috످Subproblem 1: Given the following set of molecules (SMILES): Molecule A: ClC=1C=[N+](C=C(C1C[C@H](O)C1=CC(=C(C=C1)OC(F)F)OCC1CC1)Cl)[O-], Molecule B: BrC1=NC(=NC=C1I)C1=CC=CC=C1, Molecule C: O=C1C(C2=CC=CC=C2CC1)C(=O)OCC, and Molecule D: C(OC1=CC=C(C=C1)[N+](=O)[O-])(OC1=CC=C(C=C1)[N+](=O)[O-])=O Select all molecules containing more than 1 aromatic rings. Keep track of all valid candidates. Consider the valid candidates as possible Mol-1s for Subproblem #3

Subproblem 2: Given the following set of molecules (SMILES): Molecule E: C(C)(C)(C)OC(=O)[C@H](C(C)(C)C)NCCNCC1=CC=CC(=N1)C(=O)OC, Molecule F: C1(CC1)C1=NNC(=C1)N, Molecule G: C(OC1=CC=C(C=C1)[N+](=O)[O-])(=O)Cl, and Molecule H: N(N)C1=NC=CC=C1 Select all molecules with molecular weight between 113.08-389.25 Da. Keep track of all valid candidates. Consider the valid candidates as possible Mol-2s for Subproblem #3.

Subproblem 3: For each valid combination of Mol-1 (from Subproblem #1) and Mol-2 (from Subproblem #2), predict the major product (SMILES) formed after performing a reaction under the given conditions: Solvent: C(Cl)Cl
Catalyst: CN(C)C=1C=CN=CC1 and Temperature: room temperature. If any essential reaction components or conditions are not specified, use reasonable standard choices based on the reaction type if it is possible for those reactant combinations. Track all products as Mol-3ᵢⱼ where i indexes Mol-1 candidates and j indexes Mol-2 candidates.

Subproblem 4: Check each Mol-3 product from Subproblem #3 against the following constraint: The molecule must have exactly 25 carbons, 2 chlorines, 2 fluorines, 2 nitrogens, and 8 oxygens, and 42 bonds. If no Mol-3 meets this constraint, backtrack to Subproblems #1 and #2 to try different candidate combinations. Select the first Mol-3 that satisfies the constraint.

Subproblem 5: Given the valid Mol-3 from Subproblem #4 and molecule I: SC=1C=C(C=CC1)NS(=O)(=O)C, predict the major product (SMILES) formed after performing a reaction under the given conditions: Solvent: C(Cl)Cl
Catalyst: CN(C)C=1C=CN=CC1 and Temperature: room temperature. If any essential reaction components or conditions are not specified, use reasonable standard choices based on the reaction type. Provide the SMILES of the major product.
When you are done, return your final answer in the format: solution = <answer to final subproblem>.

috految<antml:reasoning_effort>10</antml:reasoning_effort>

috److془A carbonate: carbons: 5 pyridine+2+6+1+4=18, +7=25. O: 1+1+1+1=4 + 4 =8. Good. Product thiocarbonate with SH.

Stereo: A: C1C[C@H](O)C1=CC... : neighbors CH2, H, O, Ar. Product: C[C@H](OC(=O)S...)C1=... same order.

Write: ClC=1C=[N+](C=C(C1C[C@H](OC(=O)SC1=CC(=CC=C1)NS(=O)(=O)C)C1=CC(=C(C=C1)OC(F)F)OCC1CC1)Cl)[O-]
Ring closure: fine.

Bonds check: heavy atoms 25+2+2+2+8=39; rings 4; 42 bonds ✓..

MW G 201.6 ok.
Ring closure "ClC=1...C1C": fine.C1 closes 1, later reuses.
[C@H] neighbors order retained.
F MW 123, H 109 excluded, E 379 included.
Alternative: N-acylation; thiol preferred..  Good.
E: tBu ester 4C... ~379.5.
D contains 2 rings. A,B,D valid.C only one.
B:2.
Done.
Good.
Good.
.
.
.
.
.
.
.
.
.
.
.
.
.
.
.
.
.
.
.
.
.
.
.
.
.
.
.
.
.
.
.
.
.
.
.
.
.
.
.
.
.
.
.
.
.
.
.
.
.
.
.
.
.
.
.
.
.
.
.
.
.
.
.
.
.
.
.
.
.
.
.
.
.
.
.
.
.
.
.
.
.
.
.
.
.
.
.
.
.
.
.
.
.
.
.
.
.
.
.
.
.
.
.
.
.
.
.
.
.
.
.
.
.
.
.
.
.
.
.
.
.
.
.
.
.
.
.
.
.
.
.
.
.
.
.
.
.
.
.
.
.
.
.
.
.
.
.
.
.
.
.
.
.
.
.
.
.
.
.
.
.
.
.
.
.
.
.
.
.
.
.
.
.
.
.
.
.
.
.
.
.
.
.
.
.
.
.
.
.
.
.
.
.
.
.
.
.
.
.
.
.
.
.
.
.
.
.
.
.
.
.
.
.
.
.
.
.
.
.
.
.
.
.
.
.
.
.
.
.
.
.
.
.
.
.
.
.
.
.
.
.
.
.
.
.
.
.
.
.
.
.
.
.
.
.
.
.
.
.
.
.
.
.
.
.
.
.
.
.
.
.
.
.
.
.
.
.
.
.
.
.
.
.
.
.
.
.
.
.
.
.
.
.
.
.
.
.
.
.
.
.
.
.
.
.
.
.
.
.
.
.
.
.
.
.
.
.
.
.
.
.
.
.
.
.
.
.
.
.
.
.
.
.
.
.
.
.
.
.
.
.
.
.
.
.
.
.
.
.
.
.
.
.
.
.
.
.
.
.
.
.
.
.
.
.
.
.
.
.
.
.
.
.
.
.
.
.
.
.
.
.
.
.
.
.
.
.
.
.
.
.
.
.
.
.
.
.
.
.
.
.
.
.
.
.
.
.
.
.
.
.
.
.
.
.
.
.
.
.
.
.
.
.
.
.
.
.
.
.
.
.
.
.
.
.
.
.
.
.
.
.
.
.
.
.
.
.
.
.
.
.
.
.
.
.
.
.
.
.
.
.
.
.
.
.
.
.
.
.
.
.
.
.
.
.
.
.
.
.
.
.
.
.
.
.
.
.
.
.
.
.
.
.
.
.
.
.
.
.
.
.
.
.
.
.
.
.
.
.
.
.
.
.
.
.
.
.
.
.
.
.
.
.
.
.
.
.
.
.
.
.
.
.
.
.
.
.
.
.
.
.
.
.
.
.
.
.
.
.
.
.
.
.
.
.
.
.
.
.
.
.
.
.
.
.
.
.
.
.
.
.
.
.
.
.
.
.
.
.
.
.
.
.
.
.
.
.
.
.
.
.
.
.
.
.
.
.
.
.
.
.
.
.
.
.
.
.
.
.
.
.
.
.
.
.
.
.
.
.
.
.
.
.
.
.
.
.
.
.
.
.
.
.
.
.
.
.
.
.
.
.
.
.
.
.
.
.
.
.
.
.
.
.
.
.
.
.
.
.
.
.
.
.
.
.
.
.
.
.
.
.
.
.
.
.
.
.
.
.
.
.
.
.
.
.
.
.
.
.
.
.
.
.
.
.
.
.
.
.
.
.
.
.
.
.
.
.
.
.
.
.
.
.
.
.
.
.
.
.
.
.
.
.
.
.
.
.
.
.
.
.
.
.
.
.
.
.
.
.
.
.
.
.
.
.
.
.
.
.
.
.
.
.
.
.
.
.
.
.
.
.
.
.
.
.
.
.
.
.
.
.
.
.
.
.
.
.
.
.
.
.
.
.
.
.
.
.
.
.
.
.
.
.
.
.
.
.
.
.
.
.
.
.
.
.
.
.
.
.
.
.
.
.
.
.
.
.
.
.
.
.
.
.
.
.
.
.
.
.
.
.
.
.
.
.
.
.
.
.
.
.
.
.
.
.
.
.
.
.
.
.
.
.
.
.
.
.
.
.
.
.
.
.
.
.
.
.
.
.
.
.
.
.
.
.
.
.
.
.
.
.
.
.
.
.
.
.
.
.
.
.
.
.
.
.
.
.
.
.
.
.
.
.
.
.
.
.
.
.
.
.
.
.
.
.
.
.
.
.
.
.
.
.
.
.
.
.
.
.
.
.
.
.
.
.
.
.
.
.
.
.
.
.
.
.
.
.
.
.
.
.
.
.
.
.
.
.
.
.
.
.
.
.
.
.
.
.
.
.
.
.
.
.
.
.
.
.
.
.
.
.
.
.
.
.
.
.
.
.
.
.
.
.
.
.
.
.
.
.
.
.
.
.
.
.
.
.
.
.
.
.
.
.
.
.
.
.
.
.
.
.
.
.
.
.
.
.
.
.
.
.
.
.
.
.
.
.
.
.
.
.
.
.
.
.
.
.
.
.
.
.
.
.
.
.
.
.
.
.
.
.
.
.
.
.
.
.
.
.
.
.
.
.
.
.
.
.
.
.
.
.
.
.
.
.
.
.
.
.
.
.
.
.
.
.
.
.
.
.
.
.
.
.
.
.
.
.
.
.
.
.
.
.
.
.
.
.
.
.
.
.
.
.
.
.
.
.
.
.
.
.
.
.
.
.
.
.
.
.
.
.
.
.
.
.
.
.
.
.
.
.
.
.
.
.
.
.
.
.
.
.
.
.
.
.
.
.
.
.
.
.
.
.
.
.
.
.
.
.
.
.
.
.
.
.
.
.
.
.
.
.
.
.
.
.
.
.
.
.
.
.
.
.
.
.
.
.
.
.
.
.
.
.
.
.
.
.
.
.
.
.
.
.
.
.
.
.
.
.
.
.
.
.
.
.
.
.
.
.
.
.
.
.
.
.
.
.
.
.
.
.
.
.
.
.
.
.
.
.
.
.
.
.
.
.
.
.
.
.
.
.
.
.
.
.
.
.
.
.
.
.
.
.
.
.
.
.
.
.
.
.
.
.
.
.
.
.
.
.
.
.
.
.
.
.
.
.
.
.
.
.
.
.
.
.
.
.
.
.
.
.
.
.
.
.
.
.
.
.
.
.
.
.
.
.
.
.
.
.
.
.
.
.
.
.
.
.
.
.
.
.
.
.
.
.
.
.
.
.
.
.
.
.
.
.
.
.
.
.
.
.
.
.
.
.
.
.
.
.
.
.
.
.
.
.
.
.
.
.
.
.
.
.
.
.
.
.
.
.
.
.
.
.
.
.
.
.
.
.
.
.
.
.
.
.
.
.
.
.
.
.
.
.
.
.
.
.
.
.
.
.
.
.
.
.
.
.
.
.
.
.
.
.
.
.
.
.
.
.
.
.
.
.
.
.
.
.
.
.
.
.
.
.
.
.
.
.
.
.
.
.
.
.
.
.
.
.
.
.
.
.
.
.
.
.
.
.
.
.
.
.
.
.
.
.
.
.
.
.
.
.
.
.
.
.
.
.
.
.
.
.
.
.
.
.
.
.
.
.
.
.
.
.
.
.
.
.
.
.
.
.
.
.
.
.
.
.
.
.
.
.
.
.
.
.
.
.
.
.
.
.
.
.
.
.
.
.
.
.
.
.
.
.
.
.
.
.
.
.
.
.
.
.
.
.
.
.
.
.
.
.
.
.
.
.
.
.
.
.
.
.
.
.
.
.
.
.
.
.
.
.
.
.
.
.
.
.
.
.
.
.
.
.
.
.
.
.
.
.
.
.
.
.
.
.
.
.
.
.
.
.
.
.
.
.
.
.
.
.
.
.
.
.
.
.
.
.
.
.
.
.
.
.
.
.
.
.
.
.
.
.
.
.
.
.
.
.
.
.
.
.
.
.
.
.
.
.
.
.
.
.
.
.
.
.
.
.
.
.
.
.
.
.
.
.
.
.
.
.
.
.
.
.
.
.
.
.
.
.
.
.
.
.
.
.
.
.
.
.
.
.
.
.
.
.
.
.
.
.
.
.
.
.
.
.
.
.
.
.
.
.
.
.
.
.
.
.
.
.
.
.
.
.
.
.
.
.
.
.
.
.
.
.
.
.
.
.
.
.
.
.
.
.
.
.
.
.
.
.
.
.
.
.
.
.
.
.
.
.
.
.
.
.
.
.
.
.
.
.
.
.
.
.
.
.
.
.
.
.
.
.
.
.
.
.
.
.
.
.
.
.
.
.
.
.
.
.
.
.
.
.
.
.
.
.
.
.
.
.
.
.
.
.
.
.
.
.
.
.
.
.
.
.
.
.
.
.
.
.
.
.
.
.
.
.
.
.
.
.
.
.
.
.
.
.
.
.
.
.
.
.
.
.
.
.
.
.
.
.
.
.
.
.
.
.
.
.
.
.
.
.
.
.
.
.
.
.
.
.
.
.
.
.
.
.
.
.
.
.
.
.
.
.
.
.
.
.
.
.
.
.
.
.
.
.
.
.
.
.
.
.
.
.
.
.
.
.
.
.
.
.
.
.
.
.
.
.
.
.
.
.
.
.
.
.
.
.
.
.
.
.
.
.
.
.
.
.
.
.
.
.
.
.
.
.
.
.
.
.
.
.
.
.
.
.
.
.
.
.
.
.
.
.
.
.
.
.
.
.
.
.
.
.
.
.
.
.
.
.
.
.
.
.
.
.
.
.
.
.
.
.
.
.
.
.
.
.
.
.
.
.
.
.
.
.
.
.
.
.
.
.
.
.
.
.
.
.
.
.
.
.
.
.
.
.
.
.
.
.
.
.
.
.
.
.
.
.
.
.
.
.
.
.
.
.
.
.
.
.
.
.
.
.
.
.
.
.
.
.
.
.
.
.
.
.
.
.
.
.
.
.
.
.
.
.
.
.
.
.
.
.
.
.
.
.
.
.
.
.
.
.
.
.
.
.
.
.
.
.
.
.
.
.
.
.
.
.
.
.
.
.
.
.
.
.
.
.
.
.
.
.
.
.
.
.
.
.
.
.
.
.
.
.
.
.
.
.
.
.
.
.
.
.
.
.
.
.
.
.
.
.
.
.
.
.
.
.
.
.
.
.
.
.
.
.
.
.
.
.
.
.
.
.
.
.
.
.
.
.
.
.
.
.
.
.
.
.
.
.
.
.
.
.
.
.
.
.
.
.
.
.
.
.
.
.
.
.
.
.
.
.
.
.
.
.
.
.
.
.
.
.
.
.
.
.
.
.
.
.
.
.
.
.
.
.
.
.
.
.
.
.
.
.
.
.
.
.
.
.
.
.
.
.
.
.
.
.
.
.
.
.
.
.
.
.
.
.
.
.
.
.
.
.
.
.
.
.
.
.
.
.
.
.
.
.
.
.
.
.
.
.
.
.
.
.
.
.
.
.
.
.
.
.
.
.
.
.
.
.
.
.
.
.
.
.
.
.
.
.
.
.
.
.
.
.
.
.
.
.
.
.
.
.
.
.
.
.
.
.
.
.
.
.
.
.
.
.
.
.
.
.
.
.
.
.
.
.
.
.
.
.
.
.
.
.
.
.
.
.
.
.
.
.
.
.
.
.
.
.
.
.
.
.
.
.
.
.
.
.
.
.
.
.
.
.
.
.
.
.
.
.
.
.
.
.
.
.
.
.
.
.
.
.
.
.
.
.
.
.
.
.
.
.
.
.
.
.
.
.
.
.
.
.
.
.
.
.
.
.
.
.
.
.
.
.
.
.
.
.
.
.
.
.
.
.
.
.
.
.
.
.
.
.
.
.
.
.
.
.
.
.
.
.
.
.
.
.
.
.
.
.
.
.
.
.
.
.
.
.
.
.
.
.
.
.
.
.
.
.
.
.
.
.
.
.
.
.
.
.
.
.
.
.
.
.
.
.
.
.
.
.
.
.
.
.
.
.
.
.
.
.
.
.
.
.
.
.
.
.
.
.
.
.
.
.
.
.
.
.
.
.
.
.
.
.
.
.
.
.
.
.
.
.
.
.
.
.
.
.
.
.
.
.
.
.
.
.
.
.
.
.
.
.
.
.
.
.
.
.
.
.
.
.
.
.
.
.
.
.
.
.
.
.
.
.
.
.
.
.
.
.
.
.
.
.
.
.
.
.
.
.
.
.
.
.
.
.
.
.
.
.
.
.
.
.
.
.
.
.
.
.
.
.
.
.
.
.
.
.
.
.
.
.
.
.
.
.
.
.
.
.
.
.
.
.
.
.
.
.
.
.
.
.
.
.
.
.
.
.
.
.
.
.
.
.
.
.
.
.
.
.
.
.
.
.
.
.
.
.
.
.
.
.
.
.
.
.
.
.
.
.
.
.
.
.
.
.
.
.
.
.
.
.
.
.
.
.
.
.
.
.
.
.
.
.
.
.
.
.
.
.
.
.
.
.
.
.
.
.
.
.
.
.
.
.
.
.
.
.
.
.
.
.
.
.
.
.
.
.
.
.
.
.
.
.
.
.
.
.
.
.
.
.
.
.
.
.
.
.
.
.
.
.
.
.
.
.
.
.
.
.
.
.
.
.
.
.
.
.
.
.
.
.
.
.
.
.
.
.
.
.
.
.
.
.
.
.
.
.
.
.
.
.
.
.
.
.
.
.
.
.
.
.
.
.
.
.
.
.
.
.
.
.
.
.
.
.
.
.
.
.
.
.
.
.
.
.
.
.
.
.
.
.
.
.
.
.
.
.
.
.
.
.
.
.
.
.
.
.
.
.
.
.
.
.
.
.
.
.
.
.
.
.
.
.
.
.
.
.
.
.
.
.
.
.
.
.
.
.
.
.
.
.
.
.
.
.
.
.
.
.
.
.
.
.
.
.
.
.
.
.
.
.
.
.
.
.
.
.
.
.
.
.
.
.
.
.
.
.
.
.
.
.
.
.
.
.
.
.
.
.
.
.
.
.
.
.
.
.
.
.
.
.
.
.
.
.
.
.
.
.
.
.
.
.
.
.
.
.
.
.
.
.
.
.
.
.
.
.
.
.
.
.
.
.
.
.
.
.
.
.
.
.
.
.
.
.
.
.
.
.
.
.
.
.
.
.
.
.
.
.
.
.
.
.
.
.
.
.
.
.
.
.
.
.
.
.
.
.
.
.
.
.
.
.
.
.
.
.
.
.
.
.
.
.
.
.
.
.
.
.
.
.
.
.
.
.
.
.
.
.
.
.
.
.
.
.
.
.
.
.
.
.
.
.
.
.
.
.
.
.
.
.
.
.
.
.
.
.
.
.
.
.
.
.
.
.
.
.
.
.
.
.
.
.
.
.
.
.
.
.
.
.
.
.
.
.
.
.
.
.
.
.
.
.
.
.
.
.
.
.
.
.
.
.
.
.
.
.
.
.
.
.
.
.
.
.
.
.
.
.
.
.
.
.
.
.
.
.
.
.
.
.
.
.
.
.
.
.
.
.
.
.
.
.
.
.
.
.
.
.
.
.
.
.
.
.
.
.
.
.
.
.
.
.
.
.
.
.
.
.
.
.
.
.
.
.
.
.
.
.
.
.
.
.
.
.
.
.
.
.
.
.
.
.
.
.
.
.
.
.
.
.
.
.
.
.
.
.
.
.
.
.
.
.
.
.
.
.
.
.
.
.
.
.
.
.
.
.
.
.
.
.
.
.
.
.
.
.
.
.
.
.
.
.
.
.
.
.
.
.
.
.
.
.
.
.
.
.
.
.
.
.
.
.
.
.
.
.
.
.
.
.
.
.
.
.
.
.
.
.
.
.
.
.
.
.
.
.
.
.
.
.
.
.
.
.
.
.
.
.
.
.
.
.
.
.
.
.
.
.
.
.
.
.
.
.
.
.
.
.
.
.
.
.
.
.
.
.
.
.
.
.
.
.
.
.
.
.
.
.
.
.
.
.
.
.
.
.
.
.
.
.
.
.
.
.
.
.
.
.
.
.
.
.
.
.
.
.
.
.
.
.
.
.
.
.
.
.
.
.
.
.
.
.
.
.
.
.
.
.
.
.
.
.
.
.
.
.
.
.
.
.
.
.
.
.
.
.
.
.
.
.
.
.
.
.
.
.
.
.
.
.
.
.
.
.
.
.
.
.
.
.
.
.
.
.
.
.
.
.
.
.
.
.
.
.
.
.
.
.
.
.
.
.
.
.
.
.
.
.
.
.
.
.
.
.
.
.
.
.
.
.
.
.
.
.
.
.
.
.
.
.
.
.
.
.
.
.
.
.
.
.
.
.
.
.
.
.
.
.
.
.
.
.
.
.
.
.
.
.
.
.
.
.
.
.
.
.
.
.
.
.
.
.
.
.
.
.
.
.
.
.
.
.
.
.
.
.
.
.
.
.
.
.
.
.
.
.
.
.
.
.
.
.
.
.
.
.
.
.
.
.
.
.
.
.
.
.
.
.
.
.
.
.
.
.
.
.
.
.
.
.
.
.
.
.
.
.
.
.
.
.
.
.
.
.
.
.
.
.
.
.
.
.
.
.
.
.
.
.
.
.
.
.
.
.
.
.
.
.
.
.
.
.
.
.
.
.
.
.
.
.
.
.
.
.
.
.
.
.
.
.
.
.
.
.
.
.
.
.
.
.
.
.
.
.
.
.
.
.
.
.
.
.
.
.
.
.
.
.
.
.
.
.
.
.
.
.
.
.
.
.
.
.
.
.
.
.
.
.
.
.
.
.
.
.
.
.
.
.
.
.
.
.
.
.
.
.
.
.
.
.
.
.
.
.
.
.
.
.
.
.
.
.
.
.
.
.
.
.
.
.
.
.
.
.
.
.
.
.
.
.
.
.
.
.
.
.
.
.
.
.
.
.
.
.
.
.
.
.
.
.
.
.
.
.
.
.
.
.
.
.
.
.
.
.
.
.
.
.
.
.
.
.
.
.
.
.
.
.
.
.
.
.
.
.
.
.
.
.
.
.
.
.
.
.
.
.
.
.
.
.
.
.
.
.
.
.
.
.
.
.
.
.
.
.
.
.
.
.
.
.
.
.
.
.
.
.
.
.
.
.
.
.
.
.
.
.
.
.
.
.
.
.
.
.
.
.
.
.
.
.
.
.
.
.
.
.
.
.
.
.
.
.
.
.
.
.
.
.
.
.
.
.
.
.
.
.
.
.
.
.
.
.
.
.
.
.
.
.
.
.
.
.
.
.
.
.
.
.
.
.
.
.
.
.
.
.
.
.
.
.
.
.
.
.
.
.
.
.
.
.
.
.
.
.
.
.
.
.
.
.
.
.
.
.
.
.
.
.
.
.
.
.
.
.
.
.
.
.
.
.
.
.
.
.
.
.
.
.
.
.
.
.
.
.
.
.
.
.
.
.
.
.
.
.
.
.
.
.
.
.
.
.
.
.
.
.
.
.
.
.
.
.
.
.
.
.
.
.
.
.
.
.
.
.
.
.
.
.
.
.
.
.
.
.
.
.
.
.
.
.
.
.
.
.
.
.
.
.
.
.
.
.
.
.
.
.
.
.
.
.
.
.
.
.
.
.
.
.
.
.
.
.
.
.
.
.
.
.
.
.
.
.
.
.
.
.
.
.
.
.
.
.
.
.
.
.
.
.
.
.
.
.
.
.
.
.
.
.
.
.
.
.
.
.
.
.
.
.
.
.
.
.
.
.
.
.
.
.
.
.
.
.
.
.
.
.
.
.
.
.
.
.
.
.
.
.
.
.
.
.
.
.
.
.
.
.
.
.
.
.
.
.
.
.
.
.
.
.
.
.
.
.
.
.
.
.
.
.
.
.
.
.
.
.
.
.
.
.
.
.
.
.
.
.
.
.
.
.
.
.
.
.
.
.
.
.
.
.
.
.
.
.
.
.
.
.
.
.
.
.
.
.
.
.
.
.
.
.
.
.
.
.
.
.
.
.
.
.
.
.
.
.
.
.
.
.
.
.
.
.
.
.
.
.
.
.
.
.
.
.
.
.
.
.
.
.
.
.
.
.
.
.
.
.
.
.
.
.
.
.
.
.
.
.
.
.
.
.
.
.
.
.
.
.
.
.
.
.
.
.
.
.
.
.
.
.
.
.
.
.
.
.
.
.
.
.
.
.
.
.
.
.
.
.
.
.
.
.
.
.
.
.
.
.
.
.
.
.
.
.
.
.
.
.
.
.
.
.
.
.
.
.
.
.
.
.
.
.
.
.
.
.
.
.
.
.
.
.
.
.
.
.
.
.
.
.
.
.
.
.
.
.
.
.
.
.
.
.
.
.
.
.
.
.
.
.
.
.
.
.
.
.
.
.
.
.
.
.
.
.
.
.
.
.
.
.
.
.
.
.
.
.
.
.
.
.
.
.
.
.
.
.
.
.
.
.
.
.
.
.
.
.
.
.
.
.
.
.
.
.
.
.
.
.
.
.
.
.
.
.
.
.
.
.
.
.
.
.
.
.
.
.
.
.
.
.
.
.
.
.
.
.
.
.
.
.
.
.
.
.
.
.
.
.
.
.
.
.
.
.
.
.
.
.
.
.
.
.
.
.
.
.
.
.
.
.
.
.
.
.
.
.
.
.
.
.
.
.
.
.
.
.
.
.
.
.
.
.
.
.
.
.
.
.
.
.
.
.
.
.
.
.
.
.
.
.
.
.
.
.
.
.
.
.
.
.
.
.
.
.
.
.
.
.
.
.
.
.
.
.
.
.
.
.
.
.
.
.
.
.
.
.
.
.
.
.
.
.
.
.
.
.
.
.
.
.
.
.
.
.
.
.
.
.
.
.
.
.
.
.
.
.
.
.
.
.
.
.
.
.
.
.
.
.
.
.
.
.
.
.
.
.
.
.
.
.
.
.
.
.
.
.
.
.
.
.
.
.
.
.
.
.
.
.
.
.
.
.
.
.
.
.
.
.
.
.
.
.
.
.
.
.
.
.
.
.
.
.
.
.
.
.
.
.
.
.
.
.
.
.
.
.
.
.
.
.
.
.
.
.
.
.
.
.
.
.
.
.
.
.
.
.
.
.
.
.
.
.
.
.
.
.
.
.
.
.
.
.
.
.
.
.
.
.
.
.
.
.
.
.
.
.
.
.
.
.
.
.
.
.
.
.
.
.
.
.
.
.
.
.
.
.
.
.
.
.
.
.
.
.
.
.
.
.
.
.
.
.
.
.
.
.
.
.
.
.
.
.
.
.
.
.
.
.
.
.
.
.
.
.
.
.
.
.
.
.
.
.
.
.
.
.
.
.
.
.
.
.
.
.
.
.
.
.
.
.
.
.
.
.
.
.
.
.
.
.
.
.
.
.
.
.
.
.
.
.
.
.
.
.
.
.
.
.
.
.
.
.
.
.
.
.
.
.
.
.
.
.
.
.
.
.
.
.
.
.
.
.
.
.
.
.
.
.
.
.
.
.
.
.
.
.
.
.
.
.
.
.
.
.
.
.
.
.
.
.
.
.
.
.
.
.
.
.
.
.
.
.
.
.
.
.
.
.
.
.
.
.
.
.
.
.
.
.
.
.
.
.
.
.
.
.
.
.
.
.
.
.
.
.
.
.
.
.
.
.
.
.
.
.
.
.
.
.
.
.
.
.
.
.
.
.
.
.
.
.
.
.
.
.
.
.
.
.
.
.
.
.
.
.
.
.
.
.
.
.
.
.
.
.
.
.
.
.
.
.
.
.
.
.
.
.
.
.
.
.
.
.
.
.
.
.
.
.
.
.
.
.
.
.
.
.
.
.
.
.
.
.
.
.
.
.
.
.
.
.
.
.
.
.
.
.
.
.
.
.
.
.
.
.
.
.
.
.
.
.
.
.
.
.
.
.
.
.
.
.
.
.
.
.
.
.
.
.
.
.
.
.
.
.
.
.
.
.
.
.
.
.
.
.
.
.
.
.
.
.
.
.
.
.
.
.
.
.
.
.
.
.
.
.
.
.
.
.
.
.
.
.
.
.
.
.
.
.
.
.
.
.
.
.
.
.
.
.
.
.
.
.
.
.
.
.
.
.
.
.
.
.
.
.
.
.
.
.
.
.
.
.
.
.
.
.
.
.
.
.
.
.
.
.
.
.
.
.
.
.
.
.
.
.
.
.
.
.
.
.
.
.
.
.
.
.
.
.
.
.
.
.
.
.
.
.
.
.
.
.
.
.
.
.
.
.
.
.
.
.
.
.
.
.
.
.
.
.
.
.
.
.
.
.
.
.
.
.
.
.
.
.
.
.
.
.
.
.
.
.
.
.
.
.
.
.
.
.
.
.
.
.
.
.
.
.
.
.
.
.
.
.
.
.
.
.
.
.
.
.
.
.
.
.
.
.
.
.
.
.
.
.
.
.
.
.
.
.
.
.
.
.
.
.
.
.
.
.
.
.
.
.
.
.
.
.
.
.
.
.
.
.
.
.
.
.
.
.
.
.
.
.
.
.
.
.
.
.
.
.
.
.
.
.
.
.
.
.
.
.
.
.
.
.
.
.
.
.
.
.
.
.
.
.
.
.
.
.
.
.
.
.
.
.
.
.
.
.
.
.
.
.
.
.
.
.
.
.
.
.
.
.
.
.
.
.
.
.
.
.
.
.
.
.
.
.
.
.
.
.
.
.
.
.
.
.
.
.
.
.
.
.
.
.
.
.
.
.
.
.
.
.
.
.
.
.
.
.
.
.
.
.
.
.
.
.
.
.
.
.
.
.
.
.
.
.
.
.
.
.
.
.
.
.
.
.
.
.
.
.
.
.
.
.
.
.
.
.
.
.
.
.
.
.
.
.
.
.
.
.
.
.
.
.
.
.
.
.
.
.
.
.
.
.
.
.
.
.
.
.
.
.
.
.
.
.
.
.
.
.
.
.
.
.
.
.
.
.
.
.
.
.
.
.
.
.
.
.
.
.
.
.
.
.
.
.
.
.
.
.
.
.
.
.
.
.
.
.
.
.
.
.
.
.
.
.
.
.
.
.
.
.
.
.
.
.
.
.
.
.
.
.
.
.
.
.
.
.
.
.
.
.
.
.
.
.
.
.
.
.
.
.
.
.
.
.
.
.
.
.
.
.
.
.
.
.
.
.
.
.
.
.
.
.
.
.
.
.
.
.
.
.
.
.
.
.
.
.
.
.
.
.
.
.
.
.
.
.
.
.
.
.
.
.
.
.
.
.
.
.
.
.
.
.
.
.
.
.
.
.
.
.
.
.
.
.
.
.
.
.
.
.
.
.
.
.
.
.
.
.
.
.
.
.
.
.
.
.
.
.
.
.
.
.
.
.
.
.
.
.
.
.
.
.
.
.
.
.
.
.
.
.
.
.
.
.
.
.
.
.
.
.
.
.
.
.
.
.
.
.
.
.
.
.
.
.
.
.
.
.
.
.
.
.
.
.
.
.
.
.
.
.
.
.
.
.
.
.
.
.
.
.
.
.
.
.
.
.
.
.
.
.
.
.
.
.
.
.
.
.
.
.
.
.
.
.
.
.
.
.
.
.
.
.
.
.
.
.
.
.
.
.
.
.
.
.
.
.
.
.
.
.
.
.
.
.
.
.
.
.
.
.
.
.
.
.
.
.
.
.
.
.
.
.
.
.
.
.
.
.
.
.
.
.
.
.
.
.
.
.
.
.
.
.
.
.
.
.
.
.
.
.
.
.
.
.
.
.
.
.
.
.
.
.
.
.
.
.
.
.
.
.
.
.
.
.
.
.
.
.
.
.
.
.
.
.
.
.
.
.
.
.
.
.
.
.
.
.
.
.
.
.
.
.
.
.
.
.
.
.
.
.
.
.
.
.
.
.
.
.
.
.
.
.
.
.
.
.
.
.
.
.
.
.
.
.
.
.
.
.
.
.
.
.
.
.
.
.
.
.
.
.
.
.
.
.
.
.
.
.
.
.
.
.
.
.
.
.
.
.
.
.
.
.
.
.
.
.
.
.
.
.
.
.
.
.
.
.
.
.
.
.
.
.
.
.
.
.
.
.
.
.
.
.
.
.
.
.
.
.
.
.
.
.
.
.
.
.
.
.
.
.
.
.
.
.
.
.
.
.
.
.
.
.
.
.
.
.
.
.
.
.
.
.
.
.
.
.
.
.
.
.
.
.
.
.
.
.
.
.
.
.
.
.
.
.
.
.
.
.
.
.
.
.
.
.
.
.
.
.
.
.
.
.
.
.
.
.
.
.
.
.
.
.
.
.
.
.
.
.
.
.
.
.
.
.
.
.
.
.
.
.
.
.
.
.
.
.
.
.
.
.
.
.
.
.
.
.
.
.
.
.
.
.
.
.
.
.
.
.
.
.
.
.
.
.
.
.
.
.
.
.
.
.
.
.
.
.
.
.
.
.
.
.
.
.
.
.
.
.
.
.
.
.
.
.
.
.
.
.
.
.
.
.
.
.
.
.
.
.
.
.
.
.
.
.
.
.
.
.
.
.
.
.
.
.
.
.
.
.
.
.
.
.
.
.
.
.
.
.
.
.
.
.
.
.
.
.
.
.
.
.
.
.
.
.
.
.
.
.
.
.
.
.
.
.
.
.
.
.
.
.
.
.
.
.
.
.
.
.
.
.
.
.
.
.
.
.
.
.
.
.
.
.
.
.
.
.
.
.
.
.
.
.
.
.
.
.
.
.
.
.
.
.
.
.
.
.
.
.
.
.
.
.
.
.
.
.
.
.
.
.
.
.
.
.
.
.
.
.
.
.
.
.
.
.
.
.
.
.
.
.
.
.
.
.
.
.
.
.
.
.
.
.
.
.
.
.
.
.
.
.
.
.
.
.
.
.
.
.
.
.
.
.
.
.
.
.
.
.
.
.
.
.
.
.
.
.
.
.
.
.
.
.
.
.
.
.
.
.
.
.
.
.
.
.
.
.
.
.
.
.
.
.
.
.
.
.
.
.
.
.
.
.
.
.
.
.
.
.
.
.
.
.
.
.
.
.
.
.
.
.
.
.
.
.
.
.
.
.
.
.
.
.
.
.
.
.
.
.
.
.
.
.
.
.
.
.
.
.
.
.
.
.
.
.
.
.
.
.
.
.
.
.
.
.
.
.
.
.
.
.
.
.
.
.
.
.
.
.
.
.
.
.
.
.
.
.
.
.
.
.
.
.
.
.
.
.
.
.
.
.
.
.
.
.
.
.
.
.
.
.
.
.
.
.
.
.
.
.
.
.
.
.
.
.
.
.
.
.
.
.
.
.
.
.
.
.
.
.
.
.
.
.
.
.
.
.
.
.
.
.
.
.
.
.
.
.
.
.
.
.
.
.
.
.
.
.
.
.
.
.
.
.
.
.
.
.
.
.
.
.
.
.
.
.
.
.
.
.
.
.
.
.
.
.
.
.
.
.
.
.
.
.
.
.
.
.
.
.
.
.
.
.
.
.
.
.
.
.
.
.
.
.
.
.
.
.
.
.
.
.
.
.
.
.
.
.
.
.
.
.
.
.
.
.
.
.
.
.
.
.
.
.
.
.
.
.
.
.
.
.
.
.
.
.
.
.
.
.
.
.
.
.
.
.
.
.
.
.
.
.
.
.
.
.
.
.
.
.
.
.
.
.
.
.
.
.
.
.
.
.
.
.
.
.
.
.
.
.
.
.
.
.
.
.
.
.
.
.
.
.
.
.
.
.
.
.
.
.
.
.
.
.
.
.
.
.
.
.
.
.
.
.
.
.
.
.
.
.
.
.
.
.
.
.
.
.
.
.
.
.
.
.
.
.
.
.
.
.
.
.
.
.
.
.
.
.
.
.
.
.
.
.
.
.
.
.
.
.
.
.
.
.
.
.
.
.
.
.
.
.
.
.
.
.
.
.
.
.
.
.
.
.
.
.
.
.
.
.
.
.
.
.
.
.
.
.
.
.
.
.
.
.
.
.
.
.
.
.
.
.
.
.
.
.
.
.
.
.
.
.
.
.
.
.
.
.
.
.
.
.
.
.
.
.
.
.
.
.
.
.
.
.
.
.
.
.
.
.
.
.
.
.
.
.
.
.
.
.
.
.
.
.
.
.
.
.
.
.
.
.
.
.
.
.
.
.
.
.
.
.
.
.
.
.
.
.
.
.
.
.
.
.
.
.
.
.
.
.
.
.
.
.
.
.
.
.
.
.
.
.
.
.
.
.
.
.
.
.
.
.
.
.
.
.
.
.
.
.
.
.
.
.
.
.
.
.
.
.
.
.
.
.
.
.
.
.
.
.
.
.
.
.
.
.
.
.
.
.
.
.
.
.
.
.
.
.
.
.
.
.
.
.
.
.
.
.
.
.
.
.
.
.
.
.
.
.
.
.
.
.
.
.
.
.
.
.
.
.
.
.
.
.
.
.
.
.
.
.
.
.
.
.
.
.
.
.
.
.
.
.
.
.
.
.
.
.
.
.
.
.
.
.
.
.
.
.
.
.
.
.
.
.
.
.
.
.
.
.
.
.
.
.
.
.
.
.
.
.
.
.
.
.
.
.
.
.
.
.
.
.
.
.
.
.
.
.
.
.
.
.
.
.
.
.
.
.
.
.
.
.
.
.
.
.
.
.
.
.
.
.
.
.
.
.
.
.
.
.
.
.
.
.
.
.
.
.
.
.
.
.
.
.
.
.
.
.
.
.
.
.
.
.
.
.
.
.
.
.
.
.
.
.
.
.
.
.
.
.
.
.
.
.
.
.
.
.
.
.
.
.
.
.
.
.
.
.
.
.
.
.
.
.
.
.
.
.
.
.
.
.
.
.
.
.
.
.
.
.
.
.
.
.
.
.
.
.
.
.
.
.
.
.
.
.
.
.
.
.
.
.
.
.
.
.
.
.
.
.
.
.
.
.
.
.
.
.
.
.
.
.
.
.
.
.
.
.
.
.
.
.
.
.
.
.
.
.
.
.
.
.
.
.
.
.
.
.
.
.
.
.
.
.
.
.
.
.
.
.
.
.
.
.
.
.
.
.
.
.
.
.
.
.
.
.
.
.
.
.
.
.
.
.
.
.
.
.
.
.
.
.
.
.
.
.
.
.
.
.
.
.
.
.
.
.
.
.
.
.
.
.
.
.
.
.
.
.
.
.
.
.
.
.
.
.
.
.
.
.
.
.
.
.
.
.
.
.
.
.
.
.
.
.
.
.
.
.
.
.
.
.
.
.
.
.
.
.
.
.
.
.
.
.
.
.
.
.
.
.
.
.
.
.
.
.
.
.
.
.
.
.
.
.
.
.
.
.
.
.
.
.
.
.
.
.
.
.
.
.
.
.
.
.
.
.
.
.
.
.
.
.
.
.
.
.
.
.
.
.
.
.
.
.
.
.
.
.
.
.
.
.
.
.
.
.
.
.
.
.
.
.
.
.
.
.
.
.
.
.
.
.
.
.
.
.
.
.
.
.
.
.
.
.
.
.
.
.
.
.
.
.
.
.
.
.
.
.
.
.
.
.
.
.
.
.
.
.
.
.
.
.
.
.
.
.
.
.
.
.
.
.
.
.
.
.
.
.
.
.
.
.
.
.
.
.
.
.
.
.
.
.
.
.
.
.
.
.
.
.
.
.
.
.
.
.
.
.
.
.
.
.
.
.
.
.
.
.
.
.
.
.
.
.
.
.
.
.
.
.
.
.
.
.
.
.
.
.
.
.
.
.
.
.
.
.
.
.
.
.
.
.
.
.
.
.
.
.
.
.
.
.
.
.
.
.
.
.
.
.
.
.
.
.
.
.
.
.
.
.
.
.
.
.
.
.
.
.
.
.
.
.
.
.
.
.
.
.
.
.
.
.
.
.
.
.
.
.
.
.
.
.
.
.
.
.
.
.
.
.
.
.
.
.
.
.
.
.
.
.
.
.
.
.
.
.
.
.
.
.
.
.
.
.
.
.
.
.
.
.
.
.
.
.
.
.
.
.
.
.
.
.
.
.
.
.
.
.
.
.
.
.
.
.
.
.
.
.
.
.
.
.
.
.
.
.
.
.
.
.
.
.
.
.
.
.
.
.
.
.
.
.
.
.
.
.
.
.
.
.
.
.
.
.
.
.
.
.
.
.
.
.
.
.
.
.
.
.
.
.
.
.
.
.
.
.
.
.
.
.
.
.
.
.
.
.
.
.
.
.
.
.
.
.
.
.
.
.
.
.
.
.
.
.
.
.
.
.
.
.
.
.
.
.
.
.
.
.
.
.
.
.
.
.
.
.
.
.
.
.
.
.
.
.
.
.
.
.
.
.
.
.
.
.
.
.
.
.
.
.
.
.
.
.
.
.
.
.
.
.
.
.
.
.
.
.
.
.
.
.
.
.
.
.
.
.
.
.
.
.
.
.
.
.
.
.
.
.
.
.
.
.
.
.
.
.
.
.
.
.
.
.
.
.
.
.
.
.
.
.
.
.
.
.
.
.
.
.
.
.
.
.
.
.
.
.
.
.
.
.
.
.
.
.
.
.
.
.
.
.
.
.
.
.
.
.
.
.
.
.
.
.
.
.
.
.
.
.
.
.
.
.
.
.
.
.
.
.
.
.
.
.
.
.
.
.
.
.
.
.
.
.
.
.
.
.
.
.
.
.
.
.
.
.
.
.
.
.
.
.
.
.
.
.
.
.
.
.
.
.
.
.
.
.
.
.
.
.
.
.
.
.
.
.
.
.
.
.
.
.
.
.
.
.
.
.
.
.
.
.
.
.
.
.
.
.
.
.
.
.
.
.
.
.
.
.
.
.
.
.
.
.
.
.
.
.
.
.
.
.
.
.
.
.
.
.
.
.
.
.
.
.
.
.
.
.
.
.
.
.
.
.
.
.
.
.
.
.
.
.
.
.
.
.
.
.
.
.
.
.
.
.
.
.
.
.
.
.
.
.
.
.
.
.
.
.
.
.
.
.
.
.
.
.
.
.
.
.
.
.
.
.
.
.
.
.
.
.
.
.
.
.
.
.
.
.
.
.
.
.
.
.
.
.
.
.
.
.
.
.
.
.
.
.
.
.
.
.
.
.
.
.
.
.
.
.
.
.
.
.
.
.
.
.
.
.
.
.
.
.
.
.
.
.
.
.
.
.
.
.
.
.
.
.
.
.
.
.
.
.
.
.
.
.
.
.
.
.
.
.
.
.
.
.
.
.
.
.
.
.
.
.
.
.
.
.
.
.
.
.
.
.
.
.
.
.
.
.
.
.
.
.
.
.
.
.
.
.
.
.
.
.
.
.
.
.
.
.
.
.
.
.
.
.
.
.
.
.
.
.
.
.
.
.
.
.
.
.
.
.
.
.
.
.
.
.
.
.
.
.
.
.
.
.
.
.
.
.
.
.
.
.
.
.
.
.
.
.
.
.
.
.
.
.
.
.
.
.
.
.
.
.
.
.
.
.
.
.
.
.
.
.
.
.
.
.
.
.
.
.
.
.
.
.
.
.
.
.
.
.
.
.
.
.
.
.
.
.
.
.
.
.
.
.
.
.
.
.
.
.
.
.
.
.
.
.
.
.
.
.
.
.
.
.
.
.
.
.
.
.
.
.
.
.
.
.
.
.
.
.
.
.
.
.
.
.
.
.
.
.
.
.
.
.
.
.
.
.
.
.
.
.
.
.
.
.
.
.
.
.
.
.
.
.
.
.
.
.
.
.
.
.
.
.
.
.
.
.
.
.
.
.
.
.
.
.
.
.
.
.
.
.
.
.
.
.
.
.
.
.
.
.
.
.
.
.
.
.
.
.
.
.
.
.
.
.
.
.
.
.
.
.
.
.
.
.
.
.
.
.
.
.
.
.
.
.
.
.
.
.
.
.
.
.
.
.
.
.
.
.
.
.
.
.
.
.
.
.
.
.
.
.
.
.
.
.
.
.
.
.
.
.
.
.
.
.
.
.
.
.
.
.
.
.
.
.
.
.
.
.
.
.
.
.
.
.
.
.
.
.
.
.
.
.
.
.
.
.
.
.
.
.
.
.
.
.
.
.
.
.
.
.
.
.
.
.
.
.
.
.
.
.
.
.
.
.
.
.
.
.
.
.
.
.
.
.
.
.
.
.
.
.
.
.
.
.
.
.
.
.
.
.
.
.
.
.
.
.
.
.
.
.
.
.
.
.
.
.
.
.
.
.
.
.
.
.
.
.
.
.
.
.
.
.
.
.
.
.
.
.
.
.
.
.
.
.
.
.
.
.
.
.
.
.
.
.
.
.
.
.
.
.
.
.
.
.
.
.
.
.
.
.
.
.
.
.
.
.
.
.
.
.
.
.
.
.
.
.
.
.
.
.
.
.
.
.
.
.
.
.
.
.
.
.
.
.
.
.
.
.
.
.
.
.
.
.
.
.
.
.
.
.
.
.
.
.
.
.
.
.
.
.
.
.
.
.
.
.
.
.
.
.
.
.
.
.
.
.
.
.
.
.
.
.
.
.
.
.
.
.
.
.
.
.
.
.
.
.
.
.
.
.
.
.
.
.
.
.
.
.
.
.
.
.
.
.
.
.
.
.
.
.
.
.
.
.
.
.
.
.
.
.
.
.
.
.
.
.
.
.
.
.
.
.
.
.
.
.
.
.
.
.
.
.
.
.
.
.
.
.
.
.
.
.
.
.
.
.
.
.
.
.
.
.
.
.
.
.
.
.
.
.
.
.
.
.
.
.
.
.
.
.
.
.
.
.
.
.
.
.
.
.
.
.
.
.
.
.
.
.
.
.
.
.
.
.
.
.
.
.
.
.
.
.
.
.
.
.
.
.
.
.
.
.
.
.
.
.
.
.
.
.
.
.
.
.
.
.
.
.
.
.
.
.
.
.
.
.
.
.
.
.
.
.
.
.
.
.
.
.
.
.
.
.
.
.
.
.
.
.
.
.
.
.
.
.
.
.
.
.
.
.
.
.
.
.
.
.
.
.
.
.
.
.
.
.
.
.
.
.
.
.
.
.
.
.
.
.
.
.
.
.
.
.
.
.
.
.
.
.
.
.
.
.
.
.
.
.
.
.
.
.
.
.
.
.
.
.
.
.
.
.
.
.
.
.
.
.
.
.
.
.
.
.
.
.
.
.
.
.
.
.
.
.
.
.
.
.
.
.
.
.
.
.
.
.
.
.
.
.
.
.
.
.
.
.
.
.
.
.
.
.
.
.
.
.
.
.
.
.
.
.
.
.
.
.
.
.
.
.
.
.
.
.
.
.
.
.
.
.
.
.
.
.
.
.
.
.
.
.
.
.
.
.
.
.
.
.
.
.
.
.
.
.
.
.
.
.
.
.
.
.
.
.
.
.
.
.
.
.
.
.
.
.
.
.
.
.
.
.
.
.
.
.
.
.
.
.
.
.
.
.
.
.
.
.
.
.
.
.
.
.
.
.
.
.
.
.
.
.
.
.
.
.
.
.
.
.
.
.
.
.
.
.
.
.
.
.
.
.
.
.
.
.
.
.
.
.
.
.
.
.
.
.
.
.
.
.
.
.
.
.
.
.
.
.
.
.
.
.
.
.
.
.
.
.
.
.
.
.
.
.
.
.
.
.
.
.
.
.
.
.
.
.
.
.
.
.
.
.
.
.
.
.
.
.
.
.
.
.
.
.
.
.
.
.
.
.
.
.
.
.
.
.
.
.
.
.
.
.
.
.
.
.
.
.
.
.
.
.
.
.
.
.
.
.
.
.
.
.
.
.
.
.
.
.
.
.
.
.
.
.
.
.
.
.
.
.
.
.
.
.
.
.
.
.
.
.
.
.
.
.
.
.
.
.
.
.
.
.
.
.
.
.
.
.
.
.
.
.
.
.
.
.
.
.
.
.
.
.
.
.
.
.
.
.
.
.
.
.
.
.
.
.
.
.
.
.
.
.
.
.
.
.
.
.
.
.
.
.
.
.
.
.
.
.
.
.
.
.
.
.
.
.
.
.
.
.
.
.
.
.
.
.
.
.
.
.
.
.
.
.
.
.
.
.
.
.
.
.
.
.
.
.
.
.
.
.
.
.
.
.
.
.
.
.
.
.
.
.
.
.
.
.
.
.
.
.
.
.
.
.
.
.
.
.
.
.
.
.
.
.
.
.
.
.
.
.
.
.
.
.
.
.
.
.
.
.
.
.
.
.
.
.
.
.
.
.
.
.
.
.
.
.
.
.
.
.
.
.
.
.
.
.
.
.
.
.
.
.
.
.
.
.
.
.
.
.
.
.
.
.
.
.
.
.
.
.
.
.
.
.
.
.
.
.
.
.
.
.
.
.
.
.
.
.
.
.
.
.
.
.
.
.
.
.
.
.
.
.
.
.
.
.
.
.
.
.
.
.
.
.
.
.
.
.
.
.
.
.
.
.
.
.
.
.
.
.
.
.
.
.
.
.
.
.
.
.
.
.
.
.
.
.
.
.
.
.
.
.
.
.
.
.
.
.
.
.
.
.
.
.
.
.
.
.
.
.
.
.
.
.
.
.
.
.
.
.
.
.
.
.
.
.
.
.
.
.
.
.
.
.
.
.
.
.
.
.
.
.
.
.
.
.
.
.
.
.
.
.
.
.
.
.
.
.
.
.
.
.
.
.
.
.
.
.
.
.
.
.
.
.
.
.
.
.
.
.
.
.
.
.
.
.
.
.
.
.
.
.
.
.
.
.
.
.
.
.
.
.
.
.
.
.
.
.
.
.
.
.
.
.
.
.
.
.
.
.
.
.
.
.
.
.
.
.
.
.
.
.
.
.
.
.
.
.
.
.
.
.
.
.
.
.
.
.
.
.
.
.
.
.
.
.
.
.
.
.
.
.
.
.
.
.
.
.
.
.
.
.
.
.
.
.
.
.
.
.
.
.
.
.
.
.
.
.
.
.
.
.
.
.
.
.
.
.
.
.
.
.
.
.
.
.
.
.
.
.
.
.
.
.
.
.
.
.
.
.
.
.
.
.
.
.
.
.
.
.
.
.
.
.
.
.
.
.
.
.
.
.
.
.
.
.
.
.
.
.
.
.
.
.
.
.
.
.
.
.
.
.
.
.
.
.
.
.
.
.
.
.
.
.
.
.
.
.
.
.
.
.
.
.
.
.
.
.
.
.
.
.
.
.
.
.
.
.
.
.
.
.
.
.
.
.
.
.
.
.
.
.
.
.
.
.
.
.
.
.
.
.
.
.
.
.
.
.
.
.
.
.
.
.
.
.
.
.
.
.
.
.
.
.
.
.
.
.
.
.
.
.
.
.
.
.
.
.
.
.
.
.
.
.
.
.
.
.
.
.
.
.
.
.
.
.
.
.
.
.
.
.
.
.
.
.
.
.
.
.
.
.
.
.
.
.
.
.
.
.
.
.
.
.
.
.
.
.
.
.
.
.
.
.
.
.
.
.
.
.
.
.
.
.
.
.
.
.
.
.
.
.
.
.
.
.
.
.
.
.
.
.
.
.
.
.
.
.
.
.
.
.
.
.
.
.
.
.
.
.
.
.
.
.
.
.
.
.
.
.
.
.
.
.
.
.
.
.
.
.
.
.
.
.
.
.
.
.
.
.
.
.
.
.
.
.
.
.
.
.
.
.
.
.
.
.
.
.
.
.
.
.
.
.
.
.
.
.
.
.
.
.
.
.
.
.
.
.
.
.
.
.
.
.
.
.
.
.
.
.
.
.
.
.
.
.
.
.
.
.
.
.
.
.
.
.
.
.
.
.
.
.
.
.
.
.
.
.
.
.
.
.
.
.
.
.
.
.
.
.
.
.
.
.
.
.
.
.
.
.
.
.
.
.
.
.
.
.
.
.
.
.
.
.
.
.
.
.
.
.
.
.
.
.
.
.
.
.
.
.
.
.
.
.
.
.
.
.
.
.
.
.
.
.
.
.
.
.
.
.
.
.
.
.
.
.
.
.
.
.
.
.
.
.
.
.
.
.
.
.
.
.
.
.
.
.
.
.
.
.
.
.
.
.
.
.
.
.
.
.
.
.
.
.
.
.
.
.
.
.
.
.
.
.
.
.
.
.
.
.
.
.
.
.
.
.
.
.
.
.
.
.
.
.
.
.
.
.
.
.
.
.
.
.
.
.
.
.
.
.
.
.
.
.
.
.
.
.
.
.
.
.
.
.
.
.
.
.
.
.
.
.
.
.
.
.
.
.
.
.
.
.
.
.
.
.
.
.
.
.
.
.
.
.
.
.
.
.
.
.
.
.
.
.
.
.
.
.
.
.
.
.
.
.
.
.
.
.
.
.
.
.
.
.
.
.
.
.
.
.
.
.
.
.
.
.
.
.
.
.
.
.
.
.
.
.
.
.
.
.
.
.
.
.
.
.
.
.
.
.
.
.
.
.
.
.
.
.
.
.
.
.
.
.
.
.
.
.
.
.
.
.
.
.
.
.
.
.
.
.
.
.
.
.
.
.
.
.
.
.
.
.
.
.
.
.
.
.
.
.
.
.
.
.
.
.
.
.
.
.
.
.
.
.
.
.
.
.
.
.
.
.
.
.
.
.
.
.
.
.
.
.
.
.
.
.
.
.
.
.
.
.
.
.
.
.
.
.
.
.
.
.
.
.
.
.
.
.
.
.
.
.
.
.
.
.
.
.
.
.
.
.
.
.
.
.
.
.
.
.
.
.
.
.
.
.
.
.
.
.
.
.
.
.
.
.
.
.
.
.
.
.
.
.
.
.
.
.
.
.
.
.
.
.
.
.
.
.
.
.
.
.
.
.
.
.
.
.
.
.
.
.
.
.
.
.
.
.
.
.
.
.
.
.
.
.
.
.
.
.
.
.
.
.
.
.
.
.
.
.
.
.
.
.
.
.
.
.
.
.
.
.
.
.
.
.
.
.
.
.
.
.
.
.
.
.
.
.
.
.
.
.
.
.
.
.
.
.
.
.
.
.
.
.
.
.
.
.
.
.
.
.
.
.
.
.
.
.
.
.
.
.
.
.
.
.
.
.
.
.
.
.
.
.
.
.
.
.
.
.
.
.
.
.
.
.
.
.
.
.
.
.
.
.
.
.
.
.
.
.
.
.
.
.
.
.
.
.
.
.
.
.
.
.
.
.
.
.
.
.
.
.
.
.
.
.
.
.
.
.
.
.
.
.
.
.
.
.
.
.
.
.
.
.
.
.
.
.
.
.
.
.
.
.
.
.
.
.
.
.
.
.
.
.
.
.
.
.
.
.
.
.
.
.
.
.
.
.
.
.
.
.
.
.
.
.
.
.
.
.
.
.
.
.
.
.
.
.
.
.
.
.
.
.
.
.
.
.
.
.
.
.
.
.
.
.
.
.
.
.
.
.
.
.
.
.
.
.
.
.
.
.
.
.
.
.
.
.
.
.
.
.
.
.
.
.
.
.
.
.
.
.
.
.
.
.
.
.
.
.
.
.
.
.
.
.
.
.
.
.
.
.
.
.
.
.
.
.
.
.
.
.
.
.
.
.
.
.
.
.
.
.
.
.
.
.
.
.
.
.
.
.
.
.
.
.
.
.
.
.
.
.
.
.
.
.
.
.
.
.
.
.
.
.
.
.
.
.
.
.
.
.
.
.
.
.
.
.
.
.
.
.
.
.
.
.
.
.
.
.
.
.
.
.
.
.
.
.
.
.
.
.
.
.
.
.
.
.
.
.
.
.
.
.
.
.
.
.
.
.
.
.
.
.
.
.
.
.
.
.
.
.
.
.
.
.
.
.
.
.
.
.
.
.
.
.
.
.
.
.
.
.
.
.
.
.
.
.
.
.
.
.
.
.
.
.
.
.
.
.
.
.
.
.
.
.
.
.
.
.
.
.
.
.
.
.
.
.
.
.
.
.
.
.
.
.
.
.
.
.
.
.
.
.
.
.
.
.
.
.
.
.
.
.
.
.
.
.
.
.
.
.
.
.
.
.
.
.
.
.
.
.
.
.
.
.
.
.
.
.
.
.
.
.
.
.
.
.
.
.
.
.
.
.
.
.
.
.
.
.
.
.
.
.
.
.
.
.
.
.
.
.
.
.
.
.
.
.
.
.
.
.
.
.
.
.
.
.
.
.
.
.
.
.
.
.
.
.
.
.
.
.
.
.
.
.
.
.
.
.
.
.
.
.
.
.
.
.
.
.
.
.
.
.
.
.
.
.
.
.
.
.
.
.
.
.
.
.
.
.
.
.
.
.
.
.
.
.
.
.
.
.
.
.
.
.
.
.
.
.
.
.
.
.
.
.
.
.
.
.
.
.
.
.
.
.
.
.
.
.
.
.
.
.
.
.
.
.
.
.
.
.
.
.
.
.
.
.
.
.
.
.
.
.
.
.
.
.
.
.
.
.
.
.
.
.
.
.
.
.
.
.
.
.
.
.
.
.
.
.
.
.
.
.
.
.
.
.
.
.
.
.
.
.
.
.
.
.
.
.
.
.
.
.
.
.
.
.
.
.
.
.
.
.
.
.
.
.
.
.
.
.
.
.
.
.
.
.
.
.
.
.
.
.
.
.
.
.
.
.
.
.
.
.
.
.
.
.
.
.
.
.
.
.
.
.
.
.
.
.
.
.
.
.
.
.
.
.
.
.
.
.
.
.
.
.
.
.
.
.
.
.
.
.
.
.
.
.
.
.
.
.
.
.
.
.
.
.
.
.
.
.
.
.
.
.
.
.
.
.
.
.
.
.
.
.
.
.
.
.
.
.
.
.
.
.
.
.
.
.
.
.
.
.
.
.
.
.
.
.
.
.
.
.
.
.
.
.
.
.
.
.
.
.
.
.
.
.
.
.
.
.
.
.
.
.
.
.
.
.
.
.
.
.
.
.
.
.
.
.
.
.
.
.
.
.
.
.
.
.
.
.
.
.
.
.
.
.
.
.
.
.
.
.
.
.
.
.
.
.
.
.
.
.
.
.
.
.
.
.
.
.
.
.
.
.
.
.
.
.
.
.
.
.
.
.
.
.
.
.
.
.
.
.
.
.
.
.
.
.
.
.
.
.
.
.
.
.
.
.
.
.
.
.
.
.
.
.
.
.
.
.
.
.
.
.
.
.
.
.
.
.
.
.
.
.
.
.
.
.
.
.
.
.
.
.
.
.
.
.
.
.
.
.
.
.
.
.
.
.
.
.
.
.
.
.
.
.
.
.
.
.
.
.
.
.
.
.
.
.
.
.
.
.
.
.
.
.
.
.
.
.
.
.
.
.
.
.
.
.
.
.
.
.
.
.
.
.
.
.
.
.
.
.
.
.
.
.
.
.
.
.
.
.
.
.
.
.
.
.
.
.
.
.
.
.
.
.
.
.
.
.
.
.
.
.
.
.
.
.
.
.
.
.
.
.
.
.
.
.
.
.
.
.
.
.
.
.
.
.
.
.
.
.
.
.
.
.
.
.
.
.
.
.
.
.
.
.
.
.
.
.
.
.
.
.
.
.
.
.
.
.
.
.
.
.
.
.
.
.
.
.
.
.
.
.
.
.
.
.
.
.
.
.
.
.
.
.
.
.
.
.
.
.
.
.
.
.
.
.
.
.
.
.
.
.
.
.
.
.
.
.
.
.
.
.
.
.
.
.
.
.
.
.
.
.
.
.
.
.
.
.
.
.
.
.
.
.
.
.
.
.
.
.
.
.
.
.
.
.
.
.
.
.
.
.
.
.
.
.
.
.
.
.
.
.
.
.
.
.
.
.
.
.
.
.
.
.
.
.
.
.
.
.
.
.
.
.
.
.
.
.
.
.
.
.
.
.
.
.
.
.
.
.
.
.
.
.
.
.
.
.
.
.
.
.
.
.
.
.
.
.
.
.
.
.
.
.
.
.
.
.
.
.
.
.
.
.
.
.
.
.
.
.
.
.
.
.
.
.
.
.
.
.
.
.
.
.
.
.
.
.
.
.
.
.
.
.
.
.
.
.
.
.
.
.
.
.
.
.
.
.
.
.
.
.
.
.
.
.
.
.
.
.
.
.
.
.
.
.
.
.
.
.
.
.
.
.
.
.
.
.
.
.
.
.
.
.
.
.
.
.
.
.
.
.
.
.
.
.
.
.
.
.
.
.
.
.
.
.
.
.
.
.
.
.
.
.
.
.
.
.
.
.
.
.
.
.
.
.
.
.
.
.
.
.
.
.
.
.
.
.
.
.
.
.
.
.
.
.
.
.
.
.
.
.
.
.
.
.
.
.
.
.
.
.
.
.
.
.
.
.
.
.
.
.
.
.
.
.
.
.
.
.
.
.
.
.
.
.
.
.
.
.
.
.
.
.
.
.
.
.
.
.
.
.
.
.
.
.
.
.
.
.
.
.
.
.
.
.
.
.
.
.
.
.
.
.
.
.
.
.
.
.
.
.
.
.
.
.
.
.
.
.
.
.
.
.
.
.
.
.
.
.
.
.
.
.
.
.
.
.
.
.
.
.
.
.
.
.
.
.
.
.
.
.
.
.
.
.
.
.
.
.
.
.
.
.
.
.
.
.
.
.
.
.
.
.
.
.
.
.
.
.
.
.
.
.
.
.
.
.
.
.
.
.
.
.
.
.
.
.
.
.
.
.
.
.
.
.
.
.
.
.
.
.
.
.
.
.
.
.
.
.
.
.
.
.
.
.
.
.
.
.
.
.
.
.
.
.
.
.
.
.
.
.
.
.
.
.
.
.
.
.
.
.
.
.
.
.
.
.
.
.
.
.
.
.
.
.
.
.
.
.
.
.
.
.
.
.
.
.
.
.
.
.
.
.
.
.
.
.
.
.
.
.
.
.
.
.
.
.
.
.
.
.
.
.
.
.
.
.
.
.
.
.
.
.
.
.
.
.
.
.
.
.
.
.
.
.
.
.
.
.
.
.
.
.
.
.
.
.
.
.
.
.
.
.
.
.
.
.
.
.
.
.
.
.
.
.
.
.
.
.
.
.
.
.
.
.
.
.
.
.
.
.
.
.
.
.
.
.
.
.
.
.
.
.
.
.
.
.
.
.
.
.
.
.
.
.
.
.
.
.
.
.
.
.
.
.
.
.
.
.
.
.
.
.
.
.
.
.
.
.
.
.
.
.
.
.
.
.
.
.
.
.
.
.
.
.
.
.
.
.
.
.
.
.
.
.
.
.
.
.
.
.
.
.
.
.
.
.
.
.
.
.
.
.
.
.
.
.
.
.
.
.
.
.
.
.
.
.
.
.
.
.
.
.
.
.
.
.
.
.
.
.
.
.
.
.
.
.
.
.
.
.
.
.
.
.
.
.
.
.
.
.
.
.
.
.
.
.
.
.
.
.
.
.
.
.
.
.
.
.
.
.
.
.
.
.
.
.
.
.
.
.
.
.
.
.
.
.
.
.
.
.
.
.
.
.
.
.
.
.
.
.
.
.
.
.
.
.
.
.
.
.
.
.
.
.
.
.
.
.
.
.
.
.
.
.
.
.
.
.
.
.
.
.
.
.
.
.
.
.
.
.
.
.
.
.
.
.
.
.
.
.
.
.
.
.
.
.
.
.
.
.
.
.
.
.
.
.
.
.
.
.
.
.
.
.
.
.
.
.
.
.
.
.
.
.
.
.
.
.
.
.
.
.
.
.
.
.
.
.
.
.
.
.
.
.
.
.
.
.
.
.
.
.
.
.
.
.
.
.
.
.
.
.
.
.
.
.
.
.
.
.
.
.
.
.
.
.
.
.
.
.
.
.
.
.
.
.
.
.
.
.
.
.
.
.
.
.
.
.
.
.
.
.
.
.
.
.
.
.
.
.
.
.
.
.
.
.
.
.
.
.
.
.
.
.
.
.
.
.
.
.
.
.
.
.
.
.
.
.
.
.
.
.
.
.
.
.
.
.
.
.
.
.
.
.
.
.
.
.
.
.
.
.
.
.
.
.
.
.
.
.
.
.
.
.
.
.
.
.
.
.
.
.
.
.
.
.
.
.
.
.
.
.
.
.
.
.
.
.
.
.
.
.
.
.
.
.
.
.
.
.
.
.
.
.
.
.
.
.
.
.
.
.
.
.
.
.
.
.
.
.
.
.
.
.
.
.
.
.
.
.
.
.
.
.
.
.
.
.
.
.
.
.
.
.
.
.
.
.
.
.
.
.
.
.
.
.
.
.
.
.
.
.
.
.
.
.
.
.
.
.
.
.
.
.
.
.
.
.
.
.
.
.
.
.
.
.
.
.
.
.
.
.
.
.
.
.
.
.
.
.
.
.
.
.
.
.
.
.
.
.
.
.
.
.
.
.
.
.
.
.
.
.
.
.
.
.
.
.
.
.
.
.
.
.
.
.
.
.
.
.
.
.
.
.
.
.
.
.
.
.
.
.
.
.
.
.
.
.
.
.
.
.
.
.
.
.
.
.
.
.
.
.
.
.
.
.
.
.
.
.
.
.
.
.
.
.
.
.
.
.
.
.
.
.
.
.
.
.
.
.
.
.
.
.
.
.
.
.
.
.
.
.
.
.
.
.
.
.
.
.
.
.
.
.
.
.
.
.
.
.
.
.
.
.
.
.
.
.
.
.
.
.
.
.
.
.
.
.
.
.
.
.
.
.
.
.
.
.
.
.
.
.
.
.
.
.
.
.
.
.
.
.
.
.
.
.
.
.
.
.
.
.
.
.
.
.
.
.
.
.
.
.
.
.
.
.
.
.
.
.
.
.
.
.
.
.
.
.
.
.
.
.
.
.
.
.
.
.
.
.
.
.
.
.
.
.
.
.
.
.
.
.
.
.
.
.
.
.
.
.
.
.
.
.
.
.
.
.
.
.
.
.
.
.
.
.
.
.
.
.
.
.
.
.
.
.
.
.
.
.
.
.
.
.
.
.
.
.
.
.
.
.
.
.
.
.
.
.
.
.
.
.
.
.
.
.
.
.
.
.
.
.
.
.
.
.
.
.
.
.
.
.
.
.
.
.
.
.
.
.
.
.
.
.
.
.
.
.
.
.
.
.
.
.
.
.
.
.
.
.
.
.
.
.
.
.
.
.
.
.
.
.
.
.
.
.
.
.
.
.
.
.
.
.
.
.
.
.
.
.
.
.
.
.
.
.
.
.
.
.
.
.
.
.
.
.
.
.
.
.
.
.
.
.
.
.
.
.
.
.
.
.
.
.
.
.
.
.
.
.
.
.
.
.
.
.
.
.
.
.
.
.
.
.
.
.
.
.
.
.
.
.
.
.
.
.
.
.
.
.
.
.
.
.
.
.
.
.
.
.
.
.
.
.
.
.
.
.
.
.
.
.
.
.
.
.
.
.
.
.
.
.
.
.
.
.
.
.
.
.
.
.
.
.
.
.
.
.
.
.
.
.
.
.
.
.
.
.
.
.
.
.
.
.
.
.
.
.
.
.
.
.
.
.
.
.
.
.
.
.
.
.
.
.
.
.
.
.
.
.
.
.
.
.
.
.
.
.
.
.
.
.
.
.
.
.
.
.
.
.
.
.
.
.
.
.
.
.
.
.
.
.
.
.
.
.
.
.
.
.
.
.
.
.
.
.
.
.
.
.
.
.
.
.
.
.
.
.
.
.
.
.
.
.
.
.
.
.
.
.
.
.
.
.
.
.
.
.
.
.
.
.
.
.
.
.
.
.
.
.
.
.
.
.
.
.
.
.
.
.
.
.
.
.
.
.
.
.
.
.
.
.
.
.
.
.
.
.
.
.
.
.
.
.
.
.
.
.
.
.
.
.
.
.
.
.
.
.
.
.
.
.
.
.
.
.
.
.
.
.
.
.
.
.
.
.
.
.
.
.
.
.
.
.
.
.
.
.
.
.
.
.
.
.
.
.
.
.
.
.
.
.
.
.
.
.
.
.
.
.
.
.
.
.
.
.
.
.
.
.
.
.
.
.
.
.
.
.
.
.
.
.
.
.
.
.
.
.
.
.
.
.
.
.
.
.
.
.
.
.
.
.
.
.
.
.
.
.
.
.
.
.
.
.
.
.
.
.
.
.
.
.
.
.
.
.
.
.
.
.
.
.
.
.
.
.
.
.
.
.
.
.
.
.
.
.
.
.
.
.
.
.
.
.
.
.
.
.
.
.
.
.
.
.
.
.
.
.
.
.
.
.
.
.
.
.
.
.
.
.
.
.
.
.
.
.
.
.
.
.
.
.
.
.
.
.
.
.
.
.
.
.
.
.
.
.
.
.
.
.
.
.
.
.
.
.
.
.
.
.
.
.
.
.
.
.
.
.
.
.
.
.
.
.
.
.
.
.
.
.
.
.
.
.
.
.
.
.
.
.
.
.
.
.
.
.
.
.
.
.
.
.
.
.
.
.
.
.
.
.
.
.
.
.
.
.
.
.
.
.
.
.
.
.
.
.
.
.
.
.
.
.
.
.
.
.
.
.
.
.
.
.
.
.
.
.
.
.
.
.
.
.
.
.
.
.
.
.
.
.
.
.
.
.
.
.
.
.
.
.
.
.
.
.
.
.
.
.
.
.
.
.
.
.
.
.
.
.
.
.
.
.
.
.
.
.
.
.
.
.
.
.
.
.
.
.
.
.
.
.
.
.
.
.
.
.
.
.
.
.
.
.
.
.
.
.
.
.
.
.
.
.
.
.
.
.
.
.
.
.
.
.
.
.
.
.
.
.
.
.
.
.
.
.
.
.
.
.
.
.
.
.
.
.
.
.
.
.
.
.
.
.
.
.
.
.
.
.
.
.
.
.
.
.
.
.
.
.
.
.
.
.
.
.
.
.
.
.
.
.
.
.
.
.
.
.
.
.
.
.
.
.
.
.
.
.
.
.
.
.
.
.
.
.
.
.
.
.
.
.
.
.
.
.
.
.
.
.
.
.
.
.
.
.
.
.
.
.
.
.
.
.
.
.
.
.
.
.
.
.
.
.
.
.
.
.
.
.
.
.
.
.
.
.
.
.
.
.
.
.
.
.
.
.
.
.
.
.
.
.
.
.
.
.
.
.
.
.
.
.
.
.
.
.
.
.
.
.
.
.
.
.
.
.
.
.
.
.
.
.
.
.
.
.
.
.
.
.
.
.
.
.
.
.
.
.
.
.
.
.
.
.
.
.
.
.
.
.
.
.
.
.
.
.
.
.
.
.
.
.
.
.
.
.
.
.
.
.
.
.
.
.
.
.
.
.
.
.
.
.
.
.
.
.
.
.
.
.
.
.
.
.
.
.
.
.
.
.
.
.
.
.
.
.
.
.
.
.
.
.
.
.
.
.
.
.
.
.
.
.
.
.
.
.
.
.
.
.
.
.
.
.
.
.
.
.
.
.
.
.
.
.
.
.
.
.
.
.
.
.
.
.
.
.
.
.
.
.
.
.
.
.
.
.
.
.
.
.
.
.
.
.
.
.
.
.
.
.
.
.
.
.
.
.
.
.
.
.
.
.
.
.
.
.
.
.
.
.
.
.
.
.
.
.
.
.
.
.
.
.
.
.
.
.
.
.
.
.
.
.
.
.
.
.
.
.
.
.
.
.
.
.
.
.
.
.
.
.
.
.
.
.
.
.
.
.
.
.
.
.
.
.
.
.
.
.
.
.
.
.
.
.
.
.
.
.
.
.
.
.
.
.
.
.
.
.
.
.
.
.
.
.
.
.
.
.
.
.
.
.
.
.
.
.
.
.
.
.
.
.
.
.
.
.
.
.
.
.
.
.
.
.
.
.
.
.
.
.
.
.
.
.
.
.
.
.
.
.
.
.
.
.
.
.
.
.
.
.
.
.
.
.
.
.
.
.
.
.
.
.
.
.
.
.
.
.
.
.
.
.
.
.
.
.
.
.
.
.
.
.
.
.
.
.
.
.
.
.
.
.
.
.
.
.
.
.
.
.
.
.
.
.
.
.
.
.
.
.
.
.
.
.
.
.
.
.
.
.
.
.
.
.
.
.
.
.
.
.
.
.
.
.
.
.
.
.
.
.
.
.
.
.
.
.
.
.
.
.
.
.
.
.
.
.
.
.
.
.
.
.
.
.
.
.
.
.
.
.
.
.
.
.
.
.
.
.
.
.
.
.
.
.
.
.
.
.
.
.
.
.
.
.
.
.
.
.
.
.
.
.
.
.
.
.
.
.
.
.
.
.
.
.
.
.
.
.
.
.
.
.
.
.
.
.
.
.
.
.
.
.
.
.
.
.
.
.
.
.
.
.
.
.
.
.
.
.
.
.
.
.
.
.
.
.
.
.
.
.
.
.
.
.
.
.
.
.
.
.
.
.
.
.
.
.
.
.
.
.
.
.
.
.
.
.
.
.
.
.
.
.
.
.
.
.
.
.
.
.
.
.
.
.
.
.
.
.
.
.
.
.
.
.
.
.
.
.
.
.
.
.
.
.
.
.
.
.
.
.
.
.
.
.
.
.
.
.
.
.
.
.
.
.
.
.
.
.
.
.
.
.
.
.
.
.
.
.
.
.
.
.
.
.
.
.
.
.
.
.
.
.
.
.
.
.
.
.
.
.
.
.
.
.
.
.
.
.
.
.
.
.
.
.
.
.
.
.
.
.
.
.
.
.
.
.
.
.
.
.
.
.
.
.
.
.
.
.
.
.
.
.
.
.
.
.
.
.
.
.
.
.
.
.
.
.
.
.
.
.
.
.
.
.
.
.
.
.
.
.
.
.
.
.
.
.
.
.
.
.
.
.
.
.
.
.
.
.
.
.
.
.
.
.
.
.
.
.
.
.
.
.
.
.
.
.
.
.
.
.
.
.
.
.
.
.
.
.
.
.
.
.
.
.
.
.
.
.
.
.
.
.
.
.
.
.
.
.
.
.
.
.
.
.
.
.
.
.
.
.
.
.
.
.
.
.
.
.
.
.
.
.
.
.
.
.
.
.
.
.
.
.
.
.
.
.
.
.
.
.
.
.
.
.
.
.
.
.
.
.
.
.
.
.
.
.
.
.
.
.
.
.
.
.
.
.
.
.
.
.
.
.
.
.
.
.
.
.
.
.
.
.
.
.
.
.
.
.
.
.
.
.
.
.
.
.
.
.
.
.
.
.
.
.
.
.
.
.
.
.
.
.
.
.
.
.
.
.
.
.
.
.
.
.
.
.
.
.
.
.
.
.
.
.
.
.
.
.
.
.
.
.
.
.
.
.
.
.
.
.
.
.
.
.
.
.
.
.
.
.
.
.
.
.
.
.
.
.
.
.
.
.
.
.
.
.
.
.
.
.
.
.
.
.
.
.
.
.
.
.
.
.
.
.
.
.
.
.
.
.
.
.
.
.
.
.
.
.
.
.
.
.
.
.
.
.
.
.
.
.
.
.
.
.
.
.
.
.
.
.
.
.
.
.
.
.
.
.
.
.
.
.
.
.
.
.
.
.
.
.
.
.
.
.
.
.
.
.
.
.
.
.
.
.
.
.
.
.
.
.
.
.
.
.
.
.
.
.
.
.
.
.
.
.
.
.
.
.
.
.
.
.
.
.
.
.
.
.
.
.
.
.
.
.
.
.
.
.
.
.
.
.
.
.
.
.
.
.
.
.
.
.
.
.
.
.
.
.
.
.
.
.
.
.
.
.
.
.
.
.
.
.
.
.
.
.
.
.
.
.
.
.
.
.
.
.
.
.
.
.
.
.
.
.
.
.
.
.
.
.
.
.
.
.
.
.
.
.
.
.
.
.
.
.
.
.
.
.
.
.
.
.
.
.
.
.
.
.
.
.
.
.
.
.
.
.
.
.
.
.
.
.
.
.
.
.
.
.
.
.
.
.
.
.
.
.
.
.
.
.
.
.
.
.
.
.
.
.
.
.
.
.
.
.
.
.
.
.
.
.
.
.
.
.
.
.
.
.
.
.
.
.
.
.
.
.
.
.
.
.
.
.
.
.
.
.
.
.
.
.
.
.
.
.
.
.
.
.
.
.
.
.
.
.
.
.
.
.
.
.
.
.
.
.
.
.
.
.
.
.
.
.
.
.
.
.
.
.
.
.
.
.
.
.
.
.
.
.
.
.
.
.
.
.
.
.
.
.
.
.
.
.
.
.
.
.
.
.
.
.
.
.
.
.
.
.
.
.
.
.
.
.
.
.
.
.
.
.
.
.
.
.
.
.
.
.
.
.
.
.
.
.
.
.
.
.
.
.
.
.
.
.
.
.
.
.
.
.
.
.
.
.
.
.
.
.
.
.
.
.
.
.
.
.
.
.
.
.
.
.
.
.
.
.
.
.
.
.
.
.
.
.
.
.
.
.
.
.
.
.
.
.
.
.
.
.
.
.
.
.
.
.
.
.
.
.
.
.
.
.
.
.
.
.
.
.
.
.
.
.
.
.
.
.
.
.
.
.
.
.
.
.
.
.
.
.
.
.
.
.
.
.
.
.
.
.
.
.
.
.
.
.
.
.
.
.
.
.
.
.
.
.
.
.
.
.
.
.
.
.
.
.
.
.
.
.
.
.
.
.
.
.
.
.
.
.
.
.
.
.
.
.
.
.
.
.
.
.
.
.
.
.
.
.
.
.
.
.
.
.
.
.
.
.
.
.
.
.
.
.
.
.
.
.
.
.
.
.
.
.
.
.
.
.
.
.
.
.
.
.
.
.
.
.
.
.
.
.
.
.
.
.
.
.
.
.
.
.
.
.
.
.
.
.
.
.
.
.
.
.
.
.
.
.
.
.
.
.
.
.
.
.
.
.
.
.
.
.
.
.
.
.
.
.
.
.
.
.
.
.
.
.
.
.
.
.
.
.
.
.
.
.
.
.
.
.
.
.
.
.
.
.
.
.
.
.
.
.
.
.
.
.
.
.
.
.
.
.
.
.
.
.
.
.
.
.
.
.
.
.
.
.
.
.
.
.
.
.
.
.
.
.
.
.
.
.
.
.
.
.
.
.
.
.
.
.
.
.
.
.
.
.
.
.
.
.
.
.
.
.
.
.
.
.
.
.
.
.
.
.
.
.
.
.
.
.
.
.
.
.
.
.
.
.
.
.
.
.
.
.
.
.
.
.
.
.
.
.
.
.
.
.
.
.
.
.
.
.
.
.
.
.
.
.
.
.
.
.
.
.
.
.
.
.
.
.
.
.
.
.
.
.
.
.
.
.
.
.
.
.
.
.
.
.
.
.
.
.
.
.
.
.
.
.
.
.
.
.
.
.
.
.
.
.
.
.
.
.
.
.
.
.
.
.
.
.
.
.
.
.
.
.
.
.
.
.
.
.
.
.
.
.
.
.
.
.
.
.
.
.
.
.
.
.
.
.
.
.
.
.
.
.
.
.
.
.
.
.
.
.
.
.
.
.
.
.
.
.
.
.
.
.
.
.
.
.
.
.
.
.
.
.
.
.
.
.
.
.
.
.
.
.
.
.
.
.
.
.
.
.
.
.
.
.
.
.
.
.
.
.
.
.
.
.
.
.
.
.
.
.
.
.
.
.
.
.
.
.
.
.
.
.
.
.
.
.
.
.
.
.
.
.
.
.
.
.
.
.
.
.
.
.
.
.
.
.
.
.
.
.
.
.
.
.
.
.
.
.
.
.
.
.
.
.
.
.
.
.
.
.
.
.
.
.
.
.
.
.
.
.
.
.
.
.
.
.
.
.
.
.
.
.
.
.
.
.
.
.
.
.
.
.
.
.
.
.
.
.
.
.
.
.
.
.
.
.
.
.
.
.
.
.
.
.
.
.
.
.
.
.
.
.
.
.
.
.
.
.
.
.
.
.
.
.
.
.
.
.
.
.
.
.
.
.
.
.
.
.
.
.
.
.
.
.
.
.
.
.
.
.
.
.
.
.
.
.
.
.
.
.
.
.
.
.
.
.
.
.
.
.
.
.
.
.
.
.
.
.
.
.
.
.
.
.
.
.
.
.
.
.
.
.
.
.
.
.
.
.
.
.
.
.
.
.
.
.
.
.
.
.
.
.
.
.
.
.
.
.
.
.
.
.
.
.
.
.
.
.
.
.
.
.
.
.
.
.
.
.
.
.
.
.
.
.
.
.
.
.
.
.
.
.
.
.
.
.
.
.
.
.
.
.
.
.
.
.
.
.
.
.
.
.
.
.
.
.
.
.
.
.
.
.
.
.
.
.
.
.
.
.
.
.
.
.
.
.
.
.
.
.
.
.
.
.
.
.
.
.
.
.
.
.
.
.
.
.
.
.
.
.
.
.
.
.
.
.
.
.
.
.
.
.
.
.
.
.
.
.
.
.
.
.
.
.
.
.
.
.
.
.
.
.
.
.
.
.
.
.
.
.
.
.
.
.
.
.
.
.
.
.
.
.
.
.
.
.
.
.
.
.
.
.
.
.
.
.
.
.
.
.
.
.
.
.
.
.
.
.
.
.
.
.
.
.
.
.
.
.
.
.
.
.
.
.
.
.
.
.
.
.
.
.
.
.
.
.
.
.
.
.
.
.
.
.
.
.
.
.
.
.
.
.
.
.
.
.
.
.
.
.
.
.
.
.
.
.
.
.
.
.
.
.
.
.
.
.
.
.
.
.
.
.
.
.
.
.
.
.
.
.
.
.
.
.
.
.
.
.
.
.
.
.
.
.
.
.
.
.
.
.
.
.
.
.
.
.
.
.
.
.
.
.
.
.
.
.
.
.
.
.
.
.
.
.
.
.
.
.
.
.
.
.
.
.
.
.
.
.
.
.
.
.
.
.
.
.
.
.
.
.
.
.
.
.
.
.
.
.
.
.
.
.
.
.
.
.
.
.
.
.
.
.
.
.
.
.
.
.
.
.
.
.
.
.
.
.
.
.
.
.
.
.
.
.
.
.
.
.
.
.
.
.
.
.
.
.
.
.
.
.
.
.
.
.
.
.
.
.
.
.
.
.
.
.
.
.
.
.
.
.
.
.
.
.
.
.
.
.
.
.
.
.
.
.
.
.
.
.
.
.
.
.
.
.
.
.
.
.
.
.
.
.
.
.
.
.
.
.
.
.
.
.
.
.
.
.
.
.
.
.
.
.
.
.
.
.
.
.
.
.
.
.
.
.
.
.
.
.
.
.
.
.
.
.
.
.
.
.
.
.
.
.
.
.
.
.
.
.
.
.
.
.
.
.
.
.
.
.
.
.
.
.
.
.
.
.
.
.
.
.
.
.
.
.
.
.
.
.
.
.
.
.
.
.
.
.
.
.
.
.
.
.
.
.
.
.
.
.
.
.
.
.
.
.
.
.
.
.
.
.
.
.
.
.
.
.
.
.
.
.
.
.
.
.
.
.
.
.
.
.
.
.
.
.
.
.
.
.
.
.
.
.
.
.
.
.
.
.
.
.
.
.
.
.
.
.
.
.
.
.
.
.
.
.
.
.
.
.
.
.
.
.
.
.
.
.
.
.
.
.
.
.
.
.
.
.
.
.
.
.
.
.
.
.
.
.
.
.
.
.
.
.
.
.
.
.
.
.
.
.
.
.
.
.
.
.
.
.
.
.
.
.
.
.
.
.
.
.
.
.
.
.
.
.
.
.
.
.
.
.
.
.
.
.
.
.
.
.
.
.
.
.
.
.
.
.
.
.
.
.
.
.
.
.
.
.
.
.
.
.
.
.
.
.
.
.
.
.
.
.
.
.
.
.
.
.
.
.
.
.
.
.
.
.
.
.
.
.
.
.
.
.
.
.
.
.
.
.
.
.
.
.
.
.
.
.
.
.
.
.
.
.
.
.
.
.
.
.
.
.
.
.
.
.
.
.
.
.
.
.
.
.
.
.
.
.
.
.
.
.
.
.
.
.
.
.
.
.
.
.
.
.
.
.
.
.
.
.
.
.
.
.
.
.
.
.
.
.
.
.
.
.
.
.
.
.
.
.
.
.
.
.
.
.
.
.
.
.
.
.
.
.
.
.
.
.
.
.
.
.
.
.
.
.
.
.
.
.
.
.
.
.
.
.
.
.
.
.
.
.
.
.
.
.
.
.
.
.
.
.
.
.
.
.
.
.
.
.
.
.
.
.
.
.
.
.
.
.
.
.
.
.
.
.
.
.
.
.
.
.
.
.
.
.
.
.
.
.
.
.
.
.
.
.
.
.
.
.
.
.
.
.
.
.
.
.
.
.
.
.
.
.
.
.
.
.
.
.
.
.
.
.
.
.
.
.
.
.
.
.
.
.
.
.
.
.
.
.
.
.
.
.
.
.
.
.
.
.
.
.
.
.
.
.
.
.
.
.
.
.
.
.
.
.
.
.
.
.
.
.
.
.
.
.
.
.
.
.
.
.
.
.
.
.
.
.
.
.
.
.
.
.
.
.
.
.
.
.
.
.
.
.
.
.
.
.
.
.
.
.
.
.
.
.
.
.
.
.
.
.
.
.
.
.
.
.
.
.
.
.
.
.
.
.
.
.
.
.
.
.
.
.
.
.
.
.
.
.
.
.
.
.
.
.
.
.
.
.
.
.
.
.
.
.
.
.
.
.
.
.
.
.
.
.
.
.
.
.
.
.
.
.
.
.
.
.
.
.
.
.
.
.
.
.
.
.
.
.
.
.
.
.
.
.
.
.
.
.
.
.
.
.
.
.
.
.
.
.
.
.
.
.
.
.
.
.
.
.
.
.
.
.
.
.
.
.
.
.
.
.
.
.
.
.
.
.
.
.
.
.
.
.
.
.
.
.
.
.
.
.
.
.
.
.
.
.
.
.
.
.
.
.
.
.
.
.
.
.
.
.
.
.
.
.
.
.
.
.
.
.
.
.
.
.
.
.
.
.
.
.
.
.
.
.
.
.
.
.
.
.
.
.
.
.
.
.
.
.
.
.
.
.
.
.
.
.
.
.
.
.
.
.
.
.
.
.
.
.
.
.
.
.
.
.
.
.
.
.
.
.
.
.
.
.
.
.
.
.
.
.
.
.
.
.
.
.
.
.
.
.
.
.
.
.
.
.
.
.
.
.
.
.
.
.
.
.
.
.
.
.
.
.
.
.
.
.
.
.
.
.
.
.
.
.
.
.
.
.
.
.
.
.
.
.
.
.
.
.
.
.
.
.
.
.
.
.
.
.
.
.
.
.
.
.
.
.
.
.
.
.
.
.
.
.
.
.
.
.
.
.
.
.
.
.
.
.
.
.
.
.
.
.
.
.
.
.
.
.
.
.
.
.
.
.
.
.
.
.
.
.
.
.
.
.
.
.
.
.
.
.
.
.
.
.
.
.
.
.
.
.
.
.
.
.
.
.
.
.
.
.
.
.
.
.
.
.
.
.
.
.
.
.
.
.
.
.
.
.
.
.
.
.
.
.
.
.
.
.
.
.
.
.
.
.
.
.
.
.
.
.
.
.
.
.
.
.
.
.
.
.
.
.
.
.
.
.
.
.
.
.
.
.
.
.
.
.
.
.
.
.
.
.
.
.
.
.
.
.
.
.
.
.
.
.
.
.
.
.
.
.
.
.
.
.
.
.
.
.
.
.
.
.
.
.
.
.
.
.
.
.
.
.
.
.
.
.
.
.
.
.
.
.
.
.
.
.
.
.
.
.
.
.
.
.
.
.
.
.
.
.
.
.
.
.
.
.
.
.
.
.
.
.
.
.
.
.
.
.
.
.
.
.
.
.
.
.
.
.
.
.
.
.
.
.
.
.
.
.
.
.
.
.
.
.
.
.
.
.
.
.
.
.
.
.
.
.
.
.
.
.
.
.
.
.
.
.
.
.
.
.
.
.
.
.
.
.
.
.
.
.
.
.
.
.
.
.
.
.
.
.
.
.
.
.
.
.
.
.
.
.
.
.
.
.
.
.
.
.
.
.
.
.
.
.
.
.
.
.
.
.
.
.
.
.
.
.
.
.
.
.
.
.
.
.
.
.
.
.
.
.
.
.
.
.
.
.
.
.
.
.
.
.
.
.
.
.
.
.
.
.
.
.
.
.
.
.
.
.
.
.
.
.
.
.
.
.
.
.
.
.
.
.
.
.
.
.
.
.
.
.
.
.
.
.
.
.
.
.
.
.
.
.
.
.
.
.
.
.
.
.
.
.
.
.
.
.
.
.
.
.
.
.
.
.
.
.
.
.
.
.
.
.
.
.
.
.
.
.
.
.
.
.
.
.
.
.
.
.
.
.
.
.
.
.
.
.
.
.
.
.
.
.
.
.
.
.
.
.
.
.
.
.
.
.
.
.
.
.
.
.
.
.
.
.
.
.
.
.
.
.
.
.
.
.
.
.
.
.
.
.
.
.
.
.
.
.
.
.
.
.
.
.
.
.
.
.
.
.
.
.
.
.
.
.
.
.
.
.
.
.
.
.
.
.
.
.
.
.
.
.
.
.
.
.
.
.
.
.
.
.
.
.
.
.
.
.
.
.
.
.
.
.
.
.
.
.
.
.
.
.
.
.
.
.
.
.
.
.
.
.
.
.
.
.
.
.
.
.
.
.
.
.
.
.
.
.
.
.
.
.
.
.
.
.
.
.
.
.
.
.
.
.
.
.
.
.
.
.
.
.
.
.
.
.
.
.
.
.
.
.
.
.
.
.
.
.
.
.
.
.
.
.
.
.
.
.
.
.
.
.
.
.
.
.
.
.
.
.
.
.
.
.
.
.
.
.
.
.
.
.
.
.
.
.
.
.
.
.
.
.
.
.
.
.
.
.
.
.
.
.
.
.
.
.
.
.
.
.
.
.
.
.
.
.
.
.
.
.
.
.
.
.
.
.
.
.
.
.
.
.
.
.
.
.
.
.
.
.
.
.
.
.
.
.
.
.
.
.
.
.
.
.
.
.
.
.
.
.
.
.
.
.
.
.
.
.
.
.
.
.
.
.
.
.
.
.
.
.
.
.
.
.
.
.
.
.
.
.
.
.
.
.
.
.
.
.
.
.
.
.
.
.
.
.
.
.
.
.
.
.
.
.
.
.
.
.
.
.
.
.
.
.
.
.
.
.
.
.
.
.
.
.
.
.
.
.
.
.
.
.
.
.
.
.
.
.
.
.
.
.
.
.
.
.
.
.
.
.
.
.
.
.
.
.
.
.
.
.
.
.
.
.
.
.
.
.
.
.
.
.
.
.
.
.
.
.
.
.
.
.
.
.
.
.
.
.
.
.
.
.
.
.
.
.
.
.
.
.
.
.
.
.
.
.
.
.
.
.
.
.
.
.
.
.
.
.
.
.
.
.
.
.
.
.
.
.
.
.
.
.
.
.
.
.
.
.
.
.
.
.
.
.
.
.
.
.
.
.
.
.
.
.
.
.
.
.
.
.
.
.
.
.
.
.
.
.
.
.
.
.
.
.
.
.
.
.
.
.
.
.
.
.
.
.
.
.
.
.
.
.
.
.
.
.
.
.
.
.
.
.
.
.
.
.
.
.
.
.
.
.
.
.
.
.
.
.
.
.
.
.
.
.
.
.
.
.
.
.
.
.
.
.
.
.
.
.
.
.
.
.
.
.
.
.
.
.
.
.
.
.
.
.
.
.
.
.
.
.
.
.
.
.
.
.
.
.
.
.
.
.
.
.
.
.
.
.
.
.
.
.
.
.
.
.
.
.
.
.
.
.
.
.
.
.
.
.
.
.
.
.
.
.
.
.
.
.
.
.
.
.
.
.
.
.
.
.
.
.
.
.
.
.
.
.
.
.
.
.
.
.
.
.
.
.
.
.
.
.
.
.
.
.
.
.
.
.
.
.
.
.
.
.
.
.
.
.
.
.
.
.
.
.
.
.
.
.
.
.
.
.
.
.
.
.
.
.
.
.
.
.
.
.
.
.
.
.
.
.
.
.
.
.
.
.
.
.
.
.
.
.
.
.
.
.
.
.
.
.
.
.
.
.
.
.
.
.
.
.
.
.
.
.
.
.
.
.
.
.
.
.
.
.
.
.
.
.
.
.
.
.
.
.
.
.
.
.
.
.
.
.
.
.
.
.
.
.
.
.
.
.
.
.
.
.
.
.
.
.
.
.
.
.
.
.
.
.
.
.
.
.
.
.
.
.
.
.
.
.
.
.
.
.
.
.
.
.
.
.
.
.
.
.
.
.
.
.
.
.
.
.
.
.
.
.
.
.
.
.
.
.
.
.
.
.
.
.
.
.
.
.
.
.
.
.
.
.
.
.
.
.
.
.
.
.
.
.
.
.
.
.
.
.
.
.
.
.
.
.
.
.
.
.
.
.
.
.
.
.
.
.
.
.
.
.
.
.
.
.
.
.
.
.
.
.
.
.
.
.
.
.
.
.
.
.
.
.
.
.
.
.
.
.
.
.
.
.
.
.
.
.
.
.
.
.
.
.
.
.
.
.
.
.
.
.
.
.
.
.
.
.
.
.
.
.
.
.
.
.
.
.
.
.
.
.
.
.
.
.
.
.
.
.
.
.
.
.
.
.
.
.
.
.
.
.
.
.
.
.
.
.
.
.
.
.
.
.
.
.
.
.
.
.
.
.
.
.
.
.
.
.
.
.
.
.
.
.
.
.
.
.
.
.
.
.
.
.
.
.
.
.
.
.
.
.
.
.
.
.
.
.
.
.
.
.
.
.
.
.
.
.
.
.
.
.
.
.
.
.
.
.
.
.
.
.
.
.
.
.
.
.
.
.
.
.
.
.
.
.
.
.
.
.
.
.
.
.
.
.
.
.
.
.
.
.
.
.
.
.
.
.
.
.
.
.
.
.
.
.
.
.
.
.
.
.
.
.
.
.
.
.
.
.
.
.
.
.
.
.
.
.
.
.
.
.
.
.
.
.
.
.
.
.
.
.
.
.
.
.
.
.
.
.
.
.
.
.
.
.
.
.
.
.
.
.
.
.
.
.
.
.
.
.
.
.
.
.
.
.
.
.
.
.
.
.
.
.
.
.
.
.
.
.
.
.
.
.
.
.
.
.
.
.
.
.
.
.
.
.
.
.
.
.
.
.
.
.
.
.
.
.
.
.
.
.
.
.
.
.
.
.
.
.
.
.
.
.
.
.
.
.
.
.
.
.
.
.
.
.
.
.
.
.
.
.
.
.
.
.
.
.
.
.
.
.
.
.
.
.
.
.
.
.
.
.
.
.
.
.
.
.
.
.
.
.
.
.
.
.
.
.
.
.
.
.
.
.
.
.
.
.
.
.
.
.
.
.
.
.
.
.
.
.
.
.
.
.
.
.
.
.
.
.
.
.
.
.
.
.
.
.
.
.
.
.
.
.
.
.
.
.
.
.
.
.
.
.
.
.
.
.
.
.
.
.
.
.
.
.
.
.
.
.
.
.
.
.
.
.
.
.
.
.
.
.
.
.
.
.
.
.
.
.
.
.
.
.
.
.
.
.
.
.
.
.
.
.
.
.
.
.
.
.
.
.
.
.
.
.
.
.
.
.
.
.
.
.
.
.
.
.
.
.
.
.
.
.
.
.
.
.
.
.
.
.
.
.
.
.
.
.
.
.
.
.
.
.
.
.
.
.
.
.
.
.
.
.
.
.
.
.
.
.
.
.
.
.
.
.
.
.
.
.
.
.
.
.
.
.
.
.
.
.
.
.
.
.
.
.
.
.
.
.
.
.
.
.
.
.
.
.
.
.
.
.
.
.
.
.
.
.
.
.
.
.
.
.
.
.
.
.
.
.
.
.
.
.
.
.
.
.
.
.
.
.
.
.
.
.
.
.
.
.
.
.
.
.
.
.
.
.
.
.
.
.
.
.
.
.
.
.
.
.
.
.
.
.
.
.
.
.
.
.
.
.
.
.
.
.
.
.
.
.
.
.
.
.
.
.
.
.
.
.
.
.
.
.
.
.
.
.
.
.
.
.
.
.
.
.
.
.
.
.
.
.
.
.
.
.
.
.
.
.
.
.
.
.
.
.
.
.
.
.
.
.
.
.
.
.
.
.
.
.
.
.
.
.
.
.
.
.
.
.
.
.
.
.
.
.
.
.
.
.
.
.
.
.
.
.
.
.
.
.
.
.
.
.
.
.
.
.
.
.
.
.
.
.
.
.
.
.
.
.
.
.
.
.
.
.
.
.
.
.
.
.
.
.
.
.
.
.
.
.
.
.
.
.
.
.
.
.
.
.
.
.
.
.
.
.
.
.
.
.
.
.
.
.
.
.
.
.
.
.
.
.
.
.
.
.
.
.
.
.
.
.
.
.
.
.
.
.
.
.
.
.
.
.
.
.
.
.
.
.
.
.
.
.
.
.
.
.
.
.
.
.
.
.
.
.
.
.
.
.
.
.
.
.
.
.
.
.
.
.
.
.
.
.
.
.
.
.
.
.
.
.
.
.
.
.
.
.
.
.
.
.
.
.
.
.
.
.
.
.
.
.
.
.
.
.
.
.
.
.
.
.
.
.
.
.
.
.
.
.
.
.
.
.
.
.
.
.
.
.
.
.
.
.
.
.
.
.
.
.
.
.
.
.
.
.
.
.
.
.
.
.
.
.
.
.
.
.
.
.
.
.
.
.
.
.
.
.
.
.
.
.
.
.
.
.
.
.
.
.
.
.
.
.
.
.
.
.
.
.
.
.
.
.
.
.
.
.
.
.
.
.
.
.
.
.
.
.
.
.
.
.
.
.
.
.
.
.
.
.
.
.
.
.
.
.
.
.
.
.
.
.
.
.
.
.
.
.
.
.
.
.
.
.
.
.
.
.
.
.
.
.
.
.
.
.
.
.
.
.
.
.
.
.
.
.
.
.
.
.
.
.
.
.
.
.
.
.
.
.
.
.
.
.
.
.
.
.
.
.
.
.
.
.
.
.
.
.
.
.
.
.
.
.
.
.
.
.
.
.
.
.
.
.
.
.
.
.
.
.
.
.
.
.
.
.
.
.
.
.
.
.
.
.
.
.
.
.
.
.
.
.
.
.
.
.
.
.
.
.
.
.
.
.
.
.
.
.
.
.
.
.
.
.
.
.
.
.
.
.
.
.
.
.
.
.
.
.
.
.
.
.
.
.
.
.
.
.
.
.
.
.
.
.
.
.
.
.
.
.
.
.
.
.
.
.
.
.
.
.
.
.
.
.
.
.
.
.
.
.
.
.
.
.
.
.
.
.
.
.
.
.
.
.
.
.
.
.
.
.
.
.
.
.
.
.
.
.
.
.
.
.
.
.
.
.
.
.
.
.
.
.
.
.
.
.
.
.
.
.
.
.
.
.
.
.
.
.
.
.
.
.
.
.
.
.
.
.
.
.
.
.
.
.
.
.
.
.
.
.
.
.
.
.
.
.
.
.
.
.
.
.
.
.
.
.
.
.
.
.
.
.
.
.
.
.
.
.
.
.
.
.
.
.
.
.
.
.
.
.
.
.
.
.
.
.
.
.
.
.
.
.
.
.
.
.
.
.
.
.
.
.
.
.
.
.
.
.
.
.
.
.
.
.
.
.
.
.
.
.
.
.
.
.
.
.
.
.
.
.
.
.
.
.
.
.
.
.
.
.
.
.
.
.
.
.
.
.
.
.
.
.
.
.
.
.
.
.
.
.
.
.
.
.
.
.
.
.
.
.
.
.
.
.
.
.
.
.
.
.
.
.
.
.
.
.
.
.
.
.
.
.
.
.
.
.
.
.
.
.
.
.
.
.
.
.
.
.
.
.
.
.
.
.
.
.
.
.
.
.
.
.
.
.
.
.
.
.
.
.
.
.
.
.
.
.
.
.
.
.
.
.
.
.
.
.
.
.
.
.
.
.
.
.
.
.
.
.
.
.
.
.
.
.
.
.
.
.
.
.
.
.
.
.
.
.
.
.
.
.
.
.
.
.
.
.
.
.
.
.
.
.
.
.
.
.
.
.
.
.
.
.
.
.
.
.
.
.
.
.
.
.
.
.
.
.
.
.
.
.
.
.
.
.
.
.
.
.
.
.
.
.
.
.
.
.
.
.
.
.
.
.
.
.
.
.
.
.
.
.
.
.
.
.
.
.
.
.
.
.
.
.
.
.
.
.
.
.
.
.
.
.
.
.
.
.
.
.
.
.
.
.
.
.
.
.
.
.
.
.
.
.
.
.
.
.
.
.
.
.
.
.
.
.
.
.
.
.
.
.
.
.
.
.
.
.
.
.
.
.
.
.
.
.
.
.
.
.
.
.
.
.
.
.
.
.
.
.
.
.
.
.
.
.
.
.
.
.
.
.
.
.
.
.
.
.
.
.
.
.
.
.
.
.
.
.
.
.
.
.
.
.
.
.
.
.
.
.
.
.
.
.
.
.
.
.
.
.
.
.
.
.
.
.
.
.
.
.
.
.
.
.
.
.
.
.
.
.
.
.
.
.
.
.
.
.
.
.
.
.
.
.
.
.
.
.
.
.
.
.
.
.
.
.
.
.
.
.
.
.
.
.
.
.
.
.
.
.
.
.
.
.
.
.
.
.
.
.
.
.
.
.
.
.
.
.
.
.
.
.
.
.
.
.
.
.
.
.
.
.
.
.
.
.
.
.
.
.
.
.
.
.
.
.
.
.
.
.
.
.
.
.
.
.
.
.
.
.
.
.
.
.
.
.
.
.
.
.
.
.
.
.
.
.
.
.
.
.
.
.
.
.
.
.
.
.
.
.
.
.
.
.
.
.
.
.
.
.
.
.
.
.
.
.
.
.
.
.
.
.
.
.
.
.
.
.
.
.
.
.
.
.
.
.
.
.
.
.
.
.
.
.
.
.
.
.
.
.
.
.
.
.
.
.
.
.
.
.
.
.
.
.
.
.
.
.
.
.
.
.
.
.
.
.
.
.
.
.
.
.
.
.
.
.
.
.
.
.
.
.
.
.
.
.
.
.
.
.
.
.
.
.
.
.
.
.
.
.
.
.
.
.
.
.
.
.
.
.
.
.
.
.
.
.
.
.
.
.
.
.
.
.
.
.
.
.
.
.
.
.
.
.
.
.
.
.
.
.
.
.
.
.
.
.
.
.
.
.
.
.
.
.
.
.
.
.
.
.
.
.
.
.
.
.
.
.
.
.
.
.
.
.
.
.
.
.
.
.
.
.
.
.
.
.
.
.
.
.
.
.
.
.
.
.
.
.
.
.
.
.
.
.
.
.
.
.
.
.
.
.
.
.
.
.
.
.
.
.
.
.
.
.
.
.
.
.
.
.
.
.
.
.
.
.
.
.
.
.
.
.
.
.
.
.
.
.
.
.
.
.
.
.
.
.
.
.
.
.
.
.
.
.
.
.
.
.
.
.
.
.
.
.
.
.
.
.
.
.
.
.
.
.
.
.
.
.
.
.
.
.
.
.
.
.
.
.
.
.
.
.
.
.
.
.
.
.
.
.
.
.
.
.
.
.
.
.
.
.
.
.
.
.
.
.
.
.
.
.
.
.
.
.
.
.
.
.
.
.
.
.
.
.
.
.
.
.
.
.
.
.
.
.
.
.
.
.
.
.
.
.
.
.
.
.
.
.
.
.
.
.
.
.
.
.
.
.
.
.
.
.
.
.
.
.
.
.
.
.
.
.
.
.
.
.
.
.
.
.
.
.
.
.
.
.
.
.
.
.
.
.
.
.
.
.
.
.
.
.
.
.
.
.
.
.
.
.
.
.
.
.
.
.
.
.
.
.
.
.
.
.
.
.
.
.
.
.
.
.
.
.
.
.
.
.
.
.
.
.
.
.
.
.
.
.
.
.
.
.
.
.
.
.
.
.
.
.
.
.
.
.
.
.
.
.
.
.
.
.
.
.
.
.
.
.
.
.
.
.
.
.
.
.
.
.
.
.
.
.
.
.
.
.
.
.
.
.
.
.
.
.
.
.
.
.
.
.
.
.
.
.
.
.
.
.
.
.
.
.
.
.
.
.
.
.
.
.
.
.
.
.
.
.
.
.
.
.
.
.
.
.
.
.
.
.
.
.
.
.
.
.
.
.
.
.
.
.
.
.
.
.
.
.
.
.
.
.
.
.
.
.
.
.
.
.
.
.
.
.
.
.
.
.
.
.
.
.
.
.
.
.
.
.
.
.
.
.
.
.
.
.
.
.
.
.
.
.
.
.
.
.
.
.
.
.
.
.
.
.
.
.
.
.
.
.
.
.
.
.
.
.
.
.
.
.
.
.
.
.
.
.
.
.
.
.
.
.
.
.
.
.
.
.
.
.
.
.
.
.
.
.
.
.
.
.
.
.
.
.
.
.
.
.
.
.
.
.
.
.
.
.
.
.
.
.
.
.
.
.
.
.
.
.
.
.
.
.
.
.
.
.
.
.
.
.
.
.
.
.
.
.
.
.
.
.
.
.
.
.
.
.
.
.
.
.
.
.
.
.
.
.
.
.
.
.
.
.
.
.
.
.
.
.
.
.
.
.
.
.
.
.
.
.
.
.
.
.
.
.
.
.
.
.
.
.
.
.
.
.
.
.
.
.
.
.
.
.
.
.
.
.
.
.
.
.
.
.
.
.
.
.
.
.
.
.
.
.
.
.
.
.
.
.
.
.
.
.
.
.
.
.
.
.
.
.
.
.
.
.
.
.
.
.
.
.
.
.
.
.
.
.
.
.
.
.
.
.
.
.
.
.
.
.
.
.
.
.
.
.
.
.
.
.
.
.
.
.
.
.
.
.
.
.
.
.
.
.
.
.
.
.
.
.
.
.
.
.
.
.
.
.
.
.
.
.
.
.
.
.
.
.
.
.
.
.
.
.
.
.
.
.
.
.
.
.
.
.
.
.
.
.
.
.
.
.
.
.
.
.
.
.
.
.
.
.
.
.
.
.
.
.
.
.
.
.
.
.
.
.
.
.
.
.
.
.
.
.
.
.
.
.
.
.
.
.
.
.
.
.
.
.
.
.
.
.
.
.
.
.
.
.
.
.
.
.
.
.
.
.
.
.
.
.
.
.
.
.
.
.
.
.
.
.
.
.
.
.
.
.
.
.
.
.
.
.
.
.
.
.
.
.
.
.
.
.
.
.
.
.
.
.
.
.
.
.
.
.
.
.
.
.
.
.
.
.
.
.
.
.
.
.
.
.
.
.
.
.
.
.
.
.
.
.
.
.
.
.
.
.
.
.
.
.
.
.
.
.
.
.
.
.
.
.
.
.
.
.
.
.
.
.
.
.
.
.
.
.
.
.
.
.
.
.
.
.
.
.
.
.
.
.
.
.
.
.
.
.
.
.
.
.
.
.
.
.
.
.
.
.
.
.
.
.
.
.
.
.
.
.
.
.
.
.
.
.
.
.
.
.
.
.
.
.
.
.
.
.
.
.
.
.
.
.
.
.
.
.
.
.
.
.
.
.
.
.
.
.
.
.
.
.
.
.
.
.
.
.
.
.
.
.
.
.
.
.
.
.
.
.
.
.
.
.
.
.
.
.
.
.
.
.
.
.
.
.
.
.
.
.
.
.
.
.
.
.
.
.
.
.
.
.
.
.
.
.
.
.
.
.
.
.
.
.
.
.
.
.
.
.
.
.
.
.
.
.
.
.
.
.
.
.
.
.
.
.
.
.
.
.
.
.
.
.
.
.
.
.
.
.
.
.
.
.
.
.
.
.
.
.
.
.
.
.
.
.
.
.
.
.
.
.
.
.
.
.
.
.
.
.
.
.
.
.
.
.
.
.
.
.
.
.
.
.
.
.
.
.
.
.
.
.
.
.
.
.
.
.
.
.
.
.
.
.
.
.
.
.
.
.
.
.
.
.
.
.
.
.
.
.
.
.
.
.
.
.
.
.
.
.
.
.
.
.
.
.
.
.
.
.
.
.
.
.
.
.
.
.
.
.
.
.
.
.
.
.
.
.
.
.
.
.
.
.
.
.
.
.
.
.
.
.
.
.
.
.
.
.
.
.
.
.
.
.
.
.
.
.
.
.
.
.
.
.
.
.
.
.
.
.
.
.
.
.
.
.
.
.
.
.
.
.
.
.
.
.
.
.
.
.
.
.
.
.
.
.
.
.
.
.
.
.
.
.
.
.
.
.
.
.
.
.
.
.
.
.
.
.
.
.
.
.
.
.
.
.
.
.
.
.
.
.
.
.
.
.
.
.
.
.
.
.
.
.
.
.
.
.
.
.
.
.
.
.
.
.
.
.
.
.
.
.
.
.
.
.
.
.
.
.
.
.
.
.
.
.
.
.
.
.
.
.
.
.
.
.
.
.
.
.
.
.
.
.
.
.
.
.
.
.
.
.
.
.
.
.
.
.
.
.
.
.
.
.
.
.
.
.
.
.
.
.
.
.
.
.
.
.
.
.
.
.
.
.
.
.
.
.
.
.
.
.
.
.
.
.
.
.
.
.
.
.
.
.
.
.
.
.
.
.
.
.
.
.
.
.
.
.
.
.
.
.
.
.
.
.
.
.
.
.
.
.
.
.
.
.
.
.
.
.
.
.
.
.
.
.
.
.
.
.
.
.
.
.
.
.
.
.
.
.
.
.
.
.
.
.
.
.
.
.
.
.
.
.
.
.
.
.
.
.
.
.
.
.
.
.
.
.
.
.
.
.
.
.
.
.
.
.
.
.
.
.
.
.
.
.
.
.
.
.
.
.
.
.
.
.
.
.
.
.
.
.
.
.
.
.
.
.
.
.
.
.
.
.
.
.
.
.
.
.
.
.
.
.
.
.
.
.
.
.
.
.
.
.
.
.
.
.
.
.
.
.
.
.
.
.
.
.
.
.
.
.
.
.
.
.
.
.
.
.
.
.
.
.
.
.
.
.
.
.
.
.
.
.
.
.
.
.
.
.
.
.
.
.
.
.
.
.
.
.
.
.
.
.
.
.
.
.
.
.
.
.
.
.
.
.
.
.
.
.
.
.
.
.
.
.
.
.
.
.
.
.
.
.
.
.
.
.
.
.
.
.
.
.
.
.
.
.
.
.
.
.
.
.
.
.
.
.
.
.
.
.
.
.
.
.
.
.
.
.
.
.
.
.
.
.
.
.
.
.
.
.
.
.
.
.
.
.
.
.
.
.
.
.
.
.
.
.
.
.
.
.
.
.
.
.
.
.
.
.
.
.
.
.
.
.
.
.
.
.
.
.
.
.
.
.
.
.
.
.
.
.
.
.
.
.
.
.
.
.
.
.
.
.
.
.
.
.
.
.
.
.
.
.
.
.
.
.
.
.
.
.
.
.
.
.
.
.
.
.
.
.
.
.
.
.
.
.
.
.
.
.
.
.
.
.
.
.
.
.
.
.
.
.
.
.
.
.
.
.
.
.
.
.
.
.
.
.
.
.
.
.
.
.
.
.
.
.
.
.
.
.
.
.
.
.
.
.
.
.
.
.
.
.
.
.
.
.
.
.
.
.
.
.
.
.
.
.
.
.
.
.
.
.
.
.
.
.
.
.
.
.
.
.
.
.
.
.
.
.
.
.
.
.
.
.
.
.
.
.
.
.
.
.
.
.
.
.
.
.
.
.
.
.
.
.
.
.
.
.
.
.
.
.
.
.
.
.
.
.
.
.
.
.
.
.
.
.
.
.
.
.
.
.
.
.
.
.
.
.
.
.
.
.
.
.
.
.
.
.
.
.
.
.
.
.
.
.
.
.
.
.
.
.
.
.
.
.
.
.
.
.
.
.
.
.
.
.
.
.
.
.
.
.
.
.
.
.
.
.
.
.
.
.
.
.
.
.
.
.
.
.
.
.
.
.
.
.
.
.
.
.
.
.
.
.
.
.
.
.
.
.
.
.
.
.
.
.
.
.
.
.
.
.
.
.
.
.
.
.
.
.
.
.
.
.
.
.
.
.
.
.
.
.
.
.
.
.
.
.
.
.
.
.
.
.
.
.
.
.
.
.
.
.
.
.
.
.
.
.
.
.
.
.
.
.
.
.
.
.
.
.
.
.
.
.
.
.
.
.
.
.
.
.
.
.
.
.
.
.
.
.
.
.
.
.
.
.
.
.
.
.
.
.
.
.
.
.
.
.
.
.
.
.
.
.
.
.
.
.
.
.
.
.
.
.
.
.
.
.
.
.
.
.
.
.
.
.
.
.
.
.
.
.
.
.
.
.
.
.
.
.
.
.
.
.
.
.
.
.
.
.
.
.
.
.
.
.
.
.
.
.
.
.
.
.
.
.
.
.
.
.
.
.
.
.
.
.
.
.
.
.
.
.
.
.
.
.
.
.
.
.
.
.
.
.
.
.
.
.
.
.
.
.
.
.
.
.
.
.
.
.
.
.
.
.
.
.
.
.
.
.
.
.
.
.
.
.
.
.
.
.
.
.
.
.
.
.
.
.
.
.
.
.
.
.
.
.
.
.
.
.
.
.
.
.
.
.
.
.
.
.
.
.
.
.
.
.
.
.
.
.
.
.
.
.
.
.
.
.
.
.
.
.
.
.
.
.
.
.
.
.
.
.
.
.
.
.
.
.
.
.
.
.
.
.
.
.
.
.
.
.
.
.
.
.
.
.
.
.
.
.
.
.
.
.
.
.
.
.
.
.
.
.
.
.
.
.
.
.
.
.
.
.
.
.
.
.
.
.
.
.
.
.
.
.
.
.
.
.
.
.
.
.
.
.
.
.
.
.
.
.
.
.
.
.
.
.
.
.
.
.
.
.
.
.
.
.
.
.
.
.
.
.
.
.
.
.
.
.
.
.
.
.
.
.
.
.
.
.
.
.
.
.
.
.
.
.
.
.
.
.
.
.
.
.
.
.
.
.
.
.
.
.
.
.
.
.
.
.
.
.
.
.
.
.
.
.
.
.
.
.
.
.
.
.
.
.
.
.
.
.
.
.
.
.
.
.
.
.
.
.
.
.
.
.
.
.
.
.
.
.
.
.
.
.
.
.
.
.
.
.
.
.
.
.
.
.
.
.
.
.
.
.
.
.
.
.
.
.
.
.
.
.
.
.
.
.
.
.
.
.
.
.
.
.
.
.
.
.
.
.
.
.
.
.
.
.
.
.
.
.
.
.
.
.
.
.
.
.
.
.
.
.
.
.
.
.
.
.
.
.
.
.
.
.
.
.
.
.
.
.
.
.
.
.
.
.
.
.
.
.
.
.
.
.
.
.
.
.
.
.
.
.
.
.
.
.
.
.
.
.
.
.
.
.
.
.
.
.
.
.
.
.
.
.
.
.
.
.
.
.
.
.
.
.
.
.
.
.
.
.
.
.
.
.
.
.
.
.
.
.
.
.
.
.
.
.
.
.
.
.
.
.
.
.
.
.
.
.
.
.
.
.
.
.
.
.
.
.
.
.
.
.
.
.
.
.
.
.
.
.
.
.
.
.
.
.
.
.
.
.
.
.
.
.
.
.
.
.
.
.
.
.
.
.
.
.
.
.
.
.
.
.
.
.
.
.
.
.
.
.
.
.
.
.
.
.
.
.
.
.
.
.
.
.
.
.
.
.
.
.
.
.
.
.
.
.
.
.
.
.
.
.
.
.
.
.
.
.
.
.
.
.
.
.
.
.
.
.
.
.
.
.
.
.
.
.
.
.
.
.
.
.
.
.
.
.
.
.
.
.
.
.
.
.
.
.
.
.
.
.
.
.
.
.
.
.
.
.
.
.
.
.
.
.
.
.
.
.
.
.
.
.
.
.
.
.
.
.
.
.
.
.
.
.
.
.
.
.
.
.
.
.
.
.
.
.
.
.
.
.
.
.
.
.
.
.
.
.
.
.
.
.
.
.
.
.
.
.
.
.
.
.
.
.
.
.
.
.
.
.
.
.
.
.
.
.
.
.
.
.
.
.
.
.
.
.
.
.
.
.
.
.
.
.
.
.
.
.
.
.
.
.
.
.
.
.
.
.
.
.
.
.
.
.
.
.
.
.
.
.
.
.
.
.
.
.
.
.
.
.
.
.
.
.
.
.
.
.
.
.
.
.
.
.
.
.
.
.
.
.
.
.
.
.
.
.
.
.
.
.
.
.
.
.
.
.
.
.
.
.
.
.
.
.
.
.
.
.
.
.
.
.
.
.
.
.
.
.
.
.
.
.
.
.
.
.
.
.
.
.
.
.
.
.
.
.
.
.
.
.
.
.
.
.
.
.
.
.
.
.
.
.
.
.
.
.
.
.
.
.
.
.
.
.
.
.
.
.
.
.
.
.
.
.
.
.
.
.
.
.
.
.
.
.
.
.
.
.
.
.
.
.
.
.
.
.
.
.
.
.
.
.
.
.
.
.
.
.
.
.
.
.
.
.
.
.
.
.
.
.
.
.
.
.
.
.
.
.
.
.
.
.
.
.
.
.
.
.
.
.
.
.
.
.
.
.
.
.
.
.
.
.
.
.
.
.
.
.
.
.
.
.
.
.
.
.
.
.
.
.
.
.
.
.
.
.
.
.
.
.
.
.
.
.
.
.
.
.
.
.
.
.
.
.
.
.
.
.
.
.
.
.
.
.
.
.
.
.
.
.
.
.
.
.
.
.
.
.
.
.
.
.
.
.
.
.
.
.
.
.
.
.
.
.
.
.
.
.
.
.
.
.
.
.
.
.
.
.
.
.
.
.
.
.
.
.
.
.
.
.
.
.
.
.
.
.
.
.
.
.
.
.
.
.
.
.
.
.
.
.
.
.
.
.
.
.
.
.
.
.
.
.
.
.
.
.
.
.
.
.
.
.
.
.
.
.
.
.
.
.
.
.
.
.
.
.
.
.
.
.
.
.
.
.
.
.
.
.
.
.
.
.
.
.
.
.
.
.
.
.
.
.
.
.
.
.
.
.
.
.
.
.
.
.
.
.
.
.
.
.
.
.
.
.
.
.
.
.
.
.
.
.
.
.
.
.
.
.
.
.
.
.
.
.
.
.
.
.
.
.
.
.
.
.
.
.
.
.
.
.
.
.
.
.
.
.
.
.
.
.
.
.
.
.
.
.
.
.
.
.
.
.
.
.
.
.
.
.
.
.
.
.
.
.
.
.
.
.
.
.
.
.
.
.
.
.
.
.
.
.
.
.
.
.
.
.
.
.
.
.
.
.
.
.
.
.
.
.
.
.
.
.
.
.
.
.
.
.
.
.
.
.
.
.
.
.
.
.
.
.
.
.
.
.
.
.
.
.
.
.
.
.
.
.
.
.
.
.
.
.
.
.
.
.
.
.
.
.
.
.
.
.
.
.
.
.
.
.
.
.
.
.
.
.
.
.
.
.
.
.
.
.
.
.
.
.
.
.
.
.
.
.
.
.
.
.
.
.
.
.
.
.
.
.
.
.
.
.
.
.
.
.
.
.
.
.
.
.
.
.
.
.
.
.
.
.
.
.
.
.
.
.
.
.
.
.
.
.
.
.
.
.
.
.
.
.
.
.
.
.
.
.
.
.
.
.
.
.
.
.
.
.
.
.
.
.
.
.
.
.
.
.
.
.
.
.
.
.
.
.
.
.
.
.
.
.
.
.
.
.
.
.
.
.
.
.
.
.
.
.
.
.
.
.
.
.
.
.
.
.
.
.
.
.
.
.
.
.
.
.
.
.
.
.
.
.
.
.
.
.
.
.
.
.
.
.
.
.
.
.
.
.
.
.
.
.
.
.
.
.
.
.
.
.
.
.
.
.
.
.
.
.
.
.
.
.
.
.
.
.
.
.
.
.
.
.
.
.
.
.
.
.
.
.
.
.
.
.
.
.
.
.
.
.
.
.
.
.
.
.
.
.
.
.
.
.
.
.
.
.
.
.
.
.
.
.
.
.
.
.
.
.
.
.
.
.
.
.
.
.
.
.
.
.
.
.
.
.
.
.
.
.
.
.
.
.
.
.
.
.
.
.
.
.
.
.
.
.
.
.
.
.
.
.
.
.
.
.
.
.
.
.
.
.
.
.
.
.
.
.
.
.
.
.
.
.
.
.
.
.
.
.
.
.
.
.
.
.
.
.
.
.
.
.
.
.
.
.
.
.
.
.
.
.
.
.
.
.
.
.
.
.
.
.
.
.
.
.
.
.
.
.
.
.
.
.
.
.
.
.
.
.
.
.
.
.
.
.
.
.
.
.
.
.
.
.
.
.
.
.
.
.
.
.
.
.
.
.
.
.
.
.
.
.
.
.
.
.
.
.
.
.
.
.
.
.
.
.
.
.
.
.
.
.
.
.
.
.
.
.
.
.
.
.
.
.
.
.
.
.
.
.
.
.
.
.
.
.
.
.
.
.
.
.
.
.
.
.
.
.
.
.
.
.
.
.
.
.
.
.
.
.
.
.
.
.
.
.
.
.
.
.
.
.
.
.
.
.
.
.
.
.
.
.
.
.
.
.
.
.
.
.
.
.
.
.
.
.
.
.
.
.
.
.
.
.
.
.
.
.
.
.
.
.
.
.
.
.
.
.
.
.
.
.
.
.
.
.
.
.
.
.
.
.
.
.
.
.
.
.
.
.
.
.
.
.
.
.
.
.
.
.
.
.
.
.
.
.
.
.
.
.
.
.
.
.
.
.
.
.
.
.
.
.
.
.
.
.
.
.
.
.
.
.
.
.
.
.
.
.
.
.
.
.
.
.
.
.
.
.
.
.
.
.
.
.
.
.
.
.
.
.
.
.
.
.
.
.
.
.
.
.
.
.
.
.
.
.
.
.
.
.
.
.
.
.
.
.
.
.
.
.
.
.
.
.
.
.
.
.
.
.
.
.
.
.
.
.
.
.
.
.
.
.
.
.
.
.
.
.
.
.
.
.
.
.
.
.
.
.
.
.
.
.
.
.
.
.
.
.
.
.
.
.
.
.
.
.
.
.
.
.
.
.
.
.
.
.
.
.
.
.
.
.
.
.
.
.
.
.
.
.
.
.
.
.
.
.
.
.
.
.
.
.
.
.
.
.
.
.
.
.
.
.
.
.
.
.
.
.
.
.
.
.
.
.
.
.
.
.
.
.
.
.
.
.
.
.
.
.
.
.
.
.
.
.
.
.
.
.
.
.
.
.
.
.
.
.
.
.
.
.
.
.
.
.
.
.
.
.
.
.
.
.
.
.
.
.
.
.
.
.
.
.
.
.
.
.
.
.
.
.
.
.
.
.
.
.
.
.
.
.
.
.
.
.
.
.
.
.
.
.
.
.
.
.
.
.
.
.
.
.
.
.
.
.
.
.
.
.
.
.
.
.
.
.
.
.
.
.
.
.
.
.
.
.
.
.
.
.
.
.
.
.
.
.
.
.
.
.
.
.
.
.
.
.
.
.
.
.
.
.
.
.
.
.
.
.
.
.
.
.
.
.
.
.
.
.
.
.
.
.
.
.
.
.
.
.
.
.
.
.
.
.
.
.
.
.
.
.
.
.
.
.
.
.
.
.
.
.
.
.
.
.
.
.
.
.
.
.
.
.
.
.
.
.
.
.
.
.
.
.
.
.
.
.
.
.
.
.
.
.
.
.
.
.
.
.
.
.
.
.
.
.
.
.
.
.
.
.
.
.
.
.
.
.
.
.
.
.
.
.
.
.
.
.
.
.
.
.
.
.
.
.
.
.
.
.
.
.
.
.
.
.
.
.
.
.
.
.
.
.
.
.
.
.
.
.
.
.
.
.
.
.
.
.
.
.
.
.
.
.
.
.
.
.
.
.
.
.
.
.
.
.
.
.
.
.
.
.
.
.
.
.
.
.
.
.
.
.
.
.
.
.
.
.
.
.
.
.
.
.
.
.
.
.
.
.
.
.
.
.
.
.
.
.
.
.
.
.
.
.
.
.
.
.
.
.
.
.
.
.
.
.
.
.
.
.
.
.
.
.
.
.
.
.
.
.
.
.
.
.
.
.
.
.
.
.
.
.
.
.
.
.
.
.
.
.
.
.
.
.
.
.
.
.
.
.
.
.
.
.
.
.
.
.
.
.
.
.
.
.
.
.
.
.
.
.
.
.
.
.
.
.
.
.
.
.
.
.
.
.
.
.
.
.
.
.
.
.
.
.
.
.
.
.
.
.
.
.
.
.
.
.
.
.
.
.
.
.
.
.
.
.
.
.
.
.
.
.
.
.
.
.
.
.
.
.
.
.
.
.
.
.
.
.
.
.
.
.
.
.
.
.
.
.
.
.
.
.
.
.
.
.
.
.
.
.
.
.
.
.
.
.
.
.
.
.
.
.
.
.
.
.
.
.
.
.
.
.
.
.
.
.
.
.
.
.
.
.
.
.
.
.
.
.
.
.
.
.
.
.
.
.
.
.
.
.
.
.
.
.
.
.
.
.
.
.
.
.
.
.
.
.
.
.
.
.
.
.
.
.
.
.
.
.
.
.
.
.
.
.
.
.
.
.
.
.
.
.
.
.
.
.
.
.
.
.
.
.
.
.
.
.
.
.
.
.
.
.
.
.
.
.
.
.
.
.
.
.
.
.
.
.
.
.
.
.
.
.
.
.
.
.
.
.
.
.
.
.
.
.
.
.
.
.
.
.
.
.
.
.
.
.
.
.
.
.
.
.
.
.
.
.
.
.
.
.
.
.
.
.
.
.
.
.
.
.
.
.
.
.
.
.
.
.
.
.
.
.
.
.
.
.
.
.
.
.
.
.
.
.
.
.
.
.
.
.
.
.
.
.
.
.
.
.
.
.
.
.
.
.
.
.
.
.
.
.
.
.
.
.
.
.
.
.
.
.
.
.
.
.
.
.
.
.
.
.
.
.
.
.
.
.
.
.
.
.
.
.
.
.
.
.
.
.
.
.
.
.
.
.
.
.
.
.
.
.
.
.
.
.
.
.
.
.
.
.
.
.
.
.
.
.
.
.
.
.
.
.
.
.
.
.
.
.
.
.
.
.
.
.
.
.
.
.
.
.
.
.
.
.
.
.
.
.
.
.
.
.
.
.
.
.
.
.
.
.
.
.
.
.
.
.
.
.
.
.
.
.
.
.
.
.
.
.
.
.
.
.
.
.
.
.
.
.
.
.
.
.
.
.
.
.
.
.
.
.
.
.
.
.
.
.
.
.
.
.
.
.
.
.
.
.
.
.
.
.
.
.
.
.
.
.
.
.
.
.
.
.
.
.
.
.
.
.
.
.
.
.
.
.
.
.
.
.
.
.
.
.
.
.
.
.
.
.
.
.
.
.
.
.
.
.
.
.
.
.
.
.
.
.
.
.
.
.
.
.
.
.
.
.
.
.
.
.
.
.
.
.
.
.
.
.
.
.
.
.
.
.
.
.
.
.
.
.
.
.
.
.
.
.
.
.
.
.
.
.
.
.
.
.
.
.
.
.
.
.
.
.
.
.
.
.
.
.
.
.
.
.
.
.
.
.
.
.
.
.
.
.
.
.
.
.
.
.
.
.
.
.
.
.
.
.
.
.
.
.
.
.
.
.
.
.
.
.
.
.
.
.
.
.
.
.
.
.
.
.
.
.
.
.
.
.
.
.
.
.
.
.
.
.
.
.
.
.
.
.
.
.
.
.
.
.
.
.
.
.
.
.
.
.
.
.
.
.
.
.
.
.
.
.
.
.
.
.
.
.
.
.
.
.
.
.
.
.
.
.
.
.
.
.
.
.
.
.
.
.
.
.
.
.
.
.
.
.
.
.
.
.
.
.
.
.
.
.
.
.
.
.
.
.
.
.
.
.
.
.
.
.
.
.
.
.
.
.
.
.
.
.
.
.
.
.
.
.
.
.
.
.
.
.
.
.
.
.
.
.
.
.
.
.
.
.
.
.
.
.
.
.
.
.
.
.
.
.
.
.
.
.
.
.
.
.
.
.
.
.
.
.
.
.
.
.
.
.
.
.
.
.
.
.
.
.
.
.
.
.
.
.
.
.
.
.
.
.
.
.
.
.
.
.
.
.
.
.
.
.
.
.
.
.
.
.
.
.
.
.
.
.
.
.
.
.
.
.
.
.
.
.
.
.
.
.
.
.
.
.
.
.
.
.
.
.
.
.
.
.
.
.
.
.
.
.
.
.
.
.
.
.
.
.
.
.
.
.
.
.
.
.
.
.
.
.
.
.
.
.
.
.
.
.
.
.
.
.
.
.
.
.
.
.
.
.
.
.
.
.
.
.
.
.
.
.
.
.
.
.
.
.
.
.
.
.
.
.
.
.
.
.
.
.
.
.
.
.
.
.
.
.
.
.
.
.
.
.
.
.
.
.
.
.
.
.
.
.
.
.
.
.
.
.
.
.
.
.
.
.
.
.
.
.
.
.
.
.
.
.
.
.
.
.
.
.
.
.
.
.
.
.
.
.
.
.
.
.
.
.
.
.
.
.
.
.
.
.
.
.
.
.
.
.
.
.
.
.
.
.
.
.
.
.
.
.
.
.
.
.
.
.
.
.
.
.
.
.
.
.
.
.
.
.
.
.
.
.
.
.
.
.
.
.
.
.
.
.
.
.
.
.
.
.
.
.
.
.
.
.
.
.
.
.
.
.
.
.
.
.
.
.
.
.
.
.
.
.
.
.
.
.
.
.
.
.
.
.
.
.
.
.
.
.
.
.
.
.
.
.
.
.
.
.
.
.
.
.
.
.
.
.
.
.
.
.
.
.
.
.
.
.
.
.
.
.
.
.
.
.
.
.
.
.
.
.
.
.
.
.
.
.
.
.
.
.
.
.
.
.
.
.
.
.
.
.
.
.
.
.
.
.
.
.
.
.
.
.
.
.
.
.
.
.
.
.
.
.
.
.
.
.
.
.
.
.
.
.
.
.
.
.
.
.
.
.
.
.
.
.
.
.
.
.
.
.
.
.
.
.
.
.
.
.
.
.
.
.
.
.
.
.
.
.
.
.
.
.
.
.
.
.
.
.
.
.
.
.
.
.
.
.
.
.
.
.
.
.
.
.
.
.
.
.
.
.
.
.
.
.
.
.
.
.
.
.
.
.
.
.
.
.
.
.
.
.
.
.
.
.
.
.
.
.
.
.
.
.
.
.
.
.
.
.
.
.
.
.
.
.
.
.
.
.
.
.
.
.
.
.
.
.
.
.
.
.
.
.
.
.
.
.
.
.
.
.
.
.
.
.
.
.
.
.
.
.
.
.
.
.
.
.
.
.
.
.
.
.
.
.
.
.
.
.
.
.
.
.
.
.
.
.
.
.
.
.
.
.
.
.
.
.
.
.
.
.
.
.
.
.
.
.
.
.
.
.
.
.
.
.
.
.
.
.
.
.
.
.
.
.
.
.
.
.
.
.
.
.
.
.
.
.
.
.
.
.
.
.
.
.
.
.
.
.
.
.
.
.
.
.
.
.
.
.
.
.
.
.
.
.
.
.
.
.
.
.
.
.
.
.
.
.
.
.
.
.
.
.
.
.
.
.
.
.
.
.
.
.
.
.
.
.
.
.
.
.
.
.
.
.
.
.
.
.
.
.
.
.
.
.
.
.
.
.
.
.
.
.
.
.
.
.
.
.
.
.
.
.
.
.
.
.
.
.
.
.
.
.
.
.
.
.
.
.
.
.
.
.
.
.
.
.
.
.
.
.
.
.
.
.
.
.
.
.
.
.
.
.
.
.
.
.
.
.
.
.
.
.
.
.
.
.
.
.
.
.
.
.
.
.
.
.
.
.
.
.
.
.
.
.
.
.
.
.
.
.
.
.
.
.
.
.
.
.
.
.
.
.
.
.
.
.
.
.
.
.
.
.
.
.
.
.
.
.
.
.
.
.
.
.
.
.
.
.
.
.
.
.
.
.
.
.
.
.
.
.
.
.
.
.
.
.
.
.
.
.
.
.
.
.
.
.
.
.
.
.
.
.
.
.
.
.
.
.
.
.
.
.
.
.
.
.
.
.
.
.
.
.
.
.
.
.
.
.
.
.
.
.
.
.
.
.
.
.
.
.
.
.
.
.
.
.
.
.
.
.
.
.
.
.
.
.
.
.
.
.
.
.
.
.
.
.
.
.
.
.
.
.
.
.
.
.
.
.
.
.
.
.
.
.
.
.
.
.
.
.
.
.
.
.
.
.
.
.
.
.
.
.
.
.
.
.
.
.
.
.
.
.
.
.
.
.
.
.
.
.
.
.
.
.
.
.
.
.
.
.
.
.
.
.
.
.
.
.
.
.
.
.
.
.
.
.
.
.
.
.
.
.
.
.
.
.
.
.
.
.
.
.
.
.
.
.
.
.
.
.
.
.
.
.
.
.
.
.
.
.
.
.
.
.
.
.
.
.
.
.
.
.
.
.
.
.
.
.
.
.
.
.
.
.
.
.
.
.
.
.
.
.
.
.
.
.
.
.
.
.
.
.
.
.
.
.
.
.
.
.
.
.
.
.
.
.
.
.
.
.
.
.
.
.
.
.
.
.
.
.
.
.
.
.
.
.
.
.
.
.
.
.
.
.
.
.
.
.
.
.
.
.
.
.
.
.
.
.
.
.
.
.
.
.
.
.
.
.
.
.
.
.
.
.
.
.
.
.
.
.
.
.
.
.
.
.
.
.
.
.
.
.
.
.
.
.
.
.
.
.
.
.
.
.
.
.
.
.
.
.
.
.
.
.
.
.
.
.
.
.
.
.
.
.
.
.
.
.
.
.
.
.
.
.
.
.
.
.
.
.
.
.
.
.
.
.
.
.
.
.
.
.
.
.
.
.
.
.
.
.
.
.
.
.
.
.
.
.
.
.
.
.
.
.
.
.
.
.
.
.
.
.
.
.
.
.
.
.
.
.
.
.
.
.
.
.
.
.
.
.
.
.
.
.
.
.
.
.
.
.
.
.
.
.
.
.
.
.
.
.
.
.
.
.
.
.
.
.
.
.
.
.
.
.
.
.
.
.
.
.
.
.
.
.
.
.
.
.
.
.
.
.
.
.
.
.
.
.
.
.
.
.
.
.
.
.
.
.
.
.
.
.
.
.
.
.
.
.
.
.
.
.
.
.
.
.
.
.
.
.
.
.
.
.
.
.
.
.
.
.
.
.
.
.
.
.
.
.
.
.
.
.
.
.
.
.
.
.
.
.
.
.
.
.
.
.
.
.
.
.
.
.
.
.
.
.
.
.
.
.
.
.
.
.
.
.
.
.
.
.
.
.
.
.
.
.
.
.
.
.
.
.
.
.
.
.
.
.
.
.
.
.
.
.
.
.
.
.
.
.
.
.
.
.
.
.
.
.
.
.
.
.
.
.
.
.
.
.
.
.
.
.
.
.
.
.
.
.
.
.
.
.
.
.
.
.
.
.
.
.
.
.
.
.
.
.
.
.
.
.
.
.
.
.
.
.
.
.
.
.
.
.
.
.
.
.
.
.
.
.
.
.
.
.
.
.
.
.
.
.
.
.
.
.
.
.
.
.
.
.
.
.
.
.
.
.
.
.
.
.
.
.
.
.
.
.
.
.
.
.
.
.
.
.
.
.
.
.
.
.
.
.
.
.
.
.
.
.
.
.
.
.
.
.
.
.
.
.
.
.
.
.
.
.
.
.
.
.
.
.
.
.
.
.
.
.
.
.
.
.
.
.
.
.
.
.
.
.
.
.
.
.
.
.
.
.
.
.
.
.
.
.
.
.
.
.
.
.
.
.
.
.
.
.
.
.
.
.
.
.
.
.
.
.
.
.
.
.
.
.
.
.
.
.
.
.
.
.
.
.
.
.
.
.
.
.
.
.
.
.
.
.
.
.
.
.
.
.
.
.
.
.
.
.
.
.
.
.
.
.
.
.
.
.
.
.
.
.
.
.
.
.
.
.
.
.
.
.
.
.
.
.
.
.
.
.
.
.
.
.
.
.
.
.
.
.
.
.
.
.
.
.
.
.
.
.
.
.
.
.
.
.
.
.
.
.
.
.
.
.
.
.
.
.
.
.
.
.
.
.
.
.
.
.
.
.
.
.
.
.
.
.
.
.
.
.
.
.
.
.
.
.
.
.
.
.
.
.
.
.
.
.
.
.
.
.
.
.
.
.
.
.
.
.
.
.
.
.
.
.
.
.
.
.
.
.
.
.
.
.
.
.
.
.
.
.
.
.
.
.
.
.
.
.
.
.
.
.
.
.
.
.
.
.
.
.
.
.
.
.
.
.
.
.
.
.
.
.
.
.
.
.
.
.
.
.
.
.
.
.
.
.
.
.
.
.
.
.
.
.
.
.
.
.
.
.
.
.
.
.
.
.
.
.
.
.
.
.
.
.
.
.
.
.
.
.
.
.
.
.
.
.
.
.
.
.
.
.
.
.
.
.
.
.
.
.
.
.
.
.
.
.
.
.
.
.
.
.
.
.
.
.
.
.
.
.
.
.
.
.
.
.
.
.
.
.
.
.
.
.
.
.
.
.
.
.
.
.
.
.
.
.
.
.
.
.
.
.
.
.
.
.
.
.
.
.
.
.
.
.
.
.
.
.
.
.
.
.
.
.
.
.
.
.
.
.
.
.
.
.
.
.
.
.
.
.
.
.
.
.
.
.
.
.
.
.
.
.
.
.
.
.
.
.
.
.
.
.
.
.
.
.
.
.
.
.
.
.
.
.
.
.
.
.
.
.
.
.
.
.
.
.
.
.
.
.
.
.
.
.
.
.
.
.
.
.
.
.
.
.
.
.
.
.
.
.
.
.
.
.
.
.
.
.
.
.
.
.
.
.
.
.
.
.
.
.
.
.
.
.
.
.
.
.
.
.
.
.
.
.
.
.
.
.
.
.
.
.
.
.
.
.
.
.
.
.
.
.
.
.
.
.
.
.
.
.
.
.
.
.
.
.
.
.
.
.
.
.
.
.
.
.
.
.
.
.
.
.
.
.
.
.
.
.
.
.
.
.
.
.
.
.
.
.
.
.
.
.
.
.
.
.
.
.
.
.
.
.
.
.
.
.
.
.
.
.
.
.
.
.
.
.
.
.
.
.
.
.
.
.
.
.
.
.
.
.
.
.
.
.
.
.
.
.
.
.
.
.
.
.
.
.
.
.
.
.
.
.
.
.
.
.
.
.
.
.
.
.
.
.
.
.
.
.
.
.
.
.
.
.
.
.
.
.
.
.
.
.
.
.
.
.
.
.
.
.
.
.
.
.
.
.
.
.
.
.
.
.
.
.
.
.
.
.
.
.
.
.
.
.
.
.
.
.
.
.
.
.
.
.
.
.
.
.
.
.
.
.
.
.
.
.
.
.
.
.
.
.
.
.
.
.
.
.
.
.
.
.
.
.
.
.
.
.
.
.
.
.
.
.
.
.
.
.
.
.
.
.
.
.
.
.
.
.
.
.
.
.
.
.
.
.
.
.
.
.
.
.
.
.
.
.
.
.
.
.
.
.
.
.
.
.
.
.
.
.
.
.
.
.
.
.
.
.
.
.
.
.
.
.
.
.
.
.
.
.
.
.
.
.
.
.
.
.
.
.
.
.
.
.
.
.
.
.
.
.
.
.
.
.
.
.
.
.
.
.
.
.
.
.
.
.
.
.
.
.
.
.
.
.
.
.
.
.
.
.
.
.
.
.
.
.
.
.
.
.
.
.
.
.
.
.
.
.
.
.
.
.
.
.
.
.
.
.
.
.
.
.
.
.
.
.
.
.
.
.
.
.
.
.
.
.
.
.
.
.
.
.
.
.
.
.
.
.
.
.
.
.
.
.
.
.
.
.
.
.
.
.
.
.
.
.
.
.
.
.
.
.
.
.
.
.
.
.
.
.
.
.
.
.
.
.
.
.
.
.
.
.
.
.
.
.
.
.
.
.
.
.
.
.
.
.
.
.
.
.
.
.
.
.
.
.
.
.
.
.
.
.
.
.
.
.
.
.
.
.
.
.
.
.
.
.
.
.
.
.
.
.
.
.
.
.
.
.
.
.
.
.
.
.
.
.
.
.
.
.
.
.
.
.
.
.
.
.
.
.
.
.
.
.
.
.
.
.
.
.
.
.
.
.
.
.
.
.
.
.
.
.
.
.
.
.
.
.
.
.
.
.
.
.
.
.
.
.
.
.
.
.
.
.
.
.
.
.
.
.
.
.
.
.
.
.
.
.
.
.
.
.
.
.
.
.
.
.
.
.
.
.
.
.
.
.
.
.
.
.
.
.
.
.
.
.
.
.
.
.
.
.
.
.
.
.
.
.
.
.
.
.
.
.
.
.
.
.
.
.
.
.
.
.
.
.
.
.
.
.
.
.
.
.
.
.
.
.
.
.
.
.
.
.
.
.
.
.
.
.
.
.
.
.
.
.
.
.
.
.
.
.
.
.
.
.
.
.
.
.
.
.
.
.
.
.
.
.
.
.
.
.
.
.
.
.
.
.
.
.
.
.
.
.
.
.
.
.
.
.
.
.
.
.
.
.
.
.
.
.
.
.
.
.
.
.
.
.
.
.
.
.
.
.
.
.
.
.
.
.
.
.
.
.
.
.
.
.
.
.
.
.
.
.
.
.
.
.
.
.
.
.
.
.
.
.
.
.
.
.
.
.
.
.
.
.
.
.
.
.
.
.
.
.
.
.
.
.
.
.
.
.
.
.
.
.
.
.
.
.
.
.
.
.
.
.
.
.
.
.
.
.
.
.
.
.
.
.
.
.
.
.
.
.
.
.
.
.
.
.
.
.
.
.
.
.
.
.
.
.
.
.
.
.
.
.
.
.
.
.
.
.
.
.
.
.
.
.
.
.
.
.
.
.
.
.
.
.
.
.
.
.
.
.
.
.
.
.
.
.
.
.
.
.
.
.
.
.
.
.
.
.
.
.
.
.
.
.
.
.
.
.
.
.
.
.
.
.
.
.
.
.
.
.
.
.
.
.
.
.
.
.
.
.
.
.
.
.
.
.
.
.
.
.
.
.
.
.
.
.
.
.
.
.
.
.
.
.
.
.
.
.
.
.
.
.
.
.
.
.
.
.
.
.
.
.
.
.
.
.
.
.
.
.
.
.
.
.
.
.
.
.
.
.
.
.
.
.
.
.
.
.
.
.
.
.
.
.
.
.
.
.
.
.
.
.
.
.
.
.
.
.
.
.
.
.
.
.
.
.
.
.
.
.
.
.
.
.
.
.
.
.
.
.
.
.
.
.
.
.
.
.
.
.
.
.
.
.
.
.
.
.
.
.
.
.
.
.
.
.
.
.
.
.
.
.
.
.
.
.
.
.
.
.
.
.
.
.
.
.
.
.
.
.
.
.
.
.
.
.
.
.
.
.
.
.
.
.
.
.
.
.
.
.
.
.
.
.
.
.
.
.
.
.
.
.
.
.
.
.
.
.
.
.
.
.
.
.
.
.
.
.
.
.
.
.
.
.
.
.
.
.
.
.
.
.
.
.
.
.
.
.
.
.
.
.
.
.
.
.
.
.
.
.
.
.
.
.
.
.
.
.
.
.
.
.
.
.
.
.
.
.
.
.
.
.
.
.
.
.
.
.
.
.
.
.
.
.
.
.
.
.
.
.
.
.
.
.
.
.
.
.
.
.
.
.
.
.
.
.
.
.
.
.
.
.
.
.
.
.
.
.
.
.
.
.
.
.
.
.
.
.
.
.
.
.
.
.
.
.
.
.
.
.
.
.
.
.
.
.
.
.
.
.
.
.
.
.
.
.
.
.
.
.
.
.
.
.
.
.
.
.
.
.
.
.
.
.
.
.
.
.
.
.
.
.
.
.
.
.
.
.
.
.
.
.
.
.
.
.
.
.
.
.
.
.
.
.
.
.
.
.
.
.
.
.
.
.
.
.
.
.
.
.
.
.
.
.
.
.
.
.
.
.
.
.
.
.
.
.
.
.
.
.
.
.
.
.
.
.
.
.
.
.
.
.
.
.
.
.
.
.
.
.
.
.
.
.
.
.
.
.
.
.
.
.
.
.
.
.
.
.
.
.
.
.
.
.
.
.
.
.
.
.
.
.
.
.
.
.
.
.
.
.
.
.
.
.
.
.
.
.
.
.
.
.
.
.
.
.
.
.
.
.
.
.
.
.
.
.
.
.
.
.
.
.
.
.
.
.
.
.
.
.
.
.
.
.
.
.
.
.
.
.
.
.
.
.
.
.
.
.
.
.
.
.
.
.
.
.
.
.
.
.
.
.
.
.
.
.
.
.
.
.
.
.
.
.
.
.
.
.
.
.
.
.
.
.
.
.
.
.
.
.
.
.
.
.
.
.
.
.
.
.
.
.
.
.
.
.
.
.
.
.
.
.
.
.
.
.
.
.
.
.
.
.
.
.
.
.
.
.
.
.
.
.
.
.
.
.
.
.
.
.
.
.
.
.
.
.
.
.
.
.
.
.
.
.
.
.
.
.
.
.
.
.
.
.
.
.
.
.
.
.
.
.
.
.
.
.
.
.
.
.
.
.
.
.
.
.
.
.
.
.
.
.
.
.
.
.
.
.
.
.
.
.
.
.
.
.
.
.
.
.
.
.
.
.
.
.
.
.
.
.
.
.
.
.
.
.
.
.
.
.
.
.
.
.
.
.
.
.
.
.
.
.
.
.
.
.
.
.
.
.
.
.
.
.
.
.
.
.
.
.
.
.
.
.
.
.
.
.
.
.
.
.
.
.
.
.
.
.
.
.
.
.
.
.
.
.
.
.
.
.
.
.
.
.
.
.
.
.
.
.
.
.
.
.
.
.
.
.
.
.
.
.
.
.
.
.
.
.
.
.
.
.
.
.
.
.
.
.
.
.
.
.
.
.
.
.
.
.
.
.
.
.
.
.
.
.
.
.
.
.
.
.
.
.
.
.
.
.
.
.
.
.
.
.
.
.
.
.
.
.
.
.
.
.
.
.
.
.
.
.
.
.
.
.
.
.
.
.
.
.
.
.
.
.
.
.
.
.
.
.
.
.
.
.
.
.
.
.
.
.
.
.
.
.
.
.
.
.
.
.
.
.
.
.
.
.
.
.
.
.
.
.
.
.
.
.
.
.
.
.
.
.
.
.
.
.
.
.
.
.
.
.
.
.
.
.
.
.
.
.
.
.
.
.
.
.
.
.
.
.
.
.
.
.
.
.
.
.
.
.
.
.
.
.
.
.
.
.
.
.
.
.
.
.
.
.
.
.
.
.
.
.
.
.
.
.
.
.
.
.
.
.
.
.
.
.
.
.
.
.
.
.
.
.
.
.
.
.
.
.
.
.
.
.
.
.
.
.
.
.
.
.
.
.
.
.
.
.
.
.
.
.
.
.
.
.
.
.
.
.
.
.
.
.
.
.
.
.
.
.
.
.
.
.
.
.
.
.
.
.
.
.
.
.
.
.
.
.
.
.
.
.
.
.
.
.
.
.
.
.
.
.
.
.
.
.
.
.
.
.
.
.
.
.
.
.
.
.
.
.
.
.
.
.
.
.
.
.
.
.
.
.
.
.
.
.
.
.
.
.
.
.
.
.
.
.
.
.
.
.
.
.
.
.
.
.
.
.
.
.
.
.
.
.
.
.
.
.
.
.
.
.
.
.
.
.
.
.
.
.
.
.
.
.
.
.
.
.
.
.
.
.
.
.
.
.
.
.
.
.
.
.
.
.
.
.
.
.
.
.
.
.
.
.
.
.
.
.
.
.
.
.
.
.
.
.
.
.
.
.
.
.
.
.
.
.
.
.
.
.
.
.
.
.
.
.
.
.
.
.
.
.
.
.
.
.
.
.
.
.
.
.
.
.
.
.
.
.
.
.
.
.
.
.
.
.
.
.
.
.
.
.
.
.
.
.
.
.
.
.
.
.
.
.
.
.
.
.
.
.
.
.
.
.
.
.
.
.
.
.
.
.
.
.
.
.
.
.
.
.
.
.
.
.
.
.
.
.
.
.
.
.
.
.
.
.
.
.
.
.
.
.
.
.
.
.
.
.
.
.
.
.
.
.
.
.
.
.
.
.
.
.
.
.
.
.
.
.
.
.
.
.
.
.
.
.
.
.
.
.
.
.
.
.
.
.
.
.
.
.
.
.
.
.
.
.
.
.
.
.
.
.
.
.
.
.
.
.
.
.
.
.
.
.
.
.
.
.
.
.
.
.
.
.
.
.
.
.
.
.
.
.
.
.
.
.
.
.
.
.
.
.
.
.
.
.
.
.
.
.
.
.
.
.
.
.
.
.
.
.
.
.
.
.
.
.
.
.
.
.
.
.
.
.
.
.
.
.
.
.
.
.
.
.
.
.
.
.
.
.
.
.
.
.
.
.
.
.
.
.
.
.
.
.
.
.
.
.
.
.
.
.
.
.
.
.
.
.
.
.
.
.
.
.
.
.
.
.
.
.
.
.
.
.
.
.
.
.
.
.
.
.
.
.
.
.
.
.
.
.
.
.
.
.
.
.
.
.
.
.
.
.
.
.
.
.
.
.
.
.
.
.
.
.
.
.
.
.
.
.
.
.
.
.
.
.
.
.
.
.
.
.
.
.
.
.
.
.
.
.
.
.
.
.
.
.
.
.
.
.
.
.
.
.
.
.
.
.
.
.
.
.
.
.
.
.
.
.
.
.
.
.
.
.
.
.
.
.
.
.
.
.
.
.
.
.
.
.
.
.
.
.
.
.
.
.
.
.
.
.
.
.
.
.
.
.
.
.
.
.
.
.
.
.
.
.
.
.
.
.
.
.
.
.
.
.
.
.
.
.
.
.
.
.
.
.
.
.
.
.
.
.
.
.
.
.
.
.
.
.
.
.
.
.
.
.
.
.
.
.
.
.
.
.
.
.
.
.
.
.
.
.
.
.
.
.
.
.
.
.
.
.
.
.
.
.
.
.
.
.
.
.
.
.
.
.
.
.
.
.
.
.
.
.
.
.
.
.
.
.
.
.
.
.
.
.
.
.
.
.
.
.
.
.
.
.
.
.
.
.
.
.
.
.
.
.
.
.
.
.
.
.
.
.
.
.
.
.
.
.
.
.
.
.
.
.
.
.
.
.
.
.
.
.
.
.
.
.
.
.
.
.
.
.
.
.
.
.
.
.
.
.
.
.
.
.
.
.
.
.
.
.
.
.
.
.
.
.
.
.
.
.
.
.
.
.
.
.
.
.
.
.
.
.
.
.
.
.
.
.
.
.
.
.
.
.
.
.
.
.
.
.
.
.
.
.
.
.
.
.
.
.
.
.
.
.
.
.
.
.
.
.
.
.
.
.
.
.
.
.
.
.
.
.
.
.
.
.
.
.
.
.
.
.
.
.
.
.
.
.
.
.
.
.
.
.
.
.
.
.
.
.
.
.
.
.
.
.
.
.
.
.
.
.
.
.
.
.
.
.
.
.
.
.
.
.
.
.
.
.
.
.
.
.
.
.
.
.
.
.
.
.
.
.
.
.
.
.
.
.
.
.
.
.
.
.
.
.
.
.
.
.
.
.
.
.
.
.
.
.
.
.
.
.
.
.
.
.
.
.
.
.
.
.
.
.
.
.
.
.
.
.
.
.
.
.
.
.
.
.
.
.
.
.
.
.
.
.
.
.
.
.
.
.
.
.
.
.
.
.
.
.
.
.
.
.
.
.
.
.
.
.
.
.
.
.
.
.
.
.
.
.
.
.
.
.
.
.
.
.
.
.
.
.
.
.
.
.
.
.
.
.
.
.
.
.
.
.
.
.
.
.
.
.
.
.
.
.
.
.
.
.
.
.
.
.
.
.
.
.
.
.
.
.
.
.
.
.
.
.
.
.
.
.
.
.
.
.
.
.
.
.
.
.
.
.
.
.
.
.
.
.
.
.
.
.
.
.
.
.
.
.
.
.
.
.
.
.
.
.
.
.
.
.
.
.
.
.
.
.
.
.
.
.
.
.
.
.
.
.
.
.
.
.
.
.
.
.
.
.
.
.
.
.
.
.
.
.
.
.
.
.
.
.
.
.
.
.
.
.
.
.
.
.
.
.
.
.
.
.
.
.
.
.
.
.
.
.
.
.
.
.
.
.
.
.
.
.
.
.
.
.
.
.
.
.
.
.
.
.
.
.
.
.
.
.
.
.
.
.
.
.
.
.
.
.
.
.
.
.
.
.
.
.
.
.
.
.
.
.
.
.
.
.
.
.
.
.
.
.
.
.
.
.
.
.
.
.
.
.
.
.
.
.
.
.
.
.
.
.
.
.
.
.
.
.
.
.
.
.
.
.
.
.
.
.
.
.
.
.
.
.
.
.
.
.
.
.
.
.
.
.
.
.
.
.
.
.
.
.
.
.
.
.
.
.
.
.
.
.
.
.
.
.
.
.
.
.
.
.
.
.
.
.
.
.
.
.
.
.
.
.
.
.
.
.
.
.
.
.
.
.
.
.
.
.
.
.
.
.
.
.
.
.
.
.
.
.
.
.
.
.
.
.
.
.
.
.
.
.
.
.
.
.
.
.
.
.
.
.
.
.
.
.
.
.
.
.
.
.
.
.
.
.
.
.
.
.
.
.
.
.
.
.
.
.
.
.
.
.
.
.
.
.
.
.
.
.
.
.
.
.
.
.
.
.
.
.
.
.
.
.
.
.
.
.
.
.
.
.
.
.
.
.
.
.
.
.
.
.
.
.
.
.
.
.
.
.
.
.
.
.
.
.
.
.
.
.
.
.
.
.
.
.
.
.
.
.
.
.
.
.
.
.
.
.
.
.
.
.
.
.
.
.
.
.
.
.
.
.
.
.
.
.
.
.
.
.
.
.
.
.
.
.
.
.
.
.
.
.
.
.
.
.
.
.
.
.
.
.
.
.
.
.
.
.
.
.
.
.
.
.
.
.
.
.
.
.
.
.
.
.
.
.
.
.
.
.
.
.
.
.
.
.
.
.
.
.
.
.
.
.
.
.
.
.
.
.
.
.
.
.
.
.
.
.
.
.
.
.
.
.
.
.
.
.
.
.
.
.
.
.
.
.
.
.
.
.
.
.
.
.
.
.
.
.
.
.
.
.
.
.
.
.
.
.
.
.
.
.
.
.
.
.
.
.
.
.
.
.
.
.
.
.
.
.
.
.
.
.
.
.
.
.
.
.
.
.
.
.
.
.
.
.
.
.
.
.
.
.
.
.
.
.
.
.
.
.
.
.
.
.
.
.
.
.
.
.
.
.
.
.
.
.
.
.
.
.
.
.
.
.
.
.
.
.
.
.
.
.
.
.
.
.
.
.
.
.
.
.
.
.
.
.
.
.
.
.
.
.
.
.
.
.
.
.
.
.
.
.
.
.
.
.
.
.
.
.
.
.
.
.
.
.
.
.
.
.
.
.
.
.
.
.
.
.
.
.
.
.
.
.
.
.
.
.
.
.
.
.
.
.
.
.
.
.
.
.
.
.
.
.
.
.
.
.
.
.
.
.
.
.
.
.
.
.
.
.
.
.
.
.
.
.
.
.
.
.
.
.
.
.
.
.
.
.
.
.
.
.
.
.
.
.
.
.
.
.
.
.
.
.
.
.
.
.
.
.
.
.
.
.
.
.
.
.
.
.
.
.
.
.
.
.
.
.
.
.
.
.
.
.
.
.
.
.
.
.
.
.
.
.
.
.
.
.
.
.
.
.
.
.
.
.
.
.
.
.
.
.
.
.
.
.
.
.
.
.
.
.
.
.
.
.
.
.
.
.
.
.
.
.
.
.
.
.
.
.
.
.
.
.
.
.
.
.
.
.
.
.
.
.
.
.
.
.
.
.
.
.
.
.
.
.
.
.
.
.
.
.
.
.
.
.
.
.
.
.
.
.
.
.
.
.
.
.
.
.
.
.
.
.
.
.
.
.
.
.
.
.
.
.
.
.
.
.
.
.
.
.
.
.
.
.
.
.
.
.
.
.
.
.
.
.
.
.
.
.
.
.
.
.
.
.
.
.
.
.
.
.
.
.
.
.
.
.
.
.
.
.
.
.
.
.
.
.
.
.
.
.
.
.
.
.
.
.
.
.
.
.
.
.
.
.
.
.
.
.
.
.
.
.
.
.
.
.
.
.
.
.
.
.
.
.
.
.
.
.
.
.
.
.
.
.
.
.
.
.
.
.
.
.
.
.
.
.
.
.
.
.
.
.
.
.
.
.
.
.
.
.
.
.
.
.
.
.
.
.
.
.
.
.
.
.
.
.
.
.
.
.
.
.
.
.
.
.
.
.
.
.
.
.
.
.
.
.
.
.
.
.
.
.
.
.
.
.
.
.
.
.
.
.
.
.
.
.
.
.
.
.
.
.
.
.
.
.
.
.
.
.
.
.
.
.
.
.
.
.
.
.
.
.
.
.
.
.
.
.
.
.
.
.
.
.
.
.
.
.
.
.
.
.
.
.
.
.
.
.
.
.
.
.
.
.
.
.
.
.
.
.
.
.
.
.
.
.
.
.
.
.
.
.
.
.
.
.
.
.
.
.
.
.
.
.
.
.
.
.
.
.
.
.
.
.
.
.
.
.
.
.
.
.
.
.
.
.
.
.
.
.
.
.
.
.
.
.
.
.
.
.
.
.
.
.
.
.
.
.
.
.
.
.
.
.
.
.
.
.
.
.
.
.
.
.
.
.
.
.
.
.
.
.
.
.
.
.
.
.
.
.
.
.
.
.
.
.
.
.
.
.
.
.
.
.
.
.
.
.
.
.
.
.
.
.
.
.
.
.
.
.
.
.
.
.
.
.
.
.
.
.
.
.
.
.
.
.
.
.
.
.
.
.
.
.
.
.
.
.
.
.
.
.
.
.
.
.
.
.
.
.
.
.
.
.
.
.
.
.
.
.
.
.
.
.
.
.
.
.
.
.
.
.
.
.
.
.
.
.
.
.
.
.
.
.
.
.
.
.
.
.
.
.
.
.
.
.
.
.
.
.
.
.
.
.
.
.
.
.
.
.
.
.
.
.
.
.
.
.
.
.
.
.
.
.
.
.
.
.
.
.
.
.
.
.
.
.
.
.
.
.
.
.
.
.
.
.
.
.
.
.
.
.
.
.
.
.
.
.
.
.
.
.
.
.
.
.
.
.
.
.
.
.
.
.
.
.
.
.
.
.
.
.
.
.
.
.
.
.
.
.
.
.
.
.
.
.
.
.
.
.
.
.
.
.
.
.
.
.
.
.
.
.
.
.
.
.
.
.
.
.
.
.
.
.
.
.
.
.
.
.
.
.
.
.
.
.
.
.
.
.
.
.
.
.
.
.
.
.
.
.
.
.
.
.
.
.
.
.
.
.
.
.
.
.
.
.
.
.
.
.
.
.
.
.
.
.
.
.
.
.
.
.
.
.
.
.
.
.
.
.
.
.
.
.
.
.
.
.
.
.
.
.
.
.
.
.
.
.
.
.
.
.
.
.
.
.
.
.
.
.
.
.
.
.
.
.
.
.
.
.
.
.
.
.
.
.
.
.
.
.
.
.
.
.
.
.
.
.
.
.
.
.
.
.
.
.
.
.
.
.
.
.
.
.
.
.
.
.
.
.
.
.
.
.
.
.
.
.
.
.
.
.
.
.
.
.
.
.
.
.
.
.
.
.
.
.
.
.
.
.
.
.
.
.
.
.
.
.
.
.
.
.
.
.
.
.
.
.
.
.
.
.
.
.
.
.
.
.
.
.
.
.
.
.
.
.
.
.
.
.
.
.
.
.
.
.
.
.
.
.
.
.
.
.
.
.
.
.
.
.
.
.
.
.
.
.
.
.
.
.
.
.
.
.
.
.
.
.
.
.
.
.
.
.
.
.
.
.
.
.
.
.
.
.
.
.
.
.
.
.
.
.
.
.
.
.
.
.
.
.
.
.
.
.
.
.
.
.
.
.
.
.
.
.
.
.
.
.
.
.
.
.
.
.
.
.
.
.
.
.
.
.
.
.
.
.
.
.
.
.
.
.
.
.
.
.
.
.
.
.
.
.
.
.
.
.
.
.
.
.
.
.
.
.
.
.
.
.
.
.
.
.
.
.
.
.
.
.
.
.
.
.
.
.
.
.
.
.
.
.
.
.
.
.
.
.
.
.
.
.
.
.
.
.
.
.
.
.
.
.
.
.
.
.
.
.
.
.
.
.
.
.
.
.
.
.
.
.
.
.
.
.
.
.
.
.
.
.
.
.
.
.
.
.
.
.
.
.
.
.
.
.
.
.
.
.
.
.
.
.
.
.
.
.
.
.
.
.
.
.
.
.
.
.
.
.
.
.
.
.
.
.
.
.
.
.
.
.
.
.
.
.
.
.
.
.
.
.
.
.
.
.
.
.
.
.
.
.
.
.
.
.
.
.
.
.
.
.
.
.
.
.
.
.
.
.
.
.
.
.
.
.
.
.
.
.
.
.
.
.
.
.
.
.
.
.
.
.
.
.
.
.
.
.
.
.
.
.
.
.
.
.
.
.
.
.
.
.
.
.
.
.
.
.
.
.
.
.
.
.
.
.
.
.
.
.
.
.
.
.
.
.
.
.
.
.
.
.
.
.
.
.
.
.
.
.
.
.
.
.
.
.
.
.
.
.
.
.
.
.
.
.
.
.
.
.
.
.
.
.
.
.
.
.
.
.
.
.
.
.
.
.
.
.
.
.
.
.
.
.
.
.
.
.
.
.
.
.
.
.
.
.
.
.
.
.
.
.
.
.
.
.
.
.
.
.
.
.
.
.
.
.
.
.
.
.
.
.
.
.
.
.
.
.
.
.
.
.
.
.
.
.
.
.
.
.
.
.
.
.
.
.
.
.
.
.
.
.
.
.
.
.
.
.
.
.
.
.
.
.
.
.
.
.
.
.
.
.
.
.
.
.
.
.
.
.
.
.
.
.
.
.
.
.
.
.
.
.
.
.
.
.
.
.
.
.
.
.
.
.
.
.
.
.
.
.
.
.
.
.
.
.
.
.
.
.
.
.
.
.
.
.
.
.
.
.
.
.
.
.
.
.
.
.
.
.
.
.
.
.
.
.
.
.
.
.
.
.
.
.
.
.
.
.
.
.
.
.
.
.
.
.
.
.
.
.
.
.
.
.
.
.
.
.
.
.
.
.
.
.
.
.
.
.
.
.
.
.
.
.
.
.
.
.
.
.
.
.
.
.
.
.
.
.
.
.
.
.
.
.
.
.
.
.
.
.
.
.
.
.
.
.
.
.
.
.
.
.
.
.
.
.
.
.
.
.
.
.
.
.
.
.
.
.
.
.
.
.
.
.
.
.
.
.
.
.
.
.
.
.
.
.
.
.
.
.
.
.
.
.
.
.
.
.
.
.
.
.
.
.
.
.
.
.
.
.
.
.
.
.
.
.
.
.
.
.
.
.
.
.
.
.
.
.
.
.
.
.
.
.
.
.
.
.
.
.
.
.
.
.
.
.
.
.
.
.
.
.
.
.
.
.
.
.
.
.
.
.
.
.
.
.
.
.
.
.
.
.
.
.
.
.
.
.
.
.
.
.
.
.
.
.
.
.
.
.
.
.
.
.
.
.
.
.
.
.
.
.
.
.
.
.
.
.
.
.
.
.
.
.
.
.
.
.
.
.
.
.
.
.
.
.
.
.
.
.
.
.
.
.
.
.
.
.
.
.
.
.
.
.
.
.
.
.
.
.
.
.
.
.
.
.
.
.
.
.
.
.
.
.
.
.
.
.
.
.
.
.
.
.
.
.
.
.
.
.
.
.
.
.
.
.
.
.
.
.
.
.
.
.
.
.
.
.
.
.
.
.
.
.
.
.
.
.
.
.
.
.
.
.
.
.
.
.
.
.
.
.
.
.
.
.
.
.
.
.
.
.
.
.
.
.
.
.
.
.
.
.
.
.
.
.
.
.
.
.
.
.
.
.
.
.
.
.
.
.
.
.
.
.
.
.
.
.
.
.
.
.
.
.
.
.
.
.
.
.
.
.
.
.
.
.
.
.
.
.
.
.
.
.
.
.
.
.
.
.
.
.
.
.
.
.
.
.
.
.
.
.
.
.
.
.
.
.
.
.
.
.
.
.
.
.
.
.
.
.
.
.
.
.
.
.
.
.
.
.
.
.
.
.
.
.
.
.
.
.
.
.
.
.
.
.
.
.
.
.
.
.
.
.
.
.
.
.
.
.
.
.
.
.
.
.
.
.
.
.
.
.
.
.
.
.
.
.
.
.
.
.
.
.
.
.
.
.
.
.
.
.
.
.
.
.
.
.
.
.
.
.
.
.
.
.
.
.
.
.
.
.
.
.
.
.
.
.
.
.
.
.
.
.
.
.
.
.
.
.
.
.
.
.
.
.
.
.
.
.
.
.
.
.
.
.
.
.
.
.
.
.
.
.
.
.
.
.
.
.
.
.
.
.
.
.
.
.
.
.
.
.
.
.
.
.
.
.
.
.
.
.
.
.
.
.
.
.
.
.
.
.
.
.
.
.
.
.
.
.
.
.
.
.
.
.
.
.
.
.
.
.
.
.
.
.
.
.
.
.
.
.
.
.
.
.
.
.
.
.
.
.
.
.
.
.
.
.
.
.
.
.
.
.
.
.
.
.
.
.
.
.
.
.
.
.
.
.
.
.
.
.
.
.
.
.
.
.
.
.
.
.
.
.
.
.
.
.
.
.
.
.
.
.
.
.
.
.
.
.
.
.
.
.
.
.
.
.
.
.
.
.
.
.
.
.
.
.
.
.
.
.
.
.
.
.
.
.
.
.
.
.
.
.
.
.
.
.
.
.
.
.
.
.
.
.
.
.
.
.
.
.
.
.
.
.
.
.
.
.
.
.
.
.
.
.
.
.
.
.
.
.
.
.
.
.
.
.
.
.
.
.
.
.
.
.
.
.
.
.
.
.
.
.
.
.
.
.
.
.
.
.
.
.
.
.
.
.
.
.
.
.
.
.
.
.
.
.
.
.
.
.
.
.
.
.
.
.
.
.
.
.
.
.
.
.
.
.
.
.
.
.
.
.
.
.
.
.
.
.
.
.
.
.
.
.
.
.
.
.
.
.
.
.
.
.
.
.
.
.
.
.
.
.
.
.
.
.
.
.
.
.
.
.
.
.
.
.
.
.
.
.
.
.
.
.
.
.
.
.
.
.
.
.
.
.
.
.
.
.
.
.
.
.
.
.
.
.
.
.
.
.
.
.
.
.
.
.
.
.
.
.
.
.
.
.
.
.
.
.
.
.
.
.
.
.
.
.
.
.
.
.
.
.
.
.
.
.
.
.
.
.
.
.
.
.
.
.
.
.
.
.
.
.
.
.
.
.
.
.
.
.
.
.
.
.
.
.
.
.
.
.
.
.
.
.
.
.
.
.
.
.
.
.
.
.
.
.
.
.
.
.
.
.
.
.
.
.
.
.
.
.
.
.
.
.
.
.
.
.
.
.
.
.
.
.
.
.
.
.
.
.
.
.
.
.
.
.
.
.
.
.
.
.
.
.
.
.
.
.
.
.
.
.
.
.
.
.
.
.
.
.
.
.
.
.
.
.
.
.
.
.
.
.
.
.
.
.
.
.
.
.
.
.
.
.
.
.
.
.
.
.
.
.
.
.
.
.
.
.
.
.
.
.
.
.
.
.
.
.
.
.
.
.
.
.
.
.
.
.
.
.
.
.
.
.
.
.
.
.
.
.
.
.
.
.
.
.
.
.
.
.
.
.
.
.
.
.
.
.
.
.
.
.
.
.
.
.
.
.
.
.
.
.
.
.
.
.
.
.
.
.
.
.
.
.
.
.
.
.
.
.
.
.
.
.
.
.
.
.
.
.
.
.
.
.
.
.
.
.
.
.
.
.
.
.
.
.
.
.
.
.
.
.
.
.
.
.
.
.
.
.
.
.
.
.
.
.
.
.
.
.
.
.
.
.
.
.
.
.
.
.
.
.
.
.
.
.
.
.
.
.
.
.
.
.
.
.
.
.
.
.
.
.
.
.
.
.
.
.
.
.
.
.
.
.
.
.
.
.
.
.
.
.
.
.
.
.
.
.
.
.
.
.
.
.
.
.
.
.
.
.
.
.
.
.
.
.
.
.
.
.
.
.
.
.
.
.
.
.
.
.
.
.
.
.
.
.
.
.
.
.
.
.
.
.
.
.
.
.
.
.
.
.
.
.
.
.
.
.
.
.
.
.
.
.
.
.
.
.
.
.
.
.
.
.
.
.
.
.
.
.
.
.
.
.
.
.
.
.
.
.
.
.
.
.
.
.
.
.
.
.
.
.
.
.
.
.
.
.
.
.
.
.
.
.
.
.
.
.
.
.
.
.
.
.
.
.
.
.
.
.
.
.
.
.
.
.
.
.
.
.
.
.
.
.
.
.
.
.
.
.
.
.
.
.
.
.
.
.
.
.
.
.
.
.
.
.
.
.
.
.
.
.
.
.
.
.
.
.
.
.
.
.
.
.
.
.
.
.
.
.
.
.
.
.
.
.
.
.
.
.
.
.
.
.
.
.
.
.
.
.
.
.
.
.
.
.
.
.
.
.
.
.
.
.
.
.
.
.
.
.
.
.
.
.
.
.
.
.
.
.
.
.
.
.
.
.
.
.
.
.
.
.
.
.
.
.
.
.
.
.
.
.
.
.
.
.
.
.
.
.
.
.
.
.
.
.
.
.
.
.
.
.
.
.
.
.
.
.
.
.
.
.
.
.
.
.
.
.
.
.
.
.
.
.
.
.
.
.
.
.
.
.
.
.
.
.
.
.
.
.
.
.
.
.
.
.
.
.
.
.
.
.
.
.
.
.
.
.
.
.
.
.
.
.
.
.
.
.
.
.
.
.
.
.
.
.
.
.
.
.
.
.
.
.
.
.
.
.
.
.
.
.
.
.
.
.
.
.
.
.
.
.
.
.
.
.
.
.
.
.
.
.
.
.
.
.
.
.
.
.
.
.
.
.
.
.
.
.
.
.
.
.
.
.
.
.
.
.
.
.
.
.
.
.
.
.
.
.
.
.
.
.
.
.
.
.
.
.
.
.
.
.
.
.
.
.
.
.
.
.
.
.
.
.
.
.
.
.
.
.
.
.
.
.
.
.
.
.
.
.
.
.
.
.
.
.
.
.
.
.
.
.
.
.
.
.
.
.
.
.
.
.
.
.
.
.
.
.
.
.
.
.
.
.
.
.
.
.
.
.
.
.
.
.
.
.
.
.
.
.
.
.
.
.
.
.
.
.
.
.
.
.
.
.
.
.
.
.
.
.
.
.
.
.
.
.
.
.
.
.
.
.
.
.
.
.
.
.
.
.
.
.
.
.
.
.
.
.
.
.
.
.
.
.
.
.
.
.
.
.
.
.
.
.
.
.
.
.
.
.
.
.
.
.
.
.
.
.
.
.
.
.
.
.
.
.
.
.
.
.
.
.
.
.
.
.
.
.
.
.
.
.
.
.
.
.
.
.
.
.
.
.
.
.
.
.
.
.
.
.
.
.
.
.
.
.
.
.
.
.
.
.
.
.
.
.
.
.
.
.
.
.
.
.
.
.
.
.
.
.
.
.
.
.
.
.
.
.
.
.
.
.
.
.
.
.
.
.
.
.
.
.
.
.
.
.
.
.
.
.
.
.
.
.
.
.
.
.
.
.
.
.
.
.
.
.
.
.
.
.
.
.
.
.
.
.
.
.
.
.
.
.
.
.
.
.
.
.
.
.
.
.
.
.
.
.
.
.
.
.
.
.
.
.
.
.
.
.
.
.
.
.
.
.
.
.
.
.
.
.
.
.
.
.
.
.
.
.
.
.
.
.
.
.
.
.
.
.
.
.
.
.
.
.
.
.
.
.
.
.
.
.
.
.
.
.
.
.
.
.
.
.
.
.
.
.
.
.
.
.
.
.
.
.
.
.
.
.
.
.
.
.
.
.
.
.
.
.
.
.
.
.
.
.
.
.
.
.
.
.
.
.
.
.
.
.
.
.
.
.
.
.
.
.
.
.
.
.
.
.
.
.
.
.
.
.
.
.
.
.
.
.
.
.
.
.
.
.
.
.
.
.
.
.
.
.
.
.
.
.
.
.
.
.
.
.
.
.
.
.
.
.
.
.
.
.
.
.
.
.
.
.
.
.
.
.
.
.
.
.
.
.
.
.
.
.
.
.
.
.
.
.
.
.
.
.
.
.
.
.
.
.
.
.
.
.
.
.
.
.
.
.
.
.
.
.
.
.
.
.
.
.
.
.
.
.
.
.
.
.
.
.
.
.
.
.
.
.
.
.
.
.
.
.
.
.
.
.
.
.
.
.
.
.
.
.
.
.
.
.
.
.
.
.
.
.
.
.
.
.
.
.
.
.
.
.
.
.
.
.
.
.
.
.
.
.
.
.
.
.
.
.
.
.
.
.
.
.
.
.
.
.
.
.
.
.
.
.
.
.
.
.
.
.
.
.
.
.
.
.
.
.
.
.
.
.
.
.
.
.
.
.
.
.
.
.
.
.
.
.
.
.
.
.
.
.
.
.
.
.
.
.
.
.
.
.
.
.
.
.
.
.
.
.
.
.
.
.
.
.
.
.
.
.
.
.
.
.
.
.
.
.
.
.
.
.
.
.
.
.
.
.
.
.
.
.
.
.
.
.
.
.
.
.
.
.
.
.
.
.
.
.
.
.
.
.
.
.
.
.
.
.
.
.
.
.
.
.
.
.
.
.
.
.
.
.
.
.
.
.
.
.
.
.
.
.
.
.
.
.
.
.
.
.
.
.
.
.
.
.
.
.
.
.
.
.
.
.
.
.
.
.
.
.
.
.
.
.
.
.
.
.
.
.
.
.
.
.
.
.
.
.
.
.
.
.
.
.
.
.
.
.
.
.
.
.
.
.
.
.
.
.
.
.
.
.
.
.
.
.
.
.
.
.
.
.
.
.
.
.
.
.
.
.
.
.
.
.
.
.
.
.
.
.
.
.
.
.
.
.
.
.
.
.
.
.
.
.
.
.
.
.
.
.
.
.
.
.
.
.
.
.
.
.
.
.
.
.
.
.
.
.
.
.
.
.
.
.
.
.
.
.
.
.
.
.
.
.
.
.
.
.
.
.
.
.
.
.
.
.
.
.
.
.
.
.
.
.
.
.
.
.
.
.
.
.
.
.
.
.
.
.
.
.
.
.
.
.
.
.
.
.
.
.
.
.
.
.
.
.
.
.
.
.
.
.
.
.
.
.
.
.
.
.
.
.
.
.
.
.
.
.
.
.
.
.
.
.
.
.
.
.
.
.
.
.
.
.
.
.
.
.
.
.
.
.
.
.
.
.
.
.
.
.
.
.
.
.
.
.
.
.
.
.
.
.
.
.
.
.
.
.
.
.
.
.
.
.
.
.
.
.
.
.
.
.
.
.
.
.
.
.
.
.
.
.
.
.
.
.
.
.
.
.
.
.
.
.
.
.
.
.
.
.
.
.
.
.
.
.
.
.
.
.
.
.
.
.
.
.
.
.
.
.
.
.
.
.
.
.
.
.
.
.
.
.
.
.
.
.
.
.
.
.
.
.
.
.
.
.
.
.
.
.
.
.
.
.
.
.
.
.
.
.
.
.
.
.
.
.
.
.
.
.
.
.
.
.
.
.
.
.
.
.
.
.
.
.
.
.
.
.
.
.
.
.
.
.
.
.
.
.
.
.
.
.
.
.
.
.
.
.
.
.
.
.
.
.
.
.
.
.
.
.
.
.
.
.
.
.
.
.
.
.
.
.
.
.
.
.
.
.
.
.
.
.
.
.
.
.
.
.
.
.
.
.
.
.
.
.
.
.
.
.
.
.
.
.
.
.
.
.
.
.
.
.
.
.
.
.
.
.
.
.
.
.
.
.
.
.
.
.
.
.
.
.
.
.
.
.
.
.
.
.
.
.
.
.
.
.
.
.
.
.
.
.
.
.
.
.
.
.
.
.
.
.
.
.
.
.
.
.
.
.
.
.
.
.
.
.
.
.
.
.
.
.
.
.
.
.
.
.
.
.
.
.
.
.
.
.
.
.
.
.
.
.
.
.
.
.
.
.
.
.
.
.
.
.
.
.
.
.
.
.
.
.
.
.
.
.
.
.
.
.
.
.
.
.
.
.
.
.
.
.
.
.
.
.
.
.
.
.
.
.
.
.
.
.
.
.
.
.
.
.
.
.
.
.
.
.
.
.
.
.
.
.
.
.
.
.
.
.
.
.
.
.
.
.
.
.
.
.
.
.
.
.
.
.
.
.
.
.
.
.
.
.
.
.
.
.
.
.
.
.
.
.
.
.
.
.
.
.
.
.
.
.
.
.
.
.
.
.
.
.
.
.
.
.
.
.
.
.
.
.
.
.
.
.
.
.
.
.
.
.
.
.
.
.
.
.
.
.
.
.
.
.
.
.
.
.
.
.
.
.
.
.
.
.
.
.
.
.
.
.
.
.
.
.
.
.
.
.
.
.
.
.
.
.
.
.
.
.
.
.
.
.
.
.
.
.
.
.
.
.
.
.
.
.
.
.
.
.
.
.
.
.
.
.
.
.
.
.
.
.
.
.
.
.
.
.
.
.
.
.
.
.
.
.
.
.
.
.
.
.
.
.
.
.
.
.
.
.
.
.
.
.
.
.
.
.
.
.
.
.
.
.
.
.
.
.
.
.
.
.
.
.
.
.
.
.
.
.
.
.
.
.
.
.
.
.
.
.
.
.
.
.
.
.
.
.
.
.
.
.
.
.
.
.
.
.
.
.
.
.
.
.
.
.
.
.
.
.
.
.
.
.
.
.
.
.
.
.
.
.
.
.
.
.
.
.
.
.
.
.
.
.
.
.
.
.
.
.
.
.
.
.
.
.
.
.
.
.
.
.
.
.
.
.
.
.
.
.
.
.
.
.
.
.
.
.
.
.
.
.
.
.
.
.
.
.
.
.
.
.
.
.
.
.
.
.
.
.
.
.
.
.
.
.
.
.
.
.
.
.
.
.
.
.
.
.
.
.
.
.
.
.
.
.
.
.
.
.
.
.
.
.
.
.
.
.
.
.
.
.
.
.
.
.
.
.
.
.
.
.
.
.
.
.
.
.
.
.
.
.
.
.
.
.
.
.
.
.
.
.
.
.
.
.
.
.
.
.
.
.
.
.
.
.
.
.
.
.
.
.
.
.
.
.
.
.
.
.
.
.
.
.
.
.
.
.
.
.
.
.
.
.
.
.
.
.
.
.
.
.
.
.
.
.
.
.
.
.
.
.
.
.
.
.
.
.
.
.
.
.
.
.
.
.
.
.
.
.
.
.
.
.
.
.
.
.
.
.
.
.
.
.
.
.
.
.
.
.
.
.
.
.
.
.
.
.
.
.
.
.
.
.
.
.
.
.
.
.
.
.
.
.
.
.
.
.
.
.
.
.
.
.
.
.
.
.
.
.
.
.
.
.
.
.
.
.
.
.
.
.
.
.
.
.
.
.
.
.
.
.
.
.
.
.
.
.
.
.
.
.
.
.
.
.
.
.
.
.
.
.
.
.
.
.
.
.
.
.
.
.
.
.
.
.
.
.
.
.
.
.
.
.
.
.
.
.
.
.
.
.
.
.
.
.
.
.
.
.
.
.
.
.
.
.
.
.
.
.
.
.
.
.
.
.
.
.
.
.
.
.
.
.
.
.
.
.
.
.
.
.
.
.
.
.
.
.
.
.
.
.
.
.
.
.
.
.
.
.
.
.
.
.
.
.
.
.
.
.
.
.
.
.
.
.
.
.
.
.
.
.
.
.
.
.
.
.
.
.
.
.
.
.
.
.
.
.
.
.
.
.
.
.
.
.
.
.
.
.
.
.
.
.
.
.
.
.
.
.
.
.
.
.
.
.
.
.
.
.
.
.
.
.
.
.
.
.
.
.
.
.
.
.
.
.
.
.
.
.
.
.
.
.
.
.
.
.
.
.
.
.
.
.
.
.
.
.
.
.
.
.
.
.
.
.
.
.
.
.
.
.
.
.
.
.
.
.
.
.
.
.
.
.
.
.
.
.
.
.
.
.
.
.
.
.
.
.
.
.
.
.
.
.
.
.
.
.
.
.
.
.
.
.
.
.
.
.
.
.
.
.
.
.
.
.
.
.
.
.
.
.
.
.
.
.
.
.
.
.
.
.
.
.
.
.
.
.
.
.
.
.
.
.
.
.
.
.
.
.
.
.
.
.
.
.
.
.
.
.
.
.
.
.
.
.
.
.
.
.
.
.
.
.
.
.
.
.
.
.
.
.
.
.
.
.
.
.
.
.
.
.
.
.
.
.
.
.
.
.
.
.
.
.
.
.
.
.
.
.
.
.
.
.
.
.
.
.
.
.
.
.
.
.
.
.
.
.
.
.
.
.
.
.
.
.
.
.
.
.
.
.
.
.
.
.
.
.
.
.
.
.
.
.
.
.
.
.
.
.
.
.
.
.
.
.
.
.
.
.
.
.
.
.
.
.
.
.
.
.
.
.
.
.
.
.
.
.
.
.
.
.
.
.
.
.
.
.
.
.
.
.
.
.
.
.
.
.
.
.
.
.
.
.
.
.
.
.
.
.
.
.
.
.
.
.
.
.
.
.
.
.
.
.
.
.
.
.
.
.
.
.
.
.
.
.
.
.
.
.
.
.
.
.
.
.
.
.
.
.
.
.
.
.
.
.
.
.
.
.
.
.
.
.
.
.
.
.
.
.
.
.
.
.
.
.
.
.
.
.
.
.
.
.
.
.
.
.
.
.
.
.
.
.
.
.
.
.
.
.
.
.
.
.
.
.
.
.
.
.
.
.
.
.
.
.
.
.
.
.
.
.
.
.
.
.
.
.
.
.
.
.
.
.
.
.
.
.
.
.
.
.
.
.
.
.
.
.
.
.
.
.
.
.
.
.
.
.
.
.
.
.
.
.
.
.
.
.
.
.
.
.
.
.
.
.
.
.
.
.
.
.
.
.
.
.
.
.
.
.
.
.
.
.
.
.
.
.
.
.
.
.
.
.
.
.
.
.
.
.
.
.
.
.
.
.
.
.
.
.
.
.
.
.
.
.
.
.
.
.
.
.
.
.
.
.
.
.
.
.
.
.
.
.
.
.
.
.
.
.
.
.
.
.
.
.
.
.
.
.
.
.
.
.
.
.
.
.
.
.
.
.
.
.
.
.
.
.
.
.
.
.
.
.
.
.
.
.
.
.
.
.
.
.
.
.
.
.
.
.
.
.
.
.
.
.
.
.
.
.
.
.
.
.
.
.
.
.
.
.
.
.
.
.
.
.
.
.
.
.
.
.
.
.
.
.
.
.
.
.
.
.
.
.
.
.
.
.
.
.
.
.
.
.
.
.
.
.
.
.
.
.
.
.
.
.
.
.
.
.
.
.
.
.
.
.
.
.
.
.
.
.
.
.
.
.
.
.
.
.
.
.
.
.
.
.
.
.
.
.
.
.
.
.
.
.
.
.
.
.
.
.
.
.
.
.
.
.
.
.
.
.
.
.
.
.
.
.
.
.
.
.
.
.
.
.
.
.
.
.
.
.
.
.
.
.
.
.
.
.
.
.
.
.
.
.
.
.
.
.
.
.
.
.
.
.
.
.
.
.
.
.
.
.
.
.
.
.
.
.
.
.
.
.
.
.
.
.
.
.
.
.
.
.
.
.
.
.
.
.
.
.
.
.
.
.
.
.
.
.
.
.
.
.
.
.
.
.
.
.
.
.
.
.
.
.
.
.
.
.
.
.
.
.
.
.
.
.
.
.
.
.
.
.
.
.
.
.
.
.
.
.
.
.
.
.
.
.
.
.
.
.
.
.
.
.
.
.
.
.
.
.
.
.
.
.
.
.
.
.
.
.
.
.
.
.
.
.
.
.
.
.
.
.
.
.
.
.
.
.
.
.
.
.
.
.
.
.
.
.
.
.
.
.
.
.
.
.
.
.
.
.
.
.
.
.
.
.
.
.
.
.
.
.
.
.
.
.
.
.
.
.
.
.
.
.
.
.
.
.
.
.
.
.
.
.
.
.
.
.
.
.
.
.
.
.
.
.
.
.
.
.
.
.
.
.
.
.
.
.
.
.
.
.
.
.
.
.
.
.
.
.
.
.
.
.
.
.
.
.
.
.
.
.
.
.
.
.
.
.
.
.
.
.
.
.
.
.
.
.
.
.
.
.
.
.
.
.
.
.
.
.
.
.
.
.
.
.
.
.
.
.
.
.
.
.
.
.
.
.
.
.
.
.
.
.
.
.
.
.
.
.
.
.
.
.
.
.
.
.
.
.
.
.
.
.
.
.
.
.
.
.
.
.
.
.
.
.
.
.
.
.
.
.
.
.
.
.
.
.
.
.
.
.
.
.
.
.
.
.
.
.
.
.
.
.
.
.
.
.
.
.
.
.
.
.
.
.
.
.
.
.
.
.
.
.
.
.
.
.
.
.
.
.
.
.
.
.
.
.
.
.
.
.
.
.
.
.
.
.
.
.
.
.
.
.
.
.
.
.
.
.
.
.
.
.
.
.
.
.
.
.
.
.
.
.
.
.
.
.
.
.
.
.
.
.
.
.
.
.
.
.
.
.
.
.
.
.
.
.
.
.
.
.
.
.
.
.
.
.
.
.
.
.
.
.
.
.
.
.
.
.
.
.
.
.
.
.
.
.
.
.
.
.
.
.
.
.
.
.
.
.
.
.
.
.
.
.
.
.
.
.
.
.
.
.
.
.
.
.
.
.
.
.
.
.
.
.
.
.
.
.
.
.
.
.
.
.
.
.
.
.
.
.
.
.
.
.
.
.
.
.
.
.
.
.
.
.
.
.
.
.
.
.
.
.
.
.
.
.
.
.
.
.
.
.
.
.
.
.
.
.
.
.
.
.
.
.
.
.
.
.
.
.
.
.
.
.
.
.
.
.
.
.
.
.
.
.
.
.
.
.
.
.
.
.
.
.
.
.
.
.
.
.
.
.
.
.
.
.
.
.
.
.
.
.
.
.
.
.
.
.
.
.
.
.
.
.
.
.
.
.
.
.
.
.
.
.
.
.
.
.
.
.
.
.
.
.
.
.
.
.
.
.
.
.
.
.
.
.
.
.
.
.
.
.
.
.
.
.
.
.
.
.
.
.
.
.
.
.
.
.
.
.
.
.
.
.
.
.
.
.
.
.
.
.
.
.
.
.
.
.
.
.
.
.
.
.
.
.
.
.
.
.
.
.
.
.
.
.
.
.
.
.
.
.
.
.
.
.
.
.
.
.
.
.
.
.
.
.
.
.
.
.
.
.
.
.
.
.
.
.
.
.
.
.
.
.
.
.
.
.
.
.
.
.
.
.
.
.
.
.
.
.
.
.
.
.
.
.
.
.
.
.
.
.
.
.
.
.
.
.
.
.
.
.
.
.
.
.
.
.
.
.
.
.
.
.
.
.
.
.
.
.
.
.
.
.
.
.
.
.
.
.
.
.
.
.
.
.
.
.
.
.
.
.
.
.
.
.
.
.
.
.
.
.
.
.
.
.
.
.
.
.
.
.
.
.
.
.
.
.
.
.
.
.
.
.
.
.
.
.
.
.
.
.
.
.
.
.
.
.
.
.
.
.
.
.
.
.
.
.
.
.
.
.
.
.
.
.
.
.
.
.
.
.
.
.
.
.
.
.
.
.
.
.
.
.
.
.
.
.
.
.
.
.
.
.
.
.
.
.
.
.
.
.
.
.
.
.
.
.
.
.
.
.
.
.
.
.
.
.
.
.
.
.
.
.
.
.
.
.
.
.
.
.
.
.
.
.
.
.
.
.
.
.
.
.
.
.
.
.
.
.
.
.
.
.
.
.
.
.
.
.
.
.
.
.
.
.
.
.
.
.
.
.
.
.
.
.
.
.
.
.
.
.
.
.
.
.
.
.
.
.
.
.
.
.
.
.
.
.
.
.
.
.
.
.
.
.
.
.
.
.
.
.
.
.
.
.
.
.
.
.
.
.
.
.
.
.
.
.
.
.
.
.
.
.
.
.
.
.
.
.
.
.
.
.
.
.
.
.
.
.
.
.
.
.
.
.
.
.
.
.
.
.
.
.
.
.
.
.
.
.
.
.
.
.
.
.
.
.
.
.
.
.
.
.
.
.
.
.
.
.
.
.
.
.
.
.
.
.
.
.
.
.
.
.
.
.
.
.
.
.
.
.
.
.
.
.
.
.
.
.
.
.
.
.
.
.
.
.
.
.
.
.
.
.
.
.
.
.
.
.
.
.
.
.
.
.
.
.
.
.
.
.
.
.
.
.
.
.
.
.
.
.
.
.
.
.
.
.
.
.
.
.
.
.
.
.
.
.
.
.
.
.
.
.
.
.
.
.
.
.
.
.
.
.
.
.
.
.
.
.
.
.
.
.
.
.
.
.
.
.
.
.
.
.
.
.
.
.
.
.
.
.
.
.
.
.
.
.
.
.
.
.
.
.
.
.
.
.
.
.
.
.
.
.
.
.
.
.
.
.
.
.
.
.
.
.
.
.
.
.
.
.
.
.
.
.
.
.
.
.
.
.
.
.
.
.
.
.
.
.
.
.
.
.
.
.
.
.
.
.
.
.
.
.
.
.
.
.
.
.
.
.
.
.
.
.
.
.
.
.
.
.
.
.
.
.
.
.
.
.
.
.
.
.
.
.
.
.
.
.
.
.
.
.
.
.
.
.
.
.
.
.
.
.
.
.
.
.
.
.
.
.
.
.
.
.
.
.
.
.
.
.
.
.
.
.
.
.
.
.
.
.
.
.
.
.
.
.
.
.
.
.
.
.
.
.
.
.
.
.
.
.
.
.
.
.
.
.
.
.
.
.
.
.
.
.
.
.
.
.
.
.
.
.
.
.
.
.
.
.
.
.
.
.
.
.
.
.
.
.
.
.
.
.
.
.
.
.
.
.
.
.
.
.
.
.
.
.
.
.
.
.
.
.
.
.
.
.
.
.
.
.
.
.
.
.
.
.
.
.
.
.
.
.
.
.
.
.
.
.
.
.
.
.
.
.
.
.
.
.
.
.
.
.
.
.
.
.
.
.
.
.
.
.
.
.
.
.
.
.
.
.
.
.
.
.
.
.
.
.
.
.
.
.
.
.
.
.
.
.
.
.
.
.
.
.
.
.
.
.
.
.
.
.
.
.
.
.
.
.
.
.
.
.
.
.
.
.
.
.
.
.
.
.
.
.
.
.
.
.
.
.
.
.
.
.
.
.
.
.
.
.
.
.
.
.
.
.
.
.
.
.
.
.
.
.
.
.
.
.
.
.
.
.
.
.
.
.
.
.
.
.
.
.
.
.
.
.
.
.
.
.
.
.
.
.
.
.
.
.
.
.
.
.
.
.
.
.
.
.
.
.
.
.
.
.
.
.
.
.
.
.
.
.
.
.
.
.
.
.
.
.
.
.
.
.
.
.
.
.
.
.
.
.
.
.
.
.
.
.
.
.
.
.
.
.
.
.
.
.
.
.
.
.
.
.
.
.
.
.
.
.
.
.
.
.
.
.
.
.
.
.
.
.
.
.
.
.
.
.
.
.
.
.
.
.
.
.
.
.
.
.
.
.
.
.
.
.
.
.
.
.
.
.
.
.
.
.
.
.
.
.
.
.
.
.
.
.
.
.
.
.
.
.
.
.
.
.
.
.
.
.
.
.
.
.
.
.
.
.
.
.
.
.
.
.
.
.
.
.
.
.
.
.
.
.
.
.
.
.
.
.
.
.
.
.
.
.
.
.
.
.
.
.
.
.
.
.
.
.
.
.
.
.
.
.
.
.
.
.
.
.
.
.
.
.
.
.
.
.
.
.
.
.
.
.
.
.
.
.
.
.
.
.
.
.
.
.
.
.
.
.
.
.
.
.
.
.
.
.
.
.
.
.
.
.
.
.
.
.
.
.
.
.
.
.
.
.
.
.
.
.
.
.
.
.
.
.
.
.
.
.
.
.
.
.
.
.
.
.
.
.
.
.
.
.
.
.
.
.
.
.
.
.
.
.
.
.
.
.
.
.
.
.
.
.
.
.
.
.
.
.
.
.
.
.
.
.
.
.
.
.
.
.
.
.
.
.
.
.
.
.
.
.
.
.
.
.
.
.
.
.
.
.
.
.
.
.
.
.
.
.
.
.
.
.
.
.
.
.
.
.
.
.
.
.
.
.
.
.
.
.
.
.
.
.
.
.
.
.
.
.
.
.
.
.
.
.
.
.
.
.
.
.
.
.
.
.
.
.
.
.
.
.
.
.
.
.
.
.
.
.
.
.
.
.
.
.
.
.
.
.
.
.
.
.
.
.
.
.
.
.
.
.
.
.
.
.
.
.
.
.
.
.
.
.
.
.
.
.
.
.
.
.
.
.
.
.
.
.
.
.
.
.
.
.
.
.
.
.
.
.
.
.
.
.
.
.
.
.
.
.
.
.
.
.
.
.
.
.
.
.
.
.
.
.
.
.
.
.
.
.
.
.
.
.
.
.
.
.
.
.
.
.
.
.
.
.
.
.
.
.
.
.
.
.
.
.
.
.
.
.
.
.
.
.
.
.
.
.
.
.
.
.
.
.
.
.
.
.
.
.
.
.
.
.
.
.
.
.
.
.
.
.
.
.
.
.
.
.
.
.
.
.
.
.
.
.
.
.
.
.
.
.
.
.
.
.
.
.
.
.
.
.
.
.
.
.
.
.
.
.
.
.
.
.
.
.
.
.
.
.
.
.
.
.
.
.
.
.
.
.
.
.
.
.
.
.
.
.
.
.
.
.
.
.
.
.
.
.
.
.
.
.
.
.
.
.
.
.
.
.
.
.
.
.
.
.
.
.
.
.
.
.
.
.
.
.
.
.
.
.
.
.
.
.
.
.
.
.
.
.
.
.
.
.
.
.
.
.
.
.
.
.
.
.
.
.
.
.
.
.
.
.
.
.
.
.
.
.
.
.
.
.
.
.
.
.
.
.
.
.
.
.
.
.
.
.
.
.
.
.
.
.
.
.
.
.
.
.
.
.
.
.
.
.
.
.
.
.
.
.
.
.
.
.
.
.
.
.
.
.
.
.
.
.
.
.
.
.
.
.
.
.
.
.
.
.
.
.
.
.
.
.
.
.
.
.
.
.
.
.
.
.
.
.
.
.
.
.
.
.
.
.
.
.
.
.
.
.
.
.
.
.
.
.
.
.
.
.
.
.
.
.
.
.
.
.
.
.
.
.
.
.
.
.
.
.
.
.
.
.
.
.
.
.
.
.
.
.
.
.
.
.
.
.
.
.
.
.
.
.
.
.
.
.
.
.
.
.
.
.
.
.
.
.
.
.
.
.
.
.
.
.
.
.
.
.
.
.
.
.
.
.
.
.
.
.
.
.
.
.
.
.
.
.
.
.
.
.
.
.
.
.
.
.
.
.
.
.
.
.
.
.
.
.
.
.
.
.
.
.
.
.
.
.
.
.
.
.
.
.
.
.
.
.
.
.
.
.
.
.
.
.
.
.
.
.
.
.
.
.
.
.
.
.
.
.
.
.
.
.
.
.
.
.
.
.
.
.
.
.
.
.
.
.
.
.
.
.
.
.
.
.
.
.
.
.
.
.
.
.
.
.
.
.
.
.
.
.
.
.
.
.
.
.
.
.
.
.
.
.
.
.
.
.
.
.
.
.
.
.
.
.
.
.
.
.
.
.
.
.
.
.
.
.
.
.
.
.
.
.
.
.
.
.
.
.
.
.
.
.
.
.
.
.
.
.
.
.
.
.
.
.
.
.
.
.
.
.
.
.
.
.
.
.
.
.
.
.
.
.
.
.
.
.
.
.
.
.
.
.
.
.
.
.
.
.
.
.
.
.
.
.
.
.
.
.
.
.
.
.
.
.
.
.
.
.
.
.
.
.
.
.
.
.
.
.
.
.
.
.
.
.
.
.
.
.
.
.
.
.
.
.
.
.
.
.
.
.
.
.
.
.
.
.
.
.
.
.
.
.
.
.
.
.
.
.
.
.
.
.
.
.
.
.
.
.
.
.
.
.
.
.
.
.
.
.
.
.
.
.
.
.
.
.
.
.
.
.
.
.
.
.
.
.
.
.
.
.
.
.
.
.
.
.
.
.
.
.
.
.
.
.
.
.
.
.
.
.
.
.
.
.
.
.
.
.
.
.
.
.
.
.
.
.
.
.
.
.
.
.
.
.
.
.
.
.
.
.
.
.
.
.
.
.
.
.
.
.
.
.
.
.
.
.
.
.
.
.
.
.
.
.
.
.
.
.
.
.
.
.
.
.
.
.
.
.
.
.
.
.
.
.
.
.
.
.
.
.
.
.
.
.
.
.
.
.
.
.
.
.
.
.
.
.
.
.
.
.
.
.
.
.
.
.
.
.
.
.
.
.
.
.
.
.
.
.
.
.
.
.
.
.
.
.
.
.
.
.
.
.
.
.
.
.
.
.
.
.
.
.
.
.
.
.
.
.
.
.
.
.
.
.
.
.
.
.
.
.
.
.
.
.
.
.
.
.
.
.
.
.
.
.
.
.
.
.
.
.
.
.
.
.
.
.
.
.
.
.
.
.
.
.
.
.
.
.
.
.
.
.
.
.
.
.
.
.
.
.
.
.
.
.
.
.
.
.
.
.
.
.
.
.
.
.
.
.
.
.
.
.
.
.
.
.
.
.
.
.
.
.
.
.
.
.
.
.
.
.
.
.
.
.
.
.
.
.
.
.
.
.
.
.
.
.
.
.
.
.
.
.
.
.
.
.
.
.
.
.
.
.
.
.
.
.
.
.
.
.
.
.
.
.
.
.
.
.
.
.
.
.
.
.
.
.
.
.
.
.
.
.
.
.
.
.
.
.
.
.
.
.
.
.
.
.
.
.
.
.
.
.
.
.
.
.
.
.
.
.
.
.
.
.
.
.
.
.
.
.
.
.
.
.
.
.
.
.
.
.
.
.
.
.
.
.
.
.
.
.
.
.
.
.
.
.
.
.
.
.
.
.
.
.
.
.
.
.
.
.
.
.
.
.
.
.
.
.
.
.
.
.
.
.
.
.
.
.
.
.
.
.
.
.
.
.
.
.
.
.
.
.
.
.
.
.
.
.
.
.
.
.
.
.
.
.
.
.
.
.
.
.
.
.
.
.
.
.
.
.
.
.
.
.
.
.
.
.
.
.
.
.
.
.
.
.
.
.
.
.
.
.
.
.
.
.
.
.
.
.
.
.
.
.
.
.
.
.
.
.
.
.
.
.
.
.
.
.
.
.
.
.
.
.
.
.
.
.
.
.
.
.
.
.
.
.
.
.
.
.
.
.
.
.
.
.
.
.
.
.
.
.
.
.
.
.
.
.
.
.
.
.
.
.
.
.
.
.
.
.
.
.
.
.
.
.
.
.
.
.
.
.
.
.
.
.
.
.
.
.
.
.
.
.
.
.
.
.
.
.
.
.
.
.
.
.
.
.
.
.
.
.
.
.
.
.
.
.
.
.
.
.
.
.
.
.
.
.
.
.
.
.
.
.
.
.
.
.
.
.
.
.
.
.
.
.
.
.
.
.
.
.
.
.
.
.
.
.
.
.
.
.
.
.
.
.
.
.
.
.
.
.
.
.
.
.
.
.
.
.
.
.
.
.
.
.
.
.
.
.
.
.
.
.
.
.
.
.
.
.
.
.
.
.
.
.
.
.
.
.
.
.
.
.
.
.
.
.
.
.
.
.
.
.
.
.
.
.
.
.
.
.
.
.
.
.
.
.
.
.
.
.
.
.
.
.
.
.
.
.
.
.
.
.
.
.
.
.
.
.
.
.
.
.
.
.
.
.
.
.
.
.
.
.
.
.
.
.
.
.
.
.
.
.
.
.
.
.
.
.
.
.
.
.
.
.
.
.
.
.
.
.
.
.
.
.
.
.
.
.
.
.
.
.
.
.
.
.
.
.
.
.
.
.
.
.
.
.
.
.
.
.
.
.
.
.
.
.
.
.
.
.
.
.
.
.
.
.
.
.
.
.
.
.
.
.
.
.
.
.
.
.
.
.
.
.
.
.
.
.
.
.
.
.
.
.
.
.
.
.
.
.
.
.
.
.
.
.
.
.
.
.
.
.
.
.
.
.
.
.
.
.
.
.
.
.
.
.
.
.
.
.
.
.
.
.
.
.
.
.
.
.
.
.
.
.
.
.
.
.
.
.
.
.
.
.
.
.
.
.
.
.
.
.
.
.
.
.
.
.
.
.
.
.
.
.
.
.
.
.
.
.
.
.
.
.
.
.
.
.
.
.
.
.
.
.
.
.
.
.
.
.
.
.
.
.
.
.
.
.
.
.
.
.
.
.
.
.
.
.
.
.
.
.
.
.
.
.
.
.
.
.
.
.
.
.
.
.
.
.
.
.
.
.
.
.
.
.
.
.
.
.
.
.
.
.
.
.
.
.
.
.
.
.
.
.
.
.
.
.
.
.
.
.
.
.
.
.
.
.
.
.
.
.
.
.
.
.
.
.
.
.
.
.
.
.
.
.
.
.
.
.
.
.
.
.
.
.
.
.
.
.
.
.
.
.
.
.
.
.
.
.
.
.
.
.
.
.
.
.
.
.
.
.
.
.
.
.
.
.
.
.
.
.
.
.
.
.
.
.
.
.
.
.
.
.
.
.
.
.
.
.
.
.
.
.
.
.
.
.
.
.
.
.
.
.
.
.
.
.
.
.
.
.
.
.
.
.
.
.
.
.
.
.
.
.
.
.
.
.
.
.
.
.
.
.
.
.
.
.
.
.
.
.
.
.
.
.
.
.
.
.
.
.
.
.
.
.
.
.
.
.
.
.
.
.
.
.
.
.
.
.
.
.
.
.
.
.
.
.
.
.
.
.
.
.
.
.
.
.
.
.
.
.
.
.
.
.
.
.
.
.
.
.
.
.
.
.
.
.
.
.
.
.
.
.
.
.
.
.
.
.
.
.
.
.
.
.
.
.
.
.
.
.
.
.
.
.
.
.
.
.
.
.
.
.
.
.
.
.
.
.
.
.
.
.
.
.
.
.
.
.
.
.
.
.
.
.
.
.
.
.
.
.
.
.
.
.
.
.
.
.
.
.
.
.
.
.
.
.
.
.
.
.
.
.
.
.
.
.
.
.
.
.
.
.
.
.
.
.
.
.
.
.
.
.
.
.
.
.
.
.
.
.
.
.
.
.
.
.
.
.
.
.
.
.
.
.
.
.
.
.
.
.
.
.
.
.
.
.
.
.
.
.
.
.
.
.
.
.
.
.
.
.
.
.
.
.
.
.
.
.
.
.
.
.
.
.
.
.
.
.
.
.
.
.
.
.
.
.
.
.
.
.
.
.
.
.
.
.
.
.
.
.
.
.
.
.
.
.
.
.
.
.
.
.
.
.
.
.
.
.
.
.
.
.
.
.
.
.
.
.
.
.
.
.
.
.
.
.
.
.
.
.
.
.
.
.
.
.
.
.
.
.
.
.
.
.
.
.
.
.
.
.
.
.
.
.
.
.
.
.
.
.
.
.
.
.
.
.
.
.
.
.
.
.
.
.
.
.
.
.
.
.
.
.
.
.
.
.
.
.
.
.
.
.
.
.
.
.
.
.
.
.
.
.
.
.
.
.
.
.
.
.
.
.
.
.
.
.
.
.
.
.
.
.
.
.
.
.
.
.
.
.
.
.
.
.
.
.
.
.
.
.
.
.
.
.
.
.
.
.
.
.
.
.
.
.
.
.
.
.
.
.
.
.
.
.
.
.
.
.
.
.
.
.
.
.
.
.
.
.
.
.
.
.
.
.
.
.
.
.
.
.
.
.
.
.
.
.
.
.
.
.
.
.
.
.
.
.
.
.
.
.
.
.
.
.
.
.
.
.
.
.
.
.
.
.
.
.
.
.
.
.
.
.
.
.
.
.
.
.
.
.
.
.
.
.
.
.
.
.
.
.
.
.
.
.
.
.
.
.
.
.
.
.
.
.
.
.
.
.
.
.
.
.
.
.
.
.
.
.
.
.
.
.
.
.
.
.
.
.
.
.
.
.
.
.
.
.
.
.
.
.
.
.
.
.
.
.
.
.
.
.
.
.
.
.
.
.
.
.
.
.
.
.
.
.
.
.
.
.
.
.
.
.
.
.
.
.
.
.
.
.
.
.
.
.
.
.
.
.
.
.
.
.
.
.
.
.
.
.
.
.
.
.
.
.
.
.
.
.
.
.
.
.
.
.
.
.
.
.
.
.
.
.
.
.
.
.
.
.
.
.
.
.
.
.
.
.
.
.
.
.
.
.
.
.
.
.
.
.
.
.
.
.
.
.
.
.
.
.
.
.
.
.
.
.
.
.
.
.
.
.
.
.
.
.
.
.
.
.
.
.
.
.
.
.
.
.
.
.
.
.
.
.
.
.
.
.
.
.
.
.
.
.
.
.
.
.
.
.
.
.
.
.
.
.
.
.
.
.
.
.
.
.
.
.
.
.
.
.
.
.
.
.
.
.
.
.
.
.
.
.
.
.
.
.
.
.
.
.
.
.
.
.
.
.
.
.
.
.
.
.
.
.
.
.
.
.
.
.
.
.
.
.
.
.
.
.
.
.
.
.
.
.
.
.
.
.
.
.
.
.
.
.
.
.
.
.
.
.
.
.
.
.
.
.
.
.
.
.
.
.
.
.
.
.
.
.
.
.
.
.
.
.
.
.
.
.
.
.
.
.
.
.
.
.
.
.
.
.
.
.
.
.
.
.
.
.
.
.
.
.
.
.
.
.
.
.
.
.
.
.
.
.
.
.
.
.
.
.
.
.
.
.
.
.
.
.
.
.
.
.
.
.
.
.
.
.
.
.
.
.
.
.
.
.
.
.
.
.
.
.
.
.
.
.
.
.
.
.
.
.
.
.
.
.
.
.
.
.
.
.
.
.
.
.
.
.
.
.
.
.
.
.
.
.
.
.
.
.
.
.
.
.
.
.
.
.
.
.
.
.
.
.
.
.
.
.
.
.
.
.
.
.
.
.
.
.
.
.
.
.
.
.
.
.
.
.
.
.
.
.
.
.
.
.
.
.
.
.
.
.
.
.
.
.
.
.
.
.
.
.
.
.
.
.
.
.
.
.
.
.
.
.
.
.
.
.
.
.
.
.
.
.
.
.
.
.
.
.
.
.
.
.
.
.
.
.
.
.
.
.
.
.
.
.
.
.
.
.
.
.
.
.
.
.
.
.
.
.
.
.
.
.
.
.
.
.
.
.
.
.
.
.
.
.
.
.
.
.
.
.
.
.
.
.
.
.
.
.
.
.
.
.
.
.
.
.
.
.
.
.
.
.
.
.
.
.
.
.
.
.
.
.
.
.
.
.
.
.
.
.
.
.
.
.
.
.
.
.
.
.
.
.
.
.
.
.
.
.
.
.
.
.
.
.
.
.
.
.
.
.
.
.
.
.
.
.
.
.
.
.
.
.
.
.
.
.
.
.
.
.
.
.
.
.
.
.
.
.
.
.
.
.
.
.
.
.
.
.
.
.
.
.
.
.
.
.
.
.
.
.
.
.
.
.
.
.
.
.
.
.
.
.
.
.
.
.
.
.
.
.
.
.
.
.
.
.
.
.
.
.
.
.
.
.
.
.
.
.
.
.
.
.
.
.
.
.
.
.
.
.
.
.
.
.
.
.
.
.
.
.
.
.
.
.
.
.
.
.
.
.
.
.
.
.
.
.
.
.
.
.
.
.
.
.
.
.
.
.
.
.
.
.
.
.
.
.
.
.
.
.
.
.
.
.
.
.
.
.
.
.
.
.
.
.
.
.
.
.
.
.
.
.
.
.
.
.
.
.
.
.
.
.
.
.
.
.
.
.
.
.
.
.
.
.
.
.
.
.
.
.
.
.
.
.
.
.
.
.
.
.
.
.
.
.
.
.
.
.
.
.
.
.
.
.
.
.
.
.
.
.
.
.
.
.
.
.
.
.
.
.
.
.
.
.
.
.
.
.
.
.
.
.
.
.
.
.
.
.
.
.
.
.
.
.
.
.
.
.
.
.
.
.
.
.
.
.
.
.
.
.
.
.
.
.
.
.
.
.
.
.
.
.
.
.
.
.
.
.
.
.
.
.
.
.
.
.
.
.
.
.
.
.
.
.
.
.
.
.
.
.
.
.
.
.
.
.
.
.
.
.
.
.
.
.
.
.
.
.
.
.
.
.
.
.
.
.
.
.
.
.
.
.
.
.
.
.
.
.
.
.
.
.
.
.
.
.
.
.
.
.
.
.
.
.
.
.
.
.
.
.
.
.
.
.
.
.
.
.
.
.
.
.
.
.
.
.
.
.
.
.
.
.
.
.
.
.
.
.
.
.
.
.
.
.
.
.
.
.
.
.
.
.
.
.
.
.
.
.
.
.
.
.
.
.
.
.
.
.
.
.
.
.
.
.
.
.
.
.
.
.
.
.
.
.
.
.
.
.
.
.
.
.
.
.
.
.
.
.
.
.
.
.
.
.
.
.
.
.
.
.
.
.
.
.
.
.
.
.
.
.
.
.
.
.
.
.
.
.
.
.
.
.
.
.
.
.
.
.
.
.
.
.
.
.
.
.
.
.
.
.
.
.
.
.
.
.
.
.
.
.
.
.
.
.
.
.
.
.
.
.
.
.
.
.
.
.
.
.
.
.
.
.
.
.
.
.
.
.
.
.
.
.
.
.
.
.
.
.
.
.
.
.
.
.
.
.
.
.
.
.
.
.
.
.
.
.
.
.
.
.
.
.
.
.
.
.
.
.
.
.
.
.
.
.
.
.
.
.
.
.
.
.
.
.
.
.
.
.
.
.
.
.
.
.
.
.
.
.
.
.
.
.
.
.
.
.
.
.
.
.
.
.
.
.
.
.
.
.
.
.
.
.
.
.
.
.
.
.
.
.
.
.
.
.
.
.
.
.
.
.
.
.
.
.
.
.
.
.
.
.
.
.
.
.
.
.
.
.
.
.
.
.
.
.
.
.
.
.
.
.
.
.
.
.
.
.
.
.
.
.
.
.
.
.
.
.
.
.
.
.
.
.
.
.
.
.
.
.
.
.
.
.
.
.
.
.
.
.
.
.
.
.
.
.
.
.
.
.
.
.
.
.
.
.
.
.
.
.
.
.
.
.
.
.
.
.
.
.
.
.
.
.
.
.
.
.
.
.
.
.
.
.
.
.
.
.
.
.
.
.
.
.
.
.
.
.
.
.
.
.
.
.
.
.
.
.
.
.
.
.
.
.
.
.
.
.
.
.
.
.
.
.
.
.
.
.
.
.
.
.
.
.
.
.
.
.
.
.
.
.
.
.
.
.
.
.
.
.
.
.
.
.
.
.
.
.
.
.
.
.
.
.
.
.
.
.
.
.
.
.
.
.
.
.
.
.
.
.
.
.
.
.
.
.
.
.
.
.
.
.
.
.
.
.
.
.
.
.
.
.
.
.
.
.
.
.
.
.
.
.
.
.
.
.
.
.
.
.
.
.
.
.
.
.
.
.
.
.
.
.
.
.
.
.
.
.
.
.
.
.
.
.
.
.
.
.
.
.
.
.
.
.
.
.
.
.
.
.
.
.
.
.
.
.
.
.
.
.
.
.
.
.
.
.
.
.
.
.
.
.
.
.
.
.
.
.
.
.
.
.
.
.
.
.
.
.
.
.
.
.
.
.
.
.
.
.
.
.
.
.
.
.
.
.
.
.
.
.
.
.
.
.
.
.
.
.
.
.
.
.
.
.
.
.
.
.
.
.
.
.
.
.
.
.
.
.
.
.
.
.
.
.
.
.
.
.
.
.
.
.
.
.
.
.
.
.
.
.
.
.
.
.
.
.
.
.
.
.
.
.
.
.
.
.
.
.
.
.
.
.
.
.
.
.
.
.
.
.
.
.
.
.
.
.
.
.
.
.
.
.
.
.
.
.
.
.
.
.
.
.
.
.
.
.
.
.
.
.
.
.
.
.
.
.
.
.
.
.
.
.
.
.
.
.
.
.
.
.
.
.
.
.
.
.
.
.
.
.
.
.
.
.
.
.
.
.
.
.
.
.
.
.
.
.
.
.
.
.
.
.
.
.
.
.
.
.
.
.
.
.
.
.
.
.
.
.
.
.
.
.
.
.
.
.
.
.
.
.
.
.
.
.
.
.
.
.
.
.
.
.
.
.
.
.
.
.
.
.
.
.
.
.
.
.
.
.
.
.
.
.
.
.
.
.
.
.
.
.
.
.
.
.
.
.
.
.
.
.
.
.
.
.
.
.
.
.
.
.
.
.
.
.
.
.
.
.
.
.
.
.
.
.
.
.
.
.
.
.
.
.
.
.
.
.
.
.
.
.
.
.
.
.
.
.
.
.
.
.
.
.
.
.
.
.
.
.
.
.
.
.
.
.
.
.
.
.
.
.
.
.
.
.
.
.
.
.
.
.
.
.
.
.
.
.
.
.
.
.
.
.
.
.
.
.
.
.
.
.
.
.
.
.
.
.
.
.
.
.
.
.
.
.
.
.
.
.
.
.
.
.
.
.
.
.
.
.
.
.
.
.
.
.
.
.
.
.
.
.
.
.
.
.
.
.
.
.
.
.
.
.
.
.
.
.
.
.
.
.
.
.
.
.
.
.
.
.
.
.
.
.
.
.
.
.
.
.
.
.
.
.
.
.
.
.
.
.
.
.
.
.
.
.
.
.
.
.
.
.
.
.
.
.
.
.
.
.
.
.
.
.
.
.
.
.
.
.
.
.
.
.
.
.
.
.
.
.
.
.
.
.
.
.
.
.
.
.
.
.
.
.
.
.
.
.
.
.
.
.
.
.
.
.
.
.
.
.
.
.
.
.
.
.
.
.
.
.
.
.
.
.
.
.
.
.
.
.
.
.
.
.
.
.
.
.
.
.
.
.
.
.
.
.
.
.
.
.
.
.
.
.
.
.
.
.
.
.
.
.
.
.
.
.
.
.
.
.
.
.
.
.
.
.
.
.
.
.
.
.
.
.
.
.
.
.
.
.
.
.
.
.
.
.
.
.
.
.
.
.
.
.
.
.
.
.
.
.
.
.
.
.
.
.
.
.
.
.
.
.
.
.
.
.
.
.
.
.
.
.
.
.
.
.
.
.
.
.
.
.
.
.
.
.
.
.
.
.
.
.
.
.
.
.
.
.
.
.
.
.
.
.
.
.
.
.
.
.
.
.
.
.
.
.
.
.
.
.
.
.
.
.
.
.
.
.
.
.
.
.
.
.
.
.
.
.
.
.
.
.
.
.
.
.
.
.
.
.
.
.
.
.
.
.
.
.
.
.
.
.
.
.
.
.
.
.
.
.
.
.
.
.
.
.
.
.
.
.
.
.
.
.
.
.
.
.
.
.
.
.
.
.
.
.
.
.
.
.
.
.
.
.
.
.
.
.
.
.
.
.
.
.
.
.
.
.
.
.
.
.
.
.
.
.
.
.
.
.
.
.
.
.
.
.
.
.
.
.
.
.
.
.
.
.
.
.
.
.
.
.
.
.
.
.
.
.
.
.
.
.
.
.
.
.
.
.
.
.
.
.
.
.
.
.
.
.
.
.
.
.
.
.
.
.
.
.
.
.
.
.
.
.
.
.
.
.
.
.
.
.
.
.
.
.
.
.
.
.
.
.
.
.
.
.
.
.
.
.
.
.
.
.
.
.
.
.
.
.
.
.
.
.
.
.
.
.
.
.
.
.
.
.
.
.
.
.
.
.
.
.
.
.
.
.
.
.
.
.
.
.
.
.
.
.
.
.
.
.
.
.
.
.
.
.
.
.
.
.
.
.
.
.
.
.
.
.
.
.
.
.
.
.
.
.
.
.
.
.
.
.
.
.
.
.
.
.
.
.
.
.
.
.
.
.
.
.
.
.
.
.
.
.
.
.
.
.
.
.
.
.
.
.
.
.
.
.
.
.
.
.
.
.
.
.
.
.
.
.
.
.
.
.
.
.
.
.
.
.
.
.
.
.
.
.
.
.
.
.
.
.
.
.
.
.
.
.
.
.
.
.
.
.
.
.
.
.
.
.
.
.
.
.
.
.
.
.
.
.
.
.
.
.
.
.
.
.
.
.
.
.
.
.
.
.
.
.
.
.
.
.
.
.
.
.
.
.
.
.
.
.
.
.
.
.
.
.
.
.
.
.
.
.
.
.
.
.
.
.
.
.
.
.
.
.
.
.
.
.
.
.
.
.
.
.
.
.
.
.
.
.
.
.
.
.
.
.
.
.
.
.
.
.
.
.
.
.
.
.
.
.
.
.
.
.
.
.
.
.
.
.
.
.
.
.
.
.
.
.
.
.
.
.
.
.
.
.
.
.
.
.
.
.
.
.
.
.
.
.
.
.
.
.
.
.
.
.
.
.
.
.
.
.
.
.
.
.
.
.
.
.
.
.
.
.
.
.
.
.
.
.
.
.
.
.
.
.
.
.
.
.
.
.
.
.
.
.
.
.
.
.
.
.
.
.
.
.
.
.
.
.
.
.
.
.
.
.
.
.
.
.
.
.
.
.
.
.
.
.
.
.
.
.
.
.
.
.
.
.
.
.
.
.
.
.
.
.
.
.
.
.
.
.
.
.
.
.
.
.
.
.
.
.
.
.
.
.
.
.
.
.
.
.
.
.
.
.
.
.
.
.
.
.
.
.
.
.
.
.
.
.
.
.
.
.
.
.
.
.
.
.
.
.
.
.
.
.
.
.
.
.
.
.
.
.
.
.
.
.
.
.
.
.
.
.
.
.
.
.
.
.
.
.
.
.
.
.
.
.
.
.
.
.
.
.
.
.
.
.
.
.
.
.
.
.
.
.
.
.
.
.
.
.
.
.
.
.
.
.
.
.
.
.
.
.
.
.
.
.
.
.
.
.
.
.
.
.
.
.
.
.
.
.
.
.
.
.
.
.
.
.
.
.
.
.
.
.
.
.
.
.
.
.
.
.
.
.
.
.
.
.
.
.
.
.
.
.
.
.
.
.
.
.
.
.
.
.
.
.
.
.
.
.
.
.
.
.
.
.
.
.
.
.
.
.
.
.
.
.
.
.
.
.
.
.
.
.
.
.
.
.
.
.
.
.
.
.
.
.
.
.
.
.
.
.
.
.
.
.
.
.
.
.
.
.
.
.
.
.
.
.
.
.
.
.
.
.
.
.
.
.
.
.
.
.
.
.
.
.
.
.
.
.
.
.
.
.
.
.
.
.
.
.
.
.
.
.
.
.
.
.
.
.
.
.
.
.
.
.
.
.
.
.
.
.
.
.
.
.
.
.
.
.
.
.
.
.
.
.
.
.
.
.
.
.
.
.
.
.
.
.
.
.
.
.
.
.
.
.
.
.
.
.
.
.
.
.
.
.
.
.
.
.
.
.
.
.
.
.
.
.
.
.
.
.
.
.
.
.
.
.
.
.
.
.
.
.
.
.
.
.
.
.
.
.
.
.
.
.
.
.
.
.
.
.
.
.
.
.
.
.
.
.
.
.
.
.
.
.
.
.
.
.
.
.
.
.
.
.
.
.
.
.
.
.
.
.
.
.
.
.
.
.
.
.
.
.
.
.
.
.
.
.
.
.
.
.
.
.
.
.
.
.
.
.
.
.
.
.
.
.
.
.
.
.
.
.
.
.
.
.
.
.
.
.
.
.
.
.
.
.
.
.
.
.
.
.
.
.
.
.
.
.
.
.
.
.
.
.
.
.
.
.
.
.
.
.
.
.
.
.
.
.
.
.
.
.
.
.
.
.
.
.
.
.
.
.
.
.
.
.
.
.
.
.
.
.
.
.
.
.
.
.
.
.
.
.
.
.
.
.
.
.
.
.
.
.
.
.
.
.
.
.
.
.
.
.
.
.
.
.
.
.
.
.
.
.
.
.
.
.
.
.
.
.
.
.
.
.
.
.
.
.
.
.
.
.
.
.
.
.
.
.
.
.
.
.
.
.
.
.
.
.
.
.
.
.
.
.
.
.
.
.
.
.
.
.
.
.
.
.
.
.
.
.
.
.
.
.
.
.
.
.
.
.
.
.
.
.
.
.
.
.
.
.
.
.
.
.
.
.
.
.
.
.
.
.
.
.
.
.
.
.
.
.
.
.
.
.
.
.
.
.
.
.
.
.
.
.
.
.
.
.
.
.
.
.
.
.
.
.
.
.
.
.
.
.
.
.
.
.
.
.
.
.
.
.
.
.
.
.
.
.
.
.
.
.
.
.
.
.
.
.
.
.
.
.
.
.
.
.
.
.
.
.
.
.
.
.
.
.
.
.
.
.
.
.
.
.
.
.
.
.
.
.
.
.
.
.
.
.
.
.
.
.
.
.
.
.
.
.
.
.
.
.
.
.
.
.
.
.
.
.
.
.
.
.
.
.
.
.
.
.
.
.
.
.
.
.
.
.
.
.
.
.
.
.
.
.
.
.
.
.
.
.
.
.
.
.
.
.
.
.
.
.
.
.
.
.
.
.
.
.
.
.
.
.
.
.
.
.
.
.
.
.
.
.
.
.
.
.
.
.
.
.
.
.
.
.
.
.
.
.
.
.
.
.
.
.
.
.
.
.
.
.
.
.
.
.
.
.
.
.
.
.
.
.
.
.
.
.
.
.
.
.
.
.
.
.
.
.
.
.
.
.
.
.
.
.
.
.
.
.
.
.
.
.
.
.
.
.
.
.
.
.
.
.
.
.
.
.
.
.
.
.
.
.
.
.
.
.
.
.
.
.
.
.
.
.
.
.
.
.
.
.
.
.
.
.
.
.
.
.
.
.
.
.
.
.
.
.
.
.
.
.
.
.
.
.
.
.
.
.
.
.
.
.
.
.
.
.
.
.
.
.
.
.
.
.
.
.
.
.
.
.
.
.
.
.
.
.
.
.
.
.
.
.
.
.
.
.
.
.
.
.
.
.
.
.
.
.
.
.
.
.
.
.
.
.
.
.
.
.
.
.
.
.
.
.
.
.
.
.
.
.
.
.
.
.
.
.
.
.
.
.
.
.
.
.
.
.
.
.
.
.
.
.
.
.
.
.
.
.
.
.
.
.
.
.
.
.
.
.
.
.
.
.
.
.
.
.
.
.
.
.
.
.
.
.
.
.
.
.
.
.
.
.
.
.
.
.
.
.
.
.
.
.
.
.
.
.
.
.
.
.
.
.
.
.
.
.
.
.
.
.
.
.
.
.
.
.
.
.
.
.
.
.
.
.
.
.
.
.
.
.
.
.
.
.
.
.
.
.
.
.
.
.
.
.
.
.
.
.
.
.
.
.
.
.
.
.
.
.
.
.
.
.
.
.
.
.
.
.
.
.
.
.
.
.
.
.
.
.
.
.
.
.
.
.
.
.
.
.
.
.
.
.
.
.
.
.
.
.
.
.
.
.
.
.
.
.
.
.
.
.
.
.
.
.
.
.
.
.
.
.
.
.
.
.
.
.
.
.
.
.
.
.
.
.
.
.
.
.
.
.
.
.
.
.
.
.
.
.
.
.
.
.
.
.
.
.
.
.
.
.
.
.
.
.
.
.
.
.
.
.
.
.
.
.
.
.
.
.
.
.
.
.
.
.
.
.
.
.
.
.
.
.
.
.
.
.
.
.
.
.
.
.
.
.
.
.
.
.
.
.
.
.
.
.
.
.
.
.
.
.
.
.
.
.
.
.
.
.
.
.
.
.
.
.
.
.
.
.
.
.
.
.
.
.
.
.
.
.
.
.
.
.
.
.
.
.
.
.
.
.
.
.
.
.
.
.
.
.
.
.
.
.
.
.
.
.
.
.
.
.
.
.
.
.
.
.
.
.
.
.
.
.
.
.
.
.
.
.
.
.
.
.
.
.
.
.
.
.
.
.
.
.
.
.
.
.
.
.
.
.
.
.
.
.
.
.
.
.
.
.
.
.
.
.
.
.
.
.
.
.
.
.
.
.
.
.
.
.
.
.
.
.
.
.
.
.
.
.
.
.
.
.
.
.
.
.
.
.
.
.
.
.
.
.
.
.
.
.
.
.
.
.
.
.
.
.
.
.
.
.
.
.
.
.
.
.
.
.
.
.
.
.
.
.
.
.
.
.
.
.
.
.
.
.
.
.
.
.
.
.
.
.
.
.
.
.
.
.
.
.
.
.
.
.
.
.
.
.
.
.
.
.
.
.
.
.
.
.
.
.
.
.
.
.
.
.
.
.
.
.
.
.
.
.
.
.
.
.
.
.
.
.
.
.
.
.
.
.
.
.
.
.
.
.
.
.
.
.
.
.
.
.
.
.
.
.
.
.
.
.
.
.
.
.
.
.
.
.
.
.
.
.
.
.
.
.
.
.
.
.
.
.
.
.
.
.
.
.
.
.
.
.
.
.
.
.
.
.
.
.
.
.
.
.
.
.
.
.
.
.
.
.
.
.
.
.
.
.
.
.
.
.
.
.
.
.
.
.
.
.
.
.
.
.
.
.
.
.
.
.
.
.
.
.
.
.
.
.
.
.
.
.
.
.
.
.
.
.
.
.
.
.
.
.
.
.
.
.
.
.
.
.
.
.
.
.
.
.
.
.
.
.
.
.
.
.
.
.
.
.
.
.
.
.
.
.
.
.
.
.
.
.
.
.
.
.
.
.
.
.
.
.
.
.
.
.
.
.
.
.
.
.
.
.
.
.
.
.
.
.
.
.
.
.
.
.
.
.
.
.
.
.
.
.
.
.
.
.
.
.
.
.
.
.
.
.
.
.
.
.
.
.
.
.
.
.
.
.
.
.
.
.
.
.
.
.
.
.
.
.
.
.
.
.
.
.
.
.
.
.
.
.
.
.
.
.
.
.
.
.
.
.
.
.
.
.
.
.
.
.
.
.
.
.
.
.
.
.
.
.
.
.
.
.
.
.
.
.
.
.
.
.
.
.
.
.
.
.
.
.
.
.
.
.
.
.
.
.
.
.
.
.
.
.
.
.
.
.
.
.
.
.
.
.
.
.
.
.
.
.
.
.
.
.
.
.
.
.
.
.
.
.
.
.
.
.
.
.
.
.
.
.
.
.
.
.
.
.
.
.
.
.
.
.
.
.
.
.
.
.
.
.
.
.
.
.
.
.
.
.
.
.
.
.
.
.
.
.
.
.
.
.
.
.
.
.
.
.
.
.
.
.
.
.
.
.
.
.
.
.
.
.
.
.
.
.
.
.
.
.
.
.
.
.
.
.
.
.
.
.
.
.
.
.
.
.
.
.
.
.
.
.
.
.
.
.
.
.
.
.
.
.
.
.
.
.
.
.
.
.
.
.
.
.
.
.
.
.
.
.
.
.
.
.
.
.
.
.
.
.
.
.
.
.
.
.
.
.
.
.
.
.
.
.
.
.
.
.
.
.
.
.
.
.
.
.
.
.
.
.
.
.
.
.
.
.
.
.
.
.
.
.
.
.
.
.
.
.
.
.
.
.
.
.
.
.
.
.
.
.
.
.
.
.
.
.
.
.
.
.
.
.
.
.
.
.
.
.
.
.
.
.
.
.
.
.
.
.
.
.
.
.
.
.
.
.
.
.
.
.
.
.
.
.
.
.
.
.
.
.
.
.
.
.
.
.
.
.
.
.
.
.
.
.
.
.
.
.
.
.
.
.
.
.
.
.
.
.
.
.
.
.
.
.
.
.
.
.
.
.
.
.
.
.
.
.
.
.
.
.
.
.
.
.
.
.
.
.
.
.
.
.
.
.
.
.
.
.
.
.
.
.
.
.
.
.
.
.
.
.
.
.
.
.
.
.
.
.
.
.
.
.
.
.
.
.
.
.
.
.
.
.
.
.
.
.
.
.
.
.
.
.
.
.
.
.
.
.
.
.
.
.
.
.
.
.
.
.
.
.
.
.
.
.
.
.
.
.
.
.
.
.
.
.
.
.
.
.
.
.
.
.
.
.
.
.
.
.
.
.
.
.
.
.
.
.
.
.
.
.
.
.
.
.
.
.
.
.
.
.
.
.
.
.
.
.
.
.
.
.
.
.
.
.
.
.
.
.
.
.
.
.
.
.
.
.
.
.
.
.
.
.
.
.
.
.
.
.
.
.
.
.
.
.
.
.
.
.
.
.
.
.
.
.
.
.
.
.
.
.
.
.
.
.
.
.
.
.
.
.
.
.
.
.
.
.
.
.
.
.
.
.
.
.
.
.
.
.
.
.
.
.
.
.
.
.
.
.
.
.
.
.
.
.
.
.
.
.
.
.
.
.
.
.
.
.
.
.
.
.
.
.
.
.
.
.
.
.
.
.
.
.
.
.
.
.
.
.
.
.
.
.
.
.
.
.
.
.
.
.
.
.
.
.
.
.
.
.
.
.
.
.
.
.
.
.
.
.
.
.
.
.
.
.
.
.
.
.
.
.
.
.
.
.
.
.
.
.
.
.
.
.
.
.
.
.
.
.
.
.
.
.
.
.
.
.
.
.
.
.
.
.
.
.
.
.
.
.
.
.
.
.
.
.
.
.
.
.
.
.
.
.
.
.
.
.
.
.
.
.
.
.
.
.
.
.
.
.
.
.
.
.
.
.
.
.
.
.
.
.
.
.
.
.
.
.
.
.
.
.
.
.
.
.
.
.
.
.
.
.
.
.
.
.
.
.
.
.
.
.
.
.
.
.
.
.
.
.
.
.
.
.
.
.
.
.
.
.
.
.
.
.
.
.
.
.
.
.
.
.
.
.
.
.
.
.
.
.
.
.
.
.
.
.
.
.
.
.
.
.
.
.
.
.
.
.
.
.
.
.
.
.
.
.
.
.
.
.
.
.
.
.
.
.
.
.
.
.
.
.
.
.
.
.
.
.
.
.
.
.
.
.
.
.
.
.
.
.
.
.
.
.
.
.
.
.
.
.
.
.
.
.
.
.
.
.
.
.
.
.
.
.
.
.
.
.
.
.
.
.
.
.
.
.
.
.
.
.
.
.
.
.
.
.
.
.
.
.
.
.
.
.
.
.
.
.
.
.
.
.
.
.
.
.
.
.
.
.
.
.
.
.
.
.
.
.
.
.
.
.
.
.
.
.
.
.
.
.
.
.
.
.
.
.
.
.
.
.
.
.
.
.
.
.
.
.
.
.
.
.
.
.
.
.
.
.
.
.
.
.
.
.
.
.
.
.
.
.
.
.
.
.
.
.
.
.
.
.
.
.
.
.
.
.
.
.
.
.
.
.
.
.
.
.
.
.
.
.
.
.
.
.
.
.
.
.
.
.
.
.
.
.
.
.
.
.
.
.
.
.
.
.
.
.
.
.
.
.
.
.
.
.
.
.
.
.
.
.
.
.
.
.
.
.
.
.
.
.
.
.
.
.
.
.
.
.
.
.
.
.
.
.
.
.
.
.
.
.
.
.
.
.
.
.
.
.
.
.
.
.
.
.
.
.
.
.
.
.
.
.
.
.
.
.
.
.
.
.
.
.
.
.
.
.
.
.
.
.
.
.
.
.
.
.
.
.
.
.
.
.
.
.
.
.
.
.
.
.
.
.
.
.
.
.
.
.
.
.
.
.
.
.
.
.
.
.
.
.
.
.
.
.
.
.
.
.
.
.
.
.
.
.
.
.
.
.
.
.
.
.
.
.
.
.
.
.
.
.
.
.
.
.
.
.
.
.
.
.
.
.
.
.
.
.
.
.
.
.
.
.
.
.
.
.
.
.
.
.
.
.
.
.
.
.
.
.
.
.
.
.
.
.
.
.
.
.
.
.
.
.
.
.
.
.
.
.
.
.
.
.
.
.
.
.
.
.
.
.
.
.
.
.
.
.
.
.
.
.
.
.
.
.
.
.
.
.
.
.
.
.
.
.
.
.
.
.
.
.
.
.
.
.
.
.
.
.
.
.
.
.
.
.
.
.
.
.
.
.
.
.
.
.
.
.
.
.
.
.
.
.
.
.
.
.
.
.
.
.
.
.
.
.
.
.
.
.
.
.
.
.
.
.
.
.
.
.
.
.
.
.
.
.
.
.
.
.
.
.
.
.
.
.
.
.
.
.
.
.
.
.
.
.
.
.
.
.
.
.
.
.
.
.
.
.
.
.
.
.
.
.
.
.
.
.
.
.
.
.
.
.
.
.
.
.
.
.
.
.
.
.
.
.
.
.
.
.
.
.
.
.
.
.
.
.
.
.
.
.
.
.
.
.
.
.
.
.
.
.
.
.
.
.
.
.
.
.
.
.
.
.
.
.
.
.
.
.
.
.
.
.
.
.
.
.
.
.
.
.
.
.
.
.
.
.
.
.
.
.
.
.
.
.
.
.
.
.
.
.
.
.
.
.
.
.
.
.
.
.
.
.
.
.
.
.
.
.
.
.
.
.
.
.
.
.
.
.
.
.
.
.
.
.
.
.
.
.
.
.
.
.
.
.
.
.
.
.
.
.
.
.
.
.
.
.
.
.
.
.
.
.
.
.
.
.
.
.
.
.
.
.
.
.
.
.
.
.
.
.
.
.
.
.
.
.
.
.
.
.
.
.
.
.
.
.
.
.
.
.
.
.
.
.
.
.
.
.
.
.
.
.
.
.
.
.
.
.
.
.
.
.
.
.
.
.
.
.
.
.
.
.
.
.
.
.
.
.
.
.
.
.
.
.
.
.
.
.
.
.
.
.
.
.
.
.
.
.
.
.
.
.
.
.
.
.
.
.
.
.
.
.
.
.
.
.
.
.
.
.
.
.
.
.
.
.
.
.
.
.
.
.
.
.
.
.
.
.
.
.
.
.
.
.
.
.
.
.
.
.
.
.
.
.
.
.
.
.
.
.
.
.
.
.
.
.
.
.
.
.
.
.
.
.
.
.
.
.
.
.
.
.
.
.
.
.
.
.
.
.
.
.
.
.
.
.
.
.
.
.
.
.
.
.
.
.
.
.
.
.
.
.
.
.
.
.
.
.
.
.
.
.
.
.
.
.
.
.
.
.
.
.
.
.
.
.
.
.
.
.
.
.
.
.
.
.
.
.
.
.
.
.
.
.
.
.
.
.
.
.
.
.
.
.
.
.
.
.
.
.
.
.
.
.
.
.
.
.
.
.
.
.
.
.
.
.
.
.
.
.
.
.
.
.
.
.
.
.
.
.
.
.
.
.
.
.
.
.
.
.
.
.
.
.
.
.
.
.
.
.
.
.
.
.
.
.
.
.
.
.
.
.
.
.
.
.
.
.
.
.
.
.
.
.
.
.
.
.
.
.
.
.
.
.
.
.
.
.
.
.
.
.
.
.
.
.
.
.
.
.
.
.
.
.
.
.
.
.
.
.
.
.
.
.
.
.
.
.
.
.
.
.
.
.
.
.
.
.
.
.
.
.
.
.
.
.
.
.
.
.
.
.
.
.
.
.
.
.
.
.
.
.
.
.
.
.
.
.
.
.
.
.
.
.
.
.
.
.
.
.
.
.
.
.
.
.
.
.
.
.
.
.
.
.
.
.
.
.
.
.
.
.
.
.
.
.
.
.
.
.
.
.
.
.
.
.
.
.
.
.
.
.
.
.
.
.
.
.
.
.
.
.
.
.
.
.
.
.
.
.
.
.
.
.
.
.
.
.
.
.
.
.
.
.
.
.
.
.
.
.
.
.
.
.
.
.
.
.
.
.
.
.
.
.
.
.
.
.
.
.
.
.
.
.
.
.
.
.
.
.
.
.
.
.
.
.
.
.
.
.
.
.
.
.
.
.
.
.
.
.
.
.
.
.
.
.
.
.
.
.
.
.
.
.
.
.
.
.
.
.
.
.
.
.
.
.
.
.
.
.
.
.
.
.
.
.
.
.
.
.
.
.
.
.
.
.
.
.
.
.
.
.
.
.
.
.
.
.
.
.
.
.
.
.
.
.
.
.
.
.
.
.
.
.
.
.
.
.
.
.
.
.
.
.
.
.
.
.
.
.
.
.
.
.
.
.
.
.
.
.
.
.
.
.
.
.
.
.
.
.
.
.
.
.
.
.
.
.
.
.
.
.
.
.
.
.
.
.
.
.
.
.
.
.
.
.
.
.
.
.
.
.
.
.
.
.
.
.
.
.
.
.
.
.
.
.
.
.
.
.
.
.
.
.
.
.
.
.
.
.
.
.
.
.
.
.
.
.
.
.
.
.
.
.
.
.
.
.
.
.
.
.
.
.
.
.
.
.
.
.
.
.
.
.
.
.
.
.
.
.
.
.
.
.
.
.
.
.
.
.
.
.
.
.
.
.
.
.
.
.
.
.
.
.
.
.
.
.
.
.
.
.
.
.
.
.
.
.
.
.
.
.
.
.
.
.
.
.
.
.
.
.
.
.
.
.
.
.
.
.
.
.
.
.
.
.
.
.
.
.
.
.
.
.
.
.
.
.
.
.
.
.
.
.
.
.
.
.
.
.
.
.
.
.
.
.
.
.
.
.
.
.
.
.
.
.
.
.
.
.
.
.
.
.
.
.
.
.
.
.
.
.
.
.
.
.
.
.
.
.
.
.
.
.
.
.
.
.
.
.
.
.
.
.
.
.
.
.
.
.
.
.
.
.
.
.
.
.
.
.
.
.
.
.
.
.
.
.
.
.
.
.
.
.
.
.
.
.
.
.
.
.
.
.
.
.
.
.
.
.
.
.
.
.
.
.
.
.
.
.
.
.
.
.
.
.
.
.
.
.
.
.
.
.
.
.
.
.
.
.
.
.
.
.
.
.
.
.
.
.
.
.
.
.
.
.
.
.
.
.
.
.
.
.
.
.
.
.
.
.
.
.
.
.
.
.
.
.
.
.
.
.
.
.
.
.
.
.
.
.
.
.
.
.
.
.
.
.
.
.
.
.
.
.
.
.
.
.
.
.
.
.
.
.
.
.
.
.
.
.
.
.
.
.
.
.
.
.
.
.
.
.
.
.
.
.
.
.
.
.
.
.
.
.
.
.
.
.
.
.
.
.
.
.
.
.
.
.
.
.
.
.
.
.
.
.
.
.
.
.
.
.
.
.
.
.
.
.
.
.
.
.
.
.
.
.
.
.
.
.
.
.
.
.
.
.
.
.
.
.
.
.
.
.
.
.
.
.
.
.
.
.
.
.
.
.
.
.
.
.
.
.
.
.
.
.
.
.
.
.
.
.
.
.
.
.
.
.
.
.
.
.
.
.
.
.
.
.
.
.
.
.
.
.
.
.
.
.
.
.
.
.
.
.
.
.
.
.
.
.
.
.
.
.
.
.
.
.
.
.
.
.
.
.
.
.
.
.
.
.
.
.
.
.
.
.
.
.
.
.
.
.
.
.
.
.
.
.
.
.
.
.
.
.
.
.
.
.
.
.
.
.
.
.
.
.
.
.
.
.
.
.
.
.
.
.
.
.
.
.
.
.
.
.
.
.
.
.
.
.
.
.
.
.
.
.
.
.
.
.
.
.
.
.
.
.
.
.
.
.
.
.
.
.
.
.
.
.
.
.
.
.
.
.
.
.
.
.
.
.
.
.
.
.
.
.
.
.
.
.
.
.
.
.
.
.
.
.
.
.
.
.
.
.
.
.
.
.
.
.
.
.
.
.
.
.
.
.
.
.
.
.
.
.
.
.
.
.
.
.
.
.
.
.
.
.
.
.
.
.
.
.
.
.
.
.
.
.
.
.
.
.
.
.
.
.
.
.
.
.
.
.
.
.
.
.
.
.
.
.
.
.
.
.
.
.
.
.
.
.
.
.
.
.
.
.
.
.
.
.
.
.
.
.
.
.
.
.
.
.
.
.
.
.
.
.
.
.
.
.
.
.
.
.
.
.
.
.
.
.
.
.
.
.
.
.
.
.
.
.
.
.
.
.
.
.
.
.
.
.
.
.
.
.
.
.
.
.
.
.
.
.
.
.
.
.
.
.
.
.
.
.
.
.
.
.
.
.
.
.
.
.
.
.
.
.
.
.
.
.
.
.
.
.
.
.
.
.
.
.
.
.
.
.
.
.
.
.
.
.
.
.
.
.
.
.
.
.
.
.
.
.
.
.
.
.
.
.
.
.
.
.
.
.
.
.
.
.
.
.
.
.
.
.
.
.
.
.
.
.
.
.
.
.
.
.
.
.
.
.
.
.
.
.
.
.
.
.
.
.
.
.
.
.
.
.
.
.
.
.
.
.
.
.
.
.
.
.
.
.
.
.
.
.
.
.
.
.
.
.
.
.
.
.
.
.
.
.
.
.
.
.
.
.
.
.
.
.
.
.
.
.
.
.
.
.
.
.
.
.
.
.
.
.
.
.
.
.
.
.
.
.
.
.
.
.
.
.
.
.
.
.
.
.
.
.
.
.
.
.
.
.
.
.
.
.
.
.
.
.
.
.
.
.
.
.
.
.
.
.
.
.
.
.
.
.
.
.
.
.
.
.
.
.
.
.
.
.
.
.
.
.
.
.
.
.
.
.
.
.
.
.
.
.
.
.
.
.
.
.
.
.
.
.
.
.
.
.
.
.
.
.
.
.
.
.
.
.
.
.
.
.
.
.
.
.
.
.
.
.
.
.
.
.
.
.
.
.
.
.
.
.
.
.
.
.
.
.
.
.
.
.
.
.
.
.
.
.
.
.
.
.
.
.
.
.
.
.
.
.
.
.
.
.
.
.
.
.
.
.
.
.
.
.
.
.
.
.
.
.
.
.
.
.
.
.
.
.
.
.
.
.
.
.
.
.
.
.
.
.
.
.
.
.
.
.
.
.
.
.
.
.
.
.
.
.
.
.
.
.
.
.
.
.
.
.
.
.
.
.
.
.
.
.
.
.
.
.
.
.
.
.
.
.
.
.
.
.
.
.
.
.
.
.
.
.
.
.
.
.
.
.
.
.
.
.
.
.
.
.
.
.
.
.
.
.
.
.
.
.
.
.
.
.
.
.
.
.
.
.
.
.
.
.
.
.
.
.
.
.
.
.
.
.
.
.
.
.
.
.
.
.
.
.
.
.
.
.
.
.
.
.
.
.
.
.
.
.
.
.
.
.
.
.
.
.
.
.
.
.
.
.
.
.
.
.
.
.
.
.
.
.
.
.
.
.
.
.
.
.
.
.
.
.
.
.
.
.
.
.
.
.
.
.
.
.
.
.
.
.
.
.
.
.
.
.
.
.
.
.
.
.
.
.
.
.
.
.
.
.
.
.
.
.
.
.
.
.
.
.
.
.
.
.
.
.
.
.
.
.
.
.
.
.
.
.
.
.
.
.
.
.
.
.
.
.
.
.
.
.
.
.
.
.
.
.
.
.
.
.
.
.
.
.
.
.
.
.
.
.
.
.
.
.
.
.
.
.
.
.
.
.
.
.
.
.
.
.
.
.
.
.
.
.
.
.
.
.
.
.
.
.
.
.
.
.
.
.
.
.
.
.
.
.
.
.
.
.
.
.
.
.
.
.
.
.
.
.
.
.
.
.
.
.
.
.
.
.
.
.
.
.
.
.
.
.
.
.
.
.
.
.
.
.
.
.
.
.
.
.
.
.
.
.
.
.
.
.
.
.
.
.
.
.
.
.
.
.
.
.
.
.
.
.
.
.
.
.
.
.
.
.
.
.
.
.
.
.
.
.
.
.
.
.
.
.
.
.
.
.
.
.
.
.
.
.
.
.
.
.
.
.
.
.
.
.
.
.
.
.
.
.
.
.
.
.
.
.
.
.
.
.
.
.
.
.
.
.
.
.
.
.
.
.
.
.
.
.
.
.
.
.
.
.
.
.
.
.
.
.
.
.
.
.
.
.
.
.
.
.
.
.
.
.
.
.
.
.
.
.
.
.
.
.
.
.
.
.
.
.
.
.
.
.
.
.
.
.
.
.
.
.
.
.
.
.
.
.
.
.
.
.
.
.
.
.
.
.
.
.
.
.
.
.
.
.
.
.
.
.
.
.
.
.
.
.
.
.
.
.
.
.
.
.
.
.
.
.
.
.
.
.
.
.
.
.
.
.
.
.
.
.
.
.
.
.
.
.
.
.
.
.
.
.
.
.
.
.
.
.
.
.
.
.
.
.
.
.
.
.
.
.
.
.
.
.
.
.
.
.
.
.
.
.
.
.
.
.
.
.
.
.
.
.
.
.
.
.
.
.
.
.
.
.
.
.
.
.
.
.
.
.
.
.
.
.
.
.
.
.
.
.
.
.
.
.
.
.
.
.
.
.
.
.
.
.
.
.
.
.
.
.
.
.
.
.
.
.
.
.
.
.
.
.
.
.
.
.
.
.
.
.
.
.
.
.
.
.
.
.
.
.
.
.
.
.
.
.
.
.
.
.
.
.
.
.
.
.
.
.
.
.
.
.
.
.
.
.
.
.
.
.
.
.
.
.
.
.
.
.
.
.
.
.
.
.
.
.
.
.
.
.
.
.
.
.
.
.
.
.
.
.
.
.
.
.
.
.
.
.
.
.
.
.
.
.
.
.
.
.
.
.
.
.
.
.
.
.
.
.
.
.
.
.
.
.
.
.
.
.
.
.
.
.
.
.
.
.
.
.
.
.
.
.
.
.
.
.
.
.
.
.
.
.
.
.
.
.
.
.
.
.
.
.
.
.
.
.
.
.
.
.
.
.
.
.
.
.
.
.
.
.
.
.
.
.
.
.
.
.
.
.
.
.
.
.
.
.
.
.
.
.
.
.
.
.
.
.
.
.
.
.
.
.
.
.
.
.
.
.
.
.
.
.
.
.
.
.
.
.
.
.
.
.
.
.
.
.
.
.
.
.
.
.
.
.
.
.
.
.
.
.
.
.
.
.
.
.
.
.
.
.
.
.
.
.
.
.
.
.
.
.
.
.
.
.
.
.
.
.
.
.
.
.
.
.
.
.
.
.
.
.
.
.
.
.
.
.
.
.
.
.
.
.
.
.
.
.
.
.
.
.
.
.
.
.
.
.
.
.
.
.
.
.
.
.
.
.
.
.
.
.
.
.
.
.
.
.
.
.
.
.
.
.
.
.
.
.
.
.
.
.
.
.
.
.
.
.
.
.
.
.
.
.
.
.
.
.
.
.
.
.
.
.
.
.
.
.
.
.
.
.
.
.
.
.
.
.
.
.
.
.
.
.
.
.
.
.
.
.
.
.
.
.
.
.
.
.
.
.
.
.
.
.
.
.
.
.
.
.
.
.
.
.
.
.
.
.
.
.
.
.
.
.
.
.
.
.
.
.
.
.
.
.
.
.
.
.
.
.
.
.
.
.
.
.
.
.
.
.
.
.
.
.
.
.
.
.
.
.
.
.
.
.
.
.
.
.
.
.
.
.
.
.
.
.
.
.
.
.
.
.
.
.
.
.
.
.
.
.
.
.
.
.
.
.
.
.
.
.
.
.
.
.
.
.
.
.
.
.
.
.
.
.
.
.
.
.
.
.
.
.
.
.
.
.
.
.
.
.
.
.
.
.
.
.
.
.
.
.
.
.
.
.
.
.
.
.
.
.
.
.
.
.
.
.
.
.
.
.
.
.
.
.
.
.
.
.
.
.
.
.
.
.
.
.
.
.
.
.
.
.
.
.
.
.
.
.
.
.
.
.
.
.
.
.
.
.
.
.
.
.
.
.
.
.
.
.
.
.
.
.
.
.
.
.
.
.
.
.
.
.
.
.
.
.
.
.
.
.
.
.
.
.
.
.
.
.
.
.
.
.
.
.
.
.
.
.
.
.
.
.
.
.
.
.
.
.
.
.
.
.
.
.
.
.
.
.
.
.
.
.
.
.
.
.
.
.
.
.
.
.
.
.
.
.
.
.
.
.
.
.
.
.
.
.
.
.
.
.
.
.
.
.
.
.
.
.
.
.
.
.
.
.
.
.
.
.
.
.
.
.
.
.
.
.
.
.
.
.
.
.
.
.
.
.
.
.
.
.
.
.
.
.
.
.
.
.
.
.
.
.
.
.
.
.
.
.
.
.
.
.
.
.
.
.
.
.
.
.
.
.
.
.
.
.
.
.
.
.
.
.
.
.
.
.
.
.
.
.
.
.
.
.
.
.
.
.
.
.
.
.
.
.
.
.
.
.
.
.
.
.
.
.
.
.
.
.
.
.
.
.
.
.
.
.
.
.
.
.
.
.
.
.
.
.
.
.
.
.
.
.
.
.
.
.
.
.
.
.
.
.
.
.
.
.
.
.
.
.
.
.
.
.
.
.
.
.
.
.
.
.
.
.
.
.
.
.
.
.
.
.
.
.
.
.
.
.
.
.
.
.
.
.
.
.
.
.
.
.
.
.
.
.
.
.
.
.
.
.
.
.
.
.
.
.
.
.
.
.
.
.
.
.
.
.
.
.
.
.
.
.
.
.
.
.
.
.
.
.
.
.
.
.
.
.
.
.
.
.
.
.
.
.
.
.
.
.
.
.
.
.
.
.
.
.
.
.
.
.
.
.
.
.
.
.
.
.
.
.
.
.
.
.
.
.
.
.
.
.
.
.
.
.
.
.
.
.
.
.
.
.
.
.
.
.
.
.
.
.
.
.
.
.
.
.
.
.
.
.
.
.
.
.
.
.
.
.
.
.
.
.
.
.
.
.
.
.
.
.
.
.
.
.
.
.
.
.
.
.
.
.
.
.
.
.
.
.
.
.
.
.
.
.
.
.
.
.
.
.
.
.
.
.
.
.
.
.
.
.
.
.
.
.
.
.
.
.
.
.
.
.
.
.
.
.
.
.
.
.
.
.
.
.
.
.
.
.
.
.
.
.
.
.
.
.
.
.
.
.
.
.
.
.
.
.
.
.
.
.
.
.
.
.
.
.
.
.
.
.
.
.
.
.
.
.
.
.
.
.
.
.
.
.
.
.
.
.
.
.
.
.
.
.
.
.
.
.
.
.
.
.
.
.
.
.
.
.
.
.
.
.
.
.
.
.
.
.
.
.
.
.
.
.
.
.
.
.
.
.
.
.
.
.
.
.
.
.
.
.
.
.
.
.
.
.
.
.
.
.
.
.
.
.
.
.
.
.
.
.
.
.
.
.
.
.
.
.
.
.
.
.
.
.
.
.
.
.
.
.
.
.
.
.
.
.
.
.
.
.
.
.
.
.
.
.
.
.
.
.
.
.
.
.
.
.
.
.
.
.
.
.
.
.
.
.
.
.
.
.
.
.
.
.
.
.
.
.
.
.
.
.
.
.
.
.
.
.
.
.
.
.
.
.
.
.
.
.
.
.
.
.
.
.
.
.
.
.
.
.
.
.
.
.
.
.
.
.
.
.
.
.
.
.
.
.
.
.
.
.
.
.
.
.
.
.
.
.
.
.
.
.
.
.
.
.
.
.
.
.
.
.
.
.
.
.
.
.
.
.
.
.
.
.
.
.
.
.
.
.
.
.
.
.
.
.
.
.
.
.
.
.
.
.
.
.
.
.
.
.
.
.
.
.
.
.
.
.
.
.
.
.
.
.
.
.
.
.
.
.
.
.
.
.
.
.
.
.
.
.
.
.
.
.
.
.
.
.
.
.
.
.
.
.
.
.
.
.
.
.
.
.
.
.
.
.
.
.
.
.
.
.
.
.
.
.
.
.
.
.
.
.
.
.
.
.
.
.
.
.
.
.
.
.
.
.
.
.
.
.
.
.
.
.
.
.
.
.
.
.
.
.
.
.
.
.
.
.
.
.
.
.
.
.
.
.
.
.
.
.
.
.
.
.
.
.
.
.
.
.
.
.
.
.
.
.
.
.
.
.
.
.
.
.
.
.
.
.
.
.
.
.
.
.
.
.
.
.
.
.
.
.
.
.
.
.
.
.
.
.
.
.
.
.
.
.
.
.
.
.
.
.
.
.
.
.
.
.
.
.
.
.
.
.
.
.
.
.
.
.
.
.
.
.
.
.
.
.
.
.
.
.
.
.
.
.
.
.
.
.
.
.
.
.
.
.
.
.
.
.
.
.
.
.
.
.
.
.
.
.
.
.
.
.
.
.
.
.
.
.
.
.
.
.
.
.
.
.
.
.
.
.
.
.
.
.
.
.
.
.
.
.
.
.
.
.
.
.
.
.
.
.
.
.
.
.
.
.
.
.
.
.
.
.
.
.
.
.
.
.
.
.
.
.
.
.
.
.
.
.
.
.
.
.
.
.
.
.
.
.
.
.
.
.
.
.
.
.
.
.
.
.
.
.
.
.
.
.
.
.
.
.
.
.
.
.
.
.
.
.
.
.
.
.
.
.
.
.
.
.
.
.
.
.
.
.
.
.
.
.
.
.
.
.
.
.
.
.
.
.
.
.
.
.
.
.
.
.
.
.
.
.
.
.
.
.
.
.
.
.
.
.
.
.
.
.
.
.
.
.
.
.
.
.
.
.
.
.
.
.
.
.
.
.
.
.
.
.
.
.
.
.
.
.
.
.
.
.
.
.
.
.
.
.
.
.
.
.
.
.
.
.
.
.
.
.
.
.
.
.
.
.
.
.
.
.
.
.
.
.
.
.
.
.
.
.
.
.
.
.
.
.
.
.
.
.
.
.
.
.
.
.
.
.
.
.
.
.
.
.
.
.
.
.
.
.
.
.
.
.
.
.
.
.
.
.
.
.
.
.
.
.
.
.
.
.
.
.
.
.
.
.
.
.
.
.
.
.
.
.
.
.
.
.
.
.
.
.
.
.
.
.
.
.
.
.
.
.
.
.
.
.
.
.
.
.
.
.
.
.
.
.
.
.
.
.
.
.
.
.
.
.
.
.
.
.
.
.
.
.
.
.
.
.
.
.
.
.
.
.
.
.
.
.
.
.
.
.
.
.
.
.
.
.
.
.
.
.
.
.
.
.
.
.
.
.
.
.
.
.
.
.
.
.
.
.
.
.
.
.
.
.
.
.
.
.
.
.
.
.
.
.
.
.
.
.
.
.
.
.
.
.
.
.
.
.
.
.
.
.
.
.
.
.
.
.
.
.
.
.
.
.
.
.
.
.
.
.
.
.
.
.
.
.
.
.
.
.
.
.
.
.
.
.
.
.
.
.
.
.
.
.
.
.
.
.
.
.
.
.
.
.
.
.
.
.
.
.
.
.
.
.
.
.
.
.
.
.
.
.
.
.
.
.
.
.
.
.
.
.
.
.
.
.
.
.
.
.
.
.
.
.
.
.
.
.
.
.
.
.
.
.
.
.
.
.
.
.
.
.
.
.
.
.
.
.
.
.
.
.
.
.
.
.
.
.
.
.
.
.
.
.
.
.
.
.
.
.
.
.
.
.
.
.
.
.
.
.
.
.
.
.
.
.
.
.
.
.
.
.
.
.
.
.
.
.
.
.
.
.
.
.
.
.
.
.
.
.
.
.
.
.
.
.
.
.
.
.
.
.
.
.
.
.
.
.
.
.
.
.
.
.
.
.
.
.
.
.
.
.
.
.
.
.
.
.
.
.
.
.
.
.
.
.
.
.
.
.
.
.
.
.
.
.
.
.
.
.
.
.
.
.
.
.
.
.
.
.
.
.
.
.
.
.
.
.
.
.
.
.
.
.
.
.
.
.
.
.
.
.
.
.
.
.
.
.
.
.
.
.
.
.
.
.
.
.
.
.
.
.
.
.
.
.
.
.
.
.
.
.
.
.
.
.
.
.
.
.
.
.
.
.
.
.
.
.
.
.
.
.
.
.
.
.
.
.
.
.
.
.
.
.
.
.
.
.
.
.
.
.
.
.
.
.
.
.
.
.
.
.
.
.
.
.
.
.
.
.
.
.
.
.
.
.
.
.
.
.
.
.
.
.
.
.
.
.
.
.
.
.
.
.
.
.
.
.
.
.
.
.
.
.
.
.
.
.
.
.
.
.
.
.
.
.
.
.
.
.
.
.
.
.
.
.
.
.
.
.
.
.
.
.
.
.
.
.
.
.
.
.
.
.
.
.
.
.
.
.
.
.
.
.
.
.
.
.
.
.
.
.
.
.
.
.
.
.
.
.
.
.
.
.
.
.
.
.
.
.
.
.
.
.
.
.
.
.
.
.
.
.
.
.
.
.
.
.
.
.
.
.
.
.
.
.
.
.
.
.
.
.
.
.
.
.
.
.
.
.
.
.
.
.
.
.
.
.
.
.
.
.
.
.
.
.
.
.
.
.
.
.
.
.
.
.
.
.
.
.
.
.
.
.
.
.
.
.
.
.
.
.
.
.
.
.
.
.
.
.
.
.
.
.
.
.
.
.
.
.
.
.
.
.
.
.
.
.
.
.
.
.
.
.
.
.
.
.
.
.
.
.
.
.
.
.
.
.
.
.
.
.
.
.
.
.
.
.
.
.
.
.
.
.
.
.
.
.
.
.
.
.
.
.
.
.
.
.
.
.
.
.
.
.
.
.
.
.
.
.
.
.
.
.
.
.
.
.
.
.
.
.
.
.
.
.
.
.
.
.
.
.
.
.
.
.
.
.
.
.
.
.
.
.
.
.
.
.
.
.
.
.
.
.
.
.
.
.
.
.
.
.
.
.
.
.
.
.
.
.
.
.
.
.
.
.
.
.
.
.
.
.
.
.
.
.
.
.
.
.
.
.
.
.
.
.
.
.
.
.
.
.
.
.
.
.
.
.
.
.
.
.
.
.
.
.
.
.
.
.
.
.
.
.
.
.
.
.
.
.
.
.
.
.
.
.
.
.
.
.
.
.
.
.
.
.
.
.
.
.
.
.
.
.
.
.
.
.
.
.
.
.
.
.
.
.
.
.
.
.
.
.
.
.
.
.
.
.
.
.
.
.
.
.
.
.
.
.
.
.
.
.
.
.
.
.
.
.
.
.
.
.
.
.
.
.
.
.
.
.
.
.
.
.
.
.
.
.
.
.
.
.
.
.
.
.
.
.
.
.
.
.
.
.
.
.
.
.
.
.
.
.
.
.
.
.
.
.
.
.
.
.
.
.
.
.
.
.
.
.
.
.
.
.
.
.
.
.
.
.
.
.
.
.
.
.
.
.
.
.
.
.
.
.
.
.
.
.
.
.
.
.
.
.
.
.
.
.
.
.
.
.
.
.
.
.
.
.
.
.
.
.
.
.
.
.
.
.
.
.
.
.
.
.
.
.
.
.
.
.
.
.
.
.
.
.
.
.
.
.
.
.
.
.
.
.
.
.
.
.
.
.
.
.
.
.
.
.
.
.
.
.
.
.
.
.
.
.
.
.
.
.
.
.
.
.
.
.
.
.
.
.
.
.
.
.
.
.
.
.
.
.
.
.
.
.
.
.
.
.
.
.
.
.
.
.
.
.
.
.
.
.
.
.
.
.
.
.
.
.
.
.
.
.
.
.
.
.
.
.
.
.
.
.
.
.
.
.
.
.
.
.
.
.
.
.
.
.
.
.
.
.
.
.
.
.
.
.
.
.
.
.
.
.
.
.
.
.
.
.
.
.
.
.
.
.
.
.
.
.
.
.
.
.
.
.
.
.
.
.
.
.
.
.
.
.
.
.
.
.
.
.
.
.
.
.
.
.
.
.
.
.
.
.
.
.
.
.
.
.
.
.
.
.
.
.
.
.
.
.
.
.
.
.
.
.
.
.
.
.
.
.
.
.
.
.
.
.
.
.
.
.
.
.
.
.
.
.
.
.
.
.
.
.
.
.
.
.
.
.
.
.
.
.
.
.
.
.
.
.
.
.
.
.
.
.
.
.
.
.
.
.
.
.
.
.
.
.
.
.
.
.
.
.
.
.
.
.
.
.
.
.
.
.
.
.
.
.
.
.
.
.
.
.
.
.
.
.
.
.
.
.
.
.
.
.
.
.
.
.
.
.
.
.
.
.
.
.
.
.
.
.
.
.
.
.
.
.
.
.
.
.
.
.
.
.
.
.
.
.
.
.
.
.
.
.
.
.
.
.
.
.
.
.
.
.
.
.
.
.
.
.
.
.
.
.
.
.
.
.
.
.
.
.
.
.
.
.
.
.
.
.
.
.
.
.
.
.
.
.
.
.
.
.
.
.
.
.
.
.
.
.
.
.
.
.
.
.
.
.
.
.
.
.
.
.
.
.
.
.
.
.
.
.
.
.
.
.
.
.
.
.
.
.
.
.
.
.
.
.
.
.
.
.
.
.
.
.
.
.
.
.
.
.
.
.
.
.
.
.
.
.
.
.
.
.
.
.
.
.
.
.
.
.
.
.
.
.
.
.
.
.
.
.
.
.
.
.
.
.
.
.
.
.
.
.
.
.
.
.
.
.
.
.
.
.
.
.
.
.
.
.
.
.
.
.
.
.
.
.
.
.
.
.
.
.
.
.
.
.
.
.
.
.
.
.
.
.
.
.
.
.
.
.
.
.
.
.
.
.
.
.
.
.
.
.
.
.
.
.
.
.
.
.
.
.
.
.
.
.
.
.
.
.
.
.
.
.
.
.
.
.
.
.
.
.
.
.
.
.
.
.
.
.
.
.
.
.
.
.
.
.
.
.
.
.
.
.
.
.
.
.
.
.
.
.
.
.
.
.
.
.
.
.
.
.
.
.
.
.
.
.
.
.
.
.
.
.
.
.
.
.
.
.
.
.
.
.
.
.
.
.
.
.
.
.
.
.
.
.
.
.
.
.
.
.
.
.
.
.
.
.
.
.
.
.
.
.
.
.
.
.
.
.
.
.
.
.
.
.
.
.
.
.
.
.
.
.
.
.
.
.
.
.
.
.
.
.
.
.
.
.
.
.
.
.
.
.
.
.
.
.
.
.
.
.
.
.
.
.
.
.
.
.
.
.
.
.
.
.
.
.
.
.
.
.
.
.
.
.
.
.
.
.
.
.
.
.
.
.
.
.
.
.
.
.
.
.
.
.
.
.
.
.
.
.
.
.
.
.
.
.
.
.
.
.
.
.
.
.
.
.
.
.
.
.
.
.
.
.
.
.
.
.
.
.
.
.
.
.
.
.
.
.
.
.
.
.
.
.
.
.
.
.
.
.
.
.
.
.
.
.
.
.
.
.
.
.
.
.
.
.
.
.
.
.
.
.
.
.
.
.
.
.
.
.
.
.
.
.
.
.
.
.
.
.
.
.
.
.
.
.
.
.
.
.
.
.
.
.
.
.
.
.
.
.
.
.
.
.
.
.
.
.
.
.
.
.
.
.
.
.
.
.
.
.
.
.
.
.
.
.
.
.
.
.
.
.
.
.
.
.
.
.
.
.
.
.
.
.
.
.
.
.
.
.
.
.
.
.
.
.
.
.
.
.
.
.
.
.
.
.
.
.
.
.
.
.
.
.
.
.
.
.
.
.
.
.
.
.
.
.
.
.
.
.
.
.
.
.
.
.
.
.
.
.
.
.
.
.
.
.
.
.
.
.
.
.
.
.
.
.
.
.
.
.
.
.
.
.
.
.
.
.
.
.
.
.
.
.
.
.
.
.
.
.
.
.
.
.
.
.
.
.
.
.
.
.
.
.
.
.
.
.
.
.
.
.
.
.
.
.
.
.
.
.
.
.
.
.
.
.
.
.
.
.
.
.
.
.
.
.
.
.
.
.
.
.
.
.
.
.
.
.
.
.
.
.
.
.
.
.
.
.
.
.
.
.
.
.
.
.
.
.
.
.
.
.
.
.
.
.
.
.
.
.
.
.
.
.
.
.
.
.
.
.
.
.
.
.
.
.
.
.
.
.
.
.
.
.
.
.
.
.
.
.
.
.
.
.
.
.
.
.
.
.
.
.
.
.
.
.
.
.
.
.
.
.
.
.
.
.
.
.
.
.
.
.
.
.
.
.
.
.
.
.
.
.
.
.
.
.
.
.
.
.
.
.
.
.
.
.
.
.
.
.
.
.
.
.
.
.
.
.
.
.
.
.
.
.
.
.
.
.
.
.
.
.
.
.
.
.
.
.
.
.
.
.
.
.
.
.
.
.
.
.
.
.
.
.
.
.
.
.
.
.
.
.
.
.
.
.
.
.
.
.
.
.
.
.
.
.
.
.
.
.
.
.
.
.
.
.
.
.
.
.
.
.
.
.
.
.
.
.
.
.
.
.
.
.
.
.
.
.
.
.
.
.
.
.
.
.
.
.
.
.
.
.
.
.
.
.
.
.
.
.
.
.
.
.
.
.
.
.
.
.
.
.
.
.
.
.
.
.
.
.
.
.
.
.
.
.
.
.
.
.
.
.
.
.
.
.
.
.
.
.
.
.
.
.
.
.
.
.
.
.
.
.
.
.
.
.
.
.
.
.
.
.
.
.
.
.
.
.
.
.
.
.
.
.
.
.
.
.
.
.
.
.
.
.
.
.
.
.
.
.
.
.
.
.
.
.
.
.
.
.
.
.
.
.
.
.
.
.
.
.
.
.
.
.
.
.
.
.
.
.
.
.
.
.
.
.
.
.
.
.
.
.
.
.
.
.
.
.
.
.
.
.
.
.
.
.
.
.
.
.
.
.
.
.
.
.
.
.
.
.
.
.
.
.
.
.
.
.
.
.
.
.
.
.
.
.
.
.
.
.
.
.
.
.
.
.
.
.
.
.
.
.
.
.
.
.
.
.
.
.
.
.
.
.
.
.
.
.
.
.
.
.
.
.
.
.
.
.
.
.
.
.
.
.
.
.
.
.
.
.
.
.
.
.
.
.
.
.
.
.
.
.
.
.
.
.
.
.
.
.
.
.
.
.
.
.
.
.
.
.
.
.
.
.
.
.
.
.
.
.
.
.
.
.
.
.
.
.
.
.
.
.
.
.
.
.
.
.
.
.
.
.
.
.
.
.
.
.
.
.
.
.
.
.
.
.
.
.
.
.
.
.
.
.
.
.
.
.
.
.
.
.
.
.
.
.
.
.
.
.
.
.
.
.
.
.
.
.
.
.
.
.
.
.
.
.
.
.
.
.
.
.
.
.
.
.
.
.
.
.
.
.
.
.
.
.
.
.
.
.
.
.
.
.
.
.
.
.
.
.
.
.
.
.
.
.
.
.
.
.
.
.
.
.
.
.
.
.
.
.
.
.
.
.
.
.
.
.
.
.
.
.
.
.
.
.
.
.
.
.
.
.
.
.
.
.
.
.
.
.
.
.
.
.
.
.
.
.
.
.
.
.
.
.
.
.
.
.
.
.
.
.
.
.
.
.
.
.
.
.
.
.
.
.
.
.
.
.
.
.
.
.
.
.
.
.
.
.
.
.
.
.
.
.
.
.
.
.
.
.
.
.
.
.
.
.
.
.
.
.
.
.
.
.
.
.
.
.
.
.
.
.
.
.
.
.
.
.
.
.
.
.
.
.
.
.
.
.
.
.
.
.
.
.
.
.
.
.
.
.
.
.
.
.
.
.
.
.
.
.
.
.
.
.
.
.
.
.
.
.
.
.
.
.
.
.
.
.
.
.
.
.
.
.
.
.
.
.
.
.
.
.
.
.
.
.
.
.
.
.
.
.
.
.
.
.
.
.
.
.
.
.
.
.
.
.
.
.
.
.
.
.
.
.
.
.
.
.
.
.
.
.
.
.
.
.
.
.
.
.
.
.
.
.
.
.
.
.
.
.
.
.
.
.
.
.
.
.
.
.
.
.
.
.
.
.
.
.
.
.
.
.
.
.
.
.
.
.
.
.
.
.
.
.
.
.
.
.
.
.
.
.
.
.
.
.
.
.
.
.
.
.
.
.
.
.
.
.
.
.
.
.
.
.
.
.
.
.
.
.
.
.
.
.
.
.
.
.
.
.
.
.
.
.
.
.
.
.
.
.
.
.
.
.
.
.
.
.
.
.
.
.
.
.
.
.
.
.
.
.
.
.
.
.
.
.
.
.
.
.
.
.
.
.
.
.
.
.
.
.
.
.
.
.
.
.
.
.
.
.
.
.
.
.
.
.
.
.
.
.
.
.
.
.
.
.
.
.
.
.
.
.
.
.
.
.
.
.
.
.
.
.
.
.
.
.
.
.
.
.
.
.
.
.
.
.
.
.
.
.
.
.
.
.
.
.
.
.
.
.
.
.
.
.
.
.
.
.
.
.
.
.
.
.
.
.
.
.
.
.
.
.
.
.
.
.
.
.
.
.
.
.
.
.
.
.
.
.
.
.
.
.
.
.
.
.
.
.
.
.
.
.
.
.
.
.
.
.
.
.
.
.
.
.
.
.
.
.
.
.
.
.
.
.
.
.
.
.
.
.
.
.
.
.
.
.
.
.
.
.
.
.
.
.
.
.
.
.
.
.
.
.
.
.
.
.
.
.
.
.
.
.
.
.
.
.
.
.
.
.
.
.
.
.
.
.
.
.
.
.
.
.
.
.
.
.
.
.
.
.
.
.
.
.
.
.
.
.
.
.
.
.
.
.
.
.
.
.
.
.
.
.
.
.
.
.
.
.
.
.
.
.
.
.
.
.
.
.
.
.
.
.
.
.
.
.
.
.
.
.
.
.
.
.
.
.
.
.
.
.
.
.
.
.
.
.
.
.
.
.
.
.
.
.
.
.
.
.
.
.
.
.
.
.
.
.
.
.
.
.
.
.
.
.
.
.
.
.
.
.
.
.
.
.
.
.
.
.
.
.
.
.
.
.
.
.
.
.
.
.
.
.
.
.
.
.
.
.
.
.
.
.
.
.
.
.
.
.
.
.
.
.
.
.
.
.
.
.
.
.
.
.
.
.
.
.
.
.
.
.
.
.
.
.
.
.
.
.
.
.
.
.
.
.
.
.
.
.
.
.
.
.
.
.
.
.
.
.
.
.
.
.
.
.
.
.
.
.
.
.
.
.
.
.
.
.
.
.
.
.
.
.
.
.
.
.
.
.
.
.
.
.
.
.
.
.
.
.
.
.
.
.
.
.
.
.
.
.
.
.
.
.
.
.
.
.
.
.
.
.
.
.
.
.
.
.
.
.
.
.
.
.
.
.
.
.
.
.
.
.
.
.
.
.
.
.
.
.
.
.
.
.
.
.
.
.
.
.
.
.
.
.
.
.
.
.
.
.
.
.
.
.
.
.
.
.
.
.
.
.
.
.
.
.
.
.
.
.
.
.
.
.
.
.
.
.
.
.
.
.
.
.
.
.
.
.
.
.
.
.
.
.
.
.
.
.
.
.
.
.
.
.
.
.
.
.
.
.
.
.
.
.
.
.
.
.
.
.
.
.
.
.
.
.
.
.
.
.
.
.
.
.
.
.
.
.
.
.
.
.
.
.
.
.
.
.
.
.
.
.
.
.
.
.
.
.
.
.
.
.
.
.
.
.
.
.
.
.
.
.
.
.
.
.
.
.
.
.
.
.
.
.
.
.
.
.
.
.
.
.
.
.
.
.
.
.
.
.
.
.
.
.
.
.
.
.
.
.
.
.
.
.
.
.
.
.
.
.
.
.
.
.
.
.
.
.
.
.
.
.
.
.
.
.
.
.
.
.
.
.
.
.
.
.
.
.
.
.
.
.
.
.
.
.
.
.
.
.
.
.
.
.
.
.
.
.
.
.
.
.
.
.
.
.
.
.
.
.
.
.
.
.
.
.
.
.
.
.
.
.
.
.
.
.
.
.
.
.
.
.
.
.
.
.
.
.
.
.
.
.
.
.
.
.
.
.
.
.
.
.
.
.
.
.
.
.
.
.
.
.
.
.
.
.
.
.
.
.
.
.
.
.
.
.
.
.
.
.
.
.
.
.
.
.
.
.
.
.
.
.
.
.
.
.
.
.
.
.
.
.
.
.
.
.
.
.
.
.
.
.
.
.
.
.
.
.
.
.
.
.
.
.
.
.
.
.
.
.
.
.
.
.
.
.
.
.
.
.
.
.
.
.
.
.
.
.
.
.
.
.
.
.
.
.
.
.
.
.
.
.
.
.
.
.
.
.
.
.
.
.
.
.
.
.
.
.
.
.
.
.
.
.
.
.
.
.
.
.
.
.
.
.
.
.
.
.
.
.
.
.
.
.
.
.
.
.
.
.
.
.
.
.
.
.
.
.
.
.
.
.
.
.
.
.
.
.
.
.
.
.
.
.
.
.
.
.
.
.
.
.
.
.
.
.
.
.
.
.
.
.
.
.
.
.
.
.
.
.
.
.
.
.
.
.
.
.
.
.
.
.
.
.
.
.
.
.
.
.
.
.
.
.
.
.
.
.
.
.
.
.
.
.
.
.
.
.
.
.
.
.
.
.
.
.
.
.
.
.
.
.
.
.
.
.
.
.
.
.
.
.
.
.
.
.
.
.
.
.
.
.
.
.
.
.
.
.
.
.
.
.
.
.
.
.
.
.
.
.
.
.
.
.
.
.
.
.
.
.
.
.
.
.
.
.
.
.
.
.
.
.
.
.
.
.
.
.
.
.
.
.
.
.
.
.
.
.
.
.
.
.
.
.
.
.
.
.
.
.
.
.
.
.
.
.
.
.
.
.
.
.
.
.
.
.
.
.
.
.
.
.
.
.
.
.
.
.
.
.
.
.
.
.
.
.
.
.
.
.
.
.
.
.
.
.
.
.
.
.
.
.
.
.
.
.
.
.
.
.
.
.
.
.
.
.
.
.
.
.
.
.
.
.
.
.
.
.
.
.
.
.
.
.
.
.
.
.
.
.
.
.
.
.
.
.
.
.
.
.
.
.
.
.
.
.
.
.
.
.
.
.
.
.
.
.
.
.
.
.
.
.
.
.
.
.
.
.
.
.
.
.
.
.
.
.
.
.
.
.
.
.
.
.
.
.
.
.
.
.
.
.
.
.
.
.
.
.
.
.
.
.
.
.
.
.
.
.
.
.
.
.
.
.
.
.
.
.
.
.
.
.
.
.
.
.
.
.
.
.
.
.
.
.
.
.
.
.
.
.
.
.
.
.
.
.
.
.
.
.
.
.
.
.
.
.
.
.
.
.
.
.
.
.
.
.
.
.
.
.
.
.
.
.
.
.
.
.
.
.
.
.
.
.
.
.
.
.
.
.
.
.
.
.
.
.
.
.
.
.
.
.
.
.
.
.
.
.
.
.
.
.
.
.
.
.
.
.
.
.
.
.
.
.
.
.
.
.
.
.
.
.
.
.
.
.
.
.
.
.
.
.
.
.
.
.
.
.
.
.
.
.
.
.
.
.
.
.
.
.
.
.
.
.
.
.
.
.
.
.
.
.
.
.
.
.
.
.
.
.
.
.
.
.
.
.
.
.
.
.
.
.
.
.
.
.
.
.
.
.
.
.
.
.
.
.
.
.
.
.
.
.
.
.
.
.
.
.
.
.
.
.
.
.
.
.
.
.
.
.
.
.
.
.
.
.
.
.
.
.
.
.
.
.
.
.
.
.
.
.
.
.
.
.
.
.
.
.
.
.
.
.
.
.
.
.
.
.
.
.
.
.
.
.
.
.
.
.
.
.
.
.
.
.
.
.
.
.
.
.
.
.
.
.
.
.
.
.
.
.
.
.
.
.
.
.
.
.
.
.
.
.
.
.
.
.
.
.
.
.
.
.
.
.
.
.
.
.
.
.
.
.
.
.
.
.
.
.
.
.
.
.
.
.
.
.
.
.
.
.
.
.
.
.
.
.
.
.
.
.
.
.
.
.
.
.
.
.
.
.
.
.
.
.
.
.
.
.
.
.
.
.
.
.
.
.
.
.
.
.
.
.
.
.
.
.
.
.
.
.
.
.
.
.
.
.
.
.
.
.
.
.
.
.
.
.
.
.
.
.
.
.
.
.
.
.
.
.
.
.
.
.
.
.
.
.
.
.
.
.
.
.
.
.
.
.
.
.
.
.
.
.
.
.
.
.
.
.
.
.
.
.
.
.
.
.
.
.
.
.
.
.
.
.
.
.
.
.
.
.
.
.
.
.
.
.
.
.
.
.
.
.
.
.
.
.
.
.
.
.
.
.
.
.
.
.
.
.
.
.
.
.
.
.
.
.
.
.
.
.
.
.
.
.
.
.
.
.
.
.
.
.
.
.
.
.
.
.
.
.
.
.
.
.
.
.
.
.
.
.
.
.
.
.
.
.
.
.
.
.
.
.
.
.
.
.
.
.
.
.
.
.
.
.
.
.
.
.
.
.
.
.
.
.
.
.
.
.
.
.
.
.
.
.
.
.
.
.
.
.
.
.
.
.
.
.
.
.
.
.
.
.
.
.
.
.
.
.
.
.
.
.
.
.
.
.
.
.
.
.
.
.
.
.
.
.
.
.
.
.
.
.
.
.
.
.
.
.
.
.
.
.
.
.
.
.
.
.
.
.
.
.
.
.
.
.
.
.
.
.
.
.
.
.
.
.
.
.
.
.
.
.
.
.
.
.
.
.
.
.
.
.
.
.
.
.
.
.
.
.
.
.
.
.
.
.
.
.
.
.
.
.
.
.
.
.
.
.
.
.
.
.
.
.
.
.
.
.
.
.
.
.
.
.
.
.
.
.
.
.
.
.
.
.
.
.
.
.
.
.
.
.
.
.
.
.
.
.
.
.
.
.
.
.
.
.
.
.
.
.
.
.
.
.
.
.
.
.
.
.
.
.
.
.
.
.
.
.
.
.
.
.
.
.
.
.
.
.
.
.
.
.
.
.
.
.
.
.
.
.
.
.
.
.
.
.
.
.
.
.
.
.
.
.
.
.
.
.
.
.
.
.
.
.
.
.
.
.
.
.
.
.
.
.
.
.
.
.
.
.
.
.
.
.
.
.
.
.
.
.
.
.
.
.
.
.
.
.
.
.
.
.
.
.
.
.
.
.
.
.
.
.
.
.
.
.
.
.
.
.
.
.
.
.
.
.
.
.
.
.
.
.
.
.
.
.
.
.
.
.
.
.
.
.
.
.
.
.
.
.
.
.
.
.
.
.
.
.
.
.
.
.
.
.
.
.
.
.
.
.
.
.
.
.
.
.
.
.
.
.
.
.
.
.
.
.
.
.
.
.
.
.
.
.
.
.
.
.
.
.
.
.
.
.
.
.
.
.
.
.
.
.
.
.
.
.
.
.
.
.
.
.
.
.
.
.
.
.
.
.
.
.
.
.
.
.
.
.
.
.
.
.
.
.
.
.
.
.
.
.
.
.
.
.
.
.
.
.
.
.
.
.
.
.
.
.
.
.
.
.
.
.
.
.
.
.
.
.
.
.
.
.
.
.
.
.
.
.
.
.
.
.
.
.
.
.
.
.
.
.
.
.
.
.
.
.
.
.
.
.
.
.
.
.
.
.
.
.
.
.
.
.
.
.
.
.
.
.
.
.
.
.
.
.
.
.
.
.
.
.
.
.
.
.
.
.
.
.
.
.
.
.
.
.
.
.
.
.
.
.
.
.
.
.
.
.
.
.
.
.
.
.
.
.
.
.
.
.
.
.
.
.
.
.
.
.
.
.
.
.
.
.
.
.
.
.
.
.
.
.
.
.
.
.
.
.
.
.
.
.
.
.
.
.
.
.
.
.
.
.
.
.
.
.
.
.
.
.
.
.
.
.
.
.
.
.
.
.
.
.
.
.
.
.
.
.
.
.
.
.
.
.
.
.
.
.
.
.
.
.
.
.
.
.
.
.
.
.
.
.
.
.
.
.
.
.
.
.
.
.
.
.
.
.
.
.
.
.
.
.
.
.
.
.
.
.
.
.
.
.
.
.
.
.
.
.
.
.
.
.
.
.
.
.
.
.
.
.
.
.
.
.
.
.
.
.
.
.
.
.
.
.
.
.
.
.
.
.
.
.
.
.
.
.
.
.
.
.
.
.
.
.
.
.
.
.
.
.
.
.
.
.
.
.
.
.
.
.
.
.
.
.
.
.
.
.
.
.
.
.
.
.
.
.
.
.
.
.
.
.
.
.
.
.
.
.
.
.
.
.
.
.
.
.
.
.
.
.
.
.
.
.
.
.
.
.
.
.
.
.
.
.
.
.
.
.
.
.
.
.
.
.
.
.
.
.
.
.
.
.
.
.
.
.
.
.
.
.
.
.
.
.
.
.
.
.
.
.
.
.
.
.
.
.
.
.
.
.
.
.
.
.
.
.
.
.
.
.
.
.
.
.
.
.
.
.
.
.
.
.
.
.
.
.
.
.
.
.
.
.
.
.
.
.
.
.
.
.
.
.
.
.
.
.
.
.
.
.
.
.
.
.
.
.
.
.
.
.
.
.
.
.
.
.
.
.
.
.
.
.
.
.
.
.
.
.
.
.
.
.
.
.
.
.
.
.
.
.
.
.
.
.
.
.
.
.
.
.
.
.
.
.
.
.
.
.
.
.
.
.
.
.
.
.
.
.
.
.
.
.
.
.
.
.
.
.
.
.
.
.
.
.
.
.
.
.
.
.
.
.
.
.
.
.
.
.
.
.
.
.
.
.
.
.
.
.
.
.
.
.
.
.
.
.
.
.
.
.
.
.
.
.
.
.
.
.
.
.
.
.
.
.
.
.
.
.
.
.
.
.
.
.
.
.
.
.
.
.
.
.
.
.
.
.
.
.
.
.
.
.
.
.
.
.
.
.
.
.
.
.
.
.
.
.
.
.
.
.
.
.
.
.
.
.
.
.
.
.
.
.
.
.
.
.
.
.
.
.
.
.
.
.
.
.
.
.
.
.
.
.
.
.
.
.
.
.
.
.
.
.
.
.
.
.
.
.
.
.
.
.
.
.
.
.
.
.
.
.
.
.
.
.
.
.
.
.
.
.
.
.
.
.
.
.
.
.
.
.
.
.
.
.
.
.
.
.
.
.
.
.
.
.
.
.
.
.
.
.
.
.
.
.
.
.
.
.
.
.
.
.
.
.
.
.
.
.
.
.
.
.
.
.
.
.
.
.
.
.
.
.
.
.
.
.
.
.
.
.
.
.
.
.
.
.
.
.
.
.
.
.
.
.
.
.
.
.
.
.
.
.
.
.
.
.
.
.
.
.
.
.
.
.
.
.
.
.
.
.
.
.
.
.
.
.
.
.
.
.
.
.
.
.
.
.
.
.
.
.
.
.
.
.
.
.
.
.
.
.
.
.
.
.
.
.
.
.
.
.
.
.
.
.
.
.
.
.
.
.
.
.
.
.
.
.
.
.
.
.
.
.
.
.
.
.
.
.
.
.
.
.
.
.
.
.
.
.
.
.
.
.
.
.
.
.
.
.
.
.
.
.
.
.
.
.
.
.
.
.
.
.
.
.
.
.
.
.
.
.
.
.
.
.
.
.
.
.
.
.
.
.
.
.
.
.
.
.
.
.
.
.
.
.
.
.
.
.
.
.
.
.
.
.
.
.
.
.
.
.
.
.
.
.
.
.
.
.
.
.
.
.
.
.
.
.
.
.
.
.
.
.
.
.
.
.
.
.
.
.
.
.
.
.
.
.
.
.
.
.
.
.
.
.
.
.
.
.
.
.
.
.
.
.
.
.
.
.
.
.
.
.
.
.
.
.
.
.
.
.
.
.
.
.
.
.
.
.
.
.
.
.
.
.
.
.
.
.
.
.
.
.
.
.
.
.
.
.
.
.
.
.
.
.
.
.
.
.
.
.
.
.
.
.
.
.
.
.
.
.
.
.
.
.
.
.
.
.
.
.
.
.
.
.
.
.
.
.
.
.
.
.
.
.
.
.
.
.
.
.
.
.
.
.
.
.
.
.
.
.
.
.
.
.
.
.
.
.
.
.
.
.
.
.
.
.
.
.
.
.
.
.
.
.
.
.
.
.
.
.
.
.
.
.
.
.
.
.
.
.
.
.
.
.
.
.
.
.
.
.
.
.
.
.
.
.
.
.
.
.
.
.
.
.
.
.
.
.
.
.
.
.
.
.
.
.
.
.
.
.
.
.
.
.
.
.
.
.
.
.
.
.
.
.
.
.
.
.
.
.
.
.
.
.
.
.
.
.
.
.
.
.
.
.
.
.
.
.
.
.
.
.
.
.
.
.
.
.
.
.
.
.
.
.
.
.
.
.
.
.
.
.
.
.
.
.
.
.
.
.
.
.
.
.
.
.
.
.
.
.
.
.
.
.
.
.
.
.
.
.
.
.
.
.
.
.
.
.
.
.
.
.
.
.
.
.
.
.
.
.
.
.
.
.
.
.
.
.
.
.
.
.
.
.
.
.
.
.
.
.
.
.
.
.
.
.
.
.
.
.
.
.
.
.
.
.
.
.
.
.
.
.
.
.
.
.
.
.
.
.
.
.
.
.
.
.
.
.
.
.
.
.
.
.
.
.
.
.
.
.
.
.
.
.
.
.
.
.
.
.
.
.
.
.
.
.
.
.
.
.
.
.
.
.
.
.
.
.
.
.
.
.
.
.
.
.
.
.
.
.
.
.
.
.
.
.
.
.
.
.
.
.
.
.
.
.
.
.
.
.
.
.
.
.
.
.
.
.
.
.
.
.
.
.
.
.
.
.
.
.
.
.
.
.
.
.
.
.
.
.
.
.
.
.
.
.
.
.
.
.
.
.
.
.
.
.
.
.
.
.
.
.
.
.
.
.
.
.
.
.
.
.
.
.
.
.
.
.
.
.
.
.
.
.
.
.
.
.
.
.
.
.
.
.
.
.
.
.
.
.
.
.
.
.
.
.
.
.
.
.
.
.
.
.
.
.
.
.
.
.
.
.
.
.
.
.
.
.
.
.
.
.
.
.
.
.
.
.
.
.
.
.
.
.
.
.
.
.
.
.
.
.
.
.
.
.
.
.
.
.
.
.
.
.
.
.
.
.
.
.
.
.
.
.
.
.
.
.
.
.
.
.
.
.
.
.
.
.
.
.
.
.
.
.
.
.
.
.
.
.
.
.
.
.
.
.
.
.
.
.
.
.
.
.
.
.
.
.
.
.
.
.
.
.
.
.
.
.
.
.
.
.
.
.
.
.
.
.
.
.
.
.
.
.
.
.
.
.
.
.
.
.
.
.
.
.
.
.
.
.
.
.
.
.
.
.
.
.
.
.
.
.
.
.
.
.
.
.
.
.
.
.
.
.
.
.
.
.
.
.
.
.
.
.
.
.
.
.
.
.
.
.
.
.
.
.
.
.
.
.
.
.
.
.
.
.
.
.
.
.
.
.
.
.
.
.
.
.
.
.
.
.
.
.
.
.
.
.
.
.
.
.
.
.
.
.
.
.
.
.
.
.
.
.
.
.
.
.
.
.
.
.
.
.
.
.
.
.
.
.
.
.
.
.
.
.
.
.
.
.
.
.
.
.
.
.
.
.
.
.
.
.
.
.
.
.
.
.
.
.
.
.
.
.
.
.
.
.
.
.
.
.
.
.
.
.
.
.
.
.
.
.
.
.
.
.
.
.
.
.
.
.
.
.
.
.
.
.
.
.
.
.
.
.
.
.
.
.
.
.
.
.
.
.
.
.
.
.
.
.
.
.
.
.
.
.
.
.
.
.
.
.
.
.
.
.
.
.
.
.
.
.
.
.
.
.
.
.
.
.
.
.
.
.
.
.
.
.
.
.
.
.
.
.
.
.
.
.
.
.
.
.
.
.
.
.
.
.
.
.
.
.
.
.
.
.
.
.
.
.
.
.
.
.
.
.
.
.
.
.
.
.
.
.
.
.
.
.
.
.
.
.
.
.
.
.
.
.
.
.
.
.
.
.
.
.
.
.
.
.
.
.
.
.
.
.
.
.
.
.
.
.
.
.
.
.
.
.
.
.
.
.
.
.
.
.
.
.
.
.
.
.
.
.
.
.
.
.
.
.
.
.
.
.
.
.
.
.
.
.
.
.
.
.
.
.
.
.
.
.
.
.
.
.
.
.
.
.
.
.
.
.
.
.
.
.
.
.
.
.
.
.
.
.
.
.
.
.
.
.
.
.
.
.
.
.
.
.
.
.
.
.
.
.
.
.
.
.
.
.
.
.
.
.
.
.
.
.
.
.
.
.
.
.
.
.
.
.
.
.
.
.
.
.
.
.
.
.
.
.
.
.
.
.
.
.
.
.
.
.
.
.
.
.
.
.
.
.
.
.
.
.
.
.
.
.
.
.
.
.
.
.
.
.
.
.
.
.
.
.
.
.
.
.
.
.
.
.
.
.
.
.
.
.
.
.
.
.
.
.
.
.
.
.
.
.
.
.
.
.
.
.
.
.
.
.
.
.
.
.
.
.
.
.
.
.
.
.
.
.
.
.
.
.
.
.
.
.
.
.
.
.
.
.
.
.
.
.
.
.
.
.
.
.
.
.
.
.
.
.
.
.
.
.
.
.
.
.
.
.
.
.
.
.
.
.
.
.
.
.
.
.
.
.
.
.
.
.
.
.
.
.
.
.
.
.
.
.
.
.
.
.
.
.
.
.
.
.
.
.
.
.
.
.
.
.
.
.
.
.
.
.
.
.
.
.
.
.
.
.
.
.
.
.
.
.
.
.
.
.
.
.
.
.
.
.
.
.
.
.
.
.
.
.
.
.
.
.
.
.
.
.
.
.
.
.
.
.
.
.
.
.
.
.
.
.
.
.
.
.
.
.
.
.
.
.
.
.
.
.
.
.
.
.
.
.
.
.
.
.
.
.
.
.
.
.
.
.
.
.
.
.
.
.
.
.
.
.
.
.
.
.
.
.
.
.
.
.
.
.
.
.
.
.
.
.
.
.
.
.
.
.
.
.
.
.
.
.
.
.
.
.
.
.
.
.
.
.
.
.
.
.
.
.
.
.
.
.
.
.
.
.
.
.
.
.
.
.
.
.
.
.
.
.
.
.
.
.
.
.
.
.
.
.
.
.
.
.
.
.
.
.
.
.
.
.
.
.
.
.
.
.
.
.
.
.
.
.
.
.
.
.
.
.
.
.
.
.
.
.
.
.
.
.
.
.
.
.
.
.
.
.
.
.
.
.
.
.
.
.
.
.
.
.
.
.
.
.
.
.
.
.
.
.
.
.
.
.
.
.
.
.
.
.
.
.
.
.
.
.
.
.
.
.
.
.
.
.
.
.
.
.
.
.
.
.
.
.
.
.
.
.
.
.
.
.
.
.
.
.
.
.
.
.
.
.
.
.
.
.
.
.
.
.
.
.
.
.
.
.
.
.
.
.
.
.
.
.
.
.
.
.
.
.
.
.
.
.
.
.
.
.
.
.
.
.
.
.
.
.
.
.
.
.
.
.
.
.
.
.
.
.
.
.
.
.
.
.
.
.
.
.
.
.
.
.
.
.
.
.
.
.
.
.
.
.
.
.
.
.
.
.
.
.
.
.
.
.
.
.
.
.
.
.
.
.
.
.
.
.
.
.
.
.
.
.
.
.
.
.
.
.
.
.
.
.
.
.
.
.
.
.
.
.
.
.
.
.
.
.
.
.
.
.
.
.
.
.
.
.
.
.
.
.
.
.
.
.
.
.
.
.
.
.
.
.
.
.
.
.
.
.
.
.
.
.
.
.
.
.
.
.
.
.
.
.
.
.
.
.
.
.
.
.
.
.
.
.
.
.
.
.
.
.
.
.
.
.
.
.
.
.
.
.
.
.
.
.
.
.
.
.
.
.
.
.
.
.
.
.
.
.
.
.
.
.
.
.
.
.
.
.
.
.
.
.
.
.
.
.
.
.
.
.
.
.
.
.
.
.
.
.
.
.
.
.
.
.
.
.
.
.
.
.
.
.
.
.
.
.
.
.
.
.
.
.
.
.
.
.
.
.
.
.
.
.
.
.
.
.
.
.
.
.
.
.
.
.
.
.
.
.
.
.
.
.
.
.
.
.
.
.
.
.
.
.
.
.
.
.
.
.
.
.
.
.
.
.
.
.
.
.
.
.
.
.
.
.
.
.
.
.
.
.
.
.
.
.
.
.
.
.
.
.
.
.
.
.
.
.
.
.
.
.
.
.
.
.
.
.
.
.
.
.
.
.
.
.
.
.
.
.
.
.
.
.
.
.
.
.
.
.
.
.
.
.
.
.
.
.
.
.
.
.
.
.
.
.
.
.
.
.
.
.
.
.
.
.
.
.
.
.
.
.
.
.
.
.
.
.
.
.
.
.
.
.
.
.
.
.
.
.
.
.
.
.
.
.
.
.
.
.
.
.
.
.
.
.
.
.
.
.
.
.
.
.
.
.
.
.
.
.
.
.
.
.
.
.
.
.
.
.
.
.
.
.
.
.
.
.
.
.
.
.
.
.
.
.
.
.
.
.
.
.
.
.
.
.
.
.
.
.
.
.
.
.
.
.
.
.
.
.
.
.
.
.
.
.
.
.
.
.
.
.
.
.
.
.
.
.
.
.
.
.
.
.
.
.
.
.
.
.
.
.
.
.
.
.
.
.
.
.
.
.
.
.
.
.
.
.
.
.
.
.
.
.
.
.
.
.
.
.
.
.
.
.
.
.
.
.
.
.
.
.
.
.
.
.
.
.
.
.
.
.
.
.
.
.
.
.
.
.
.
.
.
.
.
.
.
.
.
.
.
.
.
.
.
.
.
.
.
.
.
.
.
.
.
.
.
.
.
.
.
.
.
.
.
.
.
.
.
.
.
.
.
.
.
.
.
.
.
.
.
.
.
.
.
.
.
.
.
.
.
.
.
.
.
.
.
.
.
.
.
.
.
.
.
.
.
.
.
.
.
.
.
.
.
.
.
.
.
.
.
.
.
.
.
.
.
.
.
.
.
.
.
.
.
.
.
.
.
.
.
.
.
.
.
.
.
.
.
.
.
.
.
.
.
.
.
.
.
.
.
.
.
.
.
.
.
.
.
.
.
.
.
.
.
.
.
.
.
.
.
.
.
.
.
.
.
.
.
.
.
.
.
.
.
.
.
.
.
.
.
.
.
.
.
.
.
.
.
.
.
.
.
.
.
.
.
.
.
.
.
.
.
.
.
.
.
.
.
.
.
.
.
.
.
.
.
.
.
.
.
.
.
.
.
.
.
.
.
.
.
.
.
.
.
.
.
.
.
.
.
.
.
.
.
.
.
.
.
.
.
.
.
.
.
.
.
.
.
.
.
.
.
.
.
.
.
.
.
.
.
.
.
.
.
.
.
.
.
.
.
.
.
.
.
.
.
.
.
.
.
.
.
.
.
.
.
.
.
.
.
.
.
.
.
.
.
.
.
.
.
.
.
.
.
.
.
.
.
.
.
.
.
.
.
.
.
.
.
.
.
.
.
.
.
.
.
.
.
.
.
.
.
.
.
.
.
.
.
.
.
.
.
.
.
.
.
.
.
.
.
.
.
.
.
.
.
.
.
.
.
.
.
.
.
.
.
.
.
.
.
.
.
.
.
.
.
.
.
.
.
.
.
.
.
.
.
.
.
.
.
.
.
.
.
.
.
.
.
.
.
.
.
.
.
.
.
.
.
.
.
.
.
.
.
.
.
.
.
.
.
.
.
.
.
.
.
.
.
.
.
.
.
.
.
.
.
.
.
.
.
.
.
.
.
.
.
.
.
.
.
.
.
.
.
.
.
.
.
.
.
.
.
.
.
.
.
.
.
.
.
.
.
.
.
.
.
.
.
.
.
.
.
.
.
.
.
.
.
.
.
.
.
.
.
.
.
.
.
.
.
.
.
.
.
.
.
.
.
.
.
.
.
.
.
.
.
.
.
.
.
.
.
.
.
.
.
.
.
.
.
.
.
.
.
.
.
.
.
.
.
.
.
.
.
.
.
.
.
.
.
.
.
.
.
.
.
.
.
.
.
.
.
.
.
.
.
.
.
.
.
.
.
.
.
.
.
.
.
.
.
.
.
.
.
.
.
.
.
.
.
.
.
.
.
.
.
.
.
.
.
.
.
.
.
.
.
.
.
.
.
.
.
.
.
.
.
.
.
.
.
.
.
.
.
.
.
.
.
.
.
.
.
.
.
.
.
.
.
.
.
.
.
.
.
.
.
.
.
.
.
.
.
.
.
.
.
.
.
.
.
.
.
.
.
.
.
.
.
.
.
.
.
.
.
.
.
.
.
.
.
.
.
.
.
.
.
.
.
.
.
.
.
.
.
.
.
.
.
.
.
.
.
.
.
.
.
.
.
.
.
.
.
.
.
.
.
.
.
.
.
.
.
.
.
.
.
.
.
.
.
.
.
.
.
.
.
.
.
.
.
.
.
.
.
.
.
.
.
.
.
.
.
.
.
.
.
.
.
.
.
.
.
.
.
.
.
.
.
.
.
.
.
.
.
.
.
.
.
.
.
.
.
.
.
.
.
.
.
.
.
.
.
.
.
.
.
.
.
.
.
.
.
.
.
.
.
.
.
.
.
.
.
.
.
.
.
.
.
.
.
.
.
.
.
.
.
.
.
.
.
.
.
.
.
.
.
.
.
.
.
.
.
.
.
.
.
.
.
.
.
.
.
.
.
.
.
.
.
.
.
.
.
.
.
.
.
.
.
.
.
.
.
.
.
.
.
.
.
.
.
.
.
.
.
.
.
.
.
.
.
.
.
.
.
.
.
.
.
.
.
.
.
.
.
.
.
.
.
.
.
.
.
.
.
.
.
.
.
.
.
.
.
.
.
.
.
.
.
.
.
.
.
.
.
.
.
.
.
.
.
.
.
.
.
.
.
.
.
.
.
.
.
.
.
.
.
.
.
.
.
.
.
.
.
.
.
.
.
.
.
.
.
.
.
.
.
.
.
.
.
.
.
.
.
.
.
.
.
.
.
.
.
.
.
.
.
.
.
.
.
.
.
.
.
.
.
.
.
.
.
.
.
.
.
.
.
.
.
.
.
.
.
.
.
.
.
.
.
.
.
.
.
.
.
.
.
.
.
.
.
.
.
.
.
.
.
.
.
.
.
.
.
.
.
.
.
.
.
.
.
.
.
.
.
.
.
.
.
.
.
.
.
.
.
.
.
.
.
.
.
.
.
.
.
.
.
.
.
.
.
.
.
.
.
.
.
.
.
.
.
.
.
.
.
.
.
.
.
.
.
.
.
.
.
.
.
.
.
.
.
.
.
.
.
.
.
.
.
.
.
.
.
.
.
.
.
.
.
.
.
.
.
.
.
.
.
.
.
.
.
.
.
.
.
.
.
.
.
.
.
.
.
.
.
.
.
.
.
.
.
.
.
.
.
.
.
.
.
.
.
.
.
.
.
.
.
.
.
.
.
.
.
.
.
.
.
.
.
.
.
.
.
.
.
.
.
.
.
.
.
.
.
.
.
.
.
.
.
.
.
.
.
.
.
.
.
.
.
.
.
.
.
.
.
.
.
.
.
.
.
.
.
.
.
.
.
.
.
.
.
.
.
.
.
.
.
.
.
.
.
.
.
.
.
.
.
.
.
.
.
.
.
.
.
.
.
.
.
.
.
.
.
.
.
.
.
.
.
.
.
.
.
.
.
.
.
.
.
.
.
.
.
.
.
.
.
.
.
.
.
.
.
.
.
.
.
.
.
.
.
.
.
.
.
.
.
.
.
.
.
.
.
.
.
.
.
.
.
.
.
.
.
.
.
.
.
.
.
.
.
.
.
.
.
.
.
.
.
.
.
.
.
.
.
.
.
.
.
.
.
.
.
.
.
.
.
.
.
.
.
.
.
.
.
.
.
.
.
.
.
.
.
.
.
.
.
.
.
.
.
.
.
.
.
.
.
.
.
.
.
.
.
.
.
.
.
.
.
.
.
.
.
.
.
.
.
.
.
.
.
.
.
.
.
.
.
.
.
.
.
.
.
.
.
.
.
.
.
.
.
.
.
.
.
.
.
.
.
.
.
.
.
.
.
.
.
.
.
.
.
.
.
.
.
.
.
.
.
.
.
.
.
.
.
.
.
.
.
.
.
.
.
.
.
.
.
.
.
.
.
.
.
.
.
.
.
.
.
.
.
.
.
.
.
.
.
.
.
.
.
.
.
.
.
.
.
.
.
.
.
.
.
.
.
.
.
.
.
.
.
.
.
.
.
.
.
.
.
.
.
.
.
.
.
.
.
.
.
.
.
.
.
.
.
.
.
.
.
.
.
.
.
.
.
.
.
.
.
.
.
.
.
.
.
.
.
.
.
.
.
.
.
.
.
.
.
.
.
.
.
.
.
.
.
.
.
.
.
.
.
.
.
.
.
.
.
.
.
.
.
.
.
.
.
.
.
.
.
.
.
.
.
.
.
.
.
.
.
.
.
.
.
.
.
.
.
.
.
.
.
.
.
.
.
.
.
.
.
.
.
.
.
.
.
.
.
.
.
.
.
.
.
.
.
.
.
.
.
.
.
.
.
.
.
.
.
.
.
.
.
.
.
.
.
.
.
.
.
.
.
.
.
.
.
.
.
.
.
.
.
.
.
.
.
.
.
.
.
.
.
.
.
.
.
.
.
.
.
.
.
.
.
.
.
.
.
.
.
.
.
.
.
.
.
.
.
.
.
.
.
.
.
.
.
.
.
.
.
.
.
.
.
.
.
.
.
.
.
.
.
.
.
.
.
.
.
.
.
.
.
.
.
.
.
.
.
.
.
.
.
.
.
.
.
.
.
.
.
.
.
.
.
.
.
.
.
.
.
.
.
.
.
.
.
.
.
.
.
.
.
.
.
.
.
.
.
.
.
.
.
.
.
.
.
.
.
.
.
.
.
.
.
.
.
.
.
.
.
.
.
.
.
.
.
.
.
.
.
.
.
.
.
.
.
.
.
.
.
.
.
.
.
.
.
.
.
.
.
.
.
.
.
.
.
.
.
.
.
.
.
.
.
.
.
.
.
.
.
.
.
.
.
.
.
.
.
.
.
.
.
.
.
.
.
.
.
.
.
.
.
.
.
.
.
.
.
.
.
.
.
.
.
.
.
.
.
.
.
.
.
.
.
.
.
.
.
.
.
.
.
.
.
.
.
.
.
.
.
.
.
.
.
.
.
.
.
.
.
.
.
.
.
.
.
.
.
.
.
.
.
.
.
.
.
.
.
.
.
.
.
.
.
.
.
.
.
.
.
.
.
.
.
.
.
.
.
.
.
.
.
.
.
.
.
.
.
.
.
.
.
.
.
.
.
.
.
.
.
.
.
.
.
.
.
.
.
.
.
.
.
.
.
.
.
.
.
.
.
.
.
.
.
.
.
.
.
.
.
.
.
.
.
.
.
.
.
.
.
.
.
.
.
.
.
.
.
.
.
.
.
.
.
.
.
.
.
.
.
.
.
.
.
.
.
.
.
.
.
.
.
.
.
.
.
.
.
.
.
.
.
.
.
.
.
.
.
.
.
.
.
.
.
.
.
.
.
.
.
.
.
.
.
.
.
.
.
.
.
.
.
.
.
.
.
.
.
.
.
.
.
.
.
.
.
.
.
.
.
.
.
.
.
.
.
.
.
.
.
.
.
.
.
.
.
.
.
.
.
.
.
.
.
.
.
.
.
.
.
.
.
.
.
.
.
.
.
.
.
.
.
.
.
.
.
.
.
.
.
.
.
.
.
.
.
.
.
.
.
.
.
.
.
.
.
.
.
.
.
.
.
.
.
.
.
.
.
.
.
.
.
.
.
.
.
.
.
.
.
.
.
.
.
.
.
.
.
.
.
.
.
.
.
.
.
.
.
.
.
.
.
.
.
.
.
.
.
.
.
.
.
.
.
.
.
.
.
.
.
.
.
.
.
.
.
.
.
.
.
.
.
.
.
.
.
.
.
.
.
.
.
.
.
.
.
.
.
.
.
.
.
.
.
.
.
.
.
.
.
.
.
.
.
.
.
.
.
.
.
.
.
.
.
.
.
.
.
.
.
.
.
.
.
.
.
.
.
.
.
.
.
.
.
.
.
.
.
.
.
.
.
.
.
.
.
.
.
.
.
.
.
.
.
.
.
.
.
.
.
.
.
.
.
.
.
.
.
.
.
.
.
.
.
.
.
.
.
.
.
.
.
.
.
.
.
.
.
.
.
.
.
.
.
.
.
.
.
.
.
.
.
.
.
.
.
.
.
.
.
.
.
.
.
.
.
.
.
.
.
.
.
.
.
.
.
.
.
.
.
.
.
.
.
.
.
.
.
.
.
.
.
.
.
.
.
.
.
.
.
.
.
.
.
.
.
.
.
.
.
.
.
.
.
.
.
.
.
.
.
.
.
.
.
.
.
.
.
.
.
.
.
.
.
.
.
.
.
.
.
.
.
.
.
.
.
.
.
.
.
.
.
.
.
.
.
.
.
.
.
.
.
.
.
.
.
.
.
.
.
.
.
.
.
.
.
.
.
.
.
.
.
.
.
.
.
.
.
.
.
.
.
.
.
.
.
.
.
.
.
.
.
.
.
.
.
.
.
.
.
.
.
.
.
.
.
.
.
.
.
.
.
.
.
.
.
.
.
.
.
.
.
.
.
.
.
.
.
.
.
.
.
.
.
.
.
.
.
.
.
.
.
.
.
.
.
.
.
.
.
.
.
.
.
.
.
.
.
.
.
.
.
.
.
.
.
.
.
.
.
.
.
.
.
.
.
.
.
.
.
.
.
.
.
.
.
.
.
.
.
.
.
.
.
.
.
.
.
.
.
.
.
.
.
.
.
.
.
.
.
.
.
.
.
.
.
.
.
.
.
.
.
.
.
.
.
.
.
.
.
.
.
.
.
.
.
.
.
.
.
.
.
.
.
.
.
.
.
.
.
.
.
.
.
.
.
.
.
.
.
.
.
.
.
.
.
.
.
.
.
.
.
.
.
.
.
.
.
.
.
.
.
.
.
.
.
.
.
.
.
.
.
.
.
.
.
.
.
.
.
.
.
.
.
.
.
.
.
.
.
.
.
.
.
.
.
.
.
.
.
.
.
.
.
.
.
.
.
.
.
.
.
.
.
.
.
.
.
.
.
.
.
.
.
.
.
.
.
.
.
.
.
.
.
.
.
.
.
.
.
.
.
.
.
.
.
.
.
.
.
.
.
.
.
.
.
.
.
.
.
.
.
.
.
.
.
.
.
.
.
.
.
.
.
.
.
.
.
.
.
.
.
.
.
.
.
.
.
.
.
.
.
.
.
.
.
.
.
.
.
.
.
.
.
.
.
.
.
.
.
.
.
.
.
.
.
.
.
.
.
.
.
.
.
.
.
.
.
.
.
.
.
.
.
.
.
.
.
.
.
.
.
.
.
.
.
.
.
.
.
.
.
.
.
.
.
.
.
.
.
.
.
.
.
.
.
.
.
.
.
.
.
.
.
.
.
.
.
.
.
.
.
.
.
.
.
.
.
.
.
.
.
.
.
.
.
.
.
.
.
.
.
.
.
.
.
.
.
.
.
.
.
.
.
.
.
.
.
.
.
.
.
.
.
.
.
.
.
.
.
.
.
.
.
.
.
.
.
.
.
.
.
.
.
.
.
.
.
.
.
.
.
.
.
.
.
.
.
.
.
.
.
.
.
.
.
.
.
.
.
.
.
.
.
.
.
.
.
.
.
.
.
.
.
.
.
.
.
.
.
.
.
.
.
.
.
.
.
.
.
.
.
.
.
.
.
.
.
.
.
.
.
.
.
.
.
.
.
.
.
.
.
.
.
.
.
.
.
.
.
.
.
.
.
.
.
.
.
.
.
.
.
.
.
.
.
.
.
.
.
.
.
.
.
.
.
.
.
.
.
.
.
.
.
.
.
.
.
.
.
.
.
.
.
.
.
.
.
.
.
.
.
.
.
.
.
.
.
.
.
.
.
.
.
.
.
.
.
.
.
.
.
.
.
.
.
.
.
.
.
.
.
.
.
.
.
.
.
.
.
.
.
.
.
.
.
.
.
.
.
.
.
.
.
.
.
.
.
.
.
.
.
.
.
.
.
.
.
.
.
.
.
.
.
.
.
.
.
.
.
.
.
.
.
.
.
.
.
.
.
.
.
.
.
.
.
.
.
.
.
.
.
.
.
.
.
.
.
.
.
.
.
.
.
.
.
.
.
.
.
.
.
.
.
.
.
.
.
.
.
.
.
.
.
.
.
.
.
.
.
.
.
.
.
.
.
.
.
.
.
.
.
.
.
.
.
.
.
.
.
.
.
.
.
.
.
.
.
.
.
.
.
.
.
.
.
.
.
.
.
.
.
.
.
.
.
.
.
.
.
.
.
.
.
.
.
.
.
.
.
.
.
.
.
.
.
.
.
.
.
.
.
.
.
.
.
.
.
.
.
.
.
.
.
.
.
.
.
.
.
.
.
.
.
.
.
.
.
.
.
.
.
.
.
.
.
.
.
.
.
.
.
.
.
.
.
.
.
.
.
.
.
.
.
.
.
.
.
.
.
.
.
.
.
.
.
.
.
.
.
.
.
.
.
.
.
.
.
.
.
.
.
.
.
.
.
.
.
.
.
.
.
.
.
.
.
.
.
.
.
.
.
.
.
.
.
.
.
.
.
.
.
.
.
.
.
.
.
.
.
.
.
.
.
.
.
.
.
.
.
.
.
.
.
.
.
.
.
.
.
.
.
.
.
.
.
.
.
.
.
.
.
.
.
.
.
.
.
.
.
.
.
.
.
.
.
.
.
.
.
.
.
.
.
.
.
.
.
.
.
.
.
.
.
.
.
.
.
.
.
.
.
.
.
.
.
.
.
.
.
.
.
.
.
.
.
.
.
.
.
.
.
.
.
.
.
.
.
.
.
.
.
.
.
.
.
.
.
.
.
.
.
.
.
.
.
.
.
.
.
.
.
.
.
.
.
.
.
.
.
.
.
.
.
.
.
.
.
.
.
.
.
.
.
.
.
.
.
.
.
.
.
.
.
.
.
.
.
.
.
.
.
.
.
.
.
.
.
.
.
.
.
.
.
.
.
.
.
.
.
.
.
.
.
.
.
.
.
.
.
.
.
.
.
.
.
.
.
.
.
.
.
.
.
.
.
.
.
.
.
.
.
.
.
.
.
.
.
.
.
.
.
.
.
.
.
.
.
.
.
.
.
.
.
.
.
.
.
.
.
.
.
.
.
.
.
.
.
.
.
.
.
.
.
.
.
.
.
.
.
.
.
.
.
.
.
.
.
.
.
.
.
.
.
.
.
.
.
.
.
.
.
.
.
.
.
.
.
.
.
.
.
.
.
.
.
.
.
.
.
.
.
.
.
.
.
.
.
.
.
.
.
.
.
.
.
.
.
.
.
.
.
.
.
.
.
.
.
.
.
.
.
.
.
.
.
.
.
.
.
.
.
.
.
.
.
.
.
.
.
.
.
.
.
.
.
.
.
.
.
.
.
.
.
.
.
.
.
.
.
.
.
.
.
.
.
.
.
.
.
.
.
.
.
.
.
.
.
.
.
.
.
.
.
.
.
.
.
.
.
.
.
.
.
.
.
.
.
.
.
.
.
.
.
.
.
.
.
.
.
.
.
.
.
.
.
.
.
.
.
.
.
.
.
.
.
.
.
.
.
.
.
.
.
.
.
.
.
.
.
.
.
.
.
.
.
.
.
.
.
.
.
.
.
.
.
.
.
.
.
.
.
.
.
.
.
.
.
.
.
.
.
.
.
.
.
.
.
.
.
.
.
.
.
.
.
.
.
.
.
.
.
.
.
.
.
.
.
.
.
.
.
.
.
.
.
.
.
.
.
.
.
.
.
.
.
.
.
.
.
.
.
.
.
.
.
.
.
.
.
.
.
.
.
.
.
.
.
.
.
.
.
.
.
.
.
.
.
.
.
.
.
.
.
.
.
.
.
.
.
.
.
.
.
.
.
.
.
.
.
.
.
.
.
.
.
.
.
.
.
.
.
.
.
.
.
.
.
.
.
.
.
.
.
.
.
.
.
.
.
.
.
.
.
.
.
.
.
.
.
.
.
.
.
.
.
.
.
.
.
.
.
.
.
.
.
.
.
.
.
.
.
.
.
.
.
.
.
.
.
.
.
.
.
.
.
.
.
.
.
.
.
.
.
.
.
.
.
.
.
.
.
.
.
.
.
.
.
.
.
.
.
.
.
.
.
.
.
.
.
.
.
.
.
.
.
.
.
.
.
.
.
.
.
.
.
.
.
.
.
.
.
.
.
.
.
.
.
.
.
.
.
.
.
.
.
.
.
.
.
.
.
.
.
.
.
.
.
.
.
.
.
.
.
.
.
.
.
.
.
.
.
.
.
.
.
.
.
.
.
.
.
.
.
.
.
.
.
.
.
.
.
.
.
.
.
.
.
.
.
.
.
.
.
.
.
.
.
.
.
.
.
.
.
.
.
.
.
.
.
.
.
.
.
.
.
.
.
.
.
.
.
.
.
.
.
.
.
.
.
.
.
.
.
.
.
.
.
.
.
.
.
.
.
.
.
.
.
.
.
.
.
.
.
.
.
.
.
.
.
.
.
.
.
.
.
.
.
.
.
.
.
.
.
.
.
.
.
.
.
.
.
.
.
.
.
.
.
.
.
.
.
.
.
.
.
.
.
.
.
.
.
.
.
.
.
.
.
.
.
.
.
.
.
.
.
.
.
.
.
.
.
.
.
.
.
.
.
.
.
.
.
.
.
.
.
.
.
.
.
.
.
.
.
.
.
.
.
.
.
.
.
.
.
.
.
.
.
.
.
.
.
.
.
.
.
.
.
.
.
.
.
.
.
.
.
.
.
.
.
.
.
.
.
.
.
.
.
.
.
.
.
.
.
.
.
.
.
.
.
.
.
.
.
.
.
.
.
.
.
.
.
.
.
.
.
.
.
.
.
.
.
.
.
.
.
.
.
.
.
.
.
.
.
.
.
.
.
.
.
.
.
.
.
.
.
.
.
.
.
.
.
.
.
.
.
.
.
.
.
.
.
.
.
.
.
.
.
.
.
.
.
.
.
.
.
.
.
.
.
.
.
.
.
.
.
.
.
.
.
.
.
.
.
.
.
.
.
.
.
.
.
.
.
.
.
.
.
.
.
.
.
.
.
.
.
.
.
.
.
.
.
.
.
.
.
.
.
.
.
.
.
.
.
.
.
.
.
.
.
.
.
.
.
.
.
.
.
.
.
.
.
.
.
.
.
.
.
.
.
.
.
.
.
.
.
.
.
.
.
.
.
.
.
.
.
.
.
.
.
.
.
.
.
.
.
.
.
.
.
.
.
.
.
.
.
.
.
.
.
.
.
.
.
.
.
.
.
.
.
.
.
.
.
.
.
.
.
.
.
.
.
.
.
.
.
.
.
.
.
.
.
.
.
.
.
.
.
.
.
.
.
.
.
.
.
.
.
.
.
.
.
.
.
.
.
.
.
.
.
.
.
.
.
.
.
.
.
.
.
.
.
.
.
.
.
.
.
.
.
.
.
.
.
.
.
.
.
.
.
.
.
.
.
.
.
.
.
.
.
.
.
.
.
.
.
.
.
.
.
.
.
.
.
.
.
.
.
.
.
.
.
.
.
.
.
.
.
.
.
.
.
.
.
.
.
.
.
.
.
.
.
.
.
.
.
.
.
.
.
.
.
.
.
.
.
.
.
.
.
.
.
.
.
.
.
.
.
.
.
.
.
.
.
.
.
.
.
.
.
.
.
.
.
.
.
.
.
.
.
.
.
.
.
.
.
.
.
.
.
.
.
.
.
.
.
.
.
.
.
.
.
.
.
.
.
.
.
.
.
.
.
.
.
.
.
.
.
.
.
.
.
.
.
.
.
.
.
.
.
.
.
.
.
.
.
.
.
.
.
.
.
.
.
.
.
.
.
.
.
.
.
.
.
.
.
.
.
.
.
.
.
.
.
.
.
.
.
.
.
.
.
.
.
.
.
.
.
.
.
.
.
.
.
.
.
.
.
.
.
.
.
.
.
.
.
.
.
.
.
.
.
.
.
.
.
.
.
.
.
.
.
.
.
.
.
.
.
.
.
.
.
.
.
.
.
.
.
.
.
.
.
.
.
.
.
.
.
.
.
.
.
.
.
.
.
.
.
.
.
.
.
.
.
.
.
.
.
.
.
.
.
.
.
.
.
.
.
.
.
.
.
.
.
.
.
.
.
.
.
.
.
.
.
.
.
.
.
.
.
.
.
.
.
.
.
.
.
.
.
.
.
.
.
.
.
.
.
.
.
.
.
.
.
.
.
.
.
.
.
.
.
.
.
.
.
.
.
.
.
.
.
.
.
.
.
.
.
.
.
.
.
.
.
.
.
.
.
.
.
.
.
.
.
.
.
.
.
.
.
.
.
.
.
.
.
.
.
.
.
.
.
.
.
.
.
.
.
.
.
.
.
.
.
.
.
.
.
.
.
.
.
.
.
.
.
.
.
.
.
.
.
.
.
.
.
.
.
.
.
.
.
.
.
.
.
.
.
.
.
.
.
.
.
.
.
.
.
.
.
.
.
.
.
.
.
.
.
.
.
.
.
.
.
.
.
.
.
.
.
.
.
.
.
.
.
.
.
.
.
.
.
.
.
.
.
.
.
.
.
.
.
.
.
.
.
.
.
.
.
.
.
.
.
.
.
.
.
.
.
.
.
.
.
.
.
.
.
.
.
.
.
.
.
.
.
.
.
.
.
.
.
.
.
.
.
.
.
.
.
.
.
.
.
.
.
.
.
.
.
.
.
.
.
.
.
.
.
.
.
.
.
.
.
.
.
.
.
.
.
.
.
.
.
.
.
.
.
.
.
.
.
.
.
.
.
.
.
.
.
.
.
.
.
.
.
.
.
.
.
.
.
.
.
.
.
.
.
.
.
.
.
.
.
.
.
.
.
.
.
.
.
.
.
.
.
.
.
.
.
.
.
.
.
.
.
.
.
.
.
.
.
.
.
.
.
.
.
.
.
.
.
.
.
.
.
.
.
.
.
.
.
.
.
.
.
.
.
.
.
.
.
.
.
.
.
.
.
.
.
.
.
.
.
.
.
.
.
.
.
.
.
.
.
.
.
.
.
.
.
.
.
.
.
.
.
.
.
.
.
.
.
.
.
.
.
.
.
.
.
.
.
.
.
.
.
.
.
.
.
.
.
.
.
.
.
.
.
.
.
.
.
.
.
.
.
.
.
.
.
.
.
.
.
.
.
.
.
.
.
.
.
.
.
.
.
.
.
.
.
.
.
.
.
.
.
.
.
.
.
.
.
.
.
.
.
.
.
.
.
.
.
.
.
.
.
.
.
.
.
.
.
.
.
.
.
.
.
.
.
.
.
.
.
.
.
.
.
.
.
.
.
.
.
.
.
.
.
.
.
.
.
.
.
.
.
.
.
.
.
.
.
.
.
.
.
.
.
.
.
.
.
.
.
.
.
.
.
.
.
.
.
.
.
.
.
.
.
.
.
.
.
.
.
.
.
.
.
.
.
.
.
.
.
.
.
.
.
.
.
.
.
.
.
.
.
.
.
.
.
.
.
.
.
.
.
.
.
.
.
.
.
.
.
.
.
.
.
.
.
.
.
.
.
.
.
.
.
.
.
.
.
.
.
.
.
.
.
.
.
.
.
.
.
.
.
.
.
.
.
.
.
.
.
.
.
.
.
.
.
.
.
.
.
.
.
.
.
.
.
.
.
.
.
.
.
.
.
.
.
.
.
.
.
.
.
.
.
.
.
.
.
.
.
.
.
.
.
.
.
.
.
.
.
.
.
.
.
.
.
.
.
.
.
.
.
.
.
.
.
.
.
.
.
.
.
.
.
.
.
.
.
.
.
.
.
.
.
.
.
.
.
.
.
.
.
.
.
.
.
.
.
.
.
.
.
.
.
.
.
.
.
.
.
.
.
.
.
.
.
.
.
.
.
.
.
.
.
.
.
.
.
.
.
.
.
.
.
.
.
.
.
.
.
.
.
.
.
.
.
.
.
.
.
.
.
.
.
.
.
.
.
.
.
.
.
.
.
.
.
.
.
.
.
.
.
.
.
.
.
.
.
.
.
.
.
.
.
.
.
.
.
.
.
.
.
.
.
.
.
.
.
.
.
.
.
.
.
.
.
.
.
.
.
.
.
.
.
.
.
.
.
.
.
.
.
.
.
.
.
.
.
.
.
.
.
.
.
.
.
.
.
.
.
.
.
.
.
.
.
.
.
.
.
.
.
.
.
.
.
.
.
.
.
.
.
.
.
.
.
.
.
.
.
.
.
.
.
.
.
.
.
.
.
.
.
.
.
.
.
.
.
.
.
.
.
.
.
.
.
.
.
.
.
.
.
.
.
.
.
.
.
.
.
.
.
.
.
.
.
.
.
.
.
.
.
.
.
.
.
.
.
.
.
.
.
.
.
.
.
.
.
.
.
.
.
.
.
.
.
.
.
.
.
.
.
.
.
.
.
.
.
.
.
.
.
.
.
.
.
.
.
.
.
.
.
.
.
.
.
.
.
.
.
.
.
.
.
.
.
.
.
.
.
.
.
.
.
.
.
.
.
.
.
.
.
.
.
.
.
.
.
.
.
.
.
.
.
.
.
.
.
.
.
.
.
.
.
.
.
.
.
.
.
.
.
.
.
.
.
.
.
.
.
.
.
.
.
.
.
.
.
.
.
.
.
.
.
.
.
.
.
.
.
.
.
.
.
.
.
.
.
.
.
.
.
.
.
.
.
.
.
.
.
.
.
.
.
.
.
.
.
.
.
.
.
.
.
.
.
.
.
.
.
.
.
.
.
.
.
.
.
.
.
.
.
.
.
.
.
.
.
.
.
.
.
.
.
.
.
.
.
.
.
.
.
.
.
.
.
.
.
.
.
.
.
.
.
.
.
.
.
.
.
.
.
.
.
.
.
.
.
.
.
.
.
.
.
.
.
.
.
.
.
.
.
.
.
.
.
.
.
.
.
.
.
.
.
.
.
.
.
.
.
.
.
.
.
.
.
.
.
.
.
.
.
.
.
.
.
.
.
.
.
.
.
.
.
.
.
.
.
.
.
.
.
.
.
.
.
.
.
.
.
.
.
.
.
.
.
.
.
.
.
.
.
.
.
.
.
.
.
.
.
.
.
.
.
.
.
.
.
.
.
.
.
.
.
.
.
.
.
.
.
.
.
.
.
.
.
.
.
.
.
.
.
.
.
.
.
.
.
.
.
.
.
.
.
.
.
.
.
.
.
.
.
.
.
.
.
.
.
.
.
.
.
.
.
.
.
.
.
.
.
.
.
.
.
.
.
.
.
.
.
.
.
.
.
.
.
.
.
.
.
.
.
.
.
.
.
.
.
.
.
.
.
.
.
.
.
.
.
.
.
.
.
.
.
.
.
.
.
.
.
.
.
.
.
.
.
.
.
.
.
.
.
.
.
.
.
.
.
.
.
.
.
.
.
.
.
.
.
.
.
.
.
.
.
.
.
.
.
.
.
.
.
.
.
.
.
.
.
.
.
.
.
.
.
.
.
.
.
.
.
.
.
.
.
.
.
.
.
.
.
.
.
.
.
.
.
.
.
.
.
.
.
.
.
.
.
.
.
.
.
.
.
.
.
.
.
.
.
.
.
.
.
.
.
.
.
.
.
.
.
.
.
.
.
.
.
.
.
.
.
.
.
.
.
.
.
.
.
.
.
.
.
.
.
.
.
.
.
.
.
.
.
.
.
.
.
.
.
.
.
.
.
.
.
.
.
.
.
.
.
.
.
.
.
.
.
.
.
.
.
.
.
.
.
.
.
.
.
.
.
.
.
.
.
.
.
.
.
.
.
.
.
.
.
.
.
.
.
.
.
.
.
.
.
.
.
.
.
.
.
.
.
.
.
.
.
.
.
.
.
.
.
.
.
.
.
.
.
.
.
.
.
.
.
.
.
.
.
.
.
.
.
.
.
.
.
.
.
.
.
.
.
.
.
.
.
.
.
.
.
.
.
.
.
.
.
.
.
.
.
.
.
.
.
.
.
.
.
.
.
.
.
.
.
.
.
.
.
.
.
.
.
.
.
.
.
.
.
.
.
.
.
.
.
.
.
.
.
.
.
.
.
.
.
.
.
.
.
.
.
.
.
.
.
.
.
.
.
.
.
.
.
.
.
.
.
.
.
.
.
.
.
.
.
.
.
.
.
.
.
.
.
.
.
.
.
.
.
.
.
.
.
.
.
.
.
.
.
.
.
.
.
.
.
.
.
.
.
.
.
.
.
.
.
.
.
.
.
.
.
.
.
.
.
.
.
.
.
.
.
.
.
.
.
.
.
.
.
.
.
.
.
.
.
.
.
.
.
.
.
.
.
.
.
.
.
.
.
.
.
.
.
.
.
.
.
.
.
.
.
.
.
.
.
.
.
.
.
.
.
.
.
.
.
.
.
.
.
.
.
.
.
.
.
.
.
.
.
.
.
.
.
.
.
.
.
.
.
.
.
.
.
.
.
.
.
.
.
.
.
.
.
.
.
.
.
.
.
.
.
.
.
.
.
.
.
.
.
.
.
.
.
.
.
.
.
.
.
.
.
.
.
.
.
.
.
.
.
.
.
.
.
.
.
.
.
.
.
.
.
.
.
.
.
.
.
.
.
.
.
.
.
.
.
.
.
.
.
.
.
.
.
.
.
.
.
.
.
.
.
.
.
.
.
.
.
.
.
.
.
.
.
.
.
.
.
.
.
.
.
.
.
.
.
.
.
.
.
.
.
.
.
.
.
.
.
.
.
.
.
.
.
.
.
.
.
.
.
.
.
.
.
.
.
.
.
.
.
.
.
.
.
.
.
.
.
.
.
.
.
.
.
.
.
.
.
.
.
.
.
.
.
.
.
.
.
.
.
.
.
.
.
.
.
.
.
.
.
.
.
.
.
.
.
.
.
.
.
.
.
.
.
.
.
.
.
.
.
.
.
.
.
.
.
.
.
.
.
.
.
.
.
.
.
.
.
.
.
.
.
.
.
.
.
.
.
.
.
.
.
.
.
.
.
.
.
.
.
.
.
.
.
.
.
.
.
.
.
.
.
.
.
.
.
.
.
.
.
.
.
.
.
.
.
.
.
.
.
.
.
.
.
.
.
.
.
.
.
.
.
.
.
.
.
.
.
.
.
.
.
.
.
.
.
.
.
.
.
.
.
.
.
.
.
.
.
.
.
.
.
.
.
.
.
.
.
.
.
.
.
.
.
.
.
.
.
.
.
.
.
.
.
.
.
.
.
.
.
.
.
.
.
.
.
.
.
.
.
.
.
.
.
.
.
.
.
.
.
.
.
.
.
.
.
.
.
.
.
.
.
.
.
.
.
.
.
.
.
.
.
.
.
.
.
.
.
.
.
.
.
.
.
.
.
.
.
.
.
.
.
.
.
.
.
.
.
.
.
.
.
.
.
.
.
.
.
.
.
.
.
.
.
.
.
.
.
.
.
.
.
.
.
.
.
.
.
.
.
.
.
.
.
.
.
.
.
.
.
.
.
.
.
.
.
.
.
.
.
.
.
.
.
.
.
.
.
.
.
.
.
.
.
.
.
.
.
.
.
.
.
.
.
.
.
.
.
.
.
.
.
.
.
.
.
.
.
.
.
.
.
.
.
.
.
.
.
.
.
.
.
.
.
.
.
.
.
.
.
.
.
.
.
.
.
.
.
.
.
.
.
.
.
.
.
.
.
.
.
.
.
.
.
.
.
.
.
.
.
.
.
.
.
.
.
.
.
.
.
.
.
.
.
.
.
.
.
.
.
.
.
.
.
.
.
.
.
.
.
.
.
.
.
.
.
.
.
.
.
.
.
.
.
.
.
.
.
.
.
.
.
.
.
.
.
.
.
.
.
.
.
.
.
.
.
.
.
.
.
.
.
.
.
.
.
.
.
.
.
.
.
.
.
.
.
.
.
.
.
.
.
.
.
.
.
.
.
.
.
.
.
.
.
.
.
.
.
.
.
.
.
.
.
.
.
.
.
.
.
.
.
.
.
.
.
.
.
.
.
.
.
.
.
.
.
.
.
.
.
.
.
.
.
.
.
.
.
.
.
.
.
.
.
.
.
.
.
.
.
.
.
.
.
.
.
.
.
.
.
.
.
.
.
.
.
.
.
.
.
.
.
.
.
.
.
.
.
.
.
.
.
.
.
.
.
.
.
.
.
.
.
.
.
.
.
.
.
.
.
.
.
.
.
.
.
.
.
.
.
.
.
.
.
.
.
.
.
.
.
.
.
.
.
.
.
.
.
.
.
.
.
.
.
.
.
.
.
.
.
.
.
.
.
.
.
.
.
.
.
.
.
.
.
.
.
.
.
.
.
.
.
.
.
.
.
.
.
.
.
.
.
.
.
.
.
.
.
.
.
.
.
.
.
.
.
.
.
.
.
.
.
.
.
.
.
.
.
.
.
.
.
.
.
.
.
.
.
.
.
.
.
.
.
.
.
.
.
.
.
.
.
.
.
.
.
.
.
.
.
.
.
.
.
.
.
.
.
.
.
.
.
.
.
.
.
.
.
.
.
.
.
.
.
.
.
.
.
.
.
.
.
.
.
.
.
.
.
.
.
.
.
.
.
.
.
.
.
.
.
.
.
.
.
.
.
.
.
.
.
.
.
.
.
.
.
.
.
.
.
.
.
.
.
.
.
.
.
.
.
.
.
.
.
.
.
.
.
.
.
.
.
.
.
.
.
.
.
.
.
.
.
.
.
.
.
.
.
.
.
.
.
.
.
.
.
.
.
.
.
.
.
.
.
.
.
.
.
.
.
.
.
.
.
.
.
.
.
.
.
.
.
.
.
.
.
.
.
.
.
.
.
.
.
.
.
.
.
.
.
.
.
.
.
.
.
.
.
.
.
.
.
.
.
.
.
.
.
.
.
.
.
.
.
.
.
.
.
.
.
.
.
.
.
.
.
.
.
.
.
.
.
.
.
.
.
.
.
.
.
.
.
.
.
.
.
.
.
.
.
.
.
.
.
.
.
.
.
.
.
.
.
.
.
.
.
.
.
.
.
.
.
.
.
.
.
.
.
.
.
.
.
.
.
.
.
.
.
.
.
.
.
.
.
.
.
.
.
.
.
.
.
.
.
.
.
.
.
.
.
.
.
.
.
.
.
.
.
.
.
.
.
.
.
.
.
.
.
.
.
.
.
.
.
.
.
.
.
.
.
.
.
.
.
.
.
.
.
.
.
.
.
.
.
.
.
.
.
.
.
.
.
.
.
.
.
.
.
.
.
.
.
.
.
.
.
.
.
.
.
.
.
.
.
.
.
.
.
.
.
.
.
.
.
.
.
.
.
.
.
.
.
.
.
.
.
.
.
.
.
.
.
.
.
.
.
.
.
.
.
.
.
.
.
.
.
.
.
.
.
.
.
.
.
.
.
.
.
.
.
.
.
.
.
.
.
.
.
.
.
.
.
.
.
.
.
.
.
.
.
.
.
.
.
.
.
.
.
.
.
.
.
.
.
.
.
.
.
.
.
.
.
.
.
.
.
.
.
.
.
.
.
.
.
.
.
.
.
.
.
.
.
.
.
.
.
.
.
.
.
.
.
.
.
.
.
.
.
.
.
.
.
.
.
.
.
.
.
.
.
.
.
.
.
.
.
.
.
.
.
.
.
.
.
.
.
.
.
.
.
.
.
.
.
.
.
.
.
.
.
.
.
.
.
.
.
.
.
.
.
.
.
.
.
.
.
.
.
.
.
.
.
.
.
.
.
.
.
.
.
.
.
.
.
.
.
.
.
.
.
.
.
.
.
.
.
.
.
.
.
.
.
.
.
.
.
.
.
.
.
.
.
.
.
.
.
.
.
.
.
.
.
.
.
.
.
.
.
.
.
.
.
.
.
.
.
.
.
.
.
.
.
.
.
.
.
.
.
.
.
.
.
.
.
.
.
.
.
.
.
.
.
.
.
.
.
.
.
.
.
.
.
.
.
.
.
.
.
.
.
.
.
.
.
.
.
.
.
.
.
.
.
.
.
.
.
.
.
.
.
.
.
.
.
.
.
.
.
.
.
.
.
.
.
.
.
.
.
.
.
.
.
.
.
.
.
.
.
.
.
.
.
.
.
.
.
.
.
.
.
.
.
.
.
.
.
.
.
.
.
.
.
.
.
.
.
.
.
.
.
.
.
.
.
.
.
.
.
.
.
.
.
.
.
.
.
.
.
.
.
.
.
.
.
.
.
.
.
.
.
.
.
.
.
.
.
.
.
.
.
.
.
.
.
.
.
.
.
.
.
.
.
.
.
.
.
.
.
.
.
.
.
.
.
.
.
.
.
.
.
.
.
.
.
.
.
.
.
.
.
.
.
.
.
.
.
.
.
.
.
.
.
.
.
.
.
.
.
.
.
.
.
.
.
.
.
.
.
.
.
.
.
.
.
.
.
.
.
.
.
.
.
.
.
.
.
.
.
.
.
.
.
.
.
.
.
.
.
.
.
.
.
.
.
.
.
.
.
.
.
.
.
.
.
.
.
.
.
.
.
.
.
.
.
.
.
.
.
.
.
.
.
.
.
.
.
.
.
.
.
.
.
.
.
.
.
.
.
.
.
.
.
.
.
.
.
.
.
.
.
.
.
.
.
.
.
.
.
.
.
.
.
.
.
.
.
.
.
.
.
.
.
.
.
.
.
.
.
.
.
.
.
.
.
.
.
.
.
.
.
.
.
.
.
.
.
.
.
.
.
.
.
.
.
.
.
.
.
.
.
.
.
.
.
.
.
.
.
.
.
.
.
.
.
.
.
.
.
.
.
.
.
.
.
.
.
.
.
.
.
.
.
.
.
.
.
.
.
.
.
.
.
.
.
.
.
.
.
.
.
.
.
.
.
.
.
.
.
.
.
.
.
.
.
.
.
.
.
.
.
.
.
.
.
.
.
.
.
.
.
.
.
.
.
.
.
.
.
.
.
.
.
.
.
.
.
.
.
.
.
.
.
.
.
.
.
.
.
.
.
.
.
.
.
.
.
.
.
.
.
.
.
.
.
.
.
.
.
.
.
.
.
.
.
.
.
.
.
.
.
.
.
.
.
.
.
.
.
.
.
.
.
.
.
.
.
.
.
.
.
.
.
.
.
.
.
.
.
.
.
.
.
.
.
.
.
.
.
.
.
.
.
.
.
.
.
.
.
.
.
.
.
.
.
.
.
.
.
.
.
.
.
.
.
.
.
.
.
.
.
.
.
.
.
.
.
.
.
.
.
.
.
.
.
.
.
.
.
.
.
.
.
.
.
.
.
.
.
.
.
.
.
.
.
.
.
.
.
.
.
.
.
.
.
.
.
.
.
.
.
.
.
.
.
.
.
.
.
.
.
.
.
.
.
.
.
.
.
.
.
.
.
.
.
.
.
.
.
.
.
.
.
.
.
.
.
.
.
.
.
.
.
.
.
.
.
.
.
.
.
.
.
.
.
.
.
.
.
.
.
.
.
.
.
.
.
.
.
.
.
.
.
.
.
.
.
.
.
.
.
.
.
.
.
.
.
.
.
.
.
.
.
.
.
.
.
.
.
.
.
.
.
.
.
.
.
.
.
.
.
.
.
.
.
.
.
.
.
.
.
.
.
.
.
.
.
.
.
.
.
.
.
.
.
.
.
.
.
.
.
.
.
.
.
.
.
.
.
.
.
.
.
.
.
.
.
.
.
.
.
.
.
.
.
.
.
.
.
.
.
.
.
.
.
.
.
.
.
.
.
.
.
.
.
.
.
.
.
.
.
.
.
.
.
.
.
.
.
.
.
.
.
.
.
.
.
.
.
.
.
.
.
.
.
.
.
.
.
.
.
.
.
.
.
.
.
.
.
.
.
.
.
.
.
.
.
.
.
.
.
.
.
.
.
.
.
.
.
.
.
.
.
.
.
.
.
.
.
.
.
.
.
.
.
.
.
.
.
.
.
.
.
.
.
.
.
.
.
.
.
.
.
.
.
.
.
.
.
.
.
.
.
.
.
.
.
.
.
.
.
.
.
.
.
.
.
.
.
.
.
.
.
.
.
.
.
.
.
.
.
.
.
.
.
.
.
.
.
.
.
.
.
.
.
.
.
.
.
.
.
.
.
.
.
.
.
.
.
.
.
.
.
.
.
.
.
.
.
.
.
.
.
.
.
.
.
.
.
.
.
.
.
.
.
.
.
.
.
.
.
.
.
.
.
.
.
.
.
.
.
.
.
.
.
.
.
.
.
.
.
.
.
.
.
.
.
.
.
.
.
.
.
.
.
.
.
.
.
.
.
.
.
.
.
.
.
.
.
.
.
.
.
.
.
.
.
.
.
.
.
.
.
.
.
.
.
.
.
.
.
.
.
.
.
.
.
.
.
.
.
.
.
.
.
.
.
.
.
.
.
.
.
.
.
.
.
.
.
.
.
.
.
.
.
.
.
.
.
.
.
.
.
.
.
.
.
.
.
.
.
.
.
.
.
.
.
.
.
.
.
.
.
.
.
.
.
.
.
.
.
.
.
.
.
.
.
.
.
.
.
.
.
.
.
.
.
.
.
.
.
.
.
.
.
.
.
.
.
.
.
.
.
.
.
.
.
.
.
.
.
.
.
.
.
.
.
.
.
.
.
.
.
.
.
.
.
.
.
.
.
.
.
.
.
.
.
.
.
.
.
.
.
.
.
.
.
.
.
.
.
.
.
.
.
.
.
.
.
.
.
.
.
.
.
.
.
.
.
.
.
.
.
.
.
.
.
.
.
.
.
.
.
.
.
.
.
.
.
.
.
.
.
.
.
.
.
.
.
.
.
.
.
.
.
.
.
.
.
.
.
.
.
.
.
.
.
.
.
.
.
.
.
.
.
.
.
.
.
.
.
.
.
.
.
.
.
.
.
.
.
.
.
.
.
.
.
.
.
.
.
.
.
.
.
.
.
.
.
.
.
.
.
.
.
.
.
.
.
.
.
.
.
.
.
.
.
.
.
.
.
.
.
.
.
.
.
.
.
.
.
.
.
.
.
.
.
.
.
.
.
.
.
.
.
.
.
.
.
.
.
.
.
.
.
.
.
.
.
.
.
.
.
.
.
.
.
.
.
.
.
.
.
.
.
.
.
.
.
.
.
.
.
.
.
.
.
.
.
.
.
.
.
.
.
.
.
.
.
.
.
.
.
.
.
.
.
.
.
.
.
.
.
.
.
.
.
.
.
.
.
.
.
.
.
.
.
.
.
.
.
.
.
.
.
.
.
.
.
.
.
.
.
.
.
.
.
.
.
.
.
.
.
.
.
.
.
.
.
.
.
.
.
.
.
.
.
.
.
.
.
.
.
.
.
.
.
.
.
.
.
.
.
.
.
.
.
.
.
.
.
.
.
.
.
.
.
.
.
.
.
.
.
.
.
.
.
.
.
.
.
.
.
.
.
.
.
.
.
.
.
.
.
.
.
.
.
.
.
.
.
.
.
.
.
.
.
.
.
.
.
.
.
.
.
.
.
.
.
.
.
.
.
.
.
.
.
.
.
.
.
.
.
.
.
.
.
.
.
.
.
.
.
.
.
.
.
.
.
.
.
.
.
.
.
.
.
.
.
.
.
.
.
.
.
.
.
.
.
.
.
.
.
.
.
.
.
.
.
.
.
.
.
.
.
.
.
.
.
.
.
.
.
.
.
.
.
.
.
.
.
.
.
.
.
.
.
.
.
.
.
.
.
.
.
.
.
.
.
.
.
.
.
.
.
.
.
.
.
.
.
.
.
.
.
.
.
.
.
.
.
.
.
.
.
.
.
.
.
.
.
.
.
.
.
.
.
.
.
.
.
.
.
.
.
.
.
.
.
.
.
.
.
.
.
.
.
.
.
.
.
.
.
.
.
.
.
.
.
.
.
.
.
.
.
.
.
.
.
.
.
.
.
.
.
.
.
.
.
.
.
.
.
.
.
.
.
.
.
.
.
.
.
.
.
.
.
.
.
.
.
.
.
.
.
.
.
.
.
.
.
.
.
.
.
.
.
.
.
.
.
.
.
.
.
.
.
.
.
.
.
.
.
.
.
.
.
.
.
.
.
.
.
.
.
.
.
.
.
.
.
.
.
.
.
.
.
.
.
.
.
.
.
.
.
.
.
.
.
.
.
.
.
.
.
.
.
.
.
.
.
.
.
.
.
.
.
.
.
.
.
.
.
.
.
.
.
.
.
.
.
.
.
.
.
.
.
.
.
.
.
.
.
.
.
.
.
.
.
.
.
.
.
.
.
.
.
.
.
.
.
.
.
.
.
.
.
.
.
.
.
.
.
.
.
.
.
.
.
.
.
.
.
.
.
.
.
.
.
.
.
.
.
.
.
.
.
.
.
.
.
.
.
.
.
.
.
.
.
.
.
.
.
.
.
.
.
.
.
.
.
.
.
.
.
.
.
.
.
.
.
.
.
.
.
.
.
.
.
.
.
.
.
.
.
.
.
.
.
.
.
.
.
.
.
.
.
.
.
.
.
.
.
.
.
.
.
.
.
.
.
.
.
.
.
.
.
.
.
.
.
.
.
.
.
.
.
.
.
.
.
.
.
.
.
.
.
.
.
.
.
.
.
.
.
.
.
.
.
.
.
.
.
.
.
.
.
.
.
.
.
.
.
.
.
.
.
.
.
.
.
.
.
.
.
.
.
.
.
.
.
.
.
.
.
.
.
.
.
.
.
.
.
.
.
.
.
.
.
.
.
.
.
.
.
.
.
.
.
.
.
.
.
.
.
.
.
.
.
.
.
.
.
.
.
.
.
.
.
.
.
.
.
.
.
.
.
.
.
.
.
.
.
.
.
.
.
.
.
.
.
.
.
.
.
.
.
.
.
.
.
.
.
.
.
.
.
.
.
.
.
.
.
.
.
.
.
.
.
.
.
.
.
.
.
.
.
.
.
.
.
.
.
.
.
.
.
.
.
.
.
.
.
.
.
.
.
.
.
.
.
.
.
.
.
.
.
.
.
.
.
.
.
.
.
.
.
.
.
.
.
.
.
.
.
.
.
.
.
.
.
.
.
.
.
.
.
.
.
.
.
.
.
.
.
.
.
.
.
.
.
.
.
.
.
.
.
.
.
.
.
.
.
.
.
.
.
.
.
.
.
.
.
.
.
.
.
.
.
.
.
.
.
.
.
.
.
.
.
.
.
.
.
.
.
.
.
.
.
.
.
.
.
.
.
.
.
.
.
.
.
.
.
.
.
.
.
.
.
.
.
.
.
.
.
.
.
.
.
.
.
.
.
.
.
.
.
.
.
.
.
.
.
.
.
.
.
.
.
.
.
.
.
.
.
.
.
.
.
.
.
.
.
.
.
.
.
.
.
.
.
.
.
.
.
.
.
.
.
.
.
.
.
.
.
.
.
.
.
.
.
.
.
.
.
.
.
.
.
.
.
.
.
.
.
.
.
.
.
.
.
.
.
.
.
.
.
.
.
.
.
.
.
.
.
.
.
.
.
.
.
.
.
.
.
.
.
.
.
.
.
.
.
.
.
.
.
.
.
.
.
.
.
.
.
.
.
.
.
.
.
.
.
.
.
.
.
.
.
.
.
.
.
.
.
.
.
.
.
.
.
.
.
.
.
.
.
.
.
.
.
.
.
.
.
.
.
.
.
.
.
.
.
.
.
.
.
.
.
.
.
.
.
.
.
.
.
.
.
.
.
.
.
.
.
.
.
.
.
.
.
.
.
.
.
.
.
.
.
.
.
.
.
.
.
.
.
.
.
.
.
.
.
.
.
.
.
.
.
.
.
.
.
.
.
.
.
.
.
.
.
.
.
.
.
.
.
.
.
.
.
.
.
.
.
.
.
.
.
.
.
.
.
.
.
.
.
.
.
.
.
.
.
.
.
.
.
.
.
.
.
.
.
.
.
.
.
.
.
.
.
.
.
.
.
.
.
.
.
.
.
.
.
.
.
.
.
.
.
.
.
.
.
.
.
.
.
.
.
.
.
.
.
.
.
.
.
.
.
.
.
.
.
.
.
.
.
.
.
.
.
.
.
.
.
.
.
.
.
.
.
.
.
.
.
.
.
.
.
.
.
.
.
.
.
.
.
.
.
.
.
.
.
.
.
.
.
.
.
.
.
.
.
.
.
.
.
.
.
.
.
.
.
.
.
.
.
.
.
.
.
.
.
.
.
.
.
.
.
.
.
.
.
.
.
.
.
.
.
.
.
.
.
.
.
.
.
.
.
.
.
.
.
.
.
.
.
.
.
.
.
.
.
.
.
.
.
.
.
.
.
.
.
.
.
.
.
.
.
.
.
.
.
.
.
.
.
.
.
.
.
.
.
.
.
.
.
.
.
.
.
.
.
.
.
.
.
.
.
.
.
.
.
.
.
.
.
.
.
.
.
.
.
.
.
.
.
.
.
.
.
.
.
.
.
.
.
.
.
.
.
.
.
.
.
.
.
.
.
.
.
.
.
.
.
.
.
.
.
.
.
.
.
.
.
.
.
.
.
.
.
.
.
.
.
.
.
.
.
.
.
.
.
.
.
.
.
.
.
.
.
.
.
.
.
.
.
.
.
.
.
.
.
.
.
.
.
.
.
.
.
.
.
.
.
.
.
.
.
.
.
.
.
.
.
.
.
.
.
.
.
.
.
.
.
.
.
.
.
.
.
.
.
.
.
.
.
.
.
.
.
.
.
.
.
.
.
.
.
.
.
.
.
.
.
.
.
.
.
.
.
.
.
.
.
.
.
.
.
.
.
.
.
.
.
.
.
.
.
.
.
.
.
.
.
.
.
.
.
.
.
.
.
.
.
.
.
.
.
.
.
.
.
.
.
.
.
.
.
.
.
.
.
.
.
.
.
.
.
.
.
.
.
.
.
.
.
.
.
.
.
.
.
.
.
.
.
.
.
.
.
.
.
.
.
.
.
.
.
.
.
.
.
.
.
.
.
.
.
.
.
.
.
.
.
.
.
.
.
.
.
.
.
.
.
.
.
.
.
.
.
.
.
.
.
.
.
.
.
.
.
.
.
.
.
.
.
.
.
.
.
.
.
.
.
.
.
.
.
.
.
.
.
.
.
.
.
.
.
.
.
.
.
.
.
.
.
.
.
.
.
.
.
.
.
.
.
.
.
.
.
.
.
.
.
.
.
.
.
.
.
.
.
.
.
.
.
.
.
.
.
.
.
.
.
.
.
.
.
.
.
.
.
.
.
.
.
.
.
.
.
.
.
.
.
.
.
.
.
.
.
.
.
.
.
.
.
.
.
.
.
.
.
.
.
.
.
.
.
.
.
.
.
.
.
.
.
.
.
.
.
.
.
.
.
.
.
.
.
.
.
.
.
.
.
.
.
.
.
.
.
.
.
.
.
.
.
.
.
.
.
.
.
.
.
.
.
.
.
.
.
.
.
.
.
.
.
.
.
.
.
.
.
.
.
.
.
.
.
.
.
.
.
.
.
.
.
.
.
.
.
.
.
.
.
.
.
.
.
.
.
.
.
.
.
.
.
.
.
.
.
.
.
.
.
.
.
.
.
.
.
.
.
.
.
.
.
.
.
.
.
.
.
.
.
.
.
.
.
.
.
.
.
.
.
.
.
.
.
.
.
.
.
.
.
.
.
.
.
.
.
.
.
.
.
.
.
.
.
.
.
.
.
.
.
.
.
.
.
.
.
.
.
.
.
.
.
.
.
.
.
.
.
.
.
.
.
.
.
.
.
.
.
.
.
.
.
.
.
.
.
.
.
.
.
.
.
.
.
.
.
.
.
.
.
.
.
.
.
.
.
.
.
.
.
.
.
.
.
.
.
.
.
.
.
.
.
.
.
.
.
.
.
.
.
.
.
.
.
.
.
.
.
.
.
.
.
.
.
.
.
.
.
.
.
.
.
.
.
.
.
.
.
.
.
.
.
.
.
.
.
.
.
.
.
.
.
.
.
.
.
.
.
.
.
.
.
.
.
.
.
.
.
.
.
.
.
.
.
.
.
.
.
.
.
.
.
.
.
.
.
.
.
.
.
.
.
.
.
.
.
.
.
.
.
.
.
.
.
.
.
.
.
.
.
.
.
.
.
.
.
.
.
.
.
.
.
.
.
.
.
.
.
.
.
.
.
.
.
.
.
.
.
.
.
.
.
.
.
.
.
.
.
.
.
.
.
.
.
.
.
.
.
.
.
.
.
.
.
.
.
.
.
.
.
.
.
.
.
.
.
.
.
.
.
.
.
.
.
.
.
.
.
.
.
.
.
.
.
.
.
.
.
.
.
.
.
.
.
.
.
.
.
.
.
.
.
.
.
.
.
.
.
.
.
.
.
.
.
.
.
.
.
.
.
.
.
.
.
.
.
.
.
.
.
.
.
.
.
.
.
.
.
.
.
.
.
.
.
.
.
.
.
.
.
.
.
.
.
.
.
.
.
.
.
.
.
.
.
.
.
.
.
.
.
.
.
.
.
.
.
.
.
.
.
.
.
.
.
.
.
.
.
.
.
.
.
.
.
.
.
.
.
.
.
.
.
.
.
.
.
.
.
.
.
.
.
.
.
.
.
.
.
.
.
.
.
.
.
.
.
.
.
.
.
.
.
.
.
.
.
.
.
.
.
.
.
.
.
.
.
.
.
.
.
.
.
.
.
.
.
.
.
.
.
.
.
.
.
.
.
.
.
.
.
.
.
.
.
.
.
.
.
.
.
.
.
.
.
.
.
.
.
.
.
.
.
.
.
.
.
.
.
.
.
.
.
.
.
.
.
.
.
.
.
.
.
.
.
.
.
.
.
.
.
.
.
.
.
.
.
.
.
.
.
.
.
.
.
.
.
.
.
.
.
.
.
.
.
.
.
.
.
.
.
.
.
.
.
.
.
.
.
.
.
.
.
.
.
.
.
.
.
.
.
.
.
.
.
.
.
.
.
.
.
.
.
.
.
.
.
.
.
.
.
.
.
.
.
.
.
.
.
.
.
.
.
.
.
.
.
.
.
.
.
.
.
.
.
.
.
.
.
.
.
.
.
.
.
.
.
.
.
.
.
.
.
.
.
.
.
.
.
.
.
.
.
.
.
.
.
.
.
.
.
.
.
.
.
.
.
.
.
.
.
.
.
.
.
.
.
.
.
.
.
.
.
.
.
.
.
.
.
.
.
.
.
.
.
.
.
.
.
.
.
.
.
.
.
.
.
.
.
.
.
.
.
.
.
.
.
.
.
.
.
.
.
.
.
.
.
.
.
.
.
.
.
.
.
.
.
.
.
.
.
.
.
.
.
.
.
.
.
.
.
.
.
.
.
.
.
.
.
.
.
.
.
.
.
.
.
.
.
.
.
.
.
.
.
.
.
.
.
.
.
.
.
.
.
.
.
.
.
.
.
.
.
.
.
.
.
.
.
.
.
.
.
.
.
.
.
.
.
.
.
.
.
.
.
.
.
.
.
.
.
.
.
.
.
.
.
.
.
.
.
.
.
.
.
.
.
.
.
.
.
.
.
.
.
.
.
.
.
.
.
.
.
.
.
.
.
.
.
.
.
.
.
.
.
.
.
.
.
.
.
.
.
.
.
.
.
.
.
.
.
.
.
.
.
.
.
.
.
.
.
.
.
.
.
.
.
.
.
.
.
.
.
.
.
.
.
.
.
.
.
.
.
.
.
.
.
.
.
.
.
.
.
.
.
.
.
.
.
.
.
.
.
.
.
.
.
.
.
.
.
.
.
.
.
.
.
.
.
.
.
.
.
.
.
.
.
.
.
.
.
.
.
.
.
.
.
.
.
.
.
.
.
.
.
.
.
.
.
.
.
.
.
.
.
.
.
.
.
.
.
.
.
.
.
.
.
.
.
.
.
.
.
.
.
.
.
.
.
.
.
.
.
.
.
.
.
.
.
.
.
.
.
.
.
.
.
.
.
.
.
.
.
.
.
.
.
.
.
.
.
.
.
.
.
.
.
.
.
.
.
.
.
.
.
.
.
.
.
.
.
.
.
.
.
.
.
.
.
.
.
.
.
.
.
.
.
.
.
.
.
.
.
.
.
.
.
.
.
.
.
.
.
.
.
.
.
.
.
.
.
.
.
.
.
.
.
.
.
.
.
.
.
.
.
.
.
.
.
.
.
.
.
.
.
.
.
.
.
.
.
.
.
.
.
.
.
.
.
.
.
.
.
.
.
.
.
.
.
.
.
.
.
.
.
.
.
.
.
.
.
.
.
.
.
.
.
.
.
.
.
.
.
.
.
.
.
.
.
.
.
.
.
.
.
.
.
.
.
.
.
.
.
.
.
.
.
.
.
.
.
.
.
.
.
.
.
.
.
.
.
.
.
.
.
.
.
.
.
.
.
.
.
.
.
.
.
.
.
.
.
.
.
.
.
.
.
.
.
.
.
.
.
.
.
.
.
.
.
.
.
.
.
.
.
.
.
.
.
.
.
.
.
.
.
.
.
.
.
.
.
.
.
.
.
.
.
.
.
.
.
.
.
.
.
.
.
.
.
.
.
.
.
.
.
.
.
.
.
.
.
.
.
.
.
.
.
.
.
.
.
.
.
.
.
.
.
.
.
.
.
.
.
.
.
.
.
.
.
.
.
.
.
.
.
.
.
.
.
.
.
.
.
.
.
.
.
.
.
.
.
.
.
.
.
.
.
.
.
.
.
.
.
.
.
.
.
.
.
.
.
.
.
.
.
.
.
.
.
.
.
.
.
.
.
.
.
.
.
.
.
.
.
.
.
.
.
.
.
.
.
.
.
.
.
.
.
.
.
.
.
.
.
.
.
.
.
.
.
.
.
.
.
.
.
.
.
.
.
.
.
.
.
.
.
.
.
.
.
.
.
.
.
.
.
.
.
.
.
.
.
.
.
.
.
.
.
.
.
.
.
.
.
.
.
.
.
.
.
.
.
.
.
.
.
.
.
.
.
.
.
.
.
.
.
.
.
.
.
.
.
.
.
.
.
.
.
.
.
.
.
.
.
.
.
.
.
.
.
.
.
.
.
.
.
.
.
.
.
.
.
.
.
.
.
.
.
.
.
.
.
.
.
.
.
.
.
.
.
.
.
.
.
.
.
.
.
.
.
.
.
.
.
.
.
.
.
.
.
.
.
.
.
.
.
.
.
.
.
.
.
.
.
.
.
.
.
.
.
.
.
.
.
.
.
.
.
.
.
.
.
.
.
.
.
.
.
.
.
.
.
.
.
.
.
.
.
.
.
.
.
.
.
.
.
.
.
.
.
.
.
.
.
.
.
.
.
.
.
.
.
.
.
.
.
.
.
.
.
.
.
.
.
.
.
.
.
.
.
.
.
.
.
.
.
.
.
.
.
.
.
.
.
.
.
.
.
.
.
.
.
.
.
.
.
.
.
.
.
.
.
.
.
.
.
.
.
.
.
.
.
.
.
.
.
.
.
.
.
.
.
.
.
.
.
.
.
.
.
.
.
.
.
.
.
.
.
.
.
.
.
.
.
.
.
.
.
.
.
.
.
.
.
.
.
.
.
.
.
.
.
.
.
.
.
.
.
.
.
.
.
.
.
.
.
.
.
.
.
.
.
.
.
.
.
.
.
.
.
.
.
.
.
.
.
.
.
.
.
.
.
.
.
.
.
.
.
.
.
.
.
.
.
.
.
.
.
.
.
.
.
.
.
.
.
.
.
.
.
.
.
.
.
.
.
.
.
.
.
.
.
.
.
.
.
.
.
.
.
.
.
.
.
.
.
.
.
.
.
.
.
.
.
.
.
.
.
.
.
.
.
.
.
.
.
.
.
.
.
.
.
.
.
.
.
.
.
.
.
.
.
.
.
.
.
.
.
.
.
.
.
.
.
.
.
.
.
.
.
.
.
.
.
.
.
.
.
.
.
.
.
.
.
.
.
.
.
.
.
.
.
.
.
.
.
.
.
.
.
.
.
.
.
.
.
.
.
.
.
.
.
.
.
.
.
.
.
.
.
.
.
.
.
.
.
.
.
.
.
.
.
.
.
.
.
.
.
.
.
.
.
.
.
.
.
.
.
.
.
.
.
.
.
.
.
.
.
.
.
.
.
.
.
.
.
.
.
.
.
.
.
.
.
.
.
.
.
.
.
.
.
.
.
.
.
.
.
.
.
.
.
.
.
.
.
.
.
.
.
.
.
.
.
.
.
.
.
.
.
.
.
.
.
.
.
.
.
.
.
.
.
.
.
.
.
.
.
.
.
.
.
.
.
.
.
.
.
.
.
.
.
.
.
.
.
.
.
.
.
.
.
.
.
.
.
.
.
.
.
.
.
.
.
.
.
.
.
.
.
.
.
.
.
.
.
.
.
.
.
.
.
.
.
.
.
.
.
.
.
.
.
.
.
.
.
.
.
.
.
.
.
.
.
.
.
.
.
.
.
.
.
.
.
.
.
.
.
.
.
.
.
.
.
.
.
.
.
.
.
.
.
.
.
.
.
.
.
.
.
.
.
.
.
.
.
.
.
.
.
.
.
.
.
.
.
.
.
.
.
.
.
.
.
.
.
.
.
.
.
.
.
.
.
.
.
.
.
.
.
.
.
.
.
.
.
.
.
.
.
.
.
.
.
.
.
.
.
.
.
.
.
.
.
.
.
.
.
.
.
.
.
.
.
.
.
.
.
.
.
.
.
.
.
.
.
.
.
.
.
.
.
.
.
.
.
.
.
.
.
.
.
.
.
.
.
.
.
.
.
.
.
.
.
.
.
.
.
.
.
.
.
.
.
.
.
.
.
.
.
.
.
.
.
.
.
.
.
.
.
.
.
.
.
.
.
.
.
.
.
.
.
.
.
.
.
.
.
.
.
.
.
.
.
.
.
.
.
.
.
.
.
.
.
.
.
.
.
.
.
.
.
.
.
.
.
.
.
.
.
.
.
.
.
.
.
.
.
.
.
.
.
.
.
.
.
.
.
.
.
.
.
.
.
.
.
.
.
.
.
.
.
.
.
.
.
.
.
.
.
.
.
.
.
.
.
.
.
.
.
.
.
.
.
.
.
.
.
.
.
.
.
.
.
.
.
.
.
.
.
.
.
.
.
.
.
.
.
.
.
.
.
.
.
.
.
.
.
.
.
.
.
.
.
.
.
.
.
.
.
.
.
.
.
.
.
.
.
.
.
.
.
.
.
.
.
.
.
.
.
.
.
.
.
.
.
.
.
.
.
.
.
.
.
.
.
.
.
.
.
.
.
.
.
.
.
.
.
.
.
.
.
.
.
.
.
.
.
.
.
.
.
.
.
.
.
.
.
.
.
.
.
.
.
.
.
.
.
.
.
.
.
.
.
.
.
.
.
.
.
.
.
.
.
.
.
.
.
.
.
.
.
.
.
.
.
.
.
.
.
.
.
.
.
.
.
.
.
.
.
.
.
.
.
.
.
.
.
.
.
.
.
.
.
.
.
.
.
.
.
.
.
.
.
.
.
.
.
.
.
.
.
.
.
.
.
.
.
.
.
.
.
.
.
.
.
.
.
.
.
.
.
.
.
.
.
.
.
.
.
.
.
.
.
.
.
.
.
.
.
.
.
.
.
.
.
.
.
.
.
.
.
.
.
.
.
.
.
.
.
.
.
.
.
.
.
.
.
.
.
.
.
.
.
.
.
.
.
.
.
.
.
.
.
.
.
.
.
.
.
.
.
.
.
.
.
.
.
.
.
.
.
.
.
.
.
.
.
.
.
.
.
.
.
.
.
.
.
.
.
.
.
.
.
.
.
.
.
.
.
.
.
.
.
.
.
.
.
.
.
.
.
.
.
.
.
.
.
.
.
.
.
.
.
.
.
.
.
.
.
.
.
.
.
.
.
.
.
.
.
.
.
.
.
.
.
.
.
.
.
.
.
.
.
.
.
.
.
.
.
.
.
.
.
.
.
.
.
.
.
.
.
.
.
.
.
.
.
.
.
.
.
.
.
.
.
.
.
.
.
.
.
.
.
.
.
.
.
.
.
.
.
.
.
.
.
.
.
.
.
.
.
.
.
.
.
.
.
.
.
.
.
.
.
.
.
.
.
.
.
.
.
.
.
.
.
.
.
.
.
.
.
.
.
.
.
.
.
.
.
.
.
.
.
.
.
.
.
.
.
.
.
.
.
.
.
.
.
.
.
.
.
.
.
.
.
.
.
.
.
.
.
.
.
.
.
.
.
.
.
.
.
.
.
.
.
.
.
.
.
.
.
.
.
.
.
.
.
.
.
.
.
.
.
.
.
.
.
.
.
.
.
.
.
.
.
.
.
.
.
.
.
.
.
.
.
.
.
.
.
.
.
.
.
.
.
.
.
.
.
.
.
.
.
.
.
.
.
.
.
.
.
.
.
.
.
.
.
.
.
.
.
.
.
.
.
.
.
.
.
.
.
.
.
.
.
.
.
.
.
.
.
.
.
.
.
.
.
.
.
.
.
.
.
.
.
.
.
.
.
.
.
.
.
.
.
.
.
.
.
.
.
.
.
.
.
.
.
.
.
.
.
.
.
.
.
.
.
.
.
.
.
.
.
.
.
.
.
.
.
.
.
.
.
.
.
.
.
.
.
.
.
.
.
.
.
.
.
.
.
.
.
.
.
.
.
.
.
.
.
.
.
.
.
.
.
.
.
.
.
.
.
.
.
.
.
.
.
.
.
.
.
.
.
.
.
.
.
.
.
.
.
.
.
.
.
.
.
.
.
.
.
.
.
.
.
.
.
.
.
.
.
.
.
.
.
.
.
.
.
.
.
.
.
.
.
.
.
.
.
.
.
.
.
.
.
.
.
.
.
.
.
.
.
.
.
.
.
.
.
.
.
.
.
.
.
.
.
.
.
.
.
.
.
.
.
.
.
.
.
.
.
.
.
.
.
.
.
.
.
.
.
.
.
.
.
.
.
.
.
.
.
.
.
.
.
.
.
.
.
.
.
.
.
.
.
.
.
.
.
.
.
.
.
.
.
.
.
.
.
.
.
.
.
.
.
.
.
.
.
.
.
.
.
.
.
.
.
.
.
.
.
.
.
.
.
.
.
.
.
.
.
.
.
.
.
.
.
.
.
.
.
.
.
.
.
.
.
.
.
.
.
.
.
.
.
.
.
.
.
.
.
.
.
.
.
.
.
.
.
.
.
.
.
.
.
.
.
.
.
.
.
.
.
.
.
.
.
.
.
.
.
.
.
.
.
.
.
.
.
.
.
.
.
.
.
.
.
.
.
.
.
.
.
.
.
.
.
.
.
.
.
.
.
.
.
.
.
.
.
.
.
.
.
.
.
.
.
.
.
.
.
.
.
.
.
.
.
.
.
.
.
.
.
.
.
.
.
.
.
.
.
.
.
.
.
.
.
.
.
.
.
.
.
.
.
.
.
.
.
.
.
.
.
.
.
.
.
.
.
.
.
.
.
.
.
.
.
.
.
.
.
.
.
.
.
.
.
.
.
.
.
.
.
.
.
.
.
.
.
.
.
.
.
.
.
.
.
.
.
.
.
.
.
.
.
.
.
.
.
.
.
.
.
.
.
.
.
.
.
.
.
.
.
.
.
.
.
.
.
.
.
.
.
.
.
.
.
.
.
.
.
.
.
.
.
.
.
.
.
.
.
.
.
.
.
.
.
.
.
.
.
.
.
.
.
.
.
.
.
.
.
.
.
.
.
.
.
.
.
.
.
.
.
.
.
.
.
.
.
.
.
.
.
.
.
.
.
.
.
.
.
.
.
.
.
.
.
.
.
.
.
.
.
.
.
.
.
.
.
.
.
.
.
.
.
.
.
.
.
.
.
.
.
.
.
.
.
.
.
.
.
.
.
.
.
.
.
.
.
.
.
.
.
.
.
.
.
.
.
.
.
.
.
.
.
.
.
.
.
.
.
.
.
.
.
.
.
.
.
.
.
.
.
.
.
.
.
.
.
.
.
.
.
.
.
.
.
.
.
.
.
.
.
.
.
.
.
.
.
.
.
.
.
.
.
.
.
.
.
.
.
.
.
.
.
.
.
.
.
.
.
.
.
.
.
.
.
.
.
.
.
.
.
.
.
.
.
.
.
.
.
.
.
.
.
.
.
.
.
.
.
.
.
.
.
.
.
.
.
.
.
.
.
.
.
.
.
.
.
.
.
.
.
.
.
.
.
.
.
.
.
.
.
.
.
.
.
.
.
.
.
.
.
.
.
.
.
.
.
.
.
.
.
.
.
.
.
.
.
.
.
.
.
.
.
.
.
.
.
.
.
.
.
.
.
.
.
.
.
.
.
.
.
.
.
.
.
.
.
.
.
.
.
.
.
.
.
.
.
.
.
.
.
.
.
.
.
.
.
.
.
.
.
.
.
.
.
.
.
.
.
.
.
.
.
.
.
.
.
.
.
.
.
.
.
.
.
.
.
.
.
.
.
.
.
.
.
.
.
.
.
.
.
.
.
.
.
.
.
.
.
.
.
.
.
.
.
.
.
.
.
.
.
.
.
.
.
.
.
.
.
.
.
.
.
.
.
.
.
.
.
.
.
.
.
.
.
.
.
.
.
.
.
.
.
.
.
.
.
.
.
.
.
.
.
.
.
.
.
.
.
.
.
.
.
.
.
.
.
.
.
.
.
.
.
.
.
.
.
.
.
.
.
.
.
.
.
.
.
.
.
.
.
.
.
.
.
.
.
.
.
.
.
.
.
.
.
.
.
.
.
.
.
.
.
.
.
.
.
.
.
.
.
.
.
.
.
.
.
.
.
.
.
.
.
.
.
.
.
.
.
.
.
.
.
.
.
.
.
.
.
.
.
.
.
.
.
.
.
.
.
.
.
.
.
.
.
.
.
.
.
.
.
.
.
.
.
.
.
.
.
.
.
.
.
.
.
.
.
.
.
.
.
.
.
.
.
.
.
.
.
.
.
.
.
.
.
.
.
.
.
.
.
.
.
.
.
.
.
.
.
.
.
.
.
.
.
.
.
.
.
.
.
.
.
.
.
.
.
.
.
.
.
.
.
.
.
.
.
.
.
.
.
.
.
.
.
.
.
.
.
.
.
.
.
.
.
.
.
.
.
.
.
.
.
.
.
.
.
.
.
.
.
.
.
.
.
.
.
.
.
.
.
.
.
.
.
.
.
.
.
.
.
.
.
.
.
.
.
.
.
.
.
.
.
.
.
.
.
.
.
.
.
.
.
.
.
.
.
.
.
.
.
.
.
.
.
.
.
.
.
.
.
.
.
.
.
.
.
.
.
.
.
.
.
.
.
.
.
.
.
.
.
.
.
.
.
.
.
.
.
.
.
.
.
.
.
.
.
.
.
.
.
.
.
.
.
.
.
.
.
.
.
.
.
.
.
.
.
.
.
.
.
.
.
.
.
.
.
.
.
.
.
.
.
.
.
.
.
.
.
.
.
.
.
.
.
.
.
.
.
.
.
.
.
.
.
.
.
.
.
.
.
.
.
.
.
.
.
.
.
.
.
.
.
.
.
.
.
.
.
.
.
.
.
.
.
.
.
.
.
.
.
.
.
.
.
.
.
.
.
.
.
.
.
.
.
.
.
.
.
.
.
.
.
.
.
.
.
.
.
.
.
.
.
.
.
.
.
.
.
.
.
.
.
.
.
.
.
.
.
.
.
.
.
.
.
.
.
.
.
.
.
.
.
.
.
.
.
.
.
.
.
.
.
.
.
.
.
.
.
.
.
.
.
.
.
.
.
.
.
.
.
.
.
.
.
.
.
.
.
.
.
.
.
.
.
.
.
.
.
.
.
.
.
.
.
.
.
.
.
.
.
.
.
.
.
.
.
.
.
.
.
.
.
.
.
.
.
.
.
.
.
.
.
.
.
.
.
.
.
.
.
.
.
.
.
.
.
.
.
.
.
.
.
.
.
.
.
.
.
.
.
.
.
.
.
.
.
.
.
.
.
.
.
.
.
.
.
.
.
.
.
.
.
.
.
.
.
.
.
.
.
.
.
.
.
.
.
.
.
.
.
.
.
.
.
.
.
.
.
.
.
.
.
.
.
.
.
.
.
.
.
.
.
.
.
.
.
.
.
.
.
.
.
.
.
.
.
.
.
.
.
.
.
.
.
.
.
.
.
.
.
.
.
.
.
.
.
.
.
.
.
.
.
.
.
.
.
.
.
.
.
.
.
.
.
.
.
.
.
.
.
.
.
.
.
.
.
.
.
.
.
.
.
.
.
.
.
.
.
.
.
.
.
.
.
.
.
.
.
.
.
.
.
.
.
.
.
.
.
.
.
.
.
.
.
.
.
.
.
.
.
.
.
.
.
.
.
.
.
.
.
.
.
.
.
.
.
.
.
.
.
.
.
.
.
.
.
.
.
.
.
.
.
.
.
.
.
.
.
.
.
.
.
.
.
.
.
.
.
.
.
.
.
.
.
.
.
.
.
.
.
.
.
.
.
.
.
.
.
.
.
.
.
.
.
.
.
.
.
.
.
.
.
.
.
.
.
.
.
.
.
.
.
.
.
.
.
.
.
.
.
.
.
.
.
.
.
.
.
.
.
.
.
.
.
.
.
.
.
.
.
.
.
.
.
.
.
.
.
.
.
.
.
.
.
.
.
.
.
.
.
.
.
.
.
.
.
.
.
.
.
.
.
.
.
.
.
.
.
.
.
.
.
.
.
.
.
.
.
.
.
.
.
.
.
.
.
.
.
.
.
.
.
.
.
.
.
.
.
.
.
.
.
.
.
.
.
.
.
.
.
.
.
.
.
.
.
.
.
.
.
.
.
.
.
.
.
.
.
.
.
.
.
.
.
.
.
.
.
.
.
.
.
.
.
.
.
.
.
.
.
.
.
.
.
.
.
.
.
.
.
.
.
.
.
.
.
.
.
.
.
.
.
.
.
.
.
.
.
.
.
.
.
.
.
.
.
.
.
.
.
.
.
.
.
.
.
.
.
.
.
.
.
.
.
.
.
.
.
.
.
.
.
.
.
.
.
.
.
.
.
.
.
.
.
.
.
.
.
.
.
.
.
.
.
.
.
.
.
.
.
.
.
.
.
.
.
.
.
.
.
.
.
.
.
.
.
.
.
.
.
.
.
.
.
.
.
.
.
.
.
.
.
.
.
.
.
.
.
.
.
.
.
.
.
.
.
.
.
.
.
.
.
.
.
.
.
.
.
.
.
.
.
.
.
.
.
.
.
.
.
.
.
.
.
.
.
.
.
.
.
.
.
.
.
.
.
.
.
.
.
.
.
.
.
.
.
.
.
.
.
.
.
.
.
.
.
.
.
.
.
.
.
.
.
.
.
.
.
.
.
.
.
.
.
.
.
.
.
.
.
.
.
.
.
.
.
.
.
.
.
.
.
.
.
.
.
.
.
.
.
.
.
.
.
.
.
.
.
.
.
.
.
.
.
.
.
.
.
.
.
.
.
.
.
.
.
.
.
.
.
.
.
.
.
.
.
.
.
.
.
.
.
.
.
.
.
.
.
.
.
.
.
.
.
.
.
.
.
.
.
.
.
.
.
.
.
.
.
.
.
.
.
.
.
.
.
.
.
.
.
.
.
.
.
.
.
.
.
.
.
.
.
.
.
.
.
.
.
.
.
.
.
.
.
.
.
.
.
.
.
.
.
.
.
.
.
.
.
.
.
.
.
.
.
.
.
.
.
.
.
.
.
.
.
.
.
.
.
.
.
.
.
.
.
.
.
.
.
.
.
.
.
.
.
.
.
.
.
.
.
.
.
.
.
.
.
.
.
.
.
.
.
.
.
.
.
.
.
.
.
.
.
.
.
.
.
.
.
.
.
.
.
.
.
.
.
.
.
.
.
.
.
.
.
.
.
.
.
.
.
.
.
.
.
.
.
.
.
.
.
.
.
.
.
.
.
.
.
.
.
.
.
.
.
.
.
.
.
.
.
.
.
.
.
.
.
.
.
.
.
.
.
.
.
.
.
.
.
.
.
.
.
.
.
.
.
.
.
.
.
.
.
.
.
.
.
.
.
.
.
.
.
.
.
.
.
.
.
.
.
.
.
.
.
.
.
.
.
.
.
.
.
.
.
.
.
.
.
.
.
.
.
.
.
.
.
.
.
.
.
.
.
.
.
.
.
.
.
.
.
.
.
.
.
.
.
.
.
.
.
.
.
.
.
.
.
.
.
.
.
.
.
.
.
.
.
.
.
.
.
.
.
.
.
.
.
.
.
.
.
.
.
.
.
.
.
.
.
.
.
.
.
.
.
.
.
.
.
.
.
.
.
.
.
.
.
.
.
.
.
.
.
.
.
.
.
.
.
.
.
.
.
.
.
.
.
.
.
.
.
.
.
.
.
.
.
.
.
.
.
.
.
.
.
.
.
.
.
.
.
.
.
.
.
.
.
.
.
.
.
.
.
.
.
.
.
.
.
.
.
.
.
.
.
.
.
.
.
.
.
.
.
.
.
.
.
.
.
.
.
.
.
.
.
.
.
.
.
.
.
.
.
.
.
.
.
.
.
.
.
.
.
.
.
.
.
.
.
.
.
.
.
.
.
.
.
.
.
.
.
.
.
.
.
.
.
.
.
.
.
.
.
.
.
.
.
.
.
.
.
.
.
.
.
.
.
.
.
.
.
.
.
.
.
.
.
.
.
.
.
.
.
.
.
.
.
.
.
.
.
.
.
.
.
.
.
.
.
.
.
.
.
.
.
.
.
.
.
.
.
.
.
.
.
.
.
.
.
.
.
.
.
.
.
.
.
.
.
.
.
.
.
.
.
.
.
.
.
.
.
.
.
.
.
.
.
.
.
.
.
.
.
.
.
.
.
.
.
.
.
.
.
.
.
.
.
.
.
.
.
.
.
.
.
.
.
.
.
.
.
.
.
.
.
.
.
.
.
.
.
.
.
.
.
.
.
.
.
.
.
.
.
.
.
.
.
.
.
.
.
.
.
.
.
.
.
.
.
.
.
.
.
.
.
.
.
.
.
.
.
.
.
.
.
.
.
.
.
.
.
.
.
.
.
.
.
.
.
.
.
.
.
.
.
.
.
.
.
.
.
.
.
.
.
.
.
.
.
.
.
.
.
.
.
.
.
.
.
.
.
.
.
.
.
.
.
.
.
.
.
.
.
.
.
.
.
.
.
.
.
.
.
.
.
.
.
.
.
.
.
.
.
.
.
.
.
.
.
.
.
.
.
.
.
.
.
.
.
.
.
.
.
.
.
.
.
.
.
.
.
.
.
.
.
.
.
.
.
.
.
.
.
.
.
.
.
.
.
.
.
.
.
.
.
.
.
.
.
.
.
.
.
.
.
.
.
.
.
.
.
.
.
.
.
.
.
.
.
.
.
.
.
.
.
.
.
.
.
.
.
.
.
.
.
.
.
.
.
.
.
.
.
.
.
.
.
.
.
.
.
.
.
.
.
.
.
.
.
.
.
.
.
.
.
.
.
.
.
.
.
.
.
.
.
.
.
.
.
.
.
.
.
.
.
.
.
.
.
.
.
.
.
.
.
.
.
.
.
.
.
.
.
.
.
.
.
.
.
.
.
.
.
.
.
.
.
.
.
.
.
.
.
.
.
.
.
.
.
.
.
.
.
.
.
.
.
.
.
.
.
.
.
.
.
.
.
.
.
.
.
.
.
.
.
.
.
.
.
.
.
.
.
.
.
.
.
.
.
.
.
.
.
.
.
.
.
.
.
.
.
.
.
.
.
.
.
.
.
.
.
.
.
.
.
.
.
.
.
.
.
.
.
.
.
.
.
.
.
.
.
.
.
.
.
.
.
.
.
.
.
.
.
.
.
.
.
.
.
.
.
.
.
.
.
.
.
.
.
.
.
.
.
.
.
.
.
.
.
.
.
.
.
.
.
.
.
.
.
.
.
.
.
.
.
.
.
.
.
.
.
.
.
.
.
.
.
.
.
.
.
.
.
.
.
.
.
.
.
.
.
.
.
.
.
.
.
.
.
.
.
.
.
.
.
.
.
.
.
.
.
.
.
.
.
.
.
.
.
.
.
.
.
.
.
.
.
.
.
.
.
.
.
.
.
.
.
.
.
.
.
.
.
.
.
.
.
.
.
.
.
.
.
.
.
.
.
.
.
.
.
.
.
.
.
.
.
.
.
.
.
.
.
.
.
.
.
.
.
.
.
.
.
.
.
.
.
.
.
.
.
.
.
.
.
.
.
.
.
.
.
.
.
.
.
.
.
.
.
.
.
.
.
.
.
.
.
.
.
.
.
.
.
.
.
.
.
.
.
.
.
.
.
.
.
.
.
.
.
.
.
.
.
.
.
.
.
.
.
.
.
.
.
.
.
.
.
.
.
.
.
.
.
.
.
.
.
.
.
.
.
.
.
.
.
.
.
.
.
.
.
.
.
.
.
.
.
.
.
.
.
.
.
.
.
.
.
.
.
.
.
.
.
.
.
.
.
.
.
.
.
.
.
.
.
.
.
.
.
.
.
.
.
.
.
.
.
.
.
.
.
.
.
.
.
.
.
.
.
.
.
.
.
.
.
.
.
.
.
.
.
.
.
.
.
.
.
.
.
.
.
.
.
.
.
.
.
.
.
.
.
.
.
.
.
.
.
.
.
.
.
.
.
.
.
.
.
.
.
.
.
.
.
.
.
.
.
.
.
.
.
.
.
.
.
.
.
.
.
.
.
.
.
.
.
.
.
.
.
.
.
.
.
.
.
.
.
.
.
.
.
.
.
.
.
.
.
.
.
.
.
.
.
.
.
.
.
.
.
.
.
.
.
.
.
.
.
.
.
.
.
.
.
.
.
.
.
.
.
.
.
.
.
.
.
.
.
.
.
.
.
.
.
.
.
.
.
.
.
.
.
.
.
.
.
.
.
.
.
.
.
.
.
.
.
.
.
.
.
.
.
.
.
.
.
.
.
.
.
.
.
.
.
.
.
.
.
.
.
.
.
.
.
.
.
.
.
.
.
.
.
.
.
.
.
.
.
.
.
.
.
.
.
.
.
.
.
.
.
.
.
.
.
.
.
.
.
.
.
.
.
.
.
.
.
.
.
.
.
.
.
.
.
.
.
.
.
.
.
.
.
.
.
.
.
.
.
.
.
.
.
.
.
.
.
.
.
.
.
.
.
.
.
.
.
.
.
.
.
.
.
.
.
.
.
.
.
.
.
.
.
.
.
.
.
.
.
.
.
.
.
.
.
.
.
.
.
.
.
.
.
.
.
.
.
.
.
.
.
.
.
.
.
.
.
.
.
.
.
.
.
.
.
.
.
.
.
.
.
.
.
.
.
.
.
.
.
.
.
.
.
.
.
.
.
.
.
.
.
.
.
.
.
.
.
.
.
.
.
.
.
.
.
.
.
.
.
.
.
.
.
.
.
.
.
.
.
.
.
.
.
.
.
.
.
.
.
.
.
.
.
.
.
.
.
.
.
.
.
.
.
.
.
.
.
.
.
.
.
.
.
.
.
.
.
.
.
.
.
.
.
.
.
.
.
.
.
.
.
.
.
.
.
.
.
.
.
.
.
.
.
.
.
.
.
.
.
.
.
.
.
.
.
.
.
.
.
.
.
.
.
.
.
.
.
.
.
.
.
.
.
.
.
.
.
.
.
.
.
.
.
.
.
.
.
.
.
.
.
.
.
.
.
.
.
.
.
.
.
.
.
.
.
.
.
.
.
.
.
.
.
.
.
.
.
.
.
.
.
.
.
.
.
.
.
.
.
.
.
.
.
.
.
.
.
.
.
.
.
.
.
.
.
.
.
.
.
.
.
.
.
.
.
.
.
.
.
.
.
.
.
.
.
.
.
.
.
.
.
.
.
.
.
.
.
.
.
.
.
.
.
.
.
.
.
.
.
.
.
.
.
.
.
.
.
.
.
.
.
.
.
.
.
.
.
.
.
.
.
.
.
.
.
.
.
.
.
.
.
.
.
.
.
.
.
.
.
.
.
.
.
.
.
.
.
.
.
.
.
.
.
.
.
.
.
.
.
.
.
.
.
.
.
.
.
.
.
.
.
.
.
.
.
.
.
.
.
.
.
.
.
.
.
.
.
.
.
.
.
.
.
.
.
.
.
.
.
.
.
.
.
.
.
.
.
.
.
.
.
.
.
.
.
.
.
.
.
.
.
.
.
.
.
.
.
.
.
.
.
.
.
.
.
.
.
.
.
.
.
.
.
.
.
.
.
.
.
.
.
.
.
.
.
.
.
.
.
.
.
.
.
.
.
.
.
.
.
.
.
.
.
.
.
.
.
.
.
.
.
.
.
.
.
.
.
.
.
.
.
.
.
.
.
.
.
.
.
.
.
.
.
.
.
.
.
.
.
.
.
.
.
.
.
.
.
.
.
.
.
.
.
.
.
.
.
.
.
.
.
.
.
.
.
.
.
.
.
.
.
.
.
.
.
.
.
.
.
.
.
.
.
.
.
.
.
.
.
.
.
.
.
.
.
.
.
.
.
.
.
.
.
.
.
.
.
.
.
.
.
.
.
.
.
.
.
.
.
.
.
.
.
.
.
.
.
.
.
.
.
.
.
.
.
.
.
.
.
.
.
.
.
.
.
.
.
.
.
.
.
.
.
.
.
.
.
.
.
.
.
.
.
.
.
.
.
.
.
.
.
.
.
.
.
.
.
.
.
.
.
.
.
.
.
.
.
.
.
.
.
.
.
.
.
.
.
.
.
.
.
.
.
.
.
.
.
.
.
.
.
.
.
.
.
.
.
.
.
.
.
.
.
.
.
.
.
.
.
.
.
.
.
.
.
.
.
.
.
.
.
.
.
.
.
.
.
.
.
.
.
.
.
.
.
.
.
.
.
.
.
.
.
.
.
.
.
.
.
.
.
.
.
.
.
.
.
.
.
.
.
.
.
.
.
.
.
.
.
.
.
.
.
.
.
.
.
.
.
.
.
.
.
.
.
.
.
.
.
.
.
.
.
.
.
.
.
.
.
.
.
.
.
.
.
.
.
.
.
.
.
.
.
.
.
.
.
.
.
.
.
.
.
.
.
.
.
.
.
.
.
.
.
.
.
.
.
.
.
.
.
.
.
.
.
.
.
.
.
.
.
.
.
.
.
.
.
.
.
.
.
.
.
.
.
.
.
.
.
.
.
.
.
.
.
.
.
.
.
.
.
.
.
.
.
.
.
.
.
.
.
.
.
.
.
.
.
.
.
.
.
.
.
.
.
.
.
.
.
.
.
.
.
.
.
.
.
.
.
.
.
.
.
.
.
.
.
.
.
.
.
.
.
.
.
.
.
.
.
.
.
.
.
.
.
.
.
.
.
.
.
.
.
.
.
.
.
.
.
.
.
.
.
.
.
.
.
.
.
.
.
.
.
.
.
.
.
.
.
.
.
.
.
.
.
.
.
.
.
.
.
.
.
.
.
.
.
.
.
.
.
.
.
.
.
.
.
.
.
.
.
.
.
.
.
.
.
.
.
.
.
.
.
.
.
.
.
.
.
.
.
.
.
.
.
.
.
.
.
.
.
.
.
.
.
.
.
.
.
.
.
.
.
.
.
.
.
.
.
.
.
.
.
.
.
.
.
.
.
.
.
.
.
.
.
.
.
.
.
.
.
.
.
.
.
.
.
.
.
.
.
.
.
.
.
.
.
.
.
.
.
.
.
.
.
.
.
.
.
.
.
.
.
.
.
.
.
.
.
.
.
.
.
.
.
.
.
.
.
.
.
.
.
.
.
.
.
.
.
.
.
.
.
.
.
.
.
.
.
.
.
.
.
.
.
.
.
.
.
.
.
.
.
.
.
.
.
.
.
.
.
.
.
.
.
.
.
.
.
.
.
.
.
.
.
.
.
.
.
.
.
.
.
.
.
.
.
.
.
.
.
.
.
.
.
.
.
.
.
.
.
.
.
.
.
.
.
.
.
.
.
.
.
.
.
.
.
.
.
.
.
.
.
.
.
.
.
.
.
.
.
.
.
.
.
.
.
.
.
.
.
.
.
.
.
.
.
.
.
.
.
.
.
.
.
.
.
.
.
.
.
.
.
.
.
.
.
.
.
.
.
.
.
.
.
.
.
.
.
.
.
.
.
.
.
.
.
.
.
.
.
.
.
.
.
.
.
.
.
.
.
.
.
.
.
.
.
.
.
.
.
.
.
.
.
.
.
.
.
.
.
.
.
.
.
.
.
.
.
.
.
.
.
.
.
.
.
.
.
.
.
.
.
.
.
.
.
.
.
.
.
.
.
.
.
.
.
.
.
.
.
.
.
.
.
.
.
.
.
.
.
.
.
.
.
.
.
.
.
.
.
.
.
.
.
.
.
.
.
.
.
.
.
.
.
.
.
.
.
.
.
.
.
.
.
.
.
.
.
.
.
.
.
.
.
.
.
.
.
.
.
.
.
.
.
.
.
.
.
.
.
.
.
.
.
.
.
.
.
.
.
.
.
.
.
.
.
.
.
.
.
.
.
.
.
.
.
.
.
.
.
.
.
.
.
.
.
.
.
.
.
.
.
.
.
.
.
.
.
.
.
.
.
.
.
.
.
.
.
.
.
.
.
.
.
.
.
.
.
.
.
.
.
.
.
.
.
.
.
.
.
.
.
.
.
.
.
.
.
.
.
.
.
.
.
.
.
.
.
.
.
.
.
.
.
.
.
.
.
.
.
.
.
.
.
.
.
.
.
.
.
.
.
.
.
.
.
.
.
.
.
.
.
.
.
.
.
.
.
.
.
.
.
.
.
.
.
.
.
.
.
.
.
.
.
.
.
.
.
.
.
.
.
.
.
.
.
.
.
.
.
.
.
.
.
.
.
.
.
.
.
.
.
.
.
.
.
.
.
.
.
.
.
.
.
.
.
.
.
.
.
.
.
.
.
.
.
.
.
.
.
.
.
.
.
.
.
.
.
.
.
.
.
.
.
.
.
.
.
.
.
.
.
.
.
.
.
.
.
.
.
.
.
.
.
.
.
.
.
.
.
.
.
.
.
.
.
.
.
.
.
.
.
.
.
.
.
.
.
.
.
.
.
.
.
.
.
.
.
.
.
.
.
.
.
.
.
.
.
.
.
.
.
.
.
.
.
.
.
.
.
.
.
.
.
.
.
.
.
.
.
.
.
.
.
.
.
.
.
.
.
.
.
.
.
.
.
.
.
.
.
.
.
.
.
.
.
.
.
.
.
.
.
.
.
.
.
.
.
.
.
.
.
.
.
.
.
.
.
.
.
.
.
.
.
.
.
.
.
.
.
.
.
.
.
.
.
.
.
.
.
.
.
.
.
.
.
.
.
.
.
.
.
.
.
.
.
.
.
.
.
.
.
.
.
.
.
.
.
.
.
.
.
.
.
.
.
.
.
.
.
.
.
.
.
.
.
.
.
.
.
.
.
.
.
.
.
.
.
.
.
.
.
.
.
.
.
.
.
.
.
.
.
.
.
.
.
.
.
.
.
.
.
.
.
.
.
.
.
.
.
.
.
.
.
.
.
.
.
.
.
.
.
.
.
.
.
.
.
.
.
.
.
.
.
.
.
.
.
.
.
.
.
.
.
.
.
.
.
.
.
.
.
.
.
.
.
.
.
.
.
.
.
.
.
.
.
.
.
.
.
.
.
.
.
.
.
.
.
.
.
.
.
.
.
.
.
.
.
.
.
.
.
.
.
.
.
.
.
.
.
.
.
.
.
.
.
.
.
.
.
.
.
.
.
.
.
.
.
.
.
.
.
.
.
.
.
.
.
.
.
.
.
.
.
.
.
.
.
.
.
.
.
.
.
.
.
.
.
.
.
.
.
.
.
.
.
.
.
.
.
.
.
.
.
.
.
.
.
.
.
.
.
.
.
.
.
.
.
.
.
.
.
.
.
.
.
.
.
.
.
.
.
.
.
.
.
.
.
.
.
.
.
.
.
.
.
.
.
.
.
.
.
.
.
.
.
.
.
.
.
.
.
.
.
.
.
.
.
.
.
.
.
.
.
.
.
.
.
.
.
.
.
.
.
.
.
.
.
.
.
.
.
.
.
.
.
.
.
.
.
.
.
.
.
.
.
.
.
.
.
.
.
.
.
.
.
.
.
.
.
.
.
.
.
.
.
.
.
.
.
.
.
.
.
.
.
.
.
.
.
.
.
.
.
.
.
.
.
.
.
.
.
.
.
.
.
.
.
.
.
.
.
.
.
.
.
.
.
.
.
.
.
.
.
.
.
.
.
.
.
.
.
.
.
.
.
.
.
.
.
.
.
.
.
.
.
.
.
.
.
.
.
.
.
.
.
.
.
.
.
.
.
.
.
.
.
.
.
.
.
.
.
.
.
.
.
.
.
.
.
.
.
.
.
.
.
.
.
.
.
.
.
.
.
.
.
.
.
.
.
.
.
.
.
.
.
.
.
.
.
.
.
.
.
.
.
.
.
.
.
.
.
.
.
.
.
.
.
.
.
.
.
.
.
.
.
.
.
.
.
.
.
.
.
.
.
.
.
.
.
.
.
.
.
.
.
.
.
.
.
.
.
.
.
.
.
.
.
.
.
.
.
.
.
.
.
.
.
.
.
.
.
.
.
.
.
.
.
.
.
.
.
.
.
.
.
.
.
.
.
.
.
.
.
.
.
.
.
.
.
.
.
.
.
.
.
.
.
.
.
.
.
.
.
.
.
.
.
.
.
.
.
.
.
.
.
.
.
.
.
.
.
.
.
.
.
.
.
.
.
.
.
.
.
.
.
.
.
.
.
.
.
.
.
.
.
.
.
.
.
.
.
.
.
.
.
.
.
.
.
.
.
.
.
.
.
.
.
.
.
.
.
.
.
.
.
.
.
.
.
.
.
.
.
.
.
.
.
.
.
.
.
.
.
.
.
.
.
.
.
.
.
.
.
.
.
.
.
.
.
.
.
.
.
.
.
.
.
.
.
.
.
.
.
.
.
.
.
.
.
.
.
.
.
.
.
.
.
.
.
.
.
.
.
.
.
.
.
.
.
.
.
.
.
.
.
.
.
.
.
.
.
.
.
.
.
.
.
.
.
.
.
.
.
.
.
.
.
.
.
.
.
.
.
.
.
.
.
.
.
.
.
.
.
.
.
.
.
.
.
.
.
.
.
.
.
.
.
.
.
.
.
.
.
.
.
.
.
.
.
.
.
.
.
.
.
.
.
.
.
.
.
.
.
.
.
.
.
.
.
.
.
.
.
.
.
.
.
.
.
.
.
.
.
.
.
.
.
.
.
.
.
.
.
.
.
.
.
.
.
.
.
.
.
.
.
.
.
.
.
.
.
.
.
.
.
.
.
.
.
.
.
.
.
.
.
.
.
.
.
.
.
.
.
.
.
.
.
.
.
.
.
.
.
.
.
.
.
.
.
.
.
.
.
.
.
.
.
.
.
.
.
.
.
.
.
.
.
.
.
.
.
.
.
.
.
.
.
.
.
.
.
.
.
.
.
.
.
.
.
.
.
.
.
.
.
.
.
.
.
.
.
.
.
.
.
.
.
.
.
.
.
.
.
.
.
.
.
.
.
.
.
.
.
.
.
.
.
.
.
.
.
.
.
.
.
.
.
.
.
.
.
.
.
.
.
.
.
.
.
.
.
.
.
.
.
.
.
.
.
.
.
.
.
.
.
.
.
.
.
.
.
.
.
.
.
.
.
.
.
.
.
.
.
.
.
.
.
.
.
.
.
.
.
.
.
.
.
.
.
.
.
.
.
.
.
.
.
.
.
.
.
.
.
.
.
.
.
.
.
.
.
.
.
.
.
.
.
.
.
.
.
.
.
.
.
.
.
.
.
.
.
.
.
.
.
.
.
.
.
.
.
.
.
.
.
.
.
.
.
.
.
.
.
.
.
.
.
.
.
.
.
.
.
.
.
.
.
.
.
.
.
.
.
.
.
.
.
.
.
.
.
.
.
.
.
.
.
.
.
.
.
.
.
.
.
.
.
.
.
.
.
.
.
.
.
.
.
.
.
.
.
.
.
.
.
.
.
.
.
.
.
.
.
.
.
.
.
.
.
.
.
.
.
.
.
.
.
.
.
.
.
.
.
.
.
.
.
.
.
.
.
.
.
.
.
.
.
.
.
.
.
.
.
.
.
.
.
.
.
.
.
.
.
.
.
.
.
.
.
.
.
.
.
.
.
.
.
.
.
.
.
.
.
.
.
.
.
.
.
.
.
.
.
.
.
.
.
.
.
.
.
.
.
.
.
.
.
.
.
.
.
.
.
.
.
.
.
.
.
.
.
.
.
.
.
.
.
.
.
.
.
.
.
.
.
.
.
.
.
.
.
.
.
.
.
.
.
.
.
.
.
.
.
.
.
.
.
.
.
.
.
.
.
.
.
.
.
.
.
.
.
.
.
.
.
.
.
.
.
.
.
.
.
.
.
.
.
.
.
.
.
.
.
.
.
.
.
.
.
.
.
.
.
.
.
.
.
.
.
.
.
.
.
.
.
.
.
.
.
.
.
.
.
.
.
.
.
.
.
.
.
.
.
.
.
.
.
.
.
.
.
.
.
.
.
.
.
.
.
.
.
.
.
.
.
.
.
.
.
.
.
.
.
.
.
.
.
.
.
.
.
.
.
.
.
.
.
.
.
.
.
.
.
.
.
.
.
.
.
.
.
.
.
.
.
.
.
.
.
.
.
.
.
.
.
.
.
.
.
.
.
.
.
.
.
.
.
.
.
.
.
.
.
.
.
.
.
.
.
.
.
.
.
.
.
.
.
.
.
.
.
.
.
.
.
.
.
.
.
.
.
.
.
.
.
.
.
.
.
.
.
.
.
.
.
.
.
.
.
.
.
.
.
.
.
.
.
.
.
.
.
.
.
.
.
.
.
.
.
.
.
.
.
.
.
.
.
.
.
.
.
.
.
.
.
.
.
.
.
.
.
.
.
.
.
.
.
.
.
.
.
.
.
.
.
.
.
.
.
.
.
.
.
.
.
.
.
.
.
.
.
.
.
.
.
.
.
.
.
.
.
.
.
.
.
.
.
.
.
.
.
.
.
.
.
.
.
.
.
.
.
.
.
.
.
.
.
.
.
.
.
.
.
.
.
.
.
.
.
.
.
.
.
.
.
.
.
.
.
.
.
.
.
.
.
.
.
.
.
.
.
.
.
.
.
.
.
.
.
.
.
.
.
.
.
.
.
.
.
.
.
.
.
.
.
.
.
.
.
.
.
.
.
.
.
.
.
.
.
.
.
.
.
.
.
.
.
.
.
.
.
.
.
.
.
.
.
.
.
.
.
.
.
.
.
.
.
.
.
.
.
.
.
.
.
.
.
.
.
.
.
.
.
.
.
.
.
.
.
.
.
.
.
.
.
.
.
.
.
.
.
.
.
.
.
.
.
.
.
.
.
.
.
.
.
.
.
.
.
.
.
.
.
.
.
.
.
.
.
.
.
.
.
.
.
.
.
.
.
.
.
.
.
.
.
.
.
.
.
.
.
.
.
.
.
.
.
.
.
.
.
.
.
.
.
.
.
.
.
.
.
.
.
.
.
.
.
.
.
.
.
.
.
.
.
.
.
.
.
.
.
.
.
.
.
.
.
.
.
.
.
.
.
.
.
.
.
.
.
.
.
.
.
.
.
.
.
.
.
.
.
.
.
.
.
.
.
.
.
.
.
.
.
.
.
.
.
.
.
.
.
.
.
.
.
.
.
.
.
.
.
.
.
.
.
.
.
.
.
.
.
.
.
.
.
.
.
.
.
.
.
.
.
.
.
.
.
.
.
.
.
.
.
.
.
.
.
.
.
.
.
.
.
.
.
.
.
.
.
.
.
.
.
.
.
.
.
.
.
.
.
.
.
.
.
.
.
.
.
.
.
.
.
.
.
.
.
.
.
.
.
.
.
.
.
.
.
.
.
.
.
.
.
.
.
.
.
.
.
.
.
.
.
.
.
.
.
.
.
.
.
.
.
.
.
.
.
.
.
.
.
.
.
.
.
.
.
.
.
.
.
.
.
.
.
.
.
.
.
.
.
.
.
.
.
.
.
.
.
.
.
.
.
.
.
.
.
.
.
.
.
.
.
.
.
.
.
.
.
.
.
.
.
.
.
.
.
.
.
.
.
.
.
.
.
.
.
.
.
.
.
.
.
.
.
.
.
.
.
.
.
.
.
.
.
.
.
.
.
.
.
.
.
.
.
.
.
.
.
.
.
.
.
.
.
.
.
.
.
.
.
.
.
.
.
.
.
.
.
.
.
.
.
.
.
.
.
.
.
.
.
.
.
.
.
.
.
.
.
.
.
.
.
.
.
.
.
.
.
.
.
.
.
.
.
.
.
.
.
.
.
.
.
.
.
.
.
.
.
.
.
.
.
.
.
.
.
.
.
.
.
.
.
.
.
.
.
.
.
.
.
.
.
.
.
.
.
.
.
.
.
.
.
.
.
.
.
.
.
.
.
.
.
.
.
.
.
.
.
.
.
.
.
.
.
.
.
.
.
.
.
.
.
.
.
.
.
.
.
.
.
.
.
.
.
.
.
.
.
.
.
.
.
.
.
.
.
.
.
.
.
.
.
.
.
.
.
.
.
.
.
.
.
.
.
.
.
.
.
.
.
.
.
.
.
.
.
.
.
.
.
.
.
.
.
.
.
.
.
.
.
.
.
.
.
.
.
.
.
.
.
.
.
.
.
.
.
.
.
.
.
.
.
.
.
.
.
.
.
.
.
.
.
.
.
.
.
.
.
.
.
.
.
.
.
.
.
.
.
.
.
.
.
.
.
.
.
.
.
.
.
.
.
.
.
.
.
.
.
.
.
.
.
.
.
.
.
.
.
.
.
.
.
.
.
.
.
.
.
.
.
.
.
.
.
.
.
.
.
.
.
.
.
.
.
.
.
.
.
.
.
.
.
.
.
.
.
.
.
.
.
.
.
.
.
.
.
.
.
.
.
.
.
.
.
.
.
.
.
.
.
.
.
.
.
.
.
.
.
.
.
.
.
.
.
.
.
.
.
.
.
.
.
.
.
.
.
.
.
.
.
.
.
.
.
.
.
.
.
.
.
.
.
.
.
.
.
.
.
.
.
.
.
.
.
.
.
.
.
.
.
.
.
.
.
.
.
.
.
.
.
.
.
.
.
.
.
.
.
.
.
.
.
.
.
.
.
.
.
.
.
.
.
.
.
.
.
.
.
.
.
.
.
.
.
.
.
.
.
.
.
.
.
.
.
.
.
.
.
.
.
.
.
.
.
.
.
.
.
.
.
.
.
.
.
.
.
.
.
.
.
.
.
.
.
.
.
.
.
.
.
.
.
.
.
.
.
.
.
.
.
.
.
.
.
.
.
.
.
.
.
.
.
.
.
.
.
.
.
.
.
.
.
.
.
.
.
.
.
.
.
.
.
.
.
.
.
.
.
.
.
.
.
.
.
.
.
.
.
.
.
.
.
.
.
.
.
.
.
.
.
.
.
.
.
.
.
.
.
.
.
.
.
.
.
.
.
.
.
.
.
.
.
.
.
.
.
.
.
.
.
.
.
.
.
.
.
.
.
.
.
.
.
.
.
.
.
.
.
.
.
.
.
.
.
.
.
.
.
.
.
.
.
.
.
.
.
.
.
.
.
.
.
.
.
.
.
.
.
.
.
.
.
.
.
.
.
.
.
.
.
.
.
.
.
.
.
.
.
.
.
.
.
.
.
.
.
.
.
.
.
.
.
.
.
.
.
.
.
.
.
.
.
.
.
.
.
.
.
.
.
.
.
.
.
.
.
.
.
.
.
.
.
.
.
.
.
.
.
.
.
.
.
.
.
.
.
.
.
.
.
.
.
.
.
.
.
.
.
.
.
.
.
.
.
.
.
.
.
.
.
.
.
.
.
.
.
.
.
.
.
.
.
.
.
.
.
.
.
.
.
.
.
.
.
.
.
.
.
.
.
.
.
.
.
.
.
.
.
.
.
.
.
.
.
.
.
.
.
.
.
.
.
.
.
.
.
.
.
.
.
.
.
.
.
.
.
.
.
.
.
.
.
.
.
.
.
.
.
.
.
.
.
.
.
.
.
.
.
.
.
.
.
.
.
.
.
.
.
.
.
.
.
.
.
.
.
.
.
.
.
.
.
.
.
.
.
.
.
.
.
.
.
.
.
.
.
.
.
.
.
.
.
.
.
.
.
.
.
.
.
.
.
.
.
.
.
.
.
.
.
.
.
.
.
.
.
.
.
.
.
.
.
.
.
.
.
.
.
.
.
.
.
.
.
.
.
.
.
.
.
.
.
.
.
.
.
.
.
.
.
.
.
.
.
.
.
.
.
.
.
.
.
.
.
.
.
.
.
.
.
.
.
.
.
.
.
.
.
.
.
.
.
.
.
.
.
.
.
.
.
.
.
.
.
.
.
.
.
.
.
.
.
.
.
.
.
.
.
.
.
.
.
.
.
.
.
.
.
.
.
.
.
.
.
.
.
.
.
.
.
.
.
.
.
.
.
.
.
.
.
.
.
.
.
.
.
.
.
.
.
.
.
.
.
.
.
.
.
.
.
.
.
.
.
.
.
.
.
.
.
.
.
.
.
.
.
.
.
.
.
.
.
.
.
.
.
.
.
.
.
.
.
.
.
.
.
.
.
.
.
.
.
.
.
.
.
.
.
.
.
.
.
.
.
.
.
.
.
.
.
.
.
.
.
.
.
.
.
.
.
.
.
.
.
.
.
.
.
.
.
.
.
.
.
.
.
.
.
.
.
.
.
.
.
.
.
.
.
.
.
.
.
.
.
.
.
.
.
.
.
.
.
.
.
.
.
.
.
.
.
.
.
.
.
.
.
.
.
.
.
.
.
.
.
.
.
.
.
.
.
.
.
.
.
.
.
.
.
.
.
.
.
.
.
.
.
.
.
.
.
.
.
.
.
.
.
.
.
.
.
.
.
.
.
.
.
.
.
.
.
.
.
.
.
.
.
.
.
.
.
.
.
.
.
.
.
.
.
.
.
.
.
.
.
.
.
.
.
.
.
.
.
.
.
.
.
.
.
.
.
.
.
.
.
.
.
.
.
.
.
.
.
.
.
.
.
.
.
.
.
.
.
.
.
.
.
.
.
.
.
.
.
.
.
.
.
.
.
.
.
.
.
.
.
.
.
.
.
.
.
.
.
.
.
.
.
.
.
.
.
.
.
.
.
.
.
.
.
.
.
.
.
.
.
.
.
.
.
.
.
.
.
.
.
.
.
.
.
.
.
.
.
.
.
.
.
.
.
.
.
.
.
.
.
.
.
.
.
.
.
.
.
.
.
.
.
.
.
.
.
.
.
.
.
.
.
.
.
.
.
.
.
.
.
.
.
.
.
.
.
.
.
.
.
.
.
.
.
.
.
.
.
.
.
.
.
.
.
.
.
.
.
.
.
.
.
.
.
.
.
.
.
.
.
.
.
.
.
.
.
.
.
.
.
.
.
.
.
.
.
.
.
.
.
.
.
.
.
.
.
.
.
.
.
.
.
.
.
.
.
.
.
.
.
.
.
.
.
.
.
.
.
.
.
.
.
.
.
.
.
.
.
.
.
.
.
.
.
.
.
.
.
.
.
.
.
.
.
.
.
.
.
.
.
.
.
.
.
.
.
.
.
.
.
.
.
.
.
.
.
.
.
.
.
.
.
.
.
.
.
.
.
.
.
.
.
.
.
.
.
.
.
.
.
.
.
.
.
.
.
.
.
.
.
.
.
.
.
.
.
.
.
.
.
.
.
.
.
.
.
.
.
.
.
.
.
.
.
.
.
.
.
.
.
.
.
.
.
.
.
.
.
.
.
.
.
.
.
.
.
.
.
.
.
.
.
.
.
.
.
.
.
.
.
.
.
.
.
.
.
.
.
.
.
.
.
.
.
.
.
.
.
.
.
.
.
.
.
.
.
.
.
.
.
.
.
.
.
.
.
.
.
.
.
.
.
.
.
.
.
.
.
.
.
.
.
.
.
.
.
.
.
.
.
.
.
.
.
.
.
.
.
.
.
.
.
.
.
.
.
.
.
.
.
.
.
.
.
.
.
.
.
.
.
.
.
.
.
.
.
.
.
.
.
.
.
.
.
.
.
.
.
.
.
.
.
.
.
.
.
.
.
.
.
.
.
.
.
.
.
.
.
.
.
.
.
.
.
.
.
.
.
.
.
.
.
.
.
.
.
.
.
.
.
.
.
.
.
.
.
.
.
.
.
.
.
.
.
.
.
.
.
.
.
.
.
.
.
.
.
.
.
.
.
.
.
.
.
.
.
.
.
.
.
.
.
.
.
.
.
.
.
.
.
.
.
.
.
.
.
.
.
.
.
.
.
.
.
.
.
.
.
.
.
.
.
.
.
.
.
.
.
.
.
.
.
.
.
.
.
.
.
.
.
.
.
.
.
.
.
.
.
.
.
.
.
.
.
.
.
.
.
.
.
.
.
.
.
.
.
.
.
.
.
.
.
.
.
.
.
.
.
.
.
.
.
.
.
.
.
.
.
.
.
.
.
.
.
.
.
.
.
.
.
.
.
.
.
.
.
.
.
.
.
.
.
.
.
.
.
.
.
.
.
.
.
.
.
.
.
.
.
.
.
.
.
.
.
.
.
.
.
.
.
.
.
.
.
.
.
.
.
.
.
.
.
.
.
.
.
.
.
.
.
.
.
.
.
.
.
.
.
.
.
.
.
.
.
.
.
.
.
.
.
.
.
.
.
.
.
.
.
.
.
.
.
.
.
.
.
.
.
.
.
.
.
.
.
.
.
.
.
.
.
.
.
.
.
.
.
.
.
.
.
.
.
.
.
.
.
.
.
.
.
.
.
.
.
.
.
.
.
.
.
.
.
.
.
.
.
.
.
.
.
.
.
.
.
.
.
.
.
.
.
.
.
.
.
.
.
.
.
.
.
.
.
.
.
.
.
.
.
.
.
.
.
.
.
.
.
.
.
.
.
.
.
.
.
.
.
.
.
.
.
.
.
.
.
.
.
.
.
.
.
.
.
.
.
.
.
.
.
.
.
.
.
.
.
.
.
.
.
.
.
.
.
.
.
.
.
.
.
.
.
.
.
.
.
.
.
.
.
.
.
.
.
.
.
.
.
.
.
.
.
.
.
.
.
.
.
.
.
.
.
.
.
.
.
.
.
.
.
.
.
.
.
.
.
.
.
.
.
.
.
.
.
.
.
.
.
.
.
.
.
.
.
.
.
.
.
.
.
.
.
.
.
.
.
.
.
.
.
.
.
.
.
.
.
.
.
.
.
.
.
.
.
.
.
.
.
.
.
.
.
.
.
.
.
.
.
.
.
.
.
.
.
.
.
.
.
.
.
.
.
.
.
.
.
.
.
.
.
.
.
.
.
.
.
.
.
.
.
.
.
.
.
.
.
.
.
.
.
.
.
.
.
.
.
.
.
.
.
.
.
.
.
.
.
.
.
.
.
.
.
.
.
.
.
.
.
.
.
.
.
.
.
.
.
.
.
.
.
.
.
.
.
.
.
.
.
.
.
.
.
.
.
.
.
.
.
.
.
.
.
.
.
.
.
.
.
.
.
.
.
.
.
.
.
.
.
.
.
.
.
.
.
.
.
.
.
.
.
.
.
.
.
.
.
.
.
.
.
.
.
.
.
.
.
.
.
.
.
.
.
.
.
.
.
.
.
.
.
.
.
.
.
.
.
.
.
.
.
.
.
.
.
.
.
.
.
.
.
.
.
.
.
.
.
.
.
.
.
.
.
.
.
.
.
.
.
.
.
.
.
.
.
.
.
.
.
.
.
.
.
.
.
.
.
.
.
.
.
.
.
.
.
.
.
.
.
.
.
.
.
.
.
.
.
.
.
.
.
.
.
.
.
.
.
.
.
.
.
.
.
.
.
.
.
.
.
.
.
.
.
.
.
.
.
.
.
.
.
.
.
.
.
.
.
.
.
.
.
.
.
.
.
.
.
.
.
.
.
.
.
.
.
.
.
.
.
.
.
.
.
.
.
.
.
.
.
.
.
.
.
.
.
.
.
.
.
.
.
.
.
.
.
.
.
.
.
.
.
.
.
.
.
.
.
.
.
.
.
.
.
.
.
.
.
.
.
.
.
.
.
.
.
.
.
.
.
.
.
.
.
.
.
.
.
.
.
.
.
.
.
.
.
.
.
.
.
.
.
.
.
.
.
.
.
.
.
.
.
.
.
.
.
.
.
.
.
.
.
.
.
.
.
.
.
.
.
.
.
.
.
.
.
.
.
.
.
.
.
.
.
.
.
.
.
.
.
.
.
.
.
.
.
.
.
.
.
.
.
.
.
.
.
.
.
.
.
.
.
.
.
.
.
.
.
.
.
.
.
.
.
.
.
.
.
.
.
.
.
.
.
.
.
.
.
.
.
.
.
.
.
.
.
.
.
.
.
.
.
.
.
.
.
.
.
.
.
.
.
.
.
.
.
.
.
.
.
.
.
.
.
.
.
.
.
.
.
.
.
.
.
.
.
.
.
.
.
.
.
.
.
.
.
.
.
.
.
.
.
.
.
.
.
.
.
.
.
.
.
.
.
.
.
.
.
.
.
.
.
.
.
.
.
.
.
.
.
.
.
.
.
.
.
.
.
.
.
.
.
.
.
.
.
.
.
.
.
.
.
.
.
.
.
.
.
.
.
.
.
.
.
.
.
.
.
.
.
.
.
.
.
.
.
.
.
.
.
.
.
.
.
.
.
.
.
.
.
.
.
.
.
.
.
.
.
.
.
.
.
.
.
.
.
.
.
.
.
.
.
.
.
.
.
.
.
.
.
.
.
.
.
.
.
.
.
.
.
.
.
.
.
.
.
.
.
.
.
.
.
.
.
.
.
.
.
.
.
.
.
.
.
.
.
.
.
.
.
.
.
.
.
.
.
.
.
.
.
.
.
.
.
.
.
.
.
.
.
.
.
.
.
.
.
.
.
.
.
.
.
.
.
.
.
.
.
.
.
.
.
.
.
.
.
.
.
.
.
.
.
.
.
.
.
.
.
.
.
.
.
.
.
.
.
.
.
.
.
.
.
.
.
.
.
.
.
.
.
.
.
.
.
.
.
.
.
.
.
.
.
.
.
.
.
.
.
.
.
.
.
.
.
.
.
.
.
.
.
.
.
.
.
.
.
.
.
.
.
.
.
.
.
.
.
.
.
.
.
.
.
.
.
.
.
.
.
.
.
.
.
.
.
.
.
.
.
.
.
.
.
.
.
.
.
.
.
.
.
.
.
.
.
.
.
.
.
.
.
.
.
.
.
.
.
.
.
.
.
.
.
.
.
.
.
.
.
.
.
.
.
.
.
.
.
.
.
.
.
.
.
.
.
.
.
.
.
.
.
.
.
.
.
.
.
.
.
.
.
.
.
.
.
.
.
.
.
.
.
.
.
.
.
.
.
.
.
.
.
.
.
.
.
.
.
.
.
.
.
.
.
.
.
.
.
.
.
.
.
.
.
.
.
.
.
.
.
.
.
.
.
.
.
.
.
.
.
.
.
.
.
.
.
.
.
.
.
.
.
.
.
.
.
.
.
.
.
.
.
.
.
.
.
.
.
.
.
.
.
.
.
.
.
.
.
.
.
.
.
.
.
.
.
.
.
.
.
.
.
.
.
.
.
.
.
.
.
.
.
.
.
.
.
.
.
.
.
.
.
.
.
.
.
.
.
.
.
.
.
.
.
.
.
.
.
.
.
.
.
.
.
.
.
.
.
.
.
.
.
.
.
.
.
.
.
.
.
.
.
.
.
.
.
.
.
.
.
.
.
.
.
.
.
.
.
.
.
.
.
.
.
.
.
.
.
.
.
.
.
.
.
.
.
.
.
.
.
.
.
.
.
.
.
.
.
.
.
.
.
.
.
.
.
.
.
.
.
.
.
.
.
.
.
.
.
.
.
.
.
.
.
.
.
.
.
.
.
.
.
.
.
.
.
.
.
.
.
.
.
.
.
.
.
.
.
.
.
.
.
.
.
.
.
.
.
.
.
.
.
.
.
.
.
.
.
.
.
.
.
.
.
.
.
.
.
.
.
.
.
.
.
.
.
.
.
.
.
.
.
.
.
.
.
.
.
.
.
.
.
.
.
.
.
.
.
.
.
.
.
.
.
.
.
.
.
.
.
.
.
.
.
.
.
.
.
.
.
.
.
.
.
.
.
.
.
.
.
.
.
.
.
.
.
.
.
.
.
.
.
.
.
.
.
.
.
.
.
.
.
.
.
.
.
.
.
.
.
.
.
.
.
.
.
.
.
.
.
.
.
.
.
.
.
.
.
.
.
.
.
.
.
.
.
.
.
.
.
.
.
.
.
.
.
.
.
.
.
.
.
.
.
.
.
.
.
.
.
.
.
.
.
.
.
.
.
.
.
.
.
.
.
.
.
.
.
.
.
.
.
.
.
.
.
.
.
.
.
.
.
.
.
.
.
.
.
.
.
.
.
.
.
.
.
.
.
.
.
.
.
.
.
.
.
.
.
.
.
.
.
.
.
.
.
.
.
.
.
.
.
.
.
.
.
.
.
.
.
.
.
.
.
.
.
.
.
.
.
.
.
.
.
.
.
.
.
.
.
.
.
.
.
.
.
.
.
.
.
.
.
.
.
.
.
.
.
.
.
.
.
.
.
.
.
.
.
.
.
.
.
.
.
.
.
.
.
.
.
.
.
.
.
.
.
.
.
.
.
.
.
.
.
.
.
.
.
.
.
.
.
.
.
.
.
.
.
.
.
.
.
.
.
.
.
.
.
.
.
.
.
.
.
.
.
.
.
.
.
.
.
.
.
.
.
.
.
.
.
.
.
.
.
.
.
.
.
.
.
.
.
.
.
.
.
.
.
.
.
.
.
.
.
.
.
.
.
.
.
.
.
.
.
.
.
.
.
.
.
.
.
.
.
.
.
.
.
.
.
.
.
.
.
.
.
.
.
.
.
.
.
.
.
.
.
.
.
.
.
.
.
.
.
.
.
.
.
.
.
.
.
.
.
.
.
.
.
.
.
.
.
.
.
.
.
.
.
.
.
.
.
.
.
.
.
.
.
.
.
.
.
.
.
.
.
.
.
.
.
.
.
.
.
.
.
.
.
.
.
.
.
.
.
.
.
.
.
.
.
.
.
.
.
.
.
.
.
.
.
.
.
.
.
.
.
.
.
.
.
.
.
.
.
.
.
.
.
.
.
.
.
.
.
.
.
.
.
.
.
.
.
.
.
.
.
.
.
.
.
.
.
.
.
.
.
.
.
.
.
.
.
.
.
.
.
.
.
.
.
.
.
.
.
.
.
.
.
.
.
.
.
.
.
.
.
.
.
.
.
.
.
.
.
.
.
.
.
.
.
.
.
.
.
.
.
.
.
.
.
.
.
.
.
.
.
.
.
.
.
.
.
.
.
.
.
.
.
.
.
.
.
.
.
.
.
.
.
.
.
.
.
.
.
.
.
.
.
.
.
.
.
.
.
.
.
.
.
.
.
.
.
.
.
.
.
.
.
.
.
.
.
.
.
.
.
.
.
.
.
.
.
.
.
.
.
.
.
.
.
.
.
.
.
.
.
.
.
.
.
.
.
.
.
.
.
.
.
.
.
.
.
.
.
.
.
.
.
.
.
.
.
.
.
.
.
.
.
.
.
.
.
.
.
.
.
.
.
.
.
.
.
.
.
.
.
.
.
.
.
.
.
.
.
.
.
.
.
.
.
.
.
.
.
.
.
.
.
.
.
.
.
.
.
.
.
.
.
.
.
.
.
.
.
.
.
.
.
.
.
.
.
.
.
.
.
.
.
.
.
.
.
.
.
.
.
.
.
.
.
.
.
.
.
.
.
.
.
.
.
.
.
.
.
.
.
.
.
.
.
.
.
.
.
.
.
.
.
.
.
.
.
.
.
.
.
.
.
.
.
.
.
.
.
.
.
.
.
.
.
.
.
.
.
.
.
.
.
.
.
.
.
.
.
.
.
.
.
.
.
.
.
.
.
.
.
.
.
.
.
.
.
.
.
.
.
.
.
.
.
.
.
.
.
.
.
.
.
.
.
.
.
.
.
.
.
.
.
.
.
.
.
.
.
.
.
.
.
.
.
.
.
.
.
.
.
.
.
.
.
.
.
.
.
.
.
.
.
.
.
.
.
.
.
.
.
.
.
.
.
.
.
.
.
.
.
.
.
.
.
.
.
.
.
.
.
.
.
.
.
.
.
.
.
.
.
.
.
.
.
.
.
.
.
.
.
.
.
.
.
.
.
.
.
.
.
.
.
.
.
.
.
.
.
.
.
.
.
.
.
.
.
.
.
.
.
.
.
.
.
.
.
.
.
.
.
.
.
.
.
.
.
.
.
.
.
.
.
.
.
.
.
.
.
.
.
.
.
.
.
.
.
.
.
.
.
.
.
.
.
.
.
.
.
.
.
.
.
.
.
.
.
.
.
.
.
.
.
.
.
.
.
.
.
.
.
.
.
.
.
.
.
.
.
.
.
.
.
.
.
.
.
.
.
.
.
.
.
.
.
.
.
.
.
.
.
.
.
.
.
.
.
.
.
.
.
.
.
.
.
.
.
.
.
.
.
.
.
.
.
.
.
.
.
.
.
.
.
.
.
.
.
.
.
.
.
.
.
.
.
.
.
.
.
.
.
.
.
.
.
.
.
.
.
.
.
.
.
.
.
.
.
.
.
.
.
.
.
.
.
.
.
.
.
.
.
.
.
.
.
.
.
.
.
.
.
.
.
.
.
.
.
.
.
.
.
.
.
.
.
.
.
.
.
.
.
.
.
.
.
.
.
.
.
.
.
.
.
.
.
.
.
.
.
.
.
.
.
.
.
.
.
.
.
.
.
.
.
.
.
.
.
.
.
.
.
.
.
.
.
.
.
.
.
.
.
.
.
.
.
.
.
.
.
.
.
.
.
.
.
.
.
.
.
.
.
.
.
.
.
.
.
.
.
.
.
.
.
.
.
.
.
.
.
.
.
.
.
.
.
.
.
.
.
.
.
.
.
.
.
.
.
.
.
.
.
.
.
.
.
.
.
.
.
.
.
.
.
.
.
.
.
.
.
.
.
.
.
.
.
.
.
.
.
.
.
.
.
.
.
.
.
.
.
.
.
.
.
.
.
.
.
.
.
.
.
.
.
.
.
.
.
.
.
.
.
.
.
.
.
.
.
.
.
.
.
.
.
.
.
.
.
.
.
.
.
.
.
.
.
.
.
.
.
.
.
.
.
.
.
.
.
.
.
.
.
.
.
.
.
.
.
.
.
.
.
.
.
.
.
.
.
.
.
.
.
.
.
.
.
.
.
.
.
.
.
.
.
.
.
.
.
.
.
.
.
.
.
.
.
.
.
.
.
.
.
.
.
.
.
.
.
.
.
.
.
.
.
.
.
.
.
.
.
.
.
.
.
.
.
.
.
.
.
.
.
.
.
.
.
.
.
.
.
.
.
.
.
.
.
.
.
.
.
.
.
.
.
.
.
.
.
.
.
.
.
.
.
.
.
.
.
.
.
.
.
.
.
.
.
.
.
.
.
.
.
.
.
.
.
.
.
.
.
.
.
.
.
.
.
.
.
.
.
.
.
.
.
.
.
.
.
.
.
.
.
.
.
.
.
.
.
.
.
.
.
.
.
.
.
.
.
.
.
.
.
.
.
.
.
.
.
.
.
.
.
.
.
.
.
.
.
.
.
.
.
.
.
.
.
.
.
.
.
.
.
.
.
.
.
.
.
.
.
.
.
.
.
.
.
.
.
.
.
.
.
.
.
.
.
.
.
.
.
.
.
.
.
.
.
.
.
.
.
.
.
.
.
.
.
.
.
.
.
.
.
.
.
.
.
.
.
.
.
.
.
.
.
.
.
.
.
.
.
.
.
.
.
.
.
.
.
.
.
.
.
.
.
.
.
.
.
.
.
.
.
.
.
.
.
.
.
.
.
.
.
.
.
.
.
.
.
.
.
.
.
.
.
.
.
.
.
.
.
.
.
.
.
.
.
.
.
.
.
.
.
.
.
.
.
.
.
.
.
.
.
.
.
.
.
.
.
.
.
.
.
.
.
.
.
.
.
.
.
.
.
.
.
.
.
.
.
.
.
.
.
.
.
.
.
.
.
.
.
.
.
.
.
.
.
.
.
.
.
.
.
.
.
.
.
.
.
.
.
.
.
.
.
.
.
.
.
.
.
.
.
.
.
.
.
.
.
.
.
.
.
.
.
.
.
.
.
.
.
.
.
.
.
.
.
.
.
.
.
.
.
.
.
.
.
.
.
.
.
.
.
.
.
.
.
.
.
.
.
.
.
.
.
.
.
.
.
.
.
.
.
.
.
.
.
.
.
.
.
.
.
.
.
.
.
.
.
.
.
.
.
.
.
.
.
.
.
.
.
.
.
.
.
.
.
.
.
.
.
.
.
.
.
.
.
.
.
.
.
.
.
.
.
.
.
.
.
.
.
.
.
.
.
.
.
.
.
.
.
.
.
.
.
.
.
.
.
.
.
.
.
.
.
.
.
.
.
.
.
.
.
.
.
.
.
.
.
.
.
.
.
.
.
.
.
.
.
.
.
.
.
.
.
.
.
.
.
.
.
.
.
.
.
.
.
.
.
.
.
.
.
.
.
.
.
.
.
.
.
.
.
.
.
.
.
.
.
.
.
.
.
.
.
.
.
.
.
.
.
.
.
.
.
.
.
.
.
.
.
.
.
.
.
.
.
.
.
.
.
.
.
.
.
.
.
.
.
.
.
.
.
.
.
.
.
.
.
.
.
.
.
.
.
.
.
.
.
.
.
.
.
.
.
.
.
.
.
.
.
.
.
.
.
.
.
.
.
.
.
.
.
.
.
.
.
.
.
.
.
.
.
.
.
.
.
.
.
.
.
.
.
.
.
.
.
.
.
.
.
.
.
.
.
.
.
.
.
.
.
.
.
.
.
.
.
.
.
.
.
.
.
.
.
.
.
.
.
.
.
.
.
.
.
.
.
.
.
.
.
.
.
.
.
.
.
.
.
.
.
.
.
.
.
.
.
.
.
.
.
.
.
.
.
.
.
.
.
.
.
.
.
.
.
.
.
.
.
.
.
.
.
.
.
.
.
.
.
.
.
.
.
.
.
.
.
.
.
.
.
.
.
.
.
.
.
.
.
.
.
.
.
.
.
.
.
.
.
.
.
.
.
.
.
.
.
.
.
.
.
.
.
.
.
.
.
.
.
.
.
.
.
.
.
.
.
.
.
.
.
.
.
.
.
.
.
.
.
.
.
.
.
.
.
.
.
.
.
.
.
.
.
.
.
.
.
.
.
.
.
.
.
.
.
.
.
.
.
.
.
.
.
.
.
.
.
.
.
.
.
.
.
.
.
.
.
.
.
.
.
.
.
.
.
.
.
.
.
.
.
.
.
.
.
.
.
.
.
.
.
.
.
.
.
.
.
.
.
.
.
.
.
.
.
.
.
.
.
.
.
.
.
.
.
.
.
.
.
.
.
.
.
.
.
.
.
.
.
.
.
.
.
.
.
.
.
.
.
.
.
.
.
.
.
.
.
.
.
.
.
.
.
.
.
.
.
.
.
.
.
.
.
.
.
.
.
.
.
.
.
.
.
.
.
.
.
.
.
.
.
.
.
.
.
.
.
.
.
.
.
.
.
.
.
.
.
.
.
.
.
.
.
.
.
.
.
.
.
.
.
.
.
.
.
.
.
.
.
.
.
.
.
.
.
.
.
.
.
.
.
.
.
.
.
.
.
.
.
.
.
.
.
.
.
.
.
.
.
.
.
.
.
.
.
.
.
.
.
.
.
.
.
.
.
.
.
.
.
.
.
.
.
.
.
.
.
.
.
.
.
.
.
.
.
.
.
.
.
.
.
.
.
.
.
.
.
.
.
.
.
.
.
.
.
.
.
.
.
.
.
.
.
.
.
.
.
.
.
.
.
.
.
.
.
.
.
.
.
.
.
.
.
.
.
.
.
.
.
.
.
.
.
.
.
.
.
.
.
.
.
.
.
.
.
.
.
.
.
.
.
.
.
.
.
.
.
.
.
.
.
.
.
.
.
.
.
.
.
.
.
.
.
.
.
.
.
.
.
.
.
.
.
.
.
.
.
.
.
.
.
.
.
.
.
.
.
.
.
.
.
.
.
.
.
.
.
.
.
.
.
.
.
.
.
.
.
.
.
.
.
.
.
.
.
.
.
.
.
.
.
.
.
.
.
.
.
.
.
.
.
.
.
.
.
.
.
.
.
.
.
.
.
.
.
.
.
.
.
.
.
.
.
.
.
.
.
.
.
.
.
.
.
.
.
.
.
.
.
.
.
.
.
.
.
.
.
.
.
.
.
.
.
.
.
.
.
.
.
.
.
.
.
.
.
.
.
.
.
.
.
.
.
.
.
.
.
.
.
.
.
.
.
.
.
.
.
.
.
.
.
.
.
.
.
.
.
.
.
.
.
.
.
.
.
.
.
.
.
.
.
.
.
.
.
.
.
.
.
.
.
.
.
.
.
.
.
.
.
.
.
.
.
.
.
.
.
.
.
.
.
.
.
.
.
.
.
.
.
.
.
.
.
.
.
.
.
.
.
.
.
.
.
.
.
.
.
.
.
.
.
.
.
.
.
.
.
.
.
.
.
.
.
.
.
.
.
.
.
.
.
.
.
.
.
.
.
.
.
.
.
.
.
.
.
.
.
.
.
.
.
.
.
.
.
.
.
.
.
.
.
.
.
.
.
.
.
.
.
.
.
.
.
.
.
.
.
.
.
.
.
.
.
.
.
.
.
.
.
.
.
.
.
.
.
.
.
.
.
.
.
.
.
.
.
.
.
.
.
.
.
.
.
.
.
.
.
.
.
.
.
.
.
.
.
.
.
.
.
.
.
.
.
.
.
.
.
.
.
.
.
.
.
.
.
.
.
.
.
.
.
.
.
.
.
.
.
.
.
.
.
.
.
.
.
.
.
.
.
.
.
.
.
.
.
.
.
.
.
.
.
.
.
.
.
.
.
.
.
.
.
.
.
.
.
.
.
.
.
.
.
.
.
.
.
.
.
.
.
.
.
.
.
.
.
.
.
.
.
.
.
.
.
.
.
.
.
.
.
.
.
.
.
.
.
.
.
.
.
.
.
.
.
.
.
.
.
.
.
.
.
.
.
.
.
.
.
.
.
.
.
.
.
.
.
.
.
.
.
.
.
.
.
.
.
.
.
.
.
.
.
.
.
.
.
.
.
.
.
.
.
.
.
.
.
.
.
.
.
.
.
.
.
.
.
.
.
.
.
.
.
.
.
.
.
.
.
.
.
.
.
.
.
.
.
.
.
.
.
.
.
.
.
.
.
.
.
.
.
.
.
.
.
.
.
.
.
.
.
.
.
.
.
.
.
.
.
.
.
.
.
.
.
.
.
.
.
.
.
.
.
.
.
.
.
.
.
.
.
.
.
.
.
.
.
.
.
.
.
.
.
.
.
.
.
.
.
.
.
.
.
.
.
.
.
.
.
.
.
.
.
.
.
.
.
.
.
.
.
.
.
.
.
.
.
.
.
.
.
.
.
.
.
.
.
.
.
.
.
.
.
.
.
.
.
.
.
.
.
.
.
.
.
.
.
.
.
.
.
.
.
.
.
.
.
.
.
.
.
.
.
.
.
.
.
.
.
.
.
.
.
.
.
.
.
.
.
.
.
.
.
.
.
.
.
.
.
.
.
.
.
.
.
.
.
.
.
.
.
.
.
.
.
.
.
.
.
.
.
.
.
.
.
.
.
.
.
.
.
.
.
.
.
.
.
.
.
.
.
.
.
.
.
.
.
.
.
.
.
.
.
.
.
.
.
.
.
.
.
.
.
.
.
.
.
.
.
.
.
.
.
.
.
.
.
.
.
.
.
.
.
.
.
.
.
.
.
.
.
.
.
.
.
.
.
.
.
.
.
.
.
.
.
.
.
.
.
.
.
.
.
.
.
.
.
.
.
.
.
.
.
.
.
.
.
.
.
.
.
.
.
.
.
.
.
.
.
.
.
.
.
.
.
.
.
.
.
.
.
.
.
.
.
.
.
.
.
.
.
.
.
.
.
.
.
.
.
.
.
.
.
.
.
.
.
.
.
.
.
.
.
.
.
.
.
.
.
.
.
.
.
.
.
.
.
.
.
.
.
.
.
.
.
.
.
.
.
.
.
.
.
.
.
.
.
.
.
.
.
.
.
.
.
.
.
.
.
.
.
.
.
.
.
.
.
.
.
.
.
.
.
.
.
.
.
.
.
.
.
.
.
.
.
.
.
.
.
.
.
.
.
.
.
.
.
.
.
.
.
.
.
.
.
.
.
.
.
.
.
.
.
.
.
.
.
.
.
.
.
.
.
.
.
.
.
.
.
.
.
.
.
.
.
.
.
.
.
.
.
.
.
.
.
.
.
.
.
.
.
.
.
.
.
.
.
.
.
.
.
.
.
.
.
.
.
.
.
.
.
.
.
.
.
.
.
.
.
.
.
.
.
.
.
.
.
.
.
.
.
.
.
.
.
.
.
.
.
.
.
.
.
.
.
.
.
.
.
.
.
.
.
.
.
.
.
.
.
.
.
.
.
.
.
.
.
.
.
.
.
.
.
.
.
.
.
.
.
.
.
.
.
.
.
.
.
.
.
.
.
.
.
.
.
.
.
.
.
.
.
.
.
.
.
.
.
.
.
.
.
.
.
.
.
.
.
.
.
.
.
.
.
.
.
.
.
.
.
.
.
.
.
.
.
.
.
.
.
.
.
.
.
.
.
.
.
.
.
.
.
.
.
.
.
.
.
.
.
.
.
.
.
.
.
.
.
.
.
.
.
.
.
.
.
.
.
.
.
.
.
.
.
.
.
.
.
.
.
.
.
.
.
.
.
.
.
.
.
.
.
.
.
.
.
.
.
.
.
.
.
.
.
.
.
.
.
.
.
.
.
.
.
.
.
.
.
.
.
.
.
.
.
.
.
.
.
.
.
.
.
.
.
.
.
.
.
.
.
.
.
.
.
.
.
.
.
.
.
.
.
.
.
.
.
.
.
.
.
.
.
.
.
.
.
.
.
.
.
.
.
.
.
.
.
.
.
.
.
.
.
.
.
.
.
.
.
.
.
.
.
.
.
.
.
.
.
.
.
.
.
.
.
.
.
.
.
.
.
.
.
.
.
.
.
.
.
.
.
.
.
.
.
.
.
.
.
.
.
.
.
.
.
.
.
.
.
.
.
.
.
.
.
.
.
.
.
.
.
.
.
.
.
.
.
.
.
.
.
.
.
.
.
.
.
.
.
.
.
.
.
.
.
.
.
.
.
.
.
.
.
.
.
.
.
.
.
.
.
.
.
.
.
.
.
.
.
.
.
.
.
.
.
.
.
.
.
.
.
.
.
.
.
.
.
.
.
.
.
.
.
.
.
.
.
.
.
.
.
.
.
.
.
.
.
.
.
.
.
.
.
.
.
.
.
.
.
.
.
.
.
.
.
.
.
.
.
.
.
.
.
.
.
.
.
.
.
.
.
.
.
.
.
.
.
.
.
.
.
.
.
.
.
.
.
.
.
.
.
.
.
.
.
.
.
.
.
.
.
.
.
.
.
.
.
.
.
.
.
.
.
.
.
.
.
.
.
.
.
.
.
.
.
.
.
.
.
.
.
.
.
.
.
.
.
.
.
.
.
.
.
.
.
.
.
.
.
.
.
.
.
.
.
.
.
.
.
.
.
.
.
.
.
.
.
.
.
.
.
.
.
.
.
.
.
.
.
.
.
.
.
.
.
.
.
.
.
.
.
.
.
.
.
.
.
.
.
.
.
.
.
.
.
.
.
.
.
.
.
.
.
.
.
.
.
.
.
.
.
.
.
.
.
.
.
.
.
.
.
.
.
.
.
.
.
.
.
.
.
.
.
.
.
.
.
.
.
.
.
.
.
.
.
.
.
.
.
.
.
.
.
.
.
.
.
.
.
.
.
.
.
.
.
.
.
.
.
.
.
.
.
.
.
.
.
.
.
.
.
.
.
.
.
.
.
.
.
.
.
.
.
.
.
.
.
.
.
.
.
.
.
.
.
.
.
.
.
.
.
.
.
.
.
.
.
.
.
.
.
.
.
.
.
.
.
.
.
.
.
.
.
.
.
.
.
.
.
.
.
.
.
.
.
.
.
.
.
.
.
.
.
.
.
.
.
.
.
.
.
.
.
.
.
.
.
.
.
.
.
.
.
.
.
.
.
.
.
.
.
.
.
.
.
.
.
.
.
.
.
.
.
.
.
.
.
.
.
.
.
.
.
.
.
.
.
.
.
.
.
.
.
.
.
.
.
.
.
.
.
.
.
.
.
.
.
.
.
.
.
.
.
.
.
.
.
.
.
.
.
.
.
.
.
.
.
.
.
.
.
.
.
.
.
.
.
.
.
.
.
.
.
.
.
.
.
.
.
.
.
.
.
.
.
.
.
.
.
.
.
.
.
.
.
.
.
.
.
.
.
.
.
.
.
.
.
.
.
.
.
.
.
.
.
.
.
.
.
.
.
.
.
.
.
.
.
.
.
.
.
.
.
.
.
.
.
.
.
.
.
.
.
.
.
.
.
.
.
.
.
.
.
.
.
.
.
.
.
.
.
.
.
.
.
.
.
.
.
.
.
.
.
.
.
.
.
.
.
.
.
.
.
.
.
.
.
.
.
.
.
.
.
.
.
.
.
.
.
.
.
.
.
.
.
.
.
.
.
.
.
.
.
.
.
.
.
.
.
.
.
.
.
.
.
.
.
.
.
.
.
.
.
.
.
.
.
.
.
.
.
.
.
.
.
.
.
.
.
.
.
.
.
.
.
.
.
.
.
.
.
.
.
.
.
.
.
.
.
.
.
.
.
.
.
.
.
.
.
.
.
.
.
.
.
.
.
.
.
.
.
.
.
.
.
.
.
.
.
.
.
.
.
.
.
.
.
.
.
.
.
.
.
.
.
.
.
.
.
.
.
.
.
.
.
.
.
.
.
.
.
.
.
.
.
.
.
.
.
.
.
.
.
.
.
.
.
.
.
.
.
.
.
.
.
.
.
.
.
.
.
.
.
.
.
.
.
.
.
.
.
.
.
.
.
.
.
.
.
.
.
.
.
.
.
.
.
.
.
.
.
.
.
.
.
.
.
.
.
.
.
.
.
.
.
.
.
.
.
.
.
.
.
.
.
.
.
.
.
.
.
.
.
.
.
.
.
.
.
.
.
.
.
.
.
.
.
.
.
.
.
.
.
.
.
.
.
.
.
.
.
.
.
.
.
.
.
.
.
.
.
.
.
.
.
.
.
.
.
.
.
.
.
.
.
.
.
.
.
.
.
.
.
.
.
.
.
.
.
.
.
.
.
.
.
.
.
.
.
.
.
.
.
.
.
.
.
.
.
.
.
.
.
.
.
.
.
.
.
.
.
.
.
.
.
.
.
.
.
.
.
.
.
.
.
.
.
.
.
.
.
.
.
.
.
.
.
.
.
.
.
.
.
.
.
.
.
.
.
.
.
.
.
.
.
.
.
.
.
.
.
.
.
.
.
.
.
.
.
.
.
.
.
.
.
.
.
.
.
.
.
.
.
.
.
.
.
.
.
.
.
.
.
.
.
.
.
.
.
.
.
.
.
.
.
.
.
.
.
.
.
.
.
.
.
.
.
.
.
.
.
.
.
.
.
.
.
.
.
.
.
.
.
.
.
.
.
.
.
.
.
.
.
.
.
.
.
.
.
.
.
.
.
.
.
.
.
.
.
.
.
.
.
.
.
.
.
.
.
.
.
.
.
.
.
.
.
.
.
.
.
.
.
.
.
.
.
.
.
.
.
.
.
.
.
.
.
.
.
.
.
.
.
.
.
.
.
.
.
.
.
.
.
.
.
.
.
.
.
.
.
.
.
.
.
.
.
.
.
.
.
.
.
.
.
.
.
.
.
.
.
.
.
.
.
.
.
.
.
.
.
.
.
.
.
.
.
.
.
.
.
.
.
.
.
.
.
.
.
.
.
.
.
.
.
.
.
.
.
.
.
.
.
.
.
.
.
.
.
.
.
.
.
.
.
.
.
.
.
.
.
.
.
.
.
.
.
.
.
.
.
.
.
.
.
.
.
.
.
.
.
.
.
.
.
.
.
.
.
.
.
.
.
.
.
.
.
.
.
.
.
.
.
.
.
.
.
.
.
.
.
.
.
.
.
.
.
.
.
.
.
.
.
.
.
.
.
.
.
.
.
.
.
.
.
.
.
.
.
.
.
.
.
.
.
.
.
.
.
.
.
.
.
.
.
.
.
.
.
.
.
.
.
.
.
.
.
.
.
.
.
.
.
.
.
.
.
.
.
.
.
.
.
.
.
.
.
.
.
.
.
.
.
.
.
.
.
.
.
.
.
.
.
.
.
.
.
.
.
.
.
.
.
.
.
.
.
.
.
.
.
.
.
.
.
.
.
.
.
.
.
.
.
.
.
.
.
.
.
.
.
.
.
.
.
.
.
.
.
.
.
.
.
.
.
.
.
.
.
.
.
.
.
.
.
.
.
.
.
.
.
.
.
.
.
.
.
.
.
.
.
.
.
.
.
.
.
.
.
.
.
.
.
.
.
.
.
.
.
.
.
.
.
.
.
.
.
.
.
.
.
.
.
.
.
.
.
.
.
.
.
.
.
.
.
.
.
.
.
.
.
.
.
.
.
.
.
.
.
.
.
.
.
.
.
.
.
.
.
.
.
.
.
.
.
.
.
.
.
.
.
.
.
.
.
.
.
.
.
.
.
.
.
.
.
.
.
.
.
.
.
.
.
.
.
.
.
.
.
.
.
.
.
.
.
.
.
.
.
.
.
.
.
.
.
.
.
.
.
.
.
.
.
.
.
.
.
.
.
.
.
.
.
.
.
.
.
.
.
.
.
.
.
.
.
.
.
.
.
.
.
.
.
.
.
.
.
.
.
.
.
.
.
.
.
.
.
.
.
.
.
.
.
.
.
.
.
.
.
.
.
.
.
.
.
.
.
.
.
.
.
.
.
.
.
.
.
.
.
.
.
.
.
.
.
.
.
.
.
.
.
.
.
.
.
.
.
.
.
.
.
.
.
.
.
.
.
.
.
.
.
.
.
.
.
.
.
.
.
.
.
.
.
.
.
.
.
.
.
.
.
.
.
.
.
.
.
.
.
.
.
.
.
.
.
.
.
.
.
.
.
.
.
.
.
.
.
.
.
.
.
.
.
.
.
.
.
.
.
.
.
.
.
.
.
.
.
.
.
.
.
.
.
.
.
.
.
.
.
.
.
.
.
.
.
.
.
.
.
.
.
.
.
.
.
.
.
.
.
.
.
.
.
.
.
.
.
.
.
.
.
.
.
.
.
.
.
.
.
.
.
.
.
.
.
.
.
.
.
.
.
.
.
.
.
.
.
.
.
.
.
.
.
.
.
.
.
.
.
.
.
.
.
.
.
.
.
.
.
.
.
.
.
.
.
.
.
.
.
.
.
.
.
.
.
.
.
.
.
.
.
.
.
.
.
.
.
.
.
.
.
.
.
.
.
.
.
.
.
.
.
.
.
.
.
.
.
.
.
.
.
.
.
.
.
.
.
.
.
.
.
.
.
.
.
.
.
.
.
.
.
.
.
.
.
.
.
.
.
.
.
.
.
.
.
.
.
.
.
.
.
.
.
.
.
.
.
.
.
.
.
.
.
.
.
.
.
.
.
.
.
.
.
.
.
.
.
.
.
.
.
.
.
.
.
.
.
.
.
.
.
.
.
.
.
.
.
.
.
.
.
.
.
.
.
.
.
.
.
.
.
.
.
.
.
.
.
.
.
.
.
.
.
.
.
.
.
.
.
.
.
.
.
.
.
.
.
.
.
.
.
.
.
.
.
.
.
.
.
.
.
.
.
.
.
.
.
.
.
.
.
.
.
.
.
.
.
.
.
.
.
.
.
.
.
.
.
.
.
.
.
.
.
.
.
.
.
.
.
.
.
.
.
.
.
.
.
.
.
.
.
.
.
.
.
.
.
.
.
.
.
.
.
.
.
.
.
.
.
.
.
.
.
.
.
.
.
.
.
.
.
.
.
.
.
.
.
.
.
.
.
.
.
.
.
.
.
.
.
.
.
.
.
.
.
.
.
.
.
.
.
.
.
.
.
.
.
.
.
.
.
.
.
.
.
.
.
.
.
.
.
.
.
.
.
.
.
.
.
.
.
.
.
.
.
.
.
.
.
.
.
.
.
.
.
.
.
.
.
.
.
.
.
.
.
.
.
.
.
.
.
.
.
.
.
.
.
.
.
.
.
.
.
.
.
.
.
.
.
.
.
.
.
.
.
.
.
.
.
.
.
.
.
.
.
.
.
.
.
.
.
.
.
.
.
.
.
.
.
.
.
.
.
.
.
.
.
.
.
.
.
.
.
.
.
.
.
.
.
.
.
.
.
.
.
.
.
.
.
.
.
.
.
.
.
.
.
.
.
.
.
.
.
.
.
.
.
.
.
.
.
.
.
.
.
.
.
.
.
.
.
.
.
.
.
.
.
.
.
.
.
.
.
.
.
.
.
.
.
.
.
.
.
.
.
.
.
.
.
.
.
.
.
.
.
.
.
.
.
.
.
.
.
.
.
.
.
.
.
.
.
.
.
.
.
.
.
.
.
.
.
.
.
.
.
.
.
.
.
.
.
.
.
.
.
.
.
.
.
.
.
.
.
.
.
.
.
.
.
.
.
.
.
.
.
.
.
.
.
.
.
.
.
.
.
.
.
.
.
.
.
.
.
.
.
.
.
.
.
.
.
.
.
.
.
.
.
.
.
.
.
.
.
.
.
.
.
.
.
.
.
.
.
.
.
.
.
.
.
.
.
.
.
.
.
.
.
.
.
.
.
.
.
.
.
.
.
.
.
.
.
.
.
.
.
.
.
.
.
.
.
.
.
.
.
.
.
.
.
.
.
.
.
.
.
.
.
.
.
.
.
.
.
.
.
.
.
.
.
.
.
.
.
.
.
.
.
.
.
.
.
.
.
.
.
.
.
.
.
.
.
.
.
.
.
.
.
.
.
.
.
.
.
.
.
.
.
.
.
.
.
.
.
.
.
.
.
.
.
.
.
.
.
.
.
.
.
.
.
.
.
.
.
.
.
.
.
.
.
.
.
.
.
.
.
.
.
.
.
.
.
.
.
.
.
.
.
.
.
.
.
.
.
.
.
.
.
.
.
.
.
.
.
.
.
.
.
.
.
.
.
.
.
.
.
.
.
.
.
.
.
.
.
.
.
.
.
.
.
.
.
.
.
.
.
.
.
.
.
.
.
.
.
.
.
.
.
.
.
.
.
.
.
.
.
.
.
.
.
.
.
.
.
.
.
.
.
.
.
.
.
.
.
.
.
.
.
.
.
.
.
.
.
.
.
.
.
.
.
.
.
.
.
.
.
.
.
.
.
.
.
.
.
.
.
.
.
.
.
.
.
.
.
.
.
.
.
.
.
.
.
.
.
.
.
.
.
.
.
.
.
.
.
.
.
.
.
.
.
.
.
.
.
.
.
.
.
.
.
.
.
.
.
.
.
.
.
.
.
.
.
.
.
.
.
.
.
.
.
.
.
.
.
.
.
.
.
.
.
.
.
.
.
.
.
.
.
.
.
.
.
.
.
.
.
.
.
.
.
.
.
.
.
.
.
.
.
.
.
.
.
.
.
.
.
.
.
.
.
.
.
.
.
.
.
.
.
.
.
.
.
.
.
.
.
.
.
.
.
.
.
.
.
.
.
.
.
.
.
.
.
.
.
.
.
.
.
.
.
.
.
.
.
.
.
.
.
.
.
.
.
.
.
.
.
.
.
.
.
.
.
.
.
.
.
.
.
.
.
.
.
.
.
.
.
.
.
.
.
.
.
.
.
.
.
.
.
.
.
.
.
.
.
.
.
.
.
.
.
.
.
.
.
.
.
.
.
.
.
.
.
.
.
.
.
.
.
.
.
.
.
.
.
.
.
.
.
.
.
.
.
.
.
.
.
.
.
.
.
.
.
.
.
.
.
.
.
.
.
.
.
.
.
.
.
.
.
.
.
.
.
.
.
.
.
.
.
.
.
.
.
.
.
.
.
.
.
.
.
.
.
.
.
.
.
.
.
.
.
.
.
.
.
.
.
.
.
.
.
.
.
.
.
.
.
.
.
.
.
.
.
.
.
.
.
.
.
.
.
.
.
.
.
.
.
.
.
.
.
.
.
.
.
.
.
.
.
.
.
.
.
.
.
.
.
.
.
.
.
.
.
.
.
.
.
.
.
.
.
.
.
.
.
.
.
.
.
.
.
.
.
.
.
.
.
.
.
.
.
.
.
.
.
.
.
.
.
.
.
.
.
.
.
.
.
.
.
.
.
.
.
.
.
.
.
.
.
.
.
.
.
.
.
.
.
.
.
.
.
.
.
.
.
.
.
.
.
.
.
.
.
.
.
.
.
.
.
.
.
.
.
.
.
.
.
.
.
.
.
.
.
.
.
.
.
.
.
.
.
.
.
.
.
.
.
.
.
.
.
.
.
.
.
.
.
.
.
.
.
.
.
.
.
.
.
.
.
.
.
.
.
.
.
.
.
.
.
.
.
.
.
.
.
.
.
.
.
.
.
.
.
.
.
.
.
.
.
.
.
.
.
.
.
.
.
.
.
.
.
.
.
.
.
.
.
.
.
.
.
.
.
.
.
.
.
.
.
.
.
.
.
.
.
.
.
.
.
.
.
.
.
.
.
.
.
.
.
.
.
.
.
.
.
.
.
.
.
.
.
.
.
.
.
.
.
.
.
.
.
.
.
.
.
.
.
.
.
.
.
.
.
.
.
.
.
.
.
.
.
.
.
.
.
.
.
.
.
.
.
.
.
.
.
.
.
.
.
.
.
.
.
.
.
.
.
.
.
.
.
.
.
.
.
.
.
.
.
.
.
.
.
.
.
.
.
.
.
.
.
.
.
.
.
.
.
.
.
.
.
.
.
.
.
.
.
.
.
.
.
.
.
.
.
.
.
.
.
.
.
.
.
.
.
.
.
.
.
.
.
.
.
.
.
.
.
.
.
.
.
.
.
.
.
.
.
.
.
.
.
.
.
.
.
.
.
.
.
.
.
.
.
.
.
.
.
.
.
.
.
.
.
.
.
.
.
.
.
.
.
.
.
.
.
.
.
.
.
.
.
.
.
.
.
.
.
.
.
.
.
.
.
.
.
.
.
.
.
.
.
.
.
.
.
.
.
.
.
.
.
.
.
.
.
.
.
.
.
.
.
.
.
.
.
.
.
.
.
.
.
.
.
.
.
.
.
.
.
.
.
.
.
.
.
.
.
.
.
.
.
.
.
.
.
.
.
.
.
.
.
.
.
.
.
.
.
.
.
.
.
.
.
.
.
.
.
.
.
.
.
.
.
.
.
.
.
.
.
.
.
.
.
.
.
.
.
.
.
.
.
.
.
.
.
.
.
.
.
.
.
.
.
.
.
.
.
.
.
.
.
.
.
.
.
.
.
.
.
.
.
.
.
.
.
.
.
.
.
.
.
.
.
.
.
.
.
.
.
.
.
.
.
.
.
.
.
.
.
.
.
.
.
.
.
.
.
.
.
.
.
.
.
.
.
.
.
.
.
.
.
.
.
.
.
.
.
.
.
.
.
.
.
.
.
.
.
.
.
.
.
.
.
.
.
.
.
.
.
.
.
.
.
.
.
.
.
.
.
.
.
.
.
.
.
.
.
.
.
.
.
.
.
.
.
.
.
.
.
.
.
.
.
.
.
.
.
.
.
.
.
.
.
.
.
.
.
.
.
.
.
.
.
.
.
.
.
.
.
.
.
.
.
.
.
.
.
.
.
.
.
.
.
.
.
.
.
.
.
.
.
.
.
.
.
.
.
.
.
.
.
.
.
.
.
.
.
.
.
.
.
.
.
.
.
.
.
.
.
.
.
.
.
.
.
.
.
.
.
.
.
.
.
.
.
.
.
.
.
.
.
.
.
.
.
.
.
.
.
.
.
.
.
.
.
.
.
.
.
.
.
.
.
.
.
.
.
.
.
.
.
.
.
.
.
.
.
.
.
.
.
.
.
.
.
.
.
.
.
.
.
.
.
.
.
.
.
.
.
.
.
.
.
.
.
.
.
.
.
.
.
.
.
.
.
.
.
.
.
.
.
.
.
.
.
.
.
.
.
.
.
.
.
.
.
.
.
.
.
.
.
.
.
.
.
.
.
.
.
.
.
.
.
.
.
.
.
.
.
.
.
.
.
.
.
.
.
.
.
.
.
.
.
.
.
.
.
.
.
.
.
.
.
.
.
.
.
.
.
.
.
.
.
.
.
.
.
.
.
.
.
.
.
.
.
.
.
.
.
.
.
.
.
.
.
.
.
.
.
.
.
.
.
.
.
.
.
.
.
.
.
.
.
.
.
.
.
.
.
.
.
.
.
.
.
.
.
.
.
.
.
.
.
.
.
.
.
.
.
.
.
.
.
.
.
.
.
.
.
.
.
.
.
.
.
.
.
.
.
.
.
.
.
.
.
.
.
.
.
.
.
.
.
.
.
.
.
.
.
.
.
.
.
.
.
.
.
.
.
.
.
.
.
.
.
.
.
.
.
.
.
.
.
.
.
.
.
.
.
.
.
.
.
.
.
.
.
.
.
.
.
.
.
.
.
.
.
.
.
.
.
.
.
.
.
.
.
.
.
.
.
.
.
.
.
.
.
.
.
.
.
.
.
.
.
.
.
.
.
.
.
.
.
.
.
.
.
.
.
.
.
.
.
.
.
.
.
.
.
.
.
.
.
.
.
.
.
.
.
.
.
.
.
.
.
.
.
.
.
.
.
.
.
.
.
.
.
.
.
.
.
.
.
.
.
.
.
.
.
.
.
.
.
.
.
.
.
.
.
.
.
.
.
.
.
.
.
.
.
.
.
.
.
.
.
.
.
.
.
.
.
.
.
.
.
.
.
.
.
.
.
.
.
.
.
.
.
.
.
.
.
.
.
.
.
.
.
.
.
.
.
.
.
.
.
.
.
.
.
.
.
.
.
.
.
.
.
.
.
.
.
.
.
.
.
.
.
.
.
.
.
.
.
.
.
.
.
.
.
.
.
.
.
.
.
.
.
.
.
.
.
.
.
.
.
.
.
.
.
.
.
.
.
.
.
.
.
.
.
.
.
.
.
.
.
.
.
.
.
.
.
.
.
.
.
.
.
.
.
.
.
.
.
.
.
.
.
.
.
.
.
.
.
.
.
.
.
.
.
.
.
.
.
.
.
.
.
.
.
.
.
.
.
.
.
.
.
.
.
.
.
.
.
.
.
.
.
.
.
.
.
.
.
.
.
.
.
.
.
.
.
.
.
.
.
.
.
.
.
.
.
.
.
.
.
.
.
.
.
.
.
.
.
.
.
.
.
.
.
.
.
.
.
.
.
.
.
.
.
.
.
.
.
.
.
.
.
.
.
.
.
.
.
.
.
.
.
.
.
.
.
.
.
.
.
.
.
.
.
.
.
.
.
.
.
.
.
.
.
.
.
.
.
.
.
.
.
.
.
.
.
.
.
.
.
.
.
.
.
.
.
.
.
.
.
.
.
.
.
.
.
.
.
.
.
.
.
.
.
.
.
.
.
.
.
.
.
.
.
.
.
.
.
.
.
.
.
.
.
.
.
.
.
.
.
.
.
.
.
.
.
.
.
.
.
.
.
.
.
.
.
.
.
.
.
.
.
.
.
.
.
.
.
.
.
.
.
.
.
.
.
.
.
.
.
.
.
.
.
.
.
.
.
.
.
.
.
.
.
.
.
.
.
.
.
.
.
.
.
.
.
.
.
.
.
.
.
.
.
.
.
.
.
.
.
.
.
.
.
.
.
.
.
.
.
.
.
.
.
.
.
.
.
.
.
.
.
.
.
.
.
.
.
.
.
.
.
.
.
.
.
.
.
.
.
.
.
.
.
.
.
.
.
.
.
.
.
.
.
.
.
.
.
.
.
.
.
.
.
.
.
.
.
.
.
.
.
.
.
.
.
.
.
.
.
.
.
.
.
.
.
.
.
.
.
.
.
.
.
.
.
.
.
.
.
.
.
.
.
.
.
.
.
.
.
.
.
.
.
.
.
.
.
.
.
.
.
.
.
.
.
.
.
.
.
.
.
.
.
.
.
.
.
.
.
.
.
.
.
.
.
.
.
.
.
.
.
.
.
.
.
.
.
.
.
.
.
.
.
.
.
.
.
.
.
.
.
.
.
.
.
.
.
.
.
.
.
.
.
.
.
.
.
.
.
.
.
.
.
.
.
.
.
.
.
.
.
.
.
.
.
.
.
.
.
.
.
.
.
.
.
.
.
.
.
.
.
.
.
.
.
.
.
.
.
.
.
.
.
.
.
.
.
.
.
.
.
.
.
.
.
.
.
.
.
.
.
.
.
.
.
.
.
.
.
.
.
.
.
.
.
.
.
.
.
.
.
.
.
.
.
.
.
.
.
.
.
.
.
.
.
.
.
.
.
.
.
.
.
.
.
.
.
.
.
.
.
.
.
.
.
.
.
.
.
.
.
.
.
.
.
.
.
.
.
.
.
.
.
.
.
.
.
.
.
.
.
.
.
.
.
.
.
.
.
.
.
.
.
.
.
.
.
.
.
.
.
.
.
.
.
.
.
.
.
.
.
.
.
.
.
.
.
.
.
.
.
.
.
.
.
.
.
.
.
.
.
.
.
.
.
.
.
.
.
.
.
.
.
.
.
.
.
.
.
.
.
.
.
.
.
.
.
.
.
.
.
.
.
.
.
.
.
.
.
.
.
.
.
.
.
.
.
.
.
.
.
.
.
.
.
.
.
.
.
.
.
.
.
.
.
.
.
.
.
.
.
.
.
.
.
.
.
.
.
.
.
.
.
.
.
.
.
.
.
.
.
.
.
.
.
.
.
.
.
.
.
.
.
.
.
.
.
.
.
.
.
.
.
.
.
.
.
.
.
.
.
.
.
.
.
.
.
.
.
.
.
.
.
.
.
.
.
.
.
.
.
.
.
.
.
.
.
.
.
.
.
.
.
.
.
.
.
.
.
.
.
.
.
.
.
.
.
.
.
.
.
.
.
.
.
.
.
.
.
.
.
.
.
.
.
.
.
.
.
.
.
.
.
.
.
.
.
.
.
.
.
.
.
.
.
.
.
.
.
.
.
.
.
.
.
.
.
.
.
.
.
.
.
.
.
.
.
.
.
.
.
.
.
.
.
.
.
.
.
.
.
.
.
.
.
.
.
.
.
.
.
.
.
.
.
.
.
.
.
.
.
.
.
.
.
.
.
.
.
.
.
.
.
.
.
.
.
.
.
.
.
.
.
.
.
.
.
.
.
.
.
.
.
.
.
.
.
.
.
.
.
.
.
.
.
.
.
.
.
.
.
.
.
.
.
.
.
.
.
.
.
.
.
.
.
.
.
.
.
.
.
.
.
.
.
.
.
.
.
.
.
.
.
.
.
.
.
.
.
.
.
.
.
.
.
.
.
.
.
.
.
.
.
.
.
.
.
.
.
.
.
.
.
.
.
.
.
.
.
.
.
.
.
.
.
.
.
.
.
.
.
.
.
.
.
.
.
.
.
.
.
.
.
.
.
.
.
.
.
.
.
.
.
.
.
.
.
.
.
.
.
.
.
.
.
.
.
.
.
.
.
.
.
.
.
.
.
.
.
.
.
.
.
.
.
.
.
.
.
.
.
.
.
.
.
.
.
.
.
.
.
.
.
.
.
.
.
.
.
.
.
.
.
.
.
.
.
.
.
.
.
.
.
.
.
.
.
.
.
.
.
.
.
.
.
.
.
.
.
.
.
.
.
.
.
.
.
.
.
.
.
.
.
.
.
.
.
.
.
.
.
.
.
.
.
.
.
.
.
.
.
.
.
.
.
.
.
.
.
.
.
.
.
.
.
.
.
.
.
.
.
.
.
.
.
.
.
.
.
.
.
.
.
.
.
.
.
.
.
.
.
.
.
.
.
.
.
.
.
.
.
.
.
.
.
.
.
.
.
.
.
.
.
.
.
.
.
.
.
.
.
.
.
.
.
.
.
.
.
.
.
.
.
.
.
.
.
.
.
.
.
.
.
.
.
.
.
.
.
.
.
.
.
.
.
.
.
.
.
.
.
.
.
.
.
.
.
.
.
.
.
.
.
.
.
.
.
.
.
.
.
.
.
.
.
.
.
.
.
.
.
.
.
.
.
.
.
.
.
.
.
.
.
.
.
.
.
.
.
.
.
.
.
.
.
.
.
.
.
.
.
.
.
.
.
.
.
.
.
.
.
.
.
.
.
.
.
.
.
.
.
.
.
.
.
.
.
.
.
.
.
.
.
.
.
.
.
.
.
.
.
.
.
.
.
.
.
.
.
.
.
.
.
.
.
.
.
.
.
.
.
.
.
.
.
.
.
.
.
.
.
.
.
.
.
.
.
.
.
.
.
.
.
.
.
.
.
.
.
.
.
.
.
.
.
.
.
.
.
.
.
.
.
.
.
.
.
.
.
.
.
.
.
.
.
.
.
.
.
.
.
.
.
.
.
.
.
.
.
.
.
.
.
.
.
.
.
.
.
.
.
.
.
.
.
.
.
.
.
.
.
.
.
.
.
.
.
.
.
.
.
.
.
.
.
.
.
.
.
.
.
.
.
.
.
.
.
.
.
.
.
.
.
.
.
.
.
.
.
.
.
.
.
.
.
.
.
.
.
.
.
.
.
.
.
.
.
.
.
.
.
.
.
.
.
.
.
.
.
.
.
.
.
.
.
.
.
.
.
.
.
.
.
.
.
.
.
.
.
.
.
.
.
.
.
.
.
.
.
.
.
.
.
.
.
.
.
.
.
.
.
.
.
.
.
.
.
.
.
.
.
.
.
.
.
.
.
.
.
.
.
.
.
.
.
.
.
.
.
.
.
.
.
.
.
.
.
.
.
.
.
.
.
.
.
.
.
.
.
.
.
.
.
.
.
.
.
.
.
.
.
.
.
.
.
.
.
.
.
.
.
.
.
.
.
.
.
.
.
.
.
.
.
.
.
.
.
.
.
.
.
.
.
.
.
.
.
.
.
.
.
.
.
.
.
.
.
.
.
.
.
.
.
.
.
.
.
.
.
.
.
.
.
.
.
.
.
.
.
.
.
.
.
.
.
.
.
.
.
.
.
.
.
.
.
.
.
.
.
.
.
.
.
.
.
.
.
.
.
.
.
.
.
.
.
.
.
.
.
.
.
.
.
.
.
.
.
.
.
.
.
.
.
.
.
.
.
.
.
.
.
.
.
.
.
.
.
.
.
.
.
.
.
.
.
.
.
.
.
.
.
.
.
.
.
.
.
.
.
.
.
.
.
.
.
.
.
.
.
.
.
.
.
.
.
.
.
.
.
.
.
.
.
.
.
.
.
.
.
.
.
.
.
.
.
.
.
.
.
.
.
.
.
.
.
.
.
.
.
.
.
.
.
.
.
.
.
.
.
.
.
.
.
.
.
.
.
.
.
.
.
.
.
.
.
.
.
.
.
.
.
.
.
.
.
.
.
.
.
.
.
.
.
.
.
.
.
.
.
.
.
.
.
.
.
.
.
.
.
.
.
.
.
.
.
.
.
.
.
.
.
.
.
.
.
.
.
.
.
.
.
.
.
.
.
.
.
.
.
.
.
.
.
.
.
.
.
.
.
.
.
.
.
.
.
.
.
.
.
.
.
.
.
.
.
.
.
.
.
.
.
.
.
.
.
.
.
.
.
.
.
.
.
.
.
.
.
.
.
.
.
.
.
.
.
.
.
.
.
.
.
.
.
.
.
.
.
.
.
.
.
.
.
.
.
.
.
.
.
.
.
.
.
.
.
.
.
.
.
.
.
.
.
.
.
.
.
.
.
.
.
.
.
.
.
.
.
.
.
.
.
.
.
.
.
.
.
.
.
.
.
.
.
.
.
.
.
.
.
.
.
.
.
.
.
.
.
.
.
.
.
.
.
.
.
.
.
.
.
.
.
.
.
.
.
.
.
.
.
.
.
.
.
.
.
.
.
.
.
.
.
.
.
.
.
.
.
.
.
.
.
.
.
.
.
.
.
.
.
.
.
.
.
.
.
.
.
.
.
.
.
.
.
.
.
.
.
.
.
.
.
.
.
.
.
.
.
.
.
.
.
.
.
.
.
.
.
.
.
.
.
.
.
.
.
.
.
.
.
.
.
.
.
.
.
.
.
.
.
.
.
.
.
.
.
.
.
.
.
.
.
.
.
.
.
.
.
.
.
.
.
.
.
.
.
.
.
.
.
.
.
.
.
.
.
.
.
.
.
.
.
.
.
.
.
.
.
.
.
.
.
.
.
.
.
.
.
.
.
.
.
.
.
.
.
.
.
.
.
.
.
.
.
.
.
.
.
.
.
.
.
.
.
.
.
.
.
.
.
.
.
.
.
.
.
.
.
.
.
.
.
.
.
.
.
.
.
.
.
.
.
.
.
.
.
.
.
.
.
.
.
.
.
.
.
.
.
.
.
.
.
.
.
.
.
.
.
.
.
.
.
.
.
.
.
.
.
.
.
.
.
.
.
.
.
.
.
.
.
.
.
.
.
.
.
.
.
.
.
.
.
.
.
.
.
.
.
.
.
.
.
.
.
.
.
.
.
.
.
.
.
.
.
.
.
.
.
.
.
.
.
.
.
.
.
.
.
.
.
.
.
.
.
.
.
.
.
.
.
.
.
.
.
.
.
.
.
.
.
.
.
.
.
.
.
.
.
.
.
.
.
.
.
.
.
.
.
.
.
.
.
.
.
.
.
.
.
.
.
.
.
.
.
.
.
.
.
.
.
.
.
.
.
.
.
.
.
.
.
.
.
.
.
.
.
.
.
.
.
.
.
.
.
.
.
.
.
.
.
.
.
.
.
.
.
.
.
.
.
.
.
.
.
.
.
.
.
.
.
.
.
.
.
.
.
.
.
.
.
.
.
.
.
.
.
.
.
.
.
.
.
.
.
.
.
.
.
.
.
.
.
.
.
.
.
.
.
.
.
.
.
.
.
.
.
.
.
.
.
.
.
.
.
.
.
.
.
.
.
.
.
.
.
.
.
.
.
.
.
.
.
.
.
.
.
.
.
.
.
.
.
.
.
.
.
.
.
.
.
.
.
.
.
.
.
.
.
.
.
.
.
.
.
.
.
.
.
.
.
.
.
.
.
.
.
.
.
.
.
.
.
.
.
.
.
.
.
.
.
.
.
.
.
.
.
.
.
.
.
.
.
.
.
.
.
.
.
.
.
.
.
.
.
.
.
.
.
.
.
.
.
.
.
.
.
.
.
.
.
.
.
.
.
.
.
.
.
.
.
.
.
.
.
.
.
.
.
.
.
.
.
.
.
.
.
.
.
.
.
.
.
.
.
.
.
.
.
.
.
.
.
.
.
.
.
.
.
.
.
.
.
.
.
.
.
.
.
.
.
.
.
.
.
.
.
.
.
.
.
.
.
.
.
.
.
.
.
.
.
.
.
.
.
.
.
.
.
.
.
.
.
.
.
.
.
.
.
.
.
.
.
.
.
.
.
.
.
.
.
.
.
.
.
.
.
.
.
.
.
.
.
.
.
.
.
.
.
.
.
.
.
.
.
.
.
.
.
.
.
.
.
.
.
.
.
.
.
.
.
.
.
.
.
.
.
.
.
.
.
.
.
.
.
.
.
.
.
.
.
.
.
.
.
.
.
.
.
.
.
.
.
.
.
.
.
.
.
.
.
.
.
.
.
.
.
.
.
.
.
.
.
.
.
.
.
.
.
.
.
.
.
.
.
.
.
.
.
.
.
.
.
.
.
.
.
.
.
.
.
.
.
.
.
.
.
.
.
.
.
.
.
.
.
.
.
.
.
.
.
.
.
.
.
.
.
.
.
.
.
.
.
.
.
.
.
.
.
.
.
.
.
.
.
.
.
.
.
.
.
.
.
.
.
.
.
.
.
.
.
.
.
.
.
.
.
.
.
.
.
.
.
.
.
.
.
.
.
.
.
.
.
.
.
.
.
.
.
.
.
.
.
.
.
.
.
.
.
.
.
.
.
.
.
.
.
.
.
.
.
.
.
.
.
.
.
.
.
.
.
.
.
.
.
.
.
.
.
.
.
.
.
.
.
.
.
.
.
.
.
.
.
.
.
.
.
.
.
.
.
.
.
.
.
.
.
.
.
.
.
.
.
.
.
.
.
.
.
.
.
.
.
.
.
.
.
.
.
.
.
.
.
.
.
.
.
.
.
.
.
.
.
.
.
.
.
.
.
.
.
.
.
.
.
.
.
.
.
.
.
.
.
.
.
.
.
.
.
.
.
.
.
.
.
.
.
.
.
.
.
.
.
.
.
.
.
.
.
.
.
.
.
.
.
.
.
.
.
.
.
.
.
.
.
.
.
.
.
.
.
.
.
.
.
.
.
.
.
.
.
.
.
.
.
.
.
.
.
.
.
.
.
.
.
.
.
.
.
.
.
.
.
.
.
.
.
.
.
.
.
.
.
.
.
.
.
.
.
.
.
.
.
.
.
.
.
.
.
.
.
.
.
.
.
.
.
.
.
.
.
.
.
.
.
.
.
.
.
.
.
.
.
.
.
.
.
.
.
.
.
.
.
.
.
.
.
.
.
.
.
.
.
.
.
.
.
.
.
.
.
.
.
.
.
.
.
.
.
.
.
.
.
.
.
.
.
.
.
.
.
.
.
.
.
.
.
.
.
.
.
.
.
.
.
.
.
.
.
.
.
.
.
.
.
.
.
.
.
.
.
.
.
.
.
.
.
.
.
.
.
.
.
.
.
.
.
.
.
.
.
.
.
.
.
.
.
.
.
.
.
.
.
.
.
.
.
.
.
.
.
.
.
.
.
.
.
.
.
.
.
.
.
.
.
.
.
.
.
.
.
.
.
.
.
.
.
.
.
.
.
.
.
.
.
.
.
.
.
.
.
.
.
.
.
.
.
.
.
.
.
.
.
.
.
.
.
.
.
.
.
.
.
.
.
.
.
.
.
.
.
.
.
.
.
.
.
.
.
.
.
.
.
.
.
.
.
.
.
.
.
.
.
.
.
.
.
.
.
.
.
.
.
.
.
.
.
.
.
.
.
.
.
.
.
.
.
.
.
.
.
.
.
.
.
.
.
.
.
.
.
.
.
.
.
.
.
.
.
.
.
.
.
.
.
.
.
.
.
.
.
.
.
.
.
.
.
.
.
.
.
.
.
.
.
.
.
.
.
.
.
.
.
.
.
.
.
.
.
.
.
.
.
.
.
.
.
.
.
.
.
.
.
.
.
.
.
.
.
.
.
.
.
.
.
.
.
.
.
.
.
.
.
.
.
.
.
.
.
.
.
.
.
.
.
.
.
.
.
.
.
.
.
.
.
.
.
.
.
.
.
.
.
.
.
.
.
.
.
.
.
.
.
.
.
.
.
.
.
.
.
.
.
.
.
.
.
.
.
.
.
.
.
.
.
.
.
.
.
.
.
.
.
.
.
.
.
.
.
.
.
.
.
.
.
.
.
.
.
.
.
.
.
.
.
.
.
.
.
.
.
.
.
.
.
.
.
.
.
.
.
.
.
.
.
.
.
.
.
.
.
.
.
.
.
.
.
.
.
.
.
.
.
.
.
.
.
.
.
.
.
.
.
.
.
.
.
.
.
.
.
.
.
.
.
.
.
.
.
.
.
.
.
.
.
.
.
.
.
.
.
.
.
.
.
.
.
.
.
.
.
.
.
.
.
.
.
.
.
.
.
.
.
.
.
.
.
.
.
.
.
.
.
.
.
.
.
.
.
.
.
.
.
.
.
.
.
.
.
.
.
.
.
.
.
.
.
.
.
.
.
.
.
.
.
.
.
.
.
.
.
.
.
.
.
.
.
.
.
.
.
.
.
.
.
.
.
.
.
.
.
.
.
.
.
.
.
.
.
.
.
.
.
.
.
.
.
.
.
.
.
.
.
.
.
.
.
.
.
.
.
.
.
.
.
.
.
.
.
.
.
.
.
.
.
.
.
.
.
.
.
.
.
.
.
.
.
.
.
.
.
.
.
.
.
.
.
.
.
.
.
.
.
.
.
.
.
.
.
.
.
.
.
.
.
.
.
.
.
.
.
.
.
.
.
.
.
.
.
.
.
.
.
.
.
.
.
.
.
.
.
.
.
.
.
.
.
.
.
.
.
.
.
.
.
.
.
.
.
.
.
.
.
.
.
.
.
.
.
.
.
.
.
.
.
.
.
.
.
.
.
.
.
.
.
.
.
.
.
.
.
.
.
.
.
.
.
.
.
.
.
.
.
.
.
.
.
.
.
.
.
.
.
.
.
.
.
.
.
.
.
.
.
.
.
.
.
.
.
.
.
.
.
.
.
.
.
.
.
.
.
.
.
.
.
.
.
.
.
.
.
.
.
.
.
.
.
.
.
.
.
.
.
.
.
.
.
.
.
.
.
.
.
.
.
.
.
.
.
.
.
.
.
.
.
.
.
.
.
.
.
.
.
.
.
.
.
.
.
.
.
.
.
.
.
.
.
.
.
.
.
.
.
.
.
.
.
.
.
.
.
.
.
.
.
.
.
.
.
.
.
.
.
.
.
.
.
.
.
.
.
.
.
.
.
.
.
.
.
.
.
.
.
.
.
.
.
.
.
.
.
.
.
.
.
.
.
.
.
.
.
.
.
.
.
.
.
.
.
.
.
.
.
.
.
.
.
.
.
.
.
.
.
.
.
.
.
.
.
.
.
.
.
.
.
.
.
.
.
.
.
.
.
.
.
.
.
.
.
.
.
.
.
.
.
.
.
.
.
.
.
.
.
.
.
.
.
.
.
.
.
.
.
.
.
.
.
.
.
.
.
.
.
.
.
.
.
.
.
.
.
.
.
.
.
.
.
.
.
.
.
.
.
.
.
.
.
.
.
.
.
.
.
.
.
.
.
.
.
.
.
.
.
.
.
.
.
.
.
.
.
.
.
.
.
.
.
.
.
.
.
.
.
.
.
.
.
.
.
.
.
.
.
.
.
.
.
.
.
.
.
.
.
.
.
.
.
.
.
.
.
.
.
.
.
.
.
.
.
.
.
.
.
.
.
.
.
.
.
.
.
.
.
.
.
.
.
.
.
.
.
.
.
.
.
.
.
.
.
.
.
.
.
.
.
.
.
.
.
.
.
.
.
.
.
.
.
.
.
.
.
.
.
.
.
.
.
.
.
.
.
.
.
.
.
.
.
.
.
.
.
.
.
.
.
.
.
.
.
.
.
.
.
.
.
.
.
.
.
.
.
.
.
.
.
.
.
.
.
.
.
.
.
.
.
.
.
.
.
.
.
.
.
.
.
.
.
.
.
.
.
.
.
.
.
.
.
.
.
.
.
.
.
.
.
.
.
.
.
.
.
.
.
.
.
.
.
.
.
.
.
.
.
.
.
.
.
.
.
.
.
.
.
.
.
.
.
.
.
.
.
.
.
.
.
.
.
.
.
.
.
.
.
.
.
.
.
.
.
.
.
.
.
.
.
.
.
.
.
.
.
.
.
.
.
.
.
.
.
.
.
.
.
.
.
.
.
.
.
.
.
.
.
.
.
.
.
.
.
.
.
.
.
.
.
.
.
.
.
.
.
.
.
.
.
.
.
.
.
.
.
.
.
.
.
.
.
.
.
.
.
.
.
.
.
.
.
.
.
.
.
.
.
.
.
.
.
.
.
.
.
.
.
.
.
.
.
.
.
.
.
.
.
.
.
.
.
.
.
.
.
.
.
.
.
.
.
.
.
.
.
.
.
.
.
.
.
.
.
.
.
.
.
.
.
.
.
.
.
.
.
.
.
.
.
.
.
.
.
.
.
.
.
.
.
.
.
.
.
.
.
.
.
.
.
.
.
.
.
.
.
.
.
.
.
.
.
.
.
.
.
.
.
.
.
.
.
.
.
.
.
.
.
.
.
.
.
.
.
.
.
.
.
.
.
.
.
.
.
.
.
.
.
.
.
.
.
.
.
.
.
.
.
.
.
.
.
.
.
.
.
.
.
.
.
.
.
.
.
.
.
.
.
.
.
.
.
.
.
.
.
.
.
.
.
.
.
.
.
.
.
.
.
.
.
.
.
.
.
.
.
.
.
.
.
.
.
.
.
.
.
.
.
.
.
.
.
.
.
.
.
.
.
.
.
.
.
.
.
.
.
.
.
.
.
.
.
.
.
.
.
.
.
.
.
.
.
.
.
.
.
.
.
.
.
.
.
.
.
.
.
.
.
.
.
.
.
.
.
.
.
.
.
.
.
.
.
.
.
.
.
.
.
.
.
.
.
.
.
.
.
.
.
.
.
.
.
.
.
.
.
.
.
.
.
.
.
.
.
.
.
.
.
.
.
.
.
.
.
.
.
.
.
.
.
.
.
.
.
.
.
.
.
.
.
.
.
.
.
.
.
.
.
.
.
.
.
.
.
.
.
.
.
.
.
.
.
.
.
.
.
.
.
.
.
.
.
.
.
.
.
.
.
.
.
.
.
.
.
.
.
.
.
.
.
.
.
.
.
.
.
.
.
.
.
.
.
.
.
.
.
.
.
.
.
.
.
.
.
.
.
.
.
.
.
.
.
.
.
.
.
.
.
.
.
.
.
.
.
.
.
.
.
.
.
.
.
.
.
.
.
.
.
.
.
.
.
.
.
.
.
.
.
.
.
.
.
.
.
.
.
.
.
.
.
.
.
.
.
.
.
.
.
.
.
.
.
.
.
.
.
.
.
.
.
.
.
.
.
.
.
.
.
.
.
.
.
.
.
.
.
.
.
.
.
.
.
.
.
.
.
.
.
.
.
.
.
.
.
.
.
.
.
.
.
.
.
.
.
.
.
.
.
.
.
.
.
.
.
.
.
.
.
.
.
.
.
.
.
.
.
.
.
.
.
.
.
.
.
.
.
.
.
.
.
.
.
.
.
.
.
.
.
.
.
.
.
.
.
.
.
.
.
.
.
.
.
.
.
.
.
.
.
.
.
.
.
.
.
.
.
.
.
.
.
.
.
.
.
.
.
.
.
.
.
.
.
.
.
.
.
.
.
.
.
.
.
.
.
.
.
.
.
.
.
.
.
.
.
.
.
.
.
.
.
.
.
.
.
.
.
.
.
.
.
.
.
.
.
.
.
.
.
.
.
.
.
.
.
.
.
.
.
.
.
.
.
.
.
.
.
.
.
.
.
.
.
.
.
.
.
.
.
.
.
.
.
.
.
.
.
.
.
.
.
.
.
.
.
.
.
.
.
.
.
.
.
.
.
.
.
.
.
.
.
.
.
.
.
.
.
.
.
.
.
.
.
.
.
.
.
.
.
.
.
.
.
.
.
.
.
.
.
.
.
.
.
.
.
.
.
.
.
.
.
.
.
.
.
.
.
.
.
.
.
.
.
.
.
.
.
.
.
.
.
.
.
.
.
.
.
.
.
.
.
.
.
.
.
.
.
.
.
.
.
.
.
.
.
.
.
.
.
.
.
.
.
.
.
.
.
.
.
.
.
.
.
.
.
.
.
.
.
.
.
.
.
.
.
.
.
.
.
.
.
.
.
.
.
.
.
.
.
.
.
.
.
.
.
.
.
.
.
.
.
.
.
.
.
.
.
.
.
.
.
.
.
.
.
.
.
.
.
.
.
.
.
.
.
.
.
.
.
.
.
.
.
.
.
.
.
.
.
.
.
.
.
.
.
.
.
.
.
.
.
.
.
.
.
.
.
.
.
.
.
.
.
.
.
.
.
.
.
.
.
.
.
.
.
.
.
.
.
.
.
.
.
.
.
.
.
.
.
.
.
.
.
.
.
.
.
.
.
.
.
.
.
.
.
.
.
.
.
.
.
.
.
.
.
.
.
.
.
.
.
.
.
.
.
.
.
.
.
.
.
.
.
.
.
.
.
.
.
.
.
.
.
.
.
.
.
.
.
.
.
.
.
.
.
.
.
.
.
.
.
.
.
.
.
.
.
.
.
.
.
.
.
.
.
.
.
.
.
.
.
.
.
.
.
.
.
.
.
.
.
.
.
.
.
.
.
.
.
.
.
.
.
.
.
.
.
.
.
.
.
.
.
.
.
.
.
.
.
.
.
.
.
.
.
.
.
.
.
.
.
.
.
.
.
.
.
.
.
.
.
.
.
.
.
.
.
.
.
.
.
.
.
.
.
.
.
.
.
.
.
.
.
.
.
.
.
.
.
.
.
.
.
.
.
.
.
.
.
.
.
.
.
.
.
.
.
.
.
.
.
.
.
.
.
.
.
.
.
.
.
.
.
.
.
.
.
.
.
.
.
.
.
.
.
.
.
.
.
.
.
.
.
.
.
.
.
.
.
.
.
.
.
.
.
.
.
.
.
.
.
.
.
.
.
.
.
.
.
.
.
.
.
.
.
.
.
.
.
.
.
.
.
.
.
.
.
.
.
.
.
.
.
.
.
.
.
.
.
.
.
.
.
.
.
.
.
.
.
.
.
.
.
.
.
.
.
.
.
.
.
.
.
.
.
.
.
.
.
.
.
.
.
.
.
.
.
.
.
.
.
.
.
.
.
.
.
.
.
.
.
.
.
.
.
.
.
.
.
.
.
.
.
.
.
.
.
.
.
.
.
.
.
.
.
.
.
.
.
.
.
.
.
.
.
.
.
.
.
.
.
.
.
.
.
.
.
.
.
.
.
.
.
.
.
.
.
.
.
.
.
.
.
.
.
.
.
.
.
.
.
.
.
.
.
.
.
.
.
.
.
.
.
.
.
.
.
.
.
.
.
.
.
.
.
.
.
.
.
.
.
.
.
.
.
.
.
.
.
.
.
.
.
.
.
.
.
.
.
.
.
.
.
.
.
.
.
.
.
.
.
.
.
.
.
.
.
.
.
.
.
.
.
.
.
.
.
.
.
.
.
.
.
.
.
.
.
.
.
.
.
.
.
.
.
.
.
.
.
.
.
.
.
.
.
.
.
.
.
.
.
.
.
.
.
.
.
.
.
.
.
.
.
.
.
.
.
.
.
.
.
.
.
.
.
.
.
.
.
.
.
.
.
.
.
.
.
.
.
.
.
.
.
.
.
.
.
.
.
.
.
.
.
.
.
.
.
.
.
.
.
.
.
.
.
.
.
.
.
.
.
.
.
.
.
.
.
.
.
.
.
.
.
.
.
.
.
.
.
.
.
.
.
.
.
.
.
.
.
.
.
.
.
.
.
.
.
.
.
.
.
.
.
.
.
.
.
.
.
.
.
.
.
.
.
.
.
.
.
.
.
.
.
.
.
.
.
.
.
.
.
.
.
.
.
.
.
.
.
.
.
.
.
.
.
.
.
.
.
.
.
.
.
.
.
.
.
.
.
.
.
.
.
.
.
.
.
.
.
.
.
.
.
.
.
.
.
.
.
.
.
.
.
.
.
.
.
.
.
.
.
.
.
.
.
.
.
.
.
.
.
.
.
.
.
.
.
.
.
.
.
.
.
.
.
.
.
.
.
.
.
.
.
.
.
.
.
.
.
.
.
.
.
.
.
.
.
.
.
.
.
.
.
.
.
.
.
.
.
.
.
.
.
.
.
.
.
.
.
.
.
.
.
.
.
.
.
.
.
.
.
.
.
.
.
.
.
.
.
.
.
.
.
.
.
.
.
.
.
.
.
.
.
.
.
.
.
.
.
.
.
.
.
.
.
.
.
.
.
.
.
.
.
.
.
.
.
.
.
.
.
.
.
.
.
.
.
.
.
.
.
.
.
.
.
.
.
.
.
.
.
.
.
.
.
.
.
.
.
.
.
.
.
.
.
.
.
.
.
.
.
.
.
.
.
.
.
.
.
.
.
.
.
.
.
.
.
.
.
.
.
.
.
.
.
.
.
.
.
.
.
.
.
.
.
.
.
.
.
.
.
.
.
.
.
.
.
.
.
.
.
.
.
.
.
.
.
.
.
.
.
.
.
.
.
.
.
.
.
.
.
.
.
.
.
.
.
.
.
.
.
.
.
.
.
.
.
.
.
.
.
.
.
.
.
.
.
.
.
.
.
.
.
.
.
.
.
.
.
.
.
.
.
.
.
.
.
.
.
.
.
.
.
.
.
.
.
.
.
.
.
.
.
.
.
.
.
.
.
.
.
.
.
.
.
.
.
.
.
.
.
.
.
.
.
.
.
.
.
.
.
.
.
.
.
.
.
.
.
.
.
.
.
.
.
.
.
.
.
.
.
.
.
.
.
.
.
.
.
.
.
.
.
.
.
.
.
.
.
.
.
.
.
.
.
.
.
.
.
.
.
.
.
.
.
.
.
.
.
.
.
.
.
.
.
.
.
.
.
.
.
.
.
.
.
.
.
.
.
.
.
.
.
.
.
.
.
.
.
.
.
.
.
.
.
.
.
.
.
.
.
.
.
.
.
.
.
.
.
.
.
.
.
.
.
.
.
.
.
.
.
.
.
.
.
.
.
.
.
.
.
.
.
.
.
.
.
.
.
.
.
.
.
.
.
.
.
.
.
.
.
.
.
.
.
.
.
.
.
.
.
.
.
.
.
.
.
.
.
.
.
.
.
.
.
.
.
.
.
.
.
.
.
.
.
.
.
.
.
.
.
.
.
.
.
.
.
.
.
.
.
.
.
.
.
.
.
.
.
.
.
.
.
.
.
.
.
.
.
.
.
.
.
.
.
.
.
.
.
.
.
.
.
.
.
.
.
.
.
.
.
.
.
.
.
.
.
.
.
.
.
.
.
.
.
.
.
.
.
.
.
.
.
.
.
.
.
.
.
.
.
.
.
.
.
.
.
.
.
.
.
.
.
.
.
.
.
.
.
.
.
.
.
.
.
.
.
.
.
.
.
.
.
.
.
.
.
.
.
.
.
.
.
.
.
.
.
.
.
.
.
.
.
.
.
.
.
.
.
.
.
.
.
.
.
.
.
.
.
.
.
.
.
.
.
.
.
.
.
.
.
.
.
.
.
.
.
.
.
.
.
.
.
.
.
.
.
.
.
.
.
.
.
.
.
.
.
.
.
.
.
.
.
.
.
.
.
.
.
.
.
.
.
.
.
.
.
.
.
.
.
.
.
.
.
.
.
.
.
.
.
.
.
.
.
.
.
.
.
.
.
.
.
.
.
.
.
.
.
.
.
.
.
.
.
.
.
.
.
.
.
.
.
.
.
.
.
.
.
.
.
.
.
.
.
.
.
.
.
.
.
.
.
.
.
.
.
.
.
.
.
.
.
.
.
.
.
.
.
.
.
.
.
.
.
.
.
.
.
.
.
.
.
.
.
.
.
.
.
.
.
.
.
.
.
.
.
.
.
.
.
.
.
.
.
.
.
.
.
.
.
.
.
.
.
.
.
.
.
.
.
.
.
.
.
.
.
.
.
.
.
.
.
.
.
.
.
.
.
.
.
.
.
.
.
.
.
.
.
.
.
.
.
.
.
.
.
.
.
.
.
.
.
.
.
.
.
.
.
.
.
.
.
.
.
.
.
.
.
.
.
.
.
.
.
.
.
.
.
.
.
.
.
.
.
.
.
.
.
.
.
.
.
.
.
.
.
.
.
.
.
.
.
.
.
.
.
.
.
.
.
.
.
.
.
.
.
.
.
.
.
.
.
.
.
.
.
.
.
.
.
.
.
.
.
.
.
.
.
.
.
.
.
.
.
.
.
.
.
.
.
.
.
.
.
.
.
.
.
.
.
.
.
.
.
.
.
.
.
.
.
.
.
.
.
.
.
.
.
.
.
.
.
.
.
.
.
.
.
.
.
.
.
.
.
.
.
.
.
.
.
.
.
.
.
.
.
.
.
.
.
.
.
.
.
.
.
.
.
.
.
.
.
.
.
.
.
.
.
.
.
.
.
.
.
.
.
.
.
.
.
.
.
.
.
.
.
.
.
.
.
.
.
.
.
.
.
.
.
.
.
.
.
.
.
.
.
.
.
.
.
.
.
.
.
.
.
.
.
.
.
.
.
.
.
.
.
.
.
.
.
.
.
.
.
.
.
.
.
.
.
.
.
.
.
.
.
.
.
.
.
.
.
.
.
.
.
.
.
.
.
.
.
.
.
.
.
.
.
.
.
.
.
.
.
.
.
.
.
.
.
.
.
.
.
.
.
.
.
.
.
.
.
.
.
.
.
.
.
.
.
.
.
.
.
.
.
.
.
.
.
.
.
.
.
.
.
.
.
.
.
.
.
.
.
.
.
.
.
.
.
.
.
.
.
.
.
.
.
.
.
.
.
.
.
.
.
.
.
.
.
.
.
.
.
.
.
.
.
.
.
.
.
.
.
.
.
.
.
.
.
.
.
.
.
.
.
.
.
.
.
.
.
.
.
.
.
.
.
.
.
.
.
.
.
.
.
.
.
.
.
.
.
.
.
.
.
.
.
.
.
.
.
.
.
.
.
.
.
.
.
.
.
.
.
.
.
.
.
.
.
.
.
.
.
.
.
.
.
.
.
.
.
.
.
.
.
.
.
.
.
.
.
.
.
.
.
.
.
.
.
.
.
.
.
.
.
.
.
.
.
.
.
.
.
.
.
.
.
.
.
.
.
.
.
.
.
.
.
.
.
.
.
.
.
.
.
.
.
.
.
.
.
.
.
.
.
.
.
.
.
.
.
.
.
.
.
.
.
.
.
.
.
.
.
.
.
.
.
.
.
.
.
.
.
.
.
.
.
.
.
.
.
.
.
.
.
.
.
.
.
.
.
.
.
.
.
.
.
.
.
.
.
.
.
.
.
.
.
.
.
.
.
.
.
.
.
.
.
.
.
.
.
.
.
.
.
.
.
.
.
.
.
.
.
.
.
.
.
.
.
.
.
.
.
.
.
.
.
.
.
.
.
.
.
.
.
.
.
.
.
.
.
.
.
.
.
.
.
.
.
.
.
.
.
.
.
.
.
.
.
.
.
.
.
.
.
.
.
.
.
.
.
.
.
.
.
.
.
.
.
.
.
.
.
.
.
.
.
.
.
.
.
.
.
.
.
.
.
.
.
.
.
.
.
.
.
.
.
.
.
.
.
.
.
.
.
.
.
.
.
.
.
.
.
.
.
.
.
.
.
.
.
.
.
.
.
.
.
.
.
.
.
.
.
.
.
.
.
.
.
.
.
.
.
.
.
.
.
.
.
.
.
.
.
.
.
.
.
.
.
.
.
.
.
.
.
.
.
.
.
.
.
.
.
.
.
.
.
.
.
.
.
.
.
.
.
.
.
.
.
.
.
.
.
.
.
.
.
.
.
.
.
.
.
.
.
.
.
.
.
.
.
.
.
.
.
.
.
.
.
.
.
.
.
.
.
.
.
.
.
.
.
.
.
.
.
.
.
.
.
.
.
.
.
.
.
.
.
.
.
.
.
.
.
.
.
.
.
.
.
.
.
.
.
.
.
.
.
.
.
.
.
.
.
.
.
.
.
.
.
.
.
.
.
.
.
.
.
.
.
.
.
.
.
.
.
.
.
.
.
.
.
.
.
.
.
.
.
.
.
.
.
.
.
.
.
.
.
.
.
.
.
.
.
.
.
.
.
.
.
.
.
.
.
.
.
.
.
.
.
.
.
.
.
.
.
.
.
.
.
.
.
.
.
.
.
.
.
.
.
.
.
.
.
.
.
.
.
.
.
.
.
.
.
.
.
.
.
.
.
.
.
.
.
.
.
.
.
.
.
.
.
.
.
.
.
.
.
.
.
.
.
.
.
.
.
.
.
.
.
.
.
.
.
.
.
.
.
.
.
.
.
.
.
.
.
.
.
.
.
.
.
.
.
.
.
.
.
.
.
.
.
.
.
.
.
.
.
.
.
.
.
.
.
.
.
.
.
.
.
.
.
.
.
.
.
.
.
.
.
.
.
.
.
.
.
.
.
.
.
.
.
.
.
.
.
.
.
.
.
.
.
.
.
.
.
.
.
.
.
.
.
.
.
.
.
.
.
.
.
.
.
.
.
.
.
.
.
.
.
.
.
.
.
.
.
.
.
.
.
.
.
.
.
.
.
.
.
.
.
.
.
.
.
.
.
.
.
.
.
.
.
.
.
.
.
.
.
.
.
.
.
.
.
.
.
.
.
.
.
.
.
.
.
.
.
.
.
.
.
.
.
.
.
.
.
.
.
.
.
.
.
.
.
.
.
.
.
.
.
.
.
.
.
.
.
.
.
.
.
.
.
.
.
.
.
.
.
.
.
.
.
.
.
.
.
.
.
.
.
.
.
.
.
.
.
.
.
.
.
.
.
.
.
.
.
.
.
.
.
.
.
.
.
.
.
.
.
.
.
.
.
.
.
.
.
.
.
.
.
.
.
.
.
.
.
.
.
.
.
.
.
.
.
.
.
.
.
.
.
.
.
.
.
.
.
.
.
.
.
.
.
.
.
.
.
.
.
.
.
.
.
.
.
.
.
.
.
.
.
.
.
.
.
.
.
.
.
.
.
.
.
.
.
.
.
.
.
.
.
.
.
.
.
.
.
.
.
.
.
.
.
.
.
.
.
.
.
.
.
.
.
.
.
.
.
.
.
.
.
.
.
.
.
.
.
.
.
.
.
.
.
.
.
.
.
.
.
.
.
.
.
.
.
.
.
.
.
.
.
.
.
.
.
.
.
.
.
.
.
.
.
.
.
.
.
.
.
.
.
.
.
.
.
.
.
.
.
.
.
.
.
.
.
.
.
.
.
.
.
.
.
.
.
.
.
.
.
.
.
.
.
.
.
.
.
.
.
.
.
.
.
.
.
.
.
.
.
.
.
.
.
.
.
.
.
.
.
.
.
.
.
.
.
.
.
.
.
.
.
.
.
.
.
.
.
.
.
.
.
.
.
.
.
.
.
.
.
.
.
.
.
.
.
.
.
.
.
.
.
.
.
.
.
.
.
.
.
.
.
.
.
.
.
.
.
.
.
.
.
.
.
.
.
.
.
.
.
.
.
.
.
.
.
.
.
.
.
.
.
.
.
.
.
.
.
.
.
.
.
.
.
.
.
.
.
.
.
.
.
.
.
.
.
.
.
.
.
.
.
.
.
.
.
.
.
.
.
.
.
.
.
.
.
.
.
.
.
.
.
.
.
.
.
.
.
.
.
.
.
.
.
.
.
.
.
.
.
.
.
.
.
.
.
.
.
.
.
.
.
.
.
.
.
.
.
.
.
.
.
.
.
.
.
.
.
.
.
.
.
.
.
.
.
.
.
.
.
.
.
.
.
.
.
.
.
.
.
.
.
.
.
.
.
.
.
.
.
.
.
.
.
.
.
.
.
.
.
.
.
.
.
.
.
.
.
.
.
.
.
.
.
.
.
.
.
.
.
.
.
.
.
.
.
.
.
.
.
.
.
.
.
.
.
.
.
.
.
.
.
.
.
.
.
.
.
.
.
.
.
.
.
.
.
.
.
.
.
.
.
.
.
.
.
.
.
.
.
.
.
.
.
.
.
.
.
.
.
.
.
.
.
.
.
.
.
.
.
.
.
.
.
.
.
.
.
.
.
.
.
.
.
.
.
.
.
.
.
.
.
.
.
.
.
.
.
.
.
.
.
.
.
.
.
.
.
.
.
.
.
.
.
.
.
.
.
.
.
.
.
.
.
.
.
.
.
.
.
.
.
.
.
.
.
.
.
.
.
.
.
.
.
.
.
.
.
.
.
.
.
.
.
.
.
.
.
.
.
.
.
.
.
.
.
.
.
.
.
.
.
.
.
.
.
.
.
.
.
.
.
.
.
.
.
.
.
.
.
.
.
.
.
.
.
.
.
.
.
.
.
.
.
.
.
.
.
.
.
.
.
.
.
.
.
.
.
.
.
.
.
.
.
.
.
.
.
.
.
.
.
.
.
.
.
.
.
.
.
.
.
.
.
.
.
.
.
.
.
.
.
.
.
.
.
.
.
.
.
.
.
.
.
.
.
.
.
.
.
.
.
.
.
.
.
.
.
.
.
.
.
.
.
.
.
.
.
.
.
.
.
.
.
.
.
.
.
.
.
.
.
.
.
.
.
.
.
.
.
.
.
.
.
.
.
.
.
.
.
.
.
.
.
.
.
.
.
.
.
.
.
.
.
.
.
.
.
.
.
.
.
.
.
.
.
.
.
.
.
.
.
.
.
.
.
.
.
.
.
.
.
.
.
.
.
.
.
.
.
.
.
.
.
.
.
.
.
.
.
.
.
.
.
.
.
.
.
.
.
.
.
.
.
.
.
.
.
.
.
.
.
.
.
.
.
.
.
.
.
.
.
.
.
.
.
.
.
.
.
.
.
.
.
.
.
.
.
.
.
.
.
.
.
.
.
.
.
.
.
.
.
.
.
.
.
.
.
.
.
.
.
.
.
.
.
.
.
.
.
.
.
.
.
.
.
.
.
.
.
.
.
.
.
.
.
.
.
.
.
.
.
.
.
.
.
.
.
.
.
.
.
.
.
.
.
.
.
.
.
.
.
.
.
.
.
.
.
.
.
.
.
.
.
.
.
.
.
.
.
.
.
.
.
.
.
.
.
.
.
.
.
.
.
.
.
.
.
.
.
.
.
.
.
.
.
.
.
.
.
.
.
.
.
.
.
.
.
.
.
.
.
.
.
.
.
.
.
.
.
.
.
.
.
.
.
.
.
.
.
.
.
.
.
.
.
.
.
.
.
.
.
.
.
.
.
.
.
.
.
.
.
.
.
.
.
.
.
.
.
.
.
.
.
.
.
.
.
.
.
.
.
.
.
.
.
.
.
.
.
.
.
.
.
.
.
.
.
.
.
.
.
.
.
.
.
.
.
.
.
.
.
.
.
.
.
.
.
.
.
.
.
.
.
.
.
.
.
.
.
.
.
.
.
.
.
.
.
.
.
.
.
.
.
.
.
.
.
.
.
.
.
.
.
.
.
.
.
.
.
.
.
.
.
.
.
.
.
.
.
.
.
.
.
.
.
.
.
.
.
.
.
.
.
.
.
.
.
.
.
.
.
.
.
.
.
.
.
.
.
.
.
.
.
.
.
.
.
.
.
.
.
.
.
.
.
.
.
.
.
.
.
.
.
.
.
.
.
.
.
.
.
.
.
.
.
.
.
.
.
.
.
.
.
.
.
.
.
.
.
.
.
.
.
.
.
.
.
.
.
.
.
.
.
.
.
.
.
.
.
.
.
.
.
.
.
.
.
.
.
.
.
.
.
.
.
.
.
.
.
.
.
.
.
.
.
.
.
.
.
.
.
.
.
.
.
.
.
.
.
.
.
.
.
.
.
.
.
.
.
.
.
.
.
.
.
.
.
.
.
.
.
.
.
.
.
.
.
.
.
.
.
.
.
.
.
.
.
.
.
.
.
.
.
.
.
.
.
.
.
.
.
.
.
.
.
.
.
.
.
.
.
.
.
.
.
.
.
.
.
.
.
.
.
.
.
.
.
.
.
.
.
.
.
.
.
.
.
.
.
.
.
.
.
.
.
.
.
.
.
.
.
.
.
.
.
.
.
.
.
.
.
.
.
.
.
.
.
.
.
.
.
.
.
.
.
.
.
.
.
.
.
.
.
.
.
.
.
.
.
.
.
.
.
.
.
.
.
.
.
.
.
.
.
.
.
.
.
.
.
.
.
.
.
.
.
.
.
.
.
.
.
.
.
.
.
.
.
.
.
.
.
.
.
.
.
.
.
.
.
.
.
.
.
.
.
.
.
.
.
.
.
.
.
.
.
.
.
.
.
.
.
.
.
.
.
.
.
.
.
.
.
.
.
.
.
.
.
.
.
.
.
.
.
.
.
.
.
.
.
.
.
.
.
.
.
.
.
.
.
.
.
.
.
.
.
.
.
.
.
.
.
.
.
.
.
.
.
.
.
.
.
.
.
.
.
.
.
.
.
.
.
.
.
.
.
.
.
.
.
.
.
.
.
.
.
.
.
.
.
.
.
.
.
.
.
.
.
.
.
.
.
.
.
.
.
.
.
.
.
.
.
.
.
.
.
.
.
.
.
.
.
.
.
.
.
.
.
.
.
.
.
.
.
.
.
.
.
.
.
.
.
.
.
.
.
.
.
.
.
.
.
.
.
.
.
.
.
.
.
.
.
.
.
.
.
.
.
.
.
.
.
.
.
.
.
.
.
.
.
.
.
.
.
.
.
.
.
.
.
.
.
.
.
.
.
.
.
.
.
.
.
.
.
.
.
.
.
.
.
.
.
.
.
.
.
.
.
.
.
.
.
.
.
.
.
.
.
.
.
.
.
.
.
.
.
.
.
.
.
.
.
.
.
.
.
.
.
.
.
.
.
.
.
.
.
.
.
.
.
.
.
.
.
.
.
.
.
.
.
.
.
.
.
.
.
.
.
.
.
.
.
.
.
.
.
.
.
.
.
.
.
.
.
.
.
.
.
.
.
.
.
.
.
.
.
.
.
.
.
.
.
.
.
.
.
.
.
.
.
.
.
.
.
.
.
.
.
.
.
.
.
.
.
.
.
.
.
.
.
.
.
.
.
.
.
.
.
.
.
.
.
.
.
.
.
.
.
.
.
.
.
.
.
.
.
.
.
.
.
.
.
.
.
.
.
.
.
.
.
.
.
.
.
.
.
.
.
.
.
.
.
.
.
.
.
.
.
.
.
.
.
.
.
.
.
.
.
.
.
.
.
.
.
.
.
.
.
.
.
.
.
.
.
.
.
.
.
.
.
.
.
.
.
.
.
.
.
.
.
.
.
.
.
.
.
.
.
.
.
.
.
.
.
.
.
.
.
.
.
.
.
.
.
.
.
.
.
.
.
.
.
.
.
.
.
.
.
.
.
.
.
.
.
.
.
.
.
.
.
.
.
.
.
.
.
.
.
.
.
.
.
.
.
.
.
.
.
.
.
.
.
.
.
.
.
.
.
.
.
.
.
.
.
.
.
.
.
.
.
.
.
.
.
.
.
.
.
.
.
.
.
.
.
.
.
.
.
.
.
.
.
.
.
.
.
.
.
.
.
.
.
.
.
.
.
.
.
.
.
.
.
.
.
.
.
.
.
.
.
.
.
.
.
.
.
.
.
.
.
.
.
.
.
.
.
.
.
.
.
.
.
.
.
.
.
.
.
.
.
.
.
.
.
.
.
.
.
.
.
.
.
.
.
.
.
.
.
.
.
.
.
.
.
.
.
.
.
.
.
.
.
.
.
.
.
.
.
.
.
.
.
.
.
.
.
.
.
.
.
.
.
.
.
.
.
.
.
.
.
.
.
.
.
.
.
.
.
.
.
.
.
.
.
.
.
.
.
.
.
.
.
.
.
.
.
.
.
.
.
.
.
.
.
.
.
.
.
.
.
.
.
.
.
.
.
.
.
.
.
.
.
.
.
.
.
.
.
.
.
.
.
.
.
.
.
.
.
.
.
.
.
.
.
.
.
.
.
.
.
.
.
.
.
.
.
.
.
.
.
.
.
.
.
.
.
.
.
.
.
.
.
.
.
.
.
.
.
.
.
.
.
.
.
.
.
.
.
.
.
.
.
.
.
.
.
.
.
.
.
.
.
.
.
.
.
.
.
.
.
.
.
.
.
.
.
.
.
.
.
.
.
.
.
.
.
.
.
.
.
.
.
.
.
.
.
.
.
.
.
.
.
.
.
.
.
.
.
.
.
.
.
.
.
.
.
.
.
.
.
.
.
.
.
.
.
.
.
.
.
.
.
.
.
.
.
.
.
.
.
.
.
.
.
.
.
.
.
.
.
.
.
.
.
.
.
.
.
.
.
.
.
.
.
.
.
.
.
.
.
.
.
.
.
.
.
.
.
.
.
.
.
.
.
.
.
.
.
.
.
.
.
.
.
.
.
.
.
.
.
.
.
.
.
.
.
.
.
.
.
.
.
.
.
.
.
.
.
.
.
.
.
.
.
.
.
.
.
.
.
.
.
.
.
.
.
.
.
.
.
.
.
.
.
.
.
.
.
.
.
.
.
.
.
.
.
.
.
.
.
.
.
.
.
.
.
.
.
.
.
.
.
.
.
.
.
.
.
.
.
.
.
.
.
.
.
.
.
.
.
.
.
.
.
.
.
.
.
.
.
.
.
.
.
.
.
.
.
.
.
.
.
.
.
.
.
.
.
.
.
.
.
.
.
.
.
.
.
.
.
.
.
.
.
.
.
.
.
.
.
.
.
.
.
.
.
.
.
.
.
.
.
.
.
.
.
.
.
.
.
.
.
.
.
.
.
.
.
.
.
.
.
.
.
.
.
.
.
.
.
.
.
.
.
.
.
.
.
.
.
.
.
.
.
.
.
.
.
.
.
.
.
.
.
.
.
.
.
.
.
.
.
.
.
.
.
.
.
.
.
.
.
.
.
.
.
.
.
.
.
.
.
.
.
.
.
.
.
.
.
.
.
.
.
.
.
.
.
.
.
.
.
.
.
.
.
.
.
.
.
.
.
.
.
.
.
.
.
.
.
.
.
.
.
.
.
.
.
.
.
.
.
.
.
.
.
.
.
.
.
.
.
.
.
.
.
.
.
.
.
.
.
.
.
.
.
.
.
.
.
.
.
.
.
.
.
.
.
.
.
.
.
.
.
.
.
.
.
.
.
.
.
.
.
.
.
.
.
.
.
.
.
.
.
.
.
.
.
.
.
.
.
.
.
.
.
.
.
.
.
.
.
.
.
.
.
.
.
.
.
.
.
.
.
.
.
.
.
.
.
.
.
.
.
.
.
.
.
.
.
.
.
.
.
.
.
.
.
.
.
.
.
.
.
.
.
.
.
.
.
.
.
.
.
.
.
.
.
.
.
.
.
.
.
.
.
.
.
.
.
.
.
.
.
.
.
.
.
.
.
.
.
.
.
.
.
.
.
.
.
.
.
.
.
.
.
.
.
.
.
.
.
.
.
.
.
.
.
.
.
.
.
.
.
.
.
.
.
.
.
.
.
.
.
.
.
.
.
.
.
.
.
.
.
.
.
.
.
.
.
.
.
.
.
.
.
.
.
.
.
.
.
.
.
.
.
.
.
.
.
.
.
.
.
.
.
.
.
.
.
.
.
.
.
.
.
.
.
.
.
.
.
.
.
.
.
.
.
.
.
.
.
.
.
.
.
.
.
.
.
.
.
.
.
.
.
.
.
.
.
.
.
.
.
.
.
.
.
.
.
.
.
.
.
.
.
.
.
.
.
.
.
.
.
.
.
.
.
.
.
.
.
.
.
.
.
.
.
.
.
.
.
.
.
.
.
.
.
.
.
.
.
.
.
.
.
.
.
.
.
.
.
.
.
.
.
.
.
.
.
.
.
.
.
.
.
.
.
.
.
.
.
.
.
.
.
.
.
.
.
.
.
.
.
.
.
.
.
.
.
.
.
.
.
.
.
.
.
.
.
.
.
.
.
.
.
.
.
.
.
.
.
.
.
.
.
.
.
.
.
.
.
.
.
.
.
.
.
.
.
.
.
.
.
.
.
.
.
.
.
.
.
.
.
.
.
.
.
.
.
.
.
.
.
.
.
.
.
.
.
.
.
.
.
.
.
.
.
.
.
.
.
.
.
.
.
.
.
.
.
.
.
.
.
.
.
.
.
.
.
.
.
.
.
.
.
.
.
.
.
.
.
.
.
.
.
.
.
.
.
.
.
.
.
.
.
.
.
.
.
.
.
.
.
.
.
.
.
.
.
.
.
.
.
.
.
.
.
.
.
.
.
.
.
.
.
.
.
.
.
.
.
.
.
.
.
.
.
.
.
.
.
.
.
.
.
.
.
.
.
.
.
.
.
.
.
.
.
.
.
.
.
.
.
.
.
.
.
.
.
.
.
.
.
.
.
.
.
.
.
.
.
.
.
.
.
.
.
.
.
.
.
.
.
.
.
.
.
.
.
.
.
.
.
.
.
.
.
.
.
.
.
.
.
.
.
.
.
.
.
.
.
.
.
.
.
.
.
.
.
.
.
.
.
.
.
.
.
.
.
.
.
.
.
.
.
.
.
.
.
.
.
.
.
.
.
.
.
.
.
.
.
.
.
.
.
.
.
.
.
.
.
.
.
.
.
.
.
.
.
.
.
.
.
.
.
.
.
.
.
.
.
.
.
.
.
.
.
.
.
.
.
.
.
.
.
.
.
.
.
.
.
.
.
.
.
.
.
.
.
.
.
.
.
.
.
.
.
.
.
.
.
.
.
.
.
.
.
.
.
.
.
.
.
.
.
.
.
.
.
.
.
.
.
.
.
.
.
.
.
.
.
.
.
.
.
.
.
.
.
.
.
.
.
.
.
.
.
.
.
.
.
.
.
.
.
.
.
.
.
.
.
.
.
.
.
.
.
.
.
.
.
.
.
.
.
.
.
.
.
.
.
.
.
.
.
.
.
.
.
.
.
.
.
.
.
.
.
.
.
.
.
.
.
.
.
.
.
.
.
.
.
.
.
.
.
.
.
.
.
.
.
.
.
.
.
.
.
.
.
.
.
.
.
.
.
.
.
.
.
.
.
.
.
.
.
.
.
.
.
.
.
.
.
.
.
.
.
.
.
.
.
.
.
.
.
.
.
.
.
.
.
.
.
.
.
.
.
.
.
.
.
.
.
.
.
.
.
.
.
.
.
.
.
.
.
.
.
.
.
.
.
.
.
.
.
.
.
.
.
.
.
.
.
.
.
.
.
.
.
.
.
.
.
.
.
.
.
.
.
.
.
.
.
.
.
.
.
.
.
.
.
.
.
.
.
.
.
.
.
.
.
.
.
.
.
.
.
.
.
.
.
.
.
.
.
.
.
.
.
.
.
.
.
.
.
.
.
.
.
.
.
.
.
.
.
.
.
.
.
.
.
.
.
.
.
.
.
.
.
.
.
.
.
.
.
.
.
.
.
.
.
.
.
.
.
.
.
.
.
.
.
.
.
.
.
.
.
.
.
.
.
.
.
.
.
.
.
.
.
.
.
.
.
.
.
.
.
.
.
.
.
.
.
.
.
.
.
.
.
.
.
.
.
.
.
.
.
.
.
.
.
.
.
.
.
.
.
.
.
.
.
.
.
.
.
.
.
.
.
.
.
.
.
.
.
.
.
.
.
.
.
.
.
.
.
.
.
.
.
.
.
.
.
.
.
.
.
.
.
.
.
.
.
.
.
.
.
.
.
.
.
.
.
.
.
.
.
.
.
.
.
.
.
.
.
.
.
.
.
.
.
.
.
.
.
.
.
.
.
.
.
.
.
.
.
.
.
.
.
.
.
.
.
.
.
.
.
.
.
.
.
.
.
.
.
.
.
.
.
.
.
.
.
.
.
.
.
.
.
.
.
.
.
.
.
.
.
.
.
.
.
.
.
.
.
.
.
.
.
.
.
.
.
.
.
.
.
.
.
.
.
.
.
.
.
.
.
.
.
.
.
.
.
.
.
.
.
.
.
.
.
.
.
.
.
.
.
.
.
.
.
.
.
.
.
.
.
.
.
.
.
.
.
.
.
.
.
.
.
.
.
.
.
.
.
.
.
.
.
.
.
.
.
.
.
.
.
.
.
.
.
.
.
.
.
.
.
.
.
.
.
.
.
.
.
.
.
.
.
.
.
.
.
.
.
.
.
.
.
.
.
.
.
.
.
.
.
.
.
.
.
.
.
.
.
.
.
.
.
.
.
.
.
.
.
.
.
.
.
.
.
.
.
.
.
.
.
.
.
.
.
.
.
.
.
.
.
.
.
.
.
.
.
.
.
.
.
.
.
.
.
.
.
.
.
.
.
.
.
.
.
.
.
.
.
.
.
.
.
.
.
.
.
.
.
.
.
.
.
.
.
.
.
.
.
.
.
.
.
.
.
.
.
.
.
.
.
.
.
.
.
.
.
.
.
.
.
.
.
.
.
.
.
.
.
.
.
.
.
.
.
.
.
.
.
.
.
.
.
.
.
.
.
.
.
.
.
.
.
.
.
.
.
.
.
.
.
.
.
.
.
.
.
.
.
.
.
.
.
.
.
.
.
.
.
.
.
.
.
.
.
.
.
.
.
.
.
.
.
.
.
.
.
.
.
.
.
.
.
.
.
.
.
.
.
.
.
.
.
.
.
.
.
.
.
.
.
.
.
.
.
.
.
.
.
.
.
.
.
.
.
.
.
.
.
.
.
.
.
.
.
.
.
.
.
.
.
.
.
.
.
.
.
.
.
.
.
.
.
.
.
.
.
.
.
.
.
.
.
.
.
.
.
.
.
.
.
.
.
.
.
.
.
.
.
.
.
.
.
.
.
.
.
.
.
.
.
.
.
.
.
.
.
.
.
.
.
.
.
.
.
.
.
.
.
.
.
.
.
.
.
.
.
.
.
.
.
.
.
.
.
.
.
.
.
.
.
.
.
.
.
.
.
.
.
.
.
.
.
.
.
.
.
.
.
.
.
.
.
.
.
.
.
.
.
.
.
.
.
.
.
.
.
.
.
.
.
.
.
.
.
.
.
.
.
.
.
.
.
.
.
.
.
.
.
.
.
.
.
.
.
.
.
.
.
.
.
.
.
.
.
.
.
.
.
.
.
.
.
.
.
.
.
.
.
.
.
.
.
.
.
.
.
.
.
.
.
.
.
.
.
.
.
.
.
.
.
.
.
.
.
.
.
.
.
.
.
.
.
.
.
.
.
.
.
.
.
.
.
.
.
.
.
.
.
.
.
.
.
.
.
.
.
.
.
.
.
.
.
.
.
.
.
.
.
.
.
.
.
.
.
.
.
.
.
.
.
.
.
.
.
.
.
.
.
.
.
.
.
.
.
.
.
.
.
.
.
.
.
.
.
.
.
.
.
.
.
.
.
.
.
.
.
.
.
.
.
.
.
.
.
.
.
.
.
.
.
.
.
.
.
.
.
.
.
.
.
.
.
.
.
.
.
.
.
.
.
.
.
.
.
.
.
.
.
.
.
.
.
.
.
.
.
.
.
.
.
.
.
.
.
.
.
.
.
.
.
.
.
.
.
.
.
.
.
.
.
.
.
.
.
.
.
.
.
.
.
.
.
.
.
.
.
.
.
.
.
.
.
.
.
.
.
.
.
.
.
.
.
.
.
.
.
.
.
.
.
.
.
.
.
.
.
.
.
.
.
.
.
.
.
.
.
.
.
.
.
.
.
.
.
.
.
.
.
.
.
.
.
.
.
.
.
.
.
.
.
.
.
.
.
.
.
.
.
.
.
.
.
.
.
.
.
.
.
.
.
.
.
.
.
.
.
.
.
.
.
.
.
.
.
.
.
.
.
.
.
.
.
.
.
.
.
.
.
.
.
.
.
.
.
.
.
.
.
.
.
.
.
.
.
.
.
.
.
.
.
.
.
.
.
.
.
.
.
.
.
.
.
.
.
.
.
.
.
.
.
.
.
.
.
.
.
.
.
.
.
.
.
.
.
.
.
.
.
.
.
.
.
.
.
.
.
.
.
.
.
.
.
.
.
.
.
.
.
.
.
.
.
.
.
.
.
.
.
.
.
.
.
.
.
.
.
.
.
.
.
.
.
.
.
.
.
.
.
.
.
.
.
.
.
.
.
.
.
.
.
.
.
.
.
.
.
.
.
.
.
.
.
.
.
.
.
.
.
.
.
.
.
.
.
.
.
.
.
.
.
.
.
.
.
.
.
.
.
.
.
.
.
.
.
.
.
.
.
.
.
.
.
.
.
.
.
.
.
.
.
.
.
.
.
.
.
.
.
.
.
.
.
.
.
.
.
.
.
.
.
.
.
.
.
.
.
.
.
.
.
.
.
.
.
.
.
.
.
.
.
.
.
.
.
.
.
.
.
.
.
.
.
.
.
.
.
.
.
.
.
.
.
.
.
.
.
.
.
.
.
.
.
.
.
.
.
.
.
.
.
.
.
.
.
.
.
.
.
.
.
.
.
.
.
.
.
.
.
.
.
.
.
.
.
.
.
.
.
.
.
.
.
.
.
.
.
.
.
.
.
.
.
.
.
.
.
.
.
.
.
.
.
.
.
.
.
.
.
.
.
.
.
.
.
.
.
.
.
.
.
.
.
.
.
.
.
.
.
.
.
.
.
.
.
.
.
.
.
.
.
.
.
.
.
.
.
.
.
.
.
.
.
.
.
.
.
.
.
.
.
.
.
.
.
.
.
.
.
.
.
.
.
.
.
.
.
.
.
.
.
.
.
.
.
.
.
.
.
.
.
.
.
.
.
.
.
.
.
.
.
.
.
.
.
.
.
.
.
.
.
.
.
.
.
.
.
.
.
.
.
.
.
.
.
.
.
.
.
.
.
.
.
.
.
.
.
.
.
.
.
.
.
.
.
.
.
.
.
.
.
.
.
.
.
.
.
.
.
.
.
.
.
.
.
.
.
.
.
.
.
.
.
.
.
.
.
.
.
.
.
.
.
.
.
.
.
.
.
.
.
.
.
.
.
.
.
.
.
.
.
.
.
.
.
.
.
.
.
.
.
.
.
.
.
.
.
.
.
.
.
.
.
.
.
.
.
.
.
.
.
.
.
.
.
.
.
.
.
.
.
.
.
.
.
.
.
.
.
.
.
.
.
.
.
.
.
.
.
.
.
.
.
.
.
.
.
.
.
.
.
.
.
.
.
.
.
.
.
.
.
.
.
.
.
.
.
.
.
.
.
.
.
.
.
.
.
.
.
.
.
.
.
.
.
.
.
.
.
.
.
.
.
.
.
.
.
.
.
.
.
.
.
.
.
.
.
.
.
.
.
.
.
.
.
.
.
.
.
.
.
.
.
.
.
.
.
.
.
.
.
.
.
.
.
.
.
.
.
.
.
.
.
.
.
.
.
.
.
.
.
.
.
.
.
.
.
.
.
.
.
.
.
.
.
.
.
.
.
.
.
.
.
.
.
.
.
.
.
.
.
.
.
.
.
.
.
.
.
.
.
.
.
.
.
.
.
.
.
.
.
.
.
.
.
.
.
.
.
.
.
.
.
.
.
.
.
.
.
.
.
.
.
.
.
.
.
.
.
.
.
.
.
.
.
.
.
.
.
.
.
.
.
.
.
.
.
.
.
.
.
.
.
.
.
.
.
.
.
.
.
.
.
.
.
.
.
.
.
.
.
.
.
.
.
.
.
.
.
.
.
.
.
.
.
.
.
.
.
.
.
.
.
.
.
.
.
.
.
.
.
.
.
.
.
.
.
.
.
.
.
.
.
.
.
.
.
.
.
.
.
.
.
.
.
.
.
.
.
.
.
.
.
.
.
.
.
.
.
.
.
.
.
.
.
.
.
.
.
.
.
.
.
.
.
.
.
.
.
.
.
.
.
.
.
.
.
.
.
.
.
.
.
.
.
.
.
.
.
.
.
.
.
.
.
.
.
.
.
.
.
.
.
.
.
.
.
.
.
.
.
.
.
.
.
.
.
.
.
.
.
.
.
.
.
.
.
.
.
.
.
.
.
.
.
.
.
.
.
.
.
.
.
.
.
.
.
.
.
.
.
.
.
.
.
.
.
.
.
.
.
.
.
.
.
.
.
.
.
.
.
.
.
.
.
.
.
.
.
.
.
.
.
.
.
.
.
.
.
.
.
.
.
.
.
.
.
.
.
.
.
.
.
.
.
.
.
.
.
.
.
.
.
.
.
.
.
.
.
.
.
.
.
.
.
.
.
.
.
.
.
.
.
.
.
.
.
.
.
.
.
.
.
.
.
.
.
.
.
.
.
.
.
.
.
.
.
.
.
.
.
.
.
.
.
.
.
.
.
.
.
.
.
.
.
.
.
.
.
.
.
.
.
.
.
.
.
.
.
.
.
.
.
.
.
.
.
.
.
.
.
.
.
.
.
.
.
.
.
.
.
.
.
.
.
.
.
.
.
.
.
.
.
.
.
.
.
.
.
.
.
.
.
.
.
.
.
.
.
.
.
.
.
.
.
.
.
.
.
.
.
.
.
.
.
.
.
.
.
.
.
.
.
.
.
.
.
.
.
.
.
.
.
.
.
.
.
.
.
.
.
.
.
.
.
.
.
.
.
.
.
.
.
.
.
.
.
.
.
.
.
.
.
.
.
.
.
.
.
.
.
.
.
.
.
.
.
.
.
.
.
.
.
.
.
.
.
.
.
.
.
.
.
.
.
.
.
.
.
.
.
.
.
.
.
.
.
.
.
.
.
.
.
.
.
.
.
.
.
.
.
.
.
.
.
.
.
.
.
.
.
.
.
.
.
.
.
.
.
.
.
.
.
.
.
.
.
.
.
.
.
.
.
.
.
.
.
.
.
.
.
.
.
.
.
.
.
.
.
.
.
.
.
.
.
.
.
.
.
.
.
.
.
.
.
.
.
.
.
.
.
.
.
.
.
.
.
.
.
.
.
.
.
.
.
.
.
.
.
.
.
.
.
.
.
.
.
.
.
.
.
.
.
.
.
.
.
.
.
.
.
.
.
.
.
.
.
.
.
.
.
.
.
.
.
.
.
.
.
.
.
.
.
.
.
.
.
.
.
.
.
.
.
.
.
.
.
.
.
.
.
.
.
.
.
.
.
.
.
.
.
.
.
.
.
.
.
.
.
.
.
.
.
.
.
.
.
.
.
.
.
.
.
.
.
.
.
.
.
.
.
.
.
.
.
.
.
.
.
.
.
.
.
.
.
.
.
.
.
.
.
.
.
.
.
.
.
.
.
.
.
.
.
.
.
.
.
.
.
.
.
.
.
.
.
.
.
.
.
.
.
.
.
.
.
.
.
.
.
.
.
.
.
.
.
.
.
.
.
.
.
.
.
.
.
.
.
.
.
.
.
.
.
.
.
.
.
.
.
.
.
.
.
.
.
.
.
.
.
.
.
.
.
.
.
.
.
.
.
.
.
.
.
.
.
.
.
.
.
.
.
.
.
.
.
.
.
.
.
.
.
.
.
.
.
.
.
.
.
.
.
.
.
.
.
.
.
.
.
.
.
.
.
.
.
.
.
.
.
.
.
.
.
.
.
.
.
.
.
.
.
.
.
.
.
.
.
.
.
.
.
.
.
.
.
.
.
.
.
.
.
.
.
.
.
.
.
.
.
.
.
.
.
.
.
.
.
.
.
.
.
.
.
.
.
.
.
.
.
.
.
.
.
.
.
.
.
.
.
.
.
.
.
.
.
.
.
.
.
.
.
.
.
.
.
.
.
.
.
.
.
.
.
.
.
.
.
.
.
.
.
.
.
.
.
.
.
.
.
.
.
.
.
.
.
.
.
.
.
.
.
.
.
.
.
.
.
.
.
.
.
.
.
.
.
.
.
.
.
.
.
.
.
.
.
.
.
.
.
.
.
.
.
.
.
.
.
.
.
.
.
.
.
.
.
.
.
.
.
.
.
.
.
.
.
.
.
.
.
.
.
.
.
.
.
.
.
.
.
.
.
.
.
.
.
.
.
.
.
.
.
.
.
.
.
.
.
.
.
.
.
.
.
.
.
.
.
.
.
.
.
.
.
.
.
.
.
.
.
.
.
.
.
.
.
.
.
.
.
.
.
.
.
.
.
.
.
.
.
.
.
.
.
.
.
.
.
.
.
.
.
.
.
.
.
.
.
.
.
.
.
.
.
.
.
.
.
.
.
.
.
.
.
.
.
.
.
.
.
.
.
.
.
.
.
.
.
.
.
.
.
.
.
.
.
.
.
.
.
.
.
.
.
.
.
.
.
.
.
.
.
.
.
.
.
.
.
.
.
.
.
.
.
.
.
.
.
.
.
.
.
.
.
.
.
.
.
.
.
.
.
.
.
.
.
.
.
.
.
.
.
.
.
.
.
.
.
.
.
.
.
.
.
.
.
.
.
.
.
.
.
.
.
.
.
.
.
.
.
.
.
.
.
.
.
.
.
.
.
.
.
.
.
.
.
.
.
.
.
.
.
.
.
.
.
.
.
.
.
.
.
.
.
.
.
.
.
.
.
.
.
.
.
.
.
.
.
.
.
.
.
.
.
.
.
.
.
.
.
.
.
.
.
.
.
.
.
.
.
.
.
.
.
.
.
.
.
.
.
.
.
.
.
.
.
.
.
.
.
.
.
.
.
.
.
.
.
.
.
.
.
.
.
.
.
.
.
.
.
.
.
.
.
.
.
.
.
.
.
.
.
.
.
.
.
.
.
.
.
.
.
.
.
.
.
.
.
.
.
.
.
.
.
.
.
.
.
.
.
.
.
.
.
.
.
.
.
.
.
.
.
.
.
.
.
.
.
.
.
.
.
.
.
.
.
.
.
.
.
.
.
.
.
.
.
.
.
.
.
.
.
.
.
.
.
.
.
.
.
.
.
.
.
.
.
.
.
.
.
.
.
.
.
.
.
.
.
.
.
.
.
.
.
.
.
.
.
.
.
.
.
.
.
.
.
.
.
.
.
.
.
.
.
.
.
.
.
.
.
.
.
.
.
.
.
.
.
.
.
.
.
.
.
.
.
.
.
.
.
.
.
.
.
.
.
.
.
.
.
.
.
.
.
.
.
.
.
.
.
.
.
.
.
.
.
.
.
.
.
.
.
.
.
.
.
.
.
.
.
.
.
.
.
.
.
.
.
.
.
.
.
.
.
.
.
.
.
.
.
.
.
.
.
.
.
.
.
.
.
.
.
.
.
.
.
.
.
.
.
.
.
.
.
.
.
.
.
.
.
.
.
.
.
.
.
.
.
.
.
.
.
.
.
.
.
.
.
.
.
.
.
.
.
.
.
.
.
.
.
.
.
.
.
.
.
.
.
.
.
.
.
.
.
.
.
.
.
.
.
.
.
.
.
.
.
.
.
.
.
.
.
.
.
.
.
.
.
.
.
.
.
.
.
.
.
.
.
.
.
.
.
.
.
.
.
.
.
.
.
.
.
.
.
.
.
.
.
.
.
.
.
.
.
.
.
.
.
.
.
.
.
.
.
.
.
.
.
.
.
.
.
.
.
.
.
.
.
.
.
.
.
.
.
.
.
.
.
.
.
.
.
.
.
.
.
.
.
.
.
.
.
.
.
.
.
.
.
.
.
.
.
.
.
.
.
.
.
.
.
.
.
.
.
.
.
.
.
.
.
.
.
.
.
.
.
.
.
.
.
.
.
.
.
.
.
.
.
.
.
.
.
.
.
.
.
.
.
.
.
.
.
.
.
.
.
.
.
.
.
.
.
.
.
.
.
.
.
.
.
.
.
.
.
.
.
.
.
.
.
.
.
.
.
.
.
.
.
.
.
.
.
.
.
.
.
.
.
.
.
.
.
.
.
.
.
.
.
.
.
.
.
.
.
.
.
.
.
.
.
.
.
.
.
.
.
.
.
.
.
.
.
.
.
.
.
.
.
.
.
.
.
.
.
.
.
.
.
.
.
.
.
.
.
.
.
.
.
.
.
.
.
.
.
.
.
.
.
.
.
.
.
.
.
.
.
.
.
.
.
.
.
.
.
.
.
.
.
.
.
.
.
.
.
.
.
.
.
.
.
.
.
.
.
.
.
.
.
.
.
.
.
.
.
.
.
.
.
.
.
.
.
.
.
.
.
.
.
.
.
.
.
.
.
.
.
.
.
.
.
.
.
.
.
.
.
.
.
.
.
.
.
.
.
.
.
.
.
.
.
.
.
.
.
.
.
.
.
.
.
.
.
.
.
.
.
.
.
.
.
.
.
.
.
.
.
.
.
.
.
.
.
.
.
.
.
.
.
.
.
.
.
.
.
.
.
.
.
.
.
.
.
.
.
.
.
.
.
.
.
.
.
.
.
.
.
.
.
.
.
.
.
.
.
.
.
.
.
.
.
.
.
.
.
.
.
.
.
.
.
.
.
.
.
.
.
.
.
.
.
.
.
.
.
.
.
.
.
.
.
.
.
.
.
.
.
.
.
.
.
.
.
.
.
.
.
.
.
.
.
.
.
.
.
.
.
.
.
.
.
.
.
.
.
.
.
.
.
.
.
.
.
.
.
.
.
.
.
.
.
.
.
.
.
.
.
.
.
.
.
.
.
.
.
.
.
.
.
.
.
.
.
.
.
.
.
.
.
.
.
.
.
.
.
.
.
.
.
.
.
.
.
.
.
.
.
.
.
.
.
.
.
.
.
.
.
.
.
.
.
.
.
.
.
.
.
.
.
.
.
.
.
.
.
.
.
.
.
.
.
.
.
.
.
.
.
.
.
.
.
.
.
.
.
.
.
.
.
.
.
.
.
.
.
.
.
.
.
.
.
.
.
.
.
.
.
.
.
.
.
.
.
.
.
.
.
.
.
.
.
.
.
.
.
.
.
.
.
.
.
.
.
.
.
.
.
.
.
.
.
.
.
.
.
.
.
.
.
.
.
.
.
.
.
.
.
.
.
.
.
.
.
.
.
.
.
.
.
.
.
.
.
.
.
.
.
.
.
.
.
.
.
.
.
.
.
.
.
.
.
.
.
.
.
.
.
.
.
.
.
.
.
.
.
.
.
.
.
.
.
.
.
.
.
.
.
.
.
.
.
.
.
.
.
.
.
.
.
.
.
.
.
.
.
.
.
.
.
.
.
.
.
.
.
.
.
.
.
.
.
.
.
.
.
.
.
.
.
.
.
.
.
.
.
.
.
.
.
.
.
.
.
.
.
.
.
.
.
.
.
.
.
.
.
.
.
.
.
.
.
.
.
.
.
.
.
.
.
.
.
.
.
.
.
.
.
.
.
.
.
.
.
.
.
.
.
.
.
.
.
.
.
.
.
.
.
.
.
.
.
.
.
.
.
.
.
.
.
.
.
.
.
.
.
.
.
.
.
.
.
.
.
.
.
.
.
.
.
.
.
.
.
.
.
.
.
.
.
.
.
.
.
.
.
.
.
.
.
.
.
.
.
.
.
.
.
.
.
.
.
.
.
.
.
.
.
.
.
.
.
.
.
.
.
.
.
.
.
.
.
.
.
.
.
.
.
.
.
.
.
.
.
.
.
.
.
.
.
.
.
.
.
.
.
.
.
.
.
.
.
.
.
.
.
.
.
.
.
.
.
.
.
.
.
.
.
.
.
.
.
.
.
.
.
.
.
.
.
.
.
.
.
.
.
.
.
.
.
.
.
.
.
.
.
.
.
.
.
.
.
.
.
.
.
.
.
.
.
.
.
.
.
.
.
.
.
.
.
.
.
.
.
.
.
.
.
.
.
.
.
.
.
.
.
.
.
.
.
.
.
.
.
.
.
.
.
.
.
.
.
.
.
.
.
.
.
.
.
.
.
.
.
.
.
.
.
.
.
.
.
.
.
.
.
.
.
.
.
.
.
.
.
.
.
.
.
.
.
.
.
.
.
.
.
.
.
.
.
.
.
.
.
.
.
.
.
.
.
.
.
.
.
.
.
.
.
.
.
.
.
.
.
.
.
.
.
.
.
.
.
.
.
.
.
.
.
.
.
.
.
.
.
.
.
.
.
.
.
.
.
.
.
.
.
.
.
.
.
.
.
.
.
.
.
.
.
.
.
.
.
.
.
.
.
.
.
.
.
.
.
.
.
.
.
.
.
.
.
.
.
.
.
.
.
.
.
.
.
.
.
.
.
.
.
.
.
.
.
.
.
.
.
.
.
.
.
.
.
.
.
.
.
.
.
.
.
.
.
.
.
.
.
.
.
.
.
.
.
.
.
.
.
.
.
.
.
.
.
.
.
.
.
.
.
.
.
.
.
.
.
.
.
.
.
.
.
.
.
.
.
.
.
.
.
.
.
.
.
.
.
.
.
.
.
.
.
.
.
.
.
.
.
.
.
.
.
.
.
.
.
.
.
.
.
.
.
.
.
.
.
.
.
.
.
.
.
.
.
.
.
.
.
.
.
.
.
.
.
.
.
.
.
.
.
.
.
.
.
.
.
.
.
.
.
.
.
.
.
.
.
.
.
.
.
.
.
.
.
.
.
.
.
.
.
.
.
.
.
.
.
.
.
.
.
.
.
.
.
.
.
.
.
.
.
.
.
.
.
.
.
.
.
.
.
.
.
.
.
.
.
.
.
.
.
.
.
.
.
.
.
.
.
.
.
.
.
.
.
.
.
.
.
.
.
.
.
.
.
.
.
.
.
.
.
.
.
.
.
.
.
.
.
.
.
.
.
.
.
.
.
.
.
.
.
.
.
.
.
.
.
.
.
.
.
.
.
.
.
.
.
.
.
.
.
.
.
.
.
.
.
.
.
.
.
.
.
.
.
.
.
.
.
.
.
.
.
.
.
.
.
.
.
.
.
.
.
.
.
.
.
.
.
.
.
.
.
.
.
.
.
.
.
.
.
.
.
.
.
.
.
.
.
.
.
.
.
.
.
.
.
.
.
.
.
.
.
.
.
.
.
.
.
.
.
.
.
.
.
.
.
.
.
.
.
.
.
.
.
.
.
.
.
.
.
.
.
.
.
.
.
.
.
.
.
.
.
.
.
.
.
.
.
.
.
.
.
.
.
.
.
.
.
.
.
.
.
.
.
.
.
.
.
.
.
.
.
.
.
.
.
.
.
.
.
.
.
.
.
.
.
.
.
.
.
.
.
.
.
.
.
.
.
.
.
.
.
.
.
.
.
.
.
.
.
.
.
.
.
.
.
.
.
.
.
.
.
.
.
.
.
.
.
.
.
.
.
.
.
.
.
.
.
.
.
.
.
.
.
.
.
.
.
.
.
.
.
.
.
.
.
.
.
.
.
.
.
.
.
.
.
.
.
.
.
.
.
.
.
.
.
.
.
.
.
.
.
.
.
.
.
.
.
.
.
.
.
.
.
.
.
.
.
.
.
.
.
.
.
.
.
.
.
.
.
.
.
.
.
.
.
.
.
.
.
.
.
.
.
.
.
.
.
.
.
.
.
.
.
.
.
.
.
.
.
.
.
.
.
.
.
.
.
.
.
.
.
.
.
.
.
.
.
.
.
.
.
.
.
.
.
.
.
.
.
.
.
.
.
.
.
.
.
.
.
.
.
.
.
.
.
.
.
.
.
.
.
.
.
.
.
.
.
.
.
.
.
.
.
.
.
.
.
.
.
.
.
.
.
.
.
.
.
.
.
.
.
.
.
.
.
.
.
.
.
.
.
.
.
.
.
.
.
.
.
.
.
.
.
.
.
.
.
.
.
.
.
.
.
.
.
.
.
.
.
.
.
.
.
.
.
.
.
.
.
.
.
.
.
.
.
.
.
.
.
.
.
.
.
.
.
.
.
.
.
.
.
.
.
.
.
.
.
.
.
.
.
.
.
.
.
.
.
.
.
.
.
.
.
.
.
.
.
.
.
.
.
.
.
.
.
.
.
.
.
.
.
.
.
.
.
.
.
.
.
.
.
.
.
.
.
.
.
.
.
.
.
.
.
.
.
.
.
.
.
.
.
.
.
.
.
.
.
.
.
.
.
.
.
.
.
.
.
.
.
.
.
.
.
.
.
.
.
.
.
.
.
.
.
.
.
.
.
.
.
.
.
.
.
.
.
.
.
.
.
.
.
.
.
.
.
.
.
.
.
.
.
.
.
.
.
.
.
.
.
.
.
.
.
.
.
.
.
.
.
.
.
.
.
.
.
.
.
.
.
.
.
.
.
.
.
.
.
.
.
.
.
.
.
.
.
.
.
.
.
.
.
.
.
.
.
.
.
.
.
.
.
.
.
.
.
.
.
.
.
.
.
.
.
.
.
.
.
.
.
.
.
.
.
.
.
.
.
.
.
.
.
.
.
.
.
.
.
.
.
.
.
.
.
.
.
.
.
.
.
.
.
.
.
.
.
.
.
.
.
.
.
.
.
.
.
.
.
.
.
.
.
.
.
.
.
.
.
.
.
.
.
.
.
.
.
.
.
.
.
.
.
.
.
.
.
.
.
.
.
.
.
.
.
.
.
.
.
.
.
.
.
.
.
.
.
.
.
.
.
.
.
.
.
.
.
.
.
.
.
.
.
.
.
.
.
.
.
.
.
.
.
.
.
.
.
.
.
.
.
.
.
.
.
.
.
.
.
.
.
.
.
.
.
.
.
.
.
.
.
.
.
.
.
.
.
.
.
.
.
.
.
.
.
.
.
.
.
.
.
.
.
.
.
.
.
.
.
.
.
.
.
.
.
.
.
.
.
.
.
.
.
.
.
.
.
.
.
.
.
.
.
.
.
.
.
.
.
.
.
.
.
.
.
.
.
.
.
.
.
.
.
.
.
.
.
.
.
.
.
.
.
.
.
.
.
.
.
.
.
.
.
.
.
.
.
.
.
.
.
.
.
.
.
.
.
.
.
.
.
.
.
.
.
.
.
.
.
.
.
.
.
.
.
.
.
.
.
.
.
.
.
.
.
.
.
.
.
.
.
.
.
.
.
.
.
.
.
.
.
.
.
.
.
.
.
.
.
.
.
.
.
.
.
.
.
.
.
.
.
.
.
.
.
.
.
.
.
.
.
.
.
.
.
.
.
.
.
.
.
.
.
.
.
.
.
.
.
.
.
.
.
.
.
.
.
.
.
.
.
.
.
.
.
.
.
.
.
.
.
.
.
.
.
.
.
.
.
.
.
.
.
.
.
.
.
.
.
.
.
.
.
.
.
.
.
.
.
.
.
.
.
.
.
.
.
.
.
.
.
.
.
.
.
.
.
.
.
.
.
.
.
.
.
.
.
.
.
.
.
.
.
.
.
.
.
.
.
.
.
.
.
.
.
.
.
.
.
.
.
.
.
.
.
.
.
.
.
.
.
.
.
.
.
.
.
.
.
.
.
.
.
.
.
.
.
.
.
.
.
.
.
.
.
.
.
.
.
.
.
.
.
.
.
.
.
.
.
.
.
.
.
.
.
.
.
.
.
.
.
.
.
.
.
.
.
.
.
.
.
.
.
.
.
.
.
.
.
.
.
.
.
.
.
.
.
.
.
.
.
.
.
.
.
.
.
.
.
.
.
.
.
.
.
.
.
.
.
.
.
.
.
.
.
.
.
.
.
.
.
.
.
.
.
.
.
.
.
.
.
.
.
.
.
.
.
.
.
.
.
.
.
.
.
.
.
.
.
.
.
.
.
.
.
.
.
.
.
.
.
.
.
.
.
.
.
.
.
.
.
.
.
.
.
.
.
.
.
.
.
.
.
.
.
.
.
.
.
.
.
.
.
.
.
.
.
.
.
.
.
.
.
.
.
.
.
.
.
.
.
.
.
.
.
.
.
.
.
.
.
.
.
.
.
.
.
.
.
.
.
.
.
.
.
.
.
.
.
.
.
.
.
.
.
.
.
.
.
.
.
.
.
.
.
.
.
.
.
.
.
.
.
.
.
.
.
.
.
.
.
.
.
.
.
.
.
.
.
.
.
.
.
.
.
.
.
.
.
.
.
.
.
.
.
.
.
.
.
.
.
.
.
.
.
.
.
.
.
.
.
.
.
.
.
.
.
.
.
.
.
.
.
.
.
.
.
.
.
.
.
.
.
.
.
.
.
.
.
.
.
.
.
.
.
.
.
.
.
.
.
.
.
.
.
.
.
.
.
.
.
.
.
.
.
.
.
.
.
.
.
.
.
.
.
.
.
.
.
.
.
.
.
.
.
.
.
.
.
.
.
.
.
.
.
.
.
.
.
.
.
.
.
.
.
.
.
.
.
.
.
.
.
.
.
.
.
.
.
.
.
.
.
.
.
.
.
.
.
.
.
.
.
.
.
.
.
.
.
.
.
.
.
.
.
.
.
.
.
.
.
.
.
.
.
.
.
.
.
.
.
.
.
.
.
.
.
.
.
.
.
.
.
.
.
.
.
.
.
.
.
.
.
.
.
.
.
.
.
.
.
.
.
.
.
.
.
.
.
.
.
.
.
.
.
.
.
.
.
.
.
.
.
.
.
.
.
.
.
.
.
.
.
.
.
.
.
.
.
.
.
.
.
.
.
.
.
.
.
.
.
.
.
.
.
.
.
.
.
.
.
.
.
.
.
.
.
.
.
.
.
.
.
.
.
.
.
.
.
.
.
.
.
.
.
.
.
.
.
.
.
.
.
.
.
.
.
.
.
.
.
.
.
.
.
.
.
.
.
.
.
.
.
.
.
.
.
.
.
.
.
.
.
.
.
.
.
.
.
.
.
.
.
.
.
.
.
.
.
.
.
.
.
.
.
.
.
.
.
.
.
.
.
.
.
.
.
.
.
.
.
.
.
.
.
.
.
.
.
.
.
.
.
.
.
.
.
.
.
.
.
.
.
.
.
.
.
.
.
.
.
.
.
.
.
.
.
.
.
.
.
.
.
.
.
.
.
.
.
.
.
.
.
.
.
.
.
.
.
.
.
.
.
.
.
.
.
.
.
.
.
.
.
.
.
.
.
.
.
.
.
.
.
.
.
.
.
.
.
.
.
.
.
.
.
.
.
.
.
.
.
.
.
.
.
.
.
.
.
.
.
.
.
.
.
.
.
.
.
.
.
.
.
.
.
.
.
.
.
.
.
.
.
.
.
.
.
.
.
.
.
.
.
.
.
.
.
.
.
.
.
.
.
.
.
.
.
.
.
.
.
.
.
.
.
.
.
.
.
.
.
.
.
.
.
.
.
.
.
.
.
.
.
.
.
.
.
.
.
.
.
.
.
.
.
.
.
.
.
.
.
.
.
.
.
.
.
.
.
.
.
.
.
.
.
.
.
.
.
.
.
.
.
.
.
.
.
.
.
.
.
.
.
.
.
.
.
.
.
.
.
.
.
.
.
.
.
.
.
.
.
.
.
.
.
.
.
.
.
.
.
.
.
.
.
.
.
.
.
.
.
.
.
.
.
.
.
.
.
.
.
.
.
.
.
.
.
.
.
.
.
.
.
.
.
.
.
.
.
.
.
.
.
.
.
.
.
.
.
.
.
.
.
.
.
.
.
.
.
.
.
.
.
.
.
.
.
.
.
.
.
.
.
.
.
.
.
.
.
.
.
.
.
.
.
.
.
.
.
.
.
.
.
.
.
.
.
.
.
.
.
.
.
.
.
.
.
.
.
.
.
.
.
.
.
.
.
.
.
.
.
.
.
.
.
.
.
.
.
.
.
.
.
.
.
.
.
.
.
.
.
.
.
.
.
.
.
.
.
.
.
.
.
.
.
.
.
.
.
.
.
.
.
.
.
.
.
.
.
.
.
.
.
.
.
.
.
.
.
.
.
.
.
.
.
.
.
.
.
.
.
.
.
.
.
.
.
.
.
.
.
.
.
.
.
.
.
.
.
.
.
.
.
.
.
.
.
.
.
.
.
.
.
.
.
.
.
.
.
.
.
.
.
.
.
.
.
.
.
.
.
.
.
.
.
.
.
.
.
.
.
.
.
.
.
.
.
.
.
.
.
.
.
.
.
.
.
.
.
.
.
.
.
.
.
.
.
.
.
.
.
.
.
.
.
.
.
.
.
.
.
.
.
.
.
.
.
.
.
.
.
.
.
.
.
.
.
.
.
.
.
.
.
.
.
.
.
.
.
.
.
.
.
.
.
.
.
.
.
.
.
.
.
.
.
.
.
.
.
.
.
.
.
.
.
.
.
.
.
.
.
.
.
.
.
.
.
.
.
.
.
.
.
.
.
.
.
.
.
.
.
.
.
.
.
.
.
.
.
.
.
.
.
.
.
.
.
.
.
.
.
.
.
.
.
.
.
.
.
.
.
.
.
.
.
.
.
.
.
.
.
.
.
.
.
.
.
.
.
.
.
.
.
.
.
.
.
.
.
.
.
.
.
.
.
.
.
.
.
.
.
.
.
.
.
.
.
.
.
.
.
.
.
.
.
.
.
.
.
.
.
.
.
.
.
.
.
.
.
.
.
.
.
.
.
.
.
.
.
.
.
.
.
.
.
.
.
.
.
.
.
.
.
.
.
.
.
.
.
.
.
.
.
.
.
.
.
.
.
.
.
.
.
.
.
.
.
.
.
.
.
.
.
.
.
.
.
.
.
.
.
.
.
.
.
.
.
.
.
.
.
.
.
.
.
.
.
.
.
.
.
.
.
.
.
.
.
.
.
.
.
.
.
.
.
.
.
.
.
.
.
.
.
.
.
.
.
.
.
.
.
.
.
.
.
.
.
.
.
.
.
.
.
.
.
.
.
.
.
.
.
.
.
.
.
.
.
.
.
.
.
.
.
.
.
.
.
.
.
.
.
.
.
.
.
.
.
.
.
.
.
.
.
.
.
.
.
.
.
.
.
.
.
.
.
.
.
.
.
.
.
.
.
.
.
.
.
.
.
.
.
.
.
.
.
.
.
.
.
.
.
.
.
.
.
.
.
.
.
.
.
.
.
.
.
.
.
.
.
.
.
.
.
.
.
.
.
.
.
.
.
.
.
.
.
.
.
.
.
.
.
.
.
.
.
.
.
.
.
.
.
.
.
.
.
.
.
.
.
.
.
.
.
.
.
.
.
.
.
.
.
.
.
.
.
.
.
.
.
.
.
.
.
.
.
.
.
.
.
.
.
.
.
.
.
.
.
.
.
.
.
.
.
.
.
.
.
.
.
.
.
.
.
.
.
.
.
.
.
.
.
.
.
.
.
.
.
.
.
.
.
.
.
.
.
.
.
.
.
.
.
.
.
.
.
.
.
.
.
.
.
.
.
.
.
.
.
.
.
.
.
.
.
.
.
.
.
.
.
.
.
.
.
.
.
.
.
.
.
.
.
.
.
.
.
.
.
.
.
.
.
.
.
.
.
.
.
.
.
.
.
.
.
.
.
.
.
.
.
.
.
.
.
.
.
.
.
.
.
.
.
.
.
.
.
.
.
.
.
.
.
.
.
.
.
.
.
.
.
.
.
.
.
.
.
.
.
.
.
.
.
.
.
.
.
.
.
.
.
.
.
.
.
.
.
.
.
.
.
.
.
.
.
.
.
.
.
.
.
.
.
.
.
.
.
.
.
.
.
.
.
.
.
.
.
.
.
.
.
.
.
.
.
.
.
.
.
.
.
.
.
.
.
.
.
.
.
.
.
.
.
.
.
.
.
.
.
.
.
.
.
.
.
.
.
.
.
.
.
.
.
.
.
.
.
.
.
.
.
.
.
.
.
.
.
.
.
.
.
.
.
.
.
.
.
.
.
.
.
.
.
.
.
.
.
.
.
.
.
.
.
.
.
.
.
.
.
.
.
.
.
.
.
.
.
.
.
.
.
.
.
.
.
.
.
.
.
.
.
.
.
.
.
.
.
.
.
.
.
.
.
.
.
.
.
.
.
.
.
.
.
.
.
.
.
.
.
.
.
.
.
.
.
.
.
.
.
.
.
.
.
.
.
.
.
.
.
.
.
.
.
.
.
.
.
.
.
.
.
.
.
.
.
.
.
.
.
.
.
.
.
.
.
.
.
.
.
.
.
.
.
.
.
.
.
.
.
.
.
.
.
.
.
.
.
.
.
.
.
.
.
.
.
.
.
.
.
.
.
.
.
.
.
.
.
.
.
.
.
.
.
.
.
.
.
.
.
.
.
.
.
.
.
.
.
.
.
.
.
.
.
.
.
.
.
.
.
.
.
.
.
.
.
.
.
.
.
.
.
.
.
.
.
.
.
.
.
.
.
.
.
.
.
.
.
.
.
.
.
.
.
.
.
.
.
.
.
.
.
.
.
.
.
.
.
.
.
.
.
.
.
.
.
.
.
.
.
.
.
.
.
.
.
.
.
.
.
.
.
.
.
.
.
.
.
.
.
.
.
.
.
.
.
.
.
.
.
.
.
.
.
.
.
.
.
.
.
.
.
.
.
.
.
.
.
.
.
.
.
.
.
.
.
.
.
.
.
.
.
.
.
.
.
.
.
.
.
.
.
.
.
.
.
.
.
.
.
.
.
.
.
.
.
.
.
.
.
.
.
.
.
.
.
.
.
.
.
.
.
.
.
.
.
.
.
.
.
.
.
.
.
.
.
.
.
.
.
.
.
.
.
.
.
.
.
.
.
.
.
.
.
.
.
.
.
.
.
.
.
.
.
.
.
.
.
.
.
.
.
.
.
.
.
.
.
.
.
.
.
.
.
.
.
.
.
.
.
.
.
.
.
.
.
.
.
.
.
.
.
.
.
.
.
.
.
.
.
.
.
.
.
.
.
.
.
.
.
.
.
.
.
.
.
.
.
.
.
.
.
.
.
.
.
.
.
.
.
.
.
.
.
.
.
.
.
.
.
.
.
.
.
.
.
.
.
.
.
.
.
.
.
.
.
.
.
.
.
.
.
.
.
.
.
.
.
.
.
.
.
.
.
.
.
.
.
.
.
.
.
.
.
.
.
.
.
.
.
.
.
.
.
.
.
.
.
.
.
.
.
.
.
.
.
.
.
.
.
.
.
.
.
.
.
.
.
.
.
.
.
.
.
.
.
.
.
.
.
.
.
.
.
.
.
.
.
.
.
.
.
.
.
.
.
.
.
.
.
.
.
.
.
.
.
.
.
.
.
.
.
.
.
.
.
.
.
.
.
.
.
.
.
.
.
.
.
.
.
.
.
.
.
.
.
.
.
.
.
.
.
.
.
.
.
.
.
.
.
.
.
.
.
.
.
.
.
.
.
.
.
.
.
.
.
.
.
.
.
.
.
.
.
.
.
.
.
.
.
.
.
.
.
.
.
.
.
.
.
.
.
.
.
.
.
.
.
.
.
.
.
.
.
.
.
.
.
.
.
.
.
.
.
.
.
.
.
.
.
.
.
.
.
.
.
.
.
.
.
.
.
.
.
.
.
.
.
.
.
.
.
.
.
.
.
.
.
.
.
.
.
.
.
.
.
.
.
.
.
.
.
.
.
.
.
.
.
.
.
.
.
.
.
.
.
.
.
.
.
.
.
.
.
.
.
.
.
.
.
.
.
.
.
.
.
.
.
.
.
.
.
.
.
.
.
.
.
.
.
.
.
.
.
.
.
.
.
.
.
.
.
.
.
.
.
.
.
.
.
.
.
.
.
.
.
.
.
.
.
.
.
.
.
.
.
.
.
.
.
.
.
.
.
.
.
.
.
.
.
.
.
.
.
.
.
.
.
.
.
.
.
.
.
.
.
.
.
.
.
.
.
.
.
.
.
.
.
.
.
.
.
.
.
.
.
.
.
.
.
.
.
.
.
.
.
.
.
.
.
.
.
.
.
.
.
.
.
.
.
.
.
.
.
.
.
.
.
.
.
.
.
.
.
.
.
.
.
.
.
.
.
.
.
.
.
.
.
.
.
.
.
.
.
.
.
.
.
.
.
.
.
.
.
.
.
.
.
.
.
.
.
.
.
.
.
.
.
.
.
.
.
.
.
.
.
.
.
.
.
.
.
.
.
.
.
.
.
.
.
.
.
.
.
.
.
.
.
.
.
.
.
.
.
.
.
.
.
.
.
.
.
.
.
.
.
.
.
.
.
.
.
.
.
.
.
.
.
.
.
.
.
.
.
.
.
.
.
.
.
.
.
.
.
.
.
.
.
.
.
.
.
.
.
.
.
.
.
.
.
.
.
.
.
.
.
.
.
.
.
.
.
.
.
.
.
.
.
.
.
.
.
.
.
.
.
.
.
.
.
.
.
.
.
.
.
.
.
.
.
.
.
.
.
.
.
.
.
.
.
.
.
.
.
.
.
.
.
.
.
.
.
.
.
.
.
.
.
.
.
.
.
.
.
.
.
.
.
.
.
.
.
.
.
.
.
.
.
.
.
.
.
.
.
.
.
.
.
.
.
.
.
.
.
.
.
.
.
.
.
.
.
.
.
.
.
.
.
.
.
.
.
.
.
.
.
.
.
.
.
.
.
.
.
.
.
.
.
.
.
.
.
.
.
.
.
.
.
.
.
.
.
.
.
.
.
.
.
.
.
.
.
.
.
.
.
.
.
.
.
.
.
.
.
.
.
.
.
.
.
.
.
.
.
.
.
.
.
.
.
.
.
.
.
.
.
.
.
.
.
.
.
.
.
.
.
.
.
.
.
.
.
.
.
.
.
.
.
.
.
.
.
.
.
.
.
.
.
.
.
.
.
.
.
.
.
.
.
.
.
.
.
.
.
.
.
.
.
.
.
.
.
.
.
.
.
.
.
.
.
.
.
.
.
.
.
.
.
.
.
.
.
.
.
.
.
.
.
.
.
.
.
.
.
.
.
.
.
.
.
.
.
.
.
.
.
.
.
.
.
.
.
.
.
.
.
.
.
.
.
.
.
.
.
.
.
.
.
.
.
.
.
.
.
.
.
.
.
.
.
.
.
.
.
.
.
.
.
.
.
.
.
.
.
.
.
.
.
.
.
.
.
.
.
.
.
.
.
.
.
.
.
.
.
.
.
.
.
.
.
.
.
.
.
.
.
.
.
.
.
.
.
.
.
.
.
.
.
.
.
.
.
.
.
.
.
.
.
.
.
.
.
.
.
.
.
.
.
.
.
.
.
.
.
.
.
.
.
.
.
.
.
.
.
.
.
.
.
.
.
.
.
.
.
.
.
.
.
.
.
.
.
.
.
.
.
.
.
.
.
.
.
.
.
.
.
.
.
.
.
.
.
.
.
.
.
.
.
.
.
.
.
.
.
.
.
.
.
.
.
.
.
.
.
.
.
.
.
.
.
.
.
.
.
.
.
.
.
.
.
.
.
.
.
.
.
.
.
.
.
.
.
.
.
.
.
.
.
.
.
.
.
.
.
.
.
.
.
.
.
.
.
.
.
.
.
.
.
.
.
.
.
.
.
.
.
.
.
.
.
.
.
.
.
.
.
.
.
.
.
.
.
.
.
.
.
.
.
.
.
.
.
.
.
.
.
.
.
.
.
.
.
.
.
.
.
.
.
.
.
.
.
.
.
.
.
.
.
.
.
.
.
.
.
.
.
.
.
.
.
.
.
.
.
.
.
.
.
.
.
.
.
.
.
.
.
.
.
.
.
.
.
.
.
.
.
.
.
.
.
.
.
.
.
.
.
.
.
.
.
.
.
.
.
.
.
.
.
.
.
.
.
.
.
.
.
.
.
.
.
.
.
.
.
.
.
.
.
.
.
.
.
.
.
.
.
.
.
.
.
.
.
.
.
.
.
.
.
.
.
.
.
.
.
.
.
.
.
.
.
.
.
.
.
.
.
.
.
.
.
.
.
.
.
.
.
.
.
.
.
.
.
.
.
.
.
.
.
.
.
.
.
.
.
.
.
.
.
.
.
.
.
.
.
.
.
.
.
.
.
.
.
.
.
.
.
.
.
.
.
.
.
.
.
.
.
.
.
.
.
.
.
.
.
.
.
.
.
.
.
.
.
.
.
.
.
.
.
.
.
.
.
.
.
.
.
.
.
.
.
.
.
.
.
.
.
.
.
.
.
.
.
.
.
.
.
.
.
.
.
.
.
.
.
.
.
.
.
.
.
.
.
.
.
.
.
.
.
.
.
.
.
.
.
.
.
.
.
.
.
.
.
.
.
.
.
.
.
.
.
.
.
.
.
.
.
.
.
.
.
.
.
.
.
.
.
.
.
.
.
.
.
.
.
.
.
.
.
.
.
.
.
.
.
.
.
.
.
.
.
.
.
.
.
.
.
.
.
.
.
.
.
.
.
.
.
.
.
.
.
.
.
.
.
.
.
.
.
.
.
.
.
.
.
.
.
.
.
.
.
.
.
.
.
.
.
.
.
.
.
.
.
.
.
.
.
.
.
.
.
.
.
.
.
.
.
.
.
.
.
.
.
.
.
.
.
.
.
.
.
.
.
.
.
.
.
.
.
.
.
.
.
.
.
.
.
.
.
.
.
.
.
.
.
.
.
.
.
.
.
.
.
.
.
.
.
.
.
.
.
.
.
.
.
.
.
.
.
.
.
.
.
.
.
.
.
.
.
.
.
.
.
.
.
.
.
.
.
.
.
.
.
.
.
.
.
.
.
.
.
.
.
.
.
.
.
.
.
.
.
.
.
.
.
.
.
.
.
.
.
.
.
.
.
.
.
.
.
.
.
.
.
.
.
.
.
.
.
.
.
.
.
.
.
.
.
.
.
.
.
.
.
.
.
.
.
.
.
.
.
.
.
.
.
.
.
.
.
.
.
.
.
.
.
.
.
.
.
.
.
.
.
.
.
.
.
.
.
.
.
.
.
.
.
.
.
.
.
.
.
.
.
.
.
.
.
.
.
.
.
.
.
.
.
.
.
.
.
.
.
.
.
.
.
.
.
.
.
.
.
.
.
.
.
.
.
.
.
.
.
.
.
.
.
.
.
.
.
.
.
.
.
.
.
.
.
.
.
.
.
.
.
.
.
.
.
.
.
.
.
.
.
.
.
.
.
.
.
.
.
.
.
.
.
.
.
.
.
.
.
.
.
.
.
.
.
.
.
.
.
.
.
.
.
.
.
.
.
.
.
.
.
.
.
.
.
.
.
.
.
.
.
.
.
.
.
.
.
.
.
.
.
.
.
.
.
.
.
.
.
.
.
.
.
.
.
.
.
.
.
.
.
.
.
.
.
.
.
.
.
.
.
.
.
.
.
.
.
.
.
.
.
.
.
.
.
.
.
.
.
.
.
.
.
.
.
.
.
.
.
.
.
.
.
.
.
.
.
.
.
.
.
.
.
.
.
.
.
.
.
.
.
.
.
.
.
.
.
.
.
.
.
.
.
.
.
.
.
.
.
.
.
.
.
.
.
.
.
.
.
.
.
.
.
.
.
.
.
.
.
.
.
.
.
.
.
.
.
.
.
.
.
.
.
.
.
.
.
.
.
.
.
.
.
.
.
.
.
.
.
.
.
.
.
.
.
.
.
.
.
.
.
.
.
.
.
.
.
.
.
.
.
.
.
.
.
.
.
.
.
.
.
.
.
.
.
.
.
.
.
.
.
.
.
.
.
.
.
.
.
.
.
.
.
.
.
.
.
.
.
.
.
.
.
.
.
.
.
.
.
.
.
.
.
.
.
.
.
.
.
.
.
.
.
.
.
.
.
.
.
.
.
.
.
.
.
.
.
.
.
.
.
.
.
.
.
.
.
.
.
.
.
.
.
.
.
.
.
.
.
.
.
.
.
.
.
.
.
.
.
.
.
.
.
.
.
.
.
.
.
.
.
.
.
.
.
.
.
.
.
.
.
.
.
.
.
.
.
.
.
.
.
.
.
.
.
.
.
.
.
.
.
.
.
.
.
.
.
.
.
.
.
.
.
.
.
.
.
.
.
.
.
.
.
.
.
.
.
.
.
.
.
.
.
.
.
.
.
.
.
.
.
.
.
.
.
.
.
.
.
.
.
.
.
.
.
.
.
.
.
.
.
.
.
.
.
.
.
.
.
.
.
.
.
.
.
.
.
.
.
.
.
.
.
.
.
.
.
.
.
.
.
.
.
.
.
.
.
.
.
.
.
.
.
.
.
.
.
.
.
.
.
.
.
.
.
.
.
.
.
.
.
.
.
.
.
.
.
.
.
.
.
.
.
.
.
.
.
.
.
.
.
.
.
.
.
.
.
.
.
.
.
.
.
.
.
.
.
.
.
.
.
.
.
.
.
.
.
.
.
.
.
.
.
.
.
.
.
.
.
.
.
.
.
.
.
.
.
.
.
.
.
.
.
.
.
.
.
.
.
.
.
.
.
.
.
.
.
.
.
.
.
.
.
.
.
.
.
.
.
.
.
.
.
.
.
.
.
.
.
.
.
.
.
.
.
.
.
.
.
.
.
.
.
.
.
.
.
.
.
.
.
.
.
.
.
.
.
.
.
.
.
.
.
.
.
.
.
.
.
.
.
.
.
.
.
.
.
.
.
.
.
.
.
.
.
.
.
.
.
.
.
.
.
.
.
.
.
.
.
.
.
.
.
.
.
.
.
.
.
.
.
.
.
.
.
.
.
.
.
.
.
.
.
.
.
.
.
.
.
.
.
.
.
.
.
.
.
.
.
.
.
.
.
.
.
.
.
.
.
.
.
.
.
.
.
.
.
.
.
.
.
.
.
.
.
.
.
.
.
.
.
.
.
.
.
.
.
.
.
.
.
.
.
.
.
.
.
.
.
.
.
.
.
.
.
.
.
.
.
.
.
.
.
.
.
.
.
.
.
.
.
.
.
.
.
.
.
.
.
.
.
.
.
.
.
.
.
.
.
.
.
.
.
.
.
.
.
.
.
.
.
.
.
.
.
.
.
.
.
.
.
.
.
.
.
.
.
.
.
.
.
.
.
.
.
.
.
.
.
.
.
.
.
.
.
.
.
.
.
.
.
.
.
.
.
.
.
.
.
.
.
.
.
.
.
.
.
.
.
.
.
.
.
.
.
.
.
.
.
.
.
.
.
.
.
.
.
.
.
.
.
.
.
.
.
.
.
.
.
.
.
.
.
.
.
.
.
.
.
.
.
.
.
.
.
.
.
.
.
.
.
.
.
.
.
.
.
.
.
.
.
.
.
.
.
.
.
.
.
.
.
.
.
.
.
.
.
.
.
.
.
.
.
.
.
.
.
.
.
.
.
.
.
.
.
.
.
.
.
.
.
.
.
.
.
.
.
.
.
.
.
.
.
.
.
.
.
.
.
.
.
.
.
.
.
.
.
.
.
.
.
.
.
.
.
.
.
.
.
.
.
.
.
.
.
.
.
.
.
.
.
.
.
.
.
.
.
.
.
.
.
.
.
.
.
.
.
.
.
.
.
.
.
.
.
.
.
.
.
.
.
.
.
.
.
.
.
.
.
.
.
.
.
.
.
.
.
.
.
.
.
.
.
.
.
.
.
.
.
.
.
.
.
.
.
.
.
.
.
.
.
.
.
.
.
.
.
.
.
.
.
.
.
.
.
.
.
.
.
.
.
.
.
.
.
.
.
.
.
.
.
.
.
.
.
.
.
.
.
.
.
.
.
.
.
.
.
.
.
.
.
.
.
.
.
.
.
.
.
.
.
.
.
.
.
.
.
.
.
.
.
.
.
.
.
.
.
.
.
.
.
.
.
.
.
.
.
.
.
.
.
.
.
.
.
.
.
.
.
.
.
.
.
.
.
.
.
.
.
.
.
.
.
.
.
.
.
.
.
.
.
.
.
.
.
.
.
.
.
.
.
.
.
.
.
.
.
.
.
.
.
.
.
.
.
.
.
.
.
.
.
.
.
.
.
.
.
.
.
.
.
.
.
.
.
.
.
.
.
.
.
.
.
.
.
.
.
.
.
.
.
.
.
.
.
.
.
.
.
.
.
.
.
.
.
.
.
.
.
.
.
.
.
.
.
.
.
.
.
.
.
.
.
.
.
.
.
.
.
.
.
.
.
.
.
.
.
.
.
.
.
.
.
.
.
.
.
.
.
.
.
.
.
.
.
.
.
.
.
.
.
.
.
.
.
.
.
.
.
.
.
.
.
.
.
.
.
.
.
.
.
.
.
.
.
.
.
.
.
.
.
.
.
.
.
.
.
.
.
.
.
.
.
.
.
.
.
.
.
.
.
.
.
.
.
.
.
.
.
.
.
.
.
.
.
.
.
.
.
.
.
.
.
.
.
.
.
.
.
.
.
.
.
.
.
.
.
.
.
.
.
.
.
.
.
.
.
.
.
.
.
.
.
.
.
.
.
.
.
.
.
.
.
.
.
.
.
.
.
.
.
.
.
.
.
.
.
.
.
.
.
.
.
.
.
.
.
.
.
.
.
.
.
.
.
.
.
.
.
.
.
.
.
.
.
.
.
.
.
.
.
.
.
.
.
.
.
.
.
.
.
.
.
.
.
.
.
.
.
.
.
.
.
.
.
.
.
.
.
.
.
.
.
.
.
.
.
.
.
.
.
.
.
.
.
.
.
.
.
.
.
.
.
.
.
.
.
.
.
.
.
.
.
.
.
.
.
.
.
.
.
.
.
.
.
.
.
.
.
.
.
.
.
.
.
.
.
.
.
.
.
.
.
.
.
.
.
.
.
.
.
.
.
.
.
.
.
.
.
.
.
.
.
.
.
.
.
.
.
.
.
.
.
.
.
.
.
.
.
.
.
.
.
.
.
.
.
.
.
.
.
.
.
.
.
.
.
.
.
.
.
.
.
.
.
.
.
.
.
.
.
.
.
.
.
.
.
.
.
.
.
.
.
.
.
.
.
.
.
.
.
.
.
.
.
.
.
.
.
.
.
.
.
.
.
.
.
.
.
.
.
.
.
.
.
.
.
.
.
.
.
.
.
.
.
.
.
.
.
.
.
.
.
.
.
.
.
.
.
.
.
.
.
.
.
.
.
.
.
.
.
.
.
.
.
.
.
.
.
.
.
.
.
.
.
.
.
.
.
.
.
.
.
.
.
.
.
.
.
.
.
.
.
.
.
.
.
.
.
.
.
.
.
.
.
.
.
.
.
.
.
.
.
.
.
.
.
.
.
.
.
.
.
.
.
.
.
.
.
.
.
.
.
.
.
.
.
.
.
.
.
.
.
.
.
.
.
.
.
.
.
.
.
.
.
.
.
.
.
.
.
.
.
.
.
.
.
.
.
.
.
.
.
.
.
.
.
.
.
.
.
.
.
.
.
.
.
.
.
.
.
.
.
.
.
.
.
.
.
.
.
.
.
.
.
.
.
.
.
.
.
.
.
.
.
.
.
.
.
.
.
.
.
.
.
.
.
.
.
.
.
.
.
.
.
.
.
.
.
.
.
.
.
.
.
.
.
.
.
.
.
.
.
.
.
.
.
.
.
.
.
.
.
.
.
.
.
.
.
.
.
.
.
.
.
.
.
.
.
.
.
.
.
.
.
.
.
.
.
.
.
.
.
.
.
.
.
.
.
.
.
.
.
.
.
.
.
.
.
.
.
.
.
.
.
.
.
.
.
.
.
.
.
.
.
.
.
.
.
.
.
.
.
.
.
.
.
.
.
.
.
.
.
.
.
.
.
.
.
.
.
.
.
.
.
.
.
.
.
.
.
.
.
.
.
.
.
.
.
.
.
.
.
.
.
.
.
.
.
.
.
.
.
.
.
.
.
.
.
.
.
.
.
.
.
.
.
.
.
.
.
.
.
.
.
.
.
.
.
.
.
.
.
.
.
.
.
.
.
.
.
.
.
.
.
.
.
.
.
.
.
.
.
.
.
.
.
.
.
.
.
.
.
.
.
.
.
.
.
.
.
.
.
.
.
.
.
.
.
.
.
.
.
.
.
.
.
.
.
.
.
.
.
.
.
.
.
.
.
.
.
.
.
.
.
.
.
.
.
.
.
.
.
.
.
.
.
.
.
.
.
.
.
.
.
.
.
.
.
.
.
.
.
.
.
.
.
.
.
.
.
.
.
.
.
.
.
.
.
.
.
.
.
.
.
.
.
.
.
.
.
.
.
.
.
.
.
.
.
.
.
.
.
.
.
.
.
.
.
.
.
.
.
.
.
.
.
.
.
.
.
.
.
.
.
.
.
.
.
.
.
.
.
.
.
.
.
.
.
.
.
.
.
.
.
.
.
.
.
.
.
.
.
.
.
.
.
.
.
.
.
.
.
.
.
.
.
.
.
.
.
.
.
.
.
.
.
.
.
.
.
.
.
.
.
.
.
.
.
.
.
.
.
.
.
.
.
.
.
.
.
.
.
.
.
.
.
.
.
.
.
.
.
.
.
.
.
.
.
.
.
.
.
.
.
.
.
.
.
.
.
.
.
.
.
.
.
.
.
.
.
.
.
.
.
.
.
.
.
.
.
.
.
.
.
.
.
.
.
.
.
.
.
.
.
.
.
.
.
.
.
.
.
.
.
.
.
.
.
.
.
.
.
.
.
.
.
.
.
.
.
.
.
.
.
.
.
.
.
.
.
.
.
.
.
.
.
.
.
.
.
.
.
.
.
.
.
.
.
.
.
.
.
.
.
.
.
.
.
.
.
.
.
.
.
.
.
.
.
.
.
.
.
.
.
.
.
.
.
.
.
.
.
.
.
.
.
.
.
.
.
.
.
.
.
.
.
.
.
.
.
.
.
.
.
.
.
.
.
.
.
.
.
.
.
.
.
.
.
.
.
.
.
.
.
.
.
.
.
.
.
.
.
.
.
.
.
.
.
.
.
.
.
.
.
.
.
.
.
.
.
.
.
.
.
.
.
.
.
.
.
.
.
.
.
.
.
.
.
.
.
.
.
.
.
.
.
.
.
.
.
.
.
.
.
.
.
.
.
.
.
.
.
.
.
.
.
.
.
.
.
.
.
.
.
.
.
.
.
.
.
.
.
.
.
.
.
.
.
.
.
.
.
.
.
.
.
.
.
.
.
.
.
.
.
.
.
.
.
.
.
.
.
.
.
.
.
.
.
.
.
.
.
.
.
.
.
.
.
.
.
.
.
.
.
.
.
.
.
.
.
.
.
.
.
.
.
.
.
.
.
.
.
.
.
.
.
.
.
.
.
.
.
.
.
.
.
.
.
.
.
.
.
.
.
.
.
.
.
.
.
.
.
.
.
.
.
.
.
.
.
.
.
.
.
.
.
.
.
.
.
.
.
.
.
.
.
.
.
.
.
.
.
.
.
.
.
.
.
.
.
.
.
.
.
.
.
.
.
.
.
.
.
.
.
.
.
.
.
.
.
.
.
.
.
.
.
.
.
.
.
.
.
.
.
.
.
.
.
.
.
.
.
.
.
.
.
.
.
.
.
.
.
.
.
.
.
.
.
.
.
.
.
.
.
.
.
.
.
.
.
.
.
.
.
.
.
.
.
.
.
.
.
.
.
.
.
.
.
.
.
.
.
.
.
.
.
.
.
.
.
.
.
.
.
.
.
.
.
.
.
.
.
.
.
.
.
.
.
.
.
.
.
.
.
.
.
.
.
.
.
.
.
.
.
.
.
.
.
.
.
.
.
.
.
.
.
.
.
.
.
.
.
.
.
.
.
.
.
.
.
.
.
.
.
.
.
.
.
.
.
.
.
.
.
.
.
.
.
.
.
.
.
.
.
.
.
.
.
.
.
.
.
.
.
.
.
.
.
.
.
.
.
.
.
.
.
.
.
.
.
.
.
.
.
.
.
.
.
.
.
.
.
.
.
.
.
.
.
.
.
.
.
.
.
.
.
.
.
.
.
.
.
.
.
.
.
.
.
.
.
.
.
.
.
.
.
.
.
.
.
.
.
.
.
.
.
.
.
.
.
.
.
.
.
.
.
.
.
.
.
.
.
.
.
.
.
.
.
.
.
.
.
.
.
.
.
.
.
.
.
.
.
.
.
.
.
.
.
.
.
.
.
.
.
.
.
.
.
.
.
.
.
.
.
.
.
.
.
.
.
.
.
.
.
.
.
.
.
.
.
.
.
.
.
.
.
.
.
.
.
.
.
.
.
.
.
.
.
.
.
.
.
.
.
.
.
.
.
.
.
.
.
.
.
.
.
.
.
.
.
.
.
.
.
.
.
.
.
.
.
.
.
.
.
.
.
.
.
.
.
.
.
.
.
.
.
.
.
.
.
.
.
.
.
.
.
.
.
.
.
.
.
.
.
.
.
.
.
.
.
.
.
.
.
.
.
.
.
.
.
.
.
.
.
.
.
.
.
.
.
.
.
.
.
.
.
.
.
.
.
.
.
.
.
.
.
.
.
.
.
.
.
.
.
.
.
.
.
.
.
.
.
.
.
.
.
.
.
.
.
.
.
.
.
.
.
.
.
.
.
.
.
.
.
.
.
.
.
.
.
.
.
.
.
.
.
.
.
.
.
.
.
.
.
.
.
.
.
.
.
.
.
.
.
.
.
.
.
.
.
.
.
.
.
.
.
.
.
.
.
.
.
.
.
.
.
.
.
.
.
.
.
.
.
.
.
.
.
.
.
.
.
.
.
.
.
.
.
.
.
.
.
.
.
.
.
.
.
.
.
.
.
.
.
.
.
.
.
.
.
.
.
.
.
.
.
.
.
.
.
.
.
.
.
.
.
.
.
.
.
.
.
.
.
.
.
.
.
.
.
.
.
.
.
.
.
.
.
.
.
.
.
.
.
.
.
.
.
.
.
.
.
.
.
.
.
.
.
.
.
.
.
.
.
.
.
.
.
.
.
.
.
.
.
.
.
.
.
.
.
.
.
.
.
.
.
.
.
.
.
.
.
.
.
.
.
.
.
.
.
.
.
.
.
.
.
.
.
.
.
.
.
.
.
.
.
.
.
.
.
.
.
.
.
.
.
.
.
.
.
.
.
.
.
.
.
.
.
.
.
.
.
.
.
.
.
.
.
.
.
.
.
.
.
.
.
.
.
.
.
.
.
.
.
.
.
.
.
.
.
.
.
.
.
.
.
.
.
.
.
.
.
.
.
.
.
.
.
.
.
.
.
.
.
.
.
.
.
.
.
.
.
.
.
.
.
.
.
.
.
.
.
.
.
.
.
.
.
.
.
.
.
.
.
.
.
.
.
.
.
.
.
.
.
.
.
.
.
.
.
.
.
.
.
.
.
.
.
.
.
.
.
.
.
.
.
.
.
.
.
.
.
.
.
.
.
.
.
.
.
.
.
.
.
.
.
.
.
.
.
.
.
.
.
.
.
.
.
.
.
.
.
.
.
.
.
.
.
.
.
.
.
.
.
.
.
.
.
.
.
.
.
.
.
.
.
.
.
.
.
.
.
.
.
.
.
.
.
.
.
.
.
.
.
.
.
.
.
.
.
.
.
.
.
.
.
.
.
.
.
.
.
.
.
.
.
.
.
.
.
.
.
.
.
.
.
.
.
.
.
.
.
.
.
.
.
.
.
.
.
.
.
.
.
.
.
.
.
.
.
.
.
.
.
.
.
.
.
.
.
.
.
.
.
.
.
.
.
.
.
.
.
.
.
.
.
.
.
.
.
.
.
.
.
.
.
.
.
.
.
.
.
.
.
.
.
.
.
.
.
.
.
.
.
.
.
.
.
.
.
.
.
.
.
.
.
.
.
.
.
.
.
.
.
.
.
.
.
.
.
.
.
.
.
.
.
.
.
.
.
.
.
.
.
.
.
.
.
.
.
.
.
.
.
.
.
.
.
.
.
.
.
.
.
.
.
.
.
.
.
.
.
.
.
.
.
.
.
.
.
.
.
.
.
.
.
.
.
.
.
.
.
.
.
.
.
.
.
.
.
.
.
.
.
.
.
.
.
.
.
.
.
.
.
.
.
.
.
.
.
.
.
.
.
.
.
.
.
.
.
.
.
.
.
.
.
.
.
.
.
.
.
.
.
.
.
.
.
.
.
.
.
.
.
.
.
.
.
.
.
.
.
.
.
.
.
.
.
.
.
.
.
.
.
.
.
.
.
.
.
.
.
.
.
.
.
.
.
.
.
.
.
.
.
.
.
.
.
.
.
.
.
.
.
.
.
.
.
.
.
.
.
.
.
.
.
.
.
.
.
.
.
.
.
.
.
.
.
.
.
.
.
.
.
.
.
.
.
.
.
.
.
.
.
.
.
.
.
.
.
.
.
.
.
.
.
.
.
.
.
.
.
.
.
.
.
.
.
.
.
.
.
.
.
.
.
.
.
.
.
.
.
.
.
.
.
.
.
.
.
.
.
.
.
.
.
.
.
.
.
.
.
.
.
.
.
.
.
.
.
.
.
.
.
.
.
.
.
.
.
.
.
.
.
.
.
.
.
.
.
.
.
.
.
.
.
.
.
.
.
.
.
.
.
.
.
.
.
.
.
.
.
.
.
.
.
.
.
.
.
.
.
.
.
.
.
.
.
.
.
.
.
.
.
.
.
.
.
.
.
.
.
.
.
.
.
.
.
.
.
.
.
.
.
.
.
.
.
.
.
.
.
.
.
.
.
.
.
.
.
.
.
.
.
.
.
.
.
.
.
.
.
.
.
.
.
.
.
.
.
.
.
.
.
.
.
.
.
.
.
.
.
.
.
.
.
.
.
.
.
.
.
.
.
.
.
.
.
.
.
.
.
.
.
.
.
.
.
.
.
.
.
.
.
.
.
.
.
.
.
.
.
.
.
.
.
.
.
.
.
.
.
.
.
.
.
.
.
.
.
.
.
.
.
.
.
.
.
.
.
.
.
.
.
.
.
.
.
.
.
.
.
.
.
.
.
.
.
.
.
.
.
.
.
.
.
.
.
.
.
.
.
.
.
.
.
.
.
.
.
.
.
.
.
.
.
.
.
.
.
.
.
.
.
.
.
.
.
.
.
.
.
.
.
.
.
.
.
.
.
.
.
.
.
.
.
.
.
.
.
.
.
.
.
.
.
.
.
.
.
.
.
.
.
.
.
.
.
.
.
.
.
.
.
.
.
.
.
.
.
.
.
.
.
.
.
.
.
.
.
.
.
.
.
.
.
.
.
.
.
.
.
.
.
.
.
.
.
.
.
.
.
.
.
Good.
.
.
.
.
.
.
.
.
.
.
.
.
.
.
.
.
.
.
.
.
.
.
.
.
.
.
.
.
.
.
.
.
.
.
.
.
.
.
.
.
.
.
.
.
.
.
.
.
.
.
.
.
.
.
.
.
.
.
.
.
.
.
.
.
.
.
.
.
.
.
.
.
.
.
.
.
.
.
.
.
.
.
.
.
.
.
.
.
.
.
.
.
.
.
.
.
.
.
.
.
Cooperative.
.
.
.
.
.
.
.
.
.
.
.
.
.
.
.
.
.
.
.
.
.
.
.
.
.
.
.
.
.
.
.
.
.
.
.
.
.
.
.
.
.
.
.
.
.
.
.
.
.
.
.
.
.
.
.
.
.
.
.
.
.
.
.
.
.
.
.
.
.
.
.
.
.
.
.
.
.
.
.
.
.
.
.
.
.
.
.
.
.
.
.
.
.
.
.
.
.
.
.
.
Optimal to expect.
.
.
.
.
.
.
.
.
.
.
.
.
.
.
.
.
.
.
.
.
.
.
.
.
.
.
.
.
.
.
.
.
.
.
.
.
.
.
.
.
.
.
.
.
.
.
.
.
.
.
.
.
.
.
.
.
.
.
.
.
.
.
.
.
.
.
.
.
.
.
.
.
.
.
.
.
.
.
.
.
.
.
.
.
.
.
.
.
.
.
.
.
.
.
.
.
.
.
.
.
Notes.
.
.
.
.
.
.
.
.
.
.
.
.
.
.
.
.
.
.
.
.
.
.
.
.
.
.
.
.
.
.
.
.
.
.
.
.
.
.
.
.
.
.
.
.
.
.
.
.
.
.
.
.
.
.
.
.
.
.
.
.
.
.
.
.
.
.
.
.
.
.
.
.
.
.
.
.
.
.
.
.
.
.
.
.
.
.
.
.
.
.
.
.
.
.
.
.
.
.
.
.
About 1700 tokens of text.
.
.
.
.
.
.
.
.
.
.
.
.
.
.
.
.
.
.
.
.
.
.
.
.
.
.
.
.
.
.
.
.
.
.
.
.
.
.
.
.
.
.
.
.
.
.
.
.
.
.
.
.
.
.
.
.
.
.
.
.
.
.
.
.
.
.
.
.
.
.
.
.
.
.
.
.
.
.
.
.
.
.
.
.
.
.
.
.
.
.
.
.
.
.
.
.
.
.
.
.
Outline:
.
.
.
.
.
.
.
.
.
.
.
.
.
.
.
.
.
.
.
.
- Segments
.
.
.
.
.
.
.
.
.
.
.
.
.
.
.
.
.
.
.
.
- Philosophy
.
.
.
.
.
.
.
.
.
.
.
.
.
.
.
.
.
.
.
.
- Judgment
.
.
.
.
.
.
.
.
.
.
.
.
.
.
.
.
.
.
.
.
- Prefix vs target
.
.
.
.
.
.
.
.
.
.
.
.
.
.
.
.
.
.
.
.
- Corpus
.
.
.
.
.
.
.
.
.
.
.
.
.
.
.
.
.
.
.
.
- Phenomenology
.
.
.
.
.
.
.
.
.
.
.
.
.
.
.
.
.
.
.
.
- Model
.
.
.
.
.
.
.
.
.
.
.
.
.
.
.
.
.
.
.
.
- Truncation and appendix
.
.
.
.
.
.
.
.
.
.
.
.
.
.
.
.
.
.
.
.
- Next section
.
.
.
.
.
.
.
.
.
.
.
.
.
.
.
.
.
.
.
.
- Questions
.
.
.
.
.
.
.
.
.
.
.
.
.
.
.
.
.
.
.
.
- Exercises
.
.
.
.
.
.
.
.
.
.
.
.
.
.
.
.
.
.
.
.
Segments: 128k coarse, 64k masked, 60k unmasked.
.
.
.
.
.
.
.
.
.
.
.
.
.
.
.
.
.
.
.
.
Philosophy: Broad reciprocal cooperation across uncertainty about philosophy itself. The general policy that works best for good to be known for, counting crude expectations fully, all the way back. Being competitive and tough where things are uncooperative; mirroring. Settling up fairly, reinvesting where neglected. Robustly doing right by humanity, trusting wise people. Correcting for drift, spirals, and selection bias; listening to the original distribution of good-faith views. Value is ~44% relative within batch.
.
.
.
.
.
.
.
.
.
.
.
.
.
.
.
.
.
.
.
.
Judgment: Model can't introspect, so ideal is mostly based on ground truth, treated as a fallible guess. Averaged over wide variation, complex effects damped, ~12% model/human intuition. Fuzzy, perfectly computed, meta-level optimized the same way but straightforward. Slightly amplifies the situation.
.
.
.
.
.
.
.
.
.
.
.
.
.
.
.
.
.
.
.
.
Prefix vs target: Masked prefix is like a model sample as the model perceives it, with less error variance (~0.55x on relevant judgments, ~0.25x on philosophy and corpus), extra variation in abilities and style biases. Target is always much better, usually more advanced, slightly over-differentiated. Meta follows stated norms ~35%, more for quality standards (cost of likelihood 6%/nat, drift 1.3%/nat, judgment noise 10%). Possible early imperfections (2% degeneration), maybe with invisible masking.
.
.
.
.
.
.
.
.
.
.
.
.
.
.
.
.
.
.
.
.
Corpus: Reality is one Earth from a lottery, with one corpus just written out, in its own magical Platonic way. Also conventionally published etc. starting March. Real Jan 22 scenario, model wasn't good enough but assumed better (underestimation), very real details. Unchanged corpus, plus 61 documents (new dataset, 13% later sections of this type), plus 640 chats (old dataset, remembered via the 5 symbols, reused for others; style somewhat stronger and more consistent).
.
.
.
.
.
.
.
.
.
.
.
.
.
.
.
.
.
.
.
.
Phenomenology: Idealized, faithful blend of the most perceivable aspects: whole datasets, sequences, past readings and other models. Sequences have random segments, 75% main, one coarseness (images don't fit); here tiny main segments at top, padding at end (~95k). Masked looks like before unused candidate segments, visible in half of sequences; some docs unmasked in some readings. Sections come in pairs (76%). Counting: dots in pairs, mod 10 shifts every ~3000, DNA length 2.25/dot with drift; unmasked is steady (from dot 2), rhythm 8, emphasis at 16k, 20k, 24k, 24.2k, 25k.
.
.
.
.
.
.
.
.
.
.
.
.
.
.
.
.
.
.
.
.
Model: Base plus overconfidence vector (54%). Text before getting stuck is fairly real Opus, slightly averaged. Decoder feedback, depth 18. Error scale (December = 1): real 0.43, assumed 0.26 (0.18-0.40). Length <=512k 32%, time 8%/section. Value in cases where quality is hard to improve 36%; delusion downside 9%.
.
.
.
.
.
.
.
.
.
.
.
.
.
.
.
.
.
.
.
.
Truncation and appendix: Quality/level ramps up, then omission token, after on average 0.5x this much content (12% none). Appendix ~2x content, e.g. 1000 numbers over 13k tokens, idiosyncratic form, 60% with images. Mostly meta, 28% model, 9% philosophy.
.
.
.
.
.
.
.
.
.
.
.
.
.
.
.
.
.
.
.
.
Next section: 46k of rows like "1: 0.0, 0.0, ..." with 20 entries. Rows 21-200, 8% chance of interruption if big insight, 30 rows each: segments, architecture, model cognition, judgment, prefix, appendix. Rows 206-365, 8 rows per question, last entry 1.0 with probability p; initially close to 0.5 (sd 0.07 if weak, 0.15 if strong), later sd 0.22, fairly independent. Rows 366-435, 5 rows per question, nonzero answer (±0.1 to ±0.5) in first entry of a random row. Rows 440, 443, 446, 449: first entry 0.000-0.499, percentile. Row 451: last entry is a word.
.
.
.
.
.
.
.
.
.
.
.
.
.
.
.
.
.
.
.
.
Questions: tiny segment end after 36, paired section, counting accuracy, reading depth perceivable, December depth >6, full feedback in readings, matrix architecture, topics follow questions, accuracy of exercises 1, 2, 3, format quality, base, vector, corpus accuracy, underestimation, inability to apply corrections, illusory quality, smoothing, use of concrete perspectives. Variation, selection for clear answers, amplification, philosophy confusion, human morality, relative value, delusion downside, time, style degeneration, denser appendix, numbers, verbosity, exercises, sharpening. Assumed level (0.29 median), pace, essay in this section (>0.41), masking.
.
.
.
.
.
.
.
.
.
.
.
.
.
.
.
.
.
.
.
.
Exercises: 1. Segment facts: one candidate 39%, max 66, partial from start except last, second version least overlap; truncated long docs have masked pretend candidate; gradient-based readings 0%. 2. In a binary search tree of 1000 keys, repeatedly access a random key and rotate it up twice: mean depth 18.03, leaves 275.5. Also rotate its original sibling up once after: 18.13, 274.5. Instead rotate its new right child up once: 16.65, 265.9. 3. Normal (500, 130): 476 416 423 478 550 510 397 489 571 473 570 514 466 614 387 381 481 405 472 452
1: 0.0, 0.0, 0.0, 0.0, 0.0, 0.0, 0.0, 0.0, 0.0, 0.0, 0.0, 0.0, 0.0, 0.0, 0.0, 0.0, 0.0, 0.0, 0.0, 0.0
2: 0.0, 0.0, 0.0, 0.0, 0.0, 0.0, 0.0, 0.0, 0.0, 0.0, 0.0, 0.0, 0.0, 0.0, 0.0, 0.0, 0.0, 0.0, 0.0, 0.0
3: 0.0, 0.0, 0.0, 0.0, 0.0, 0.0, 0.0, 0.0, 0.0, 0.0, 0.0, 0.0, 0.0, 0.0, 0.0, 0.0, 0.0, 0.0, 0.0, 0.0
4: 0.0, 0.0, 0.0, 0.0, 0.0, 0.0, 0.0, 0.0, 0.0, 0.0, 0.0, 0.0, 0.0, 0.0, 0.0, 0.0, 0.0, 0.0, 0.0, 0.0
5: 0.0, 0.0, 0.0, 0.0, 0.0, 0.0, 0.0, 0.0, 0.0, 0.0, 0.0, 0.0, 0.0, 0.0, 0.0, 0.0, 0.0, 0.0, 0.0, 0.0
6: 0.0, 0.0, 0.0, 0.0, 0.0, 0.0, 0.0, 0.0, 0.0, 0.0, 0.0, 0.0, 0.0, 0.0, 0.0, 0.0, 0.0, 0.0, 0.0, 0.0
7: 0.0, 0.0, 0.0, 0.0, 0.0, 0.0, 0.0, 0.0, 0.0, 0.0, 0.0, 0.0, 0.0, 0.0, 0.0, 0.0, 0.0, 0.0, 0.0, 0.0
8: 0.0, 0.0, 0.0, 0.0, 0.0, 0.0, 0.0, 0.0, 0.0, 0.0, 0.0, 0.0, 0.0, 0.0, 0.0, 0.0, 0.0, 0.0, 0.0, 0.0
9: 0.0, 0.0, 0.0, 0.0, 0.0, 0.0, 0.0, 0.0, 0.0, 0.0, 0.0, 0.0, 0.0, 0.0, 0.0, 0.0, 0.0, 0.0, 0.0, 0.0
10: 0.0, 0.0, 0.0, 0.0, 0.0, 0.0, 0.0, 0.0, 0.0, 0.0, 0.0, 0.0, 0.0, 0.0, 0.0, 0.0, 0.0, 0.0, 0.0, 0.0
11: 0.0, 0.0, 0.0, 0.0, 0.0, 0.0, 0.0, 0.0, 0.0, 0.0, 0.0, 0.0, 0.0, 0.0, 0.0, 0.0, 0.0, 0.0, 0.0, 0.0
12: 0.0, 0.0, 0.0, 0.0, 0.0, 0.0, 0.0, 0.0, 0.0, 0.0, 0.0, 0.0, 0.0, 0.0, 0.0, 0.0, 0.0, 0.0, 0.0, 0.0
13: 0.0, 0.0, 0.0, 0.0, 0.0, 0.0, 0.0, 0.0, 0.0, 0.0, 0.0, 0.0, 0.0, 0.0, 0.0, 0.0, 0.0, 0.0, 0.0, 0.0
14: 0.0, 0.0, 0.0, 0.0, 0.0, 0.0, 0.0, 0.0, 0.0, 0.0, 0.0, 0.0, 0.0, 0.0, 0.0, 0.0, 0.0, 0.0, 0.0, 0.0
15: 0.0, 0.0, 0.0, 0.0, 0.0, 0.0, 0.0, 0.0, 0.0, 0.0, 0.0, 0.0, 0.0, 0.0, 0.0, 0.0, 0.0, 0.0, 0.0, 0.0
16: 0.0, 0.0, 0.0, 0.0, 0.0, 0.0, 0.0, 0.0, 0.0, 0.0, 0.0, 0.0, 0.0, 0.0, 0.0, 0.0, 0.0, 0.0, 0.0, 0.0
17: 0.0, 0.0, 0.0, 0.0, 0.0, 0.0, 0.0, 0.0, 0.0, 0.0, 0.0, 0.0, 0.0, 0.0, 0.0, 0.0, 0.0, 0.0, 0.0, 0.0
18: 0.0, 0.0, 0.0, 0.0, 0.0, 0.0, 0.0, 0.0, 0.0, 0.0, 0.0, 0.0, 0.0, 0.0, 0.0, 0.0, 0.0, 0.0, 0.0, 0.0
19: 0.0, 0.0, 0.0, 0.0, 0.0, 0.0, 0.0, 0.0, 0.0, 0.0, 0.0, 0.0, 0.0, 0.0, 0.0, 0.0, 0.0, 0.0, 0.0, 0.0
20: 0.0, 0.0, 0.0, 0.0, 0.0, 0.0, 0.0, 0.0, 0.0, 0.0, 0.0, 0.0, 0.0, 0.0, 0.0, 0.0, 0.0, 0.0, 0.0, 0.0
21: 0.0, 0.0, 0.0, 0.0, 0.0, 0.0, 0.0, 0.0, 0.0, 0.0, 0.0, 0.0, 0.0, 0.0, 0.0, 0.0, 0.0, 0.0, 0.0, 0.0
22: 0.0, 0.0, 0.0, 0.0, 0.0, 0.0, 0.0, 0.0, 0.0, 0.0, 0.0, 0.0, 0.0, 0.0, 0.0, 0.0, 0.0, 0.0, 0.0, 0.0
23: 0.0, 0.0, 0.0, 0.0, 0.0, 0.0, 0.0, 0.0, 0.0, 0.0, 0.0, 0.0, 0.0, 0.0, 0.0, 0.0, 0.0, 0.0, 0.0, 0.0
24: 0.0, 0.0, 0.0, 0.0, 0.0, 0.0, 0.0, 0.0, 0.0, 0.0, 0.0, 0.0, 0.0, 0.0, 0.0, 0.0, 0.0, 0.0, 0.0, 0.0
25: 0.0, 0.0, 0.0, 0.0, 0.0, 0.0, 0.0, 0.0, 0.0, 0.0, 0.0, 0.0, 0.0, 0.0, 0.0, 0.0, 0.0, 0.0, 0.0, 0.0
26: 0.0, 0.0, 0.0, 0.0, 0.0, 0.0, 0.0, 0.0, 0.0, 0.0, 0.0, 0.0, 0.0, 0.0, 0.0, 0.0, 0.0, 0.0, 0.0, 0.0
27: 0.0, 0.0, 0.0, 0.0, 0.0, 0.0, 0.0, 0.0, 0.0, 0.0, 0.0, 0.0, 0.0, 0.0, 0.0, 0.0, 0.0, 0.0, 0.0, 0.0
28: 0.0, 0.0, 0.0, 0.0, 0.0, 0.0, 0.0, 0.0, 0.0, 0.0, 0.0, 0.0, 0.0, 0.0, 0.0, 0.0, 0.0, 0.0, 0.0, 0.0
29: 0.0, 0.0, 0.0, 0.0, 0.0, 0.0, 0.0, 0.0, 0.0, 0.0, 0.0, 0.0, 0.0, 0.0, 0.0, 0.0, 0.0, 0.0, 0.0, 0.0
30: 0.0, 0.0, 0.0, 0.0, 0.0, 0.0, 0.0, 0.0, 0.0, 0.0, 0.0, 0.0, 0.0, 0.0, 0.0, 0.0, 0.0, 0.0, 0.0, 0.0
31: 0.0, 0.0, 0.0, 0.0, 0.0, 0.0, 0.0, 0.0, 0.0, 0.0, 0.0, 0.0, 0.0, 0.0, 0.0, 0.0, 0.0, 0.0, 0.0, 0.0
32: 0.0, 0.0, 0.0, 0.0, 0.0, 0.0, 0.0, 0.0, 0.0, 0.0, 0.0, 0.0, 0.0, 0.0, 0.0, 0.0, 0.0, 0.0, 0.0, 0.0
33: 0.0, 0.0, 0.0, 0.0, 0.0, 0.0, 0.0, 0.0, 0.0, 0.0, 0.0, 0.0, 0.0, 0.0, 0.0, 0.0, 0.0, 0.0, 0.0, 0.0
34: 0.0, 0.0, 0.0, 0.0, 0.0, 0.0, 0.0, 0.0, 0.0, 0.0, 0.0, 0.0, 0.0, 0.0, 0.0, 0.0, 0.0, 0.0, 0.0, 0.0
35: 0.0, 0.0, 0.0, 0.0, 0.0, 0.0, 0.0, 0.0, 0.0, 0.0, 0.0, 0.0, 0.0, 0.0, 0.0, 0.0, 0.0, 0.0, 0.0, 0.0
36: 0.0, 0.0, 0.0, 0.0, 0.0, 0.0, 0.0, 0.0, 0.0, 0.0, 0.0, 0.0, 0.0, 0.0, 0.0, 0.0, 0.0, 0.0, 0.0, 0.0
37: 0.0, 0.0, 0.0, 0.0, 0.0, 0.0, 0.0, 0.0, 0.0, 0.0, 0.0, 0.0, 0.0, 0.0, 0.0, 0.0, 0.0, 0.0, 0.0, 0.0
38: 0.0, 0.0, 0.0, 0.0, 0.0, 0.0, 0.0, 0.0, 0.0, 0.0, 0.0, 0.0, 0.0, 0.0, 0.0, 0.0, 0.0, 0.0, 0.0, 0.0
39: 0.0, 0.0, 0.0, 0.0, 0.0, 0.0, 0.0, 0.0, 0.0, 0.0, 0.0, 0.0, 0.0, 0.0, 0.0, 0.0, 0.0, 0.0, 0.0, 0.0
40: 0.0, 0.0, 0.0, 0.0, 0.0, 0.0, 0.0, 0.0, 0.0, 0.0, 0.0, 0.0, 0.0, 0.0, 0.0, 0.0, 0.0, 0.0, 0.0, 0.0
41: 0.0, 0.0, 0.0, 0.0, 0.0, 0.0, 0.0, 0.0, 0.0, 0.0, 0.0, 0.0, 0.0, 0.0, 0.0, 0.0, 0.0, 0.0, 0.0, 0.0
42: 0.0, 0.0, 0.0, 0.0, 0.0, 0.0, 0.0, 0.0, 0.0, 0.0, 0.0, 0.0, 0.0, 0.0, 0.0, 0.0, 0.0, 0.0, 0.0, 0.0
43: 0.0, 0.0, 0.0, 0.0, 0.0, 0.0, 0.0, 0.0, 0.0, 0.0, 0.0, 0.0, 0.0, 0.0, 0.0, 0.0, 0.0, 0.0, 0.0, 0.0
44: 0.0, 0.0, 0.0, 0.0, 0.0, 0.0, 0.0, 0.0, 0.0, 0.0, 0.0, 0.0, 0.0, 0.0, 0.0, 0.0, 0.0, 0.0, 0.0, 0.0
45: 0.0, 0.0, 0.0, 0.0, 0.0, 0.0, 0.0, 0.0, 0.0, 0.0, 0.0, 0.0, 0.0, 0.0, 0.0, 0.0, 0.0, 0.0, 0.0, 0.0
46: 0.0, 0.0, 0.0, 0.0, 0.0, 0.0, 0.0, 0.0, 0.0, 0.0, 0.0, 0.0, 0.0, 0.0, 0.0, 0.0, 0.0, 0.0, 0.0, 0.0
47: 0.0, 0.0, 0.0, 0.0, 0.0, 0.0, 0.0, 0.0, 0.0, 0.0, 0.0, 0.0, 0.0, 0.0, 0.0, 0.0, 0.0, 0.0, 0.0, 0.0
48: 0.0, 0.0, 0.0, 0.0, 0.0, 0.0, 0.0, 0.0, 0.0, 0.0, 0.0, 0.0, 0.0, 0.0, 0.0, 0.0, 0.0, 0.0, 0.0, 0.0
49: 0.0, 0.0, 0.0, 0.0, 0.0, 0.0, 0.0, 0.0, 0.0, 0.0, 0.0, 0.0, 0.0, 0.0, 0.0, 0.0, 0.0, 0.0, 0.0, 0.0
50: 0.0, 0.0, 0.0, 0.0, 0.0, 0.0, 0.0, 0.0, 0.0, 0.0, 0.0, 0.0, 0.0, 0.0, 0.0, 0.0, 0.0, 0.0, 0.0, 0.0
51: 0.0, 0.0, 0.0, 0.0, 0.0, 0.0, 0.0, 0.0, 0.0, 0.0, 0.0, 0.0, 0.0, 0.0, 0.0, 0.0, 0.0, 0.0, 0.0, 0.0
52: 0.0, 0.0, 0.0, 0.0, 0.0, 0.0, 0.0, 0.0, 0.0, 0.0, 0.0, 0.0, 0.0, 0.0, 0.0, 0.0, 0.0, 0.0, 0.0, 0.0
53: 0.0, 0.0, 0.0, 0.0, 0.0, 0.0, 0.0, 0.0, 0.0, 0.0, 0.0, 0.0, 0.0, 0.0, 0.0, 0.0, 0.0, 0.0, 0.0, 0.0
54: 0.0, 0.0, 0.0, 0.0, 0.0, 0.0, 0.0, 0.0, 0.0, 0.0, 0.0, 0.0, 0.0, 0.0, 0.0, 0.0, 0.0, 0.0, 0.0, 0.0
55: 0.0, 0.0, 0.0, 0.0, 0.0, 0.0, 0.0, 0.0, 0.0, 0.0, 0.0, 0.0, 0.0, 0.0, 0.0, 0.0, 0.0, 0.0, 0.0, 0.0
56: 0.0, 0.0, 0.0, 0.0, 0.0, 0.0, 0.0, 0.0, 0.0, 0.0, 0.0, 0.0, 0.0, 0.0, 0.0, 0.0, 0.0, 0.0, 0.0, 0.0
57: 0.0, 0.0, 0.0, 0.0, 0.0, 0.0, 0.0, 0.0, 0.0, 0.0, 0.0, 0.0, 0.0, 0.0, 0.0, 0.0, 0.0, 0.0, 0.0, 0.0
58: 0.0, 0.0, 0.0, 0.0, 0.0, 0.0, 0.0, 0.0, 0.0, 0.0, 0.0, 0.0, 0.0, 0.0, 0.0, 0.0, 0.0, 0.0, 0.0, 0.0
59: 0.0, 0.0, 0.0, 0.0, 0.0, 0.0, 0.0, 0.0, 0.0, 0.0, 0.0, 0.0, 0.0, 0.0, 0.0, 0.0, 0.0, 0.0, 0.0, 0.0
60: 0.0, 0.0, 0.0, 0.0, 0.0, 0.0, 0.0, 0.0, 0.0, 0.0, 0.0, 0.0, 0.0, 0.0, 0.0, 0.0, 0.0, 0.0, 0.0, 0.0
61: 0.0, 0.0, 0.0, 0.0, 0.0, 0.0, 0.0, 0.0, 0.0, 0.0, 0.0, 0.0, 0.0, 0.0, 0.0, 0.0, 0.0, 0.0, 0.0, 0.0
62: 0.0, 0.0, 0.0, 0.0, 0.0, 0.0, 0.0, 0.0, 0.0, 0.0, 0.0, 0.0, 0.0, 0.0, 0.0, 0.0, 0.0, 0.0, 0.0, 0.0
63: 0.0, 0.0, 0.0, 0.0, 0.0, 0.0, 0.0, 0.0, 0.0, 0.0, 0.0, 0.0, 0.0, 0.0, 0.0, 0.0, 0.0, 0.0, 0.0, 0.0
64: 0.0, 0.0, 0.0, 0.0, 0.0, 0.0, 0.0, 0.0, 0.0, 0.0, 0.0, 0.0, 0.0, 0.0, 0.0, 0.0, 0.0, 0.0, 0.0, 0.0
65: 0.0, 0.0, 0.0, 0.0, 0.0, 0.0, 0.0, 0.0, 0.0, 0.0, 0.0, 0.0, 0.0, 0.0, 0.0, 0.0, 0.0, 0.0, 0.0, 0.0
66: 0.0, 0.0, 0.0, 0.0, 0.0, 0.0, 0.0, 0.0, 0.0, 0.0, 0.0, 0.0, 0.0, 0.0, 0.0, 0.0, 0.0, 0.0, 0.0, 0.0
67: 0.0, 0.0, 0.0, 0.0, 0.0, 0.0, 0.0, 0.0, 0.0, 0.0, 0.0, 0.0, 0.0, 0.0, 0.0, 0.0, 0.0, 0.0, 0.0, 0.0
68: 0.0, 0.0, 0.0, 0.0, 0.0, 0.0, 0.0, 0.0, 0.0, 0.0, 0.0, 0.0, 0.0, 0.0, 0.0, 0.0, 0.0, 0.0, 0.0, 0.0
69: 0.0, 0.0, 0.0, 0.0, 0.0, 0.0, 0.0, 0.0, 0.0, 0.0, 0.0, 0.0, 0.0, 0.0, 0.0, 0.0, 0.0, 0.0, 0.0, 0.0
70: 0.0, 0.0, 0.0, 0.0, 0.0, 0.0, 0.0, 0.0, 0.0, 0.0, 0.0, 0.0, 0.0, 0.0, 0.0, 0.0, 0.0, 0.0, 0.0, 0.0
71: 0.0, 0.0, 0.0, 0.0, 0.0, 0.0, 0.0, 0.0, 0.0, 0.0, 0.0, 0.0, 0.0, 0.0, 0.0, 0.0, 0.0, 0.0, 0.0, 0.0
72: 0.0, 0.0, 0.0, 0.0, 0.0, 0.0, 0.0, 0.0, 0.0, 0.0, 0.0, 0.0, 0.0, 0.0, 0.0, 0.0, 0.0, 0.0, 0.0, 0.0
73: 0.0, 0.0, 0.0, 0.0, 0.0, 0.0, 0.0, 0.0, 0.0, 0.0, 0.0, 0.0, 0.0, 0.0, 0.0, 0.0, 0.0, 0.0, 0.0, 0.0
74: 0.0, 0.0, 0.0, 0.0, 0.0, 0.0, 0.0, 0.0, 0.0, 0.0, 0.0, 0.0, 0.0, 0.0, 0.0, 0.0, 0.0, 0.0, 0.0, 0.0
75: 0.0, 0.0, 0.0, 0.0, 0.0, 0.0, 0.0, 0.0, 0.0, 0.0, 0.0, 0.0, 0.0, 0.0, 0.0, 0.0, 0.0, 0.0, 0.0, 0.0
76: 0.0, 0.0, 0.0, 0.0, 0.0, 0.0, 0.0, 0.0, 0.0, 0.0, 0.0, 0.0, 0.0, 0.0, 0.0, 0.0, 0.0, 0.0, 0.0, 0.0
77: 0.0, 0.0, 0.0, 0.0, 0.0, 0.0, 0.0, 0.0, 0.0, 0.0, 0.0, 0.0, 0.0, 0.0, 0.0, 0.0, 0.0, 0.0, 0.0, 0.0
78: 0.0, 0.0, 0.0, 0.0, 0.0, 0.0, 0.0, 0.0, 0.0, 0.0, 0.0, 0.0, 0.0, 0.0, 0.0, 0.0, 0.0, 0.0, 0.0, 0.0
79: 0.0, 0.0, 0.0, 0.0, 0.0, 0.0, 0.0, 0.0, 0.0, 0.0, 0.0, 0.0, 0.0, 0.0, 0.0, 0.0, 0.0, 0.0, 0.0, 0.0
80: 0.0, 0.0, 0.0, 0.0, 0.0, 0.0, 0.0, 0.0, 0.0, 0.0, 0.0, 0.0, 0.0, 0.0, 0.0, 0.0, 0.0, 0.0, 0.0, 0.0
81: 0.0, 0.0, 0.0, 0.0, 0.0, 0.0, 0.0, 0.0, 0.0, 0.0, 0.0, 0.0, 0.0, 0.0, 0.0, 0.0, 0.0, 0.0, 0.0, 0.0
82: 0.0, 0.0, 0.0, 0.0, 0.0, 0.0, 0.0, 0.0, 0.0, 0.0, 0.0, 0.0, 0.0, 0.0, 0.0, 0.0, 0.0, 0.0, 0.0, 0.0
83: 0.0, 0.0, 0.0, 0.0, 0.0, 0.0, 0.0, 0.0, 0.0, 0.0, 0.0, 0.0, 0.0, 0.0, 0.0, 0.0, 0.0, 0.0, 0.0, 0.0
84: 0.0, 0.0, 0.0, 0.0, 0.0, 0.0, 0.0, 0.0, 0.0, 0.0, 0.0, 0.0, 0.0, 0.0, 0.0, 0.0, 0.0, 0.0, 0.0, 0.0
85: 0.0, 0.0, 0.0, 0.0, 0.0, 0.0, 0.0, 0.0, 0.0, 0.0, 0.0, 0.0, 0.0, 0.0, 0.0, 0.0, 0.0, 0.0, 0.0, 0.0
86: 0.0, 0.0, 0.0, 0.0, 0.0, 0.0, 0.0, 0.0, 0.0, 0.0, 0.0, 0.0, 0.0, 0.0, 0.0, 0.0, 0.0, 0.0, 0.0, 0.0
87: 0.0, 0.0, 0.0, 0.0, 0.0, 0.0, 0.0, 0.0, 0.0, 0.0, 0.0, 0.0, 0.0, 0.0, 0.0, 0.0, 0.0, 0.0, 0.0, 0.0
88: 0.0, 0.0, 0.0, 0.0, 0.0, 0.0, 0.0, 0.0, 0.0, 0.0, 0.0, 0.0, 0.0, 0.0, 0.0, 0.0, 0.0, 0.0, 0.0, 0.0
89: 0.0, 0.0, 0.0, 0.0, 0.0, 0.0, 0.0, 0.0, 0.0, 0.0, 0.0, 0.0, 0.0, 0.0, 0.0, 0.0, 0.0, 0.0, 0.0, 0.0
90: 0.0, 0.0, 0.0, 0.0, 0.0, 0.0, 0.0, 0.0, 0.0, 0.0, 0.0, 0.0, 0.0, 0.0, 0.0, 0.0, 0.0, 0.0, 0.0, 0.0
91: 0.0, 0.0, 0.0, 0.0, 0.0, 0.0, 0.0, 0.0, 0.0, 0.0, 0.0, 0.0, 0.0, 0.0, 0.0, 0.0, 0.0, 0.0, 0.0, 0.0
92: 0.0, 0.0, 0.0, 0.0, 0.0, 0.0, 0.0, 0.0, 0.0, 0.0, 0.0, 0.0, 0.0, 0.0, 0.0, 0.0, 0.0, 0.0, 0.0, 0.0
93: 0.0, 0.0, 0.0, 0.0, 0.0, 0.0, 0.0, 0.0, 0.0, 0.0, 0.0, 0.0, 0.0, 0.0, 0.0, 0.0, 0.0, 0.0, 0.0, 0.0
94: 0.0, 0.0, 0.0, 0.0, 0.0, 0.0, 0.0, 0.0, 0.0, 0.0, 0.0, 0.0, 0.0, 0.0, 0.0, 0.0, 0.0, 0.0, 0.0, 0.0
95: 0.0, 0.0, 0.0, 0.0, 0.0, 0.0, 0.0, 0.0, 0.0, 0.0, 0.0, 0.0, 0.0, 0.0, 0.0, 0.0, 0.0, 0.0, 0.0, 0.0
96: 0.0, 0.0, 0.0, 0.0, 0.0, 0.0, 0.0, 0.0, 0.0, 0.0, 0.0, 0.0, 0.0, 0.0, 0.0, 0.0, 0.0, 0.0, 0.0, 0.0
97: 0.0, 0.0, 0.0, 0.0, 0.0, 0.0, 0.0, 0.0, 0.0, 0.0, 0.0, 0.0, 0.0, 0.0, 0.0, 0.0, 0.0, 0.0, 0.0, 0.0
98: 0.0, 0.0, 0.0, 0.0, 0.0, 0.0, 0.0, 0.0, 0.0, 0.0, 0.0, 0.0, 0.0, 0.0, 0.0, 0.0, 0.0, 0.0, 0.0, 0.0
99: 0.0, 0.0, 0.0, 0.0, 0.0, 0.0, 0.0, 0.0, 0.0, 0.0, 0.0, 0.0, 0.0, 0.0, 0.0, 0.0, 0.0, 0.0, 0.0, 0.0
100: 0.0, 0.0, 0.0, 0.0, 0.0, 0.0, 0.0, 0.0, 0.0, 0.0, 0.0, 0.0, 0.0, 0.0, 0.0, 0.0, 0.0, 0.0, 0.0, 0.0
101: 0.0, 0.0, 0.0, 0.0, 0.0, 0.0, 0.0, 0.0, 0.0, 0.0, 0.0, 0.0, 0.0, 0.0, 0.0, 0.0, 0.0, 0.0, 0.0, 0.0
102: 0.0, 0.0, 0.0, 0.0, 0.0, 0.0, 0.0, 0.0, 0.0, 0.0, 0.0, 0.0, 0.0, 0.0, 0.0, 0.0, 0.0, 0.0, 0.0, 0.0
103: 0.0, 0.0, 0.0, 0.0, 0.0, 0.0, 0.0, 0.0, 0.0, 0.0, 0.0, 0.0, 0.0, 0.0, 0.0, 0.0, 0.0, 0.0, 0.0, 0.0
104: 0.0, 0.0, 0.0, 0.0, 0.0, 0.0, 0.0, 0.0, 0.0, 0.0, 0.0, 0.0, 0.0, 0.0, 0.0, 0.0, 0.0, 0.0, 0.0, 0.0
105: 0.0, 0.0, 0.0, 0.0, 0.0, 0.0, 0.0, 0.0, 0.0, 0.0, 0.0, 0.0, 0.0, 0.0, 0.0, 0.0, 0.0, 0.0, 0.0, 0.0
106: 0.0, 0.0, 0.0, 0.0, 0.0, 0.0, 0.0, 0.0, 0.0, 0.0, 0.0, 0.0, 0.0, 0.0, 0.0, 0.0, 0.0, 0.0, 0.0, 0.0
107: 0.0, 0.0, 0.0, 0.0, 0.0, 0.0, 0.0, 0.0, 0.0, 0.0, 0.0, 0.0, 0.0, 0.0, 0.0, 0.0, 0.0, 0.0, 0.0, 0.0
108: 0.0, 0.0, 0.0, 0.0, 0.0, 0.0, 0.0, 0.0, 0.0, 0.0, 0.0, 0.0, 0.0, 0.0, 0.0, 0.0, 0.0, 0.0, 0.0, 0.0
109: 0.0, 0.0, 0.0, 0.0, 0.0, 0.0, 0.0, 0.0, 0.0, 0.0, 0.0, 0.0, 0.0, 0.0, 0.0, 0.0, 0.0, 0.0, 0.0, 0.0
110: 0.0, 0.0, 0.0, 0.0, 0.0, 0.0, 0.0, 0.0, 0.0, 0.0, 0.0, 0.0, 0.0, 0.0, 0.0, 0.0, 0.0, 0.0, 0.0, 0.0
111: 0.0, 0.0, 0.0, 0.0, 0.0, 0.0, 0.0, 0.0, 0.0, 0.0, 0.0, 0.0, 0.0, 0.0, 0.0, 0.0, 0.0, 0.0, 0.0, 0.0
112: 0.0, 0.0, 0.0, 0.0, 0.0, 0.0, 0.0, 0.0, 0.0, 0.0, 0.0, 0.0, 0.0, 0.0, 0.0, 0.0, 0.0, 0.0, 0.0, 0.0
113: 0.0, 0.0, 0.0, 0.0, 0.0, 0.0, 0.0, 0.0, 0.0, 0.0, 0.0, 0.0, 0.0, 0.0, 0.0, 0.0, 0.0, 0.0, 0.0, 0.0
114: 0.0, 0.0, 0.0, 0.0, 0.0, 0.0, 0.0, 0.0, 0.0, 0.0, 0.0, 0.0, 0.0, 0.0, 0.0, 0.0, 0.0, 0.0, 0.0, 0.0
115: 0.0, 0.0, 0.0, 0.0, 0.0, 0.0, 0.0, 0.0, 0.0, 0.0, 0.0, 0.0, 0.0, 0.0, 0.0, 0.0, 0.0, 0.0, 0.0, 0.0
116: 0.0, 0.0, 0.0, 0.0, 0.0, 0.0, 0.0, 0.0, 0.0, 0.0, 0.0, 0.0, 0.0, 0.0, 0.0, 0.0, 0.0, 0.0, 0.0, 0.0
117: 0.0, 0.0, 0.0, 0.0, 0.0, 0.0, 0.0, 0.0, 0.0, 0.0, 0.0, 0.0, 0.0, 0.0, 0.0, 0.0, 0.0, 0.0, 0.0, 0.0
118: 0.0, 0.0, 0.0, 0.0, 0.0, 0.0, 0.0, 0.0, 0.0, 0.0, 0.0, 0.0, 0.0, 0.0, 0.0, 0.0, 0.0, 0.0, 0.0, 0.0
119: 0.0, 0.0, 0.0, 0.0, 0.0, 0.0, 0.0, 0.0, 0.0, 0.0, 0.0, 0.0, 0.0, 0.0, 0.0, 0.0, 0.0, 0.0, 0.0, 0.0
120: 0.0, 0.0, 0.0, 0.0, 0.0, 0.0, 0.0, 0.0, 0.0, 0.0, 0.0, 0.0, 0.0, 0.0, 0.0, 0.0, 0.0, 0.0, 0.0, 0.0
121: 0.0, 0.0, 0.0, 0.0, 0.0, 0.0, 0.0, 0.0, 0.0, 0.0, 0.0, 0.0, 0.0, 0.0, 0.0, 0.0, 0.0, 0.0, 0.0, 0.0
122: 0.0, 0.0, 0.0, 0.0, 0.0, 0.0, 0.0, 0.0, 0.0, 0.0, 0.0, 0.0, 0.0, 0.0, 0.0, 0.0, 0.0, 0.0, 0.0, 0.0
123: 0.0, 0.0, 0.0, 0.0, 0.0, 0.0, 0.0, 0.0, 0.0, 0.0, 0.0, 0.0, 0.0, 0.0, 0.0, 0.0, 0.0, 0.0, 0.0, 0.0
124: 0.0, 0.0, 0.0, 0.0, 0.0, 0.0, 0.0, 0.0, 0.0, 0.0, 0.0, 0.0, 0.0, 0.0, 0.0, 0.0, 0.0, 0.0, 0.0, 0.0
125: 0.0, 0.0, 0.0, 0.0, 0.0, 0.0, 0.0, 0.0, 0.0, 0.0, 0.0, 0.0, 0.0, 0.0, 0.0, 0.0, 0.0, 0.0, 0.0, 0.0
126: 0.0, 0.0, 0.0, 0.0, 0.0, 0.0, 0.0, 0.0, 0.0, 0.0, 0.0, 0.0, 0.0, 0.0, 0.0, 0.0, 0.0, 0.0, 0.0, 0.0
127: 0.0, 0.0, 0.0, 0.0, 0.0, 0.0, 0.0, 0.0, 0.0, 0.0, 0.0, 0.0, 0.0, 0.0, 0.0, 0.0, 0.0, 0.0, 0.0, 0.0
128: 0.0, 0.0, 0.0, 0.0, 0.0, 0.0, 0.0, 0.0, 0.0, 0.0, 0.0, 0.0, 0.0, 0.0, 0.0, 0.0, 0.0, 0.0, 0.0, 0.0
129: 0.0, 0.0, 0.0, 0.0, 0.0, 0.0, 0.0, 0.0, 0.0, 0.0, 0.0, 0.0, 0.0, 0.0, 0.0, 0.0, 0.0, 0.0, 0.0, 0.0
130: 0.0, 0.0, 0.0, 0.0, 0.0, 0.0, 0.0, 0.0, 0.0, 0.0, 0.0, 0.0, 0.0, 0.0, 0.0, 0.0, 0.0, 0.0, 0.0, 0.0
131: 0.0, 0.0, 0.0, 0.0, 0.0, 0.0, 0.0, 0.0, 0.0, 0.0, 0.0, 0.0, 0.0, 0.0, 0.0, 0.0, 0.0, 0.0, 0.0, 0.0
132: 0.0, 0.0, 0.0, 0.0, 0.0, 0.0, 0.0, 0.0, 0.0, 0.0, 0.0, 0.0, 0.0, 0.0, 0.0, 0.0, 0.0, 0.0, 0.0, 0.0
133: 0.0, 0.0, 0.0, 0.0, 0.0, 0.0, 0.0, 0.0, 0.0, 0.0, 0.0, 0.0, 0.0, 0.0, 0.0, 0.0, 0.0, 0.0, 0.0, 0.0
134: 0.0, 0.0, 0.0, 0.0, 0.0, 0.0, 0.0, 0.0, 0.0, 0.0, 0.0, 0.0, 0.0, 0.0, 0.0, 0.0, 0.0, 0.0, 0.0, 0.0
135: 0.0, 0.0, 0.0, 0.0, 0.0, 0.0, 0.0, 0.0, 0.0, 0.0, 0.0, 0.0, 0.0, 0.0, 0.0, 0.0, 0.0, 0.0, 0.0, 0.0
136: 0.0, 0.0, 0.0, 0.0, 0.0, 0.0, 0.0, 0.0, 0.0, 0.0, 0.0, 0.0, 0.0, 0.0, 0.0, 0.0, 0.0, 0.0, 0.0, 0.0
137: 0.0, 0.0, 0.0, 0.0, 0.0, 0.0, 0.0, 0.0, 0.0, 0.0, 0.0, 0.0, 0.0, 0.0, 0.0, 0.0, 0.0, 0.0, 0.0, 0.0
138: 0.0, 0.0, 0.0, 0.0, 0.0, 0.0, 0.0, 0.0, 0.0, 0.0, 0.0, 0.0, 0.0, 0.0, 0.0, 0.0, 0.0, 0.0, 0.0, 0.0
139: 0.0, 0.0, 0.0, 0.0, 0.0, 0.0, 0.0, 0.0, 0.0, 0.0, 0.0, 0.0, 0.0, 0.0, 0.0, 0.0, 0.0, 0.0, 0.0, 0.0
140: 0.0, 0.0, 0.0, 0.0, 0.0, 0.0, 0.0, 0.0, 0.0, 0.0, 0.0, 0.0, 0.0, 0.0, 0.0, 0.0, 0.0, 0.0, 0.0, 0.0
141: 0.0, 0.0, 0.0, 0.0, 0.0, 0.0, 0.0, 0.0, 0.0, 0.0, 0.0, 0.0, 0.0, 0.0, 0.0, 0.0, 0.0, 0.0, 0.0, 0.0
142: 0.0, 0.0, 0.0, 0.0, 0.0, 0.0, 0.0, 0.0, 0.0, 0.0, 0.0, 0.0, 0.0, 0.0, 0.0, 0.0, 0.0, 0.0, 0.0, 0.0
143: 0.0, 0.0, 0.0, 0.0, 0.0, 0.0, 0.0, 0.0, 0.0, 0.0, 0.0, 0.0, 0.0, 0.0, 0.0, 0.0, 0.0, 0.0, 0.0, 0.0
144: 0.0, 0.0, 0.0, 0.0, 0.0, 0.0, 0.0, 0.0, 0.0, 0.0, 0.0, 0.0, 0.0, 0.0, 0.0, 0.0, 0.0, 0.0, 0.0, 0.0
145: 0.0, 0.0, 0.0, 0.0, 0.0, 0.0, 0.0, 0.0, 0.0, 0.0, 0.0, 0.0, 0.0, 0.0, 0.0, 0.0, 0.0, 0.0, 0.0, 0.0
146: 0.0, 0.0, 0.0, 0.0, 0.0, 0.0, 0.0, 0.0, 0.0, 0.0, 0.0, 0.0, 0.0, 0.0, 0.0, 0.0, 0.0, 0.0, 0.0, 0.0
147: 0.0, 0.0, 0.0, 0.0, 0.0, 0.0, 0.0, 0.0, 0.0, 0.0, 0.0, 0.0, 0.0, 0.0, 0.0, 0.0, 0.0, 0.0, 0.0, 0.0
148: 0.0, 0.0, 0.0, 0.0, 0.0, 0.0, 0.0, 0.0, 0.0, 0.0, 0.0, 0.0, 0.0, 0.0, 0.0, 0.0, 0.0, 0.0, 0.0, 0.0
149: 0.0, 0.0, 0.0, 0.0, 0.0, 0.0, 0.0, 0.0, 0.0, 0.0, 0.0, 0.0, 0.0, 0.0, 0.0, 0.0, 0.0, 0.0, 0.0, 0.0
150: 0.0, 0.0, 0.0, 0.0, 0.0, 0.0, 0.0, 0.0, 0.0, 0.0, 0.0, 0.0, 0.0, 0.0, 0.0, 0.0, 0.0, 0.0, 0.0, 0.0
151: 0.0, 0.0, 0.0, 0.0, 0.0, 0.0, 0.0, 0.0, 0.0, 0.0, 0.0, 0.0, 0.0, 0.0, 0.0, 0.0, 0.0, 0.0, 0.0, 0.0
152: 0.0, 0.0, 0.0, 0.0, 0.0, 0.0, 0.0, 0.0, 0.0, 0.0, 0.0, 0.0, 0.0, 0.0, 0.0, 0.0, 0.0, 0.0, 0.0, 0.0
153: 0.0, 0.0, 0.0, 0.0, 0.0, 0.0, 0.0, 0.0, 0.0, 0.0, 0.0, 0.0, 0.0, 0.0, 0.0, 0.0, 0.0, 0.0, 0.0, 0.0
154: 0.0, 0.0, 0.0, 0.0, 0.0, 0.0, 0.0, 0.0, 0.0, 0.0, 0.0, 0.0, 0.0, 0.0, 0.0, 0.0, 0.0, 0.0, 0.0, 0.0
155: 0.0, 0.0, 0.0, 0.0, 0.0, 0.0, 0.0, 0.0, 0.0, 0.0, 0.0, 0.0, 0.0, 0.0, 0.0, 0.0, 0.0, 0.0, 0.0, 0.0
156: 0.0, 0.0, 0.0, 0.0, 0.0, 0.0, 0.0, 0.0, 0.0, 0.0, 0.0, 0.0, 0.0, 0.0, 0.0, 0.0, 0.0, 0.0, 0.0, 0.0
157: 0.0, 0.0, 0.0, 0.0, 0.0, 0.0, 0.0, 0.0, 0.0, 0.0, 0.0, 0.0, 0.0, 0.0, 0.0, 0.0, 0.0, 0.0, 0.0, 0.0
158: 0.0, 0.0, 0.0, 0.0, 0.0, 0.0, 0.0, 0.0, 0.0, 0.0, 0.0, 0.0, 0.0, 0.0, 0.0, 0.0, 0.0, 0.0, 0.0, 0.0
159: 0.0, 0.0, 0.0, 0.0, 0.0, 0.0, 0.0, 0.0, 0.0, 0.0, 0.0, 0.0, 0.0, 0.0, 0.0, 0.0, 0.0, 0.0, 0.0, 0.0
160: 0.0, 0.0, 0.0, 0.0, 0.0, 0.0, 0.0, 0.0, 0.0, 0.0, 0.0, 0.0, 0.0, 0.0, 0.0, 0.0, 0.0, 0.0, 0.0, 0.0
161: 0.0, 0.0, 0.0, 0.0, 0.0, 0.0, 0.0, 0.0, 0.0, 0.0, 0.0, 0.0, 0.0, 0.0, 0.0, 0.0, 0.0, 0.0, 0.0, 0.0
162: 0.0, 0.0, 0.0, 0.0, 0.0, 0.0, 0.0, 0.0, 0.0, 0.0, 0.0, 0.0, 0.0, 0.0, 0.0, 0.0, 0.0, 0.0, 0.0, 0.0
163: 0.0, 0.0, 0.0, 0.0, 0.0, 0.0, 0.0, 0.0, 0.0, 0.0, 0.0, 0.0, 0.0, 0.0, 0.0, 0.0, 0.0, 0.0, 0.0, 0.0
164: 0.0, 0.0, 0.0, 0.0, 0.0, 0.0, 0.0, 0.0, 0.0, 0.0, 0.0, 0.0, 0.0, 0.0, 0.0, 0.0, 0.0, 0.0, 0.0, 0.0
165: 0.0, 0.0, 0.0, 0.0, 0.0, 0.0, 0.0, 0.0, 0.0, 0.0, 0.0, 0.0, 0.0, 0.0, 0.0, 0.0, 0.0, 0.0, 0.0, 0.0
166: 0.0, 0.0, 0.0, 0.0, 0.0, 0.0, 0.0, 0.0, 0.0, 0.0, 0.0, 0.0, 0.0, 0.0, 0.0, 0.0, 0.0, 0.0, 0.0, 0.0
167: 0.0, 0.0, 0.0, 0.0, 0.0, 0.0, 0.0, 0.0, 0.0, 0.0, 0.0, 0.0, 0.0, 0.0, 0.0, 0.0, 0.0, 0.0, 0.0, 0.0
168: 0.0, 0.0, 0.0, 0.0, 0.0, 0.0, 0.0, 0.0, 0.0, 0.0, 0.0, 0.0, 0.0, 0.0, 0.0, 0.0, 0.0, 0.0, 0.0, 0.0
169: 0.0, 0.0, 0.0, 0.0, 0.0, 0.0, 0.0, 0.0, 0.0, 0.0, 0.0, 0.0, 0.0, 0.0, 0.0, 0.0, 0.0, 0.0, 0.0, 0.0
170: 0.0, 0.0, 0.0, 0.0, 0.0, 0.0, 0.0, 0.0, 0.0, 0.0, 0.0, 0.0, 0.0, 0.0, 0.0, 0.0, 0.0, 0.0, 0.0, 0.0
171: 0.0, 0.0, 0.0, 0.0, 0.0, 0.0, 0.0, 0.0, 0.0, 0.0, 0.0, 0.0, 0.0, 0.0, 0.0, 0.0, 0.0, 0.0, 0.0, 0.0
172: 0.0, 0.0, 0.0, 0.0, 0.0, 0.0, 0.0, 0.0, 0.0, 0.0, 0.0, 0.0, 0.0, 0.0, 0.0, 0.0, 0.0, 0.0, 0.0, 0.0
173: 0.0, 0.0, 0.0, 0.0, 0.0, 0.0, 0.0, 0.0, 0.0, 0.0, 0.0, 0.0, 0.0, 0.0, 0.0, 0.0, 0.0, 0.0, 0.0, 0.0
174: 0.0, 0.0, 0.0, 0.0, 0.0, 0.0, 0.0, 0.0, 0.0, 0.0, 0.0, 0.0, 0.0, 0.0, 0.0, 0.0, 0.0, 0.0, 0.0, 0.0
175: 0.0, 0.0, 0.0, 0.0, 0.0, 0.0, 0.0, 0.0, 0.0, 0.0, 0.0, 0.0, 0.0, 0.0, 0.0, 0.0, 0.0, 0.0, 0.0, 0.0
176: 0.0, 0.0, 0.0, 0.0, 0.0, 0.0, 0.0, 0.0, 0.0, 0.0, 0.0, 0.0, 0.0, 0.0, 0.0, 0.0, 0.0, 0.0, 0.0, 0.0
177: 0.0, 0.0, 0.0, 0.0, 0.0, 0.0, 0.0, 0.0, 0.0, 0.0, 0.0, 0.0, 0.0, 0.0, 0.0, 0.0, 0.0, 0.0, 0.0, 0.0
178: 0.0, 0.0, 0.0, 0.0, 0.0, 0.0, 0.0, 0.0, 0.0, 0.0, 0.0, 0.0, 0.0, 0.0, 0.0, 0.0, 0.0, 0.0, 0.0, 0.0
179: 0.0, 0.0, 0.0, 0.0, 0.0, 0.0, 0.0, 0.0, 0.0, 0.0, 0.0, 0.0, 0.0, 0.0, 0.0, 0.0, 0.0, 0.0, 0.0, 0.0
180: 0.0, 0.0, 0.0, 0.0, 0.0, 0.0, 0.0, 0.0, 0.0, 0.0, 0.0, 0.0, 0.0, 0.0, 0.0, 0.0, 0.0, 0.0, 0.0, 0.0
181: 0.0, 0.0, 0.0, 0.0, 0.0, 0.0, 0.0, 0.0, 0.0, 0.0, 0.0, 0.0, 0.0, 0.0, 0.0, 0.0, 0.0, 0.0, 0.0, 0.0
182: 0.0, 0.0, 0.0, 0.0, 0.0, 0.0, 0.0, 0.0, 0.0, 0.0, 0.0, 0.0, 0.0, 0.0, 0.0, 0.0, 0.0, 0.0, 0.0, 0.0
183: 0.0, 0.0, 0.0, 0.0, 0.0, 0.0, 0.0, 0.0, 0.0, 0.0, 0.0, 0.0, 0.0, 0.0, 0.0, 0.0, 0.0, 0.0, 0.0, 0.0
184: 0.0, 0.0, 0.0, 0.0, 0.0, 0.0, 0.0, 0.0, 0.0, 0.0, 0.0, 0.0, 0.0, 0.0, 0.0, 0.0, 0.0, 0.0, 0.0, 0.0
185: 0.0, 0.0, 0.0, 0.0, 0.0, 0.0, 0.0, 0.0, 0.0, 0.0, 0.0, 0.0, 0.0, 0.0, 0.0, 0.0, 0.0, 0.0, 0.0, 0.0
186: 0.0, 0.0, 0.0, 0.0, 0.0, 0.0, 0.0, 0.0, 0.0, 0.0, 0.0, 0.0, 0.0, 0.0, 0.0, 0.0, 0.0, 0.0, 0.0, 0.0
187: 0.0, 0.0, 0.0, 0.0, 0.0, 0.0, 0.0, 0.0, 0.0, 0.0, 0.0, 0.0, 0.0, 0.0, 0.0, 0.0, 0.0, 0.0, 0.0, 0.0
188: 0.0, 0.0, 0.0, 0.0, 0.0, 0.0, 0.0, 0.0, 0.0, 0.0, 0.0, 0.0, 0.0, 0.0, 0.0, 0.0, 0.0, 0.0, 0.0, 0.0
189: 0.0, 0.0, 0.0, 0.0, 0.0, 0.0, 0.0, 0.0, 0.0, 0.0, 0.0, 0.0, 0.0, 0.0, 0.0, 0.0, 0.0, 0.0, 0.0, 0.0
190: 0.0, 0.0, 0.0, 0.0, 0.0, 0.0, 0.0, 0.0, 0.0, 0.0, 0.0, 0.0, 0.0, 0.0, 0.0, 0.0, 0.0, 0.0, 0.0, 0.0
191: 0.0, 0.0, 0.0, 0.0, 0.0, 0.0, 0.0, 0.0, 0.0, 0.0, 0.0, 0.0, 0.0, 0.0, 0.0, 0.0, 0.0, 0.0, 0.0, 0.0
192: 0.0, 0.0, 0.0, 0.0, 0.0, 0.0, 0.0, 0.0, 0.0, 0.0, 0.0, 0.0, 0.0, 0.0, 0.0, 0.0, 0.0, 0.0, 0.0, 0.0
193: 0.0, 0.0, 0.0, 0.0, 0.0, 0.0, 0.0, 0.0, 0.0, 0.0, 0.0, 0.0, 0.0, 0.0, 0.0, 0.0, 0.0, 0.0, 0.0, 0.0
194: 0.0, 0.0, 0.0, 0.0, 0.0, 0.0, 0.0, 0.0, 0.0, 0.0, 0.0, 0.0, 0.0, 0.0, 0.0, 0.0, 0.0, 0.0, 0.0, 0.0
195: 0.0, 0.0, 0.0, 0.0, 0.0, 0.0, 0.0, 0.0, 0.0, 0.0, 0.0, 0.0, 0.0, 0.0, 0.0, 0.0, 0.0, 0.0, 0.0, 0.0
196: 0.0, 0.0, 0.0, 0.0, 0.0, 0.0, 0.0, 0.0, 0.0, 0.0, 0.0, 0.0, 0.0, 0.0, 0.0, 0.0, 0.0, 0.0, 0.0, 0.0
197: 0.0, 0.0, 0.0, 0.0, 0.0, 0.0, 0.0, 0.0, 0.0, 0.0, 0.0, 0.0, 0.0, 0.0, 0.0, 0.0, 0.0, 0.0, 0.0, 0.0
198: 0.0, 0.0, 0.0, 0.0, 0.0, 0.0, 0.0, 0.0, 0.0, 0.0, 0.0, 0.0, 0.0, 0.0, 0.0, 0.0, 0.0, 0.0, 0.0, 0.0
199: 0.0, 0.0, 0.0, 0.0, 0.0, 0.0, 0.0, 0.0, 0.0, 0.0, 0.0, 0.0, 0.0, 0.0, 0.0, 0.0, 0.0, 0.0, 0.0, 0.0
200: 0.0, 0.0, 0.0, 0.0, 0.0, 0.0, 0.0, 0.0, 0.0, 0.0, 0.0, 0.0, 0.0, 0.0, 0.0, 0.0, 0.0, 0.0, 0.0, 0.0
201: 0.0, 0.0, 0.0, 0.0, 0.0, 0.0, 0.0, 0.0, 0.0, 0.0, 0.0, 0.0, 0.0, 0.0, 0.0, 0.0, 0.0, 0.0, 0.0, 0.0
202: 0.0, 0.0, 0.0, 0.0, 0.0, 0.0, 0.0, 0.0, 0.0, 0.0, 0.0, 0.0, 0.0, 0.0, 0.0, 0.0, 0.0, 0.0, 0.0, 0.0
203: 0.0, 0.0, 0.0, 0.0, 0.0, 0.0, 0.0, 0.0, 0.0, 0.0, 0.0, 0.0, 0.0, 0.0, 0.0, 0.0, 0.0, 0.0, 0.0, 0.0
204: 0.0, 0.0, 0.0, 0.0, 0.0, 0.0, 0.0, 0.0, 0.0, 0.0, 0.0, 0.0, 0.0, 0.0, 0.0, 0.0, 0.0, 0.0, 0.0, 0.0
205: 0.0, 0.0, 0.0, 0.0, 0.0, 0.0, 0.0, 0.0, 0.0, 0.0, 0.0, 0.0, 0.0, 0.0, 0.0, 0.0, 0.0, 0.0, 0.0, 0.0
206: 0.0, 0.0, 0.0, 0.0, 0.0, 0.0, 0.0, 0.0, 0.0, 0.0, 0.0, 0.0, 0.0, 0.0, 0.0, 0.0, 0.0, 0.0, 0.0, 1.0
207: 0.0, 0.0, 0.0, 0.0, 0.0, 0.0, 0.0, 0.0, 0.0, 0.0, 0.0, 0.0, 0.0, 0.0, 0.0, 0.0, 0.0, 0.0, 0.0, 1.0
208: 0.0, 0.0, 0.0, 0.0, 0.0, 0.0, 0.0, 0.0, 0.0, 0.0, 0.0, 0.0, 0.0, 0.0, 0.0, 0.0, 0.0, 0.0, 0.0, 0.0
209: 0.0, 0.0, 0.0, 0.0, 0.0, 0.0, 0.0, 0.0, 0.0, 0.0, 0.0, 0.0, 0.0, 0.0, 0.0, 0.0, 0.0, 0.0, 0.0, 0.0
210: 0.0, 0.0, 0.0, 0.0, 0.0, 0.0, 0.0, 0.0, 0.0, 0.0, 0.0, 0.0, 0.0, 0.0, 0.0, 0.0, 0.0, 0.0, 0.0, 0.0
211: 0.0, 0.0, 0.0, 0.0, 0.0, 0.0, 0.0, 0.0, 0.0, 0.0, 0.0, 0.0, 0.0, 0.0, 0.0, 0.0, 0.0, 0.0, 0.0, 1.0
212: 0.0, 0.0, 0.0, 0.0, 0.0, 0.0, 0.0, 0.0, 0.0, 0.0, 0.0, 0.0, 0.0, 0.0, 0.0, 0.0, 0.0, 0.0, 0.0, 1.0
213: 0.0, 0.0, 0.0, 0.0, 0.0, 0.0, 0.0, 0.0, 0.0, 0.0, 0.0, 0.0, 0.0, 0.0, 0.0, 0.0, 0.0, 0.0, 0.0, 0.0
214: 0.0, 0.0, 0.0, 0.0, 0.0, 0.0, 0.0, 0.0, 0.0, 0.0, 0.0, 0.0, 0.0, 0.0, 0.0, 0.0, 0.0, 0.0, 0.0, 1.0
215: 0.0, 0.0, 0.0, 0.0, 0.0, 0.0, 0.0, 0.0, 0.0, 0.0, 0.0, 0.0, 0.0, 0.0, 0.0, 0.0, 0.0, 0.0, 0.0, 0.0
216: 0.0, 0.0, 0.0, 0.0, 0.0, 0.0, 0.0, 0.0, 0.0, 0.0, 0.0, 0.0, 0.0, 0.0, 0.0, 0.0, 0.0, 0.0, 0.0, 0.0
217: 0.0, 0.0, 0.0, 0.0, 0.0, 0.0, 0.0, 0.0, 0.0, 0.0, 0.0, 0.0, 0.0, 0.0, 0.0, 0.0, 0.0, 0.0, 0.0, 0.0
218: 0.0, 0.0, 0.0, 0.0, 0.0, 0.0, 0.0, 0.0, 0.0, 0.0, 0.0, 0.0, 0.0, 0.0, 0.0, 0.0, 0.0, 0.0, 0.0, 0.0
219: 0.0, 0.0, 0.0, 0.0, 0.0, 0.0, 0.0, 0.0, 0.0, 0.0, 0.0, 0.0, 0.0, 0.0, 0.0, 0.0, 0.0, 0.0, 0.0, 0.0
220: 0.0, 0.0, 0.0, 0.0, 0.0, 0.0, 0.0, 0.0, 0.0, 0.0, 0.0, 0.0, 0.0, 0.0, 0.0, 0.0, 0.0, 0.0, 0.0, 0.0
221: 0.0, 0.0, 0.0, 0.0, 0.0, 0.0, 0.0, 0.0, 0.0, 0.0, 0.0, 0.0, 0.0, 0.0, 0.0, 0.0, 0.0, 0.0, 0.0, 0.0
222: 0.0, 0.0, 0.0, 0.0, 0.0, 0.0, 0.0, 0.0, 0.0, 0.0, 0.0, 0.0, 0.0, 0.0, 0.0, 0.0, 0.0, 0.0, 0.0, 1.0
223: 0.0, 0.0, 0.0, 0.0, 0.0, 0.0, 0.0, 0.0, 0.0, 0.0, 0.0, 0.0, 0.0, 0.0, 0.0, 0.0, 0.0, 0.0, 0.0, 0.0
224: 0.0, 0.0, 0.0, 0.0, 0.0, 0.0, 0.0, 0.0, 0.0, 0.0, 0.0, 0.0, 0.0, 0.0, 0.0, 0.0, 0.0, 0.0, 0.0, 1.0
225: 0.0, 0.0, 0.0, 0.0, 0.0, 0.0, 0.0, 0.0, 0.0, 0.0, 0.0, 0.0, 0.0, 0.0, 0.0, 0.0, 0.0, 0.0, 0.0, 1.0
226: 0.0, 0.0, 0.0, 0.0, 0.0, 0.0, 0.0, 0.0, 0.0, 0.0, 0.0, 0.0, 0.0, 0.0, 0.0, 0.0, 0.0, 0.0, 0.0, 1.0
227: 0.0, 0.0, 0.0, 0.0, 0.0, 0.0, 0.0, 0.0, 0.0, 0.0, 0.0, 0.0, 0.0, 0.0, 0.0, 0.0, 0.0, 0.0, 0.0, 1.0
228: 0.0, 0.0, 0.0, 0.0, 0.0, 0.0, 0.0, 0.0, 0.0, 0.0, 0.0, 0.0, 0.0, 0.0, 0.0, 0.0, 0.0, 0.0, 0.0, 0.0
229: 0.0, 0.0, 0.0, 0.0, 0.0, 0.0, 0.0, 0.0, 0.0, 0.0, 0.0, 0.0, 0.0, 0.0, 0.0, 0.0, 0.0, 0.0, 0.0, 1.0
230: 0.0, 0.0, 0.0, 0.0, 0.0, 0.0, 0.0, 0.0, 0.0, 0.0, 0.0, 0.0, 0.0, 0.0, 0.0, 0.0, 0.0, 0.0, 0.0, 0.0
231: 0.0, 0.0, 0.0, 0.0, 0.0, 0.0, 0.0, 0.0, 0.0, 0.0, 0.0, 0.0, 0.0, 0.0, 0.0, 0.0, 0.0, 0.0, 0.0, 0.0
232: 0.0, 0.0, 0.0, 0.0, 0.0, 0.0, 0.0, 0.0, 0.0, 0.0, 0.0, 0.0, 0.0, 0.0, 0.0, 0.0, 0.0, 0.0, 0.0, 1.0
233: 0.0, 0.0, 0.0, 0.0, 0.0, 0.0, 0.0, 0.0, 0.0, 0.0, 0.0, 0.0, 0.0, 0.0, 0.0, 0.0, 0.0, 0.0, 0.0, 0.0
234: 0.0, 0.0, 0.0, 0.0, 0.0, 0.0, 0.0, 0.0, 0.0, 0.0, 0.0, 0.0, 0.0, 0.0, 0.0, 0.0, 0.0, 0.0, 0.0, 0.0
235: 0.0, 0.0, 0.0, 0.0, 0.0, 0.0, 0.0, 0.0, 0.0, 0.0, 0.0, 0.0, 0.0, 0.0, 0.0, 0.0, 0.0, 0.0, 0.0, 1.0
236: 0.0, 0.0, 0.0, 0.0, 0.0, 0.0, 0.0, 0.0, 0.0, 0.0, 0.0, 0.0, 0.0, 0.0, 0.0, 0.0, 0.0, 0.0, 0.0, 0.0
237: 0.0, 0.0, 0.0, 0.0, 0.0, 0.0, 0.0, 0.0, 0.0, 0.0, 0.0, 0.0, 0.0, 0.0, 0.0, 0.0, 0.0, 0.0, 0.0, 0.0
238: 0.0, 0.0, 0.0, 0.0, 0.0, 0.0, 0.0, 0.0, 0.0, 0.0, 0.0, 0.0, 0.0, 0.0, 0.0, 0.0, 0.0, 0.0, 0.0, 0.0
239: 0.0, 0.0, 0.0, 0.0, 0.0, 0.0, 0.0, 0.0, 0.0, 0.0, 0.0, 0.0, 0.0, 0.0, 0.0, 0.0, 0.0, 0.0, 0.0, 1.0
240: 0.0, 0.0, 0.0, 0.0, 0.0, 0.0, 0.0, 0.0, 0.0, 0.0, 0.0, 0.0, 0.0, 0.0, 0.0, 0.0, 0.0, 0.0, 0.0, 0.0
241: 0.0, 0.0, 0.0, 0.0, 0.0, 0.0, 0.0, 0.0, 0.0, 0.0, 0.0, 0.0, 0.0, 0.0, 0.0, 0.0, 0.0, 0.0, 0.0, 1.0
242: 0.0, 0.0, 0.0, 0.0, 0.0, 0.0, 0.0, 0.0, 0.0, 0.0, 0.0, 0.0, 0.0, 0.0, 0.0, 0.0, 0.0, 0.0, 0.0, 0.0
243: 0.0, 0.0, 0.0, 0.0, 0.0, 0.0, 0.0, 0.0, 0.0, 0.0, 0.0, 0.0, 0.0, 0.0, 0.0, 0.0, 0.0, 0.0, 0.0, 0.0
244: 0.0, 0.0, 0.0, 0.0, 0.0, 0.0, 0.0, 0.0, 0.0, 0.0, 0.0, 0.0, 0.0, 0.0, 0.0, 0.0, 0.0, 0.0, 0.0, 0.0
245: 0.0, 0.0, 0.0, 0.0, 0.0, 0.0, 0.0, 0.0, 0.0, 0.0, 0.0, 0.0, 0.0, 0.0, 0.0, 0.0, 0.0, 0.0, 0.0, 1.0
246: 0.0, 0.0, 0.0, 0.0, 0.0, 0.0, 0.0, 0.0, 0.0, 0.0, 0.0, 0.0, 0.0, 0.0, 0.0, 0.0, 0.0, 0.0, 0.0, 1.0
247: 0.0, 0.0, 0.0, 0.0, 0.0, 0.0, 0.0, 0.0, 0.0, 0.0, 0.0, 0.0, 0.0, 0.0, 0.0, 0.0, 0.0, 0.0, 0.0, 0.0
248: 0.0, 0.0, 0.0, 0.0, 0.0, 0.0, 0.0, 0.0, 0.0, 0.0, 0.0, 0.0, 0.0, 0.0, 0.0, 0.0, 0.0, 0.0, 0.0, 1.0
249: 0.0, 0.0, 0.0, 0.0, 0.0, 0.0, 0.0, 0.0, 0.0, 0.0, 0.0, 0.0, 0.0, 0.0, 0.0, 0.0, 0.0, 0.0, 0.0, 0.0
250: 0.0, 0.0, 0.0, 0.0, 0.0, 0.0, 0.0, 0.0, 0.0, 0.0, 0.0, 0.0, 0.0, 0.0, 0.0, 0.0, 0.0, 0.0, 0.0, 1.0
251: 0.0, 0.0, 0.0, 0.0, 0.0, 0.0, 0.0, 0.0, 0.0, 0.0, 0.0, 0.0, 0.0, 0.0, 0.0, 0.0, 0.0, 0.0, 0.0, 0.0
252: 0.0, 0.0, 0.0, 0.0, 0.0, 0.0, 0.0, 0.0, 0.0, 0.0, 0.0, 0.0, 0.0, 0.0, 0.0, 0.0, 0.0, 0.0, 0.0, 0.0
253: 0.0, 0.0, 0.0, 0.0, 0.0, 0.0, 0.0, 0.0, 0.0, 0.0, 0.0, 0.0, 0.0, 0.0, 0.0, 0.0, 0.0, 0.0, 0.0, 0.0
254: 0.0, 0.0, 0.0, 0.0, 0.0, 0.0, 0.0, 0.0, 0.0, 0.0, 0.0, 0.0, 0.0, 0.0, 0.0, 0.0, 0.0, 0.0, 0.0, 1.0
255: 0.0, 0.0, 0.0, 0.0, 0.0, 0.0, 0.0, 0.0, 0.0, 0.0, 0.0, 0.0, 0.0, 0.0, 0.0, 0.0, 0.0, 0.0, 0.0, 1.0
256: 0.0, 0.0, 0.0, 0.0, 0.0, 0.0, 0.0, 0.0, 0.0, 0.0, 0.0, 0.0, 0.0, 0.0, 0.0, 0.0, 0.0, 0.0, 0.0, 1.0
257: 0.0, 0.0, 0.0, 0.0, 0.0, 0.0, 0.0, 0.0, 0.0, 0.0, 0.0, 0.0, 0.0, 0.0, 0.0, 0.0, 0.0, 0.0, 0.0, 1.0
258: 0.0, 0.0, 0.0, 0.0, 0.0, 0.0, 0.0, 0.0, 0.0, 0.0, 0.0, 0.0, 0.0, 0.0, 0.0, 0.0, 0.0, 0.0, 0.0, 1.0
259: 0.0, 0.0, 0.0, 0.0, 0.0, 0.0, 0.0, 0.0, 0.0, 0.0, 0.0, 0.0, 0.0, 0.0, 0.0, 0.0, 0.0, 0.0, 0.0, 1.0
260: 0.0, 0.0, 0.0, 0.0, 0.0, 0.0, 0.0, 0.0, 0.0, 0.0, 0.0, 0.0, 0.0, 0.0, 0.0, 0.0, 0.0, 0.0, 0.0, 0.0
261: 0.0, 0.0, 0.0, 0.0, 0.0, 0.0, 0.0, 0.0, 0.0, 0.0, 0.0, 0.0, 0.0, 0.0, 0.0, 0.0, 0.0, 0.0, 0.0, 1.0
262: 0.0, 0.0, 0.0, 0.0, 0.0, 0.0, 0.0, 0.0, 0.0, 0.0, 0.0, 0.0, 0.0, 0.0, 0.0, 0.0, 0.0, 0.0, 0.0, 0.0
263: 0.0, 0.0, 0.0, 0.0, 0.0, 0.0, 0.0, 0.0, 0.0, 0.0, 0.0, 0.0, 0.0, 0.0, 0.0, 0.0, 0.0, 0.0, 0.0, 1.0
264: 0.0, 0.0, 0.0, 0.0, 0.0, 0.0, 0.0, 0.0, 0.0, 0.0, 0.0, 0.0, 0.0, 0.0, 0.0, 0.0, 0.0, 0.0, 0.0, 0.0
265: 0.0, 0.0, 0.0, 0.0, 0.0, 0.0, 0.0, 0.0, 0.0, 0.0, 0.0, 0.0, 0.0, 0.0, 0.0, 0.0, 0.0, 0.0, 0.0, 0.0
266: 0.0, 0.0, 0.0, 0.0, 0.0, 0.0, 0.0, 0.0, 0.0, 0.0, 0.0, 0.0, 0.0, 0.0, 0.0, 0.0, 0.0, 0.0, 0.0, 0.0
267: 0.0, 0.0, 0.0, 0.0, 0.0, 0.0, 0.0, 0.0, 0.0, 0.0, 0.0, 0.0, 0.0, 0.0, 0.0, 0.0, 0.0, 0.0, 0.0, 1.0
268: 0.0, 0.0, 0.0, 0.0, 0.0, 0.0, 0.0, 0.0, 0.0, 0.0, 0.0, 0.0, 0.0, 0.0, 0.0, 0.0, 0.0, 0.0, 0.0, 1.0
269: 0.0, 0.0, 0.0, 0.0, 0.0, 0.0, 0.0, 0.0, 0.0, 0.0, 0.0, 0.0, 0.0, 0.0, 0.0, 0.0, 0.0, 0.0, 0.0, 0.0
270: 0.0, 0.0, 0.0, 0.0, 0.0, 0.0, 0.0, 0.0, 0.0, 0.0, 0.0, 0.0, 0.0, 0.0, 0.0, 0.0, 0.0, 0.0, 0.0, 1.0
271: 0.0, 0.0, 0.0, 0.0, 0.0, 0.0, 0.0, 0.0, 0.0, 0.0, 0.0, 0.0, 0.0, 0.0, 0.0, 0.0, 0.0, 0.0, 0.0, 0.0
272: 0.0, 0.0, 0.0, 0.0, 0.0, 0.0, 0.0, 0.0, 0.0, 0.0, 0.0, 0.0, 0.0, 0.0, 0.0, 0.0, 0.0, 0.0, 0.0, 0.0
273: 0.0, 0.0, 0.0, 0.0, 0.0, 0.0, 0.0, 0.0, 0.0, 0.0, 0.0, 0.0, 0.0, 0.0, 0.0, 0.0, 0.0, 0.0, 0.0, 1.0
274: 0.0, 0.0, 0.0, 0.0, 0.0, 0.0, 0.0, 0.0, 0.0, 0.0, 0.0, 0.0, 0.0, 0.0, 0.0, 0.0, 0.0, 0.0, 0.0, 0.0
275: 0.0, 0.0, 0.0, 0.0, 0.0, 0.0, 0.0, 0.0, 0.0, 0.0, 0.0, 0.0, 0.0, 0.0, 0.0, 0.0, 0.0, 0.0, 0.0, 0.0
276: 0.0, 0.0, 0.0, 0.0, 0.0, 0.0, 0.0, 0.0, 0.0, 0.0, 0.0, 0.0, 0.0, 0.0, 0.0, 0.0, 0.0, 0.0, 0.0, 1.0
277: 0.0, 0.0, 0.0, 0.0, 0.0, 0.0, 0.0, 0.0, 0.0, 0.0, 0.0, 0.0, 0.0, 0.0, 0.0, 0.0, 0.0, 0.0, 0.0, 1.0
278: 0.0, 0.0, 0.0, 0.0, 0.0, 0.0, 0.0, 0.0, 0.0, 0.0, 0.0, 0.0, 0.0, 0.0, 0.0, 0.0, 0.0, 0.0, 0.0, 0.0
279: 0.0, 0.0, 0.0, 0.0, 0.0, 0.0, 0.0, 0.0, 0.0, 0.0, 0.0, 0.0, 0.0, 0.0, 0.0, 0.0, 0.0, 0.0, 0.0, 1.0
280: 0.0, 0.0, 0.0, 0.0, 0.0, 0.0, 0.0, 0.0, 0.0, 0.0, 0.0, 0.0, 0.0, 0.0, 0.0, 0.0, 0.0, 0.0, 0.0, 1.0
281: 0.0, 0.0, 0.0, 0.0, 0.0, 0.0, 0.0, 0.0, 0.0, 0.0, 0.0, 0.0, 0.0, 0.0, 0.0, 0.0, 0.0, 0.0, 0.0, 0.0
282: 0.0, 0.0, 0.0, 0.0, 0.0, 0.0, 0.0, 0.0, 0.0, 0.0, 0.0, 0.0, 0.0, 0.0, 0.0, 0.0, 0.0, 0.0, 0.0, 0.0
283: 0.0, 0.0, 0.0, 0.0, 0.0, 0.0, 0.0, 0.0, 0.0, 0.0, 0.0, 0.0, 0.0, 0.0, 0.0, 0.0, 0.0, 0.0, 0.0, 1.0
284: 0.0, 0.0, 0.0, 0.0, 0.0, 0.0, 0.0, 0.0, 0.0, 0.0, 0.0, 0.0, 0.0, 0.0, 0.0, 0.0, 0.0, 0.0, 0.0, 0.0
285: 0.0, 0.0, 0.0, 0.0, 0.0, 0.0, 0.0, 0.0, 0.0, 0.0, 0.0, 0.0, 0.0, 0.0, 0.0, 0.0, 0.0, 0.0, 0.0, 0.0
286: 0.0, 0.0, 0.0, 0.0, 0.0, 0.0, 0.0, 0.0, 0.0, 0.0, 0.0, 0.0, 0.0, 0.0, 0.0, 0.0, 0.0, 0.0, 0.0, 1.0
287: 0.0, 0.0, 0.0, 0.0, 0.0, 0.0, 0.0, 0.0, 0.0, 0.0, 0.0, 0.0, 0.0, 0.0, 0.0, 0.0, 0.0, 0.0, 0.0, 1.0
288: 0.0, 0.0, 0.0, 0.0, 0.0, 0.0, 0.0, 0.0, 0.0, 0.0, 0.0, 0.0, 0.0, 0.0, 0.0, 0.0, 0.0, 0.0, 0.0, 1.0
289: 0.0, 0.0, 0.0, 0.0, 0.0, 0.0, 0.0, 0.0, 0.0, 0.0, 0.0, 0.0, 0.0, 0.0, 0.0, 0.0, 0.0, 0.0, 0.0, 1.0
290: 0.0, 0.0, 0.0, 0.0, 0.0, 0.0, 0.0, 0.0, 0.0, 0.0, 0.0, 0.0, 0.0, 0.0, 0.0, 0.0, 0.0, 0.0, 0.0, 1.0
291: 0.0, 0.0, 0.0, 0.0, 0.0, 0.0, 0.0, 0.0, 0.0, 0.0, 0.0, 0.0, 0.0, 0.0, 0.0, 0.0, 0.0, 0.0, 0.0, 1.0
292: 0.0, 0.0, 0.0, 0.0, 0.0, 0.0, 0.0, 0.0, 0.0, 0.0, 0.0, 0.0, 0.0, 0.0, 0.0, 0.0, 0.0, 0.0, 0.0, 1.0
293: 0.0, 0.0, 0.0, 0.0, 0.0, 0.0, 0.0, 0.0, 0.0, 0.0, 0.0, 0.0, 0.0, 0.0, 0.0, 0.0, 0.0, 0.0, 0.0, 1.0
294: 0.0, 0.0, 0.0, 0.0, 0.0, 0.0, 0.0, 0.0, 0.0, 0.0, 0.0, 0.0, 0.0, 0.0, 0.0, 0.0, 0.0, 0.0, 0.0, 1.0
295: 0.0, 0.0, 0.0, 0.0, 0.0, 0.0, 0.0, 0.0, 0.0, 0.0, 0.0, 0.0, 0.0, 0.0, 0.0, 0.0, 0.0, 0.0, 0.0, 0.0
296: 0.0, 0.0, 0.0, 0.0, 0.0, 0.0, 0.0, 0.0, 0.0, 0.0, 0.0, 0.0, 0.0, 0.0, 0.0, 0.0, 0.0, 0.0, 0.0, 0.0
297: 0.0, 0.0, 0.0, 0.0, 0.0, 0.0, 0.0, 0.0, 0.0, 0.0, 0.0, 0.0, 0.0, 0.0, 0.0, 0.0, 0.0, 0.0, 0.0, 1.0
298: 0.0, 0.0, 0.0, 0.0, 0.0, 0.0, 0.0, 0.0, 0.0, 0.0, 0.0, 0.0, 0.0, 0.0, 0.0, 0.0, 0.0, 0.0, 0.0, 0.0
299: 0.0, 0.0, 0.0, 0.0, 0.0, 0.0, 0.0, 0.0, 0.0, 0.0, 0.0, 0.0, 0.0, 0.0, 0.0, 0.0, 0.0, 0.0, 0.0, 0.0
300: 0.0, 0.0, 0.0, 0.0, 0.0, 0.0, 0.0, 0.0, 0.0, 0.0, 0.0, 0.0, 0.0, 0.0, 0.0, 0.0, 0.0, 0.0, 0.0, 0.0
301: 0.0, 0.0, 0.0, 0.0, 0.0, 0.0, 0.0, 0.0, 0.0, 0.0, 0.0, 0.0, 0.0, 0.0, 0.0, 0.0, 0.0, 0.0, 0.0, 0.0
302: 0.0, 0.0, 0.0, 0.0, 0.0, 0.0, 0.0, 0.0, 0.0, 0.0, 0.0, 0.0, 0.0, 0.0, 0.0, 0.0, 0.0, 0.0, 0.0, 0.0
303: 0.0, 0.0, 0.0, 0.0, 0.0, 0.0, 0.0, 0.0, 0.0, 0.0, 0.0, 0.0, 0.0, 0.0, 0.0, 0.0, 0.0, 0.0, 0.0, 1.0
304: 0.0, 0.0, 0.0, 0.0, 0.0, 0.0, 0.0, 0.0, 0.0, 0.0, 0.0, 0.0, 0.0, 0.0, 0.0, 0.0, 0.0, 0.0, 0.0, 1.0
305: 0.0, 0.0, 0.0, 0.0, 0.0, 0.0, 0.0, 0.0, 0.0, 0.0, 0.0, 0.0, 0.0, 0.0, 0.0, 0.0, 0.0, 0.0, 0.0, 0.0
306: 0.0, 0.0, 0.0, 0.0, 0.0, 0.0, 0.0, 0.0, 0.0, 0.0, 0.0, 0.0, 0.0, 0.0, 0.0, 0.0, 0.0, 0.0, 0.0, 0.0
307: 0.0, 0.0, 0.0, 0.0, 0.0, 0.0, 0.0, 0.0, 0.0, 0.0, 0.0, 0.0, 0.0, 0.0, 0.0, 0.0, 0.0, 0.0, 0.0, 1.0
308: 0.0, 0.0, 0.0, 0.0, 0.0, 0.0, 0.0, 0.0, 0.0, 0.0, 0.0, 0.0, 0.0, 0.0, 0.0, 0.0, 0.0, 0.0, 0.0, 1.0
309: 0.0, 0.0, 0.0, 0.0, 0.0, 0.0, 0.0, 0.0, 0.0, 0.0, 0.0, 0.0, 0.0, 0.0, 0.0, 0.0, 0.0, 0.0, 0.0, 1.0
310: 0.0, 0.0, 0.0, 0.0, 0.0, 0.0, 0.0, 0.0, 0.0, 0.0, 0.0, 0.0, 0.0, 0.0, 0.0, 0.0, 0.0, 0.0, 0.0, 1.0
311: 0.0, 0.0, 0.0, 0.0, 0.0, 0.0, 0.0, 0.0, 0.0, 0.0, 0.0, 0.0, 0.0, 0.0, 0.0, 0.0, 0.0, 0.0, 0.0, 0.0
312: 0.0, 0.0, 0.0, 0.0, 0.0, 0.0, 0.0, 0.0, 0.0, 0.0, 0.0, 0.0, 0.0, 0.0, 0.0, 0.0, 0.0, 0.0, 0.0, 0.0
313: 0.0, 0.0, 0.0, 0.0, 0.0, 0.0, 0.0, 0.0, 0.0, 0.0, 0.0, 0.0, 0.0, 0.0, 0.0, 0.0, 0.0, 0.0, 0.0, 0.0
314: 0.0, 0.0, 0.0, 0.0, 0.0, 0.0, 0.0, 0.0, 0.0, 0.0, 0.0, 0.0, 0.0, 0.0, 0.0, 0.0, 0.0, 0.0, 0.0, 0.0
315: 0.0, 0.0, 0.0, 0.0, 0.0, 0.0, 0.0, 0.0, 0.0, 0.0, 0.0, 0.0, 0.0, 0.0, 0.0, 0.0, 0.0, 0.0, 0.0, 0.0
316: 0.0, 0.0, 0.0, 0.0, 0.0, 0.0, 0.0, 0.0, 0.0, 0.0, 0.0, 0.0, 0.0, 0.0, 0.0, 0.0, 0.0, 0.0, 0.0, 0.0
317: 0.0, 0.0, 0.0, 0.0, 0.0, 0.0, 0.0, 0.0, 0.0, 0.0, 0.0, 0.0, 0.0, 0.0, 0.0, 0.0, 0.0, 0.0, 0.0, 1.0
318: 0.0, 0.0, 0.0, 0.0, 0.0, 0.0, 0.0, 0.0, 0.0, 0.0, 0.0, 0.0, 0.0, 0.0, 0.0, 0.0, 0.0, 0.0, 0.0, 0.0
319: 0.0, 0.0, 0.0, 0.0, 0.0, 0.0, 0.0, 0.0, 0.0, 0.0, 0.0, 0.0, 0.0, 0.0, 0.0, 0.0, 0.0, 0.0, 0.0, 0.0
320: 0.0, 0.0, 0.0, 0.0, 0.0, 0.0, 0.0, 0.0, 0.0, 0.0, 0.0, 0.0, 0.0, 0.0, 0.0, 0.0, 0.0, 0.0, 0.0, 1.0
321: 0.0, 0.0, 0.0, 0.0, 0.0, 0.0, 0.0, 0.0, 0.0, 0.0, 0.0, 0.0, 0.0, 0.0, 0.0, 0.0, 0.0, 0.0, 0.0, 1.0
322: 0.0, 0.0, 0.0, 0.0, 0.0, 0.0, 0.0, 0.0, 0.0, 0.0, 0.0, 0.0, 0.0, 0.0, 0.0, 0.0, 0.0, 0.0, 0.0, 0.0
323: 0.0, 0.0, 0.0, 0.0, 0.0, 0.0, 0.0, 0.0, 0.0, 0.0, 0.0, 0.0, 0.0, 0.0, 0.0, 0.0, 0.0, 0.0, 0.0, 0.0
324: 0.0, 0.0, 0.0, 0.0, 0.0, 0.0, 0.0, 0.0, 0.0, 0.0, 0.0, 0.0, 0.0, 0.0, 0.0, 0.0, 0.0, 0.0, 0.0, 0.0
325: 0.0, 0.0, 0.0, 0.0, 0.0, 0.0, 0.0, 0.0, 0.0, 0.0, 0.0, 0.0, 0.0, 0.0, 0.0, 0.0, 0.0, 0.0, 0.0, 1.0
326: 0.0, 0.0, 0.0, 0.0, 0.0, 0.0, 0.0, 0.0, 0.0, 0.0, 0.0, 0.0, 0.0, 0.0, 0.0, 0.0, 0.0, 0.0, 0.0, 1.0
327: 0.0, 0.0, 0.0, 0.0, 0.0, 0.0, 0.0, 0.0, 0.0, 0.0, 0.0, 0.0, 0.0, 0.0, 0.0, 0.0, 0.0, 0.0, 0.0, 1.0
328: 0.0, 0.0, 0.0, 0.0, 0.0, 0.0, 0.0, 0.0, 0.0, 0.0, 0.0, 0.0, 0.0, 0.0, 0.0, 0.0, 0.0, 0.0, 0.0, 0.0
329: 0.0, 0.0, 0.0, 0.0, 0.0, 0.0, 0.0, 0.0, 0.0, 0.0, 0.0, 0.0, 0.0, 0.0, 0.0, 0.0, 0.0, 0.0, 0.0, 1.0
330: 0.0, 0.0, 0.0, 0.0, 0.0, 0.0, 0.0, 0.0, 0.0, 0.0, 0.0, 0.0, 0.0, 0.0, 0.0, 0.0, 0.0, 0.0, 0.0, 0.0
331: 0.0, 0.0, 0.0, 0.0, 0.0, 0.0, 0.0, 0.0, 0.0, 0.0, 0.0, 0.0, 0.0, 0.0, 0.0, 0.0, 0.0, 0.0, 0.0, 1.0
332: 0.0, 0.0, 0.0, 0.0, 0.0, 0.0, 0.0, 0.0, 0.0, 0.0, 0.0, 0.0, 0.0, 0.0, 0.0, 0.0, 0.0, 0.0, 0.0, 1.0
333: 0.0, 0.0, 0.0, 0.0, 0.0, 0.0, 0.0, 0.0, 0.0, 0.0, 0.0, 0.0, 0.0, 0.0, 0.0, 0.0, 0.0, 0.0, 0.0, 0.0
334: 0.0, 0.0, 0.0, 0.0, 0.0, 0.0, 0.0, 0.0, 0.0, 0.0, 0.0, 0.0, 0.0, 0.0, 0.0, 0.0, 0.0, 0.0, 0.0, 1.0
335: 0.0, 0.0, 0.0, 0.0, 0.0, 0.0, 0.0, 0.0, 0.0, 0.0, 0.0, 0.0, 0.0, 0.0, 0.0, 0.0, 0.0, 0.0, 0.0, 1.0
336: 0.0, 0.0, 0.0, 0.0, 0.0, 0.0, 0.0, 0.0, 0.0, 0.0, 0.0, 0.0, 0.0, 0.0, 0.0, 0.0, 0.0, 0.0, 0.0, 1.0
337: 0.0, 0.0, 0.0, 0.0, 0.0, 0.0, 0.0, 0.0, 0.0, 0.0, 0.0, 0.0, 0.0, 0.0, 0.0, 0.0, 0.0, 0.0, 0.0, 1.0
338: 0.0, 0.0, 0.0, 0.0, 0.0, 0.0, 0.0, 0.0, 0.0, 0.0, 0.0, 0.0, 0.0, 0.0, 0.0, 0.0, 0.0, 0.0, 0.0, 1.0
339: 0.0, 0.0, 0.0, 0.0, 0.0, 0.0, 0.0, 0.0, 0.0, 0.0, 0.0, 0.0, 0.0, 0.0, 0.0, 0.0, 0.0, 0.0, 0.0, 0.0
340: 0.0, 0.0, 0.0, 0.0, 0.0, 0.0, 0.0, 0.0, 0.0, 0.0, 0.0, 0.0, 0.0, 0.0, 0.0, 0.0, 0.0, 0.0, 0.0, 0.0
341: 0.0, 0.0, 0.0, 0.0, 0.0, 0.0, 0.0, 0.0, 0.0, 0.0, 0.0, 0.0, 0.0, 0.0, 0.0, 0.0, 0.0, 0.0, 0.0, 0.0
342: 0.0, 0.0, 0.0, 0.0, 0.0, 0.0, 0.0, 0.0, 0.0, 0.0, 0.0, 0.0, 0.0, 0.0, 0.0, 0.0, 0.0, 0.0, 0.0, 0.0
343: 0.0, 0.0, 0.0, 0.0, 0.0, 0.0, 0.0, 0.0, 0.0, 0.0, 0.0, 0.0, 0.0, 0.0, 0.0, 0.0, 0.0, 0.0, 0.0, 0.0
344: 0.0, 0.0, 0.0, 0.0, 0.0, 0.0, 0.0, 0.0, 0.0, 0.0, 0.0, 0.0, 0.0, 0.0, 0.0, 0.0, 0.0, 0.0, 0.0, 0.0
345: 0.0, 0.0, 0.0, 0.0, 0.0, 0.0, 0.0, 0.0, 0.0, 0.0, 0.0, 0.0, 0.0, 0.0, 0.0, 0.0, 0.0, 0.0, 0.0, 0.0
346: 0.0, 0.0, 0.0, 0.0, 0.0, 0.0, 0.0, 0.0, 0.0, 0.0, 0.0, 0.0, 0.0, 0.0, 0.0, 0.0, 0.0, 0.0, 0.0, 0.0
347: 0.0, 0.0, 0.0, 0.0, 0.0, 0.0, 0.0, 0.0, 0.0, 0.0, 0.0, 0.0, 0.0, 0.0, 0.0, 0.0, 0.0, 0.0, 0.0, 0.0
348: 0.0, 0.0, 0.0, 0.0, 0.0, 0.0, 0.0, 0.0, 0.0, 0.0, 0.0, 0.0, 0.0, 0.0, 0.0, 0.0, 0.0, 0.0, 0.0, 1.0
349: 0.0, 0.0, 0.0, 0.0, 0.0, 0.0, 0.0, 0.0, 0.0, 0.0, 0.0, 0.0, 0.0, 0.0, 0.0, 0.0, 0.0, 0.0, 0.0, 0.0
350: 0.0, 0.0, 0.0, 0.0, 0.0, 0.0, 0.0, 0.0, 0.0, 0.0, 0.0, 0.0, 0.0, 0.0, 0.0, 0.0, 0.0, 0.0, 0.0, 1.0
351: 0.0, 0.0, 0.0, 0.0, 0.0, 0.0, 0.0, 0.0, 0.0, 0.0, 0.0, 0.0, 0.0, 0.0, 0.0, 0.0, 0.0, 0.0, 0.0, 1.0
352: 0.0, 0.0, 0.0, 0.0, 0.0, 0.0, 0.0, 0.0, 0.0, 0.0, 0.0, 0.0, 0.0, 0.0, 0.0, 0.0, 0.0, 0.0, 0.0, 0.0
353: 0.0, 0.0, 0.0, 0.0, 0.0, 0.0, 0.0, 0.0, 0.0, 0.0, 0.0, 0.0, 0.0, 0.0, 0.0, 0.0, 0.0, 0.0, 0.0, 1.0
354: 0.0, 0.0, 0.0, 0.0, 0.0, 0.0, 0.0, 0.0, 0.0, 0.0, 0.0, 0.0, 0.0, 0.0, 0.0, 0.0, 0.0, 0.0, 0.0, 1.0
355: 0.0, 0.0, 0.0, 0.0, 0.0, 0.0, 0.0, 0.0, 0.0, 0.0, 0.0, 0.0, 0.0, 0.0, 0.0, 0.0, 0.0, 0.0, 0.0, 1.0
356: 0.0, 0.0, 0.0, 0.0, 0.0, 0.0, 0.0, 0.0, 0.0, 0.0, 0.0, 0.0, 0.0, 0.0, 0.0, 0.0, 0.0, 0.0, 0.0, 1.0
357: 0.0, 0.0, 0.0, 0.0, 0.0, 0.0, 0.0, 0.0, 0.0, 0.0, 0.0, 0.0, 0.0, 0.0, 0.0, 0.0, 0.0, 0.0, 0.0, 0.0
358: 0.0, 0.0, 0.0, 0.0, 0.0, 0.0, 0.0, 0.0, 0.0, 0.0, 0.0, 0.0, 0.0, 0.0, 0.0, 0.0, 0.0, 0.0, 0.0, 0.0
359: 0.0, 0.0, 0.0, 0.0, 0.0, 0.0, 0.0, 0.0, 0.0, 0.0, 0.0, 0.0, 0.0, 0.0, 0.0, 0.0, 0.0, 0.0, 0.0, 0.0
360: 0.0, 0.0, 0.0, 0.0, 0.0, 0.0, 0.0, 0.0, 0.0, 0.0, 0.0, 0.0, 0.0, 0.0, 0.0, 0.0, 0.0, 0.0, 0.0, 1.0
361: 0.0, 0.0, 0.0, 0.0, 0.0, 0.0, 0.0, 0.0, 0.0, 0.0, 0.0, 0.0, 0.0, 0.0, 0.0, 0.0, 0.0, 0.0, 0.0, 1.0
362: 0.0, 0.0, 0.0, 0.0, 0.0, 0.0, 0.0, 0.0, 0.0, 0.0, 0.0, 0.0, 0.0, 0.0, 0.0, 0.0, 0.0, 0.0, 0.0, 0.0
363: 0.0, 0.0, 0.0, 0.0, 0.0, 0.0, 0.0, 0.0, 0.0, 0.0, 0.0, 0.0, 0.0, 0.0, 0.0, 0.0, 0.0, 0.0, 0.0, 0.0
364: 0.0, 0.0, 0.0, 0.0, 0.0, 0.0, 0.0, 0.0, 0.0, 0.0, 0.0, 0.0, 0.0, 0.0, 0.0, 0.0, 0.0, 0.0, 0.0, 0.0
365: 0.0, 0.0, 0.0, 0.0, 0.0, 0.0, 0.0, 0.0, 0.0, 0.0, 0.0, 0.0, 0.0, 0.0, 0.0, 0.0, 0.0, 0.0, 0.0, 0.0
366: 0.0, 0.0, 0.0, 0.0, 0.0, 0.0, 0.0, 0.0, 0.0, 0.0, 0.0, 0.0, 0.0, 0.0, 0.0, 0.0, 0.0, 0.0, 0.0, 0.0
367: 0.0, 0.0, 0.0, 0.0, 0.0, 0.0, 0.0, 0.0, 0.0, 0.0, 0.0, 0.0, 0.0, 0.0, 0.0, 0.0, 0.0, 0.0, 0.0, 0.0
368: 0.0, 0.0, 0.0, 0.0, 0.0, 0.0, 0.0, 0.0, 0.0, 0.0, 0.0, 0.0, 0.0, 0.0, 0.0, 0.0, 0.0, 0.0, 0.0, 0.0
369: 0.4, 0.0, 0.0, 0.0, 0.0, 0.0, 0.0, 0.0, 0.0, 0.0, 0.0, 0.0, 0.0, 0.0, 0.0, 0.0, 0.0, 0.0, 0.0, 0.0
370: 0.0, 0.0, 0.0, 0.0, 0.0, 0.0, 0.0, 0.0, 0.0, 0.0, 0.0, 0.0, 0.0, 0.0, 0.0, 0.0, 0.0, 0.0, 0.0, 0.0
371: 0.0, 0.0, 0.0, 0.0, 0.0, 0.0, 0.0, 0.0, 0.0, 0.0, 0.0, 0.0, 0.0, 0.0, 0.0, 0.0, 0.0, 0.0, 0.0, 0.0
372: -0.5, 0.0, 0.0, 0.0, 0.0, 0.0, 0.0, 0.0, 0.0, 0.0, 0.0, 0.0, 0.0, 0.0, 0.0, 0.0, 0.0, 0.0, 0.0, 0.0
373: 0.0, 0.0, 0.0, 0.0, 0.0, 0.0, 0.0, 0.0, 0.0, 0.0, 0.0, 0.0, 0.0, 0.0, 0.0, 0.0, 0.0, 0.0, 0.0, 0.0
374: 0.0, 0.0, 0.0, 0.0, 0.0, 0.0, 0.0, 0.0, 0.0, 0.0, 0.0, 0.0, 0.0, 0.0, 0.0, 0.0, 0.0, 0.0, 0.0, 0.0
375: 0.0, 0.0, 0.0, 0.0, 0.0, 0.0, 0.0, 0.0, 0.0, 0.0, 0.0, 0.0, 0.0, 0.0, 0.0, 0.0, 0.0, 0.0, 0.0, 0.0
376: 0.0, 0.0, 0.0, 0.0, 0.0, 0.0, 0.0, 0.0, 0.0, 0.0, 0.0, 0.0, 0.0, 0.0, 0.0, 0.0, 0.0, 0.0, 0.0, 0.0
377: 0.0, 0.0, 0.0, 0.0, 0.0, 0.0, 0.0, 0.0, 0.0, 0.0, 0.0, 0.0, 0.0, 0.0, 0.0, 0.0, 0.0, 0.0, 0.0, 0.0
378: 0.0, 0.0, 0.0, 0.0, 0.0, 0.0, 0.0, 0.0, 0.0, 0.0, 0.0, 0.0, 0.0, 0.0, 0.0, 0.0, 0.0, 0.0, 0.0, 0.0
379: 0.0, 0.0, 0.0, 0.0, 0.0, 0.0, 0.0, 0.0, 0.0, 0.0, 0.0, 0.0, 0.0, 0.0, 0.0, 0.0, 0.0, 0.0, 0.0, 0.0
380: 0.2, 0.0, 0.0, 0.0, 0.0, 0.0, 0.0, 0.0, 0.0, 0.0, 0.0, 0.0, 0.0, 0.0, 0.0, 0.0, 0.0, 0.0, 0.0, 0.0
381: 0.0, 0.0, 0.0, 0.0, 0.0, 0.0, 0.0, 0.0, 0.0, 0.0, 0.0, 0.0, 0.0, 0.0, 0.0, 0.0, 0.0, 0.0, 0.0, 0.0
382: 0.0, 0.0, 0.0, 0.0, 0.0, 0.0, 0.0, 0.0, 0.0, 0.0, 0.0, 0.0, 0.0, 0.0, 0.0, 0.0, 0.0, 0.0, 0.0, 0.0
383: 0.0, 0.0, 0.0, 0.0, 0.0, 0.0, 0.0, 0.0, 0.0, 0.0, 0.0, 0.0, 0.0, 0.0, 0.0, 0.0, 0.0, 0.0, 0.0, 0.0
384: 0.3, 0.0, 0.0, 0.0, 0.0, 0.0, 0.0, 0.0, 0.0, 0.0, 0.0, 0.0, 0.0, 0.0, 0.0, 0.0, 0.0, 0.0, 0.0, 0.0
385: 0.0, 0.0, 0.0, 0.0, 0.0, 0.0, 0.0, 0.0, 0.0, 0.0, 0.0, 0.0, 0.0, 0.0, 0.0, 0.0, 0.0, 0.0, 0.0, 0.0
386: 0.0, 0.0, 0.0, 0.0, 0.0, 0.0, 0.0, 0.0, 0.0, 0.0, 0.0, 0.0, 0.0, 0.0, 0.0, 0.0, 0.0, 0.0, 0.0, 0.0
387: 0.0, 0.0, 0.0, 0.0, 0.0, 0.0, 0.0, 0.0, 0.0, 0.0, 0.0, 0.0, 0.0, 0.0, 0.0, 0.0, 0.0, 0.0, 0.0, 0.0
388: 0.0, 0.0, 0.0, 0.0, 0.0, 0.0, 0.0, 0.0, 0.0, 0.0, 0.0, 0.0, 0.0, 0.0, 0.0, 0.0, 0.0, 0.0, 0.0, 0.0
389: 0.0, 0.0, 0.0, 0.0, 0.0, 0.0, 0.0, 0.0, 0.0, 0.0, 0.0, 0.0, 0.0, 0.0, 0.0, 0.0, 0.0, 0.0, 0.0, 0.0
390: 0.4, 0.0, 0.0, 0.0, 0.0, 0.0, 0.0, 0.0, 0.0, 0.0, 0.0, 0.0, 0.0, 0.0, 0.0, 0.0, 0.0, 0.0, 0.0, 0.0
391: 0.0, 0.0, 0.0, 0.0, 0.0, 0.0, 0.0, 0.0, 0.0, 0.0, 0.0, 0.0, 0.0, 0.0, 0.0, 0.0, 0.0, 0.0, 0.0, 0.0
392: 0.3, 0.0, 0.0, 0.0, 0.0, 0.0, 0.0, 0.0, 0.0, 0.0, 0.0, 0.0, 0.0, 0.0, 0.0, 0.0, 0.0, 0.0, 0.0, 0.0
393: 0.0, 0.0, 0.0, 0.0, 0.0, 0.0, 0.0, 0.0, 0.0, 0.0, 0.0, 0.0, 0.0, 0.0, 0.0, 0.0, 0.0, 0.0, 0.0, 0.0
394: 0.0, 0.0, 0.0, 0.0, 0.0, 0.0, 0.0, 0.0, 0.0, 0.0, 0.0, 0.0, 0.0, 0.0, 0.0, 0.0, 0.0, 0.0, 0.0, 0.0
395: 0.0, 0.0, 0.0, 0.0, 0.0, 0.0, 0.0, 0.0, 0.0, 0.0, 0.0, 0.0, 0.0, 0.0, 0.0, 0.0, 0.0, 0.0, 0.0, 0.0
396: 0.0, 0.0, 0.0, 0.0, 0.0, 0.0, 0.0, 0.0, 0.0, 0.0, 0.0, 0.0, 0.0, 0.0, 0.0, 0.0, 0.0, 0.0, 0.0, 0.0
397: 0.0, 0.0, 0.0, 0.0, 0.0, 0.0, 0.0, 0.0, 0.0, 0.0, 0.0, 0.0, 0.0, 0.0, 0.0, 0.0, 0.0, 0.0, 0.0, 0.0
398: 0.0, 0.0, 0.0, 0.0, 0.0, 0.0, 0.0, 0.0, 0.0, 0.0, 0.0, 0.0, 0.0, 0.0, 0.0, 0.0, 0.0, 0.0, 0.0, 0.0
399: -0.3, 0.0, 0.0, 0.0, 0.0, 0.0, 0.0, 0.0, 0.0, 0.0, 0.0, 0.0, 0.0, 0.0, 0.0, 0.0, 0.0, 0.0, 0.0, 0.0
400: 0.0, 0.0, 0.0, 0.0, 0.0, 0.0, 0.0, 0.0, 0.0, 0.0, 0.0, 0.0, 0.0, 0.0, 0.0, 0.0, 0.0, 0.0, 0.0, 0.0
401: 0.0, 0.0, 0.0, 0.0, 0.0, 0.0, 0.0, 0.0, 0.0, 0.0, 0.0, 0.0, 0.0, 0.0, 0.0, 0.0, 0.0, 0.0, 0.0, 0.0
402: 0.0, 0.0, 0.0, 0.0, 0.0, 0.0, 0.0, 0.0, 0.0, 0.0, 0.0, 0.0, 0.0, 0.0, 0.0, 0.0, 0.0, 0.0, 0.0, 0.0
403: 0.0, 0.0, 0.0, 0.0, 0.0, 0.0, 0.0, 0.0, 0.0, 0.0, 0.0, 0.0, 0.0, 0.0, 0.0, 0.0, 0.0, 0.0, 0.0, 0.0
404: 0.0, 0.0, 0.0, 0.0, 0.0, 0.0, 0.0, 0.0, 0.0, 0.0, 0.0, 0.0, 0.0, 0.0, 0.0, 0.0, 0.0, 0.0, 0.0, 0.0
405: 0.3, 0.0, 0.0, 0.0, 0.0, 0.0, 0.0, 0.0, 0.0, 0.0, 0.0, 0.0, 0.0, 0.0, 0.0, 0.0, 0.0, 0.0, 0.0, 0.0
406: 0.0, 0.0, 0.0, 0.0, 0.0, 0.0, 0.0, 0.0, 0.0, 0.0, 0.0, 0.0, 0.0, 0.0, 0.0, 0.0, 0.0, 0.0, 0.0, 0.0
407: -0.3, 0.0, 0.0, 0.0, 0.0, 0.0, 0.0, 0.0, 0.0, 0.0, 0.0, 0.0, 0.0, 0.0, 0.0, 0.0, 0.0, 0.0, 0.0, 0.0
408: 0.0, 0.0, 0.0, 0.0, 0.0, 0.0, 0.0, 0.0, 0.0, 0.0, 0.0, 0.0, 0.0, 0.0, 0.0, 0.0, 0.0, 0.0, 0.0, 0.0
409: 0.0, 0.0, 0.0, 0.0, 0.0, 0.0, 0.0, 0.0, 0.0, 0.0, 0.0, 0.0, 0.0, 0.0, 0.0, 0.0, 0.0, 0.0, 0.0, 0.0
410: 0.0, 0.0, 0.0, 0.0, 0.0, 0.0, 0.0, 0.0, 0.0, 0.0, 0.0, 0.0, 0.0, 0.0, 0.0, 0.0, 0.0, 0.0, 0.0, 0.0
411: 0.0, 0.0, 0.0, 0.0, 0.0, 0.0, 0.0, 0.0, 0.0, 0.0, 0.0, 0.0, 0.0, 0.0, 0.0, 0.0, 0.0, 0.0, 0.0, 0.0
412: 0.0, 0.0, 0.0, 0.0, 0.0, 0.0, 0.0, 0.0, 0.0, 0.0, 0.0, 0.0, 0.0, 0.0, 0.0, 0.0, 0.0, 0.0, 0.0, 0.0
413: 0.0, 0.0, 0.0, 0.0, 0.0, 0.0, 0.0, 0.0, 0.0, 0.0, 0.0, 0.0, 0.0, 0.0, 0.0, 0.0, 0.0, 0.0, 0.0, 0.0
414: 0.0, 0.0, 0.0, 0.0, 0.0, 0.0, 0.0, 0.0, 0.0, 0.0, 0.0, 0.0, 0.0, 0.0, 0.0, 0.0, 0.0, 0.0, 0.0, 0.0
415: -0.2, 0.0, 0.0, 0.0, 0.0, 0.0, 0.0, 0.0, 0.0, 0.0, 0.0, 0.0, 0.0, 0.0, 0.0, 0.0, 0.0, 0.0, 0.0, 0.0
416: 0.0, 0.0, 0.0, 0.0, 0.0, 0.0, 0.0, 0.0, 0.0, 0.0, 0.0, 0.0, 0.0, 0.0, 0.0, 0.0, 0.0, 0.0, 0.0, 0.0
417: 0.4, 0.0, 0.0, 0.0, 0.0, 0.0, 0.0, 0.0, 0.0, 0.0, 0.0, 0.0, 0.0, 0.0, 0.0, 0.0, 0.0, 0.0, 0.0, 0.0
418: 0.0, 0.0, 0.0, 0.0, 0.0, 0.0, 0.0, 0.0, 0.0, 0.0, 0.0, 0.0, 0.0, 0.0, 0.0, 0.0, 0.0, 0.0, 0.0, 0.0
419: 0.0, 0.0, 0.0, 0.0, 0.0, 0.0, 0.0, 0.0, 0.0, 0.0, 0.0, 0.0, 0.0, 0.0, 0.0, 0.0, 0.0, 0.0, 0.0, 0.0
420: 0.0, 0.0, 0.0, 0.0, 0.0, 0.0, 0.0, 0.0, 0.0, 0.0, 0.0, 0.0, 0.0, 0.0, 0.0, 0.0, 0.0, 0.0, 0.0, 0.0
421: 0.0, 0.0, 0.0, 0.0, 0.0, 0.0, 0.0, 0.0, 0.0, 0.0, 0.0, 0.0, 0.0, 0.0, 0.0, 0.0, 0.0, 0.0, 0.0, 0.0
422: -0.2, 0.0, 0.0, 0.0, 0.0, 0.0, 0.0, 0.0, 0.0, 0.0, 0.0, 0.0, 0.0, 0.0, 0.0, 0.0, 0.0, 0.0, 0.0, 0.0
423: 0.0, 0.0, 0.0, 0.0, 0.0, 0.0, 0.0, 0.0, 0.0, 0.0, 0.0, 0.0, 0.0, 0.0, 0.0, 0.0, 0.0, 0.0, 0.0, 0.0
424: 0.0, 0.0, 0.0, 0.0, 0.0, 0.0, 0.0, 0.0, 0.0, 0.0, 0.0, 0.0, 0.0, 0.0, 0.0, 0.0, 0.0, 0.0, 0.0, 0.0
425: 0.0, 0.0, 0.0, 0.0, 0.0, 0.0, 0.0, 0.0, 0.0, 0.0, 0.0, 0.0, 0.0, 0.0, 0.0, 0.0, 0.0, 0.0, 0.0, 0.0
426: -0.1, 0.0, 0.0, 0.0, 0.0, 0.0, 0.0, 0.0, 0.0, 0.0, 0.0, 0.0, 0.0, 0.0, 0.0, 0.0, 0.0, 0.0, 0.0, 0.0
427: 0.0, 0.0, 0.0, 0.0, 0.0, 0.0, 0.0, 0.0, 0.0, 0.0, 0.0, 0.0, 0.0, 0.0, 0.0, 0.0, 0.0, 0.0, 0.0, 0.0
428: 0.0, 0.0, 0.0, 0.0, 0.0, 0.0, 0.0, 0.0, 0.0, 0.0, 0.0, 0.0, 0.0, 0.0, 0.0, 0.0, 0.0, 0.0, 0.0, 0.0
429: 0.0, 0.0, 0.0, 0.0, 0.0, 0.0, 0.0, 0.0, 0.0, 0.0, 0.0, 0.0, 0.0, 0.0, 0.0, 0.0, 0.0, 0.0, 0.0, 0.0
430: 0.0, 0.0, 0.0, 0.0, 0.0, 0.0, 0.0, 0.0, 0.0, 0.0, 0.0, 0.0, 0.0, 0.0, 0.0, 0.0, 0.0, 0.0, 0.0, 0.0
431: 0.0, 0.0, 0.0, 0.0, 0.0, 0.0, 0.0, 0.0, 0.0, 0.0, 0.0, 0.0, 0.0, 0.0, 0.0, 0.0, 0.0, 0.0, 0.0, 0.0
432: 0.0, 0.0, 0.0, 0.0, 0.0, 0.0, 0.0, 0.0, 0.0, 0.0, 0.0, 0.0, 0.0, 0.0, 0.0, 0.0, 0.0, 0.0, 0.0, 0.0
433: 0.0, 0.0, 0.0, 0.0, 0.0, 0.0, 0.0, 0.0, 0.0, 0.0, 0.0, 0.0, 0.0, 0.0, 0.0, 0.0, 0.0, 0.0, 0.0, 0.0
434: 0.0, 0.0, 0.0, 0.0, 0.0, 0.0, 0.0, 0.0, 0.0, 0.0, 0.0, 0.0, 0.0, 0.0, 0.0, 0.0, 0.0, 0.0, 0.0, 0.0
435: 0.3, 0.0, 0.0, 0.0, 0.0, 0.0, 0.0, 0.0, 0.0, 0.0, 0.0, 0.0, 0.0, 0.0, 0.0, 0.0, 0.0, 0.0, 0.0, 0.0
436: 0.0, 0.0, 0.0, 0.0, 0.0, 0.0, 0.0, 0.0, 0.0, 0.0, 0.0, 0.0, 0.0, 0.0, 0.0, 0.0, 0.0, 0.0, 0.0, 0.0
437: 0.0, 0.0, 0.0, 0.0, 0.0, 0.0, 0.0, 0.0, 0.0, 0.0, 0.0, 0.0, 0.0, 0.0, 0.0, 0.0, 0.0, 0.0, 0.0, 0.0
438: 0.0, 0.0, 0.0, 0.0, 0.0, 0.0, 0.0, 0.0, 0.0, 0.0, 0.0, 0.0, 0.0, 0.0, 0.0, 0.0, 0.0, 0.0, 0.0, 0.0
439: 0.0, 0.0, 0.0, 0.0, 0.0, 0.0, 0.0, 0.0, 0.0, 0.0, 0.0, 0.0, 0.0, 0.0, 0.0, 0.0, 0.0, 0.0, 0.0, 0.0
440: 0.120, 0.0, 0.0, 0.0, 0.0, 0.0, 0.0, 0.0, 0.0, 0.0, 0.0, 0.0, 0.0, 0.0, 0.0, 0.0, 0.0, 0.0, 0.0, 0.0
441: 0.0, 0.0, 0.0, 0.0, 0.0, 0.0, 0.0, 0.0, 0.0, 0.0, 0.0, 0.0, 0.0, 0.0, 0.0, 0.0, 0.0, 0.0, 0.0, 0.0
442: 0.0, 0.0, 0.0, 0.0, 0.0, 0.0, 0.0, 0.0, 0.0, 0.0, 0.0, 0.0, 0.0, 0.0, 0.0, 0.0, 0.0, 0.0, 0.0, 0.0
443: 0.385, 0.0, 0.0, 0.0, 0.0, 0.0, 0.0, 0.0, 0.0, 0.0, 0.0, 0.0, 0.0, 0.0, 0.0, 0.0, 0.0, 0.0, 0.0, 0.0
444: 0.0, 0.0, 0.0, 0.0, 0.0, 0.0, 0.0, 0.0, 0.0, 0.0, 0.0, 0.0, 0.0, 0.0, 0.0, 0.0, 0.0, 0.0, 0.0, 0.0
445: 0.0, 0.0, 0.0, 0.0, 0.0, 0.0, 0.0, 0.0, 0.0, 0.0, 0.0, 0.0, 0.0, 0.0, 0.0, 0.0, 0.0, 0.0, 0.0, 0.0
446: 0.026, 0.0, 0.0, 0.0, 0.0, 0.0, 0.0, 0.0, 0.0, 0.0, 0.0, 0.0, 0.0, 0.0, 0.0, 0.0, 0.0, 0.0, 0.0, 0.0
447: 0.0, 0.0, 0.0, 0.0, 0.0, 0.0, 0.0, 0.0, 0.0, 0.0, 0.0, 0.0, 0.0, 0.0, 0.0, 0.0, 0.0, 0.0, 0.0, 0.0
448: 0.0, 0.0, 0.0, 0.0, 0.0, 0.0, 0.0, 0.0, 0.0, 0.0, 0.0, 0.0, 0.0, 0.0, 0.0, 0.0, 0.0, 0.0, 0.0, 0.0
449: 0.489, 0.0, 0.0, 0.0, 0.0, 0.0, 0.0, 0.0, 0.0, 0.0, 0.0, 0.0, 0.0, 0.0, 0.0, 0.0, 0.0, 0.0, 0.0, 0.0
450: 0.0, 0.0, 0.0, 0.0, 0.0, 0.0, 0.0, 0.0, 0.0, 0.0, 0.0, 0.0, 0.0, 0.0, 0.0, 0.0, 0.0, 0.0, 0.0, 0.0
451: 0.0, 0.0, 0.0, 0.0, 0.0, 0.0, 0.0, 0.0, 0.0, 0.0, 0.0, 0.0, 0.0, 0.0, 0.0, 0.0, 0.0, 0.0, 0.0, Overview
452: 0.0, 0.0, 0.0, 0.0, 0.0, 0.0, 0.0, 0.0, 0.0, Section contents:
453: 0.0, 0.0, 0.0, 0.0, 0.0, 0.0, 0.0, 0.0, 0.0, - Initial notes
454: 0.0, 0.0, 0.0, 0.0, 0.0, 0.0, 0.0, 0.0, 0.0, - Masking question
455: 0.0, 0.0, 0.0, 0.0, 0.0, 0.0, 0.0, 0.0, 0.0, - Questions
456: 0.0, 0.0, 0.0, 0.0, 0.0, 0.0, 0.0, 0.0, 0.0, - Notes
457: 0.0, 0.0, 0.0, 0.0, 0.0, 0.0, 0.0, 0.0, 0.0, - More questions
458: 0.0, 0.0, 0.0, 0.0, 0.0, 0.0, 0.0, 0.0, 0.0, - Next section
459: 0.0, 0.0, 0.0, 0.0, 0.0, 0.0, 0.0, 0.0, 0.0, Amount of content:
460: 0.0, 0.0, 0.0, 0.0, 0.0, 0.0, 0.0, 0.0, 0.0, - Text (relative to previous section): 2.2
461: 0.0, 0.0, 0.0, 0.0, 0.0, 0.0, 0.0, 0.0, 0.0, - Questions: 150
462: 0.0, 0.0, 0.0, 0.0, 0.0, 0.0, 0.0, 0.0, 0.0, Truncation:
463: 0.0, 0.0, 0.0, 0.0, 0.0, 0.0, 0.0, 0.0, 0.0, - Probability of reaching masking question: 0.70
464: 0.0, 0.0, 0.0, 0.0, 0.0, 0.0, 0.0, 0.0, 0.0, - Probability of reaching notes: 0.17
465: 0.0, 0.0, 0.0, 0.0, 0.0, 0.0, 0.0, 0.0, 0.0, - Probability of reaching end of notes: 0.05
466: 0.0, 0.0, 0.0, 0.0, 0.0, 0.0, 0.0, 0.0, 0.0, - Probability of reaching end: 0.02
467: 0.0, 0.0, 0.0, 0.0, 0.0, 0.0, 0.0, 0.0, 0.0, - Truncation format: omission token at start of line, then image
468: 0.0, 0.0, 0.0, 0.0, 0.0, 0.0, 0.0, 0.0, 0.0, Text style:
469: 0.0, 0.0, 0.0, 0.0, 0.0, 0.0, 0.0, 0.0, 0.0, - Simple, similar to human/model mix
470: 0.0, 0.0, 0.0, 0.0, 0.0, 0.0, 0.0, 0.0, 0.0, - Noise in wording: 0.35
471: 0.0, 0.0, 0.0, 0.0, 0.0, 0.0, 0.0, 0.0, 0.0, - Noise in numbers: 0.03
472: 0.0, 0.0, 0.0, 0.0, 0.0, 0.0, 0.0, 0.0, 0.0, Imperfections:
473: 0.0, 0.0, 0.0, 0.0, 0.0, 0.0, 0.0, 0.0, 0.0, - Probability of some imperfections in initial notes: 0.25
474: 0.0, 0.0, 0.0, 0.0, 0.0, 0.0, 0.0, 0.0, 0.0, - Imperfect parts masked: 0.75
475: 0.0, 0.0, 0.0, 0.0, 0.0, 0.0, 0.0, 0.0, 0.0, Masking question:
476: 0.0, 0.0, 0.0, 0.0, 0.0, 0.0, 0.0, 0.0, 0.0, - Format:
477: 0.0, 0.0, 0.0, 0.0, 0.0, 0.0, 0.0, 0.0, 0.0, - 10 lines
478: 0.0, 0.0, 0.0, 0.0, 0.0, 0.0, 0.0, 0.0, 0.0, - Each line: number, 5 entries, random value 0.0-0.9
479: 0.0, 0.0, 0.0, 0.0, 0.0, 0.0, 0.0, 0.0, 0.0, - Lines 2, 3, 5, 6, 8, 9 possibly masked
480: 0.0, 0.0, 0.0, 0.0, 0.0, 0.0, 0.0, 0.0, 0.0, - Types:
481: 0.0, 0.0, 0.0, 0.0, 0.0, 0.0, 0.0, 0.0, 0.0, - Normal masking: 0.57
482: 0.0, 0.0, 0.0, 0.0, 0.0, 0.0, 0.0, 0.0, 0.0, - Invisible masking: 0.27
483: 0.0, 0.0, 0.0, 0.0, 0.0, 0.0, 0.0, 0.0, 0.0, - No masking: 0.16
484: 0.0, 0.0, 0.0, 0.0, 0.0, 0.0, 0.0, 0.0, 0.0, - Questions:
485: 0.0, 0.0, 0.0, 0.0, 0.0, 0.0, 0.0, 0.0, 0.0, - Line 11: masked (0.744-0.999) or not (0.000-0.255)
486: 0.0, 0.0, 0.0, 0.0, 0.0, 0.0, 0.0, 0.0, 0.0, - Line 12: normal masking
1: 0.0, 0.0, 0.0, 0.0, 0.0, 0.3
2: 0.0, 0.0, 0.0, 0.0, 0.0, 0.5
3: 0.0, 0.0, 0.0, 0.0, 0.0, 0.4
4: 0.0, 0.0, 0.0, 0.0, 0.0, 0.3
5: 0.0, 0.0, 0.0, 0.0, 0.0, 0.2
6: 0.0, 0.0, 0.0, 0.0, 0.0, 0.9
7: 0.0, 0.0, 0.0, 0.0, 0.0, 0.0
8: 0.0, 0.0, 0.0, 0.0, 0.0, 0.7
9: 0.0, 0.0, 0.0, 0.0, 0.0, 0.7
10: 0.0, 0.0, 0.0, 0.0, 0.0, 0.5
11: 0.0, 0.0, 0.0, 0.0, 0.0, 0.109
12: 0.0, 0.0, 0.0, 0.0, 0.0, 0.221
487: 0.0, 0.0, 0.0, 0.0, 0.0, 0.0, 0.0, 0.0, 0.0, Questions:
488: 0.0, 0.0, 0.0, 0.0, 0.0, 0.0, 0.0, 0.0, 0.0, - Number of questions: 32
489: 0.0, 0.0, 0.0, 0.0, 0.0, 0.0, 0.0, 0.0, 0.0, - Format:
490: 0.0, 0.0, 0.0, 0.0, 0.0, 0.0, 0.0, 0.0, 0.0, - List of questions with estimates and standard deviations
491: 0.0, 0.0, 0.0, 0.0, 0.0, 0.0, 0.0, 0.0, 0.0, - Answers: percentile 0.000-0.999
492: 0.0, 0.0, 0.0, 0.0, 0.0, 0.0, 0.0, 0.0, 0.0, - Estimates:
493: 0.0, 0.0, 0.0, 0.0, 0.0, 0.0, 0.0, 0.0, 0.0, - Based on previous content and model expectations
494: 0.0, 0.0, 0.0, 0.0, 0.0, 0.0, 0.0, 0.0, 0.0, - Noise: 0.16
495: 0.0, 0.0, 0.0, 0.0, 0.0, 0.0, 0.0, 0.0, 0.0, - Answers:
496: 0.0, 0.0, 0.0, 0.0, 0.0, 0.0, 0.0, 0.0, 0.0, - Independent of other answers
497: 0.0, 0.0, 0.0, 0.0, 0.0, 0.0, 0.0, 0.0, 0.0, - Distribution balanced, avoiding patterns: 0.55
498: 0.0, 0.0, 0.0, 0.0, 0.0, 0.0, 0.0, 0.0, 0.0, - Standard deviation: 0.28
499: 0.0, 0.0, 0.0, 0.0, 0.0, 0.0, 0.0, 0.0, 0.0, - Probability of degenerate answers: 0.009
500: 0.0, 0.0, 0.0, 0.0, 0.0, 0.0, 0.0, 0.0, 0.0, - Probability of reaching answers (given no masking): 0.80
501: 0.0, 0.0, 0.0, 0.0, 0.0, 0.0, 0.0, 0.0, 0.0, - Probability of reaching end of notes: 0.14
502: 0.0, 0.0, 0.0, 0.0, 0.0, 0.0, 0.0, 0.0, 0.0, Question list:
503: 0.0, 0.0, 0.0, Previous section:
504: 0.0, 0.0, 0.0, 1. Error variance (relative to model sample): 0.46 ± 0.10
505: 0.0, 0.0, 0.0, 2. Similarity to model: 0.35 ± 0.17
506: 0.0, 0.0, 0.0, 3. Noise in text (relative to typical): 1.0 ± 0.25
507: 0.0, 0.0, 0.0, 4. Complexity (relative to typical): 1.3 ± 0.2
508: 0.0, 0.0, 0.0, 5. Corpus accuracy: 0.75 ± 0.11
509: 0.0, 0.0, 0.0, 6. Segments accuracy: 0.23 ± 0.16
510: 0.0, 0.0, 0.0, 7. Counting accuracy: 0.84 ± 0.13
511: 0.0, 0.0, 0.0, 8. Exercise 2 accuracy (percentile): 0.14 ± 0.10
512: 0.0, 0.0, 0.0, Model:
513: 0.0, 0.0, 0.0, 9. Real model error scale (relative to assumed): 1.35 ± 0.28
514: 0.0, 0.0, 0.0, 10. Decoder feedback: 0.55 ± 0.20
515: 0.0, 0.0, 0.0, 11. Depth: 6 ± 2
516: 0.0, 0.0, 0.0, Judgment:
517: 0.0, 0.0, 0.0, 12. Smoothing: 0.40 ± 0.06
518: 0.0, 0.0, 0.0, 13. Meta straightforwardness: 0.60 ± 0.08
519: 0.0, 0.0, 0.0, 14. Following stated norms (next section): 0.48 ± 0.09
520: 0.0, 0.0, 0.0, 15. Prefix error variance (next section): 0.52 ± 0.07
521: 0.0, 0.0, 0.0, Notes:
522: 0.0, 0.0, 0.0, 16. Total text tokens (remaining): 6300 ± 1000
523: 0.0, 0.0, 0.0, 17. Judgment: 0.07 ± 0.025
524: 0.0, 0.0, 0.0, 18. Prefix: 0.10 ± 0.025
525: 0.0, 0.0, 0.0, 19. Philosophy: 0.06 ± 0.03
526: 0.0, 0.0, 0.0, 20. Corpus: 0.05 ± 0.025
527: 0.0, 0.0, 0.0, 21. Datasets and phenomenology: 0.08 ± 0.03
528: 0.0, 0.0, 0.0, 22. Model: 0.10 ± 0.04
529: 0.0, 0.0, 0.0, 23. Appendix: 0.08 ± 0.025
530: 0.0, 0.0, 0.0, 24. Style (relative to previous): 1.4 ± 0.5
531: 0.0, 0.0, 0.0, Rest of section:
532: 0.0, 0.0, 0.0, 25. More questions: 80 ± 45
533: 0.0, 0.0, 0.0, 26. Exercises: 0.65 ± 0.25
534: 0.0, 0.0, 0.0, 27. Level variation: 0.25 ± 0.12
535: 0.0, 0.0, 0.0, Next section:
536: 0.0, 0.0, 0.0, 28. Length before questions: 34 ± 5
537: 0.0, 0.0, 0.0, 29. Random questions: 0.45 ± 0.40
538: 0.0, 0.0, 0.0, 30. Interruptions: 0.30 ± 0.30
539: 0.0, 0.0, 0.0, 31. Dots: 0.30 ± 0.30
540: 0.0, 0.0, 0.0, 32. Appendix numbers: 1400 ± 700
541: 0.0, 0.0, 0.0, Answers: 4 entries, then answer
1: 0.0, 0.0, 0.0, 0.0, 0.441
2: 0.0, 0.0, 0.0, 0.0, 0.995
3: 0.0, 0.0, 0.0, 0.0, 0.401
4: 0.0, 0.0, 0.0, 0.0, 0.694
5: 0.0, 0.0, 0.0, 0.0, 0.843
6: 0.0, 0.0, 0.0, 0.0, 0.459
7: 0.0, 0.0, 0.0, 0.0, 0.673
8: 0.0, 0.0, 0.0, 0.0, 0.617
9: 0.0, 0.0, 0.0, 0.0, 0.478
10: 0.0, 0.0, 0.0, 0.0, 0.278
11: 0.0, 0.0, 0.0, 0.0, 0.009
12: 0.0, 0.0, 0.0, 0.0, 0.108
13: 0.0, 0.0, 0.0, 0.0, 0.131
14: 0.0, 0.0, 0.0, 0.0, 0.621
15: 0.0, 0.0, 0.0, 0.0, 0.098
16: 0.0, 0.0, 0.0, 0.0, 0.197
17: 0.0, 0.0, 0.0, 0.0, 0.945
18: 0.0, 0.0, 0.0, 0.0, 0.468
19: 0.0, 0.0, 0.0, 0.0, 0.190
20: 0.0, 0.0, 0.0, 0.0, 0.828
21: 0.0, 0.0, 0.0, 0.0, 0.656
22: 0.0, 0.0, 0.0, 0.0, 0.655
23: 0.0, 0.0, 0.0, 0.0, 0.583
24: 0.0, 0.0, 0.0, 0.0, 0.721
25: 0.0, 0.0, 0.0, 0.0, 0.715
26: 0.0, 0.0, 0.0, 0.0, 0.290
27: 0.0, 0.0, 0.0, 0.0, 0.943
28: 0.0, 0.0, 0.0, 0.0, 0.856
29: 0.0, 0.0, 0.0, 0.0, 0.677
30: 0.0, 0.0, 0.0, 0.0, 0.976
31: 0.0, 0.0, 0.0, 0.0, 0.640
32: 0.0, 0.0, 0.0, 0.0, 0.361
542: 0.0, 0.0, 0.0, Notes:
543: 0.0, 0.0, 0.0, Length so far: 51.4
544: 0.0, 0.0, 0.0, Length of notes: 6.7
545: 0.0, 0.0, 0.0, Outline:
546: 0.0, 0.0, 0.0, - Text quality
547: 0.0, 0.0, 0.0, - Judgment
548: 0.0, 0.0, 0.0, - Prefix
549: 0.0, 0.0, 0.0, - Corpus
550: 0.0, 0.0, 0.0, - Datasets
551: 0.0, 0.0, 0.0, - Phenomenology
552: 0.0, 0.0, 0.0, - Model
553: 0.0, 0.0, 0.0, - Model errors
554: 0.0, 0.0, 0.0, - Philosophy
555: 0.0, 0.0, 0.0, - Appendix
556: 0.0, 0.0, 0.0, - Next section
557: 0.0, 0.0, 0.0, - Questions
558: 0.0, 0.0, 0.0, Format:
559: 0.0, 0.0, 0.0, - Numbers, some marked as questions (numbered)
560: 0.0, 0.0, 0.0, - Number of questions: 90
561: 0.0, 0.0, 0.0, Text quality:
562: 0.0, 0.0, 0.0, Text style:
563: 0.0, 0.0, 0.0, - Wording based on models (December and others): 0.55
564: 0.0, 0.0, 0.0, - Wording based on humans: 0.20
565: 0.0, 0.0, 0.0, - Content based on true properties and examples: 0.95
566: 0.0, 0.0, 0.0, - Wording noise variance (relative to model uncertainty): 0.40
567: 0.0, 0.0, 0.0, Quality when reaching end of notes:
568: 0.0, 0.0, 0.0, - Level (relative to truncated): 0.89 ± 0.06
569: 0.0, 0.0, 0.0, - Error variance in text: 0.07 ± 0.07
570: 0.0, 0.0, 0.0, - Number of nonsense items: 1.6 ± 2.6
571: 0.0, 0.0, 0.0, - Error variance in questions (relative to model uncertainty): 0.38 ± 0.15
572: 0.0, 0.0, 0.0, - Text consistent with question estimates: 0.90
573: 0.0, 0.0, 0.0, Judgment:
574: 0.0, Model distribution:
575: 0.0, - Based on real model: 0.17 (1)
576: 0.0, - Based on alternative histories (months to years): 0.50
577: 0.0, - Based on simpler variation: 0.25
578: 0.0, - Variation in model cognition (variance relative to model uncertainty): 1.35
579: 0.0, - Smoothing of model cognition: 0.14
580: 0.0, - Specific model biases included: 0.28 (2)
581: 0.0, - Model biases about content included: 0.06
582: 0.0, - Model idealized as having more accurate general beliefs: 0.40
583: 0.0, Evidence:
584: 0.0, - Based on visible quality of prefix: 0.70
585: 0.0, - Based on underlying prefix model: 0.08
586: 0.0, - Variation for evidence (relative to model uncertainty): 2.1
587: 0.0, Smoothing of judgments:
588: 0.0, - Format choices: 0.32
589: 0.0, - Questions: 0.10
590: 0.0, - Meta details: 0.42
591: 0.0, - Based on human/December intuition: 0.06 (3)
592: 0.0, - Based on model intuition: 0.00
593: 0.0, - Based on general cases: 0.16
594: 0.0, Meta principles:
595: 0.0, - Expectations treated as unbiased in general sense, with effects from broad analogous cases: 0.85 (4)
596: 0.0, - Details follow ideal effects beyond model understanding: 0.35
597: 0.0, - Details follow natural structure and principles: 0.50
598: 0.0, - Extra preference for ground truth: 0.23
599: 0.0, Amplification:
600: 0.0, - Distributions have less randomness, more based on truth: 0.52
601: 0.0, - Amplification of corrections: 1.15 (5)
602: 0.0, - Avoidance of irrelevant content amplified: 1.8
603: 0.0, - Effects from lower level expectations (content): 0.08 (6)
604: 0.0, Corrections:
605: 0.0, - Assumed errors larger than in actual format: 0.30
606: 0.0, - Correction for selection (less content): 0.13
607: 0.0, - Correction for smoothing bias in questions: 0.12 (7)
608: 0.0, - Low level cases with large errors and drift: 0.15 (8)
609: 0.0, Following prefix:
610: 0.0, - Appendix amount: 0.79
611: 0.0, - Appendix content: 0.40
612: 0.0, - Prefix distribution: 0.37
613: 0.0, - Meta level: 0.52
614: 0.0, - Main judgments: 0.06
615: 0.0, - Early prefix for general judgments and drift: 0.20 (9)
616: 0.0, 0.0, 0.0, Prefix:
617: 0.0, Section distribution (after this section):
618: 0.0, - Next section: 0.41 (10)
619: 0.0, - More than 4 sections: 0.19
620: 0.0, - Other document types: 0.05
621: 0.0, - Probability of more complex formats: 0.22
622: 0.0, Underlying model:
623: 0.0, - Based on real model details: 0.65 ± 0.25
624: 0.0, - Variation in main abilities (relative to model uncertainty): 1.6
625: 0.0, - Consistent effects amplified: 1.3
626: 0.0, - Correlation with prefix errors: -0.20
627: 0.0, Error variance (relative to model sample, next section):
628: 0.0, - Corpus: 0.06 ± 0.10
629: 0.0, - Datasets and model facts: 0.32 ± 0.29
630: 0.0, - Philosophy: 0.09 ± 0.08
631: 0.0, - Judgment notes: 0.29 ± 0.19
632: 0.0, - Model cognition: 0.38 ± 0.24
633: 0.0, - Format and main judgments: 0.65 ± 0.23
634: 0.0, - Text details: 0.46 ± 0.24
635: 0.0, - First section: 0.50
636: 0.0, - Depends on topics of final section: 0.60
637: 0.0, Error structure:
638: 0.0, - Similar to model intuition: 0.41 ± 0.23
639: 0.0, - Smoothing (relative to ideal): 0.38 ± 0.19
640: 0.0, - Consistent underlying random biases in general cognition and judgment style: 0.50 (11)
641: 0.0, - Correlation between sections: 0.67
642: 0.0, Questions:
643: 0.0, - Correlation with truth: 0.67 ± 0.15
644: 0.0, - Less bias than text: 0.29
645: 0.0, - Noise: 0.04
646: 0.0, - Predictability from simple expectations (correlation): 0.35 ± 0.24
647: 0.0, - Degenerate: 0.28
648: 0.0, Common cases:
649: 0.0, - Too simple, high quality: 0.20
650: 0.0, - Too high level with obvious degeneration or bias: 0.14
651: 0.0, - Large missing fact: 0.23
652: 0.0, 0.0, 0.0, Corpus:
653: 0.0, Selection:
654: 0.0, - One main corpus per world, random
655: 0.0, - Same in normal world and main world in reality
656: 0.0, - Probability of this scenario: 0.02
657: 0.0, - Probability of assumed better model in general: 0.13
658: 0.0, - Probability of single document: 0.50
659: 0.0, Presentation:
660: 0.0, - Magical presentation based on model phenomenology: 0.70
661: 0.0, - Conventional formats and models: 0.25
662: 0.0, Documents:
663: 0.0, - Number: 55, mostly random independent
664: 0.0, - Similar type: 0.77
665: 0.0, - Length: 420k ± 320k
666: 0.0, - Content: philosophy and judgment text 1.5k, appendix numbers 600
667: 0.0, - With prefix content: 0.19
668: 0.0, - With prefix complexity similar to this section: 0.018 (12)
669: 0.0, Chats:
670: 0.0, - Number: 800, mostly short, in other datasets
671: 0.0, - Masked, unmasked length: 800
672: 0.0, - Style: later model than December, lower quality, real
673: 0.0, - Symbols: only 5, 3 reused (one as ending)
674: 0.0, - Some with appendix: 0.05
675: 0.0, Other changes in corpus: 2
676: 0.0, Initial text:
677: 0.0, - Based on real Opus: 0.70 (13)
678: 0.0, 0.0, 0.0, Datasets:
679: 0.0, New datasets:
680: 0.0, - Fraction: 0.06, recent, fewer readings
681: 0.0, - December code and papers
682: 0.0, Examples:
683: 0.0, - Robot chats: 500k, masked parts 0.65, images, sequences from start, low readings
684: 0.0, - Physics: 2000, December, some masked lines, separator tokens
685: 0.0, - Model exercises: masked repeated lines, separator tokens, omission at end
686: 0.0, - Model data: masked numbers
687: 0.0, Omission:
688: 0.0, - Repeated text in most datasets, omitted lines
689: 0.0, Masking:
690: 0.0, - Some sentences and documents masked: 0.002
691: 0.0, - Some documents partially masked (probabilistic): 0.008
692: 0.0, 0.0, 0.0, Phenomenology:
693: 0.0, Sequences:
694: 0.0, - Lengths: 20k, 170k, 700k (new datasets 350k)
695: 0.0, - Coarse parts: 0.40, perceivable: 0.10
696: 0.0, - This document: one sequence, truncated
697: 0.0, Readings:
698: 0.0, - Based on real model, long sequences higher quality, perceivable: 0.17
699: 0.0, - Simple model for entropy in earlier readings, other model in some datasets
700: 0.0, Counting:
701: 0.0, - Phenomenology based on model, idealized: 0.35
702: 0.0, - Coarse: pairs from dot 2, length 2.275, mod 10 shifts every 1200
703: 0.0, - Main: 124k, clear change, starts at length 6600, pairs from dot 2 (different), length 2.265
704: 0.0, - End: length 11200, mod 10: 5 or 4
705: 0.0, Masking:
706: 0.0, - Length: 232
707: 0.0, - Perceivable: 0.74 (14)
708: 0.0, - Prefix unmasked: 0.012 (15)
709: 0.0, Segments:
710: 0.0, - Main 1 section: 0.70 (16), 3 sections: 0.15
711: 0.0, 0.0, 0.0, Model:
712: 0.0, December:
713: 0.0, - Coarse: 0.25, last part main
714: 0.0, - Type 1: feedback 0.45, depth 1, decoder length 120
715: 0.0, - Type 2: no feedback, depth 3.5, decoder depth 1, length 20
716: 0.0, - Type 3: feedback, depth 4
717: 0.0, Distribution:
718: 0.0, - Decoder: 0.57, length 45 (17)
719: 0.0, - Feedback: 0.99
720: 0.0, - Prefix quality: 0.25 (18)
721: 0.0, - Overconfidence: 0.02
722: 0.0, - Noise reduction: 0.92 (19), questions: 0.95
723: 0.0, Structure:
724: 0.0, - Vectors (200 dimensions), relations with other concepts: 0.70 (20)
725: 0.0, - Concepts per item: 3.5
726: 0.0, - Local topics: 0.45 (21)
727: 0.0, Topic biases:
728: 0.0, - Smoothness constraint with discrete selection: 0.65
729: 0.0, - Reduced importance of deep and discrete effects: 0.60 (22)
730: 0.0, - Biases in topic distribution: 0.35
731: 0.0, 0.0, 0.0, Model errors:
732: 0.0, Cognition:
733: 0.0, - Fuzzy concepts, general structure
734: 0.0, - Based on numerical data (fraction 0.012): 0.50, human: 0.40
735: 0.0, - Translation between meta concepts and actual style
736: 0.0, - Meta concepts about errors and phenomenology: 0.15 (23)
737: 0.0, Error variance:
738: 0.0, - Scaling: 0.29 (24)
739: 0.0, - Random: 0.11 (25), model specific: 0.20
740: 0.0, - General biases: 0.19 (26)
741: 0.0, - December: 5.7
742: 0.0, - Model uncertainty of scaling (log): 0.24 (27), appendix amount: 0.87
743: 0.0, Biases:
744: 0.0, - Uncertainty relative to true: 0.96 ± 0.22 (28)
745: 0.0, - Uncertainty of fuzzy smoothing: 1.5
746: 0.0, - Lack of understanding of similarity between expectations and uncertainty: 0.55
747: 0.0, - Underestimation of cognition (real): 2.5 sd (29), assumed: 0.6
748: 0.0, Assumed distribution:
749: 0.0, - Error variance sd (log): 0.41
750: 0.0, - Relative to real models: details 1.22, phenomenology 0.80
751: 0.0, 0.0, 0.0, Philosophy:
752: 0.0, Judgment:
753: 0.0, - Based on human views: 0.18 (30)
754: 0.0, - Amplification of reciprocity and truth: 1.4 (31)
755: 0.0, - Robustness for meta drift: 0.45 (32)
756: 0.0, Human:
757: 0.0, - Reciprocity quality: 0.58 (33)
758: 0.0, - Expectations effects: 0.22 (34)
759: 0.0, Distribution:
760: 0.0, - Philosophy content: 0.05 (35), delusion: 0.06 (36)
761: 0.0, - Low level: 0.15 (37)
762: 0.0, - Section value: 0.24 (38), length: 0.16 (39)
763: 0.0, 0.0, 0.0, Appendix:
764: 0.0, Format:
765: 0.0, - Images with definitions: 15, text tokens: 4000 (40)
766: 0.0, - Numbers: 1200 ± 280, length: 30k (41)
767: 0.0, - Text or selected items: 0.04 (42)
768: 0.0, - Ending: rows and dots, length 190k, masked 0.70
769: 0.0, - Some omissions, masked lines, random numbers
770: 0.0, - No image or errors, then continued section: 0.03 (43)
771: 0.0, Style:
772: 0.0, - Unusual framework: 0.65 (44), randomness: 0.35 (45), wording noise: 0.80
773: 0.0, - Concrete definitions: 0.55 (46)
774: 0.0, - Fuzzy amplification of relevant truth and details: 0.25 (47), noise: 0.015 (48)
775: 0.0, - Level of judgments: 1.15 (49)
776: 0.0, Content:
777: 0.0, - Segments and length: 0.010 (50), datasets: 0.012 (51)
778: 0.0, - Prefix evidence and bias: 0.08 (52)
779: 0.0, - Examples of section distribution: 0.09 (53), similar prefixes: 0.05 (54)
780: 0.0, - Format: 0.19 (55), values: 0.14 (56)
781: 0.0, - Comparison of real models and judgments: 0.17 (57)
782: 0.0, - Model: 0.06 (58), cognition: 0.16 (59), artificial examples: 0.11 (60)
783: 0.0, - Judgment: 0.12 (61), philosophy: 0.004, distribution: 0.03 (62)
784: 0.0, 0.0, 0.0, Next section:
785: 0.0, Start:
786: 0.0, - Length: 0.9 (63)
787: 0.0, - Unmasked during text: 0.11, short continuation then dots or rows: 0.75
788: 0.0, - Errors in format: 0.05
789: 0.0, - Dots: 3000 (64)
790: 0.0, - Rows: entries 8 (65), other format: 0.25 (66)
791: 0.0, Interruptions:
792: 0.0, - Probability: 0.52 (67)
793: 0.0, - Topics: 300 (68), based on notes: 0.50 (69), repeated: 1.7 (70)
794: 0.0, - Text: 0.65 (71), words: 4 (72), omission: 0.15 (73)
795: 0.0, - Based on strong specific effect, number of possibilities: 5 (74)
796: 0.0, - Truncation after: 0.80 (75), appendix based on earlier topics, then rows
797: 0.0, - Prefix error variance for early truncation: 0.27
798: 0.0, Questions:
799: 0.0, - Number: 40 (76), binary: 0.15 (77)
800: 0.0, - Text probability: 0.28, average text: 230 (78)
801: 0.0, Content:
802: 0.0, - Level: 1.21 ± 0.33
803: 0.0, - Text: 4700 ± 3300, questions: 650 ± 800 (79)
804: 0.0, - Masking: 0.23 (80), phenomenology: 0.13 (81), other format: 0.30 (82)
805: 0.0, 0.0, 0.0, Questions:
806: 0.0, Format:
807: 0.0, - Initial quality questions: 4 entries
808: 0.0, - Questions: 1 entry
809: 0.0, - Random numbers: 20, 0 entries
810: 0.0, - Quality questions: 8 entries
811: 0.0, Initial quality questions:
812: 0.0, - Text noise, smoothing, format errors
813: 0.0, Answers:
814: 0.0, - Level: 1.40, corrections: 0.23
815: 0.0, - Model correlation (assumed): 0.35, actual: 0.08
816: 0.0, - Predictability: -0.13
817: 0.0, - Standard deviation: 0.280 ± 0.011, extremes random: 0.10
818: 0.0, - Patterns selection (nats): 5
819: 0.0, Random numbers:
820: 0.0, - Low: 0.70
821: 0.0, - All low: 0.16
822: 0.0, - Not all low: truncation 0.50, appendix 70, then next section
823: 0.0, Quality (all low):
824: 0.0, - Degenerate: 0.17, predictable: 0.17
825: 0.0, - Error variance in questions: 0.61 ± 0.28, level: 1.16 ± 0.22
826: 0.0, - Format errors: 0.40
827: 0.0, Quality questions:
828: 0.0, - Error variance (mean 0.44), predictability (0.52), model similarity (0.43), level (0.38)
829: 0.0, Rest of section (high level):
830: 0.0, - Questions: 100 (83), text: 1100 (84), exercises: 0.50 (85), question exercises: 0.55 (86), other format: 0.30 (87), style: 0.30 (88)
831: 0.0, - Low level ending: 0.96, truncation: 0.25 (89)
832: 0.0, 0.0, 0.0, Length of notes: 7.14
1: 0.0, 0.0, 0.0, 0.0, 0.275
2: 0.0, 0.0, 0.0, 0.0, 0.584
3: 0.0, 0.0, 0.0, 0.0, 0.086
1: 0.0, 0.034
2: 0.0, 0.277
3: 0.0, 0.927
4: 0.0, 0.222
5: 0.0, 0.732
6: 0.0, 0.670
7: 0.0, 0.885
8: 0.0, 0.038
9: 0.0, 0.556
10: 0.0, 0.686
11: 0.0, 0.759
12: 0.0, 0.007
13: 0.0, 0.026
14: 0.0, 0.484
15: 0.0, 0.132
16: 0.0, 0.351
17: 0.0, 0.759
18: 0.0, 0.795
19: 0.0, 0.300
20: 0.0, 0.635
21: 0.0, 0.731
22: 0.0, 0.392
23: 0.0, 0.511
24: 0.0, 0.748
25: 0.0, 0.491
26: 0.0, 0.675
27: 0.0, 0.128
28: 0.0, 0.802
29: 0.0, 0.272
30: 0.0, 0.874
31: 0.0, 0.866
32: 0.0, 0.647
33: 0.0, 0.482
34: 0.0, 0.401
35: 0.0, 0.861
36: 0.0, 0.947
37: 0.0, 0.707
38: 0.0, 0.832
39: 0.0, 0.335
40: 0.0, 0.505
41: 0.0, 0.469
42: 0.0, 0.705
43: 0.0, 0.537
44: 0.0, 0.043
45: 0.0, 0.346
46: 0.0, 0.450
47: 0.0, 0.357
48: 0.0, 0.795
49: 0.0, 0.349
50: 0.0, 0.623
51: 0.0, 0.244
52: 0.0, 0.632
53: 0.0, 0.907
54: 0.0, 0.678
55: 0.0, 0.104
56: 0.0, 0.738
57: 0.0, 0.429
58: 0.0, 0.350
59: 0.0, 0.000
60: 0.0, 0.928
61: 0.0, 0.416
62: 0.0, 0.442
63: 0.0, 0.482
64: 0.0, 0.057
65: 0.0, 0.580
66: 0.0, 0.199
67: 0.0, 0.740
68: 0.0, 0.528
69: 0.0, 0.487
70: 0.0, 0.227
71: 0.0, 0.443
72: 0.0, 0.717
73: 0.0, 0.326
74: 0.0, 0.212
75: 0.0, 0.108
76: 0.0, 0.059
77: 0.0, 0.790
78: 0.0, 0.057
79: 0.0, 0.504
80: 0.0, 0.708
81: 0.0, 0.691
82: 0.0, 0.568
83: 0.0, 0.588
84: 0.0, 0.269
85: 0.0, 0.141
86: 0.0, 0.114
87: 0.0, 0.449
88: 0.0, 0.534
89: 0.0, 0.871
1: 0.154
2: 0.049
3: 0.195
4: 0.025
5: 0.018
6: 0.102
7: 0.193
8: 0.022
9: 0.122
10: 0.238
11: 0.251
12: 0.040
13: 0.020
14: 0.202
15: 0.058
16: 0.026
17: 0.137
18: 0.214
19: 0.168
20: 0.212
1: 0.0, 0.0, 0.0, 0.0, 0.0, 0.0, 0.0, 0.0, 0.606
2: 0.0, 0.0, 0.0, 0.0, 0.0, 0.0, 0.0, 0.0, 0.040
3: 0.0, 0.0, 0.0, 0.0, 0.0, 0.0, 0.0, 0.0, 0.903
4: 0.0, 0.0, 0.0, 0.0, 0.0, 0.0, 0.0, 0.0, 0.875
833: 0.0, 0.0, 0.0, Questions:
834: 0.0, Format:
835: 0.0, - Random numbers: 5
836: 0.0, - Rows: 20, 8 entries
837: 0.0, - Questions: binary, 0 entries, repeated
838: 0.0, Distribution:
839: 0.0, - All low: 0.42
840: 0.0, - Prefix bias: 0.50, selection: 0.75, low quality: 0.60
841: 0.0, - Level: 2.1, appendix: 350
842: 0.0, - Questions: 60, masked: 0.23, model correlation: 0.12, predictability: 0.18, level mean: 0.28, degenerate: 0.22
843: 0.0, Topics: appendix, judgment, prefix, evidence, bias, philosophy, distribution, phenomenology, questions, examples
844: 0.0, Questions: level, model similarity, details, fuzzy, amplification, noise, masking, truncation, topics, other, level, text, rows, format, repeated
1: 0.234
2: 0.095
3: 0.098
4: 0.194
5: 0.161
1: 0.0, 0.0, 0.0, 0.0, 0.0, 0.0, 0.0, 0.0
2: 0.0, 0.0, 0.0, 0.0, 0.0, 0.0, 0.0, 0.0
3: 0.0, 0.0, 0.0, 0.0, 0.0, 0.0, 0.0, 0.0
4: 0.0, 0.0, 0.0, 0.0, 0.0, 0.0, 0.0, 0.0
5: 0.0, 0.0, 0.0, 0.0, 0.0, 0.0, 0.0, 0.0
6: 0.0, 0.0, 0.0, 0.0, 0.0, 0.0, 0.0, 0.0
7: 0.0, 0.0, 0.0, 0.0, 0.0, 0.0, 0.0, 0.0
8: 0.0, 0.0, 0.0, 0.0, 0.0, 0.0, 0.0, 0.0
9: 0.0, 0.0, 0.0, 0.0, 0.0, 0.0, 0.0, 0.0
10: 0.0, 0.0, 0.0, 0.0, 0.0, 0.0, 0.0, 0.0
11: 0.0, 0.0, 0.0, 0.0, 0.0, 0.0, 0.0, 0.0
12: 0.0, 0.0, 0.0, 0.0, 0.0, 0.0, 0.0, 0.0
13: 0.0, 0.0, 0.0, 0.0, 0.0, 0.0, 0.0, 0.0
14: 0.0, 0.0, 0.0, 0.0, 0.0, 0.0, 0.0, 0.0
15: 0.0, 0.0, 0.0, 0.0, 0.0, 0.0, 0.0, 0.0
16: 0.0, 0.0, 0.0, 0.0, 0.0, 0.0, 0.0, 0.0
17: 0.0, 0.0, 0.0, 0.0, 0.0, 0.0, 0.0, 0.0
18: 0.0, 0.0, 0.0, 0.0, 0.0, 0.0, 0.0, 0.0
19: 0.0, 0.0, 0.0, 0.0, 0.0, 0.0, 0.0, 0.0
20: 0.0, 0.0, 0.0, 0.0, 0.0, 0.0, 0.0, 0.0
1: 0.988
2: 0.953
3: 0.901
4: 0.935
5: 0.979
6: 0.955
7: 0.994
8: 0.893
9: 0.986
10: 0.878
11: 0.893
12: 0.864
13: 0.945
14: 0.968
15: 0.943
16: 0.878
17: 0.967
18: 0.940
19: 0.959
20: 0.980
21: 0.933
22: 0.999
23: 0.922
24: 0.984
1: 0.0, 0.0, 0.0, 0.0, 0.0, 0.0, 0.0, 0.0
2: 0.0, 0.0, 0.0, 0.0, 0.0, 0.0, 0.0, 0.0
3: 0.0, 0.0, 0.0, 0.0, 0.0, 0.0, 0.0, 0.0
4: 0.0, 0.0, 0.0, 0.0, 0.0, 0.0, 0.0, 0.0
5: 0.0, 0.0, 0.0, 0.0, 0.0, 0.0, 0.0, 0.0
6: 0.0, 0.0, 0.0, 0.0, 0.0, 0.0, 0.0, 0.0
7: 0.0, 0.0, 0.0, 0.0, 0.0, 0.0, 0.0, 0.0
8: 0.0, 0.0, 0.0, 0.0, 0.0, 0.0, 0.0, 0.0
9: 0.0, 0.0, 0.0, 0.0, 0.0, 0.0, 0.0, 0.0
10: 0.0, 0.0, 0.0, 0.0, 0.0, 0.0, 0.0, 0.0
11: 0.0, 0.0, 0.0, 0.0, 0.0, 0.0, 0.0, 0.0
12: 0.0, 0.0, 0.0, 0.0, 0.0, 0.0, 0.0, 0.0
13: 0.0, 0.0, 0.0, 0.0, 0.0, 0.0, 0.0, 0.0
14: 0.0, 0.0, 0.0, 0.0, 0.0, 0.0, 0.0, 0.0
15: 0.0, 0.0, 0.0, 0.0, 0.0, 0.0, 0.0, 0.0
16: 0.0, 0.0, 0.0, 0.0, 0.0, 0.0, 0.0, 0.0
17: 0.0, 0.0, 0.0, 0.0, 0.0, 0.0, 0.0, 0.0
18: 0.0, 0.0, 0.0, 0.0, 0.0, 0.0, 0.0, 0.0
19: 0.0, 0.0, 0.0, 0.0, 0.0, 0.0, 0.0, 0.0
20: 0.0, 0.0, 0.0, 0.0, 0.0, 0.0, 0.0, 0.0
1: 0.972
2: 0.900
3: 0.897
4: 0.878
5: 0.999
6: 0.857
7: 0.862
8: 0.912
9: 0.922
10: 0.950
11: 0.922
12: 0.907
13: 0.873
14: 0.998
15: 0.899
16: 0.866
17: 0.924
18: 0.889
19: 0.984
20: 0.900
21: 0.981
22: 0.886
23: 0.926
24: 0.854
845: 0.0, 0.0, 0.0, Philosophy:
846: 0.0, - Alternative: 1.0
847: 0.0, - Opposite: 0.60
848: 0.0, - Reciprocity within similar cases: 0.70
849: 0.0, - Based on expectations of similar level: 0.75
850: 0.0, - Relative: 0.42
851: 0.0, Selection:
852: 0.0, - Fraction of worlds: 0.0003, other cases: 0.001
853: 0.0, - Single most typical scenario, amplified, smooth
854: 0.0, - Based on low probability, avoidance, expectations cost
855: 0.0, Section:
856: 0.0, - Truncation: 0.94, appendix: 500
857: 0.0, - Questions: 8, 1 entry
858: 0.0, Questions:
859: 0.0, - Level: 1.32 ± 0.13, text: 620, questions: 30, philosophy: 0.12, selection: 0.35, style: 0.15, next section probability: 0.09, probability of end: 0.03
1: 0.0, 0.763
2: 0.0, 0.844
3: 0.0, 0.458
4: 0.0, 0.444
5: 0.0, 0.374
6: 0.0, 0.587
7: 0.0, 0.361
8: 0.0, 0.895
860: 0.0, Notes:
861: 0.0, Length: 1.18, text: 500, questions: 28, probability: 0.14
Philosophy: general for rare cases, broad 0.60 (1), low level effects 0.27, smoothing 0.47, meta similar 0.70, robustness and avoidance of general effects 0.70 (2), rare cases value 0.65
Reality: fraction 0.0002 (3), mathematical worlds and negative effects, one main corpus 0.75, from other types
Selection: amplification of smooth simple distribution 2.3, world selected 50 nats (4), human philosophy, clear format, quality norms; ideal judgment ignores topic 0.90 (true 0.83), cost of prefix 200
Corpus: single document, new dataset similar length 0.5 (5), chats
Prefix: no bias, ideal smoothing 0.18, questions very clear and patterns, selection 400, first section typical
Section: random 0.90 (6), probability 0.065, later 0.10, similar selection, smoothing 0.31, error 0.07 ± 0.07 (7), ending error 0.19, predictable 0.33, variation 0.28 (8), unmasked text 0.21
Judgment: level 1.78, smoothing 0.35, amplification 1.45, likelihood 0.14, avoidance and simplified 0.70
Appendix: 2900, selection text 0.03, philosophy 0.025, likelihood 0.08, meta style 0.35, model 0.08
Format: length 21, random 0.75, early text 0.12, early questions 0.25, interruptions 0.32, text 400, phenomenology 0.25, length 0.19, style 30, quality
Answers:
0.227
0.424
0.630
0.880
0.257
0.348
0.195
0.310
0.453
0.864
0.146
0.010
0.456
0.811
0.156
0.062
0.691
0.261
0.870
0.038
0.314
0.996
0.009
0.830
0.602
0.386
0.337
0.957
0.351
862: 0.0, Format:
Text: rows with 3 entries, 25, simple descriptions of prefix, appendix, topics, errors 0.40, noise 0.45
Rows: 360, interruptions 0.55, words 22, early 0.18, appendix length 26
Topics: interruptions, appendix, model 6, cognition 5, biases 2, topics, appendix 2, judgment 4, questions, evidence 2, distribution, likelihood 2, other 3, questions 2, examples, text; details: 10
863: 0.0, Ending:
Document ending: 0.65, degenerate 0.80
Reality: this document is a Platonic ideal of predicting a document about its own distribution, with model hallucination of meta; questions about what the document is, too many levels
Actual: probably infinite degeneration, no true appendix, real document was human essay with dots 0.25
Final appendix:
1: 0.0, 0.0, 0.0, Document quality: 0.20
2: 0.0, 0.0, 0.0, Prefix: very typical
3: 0.0, 0.0, 0.0, Text noise: 0.10
4: 0.0, 0.0, 0.0, Questions: error variance 1.0
5: 0.0, 0.0, 0.0, Questions: smoothing 0.40
6: 0.0, 0.0, 0.0, Questions: patterns 0.85
7: 0.0, 0.0, 0.0, First section: errors 0.45
8: 0.0, 0.0, 0.0, Ending: smoothing 0.45
9: 0.0, 0.0, 0.0, Text: model similarity 0.60
10: 0.0, 0.0, 0.0, Appendix: numbers 4000
11: 0.0, 0.0, 0.0, Appendix: text 0.15
12: 0.0, 0.0, 0.0, Appendix: examples 0.30
13: 0.0, 0.0, 0.0, Appendix: interruptions 0.08
14: 0.0, 0.0, 0.0, Appendix: smoothing 0.30
15: 0.0, 0.0, 0.0, Interruptions: text
16: 0.0, 0.0, 0.0, Interruptions: details
17: 0.0, 0.0, 0.0, Topics:
18: 0.0, 0.0, 0.0, Model: December, distribution, structure, concepts, biases, topics
19: 0.0, 0.0, 0.0, Cognition: fuzzy, data, translation, meta, errors
20: 0.0, 0.0, 0.0, Judgment: model, smoothing, amplification, corrections
21: 0.0, 0.0, 0.0, Other: phenomenology, masking, format
22: 0.0, 0.0, 0.0, Details:
23: 0.0, 0.0, 0.0, Data, structure, details, errors, noise
24: 0.0, 0.0, 0.0, Smoothing, bias, topics, format, distribution
25: 0.0, 0.0, 0.0, Length: 350
1: 0.0, 0.0, 0.0, 0.0, 0.0, 0.0, 0.0, 0.0
2: 0.0, 0.0, 0.0, 0.0, 0.0, 0.0, 0.0, 0.0
3: 0.0, 0.0, 0.0, 0.0, 0.0, 0.0, 0.0, 0.0
4: 0.0, 0.0, 0.0, 0.0, 0.0, 0.0, 0.0, 0.0
5: 0.0, 0.0, 0.0, 0.0, 0.0, 0.0, 0.0, 0.0
6: 0.0, 0.0, 0.0, 0.0, 0.0, 0.0, 0.0, 0.0
7: 0.0, 0.0, 0.0, 0.0, 0.0, 0.0, 0.0, 0.0
8: 0.0, 0.0, 0.0, 0.0, 0.0, 0.0, 0.0, 0.0
9: 0.0, 0.0, 0.0, 0.0, 0.0, 0.0, 0.0, 0.0
10: 0.0, 0.0, 0.0, 0.0, 0.0, 0.0, 0.0, 0.0
11: 0.0, 0.0, 0.0, 0.0, 0.0, 0.0, 0.0, 0.0
12: 0.0, 0.0, 0.0, 0.0, 0.0, 0.0, 0.0, 0.0
13: 0.0, 0.0, 0.0, 0.0, 0.0, 0.0, 0.0, 0.0
14: 0.0, 0.0, 0.0, 0.0, 0.0, 0.0, 0.0, 0.0
15: 0.0, 0.0, 0.0, 0.0, 0.0, 0.0, 0.0, 0.0
16: 0.0, 0.0, 0.0, 0.0, 0.0, 0.0, 0.0, 0.0
17: 0.0, 0.0, 0.0, 0.0, 0.0, 0.0, 0.0, 0.0
18: 0.0, 0.0, 0.0, 0.0, 0.0, 0.0, 0.0, 0.0
19: 0.0, 0.0, 0.0, 0.0, 0.0, 0.0, 0.0, 0.0
20: 0.0, 0.0, 0.0, 0.0, 0.0, 0.0, 0.0, 0.0
21: 0.0, 0.0, 0.0, 0.0, 0.0, 0.0, 0.0, 0.0
22: 0.0, 0.0, 0.0, 0.0, 0.0, 0.0, 0.0, 0.0
23: 0.0, 0.0, 0.0, 0.0, 0.0, 0.0, 0.0, 0.0
24: 0.0, 0.0, 0.0, 0.0, 0.0, 0.0, 0.0, 0.0
25: 0.0, 0.0, 0.0, 0.0, 0.0, 0.0, 0.0, 0.0
26: 0.0, 0.0, 0.0, 0.0, 0.0, 0.0, 0.0, 0.0
27: 0.0, 0.0, 0.0, 0.0, 0.0, 0.0, 0.0, 0.0
28: 0.0, 0.0, 0.0, 0.0, 0.0, 0.0, 0.0, 0.0
29: 0.0, 0.0, 0.0, 0.0, 0.0, 0.0, 0.0, 0.0
30: 0.0, 0.0, 0.0, 0.0, 0.0, 0.0, 0.0, 0.0
31: 0.0, 0.0, 0.0, 0.0, 0.0, 0.0, 0.0, 0.0
32: 0.0, 0.0, 0.0, 0.0, 0.0, 0.0, 0.0, 0.0
33: 0.0, 0.0, 0.0, 0.0, 0.0, 0.0, 0.0, 0.0
34: 0.0, 0.0, 0.0, 0.0, 0.0, 0.0, 0.0, 0.0
35: 0.0, 0.0, 0.0, 0.0, 0.0, 0.0, 0.0, 0.0
36: 0.0, 0.0, 0.0, 0.0, 0.0, 0.0, 0.0, 0.0
37: 0.0, 0.0, 0.0, 0.0, 0.0, 0.0, 0.0, 0.0
38: 0.0, 0.0, 0.0, 0.0, 0.0, 0.0, 0.0, 0.0
39: 0.0, 0.0, 0.0, 0.0, 0.0, 0.0, 0.0, 0.0
40: 0.0, 0.0, 0.0, 0.0, 0.0, 0.0, 0.0, 0.0
41: 0.0, 0.0, 0.0, 0.0, 0.0, 0.0, 0.0, 0.0
42: 0.0, 0.0, 0.0, 0.0, 0.0, 0.0, 0.0, 0.0
43: 0.0, 0.0, 0.0, 0.0, 0.0, 0.0, 0.0, 0.0
44: 0.0, 0.0, 0.0, 0.0, 0.0, 0.0, 0.0, 0.0
45: 0.0, 0.0, 0.0, 0.0, 0.0, 0.0, 0.0, 0.0
46: 0.0, 0.0, 0.0, 0.0, 0.0, 0.0, 0.0, 0.0
47: 0.0, 0.0, 0.0, 0.0, 0.0, 0.0, 0.0, 0.0
48: 0.0, 0.0, 0.0, 0.0, 0.0, 0.0, 0.0, 0.0
49: 0.0, 0.0, 0.0, 0.0, 0.0, 0.0, 0.0, 0.0
50: 0.0, 0.0, 0.0, 0.0, 0.0, 0.0, 0.0, 0.0
51: 0.0, 0.0, 0.0, 0.0, 0.0, 0.0, 0.0, 0.0
52: 0.0, 0.0, 0.0, 0.0, 0.0, 0.0, 0.0, 0.0
53: 0.0, 0.0, 0.0, 0.0, 0.0, 0.0, 0.0, 0.0
54: 0.0, 0.0, 0.0, 0.0, 0.0, 0.0, 0.0, 0.0
55: 0.0, 0.0, 0.0, 0.0, 0.0, 0.0, 0.0, 0.0
56: 0.0, 0.0, 0.0, 0.0, 0.0, 0.0, 0.0, 0.0
57: 0.0, 0.0, 0.0, 0.0, 0.0, 0.0, 0.0, 0.0
58: 0.0, 0.0, 0.0, 0.0, 0.0, 0.0, 0.0, 0.0
59: 0.0, 0.0, 0.0, 0.0, 0.0, 0.0, 0.0, 0.0
60: 0.0, 0.0, 0.0, 0.0, 0.0, 0.0, 0.0, 0.0
61: 0.0, 0.0, 0.0, 0.0, 0.0, 0.0, 0.0, 0.0
62: 0.0, 0.0, 0.0, 0.0, 0.0, 0.0, 0.0, 0.0
63: 0.0, 0.0, 0.0, 0.0, 0.0, 0.0, 0.0, 0.0
64: 0.0, 0.0, 0.0, 0.0, 0.0, 0.0, 0.0, 0.0
65: 0.0, 0.0, 0.0, 0.0, 0.0, 0.0, 0.0, 0.0
66: 0.0, 0.0, 0.0, 0.0, 0.0, 0.0, 0.0, 0.0
67: 0.0, 0.0, 0.0, 0.0, 0.0, 0.0, 0.0, 0.0
68: 0.0, 0.0, 0.0, 0.0, 0.0, 0.0, 0.0, 0.0
69: 0.0, 0.0, 0.0, 0.0, 0.0, 0.0, 0.0, 0.0
70: 0.0, 0.0, 0.0, 0.0, 0.0, 0.0, 0.0, 0.0
71: 0.0, 0.0, 0.0, 0.0, 0.0, 0.0, 0.0, 0.0
72: 0.0, 0.0, 0.0, 0.0, 0.0, 0.0, 0.0, 0.0
73: 0.0, 0.0, 0.0, 0.0, 0.0, 0.0, 0.0, 0.0
74: 0.0, 0.0, 0.0, 0.0, 0.0, 0.0, 0.0, 0.0
75: 0.0, 0.0, 0.0, 0.0, 0.0, 0.0, 0.0, 0.0
76: 0.0, 0.0, 0.0, 0.0, 0.0, 0.0, 0.0, 0.0
77: 0.0, 0.0, 0.0, 0.0, 0.0, 0.0, 0.0, 0.0
78: 0.0, 0.0, 0.0, 0.0, 0.0, 0.0, 0.0, 0.0
79: 0.0, 0.0, 0.0, 0.0, 0.0, 0.0, 0.0, 0.0
80: 0.0, 0.0, 0.0, 0.0, 0.0, 0.0, 0.0, 0.0
81: 0.0, 0.0, 0.0, 0.0, 0.0, 0.0, 0.0, 0.0
82: 0.0, 0.0, 0.0, 0.0, 0.0, 0.0, 0.0, 0.0
83: 0.0, 0.0, 0.0, 0.0, 0.0, 0.0, 0.0, 0.0
84: 0.0, 0.0, 0.0, 0.0, 0.0, 0.0, 0.0, 0.0
85: 0.0, 0.0, 0.0, 0.0, 0.0, 0.0, 0.0, 0.0
86: 0.0, 0.0, 0.0, 0.0, 0.0, 0.0, 0.0, 0.0
87: 0.0, 0.0, 0.0, 0.0, 0.0, 0.0, 0.0, 0.0
88: 0.0, 0.0, 0.0, 0.0, 0.0, 0.0, 0.0, 0.0
89: 0.0, 0.0, 0.0, 0.0, 0.0, 0.0, 0.0, 0.0
90: 0.0, 0.0, 0.0, 0.0, 0.0, 0.0, 0.0, 0.0
91: 0.0, 0.0, 0.0, 0.0, 0.0, 0.0, 0.0, 0.0
92: 0.0, 0.0, 0.0, 0.0, 0.0, 0.0, 0.0, 0.0
93: 0.0, 0.0, 0.0, 0.0, 0.0, 0.0, 0.0, 0.0
94: 0.0, 0.0, 0.0, 0.0, 0.0, 0.0, 0.0, 0.0
95: 0.0, 0.0, 0.0, 0.0, 0.0, 0.0, 0.0, 0.0
96: 0.0, 0.0, 0.0, 0.0, 0.0, 0.0, 0.0, 0.0
97: 0.0, 0.0, 0.0, 0.0, 0.0, 0.0, 0.0, 0.0
98: 0.0, 0.0, 0.0, 0.0, 0.0, 0.0, 0.0, 0.0
99: 0.0, 0.0, 0.0, 0.0, 0.0, 0.0, 0.0, 0.0
100: 0.0, 0.0, 0.0, 0.0, 0.0, 0.0, 0.0, 0.0
101: 0.0, 0.0, 0.0, 0.0, 0.0, 0.0, 0.0, 0.0
102: 0.0, 0.0, 0.0, 0.0, 0.0, 0.0, 0.0, 0.0
103: 0.0, 0.0, 0.0, 0.0, 0.0, 0.0, 0.0, 0.0
104: 0.0, 0.0, 0.0, 0.0, 0.0, 0.0, 0.0, 0.0
105: 0.0, 0.0, 0.0, 0.0, 0.0, 0.0, 0.0, 0.0
106: 0.0, 0.0, 0.0, 0.0, 0.0, 0.0, 0.0, 0.0
107: 0.0, 0.0, 0.0, 0.0, 0.0, 0.0, 0.0, 0.0
108: 0.0, 0.0, 0.0, 0.0, 0.0, 0.0, 0.0, 0.0
109: 0.0, 0.0, 0.0, 0.0, 0.0, 0.0, 0.0, 0.0
110: 0.0, 0.0, 0.0, 0.0, 0.0, 0.0, 0.0, 0.0
111: 0.0, 0.0, 0.0, 0.0, 0.0, 0.0, 0.0, 0.0
112: 0.0, 0.0, 0.0, 0.0, 0.0, 0.0, 0.0, 0.0
113: 0.0, 0.0, 0.0, 0.0, 0.0, 0.0, 0.0, 0.0
114: 0.0, 0.0, 0.0, 0.0, 0.0, 0.0, 0.0, 0.0
115: 0.0, 0.0, 0.0, 0.0, 0.0, 0.0, 0.0, 0.0
116: 0.0, 0.0, 0.0, 0.0, 0.0, 0.0, 0.0, 0.0
117: 0.0, 0.0, 0.0, 0.0, 0.0, 0.0, 0.0, 0.0
118: 0.0, 0.0, 0.0, 0.0, 0.0, 0.0, 0.0, 0.0
119: 0.0, 0.0, 0.0, 0.0, 0.0, 0.0, 0.0, 0.0
120: 0.0, 0.0, 0.0, 0.0, 0.0, 0.0, 0.0, 0.0
121: 0.0, 0.0, 0.0, 0.0, 0.0, 0.0, 0.0, 0.0
122: 0.0, 0.0, 0.0, 0.0, 0.0, 0.0, 0.0, 0.0
123: 0.0, 0.0, 0.0, 0.0, 0.0, 0.0, 0.0, 0.0
124: 0.0, 0.0, 0.0, 0.0, 0.0, 0.0, 0.0, 0.0
125: 0.0, 0.0, 0.0, 0.0, 0.0, 0.0, 0.0, 0.0
126: 0.0, 0.0, 0.0, 0.0, 0.0, 0.0, 0.0, 0.0
127: 0.0, 0.0, 0.0, 0.0, 0.0, 0.0, 0.0, 0.0
128: 0.0, 0.0, 0.0, 0.0, 0.0, 0.0, 0.0, 0.0
129: 0.0, 0.0, 0.0, 0.0, 0.0, 0.0, 0.0, 0.0
130: 0.0, 0.0, 0.0, 0.0, 0.0, 0.0, 0.0, 0.0
131: 0.0, 0.0, 0.0, 0.0, 0.0, 0.0, 0.0, 0.0
132: 0.0, 0.0, 0.0, 0.0, 0.0, 0.0, 0.0, 0.0
133: 0.0, 0.0, 0.0, 0.0, 0.0, 0.0, 0.0, 0.0
134: 0.0, 0.0, 0.0, 0.0, 0.0, 0.0, 0.0, 0.0
135: 0.0, 0.0, 0.0, 0.0, 0.0, 0.0, 0.0, 0.0
136: 0.0, 0.0, 0.0, 0.0, 0.0, 0.0, 0.0, 0.0
137: 0.0, 0.0, 0.0, 0.0, 0.0, 0.0, 0.0, 0.0
138: 0.0, 0.0, 0.0, 0.0, 0.0, 0.0, 0.0, 0.0
139: 0.0, 0.0, 0.0, 0.0, 0.0, 0.0, 0.0, 0.0
140: 0.0, 0.0, 0.0, 0.0, 0.0, 0.0, 0.0, 0.0
141: 0.0, 0.0, 0.0, 0.0, 0.0, 0.0, 0.0, 0.0
142: 0.0, 0.0, 0.0, 0.0, 0.0, 0.0, 0.0, 0.0
143: 0.0, 0.0, 0.0, 0.0, 0.0, 0.0, 0.0, 0.0
144: 0.0, 0.0, 0.0, 0.0, 0.0, 0.0, 0.0, 0.0
145: 0.0, 0.0, 0.0, 0.0, 0.0, 0.0, 0.0, 0.0
146: 0.0, 0.0, 0.0, 0.0, 0.0, 0.0, 0.0, 0.0
147: 0.0, 0.0, 0.0, 0.0, 0.0, 0.0, 0.0, 0.0
148: 0.0, 0.0, 0.0, 0.0, 0.0, 0.0, 0.0, 0.0
149: 0.0, 0.0, 0.0, 0.0, 0.0, 0.0, 0.0, 0.0
150: 0.0, 0.0, 0.0, 0.0, 0.0, 0.0, 0.0, 0.0
151: 0.0, 0.0, 0.0, 0.0, 0.0, 0.0, 0.0, 0.0
152: 0.0, 0.0, 0.0, 0.0, 0.0, 0.0, 0.0, 0.0
153: 0.0, 0.0, 0.0, 0.0, 0.0, 0.0, 0.0, 0.0
154: 0.0, 0.0, 0.0, 0.0, 0.0, 0.0, 0.0, 0.0
155: 0.0, 0.0, 0.0, 0.0, 0.0, 0.0, 0.0, 0.0
156: 0.0, 0.0, 0.0, 0.0, 0.0, 0.0, 0.0, 0.0
157: 0.0, 0.0, 0.0, 0.0, 0.0, 0.0, 0.0, 0.0
158: 0.0, 0.0, 0.0, 0.0, 0.0, 0.0, 0.0, 0.0
159: 0.0, 0.0, 0.0, 0.0, 0.0, 0.0, 0.0, 0.0
160: 0.0, 0.0, 0.0, 0.0, 0.0, 0.0, 0.0, 0.0
161: 0.0, 0.0, 0.0, 0.0, 0.0, 0.0, 0.0, 0.0
162: 0.0, 0.0, 0.0, 0.0, 0.0, 0.0, 0.0, 0.0
163: 0.0, 0.0, 0.0, 0.0, 0.0, 0.0, 0.0, 0.0
164: 0.0, 0.0, 0.0, 0.0, 0.0, 0.0, 0.0, 0.0
165: 0.0, 0.0, 0.0, 0.0, 0.0, 0.0, 0.0, 0.0
166: 0.0, 0.0, 0.0, 0.0, 0.0, 0.0, 0.0, 0.0
167: 0.0, 0.0, 0.0, 0.0, 0.0, 0.0, 0.0, 0.0
168: 0.0, 0.0, 0.0, 0.0, 0.0, 0.0, 0.0, 0.0
169: 0.0, 0.0, 0.0, 0.0, 0.0, 0.0, 0.0, 0.0
170: 0.0, 0.0, 0.0, 0.0, 0.0, 0.0, 0.0, 0.0
171: 0.0, 0.0, 0.0, 0.0, 0.0, 0.0, 0.0, 0.0
172: 0.0, 0.0, 0.0, 0.0, 0.0, 0.0, 0.0, 0.0
173: 0.0, 0.0, 0.0, 0.0, 0.0, 0.0, 0.0, 0.0
174: 0.0, 0.0, 0.0, 0.0, 0.0, 0.0, 0.0, 0.0
175: 0.0, 0.0, 0.0, 0.0, 0.0, 0.0, 0.0, 0.0
176: 0.0, 0.0, 0.0, 0.0, 0.0, 0.0, 0.0, 0.0
177: 0.0, 0.0, 0.0, 0.0, 0.0, 0.0, 0.0, 0.0
178: 0.0, 0.0, 0.0, 0.0, 0.0, 0.0, 0.0, 0.0
179: 0.0, 0.0, 0.0, 0.0, 0.0, 0.0, 0.0, 0.0
180: 0.0, 0.0, 0.0, 0.0, 0.0, 0.0, 0.0, 0.0
181: 0.0, 0.0, 0.0, 0.0, 0.0, 0.0, 0.0, 0.0
182: 0.0, 0.0, 0.0, 0.0, 0.0, 0.0, 0.0, 0.0
183: 0.0, 0.0, 0.0, 0.0, 0.0, 0.0, 0.0, 0.0
184: 0.0, 0.0, 0.0, 0.0, 0.0, 0.0, 0.0, 0.0
185: 0.0, 0.0, 0.0, 0.0, 0.0, 0.0, 0.0, 0.0
186: 0.0, 0.0, 0.0, 0.0, 0.0, 0.0, 0.0, 0.0
187: 0.0, 0.0, 0.0, 0.0, 0.0, 0.0, 0.0, 0.0
188: 0.0, 0.0, 0.0, 0.0, 0.0, 0.0, 0.0, 0.0
189: 0.0, 0.0, 0.0, 0.0, 0.0, 0.0, 0.0, 0.0
190: 0.0, 0.0, 0.0, 0.0, 0.0, 0.0, 0.0, 0.0
191: 0.0, 0.0, 0.0, 0.0, 0.0, 0.0, 0.0, 0.0
192: 0.0, 0.0, 0.0, 0.0, 0.0, 0.0, 0.0, 0.0
193: 0.0, 0.0, 0.0, 0.0, 0.0, 0.0, 0.0, 0.0
194: 0.0, 0.0, 0.0, 0.0, 0.0, 0.0, 0.0, 0.0
195: 0.0, 0.0, 0.0, 0.0, 0.0, 0.0, 0.0, 0.0
196: 0.0, 0.0, 0.0, 0.0, 0.0, 0.0, 0.0, 0.0
197: 0.0, 0.0, 0.0, 0.0, 0.0, 0.0, 0.0, 0.0
198: 0.0, 0.0, 0.0, 0.0, 0.0, 0.0, 0.0, 0.0
199: 0.0, 0.0, 0.0, 0.0, 0.0, 0.0, 0.0, 0.0
200: 0.0, 0.0, 0.0, 0.0, 0.0, 0.0, 0.0, 0.0
201: 0.0, 0.0, 0.0, 0.0, 0.0, 0.0, 0.0, 0.0
202: 0.0, 0.0, 0.0, 0.0, 0.0, 0.0, 0.0, 0.0
203: 0.0, 0.0, 0.0, 0.0, 0.0, 0.0, 0.0, 0.0
204: 0.0, 0.0, 0.0, 0.0, 0.0, 0.0, 0.0, 0.0
205: 0.0, 0.0, 0.0, 0.0, 0.0, 0.0, 0.0, 0.0
206: 0.0, 0.0, 0.0, 0.0, 0.0, 0.0, 0.0, 0.0
207: 0.0, 0.0, 0.0, 0.0, 0.0, 0.0, 0.0, 0.0
208: 0.0, 0.0, 0.0, 0.0, 0.0, 0.0, 0.0, 0.0
209: 0.0, 0.0, 0.0, 0.0, 0.0, 0.0, 0.0, 0.0
210: 0.0, 0.0, 0.0, 0.0, 0.0, 0.0, 0.0, 0.0
211: 0.0, 0.0, 0.0, 0.0, 0.0, 0.0, 0.0, 0.0
212: 0.0, 0.0, 0.0, 0.0, 0.0, 0.0, 0.0, 0.0
213: 0.0, 0.0, 0.0, 0.0, 0.0, 0.0, 0.0, 0.0
214: 0.0, 0.0, 0.0, 0.0, 0.0, 0.0, 0.0, 0.0
215: 0.0, 0.0, 0.0, 0.0, 0.0, 0.0, 0.0, 0.0
216: 0.0, 0.0, 0.0, 0.0, 0.0, 0.0, 0.0, 0.0
217: 0.0, 0.0, 0.0, 0.0, 0.0, 0.0, 0.0, 0.0
218: 0.0, 0.0, 0.0, 0.0, 0.0, 0.0, 0.0, 0.0
219: 0.0, 0.0, 0.0, 0.0, 0.0, 0.0, 0.0, 0.0
220: 0.0, 0.0, 0.0, 0.0, 0.0, 0.0, 0.0, 0.0
221: 0.0, 0.0, 0.0, 0.0, 0.0, 0.0, 0.0, 0.0
222: 0.0, 0.0, 0.0, 0.0, 0.0, 0.0, 0.0, 0.0
223: 0.0, 0.0, 0.0, 0.0, 0.0, 0.0, 0.0, 0.0
224: 0.0, 0.0, 0.0, 0.0, 0.0, 0.0, 0.0, 0.0
225: 0.0, 0.0, 0.0, 0.0, 0.0, 0.0, 0.0, 0.0
226: 0.0, 0.0, 0.0, 0.0, 0.0, 0.0, 0.0, 0.0
227: 0.0, 0.0, 0.0, 0.0, 0.0, 0.0, 0.0, 0.0
228: 0.0, 0.0, 0.0, 0.0, 0.0, 0.0, 0.0, 0.0
229: 0.0, 0.0, 0.0, 0.0, 0.0, 0.0, 0.0, 0.0
230: 0.0, 0.0, 0.0, 0.0, 0.0, 0.0, 0.0, 0.0
231: 0.0, 0.0, 0.0, 0.0, 0.0, 0.0, 0.0, 0.0
232: 0.0, 0.0, 0.0, 0.0, 0.0, 0.0, 0.0, 0.0
233: 0.0, 0.0, 0.0, 0.0, 0.0, 0.0, 0.0, 0.0
234: 0.0, 0.0, 0.0, 0.0, 0.0, 0.0, 0.0, 0.0
235: 0.0, 0.0, 0.0, 0.0, 0.0, 0.0, 0.0, 0.0
236: 0.0, 0.0, 0.0, 0.0, 0.0, 0.0, 0.0, 0.0
237: 0.0, 0.0, 0.0, 0.0, 0.0, 0.0, 0.0, 0.0
238: 0.0, 0.0, 0.0, 0.0, 0.0, 0.0, 0.0, 0.0
239: 0.0, 0.0, 0.0, 0.0, 0.0, 0.0, 0.0, 0.0
240: 0.0, 0.0, 0.0, 0.0, 0.0, 0.0, 0.0, 0.0
241: 0.0, 0.0, 0.0, 0.0, 0.0, 0.0, 0.0, 0.0
242: 0.0, 0.0, 0.0, 0.0, 0.0, 0.0, 0.0, 0.0
243: 0.0, 0.0, 0.0, 0.0, 0.0, 0.0, 0.0, 0.0
244: 0.0, 0.0, 0.0, 0.0, 0.0, 0.0, 0.0, 0.0
245: 0.0, 0.0, 0.0, 0.0, 0.0, 0.0, 0.0, 0.0
246: 0.0, 0.0, 0.0, 0.0, 0.0, 0.0, 0.0, 0.0
247: 0.0, 0.0, 0.0, 0.0, 0.0, 0.0, 0.0, 0.0
248: 0.0, 0.0, 0.0, 0.0, 0.0, 0.0, 0.0, 0.0
249: 0.0, 0.0, 0.0, 0.0, 0.0, 0.0, 0.0, 0.0
250: 0.0, 0.0, 0.0, 0.0, 0.0, 0.0, 0.0, 0.0
251: 0.0, 0.0, 0.0, 0.0, 0.0, 0.0, 0.0, 0.0
252: 0.0, 0.0, 0.0, 0.0, 0.0, 0.0, 0.0, 0.0
253: 0.0, 0.0, 0.0, 0.0, 0.0, 0.0, 0.0, 0.0
254: 0.0, 0.0, 0.0, 0.0, 0.0, 0.0, 0.0, 0.0
255: 0.0, 0.0, 0.0, 0.0, 0.0, 0.0, 0.0, 0.0
256: 0.0, 0.0, 0.0, 0.0, 0.0, 0.0, 0.0, 0.0
257: 0.0, 0.0, 0.0, 0.0, 0.0, 0.0, 0.0, 0.0
258: 0.0, 0.0, 0.0, 0.0, 0.0, 0.0, 0.0, 0.0
259: 0.0, 0.0, 0.0, 0.0, 0.0, 0.0, 0.0, 0.0
260: 0.0, 0.0, 0.0, 0.0, 0.0, 0.0, 0.0, 0.0
261: 0.0, 0.0, 0.0, 0.0, 0.0, 0.0, 0.0, 0.0
262: 0.0, 0.0, 0.0, 0.0, 0.0, 0.0, 0.0, 0.0
263: 0.0, 0.0, 0.0, 0.0, 0.0, 0.0, 0.0, 0.0
264: 0.0, 0.0, 0.0, 0.0, 0.0, 0.0, 0.0, 0.0
265: 0.0, 0.0, 0.0, 0.0, 0.0, 0.0, 0.0, 0.0
266: 0.0, 0.0, 0.0, 0.0, 0.0, 0.0, 0.0, 0.0
267: 0.0, 0.0, 0.0, 0.0, 0.0, 0.0, 0.0, 0.0
268: 0.0, 0.0, 0.0, 0.0, 0.0, 0.0, 0.0, 0.0
269: 0.0, 0.0, 0.0, 0.0, 0.0, 0.0, 0.0, 0.0
270: 0.0, 0.0, 0.0, 0.0, 0.0, 0.0, 0.0, 0.0
271: 0.0, 0.0, 0.0, 0.0, 0.0, 0.0, 0.0, 0.0
272: 0.0, 0.0, 0.0, 0.0, 0.0, 0.0, 0.0, 0.0
273: 0.0, 0.0, 0.0, 0.0, 0.0, 0.0, 0.0, 0.0
274: 0.0, 0.0, 0.0, 0.0, 0.0, 0.0, 0.0, 0.0
275: 0.0, 0.0, 0.0, 0.0, 0.0, 0.0, 0.0, 0.0
276: 0.0, 0.0, 0.0, 0.0, 0.0, 0.0, 0.0, 0.0
277: 0.0, 0.0, 0.0, 0.0, 0.0, 0.0, 0.0, 0.0
278: 0.0, 0.0, 0.0, 0.0, 0.0, 0.0, 0.0, 0.0
279: 0.0, 0.0, 0.0, 0.0, 0.0, 0.0, 0.0, 0.0
280: 0.0, 0.0, 0.0, 0.0, 0.0, 0.0, 0.0, 0.0
281: 0.0, 0.0, 0.0, 0.0, 0.0, 0.0, 0.0, 0.0
282: 0.0, 0.0, 0.0, 0.0, 0.0, 0.0, 0.0, 0.0
283: 0.0, 0.0, 0.0, 0.0, 0.0, 0.0, 0.0, 0.0
284: 0.0, 0.0, 0.0, 0.0, 0.0, 0.0, 0.0, 0.0
285: 0.0, 0.0, 0.0, 0.0, 0.0, 0.0, 0.0, 0.0
286: 0.0, 0.0, 0.0, 0.0, 0.0, 0.0, 0.0, 0.0
287: 0.0, 0.0, 0.0, 0.0, 0.0, 0.0, 0.0, 0.0
288: 0.0, 0.0, 0.0, 0.0, 0.0, 0.0, 0.0, 0.0
289: 0.0, 0.0, 0.0, 0.0, 0.0, 0.0, 0.0, 0.0
290: 0.0, 0.0, 0.0, 0.0, 0.0, 0.0, 0.0, 0.0
291: 0.0, 0.0, 0.0, 0.0, 0.0, 0.0, 0.0, 0.0
292: 0.0, 0.0, 0.0, 0.0, 0.0, 0.0, 0.0, 0.0
293: 0.0, 0.0, 0.0, 0.0, 0.0, 0.0, 0.0, 0.0
294: 0.0, 0.0, 0.0, 0.0, 0.0, 0.0, 0.0, 0.0
295: 0.0, 0.0, 0.0, 0.0, 0.0, 0.0, 0.0, 0.0
296: 0.0, 0.0, 0.0, 0.0, 0.0, 0.0, 0.0, 0.0
297: 0.0, 0.0, 0.0, 0.0, 0.0, 0.0, 0.0, 0.0
298: 0.0, 0.0, 0.0, 0.0, 0.0, 0.0, 0.0, 0.0
299: 0.0, 0.0, 0.0, 0.0, 0.0, 0.0, 0.0, 0.0
300: 0.0, 0.0, 0.0, 0.0, 0.0, 0.0, 0.0, 0.0
301: 0.0, 0.0, 0.0, 0.0, 0.0, 0.0, 0.0, 0.0
302: 0.0, 0.0, 0.0, 0.0, 0.0, 0.0, 0.0, 0.0
303: 0.0, 0.0, 0.0, 0.0, 0.0, 0.0, 0.0, 0.0
304: 0.0, 0.0, 0.0, 0.0, 0.0, 0.0, 0.0, 0.0
305: 0.0, 0.0, 0.0, 0.0, 0.0, 0.0, 0.0, 0.0
306: 0.0, 0.0, 0.0, 0.0, 0.0, 0.0, 0.0, 0.0
307: 0.0, 0.0, 0.0, 0.0, 0.0, 0.0, 0.0, 0.0
308: 0.0, 0.0, 0.0, 0.0, 0.0, 0.0, 0.0, 0.0
309: 0.0, 0.0, 0.0, 0.0, 0.0, 0.0, 0.0, 0.0
310: 0.0, 0.0, 0.0, 0.0, 0.0, 0.0, 0.0, 0.0
311: 0.0, 0.0, 0.0, 0.0, 0.0, 0.0, 0.0, 0.0
312: 0.0, 0.0, 0.0, 0.0, 0.0, 0.0, 0.0, 0.0
313: 0.0, 0.0, 0.0, 0.0, 0.0, 0.0, 0.0, 0.0
314: 0.0, 0.0, 0.0, 0.0, 0.0, 0.0, 0.0, 0.0
315: 0.0, 0.0, 0.0, 0.0, 0.0, 0.0, 0.0, 0.0
316: 0.0, 0.0, 0.0, 0.0, 0.0, 0.0, 0.0, 0.0
317: 0.0, 0.0, 0.0, 0.0, 0.0, 0.0, 0.0, 0.0
318: 0.0, 0.0, 0.0, 0.0, 0.0, 0.0, 0.0, 0.0
319: 0.0, 0.0, 0.0, 0.0, 0.0, 0.0, 0.0, 0.0
320: 0.0, 0.0, 0.0, 0.0, 0.0, 0.0, 0.0, 0.0
321: 0.0, 0.0, 0.0, 0.0, 0.0, 0.0, 0.0, 0.0
322: 0.0, 0.0, 0.0, 0.0, 0.0, 0.0, 0.0, 0.0
323: 0.0, 0.0, 0.0, 0.0, 0.0, 0.0, 0.0, 0.0
324: 0.0, 0.0, 0.0, 0.0, 0.0, 0.0, 0.0, 0.0
325: 0.0, 0.0, 0.0, 0.0, 0.0, 0.0, 0.0, 0.0
326: 0.0, 0.0, 0.0, 0.0, 0.0, 0.0, 0.0, 0.0
327: 0.0, 0.0, 0.0, 0.0, 0.0, 0.0, 0.0, 0.0
328: 0.0, 0.0, 0.0, 0.0, 0.0, 0.0, 0.0, 0.0
329: 0.0, 0.0, 0.0, 0.0, 0.0, 0.0, 0.0, 0.0
330: 0.0, 0.0, 0.0, 0.0, 0.0, 0.0, 0.0, 0.0
331: 0.0, 0.0, 0.0, 0.0, 0.0, 0.0, 0.0, 0.0
332: 0.0, 0.0, 0.0, 0.0, 0.0, 0.0, 0.0, 0.0
333: 0.0, 0.0, 0.0, 0.0, 0.0, 0.0, 0.0, 0.0
334: 0.0, 0.0, 0.0, 0.0, 0.0, 0.0, 0.0, 0.0
335: 0.0, 0.0, 0.0, 0.0, 0.0, 0.0, 0.0, 0.0
336: 0.0, 0.0, 0.0, 0.0, 0.0, 0.0, 0.0, 0.0
337: 0.0, 0.0, 0.0, 0.0, 0.0, 0.0, 0.0, 0.0
338: 0.0, 0.0, 0.0, 0.0, 0.0, 0.0, 0.0, 0.0
339: 0.0, 0.0, 0.0, 0.0, 0.0, 0.0, 0.0, 0.0
340: 0.0, 0.0, 0.0, 0.0, 0.0, 0.0, 0.0, 0.0
341: 0.0, 0.0, 0.0, 0.0, 0.0, 0.0, 0.0, 0.0
342: 0.0, 0.0, 0.0, 0.0, 0.0, 0.0, 0.0, 0.0
343: 0.0, 0.0, 0.0, 0.0, 0.0, 0.0, 0.0, 0.0
344: 0.0, 0.0, 0.0, 0.0, 0.0, 0.0, 0.0, 0.0
345: 0.0, 0.0, 0.0, 0.0, 0.0, 0.0, 0.0, 0.0
346: 0.0, 0.0, 0.0, 0.0, 0.0, 0.0, 0.0, 0.0
347: 0.0, 0.0, 0.0, 0.0, 0.0, 0.0, 0.0, 0.0
348: 0.0, 0.0, 0.0, 0.0, 0.0, 0.0, 0.0, 0.0
349: 0.0, 0.0, 0.0, 0.0, 0.0, 0.0, 0.0, 0.0
350: 0.0, 0.0, 0.0, 0.0, 0.0, 0.0, 0.0, 0.0
351: 0.0, 0.0, 0.0, 0.0, 0.0, 0.0, 0.0, 0.0
352: 0.0, 0.0, 0.0, 0.0, 0.0, 0.0, 0.0, 0.0
353: 0.0, 0.0, 0.0, 0.0, 0.0, 0.0, 0.0, 0.0
354: 0.0, 0.0, 0.0, 0.0, 0.0, 0.0, 0.0, 0.0
355: 0.0, 0.0, 0.0, 0.0, 0.0, 0.0, 0.0, 0.0
356: 0.0, 0.0, 0.0, 0.0, 0.0, 0.0, 0.0, 0.0
357: 0.0, 0.0, 0.0, 0.0, 0.0, 0.0, 0.0, 0.0
358: 0.0, 0.0, 0.0, 0.0, 0.0, 0.0, 0.0, 0.0
359: 0.0, 0.0, 0.0, 0.0, 0.0, 0.0, 0.0, 0.0
360: 0.0, 0.0, 0.0, 0.0, 0.0, 0.0, 0.0, 0.0
361: 0.0, 0.0, 0.0, 0.0, 0.0, 0.0, 0.0, 0.0
362: 0.0, 0.0, 0.0, 0.0, 0.0, 0.0, 0.0, 0.0
363: 0.0, 0.0, 0.0, 0.0, 0.0, 0.0, 0.0, 0.0
364: 0.0, 0.0, 0.0, 0.0, 0.0, 0.0, 0.0, 0.0
365: 0.0, 0.0, 0.0, 0.0, 0.0, 0.0, 0.0, 0.0
366: 0.0, 0.0, 0.0, 0.0, 0.0, 0.0, 0.0, 0.0
367: 0.0, 0.0, 0.0, 0.0, 0.0, 0.0, 0.0, 0.0
368: 0.0, 0.0, 0.0, 0.0, 0.0, 0.0, 0.0, 0.0
369: 0.0, 0.0, 0.0, 0.0, 0.0, 0.0, 0.0, 0.0
370: 0.0, 0.0, 0.0, 0.0, 0.0, 0.0, 0.0, 0.0
371: 0.0, 0.0, 0.0, 0.0, 0.0, 0.0, 0.0, 0.0
372: 0.0, 0.0, 0.0, 0.0, 0.0, 0.0, 0.0, 0.0
373: 0.0, 0.0, 0.0, 0.0, 0.0, 0.0, 0.0, 0.0
374: 0.0, 0.0, 0.0, 0.0, 0.0, 0.0, 0.0, 0.0
375: 0.0, 0.0, 0.0, 0.0, 0.0, 0.0, 0.0, 0.0
376: 0.0, 0.0, 0.0, 0.0, 0.0, 0.0, 0.0, 0.0
377: 0.0, 0.0, 0.0, 0.0, 0.0, 0.0, 0.0, 0.0
378: 0.0, 0.0, 0.0, 0.0, 0.0, 0.0, 0.0, 0.0
379: 0.0, 0.0, 0.0, 0.0, 0.0, 0.0, 0.0, 0.0
380: 0.0, 0.0, 0.0, 0.0, 0.0, 0.0, 0.0, 0.0
381: 0.0, 0.0, 0.0, 0.0, 0.0, 0.0, 0.0, 0.0
382: 0.0, 0.0, 0.0, 0.0, 0.0, 0.0, 0.0, 0.0
383: 0.0, 0.0, 0.0, 0.0, 0.0, 0.0, 0.0, 0.0
384: 0.0, 0.0, 0.0, 0.0, 0.0, 0.0, 0.0, 0.0
385: 0.0, 0.0, 0.0, 0.0, 0.0, 0.0, 0.0, 0.0
386: 0.0, 0.0, 0.0, 0.0, 0.0, 0.0, 0.0, 0.0
387: 0.0, 0.0, 0.0, 0.0, 0.0, 0.0, 0.0, 0.0
388: 0.0, 0.0, 0.0, 0.0, 0.0, 0.0, 0.0, 0.0
389: 0.0, 0.0, 0.0, 0.0, 0.0, 0.0, 0.0, 0.0
390: 0.0, 0.0, 0.0, 0.0, 0.0, 0.0, 0.0, 0.0
391: 0.0, 0.0, 0.0, 0.0, 0.0, 0.0, 0.0, 0.0
392: 0.0, 0.0, 0.0, 0.0, 0.0, 0.0, 0.0, 0.0
393: 0.0, 0.0, 0.0, 0.0, 0.0, 0.0, 0.0, 0.0
394: 0.0, 0.0, 0.0, 0.0, 0.0, 0.0, 0.0, 0.0
395: 0.0, 0.0, 0.0, 0.0, 0.0, 0.0, 0.0, 0.0
396: 0.0, 0.0, 0.0, 0.0, 0.0, 0.0, 0.0, 0.0
397: 0.0, 0.0, 0.0, 0.0, 0.0, 0.0, 0.0, 0.0
398: 0.0, 0.0, 0.0, 0.0, 0.0, 0.0, 0.0, 0.0
399: 0.0, 0.0, 0.0, 0.0, 0.0, 0.0, 0.0, 0.0
400: 0.0, 0.0, 0.0, 0.0, 0.0, 0.0, 0.0, 0.0
401: 0.0, 0.0, 0.0, 0.0, 0.0, 0.0, 0.0, 0.0
402: 0.0, 0.0, 0.0, 0.0, 0.0, 0.0, 0.0, 0.0
403: 0.0, 0.0, 0.0, 0.0, 0.0, 0.0, 0.0, 0.0
404: 0.0, 0.0, 0.0, 0.0, 0.0, 0.0, 0.0, 0.0
405: 0.0, 0.0, 0.0, 0.0, 0.0, 0.0, 0.0, 0.0
406: 0.0, 0.0, 0.0, 0.0, 0.0, 0.0, 0.0, 0.0
407: 0.0, 0.0, 0.0, 0.0, 0.0, 0.0, 0.0, 0.0
408: 0.0, 0.0, 0.0, 0.0, 0.0, 0.0, 0.0, 0.0
409: 0.0, 0.0, 0.0, 0.0, 0.0, 0.0, 0.0, 0.0
410: 0.0, 0.0, 0.0, 0.0, 0.0, 0.0, 0.0, 0.0
411: 0.0, 0.0, 0.0, 0.0, 0.0, 0.0, 0.0, 0.0
412: 0.0, 0.0, 0.0, 0.0, 0.0, 0.0, 0.0, 0.0
413: 0.0, 0.0, 0.0, 0.0, 0.0, 0.0, 0.0, 0.0
414: 0.0, 0.0, 0.0, 0.0, 0.0, 0.0, 0.0, 0.0
415: 0.0, 0.0, 0.0, 0.0, 0.0, 0.0, 0.0, 0.0
416: 0.0, 0.0, 0.0, 0.0, 0.0, 0.0, 0.0, 0.0
417: 0.0, 0.0, 0.0, 0.0, 0.0, 0.0, 0.0, 0.0
418: 0.0, 0.0, 0.0, 0.0, 0.0, 0.0, 0.0, 0.0
419: 0.0, 0.0, 0.0, 0.0, 0.0, 0.0, 0.0, 0.0
420: 0.0, 0.0, 0.0, 0.0, 0.0, 0.0, 0.0, 0.0
421: 0.0, 0.0, 0.0, 0.0, 0.0, 0.0, 0.0, 0.0
422: 0.0, 0.0, 0.0, 0.0, 0.0, 0.0, 0.0, 0.0
423: 0.0, 0.0, 0.0, 0.0, 0.0, 0.0, 0.0, 0.0
424: 0.0, 0.0, 0.0, 0.0, 0.0, 0.0, 0.0, 0.0
425: 0.0, 0.0, 0.0, 0.0, 0.0, 0.0, 0.0, 0.0
426: 0.0, 0.0, 0.0, 0.0, 0.0, 0.0, 0.0, 0.0
427: 0.0, 0.0, 0.0, 0.0, 0.0, 0.0, 0.0, 0.0
428: 0.0, 0.0, 0.0, 0.0, 0.0, 0.0, 0.0, 0.0
429: 0.0, 0.0, 0.0, 0.0, 0.0, 0.0, 0.0, 0.0
430: 0.0, 0.0, 0.0, 0.0, 0.0, 0.0, 0.0, 0.0
431: 0.0, 0.0, 0.0, 0.0, 0.0, 0.0, 0.0, 0.0
432: 0.0, 0.0, 0.0, 0.0, 0.0, 0.0, 0.0, 0.0
433: 0.0, 0.0, 0.0, 0.0, 0.0, 0.0, 0.0, 0.0
434: 0.0, 0.0, 0.0, 0.0, 0.0, 0.0, 0.0, 0.0
435: 0.0, 0.0, 0.0, 0.0, 0.0, 0.0, 0.0, 0.0
436: 0.0, 0.0, 0.0, 0.0, 0.0, 0.0, 0.0, 0.0
437: 0.0, 0.0, 0.0, 0.0, 0.0, 0.0, 0.0, 0.0
438: 0.0, 0.0, 0.0, 0.0, 0.0, 0.0, 0.0, 0.0
439: 0.0, 0.0, 0.0, 0.0, 0.0, 0.0, 0.0, 0.0
440: 0.0, 0.0, 0.0, 0.0, 0.0, 0.0, 0.0, 0.0
441: 0.0, 0.0, 0.0, 0.0, 0.0, 0.0, 0.0, 0.0
442: 0.0, 0.0, 0.0, 0.0, 0.0, 0.0, 0.0, 0.0
443: 0.0, 0.0, 0.0, 0.0, 0.0, 0.0, 0.0, 0.0
444: 0.0, 0.0, 0.0, 0.0, 0.0, 0.0, 0.0, 0.0
445: 0.0, 0.0, 0.0, 0.0, 0.0, 0.0, 0.0, 0.0
446: 0.0, 0.0, 0.0, 0.0, 0.0, 0.0, 0.0, 0.0
447: 0.0, 0.0, 0.0, 0.0, 0.0, 0.0, 0.0, 0.0
448: 0.0, 0.0, 0.0, 0.0, 0.0, 0.0, 0.0, 0.0
449: 0.0, 0.0, 0.0, 0.0, 0.0, 0.0, 0.0, 0.0
450: 0.0, 0.0, 0.0, 0.0, 0.0, 0.0, 0.0, 0.0
451: 0.0, 0.0, 0.0, 0.0, 0.0, 0.0, 0.0, 0.0
452: 0.0, 0.0, 0.0, 0.0, 0.0, 0.0, 0.0, 0.0
453: 0.0, 0.0, 0.0, 0.0, 0.0, 0.0, 0.0, 0.0
454: 0.0, 0.0, 0.0, 0.0, 0.0, 0.0, 0.0, 0.0
455: 0.0, 0.0, 0.0, 0.0, 0.0, 0.0, 0.0, 0.0
456: 0.0, 0.0, 0.0, 0.0, 0.0, 0.0, 0.0, 0.0
457: 0.0, 0.0, 0.0, 0.0, 0.0, 0.0, 0.0, 0.0
458: 0.0, 0.0, 0.0, 0.0, 0.0, 0.0, 0.0, 0.0
459: 0.0, 0.0, 0.0, 0.0, 0.0, 0.0, 0.0, 0.0
460: 0.0, 0.0, 0.0, 0.0, 0.0, 0.0, 0.0, 0.0
461: 0.0, 0.0, 0.0, 0.0, 0.0, 0.0, 0.0, 0.0
462: 0.0, 0.0, 0.0, 0.0, 0.0, 0.0, 0.0, 0.0
463: 0.0, 0.0, 0.0, 0.0, 0.0, 0.0, 0.0, 0.0
464: 0.0, 0.0, 0.0, 0.0, 0.0, 0.0, 0.0, 0.0
465: 0.0, 0.0, 0.0, 0.0, 0.0, 0.0, 0.0, 0.0
466: 0.0, 0.0, 0.0, 0.0, 0.0, 0.0, 0.0, 0.0
467: 0.0, 0.0, 0.0, 0.0, 0.0, 0.0, 0.0, 0.0
468: 0.0, 0.0, 0.0, 0.0, 0.0, 0.0, 0.0, 0.0
469: 0.0, 0.0, 0.0, 0.0, 0.0, 0.0, 0.0, 0.0
470: 0.0, 0.0, 0.0, 0.0, 0.0, 0.0, 0.0, 0.0
471: 0.0, 0.0, 0.0, 0.0, 0.0, 0.0, 0.0, 0.0
472: 0.0, 0.0, 0.0, 0.0, 0.0, 0.0, 0.0, 0.0
473: 0.0, 0.0, 0.0, 0.0, 0.0, 0.0, 0.0, 0.0
474: 0.0, 0.0, 0.0, 0.0, 0.0, 0.0, 0.0, 0.0
475: 0.0, 0.0, 0.0, 0.0, 0.0, 0.0, 0.0, 0.0
476: 0.0, 0.0, 0.0, 0.0, 0.0, 0.0, 0.0, 0.0
477: 0.0, 0.0, 0.0, 0.0, 0.0, 0.0, 0.0, 0.0
478: 0.0, 0.0, 0.0, 0.0, 0.0, 0.0, 0.0, 0.0
479: 0.0, 0.0, 0.0, 0.0, 0.0, 0.0, 0.0, 0.0
480: 0.0, 0.0, 0.0, 0.0, 0.0, 0.0, 0.0, 0.0
481: 0.0, 0.0, 0.0, 0.0, 0.0, 0.0, 0.0, 0.0
482: 0.0, 0.0, 0.0, 0.0, 0.0, 0.0, 0.0, 0.0
483: 0.0, 0.0, 0.0, 0.0, 0.0, 0.0, 0.0, 0.0
484: 0.0, 0.0, 0.0, 0.0, 0.0, 0.0, 0.0, 0.0
485: 0.0, 0.0, 0.0, 0.0, 0.0, 0.0, 0.0, 0.0
486: 0.0, 0.0, 0.0, 0.0, 0.0, 0.0, 0.0, 0.0
487: 0.0, 0.0, 0.0, 0.0, 0.0, 0.0, 0.0, 0.0
488: 0.0, 0.0, 0.0, 0.0, 0.0, 0.0, 0.0, 0.0
489: 0.0, 0.0, 0.0, 0.0, 0.0, 0.0, 0.0, 0.0
490: 0.0, 0.0, 0.0, 0.0, 0.0, 0.0, 0.0, 0.0
491: 0.0, 0.0, 0.0, 0.0, 0.0, 0.0, 0.0, 0.0
492: 0.0, 0.0, 0.0, 0.0, 0.0, 0.0, 0.0, 0.0
493: 0.0, 0.0, 0.0, 0.0, 0.0, 0.0, 0.0, 0.0
494: 0.0, 0.0, 0.0, 0.0, 0.0, 0.0, 0.0, 0.0
495: 0.0, 0.0, 0.0, 0.0, 0.0, 0.0, 0.0, 0.0
496: 0.0, 0.0, 0.0, 0.0, 0.0, 0.0, 0.0, 0.0
497: 0.0, 0.0, 0.0, 0.0, 0.0, 0.0, 0.0, 0.0
498: 0.0, 0.0, 0.0, 0.0, 0.0, 0.0, 0.0, 0.0
499: 0.0, 0.0, 0.0, 0.0, 0.0, 0.0, 0.0, 0.0
500: 0.0, 0.0, 0.0, 0.0, 0.0, 0.0, 0.0, 0.0
501: 0.0, 0.0, 0.0, 0.0, 0.0, 0.0, 0.0, 0.0
502: 0.0, 0.0, 0.0, 0.0, 0.0, 0.0, 0.0, 0.0
503: 0.0, 0.0, 0.0, 0.0, 0.0, 0.0, 0.0, 0.0
504: 0.0, 0.0, 0.0, 0.0, 0.0, 0.0, 0.0, 0.0
505: 0.0, 0.0, 0.0, 0.0, 0.0, 0.0, 0.0, 0.0
506: 0.0, 0.0, 0.0, 0.0, 0.0, 0.0, 0.0, 0.0
507: 0.0, 0.0, 0.0, 0.0, 0.0, 0.0, 0.0, 0.0
508: 0.0, 0.0, 0.0, 0.0, 0.0, 0.0, 0.0, 0.0
509: 0.0, 0.0, 0.0, 0.0, 0.0, 0.0, 0.0, 0.0
510: 0.0, 0.0, 0.0, 0.0, 0.0, 0.0, 0.0, 0.0
511: 0.0, 0.0, 0.0, 0.0, 0.0, 0.0, 0.0, 0.0
512: 0.0, 0.0, 0.0, 0.0, 0.0, 0.0, 0.0, 0.0
513: 0.0, 0.0, 0.0, 0.0, 0.0, 0.0, 0.0, 0.0
514: 0.0, 0.0, 0.0, 0.0, 0.0, 0.0, 0.0, 0.0
515: 0.0, 0.0, 0.0, 0.0, 0.0, 0.0, 0.0, 0.0
516: 0.0, 0.0, 0.0, 0.0, 0.0, 0.0, 0.0, 0.0
517: 0.0, 0.0, 0.0, 0.0, 0.0, 0.0, 0.0, 0.0
518: 0.0, 0.0, 0.0, 0.0, 0.0, 0.0, 0.0, 0.0
519: 0.0, 0.0, 0.0, 0.0, 0.0, 0.0, 0.0, 0.0
520: 0.0, 0.0, 0.0, 0.0, 0.0, 0.0, 0.0, 0.0
521: 0.0, 0.0, 0.0, 0.0, 0.0, 0.0, 0.0, 0.0
522: 0.0, 0.0, 0.0, 0.0, 0.0, 0.0, 0.0, 0.0
523: 0.0, 0.0, 0.0, 0.0, 0.0, 0.0, 0.0, 0.0
524: 0.0, 0.0, 0.0, 0.0, 0.0, 0.0, 0.0, 0.0
525: 0.0, 0.0, 0.0, 0.0, 0.0, 0.0, 0.0, 0.0
526: 0.0, 0.0, 0.0, 0.0, 0.0, 0.0, 0.0, 0.0
527: 0.0, 0.0, 0.0, 0.0, 0.0, 0.0, 0.0, 0.0
528: 0.0, 0.0, 0.0, 0.0, 0.0, 0.0, 0.0, 0.0
529: 0.0, 0.0, 0.0, 0.0, 0.0, 0.0, 0.0, 0.0
530: 0.0, 0.0, 0.0, 0.0, 0.0, 0.0, 0.0, 0.0
531: 0.0, 0.0, 0.0, 0.0, 0.0, 0.0, 0.0, 0.0
532: 0.0, 0.0, 0.0, 0.0, 0.0, 0.0, 0.0, 0.0
533: 0.0, 0.0, 0.0, 0.0, 0.0, 0.0, 0.0, 0.0
534: 0.0, 0.0, 0.0, 0.0, 0.0, 0.0, 0.0, 0.0
535: 0.0, 0.0, 0.0, 0.0, 0.0, 0.0, 0.0, 0.0
536: 0.0, 0.0, 0.0, 0.0, 0.0, 0.0, 0.0, 0.0
537: 0.0, 0.0, 0.0, 0.0, 0.0, 0.0, 0.0, 0.0
538: 0.0, 0.0, 0.0, 0.0, 0.0, 0.0, 0.0, 0.0
539: 0.0, 0.0, 0.0, 0.0, 0.0, 0.0, 0.0, 0.0
540: 0.0, 0.0, 0.0, 0.0, 0.0, 0.0, 0.0, 0.0
541: 0.0, 0.0, 0.0, 0.0, 0.0, 0.0, 0.0, 0.0
542: 0.0, 0.0, 0.0, 0.0, 0.0, 0.0, 0.0, 0.0
543: 0.0, 0.0, 0.0, 0.0, 0.0, 0.0, 0.0, 0.0
544: 0.0, 0.0, 0.0, 0.0, 0.0, 0.0, 0.0, 0.0
545: 0.0, 0.0, 0.0, 0.0, 0.0, 0.0, 0.0, 0.0
546: 0.0, 0.0, 0.0, 0.0, 0.0, 0.0, 0.0, 0.0
547: 0.0, 0.0, 0.0, 0.0, 0.0, 0.0, 0.0, 0.0
548: 0.0, 0.0, 0.0, 0.0, 0.0, 0.0, 0.0, 0.0
549: 0.0, 0.0, 0.0, 0.0, 0.0, 0.0, 0.0, 0.0
550: 0.0, 0.0, 0.0, 0.0, 0.0, 0.0, 0.0, 0.0
551: 0.0, 0.0, 0.0, 0.0, 0.0, 0.0, 0.0, 0.0
552: 0.0, 0.0, 0.0, 0.0, 0.0, 0.0, 0.0, 0.0
553: 0.0, 0.0, 0.0, 0.0, 0.0, 0.0, 0.0, 0.0
554: 0.0, 0.0, 0.0, 0.0, 0.0, 0.0, 0.0, 0.0
555: 0.0, 0.0, 0.0, 0.0, 0.0, 0.0, 0.0, 0.0
556: 0.0, 0.0, 0.0, 0.0, 0.0, 0.0, 0.0, 0.0
557: 0.0, 0.0, 0.0, 0.0, 0.0, 0.0, 0.0, 0.0
558: 0.0, 0.0, 0.0, 0.0, 0.0, 0.0, 0.0, 0.0
559: 0.0, 0.0, 0.0, 0.0, 0.0, 0.0, 0.0, 0.0
560: 0.0, 0.0, 0.0, 0.0, 0.0, 0.0, 0.0, 0.0
561: 0.0, 0.0, 0.0, 0.0, 0.0, 0.0, 0.0, 0.0
562: 0.0, 0.0, 0.0, 0.0, 0.0, 0.0, 0.0, 0.0
563: 0.0, 0.0, 0.0, 0.0, 0.0, 0.0, 0.0, 0.0
564: 0.0, 0.0, 0.0, 0.0, 0.0, 0.0, 0.0, 0.0
565: 0.0, 0.0, 0.0, 0.0, 0.0, 0.0, 0.0, 0.0
566: 0.0, 0.0, 0.0, 0.0, 0.0, 0.0, 0.0, 0.0
567: 0.0, 0.0, 0.0, 0.0, 0.0, 0.0, 0.0, 0.0
568: 0.0, 0.0, 0.0, 0.0, 0.0, 0.0, 0.0, 0.0
569: 0.0, 0.0, 0.0, 0.0, 0.0, 0.0, 0.0, 0.0
570: 0.0, 0.0, 0.0, 0.0, 0.0, 0.0, 0.0, 0.0
571: 0.0, 0.0, 0.0, 0.0, 0.0, 0.0, 0.0, 0.0
572: 0.0, 0.0, 0.0, 0.0, 0.0, 0.0, 0.0, 0.0
573: 0.0, 0.0, 0.0, 0.0, 0.0, 0.0, 0.0, 0.0
574: 0.0, 0.0, 0.0, 0.0, 0.0, 0.0, 0.0, 0.0
575: 0.0, 0.0, 0.0, 0.0, 0.0, 0.0, 0.0, 0.0
576: 0.0, 0.0, 0.0, 0.0, 0.0, 0.0, 0.0, 0.0
577: 0.0, 0.0, 0.0, 0.0, 0.0, 0.0, 0.0, 0.0
578: 0.0, 0.0, 0.0, 0.0, 0.0, 0.0, 0.0, 0.0
579: 0.0, 0.0, 0.0, 0.0, 0.0, 0.0, 0.0, 0.0
580: 0.0, 0.0, 0.0, 0.0, 0.0, 0.0, 0.0, 0.0
581: 0.0, 0.0, 0.0, 0.0, 0.0, 0.0, 0.0, 0.0
582: 0.0, 0.0, 0.0, 0.0, 0.0, 0.0, 0.0, 0.0
583: 0.0, 0.0, 0.0, 0.0, 0.0, 0.0, 0.0, 0.0
584: 0.0, 0.0, 0.0, 0.0, 0.0, 0.0, 0.0, 0.0
585: 0.0, 0.0, 0.0, 0.0, 0.0, 0.0, 0.0, 0.0
586: 0.0, 0.0, 0.0, 0.0, 0.0, 0.0, 0.0, 0.0
587: 0.0, 0.0, 0.0, 0.0, 0.0, 0.0, 0.0, 0.0
588: 0.0, 0.0, 0.0, 0.0, 0.0, 0.0, 0.0, 0.0
589: 0.0, 0.0, 0.0, 0.0, 0.0, 0.0, 0.0, 0.0
590: 0.0, 0.0, 0.0, 0.0, 0.0, 0.0, 0.0, 0.0
591: 0.0, 0.0, 0.0, 0.0, 0.0, 0.0, 0.0, 0.0
592: 0.0, 0.0, 0.0, 0.0, 0.0, 0.0, 0.0, 0.0
593: 0.0, 0.0, 0.0, 0.0, 0.0, 0.0, 0.0, 0.0
594: 0.0, 0.0, 0.0, 0.0, 0.0, 0.0, 0.0, 0.0
595: 0.0, 0.0, 0.0, 0.0, 0.0, 0.0, 0.0, 0.0
596: 0.0, 0.0, 0.0, 0.0, 0.0, 0.0, 0.0, 0.0
597: 0.0, 0.0, 0.0, 0.0, 0.0, 0.0, 0.0, 0.0
598: 0.0, 0.0, 0.0, 0.0, 0.0, 0.0, 0.0, 0.0
599: 0.0, 0.0, 0.0, 0.0, 0.0, 0.0, 0.0, 0.0
600: 0.0, 0.0, 0.0, 0.0, 0.0, 0.0, 0.0, 0.0
601: 0.0, 0.0, 0.0, 0.0, 0.0, 0.0, 0.0, 0.0
602: 0.0, 0.0, 0.0, 0.0, 0.0, 0.0, 0.0, 0.0
603: 0.0, 0.0, 0.0, 0.0, 0.0, 0.0, 0.0, 0.0
604: 0.0, 0.0, 0.0, 0.0, 0.0, 0.0, 0.0, 0.0
605: 0.0, 0.0, 0.0, 0.0, 0.0, 0.0, 0.0, 0.0
606: 0.0, 0.0, 0.0, 0.0, 0.0, 0.0, 0.0, 0.0
607: 0.0, 0.0, 0.0, 0.0, 0.0, 0.0, 0.0, 0.0
608: 0.0, 0.0, 0.0, 0.0, 0.0, 0.0, 0.0, 0.0
609: 0.0, 0.0, 0.0, 0.0, 0.0, 0.0, 0.0, 0.0
610: 0.0, 0.0, 0.0, 0.0, 0.0, 0.0, 0.0, 0.0
611: 0.0, 0.0, 0.0, 0.0, 0.0, 0.0, 0.0, 0.0
612: 0.0, 0.0, 0.0, 0.0, 0.0, 0.0, 0.0, 0.0
613: 0.0, 0.0, 0.0, 0.0, 0.0, 0.0, 0.0, 0.0
614: 0.0, 0.0, 0.0, 0.0, 0.0, 0.0, 0.0, 0.0
615: 0.0, 0.0, 0.0, 0.0, 0.0, 0.0, 0.0, 0.0
616: 0.0, 0.0, 0.0, 0.0, 0.0, 0.0, 0.0, 0.0
617: 0.0, 0.0, 0.0, 0.0, 0.0, 0.0, 0.0, 0.0
618: 0.0, 0.0, 0.0, 0.0, 0.0, 0.0, 0.0, 0.0
619: 0.0, 0.0, 0.0, 0.0, 0.0, 0.0, 0.0, 0.0
620: 0.0, 0.0, 0.0, 0.0, 0.0, 0.0, 0.0, 0.0
621: 0.0, 0.0, 0.0, 0.0, 0.0, 0.0, 0.0, 0.0
622: 0.0, 0.0, 0.0, 0.0, 0.0, 0.0, 0.0, 0.0
623: 0.0, 0.0, 0.0, 0.0, 0.0, 0.0, 0.0, 0.0
624: 0.0, 0.0, 0.0, 0.0, 0.0, 0.0, 0.0, 0.0
625: 0.0, 0.0, 0.0, 0.0, 0.0, 0.0, 0.0, 0.0
626: 0.0, 0.0, 0.0, 0.0, 0.0, 0.0, 0.0, 0.0
627: 0.0, 0.0, 0.0, 0.0, 0.0, 0.0, 0.0, 0.0
628: 0.0, 0.0, 0.0, 0.0, 0.0, 0.0, 0.0, 0.0
629: 0.0, 0.0, 0.0, 0.0, 0.0, 0.0, 0.0, 0.0
630: 0.0, 0.0, 0.0, 0.0, 0.0, 0.0, 0.0, 0.0
631: 0.0, 0.0, 0.0, 0.0, 0.0, 0.0, 0.0, 0.0
632: 0.0, 0.0, 0.0, 0.0, 0.0, 0.0, 0.0, 0.0
633: 0.0, 0.0, 0.0, 0.0, 0.0, 0.0, 0.0, 0.0
634: 0.0, 0.0, 0.0, 0.0, 0.0, 0.0, 0.0, 0.0
635: 0.0, 0.0, 0.0, 0.0, 0.0, 0.0, 0.0, 0.0
636: 0.0, 0.0, 0.0, 0.0, 0.0, 0.0, 0.0, 0.0
637: 0.0, 0.0, 0.0, 0.0, 0.0, 0.0, 0.0, 0.0
638: 0.0, 0.0, 0.0, 0.0, 0.0, 0.0, 0.0, 0.0
639: 0.0, 0.0, 0.0, 0.0, 0.0, 0.0, 0.0, 0.0
640: 0.0, 0.0, 0.0, 0.0, 0.0, 0.0, 0.0, 0.0
641: 0.0, 0.0, 0.0, 0.0, 0.0, 0.0, 0.0, 0.0
642: 0.0, 0.0, 0.0, 0.0, 0.0, 0.0, 0.0, 0.0
643: 0.0, 0.0, 0.0, 0.0, 0.0, 0.0, 0.0, 0.0
644: 0.0, 0.0, 0.0, 0.0, 0.0, 0.0, 0.0, 0.0
645: 0.0, 0.0, 0.0, 0.0, 0.0, 0.0, 0.0, 0.0
646: 0.0, 0.0, 0.0, 0.0, 0.0, 0.0, 0.0, 0.0
647: 0.0, 0.0, 0.0, 0.0, 0.0, 0.0, 0.0, 0.0
648: 0.0, 0.0, 0.0, 0.0, 0.0, 0.0, 0.0, 0.0
649: 0.0, 0.0, 0.0, 0.0, 0.0, 0.0, 0.0, 0.0
650: 0.0, 0.0, 0.0, 0.0, 0.0, 0.0, 0.0, 0.0
651: 0.0, 0.0, 0.0, 0.0, 0.0, 0.0, 0.0, 0.0
652: 0.0, 0.0, 0.0, 0.0, 0.0, 0.0, 0.0, 0.0
653: 0.0, 0.0, 0.0, 0.0, 0.0, 0.0, 0.0, 0.0
654: 0.0, 0.0, 0.0, 0.0, 0.0, 0.0, 0.0, 0.0
655: 0.0, 0.0, 0.0, 0.0, 0.0, 0.0, 0.0, 0.0
656: 0.0, 0.0, 0.0, 0.0, 0.0, 0.0, 0.0, 0.0
657: 0.0, 0.0, 0.0, 0.0, 0.0, 0.0, 0.0, 0.0
658: 0.0, 0.0, 0.0, 0.0, 0.0, 0.0, 0.0, 0.0
659: 0.0, 0.0, 0.0, 0.0, 0.0, 0.0, 0.0, 0.0
660: 0.0, 0.0, 0.0, 0.0, 0.0, 0.0, 0.0, 0.0
661: 0.0, 0.0, 0.0, 0.0, 0.0, 0.0, 0.0, 0.0
662: 0.0, 0.0, 0.0, 0.0, 0.0, 0.0, 0.0, 0.0
663: 0.0, 0.0, 0.0, 0.0, 0.0, 0.0, 0.0, 0.0
664: 0.0, 0.0, 0.0, 0.0, 0.0, 0.0, 0.0, 0.0
665: 0.0, 0.0, 0.0, 0.0, 0.0, 0.0, 0.0, 0.0
666: 0.0, 0.0, 0.0, 0.0, 0.0, 0.0, 0.0, 0.0
667: 0.0, 0.0, 0.0, 0.0, 0.0, 0.0, 0.0, 0.0
668: 0.0, 0.0, 0.0, 0.0, 0.0, 0.0, 0.0, 0.0
669: 0.0, 0.0, 0.0, 0.0, 0.0, 0.0, 0.0, 0.0
670: 0.0, 0.0, 0.0, 0.0, 0.0, 0.0, 0.0, 0.0
671: 0.0, 0.0, 0.0, 0.0, 0.0, 0.0, 0.0, 0.0
672: 0.0, 0.0, 0.0, 0.0, 0.0, 0.0, 0.0, 0.0
673: 0.0, 0.0, 0.0, 0.0, 0.0, 0.0, 0.0, 0.0
674: 0.0, 0.0, 0.0, 0.0, 0.0, 0.0, 0.0, 0.0
675: 0.0, 0.0, 0.0, 0.0, 0.0, 0.0, 0.0, 0.0
676: 0.0, 0.0, 0.0, 0.0, 0.0, 0.0, 0.0, 0.0
677: 0.0, 0.0, 0.0, 0.0, 0.0, 0.0, 0.0, 0.0
678: 0.0, 0.0, 0.0, 0.0, 0.0, 0.0, 0.0, 0.0
679: 0.0, 0.0, 0.0, 0.0, 0.0, 0.0, 0.0, 0.0
680: 0.0, 0.0, 0.0, 0.0, 0.0, 0.0, 0.0, 0.0
681: 0.0, 0.0, 0.0, 0.0, 0.0, 0.0, 0.0, 0.0
682: 0.0, 0.0, 0.0, 0.0, 0.0, 0.0, 0.0, 0.0
683: 0.0, 0.0, 0.0, 0.0, 0.0, 0.0, 0.0, 0.0
684: 0.0, 0.0, 0.0, 0.0, 0.0, 0.0, 0.0, 0.0
685: 0.0, 0.0, 0.0, 0.0, 0.0, 0.0, 0.0, 0.0
686: 0.0, 0.0, 0.0, 0.0, 0.0, 0.0, 0.0, 0.0
687: 0.0, 0.0, 0.0, 0.0, 0.0, 0.0, 0.0, 0.0
688: 0.0, 0.0, 0.0, 0.0, 0.0, 0.0, 0.0, 0.0
689: 0.0, 0.0, 0.0, 0.0, 0.0, 0.0, 0.0, 0.0
690: 0.0, 0.0, 0.0, 0.0, 0.0, 0.0, 0.0, 0.0
691: 0.0, 0.0, 0.0, 0.0, 0.0, 0.0, 0.0, 0.0
692: 0.0, 0.0, 0.0, 0.0, 0.0, 0.0, 0.0, 0.0
693: 0.0, 0.0, 0.0, 0.0, 0.0, 0.0, 0.0, 0.0
694: 0.0, 0.0, 0.0, 0.0, 0.0, 0.0, 0.0, 0.0
695: 0.0, 0.0, 0.0, 0.0, 0.0, 0.0, 0.0, 0.0
696: 0.0, 0.0, 0.0, 0.0, 0.0, 0.0, 0.0, 0.0
697: 0.0, 0.0, 0.0, 0.0, 0.0, 0.0, 0.0, 0.0
698: 0.0, 0.0, 0.0, 0.0, 0.0, 0.0, 0.0, 0.0
699: 0.0, 0.0, 0.0, 0.0, 0.0, 0.0, 0.0, 0.0
700: 0.0, 0.0, 0.0, 0.0, 0.0, 0.0, 0.0, 0.0
701: 0.0, 0.0, 0.0, 0.0, 0.0, 0.0, 0.0, 0.0
702: 0.0, 0.0, 0.0, 0.0, 0.0, 0.0, 0.0, 0.0
703: 0.0, 0.0, 0.0, 0.0, 0.0, 0.0, 0.0, 0.0
704: 0.0, 0.0, 0.0, 0.0, 0.0, 0.0, 0.0, 0.0
705: 0.0, 0.0, 0.0, 0.0, 0.0, 0.0, 0.0, 0.0
706: 0.0, 0.0, 0.0, 0.0, 0.0, 0.0, 0.0, 0.0
707: 0.0, 0.0, 0.0, 0.0, 0.0, 0.0, 0.0, 0.0
708: 0.0, 0.0, 0.0, 0.0, 0.0, 0.0, 0.0, 0.0
709: 0.0, 0.0, 0.0, 0.0, 0.0, 0.0, 0.0, 0.0
710: 0.0, 0.0, 0.0, 0.0, 0.0, 0.0, 0.0, 0.0
711: 0.0, 0.0, 0.0, 0.0, 0.0, 0.0, 0.0, 0.0
712: 0.0, 0.0, 0.0, 0.0, 0.0, 0.0, 0.0, 0.0
713: 0.0, 0.0, 0.0, 0.0, 0.0, 0.0, 0.0, 0.0
714: 0.0, 0.0, 0.0, 0.0, 0.0, 0.0, 0.0, 0.0
715: 0.0, 0.0, 0.0, 0.0, 0.0, 0.0, 0.0, 0.0
716: 0.0, 0.0, 0.0, 0.0, 0.0, 0.0, 0.0, 0.0
717: 0.0, 0.0, 0.0, 0.0, 0.0, 0.0, 0.0, 0.0
718: 0.0, 0.0, 0.0, 0.0, 0.0, 0.0, 0.0, 0.0
719: 0.0, 0.0, 0.0, 0.0, 0.0, 0.0, 0.0, 0.0
720: 0.0, 0.0, 0.0, 0.0, 0.0, 0.0, 0.0, 0.0
721: 0.0, 0.0, 0.0, 0.0, 0.0, 0.0, 0.0, 0.0
722: 0.0, 0.0, 0.0, 0.0, 0.0, 0.0, 0.0, 0.0
723: 0.0, 0.0, 0.0, 0.0, 0.0, 0.0, 0.0, 0.0
724: 0.0, 0.0, 0.0, 0.0, 0.0, 0.0, 0.0, 0.0
725: 0.0, 0.0, 0.0, 0.0, 0.0, 0.0, 0.0, 0.0
726: 0.0, 0.0, 0.0, 0.0, 0.0, 0.0, 0.0, 0.0
727: 0.0, 0.0, 0.0, 0.0, 0.0, 0.0, 0.0, 0.0
728: 0.0, 0.0, 0.0, 0.0, 0.0, 0.0, 0.0, 0.0
729: 0.0, 0.0, 0.0, 0.0, 0.0, 0.0, 0.0, 0.0
730: 0.0, 0.0, 0.0, 0.0, 0.0, 0.0, 0.0, 0.0
731: 0.0, 0.0, 0.0, 0.0, 0.0, 0.0, 0.0, 0.0
732: 0.0, 0.0, 0.0, 0.0, 0.0, 0.0, 0.0, 0.0
733: 0.0, 0.0, 0.0, 0.0, 0.0, 0.0, 0.0, 0.0
734: 0.0, 0.0, 0.0, 0.0, 0.0, 0.0, 0.0, 0.0
735: 0.0, 0.0, 0.0, 0.0, 0.0, 0.0, 0.0, 0.0
736: 0.0, 0.0, 0.0, 0.0, 0.0, 0.0, 0.0, 0.0
737: 0.0, 0.0, 0.0, 0.0, 0.0, 0.0, 0.0, 0.0
738: 0.0, 0.0, 0.0, 0.0, 0.0, 0.0, 0.0, 0.0
739: 0.0, 0.0, 0.0, 0.0, 0.0, 0.0, 0.0, 0.0
740: 0.0, 0.0, 0.0, 0.0, 0.0, 0.0, 0.0, 0.0
741: 0.0, 0.0, 0.0, 0.0, 0.0, 0.0, 0.0, 0.0
742: 0.0, 0.0, 0.0, 0.0, 0.0, 0.0, 0.0, 0.0
743: 0.0, 0.0, 0.0, 0.0, 0.0, 0.0, 0.0, 0.0
744: 0.0, 0.0, 0.0, 0.0, 0.0, 0.0, 0.0, 0.0
745: 0.0, 0.0, 0.0, 0.0, 0.0, 0.0, 0.0, 0.0
746: 0.0, 0.0, 0.0, 0.0, 0.0, 0.0, 0.0, 0.0
747: 0.0, 0.0, 0.0, 0.0, 0.0, 0.0, 0.0, 0.0
748: 0.0, 0.0, 0.0, 0.0, 0.0, 0.0, 0.0, 0.0
749: 0.0, 0.0, 0.0, 0.0, 0.0, 0.0, 0.0, 0.0
750: 0.0, 0.0, 0.0, 0.0, 0.0, 0.0, 0.0, 0.0
751: 0.0, 0.0, 0.0, 0.0, 0.0, 0.0, 0.0, 0.0
752: 0.0, 0.0, 0.0, 0.0, 0.0, 0.0, 0.0, 0.0
753: 0.0, 0.0, 0.0, 0.0, 0.0, 0.0, 0.0, 0.0
754: 0.0, 0.0, 0.0, 0.0, 0.0, 0.0, 0.0, 0.0
755: 0.0, 0.0, 0.0, 0.0, 0.0, 0.0, 0.0, 0.0
756: 0.0, 0.0, 0.0, 0.0, 0.0, 0.0, 0.0, 0.0
757: 0.0, 0.0, 0.0, 0.0, 0.0, 0.0, 0.0, 0.0
758: 0.0, 0.0, 0.0, 0.0, 0.0, 0.0, 0.0, 0.0
759: 0.0, 0.0, 0.0, 0.0, 0.0, 0.0, 0.0, 0.0
760: 0.0, 0.0, 0.0, 0.0, 0.0, 0.0, 0.0, 0.0
761: 0.0, 0.0, 0.0, 0.0, 0.0, 0.0, 0.0, 0.0
762: 0.0, 0.0, 0.0, 0.0, 0.0, 0.0, 0.0, 0.0
763: 0.0, 0.0, 0.0, 0.0, 0.0, 0.0, 0.0, 0.0
764: 0.0, 0.0, 0.0, 0.0, 0.0, 0.0, 0.0, 0.0
765: 0.0, 0.0, 0.0, 0.0, 0.0, 0.0, 0.0, 0.0
766: 0.0, 0.0, 0.0, 0.0, 0.0, 0.0, 0.0, 0.0
767: 0.0, 0.0, 0.0, 0.0, 0.0, 0.0, 0.0, 0.0
768: 0.0, 0.0, 0.0, 0.0, 0.0, 0.0, 0.0, 0.0
769: 0.0, 0.0, 0.0, 0.0, 0.0, 0.0, 0.0, 0.0
770: 0.0, 0.0, 0.0, 0.0, 0.0, 0.0, 0.0, 0.0
771: 0.0, 0.0, 0.0, 0.0, 0.0, 0.0, 0.0, 0.0
772: 0.0, 0.0, 0.0, 0.0, 0.0, 0.0, 0.0, 0.0
773: 0.0, 0.0, 0.0, 0.0, 0.0, 0.0, 0.0, 0.0
774: 0.0, 0.0, 0.0, 0.0, 0.0, 0.0, 0.0, 0.0
775: 0.0, 0.0, 0.0, 0.0, 0.0, 0.0, 0.0, 0.0
776: 0.0, 0.0, 0.0, 0.0, 0.0, 0.0, 0.0, 0.0
777: 0.0, 0.0, 0.0, 0.0, 0.0, 0.0, 0.0, 0.0
778: 0.0, 0.0, 0.0, 0.0, 0.0, 0.0, 0.0, 0.0
779: 0.0, 0.0, 0.0, 0.0, 0.0, 0.0, 0.0, 0.0
780: 0.0, 0.0, 0.0, 0.0, 0.0, 0.0, 0.0, 0.0
781: 0.0, 0.0, 0.0, 0.0, 0.0, 0.0, 0.0, 0.0
782: 0.0, 0.0, 0.0, 0.0, 0.0, 0.0, 0.0, 0.0
783: 0.0, 0.0, 0.0, 0.0, 0.0, 0.0, 0.0, 0.0
784: 0.0, 0.0, 0.0, 0.0, 0.0, 0.0, 0.0, 0.0
785: 0.0, 0.0, 0.0, 0.0, 0.0, 0.0, 0.0, 0.0
786: 0.0, 0.0, 0.0, 0.0, 0.0, 0.0, 0.0, 0.0
787: 0.0, 0.0, 0.0, 0.0, 0.0, 0.0, 0.0, 0.0
788: 0.0, 0.0, 0.0, 0.0, 0.0, 0.0, 0.0, 0.0
789: 0.0, 0.0, 0.0, 0.0, 0.0, 0.0, 0.0, 0.0
790: 0.0, 0.0, 0.0, 0.0, 0.0, 0.0, 0.0, 0.0
791: 0.0, 0.0, 0.0, 0.0, 0.0, 0.0, 0.0, 0.0
792: 0.0, 0.0, 0.0, 0.0, 0.0, 0.0, 0.0, 0.0
793: 0.0, 0.0, 0.0, 0.0, 0.0, 0.0, 0.0, 0.0
794: 0.0, 0.0, 0.0, 0.0, 0.0, 0.0, 0.0, 0.0
795: 0.0, 0.0, 0.0, 0.0, 0.0, 0.0, 0.0, 0.0
796: 0.0, 0.0, 0.0, 0.0, 0.0, 0.0, 0.0, 0.0
797: 0.0, 0.0, 0.0, 0.0, 0.0, 0.0, 0.0, 0.0
798: 0.0, 0.0, 0.0, 0.0, 0.0, 0.0, 0.0, 0.0
799: 0.0, 0.0, 0.0, 0.0, 0.0, 0.0, 0.0, 0.0
800: 0.0, 0.0, 0.0, 0.0, 0.0, 0.0, 0.0, 0.0
801: 0.0, 0.0, 0.0, 0.0, 0.0, 0.0, 0.0, 0.0
802: 0.0, 0.0, 0.0, 0.0, 0.0, 0.0, 0.0, 0.0
803: 0.0, 0.0, 0.0, 0.0, 0.0, 0.0, 0.0, 0.0
804: 0.0, 0.0, 0.0, 0.0, 0.0, 0.0, 0.0, 0.0
805: 0.0, 0.0, 0.0, 0.0, 0.0, 0.0, 0.0, 0.0
806: 0.0, 0.0, 0.0, 0.0, 0.0, 0.0, 0.0, 0.0
807: 0.0, 0.0, 0.0, 0.0, 0.0, 0.0, 0.0, 0.0
808: 0.0, 0.0, 0.0, 0.0, 0.0, 0.0, 0.0, 0.0
809: 0.0, 0.0, 0.0, 0.0, 0.0, 0.0, 0.0, 0.0
810: 0.0, 0.0, 0.0, 0.0, 0.0, 0.0, 0.0, 0.0
811: 0.0, 0.0, 0.0, 0.0, 0.0, 0.0, 0.0, 0.0
812: 0.0, 0.0, 0.0, 0.0, 0.0, 0.0, 0.0, 0.0
813: 0.0, 0.0, 0.0, 0.0, 0.0, 0.0, 0.0, 0.0
814: 0.0, 0.0, 0.0, 0.0, 0.0, 0.0, 0.0, 0.0
815: 0.0, 0.0, 0.0, 0.0, 0.0, 0.0, 0.0, 0.0
816: 0.0, 0.0, 0.0, 0.0, 0.0, 0.0, 0.0, 0.0
817: 0.0, 0.0, 0.0, 0.0, 0.0, 0.0, 0.0, 0.0
818: 0.0, 0.0, 0.0, 0.0, 0.0, 0.0, 0.0, 0.0
819: 0.0, 0.0, 0.0, 0.0, 0.0, 0.0, 0.0, 0.0
820: 0.0, 0.0, 0.0, 0.0, 0.0, 0.0, 0.0, 0.0
821: 0.0, 0.0, 0.0, 0.0, 0.0, 0.0, 0.0, 0.0
822: 0.0, 0.0, 0.0, 0.0, 0.0, 0.0, 0.0, 0.0
823: 0.0, 0.0, 0.0, 0.0, 0.0, 0.0, 0.0, 0.0
824: 0.0, 0.0, 0.0, 0.0, 0.0, 0.0, 0.0, 0.0
825: 0.0, 0.0, 0.0, 0.0, 0.0, 0.0, 0.0, 0.0
826: 0.0, 0.0, 0.0, 0.0, 0.0, 0.0, 0.0, 0.0
827: 0.0, 0.0, 0.0, 0.0, 0.0, 0.0, 0.0, 0.0
828: 0.0, 0.0, 0.0, 0.0, 0.0, 0.0, 0.0, 0.0
829: 0.0, 0.0, 0.0, 0.0, 0.0, 0.0, 0.0, 0.0
830: 0.0, 0.0, 0.0, 0.0, 0.0, 0.0, 0.0, 0.0
831: 0.0, 0.0, 0.0, 0.0, 0.0, 0.0, 0.0, 0.0
832: 0.0, 0.0, 0.0, 0.0, 0.0, 0.0, 0.0, 0.0
833: 0.0, 0.0, 0.0, 0.0, 0.0, 0.0, 0.0, 0.0
834: 0.0, 0.0, 0.0, 0.0, 0.0, 0.0, 0.0, 0.0
835: 0.0, 0.0, 0.0, 0.0, 0.0, 0.0, 0.0, 0.0
836: 0.0, 0.0, 0.0, 0.0, 0.0, 0.0, 0.0, 0.0
837: 0.0, 0.0, 0.0, 0.0, 0.0, 0.0, 0.0, 0.0
838: 0.0, 0.0, 0.0, 0.0, 0.0, 0.0, 0.0, 0.0
839: 0.0, 0.0, 0.0, 0.0, 0.0, 0.0, 0.0, 0.0
840: 0.0, 0.0, 0.0, 0.0, 0.0, 0.0, 0.0, 0.0
841: 0.0, 0.0, 0.0, 0.0, 0.0, 0.0, 0.0, 0.0
842: 0.0, 0.0, 0.0, 0.0, 0.0, 0.0, 0.0, 0.0
843: 0.0, 0.0, 0.0, 0.0, 0.0, 0.0, 0.0, 0.0
844: 0.0, 0.0, 0.0, 0.0, 0.0, 0.0, 0.0, 0.0
845: 0.0, 0.0, 0.0, 0.0, 0.0, 0.0, 0.0, 0.0
846: 0.0, 0.0, 0.0, 0.0, 0.0, 0.0, 0.0, 0.0
847: 0.0, 0.0, 0.0, 0.0, 0.0, 0.0, 0.0, 0.0
848: 0.0, 0.0, 0.0, 0.0, 0.0, 0.0, 0.0, 0.0
849: 0.0, 0.0, 0.0, 0.0, 0.0, 0.0, 0.0, 0.0
850: 0.0, 0.0, 0.0, 0.0, 0.0, 0.0, 0.0, 0.0
851: 0.0, 0.0, 0.0, 0.0, 0.0, 0.0, 0.0, 0.0
852: 0.0, 0.0, 0.0, 0.0, 0.0, 0.0, 0.0, 0.0
853: 0.0, 0.0, 0.0, 0.0, 0.0, 0.0, 0.0, 0.0
854: 0.0, 0.0, 0.0, 0.0, 0.0, 0.0, 0.0, 0.0
855: 0.0, 0.0, 0.0, 0.0, 0.0, 0.0, 0.0, 0.0
856: 0.0, 0.0, 0.0, 0.0, 0.0, 0.0, 0.0, 0.0
857: 0.0, 0.0, 0.0, 0.0, 0.0, 0.0, 0.0, 0.0
858: 0.0, 0.0, 0.0, 0.0, 0.0, 0.0, 0.0, 0.0
859: 0.0, 0.0, 0.0, 0.0, 0.0, 0.0, 0.0, 0.0
860: 0.0, 0.0, 0.0, 0.0, 0.0, 0.0, 0.0, 0.0
861: 0.0, 0.0, 0.0, 0.0, 0.0, 0.0, 0.0, 0.0
862: 0.0, 0.0, 0.0, 0.0, 0.0, 0.0, 0.0, 0.0
863: 0.0, 0.0, 0.0, 0.0, 0.0, 0.0, 0.0, 0.0
864: 0.0, 0.0, 0.0, 0.0, 0.0, 0.0, 0.0, 0.0
865: 0.0, 0.0, 0.0, 0.0, 0.0, 0.0, 0.0, 0.0
866: 0.0, 0.0, 0.0, 0.0, 0.0, 0.0, 0.0, 0.0
867: 0.0, 0.0, 0.0, 0.0, 0.0, 0.0, 0.0, 0.0
868: 0.0, 0.0, 0.0, 0.0, 0.0, 0.0, 0.0, 0.0
869: 0.0, 0.0, 0.0, 0.0, 0.0, 0.0, 0.0, 0.0
870: 0.0, 0.0, 0.0, 0.0, 0.0, 0.0, 0.0, 0.0
871: 0.0, 0.0, 0.0, 0.0, 0.0, 0.0, 0.0, 0.0
872: 0.0, 0.0, 0.0, 0.0, 0.0, 0.0, 0.0, 0.0
873: 0.0, 0.0, 0.0, 0.0, 0.0, 0.0, 0.0, 0.0
874: 0.0, 0.0, 0.0, 0.0, 0.0, 0.0, 0.0, 0.0
875: 0.0, 0.0, 0.0, 0.0, 0.0, 0.0, 0.0, 0.0
876: 0.0, 0.0, 0.0, 0.0, 0.0, 0.0, 0.0, 0.0
877: 0.0, 0.0, 0.0, 0.0, 0.0, 0.0, 0.0, 0.0
878: 0.0, 0.0, 0.0, 0.0, 0.0, 0.0, 0.0, 0.0
879: 0.0, 0.0, 0.0, 0.0, 0.0, 0.0, 0.0, 0.0
880: 0.0, 0.0, 0.0, 0.0, 0.0, 0.0, 0.0, 0.0
881: 0.0, 0.0, 0.0, 0.0, 0.0, 0.0, 0.0, 0.0
882: 0.0, 0.0, 0.0, 0.0, 0.0, 0.0, 0.0, 0.0
883: 0.0, 0.0, 0.0, 0.0, 0.0, 0.0, 0.0, 0.0
884: 0.0, 0.0, 0.0, 0.0, 0.0, 0.0, 0.0, 0.0
885: 0.0, 0.0, 0.0, 0.0, 0.0, 0.0, 0.0, 0.0
886: 0.0, 0.0, 0.0, 0.0, 0.0, 0.0, 0.0, 0.0
887: 0.0, 0.0, 0.0, 0.0, 0.0, 0.0, 0.0, 0.0
888: 0.0, 0.0, 0.0, 0.0, 0.0, 0.0, 0.0, 0.0
889: 0.0, 0.0, 0.0, 0.0, 0.0, 0.0, 0.0, 0.0
890: 0.0, 0.0, 0.0, 0.0, 0.0, 0.0, 0.0, 0.0
891: 0.0, 0.0, 0.0, 0.0, 0.0, 0.0, 0.0, 0.0
892: 0.0, 0.0, 0.0, 0.0, 0.0, 0.0, 0.0, 0.0
893: 0.0, 0.0, 0.0, 0.0, 0.0, 0.0, 0.0, 0.0
894: 0.0, 0.0, 0.0, 0.0, 0.0, 0.0, 0.0, 0.0
895: 0.0, 0.0, 0.0, 0.0, 0.0, 0.0, 0.0, 0.0
896: 0.0, 0.0, 0.0, 0.0, 0.0, 0.0, 0.0, 0.0
897: 0.0, 0.0, 0.0, 0.0, 0.0, 0.0, 0.0, 0.0
898: 0.0, 0.0, 0.0, 0.0, 0.0, 0.0, 0.0, 0.0
899: 0.0, 0.0, 0.0, 0.0, 0.0, 0.0, 0.0, 0.0
900: 0.0, 0.0, 0.0, 0.0, 0.0, 0.0, 0.0, 0.0
901: 0.0, 0.0, 0.0, 0.0, 0.0, 0.0, 0.0, 0.0
902: 0.0, 0.0, 0.0, 0.0, 0.0, 0.0, 0.0, 0.0
903: 0.0, 0.0, 0.0, 0.0, 0.0, 0.0, 0.0, 0.0
904: 0.0, 0.0, 0.0, 0.0, 0.0, 0.0, 0.0, 0.0
905: 0.0, 0.0, 0.0, 0.0, 0.0, 0.0, 0.0, 0.0
906: 0.0, 0.0, 0.0, 0.0, 0.0, 0.0, 0.0, 0.0
907: 0.0, 0.0, 0.0, 0.0, 0.0, 0.0, 0.0, 0.0
908: 0.0, 0.0, 0.0, 0.0, 0.0, 0.0, 0.0, 0.0
909: 0.0, 0.0, 0.0, 0.0, 0.0, 0.0, 0.0, 0.0
910: 0.0, 0.0, 0.0, 0.0, 0.0, 0.0, 0.0, 0.0
911: 0.0, 0.0, 0.0, 0.0, 0.0, 0.0, 0.0, 0.0
912: 0.0, 0.0, 0.0, 0.0, 0.0, 0.0, 0.0, 0.0
913: 0.0, 0.0, 0.0, 0.0, 0.0, 0.0, 0.0, 0.0
914: 0.0, 0.0, 0.0, 0.0, 0.0, 0.0, 0.0, 0.0
915: 0.0, 0.0, 0.0, 0.0, 0.0, 0.0, 0.0, 0.0
916: 0.0, 0.0, 0.0, 0.0, 0.0, 0.0, 0.0, 0.0
917: 0.0, 0.0, 0.0, 0.0, 0.0, 0.0, 0.0, 0.0
918: 0.0, 0.0, 0.0, 0.0, 0.0, 0.0, 0.0, 0.0
919: 0.0, 0.0, 0.0, 0.0, 0.0, 0.0, 0.0, 0.0
920: 0.0, 0.0, 0.0, 0.0, 0.0, 0.0, 0.0, 0.0
921: 0.0, 0.0, 0.0, 0.0, 0.0, 0.0, 0.0, 0.0
922: 0.0, 0.0, 0.0, 0.0, 0.0, 0.0, 0.0, 0.0
923: 0.0, 0.0, 0.0, 0.0, 0.0, 0.0, 0.0, 0.0
924: 0.0, 0.0, 0.0, 0.0, 0.0, 0.0, 0.0, 0.0
925: 0.0, 0.0, 0.0, 0.0, 0.0, 0.0, 0.0, 0.0
926: 0.0, 0.0, 0.0, 0.0, 0.0, 0.0, 0.0, 0.0
927: 0.0, 0.0, 0.0, 0.0, 0.0, 0.0, 0.0, 0.0
928: 0.0, 0.0, 0.0, 0.0, 0.0, 0.0, 0.0, 0.0
929: 0.0, 0.0, 0.0, 0.0, 0.0, 0.0, 0.0, 0.0
930: 0.0, 0.0, 0.0, 0.0, 0.0, 0.0, 0.0, 0.0
931: 0.0, 0.0, 0.0, 0.0, 0.0, 0.0, 0.0, 0.0
932: 0.0, 0.0, 0.0, 0.0, 0.0, 0.0, 0.0, 0.0
933: 0.0, 0.0, 0.0, 0.0, 0.0, 0.0, 0.0, 0.0
934: 0.0, 0.0, 0.0, 0.0, 0.0, 0.0, 0.0, 0.0
935: 0.0, 0.0, 0.0, 0.0, 0.0, 0.0, 0.0, 0.0
936: 0.0, 0.0, 0.0, 0.0, 0.0, 0.0, 0.0, 0.0
937: 0.0, 0.0, 0.0, 0.0, 0.0, 0.0, 0.0, 0.0
938: 0.0, 0.0, 0.0, 0.0, 0.0, 0.0, 0.0, 0.0
939: 0.0, 0.0, 0.0, 0.0, 0.0, 0.0, 0.0, 0.0
940: 0.0, 0.0, 0.0, 0.0, 0.0, 0.0, 0.0, 0.0
941: 0.0, 0.0, 0.0, 0.0, 0.0, 0.0, 0.0, 0.0
942: 0.0, 0.0, 0.0, 0.0, 0.0, 0.0, 0.0, 0.0
943: 0.0, 0.0, 0.0, 0.0, 0.0, 0.0, 0.0, 0.0
944: 0.0, 0.0, 0.0, 0.0, 0.0, 0.0, 0.0, 0.0
945: 0.0, 0.0, 0.0, 0.0, 0.0, 0.0, 0.0, 0.0
946: 0.0, 0.0, 0.0, 0.0, 0.0, 0.0, 0.0, 0.0
947: 0.0, 0.0, 0.0, 0.0, 0.0, 0.0, 0.0, 0.0
948: 0.0, 0.0, 0.0, 0.0, 0.0, 0.0, 0.0, 0.0
949: 0.0, 0.0, 0.0, 0.0, 0.0, 0.0, 0.0, 0.0
950: 0.0, 0.0, 0.0, 0.0, 0.0, 0.0, 0.0, 0.0
951: 0.0, 0.0, 0.0, 0.0, 0.0, 0.0, 0.0, 0.0
952: 0.0, 0.0, 0.0, 0.0, 0.0, 0.0, 0.0, 0.0
953: 0.0, 0.0, 0.0, 0.0, 0.0, 0.0, 0.0, 0.0
954: 0.0, 0.0, 0.0, 0.0, 0.0, 0.0, 0.0, 0.0
955: 0.0, 0.0, 0.0, 0.0, 0.0, 0.0, 0.0, 0.0
956: 0.0, 0.0, 0.0, 0.0, 0.0, 0.0, 0.0, 0.0
957: 0.0, 0.0, 0.0, 0.0, 0.0, 0.0, 0.0, 0.0
958: 0.0, 0.0, 0.0, 0.0, 0.0, 0.0, 0.0, 0.0
959: 0.0, 0.0, 0.0, 0.0, 0.0, 0.0, 0.0, 0.0
960: 0.0, 0.0, 0.0, 0.0, 0.0, 0.0, 0.0, 0.0
961: 0.0, 0.0, 0.0, 0.0, 0.0, 0.0, 0.0, 0.0
962: 0.0, 0.0, 0.0, 0.0, 0.0, 0.0, 0.0, 0.0
963: 0.0, 0.0, 0.0, 0.0, 0.0, 0.0, 0.0, 0.0
964: 0.0, 0.0, 0.0, 0.0, 0.0, 0.0, 0.0, 0.0
965: 0.0, 0.0, 0.0, 0.0, 0.0, 0.0, 0.0, 0.0
966: 0.0, 0.0, 0.0, 0.0, 0.0, 0.0, 0.0, 0.0
967: 0.0, 0.0, 0.0, 0.0, 0.0, 0.0, 0.0, 0.0
968: 0.0, 0.0, 0.0, 0.0, 0.0, 0.0, 0.0, 0.0
969: 0.0, 0.0, 0.0, 0.0, 0.0, 0.0, 0.0, 0.0
970: 0.0, 0.0, 0.0, 0.0, 0.0, 0.0, 0.0, 0.0
971: 0.0, 0.0, 0.0, 0.0, 0.0, 0.0, 0.0, 0.0
972: 0.0, 0.0, 0.0, 0.0, 0.0, 0.0, 0.0, 0.0
973: 0.0, 0.0, 0.0, 0.0, 0.0, 0.0, 0.0, 0.0
974: 0.0, 0.0, 0.0, 0.0, 0.0, 0.0, 0.0, 0.0
975: 0.0, 0.0, 0.0, 0.0, 0.0, 0.0, 0.0, 0.0
976: 0.0, 0.0, 0.0, 0.0, 0.0, 0.0, 0.0, 0.0
977: 0.0, 0.0, 0.0, 0.0, 0.0, 0.0, 0.0, 0.0
978: 0.0, 0.0, 0.0, 0.0, 0.0, 0.0, 0.0, 0.0
979: 0.0, 0.0, 0.0, 0.0, 0.0, 0.0, 0.0, 0.0
980: 0.0, 0.0, 0.0, 0.0, 0.0, 0.0, 0.0, 0.0
981: 0.0, 0.0, 0.0, 0.0, 0.0, 0.0, 0.0, 0.0
982: 0.0, 0.0, 0.0, 0.0, 0.0, 0.0, 0.0, 0.0
983: 0.0, 0.0, 0.0, 0.0, 0.0, 0.0, 0.0, 0.0
984: 0.0, 0.0, 0.0, 0.0, 0.0, 0.0, 0.0, 0.0
985: 0.0, 0.0, 0.0, 0.0, 0.0, 0.0, 0.0, 0.0
986: 0.0, 0.0, 0.0, 0.0, 0.0, 0.0, 0.0, 0.0
987: 0.0, 0.0, 0.0, 0.0, 0.0, 0.0, 0.0, 0.0
988: 0.0, 0.0, 0.0, 0.0, 0.0, 0.0, 0.0, 0.0
989: 0.0, 0.0, 0.0, 0.0, 0.0, 0.0, 0.0, 0.0
990: 0.0, 0.0, 0.0, 0.0, 0.0, 0.0, 0.0, 0.0
991: 0.0, 0.0, 0.0, 0.0, 0.0, 0.0, 0.0, 0.0
992: 0.0, 0.0, 0.0, 0.0, 0.0, 0.0, 0.0, 0.0
993: 0.0, 0.0, 0.0, 0.0, 0.0, 0.0, 0.0, 0.0
994: 0.0, 0.0, 0.0, 0.0, 0.0, 0.0, 0.0, 0.0
995: 0.0, 0.0, 0.0, 0.0, 0.0, 0.0, 0.0, 0.0
996: 0.0, 0.0, 0.0, 0.0, 0.0, 0.0, 0.0, 0.0
997: 0.0, 0.0, 0.0, 0.0, 0.0, 0.0, 0.0, 0.0
998: 0.0, 0.0, 0.0, 0.0, 0.0, 0.0, 0.0, 0.0
999: 0.0, 0.0, 0.0, 0.0, 0.0, 0.0, 0.0, 0.0
1000: 0.0, 0.0, 0.0, 0.0, 0.0, 0.0, 0.0, 0.0
1001: 0.0, 0.0, 0.0, 0.0, 0.0, 0.0, 0.0, 0.0
1002: 0.0, 0.0, 0.0, 0.0, 0.0, 0.0, 0.0, 0.0
1003: 0.0, 0.0, 0.0, 0.0, 0.0, 0.0, 0.0, 0.0
1004: 0.0, 0.0, 0.0, 0.0, 0.0, 0.0, 0.0, 0.0
1005: 0.0, 0.0, 0.0, 0.0, 0.0, 0.0, 0.0, 0.0
1006: 0.0, 0.0, 0.0, 0.0, 0.0, 0.0, 0.0, 0.0
1007: 0.0, 0.0, 0.0, 0.0, 0.0, 0.0, 0.0, 0.0
1008: 0.0, 0.0, 0.0, 0.0, 0.0, 0.0, 0.0, 0.0
1009: 0.0, 0.0, 0.0, 0.0, 0.0, 0.0, 0.0, 0.0
1010: 0.0, 0.0, 0.0, 0.0, 0.0, 0.0, 0.0, 0.0
1011: 0.0, 0.0, 0.0, 0.0, 0.0, 0.0, 0.0, 0.0
1012: 0.0, 0.0, 0.0, 0.0, 0.0, 0.0, 0.0, 0.0
1013: 0.0, 0.0, 0.0, 0.0, 0.0, 0.0, 0.0, 0.0
1014: 0.0, 0.0, 0.0, 0.0, 0.0, 0.0, 0.0, 0.0
1015: 0.0, 0.0, 0.0, 0.0, 0.0, 0.0, 0.0, 0.0
1016: 0.0, 0.0, 0.0, 0.0, 0.0, 0.0, 0.0, 0.0
1017: 0.0, 0.0, 0.0, 0.0, 0.0, 0.0, 0.0, 0.0
1018: 0.0, 0.0, 0.0, 0.0, 0.0, 0.0, 0.0, 0.0
1019: 0.0, 0.0, 0.0, 0.0, 0.0, 0.0, 0.0, 0.0
1020: 0.0, 0.0, 0.0, 0.0, 0.0, 0.0, 0.0, 0.0
1021: 0.0, 0.0, 0.0, 0.0, 0.0, 0.0, 0.0, 0.0
1022: 0.0, 0.0, 0.0, 0.0, 0.0, 0.0, 0.0, 0.0
1023: 0.0, 0.0, 0.0, 0.0, 0.0, 0.0, 0.0, 0.0
1024: 0.0, 0.0, 0.0, 0.0, 0.0, 0.0, 0.0, 0.0
1025: 0.0, 0.0, 0.0, 0.0, 0.0, 0.0, 0.0, 0.0
1026: 0.0, 0.0, 0.0, 0.0, 0.0, 0.0, 0.0, 0.0
1027: 0.0, 0.0, 0.0, 0.0, 0.0, 0.0, 0.0, 0.0
1028: 0.0, 0.0, 0.0, 0.0, 0.0, 0.0, 0.0, 0.0
1029: 0.0, 0.0, 0.0, 0.0, 0.0, 0.0, 0.0, 0.0
1030: 0.0, 0.0, 0.0, 0.0, 0.0, 0.0, 0.0, 0.0
1031: 0.0, 0.0, 0.0, 0.0, 0.0, 0.0, 0.0, 0.0
1032: 0.0, 0.0, 0.0, 0.0, 0.0, 0.0, 0.0, 0.0
1033: 0.0, 0.0, 0.0, 0.0, 0.0, 0.0, 0.0, 0.0
1034: 0.0, 0.0, 0.0, 0.0, 0.0, 0.0, 0.0, 0.0
1035: 0.0, 0.0, 0.0, 0.0, 0.0, 0.0, 0.0, 0.0
1036: 0.0, 0.0, 0.0, 0.0, 0.0, 0.0, 0.0, 0.0
1037: 0.0, 0.0, 0.0, 0.0, 0.0, 0.0, 0.0, 0.0
1038: 0.0, 0.0, 0.0, 0.0, 0.0, 0.0, 0.0, 0.0
1039: 0.0, 0.0, 0.0, 0.0, 0.0, 0.0, 0.0, 0.0
1040: 0.0, 0.0, 0.0, 0.0, 0.0, 0.0, 0.0, 0.0
1041: 0.0, 0.0, 0.0, 0.0, 0.0, 0.0, 0.0, 0.0
1042: 0.0, 0.0, 0.0, 0.0, 0.0, 0.0, 0.0, 0.0
1043: 0.0, 0.0, 0.0, 0.0, 0.0, 0.0, 0.0, 0.0
1044: 0.0, 0.0, 0.0, 0.0, 0.0, 0.0, 0.0, 0.0
1045: 0.0, 0.0, 0.0, 0.0, 0.0, 0.0, 0.0, 0.0
1046: 0.0, 0.0, 0.0, 0.0, 0.0, 0.0, 0.0, 0.0
1047: 0.0, 0.0, 0.0, 0.0, 0.0, 0.0, 0.0, 0.0
1048: 0.0, 0.0, 0.0, 0.0, 0.0, 0.0, 0.0, 0.0
1049: 0.0, 0.0, 0.0, 0.0, 0.0, 0.0, 0.0, 0.0
1050: 0.0, 0.0, 0.0, 0.0, 0.0, 0.0, 0.0, 0.0
1051: 0.0, 0.0, 0.0, 0.0, 0.0, 0.0, 0.0, 0.0
1052: 0.0, 0.0, 0.0, 0.0, 0.0, 0.0, 0.0, 0.0
1053: 0.0, 0.0, 0.0, 0.0, 0.0, 0.0, 0.0, 0.0
1054: 0.0, 0.0, 0.0, 0.0, 0.0, 0.0, 0.0, 0.0
1055: 0.0, 0.0, 0.0, 0.0, 0.0, 0.0, 0.0, 0.0
1056: 0.0, 0.0, 0.0, 0.0, 0.0, 0.0, 0.0, 0.0
1057: 0.0, 0.0, 0.0, 0.0, 0.0, 0.0, 0.0, 0.0
1058: 0.0, 0.0, 0.0, 0.0, 0.0, 0.0, 0.0, 0.0
1059: 0.0, 0.0, 0.0, 0.0, 0.0, 0.0, 0.0, 0.0
1060: 0.0, 0.0, 0.0, 0.0, 0.0, 0.0, 0.0, 0.0
1061: 0.0, 0.0, 0.0, 0.0, 0.0, 0.0, 0.0, 0.0
1062: 0.0, 0.0, 0.0, 0.0, 0.0, 0.0, 0.0, 0.0
1063: 0.0, 0.0, 0.0, 0.0, 0.0, 0.0, 0.0, 0.0
1064: 0.0, 0.0, 0.0, 0.0, 0.0, 0.0, 0.0, 0.0
1065: 0.0, 0.0, 0.0, 0.0, 0.0, 0.0, 0.0, 0.0
1066: 0.0, 0.0, 0.0, 0.0, 0.0, 0.0, 0.0, 0.0
1067: 0.0, 0.0, 0.0, 0.0, 0.0, 0.0, 0.0, 0.0
1068: 0.0, 0.0, 0.0, 0.0, 0.0, 0.0, 0.0, 0.0
1069: 0.0, 0.0, 0.0, 0.0, 0.0, 0.0, 0.0, 0.0
1070: 0.0, 0.0, 0.0, 0.0, 0.0, 0.0, 0.0, 0.0
1071: 0.0, 0.0, 0.0, 0.0, 0.0, 0.0, 0.0, 0.0
1072: 0.0, 0.0, 0.0, 0.0, 0.0, 0.0, 0.0, 0.0
1073: 0.0, 0.0, 0.0, 0.0, 0.0, 0.0, 0.0, 0.0
1074: 0.0, 0.0, 0.0, 0.0, 0.0, 0.0, 0.0, 0.0
1075: 0.0, 0.0, 0.0, 0.0, 0.0, 0.0, 0.0, 0.0
1076: 0.0, 0.0, 0.0, 0.0, 0.0, 0.0, 0.0, 0.0
1077: 0.0, 0.0, 0.0, 0.0, 0.0, 0.0, 0.0, 0.0
1078: 0.0, 0.0, 0.0, 0.0, 0.0, 0.0, 0.0, 0.0
1079: 0.0, 0.0, 0.0, 0.0, 0.0, 0.0, 0.0, 0.0
1080: 0.0, 0.0, 0.0, 0.0, 0.0, 0.0, 0.0, 0.0
1081: 0.0, 0.0, 0.0, 0.0, 0.0, 0.0, 0.0, 0.0
1082: 0.0, 0.0, 0.0, 0.0, 0.0, 0.0, 0.0, 0.0
1083: 0.0, 0.0, 0.0, 0.0, 0.0, 0.0, 0.0, 0.0
1084: 0.0, 0.0, 0.0, 0.0, 0.0, 0.0, 0.0, 0.0
1085: 0.0, 0.0, 0.0, 0.0, 0.0, 0.0, 0.0, 0.0
1086: 0.0, 0.0, 0.0, 0.0, 0.0, 0.0, 0.0, 0.0
1087: 0.0, 0.0, 0.0, 0.0, 0.0, 0.0, 0.0, 0.0
1088: 0.0, 0.0, 0.0, 0.0, 0.0, 0.0, 0.0, 0.0
1089: 0.0, 0.0, 0.0, 0.0, 0.0, 0.0, 0.0, 0.0
1090: 0.0, 0.0, 0.0, 0.0, 0.0, 0.0, 0.0, 0.0
1091: 0.0, 0.0, 0.0, 0.0, 0.0, 0.0, 0.0, 0.0
1092: 0.0, 0.0, 0.0, 0.0, 0.0, 0.0, 0.0, 0.0
1093: 0.0, 0.0, 0.0, 0.0, 0.0, 0.0, 0.0, 0.0
1094: 0.0, 0.0, 0.0, 0.0, 0.0, 0.0, 0.0, 0.0
1095: 0.0, 0.0, 0.0, 0.0, 0.0, 0.0, 0.0, 0.0
1096: 0.0, 0.0, 0.0, 0.0, 0.0, 0.0, 0.0, 0.0
1097: 0.0, 0.0, 0.0, 0.0, 0.0, 0.0, 0.0, 0.0
1098: 0.0, 0.0, 0.0, 0.0, 0.0, 0.0, 0.0, 0.0
1099: 0.0, 0.0, 0.0, 0.0, 0.0, 0.0, 0.0, 0.0
1100: 0.0, 0.0, 0.0, 0.0, 0.0, 0.0, 0.0, 0.0
1101: 0.0, 0.0, 0.0, 0.0, 0.0, 0.0, 0.0, 0.0
1102: 0.0, 0.0, 0.0, 0.0, 0.0, 0.0, 0.0, 0.0
1103: 0.0, 0.0, 0.0, 0.0, 0.0, 0.0, 0.0, 0.0
1104: 0.0, 0.0, 0.0, 0.0, 0.0, 0.0, 0.0, 0.0
1105: 0.0, 0.0, 0.0, 0.0, 0.0, 0.0, 0.0, 0.0
1106: 0.0, 0.0, 0.0, 0.0, 0.0, 0.0, 0.0, 0.0
1107: 0.0, 0.0, 0.0, 0.0, 0.0, 0.0, 0.0, 0.0
1108: 0.0, 0.0, 0.0, 0.0, 0.0, 0.0, 0.0, 0.0
1109: 0.0, 0.0, 0.0, 0.0, 0.0, 0.0, 0.0, 0.0
1110: 0.0, 0.0, 0.0, 0.0, 0.0, 0.0, 0.0, 0.0
1111: 0.0, 0.0, 0.0, 0.0, 0.0, 0.0, 0.0, 0.0
1112: 0.0, 0.0, 0.0, 0.0, 0.0, 0.0, 0.0, 0.0
1113: 0.0, 0.0, 0.0, 0.0, 0.0, 0.0, 0.0, 0.0
1114: 0.0, 0.0, 0.0, 0.0, 0.0, 0.0, 0.0, 0.0
1115: 0.0, 0.0, 0.0, 0.0, 0.0, 0.0, 0.0, 0.0
1116: 0.0, 0.0, 0.0, 0.0, 0.0, 0.0, 0.0, 0.0
1117: 0.0, 0.0, 0.0, 0.0, 0.0, 0.0, 0.0, 0.0
1118: 0.0, 0.0, 0.0, 0.0, 0.0, 0.0, 0.0, 0.0
1119: 0.0, 0.0, 0.0, 0.0, 0.0, 0.0, 0.0, 0.0
1120: 0.0, 0.0, 0.0, 0.0, 0.0, 0.0, 0.0, 0.0
1121: 0.0, 0.0, 0.0, 0.0, 0.0, 0.0, 0.0, 0.0
1122: 0.0, 0.0, 0.0, 0.0, 0.0, 0.0, 0.0, 0.0
1123: 0.0, 0.0, 0.0, 0.0, 0.0, 0.0, 0.0, 0.0
1124: 0.0, 0.0, 0.0, 0.0, 0.0, 0.0, 0.0, 0.0
1125: 0.0, 0.0, 0.0, 0.0, 0.0, 0.0, 0.0, 0.0
1126: 0.0, 0.0, 0.0, 0.0, 0.0, 0.0, 0.0, 0.0
1127: 0.0, 0.0, 0.0, 0.0, 0.0, 0.0, 0.0, 0.0
1128: 0.0, 0.0, 0.0, 0.0, 0.0, 0.0, 0.0, 0.0
1129: 0.0, 0.0, 0.0, 0.0, 0.0, 0.0, 0.0, 0.0
1130: 0.0, 0.0, 0.0, 0.0, 0.0, 0.0, 0.0, 0.0
1131: 0.0, 0.0, 0.0, 0.0, 0.0, 0.0, 0.0, 0.0
1132: 0.0, 0.0, 0.0, 0.0, 0.0, 0.0, 0.0, 0.0
1133: 0.0, 0.0, 0.0, 0.0, 0.0, 0.0, 0.0, 0.0
1134: 0.0, 0.0, 0.0, 0.0, 0.0, 0.0, 0.0, 0.0
1135: 0.0, 0.0, 0.0, 0.0, 0.0, 0.0, 0.0, 0.0
1136: 0.0, 0.0, 0.0, 0.0, 0.0, 0.0, 0.0, 0.0
1137: 0.0, 0.0, 0.0, 0.0, 0.0, 0.0, 0.0, 0.0
1138: 0.0, 0.0, 0.0, 0.0, 0.0, 0.0, 0.0, 0.0
1139: 0.0, 0.0, 0.0, 0.0, 0.0, 0.0, 0.0, 0.0
1140: 0.0, 0.0, 0.0, 0.0, 0.0, 0.0, 0.0, 0.0
1141: 0.0, 0.0, 0.0, 0.0, 0.0, 0.0, 0.0, 0.0
1142: 0.0, 0.0, 0.0, 0.0, 0.0, 0.0, 0.0, 0.0
1143: 0.0, 0.0, 0.0, 0.0, 0.0, 0.0, 0.0, 0.0
1144: 0.0, 0.0, 0.0, 0.0, 0.0, 0.0, 0.0, 0.0
1145: 0.0, 0.0, 0.0, 0.0, 0.0, 0.0, 0.0, 0.0
1146: 0.0, 0.0, 0.0, 0.0, 0.0, 0.0, 0.0, 0.0
1147: 0.0, 0.0, 0.0, 0.0, 0.0, 0.0, 0.0, 0.0
1148: 0.0, 0.0, 0.0, 0.0, 0.0, 0.0, 0.0, 0.0
1149: 0.0, 0.0, 0.0, 0.0, 0.0, 0.0, 0.0, 0.0
1150: 0.0, 0.0, 0.0, 0.0, 0.0, 0.0, 0.0, 0.0
1151: 0.0, 0.0, 0.0, 0.0, 0.0, 0.0, 0.0, 0.0
1152: 0.0, 0.0, 0.0, 0.0, 0.0, 0.0, 0.0, 0.0
1153: 0.0, 0.0, 0.0, 0.0, 0.0, 0.0, 0.0, 0.0
1154: 0.0, 0.0, 0.0, 0.0, 0.0, 0.0, 0.0, 0.0
1155: 0.0, 0.0, 0.0, 0.0, 0.0, 0.0, 0.0, 0.0
1156: 0.0, 0.0, 0.0, 0.0, 0.0, 0.0, 0.0, 0.0
1157: 0.0, 0.0, 0.0, 0.0, 0.0, 0.0, 0.0, 0.0
1158: 0.0, 0.0, 0.0, 0.0, 0.0, 0.0, 0.0, 0.0
1159: 0.0, 0.0, 0.0, 0.0, 0.0, 0.0, 0.0, 0.0
1160: 0.0, 0.0, 0.0, 0.0, 0.0, 0.0, 0.0, 0.0
1161: 0.0, 0.0, 0.0, 0.0, 0.0, 0.0, 0.0, 0.0
1162: 0.0, 0.0, 0.0, 0.0, 0.0, 0.0, 0.0, 0.0
1163: 0.0, 0.0, 0.0, 0.0, 0.0, 0.0, 0.0, 0.0
1164: 0.0, 0.0, 0.0, 0.0, 0.0, 0.0, 0.0, 0.0
1165: 0.0, 0.0, 0.0, 0.0, 0.0, 0.0, 0.0, 0.0
1166: 0.0, 0.0, 0.0, 0.0, 0.0, 0.0, 0.0, 0.0
1167: 0.0, 0.0, 0.0, 0.0, 0.0, 0.0, 0.0, 0.0
1168: 0.0, 0.0, 0.0, 0.0, 0.0, 0.0, 0.0, 0.0
1169: 0.0, 0.0, 0.0, 0.0, 0.0, 0.0, 0.0, 0.0
1170: 0.0, 0.0, 0.0, 0.0, 0.0, 0.0, 0.0, 0.0
1171: 0.0, 0.0, 0.0, 0.0, 0.0, 0.0, 0.0, 0.0
1172: 0.0, 0.0, 0.0, 0.0, 0.0, 0.0, 0.0, 0.0
1173: 0.0, 0.0, 0.0, 0.0, 0.0, 0.0, 0.0, 0.0
1174: 0.0, 0.0, 0.0, 0.0, 0.0, 0.0, 0.0, 0.0
1175: 0.0, 0.0, 0.0, 0.0, 0.0, 0.0, 0.0, 0.0
1176: 0.0, 0.0, 0.0, 0.0, 0.0, 0.0, 0.0, 0.0
1177: 0.0, 0.0, 0.0, 0.0, 0.0, 0.0, 0.0, 0.0
1178: 0.0, 0.0, 0.0, 0.0, 0.0, 0.0, 0.0, 0.0
1179: 0.0, 0.0, 0.0, 0.0, 0.0, 0.0, 0.0, 0.0
1180: 0.0, 0.0, 0.0, 0.0, 0.0, 0.0, 0.0, 0.0
1181: 0.0, 0.0, 0.0, 0.0, 0.0, 0.0, 0.0, 0.0
1182: 0.0, 0.0, 0.0, 0.0, 0.0, 0.0, 0.0, 0.0
1183: 0.0, 0.0, 0.0, 0.0, 0.0, 0.0, 0.0, 0.0
1184: 0.0, 0.0, 0.0, 0.0, 0.0, 0.0, 0.0, 0.0
1185: 0.0, 0.0, 0.0, 0.0, 0.0, 0.0, 0.0, 0.0
1186: 0.0, 0.0, 0.0, 0.0, 0.0, 0.0, 0.0, 0.0
1187: 0.0, 0.0, 0.0, 0.0, 0.0, 0.0, 0.0, 0.0
1188: 0.0, 0.0, 0.0, 0.0, 0.0, 0.0, 0.0, 0.0
1189: 0.0, 0.0, 0.0, 0.0, 0.0, 0.0, 0.0, 0.0
1190: 0.0, 0.0, 0.0, 0.0, 0.0, 0.0, 0.0, 0.0
1191: 0.0, 0.0, 0.0, 0.0, 0.0, 0.0, 0.0, 0.0
1192: 0.0, 0.0, 0.0, 0.0, 0.0, 0.0, 0.0, 0.0
1193: 0.0, 0.0, 0.0, 0.0, 0.0, 0.0, 0.0, 0.0
1194: 0.0, 0.0, 0.0, 0.0, 0.0, 0.0, 0.0, 0.0
1195: 0.0, 0.0, 0.0, 0.0, 0.0, 0.0, 0.0, 0.0
1196: 0.0, 0.0, 0.0, 0.0, 0.0, 0.0, 0.0, 0.0
1197: 0.0, 0.0, 0.0, 0.0, 0.0, 0.0, 0.0, 0.0
1198: 0.0, 0.0, 0.0, 0.0, 0.0, 0.0, 0.0, 0.0
1199: 0.0, 0.0, 0.0, 0.0, 0.0, 0.0, 0.0, 0.0
1200: 0.0, 0.0, 0.0, 0.0, 0.0, 0.0, 0.0, 0.0
1201: 0.0, 0.0, 0.0, 0.0, 0.0, 0.0, 0.0, 0.0
1202: 0.0, 0.0, 0.0, 0.0, 0.0, 0.0, 0.0, 0.0
1203: 0.0, 0.0, 0.0, 0.0, 0.0, 0.0, 0.0, 0.0
1204: 0.0, 0.0, 0.0, 0.0, 0.0, 0.0, 0.0, 0.0
1205: 0.0, 0.0, 0.0, 0.0, 0.0, 0.0, 0.0, 0.0
1206: 0.0, 0.0, 0.0, 0.0, 0.0, 0.0, 0.0, 0.0
1207: 0.0, 0.0, 0.0, 0.0, 0.0, 0.0, 0.0, 0.0
1208: 0.0, 0.0, 0.0, 0.0, 0.0, 0.0, 0.0, 0.0
1209: 0.0, 0.0, 0.0, 0.0, 0.0, 0.0, 0.0, 0.0
1210: 0.0, 0.0, 0.0, 0.0, 0.0, 0.0, 0.0, 0.0
1211: 0.0, 0.0, 0.0, 0.0, 0.0, 0.0, 0.0, 0.0
1212: 0.0, 0.0, 0.0, 0.0, 0.0, 0.0, 0.0, 0.0
1213: 0.0, 0.0, 0.0, 0.0, 0.0, 0.0, 0.0, 0.0
1214: 0.0, 0.0, 0.0, 0.0, 0.0, 0.0, 0.0, 0.0
1215: 0.0, 0.0, 0.0, 0.0, 0.0, 0.0, 0.0, 0.0
1216: 0.0, 0.0, 0.0, 0.0, 0.0, 0.0, 0.0, 0.0
1217: 0.0, 0.0, 0.0, 0.0, 0.0, 0.0, 0.0, 0.0
1218: 0.0, 0.0, 0.0, 0.0, 0.0, 0.0, 0.0, 0.0
1219: 0.0, 0.0, 0.0, 0.0, 0.0, 0.0, 0.0, 0.0
1220: 0.0, 0.0, 0.0, 0.0, 0.0, 0.0, 0.0, 0.0
1221: 0.0, 0.0, 0.0, 0.0, 0.0, 0.0, 0.0, 0.0
1222: 0.0, 0.0, 0.0, 0.0, 0.0, 0.0, 0.0, 0.0
1223: 0.0, 0.0, 0.0, 0.0, 0.0, 0.0, 0.0, 0.0
1224: 0.0, 0.0, 0.0, 0.0, 0.0, 0.0, 0.0, 0.0
1225: 0.0, 0.0, 0.0, 0.0, 0.0, 0.0, 0.0, 0.0
1226: 0.0, 0.0, 0.0, 0.0, 0.0, 0.0, 0.0, 0.0
1227: 0.0, 0.0, 0.0, 0.0, 0.0, 0.0, 0.0, 0.0
1228: 0.0, 0.0, 0.0, 0.0, 0.0, 0.0, 0.0, 0.0
1229: 0.0, 0.0, 0.0, 0.0, 0.0, 0.0, 0.0, 0.0
1230: 0.0, 0.0, 0.0, 0.0, 0.0, 0.0, 0.0, 0.0
1231: 0.0, 0.0, 0.0, 0.0, 0.0, 0.0, 0.0, 0.0
1232: 0.0, 0.0, 0.0, 0.0, 0.0, 0.0, 0.0, 0.0
1233: 0.0, 0.0, 0.0, 0.0, 0.0, 0.0, 0.0, 0.0
1234: 0.0, 0.0, 0.0, 0.0, 0.0, 0.0, 0.0, 0.0
1235: 0.0, 0.0, 0.0, 0.0, 0.0, 0.0, 0.0, 0.0
1236: 0.0, 0.0, 0.0, 0.0, 0.0, 0.0, 0.0, 0.0
1237: 0.0, 0.0, 0.0, 0.0, 0.0, 0.0, 0.0, 0.0
1238: 0.0, 0.0, 0.0, 0.0, 0.0, 0.0, 0.0, 0.0
1239: 0.0, 0.0, 0.0, 0.0, 0.0, 0.0, 0.0, 0.0
1240: 0.0, 0.0, 0.0, 0.0, 0.0, 0.0, 0.0, 0.0
1241: 0.0, 0.0, 0.0, 0.0, 0.0, 0.0, 0.0, 0.0
1242: 0.0, 0.0, 0.0, 0.0, 0.0, 0.0, 0.0, 0.0
1243: 0.0, 0.0, 0.0, 0.0, 0.0, 0.0, 0.0, 0.0
1244: 0.0, 0.0, 0.0, 0.0, 0.0, 0.0, 0.0, 0.0
1245: 0.0, 0.0, 0.0, 0.0, 0.0, 0.0, 0.0, 0.0
1246: 0.0, 0.0, 0.0, 0.0, 0.0, 0.0, 0.0, 0.0
1247: 0.0, 0.0, 0.0, 0.0, 0.0, 0.0, 0.0, 0.0
1248: 0.0, 0.0, 0.0, 0.0, 0.0, 0.0, 0.0, 0.0
1249: 0.0, 0.0, 0.0, 0.0, 0.0, 0.0, 0.0, 0.0
1250: 0.0, 0.0, 0.0, 0.0, 0.0, 0.0, 0.0, 0.0
1251: 0.0, 0.0, 0.0, 0.0, 0.0, 0.0, 0.0, 0.0
1252: 0.0, 0.0, 0.0, 0.0, 0.0, 0.0, 0.0, 0.0
1253: 0.0, 0.0, 0.0, 0.0, 0.0, 0.0, 0.0, 0.0
1254: 0.0, 0.0, 0.0, 0.0, 0.0, 0.0, 0.0, 0.0
1255: 0.0, 0.0, 0.0, 0.0, 0.0, 0.0, 0.0, 0.0
1256: 0.0, 0.0, 0.0, 0.0, 0.0, 0.0, 0.0, 0.0
1257: 0.0, 0.0, 0.0, 0.0, 0.0, 0.0, 0.0, 0.0
1258: 0.0, 0.0, 0.0, 0.0, 0.0, 0.0, 0.0, 0.0
1259: 0.0, 0.0, 0.0, 0.0, 0.0, 0.0, 0.0, 0.0
1260: 0.0, 0.0, 0.0, 0.0, 0.0, 0.0, 0.0, 0.0
1261: 0.0, 0.0, 0.0, 0.0, 0.0, 0.0, 0.0, 0.0
1262: 0.0, 0.0, 0.0, 0.0, 0.0, 0.0, 0.0, 0.0
1263: 0.0, 0.0, 0.0, 0.0, 0.0, 0.0, 0.0, 0.0
1264: 0.0, 0.0, 0.0, 0.0, 0.0, 0.0, 0.0, 0.0
1265: 0.0, 0.0, 0.0, 0.0, 0.0, 0.0, 0.0, 0.0
1266: 0.0, 0.0, 0.0, 0.0, 0.0, 0.0, 0.0, 0.0
1267: 0.0, 0.0, 0.0, 0.0, 0.0, 0.0, 0.0, 0.0
1268: 0.0, 0.0, 0.0, 0.0, 0.0, 0.0, 0.0, 0.0
1269: 0.0, 0.0, 0.0, 0.0, 0.0, 0.0, 0.0, 0.0
1270: 0.0, 0.0, 0.0, 0.0, 0.0, 0.0, 0.0, 0.0
1271: 0.0, 0.0, 0.0, 0.0, 0.0, 0.0, 0.0, 0.0
1272: 0.0, 0.0, 0.0, 0.0, 0.0, 0.0, 0.0, 0.0
1273: 0.0, 0.0, 0.0, 0.0, 0.0, 0.0, 0.0, 0.0
1274: 0.0, 0.0, 0.0, 0.0, 0.0, 0.0, 0.0, 0.0
1275: 0.0, 0.0, 0.0, 0.0, 0.0, 0.0, 0.0, 0.0
1276: 0.0, 0.0, 0.0, 0.0, 0.0, 0.0, 0.0, 0.0
1277: 0.0, 0.0, 0.0, 0.0, 0.0, 0.0, 0.0, 0.0
1278: 0.0, 0.0, 0.0, 0.0, 0.0, 0.0, 0.0, 0.0
1279: 0.0, 0.0, 0.0, 0.0, 0.0, 0.0, 0.0, 0.0
1280: 0.0, 0.0, 0.0, 0.0, 0.0, 0.0, 0.0, 0.0
1281: 0.0, 0.0, 0.0, 0.0, 0.0, 0.0, 0.0, 0.0
1282: 0.0, 0.0, 0.0, 0.0, 0.0, 0.0, 0.0, 0.0
1283: 0.0, 0.0, 0.0, 0.0, 0.0, 0.0, 0.0, 0.0
1284: 0.0, 0.0, 0.0, 0.0, 0.0, 0.0, 0.0, 0.0
1285: 0.0, 0.0, 0.0, 0.0, 0.0, 0.0, 0.0, 0.0
1286: 0.0, 0.0, 0.0, 0.0, 0.0, 0.0, 0.0, 0.0
1287: 0.0, 0.0, 0.0, 0.0, 0.0, 0.0, 0.0, 0.0
1288: 0.0, 0.0, 0.0, 0.0, 0.0, 0.0, 0.0, 0.0
1289: 0.0, 0.0, 0.0, 0.0, 0.0, 0.0, 0.0, 0.0
1290: 0.0, 0.0, 0.0, 0.0, 0.0, 0.0, 0.0, 0.0
1291: 0.0, 0.0, 0.0, 0.0, 0.0, 0.0, 0.0, 0.0
1292: 0.0, 0.0, 0.0, 0.0, 0.0, 0.0, 0.0, 0.0
1293: 0.0, 0.0, 0.0, 0.0, 0.0, 0.0, 0.0, 0.0
1294: 0.0, 0.0, 0.0, 0.0, 0.0, 0.0, 0.0, 0.0
1295: 0.0, 0.0, 0.0, 0.0, 0.0, 0.0, 0.0, 0.0
1296: 0.0, 0.0, 0.0, 0.0, 0.0, 0.0, 0.0, 0.0
1297: 0.0, 0.0, 0.0, 0.0, 0.0, 0.0, 0.0, 0.0
1298: 0.0, 0.0, 0.0, 0.0, 0.0, 0.0, 0.0, 0.0
1299: 0.0, 0.0, 0.0, 0.0, 0.0, 0.0, 0.0, 0.0
1300: 0.0, 0.0, 0.0, 0.0, 0.0, 0.0, 0.0, 0.0
1301: 0.0, 0.0, 0.0, 0.0, 0.0, 0.0, 0.0, 0.0
1302: 0.0, 0.0, 0.0, 0.0, 0.0, 0.0, 0.0, 0.0
1303: 0.0, 0.0, 0.0, 0.0, 0.0, 0.0, 0.0, 0.0
1304: 0.0, 0.0, 0.0, 0.0, 0.0, 0.0, 0.0, 0.0
1305: 0.0, 0.0, 0.0, 0.0, 0.0, 0.0, 0.0, 0.0
1306: 0.0, 0.0, 0.0, 0.0, 0.0, 0.0, 0.0, 0.0
1307: 0.0, 0.0, 0.0, 0.0, 0.0, 0.0, 0.0, 0.0
1308: 0.0, 0.0, 0.0, 0.0, 0.0, 0.0, 0.0, 0.0
1309: 0.0, 0.0, 0.0, 0.0, 0.0, 0.0, 0.0, 0.0
1310: 0.0, 0.0, 0.0, 0.0, 0.0, 0.0, 0.0, 0.0
1311: 0.0, 0.0, 0.0, 0.0, 0.0, 0.0, 0.0, 0.0
1312: 0.0, 0.0, 0.0, 0.0, 0.0, 0.0, 0.0, 0.0
1313: 0.0, 0.0, 0.0, 0.0, 0.0, 0.0, 0.0, 0.0
1314: 0.0, 0.0, 0.0, 0.0, 0.0, 0.0, 0.0, 0.0
1315: 0.0, 0.0, 0.0, 0.0, 0.0, 0.0, 0.0, 0.0
1316: 0.0, 0.0, 0.0, 0.0, 0.0, 0.0, 0.0, 0.0
1317: 0.0, 0.0, 0.0, 0.0, 0.0, 0.0, 0.0, 0.0
1318: 0.0, 0.0, 0.0, 0.0, 0.0, 0.0, 0.0, 0.0
1319: 0.0, 0.0, 0.0, 0.0, 0.0, 0.0, 0.0, 0.0
1320: 0.0, 0.0, 0.0, 0.0, 0.0, 0.0, 0.0, 0.0
1321: 0.0, 0.0, 0.0, 0.0, 0.0, 0.0, 0.0, 0.0
1322: 0.0, 0.0, 0.0, 0.0, 0.0, 0.0, 0.0, 0.0
1323: 0.0, 0.0, 0.0, 0.0, 0.0, 0.0, 0.0, 0.0
1324: 0.0, 0.0, 0.0, 0.0, 0.0, 0.0, 0.0, 0.0
1325: 0.0, 0.0, 0.0, 0.0, 0.0, 0.0, 0.0, 0.0
1326: 0.0, 0.0, 0.0, 0.0, 0.0, 0.0, 0.0, 0.0
1327: 0.0, 0.0, 0.0, 0.0, 0.0, 0.0, 0.0, 0.0
1328: 0.0, 0.0, 0.0, 0.0, 0.0, 0.0, 0.0, 0.0
1329: 0.0, 0.0, 0.0, 0.0, 0.0, 0.0, 0.0, 0.0
1330: 0.0, 0.0, 0.0, 0.0, 0.0, 0.0, 0.0, 0.0
1331: 0.0, 0.0, 0.0, 0.0, 0.0, 0.0, 0.0, 0.0
1332: 0.0, 0.0, 0.0, 0.0, 0.0, 0.0, 0.0, 0.0
1333: 0.0, 0.0, 0.0, 0.0, 0.0, 0.0, 0.0, 0.0
1334: 0.0, 0.0, 0.0, 0.0, 0.0, 0.0, 0.0, 0.0
1335: 0.0, 0.0, 0.0, 0.0, 0.0, 0.0, 0.0, 0.0
1336: 0.0, 0.0, 0.0, 0.0, 0.0, 0.0, 0.0, 0.0
1337: 0.0, 0.0, 0.0, 0.0, 0.0, 0.0, 0.0, 0.0
1338: 0.0, 0.0, 0.0, 0.0, 0.0, 0.0, 0.0, 0.0
1339: 0.0, 0.0, 0.0, 0.0, 0.0, 0.0, 0.0, 0.0
1340: 0.0, 0.0, 0.0, 0.0, 0.0, 0.0, 0.0, 0.0
1341: 0.0, 0.0, 0.0, 0.0, 0.0, 0.0, 0.0, 0.0
1342: 0.0, 0.0, 0.0, 0.0, 0.0, 0.0, 0.0, 0.0
1343: 0.0, 0.0, 0.0, 0.0, 0.0, 0.0, 0.0, 0.0
1344: 0.0, 0.0, 0.0, 0.0, 0.0, 0.0, 0.0, 0.0
1345: 0.0, 0.0, 0.0, 0.0, 0.0, 0.0, 0.0, 0.0
1346: 0.0, 0.0, 0.0, 0.0, 0.0, 0.0, 0.0, 0.0
1347: 0.0, 0.0, 0.0, 0.0, 0.0, 0.0, 0.0, 0.0
1348: 0.0, 0.0, 0.0, 0.0, 0.0, 0.0, 0.0, 0.0
1349: 0.0, 0.0, 0.0, 0.0, 0.0, 0.0, 0.0, 0.0
1350: 0.0, 0.0, 0.0, 0.0, 0.0, 0.0, 0.0, 0.0
1351: 0.0, 0.0, 0.0, 0.0, 0.0, 0.0, 0.0, 0.0
1352: 0.0, 0.0, 0.0, 0.0, 0.0, 0.0, 0.0, 0.0
1353: 0.0, 0.0, 0.0, 0.0, 0.0, 0.0, 0.0, 0.0
1354: 0.0, 0.0, 0.0, 0.0, 0.0, 0.0, 0.0, 0.0
1355: 0.0, 0.0, 0.0, 0.0, 0.0, 0.0, 0.0, 0.0
1356: 0.0, 0.0, 0.0, 0.0, 0.0, 0.0, 0.0, 0.0
1357: 0.0, 0.0, 0.0, 0.0, 0.0, 0.0, 0.0, 0.0
1358: 0.0, 0.0, 0.0, 0.0, 0.0, 0.0, 0.0, 0.0
1359: 0.0, 0.0, 0.0, 0.0, 0.0, 0.0, 0.0, 0.0
1360: 0.0, 0.0, 0.0, 0.0, 0.0, 0.0, 0.0, 0.0
1361: 0.0, 0.0, 0.0, 0.0, 0.0, 0.0, 0.0, 0.0
1362: 0.0, 0.0, 0.0, 0.0, 0.0, 0.0, 0.0, 0.0
1363: 0.0, 0.0, 0.0, 0.0, 0.0, 0.0, 0.0, 0.0
1364: 0.0, 0.0, 0.0, 0.0, 0.0, 0.0, 0.0, 0.0
1365: 0.0, 0.0, 0.0, 0.0, 0.0, 0.0, 0.0, 0.0
1366: 0.0, 0.0, 0.0, 0.0, 0.0, 0.0, 0.0, 0.0
1367: 0.0, 0.0, 0.0, 0.0, 0.0, 0.0, 0.0, 0.0
1368: 0.0, 0.0, 0.0, 0.0, 0.0, 0.0, 0.0, 0.0
1369: 0.0, 0.0, 0.0, 0.0, 0.0, 0.0, 0.0, 0.0
1370: 0.0, 0.0, 0.0, 0.0, 0.0, 0.0, 0.0, 0.0
1371: 0.0, 0.0, 0.0, 0.0, 0.0, 0.0, 0.0, 0.0
1372: 0.0, 0.0, 0.0, 0.0, 0.0, 0.0, 0.0, 0.0
1373: 0.0, 0.0, 0.0, 0.0, 0.0, 0.0, 0.0, 0.0
1374: 0.0, 0.0, 0.0, 0.0, 0.0, 0.0, 0.0, 0.0
1375: 0.0, 0.0, 0.0, 0.0, 0.0, 0.0, 0.0, 0.0
1376: 0.0, 0.0, 0.0, 0.0, 0.0, 0.0, 0.0, 0.0
1377: 0.0, 0.0, 0.0, 0.0, 0.0, 0.0, 0.0, 0.0
1378: 0.0, 0.0, 0.0, 0.0, 0.0, 0.0, 0.0, 0.0
1379: 0.0, 0.0, 0.0, 0.0, 0.0, 0.0, 0.0, 0.0
1380: 0.0, 0.0, 0.0, 0.0, 0.0, 0.0, 0.0, 0.0
1381: 0.0, 0.0, 0.0, 0.0, 0.0, 0.0, 0.0, 0.0
1382: 0.0, 0.0, 0.0, 0.0, 0.0, 0.0, 0.0, 0.0
1383: 0.0, 0.0, 0.0, 0.0, 0.0, 0.0, 0.0, 0.0
1384: 0.0, 0.0, 0.0, 0.0, 0.0, 0.0, 0.0, 0.0
1385: 0.0, 0.0, 0.0, 0.0, 0.0, 0.0, 0.0, 0.0
1386: 0.0, 0.0, 0.0, 0.0, 0.0, 0.0, 0.0, 0.0
1387: 0.0, 0.0, 0.0, 0.0, 0.0, 0.0, 0.0, 0.0
1388: 0.0, 0.0, 0.0, 0.0, 0.0, 0.0, 0.0, 0.0
1389: 0.0, 0.0, 0.0, 0.0, 0.0, 0.0, 0.0, 0.0
1390: 0.0, 0.0, 0.0, 0.0, 0.0, 0.0, 0.0, 0.0
1391: 0.0, 0.0, 0.0, 0.0, 0.0, 0.0, 0.0, 0.0
1392: 0.0, 0.0, 0.0, 0.0, 0.0, 0.0, 0.0, 0.0
1393: 0.0, 0.0, 0.0, 0.0, 0.0, 0.0, 0.0, 0.0
1394: 0.0, 0.0, 0.0, 0.0, 0.0, 0.0, 0.0, 0.0
1395: 0.0, 0.0, 0.0, 0.0, 0.0, 0.0, 0.0, 0.0
1396: 0.0, 0.0, 0.0, 0.0, 0.0, 0.0, 0.0, 0.0
1397: 0.0, 0.0, 0.0, 0.0, 0.0, 0.0, 0.0, 0.0
1398: 0.0, 0.0, 0.0, 0.0, 0.0, 0.0, 0.0, 0.0
1399: 0.0, 0.0, 0.0, 0.0, 0.0, 0.0, 0.0, 0.0
1400: 0.0, 0.0, 0.0, 0.0, 0.0, 0.0, 0.0, 0.0
Good.
1: 0.0, 0.0, 0.0, Questions:
2: 0.0, 0.0, 0.0, - Binary
3: 0.0, 0.0, 0.0, - Questions: 15
4: 0.0, 0.0, 0.0, Answer: 0.969
5: 0.0, 0.0, 0.0, - Level: 1.4
6: 0.0, 0.0, 0.0, Answer: 0.213
7: 0.0, 0.0, 0.0, - Level: 1.2
8: 0.0, 0.0, 0.0, Answer: 0.034
9: 0.0, 0.0, 0.0, - Level: 1.0
10: 0.0, 0.0, 0.0, Answer: 0.062
11: 0.0, 0.0, 0.0, - Likelihood: 0.12
12: 0.0, 0.0, 0.0, Answer: 0.843
13: 0.0, 0.0, 0.0, - Likelihood: 0.22
14: 0.0, 0.0, 0.0, Answer: 0.975
15: 0.0, 0.0, 0.0, - Ending: 0.10
16: 0.0, 0.0, 0.0, Answer: 0.244
17: 0.0, 0.0, 0.0, - Text: 2000
18: 0.0, 0.0, 0.0, Answer: 0.912
19: 0.0, 0.0, 0.0, - Questions: 70
20: 0.0, 0.0, 0.0, Answer: 0.174
21: 0.0, 0.0, 0.0, Questions:
- Philosophy: 0.25, answer: 0.078
- Philosophy: 0.13, answer: 0.870
- Corpus: 0.13, answer: 0.896
- Single document: 0.50, answer: 0.141
- Selection: 0.40, answer: 0.083
- Corpus accuracy: 0.60, answer: 0.880
- Main world: 0.85, answer: 0.148
- Main world: 0.50, answer: 0.994
- Prefix error variance: 0.42, answer: 0.903
- Prefix error variance: 0.60, answer: 0.989
- Documents with prefix: 0.60, answer: 0.998
- Documents with bad prefix: 0.23, answer: 0.182
- Bad cost: 25, answer: 0.118
- Bad cost: 11, answer: 0.963
- Relative: 0.72, answer: 0.902
- Human: 0.27, answer: 0.111
- Smoothing: 0.45, answer: 0.790
- Following norms: 0.35, answer: 0.214
- Avoidance: 0.38, answer: 0.119
- Mirroring: 0.50, answer: 0.976
- Essay in next two sections: 0.40, answer: 0.923
- Essay in next two sections: 0.80, answer: 0.961
- Essay in next section: 0.40, answer: 0.960
- Human essay: 0.50, answer: 0.913
- Human essay: 0.80, answer: 0.068
- Length before questions: 50, answer: 0.103
- Length before questions: 40, answer: 0.792
- Questions: 40, answer: 0.104
- Interruptions: 0.08, answer: 0.771
- Appendix: 2500, answer: 0.199
- Appendix: 1000, answer: 0.777
- Appendix text: 0.35, answer: 0.072
- Appendix meta: 0.15, answer: 0.122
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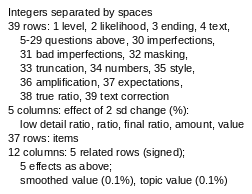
-7 -3 2 -7 0
-11 5 28 -19 11
-3 -2 2 -16 -13
8 3 5 -2 4
6 4 5 -1 2
14 4 4 1 7
-20 -14 -7 -6 -15
-5 -5 -3 -2 -4
18 12 7 4 12
5 4 2 2 3
-4 -5 -3 3 0
9 9 10 2 10
-9 -12 -4 -4 -7
11 13 21 -5 6
-3 0 2 6 10
3 1 0 -12 -14
-2 -2 -1 2 0
2 1 -2 1 -2
-5 -3 -11 1 -6
3 3 14 -1 8
-5 2 4 21 26
-3 0 6 -4 3
2 3 16 -2 0
2 1 9 -2 5
-1 -2 -9 3 -5
1 2 -1 4 4
-5 0 2 -3 0
-5 -3 -1 -6 -5
1 -4 -1 -7 -8
1 3 9 -3 5
-1 -1 8 -3 4
0 -1 -5 0 -5
3 3 0 4 3
-4 -3 -1 0 -2
-3 0 -1 -1 -2
0 -1 0 -6 -6
3 -2 -6 -3 -10
20 14 11 4 8
24 4 5 2 5
11 2 12 -37 -36 5 5 4 2 6 10 6
13 2 15 -1 -18 6 6 5 1 5 4 3
20 31 -10 38 -18 7 7 12 2 12 29 10
31 27 28 20 29 2 2 6 -1 3 6 3
30 -18 -37 7 2 4 5 8 1 6 8 3
2 15 14 37 30 5 7 8 0 4 9 4
15 20 -18 -3 38 3 4 4 1 4 6 5
-14 20 19 6 18 1 5 3 1 2 2 6
13 12 8 14 -19 5 5 4 2 5 7 3
-13 5 18 8 17 4 6 5 2 6 5 3
12 -31 2 -20 8 7 6 4 2 5 5 4
-37 8 39 36 24 1 5 6 2 7 3 6
8 7 -9 30 19 8 6 5 2 6 7 0
38 10 -14 5 -31 3 8 5 3 7 13 -1
38 -1 12 5 -13 3 5 4 2 5 4 2
38 10 17 32 13 3 5 3 2 5 10 9
6 10 36 37 -28 6 5 4 2 6 11 5
6 37 -10 21 -16 5 2 3 1 4 5 2
9 -8 -10 16 -12 10 12 9 3 11 13 -1
12 -7 32 33 -29 6 6 4 3 7 9 3
12 -7 -11 9 18 11 10 6 2 8 4 1
9 11 5 8 24 4 5 3 2 5 4 3
11 36 13 -17 30 4 3 2 2 4 4 2
-36 -16 -19 -18 5 3 2 1 2 4 4 5
5 -36 37 6 16 4 6 5 2 7 11 1
-14 19 -5 -38 15 1 2 2 1 3 6 3
15 14 34 2 16 3 2 4 1 4 8 9
21 -4 13 24 23 -1 0 7 3 7 9 6
2 21 23 3 30 -3 1 6 -3 2 4 7
17 8 25 10 -36 0 -1 0 3 3 5 5
26 28 27 11 -24 0 1 1 1 3 8 4
33 -28 35 32 27 3 2 3 2 4 6 2
39 4 -29 -37 6 -8 -5 -4 -1 -2 -7 13
39 27 36 8 -19 0 0 -2 0 -1 -1 9
9 -17 -34 6 -39 19 11 8 3 11 12 5
-39 -19 38 -35 -4 8 9 7 2 7 10 6
5 -11 17 -39 -21 4 8 4 2 5 3 2
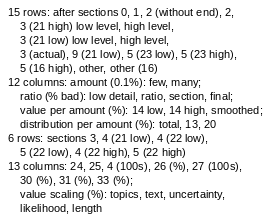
23 1 19 14 14 11 1 -15 1 99 18 12
113 9 2 5 15 8 31 -24 17 86 20 17
108 9 2 9 22 9 21 -49 7 91 24 22
71 5 41 19 20 7 31 -26 1 119 50 14
74 5 7 7 11 4 47 19 28 79 14 8
279 19 4 5 7 4 62 38 48 81 9 10
43 4 6 6 11 4 45 9 26 82 15 9
182 18 4 5 8 4 57 29 45 83 11 11
416 66 1 0 1 0 98 97 39 43 2 1
336 44 2 2 4 2 77 58 67 34 5 6
269 34 5 5 3 1 89 114 81 19 4 2
364 25 5 6 4 1 73 73 64 34 8 4
185 11 5 5 5 2 53 83 54 30 5 3
308 269 14 11 7 5 -25 48 -15 35 6 4
88 74 0 0 0 4 22 63 26 0 0 0
60 52 26 6 13 7 0 78 55 11 68 49 24
57 52 17 31 21 9 0 78 23 3 14 14 19
61 49 13 24 18 3 0 73 28 3 25 15 26
39 10 135 8 14 15 1 66 30 31 58 32 28
41 23 84 15 13 8 0 75 36 22 54 25 27
38 18 88 10 16 14 0 63 23 18 39 23 19
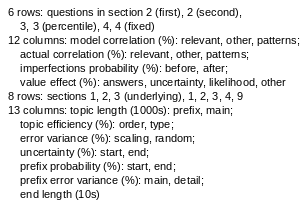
21 29 23 20 36 43 2 5 1 0 -2 -1
21 43 77 7 33 73 11 57 0 0 -7 -1
57 34 9 60 -4 4 6 12 12 5 -2 -4
68 39 14 76 0 4 9 27 14 7 -5 -3
60 35 11 71 2 5 9 12 7 2 -2 -2
60 30 13 71 17 9 12 18 6 2 -5 -1
0 43 65 48 26 34 68 74 0 86 44 61 23
0 6 40 45 29 37 77 60 1 25 75 44 6
4 54 78 46 26 34 77 60 4 2 26 37 15
5 41 71 36 29 24 62 62 2 21 45 61 23
1 33 60 38 30 27 78 66 12 26 66 45 6
27 51 72 36 29 24 68 59 7 8 27 34 13
13 42 66 38 25 23 69 62 10 16 35 30 13
46 44 77 43 27 23 60 39 4 6 22 22 14
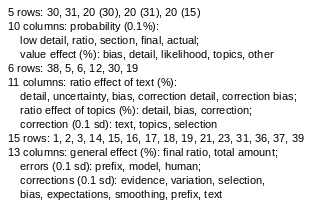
70 73 283 115 167 1 -4 18 1 -7
12 9 21 10 11 -1 0 3 0 -1
17 30 76 49 79 0 -3 10 2 -3
12 21 56 46 14 4 -3 31 5 -6
6 6 11 6 0 2 -1 1 -1 -2
0 3 1 10 -1 -3 0 1 11 4 1
2 1 1 6 0 -2 1 4 5 5 1
2 4 5 7 -1 -4 1 2 4 4 3
2 0 0 8 3 0 0 7 9 9 5
5 -2 0 1 0 5 2 3 3 4 2
-4 1 -1 5 -2 -12 -6 0 10 3 0
5 -3 4 7 -13 -4 6 0 0 0 -2 1 0
35 -3 -35 -13 17 2 0 0 1 2 0 -1 -3
-7 -4 11 8 17 1 -2 -1 0 -1 4 0 -2
14 -3 -2 6 6 -2 -1 -1 -1 -2 5 0 4
14 -9 -23 -10 5 6 0 -2 0 0 -4 -1 0
-20 -11 13 1 5 0 -3 0 -1 2 2 2 0
-4 -3 -13 0 10 4 -2 -1 -3 0 4 -3 -1
-6 0 21 -1 -8 -2 -1 0 0 1 -1 2 2
-15 0 28 6 1 -3 0 0 0 0 1 0 -2
16 -1 -18 2 7 5 -4 0 -1 0 0 -2 1
-6 8 5 6 8 -2 -4 1 -1 0 3 1 0
18 0 -16 -7 -5 -2 -2 0 0 0 -2 0 -2
-12 -4 29 4 2 -6 -2 0 0 0 0 1 0
-14 -3 36 -5 8 -1 1 0 1 2 2 3 -1
0 1 -22 4 -10 -1 0 0 -1 -4 0 -2 -10
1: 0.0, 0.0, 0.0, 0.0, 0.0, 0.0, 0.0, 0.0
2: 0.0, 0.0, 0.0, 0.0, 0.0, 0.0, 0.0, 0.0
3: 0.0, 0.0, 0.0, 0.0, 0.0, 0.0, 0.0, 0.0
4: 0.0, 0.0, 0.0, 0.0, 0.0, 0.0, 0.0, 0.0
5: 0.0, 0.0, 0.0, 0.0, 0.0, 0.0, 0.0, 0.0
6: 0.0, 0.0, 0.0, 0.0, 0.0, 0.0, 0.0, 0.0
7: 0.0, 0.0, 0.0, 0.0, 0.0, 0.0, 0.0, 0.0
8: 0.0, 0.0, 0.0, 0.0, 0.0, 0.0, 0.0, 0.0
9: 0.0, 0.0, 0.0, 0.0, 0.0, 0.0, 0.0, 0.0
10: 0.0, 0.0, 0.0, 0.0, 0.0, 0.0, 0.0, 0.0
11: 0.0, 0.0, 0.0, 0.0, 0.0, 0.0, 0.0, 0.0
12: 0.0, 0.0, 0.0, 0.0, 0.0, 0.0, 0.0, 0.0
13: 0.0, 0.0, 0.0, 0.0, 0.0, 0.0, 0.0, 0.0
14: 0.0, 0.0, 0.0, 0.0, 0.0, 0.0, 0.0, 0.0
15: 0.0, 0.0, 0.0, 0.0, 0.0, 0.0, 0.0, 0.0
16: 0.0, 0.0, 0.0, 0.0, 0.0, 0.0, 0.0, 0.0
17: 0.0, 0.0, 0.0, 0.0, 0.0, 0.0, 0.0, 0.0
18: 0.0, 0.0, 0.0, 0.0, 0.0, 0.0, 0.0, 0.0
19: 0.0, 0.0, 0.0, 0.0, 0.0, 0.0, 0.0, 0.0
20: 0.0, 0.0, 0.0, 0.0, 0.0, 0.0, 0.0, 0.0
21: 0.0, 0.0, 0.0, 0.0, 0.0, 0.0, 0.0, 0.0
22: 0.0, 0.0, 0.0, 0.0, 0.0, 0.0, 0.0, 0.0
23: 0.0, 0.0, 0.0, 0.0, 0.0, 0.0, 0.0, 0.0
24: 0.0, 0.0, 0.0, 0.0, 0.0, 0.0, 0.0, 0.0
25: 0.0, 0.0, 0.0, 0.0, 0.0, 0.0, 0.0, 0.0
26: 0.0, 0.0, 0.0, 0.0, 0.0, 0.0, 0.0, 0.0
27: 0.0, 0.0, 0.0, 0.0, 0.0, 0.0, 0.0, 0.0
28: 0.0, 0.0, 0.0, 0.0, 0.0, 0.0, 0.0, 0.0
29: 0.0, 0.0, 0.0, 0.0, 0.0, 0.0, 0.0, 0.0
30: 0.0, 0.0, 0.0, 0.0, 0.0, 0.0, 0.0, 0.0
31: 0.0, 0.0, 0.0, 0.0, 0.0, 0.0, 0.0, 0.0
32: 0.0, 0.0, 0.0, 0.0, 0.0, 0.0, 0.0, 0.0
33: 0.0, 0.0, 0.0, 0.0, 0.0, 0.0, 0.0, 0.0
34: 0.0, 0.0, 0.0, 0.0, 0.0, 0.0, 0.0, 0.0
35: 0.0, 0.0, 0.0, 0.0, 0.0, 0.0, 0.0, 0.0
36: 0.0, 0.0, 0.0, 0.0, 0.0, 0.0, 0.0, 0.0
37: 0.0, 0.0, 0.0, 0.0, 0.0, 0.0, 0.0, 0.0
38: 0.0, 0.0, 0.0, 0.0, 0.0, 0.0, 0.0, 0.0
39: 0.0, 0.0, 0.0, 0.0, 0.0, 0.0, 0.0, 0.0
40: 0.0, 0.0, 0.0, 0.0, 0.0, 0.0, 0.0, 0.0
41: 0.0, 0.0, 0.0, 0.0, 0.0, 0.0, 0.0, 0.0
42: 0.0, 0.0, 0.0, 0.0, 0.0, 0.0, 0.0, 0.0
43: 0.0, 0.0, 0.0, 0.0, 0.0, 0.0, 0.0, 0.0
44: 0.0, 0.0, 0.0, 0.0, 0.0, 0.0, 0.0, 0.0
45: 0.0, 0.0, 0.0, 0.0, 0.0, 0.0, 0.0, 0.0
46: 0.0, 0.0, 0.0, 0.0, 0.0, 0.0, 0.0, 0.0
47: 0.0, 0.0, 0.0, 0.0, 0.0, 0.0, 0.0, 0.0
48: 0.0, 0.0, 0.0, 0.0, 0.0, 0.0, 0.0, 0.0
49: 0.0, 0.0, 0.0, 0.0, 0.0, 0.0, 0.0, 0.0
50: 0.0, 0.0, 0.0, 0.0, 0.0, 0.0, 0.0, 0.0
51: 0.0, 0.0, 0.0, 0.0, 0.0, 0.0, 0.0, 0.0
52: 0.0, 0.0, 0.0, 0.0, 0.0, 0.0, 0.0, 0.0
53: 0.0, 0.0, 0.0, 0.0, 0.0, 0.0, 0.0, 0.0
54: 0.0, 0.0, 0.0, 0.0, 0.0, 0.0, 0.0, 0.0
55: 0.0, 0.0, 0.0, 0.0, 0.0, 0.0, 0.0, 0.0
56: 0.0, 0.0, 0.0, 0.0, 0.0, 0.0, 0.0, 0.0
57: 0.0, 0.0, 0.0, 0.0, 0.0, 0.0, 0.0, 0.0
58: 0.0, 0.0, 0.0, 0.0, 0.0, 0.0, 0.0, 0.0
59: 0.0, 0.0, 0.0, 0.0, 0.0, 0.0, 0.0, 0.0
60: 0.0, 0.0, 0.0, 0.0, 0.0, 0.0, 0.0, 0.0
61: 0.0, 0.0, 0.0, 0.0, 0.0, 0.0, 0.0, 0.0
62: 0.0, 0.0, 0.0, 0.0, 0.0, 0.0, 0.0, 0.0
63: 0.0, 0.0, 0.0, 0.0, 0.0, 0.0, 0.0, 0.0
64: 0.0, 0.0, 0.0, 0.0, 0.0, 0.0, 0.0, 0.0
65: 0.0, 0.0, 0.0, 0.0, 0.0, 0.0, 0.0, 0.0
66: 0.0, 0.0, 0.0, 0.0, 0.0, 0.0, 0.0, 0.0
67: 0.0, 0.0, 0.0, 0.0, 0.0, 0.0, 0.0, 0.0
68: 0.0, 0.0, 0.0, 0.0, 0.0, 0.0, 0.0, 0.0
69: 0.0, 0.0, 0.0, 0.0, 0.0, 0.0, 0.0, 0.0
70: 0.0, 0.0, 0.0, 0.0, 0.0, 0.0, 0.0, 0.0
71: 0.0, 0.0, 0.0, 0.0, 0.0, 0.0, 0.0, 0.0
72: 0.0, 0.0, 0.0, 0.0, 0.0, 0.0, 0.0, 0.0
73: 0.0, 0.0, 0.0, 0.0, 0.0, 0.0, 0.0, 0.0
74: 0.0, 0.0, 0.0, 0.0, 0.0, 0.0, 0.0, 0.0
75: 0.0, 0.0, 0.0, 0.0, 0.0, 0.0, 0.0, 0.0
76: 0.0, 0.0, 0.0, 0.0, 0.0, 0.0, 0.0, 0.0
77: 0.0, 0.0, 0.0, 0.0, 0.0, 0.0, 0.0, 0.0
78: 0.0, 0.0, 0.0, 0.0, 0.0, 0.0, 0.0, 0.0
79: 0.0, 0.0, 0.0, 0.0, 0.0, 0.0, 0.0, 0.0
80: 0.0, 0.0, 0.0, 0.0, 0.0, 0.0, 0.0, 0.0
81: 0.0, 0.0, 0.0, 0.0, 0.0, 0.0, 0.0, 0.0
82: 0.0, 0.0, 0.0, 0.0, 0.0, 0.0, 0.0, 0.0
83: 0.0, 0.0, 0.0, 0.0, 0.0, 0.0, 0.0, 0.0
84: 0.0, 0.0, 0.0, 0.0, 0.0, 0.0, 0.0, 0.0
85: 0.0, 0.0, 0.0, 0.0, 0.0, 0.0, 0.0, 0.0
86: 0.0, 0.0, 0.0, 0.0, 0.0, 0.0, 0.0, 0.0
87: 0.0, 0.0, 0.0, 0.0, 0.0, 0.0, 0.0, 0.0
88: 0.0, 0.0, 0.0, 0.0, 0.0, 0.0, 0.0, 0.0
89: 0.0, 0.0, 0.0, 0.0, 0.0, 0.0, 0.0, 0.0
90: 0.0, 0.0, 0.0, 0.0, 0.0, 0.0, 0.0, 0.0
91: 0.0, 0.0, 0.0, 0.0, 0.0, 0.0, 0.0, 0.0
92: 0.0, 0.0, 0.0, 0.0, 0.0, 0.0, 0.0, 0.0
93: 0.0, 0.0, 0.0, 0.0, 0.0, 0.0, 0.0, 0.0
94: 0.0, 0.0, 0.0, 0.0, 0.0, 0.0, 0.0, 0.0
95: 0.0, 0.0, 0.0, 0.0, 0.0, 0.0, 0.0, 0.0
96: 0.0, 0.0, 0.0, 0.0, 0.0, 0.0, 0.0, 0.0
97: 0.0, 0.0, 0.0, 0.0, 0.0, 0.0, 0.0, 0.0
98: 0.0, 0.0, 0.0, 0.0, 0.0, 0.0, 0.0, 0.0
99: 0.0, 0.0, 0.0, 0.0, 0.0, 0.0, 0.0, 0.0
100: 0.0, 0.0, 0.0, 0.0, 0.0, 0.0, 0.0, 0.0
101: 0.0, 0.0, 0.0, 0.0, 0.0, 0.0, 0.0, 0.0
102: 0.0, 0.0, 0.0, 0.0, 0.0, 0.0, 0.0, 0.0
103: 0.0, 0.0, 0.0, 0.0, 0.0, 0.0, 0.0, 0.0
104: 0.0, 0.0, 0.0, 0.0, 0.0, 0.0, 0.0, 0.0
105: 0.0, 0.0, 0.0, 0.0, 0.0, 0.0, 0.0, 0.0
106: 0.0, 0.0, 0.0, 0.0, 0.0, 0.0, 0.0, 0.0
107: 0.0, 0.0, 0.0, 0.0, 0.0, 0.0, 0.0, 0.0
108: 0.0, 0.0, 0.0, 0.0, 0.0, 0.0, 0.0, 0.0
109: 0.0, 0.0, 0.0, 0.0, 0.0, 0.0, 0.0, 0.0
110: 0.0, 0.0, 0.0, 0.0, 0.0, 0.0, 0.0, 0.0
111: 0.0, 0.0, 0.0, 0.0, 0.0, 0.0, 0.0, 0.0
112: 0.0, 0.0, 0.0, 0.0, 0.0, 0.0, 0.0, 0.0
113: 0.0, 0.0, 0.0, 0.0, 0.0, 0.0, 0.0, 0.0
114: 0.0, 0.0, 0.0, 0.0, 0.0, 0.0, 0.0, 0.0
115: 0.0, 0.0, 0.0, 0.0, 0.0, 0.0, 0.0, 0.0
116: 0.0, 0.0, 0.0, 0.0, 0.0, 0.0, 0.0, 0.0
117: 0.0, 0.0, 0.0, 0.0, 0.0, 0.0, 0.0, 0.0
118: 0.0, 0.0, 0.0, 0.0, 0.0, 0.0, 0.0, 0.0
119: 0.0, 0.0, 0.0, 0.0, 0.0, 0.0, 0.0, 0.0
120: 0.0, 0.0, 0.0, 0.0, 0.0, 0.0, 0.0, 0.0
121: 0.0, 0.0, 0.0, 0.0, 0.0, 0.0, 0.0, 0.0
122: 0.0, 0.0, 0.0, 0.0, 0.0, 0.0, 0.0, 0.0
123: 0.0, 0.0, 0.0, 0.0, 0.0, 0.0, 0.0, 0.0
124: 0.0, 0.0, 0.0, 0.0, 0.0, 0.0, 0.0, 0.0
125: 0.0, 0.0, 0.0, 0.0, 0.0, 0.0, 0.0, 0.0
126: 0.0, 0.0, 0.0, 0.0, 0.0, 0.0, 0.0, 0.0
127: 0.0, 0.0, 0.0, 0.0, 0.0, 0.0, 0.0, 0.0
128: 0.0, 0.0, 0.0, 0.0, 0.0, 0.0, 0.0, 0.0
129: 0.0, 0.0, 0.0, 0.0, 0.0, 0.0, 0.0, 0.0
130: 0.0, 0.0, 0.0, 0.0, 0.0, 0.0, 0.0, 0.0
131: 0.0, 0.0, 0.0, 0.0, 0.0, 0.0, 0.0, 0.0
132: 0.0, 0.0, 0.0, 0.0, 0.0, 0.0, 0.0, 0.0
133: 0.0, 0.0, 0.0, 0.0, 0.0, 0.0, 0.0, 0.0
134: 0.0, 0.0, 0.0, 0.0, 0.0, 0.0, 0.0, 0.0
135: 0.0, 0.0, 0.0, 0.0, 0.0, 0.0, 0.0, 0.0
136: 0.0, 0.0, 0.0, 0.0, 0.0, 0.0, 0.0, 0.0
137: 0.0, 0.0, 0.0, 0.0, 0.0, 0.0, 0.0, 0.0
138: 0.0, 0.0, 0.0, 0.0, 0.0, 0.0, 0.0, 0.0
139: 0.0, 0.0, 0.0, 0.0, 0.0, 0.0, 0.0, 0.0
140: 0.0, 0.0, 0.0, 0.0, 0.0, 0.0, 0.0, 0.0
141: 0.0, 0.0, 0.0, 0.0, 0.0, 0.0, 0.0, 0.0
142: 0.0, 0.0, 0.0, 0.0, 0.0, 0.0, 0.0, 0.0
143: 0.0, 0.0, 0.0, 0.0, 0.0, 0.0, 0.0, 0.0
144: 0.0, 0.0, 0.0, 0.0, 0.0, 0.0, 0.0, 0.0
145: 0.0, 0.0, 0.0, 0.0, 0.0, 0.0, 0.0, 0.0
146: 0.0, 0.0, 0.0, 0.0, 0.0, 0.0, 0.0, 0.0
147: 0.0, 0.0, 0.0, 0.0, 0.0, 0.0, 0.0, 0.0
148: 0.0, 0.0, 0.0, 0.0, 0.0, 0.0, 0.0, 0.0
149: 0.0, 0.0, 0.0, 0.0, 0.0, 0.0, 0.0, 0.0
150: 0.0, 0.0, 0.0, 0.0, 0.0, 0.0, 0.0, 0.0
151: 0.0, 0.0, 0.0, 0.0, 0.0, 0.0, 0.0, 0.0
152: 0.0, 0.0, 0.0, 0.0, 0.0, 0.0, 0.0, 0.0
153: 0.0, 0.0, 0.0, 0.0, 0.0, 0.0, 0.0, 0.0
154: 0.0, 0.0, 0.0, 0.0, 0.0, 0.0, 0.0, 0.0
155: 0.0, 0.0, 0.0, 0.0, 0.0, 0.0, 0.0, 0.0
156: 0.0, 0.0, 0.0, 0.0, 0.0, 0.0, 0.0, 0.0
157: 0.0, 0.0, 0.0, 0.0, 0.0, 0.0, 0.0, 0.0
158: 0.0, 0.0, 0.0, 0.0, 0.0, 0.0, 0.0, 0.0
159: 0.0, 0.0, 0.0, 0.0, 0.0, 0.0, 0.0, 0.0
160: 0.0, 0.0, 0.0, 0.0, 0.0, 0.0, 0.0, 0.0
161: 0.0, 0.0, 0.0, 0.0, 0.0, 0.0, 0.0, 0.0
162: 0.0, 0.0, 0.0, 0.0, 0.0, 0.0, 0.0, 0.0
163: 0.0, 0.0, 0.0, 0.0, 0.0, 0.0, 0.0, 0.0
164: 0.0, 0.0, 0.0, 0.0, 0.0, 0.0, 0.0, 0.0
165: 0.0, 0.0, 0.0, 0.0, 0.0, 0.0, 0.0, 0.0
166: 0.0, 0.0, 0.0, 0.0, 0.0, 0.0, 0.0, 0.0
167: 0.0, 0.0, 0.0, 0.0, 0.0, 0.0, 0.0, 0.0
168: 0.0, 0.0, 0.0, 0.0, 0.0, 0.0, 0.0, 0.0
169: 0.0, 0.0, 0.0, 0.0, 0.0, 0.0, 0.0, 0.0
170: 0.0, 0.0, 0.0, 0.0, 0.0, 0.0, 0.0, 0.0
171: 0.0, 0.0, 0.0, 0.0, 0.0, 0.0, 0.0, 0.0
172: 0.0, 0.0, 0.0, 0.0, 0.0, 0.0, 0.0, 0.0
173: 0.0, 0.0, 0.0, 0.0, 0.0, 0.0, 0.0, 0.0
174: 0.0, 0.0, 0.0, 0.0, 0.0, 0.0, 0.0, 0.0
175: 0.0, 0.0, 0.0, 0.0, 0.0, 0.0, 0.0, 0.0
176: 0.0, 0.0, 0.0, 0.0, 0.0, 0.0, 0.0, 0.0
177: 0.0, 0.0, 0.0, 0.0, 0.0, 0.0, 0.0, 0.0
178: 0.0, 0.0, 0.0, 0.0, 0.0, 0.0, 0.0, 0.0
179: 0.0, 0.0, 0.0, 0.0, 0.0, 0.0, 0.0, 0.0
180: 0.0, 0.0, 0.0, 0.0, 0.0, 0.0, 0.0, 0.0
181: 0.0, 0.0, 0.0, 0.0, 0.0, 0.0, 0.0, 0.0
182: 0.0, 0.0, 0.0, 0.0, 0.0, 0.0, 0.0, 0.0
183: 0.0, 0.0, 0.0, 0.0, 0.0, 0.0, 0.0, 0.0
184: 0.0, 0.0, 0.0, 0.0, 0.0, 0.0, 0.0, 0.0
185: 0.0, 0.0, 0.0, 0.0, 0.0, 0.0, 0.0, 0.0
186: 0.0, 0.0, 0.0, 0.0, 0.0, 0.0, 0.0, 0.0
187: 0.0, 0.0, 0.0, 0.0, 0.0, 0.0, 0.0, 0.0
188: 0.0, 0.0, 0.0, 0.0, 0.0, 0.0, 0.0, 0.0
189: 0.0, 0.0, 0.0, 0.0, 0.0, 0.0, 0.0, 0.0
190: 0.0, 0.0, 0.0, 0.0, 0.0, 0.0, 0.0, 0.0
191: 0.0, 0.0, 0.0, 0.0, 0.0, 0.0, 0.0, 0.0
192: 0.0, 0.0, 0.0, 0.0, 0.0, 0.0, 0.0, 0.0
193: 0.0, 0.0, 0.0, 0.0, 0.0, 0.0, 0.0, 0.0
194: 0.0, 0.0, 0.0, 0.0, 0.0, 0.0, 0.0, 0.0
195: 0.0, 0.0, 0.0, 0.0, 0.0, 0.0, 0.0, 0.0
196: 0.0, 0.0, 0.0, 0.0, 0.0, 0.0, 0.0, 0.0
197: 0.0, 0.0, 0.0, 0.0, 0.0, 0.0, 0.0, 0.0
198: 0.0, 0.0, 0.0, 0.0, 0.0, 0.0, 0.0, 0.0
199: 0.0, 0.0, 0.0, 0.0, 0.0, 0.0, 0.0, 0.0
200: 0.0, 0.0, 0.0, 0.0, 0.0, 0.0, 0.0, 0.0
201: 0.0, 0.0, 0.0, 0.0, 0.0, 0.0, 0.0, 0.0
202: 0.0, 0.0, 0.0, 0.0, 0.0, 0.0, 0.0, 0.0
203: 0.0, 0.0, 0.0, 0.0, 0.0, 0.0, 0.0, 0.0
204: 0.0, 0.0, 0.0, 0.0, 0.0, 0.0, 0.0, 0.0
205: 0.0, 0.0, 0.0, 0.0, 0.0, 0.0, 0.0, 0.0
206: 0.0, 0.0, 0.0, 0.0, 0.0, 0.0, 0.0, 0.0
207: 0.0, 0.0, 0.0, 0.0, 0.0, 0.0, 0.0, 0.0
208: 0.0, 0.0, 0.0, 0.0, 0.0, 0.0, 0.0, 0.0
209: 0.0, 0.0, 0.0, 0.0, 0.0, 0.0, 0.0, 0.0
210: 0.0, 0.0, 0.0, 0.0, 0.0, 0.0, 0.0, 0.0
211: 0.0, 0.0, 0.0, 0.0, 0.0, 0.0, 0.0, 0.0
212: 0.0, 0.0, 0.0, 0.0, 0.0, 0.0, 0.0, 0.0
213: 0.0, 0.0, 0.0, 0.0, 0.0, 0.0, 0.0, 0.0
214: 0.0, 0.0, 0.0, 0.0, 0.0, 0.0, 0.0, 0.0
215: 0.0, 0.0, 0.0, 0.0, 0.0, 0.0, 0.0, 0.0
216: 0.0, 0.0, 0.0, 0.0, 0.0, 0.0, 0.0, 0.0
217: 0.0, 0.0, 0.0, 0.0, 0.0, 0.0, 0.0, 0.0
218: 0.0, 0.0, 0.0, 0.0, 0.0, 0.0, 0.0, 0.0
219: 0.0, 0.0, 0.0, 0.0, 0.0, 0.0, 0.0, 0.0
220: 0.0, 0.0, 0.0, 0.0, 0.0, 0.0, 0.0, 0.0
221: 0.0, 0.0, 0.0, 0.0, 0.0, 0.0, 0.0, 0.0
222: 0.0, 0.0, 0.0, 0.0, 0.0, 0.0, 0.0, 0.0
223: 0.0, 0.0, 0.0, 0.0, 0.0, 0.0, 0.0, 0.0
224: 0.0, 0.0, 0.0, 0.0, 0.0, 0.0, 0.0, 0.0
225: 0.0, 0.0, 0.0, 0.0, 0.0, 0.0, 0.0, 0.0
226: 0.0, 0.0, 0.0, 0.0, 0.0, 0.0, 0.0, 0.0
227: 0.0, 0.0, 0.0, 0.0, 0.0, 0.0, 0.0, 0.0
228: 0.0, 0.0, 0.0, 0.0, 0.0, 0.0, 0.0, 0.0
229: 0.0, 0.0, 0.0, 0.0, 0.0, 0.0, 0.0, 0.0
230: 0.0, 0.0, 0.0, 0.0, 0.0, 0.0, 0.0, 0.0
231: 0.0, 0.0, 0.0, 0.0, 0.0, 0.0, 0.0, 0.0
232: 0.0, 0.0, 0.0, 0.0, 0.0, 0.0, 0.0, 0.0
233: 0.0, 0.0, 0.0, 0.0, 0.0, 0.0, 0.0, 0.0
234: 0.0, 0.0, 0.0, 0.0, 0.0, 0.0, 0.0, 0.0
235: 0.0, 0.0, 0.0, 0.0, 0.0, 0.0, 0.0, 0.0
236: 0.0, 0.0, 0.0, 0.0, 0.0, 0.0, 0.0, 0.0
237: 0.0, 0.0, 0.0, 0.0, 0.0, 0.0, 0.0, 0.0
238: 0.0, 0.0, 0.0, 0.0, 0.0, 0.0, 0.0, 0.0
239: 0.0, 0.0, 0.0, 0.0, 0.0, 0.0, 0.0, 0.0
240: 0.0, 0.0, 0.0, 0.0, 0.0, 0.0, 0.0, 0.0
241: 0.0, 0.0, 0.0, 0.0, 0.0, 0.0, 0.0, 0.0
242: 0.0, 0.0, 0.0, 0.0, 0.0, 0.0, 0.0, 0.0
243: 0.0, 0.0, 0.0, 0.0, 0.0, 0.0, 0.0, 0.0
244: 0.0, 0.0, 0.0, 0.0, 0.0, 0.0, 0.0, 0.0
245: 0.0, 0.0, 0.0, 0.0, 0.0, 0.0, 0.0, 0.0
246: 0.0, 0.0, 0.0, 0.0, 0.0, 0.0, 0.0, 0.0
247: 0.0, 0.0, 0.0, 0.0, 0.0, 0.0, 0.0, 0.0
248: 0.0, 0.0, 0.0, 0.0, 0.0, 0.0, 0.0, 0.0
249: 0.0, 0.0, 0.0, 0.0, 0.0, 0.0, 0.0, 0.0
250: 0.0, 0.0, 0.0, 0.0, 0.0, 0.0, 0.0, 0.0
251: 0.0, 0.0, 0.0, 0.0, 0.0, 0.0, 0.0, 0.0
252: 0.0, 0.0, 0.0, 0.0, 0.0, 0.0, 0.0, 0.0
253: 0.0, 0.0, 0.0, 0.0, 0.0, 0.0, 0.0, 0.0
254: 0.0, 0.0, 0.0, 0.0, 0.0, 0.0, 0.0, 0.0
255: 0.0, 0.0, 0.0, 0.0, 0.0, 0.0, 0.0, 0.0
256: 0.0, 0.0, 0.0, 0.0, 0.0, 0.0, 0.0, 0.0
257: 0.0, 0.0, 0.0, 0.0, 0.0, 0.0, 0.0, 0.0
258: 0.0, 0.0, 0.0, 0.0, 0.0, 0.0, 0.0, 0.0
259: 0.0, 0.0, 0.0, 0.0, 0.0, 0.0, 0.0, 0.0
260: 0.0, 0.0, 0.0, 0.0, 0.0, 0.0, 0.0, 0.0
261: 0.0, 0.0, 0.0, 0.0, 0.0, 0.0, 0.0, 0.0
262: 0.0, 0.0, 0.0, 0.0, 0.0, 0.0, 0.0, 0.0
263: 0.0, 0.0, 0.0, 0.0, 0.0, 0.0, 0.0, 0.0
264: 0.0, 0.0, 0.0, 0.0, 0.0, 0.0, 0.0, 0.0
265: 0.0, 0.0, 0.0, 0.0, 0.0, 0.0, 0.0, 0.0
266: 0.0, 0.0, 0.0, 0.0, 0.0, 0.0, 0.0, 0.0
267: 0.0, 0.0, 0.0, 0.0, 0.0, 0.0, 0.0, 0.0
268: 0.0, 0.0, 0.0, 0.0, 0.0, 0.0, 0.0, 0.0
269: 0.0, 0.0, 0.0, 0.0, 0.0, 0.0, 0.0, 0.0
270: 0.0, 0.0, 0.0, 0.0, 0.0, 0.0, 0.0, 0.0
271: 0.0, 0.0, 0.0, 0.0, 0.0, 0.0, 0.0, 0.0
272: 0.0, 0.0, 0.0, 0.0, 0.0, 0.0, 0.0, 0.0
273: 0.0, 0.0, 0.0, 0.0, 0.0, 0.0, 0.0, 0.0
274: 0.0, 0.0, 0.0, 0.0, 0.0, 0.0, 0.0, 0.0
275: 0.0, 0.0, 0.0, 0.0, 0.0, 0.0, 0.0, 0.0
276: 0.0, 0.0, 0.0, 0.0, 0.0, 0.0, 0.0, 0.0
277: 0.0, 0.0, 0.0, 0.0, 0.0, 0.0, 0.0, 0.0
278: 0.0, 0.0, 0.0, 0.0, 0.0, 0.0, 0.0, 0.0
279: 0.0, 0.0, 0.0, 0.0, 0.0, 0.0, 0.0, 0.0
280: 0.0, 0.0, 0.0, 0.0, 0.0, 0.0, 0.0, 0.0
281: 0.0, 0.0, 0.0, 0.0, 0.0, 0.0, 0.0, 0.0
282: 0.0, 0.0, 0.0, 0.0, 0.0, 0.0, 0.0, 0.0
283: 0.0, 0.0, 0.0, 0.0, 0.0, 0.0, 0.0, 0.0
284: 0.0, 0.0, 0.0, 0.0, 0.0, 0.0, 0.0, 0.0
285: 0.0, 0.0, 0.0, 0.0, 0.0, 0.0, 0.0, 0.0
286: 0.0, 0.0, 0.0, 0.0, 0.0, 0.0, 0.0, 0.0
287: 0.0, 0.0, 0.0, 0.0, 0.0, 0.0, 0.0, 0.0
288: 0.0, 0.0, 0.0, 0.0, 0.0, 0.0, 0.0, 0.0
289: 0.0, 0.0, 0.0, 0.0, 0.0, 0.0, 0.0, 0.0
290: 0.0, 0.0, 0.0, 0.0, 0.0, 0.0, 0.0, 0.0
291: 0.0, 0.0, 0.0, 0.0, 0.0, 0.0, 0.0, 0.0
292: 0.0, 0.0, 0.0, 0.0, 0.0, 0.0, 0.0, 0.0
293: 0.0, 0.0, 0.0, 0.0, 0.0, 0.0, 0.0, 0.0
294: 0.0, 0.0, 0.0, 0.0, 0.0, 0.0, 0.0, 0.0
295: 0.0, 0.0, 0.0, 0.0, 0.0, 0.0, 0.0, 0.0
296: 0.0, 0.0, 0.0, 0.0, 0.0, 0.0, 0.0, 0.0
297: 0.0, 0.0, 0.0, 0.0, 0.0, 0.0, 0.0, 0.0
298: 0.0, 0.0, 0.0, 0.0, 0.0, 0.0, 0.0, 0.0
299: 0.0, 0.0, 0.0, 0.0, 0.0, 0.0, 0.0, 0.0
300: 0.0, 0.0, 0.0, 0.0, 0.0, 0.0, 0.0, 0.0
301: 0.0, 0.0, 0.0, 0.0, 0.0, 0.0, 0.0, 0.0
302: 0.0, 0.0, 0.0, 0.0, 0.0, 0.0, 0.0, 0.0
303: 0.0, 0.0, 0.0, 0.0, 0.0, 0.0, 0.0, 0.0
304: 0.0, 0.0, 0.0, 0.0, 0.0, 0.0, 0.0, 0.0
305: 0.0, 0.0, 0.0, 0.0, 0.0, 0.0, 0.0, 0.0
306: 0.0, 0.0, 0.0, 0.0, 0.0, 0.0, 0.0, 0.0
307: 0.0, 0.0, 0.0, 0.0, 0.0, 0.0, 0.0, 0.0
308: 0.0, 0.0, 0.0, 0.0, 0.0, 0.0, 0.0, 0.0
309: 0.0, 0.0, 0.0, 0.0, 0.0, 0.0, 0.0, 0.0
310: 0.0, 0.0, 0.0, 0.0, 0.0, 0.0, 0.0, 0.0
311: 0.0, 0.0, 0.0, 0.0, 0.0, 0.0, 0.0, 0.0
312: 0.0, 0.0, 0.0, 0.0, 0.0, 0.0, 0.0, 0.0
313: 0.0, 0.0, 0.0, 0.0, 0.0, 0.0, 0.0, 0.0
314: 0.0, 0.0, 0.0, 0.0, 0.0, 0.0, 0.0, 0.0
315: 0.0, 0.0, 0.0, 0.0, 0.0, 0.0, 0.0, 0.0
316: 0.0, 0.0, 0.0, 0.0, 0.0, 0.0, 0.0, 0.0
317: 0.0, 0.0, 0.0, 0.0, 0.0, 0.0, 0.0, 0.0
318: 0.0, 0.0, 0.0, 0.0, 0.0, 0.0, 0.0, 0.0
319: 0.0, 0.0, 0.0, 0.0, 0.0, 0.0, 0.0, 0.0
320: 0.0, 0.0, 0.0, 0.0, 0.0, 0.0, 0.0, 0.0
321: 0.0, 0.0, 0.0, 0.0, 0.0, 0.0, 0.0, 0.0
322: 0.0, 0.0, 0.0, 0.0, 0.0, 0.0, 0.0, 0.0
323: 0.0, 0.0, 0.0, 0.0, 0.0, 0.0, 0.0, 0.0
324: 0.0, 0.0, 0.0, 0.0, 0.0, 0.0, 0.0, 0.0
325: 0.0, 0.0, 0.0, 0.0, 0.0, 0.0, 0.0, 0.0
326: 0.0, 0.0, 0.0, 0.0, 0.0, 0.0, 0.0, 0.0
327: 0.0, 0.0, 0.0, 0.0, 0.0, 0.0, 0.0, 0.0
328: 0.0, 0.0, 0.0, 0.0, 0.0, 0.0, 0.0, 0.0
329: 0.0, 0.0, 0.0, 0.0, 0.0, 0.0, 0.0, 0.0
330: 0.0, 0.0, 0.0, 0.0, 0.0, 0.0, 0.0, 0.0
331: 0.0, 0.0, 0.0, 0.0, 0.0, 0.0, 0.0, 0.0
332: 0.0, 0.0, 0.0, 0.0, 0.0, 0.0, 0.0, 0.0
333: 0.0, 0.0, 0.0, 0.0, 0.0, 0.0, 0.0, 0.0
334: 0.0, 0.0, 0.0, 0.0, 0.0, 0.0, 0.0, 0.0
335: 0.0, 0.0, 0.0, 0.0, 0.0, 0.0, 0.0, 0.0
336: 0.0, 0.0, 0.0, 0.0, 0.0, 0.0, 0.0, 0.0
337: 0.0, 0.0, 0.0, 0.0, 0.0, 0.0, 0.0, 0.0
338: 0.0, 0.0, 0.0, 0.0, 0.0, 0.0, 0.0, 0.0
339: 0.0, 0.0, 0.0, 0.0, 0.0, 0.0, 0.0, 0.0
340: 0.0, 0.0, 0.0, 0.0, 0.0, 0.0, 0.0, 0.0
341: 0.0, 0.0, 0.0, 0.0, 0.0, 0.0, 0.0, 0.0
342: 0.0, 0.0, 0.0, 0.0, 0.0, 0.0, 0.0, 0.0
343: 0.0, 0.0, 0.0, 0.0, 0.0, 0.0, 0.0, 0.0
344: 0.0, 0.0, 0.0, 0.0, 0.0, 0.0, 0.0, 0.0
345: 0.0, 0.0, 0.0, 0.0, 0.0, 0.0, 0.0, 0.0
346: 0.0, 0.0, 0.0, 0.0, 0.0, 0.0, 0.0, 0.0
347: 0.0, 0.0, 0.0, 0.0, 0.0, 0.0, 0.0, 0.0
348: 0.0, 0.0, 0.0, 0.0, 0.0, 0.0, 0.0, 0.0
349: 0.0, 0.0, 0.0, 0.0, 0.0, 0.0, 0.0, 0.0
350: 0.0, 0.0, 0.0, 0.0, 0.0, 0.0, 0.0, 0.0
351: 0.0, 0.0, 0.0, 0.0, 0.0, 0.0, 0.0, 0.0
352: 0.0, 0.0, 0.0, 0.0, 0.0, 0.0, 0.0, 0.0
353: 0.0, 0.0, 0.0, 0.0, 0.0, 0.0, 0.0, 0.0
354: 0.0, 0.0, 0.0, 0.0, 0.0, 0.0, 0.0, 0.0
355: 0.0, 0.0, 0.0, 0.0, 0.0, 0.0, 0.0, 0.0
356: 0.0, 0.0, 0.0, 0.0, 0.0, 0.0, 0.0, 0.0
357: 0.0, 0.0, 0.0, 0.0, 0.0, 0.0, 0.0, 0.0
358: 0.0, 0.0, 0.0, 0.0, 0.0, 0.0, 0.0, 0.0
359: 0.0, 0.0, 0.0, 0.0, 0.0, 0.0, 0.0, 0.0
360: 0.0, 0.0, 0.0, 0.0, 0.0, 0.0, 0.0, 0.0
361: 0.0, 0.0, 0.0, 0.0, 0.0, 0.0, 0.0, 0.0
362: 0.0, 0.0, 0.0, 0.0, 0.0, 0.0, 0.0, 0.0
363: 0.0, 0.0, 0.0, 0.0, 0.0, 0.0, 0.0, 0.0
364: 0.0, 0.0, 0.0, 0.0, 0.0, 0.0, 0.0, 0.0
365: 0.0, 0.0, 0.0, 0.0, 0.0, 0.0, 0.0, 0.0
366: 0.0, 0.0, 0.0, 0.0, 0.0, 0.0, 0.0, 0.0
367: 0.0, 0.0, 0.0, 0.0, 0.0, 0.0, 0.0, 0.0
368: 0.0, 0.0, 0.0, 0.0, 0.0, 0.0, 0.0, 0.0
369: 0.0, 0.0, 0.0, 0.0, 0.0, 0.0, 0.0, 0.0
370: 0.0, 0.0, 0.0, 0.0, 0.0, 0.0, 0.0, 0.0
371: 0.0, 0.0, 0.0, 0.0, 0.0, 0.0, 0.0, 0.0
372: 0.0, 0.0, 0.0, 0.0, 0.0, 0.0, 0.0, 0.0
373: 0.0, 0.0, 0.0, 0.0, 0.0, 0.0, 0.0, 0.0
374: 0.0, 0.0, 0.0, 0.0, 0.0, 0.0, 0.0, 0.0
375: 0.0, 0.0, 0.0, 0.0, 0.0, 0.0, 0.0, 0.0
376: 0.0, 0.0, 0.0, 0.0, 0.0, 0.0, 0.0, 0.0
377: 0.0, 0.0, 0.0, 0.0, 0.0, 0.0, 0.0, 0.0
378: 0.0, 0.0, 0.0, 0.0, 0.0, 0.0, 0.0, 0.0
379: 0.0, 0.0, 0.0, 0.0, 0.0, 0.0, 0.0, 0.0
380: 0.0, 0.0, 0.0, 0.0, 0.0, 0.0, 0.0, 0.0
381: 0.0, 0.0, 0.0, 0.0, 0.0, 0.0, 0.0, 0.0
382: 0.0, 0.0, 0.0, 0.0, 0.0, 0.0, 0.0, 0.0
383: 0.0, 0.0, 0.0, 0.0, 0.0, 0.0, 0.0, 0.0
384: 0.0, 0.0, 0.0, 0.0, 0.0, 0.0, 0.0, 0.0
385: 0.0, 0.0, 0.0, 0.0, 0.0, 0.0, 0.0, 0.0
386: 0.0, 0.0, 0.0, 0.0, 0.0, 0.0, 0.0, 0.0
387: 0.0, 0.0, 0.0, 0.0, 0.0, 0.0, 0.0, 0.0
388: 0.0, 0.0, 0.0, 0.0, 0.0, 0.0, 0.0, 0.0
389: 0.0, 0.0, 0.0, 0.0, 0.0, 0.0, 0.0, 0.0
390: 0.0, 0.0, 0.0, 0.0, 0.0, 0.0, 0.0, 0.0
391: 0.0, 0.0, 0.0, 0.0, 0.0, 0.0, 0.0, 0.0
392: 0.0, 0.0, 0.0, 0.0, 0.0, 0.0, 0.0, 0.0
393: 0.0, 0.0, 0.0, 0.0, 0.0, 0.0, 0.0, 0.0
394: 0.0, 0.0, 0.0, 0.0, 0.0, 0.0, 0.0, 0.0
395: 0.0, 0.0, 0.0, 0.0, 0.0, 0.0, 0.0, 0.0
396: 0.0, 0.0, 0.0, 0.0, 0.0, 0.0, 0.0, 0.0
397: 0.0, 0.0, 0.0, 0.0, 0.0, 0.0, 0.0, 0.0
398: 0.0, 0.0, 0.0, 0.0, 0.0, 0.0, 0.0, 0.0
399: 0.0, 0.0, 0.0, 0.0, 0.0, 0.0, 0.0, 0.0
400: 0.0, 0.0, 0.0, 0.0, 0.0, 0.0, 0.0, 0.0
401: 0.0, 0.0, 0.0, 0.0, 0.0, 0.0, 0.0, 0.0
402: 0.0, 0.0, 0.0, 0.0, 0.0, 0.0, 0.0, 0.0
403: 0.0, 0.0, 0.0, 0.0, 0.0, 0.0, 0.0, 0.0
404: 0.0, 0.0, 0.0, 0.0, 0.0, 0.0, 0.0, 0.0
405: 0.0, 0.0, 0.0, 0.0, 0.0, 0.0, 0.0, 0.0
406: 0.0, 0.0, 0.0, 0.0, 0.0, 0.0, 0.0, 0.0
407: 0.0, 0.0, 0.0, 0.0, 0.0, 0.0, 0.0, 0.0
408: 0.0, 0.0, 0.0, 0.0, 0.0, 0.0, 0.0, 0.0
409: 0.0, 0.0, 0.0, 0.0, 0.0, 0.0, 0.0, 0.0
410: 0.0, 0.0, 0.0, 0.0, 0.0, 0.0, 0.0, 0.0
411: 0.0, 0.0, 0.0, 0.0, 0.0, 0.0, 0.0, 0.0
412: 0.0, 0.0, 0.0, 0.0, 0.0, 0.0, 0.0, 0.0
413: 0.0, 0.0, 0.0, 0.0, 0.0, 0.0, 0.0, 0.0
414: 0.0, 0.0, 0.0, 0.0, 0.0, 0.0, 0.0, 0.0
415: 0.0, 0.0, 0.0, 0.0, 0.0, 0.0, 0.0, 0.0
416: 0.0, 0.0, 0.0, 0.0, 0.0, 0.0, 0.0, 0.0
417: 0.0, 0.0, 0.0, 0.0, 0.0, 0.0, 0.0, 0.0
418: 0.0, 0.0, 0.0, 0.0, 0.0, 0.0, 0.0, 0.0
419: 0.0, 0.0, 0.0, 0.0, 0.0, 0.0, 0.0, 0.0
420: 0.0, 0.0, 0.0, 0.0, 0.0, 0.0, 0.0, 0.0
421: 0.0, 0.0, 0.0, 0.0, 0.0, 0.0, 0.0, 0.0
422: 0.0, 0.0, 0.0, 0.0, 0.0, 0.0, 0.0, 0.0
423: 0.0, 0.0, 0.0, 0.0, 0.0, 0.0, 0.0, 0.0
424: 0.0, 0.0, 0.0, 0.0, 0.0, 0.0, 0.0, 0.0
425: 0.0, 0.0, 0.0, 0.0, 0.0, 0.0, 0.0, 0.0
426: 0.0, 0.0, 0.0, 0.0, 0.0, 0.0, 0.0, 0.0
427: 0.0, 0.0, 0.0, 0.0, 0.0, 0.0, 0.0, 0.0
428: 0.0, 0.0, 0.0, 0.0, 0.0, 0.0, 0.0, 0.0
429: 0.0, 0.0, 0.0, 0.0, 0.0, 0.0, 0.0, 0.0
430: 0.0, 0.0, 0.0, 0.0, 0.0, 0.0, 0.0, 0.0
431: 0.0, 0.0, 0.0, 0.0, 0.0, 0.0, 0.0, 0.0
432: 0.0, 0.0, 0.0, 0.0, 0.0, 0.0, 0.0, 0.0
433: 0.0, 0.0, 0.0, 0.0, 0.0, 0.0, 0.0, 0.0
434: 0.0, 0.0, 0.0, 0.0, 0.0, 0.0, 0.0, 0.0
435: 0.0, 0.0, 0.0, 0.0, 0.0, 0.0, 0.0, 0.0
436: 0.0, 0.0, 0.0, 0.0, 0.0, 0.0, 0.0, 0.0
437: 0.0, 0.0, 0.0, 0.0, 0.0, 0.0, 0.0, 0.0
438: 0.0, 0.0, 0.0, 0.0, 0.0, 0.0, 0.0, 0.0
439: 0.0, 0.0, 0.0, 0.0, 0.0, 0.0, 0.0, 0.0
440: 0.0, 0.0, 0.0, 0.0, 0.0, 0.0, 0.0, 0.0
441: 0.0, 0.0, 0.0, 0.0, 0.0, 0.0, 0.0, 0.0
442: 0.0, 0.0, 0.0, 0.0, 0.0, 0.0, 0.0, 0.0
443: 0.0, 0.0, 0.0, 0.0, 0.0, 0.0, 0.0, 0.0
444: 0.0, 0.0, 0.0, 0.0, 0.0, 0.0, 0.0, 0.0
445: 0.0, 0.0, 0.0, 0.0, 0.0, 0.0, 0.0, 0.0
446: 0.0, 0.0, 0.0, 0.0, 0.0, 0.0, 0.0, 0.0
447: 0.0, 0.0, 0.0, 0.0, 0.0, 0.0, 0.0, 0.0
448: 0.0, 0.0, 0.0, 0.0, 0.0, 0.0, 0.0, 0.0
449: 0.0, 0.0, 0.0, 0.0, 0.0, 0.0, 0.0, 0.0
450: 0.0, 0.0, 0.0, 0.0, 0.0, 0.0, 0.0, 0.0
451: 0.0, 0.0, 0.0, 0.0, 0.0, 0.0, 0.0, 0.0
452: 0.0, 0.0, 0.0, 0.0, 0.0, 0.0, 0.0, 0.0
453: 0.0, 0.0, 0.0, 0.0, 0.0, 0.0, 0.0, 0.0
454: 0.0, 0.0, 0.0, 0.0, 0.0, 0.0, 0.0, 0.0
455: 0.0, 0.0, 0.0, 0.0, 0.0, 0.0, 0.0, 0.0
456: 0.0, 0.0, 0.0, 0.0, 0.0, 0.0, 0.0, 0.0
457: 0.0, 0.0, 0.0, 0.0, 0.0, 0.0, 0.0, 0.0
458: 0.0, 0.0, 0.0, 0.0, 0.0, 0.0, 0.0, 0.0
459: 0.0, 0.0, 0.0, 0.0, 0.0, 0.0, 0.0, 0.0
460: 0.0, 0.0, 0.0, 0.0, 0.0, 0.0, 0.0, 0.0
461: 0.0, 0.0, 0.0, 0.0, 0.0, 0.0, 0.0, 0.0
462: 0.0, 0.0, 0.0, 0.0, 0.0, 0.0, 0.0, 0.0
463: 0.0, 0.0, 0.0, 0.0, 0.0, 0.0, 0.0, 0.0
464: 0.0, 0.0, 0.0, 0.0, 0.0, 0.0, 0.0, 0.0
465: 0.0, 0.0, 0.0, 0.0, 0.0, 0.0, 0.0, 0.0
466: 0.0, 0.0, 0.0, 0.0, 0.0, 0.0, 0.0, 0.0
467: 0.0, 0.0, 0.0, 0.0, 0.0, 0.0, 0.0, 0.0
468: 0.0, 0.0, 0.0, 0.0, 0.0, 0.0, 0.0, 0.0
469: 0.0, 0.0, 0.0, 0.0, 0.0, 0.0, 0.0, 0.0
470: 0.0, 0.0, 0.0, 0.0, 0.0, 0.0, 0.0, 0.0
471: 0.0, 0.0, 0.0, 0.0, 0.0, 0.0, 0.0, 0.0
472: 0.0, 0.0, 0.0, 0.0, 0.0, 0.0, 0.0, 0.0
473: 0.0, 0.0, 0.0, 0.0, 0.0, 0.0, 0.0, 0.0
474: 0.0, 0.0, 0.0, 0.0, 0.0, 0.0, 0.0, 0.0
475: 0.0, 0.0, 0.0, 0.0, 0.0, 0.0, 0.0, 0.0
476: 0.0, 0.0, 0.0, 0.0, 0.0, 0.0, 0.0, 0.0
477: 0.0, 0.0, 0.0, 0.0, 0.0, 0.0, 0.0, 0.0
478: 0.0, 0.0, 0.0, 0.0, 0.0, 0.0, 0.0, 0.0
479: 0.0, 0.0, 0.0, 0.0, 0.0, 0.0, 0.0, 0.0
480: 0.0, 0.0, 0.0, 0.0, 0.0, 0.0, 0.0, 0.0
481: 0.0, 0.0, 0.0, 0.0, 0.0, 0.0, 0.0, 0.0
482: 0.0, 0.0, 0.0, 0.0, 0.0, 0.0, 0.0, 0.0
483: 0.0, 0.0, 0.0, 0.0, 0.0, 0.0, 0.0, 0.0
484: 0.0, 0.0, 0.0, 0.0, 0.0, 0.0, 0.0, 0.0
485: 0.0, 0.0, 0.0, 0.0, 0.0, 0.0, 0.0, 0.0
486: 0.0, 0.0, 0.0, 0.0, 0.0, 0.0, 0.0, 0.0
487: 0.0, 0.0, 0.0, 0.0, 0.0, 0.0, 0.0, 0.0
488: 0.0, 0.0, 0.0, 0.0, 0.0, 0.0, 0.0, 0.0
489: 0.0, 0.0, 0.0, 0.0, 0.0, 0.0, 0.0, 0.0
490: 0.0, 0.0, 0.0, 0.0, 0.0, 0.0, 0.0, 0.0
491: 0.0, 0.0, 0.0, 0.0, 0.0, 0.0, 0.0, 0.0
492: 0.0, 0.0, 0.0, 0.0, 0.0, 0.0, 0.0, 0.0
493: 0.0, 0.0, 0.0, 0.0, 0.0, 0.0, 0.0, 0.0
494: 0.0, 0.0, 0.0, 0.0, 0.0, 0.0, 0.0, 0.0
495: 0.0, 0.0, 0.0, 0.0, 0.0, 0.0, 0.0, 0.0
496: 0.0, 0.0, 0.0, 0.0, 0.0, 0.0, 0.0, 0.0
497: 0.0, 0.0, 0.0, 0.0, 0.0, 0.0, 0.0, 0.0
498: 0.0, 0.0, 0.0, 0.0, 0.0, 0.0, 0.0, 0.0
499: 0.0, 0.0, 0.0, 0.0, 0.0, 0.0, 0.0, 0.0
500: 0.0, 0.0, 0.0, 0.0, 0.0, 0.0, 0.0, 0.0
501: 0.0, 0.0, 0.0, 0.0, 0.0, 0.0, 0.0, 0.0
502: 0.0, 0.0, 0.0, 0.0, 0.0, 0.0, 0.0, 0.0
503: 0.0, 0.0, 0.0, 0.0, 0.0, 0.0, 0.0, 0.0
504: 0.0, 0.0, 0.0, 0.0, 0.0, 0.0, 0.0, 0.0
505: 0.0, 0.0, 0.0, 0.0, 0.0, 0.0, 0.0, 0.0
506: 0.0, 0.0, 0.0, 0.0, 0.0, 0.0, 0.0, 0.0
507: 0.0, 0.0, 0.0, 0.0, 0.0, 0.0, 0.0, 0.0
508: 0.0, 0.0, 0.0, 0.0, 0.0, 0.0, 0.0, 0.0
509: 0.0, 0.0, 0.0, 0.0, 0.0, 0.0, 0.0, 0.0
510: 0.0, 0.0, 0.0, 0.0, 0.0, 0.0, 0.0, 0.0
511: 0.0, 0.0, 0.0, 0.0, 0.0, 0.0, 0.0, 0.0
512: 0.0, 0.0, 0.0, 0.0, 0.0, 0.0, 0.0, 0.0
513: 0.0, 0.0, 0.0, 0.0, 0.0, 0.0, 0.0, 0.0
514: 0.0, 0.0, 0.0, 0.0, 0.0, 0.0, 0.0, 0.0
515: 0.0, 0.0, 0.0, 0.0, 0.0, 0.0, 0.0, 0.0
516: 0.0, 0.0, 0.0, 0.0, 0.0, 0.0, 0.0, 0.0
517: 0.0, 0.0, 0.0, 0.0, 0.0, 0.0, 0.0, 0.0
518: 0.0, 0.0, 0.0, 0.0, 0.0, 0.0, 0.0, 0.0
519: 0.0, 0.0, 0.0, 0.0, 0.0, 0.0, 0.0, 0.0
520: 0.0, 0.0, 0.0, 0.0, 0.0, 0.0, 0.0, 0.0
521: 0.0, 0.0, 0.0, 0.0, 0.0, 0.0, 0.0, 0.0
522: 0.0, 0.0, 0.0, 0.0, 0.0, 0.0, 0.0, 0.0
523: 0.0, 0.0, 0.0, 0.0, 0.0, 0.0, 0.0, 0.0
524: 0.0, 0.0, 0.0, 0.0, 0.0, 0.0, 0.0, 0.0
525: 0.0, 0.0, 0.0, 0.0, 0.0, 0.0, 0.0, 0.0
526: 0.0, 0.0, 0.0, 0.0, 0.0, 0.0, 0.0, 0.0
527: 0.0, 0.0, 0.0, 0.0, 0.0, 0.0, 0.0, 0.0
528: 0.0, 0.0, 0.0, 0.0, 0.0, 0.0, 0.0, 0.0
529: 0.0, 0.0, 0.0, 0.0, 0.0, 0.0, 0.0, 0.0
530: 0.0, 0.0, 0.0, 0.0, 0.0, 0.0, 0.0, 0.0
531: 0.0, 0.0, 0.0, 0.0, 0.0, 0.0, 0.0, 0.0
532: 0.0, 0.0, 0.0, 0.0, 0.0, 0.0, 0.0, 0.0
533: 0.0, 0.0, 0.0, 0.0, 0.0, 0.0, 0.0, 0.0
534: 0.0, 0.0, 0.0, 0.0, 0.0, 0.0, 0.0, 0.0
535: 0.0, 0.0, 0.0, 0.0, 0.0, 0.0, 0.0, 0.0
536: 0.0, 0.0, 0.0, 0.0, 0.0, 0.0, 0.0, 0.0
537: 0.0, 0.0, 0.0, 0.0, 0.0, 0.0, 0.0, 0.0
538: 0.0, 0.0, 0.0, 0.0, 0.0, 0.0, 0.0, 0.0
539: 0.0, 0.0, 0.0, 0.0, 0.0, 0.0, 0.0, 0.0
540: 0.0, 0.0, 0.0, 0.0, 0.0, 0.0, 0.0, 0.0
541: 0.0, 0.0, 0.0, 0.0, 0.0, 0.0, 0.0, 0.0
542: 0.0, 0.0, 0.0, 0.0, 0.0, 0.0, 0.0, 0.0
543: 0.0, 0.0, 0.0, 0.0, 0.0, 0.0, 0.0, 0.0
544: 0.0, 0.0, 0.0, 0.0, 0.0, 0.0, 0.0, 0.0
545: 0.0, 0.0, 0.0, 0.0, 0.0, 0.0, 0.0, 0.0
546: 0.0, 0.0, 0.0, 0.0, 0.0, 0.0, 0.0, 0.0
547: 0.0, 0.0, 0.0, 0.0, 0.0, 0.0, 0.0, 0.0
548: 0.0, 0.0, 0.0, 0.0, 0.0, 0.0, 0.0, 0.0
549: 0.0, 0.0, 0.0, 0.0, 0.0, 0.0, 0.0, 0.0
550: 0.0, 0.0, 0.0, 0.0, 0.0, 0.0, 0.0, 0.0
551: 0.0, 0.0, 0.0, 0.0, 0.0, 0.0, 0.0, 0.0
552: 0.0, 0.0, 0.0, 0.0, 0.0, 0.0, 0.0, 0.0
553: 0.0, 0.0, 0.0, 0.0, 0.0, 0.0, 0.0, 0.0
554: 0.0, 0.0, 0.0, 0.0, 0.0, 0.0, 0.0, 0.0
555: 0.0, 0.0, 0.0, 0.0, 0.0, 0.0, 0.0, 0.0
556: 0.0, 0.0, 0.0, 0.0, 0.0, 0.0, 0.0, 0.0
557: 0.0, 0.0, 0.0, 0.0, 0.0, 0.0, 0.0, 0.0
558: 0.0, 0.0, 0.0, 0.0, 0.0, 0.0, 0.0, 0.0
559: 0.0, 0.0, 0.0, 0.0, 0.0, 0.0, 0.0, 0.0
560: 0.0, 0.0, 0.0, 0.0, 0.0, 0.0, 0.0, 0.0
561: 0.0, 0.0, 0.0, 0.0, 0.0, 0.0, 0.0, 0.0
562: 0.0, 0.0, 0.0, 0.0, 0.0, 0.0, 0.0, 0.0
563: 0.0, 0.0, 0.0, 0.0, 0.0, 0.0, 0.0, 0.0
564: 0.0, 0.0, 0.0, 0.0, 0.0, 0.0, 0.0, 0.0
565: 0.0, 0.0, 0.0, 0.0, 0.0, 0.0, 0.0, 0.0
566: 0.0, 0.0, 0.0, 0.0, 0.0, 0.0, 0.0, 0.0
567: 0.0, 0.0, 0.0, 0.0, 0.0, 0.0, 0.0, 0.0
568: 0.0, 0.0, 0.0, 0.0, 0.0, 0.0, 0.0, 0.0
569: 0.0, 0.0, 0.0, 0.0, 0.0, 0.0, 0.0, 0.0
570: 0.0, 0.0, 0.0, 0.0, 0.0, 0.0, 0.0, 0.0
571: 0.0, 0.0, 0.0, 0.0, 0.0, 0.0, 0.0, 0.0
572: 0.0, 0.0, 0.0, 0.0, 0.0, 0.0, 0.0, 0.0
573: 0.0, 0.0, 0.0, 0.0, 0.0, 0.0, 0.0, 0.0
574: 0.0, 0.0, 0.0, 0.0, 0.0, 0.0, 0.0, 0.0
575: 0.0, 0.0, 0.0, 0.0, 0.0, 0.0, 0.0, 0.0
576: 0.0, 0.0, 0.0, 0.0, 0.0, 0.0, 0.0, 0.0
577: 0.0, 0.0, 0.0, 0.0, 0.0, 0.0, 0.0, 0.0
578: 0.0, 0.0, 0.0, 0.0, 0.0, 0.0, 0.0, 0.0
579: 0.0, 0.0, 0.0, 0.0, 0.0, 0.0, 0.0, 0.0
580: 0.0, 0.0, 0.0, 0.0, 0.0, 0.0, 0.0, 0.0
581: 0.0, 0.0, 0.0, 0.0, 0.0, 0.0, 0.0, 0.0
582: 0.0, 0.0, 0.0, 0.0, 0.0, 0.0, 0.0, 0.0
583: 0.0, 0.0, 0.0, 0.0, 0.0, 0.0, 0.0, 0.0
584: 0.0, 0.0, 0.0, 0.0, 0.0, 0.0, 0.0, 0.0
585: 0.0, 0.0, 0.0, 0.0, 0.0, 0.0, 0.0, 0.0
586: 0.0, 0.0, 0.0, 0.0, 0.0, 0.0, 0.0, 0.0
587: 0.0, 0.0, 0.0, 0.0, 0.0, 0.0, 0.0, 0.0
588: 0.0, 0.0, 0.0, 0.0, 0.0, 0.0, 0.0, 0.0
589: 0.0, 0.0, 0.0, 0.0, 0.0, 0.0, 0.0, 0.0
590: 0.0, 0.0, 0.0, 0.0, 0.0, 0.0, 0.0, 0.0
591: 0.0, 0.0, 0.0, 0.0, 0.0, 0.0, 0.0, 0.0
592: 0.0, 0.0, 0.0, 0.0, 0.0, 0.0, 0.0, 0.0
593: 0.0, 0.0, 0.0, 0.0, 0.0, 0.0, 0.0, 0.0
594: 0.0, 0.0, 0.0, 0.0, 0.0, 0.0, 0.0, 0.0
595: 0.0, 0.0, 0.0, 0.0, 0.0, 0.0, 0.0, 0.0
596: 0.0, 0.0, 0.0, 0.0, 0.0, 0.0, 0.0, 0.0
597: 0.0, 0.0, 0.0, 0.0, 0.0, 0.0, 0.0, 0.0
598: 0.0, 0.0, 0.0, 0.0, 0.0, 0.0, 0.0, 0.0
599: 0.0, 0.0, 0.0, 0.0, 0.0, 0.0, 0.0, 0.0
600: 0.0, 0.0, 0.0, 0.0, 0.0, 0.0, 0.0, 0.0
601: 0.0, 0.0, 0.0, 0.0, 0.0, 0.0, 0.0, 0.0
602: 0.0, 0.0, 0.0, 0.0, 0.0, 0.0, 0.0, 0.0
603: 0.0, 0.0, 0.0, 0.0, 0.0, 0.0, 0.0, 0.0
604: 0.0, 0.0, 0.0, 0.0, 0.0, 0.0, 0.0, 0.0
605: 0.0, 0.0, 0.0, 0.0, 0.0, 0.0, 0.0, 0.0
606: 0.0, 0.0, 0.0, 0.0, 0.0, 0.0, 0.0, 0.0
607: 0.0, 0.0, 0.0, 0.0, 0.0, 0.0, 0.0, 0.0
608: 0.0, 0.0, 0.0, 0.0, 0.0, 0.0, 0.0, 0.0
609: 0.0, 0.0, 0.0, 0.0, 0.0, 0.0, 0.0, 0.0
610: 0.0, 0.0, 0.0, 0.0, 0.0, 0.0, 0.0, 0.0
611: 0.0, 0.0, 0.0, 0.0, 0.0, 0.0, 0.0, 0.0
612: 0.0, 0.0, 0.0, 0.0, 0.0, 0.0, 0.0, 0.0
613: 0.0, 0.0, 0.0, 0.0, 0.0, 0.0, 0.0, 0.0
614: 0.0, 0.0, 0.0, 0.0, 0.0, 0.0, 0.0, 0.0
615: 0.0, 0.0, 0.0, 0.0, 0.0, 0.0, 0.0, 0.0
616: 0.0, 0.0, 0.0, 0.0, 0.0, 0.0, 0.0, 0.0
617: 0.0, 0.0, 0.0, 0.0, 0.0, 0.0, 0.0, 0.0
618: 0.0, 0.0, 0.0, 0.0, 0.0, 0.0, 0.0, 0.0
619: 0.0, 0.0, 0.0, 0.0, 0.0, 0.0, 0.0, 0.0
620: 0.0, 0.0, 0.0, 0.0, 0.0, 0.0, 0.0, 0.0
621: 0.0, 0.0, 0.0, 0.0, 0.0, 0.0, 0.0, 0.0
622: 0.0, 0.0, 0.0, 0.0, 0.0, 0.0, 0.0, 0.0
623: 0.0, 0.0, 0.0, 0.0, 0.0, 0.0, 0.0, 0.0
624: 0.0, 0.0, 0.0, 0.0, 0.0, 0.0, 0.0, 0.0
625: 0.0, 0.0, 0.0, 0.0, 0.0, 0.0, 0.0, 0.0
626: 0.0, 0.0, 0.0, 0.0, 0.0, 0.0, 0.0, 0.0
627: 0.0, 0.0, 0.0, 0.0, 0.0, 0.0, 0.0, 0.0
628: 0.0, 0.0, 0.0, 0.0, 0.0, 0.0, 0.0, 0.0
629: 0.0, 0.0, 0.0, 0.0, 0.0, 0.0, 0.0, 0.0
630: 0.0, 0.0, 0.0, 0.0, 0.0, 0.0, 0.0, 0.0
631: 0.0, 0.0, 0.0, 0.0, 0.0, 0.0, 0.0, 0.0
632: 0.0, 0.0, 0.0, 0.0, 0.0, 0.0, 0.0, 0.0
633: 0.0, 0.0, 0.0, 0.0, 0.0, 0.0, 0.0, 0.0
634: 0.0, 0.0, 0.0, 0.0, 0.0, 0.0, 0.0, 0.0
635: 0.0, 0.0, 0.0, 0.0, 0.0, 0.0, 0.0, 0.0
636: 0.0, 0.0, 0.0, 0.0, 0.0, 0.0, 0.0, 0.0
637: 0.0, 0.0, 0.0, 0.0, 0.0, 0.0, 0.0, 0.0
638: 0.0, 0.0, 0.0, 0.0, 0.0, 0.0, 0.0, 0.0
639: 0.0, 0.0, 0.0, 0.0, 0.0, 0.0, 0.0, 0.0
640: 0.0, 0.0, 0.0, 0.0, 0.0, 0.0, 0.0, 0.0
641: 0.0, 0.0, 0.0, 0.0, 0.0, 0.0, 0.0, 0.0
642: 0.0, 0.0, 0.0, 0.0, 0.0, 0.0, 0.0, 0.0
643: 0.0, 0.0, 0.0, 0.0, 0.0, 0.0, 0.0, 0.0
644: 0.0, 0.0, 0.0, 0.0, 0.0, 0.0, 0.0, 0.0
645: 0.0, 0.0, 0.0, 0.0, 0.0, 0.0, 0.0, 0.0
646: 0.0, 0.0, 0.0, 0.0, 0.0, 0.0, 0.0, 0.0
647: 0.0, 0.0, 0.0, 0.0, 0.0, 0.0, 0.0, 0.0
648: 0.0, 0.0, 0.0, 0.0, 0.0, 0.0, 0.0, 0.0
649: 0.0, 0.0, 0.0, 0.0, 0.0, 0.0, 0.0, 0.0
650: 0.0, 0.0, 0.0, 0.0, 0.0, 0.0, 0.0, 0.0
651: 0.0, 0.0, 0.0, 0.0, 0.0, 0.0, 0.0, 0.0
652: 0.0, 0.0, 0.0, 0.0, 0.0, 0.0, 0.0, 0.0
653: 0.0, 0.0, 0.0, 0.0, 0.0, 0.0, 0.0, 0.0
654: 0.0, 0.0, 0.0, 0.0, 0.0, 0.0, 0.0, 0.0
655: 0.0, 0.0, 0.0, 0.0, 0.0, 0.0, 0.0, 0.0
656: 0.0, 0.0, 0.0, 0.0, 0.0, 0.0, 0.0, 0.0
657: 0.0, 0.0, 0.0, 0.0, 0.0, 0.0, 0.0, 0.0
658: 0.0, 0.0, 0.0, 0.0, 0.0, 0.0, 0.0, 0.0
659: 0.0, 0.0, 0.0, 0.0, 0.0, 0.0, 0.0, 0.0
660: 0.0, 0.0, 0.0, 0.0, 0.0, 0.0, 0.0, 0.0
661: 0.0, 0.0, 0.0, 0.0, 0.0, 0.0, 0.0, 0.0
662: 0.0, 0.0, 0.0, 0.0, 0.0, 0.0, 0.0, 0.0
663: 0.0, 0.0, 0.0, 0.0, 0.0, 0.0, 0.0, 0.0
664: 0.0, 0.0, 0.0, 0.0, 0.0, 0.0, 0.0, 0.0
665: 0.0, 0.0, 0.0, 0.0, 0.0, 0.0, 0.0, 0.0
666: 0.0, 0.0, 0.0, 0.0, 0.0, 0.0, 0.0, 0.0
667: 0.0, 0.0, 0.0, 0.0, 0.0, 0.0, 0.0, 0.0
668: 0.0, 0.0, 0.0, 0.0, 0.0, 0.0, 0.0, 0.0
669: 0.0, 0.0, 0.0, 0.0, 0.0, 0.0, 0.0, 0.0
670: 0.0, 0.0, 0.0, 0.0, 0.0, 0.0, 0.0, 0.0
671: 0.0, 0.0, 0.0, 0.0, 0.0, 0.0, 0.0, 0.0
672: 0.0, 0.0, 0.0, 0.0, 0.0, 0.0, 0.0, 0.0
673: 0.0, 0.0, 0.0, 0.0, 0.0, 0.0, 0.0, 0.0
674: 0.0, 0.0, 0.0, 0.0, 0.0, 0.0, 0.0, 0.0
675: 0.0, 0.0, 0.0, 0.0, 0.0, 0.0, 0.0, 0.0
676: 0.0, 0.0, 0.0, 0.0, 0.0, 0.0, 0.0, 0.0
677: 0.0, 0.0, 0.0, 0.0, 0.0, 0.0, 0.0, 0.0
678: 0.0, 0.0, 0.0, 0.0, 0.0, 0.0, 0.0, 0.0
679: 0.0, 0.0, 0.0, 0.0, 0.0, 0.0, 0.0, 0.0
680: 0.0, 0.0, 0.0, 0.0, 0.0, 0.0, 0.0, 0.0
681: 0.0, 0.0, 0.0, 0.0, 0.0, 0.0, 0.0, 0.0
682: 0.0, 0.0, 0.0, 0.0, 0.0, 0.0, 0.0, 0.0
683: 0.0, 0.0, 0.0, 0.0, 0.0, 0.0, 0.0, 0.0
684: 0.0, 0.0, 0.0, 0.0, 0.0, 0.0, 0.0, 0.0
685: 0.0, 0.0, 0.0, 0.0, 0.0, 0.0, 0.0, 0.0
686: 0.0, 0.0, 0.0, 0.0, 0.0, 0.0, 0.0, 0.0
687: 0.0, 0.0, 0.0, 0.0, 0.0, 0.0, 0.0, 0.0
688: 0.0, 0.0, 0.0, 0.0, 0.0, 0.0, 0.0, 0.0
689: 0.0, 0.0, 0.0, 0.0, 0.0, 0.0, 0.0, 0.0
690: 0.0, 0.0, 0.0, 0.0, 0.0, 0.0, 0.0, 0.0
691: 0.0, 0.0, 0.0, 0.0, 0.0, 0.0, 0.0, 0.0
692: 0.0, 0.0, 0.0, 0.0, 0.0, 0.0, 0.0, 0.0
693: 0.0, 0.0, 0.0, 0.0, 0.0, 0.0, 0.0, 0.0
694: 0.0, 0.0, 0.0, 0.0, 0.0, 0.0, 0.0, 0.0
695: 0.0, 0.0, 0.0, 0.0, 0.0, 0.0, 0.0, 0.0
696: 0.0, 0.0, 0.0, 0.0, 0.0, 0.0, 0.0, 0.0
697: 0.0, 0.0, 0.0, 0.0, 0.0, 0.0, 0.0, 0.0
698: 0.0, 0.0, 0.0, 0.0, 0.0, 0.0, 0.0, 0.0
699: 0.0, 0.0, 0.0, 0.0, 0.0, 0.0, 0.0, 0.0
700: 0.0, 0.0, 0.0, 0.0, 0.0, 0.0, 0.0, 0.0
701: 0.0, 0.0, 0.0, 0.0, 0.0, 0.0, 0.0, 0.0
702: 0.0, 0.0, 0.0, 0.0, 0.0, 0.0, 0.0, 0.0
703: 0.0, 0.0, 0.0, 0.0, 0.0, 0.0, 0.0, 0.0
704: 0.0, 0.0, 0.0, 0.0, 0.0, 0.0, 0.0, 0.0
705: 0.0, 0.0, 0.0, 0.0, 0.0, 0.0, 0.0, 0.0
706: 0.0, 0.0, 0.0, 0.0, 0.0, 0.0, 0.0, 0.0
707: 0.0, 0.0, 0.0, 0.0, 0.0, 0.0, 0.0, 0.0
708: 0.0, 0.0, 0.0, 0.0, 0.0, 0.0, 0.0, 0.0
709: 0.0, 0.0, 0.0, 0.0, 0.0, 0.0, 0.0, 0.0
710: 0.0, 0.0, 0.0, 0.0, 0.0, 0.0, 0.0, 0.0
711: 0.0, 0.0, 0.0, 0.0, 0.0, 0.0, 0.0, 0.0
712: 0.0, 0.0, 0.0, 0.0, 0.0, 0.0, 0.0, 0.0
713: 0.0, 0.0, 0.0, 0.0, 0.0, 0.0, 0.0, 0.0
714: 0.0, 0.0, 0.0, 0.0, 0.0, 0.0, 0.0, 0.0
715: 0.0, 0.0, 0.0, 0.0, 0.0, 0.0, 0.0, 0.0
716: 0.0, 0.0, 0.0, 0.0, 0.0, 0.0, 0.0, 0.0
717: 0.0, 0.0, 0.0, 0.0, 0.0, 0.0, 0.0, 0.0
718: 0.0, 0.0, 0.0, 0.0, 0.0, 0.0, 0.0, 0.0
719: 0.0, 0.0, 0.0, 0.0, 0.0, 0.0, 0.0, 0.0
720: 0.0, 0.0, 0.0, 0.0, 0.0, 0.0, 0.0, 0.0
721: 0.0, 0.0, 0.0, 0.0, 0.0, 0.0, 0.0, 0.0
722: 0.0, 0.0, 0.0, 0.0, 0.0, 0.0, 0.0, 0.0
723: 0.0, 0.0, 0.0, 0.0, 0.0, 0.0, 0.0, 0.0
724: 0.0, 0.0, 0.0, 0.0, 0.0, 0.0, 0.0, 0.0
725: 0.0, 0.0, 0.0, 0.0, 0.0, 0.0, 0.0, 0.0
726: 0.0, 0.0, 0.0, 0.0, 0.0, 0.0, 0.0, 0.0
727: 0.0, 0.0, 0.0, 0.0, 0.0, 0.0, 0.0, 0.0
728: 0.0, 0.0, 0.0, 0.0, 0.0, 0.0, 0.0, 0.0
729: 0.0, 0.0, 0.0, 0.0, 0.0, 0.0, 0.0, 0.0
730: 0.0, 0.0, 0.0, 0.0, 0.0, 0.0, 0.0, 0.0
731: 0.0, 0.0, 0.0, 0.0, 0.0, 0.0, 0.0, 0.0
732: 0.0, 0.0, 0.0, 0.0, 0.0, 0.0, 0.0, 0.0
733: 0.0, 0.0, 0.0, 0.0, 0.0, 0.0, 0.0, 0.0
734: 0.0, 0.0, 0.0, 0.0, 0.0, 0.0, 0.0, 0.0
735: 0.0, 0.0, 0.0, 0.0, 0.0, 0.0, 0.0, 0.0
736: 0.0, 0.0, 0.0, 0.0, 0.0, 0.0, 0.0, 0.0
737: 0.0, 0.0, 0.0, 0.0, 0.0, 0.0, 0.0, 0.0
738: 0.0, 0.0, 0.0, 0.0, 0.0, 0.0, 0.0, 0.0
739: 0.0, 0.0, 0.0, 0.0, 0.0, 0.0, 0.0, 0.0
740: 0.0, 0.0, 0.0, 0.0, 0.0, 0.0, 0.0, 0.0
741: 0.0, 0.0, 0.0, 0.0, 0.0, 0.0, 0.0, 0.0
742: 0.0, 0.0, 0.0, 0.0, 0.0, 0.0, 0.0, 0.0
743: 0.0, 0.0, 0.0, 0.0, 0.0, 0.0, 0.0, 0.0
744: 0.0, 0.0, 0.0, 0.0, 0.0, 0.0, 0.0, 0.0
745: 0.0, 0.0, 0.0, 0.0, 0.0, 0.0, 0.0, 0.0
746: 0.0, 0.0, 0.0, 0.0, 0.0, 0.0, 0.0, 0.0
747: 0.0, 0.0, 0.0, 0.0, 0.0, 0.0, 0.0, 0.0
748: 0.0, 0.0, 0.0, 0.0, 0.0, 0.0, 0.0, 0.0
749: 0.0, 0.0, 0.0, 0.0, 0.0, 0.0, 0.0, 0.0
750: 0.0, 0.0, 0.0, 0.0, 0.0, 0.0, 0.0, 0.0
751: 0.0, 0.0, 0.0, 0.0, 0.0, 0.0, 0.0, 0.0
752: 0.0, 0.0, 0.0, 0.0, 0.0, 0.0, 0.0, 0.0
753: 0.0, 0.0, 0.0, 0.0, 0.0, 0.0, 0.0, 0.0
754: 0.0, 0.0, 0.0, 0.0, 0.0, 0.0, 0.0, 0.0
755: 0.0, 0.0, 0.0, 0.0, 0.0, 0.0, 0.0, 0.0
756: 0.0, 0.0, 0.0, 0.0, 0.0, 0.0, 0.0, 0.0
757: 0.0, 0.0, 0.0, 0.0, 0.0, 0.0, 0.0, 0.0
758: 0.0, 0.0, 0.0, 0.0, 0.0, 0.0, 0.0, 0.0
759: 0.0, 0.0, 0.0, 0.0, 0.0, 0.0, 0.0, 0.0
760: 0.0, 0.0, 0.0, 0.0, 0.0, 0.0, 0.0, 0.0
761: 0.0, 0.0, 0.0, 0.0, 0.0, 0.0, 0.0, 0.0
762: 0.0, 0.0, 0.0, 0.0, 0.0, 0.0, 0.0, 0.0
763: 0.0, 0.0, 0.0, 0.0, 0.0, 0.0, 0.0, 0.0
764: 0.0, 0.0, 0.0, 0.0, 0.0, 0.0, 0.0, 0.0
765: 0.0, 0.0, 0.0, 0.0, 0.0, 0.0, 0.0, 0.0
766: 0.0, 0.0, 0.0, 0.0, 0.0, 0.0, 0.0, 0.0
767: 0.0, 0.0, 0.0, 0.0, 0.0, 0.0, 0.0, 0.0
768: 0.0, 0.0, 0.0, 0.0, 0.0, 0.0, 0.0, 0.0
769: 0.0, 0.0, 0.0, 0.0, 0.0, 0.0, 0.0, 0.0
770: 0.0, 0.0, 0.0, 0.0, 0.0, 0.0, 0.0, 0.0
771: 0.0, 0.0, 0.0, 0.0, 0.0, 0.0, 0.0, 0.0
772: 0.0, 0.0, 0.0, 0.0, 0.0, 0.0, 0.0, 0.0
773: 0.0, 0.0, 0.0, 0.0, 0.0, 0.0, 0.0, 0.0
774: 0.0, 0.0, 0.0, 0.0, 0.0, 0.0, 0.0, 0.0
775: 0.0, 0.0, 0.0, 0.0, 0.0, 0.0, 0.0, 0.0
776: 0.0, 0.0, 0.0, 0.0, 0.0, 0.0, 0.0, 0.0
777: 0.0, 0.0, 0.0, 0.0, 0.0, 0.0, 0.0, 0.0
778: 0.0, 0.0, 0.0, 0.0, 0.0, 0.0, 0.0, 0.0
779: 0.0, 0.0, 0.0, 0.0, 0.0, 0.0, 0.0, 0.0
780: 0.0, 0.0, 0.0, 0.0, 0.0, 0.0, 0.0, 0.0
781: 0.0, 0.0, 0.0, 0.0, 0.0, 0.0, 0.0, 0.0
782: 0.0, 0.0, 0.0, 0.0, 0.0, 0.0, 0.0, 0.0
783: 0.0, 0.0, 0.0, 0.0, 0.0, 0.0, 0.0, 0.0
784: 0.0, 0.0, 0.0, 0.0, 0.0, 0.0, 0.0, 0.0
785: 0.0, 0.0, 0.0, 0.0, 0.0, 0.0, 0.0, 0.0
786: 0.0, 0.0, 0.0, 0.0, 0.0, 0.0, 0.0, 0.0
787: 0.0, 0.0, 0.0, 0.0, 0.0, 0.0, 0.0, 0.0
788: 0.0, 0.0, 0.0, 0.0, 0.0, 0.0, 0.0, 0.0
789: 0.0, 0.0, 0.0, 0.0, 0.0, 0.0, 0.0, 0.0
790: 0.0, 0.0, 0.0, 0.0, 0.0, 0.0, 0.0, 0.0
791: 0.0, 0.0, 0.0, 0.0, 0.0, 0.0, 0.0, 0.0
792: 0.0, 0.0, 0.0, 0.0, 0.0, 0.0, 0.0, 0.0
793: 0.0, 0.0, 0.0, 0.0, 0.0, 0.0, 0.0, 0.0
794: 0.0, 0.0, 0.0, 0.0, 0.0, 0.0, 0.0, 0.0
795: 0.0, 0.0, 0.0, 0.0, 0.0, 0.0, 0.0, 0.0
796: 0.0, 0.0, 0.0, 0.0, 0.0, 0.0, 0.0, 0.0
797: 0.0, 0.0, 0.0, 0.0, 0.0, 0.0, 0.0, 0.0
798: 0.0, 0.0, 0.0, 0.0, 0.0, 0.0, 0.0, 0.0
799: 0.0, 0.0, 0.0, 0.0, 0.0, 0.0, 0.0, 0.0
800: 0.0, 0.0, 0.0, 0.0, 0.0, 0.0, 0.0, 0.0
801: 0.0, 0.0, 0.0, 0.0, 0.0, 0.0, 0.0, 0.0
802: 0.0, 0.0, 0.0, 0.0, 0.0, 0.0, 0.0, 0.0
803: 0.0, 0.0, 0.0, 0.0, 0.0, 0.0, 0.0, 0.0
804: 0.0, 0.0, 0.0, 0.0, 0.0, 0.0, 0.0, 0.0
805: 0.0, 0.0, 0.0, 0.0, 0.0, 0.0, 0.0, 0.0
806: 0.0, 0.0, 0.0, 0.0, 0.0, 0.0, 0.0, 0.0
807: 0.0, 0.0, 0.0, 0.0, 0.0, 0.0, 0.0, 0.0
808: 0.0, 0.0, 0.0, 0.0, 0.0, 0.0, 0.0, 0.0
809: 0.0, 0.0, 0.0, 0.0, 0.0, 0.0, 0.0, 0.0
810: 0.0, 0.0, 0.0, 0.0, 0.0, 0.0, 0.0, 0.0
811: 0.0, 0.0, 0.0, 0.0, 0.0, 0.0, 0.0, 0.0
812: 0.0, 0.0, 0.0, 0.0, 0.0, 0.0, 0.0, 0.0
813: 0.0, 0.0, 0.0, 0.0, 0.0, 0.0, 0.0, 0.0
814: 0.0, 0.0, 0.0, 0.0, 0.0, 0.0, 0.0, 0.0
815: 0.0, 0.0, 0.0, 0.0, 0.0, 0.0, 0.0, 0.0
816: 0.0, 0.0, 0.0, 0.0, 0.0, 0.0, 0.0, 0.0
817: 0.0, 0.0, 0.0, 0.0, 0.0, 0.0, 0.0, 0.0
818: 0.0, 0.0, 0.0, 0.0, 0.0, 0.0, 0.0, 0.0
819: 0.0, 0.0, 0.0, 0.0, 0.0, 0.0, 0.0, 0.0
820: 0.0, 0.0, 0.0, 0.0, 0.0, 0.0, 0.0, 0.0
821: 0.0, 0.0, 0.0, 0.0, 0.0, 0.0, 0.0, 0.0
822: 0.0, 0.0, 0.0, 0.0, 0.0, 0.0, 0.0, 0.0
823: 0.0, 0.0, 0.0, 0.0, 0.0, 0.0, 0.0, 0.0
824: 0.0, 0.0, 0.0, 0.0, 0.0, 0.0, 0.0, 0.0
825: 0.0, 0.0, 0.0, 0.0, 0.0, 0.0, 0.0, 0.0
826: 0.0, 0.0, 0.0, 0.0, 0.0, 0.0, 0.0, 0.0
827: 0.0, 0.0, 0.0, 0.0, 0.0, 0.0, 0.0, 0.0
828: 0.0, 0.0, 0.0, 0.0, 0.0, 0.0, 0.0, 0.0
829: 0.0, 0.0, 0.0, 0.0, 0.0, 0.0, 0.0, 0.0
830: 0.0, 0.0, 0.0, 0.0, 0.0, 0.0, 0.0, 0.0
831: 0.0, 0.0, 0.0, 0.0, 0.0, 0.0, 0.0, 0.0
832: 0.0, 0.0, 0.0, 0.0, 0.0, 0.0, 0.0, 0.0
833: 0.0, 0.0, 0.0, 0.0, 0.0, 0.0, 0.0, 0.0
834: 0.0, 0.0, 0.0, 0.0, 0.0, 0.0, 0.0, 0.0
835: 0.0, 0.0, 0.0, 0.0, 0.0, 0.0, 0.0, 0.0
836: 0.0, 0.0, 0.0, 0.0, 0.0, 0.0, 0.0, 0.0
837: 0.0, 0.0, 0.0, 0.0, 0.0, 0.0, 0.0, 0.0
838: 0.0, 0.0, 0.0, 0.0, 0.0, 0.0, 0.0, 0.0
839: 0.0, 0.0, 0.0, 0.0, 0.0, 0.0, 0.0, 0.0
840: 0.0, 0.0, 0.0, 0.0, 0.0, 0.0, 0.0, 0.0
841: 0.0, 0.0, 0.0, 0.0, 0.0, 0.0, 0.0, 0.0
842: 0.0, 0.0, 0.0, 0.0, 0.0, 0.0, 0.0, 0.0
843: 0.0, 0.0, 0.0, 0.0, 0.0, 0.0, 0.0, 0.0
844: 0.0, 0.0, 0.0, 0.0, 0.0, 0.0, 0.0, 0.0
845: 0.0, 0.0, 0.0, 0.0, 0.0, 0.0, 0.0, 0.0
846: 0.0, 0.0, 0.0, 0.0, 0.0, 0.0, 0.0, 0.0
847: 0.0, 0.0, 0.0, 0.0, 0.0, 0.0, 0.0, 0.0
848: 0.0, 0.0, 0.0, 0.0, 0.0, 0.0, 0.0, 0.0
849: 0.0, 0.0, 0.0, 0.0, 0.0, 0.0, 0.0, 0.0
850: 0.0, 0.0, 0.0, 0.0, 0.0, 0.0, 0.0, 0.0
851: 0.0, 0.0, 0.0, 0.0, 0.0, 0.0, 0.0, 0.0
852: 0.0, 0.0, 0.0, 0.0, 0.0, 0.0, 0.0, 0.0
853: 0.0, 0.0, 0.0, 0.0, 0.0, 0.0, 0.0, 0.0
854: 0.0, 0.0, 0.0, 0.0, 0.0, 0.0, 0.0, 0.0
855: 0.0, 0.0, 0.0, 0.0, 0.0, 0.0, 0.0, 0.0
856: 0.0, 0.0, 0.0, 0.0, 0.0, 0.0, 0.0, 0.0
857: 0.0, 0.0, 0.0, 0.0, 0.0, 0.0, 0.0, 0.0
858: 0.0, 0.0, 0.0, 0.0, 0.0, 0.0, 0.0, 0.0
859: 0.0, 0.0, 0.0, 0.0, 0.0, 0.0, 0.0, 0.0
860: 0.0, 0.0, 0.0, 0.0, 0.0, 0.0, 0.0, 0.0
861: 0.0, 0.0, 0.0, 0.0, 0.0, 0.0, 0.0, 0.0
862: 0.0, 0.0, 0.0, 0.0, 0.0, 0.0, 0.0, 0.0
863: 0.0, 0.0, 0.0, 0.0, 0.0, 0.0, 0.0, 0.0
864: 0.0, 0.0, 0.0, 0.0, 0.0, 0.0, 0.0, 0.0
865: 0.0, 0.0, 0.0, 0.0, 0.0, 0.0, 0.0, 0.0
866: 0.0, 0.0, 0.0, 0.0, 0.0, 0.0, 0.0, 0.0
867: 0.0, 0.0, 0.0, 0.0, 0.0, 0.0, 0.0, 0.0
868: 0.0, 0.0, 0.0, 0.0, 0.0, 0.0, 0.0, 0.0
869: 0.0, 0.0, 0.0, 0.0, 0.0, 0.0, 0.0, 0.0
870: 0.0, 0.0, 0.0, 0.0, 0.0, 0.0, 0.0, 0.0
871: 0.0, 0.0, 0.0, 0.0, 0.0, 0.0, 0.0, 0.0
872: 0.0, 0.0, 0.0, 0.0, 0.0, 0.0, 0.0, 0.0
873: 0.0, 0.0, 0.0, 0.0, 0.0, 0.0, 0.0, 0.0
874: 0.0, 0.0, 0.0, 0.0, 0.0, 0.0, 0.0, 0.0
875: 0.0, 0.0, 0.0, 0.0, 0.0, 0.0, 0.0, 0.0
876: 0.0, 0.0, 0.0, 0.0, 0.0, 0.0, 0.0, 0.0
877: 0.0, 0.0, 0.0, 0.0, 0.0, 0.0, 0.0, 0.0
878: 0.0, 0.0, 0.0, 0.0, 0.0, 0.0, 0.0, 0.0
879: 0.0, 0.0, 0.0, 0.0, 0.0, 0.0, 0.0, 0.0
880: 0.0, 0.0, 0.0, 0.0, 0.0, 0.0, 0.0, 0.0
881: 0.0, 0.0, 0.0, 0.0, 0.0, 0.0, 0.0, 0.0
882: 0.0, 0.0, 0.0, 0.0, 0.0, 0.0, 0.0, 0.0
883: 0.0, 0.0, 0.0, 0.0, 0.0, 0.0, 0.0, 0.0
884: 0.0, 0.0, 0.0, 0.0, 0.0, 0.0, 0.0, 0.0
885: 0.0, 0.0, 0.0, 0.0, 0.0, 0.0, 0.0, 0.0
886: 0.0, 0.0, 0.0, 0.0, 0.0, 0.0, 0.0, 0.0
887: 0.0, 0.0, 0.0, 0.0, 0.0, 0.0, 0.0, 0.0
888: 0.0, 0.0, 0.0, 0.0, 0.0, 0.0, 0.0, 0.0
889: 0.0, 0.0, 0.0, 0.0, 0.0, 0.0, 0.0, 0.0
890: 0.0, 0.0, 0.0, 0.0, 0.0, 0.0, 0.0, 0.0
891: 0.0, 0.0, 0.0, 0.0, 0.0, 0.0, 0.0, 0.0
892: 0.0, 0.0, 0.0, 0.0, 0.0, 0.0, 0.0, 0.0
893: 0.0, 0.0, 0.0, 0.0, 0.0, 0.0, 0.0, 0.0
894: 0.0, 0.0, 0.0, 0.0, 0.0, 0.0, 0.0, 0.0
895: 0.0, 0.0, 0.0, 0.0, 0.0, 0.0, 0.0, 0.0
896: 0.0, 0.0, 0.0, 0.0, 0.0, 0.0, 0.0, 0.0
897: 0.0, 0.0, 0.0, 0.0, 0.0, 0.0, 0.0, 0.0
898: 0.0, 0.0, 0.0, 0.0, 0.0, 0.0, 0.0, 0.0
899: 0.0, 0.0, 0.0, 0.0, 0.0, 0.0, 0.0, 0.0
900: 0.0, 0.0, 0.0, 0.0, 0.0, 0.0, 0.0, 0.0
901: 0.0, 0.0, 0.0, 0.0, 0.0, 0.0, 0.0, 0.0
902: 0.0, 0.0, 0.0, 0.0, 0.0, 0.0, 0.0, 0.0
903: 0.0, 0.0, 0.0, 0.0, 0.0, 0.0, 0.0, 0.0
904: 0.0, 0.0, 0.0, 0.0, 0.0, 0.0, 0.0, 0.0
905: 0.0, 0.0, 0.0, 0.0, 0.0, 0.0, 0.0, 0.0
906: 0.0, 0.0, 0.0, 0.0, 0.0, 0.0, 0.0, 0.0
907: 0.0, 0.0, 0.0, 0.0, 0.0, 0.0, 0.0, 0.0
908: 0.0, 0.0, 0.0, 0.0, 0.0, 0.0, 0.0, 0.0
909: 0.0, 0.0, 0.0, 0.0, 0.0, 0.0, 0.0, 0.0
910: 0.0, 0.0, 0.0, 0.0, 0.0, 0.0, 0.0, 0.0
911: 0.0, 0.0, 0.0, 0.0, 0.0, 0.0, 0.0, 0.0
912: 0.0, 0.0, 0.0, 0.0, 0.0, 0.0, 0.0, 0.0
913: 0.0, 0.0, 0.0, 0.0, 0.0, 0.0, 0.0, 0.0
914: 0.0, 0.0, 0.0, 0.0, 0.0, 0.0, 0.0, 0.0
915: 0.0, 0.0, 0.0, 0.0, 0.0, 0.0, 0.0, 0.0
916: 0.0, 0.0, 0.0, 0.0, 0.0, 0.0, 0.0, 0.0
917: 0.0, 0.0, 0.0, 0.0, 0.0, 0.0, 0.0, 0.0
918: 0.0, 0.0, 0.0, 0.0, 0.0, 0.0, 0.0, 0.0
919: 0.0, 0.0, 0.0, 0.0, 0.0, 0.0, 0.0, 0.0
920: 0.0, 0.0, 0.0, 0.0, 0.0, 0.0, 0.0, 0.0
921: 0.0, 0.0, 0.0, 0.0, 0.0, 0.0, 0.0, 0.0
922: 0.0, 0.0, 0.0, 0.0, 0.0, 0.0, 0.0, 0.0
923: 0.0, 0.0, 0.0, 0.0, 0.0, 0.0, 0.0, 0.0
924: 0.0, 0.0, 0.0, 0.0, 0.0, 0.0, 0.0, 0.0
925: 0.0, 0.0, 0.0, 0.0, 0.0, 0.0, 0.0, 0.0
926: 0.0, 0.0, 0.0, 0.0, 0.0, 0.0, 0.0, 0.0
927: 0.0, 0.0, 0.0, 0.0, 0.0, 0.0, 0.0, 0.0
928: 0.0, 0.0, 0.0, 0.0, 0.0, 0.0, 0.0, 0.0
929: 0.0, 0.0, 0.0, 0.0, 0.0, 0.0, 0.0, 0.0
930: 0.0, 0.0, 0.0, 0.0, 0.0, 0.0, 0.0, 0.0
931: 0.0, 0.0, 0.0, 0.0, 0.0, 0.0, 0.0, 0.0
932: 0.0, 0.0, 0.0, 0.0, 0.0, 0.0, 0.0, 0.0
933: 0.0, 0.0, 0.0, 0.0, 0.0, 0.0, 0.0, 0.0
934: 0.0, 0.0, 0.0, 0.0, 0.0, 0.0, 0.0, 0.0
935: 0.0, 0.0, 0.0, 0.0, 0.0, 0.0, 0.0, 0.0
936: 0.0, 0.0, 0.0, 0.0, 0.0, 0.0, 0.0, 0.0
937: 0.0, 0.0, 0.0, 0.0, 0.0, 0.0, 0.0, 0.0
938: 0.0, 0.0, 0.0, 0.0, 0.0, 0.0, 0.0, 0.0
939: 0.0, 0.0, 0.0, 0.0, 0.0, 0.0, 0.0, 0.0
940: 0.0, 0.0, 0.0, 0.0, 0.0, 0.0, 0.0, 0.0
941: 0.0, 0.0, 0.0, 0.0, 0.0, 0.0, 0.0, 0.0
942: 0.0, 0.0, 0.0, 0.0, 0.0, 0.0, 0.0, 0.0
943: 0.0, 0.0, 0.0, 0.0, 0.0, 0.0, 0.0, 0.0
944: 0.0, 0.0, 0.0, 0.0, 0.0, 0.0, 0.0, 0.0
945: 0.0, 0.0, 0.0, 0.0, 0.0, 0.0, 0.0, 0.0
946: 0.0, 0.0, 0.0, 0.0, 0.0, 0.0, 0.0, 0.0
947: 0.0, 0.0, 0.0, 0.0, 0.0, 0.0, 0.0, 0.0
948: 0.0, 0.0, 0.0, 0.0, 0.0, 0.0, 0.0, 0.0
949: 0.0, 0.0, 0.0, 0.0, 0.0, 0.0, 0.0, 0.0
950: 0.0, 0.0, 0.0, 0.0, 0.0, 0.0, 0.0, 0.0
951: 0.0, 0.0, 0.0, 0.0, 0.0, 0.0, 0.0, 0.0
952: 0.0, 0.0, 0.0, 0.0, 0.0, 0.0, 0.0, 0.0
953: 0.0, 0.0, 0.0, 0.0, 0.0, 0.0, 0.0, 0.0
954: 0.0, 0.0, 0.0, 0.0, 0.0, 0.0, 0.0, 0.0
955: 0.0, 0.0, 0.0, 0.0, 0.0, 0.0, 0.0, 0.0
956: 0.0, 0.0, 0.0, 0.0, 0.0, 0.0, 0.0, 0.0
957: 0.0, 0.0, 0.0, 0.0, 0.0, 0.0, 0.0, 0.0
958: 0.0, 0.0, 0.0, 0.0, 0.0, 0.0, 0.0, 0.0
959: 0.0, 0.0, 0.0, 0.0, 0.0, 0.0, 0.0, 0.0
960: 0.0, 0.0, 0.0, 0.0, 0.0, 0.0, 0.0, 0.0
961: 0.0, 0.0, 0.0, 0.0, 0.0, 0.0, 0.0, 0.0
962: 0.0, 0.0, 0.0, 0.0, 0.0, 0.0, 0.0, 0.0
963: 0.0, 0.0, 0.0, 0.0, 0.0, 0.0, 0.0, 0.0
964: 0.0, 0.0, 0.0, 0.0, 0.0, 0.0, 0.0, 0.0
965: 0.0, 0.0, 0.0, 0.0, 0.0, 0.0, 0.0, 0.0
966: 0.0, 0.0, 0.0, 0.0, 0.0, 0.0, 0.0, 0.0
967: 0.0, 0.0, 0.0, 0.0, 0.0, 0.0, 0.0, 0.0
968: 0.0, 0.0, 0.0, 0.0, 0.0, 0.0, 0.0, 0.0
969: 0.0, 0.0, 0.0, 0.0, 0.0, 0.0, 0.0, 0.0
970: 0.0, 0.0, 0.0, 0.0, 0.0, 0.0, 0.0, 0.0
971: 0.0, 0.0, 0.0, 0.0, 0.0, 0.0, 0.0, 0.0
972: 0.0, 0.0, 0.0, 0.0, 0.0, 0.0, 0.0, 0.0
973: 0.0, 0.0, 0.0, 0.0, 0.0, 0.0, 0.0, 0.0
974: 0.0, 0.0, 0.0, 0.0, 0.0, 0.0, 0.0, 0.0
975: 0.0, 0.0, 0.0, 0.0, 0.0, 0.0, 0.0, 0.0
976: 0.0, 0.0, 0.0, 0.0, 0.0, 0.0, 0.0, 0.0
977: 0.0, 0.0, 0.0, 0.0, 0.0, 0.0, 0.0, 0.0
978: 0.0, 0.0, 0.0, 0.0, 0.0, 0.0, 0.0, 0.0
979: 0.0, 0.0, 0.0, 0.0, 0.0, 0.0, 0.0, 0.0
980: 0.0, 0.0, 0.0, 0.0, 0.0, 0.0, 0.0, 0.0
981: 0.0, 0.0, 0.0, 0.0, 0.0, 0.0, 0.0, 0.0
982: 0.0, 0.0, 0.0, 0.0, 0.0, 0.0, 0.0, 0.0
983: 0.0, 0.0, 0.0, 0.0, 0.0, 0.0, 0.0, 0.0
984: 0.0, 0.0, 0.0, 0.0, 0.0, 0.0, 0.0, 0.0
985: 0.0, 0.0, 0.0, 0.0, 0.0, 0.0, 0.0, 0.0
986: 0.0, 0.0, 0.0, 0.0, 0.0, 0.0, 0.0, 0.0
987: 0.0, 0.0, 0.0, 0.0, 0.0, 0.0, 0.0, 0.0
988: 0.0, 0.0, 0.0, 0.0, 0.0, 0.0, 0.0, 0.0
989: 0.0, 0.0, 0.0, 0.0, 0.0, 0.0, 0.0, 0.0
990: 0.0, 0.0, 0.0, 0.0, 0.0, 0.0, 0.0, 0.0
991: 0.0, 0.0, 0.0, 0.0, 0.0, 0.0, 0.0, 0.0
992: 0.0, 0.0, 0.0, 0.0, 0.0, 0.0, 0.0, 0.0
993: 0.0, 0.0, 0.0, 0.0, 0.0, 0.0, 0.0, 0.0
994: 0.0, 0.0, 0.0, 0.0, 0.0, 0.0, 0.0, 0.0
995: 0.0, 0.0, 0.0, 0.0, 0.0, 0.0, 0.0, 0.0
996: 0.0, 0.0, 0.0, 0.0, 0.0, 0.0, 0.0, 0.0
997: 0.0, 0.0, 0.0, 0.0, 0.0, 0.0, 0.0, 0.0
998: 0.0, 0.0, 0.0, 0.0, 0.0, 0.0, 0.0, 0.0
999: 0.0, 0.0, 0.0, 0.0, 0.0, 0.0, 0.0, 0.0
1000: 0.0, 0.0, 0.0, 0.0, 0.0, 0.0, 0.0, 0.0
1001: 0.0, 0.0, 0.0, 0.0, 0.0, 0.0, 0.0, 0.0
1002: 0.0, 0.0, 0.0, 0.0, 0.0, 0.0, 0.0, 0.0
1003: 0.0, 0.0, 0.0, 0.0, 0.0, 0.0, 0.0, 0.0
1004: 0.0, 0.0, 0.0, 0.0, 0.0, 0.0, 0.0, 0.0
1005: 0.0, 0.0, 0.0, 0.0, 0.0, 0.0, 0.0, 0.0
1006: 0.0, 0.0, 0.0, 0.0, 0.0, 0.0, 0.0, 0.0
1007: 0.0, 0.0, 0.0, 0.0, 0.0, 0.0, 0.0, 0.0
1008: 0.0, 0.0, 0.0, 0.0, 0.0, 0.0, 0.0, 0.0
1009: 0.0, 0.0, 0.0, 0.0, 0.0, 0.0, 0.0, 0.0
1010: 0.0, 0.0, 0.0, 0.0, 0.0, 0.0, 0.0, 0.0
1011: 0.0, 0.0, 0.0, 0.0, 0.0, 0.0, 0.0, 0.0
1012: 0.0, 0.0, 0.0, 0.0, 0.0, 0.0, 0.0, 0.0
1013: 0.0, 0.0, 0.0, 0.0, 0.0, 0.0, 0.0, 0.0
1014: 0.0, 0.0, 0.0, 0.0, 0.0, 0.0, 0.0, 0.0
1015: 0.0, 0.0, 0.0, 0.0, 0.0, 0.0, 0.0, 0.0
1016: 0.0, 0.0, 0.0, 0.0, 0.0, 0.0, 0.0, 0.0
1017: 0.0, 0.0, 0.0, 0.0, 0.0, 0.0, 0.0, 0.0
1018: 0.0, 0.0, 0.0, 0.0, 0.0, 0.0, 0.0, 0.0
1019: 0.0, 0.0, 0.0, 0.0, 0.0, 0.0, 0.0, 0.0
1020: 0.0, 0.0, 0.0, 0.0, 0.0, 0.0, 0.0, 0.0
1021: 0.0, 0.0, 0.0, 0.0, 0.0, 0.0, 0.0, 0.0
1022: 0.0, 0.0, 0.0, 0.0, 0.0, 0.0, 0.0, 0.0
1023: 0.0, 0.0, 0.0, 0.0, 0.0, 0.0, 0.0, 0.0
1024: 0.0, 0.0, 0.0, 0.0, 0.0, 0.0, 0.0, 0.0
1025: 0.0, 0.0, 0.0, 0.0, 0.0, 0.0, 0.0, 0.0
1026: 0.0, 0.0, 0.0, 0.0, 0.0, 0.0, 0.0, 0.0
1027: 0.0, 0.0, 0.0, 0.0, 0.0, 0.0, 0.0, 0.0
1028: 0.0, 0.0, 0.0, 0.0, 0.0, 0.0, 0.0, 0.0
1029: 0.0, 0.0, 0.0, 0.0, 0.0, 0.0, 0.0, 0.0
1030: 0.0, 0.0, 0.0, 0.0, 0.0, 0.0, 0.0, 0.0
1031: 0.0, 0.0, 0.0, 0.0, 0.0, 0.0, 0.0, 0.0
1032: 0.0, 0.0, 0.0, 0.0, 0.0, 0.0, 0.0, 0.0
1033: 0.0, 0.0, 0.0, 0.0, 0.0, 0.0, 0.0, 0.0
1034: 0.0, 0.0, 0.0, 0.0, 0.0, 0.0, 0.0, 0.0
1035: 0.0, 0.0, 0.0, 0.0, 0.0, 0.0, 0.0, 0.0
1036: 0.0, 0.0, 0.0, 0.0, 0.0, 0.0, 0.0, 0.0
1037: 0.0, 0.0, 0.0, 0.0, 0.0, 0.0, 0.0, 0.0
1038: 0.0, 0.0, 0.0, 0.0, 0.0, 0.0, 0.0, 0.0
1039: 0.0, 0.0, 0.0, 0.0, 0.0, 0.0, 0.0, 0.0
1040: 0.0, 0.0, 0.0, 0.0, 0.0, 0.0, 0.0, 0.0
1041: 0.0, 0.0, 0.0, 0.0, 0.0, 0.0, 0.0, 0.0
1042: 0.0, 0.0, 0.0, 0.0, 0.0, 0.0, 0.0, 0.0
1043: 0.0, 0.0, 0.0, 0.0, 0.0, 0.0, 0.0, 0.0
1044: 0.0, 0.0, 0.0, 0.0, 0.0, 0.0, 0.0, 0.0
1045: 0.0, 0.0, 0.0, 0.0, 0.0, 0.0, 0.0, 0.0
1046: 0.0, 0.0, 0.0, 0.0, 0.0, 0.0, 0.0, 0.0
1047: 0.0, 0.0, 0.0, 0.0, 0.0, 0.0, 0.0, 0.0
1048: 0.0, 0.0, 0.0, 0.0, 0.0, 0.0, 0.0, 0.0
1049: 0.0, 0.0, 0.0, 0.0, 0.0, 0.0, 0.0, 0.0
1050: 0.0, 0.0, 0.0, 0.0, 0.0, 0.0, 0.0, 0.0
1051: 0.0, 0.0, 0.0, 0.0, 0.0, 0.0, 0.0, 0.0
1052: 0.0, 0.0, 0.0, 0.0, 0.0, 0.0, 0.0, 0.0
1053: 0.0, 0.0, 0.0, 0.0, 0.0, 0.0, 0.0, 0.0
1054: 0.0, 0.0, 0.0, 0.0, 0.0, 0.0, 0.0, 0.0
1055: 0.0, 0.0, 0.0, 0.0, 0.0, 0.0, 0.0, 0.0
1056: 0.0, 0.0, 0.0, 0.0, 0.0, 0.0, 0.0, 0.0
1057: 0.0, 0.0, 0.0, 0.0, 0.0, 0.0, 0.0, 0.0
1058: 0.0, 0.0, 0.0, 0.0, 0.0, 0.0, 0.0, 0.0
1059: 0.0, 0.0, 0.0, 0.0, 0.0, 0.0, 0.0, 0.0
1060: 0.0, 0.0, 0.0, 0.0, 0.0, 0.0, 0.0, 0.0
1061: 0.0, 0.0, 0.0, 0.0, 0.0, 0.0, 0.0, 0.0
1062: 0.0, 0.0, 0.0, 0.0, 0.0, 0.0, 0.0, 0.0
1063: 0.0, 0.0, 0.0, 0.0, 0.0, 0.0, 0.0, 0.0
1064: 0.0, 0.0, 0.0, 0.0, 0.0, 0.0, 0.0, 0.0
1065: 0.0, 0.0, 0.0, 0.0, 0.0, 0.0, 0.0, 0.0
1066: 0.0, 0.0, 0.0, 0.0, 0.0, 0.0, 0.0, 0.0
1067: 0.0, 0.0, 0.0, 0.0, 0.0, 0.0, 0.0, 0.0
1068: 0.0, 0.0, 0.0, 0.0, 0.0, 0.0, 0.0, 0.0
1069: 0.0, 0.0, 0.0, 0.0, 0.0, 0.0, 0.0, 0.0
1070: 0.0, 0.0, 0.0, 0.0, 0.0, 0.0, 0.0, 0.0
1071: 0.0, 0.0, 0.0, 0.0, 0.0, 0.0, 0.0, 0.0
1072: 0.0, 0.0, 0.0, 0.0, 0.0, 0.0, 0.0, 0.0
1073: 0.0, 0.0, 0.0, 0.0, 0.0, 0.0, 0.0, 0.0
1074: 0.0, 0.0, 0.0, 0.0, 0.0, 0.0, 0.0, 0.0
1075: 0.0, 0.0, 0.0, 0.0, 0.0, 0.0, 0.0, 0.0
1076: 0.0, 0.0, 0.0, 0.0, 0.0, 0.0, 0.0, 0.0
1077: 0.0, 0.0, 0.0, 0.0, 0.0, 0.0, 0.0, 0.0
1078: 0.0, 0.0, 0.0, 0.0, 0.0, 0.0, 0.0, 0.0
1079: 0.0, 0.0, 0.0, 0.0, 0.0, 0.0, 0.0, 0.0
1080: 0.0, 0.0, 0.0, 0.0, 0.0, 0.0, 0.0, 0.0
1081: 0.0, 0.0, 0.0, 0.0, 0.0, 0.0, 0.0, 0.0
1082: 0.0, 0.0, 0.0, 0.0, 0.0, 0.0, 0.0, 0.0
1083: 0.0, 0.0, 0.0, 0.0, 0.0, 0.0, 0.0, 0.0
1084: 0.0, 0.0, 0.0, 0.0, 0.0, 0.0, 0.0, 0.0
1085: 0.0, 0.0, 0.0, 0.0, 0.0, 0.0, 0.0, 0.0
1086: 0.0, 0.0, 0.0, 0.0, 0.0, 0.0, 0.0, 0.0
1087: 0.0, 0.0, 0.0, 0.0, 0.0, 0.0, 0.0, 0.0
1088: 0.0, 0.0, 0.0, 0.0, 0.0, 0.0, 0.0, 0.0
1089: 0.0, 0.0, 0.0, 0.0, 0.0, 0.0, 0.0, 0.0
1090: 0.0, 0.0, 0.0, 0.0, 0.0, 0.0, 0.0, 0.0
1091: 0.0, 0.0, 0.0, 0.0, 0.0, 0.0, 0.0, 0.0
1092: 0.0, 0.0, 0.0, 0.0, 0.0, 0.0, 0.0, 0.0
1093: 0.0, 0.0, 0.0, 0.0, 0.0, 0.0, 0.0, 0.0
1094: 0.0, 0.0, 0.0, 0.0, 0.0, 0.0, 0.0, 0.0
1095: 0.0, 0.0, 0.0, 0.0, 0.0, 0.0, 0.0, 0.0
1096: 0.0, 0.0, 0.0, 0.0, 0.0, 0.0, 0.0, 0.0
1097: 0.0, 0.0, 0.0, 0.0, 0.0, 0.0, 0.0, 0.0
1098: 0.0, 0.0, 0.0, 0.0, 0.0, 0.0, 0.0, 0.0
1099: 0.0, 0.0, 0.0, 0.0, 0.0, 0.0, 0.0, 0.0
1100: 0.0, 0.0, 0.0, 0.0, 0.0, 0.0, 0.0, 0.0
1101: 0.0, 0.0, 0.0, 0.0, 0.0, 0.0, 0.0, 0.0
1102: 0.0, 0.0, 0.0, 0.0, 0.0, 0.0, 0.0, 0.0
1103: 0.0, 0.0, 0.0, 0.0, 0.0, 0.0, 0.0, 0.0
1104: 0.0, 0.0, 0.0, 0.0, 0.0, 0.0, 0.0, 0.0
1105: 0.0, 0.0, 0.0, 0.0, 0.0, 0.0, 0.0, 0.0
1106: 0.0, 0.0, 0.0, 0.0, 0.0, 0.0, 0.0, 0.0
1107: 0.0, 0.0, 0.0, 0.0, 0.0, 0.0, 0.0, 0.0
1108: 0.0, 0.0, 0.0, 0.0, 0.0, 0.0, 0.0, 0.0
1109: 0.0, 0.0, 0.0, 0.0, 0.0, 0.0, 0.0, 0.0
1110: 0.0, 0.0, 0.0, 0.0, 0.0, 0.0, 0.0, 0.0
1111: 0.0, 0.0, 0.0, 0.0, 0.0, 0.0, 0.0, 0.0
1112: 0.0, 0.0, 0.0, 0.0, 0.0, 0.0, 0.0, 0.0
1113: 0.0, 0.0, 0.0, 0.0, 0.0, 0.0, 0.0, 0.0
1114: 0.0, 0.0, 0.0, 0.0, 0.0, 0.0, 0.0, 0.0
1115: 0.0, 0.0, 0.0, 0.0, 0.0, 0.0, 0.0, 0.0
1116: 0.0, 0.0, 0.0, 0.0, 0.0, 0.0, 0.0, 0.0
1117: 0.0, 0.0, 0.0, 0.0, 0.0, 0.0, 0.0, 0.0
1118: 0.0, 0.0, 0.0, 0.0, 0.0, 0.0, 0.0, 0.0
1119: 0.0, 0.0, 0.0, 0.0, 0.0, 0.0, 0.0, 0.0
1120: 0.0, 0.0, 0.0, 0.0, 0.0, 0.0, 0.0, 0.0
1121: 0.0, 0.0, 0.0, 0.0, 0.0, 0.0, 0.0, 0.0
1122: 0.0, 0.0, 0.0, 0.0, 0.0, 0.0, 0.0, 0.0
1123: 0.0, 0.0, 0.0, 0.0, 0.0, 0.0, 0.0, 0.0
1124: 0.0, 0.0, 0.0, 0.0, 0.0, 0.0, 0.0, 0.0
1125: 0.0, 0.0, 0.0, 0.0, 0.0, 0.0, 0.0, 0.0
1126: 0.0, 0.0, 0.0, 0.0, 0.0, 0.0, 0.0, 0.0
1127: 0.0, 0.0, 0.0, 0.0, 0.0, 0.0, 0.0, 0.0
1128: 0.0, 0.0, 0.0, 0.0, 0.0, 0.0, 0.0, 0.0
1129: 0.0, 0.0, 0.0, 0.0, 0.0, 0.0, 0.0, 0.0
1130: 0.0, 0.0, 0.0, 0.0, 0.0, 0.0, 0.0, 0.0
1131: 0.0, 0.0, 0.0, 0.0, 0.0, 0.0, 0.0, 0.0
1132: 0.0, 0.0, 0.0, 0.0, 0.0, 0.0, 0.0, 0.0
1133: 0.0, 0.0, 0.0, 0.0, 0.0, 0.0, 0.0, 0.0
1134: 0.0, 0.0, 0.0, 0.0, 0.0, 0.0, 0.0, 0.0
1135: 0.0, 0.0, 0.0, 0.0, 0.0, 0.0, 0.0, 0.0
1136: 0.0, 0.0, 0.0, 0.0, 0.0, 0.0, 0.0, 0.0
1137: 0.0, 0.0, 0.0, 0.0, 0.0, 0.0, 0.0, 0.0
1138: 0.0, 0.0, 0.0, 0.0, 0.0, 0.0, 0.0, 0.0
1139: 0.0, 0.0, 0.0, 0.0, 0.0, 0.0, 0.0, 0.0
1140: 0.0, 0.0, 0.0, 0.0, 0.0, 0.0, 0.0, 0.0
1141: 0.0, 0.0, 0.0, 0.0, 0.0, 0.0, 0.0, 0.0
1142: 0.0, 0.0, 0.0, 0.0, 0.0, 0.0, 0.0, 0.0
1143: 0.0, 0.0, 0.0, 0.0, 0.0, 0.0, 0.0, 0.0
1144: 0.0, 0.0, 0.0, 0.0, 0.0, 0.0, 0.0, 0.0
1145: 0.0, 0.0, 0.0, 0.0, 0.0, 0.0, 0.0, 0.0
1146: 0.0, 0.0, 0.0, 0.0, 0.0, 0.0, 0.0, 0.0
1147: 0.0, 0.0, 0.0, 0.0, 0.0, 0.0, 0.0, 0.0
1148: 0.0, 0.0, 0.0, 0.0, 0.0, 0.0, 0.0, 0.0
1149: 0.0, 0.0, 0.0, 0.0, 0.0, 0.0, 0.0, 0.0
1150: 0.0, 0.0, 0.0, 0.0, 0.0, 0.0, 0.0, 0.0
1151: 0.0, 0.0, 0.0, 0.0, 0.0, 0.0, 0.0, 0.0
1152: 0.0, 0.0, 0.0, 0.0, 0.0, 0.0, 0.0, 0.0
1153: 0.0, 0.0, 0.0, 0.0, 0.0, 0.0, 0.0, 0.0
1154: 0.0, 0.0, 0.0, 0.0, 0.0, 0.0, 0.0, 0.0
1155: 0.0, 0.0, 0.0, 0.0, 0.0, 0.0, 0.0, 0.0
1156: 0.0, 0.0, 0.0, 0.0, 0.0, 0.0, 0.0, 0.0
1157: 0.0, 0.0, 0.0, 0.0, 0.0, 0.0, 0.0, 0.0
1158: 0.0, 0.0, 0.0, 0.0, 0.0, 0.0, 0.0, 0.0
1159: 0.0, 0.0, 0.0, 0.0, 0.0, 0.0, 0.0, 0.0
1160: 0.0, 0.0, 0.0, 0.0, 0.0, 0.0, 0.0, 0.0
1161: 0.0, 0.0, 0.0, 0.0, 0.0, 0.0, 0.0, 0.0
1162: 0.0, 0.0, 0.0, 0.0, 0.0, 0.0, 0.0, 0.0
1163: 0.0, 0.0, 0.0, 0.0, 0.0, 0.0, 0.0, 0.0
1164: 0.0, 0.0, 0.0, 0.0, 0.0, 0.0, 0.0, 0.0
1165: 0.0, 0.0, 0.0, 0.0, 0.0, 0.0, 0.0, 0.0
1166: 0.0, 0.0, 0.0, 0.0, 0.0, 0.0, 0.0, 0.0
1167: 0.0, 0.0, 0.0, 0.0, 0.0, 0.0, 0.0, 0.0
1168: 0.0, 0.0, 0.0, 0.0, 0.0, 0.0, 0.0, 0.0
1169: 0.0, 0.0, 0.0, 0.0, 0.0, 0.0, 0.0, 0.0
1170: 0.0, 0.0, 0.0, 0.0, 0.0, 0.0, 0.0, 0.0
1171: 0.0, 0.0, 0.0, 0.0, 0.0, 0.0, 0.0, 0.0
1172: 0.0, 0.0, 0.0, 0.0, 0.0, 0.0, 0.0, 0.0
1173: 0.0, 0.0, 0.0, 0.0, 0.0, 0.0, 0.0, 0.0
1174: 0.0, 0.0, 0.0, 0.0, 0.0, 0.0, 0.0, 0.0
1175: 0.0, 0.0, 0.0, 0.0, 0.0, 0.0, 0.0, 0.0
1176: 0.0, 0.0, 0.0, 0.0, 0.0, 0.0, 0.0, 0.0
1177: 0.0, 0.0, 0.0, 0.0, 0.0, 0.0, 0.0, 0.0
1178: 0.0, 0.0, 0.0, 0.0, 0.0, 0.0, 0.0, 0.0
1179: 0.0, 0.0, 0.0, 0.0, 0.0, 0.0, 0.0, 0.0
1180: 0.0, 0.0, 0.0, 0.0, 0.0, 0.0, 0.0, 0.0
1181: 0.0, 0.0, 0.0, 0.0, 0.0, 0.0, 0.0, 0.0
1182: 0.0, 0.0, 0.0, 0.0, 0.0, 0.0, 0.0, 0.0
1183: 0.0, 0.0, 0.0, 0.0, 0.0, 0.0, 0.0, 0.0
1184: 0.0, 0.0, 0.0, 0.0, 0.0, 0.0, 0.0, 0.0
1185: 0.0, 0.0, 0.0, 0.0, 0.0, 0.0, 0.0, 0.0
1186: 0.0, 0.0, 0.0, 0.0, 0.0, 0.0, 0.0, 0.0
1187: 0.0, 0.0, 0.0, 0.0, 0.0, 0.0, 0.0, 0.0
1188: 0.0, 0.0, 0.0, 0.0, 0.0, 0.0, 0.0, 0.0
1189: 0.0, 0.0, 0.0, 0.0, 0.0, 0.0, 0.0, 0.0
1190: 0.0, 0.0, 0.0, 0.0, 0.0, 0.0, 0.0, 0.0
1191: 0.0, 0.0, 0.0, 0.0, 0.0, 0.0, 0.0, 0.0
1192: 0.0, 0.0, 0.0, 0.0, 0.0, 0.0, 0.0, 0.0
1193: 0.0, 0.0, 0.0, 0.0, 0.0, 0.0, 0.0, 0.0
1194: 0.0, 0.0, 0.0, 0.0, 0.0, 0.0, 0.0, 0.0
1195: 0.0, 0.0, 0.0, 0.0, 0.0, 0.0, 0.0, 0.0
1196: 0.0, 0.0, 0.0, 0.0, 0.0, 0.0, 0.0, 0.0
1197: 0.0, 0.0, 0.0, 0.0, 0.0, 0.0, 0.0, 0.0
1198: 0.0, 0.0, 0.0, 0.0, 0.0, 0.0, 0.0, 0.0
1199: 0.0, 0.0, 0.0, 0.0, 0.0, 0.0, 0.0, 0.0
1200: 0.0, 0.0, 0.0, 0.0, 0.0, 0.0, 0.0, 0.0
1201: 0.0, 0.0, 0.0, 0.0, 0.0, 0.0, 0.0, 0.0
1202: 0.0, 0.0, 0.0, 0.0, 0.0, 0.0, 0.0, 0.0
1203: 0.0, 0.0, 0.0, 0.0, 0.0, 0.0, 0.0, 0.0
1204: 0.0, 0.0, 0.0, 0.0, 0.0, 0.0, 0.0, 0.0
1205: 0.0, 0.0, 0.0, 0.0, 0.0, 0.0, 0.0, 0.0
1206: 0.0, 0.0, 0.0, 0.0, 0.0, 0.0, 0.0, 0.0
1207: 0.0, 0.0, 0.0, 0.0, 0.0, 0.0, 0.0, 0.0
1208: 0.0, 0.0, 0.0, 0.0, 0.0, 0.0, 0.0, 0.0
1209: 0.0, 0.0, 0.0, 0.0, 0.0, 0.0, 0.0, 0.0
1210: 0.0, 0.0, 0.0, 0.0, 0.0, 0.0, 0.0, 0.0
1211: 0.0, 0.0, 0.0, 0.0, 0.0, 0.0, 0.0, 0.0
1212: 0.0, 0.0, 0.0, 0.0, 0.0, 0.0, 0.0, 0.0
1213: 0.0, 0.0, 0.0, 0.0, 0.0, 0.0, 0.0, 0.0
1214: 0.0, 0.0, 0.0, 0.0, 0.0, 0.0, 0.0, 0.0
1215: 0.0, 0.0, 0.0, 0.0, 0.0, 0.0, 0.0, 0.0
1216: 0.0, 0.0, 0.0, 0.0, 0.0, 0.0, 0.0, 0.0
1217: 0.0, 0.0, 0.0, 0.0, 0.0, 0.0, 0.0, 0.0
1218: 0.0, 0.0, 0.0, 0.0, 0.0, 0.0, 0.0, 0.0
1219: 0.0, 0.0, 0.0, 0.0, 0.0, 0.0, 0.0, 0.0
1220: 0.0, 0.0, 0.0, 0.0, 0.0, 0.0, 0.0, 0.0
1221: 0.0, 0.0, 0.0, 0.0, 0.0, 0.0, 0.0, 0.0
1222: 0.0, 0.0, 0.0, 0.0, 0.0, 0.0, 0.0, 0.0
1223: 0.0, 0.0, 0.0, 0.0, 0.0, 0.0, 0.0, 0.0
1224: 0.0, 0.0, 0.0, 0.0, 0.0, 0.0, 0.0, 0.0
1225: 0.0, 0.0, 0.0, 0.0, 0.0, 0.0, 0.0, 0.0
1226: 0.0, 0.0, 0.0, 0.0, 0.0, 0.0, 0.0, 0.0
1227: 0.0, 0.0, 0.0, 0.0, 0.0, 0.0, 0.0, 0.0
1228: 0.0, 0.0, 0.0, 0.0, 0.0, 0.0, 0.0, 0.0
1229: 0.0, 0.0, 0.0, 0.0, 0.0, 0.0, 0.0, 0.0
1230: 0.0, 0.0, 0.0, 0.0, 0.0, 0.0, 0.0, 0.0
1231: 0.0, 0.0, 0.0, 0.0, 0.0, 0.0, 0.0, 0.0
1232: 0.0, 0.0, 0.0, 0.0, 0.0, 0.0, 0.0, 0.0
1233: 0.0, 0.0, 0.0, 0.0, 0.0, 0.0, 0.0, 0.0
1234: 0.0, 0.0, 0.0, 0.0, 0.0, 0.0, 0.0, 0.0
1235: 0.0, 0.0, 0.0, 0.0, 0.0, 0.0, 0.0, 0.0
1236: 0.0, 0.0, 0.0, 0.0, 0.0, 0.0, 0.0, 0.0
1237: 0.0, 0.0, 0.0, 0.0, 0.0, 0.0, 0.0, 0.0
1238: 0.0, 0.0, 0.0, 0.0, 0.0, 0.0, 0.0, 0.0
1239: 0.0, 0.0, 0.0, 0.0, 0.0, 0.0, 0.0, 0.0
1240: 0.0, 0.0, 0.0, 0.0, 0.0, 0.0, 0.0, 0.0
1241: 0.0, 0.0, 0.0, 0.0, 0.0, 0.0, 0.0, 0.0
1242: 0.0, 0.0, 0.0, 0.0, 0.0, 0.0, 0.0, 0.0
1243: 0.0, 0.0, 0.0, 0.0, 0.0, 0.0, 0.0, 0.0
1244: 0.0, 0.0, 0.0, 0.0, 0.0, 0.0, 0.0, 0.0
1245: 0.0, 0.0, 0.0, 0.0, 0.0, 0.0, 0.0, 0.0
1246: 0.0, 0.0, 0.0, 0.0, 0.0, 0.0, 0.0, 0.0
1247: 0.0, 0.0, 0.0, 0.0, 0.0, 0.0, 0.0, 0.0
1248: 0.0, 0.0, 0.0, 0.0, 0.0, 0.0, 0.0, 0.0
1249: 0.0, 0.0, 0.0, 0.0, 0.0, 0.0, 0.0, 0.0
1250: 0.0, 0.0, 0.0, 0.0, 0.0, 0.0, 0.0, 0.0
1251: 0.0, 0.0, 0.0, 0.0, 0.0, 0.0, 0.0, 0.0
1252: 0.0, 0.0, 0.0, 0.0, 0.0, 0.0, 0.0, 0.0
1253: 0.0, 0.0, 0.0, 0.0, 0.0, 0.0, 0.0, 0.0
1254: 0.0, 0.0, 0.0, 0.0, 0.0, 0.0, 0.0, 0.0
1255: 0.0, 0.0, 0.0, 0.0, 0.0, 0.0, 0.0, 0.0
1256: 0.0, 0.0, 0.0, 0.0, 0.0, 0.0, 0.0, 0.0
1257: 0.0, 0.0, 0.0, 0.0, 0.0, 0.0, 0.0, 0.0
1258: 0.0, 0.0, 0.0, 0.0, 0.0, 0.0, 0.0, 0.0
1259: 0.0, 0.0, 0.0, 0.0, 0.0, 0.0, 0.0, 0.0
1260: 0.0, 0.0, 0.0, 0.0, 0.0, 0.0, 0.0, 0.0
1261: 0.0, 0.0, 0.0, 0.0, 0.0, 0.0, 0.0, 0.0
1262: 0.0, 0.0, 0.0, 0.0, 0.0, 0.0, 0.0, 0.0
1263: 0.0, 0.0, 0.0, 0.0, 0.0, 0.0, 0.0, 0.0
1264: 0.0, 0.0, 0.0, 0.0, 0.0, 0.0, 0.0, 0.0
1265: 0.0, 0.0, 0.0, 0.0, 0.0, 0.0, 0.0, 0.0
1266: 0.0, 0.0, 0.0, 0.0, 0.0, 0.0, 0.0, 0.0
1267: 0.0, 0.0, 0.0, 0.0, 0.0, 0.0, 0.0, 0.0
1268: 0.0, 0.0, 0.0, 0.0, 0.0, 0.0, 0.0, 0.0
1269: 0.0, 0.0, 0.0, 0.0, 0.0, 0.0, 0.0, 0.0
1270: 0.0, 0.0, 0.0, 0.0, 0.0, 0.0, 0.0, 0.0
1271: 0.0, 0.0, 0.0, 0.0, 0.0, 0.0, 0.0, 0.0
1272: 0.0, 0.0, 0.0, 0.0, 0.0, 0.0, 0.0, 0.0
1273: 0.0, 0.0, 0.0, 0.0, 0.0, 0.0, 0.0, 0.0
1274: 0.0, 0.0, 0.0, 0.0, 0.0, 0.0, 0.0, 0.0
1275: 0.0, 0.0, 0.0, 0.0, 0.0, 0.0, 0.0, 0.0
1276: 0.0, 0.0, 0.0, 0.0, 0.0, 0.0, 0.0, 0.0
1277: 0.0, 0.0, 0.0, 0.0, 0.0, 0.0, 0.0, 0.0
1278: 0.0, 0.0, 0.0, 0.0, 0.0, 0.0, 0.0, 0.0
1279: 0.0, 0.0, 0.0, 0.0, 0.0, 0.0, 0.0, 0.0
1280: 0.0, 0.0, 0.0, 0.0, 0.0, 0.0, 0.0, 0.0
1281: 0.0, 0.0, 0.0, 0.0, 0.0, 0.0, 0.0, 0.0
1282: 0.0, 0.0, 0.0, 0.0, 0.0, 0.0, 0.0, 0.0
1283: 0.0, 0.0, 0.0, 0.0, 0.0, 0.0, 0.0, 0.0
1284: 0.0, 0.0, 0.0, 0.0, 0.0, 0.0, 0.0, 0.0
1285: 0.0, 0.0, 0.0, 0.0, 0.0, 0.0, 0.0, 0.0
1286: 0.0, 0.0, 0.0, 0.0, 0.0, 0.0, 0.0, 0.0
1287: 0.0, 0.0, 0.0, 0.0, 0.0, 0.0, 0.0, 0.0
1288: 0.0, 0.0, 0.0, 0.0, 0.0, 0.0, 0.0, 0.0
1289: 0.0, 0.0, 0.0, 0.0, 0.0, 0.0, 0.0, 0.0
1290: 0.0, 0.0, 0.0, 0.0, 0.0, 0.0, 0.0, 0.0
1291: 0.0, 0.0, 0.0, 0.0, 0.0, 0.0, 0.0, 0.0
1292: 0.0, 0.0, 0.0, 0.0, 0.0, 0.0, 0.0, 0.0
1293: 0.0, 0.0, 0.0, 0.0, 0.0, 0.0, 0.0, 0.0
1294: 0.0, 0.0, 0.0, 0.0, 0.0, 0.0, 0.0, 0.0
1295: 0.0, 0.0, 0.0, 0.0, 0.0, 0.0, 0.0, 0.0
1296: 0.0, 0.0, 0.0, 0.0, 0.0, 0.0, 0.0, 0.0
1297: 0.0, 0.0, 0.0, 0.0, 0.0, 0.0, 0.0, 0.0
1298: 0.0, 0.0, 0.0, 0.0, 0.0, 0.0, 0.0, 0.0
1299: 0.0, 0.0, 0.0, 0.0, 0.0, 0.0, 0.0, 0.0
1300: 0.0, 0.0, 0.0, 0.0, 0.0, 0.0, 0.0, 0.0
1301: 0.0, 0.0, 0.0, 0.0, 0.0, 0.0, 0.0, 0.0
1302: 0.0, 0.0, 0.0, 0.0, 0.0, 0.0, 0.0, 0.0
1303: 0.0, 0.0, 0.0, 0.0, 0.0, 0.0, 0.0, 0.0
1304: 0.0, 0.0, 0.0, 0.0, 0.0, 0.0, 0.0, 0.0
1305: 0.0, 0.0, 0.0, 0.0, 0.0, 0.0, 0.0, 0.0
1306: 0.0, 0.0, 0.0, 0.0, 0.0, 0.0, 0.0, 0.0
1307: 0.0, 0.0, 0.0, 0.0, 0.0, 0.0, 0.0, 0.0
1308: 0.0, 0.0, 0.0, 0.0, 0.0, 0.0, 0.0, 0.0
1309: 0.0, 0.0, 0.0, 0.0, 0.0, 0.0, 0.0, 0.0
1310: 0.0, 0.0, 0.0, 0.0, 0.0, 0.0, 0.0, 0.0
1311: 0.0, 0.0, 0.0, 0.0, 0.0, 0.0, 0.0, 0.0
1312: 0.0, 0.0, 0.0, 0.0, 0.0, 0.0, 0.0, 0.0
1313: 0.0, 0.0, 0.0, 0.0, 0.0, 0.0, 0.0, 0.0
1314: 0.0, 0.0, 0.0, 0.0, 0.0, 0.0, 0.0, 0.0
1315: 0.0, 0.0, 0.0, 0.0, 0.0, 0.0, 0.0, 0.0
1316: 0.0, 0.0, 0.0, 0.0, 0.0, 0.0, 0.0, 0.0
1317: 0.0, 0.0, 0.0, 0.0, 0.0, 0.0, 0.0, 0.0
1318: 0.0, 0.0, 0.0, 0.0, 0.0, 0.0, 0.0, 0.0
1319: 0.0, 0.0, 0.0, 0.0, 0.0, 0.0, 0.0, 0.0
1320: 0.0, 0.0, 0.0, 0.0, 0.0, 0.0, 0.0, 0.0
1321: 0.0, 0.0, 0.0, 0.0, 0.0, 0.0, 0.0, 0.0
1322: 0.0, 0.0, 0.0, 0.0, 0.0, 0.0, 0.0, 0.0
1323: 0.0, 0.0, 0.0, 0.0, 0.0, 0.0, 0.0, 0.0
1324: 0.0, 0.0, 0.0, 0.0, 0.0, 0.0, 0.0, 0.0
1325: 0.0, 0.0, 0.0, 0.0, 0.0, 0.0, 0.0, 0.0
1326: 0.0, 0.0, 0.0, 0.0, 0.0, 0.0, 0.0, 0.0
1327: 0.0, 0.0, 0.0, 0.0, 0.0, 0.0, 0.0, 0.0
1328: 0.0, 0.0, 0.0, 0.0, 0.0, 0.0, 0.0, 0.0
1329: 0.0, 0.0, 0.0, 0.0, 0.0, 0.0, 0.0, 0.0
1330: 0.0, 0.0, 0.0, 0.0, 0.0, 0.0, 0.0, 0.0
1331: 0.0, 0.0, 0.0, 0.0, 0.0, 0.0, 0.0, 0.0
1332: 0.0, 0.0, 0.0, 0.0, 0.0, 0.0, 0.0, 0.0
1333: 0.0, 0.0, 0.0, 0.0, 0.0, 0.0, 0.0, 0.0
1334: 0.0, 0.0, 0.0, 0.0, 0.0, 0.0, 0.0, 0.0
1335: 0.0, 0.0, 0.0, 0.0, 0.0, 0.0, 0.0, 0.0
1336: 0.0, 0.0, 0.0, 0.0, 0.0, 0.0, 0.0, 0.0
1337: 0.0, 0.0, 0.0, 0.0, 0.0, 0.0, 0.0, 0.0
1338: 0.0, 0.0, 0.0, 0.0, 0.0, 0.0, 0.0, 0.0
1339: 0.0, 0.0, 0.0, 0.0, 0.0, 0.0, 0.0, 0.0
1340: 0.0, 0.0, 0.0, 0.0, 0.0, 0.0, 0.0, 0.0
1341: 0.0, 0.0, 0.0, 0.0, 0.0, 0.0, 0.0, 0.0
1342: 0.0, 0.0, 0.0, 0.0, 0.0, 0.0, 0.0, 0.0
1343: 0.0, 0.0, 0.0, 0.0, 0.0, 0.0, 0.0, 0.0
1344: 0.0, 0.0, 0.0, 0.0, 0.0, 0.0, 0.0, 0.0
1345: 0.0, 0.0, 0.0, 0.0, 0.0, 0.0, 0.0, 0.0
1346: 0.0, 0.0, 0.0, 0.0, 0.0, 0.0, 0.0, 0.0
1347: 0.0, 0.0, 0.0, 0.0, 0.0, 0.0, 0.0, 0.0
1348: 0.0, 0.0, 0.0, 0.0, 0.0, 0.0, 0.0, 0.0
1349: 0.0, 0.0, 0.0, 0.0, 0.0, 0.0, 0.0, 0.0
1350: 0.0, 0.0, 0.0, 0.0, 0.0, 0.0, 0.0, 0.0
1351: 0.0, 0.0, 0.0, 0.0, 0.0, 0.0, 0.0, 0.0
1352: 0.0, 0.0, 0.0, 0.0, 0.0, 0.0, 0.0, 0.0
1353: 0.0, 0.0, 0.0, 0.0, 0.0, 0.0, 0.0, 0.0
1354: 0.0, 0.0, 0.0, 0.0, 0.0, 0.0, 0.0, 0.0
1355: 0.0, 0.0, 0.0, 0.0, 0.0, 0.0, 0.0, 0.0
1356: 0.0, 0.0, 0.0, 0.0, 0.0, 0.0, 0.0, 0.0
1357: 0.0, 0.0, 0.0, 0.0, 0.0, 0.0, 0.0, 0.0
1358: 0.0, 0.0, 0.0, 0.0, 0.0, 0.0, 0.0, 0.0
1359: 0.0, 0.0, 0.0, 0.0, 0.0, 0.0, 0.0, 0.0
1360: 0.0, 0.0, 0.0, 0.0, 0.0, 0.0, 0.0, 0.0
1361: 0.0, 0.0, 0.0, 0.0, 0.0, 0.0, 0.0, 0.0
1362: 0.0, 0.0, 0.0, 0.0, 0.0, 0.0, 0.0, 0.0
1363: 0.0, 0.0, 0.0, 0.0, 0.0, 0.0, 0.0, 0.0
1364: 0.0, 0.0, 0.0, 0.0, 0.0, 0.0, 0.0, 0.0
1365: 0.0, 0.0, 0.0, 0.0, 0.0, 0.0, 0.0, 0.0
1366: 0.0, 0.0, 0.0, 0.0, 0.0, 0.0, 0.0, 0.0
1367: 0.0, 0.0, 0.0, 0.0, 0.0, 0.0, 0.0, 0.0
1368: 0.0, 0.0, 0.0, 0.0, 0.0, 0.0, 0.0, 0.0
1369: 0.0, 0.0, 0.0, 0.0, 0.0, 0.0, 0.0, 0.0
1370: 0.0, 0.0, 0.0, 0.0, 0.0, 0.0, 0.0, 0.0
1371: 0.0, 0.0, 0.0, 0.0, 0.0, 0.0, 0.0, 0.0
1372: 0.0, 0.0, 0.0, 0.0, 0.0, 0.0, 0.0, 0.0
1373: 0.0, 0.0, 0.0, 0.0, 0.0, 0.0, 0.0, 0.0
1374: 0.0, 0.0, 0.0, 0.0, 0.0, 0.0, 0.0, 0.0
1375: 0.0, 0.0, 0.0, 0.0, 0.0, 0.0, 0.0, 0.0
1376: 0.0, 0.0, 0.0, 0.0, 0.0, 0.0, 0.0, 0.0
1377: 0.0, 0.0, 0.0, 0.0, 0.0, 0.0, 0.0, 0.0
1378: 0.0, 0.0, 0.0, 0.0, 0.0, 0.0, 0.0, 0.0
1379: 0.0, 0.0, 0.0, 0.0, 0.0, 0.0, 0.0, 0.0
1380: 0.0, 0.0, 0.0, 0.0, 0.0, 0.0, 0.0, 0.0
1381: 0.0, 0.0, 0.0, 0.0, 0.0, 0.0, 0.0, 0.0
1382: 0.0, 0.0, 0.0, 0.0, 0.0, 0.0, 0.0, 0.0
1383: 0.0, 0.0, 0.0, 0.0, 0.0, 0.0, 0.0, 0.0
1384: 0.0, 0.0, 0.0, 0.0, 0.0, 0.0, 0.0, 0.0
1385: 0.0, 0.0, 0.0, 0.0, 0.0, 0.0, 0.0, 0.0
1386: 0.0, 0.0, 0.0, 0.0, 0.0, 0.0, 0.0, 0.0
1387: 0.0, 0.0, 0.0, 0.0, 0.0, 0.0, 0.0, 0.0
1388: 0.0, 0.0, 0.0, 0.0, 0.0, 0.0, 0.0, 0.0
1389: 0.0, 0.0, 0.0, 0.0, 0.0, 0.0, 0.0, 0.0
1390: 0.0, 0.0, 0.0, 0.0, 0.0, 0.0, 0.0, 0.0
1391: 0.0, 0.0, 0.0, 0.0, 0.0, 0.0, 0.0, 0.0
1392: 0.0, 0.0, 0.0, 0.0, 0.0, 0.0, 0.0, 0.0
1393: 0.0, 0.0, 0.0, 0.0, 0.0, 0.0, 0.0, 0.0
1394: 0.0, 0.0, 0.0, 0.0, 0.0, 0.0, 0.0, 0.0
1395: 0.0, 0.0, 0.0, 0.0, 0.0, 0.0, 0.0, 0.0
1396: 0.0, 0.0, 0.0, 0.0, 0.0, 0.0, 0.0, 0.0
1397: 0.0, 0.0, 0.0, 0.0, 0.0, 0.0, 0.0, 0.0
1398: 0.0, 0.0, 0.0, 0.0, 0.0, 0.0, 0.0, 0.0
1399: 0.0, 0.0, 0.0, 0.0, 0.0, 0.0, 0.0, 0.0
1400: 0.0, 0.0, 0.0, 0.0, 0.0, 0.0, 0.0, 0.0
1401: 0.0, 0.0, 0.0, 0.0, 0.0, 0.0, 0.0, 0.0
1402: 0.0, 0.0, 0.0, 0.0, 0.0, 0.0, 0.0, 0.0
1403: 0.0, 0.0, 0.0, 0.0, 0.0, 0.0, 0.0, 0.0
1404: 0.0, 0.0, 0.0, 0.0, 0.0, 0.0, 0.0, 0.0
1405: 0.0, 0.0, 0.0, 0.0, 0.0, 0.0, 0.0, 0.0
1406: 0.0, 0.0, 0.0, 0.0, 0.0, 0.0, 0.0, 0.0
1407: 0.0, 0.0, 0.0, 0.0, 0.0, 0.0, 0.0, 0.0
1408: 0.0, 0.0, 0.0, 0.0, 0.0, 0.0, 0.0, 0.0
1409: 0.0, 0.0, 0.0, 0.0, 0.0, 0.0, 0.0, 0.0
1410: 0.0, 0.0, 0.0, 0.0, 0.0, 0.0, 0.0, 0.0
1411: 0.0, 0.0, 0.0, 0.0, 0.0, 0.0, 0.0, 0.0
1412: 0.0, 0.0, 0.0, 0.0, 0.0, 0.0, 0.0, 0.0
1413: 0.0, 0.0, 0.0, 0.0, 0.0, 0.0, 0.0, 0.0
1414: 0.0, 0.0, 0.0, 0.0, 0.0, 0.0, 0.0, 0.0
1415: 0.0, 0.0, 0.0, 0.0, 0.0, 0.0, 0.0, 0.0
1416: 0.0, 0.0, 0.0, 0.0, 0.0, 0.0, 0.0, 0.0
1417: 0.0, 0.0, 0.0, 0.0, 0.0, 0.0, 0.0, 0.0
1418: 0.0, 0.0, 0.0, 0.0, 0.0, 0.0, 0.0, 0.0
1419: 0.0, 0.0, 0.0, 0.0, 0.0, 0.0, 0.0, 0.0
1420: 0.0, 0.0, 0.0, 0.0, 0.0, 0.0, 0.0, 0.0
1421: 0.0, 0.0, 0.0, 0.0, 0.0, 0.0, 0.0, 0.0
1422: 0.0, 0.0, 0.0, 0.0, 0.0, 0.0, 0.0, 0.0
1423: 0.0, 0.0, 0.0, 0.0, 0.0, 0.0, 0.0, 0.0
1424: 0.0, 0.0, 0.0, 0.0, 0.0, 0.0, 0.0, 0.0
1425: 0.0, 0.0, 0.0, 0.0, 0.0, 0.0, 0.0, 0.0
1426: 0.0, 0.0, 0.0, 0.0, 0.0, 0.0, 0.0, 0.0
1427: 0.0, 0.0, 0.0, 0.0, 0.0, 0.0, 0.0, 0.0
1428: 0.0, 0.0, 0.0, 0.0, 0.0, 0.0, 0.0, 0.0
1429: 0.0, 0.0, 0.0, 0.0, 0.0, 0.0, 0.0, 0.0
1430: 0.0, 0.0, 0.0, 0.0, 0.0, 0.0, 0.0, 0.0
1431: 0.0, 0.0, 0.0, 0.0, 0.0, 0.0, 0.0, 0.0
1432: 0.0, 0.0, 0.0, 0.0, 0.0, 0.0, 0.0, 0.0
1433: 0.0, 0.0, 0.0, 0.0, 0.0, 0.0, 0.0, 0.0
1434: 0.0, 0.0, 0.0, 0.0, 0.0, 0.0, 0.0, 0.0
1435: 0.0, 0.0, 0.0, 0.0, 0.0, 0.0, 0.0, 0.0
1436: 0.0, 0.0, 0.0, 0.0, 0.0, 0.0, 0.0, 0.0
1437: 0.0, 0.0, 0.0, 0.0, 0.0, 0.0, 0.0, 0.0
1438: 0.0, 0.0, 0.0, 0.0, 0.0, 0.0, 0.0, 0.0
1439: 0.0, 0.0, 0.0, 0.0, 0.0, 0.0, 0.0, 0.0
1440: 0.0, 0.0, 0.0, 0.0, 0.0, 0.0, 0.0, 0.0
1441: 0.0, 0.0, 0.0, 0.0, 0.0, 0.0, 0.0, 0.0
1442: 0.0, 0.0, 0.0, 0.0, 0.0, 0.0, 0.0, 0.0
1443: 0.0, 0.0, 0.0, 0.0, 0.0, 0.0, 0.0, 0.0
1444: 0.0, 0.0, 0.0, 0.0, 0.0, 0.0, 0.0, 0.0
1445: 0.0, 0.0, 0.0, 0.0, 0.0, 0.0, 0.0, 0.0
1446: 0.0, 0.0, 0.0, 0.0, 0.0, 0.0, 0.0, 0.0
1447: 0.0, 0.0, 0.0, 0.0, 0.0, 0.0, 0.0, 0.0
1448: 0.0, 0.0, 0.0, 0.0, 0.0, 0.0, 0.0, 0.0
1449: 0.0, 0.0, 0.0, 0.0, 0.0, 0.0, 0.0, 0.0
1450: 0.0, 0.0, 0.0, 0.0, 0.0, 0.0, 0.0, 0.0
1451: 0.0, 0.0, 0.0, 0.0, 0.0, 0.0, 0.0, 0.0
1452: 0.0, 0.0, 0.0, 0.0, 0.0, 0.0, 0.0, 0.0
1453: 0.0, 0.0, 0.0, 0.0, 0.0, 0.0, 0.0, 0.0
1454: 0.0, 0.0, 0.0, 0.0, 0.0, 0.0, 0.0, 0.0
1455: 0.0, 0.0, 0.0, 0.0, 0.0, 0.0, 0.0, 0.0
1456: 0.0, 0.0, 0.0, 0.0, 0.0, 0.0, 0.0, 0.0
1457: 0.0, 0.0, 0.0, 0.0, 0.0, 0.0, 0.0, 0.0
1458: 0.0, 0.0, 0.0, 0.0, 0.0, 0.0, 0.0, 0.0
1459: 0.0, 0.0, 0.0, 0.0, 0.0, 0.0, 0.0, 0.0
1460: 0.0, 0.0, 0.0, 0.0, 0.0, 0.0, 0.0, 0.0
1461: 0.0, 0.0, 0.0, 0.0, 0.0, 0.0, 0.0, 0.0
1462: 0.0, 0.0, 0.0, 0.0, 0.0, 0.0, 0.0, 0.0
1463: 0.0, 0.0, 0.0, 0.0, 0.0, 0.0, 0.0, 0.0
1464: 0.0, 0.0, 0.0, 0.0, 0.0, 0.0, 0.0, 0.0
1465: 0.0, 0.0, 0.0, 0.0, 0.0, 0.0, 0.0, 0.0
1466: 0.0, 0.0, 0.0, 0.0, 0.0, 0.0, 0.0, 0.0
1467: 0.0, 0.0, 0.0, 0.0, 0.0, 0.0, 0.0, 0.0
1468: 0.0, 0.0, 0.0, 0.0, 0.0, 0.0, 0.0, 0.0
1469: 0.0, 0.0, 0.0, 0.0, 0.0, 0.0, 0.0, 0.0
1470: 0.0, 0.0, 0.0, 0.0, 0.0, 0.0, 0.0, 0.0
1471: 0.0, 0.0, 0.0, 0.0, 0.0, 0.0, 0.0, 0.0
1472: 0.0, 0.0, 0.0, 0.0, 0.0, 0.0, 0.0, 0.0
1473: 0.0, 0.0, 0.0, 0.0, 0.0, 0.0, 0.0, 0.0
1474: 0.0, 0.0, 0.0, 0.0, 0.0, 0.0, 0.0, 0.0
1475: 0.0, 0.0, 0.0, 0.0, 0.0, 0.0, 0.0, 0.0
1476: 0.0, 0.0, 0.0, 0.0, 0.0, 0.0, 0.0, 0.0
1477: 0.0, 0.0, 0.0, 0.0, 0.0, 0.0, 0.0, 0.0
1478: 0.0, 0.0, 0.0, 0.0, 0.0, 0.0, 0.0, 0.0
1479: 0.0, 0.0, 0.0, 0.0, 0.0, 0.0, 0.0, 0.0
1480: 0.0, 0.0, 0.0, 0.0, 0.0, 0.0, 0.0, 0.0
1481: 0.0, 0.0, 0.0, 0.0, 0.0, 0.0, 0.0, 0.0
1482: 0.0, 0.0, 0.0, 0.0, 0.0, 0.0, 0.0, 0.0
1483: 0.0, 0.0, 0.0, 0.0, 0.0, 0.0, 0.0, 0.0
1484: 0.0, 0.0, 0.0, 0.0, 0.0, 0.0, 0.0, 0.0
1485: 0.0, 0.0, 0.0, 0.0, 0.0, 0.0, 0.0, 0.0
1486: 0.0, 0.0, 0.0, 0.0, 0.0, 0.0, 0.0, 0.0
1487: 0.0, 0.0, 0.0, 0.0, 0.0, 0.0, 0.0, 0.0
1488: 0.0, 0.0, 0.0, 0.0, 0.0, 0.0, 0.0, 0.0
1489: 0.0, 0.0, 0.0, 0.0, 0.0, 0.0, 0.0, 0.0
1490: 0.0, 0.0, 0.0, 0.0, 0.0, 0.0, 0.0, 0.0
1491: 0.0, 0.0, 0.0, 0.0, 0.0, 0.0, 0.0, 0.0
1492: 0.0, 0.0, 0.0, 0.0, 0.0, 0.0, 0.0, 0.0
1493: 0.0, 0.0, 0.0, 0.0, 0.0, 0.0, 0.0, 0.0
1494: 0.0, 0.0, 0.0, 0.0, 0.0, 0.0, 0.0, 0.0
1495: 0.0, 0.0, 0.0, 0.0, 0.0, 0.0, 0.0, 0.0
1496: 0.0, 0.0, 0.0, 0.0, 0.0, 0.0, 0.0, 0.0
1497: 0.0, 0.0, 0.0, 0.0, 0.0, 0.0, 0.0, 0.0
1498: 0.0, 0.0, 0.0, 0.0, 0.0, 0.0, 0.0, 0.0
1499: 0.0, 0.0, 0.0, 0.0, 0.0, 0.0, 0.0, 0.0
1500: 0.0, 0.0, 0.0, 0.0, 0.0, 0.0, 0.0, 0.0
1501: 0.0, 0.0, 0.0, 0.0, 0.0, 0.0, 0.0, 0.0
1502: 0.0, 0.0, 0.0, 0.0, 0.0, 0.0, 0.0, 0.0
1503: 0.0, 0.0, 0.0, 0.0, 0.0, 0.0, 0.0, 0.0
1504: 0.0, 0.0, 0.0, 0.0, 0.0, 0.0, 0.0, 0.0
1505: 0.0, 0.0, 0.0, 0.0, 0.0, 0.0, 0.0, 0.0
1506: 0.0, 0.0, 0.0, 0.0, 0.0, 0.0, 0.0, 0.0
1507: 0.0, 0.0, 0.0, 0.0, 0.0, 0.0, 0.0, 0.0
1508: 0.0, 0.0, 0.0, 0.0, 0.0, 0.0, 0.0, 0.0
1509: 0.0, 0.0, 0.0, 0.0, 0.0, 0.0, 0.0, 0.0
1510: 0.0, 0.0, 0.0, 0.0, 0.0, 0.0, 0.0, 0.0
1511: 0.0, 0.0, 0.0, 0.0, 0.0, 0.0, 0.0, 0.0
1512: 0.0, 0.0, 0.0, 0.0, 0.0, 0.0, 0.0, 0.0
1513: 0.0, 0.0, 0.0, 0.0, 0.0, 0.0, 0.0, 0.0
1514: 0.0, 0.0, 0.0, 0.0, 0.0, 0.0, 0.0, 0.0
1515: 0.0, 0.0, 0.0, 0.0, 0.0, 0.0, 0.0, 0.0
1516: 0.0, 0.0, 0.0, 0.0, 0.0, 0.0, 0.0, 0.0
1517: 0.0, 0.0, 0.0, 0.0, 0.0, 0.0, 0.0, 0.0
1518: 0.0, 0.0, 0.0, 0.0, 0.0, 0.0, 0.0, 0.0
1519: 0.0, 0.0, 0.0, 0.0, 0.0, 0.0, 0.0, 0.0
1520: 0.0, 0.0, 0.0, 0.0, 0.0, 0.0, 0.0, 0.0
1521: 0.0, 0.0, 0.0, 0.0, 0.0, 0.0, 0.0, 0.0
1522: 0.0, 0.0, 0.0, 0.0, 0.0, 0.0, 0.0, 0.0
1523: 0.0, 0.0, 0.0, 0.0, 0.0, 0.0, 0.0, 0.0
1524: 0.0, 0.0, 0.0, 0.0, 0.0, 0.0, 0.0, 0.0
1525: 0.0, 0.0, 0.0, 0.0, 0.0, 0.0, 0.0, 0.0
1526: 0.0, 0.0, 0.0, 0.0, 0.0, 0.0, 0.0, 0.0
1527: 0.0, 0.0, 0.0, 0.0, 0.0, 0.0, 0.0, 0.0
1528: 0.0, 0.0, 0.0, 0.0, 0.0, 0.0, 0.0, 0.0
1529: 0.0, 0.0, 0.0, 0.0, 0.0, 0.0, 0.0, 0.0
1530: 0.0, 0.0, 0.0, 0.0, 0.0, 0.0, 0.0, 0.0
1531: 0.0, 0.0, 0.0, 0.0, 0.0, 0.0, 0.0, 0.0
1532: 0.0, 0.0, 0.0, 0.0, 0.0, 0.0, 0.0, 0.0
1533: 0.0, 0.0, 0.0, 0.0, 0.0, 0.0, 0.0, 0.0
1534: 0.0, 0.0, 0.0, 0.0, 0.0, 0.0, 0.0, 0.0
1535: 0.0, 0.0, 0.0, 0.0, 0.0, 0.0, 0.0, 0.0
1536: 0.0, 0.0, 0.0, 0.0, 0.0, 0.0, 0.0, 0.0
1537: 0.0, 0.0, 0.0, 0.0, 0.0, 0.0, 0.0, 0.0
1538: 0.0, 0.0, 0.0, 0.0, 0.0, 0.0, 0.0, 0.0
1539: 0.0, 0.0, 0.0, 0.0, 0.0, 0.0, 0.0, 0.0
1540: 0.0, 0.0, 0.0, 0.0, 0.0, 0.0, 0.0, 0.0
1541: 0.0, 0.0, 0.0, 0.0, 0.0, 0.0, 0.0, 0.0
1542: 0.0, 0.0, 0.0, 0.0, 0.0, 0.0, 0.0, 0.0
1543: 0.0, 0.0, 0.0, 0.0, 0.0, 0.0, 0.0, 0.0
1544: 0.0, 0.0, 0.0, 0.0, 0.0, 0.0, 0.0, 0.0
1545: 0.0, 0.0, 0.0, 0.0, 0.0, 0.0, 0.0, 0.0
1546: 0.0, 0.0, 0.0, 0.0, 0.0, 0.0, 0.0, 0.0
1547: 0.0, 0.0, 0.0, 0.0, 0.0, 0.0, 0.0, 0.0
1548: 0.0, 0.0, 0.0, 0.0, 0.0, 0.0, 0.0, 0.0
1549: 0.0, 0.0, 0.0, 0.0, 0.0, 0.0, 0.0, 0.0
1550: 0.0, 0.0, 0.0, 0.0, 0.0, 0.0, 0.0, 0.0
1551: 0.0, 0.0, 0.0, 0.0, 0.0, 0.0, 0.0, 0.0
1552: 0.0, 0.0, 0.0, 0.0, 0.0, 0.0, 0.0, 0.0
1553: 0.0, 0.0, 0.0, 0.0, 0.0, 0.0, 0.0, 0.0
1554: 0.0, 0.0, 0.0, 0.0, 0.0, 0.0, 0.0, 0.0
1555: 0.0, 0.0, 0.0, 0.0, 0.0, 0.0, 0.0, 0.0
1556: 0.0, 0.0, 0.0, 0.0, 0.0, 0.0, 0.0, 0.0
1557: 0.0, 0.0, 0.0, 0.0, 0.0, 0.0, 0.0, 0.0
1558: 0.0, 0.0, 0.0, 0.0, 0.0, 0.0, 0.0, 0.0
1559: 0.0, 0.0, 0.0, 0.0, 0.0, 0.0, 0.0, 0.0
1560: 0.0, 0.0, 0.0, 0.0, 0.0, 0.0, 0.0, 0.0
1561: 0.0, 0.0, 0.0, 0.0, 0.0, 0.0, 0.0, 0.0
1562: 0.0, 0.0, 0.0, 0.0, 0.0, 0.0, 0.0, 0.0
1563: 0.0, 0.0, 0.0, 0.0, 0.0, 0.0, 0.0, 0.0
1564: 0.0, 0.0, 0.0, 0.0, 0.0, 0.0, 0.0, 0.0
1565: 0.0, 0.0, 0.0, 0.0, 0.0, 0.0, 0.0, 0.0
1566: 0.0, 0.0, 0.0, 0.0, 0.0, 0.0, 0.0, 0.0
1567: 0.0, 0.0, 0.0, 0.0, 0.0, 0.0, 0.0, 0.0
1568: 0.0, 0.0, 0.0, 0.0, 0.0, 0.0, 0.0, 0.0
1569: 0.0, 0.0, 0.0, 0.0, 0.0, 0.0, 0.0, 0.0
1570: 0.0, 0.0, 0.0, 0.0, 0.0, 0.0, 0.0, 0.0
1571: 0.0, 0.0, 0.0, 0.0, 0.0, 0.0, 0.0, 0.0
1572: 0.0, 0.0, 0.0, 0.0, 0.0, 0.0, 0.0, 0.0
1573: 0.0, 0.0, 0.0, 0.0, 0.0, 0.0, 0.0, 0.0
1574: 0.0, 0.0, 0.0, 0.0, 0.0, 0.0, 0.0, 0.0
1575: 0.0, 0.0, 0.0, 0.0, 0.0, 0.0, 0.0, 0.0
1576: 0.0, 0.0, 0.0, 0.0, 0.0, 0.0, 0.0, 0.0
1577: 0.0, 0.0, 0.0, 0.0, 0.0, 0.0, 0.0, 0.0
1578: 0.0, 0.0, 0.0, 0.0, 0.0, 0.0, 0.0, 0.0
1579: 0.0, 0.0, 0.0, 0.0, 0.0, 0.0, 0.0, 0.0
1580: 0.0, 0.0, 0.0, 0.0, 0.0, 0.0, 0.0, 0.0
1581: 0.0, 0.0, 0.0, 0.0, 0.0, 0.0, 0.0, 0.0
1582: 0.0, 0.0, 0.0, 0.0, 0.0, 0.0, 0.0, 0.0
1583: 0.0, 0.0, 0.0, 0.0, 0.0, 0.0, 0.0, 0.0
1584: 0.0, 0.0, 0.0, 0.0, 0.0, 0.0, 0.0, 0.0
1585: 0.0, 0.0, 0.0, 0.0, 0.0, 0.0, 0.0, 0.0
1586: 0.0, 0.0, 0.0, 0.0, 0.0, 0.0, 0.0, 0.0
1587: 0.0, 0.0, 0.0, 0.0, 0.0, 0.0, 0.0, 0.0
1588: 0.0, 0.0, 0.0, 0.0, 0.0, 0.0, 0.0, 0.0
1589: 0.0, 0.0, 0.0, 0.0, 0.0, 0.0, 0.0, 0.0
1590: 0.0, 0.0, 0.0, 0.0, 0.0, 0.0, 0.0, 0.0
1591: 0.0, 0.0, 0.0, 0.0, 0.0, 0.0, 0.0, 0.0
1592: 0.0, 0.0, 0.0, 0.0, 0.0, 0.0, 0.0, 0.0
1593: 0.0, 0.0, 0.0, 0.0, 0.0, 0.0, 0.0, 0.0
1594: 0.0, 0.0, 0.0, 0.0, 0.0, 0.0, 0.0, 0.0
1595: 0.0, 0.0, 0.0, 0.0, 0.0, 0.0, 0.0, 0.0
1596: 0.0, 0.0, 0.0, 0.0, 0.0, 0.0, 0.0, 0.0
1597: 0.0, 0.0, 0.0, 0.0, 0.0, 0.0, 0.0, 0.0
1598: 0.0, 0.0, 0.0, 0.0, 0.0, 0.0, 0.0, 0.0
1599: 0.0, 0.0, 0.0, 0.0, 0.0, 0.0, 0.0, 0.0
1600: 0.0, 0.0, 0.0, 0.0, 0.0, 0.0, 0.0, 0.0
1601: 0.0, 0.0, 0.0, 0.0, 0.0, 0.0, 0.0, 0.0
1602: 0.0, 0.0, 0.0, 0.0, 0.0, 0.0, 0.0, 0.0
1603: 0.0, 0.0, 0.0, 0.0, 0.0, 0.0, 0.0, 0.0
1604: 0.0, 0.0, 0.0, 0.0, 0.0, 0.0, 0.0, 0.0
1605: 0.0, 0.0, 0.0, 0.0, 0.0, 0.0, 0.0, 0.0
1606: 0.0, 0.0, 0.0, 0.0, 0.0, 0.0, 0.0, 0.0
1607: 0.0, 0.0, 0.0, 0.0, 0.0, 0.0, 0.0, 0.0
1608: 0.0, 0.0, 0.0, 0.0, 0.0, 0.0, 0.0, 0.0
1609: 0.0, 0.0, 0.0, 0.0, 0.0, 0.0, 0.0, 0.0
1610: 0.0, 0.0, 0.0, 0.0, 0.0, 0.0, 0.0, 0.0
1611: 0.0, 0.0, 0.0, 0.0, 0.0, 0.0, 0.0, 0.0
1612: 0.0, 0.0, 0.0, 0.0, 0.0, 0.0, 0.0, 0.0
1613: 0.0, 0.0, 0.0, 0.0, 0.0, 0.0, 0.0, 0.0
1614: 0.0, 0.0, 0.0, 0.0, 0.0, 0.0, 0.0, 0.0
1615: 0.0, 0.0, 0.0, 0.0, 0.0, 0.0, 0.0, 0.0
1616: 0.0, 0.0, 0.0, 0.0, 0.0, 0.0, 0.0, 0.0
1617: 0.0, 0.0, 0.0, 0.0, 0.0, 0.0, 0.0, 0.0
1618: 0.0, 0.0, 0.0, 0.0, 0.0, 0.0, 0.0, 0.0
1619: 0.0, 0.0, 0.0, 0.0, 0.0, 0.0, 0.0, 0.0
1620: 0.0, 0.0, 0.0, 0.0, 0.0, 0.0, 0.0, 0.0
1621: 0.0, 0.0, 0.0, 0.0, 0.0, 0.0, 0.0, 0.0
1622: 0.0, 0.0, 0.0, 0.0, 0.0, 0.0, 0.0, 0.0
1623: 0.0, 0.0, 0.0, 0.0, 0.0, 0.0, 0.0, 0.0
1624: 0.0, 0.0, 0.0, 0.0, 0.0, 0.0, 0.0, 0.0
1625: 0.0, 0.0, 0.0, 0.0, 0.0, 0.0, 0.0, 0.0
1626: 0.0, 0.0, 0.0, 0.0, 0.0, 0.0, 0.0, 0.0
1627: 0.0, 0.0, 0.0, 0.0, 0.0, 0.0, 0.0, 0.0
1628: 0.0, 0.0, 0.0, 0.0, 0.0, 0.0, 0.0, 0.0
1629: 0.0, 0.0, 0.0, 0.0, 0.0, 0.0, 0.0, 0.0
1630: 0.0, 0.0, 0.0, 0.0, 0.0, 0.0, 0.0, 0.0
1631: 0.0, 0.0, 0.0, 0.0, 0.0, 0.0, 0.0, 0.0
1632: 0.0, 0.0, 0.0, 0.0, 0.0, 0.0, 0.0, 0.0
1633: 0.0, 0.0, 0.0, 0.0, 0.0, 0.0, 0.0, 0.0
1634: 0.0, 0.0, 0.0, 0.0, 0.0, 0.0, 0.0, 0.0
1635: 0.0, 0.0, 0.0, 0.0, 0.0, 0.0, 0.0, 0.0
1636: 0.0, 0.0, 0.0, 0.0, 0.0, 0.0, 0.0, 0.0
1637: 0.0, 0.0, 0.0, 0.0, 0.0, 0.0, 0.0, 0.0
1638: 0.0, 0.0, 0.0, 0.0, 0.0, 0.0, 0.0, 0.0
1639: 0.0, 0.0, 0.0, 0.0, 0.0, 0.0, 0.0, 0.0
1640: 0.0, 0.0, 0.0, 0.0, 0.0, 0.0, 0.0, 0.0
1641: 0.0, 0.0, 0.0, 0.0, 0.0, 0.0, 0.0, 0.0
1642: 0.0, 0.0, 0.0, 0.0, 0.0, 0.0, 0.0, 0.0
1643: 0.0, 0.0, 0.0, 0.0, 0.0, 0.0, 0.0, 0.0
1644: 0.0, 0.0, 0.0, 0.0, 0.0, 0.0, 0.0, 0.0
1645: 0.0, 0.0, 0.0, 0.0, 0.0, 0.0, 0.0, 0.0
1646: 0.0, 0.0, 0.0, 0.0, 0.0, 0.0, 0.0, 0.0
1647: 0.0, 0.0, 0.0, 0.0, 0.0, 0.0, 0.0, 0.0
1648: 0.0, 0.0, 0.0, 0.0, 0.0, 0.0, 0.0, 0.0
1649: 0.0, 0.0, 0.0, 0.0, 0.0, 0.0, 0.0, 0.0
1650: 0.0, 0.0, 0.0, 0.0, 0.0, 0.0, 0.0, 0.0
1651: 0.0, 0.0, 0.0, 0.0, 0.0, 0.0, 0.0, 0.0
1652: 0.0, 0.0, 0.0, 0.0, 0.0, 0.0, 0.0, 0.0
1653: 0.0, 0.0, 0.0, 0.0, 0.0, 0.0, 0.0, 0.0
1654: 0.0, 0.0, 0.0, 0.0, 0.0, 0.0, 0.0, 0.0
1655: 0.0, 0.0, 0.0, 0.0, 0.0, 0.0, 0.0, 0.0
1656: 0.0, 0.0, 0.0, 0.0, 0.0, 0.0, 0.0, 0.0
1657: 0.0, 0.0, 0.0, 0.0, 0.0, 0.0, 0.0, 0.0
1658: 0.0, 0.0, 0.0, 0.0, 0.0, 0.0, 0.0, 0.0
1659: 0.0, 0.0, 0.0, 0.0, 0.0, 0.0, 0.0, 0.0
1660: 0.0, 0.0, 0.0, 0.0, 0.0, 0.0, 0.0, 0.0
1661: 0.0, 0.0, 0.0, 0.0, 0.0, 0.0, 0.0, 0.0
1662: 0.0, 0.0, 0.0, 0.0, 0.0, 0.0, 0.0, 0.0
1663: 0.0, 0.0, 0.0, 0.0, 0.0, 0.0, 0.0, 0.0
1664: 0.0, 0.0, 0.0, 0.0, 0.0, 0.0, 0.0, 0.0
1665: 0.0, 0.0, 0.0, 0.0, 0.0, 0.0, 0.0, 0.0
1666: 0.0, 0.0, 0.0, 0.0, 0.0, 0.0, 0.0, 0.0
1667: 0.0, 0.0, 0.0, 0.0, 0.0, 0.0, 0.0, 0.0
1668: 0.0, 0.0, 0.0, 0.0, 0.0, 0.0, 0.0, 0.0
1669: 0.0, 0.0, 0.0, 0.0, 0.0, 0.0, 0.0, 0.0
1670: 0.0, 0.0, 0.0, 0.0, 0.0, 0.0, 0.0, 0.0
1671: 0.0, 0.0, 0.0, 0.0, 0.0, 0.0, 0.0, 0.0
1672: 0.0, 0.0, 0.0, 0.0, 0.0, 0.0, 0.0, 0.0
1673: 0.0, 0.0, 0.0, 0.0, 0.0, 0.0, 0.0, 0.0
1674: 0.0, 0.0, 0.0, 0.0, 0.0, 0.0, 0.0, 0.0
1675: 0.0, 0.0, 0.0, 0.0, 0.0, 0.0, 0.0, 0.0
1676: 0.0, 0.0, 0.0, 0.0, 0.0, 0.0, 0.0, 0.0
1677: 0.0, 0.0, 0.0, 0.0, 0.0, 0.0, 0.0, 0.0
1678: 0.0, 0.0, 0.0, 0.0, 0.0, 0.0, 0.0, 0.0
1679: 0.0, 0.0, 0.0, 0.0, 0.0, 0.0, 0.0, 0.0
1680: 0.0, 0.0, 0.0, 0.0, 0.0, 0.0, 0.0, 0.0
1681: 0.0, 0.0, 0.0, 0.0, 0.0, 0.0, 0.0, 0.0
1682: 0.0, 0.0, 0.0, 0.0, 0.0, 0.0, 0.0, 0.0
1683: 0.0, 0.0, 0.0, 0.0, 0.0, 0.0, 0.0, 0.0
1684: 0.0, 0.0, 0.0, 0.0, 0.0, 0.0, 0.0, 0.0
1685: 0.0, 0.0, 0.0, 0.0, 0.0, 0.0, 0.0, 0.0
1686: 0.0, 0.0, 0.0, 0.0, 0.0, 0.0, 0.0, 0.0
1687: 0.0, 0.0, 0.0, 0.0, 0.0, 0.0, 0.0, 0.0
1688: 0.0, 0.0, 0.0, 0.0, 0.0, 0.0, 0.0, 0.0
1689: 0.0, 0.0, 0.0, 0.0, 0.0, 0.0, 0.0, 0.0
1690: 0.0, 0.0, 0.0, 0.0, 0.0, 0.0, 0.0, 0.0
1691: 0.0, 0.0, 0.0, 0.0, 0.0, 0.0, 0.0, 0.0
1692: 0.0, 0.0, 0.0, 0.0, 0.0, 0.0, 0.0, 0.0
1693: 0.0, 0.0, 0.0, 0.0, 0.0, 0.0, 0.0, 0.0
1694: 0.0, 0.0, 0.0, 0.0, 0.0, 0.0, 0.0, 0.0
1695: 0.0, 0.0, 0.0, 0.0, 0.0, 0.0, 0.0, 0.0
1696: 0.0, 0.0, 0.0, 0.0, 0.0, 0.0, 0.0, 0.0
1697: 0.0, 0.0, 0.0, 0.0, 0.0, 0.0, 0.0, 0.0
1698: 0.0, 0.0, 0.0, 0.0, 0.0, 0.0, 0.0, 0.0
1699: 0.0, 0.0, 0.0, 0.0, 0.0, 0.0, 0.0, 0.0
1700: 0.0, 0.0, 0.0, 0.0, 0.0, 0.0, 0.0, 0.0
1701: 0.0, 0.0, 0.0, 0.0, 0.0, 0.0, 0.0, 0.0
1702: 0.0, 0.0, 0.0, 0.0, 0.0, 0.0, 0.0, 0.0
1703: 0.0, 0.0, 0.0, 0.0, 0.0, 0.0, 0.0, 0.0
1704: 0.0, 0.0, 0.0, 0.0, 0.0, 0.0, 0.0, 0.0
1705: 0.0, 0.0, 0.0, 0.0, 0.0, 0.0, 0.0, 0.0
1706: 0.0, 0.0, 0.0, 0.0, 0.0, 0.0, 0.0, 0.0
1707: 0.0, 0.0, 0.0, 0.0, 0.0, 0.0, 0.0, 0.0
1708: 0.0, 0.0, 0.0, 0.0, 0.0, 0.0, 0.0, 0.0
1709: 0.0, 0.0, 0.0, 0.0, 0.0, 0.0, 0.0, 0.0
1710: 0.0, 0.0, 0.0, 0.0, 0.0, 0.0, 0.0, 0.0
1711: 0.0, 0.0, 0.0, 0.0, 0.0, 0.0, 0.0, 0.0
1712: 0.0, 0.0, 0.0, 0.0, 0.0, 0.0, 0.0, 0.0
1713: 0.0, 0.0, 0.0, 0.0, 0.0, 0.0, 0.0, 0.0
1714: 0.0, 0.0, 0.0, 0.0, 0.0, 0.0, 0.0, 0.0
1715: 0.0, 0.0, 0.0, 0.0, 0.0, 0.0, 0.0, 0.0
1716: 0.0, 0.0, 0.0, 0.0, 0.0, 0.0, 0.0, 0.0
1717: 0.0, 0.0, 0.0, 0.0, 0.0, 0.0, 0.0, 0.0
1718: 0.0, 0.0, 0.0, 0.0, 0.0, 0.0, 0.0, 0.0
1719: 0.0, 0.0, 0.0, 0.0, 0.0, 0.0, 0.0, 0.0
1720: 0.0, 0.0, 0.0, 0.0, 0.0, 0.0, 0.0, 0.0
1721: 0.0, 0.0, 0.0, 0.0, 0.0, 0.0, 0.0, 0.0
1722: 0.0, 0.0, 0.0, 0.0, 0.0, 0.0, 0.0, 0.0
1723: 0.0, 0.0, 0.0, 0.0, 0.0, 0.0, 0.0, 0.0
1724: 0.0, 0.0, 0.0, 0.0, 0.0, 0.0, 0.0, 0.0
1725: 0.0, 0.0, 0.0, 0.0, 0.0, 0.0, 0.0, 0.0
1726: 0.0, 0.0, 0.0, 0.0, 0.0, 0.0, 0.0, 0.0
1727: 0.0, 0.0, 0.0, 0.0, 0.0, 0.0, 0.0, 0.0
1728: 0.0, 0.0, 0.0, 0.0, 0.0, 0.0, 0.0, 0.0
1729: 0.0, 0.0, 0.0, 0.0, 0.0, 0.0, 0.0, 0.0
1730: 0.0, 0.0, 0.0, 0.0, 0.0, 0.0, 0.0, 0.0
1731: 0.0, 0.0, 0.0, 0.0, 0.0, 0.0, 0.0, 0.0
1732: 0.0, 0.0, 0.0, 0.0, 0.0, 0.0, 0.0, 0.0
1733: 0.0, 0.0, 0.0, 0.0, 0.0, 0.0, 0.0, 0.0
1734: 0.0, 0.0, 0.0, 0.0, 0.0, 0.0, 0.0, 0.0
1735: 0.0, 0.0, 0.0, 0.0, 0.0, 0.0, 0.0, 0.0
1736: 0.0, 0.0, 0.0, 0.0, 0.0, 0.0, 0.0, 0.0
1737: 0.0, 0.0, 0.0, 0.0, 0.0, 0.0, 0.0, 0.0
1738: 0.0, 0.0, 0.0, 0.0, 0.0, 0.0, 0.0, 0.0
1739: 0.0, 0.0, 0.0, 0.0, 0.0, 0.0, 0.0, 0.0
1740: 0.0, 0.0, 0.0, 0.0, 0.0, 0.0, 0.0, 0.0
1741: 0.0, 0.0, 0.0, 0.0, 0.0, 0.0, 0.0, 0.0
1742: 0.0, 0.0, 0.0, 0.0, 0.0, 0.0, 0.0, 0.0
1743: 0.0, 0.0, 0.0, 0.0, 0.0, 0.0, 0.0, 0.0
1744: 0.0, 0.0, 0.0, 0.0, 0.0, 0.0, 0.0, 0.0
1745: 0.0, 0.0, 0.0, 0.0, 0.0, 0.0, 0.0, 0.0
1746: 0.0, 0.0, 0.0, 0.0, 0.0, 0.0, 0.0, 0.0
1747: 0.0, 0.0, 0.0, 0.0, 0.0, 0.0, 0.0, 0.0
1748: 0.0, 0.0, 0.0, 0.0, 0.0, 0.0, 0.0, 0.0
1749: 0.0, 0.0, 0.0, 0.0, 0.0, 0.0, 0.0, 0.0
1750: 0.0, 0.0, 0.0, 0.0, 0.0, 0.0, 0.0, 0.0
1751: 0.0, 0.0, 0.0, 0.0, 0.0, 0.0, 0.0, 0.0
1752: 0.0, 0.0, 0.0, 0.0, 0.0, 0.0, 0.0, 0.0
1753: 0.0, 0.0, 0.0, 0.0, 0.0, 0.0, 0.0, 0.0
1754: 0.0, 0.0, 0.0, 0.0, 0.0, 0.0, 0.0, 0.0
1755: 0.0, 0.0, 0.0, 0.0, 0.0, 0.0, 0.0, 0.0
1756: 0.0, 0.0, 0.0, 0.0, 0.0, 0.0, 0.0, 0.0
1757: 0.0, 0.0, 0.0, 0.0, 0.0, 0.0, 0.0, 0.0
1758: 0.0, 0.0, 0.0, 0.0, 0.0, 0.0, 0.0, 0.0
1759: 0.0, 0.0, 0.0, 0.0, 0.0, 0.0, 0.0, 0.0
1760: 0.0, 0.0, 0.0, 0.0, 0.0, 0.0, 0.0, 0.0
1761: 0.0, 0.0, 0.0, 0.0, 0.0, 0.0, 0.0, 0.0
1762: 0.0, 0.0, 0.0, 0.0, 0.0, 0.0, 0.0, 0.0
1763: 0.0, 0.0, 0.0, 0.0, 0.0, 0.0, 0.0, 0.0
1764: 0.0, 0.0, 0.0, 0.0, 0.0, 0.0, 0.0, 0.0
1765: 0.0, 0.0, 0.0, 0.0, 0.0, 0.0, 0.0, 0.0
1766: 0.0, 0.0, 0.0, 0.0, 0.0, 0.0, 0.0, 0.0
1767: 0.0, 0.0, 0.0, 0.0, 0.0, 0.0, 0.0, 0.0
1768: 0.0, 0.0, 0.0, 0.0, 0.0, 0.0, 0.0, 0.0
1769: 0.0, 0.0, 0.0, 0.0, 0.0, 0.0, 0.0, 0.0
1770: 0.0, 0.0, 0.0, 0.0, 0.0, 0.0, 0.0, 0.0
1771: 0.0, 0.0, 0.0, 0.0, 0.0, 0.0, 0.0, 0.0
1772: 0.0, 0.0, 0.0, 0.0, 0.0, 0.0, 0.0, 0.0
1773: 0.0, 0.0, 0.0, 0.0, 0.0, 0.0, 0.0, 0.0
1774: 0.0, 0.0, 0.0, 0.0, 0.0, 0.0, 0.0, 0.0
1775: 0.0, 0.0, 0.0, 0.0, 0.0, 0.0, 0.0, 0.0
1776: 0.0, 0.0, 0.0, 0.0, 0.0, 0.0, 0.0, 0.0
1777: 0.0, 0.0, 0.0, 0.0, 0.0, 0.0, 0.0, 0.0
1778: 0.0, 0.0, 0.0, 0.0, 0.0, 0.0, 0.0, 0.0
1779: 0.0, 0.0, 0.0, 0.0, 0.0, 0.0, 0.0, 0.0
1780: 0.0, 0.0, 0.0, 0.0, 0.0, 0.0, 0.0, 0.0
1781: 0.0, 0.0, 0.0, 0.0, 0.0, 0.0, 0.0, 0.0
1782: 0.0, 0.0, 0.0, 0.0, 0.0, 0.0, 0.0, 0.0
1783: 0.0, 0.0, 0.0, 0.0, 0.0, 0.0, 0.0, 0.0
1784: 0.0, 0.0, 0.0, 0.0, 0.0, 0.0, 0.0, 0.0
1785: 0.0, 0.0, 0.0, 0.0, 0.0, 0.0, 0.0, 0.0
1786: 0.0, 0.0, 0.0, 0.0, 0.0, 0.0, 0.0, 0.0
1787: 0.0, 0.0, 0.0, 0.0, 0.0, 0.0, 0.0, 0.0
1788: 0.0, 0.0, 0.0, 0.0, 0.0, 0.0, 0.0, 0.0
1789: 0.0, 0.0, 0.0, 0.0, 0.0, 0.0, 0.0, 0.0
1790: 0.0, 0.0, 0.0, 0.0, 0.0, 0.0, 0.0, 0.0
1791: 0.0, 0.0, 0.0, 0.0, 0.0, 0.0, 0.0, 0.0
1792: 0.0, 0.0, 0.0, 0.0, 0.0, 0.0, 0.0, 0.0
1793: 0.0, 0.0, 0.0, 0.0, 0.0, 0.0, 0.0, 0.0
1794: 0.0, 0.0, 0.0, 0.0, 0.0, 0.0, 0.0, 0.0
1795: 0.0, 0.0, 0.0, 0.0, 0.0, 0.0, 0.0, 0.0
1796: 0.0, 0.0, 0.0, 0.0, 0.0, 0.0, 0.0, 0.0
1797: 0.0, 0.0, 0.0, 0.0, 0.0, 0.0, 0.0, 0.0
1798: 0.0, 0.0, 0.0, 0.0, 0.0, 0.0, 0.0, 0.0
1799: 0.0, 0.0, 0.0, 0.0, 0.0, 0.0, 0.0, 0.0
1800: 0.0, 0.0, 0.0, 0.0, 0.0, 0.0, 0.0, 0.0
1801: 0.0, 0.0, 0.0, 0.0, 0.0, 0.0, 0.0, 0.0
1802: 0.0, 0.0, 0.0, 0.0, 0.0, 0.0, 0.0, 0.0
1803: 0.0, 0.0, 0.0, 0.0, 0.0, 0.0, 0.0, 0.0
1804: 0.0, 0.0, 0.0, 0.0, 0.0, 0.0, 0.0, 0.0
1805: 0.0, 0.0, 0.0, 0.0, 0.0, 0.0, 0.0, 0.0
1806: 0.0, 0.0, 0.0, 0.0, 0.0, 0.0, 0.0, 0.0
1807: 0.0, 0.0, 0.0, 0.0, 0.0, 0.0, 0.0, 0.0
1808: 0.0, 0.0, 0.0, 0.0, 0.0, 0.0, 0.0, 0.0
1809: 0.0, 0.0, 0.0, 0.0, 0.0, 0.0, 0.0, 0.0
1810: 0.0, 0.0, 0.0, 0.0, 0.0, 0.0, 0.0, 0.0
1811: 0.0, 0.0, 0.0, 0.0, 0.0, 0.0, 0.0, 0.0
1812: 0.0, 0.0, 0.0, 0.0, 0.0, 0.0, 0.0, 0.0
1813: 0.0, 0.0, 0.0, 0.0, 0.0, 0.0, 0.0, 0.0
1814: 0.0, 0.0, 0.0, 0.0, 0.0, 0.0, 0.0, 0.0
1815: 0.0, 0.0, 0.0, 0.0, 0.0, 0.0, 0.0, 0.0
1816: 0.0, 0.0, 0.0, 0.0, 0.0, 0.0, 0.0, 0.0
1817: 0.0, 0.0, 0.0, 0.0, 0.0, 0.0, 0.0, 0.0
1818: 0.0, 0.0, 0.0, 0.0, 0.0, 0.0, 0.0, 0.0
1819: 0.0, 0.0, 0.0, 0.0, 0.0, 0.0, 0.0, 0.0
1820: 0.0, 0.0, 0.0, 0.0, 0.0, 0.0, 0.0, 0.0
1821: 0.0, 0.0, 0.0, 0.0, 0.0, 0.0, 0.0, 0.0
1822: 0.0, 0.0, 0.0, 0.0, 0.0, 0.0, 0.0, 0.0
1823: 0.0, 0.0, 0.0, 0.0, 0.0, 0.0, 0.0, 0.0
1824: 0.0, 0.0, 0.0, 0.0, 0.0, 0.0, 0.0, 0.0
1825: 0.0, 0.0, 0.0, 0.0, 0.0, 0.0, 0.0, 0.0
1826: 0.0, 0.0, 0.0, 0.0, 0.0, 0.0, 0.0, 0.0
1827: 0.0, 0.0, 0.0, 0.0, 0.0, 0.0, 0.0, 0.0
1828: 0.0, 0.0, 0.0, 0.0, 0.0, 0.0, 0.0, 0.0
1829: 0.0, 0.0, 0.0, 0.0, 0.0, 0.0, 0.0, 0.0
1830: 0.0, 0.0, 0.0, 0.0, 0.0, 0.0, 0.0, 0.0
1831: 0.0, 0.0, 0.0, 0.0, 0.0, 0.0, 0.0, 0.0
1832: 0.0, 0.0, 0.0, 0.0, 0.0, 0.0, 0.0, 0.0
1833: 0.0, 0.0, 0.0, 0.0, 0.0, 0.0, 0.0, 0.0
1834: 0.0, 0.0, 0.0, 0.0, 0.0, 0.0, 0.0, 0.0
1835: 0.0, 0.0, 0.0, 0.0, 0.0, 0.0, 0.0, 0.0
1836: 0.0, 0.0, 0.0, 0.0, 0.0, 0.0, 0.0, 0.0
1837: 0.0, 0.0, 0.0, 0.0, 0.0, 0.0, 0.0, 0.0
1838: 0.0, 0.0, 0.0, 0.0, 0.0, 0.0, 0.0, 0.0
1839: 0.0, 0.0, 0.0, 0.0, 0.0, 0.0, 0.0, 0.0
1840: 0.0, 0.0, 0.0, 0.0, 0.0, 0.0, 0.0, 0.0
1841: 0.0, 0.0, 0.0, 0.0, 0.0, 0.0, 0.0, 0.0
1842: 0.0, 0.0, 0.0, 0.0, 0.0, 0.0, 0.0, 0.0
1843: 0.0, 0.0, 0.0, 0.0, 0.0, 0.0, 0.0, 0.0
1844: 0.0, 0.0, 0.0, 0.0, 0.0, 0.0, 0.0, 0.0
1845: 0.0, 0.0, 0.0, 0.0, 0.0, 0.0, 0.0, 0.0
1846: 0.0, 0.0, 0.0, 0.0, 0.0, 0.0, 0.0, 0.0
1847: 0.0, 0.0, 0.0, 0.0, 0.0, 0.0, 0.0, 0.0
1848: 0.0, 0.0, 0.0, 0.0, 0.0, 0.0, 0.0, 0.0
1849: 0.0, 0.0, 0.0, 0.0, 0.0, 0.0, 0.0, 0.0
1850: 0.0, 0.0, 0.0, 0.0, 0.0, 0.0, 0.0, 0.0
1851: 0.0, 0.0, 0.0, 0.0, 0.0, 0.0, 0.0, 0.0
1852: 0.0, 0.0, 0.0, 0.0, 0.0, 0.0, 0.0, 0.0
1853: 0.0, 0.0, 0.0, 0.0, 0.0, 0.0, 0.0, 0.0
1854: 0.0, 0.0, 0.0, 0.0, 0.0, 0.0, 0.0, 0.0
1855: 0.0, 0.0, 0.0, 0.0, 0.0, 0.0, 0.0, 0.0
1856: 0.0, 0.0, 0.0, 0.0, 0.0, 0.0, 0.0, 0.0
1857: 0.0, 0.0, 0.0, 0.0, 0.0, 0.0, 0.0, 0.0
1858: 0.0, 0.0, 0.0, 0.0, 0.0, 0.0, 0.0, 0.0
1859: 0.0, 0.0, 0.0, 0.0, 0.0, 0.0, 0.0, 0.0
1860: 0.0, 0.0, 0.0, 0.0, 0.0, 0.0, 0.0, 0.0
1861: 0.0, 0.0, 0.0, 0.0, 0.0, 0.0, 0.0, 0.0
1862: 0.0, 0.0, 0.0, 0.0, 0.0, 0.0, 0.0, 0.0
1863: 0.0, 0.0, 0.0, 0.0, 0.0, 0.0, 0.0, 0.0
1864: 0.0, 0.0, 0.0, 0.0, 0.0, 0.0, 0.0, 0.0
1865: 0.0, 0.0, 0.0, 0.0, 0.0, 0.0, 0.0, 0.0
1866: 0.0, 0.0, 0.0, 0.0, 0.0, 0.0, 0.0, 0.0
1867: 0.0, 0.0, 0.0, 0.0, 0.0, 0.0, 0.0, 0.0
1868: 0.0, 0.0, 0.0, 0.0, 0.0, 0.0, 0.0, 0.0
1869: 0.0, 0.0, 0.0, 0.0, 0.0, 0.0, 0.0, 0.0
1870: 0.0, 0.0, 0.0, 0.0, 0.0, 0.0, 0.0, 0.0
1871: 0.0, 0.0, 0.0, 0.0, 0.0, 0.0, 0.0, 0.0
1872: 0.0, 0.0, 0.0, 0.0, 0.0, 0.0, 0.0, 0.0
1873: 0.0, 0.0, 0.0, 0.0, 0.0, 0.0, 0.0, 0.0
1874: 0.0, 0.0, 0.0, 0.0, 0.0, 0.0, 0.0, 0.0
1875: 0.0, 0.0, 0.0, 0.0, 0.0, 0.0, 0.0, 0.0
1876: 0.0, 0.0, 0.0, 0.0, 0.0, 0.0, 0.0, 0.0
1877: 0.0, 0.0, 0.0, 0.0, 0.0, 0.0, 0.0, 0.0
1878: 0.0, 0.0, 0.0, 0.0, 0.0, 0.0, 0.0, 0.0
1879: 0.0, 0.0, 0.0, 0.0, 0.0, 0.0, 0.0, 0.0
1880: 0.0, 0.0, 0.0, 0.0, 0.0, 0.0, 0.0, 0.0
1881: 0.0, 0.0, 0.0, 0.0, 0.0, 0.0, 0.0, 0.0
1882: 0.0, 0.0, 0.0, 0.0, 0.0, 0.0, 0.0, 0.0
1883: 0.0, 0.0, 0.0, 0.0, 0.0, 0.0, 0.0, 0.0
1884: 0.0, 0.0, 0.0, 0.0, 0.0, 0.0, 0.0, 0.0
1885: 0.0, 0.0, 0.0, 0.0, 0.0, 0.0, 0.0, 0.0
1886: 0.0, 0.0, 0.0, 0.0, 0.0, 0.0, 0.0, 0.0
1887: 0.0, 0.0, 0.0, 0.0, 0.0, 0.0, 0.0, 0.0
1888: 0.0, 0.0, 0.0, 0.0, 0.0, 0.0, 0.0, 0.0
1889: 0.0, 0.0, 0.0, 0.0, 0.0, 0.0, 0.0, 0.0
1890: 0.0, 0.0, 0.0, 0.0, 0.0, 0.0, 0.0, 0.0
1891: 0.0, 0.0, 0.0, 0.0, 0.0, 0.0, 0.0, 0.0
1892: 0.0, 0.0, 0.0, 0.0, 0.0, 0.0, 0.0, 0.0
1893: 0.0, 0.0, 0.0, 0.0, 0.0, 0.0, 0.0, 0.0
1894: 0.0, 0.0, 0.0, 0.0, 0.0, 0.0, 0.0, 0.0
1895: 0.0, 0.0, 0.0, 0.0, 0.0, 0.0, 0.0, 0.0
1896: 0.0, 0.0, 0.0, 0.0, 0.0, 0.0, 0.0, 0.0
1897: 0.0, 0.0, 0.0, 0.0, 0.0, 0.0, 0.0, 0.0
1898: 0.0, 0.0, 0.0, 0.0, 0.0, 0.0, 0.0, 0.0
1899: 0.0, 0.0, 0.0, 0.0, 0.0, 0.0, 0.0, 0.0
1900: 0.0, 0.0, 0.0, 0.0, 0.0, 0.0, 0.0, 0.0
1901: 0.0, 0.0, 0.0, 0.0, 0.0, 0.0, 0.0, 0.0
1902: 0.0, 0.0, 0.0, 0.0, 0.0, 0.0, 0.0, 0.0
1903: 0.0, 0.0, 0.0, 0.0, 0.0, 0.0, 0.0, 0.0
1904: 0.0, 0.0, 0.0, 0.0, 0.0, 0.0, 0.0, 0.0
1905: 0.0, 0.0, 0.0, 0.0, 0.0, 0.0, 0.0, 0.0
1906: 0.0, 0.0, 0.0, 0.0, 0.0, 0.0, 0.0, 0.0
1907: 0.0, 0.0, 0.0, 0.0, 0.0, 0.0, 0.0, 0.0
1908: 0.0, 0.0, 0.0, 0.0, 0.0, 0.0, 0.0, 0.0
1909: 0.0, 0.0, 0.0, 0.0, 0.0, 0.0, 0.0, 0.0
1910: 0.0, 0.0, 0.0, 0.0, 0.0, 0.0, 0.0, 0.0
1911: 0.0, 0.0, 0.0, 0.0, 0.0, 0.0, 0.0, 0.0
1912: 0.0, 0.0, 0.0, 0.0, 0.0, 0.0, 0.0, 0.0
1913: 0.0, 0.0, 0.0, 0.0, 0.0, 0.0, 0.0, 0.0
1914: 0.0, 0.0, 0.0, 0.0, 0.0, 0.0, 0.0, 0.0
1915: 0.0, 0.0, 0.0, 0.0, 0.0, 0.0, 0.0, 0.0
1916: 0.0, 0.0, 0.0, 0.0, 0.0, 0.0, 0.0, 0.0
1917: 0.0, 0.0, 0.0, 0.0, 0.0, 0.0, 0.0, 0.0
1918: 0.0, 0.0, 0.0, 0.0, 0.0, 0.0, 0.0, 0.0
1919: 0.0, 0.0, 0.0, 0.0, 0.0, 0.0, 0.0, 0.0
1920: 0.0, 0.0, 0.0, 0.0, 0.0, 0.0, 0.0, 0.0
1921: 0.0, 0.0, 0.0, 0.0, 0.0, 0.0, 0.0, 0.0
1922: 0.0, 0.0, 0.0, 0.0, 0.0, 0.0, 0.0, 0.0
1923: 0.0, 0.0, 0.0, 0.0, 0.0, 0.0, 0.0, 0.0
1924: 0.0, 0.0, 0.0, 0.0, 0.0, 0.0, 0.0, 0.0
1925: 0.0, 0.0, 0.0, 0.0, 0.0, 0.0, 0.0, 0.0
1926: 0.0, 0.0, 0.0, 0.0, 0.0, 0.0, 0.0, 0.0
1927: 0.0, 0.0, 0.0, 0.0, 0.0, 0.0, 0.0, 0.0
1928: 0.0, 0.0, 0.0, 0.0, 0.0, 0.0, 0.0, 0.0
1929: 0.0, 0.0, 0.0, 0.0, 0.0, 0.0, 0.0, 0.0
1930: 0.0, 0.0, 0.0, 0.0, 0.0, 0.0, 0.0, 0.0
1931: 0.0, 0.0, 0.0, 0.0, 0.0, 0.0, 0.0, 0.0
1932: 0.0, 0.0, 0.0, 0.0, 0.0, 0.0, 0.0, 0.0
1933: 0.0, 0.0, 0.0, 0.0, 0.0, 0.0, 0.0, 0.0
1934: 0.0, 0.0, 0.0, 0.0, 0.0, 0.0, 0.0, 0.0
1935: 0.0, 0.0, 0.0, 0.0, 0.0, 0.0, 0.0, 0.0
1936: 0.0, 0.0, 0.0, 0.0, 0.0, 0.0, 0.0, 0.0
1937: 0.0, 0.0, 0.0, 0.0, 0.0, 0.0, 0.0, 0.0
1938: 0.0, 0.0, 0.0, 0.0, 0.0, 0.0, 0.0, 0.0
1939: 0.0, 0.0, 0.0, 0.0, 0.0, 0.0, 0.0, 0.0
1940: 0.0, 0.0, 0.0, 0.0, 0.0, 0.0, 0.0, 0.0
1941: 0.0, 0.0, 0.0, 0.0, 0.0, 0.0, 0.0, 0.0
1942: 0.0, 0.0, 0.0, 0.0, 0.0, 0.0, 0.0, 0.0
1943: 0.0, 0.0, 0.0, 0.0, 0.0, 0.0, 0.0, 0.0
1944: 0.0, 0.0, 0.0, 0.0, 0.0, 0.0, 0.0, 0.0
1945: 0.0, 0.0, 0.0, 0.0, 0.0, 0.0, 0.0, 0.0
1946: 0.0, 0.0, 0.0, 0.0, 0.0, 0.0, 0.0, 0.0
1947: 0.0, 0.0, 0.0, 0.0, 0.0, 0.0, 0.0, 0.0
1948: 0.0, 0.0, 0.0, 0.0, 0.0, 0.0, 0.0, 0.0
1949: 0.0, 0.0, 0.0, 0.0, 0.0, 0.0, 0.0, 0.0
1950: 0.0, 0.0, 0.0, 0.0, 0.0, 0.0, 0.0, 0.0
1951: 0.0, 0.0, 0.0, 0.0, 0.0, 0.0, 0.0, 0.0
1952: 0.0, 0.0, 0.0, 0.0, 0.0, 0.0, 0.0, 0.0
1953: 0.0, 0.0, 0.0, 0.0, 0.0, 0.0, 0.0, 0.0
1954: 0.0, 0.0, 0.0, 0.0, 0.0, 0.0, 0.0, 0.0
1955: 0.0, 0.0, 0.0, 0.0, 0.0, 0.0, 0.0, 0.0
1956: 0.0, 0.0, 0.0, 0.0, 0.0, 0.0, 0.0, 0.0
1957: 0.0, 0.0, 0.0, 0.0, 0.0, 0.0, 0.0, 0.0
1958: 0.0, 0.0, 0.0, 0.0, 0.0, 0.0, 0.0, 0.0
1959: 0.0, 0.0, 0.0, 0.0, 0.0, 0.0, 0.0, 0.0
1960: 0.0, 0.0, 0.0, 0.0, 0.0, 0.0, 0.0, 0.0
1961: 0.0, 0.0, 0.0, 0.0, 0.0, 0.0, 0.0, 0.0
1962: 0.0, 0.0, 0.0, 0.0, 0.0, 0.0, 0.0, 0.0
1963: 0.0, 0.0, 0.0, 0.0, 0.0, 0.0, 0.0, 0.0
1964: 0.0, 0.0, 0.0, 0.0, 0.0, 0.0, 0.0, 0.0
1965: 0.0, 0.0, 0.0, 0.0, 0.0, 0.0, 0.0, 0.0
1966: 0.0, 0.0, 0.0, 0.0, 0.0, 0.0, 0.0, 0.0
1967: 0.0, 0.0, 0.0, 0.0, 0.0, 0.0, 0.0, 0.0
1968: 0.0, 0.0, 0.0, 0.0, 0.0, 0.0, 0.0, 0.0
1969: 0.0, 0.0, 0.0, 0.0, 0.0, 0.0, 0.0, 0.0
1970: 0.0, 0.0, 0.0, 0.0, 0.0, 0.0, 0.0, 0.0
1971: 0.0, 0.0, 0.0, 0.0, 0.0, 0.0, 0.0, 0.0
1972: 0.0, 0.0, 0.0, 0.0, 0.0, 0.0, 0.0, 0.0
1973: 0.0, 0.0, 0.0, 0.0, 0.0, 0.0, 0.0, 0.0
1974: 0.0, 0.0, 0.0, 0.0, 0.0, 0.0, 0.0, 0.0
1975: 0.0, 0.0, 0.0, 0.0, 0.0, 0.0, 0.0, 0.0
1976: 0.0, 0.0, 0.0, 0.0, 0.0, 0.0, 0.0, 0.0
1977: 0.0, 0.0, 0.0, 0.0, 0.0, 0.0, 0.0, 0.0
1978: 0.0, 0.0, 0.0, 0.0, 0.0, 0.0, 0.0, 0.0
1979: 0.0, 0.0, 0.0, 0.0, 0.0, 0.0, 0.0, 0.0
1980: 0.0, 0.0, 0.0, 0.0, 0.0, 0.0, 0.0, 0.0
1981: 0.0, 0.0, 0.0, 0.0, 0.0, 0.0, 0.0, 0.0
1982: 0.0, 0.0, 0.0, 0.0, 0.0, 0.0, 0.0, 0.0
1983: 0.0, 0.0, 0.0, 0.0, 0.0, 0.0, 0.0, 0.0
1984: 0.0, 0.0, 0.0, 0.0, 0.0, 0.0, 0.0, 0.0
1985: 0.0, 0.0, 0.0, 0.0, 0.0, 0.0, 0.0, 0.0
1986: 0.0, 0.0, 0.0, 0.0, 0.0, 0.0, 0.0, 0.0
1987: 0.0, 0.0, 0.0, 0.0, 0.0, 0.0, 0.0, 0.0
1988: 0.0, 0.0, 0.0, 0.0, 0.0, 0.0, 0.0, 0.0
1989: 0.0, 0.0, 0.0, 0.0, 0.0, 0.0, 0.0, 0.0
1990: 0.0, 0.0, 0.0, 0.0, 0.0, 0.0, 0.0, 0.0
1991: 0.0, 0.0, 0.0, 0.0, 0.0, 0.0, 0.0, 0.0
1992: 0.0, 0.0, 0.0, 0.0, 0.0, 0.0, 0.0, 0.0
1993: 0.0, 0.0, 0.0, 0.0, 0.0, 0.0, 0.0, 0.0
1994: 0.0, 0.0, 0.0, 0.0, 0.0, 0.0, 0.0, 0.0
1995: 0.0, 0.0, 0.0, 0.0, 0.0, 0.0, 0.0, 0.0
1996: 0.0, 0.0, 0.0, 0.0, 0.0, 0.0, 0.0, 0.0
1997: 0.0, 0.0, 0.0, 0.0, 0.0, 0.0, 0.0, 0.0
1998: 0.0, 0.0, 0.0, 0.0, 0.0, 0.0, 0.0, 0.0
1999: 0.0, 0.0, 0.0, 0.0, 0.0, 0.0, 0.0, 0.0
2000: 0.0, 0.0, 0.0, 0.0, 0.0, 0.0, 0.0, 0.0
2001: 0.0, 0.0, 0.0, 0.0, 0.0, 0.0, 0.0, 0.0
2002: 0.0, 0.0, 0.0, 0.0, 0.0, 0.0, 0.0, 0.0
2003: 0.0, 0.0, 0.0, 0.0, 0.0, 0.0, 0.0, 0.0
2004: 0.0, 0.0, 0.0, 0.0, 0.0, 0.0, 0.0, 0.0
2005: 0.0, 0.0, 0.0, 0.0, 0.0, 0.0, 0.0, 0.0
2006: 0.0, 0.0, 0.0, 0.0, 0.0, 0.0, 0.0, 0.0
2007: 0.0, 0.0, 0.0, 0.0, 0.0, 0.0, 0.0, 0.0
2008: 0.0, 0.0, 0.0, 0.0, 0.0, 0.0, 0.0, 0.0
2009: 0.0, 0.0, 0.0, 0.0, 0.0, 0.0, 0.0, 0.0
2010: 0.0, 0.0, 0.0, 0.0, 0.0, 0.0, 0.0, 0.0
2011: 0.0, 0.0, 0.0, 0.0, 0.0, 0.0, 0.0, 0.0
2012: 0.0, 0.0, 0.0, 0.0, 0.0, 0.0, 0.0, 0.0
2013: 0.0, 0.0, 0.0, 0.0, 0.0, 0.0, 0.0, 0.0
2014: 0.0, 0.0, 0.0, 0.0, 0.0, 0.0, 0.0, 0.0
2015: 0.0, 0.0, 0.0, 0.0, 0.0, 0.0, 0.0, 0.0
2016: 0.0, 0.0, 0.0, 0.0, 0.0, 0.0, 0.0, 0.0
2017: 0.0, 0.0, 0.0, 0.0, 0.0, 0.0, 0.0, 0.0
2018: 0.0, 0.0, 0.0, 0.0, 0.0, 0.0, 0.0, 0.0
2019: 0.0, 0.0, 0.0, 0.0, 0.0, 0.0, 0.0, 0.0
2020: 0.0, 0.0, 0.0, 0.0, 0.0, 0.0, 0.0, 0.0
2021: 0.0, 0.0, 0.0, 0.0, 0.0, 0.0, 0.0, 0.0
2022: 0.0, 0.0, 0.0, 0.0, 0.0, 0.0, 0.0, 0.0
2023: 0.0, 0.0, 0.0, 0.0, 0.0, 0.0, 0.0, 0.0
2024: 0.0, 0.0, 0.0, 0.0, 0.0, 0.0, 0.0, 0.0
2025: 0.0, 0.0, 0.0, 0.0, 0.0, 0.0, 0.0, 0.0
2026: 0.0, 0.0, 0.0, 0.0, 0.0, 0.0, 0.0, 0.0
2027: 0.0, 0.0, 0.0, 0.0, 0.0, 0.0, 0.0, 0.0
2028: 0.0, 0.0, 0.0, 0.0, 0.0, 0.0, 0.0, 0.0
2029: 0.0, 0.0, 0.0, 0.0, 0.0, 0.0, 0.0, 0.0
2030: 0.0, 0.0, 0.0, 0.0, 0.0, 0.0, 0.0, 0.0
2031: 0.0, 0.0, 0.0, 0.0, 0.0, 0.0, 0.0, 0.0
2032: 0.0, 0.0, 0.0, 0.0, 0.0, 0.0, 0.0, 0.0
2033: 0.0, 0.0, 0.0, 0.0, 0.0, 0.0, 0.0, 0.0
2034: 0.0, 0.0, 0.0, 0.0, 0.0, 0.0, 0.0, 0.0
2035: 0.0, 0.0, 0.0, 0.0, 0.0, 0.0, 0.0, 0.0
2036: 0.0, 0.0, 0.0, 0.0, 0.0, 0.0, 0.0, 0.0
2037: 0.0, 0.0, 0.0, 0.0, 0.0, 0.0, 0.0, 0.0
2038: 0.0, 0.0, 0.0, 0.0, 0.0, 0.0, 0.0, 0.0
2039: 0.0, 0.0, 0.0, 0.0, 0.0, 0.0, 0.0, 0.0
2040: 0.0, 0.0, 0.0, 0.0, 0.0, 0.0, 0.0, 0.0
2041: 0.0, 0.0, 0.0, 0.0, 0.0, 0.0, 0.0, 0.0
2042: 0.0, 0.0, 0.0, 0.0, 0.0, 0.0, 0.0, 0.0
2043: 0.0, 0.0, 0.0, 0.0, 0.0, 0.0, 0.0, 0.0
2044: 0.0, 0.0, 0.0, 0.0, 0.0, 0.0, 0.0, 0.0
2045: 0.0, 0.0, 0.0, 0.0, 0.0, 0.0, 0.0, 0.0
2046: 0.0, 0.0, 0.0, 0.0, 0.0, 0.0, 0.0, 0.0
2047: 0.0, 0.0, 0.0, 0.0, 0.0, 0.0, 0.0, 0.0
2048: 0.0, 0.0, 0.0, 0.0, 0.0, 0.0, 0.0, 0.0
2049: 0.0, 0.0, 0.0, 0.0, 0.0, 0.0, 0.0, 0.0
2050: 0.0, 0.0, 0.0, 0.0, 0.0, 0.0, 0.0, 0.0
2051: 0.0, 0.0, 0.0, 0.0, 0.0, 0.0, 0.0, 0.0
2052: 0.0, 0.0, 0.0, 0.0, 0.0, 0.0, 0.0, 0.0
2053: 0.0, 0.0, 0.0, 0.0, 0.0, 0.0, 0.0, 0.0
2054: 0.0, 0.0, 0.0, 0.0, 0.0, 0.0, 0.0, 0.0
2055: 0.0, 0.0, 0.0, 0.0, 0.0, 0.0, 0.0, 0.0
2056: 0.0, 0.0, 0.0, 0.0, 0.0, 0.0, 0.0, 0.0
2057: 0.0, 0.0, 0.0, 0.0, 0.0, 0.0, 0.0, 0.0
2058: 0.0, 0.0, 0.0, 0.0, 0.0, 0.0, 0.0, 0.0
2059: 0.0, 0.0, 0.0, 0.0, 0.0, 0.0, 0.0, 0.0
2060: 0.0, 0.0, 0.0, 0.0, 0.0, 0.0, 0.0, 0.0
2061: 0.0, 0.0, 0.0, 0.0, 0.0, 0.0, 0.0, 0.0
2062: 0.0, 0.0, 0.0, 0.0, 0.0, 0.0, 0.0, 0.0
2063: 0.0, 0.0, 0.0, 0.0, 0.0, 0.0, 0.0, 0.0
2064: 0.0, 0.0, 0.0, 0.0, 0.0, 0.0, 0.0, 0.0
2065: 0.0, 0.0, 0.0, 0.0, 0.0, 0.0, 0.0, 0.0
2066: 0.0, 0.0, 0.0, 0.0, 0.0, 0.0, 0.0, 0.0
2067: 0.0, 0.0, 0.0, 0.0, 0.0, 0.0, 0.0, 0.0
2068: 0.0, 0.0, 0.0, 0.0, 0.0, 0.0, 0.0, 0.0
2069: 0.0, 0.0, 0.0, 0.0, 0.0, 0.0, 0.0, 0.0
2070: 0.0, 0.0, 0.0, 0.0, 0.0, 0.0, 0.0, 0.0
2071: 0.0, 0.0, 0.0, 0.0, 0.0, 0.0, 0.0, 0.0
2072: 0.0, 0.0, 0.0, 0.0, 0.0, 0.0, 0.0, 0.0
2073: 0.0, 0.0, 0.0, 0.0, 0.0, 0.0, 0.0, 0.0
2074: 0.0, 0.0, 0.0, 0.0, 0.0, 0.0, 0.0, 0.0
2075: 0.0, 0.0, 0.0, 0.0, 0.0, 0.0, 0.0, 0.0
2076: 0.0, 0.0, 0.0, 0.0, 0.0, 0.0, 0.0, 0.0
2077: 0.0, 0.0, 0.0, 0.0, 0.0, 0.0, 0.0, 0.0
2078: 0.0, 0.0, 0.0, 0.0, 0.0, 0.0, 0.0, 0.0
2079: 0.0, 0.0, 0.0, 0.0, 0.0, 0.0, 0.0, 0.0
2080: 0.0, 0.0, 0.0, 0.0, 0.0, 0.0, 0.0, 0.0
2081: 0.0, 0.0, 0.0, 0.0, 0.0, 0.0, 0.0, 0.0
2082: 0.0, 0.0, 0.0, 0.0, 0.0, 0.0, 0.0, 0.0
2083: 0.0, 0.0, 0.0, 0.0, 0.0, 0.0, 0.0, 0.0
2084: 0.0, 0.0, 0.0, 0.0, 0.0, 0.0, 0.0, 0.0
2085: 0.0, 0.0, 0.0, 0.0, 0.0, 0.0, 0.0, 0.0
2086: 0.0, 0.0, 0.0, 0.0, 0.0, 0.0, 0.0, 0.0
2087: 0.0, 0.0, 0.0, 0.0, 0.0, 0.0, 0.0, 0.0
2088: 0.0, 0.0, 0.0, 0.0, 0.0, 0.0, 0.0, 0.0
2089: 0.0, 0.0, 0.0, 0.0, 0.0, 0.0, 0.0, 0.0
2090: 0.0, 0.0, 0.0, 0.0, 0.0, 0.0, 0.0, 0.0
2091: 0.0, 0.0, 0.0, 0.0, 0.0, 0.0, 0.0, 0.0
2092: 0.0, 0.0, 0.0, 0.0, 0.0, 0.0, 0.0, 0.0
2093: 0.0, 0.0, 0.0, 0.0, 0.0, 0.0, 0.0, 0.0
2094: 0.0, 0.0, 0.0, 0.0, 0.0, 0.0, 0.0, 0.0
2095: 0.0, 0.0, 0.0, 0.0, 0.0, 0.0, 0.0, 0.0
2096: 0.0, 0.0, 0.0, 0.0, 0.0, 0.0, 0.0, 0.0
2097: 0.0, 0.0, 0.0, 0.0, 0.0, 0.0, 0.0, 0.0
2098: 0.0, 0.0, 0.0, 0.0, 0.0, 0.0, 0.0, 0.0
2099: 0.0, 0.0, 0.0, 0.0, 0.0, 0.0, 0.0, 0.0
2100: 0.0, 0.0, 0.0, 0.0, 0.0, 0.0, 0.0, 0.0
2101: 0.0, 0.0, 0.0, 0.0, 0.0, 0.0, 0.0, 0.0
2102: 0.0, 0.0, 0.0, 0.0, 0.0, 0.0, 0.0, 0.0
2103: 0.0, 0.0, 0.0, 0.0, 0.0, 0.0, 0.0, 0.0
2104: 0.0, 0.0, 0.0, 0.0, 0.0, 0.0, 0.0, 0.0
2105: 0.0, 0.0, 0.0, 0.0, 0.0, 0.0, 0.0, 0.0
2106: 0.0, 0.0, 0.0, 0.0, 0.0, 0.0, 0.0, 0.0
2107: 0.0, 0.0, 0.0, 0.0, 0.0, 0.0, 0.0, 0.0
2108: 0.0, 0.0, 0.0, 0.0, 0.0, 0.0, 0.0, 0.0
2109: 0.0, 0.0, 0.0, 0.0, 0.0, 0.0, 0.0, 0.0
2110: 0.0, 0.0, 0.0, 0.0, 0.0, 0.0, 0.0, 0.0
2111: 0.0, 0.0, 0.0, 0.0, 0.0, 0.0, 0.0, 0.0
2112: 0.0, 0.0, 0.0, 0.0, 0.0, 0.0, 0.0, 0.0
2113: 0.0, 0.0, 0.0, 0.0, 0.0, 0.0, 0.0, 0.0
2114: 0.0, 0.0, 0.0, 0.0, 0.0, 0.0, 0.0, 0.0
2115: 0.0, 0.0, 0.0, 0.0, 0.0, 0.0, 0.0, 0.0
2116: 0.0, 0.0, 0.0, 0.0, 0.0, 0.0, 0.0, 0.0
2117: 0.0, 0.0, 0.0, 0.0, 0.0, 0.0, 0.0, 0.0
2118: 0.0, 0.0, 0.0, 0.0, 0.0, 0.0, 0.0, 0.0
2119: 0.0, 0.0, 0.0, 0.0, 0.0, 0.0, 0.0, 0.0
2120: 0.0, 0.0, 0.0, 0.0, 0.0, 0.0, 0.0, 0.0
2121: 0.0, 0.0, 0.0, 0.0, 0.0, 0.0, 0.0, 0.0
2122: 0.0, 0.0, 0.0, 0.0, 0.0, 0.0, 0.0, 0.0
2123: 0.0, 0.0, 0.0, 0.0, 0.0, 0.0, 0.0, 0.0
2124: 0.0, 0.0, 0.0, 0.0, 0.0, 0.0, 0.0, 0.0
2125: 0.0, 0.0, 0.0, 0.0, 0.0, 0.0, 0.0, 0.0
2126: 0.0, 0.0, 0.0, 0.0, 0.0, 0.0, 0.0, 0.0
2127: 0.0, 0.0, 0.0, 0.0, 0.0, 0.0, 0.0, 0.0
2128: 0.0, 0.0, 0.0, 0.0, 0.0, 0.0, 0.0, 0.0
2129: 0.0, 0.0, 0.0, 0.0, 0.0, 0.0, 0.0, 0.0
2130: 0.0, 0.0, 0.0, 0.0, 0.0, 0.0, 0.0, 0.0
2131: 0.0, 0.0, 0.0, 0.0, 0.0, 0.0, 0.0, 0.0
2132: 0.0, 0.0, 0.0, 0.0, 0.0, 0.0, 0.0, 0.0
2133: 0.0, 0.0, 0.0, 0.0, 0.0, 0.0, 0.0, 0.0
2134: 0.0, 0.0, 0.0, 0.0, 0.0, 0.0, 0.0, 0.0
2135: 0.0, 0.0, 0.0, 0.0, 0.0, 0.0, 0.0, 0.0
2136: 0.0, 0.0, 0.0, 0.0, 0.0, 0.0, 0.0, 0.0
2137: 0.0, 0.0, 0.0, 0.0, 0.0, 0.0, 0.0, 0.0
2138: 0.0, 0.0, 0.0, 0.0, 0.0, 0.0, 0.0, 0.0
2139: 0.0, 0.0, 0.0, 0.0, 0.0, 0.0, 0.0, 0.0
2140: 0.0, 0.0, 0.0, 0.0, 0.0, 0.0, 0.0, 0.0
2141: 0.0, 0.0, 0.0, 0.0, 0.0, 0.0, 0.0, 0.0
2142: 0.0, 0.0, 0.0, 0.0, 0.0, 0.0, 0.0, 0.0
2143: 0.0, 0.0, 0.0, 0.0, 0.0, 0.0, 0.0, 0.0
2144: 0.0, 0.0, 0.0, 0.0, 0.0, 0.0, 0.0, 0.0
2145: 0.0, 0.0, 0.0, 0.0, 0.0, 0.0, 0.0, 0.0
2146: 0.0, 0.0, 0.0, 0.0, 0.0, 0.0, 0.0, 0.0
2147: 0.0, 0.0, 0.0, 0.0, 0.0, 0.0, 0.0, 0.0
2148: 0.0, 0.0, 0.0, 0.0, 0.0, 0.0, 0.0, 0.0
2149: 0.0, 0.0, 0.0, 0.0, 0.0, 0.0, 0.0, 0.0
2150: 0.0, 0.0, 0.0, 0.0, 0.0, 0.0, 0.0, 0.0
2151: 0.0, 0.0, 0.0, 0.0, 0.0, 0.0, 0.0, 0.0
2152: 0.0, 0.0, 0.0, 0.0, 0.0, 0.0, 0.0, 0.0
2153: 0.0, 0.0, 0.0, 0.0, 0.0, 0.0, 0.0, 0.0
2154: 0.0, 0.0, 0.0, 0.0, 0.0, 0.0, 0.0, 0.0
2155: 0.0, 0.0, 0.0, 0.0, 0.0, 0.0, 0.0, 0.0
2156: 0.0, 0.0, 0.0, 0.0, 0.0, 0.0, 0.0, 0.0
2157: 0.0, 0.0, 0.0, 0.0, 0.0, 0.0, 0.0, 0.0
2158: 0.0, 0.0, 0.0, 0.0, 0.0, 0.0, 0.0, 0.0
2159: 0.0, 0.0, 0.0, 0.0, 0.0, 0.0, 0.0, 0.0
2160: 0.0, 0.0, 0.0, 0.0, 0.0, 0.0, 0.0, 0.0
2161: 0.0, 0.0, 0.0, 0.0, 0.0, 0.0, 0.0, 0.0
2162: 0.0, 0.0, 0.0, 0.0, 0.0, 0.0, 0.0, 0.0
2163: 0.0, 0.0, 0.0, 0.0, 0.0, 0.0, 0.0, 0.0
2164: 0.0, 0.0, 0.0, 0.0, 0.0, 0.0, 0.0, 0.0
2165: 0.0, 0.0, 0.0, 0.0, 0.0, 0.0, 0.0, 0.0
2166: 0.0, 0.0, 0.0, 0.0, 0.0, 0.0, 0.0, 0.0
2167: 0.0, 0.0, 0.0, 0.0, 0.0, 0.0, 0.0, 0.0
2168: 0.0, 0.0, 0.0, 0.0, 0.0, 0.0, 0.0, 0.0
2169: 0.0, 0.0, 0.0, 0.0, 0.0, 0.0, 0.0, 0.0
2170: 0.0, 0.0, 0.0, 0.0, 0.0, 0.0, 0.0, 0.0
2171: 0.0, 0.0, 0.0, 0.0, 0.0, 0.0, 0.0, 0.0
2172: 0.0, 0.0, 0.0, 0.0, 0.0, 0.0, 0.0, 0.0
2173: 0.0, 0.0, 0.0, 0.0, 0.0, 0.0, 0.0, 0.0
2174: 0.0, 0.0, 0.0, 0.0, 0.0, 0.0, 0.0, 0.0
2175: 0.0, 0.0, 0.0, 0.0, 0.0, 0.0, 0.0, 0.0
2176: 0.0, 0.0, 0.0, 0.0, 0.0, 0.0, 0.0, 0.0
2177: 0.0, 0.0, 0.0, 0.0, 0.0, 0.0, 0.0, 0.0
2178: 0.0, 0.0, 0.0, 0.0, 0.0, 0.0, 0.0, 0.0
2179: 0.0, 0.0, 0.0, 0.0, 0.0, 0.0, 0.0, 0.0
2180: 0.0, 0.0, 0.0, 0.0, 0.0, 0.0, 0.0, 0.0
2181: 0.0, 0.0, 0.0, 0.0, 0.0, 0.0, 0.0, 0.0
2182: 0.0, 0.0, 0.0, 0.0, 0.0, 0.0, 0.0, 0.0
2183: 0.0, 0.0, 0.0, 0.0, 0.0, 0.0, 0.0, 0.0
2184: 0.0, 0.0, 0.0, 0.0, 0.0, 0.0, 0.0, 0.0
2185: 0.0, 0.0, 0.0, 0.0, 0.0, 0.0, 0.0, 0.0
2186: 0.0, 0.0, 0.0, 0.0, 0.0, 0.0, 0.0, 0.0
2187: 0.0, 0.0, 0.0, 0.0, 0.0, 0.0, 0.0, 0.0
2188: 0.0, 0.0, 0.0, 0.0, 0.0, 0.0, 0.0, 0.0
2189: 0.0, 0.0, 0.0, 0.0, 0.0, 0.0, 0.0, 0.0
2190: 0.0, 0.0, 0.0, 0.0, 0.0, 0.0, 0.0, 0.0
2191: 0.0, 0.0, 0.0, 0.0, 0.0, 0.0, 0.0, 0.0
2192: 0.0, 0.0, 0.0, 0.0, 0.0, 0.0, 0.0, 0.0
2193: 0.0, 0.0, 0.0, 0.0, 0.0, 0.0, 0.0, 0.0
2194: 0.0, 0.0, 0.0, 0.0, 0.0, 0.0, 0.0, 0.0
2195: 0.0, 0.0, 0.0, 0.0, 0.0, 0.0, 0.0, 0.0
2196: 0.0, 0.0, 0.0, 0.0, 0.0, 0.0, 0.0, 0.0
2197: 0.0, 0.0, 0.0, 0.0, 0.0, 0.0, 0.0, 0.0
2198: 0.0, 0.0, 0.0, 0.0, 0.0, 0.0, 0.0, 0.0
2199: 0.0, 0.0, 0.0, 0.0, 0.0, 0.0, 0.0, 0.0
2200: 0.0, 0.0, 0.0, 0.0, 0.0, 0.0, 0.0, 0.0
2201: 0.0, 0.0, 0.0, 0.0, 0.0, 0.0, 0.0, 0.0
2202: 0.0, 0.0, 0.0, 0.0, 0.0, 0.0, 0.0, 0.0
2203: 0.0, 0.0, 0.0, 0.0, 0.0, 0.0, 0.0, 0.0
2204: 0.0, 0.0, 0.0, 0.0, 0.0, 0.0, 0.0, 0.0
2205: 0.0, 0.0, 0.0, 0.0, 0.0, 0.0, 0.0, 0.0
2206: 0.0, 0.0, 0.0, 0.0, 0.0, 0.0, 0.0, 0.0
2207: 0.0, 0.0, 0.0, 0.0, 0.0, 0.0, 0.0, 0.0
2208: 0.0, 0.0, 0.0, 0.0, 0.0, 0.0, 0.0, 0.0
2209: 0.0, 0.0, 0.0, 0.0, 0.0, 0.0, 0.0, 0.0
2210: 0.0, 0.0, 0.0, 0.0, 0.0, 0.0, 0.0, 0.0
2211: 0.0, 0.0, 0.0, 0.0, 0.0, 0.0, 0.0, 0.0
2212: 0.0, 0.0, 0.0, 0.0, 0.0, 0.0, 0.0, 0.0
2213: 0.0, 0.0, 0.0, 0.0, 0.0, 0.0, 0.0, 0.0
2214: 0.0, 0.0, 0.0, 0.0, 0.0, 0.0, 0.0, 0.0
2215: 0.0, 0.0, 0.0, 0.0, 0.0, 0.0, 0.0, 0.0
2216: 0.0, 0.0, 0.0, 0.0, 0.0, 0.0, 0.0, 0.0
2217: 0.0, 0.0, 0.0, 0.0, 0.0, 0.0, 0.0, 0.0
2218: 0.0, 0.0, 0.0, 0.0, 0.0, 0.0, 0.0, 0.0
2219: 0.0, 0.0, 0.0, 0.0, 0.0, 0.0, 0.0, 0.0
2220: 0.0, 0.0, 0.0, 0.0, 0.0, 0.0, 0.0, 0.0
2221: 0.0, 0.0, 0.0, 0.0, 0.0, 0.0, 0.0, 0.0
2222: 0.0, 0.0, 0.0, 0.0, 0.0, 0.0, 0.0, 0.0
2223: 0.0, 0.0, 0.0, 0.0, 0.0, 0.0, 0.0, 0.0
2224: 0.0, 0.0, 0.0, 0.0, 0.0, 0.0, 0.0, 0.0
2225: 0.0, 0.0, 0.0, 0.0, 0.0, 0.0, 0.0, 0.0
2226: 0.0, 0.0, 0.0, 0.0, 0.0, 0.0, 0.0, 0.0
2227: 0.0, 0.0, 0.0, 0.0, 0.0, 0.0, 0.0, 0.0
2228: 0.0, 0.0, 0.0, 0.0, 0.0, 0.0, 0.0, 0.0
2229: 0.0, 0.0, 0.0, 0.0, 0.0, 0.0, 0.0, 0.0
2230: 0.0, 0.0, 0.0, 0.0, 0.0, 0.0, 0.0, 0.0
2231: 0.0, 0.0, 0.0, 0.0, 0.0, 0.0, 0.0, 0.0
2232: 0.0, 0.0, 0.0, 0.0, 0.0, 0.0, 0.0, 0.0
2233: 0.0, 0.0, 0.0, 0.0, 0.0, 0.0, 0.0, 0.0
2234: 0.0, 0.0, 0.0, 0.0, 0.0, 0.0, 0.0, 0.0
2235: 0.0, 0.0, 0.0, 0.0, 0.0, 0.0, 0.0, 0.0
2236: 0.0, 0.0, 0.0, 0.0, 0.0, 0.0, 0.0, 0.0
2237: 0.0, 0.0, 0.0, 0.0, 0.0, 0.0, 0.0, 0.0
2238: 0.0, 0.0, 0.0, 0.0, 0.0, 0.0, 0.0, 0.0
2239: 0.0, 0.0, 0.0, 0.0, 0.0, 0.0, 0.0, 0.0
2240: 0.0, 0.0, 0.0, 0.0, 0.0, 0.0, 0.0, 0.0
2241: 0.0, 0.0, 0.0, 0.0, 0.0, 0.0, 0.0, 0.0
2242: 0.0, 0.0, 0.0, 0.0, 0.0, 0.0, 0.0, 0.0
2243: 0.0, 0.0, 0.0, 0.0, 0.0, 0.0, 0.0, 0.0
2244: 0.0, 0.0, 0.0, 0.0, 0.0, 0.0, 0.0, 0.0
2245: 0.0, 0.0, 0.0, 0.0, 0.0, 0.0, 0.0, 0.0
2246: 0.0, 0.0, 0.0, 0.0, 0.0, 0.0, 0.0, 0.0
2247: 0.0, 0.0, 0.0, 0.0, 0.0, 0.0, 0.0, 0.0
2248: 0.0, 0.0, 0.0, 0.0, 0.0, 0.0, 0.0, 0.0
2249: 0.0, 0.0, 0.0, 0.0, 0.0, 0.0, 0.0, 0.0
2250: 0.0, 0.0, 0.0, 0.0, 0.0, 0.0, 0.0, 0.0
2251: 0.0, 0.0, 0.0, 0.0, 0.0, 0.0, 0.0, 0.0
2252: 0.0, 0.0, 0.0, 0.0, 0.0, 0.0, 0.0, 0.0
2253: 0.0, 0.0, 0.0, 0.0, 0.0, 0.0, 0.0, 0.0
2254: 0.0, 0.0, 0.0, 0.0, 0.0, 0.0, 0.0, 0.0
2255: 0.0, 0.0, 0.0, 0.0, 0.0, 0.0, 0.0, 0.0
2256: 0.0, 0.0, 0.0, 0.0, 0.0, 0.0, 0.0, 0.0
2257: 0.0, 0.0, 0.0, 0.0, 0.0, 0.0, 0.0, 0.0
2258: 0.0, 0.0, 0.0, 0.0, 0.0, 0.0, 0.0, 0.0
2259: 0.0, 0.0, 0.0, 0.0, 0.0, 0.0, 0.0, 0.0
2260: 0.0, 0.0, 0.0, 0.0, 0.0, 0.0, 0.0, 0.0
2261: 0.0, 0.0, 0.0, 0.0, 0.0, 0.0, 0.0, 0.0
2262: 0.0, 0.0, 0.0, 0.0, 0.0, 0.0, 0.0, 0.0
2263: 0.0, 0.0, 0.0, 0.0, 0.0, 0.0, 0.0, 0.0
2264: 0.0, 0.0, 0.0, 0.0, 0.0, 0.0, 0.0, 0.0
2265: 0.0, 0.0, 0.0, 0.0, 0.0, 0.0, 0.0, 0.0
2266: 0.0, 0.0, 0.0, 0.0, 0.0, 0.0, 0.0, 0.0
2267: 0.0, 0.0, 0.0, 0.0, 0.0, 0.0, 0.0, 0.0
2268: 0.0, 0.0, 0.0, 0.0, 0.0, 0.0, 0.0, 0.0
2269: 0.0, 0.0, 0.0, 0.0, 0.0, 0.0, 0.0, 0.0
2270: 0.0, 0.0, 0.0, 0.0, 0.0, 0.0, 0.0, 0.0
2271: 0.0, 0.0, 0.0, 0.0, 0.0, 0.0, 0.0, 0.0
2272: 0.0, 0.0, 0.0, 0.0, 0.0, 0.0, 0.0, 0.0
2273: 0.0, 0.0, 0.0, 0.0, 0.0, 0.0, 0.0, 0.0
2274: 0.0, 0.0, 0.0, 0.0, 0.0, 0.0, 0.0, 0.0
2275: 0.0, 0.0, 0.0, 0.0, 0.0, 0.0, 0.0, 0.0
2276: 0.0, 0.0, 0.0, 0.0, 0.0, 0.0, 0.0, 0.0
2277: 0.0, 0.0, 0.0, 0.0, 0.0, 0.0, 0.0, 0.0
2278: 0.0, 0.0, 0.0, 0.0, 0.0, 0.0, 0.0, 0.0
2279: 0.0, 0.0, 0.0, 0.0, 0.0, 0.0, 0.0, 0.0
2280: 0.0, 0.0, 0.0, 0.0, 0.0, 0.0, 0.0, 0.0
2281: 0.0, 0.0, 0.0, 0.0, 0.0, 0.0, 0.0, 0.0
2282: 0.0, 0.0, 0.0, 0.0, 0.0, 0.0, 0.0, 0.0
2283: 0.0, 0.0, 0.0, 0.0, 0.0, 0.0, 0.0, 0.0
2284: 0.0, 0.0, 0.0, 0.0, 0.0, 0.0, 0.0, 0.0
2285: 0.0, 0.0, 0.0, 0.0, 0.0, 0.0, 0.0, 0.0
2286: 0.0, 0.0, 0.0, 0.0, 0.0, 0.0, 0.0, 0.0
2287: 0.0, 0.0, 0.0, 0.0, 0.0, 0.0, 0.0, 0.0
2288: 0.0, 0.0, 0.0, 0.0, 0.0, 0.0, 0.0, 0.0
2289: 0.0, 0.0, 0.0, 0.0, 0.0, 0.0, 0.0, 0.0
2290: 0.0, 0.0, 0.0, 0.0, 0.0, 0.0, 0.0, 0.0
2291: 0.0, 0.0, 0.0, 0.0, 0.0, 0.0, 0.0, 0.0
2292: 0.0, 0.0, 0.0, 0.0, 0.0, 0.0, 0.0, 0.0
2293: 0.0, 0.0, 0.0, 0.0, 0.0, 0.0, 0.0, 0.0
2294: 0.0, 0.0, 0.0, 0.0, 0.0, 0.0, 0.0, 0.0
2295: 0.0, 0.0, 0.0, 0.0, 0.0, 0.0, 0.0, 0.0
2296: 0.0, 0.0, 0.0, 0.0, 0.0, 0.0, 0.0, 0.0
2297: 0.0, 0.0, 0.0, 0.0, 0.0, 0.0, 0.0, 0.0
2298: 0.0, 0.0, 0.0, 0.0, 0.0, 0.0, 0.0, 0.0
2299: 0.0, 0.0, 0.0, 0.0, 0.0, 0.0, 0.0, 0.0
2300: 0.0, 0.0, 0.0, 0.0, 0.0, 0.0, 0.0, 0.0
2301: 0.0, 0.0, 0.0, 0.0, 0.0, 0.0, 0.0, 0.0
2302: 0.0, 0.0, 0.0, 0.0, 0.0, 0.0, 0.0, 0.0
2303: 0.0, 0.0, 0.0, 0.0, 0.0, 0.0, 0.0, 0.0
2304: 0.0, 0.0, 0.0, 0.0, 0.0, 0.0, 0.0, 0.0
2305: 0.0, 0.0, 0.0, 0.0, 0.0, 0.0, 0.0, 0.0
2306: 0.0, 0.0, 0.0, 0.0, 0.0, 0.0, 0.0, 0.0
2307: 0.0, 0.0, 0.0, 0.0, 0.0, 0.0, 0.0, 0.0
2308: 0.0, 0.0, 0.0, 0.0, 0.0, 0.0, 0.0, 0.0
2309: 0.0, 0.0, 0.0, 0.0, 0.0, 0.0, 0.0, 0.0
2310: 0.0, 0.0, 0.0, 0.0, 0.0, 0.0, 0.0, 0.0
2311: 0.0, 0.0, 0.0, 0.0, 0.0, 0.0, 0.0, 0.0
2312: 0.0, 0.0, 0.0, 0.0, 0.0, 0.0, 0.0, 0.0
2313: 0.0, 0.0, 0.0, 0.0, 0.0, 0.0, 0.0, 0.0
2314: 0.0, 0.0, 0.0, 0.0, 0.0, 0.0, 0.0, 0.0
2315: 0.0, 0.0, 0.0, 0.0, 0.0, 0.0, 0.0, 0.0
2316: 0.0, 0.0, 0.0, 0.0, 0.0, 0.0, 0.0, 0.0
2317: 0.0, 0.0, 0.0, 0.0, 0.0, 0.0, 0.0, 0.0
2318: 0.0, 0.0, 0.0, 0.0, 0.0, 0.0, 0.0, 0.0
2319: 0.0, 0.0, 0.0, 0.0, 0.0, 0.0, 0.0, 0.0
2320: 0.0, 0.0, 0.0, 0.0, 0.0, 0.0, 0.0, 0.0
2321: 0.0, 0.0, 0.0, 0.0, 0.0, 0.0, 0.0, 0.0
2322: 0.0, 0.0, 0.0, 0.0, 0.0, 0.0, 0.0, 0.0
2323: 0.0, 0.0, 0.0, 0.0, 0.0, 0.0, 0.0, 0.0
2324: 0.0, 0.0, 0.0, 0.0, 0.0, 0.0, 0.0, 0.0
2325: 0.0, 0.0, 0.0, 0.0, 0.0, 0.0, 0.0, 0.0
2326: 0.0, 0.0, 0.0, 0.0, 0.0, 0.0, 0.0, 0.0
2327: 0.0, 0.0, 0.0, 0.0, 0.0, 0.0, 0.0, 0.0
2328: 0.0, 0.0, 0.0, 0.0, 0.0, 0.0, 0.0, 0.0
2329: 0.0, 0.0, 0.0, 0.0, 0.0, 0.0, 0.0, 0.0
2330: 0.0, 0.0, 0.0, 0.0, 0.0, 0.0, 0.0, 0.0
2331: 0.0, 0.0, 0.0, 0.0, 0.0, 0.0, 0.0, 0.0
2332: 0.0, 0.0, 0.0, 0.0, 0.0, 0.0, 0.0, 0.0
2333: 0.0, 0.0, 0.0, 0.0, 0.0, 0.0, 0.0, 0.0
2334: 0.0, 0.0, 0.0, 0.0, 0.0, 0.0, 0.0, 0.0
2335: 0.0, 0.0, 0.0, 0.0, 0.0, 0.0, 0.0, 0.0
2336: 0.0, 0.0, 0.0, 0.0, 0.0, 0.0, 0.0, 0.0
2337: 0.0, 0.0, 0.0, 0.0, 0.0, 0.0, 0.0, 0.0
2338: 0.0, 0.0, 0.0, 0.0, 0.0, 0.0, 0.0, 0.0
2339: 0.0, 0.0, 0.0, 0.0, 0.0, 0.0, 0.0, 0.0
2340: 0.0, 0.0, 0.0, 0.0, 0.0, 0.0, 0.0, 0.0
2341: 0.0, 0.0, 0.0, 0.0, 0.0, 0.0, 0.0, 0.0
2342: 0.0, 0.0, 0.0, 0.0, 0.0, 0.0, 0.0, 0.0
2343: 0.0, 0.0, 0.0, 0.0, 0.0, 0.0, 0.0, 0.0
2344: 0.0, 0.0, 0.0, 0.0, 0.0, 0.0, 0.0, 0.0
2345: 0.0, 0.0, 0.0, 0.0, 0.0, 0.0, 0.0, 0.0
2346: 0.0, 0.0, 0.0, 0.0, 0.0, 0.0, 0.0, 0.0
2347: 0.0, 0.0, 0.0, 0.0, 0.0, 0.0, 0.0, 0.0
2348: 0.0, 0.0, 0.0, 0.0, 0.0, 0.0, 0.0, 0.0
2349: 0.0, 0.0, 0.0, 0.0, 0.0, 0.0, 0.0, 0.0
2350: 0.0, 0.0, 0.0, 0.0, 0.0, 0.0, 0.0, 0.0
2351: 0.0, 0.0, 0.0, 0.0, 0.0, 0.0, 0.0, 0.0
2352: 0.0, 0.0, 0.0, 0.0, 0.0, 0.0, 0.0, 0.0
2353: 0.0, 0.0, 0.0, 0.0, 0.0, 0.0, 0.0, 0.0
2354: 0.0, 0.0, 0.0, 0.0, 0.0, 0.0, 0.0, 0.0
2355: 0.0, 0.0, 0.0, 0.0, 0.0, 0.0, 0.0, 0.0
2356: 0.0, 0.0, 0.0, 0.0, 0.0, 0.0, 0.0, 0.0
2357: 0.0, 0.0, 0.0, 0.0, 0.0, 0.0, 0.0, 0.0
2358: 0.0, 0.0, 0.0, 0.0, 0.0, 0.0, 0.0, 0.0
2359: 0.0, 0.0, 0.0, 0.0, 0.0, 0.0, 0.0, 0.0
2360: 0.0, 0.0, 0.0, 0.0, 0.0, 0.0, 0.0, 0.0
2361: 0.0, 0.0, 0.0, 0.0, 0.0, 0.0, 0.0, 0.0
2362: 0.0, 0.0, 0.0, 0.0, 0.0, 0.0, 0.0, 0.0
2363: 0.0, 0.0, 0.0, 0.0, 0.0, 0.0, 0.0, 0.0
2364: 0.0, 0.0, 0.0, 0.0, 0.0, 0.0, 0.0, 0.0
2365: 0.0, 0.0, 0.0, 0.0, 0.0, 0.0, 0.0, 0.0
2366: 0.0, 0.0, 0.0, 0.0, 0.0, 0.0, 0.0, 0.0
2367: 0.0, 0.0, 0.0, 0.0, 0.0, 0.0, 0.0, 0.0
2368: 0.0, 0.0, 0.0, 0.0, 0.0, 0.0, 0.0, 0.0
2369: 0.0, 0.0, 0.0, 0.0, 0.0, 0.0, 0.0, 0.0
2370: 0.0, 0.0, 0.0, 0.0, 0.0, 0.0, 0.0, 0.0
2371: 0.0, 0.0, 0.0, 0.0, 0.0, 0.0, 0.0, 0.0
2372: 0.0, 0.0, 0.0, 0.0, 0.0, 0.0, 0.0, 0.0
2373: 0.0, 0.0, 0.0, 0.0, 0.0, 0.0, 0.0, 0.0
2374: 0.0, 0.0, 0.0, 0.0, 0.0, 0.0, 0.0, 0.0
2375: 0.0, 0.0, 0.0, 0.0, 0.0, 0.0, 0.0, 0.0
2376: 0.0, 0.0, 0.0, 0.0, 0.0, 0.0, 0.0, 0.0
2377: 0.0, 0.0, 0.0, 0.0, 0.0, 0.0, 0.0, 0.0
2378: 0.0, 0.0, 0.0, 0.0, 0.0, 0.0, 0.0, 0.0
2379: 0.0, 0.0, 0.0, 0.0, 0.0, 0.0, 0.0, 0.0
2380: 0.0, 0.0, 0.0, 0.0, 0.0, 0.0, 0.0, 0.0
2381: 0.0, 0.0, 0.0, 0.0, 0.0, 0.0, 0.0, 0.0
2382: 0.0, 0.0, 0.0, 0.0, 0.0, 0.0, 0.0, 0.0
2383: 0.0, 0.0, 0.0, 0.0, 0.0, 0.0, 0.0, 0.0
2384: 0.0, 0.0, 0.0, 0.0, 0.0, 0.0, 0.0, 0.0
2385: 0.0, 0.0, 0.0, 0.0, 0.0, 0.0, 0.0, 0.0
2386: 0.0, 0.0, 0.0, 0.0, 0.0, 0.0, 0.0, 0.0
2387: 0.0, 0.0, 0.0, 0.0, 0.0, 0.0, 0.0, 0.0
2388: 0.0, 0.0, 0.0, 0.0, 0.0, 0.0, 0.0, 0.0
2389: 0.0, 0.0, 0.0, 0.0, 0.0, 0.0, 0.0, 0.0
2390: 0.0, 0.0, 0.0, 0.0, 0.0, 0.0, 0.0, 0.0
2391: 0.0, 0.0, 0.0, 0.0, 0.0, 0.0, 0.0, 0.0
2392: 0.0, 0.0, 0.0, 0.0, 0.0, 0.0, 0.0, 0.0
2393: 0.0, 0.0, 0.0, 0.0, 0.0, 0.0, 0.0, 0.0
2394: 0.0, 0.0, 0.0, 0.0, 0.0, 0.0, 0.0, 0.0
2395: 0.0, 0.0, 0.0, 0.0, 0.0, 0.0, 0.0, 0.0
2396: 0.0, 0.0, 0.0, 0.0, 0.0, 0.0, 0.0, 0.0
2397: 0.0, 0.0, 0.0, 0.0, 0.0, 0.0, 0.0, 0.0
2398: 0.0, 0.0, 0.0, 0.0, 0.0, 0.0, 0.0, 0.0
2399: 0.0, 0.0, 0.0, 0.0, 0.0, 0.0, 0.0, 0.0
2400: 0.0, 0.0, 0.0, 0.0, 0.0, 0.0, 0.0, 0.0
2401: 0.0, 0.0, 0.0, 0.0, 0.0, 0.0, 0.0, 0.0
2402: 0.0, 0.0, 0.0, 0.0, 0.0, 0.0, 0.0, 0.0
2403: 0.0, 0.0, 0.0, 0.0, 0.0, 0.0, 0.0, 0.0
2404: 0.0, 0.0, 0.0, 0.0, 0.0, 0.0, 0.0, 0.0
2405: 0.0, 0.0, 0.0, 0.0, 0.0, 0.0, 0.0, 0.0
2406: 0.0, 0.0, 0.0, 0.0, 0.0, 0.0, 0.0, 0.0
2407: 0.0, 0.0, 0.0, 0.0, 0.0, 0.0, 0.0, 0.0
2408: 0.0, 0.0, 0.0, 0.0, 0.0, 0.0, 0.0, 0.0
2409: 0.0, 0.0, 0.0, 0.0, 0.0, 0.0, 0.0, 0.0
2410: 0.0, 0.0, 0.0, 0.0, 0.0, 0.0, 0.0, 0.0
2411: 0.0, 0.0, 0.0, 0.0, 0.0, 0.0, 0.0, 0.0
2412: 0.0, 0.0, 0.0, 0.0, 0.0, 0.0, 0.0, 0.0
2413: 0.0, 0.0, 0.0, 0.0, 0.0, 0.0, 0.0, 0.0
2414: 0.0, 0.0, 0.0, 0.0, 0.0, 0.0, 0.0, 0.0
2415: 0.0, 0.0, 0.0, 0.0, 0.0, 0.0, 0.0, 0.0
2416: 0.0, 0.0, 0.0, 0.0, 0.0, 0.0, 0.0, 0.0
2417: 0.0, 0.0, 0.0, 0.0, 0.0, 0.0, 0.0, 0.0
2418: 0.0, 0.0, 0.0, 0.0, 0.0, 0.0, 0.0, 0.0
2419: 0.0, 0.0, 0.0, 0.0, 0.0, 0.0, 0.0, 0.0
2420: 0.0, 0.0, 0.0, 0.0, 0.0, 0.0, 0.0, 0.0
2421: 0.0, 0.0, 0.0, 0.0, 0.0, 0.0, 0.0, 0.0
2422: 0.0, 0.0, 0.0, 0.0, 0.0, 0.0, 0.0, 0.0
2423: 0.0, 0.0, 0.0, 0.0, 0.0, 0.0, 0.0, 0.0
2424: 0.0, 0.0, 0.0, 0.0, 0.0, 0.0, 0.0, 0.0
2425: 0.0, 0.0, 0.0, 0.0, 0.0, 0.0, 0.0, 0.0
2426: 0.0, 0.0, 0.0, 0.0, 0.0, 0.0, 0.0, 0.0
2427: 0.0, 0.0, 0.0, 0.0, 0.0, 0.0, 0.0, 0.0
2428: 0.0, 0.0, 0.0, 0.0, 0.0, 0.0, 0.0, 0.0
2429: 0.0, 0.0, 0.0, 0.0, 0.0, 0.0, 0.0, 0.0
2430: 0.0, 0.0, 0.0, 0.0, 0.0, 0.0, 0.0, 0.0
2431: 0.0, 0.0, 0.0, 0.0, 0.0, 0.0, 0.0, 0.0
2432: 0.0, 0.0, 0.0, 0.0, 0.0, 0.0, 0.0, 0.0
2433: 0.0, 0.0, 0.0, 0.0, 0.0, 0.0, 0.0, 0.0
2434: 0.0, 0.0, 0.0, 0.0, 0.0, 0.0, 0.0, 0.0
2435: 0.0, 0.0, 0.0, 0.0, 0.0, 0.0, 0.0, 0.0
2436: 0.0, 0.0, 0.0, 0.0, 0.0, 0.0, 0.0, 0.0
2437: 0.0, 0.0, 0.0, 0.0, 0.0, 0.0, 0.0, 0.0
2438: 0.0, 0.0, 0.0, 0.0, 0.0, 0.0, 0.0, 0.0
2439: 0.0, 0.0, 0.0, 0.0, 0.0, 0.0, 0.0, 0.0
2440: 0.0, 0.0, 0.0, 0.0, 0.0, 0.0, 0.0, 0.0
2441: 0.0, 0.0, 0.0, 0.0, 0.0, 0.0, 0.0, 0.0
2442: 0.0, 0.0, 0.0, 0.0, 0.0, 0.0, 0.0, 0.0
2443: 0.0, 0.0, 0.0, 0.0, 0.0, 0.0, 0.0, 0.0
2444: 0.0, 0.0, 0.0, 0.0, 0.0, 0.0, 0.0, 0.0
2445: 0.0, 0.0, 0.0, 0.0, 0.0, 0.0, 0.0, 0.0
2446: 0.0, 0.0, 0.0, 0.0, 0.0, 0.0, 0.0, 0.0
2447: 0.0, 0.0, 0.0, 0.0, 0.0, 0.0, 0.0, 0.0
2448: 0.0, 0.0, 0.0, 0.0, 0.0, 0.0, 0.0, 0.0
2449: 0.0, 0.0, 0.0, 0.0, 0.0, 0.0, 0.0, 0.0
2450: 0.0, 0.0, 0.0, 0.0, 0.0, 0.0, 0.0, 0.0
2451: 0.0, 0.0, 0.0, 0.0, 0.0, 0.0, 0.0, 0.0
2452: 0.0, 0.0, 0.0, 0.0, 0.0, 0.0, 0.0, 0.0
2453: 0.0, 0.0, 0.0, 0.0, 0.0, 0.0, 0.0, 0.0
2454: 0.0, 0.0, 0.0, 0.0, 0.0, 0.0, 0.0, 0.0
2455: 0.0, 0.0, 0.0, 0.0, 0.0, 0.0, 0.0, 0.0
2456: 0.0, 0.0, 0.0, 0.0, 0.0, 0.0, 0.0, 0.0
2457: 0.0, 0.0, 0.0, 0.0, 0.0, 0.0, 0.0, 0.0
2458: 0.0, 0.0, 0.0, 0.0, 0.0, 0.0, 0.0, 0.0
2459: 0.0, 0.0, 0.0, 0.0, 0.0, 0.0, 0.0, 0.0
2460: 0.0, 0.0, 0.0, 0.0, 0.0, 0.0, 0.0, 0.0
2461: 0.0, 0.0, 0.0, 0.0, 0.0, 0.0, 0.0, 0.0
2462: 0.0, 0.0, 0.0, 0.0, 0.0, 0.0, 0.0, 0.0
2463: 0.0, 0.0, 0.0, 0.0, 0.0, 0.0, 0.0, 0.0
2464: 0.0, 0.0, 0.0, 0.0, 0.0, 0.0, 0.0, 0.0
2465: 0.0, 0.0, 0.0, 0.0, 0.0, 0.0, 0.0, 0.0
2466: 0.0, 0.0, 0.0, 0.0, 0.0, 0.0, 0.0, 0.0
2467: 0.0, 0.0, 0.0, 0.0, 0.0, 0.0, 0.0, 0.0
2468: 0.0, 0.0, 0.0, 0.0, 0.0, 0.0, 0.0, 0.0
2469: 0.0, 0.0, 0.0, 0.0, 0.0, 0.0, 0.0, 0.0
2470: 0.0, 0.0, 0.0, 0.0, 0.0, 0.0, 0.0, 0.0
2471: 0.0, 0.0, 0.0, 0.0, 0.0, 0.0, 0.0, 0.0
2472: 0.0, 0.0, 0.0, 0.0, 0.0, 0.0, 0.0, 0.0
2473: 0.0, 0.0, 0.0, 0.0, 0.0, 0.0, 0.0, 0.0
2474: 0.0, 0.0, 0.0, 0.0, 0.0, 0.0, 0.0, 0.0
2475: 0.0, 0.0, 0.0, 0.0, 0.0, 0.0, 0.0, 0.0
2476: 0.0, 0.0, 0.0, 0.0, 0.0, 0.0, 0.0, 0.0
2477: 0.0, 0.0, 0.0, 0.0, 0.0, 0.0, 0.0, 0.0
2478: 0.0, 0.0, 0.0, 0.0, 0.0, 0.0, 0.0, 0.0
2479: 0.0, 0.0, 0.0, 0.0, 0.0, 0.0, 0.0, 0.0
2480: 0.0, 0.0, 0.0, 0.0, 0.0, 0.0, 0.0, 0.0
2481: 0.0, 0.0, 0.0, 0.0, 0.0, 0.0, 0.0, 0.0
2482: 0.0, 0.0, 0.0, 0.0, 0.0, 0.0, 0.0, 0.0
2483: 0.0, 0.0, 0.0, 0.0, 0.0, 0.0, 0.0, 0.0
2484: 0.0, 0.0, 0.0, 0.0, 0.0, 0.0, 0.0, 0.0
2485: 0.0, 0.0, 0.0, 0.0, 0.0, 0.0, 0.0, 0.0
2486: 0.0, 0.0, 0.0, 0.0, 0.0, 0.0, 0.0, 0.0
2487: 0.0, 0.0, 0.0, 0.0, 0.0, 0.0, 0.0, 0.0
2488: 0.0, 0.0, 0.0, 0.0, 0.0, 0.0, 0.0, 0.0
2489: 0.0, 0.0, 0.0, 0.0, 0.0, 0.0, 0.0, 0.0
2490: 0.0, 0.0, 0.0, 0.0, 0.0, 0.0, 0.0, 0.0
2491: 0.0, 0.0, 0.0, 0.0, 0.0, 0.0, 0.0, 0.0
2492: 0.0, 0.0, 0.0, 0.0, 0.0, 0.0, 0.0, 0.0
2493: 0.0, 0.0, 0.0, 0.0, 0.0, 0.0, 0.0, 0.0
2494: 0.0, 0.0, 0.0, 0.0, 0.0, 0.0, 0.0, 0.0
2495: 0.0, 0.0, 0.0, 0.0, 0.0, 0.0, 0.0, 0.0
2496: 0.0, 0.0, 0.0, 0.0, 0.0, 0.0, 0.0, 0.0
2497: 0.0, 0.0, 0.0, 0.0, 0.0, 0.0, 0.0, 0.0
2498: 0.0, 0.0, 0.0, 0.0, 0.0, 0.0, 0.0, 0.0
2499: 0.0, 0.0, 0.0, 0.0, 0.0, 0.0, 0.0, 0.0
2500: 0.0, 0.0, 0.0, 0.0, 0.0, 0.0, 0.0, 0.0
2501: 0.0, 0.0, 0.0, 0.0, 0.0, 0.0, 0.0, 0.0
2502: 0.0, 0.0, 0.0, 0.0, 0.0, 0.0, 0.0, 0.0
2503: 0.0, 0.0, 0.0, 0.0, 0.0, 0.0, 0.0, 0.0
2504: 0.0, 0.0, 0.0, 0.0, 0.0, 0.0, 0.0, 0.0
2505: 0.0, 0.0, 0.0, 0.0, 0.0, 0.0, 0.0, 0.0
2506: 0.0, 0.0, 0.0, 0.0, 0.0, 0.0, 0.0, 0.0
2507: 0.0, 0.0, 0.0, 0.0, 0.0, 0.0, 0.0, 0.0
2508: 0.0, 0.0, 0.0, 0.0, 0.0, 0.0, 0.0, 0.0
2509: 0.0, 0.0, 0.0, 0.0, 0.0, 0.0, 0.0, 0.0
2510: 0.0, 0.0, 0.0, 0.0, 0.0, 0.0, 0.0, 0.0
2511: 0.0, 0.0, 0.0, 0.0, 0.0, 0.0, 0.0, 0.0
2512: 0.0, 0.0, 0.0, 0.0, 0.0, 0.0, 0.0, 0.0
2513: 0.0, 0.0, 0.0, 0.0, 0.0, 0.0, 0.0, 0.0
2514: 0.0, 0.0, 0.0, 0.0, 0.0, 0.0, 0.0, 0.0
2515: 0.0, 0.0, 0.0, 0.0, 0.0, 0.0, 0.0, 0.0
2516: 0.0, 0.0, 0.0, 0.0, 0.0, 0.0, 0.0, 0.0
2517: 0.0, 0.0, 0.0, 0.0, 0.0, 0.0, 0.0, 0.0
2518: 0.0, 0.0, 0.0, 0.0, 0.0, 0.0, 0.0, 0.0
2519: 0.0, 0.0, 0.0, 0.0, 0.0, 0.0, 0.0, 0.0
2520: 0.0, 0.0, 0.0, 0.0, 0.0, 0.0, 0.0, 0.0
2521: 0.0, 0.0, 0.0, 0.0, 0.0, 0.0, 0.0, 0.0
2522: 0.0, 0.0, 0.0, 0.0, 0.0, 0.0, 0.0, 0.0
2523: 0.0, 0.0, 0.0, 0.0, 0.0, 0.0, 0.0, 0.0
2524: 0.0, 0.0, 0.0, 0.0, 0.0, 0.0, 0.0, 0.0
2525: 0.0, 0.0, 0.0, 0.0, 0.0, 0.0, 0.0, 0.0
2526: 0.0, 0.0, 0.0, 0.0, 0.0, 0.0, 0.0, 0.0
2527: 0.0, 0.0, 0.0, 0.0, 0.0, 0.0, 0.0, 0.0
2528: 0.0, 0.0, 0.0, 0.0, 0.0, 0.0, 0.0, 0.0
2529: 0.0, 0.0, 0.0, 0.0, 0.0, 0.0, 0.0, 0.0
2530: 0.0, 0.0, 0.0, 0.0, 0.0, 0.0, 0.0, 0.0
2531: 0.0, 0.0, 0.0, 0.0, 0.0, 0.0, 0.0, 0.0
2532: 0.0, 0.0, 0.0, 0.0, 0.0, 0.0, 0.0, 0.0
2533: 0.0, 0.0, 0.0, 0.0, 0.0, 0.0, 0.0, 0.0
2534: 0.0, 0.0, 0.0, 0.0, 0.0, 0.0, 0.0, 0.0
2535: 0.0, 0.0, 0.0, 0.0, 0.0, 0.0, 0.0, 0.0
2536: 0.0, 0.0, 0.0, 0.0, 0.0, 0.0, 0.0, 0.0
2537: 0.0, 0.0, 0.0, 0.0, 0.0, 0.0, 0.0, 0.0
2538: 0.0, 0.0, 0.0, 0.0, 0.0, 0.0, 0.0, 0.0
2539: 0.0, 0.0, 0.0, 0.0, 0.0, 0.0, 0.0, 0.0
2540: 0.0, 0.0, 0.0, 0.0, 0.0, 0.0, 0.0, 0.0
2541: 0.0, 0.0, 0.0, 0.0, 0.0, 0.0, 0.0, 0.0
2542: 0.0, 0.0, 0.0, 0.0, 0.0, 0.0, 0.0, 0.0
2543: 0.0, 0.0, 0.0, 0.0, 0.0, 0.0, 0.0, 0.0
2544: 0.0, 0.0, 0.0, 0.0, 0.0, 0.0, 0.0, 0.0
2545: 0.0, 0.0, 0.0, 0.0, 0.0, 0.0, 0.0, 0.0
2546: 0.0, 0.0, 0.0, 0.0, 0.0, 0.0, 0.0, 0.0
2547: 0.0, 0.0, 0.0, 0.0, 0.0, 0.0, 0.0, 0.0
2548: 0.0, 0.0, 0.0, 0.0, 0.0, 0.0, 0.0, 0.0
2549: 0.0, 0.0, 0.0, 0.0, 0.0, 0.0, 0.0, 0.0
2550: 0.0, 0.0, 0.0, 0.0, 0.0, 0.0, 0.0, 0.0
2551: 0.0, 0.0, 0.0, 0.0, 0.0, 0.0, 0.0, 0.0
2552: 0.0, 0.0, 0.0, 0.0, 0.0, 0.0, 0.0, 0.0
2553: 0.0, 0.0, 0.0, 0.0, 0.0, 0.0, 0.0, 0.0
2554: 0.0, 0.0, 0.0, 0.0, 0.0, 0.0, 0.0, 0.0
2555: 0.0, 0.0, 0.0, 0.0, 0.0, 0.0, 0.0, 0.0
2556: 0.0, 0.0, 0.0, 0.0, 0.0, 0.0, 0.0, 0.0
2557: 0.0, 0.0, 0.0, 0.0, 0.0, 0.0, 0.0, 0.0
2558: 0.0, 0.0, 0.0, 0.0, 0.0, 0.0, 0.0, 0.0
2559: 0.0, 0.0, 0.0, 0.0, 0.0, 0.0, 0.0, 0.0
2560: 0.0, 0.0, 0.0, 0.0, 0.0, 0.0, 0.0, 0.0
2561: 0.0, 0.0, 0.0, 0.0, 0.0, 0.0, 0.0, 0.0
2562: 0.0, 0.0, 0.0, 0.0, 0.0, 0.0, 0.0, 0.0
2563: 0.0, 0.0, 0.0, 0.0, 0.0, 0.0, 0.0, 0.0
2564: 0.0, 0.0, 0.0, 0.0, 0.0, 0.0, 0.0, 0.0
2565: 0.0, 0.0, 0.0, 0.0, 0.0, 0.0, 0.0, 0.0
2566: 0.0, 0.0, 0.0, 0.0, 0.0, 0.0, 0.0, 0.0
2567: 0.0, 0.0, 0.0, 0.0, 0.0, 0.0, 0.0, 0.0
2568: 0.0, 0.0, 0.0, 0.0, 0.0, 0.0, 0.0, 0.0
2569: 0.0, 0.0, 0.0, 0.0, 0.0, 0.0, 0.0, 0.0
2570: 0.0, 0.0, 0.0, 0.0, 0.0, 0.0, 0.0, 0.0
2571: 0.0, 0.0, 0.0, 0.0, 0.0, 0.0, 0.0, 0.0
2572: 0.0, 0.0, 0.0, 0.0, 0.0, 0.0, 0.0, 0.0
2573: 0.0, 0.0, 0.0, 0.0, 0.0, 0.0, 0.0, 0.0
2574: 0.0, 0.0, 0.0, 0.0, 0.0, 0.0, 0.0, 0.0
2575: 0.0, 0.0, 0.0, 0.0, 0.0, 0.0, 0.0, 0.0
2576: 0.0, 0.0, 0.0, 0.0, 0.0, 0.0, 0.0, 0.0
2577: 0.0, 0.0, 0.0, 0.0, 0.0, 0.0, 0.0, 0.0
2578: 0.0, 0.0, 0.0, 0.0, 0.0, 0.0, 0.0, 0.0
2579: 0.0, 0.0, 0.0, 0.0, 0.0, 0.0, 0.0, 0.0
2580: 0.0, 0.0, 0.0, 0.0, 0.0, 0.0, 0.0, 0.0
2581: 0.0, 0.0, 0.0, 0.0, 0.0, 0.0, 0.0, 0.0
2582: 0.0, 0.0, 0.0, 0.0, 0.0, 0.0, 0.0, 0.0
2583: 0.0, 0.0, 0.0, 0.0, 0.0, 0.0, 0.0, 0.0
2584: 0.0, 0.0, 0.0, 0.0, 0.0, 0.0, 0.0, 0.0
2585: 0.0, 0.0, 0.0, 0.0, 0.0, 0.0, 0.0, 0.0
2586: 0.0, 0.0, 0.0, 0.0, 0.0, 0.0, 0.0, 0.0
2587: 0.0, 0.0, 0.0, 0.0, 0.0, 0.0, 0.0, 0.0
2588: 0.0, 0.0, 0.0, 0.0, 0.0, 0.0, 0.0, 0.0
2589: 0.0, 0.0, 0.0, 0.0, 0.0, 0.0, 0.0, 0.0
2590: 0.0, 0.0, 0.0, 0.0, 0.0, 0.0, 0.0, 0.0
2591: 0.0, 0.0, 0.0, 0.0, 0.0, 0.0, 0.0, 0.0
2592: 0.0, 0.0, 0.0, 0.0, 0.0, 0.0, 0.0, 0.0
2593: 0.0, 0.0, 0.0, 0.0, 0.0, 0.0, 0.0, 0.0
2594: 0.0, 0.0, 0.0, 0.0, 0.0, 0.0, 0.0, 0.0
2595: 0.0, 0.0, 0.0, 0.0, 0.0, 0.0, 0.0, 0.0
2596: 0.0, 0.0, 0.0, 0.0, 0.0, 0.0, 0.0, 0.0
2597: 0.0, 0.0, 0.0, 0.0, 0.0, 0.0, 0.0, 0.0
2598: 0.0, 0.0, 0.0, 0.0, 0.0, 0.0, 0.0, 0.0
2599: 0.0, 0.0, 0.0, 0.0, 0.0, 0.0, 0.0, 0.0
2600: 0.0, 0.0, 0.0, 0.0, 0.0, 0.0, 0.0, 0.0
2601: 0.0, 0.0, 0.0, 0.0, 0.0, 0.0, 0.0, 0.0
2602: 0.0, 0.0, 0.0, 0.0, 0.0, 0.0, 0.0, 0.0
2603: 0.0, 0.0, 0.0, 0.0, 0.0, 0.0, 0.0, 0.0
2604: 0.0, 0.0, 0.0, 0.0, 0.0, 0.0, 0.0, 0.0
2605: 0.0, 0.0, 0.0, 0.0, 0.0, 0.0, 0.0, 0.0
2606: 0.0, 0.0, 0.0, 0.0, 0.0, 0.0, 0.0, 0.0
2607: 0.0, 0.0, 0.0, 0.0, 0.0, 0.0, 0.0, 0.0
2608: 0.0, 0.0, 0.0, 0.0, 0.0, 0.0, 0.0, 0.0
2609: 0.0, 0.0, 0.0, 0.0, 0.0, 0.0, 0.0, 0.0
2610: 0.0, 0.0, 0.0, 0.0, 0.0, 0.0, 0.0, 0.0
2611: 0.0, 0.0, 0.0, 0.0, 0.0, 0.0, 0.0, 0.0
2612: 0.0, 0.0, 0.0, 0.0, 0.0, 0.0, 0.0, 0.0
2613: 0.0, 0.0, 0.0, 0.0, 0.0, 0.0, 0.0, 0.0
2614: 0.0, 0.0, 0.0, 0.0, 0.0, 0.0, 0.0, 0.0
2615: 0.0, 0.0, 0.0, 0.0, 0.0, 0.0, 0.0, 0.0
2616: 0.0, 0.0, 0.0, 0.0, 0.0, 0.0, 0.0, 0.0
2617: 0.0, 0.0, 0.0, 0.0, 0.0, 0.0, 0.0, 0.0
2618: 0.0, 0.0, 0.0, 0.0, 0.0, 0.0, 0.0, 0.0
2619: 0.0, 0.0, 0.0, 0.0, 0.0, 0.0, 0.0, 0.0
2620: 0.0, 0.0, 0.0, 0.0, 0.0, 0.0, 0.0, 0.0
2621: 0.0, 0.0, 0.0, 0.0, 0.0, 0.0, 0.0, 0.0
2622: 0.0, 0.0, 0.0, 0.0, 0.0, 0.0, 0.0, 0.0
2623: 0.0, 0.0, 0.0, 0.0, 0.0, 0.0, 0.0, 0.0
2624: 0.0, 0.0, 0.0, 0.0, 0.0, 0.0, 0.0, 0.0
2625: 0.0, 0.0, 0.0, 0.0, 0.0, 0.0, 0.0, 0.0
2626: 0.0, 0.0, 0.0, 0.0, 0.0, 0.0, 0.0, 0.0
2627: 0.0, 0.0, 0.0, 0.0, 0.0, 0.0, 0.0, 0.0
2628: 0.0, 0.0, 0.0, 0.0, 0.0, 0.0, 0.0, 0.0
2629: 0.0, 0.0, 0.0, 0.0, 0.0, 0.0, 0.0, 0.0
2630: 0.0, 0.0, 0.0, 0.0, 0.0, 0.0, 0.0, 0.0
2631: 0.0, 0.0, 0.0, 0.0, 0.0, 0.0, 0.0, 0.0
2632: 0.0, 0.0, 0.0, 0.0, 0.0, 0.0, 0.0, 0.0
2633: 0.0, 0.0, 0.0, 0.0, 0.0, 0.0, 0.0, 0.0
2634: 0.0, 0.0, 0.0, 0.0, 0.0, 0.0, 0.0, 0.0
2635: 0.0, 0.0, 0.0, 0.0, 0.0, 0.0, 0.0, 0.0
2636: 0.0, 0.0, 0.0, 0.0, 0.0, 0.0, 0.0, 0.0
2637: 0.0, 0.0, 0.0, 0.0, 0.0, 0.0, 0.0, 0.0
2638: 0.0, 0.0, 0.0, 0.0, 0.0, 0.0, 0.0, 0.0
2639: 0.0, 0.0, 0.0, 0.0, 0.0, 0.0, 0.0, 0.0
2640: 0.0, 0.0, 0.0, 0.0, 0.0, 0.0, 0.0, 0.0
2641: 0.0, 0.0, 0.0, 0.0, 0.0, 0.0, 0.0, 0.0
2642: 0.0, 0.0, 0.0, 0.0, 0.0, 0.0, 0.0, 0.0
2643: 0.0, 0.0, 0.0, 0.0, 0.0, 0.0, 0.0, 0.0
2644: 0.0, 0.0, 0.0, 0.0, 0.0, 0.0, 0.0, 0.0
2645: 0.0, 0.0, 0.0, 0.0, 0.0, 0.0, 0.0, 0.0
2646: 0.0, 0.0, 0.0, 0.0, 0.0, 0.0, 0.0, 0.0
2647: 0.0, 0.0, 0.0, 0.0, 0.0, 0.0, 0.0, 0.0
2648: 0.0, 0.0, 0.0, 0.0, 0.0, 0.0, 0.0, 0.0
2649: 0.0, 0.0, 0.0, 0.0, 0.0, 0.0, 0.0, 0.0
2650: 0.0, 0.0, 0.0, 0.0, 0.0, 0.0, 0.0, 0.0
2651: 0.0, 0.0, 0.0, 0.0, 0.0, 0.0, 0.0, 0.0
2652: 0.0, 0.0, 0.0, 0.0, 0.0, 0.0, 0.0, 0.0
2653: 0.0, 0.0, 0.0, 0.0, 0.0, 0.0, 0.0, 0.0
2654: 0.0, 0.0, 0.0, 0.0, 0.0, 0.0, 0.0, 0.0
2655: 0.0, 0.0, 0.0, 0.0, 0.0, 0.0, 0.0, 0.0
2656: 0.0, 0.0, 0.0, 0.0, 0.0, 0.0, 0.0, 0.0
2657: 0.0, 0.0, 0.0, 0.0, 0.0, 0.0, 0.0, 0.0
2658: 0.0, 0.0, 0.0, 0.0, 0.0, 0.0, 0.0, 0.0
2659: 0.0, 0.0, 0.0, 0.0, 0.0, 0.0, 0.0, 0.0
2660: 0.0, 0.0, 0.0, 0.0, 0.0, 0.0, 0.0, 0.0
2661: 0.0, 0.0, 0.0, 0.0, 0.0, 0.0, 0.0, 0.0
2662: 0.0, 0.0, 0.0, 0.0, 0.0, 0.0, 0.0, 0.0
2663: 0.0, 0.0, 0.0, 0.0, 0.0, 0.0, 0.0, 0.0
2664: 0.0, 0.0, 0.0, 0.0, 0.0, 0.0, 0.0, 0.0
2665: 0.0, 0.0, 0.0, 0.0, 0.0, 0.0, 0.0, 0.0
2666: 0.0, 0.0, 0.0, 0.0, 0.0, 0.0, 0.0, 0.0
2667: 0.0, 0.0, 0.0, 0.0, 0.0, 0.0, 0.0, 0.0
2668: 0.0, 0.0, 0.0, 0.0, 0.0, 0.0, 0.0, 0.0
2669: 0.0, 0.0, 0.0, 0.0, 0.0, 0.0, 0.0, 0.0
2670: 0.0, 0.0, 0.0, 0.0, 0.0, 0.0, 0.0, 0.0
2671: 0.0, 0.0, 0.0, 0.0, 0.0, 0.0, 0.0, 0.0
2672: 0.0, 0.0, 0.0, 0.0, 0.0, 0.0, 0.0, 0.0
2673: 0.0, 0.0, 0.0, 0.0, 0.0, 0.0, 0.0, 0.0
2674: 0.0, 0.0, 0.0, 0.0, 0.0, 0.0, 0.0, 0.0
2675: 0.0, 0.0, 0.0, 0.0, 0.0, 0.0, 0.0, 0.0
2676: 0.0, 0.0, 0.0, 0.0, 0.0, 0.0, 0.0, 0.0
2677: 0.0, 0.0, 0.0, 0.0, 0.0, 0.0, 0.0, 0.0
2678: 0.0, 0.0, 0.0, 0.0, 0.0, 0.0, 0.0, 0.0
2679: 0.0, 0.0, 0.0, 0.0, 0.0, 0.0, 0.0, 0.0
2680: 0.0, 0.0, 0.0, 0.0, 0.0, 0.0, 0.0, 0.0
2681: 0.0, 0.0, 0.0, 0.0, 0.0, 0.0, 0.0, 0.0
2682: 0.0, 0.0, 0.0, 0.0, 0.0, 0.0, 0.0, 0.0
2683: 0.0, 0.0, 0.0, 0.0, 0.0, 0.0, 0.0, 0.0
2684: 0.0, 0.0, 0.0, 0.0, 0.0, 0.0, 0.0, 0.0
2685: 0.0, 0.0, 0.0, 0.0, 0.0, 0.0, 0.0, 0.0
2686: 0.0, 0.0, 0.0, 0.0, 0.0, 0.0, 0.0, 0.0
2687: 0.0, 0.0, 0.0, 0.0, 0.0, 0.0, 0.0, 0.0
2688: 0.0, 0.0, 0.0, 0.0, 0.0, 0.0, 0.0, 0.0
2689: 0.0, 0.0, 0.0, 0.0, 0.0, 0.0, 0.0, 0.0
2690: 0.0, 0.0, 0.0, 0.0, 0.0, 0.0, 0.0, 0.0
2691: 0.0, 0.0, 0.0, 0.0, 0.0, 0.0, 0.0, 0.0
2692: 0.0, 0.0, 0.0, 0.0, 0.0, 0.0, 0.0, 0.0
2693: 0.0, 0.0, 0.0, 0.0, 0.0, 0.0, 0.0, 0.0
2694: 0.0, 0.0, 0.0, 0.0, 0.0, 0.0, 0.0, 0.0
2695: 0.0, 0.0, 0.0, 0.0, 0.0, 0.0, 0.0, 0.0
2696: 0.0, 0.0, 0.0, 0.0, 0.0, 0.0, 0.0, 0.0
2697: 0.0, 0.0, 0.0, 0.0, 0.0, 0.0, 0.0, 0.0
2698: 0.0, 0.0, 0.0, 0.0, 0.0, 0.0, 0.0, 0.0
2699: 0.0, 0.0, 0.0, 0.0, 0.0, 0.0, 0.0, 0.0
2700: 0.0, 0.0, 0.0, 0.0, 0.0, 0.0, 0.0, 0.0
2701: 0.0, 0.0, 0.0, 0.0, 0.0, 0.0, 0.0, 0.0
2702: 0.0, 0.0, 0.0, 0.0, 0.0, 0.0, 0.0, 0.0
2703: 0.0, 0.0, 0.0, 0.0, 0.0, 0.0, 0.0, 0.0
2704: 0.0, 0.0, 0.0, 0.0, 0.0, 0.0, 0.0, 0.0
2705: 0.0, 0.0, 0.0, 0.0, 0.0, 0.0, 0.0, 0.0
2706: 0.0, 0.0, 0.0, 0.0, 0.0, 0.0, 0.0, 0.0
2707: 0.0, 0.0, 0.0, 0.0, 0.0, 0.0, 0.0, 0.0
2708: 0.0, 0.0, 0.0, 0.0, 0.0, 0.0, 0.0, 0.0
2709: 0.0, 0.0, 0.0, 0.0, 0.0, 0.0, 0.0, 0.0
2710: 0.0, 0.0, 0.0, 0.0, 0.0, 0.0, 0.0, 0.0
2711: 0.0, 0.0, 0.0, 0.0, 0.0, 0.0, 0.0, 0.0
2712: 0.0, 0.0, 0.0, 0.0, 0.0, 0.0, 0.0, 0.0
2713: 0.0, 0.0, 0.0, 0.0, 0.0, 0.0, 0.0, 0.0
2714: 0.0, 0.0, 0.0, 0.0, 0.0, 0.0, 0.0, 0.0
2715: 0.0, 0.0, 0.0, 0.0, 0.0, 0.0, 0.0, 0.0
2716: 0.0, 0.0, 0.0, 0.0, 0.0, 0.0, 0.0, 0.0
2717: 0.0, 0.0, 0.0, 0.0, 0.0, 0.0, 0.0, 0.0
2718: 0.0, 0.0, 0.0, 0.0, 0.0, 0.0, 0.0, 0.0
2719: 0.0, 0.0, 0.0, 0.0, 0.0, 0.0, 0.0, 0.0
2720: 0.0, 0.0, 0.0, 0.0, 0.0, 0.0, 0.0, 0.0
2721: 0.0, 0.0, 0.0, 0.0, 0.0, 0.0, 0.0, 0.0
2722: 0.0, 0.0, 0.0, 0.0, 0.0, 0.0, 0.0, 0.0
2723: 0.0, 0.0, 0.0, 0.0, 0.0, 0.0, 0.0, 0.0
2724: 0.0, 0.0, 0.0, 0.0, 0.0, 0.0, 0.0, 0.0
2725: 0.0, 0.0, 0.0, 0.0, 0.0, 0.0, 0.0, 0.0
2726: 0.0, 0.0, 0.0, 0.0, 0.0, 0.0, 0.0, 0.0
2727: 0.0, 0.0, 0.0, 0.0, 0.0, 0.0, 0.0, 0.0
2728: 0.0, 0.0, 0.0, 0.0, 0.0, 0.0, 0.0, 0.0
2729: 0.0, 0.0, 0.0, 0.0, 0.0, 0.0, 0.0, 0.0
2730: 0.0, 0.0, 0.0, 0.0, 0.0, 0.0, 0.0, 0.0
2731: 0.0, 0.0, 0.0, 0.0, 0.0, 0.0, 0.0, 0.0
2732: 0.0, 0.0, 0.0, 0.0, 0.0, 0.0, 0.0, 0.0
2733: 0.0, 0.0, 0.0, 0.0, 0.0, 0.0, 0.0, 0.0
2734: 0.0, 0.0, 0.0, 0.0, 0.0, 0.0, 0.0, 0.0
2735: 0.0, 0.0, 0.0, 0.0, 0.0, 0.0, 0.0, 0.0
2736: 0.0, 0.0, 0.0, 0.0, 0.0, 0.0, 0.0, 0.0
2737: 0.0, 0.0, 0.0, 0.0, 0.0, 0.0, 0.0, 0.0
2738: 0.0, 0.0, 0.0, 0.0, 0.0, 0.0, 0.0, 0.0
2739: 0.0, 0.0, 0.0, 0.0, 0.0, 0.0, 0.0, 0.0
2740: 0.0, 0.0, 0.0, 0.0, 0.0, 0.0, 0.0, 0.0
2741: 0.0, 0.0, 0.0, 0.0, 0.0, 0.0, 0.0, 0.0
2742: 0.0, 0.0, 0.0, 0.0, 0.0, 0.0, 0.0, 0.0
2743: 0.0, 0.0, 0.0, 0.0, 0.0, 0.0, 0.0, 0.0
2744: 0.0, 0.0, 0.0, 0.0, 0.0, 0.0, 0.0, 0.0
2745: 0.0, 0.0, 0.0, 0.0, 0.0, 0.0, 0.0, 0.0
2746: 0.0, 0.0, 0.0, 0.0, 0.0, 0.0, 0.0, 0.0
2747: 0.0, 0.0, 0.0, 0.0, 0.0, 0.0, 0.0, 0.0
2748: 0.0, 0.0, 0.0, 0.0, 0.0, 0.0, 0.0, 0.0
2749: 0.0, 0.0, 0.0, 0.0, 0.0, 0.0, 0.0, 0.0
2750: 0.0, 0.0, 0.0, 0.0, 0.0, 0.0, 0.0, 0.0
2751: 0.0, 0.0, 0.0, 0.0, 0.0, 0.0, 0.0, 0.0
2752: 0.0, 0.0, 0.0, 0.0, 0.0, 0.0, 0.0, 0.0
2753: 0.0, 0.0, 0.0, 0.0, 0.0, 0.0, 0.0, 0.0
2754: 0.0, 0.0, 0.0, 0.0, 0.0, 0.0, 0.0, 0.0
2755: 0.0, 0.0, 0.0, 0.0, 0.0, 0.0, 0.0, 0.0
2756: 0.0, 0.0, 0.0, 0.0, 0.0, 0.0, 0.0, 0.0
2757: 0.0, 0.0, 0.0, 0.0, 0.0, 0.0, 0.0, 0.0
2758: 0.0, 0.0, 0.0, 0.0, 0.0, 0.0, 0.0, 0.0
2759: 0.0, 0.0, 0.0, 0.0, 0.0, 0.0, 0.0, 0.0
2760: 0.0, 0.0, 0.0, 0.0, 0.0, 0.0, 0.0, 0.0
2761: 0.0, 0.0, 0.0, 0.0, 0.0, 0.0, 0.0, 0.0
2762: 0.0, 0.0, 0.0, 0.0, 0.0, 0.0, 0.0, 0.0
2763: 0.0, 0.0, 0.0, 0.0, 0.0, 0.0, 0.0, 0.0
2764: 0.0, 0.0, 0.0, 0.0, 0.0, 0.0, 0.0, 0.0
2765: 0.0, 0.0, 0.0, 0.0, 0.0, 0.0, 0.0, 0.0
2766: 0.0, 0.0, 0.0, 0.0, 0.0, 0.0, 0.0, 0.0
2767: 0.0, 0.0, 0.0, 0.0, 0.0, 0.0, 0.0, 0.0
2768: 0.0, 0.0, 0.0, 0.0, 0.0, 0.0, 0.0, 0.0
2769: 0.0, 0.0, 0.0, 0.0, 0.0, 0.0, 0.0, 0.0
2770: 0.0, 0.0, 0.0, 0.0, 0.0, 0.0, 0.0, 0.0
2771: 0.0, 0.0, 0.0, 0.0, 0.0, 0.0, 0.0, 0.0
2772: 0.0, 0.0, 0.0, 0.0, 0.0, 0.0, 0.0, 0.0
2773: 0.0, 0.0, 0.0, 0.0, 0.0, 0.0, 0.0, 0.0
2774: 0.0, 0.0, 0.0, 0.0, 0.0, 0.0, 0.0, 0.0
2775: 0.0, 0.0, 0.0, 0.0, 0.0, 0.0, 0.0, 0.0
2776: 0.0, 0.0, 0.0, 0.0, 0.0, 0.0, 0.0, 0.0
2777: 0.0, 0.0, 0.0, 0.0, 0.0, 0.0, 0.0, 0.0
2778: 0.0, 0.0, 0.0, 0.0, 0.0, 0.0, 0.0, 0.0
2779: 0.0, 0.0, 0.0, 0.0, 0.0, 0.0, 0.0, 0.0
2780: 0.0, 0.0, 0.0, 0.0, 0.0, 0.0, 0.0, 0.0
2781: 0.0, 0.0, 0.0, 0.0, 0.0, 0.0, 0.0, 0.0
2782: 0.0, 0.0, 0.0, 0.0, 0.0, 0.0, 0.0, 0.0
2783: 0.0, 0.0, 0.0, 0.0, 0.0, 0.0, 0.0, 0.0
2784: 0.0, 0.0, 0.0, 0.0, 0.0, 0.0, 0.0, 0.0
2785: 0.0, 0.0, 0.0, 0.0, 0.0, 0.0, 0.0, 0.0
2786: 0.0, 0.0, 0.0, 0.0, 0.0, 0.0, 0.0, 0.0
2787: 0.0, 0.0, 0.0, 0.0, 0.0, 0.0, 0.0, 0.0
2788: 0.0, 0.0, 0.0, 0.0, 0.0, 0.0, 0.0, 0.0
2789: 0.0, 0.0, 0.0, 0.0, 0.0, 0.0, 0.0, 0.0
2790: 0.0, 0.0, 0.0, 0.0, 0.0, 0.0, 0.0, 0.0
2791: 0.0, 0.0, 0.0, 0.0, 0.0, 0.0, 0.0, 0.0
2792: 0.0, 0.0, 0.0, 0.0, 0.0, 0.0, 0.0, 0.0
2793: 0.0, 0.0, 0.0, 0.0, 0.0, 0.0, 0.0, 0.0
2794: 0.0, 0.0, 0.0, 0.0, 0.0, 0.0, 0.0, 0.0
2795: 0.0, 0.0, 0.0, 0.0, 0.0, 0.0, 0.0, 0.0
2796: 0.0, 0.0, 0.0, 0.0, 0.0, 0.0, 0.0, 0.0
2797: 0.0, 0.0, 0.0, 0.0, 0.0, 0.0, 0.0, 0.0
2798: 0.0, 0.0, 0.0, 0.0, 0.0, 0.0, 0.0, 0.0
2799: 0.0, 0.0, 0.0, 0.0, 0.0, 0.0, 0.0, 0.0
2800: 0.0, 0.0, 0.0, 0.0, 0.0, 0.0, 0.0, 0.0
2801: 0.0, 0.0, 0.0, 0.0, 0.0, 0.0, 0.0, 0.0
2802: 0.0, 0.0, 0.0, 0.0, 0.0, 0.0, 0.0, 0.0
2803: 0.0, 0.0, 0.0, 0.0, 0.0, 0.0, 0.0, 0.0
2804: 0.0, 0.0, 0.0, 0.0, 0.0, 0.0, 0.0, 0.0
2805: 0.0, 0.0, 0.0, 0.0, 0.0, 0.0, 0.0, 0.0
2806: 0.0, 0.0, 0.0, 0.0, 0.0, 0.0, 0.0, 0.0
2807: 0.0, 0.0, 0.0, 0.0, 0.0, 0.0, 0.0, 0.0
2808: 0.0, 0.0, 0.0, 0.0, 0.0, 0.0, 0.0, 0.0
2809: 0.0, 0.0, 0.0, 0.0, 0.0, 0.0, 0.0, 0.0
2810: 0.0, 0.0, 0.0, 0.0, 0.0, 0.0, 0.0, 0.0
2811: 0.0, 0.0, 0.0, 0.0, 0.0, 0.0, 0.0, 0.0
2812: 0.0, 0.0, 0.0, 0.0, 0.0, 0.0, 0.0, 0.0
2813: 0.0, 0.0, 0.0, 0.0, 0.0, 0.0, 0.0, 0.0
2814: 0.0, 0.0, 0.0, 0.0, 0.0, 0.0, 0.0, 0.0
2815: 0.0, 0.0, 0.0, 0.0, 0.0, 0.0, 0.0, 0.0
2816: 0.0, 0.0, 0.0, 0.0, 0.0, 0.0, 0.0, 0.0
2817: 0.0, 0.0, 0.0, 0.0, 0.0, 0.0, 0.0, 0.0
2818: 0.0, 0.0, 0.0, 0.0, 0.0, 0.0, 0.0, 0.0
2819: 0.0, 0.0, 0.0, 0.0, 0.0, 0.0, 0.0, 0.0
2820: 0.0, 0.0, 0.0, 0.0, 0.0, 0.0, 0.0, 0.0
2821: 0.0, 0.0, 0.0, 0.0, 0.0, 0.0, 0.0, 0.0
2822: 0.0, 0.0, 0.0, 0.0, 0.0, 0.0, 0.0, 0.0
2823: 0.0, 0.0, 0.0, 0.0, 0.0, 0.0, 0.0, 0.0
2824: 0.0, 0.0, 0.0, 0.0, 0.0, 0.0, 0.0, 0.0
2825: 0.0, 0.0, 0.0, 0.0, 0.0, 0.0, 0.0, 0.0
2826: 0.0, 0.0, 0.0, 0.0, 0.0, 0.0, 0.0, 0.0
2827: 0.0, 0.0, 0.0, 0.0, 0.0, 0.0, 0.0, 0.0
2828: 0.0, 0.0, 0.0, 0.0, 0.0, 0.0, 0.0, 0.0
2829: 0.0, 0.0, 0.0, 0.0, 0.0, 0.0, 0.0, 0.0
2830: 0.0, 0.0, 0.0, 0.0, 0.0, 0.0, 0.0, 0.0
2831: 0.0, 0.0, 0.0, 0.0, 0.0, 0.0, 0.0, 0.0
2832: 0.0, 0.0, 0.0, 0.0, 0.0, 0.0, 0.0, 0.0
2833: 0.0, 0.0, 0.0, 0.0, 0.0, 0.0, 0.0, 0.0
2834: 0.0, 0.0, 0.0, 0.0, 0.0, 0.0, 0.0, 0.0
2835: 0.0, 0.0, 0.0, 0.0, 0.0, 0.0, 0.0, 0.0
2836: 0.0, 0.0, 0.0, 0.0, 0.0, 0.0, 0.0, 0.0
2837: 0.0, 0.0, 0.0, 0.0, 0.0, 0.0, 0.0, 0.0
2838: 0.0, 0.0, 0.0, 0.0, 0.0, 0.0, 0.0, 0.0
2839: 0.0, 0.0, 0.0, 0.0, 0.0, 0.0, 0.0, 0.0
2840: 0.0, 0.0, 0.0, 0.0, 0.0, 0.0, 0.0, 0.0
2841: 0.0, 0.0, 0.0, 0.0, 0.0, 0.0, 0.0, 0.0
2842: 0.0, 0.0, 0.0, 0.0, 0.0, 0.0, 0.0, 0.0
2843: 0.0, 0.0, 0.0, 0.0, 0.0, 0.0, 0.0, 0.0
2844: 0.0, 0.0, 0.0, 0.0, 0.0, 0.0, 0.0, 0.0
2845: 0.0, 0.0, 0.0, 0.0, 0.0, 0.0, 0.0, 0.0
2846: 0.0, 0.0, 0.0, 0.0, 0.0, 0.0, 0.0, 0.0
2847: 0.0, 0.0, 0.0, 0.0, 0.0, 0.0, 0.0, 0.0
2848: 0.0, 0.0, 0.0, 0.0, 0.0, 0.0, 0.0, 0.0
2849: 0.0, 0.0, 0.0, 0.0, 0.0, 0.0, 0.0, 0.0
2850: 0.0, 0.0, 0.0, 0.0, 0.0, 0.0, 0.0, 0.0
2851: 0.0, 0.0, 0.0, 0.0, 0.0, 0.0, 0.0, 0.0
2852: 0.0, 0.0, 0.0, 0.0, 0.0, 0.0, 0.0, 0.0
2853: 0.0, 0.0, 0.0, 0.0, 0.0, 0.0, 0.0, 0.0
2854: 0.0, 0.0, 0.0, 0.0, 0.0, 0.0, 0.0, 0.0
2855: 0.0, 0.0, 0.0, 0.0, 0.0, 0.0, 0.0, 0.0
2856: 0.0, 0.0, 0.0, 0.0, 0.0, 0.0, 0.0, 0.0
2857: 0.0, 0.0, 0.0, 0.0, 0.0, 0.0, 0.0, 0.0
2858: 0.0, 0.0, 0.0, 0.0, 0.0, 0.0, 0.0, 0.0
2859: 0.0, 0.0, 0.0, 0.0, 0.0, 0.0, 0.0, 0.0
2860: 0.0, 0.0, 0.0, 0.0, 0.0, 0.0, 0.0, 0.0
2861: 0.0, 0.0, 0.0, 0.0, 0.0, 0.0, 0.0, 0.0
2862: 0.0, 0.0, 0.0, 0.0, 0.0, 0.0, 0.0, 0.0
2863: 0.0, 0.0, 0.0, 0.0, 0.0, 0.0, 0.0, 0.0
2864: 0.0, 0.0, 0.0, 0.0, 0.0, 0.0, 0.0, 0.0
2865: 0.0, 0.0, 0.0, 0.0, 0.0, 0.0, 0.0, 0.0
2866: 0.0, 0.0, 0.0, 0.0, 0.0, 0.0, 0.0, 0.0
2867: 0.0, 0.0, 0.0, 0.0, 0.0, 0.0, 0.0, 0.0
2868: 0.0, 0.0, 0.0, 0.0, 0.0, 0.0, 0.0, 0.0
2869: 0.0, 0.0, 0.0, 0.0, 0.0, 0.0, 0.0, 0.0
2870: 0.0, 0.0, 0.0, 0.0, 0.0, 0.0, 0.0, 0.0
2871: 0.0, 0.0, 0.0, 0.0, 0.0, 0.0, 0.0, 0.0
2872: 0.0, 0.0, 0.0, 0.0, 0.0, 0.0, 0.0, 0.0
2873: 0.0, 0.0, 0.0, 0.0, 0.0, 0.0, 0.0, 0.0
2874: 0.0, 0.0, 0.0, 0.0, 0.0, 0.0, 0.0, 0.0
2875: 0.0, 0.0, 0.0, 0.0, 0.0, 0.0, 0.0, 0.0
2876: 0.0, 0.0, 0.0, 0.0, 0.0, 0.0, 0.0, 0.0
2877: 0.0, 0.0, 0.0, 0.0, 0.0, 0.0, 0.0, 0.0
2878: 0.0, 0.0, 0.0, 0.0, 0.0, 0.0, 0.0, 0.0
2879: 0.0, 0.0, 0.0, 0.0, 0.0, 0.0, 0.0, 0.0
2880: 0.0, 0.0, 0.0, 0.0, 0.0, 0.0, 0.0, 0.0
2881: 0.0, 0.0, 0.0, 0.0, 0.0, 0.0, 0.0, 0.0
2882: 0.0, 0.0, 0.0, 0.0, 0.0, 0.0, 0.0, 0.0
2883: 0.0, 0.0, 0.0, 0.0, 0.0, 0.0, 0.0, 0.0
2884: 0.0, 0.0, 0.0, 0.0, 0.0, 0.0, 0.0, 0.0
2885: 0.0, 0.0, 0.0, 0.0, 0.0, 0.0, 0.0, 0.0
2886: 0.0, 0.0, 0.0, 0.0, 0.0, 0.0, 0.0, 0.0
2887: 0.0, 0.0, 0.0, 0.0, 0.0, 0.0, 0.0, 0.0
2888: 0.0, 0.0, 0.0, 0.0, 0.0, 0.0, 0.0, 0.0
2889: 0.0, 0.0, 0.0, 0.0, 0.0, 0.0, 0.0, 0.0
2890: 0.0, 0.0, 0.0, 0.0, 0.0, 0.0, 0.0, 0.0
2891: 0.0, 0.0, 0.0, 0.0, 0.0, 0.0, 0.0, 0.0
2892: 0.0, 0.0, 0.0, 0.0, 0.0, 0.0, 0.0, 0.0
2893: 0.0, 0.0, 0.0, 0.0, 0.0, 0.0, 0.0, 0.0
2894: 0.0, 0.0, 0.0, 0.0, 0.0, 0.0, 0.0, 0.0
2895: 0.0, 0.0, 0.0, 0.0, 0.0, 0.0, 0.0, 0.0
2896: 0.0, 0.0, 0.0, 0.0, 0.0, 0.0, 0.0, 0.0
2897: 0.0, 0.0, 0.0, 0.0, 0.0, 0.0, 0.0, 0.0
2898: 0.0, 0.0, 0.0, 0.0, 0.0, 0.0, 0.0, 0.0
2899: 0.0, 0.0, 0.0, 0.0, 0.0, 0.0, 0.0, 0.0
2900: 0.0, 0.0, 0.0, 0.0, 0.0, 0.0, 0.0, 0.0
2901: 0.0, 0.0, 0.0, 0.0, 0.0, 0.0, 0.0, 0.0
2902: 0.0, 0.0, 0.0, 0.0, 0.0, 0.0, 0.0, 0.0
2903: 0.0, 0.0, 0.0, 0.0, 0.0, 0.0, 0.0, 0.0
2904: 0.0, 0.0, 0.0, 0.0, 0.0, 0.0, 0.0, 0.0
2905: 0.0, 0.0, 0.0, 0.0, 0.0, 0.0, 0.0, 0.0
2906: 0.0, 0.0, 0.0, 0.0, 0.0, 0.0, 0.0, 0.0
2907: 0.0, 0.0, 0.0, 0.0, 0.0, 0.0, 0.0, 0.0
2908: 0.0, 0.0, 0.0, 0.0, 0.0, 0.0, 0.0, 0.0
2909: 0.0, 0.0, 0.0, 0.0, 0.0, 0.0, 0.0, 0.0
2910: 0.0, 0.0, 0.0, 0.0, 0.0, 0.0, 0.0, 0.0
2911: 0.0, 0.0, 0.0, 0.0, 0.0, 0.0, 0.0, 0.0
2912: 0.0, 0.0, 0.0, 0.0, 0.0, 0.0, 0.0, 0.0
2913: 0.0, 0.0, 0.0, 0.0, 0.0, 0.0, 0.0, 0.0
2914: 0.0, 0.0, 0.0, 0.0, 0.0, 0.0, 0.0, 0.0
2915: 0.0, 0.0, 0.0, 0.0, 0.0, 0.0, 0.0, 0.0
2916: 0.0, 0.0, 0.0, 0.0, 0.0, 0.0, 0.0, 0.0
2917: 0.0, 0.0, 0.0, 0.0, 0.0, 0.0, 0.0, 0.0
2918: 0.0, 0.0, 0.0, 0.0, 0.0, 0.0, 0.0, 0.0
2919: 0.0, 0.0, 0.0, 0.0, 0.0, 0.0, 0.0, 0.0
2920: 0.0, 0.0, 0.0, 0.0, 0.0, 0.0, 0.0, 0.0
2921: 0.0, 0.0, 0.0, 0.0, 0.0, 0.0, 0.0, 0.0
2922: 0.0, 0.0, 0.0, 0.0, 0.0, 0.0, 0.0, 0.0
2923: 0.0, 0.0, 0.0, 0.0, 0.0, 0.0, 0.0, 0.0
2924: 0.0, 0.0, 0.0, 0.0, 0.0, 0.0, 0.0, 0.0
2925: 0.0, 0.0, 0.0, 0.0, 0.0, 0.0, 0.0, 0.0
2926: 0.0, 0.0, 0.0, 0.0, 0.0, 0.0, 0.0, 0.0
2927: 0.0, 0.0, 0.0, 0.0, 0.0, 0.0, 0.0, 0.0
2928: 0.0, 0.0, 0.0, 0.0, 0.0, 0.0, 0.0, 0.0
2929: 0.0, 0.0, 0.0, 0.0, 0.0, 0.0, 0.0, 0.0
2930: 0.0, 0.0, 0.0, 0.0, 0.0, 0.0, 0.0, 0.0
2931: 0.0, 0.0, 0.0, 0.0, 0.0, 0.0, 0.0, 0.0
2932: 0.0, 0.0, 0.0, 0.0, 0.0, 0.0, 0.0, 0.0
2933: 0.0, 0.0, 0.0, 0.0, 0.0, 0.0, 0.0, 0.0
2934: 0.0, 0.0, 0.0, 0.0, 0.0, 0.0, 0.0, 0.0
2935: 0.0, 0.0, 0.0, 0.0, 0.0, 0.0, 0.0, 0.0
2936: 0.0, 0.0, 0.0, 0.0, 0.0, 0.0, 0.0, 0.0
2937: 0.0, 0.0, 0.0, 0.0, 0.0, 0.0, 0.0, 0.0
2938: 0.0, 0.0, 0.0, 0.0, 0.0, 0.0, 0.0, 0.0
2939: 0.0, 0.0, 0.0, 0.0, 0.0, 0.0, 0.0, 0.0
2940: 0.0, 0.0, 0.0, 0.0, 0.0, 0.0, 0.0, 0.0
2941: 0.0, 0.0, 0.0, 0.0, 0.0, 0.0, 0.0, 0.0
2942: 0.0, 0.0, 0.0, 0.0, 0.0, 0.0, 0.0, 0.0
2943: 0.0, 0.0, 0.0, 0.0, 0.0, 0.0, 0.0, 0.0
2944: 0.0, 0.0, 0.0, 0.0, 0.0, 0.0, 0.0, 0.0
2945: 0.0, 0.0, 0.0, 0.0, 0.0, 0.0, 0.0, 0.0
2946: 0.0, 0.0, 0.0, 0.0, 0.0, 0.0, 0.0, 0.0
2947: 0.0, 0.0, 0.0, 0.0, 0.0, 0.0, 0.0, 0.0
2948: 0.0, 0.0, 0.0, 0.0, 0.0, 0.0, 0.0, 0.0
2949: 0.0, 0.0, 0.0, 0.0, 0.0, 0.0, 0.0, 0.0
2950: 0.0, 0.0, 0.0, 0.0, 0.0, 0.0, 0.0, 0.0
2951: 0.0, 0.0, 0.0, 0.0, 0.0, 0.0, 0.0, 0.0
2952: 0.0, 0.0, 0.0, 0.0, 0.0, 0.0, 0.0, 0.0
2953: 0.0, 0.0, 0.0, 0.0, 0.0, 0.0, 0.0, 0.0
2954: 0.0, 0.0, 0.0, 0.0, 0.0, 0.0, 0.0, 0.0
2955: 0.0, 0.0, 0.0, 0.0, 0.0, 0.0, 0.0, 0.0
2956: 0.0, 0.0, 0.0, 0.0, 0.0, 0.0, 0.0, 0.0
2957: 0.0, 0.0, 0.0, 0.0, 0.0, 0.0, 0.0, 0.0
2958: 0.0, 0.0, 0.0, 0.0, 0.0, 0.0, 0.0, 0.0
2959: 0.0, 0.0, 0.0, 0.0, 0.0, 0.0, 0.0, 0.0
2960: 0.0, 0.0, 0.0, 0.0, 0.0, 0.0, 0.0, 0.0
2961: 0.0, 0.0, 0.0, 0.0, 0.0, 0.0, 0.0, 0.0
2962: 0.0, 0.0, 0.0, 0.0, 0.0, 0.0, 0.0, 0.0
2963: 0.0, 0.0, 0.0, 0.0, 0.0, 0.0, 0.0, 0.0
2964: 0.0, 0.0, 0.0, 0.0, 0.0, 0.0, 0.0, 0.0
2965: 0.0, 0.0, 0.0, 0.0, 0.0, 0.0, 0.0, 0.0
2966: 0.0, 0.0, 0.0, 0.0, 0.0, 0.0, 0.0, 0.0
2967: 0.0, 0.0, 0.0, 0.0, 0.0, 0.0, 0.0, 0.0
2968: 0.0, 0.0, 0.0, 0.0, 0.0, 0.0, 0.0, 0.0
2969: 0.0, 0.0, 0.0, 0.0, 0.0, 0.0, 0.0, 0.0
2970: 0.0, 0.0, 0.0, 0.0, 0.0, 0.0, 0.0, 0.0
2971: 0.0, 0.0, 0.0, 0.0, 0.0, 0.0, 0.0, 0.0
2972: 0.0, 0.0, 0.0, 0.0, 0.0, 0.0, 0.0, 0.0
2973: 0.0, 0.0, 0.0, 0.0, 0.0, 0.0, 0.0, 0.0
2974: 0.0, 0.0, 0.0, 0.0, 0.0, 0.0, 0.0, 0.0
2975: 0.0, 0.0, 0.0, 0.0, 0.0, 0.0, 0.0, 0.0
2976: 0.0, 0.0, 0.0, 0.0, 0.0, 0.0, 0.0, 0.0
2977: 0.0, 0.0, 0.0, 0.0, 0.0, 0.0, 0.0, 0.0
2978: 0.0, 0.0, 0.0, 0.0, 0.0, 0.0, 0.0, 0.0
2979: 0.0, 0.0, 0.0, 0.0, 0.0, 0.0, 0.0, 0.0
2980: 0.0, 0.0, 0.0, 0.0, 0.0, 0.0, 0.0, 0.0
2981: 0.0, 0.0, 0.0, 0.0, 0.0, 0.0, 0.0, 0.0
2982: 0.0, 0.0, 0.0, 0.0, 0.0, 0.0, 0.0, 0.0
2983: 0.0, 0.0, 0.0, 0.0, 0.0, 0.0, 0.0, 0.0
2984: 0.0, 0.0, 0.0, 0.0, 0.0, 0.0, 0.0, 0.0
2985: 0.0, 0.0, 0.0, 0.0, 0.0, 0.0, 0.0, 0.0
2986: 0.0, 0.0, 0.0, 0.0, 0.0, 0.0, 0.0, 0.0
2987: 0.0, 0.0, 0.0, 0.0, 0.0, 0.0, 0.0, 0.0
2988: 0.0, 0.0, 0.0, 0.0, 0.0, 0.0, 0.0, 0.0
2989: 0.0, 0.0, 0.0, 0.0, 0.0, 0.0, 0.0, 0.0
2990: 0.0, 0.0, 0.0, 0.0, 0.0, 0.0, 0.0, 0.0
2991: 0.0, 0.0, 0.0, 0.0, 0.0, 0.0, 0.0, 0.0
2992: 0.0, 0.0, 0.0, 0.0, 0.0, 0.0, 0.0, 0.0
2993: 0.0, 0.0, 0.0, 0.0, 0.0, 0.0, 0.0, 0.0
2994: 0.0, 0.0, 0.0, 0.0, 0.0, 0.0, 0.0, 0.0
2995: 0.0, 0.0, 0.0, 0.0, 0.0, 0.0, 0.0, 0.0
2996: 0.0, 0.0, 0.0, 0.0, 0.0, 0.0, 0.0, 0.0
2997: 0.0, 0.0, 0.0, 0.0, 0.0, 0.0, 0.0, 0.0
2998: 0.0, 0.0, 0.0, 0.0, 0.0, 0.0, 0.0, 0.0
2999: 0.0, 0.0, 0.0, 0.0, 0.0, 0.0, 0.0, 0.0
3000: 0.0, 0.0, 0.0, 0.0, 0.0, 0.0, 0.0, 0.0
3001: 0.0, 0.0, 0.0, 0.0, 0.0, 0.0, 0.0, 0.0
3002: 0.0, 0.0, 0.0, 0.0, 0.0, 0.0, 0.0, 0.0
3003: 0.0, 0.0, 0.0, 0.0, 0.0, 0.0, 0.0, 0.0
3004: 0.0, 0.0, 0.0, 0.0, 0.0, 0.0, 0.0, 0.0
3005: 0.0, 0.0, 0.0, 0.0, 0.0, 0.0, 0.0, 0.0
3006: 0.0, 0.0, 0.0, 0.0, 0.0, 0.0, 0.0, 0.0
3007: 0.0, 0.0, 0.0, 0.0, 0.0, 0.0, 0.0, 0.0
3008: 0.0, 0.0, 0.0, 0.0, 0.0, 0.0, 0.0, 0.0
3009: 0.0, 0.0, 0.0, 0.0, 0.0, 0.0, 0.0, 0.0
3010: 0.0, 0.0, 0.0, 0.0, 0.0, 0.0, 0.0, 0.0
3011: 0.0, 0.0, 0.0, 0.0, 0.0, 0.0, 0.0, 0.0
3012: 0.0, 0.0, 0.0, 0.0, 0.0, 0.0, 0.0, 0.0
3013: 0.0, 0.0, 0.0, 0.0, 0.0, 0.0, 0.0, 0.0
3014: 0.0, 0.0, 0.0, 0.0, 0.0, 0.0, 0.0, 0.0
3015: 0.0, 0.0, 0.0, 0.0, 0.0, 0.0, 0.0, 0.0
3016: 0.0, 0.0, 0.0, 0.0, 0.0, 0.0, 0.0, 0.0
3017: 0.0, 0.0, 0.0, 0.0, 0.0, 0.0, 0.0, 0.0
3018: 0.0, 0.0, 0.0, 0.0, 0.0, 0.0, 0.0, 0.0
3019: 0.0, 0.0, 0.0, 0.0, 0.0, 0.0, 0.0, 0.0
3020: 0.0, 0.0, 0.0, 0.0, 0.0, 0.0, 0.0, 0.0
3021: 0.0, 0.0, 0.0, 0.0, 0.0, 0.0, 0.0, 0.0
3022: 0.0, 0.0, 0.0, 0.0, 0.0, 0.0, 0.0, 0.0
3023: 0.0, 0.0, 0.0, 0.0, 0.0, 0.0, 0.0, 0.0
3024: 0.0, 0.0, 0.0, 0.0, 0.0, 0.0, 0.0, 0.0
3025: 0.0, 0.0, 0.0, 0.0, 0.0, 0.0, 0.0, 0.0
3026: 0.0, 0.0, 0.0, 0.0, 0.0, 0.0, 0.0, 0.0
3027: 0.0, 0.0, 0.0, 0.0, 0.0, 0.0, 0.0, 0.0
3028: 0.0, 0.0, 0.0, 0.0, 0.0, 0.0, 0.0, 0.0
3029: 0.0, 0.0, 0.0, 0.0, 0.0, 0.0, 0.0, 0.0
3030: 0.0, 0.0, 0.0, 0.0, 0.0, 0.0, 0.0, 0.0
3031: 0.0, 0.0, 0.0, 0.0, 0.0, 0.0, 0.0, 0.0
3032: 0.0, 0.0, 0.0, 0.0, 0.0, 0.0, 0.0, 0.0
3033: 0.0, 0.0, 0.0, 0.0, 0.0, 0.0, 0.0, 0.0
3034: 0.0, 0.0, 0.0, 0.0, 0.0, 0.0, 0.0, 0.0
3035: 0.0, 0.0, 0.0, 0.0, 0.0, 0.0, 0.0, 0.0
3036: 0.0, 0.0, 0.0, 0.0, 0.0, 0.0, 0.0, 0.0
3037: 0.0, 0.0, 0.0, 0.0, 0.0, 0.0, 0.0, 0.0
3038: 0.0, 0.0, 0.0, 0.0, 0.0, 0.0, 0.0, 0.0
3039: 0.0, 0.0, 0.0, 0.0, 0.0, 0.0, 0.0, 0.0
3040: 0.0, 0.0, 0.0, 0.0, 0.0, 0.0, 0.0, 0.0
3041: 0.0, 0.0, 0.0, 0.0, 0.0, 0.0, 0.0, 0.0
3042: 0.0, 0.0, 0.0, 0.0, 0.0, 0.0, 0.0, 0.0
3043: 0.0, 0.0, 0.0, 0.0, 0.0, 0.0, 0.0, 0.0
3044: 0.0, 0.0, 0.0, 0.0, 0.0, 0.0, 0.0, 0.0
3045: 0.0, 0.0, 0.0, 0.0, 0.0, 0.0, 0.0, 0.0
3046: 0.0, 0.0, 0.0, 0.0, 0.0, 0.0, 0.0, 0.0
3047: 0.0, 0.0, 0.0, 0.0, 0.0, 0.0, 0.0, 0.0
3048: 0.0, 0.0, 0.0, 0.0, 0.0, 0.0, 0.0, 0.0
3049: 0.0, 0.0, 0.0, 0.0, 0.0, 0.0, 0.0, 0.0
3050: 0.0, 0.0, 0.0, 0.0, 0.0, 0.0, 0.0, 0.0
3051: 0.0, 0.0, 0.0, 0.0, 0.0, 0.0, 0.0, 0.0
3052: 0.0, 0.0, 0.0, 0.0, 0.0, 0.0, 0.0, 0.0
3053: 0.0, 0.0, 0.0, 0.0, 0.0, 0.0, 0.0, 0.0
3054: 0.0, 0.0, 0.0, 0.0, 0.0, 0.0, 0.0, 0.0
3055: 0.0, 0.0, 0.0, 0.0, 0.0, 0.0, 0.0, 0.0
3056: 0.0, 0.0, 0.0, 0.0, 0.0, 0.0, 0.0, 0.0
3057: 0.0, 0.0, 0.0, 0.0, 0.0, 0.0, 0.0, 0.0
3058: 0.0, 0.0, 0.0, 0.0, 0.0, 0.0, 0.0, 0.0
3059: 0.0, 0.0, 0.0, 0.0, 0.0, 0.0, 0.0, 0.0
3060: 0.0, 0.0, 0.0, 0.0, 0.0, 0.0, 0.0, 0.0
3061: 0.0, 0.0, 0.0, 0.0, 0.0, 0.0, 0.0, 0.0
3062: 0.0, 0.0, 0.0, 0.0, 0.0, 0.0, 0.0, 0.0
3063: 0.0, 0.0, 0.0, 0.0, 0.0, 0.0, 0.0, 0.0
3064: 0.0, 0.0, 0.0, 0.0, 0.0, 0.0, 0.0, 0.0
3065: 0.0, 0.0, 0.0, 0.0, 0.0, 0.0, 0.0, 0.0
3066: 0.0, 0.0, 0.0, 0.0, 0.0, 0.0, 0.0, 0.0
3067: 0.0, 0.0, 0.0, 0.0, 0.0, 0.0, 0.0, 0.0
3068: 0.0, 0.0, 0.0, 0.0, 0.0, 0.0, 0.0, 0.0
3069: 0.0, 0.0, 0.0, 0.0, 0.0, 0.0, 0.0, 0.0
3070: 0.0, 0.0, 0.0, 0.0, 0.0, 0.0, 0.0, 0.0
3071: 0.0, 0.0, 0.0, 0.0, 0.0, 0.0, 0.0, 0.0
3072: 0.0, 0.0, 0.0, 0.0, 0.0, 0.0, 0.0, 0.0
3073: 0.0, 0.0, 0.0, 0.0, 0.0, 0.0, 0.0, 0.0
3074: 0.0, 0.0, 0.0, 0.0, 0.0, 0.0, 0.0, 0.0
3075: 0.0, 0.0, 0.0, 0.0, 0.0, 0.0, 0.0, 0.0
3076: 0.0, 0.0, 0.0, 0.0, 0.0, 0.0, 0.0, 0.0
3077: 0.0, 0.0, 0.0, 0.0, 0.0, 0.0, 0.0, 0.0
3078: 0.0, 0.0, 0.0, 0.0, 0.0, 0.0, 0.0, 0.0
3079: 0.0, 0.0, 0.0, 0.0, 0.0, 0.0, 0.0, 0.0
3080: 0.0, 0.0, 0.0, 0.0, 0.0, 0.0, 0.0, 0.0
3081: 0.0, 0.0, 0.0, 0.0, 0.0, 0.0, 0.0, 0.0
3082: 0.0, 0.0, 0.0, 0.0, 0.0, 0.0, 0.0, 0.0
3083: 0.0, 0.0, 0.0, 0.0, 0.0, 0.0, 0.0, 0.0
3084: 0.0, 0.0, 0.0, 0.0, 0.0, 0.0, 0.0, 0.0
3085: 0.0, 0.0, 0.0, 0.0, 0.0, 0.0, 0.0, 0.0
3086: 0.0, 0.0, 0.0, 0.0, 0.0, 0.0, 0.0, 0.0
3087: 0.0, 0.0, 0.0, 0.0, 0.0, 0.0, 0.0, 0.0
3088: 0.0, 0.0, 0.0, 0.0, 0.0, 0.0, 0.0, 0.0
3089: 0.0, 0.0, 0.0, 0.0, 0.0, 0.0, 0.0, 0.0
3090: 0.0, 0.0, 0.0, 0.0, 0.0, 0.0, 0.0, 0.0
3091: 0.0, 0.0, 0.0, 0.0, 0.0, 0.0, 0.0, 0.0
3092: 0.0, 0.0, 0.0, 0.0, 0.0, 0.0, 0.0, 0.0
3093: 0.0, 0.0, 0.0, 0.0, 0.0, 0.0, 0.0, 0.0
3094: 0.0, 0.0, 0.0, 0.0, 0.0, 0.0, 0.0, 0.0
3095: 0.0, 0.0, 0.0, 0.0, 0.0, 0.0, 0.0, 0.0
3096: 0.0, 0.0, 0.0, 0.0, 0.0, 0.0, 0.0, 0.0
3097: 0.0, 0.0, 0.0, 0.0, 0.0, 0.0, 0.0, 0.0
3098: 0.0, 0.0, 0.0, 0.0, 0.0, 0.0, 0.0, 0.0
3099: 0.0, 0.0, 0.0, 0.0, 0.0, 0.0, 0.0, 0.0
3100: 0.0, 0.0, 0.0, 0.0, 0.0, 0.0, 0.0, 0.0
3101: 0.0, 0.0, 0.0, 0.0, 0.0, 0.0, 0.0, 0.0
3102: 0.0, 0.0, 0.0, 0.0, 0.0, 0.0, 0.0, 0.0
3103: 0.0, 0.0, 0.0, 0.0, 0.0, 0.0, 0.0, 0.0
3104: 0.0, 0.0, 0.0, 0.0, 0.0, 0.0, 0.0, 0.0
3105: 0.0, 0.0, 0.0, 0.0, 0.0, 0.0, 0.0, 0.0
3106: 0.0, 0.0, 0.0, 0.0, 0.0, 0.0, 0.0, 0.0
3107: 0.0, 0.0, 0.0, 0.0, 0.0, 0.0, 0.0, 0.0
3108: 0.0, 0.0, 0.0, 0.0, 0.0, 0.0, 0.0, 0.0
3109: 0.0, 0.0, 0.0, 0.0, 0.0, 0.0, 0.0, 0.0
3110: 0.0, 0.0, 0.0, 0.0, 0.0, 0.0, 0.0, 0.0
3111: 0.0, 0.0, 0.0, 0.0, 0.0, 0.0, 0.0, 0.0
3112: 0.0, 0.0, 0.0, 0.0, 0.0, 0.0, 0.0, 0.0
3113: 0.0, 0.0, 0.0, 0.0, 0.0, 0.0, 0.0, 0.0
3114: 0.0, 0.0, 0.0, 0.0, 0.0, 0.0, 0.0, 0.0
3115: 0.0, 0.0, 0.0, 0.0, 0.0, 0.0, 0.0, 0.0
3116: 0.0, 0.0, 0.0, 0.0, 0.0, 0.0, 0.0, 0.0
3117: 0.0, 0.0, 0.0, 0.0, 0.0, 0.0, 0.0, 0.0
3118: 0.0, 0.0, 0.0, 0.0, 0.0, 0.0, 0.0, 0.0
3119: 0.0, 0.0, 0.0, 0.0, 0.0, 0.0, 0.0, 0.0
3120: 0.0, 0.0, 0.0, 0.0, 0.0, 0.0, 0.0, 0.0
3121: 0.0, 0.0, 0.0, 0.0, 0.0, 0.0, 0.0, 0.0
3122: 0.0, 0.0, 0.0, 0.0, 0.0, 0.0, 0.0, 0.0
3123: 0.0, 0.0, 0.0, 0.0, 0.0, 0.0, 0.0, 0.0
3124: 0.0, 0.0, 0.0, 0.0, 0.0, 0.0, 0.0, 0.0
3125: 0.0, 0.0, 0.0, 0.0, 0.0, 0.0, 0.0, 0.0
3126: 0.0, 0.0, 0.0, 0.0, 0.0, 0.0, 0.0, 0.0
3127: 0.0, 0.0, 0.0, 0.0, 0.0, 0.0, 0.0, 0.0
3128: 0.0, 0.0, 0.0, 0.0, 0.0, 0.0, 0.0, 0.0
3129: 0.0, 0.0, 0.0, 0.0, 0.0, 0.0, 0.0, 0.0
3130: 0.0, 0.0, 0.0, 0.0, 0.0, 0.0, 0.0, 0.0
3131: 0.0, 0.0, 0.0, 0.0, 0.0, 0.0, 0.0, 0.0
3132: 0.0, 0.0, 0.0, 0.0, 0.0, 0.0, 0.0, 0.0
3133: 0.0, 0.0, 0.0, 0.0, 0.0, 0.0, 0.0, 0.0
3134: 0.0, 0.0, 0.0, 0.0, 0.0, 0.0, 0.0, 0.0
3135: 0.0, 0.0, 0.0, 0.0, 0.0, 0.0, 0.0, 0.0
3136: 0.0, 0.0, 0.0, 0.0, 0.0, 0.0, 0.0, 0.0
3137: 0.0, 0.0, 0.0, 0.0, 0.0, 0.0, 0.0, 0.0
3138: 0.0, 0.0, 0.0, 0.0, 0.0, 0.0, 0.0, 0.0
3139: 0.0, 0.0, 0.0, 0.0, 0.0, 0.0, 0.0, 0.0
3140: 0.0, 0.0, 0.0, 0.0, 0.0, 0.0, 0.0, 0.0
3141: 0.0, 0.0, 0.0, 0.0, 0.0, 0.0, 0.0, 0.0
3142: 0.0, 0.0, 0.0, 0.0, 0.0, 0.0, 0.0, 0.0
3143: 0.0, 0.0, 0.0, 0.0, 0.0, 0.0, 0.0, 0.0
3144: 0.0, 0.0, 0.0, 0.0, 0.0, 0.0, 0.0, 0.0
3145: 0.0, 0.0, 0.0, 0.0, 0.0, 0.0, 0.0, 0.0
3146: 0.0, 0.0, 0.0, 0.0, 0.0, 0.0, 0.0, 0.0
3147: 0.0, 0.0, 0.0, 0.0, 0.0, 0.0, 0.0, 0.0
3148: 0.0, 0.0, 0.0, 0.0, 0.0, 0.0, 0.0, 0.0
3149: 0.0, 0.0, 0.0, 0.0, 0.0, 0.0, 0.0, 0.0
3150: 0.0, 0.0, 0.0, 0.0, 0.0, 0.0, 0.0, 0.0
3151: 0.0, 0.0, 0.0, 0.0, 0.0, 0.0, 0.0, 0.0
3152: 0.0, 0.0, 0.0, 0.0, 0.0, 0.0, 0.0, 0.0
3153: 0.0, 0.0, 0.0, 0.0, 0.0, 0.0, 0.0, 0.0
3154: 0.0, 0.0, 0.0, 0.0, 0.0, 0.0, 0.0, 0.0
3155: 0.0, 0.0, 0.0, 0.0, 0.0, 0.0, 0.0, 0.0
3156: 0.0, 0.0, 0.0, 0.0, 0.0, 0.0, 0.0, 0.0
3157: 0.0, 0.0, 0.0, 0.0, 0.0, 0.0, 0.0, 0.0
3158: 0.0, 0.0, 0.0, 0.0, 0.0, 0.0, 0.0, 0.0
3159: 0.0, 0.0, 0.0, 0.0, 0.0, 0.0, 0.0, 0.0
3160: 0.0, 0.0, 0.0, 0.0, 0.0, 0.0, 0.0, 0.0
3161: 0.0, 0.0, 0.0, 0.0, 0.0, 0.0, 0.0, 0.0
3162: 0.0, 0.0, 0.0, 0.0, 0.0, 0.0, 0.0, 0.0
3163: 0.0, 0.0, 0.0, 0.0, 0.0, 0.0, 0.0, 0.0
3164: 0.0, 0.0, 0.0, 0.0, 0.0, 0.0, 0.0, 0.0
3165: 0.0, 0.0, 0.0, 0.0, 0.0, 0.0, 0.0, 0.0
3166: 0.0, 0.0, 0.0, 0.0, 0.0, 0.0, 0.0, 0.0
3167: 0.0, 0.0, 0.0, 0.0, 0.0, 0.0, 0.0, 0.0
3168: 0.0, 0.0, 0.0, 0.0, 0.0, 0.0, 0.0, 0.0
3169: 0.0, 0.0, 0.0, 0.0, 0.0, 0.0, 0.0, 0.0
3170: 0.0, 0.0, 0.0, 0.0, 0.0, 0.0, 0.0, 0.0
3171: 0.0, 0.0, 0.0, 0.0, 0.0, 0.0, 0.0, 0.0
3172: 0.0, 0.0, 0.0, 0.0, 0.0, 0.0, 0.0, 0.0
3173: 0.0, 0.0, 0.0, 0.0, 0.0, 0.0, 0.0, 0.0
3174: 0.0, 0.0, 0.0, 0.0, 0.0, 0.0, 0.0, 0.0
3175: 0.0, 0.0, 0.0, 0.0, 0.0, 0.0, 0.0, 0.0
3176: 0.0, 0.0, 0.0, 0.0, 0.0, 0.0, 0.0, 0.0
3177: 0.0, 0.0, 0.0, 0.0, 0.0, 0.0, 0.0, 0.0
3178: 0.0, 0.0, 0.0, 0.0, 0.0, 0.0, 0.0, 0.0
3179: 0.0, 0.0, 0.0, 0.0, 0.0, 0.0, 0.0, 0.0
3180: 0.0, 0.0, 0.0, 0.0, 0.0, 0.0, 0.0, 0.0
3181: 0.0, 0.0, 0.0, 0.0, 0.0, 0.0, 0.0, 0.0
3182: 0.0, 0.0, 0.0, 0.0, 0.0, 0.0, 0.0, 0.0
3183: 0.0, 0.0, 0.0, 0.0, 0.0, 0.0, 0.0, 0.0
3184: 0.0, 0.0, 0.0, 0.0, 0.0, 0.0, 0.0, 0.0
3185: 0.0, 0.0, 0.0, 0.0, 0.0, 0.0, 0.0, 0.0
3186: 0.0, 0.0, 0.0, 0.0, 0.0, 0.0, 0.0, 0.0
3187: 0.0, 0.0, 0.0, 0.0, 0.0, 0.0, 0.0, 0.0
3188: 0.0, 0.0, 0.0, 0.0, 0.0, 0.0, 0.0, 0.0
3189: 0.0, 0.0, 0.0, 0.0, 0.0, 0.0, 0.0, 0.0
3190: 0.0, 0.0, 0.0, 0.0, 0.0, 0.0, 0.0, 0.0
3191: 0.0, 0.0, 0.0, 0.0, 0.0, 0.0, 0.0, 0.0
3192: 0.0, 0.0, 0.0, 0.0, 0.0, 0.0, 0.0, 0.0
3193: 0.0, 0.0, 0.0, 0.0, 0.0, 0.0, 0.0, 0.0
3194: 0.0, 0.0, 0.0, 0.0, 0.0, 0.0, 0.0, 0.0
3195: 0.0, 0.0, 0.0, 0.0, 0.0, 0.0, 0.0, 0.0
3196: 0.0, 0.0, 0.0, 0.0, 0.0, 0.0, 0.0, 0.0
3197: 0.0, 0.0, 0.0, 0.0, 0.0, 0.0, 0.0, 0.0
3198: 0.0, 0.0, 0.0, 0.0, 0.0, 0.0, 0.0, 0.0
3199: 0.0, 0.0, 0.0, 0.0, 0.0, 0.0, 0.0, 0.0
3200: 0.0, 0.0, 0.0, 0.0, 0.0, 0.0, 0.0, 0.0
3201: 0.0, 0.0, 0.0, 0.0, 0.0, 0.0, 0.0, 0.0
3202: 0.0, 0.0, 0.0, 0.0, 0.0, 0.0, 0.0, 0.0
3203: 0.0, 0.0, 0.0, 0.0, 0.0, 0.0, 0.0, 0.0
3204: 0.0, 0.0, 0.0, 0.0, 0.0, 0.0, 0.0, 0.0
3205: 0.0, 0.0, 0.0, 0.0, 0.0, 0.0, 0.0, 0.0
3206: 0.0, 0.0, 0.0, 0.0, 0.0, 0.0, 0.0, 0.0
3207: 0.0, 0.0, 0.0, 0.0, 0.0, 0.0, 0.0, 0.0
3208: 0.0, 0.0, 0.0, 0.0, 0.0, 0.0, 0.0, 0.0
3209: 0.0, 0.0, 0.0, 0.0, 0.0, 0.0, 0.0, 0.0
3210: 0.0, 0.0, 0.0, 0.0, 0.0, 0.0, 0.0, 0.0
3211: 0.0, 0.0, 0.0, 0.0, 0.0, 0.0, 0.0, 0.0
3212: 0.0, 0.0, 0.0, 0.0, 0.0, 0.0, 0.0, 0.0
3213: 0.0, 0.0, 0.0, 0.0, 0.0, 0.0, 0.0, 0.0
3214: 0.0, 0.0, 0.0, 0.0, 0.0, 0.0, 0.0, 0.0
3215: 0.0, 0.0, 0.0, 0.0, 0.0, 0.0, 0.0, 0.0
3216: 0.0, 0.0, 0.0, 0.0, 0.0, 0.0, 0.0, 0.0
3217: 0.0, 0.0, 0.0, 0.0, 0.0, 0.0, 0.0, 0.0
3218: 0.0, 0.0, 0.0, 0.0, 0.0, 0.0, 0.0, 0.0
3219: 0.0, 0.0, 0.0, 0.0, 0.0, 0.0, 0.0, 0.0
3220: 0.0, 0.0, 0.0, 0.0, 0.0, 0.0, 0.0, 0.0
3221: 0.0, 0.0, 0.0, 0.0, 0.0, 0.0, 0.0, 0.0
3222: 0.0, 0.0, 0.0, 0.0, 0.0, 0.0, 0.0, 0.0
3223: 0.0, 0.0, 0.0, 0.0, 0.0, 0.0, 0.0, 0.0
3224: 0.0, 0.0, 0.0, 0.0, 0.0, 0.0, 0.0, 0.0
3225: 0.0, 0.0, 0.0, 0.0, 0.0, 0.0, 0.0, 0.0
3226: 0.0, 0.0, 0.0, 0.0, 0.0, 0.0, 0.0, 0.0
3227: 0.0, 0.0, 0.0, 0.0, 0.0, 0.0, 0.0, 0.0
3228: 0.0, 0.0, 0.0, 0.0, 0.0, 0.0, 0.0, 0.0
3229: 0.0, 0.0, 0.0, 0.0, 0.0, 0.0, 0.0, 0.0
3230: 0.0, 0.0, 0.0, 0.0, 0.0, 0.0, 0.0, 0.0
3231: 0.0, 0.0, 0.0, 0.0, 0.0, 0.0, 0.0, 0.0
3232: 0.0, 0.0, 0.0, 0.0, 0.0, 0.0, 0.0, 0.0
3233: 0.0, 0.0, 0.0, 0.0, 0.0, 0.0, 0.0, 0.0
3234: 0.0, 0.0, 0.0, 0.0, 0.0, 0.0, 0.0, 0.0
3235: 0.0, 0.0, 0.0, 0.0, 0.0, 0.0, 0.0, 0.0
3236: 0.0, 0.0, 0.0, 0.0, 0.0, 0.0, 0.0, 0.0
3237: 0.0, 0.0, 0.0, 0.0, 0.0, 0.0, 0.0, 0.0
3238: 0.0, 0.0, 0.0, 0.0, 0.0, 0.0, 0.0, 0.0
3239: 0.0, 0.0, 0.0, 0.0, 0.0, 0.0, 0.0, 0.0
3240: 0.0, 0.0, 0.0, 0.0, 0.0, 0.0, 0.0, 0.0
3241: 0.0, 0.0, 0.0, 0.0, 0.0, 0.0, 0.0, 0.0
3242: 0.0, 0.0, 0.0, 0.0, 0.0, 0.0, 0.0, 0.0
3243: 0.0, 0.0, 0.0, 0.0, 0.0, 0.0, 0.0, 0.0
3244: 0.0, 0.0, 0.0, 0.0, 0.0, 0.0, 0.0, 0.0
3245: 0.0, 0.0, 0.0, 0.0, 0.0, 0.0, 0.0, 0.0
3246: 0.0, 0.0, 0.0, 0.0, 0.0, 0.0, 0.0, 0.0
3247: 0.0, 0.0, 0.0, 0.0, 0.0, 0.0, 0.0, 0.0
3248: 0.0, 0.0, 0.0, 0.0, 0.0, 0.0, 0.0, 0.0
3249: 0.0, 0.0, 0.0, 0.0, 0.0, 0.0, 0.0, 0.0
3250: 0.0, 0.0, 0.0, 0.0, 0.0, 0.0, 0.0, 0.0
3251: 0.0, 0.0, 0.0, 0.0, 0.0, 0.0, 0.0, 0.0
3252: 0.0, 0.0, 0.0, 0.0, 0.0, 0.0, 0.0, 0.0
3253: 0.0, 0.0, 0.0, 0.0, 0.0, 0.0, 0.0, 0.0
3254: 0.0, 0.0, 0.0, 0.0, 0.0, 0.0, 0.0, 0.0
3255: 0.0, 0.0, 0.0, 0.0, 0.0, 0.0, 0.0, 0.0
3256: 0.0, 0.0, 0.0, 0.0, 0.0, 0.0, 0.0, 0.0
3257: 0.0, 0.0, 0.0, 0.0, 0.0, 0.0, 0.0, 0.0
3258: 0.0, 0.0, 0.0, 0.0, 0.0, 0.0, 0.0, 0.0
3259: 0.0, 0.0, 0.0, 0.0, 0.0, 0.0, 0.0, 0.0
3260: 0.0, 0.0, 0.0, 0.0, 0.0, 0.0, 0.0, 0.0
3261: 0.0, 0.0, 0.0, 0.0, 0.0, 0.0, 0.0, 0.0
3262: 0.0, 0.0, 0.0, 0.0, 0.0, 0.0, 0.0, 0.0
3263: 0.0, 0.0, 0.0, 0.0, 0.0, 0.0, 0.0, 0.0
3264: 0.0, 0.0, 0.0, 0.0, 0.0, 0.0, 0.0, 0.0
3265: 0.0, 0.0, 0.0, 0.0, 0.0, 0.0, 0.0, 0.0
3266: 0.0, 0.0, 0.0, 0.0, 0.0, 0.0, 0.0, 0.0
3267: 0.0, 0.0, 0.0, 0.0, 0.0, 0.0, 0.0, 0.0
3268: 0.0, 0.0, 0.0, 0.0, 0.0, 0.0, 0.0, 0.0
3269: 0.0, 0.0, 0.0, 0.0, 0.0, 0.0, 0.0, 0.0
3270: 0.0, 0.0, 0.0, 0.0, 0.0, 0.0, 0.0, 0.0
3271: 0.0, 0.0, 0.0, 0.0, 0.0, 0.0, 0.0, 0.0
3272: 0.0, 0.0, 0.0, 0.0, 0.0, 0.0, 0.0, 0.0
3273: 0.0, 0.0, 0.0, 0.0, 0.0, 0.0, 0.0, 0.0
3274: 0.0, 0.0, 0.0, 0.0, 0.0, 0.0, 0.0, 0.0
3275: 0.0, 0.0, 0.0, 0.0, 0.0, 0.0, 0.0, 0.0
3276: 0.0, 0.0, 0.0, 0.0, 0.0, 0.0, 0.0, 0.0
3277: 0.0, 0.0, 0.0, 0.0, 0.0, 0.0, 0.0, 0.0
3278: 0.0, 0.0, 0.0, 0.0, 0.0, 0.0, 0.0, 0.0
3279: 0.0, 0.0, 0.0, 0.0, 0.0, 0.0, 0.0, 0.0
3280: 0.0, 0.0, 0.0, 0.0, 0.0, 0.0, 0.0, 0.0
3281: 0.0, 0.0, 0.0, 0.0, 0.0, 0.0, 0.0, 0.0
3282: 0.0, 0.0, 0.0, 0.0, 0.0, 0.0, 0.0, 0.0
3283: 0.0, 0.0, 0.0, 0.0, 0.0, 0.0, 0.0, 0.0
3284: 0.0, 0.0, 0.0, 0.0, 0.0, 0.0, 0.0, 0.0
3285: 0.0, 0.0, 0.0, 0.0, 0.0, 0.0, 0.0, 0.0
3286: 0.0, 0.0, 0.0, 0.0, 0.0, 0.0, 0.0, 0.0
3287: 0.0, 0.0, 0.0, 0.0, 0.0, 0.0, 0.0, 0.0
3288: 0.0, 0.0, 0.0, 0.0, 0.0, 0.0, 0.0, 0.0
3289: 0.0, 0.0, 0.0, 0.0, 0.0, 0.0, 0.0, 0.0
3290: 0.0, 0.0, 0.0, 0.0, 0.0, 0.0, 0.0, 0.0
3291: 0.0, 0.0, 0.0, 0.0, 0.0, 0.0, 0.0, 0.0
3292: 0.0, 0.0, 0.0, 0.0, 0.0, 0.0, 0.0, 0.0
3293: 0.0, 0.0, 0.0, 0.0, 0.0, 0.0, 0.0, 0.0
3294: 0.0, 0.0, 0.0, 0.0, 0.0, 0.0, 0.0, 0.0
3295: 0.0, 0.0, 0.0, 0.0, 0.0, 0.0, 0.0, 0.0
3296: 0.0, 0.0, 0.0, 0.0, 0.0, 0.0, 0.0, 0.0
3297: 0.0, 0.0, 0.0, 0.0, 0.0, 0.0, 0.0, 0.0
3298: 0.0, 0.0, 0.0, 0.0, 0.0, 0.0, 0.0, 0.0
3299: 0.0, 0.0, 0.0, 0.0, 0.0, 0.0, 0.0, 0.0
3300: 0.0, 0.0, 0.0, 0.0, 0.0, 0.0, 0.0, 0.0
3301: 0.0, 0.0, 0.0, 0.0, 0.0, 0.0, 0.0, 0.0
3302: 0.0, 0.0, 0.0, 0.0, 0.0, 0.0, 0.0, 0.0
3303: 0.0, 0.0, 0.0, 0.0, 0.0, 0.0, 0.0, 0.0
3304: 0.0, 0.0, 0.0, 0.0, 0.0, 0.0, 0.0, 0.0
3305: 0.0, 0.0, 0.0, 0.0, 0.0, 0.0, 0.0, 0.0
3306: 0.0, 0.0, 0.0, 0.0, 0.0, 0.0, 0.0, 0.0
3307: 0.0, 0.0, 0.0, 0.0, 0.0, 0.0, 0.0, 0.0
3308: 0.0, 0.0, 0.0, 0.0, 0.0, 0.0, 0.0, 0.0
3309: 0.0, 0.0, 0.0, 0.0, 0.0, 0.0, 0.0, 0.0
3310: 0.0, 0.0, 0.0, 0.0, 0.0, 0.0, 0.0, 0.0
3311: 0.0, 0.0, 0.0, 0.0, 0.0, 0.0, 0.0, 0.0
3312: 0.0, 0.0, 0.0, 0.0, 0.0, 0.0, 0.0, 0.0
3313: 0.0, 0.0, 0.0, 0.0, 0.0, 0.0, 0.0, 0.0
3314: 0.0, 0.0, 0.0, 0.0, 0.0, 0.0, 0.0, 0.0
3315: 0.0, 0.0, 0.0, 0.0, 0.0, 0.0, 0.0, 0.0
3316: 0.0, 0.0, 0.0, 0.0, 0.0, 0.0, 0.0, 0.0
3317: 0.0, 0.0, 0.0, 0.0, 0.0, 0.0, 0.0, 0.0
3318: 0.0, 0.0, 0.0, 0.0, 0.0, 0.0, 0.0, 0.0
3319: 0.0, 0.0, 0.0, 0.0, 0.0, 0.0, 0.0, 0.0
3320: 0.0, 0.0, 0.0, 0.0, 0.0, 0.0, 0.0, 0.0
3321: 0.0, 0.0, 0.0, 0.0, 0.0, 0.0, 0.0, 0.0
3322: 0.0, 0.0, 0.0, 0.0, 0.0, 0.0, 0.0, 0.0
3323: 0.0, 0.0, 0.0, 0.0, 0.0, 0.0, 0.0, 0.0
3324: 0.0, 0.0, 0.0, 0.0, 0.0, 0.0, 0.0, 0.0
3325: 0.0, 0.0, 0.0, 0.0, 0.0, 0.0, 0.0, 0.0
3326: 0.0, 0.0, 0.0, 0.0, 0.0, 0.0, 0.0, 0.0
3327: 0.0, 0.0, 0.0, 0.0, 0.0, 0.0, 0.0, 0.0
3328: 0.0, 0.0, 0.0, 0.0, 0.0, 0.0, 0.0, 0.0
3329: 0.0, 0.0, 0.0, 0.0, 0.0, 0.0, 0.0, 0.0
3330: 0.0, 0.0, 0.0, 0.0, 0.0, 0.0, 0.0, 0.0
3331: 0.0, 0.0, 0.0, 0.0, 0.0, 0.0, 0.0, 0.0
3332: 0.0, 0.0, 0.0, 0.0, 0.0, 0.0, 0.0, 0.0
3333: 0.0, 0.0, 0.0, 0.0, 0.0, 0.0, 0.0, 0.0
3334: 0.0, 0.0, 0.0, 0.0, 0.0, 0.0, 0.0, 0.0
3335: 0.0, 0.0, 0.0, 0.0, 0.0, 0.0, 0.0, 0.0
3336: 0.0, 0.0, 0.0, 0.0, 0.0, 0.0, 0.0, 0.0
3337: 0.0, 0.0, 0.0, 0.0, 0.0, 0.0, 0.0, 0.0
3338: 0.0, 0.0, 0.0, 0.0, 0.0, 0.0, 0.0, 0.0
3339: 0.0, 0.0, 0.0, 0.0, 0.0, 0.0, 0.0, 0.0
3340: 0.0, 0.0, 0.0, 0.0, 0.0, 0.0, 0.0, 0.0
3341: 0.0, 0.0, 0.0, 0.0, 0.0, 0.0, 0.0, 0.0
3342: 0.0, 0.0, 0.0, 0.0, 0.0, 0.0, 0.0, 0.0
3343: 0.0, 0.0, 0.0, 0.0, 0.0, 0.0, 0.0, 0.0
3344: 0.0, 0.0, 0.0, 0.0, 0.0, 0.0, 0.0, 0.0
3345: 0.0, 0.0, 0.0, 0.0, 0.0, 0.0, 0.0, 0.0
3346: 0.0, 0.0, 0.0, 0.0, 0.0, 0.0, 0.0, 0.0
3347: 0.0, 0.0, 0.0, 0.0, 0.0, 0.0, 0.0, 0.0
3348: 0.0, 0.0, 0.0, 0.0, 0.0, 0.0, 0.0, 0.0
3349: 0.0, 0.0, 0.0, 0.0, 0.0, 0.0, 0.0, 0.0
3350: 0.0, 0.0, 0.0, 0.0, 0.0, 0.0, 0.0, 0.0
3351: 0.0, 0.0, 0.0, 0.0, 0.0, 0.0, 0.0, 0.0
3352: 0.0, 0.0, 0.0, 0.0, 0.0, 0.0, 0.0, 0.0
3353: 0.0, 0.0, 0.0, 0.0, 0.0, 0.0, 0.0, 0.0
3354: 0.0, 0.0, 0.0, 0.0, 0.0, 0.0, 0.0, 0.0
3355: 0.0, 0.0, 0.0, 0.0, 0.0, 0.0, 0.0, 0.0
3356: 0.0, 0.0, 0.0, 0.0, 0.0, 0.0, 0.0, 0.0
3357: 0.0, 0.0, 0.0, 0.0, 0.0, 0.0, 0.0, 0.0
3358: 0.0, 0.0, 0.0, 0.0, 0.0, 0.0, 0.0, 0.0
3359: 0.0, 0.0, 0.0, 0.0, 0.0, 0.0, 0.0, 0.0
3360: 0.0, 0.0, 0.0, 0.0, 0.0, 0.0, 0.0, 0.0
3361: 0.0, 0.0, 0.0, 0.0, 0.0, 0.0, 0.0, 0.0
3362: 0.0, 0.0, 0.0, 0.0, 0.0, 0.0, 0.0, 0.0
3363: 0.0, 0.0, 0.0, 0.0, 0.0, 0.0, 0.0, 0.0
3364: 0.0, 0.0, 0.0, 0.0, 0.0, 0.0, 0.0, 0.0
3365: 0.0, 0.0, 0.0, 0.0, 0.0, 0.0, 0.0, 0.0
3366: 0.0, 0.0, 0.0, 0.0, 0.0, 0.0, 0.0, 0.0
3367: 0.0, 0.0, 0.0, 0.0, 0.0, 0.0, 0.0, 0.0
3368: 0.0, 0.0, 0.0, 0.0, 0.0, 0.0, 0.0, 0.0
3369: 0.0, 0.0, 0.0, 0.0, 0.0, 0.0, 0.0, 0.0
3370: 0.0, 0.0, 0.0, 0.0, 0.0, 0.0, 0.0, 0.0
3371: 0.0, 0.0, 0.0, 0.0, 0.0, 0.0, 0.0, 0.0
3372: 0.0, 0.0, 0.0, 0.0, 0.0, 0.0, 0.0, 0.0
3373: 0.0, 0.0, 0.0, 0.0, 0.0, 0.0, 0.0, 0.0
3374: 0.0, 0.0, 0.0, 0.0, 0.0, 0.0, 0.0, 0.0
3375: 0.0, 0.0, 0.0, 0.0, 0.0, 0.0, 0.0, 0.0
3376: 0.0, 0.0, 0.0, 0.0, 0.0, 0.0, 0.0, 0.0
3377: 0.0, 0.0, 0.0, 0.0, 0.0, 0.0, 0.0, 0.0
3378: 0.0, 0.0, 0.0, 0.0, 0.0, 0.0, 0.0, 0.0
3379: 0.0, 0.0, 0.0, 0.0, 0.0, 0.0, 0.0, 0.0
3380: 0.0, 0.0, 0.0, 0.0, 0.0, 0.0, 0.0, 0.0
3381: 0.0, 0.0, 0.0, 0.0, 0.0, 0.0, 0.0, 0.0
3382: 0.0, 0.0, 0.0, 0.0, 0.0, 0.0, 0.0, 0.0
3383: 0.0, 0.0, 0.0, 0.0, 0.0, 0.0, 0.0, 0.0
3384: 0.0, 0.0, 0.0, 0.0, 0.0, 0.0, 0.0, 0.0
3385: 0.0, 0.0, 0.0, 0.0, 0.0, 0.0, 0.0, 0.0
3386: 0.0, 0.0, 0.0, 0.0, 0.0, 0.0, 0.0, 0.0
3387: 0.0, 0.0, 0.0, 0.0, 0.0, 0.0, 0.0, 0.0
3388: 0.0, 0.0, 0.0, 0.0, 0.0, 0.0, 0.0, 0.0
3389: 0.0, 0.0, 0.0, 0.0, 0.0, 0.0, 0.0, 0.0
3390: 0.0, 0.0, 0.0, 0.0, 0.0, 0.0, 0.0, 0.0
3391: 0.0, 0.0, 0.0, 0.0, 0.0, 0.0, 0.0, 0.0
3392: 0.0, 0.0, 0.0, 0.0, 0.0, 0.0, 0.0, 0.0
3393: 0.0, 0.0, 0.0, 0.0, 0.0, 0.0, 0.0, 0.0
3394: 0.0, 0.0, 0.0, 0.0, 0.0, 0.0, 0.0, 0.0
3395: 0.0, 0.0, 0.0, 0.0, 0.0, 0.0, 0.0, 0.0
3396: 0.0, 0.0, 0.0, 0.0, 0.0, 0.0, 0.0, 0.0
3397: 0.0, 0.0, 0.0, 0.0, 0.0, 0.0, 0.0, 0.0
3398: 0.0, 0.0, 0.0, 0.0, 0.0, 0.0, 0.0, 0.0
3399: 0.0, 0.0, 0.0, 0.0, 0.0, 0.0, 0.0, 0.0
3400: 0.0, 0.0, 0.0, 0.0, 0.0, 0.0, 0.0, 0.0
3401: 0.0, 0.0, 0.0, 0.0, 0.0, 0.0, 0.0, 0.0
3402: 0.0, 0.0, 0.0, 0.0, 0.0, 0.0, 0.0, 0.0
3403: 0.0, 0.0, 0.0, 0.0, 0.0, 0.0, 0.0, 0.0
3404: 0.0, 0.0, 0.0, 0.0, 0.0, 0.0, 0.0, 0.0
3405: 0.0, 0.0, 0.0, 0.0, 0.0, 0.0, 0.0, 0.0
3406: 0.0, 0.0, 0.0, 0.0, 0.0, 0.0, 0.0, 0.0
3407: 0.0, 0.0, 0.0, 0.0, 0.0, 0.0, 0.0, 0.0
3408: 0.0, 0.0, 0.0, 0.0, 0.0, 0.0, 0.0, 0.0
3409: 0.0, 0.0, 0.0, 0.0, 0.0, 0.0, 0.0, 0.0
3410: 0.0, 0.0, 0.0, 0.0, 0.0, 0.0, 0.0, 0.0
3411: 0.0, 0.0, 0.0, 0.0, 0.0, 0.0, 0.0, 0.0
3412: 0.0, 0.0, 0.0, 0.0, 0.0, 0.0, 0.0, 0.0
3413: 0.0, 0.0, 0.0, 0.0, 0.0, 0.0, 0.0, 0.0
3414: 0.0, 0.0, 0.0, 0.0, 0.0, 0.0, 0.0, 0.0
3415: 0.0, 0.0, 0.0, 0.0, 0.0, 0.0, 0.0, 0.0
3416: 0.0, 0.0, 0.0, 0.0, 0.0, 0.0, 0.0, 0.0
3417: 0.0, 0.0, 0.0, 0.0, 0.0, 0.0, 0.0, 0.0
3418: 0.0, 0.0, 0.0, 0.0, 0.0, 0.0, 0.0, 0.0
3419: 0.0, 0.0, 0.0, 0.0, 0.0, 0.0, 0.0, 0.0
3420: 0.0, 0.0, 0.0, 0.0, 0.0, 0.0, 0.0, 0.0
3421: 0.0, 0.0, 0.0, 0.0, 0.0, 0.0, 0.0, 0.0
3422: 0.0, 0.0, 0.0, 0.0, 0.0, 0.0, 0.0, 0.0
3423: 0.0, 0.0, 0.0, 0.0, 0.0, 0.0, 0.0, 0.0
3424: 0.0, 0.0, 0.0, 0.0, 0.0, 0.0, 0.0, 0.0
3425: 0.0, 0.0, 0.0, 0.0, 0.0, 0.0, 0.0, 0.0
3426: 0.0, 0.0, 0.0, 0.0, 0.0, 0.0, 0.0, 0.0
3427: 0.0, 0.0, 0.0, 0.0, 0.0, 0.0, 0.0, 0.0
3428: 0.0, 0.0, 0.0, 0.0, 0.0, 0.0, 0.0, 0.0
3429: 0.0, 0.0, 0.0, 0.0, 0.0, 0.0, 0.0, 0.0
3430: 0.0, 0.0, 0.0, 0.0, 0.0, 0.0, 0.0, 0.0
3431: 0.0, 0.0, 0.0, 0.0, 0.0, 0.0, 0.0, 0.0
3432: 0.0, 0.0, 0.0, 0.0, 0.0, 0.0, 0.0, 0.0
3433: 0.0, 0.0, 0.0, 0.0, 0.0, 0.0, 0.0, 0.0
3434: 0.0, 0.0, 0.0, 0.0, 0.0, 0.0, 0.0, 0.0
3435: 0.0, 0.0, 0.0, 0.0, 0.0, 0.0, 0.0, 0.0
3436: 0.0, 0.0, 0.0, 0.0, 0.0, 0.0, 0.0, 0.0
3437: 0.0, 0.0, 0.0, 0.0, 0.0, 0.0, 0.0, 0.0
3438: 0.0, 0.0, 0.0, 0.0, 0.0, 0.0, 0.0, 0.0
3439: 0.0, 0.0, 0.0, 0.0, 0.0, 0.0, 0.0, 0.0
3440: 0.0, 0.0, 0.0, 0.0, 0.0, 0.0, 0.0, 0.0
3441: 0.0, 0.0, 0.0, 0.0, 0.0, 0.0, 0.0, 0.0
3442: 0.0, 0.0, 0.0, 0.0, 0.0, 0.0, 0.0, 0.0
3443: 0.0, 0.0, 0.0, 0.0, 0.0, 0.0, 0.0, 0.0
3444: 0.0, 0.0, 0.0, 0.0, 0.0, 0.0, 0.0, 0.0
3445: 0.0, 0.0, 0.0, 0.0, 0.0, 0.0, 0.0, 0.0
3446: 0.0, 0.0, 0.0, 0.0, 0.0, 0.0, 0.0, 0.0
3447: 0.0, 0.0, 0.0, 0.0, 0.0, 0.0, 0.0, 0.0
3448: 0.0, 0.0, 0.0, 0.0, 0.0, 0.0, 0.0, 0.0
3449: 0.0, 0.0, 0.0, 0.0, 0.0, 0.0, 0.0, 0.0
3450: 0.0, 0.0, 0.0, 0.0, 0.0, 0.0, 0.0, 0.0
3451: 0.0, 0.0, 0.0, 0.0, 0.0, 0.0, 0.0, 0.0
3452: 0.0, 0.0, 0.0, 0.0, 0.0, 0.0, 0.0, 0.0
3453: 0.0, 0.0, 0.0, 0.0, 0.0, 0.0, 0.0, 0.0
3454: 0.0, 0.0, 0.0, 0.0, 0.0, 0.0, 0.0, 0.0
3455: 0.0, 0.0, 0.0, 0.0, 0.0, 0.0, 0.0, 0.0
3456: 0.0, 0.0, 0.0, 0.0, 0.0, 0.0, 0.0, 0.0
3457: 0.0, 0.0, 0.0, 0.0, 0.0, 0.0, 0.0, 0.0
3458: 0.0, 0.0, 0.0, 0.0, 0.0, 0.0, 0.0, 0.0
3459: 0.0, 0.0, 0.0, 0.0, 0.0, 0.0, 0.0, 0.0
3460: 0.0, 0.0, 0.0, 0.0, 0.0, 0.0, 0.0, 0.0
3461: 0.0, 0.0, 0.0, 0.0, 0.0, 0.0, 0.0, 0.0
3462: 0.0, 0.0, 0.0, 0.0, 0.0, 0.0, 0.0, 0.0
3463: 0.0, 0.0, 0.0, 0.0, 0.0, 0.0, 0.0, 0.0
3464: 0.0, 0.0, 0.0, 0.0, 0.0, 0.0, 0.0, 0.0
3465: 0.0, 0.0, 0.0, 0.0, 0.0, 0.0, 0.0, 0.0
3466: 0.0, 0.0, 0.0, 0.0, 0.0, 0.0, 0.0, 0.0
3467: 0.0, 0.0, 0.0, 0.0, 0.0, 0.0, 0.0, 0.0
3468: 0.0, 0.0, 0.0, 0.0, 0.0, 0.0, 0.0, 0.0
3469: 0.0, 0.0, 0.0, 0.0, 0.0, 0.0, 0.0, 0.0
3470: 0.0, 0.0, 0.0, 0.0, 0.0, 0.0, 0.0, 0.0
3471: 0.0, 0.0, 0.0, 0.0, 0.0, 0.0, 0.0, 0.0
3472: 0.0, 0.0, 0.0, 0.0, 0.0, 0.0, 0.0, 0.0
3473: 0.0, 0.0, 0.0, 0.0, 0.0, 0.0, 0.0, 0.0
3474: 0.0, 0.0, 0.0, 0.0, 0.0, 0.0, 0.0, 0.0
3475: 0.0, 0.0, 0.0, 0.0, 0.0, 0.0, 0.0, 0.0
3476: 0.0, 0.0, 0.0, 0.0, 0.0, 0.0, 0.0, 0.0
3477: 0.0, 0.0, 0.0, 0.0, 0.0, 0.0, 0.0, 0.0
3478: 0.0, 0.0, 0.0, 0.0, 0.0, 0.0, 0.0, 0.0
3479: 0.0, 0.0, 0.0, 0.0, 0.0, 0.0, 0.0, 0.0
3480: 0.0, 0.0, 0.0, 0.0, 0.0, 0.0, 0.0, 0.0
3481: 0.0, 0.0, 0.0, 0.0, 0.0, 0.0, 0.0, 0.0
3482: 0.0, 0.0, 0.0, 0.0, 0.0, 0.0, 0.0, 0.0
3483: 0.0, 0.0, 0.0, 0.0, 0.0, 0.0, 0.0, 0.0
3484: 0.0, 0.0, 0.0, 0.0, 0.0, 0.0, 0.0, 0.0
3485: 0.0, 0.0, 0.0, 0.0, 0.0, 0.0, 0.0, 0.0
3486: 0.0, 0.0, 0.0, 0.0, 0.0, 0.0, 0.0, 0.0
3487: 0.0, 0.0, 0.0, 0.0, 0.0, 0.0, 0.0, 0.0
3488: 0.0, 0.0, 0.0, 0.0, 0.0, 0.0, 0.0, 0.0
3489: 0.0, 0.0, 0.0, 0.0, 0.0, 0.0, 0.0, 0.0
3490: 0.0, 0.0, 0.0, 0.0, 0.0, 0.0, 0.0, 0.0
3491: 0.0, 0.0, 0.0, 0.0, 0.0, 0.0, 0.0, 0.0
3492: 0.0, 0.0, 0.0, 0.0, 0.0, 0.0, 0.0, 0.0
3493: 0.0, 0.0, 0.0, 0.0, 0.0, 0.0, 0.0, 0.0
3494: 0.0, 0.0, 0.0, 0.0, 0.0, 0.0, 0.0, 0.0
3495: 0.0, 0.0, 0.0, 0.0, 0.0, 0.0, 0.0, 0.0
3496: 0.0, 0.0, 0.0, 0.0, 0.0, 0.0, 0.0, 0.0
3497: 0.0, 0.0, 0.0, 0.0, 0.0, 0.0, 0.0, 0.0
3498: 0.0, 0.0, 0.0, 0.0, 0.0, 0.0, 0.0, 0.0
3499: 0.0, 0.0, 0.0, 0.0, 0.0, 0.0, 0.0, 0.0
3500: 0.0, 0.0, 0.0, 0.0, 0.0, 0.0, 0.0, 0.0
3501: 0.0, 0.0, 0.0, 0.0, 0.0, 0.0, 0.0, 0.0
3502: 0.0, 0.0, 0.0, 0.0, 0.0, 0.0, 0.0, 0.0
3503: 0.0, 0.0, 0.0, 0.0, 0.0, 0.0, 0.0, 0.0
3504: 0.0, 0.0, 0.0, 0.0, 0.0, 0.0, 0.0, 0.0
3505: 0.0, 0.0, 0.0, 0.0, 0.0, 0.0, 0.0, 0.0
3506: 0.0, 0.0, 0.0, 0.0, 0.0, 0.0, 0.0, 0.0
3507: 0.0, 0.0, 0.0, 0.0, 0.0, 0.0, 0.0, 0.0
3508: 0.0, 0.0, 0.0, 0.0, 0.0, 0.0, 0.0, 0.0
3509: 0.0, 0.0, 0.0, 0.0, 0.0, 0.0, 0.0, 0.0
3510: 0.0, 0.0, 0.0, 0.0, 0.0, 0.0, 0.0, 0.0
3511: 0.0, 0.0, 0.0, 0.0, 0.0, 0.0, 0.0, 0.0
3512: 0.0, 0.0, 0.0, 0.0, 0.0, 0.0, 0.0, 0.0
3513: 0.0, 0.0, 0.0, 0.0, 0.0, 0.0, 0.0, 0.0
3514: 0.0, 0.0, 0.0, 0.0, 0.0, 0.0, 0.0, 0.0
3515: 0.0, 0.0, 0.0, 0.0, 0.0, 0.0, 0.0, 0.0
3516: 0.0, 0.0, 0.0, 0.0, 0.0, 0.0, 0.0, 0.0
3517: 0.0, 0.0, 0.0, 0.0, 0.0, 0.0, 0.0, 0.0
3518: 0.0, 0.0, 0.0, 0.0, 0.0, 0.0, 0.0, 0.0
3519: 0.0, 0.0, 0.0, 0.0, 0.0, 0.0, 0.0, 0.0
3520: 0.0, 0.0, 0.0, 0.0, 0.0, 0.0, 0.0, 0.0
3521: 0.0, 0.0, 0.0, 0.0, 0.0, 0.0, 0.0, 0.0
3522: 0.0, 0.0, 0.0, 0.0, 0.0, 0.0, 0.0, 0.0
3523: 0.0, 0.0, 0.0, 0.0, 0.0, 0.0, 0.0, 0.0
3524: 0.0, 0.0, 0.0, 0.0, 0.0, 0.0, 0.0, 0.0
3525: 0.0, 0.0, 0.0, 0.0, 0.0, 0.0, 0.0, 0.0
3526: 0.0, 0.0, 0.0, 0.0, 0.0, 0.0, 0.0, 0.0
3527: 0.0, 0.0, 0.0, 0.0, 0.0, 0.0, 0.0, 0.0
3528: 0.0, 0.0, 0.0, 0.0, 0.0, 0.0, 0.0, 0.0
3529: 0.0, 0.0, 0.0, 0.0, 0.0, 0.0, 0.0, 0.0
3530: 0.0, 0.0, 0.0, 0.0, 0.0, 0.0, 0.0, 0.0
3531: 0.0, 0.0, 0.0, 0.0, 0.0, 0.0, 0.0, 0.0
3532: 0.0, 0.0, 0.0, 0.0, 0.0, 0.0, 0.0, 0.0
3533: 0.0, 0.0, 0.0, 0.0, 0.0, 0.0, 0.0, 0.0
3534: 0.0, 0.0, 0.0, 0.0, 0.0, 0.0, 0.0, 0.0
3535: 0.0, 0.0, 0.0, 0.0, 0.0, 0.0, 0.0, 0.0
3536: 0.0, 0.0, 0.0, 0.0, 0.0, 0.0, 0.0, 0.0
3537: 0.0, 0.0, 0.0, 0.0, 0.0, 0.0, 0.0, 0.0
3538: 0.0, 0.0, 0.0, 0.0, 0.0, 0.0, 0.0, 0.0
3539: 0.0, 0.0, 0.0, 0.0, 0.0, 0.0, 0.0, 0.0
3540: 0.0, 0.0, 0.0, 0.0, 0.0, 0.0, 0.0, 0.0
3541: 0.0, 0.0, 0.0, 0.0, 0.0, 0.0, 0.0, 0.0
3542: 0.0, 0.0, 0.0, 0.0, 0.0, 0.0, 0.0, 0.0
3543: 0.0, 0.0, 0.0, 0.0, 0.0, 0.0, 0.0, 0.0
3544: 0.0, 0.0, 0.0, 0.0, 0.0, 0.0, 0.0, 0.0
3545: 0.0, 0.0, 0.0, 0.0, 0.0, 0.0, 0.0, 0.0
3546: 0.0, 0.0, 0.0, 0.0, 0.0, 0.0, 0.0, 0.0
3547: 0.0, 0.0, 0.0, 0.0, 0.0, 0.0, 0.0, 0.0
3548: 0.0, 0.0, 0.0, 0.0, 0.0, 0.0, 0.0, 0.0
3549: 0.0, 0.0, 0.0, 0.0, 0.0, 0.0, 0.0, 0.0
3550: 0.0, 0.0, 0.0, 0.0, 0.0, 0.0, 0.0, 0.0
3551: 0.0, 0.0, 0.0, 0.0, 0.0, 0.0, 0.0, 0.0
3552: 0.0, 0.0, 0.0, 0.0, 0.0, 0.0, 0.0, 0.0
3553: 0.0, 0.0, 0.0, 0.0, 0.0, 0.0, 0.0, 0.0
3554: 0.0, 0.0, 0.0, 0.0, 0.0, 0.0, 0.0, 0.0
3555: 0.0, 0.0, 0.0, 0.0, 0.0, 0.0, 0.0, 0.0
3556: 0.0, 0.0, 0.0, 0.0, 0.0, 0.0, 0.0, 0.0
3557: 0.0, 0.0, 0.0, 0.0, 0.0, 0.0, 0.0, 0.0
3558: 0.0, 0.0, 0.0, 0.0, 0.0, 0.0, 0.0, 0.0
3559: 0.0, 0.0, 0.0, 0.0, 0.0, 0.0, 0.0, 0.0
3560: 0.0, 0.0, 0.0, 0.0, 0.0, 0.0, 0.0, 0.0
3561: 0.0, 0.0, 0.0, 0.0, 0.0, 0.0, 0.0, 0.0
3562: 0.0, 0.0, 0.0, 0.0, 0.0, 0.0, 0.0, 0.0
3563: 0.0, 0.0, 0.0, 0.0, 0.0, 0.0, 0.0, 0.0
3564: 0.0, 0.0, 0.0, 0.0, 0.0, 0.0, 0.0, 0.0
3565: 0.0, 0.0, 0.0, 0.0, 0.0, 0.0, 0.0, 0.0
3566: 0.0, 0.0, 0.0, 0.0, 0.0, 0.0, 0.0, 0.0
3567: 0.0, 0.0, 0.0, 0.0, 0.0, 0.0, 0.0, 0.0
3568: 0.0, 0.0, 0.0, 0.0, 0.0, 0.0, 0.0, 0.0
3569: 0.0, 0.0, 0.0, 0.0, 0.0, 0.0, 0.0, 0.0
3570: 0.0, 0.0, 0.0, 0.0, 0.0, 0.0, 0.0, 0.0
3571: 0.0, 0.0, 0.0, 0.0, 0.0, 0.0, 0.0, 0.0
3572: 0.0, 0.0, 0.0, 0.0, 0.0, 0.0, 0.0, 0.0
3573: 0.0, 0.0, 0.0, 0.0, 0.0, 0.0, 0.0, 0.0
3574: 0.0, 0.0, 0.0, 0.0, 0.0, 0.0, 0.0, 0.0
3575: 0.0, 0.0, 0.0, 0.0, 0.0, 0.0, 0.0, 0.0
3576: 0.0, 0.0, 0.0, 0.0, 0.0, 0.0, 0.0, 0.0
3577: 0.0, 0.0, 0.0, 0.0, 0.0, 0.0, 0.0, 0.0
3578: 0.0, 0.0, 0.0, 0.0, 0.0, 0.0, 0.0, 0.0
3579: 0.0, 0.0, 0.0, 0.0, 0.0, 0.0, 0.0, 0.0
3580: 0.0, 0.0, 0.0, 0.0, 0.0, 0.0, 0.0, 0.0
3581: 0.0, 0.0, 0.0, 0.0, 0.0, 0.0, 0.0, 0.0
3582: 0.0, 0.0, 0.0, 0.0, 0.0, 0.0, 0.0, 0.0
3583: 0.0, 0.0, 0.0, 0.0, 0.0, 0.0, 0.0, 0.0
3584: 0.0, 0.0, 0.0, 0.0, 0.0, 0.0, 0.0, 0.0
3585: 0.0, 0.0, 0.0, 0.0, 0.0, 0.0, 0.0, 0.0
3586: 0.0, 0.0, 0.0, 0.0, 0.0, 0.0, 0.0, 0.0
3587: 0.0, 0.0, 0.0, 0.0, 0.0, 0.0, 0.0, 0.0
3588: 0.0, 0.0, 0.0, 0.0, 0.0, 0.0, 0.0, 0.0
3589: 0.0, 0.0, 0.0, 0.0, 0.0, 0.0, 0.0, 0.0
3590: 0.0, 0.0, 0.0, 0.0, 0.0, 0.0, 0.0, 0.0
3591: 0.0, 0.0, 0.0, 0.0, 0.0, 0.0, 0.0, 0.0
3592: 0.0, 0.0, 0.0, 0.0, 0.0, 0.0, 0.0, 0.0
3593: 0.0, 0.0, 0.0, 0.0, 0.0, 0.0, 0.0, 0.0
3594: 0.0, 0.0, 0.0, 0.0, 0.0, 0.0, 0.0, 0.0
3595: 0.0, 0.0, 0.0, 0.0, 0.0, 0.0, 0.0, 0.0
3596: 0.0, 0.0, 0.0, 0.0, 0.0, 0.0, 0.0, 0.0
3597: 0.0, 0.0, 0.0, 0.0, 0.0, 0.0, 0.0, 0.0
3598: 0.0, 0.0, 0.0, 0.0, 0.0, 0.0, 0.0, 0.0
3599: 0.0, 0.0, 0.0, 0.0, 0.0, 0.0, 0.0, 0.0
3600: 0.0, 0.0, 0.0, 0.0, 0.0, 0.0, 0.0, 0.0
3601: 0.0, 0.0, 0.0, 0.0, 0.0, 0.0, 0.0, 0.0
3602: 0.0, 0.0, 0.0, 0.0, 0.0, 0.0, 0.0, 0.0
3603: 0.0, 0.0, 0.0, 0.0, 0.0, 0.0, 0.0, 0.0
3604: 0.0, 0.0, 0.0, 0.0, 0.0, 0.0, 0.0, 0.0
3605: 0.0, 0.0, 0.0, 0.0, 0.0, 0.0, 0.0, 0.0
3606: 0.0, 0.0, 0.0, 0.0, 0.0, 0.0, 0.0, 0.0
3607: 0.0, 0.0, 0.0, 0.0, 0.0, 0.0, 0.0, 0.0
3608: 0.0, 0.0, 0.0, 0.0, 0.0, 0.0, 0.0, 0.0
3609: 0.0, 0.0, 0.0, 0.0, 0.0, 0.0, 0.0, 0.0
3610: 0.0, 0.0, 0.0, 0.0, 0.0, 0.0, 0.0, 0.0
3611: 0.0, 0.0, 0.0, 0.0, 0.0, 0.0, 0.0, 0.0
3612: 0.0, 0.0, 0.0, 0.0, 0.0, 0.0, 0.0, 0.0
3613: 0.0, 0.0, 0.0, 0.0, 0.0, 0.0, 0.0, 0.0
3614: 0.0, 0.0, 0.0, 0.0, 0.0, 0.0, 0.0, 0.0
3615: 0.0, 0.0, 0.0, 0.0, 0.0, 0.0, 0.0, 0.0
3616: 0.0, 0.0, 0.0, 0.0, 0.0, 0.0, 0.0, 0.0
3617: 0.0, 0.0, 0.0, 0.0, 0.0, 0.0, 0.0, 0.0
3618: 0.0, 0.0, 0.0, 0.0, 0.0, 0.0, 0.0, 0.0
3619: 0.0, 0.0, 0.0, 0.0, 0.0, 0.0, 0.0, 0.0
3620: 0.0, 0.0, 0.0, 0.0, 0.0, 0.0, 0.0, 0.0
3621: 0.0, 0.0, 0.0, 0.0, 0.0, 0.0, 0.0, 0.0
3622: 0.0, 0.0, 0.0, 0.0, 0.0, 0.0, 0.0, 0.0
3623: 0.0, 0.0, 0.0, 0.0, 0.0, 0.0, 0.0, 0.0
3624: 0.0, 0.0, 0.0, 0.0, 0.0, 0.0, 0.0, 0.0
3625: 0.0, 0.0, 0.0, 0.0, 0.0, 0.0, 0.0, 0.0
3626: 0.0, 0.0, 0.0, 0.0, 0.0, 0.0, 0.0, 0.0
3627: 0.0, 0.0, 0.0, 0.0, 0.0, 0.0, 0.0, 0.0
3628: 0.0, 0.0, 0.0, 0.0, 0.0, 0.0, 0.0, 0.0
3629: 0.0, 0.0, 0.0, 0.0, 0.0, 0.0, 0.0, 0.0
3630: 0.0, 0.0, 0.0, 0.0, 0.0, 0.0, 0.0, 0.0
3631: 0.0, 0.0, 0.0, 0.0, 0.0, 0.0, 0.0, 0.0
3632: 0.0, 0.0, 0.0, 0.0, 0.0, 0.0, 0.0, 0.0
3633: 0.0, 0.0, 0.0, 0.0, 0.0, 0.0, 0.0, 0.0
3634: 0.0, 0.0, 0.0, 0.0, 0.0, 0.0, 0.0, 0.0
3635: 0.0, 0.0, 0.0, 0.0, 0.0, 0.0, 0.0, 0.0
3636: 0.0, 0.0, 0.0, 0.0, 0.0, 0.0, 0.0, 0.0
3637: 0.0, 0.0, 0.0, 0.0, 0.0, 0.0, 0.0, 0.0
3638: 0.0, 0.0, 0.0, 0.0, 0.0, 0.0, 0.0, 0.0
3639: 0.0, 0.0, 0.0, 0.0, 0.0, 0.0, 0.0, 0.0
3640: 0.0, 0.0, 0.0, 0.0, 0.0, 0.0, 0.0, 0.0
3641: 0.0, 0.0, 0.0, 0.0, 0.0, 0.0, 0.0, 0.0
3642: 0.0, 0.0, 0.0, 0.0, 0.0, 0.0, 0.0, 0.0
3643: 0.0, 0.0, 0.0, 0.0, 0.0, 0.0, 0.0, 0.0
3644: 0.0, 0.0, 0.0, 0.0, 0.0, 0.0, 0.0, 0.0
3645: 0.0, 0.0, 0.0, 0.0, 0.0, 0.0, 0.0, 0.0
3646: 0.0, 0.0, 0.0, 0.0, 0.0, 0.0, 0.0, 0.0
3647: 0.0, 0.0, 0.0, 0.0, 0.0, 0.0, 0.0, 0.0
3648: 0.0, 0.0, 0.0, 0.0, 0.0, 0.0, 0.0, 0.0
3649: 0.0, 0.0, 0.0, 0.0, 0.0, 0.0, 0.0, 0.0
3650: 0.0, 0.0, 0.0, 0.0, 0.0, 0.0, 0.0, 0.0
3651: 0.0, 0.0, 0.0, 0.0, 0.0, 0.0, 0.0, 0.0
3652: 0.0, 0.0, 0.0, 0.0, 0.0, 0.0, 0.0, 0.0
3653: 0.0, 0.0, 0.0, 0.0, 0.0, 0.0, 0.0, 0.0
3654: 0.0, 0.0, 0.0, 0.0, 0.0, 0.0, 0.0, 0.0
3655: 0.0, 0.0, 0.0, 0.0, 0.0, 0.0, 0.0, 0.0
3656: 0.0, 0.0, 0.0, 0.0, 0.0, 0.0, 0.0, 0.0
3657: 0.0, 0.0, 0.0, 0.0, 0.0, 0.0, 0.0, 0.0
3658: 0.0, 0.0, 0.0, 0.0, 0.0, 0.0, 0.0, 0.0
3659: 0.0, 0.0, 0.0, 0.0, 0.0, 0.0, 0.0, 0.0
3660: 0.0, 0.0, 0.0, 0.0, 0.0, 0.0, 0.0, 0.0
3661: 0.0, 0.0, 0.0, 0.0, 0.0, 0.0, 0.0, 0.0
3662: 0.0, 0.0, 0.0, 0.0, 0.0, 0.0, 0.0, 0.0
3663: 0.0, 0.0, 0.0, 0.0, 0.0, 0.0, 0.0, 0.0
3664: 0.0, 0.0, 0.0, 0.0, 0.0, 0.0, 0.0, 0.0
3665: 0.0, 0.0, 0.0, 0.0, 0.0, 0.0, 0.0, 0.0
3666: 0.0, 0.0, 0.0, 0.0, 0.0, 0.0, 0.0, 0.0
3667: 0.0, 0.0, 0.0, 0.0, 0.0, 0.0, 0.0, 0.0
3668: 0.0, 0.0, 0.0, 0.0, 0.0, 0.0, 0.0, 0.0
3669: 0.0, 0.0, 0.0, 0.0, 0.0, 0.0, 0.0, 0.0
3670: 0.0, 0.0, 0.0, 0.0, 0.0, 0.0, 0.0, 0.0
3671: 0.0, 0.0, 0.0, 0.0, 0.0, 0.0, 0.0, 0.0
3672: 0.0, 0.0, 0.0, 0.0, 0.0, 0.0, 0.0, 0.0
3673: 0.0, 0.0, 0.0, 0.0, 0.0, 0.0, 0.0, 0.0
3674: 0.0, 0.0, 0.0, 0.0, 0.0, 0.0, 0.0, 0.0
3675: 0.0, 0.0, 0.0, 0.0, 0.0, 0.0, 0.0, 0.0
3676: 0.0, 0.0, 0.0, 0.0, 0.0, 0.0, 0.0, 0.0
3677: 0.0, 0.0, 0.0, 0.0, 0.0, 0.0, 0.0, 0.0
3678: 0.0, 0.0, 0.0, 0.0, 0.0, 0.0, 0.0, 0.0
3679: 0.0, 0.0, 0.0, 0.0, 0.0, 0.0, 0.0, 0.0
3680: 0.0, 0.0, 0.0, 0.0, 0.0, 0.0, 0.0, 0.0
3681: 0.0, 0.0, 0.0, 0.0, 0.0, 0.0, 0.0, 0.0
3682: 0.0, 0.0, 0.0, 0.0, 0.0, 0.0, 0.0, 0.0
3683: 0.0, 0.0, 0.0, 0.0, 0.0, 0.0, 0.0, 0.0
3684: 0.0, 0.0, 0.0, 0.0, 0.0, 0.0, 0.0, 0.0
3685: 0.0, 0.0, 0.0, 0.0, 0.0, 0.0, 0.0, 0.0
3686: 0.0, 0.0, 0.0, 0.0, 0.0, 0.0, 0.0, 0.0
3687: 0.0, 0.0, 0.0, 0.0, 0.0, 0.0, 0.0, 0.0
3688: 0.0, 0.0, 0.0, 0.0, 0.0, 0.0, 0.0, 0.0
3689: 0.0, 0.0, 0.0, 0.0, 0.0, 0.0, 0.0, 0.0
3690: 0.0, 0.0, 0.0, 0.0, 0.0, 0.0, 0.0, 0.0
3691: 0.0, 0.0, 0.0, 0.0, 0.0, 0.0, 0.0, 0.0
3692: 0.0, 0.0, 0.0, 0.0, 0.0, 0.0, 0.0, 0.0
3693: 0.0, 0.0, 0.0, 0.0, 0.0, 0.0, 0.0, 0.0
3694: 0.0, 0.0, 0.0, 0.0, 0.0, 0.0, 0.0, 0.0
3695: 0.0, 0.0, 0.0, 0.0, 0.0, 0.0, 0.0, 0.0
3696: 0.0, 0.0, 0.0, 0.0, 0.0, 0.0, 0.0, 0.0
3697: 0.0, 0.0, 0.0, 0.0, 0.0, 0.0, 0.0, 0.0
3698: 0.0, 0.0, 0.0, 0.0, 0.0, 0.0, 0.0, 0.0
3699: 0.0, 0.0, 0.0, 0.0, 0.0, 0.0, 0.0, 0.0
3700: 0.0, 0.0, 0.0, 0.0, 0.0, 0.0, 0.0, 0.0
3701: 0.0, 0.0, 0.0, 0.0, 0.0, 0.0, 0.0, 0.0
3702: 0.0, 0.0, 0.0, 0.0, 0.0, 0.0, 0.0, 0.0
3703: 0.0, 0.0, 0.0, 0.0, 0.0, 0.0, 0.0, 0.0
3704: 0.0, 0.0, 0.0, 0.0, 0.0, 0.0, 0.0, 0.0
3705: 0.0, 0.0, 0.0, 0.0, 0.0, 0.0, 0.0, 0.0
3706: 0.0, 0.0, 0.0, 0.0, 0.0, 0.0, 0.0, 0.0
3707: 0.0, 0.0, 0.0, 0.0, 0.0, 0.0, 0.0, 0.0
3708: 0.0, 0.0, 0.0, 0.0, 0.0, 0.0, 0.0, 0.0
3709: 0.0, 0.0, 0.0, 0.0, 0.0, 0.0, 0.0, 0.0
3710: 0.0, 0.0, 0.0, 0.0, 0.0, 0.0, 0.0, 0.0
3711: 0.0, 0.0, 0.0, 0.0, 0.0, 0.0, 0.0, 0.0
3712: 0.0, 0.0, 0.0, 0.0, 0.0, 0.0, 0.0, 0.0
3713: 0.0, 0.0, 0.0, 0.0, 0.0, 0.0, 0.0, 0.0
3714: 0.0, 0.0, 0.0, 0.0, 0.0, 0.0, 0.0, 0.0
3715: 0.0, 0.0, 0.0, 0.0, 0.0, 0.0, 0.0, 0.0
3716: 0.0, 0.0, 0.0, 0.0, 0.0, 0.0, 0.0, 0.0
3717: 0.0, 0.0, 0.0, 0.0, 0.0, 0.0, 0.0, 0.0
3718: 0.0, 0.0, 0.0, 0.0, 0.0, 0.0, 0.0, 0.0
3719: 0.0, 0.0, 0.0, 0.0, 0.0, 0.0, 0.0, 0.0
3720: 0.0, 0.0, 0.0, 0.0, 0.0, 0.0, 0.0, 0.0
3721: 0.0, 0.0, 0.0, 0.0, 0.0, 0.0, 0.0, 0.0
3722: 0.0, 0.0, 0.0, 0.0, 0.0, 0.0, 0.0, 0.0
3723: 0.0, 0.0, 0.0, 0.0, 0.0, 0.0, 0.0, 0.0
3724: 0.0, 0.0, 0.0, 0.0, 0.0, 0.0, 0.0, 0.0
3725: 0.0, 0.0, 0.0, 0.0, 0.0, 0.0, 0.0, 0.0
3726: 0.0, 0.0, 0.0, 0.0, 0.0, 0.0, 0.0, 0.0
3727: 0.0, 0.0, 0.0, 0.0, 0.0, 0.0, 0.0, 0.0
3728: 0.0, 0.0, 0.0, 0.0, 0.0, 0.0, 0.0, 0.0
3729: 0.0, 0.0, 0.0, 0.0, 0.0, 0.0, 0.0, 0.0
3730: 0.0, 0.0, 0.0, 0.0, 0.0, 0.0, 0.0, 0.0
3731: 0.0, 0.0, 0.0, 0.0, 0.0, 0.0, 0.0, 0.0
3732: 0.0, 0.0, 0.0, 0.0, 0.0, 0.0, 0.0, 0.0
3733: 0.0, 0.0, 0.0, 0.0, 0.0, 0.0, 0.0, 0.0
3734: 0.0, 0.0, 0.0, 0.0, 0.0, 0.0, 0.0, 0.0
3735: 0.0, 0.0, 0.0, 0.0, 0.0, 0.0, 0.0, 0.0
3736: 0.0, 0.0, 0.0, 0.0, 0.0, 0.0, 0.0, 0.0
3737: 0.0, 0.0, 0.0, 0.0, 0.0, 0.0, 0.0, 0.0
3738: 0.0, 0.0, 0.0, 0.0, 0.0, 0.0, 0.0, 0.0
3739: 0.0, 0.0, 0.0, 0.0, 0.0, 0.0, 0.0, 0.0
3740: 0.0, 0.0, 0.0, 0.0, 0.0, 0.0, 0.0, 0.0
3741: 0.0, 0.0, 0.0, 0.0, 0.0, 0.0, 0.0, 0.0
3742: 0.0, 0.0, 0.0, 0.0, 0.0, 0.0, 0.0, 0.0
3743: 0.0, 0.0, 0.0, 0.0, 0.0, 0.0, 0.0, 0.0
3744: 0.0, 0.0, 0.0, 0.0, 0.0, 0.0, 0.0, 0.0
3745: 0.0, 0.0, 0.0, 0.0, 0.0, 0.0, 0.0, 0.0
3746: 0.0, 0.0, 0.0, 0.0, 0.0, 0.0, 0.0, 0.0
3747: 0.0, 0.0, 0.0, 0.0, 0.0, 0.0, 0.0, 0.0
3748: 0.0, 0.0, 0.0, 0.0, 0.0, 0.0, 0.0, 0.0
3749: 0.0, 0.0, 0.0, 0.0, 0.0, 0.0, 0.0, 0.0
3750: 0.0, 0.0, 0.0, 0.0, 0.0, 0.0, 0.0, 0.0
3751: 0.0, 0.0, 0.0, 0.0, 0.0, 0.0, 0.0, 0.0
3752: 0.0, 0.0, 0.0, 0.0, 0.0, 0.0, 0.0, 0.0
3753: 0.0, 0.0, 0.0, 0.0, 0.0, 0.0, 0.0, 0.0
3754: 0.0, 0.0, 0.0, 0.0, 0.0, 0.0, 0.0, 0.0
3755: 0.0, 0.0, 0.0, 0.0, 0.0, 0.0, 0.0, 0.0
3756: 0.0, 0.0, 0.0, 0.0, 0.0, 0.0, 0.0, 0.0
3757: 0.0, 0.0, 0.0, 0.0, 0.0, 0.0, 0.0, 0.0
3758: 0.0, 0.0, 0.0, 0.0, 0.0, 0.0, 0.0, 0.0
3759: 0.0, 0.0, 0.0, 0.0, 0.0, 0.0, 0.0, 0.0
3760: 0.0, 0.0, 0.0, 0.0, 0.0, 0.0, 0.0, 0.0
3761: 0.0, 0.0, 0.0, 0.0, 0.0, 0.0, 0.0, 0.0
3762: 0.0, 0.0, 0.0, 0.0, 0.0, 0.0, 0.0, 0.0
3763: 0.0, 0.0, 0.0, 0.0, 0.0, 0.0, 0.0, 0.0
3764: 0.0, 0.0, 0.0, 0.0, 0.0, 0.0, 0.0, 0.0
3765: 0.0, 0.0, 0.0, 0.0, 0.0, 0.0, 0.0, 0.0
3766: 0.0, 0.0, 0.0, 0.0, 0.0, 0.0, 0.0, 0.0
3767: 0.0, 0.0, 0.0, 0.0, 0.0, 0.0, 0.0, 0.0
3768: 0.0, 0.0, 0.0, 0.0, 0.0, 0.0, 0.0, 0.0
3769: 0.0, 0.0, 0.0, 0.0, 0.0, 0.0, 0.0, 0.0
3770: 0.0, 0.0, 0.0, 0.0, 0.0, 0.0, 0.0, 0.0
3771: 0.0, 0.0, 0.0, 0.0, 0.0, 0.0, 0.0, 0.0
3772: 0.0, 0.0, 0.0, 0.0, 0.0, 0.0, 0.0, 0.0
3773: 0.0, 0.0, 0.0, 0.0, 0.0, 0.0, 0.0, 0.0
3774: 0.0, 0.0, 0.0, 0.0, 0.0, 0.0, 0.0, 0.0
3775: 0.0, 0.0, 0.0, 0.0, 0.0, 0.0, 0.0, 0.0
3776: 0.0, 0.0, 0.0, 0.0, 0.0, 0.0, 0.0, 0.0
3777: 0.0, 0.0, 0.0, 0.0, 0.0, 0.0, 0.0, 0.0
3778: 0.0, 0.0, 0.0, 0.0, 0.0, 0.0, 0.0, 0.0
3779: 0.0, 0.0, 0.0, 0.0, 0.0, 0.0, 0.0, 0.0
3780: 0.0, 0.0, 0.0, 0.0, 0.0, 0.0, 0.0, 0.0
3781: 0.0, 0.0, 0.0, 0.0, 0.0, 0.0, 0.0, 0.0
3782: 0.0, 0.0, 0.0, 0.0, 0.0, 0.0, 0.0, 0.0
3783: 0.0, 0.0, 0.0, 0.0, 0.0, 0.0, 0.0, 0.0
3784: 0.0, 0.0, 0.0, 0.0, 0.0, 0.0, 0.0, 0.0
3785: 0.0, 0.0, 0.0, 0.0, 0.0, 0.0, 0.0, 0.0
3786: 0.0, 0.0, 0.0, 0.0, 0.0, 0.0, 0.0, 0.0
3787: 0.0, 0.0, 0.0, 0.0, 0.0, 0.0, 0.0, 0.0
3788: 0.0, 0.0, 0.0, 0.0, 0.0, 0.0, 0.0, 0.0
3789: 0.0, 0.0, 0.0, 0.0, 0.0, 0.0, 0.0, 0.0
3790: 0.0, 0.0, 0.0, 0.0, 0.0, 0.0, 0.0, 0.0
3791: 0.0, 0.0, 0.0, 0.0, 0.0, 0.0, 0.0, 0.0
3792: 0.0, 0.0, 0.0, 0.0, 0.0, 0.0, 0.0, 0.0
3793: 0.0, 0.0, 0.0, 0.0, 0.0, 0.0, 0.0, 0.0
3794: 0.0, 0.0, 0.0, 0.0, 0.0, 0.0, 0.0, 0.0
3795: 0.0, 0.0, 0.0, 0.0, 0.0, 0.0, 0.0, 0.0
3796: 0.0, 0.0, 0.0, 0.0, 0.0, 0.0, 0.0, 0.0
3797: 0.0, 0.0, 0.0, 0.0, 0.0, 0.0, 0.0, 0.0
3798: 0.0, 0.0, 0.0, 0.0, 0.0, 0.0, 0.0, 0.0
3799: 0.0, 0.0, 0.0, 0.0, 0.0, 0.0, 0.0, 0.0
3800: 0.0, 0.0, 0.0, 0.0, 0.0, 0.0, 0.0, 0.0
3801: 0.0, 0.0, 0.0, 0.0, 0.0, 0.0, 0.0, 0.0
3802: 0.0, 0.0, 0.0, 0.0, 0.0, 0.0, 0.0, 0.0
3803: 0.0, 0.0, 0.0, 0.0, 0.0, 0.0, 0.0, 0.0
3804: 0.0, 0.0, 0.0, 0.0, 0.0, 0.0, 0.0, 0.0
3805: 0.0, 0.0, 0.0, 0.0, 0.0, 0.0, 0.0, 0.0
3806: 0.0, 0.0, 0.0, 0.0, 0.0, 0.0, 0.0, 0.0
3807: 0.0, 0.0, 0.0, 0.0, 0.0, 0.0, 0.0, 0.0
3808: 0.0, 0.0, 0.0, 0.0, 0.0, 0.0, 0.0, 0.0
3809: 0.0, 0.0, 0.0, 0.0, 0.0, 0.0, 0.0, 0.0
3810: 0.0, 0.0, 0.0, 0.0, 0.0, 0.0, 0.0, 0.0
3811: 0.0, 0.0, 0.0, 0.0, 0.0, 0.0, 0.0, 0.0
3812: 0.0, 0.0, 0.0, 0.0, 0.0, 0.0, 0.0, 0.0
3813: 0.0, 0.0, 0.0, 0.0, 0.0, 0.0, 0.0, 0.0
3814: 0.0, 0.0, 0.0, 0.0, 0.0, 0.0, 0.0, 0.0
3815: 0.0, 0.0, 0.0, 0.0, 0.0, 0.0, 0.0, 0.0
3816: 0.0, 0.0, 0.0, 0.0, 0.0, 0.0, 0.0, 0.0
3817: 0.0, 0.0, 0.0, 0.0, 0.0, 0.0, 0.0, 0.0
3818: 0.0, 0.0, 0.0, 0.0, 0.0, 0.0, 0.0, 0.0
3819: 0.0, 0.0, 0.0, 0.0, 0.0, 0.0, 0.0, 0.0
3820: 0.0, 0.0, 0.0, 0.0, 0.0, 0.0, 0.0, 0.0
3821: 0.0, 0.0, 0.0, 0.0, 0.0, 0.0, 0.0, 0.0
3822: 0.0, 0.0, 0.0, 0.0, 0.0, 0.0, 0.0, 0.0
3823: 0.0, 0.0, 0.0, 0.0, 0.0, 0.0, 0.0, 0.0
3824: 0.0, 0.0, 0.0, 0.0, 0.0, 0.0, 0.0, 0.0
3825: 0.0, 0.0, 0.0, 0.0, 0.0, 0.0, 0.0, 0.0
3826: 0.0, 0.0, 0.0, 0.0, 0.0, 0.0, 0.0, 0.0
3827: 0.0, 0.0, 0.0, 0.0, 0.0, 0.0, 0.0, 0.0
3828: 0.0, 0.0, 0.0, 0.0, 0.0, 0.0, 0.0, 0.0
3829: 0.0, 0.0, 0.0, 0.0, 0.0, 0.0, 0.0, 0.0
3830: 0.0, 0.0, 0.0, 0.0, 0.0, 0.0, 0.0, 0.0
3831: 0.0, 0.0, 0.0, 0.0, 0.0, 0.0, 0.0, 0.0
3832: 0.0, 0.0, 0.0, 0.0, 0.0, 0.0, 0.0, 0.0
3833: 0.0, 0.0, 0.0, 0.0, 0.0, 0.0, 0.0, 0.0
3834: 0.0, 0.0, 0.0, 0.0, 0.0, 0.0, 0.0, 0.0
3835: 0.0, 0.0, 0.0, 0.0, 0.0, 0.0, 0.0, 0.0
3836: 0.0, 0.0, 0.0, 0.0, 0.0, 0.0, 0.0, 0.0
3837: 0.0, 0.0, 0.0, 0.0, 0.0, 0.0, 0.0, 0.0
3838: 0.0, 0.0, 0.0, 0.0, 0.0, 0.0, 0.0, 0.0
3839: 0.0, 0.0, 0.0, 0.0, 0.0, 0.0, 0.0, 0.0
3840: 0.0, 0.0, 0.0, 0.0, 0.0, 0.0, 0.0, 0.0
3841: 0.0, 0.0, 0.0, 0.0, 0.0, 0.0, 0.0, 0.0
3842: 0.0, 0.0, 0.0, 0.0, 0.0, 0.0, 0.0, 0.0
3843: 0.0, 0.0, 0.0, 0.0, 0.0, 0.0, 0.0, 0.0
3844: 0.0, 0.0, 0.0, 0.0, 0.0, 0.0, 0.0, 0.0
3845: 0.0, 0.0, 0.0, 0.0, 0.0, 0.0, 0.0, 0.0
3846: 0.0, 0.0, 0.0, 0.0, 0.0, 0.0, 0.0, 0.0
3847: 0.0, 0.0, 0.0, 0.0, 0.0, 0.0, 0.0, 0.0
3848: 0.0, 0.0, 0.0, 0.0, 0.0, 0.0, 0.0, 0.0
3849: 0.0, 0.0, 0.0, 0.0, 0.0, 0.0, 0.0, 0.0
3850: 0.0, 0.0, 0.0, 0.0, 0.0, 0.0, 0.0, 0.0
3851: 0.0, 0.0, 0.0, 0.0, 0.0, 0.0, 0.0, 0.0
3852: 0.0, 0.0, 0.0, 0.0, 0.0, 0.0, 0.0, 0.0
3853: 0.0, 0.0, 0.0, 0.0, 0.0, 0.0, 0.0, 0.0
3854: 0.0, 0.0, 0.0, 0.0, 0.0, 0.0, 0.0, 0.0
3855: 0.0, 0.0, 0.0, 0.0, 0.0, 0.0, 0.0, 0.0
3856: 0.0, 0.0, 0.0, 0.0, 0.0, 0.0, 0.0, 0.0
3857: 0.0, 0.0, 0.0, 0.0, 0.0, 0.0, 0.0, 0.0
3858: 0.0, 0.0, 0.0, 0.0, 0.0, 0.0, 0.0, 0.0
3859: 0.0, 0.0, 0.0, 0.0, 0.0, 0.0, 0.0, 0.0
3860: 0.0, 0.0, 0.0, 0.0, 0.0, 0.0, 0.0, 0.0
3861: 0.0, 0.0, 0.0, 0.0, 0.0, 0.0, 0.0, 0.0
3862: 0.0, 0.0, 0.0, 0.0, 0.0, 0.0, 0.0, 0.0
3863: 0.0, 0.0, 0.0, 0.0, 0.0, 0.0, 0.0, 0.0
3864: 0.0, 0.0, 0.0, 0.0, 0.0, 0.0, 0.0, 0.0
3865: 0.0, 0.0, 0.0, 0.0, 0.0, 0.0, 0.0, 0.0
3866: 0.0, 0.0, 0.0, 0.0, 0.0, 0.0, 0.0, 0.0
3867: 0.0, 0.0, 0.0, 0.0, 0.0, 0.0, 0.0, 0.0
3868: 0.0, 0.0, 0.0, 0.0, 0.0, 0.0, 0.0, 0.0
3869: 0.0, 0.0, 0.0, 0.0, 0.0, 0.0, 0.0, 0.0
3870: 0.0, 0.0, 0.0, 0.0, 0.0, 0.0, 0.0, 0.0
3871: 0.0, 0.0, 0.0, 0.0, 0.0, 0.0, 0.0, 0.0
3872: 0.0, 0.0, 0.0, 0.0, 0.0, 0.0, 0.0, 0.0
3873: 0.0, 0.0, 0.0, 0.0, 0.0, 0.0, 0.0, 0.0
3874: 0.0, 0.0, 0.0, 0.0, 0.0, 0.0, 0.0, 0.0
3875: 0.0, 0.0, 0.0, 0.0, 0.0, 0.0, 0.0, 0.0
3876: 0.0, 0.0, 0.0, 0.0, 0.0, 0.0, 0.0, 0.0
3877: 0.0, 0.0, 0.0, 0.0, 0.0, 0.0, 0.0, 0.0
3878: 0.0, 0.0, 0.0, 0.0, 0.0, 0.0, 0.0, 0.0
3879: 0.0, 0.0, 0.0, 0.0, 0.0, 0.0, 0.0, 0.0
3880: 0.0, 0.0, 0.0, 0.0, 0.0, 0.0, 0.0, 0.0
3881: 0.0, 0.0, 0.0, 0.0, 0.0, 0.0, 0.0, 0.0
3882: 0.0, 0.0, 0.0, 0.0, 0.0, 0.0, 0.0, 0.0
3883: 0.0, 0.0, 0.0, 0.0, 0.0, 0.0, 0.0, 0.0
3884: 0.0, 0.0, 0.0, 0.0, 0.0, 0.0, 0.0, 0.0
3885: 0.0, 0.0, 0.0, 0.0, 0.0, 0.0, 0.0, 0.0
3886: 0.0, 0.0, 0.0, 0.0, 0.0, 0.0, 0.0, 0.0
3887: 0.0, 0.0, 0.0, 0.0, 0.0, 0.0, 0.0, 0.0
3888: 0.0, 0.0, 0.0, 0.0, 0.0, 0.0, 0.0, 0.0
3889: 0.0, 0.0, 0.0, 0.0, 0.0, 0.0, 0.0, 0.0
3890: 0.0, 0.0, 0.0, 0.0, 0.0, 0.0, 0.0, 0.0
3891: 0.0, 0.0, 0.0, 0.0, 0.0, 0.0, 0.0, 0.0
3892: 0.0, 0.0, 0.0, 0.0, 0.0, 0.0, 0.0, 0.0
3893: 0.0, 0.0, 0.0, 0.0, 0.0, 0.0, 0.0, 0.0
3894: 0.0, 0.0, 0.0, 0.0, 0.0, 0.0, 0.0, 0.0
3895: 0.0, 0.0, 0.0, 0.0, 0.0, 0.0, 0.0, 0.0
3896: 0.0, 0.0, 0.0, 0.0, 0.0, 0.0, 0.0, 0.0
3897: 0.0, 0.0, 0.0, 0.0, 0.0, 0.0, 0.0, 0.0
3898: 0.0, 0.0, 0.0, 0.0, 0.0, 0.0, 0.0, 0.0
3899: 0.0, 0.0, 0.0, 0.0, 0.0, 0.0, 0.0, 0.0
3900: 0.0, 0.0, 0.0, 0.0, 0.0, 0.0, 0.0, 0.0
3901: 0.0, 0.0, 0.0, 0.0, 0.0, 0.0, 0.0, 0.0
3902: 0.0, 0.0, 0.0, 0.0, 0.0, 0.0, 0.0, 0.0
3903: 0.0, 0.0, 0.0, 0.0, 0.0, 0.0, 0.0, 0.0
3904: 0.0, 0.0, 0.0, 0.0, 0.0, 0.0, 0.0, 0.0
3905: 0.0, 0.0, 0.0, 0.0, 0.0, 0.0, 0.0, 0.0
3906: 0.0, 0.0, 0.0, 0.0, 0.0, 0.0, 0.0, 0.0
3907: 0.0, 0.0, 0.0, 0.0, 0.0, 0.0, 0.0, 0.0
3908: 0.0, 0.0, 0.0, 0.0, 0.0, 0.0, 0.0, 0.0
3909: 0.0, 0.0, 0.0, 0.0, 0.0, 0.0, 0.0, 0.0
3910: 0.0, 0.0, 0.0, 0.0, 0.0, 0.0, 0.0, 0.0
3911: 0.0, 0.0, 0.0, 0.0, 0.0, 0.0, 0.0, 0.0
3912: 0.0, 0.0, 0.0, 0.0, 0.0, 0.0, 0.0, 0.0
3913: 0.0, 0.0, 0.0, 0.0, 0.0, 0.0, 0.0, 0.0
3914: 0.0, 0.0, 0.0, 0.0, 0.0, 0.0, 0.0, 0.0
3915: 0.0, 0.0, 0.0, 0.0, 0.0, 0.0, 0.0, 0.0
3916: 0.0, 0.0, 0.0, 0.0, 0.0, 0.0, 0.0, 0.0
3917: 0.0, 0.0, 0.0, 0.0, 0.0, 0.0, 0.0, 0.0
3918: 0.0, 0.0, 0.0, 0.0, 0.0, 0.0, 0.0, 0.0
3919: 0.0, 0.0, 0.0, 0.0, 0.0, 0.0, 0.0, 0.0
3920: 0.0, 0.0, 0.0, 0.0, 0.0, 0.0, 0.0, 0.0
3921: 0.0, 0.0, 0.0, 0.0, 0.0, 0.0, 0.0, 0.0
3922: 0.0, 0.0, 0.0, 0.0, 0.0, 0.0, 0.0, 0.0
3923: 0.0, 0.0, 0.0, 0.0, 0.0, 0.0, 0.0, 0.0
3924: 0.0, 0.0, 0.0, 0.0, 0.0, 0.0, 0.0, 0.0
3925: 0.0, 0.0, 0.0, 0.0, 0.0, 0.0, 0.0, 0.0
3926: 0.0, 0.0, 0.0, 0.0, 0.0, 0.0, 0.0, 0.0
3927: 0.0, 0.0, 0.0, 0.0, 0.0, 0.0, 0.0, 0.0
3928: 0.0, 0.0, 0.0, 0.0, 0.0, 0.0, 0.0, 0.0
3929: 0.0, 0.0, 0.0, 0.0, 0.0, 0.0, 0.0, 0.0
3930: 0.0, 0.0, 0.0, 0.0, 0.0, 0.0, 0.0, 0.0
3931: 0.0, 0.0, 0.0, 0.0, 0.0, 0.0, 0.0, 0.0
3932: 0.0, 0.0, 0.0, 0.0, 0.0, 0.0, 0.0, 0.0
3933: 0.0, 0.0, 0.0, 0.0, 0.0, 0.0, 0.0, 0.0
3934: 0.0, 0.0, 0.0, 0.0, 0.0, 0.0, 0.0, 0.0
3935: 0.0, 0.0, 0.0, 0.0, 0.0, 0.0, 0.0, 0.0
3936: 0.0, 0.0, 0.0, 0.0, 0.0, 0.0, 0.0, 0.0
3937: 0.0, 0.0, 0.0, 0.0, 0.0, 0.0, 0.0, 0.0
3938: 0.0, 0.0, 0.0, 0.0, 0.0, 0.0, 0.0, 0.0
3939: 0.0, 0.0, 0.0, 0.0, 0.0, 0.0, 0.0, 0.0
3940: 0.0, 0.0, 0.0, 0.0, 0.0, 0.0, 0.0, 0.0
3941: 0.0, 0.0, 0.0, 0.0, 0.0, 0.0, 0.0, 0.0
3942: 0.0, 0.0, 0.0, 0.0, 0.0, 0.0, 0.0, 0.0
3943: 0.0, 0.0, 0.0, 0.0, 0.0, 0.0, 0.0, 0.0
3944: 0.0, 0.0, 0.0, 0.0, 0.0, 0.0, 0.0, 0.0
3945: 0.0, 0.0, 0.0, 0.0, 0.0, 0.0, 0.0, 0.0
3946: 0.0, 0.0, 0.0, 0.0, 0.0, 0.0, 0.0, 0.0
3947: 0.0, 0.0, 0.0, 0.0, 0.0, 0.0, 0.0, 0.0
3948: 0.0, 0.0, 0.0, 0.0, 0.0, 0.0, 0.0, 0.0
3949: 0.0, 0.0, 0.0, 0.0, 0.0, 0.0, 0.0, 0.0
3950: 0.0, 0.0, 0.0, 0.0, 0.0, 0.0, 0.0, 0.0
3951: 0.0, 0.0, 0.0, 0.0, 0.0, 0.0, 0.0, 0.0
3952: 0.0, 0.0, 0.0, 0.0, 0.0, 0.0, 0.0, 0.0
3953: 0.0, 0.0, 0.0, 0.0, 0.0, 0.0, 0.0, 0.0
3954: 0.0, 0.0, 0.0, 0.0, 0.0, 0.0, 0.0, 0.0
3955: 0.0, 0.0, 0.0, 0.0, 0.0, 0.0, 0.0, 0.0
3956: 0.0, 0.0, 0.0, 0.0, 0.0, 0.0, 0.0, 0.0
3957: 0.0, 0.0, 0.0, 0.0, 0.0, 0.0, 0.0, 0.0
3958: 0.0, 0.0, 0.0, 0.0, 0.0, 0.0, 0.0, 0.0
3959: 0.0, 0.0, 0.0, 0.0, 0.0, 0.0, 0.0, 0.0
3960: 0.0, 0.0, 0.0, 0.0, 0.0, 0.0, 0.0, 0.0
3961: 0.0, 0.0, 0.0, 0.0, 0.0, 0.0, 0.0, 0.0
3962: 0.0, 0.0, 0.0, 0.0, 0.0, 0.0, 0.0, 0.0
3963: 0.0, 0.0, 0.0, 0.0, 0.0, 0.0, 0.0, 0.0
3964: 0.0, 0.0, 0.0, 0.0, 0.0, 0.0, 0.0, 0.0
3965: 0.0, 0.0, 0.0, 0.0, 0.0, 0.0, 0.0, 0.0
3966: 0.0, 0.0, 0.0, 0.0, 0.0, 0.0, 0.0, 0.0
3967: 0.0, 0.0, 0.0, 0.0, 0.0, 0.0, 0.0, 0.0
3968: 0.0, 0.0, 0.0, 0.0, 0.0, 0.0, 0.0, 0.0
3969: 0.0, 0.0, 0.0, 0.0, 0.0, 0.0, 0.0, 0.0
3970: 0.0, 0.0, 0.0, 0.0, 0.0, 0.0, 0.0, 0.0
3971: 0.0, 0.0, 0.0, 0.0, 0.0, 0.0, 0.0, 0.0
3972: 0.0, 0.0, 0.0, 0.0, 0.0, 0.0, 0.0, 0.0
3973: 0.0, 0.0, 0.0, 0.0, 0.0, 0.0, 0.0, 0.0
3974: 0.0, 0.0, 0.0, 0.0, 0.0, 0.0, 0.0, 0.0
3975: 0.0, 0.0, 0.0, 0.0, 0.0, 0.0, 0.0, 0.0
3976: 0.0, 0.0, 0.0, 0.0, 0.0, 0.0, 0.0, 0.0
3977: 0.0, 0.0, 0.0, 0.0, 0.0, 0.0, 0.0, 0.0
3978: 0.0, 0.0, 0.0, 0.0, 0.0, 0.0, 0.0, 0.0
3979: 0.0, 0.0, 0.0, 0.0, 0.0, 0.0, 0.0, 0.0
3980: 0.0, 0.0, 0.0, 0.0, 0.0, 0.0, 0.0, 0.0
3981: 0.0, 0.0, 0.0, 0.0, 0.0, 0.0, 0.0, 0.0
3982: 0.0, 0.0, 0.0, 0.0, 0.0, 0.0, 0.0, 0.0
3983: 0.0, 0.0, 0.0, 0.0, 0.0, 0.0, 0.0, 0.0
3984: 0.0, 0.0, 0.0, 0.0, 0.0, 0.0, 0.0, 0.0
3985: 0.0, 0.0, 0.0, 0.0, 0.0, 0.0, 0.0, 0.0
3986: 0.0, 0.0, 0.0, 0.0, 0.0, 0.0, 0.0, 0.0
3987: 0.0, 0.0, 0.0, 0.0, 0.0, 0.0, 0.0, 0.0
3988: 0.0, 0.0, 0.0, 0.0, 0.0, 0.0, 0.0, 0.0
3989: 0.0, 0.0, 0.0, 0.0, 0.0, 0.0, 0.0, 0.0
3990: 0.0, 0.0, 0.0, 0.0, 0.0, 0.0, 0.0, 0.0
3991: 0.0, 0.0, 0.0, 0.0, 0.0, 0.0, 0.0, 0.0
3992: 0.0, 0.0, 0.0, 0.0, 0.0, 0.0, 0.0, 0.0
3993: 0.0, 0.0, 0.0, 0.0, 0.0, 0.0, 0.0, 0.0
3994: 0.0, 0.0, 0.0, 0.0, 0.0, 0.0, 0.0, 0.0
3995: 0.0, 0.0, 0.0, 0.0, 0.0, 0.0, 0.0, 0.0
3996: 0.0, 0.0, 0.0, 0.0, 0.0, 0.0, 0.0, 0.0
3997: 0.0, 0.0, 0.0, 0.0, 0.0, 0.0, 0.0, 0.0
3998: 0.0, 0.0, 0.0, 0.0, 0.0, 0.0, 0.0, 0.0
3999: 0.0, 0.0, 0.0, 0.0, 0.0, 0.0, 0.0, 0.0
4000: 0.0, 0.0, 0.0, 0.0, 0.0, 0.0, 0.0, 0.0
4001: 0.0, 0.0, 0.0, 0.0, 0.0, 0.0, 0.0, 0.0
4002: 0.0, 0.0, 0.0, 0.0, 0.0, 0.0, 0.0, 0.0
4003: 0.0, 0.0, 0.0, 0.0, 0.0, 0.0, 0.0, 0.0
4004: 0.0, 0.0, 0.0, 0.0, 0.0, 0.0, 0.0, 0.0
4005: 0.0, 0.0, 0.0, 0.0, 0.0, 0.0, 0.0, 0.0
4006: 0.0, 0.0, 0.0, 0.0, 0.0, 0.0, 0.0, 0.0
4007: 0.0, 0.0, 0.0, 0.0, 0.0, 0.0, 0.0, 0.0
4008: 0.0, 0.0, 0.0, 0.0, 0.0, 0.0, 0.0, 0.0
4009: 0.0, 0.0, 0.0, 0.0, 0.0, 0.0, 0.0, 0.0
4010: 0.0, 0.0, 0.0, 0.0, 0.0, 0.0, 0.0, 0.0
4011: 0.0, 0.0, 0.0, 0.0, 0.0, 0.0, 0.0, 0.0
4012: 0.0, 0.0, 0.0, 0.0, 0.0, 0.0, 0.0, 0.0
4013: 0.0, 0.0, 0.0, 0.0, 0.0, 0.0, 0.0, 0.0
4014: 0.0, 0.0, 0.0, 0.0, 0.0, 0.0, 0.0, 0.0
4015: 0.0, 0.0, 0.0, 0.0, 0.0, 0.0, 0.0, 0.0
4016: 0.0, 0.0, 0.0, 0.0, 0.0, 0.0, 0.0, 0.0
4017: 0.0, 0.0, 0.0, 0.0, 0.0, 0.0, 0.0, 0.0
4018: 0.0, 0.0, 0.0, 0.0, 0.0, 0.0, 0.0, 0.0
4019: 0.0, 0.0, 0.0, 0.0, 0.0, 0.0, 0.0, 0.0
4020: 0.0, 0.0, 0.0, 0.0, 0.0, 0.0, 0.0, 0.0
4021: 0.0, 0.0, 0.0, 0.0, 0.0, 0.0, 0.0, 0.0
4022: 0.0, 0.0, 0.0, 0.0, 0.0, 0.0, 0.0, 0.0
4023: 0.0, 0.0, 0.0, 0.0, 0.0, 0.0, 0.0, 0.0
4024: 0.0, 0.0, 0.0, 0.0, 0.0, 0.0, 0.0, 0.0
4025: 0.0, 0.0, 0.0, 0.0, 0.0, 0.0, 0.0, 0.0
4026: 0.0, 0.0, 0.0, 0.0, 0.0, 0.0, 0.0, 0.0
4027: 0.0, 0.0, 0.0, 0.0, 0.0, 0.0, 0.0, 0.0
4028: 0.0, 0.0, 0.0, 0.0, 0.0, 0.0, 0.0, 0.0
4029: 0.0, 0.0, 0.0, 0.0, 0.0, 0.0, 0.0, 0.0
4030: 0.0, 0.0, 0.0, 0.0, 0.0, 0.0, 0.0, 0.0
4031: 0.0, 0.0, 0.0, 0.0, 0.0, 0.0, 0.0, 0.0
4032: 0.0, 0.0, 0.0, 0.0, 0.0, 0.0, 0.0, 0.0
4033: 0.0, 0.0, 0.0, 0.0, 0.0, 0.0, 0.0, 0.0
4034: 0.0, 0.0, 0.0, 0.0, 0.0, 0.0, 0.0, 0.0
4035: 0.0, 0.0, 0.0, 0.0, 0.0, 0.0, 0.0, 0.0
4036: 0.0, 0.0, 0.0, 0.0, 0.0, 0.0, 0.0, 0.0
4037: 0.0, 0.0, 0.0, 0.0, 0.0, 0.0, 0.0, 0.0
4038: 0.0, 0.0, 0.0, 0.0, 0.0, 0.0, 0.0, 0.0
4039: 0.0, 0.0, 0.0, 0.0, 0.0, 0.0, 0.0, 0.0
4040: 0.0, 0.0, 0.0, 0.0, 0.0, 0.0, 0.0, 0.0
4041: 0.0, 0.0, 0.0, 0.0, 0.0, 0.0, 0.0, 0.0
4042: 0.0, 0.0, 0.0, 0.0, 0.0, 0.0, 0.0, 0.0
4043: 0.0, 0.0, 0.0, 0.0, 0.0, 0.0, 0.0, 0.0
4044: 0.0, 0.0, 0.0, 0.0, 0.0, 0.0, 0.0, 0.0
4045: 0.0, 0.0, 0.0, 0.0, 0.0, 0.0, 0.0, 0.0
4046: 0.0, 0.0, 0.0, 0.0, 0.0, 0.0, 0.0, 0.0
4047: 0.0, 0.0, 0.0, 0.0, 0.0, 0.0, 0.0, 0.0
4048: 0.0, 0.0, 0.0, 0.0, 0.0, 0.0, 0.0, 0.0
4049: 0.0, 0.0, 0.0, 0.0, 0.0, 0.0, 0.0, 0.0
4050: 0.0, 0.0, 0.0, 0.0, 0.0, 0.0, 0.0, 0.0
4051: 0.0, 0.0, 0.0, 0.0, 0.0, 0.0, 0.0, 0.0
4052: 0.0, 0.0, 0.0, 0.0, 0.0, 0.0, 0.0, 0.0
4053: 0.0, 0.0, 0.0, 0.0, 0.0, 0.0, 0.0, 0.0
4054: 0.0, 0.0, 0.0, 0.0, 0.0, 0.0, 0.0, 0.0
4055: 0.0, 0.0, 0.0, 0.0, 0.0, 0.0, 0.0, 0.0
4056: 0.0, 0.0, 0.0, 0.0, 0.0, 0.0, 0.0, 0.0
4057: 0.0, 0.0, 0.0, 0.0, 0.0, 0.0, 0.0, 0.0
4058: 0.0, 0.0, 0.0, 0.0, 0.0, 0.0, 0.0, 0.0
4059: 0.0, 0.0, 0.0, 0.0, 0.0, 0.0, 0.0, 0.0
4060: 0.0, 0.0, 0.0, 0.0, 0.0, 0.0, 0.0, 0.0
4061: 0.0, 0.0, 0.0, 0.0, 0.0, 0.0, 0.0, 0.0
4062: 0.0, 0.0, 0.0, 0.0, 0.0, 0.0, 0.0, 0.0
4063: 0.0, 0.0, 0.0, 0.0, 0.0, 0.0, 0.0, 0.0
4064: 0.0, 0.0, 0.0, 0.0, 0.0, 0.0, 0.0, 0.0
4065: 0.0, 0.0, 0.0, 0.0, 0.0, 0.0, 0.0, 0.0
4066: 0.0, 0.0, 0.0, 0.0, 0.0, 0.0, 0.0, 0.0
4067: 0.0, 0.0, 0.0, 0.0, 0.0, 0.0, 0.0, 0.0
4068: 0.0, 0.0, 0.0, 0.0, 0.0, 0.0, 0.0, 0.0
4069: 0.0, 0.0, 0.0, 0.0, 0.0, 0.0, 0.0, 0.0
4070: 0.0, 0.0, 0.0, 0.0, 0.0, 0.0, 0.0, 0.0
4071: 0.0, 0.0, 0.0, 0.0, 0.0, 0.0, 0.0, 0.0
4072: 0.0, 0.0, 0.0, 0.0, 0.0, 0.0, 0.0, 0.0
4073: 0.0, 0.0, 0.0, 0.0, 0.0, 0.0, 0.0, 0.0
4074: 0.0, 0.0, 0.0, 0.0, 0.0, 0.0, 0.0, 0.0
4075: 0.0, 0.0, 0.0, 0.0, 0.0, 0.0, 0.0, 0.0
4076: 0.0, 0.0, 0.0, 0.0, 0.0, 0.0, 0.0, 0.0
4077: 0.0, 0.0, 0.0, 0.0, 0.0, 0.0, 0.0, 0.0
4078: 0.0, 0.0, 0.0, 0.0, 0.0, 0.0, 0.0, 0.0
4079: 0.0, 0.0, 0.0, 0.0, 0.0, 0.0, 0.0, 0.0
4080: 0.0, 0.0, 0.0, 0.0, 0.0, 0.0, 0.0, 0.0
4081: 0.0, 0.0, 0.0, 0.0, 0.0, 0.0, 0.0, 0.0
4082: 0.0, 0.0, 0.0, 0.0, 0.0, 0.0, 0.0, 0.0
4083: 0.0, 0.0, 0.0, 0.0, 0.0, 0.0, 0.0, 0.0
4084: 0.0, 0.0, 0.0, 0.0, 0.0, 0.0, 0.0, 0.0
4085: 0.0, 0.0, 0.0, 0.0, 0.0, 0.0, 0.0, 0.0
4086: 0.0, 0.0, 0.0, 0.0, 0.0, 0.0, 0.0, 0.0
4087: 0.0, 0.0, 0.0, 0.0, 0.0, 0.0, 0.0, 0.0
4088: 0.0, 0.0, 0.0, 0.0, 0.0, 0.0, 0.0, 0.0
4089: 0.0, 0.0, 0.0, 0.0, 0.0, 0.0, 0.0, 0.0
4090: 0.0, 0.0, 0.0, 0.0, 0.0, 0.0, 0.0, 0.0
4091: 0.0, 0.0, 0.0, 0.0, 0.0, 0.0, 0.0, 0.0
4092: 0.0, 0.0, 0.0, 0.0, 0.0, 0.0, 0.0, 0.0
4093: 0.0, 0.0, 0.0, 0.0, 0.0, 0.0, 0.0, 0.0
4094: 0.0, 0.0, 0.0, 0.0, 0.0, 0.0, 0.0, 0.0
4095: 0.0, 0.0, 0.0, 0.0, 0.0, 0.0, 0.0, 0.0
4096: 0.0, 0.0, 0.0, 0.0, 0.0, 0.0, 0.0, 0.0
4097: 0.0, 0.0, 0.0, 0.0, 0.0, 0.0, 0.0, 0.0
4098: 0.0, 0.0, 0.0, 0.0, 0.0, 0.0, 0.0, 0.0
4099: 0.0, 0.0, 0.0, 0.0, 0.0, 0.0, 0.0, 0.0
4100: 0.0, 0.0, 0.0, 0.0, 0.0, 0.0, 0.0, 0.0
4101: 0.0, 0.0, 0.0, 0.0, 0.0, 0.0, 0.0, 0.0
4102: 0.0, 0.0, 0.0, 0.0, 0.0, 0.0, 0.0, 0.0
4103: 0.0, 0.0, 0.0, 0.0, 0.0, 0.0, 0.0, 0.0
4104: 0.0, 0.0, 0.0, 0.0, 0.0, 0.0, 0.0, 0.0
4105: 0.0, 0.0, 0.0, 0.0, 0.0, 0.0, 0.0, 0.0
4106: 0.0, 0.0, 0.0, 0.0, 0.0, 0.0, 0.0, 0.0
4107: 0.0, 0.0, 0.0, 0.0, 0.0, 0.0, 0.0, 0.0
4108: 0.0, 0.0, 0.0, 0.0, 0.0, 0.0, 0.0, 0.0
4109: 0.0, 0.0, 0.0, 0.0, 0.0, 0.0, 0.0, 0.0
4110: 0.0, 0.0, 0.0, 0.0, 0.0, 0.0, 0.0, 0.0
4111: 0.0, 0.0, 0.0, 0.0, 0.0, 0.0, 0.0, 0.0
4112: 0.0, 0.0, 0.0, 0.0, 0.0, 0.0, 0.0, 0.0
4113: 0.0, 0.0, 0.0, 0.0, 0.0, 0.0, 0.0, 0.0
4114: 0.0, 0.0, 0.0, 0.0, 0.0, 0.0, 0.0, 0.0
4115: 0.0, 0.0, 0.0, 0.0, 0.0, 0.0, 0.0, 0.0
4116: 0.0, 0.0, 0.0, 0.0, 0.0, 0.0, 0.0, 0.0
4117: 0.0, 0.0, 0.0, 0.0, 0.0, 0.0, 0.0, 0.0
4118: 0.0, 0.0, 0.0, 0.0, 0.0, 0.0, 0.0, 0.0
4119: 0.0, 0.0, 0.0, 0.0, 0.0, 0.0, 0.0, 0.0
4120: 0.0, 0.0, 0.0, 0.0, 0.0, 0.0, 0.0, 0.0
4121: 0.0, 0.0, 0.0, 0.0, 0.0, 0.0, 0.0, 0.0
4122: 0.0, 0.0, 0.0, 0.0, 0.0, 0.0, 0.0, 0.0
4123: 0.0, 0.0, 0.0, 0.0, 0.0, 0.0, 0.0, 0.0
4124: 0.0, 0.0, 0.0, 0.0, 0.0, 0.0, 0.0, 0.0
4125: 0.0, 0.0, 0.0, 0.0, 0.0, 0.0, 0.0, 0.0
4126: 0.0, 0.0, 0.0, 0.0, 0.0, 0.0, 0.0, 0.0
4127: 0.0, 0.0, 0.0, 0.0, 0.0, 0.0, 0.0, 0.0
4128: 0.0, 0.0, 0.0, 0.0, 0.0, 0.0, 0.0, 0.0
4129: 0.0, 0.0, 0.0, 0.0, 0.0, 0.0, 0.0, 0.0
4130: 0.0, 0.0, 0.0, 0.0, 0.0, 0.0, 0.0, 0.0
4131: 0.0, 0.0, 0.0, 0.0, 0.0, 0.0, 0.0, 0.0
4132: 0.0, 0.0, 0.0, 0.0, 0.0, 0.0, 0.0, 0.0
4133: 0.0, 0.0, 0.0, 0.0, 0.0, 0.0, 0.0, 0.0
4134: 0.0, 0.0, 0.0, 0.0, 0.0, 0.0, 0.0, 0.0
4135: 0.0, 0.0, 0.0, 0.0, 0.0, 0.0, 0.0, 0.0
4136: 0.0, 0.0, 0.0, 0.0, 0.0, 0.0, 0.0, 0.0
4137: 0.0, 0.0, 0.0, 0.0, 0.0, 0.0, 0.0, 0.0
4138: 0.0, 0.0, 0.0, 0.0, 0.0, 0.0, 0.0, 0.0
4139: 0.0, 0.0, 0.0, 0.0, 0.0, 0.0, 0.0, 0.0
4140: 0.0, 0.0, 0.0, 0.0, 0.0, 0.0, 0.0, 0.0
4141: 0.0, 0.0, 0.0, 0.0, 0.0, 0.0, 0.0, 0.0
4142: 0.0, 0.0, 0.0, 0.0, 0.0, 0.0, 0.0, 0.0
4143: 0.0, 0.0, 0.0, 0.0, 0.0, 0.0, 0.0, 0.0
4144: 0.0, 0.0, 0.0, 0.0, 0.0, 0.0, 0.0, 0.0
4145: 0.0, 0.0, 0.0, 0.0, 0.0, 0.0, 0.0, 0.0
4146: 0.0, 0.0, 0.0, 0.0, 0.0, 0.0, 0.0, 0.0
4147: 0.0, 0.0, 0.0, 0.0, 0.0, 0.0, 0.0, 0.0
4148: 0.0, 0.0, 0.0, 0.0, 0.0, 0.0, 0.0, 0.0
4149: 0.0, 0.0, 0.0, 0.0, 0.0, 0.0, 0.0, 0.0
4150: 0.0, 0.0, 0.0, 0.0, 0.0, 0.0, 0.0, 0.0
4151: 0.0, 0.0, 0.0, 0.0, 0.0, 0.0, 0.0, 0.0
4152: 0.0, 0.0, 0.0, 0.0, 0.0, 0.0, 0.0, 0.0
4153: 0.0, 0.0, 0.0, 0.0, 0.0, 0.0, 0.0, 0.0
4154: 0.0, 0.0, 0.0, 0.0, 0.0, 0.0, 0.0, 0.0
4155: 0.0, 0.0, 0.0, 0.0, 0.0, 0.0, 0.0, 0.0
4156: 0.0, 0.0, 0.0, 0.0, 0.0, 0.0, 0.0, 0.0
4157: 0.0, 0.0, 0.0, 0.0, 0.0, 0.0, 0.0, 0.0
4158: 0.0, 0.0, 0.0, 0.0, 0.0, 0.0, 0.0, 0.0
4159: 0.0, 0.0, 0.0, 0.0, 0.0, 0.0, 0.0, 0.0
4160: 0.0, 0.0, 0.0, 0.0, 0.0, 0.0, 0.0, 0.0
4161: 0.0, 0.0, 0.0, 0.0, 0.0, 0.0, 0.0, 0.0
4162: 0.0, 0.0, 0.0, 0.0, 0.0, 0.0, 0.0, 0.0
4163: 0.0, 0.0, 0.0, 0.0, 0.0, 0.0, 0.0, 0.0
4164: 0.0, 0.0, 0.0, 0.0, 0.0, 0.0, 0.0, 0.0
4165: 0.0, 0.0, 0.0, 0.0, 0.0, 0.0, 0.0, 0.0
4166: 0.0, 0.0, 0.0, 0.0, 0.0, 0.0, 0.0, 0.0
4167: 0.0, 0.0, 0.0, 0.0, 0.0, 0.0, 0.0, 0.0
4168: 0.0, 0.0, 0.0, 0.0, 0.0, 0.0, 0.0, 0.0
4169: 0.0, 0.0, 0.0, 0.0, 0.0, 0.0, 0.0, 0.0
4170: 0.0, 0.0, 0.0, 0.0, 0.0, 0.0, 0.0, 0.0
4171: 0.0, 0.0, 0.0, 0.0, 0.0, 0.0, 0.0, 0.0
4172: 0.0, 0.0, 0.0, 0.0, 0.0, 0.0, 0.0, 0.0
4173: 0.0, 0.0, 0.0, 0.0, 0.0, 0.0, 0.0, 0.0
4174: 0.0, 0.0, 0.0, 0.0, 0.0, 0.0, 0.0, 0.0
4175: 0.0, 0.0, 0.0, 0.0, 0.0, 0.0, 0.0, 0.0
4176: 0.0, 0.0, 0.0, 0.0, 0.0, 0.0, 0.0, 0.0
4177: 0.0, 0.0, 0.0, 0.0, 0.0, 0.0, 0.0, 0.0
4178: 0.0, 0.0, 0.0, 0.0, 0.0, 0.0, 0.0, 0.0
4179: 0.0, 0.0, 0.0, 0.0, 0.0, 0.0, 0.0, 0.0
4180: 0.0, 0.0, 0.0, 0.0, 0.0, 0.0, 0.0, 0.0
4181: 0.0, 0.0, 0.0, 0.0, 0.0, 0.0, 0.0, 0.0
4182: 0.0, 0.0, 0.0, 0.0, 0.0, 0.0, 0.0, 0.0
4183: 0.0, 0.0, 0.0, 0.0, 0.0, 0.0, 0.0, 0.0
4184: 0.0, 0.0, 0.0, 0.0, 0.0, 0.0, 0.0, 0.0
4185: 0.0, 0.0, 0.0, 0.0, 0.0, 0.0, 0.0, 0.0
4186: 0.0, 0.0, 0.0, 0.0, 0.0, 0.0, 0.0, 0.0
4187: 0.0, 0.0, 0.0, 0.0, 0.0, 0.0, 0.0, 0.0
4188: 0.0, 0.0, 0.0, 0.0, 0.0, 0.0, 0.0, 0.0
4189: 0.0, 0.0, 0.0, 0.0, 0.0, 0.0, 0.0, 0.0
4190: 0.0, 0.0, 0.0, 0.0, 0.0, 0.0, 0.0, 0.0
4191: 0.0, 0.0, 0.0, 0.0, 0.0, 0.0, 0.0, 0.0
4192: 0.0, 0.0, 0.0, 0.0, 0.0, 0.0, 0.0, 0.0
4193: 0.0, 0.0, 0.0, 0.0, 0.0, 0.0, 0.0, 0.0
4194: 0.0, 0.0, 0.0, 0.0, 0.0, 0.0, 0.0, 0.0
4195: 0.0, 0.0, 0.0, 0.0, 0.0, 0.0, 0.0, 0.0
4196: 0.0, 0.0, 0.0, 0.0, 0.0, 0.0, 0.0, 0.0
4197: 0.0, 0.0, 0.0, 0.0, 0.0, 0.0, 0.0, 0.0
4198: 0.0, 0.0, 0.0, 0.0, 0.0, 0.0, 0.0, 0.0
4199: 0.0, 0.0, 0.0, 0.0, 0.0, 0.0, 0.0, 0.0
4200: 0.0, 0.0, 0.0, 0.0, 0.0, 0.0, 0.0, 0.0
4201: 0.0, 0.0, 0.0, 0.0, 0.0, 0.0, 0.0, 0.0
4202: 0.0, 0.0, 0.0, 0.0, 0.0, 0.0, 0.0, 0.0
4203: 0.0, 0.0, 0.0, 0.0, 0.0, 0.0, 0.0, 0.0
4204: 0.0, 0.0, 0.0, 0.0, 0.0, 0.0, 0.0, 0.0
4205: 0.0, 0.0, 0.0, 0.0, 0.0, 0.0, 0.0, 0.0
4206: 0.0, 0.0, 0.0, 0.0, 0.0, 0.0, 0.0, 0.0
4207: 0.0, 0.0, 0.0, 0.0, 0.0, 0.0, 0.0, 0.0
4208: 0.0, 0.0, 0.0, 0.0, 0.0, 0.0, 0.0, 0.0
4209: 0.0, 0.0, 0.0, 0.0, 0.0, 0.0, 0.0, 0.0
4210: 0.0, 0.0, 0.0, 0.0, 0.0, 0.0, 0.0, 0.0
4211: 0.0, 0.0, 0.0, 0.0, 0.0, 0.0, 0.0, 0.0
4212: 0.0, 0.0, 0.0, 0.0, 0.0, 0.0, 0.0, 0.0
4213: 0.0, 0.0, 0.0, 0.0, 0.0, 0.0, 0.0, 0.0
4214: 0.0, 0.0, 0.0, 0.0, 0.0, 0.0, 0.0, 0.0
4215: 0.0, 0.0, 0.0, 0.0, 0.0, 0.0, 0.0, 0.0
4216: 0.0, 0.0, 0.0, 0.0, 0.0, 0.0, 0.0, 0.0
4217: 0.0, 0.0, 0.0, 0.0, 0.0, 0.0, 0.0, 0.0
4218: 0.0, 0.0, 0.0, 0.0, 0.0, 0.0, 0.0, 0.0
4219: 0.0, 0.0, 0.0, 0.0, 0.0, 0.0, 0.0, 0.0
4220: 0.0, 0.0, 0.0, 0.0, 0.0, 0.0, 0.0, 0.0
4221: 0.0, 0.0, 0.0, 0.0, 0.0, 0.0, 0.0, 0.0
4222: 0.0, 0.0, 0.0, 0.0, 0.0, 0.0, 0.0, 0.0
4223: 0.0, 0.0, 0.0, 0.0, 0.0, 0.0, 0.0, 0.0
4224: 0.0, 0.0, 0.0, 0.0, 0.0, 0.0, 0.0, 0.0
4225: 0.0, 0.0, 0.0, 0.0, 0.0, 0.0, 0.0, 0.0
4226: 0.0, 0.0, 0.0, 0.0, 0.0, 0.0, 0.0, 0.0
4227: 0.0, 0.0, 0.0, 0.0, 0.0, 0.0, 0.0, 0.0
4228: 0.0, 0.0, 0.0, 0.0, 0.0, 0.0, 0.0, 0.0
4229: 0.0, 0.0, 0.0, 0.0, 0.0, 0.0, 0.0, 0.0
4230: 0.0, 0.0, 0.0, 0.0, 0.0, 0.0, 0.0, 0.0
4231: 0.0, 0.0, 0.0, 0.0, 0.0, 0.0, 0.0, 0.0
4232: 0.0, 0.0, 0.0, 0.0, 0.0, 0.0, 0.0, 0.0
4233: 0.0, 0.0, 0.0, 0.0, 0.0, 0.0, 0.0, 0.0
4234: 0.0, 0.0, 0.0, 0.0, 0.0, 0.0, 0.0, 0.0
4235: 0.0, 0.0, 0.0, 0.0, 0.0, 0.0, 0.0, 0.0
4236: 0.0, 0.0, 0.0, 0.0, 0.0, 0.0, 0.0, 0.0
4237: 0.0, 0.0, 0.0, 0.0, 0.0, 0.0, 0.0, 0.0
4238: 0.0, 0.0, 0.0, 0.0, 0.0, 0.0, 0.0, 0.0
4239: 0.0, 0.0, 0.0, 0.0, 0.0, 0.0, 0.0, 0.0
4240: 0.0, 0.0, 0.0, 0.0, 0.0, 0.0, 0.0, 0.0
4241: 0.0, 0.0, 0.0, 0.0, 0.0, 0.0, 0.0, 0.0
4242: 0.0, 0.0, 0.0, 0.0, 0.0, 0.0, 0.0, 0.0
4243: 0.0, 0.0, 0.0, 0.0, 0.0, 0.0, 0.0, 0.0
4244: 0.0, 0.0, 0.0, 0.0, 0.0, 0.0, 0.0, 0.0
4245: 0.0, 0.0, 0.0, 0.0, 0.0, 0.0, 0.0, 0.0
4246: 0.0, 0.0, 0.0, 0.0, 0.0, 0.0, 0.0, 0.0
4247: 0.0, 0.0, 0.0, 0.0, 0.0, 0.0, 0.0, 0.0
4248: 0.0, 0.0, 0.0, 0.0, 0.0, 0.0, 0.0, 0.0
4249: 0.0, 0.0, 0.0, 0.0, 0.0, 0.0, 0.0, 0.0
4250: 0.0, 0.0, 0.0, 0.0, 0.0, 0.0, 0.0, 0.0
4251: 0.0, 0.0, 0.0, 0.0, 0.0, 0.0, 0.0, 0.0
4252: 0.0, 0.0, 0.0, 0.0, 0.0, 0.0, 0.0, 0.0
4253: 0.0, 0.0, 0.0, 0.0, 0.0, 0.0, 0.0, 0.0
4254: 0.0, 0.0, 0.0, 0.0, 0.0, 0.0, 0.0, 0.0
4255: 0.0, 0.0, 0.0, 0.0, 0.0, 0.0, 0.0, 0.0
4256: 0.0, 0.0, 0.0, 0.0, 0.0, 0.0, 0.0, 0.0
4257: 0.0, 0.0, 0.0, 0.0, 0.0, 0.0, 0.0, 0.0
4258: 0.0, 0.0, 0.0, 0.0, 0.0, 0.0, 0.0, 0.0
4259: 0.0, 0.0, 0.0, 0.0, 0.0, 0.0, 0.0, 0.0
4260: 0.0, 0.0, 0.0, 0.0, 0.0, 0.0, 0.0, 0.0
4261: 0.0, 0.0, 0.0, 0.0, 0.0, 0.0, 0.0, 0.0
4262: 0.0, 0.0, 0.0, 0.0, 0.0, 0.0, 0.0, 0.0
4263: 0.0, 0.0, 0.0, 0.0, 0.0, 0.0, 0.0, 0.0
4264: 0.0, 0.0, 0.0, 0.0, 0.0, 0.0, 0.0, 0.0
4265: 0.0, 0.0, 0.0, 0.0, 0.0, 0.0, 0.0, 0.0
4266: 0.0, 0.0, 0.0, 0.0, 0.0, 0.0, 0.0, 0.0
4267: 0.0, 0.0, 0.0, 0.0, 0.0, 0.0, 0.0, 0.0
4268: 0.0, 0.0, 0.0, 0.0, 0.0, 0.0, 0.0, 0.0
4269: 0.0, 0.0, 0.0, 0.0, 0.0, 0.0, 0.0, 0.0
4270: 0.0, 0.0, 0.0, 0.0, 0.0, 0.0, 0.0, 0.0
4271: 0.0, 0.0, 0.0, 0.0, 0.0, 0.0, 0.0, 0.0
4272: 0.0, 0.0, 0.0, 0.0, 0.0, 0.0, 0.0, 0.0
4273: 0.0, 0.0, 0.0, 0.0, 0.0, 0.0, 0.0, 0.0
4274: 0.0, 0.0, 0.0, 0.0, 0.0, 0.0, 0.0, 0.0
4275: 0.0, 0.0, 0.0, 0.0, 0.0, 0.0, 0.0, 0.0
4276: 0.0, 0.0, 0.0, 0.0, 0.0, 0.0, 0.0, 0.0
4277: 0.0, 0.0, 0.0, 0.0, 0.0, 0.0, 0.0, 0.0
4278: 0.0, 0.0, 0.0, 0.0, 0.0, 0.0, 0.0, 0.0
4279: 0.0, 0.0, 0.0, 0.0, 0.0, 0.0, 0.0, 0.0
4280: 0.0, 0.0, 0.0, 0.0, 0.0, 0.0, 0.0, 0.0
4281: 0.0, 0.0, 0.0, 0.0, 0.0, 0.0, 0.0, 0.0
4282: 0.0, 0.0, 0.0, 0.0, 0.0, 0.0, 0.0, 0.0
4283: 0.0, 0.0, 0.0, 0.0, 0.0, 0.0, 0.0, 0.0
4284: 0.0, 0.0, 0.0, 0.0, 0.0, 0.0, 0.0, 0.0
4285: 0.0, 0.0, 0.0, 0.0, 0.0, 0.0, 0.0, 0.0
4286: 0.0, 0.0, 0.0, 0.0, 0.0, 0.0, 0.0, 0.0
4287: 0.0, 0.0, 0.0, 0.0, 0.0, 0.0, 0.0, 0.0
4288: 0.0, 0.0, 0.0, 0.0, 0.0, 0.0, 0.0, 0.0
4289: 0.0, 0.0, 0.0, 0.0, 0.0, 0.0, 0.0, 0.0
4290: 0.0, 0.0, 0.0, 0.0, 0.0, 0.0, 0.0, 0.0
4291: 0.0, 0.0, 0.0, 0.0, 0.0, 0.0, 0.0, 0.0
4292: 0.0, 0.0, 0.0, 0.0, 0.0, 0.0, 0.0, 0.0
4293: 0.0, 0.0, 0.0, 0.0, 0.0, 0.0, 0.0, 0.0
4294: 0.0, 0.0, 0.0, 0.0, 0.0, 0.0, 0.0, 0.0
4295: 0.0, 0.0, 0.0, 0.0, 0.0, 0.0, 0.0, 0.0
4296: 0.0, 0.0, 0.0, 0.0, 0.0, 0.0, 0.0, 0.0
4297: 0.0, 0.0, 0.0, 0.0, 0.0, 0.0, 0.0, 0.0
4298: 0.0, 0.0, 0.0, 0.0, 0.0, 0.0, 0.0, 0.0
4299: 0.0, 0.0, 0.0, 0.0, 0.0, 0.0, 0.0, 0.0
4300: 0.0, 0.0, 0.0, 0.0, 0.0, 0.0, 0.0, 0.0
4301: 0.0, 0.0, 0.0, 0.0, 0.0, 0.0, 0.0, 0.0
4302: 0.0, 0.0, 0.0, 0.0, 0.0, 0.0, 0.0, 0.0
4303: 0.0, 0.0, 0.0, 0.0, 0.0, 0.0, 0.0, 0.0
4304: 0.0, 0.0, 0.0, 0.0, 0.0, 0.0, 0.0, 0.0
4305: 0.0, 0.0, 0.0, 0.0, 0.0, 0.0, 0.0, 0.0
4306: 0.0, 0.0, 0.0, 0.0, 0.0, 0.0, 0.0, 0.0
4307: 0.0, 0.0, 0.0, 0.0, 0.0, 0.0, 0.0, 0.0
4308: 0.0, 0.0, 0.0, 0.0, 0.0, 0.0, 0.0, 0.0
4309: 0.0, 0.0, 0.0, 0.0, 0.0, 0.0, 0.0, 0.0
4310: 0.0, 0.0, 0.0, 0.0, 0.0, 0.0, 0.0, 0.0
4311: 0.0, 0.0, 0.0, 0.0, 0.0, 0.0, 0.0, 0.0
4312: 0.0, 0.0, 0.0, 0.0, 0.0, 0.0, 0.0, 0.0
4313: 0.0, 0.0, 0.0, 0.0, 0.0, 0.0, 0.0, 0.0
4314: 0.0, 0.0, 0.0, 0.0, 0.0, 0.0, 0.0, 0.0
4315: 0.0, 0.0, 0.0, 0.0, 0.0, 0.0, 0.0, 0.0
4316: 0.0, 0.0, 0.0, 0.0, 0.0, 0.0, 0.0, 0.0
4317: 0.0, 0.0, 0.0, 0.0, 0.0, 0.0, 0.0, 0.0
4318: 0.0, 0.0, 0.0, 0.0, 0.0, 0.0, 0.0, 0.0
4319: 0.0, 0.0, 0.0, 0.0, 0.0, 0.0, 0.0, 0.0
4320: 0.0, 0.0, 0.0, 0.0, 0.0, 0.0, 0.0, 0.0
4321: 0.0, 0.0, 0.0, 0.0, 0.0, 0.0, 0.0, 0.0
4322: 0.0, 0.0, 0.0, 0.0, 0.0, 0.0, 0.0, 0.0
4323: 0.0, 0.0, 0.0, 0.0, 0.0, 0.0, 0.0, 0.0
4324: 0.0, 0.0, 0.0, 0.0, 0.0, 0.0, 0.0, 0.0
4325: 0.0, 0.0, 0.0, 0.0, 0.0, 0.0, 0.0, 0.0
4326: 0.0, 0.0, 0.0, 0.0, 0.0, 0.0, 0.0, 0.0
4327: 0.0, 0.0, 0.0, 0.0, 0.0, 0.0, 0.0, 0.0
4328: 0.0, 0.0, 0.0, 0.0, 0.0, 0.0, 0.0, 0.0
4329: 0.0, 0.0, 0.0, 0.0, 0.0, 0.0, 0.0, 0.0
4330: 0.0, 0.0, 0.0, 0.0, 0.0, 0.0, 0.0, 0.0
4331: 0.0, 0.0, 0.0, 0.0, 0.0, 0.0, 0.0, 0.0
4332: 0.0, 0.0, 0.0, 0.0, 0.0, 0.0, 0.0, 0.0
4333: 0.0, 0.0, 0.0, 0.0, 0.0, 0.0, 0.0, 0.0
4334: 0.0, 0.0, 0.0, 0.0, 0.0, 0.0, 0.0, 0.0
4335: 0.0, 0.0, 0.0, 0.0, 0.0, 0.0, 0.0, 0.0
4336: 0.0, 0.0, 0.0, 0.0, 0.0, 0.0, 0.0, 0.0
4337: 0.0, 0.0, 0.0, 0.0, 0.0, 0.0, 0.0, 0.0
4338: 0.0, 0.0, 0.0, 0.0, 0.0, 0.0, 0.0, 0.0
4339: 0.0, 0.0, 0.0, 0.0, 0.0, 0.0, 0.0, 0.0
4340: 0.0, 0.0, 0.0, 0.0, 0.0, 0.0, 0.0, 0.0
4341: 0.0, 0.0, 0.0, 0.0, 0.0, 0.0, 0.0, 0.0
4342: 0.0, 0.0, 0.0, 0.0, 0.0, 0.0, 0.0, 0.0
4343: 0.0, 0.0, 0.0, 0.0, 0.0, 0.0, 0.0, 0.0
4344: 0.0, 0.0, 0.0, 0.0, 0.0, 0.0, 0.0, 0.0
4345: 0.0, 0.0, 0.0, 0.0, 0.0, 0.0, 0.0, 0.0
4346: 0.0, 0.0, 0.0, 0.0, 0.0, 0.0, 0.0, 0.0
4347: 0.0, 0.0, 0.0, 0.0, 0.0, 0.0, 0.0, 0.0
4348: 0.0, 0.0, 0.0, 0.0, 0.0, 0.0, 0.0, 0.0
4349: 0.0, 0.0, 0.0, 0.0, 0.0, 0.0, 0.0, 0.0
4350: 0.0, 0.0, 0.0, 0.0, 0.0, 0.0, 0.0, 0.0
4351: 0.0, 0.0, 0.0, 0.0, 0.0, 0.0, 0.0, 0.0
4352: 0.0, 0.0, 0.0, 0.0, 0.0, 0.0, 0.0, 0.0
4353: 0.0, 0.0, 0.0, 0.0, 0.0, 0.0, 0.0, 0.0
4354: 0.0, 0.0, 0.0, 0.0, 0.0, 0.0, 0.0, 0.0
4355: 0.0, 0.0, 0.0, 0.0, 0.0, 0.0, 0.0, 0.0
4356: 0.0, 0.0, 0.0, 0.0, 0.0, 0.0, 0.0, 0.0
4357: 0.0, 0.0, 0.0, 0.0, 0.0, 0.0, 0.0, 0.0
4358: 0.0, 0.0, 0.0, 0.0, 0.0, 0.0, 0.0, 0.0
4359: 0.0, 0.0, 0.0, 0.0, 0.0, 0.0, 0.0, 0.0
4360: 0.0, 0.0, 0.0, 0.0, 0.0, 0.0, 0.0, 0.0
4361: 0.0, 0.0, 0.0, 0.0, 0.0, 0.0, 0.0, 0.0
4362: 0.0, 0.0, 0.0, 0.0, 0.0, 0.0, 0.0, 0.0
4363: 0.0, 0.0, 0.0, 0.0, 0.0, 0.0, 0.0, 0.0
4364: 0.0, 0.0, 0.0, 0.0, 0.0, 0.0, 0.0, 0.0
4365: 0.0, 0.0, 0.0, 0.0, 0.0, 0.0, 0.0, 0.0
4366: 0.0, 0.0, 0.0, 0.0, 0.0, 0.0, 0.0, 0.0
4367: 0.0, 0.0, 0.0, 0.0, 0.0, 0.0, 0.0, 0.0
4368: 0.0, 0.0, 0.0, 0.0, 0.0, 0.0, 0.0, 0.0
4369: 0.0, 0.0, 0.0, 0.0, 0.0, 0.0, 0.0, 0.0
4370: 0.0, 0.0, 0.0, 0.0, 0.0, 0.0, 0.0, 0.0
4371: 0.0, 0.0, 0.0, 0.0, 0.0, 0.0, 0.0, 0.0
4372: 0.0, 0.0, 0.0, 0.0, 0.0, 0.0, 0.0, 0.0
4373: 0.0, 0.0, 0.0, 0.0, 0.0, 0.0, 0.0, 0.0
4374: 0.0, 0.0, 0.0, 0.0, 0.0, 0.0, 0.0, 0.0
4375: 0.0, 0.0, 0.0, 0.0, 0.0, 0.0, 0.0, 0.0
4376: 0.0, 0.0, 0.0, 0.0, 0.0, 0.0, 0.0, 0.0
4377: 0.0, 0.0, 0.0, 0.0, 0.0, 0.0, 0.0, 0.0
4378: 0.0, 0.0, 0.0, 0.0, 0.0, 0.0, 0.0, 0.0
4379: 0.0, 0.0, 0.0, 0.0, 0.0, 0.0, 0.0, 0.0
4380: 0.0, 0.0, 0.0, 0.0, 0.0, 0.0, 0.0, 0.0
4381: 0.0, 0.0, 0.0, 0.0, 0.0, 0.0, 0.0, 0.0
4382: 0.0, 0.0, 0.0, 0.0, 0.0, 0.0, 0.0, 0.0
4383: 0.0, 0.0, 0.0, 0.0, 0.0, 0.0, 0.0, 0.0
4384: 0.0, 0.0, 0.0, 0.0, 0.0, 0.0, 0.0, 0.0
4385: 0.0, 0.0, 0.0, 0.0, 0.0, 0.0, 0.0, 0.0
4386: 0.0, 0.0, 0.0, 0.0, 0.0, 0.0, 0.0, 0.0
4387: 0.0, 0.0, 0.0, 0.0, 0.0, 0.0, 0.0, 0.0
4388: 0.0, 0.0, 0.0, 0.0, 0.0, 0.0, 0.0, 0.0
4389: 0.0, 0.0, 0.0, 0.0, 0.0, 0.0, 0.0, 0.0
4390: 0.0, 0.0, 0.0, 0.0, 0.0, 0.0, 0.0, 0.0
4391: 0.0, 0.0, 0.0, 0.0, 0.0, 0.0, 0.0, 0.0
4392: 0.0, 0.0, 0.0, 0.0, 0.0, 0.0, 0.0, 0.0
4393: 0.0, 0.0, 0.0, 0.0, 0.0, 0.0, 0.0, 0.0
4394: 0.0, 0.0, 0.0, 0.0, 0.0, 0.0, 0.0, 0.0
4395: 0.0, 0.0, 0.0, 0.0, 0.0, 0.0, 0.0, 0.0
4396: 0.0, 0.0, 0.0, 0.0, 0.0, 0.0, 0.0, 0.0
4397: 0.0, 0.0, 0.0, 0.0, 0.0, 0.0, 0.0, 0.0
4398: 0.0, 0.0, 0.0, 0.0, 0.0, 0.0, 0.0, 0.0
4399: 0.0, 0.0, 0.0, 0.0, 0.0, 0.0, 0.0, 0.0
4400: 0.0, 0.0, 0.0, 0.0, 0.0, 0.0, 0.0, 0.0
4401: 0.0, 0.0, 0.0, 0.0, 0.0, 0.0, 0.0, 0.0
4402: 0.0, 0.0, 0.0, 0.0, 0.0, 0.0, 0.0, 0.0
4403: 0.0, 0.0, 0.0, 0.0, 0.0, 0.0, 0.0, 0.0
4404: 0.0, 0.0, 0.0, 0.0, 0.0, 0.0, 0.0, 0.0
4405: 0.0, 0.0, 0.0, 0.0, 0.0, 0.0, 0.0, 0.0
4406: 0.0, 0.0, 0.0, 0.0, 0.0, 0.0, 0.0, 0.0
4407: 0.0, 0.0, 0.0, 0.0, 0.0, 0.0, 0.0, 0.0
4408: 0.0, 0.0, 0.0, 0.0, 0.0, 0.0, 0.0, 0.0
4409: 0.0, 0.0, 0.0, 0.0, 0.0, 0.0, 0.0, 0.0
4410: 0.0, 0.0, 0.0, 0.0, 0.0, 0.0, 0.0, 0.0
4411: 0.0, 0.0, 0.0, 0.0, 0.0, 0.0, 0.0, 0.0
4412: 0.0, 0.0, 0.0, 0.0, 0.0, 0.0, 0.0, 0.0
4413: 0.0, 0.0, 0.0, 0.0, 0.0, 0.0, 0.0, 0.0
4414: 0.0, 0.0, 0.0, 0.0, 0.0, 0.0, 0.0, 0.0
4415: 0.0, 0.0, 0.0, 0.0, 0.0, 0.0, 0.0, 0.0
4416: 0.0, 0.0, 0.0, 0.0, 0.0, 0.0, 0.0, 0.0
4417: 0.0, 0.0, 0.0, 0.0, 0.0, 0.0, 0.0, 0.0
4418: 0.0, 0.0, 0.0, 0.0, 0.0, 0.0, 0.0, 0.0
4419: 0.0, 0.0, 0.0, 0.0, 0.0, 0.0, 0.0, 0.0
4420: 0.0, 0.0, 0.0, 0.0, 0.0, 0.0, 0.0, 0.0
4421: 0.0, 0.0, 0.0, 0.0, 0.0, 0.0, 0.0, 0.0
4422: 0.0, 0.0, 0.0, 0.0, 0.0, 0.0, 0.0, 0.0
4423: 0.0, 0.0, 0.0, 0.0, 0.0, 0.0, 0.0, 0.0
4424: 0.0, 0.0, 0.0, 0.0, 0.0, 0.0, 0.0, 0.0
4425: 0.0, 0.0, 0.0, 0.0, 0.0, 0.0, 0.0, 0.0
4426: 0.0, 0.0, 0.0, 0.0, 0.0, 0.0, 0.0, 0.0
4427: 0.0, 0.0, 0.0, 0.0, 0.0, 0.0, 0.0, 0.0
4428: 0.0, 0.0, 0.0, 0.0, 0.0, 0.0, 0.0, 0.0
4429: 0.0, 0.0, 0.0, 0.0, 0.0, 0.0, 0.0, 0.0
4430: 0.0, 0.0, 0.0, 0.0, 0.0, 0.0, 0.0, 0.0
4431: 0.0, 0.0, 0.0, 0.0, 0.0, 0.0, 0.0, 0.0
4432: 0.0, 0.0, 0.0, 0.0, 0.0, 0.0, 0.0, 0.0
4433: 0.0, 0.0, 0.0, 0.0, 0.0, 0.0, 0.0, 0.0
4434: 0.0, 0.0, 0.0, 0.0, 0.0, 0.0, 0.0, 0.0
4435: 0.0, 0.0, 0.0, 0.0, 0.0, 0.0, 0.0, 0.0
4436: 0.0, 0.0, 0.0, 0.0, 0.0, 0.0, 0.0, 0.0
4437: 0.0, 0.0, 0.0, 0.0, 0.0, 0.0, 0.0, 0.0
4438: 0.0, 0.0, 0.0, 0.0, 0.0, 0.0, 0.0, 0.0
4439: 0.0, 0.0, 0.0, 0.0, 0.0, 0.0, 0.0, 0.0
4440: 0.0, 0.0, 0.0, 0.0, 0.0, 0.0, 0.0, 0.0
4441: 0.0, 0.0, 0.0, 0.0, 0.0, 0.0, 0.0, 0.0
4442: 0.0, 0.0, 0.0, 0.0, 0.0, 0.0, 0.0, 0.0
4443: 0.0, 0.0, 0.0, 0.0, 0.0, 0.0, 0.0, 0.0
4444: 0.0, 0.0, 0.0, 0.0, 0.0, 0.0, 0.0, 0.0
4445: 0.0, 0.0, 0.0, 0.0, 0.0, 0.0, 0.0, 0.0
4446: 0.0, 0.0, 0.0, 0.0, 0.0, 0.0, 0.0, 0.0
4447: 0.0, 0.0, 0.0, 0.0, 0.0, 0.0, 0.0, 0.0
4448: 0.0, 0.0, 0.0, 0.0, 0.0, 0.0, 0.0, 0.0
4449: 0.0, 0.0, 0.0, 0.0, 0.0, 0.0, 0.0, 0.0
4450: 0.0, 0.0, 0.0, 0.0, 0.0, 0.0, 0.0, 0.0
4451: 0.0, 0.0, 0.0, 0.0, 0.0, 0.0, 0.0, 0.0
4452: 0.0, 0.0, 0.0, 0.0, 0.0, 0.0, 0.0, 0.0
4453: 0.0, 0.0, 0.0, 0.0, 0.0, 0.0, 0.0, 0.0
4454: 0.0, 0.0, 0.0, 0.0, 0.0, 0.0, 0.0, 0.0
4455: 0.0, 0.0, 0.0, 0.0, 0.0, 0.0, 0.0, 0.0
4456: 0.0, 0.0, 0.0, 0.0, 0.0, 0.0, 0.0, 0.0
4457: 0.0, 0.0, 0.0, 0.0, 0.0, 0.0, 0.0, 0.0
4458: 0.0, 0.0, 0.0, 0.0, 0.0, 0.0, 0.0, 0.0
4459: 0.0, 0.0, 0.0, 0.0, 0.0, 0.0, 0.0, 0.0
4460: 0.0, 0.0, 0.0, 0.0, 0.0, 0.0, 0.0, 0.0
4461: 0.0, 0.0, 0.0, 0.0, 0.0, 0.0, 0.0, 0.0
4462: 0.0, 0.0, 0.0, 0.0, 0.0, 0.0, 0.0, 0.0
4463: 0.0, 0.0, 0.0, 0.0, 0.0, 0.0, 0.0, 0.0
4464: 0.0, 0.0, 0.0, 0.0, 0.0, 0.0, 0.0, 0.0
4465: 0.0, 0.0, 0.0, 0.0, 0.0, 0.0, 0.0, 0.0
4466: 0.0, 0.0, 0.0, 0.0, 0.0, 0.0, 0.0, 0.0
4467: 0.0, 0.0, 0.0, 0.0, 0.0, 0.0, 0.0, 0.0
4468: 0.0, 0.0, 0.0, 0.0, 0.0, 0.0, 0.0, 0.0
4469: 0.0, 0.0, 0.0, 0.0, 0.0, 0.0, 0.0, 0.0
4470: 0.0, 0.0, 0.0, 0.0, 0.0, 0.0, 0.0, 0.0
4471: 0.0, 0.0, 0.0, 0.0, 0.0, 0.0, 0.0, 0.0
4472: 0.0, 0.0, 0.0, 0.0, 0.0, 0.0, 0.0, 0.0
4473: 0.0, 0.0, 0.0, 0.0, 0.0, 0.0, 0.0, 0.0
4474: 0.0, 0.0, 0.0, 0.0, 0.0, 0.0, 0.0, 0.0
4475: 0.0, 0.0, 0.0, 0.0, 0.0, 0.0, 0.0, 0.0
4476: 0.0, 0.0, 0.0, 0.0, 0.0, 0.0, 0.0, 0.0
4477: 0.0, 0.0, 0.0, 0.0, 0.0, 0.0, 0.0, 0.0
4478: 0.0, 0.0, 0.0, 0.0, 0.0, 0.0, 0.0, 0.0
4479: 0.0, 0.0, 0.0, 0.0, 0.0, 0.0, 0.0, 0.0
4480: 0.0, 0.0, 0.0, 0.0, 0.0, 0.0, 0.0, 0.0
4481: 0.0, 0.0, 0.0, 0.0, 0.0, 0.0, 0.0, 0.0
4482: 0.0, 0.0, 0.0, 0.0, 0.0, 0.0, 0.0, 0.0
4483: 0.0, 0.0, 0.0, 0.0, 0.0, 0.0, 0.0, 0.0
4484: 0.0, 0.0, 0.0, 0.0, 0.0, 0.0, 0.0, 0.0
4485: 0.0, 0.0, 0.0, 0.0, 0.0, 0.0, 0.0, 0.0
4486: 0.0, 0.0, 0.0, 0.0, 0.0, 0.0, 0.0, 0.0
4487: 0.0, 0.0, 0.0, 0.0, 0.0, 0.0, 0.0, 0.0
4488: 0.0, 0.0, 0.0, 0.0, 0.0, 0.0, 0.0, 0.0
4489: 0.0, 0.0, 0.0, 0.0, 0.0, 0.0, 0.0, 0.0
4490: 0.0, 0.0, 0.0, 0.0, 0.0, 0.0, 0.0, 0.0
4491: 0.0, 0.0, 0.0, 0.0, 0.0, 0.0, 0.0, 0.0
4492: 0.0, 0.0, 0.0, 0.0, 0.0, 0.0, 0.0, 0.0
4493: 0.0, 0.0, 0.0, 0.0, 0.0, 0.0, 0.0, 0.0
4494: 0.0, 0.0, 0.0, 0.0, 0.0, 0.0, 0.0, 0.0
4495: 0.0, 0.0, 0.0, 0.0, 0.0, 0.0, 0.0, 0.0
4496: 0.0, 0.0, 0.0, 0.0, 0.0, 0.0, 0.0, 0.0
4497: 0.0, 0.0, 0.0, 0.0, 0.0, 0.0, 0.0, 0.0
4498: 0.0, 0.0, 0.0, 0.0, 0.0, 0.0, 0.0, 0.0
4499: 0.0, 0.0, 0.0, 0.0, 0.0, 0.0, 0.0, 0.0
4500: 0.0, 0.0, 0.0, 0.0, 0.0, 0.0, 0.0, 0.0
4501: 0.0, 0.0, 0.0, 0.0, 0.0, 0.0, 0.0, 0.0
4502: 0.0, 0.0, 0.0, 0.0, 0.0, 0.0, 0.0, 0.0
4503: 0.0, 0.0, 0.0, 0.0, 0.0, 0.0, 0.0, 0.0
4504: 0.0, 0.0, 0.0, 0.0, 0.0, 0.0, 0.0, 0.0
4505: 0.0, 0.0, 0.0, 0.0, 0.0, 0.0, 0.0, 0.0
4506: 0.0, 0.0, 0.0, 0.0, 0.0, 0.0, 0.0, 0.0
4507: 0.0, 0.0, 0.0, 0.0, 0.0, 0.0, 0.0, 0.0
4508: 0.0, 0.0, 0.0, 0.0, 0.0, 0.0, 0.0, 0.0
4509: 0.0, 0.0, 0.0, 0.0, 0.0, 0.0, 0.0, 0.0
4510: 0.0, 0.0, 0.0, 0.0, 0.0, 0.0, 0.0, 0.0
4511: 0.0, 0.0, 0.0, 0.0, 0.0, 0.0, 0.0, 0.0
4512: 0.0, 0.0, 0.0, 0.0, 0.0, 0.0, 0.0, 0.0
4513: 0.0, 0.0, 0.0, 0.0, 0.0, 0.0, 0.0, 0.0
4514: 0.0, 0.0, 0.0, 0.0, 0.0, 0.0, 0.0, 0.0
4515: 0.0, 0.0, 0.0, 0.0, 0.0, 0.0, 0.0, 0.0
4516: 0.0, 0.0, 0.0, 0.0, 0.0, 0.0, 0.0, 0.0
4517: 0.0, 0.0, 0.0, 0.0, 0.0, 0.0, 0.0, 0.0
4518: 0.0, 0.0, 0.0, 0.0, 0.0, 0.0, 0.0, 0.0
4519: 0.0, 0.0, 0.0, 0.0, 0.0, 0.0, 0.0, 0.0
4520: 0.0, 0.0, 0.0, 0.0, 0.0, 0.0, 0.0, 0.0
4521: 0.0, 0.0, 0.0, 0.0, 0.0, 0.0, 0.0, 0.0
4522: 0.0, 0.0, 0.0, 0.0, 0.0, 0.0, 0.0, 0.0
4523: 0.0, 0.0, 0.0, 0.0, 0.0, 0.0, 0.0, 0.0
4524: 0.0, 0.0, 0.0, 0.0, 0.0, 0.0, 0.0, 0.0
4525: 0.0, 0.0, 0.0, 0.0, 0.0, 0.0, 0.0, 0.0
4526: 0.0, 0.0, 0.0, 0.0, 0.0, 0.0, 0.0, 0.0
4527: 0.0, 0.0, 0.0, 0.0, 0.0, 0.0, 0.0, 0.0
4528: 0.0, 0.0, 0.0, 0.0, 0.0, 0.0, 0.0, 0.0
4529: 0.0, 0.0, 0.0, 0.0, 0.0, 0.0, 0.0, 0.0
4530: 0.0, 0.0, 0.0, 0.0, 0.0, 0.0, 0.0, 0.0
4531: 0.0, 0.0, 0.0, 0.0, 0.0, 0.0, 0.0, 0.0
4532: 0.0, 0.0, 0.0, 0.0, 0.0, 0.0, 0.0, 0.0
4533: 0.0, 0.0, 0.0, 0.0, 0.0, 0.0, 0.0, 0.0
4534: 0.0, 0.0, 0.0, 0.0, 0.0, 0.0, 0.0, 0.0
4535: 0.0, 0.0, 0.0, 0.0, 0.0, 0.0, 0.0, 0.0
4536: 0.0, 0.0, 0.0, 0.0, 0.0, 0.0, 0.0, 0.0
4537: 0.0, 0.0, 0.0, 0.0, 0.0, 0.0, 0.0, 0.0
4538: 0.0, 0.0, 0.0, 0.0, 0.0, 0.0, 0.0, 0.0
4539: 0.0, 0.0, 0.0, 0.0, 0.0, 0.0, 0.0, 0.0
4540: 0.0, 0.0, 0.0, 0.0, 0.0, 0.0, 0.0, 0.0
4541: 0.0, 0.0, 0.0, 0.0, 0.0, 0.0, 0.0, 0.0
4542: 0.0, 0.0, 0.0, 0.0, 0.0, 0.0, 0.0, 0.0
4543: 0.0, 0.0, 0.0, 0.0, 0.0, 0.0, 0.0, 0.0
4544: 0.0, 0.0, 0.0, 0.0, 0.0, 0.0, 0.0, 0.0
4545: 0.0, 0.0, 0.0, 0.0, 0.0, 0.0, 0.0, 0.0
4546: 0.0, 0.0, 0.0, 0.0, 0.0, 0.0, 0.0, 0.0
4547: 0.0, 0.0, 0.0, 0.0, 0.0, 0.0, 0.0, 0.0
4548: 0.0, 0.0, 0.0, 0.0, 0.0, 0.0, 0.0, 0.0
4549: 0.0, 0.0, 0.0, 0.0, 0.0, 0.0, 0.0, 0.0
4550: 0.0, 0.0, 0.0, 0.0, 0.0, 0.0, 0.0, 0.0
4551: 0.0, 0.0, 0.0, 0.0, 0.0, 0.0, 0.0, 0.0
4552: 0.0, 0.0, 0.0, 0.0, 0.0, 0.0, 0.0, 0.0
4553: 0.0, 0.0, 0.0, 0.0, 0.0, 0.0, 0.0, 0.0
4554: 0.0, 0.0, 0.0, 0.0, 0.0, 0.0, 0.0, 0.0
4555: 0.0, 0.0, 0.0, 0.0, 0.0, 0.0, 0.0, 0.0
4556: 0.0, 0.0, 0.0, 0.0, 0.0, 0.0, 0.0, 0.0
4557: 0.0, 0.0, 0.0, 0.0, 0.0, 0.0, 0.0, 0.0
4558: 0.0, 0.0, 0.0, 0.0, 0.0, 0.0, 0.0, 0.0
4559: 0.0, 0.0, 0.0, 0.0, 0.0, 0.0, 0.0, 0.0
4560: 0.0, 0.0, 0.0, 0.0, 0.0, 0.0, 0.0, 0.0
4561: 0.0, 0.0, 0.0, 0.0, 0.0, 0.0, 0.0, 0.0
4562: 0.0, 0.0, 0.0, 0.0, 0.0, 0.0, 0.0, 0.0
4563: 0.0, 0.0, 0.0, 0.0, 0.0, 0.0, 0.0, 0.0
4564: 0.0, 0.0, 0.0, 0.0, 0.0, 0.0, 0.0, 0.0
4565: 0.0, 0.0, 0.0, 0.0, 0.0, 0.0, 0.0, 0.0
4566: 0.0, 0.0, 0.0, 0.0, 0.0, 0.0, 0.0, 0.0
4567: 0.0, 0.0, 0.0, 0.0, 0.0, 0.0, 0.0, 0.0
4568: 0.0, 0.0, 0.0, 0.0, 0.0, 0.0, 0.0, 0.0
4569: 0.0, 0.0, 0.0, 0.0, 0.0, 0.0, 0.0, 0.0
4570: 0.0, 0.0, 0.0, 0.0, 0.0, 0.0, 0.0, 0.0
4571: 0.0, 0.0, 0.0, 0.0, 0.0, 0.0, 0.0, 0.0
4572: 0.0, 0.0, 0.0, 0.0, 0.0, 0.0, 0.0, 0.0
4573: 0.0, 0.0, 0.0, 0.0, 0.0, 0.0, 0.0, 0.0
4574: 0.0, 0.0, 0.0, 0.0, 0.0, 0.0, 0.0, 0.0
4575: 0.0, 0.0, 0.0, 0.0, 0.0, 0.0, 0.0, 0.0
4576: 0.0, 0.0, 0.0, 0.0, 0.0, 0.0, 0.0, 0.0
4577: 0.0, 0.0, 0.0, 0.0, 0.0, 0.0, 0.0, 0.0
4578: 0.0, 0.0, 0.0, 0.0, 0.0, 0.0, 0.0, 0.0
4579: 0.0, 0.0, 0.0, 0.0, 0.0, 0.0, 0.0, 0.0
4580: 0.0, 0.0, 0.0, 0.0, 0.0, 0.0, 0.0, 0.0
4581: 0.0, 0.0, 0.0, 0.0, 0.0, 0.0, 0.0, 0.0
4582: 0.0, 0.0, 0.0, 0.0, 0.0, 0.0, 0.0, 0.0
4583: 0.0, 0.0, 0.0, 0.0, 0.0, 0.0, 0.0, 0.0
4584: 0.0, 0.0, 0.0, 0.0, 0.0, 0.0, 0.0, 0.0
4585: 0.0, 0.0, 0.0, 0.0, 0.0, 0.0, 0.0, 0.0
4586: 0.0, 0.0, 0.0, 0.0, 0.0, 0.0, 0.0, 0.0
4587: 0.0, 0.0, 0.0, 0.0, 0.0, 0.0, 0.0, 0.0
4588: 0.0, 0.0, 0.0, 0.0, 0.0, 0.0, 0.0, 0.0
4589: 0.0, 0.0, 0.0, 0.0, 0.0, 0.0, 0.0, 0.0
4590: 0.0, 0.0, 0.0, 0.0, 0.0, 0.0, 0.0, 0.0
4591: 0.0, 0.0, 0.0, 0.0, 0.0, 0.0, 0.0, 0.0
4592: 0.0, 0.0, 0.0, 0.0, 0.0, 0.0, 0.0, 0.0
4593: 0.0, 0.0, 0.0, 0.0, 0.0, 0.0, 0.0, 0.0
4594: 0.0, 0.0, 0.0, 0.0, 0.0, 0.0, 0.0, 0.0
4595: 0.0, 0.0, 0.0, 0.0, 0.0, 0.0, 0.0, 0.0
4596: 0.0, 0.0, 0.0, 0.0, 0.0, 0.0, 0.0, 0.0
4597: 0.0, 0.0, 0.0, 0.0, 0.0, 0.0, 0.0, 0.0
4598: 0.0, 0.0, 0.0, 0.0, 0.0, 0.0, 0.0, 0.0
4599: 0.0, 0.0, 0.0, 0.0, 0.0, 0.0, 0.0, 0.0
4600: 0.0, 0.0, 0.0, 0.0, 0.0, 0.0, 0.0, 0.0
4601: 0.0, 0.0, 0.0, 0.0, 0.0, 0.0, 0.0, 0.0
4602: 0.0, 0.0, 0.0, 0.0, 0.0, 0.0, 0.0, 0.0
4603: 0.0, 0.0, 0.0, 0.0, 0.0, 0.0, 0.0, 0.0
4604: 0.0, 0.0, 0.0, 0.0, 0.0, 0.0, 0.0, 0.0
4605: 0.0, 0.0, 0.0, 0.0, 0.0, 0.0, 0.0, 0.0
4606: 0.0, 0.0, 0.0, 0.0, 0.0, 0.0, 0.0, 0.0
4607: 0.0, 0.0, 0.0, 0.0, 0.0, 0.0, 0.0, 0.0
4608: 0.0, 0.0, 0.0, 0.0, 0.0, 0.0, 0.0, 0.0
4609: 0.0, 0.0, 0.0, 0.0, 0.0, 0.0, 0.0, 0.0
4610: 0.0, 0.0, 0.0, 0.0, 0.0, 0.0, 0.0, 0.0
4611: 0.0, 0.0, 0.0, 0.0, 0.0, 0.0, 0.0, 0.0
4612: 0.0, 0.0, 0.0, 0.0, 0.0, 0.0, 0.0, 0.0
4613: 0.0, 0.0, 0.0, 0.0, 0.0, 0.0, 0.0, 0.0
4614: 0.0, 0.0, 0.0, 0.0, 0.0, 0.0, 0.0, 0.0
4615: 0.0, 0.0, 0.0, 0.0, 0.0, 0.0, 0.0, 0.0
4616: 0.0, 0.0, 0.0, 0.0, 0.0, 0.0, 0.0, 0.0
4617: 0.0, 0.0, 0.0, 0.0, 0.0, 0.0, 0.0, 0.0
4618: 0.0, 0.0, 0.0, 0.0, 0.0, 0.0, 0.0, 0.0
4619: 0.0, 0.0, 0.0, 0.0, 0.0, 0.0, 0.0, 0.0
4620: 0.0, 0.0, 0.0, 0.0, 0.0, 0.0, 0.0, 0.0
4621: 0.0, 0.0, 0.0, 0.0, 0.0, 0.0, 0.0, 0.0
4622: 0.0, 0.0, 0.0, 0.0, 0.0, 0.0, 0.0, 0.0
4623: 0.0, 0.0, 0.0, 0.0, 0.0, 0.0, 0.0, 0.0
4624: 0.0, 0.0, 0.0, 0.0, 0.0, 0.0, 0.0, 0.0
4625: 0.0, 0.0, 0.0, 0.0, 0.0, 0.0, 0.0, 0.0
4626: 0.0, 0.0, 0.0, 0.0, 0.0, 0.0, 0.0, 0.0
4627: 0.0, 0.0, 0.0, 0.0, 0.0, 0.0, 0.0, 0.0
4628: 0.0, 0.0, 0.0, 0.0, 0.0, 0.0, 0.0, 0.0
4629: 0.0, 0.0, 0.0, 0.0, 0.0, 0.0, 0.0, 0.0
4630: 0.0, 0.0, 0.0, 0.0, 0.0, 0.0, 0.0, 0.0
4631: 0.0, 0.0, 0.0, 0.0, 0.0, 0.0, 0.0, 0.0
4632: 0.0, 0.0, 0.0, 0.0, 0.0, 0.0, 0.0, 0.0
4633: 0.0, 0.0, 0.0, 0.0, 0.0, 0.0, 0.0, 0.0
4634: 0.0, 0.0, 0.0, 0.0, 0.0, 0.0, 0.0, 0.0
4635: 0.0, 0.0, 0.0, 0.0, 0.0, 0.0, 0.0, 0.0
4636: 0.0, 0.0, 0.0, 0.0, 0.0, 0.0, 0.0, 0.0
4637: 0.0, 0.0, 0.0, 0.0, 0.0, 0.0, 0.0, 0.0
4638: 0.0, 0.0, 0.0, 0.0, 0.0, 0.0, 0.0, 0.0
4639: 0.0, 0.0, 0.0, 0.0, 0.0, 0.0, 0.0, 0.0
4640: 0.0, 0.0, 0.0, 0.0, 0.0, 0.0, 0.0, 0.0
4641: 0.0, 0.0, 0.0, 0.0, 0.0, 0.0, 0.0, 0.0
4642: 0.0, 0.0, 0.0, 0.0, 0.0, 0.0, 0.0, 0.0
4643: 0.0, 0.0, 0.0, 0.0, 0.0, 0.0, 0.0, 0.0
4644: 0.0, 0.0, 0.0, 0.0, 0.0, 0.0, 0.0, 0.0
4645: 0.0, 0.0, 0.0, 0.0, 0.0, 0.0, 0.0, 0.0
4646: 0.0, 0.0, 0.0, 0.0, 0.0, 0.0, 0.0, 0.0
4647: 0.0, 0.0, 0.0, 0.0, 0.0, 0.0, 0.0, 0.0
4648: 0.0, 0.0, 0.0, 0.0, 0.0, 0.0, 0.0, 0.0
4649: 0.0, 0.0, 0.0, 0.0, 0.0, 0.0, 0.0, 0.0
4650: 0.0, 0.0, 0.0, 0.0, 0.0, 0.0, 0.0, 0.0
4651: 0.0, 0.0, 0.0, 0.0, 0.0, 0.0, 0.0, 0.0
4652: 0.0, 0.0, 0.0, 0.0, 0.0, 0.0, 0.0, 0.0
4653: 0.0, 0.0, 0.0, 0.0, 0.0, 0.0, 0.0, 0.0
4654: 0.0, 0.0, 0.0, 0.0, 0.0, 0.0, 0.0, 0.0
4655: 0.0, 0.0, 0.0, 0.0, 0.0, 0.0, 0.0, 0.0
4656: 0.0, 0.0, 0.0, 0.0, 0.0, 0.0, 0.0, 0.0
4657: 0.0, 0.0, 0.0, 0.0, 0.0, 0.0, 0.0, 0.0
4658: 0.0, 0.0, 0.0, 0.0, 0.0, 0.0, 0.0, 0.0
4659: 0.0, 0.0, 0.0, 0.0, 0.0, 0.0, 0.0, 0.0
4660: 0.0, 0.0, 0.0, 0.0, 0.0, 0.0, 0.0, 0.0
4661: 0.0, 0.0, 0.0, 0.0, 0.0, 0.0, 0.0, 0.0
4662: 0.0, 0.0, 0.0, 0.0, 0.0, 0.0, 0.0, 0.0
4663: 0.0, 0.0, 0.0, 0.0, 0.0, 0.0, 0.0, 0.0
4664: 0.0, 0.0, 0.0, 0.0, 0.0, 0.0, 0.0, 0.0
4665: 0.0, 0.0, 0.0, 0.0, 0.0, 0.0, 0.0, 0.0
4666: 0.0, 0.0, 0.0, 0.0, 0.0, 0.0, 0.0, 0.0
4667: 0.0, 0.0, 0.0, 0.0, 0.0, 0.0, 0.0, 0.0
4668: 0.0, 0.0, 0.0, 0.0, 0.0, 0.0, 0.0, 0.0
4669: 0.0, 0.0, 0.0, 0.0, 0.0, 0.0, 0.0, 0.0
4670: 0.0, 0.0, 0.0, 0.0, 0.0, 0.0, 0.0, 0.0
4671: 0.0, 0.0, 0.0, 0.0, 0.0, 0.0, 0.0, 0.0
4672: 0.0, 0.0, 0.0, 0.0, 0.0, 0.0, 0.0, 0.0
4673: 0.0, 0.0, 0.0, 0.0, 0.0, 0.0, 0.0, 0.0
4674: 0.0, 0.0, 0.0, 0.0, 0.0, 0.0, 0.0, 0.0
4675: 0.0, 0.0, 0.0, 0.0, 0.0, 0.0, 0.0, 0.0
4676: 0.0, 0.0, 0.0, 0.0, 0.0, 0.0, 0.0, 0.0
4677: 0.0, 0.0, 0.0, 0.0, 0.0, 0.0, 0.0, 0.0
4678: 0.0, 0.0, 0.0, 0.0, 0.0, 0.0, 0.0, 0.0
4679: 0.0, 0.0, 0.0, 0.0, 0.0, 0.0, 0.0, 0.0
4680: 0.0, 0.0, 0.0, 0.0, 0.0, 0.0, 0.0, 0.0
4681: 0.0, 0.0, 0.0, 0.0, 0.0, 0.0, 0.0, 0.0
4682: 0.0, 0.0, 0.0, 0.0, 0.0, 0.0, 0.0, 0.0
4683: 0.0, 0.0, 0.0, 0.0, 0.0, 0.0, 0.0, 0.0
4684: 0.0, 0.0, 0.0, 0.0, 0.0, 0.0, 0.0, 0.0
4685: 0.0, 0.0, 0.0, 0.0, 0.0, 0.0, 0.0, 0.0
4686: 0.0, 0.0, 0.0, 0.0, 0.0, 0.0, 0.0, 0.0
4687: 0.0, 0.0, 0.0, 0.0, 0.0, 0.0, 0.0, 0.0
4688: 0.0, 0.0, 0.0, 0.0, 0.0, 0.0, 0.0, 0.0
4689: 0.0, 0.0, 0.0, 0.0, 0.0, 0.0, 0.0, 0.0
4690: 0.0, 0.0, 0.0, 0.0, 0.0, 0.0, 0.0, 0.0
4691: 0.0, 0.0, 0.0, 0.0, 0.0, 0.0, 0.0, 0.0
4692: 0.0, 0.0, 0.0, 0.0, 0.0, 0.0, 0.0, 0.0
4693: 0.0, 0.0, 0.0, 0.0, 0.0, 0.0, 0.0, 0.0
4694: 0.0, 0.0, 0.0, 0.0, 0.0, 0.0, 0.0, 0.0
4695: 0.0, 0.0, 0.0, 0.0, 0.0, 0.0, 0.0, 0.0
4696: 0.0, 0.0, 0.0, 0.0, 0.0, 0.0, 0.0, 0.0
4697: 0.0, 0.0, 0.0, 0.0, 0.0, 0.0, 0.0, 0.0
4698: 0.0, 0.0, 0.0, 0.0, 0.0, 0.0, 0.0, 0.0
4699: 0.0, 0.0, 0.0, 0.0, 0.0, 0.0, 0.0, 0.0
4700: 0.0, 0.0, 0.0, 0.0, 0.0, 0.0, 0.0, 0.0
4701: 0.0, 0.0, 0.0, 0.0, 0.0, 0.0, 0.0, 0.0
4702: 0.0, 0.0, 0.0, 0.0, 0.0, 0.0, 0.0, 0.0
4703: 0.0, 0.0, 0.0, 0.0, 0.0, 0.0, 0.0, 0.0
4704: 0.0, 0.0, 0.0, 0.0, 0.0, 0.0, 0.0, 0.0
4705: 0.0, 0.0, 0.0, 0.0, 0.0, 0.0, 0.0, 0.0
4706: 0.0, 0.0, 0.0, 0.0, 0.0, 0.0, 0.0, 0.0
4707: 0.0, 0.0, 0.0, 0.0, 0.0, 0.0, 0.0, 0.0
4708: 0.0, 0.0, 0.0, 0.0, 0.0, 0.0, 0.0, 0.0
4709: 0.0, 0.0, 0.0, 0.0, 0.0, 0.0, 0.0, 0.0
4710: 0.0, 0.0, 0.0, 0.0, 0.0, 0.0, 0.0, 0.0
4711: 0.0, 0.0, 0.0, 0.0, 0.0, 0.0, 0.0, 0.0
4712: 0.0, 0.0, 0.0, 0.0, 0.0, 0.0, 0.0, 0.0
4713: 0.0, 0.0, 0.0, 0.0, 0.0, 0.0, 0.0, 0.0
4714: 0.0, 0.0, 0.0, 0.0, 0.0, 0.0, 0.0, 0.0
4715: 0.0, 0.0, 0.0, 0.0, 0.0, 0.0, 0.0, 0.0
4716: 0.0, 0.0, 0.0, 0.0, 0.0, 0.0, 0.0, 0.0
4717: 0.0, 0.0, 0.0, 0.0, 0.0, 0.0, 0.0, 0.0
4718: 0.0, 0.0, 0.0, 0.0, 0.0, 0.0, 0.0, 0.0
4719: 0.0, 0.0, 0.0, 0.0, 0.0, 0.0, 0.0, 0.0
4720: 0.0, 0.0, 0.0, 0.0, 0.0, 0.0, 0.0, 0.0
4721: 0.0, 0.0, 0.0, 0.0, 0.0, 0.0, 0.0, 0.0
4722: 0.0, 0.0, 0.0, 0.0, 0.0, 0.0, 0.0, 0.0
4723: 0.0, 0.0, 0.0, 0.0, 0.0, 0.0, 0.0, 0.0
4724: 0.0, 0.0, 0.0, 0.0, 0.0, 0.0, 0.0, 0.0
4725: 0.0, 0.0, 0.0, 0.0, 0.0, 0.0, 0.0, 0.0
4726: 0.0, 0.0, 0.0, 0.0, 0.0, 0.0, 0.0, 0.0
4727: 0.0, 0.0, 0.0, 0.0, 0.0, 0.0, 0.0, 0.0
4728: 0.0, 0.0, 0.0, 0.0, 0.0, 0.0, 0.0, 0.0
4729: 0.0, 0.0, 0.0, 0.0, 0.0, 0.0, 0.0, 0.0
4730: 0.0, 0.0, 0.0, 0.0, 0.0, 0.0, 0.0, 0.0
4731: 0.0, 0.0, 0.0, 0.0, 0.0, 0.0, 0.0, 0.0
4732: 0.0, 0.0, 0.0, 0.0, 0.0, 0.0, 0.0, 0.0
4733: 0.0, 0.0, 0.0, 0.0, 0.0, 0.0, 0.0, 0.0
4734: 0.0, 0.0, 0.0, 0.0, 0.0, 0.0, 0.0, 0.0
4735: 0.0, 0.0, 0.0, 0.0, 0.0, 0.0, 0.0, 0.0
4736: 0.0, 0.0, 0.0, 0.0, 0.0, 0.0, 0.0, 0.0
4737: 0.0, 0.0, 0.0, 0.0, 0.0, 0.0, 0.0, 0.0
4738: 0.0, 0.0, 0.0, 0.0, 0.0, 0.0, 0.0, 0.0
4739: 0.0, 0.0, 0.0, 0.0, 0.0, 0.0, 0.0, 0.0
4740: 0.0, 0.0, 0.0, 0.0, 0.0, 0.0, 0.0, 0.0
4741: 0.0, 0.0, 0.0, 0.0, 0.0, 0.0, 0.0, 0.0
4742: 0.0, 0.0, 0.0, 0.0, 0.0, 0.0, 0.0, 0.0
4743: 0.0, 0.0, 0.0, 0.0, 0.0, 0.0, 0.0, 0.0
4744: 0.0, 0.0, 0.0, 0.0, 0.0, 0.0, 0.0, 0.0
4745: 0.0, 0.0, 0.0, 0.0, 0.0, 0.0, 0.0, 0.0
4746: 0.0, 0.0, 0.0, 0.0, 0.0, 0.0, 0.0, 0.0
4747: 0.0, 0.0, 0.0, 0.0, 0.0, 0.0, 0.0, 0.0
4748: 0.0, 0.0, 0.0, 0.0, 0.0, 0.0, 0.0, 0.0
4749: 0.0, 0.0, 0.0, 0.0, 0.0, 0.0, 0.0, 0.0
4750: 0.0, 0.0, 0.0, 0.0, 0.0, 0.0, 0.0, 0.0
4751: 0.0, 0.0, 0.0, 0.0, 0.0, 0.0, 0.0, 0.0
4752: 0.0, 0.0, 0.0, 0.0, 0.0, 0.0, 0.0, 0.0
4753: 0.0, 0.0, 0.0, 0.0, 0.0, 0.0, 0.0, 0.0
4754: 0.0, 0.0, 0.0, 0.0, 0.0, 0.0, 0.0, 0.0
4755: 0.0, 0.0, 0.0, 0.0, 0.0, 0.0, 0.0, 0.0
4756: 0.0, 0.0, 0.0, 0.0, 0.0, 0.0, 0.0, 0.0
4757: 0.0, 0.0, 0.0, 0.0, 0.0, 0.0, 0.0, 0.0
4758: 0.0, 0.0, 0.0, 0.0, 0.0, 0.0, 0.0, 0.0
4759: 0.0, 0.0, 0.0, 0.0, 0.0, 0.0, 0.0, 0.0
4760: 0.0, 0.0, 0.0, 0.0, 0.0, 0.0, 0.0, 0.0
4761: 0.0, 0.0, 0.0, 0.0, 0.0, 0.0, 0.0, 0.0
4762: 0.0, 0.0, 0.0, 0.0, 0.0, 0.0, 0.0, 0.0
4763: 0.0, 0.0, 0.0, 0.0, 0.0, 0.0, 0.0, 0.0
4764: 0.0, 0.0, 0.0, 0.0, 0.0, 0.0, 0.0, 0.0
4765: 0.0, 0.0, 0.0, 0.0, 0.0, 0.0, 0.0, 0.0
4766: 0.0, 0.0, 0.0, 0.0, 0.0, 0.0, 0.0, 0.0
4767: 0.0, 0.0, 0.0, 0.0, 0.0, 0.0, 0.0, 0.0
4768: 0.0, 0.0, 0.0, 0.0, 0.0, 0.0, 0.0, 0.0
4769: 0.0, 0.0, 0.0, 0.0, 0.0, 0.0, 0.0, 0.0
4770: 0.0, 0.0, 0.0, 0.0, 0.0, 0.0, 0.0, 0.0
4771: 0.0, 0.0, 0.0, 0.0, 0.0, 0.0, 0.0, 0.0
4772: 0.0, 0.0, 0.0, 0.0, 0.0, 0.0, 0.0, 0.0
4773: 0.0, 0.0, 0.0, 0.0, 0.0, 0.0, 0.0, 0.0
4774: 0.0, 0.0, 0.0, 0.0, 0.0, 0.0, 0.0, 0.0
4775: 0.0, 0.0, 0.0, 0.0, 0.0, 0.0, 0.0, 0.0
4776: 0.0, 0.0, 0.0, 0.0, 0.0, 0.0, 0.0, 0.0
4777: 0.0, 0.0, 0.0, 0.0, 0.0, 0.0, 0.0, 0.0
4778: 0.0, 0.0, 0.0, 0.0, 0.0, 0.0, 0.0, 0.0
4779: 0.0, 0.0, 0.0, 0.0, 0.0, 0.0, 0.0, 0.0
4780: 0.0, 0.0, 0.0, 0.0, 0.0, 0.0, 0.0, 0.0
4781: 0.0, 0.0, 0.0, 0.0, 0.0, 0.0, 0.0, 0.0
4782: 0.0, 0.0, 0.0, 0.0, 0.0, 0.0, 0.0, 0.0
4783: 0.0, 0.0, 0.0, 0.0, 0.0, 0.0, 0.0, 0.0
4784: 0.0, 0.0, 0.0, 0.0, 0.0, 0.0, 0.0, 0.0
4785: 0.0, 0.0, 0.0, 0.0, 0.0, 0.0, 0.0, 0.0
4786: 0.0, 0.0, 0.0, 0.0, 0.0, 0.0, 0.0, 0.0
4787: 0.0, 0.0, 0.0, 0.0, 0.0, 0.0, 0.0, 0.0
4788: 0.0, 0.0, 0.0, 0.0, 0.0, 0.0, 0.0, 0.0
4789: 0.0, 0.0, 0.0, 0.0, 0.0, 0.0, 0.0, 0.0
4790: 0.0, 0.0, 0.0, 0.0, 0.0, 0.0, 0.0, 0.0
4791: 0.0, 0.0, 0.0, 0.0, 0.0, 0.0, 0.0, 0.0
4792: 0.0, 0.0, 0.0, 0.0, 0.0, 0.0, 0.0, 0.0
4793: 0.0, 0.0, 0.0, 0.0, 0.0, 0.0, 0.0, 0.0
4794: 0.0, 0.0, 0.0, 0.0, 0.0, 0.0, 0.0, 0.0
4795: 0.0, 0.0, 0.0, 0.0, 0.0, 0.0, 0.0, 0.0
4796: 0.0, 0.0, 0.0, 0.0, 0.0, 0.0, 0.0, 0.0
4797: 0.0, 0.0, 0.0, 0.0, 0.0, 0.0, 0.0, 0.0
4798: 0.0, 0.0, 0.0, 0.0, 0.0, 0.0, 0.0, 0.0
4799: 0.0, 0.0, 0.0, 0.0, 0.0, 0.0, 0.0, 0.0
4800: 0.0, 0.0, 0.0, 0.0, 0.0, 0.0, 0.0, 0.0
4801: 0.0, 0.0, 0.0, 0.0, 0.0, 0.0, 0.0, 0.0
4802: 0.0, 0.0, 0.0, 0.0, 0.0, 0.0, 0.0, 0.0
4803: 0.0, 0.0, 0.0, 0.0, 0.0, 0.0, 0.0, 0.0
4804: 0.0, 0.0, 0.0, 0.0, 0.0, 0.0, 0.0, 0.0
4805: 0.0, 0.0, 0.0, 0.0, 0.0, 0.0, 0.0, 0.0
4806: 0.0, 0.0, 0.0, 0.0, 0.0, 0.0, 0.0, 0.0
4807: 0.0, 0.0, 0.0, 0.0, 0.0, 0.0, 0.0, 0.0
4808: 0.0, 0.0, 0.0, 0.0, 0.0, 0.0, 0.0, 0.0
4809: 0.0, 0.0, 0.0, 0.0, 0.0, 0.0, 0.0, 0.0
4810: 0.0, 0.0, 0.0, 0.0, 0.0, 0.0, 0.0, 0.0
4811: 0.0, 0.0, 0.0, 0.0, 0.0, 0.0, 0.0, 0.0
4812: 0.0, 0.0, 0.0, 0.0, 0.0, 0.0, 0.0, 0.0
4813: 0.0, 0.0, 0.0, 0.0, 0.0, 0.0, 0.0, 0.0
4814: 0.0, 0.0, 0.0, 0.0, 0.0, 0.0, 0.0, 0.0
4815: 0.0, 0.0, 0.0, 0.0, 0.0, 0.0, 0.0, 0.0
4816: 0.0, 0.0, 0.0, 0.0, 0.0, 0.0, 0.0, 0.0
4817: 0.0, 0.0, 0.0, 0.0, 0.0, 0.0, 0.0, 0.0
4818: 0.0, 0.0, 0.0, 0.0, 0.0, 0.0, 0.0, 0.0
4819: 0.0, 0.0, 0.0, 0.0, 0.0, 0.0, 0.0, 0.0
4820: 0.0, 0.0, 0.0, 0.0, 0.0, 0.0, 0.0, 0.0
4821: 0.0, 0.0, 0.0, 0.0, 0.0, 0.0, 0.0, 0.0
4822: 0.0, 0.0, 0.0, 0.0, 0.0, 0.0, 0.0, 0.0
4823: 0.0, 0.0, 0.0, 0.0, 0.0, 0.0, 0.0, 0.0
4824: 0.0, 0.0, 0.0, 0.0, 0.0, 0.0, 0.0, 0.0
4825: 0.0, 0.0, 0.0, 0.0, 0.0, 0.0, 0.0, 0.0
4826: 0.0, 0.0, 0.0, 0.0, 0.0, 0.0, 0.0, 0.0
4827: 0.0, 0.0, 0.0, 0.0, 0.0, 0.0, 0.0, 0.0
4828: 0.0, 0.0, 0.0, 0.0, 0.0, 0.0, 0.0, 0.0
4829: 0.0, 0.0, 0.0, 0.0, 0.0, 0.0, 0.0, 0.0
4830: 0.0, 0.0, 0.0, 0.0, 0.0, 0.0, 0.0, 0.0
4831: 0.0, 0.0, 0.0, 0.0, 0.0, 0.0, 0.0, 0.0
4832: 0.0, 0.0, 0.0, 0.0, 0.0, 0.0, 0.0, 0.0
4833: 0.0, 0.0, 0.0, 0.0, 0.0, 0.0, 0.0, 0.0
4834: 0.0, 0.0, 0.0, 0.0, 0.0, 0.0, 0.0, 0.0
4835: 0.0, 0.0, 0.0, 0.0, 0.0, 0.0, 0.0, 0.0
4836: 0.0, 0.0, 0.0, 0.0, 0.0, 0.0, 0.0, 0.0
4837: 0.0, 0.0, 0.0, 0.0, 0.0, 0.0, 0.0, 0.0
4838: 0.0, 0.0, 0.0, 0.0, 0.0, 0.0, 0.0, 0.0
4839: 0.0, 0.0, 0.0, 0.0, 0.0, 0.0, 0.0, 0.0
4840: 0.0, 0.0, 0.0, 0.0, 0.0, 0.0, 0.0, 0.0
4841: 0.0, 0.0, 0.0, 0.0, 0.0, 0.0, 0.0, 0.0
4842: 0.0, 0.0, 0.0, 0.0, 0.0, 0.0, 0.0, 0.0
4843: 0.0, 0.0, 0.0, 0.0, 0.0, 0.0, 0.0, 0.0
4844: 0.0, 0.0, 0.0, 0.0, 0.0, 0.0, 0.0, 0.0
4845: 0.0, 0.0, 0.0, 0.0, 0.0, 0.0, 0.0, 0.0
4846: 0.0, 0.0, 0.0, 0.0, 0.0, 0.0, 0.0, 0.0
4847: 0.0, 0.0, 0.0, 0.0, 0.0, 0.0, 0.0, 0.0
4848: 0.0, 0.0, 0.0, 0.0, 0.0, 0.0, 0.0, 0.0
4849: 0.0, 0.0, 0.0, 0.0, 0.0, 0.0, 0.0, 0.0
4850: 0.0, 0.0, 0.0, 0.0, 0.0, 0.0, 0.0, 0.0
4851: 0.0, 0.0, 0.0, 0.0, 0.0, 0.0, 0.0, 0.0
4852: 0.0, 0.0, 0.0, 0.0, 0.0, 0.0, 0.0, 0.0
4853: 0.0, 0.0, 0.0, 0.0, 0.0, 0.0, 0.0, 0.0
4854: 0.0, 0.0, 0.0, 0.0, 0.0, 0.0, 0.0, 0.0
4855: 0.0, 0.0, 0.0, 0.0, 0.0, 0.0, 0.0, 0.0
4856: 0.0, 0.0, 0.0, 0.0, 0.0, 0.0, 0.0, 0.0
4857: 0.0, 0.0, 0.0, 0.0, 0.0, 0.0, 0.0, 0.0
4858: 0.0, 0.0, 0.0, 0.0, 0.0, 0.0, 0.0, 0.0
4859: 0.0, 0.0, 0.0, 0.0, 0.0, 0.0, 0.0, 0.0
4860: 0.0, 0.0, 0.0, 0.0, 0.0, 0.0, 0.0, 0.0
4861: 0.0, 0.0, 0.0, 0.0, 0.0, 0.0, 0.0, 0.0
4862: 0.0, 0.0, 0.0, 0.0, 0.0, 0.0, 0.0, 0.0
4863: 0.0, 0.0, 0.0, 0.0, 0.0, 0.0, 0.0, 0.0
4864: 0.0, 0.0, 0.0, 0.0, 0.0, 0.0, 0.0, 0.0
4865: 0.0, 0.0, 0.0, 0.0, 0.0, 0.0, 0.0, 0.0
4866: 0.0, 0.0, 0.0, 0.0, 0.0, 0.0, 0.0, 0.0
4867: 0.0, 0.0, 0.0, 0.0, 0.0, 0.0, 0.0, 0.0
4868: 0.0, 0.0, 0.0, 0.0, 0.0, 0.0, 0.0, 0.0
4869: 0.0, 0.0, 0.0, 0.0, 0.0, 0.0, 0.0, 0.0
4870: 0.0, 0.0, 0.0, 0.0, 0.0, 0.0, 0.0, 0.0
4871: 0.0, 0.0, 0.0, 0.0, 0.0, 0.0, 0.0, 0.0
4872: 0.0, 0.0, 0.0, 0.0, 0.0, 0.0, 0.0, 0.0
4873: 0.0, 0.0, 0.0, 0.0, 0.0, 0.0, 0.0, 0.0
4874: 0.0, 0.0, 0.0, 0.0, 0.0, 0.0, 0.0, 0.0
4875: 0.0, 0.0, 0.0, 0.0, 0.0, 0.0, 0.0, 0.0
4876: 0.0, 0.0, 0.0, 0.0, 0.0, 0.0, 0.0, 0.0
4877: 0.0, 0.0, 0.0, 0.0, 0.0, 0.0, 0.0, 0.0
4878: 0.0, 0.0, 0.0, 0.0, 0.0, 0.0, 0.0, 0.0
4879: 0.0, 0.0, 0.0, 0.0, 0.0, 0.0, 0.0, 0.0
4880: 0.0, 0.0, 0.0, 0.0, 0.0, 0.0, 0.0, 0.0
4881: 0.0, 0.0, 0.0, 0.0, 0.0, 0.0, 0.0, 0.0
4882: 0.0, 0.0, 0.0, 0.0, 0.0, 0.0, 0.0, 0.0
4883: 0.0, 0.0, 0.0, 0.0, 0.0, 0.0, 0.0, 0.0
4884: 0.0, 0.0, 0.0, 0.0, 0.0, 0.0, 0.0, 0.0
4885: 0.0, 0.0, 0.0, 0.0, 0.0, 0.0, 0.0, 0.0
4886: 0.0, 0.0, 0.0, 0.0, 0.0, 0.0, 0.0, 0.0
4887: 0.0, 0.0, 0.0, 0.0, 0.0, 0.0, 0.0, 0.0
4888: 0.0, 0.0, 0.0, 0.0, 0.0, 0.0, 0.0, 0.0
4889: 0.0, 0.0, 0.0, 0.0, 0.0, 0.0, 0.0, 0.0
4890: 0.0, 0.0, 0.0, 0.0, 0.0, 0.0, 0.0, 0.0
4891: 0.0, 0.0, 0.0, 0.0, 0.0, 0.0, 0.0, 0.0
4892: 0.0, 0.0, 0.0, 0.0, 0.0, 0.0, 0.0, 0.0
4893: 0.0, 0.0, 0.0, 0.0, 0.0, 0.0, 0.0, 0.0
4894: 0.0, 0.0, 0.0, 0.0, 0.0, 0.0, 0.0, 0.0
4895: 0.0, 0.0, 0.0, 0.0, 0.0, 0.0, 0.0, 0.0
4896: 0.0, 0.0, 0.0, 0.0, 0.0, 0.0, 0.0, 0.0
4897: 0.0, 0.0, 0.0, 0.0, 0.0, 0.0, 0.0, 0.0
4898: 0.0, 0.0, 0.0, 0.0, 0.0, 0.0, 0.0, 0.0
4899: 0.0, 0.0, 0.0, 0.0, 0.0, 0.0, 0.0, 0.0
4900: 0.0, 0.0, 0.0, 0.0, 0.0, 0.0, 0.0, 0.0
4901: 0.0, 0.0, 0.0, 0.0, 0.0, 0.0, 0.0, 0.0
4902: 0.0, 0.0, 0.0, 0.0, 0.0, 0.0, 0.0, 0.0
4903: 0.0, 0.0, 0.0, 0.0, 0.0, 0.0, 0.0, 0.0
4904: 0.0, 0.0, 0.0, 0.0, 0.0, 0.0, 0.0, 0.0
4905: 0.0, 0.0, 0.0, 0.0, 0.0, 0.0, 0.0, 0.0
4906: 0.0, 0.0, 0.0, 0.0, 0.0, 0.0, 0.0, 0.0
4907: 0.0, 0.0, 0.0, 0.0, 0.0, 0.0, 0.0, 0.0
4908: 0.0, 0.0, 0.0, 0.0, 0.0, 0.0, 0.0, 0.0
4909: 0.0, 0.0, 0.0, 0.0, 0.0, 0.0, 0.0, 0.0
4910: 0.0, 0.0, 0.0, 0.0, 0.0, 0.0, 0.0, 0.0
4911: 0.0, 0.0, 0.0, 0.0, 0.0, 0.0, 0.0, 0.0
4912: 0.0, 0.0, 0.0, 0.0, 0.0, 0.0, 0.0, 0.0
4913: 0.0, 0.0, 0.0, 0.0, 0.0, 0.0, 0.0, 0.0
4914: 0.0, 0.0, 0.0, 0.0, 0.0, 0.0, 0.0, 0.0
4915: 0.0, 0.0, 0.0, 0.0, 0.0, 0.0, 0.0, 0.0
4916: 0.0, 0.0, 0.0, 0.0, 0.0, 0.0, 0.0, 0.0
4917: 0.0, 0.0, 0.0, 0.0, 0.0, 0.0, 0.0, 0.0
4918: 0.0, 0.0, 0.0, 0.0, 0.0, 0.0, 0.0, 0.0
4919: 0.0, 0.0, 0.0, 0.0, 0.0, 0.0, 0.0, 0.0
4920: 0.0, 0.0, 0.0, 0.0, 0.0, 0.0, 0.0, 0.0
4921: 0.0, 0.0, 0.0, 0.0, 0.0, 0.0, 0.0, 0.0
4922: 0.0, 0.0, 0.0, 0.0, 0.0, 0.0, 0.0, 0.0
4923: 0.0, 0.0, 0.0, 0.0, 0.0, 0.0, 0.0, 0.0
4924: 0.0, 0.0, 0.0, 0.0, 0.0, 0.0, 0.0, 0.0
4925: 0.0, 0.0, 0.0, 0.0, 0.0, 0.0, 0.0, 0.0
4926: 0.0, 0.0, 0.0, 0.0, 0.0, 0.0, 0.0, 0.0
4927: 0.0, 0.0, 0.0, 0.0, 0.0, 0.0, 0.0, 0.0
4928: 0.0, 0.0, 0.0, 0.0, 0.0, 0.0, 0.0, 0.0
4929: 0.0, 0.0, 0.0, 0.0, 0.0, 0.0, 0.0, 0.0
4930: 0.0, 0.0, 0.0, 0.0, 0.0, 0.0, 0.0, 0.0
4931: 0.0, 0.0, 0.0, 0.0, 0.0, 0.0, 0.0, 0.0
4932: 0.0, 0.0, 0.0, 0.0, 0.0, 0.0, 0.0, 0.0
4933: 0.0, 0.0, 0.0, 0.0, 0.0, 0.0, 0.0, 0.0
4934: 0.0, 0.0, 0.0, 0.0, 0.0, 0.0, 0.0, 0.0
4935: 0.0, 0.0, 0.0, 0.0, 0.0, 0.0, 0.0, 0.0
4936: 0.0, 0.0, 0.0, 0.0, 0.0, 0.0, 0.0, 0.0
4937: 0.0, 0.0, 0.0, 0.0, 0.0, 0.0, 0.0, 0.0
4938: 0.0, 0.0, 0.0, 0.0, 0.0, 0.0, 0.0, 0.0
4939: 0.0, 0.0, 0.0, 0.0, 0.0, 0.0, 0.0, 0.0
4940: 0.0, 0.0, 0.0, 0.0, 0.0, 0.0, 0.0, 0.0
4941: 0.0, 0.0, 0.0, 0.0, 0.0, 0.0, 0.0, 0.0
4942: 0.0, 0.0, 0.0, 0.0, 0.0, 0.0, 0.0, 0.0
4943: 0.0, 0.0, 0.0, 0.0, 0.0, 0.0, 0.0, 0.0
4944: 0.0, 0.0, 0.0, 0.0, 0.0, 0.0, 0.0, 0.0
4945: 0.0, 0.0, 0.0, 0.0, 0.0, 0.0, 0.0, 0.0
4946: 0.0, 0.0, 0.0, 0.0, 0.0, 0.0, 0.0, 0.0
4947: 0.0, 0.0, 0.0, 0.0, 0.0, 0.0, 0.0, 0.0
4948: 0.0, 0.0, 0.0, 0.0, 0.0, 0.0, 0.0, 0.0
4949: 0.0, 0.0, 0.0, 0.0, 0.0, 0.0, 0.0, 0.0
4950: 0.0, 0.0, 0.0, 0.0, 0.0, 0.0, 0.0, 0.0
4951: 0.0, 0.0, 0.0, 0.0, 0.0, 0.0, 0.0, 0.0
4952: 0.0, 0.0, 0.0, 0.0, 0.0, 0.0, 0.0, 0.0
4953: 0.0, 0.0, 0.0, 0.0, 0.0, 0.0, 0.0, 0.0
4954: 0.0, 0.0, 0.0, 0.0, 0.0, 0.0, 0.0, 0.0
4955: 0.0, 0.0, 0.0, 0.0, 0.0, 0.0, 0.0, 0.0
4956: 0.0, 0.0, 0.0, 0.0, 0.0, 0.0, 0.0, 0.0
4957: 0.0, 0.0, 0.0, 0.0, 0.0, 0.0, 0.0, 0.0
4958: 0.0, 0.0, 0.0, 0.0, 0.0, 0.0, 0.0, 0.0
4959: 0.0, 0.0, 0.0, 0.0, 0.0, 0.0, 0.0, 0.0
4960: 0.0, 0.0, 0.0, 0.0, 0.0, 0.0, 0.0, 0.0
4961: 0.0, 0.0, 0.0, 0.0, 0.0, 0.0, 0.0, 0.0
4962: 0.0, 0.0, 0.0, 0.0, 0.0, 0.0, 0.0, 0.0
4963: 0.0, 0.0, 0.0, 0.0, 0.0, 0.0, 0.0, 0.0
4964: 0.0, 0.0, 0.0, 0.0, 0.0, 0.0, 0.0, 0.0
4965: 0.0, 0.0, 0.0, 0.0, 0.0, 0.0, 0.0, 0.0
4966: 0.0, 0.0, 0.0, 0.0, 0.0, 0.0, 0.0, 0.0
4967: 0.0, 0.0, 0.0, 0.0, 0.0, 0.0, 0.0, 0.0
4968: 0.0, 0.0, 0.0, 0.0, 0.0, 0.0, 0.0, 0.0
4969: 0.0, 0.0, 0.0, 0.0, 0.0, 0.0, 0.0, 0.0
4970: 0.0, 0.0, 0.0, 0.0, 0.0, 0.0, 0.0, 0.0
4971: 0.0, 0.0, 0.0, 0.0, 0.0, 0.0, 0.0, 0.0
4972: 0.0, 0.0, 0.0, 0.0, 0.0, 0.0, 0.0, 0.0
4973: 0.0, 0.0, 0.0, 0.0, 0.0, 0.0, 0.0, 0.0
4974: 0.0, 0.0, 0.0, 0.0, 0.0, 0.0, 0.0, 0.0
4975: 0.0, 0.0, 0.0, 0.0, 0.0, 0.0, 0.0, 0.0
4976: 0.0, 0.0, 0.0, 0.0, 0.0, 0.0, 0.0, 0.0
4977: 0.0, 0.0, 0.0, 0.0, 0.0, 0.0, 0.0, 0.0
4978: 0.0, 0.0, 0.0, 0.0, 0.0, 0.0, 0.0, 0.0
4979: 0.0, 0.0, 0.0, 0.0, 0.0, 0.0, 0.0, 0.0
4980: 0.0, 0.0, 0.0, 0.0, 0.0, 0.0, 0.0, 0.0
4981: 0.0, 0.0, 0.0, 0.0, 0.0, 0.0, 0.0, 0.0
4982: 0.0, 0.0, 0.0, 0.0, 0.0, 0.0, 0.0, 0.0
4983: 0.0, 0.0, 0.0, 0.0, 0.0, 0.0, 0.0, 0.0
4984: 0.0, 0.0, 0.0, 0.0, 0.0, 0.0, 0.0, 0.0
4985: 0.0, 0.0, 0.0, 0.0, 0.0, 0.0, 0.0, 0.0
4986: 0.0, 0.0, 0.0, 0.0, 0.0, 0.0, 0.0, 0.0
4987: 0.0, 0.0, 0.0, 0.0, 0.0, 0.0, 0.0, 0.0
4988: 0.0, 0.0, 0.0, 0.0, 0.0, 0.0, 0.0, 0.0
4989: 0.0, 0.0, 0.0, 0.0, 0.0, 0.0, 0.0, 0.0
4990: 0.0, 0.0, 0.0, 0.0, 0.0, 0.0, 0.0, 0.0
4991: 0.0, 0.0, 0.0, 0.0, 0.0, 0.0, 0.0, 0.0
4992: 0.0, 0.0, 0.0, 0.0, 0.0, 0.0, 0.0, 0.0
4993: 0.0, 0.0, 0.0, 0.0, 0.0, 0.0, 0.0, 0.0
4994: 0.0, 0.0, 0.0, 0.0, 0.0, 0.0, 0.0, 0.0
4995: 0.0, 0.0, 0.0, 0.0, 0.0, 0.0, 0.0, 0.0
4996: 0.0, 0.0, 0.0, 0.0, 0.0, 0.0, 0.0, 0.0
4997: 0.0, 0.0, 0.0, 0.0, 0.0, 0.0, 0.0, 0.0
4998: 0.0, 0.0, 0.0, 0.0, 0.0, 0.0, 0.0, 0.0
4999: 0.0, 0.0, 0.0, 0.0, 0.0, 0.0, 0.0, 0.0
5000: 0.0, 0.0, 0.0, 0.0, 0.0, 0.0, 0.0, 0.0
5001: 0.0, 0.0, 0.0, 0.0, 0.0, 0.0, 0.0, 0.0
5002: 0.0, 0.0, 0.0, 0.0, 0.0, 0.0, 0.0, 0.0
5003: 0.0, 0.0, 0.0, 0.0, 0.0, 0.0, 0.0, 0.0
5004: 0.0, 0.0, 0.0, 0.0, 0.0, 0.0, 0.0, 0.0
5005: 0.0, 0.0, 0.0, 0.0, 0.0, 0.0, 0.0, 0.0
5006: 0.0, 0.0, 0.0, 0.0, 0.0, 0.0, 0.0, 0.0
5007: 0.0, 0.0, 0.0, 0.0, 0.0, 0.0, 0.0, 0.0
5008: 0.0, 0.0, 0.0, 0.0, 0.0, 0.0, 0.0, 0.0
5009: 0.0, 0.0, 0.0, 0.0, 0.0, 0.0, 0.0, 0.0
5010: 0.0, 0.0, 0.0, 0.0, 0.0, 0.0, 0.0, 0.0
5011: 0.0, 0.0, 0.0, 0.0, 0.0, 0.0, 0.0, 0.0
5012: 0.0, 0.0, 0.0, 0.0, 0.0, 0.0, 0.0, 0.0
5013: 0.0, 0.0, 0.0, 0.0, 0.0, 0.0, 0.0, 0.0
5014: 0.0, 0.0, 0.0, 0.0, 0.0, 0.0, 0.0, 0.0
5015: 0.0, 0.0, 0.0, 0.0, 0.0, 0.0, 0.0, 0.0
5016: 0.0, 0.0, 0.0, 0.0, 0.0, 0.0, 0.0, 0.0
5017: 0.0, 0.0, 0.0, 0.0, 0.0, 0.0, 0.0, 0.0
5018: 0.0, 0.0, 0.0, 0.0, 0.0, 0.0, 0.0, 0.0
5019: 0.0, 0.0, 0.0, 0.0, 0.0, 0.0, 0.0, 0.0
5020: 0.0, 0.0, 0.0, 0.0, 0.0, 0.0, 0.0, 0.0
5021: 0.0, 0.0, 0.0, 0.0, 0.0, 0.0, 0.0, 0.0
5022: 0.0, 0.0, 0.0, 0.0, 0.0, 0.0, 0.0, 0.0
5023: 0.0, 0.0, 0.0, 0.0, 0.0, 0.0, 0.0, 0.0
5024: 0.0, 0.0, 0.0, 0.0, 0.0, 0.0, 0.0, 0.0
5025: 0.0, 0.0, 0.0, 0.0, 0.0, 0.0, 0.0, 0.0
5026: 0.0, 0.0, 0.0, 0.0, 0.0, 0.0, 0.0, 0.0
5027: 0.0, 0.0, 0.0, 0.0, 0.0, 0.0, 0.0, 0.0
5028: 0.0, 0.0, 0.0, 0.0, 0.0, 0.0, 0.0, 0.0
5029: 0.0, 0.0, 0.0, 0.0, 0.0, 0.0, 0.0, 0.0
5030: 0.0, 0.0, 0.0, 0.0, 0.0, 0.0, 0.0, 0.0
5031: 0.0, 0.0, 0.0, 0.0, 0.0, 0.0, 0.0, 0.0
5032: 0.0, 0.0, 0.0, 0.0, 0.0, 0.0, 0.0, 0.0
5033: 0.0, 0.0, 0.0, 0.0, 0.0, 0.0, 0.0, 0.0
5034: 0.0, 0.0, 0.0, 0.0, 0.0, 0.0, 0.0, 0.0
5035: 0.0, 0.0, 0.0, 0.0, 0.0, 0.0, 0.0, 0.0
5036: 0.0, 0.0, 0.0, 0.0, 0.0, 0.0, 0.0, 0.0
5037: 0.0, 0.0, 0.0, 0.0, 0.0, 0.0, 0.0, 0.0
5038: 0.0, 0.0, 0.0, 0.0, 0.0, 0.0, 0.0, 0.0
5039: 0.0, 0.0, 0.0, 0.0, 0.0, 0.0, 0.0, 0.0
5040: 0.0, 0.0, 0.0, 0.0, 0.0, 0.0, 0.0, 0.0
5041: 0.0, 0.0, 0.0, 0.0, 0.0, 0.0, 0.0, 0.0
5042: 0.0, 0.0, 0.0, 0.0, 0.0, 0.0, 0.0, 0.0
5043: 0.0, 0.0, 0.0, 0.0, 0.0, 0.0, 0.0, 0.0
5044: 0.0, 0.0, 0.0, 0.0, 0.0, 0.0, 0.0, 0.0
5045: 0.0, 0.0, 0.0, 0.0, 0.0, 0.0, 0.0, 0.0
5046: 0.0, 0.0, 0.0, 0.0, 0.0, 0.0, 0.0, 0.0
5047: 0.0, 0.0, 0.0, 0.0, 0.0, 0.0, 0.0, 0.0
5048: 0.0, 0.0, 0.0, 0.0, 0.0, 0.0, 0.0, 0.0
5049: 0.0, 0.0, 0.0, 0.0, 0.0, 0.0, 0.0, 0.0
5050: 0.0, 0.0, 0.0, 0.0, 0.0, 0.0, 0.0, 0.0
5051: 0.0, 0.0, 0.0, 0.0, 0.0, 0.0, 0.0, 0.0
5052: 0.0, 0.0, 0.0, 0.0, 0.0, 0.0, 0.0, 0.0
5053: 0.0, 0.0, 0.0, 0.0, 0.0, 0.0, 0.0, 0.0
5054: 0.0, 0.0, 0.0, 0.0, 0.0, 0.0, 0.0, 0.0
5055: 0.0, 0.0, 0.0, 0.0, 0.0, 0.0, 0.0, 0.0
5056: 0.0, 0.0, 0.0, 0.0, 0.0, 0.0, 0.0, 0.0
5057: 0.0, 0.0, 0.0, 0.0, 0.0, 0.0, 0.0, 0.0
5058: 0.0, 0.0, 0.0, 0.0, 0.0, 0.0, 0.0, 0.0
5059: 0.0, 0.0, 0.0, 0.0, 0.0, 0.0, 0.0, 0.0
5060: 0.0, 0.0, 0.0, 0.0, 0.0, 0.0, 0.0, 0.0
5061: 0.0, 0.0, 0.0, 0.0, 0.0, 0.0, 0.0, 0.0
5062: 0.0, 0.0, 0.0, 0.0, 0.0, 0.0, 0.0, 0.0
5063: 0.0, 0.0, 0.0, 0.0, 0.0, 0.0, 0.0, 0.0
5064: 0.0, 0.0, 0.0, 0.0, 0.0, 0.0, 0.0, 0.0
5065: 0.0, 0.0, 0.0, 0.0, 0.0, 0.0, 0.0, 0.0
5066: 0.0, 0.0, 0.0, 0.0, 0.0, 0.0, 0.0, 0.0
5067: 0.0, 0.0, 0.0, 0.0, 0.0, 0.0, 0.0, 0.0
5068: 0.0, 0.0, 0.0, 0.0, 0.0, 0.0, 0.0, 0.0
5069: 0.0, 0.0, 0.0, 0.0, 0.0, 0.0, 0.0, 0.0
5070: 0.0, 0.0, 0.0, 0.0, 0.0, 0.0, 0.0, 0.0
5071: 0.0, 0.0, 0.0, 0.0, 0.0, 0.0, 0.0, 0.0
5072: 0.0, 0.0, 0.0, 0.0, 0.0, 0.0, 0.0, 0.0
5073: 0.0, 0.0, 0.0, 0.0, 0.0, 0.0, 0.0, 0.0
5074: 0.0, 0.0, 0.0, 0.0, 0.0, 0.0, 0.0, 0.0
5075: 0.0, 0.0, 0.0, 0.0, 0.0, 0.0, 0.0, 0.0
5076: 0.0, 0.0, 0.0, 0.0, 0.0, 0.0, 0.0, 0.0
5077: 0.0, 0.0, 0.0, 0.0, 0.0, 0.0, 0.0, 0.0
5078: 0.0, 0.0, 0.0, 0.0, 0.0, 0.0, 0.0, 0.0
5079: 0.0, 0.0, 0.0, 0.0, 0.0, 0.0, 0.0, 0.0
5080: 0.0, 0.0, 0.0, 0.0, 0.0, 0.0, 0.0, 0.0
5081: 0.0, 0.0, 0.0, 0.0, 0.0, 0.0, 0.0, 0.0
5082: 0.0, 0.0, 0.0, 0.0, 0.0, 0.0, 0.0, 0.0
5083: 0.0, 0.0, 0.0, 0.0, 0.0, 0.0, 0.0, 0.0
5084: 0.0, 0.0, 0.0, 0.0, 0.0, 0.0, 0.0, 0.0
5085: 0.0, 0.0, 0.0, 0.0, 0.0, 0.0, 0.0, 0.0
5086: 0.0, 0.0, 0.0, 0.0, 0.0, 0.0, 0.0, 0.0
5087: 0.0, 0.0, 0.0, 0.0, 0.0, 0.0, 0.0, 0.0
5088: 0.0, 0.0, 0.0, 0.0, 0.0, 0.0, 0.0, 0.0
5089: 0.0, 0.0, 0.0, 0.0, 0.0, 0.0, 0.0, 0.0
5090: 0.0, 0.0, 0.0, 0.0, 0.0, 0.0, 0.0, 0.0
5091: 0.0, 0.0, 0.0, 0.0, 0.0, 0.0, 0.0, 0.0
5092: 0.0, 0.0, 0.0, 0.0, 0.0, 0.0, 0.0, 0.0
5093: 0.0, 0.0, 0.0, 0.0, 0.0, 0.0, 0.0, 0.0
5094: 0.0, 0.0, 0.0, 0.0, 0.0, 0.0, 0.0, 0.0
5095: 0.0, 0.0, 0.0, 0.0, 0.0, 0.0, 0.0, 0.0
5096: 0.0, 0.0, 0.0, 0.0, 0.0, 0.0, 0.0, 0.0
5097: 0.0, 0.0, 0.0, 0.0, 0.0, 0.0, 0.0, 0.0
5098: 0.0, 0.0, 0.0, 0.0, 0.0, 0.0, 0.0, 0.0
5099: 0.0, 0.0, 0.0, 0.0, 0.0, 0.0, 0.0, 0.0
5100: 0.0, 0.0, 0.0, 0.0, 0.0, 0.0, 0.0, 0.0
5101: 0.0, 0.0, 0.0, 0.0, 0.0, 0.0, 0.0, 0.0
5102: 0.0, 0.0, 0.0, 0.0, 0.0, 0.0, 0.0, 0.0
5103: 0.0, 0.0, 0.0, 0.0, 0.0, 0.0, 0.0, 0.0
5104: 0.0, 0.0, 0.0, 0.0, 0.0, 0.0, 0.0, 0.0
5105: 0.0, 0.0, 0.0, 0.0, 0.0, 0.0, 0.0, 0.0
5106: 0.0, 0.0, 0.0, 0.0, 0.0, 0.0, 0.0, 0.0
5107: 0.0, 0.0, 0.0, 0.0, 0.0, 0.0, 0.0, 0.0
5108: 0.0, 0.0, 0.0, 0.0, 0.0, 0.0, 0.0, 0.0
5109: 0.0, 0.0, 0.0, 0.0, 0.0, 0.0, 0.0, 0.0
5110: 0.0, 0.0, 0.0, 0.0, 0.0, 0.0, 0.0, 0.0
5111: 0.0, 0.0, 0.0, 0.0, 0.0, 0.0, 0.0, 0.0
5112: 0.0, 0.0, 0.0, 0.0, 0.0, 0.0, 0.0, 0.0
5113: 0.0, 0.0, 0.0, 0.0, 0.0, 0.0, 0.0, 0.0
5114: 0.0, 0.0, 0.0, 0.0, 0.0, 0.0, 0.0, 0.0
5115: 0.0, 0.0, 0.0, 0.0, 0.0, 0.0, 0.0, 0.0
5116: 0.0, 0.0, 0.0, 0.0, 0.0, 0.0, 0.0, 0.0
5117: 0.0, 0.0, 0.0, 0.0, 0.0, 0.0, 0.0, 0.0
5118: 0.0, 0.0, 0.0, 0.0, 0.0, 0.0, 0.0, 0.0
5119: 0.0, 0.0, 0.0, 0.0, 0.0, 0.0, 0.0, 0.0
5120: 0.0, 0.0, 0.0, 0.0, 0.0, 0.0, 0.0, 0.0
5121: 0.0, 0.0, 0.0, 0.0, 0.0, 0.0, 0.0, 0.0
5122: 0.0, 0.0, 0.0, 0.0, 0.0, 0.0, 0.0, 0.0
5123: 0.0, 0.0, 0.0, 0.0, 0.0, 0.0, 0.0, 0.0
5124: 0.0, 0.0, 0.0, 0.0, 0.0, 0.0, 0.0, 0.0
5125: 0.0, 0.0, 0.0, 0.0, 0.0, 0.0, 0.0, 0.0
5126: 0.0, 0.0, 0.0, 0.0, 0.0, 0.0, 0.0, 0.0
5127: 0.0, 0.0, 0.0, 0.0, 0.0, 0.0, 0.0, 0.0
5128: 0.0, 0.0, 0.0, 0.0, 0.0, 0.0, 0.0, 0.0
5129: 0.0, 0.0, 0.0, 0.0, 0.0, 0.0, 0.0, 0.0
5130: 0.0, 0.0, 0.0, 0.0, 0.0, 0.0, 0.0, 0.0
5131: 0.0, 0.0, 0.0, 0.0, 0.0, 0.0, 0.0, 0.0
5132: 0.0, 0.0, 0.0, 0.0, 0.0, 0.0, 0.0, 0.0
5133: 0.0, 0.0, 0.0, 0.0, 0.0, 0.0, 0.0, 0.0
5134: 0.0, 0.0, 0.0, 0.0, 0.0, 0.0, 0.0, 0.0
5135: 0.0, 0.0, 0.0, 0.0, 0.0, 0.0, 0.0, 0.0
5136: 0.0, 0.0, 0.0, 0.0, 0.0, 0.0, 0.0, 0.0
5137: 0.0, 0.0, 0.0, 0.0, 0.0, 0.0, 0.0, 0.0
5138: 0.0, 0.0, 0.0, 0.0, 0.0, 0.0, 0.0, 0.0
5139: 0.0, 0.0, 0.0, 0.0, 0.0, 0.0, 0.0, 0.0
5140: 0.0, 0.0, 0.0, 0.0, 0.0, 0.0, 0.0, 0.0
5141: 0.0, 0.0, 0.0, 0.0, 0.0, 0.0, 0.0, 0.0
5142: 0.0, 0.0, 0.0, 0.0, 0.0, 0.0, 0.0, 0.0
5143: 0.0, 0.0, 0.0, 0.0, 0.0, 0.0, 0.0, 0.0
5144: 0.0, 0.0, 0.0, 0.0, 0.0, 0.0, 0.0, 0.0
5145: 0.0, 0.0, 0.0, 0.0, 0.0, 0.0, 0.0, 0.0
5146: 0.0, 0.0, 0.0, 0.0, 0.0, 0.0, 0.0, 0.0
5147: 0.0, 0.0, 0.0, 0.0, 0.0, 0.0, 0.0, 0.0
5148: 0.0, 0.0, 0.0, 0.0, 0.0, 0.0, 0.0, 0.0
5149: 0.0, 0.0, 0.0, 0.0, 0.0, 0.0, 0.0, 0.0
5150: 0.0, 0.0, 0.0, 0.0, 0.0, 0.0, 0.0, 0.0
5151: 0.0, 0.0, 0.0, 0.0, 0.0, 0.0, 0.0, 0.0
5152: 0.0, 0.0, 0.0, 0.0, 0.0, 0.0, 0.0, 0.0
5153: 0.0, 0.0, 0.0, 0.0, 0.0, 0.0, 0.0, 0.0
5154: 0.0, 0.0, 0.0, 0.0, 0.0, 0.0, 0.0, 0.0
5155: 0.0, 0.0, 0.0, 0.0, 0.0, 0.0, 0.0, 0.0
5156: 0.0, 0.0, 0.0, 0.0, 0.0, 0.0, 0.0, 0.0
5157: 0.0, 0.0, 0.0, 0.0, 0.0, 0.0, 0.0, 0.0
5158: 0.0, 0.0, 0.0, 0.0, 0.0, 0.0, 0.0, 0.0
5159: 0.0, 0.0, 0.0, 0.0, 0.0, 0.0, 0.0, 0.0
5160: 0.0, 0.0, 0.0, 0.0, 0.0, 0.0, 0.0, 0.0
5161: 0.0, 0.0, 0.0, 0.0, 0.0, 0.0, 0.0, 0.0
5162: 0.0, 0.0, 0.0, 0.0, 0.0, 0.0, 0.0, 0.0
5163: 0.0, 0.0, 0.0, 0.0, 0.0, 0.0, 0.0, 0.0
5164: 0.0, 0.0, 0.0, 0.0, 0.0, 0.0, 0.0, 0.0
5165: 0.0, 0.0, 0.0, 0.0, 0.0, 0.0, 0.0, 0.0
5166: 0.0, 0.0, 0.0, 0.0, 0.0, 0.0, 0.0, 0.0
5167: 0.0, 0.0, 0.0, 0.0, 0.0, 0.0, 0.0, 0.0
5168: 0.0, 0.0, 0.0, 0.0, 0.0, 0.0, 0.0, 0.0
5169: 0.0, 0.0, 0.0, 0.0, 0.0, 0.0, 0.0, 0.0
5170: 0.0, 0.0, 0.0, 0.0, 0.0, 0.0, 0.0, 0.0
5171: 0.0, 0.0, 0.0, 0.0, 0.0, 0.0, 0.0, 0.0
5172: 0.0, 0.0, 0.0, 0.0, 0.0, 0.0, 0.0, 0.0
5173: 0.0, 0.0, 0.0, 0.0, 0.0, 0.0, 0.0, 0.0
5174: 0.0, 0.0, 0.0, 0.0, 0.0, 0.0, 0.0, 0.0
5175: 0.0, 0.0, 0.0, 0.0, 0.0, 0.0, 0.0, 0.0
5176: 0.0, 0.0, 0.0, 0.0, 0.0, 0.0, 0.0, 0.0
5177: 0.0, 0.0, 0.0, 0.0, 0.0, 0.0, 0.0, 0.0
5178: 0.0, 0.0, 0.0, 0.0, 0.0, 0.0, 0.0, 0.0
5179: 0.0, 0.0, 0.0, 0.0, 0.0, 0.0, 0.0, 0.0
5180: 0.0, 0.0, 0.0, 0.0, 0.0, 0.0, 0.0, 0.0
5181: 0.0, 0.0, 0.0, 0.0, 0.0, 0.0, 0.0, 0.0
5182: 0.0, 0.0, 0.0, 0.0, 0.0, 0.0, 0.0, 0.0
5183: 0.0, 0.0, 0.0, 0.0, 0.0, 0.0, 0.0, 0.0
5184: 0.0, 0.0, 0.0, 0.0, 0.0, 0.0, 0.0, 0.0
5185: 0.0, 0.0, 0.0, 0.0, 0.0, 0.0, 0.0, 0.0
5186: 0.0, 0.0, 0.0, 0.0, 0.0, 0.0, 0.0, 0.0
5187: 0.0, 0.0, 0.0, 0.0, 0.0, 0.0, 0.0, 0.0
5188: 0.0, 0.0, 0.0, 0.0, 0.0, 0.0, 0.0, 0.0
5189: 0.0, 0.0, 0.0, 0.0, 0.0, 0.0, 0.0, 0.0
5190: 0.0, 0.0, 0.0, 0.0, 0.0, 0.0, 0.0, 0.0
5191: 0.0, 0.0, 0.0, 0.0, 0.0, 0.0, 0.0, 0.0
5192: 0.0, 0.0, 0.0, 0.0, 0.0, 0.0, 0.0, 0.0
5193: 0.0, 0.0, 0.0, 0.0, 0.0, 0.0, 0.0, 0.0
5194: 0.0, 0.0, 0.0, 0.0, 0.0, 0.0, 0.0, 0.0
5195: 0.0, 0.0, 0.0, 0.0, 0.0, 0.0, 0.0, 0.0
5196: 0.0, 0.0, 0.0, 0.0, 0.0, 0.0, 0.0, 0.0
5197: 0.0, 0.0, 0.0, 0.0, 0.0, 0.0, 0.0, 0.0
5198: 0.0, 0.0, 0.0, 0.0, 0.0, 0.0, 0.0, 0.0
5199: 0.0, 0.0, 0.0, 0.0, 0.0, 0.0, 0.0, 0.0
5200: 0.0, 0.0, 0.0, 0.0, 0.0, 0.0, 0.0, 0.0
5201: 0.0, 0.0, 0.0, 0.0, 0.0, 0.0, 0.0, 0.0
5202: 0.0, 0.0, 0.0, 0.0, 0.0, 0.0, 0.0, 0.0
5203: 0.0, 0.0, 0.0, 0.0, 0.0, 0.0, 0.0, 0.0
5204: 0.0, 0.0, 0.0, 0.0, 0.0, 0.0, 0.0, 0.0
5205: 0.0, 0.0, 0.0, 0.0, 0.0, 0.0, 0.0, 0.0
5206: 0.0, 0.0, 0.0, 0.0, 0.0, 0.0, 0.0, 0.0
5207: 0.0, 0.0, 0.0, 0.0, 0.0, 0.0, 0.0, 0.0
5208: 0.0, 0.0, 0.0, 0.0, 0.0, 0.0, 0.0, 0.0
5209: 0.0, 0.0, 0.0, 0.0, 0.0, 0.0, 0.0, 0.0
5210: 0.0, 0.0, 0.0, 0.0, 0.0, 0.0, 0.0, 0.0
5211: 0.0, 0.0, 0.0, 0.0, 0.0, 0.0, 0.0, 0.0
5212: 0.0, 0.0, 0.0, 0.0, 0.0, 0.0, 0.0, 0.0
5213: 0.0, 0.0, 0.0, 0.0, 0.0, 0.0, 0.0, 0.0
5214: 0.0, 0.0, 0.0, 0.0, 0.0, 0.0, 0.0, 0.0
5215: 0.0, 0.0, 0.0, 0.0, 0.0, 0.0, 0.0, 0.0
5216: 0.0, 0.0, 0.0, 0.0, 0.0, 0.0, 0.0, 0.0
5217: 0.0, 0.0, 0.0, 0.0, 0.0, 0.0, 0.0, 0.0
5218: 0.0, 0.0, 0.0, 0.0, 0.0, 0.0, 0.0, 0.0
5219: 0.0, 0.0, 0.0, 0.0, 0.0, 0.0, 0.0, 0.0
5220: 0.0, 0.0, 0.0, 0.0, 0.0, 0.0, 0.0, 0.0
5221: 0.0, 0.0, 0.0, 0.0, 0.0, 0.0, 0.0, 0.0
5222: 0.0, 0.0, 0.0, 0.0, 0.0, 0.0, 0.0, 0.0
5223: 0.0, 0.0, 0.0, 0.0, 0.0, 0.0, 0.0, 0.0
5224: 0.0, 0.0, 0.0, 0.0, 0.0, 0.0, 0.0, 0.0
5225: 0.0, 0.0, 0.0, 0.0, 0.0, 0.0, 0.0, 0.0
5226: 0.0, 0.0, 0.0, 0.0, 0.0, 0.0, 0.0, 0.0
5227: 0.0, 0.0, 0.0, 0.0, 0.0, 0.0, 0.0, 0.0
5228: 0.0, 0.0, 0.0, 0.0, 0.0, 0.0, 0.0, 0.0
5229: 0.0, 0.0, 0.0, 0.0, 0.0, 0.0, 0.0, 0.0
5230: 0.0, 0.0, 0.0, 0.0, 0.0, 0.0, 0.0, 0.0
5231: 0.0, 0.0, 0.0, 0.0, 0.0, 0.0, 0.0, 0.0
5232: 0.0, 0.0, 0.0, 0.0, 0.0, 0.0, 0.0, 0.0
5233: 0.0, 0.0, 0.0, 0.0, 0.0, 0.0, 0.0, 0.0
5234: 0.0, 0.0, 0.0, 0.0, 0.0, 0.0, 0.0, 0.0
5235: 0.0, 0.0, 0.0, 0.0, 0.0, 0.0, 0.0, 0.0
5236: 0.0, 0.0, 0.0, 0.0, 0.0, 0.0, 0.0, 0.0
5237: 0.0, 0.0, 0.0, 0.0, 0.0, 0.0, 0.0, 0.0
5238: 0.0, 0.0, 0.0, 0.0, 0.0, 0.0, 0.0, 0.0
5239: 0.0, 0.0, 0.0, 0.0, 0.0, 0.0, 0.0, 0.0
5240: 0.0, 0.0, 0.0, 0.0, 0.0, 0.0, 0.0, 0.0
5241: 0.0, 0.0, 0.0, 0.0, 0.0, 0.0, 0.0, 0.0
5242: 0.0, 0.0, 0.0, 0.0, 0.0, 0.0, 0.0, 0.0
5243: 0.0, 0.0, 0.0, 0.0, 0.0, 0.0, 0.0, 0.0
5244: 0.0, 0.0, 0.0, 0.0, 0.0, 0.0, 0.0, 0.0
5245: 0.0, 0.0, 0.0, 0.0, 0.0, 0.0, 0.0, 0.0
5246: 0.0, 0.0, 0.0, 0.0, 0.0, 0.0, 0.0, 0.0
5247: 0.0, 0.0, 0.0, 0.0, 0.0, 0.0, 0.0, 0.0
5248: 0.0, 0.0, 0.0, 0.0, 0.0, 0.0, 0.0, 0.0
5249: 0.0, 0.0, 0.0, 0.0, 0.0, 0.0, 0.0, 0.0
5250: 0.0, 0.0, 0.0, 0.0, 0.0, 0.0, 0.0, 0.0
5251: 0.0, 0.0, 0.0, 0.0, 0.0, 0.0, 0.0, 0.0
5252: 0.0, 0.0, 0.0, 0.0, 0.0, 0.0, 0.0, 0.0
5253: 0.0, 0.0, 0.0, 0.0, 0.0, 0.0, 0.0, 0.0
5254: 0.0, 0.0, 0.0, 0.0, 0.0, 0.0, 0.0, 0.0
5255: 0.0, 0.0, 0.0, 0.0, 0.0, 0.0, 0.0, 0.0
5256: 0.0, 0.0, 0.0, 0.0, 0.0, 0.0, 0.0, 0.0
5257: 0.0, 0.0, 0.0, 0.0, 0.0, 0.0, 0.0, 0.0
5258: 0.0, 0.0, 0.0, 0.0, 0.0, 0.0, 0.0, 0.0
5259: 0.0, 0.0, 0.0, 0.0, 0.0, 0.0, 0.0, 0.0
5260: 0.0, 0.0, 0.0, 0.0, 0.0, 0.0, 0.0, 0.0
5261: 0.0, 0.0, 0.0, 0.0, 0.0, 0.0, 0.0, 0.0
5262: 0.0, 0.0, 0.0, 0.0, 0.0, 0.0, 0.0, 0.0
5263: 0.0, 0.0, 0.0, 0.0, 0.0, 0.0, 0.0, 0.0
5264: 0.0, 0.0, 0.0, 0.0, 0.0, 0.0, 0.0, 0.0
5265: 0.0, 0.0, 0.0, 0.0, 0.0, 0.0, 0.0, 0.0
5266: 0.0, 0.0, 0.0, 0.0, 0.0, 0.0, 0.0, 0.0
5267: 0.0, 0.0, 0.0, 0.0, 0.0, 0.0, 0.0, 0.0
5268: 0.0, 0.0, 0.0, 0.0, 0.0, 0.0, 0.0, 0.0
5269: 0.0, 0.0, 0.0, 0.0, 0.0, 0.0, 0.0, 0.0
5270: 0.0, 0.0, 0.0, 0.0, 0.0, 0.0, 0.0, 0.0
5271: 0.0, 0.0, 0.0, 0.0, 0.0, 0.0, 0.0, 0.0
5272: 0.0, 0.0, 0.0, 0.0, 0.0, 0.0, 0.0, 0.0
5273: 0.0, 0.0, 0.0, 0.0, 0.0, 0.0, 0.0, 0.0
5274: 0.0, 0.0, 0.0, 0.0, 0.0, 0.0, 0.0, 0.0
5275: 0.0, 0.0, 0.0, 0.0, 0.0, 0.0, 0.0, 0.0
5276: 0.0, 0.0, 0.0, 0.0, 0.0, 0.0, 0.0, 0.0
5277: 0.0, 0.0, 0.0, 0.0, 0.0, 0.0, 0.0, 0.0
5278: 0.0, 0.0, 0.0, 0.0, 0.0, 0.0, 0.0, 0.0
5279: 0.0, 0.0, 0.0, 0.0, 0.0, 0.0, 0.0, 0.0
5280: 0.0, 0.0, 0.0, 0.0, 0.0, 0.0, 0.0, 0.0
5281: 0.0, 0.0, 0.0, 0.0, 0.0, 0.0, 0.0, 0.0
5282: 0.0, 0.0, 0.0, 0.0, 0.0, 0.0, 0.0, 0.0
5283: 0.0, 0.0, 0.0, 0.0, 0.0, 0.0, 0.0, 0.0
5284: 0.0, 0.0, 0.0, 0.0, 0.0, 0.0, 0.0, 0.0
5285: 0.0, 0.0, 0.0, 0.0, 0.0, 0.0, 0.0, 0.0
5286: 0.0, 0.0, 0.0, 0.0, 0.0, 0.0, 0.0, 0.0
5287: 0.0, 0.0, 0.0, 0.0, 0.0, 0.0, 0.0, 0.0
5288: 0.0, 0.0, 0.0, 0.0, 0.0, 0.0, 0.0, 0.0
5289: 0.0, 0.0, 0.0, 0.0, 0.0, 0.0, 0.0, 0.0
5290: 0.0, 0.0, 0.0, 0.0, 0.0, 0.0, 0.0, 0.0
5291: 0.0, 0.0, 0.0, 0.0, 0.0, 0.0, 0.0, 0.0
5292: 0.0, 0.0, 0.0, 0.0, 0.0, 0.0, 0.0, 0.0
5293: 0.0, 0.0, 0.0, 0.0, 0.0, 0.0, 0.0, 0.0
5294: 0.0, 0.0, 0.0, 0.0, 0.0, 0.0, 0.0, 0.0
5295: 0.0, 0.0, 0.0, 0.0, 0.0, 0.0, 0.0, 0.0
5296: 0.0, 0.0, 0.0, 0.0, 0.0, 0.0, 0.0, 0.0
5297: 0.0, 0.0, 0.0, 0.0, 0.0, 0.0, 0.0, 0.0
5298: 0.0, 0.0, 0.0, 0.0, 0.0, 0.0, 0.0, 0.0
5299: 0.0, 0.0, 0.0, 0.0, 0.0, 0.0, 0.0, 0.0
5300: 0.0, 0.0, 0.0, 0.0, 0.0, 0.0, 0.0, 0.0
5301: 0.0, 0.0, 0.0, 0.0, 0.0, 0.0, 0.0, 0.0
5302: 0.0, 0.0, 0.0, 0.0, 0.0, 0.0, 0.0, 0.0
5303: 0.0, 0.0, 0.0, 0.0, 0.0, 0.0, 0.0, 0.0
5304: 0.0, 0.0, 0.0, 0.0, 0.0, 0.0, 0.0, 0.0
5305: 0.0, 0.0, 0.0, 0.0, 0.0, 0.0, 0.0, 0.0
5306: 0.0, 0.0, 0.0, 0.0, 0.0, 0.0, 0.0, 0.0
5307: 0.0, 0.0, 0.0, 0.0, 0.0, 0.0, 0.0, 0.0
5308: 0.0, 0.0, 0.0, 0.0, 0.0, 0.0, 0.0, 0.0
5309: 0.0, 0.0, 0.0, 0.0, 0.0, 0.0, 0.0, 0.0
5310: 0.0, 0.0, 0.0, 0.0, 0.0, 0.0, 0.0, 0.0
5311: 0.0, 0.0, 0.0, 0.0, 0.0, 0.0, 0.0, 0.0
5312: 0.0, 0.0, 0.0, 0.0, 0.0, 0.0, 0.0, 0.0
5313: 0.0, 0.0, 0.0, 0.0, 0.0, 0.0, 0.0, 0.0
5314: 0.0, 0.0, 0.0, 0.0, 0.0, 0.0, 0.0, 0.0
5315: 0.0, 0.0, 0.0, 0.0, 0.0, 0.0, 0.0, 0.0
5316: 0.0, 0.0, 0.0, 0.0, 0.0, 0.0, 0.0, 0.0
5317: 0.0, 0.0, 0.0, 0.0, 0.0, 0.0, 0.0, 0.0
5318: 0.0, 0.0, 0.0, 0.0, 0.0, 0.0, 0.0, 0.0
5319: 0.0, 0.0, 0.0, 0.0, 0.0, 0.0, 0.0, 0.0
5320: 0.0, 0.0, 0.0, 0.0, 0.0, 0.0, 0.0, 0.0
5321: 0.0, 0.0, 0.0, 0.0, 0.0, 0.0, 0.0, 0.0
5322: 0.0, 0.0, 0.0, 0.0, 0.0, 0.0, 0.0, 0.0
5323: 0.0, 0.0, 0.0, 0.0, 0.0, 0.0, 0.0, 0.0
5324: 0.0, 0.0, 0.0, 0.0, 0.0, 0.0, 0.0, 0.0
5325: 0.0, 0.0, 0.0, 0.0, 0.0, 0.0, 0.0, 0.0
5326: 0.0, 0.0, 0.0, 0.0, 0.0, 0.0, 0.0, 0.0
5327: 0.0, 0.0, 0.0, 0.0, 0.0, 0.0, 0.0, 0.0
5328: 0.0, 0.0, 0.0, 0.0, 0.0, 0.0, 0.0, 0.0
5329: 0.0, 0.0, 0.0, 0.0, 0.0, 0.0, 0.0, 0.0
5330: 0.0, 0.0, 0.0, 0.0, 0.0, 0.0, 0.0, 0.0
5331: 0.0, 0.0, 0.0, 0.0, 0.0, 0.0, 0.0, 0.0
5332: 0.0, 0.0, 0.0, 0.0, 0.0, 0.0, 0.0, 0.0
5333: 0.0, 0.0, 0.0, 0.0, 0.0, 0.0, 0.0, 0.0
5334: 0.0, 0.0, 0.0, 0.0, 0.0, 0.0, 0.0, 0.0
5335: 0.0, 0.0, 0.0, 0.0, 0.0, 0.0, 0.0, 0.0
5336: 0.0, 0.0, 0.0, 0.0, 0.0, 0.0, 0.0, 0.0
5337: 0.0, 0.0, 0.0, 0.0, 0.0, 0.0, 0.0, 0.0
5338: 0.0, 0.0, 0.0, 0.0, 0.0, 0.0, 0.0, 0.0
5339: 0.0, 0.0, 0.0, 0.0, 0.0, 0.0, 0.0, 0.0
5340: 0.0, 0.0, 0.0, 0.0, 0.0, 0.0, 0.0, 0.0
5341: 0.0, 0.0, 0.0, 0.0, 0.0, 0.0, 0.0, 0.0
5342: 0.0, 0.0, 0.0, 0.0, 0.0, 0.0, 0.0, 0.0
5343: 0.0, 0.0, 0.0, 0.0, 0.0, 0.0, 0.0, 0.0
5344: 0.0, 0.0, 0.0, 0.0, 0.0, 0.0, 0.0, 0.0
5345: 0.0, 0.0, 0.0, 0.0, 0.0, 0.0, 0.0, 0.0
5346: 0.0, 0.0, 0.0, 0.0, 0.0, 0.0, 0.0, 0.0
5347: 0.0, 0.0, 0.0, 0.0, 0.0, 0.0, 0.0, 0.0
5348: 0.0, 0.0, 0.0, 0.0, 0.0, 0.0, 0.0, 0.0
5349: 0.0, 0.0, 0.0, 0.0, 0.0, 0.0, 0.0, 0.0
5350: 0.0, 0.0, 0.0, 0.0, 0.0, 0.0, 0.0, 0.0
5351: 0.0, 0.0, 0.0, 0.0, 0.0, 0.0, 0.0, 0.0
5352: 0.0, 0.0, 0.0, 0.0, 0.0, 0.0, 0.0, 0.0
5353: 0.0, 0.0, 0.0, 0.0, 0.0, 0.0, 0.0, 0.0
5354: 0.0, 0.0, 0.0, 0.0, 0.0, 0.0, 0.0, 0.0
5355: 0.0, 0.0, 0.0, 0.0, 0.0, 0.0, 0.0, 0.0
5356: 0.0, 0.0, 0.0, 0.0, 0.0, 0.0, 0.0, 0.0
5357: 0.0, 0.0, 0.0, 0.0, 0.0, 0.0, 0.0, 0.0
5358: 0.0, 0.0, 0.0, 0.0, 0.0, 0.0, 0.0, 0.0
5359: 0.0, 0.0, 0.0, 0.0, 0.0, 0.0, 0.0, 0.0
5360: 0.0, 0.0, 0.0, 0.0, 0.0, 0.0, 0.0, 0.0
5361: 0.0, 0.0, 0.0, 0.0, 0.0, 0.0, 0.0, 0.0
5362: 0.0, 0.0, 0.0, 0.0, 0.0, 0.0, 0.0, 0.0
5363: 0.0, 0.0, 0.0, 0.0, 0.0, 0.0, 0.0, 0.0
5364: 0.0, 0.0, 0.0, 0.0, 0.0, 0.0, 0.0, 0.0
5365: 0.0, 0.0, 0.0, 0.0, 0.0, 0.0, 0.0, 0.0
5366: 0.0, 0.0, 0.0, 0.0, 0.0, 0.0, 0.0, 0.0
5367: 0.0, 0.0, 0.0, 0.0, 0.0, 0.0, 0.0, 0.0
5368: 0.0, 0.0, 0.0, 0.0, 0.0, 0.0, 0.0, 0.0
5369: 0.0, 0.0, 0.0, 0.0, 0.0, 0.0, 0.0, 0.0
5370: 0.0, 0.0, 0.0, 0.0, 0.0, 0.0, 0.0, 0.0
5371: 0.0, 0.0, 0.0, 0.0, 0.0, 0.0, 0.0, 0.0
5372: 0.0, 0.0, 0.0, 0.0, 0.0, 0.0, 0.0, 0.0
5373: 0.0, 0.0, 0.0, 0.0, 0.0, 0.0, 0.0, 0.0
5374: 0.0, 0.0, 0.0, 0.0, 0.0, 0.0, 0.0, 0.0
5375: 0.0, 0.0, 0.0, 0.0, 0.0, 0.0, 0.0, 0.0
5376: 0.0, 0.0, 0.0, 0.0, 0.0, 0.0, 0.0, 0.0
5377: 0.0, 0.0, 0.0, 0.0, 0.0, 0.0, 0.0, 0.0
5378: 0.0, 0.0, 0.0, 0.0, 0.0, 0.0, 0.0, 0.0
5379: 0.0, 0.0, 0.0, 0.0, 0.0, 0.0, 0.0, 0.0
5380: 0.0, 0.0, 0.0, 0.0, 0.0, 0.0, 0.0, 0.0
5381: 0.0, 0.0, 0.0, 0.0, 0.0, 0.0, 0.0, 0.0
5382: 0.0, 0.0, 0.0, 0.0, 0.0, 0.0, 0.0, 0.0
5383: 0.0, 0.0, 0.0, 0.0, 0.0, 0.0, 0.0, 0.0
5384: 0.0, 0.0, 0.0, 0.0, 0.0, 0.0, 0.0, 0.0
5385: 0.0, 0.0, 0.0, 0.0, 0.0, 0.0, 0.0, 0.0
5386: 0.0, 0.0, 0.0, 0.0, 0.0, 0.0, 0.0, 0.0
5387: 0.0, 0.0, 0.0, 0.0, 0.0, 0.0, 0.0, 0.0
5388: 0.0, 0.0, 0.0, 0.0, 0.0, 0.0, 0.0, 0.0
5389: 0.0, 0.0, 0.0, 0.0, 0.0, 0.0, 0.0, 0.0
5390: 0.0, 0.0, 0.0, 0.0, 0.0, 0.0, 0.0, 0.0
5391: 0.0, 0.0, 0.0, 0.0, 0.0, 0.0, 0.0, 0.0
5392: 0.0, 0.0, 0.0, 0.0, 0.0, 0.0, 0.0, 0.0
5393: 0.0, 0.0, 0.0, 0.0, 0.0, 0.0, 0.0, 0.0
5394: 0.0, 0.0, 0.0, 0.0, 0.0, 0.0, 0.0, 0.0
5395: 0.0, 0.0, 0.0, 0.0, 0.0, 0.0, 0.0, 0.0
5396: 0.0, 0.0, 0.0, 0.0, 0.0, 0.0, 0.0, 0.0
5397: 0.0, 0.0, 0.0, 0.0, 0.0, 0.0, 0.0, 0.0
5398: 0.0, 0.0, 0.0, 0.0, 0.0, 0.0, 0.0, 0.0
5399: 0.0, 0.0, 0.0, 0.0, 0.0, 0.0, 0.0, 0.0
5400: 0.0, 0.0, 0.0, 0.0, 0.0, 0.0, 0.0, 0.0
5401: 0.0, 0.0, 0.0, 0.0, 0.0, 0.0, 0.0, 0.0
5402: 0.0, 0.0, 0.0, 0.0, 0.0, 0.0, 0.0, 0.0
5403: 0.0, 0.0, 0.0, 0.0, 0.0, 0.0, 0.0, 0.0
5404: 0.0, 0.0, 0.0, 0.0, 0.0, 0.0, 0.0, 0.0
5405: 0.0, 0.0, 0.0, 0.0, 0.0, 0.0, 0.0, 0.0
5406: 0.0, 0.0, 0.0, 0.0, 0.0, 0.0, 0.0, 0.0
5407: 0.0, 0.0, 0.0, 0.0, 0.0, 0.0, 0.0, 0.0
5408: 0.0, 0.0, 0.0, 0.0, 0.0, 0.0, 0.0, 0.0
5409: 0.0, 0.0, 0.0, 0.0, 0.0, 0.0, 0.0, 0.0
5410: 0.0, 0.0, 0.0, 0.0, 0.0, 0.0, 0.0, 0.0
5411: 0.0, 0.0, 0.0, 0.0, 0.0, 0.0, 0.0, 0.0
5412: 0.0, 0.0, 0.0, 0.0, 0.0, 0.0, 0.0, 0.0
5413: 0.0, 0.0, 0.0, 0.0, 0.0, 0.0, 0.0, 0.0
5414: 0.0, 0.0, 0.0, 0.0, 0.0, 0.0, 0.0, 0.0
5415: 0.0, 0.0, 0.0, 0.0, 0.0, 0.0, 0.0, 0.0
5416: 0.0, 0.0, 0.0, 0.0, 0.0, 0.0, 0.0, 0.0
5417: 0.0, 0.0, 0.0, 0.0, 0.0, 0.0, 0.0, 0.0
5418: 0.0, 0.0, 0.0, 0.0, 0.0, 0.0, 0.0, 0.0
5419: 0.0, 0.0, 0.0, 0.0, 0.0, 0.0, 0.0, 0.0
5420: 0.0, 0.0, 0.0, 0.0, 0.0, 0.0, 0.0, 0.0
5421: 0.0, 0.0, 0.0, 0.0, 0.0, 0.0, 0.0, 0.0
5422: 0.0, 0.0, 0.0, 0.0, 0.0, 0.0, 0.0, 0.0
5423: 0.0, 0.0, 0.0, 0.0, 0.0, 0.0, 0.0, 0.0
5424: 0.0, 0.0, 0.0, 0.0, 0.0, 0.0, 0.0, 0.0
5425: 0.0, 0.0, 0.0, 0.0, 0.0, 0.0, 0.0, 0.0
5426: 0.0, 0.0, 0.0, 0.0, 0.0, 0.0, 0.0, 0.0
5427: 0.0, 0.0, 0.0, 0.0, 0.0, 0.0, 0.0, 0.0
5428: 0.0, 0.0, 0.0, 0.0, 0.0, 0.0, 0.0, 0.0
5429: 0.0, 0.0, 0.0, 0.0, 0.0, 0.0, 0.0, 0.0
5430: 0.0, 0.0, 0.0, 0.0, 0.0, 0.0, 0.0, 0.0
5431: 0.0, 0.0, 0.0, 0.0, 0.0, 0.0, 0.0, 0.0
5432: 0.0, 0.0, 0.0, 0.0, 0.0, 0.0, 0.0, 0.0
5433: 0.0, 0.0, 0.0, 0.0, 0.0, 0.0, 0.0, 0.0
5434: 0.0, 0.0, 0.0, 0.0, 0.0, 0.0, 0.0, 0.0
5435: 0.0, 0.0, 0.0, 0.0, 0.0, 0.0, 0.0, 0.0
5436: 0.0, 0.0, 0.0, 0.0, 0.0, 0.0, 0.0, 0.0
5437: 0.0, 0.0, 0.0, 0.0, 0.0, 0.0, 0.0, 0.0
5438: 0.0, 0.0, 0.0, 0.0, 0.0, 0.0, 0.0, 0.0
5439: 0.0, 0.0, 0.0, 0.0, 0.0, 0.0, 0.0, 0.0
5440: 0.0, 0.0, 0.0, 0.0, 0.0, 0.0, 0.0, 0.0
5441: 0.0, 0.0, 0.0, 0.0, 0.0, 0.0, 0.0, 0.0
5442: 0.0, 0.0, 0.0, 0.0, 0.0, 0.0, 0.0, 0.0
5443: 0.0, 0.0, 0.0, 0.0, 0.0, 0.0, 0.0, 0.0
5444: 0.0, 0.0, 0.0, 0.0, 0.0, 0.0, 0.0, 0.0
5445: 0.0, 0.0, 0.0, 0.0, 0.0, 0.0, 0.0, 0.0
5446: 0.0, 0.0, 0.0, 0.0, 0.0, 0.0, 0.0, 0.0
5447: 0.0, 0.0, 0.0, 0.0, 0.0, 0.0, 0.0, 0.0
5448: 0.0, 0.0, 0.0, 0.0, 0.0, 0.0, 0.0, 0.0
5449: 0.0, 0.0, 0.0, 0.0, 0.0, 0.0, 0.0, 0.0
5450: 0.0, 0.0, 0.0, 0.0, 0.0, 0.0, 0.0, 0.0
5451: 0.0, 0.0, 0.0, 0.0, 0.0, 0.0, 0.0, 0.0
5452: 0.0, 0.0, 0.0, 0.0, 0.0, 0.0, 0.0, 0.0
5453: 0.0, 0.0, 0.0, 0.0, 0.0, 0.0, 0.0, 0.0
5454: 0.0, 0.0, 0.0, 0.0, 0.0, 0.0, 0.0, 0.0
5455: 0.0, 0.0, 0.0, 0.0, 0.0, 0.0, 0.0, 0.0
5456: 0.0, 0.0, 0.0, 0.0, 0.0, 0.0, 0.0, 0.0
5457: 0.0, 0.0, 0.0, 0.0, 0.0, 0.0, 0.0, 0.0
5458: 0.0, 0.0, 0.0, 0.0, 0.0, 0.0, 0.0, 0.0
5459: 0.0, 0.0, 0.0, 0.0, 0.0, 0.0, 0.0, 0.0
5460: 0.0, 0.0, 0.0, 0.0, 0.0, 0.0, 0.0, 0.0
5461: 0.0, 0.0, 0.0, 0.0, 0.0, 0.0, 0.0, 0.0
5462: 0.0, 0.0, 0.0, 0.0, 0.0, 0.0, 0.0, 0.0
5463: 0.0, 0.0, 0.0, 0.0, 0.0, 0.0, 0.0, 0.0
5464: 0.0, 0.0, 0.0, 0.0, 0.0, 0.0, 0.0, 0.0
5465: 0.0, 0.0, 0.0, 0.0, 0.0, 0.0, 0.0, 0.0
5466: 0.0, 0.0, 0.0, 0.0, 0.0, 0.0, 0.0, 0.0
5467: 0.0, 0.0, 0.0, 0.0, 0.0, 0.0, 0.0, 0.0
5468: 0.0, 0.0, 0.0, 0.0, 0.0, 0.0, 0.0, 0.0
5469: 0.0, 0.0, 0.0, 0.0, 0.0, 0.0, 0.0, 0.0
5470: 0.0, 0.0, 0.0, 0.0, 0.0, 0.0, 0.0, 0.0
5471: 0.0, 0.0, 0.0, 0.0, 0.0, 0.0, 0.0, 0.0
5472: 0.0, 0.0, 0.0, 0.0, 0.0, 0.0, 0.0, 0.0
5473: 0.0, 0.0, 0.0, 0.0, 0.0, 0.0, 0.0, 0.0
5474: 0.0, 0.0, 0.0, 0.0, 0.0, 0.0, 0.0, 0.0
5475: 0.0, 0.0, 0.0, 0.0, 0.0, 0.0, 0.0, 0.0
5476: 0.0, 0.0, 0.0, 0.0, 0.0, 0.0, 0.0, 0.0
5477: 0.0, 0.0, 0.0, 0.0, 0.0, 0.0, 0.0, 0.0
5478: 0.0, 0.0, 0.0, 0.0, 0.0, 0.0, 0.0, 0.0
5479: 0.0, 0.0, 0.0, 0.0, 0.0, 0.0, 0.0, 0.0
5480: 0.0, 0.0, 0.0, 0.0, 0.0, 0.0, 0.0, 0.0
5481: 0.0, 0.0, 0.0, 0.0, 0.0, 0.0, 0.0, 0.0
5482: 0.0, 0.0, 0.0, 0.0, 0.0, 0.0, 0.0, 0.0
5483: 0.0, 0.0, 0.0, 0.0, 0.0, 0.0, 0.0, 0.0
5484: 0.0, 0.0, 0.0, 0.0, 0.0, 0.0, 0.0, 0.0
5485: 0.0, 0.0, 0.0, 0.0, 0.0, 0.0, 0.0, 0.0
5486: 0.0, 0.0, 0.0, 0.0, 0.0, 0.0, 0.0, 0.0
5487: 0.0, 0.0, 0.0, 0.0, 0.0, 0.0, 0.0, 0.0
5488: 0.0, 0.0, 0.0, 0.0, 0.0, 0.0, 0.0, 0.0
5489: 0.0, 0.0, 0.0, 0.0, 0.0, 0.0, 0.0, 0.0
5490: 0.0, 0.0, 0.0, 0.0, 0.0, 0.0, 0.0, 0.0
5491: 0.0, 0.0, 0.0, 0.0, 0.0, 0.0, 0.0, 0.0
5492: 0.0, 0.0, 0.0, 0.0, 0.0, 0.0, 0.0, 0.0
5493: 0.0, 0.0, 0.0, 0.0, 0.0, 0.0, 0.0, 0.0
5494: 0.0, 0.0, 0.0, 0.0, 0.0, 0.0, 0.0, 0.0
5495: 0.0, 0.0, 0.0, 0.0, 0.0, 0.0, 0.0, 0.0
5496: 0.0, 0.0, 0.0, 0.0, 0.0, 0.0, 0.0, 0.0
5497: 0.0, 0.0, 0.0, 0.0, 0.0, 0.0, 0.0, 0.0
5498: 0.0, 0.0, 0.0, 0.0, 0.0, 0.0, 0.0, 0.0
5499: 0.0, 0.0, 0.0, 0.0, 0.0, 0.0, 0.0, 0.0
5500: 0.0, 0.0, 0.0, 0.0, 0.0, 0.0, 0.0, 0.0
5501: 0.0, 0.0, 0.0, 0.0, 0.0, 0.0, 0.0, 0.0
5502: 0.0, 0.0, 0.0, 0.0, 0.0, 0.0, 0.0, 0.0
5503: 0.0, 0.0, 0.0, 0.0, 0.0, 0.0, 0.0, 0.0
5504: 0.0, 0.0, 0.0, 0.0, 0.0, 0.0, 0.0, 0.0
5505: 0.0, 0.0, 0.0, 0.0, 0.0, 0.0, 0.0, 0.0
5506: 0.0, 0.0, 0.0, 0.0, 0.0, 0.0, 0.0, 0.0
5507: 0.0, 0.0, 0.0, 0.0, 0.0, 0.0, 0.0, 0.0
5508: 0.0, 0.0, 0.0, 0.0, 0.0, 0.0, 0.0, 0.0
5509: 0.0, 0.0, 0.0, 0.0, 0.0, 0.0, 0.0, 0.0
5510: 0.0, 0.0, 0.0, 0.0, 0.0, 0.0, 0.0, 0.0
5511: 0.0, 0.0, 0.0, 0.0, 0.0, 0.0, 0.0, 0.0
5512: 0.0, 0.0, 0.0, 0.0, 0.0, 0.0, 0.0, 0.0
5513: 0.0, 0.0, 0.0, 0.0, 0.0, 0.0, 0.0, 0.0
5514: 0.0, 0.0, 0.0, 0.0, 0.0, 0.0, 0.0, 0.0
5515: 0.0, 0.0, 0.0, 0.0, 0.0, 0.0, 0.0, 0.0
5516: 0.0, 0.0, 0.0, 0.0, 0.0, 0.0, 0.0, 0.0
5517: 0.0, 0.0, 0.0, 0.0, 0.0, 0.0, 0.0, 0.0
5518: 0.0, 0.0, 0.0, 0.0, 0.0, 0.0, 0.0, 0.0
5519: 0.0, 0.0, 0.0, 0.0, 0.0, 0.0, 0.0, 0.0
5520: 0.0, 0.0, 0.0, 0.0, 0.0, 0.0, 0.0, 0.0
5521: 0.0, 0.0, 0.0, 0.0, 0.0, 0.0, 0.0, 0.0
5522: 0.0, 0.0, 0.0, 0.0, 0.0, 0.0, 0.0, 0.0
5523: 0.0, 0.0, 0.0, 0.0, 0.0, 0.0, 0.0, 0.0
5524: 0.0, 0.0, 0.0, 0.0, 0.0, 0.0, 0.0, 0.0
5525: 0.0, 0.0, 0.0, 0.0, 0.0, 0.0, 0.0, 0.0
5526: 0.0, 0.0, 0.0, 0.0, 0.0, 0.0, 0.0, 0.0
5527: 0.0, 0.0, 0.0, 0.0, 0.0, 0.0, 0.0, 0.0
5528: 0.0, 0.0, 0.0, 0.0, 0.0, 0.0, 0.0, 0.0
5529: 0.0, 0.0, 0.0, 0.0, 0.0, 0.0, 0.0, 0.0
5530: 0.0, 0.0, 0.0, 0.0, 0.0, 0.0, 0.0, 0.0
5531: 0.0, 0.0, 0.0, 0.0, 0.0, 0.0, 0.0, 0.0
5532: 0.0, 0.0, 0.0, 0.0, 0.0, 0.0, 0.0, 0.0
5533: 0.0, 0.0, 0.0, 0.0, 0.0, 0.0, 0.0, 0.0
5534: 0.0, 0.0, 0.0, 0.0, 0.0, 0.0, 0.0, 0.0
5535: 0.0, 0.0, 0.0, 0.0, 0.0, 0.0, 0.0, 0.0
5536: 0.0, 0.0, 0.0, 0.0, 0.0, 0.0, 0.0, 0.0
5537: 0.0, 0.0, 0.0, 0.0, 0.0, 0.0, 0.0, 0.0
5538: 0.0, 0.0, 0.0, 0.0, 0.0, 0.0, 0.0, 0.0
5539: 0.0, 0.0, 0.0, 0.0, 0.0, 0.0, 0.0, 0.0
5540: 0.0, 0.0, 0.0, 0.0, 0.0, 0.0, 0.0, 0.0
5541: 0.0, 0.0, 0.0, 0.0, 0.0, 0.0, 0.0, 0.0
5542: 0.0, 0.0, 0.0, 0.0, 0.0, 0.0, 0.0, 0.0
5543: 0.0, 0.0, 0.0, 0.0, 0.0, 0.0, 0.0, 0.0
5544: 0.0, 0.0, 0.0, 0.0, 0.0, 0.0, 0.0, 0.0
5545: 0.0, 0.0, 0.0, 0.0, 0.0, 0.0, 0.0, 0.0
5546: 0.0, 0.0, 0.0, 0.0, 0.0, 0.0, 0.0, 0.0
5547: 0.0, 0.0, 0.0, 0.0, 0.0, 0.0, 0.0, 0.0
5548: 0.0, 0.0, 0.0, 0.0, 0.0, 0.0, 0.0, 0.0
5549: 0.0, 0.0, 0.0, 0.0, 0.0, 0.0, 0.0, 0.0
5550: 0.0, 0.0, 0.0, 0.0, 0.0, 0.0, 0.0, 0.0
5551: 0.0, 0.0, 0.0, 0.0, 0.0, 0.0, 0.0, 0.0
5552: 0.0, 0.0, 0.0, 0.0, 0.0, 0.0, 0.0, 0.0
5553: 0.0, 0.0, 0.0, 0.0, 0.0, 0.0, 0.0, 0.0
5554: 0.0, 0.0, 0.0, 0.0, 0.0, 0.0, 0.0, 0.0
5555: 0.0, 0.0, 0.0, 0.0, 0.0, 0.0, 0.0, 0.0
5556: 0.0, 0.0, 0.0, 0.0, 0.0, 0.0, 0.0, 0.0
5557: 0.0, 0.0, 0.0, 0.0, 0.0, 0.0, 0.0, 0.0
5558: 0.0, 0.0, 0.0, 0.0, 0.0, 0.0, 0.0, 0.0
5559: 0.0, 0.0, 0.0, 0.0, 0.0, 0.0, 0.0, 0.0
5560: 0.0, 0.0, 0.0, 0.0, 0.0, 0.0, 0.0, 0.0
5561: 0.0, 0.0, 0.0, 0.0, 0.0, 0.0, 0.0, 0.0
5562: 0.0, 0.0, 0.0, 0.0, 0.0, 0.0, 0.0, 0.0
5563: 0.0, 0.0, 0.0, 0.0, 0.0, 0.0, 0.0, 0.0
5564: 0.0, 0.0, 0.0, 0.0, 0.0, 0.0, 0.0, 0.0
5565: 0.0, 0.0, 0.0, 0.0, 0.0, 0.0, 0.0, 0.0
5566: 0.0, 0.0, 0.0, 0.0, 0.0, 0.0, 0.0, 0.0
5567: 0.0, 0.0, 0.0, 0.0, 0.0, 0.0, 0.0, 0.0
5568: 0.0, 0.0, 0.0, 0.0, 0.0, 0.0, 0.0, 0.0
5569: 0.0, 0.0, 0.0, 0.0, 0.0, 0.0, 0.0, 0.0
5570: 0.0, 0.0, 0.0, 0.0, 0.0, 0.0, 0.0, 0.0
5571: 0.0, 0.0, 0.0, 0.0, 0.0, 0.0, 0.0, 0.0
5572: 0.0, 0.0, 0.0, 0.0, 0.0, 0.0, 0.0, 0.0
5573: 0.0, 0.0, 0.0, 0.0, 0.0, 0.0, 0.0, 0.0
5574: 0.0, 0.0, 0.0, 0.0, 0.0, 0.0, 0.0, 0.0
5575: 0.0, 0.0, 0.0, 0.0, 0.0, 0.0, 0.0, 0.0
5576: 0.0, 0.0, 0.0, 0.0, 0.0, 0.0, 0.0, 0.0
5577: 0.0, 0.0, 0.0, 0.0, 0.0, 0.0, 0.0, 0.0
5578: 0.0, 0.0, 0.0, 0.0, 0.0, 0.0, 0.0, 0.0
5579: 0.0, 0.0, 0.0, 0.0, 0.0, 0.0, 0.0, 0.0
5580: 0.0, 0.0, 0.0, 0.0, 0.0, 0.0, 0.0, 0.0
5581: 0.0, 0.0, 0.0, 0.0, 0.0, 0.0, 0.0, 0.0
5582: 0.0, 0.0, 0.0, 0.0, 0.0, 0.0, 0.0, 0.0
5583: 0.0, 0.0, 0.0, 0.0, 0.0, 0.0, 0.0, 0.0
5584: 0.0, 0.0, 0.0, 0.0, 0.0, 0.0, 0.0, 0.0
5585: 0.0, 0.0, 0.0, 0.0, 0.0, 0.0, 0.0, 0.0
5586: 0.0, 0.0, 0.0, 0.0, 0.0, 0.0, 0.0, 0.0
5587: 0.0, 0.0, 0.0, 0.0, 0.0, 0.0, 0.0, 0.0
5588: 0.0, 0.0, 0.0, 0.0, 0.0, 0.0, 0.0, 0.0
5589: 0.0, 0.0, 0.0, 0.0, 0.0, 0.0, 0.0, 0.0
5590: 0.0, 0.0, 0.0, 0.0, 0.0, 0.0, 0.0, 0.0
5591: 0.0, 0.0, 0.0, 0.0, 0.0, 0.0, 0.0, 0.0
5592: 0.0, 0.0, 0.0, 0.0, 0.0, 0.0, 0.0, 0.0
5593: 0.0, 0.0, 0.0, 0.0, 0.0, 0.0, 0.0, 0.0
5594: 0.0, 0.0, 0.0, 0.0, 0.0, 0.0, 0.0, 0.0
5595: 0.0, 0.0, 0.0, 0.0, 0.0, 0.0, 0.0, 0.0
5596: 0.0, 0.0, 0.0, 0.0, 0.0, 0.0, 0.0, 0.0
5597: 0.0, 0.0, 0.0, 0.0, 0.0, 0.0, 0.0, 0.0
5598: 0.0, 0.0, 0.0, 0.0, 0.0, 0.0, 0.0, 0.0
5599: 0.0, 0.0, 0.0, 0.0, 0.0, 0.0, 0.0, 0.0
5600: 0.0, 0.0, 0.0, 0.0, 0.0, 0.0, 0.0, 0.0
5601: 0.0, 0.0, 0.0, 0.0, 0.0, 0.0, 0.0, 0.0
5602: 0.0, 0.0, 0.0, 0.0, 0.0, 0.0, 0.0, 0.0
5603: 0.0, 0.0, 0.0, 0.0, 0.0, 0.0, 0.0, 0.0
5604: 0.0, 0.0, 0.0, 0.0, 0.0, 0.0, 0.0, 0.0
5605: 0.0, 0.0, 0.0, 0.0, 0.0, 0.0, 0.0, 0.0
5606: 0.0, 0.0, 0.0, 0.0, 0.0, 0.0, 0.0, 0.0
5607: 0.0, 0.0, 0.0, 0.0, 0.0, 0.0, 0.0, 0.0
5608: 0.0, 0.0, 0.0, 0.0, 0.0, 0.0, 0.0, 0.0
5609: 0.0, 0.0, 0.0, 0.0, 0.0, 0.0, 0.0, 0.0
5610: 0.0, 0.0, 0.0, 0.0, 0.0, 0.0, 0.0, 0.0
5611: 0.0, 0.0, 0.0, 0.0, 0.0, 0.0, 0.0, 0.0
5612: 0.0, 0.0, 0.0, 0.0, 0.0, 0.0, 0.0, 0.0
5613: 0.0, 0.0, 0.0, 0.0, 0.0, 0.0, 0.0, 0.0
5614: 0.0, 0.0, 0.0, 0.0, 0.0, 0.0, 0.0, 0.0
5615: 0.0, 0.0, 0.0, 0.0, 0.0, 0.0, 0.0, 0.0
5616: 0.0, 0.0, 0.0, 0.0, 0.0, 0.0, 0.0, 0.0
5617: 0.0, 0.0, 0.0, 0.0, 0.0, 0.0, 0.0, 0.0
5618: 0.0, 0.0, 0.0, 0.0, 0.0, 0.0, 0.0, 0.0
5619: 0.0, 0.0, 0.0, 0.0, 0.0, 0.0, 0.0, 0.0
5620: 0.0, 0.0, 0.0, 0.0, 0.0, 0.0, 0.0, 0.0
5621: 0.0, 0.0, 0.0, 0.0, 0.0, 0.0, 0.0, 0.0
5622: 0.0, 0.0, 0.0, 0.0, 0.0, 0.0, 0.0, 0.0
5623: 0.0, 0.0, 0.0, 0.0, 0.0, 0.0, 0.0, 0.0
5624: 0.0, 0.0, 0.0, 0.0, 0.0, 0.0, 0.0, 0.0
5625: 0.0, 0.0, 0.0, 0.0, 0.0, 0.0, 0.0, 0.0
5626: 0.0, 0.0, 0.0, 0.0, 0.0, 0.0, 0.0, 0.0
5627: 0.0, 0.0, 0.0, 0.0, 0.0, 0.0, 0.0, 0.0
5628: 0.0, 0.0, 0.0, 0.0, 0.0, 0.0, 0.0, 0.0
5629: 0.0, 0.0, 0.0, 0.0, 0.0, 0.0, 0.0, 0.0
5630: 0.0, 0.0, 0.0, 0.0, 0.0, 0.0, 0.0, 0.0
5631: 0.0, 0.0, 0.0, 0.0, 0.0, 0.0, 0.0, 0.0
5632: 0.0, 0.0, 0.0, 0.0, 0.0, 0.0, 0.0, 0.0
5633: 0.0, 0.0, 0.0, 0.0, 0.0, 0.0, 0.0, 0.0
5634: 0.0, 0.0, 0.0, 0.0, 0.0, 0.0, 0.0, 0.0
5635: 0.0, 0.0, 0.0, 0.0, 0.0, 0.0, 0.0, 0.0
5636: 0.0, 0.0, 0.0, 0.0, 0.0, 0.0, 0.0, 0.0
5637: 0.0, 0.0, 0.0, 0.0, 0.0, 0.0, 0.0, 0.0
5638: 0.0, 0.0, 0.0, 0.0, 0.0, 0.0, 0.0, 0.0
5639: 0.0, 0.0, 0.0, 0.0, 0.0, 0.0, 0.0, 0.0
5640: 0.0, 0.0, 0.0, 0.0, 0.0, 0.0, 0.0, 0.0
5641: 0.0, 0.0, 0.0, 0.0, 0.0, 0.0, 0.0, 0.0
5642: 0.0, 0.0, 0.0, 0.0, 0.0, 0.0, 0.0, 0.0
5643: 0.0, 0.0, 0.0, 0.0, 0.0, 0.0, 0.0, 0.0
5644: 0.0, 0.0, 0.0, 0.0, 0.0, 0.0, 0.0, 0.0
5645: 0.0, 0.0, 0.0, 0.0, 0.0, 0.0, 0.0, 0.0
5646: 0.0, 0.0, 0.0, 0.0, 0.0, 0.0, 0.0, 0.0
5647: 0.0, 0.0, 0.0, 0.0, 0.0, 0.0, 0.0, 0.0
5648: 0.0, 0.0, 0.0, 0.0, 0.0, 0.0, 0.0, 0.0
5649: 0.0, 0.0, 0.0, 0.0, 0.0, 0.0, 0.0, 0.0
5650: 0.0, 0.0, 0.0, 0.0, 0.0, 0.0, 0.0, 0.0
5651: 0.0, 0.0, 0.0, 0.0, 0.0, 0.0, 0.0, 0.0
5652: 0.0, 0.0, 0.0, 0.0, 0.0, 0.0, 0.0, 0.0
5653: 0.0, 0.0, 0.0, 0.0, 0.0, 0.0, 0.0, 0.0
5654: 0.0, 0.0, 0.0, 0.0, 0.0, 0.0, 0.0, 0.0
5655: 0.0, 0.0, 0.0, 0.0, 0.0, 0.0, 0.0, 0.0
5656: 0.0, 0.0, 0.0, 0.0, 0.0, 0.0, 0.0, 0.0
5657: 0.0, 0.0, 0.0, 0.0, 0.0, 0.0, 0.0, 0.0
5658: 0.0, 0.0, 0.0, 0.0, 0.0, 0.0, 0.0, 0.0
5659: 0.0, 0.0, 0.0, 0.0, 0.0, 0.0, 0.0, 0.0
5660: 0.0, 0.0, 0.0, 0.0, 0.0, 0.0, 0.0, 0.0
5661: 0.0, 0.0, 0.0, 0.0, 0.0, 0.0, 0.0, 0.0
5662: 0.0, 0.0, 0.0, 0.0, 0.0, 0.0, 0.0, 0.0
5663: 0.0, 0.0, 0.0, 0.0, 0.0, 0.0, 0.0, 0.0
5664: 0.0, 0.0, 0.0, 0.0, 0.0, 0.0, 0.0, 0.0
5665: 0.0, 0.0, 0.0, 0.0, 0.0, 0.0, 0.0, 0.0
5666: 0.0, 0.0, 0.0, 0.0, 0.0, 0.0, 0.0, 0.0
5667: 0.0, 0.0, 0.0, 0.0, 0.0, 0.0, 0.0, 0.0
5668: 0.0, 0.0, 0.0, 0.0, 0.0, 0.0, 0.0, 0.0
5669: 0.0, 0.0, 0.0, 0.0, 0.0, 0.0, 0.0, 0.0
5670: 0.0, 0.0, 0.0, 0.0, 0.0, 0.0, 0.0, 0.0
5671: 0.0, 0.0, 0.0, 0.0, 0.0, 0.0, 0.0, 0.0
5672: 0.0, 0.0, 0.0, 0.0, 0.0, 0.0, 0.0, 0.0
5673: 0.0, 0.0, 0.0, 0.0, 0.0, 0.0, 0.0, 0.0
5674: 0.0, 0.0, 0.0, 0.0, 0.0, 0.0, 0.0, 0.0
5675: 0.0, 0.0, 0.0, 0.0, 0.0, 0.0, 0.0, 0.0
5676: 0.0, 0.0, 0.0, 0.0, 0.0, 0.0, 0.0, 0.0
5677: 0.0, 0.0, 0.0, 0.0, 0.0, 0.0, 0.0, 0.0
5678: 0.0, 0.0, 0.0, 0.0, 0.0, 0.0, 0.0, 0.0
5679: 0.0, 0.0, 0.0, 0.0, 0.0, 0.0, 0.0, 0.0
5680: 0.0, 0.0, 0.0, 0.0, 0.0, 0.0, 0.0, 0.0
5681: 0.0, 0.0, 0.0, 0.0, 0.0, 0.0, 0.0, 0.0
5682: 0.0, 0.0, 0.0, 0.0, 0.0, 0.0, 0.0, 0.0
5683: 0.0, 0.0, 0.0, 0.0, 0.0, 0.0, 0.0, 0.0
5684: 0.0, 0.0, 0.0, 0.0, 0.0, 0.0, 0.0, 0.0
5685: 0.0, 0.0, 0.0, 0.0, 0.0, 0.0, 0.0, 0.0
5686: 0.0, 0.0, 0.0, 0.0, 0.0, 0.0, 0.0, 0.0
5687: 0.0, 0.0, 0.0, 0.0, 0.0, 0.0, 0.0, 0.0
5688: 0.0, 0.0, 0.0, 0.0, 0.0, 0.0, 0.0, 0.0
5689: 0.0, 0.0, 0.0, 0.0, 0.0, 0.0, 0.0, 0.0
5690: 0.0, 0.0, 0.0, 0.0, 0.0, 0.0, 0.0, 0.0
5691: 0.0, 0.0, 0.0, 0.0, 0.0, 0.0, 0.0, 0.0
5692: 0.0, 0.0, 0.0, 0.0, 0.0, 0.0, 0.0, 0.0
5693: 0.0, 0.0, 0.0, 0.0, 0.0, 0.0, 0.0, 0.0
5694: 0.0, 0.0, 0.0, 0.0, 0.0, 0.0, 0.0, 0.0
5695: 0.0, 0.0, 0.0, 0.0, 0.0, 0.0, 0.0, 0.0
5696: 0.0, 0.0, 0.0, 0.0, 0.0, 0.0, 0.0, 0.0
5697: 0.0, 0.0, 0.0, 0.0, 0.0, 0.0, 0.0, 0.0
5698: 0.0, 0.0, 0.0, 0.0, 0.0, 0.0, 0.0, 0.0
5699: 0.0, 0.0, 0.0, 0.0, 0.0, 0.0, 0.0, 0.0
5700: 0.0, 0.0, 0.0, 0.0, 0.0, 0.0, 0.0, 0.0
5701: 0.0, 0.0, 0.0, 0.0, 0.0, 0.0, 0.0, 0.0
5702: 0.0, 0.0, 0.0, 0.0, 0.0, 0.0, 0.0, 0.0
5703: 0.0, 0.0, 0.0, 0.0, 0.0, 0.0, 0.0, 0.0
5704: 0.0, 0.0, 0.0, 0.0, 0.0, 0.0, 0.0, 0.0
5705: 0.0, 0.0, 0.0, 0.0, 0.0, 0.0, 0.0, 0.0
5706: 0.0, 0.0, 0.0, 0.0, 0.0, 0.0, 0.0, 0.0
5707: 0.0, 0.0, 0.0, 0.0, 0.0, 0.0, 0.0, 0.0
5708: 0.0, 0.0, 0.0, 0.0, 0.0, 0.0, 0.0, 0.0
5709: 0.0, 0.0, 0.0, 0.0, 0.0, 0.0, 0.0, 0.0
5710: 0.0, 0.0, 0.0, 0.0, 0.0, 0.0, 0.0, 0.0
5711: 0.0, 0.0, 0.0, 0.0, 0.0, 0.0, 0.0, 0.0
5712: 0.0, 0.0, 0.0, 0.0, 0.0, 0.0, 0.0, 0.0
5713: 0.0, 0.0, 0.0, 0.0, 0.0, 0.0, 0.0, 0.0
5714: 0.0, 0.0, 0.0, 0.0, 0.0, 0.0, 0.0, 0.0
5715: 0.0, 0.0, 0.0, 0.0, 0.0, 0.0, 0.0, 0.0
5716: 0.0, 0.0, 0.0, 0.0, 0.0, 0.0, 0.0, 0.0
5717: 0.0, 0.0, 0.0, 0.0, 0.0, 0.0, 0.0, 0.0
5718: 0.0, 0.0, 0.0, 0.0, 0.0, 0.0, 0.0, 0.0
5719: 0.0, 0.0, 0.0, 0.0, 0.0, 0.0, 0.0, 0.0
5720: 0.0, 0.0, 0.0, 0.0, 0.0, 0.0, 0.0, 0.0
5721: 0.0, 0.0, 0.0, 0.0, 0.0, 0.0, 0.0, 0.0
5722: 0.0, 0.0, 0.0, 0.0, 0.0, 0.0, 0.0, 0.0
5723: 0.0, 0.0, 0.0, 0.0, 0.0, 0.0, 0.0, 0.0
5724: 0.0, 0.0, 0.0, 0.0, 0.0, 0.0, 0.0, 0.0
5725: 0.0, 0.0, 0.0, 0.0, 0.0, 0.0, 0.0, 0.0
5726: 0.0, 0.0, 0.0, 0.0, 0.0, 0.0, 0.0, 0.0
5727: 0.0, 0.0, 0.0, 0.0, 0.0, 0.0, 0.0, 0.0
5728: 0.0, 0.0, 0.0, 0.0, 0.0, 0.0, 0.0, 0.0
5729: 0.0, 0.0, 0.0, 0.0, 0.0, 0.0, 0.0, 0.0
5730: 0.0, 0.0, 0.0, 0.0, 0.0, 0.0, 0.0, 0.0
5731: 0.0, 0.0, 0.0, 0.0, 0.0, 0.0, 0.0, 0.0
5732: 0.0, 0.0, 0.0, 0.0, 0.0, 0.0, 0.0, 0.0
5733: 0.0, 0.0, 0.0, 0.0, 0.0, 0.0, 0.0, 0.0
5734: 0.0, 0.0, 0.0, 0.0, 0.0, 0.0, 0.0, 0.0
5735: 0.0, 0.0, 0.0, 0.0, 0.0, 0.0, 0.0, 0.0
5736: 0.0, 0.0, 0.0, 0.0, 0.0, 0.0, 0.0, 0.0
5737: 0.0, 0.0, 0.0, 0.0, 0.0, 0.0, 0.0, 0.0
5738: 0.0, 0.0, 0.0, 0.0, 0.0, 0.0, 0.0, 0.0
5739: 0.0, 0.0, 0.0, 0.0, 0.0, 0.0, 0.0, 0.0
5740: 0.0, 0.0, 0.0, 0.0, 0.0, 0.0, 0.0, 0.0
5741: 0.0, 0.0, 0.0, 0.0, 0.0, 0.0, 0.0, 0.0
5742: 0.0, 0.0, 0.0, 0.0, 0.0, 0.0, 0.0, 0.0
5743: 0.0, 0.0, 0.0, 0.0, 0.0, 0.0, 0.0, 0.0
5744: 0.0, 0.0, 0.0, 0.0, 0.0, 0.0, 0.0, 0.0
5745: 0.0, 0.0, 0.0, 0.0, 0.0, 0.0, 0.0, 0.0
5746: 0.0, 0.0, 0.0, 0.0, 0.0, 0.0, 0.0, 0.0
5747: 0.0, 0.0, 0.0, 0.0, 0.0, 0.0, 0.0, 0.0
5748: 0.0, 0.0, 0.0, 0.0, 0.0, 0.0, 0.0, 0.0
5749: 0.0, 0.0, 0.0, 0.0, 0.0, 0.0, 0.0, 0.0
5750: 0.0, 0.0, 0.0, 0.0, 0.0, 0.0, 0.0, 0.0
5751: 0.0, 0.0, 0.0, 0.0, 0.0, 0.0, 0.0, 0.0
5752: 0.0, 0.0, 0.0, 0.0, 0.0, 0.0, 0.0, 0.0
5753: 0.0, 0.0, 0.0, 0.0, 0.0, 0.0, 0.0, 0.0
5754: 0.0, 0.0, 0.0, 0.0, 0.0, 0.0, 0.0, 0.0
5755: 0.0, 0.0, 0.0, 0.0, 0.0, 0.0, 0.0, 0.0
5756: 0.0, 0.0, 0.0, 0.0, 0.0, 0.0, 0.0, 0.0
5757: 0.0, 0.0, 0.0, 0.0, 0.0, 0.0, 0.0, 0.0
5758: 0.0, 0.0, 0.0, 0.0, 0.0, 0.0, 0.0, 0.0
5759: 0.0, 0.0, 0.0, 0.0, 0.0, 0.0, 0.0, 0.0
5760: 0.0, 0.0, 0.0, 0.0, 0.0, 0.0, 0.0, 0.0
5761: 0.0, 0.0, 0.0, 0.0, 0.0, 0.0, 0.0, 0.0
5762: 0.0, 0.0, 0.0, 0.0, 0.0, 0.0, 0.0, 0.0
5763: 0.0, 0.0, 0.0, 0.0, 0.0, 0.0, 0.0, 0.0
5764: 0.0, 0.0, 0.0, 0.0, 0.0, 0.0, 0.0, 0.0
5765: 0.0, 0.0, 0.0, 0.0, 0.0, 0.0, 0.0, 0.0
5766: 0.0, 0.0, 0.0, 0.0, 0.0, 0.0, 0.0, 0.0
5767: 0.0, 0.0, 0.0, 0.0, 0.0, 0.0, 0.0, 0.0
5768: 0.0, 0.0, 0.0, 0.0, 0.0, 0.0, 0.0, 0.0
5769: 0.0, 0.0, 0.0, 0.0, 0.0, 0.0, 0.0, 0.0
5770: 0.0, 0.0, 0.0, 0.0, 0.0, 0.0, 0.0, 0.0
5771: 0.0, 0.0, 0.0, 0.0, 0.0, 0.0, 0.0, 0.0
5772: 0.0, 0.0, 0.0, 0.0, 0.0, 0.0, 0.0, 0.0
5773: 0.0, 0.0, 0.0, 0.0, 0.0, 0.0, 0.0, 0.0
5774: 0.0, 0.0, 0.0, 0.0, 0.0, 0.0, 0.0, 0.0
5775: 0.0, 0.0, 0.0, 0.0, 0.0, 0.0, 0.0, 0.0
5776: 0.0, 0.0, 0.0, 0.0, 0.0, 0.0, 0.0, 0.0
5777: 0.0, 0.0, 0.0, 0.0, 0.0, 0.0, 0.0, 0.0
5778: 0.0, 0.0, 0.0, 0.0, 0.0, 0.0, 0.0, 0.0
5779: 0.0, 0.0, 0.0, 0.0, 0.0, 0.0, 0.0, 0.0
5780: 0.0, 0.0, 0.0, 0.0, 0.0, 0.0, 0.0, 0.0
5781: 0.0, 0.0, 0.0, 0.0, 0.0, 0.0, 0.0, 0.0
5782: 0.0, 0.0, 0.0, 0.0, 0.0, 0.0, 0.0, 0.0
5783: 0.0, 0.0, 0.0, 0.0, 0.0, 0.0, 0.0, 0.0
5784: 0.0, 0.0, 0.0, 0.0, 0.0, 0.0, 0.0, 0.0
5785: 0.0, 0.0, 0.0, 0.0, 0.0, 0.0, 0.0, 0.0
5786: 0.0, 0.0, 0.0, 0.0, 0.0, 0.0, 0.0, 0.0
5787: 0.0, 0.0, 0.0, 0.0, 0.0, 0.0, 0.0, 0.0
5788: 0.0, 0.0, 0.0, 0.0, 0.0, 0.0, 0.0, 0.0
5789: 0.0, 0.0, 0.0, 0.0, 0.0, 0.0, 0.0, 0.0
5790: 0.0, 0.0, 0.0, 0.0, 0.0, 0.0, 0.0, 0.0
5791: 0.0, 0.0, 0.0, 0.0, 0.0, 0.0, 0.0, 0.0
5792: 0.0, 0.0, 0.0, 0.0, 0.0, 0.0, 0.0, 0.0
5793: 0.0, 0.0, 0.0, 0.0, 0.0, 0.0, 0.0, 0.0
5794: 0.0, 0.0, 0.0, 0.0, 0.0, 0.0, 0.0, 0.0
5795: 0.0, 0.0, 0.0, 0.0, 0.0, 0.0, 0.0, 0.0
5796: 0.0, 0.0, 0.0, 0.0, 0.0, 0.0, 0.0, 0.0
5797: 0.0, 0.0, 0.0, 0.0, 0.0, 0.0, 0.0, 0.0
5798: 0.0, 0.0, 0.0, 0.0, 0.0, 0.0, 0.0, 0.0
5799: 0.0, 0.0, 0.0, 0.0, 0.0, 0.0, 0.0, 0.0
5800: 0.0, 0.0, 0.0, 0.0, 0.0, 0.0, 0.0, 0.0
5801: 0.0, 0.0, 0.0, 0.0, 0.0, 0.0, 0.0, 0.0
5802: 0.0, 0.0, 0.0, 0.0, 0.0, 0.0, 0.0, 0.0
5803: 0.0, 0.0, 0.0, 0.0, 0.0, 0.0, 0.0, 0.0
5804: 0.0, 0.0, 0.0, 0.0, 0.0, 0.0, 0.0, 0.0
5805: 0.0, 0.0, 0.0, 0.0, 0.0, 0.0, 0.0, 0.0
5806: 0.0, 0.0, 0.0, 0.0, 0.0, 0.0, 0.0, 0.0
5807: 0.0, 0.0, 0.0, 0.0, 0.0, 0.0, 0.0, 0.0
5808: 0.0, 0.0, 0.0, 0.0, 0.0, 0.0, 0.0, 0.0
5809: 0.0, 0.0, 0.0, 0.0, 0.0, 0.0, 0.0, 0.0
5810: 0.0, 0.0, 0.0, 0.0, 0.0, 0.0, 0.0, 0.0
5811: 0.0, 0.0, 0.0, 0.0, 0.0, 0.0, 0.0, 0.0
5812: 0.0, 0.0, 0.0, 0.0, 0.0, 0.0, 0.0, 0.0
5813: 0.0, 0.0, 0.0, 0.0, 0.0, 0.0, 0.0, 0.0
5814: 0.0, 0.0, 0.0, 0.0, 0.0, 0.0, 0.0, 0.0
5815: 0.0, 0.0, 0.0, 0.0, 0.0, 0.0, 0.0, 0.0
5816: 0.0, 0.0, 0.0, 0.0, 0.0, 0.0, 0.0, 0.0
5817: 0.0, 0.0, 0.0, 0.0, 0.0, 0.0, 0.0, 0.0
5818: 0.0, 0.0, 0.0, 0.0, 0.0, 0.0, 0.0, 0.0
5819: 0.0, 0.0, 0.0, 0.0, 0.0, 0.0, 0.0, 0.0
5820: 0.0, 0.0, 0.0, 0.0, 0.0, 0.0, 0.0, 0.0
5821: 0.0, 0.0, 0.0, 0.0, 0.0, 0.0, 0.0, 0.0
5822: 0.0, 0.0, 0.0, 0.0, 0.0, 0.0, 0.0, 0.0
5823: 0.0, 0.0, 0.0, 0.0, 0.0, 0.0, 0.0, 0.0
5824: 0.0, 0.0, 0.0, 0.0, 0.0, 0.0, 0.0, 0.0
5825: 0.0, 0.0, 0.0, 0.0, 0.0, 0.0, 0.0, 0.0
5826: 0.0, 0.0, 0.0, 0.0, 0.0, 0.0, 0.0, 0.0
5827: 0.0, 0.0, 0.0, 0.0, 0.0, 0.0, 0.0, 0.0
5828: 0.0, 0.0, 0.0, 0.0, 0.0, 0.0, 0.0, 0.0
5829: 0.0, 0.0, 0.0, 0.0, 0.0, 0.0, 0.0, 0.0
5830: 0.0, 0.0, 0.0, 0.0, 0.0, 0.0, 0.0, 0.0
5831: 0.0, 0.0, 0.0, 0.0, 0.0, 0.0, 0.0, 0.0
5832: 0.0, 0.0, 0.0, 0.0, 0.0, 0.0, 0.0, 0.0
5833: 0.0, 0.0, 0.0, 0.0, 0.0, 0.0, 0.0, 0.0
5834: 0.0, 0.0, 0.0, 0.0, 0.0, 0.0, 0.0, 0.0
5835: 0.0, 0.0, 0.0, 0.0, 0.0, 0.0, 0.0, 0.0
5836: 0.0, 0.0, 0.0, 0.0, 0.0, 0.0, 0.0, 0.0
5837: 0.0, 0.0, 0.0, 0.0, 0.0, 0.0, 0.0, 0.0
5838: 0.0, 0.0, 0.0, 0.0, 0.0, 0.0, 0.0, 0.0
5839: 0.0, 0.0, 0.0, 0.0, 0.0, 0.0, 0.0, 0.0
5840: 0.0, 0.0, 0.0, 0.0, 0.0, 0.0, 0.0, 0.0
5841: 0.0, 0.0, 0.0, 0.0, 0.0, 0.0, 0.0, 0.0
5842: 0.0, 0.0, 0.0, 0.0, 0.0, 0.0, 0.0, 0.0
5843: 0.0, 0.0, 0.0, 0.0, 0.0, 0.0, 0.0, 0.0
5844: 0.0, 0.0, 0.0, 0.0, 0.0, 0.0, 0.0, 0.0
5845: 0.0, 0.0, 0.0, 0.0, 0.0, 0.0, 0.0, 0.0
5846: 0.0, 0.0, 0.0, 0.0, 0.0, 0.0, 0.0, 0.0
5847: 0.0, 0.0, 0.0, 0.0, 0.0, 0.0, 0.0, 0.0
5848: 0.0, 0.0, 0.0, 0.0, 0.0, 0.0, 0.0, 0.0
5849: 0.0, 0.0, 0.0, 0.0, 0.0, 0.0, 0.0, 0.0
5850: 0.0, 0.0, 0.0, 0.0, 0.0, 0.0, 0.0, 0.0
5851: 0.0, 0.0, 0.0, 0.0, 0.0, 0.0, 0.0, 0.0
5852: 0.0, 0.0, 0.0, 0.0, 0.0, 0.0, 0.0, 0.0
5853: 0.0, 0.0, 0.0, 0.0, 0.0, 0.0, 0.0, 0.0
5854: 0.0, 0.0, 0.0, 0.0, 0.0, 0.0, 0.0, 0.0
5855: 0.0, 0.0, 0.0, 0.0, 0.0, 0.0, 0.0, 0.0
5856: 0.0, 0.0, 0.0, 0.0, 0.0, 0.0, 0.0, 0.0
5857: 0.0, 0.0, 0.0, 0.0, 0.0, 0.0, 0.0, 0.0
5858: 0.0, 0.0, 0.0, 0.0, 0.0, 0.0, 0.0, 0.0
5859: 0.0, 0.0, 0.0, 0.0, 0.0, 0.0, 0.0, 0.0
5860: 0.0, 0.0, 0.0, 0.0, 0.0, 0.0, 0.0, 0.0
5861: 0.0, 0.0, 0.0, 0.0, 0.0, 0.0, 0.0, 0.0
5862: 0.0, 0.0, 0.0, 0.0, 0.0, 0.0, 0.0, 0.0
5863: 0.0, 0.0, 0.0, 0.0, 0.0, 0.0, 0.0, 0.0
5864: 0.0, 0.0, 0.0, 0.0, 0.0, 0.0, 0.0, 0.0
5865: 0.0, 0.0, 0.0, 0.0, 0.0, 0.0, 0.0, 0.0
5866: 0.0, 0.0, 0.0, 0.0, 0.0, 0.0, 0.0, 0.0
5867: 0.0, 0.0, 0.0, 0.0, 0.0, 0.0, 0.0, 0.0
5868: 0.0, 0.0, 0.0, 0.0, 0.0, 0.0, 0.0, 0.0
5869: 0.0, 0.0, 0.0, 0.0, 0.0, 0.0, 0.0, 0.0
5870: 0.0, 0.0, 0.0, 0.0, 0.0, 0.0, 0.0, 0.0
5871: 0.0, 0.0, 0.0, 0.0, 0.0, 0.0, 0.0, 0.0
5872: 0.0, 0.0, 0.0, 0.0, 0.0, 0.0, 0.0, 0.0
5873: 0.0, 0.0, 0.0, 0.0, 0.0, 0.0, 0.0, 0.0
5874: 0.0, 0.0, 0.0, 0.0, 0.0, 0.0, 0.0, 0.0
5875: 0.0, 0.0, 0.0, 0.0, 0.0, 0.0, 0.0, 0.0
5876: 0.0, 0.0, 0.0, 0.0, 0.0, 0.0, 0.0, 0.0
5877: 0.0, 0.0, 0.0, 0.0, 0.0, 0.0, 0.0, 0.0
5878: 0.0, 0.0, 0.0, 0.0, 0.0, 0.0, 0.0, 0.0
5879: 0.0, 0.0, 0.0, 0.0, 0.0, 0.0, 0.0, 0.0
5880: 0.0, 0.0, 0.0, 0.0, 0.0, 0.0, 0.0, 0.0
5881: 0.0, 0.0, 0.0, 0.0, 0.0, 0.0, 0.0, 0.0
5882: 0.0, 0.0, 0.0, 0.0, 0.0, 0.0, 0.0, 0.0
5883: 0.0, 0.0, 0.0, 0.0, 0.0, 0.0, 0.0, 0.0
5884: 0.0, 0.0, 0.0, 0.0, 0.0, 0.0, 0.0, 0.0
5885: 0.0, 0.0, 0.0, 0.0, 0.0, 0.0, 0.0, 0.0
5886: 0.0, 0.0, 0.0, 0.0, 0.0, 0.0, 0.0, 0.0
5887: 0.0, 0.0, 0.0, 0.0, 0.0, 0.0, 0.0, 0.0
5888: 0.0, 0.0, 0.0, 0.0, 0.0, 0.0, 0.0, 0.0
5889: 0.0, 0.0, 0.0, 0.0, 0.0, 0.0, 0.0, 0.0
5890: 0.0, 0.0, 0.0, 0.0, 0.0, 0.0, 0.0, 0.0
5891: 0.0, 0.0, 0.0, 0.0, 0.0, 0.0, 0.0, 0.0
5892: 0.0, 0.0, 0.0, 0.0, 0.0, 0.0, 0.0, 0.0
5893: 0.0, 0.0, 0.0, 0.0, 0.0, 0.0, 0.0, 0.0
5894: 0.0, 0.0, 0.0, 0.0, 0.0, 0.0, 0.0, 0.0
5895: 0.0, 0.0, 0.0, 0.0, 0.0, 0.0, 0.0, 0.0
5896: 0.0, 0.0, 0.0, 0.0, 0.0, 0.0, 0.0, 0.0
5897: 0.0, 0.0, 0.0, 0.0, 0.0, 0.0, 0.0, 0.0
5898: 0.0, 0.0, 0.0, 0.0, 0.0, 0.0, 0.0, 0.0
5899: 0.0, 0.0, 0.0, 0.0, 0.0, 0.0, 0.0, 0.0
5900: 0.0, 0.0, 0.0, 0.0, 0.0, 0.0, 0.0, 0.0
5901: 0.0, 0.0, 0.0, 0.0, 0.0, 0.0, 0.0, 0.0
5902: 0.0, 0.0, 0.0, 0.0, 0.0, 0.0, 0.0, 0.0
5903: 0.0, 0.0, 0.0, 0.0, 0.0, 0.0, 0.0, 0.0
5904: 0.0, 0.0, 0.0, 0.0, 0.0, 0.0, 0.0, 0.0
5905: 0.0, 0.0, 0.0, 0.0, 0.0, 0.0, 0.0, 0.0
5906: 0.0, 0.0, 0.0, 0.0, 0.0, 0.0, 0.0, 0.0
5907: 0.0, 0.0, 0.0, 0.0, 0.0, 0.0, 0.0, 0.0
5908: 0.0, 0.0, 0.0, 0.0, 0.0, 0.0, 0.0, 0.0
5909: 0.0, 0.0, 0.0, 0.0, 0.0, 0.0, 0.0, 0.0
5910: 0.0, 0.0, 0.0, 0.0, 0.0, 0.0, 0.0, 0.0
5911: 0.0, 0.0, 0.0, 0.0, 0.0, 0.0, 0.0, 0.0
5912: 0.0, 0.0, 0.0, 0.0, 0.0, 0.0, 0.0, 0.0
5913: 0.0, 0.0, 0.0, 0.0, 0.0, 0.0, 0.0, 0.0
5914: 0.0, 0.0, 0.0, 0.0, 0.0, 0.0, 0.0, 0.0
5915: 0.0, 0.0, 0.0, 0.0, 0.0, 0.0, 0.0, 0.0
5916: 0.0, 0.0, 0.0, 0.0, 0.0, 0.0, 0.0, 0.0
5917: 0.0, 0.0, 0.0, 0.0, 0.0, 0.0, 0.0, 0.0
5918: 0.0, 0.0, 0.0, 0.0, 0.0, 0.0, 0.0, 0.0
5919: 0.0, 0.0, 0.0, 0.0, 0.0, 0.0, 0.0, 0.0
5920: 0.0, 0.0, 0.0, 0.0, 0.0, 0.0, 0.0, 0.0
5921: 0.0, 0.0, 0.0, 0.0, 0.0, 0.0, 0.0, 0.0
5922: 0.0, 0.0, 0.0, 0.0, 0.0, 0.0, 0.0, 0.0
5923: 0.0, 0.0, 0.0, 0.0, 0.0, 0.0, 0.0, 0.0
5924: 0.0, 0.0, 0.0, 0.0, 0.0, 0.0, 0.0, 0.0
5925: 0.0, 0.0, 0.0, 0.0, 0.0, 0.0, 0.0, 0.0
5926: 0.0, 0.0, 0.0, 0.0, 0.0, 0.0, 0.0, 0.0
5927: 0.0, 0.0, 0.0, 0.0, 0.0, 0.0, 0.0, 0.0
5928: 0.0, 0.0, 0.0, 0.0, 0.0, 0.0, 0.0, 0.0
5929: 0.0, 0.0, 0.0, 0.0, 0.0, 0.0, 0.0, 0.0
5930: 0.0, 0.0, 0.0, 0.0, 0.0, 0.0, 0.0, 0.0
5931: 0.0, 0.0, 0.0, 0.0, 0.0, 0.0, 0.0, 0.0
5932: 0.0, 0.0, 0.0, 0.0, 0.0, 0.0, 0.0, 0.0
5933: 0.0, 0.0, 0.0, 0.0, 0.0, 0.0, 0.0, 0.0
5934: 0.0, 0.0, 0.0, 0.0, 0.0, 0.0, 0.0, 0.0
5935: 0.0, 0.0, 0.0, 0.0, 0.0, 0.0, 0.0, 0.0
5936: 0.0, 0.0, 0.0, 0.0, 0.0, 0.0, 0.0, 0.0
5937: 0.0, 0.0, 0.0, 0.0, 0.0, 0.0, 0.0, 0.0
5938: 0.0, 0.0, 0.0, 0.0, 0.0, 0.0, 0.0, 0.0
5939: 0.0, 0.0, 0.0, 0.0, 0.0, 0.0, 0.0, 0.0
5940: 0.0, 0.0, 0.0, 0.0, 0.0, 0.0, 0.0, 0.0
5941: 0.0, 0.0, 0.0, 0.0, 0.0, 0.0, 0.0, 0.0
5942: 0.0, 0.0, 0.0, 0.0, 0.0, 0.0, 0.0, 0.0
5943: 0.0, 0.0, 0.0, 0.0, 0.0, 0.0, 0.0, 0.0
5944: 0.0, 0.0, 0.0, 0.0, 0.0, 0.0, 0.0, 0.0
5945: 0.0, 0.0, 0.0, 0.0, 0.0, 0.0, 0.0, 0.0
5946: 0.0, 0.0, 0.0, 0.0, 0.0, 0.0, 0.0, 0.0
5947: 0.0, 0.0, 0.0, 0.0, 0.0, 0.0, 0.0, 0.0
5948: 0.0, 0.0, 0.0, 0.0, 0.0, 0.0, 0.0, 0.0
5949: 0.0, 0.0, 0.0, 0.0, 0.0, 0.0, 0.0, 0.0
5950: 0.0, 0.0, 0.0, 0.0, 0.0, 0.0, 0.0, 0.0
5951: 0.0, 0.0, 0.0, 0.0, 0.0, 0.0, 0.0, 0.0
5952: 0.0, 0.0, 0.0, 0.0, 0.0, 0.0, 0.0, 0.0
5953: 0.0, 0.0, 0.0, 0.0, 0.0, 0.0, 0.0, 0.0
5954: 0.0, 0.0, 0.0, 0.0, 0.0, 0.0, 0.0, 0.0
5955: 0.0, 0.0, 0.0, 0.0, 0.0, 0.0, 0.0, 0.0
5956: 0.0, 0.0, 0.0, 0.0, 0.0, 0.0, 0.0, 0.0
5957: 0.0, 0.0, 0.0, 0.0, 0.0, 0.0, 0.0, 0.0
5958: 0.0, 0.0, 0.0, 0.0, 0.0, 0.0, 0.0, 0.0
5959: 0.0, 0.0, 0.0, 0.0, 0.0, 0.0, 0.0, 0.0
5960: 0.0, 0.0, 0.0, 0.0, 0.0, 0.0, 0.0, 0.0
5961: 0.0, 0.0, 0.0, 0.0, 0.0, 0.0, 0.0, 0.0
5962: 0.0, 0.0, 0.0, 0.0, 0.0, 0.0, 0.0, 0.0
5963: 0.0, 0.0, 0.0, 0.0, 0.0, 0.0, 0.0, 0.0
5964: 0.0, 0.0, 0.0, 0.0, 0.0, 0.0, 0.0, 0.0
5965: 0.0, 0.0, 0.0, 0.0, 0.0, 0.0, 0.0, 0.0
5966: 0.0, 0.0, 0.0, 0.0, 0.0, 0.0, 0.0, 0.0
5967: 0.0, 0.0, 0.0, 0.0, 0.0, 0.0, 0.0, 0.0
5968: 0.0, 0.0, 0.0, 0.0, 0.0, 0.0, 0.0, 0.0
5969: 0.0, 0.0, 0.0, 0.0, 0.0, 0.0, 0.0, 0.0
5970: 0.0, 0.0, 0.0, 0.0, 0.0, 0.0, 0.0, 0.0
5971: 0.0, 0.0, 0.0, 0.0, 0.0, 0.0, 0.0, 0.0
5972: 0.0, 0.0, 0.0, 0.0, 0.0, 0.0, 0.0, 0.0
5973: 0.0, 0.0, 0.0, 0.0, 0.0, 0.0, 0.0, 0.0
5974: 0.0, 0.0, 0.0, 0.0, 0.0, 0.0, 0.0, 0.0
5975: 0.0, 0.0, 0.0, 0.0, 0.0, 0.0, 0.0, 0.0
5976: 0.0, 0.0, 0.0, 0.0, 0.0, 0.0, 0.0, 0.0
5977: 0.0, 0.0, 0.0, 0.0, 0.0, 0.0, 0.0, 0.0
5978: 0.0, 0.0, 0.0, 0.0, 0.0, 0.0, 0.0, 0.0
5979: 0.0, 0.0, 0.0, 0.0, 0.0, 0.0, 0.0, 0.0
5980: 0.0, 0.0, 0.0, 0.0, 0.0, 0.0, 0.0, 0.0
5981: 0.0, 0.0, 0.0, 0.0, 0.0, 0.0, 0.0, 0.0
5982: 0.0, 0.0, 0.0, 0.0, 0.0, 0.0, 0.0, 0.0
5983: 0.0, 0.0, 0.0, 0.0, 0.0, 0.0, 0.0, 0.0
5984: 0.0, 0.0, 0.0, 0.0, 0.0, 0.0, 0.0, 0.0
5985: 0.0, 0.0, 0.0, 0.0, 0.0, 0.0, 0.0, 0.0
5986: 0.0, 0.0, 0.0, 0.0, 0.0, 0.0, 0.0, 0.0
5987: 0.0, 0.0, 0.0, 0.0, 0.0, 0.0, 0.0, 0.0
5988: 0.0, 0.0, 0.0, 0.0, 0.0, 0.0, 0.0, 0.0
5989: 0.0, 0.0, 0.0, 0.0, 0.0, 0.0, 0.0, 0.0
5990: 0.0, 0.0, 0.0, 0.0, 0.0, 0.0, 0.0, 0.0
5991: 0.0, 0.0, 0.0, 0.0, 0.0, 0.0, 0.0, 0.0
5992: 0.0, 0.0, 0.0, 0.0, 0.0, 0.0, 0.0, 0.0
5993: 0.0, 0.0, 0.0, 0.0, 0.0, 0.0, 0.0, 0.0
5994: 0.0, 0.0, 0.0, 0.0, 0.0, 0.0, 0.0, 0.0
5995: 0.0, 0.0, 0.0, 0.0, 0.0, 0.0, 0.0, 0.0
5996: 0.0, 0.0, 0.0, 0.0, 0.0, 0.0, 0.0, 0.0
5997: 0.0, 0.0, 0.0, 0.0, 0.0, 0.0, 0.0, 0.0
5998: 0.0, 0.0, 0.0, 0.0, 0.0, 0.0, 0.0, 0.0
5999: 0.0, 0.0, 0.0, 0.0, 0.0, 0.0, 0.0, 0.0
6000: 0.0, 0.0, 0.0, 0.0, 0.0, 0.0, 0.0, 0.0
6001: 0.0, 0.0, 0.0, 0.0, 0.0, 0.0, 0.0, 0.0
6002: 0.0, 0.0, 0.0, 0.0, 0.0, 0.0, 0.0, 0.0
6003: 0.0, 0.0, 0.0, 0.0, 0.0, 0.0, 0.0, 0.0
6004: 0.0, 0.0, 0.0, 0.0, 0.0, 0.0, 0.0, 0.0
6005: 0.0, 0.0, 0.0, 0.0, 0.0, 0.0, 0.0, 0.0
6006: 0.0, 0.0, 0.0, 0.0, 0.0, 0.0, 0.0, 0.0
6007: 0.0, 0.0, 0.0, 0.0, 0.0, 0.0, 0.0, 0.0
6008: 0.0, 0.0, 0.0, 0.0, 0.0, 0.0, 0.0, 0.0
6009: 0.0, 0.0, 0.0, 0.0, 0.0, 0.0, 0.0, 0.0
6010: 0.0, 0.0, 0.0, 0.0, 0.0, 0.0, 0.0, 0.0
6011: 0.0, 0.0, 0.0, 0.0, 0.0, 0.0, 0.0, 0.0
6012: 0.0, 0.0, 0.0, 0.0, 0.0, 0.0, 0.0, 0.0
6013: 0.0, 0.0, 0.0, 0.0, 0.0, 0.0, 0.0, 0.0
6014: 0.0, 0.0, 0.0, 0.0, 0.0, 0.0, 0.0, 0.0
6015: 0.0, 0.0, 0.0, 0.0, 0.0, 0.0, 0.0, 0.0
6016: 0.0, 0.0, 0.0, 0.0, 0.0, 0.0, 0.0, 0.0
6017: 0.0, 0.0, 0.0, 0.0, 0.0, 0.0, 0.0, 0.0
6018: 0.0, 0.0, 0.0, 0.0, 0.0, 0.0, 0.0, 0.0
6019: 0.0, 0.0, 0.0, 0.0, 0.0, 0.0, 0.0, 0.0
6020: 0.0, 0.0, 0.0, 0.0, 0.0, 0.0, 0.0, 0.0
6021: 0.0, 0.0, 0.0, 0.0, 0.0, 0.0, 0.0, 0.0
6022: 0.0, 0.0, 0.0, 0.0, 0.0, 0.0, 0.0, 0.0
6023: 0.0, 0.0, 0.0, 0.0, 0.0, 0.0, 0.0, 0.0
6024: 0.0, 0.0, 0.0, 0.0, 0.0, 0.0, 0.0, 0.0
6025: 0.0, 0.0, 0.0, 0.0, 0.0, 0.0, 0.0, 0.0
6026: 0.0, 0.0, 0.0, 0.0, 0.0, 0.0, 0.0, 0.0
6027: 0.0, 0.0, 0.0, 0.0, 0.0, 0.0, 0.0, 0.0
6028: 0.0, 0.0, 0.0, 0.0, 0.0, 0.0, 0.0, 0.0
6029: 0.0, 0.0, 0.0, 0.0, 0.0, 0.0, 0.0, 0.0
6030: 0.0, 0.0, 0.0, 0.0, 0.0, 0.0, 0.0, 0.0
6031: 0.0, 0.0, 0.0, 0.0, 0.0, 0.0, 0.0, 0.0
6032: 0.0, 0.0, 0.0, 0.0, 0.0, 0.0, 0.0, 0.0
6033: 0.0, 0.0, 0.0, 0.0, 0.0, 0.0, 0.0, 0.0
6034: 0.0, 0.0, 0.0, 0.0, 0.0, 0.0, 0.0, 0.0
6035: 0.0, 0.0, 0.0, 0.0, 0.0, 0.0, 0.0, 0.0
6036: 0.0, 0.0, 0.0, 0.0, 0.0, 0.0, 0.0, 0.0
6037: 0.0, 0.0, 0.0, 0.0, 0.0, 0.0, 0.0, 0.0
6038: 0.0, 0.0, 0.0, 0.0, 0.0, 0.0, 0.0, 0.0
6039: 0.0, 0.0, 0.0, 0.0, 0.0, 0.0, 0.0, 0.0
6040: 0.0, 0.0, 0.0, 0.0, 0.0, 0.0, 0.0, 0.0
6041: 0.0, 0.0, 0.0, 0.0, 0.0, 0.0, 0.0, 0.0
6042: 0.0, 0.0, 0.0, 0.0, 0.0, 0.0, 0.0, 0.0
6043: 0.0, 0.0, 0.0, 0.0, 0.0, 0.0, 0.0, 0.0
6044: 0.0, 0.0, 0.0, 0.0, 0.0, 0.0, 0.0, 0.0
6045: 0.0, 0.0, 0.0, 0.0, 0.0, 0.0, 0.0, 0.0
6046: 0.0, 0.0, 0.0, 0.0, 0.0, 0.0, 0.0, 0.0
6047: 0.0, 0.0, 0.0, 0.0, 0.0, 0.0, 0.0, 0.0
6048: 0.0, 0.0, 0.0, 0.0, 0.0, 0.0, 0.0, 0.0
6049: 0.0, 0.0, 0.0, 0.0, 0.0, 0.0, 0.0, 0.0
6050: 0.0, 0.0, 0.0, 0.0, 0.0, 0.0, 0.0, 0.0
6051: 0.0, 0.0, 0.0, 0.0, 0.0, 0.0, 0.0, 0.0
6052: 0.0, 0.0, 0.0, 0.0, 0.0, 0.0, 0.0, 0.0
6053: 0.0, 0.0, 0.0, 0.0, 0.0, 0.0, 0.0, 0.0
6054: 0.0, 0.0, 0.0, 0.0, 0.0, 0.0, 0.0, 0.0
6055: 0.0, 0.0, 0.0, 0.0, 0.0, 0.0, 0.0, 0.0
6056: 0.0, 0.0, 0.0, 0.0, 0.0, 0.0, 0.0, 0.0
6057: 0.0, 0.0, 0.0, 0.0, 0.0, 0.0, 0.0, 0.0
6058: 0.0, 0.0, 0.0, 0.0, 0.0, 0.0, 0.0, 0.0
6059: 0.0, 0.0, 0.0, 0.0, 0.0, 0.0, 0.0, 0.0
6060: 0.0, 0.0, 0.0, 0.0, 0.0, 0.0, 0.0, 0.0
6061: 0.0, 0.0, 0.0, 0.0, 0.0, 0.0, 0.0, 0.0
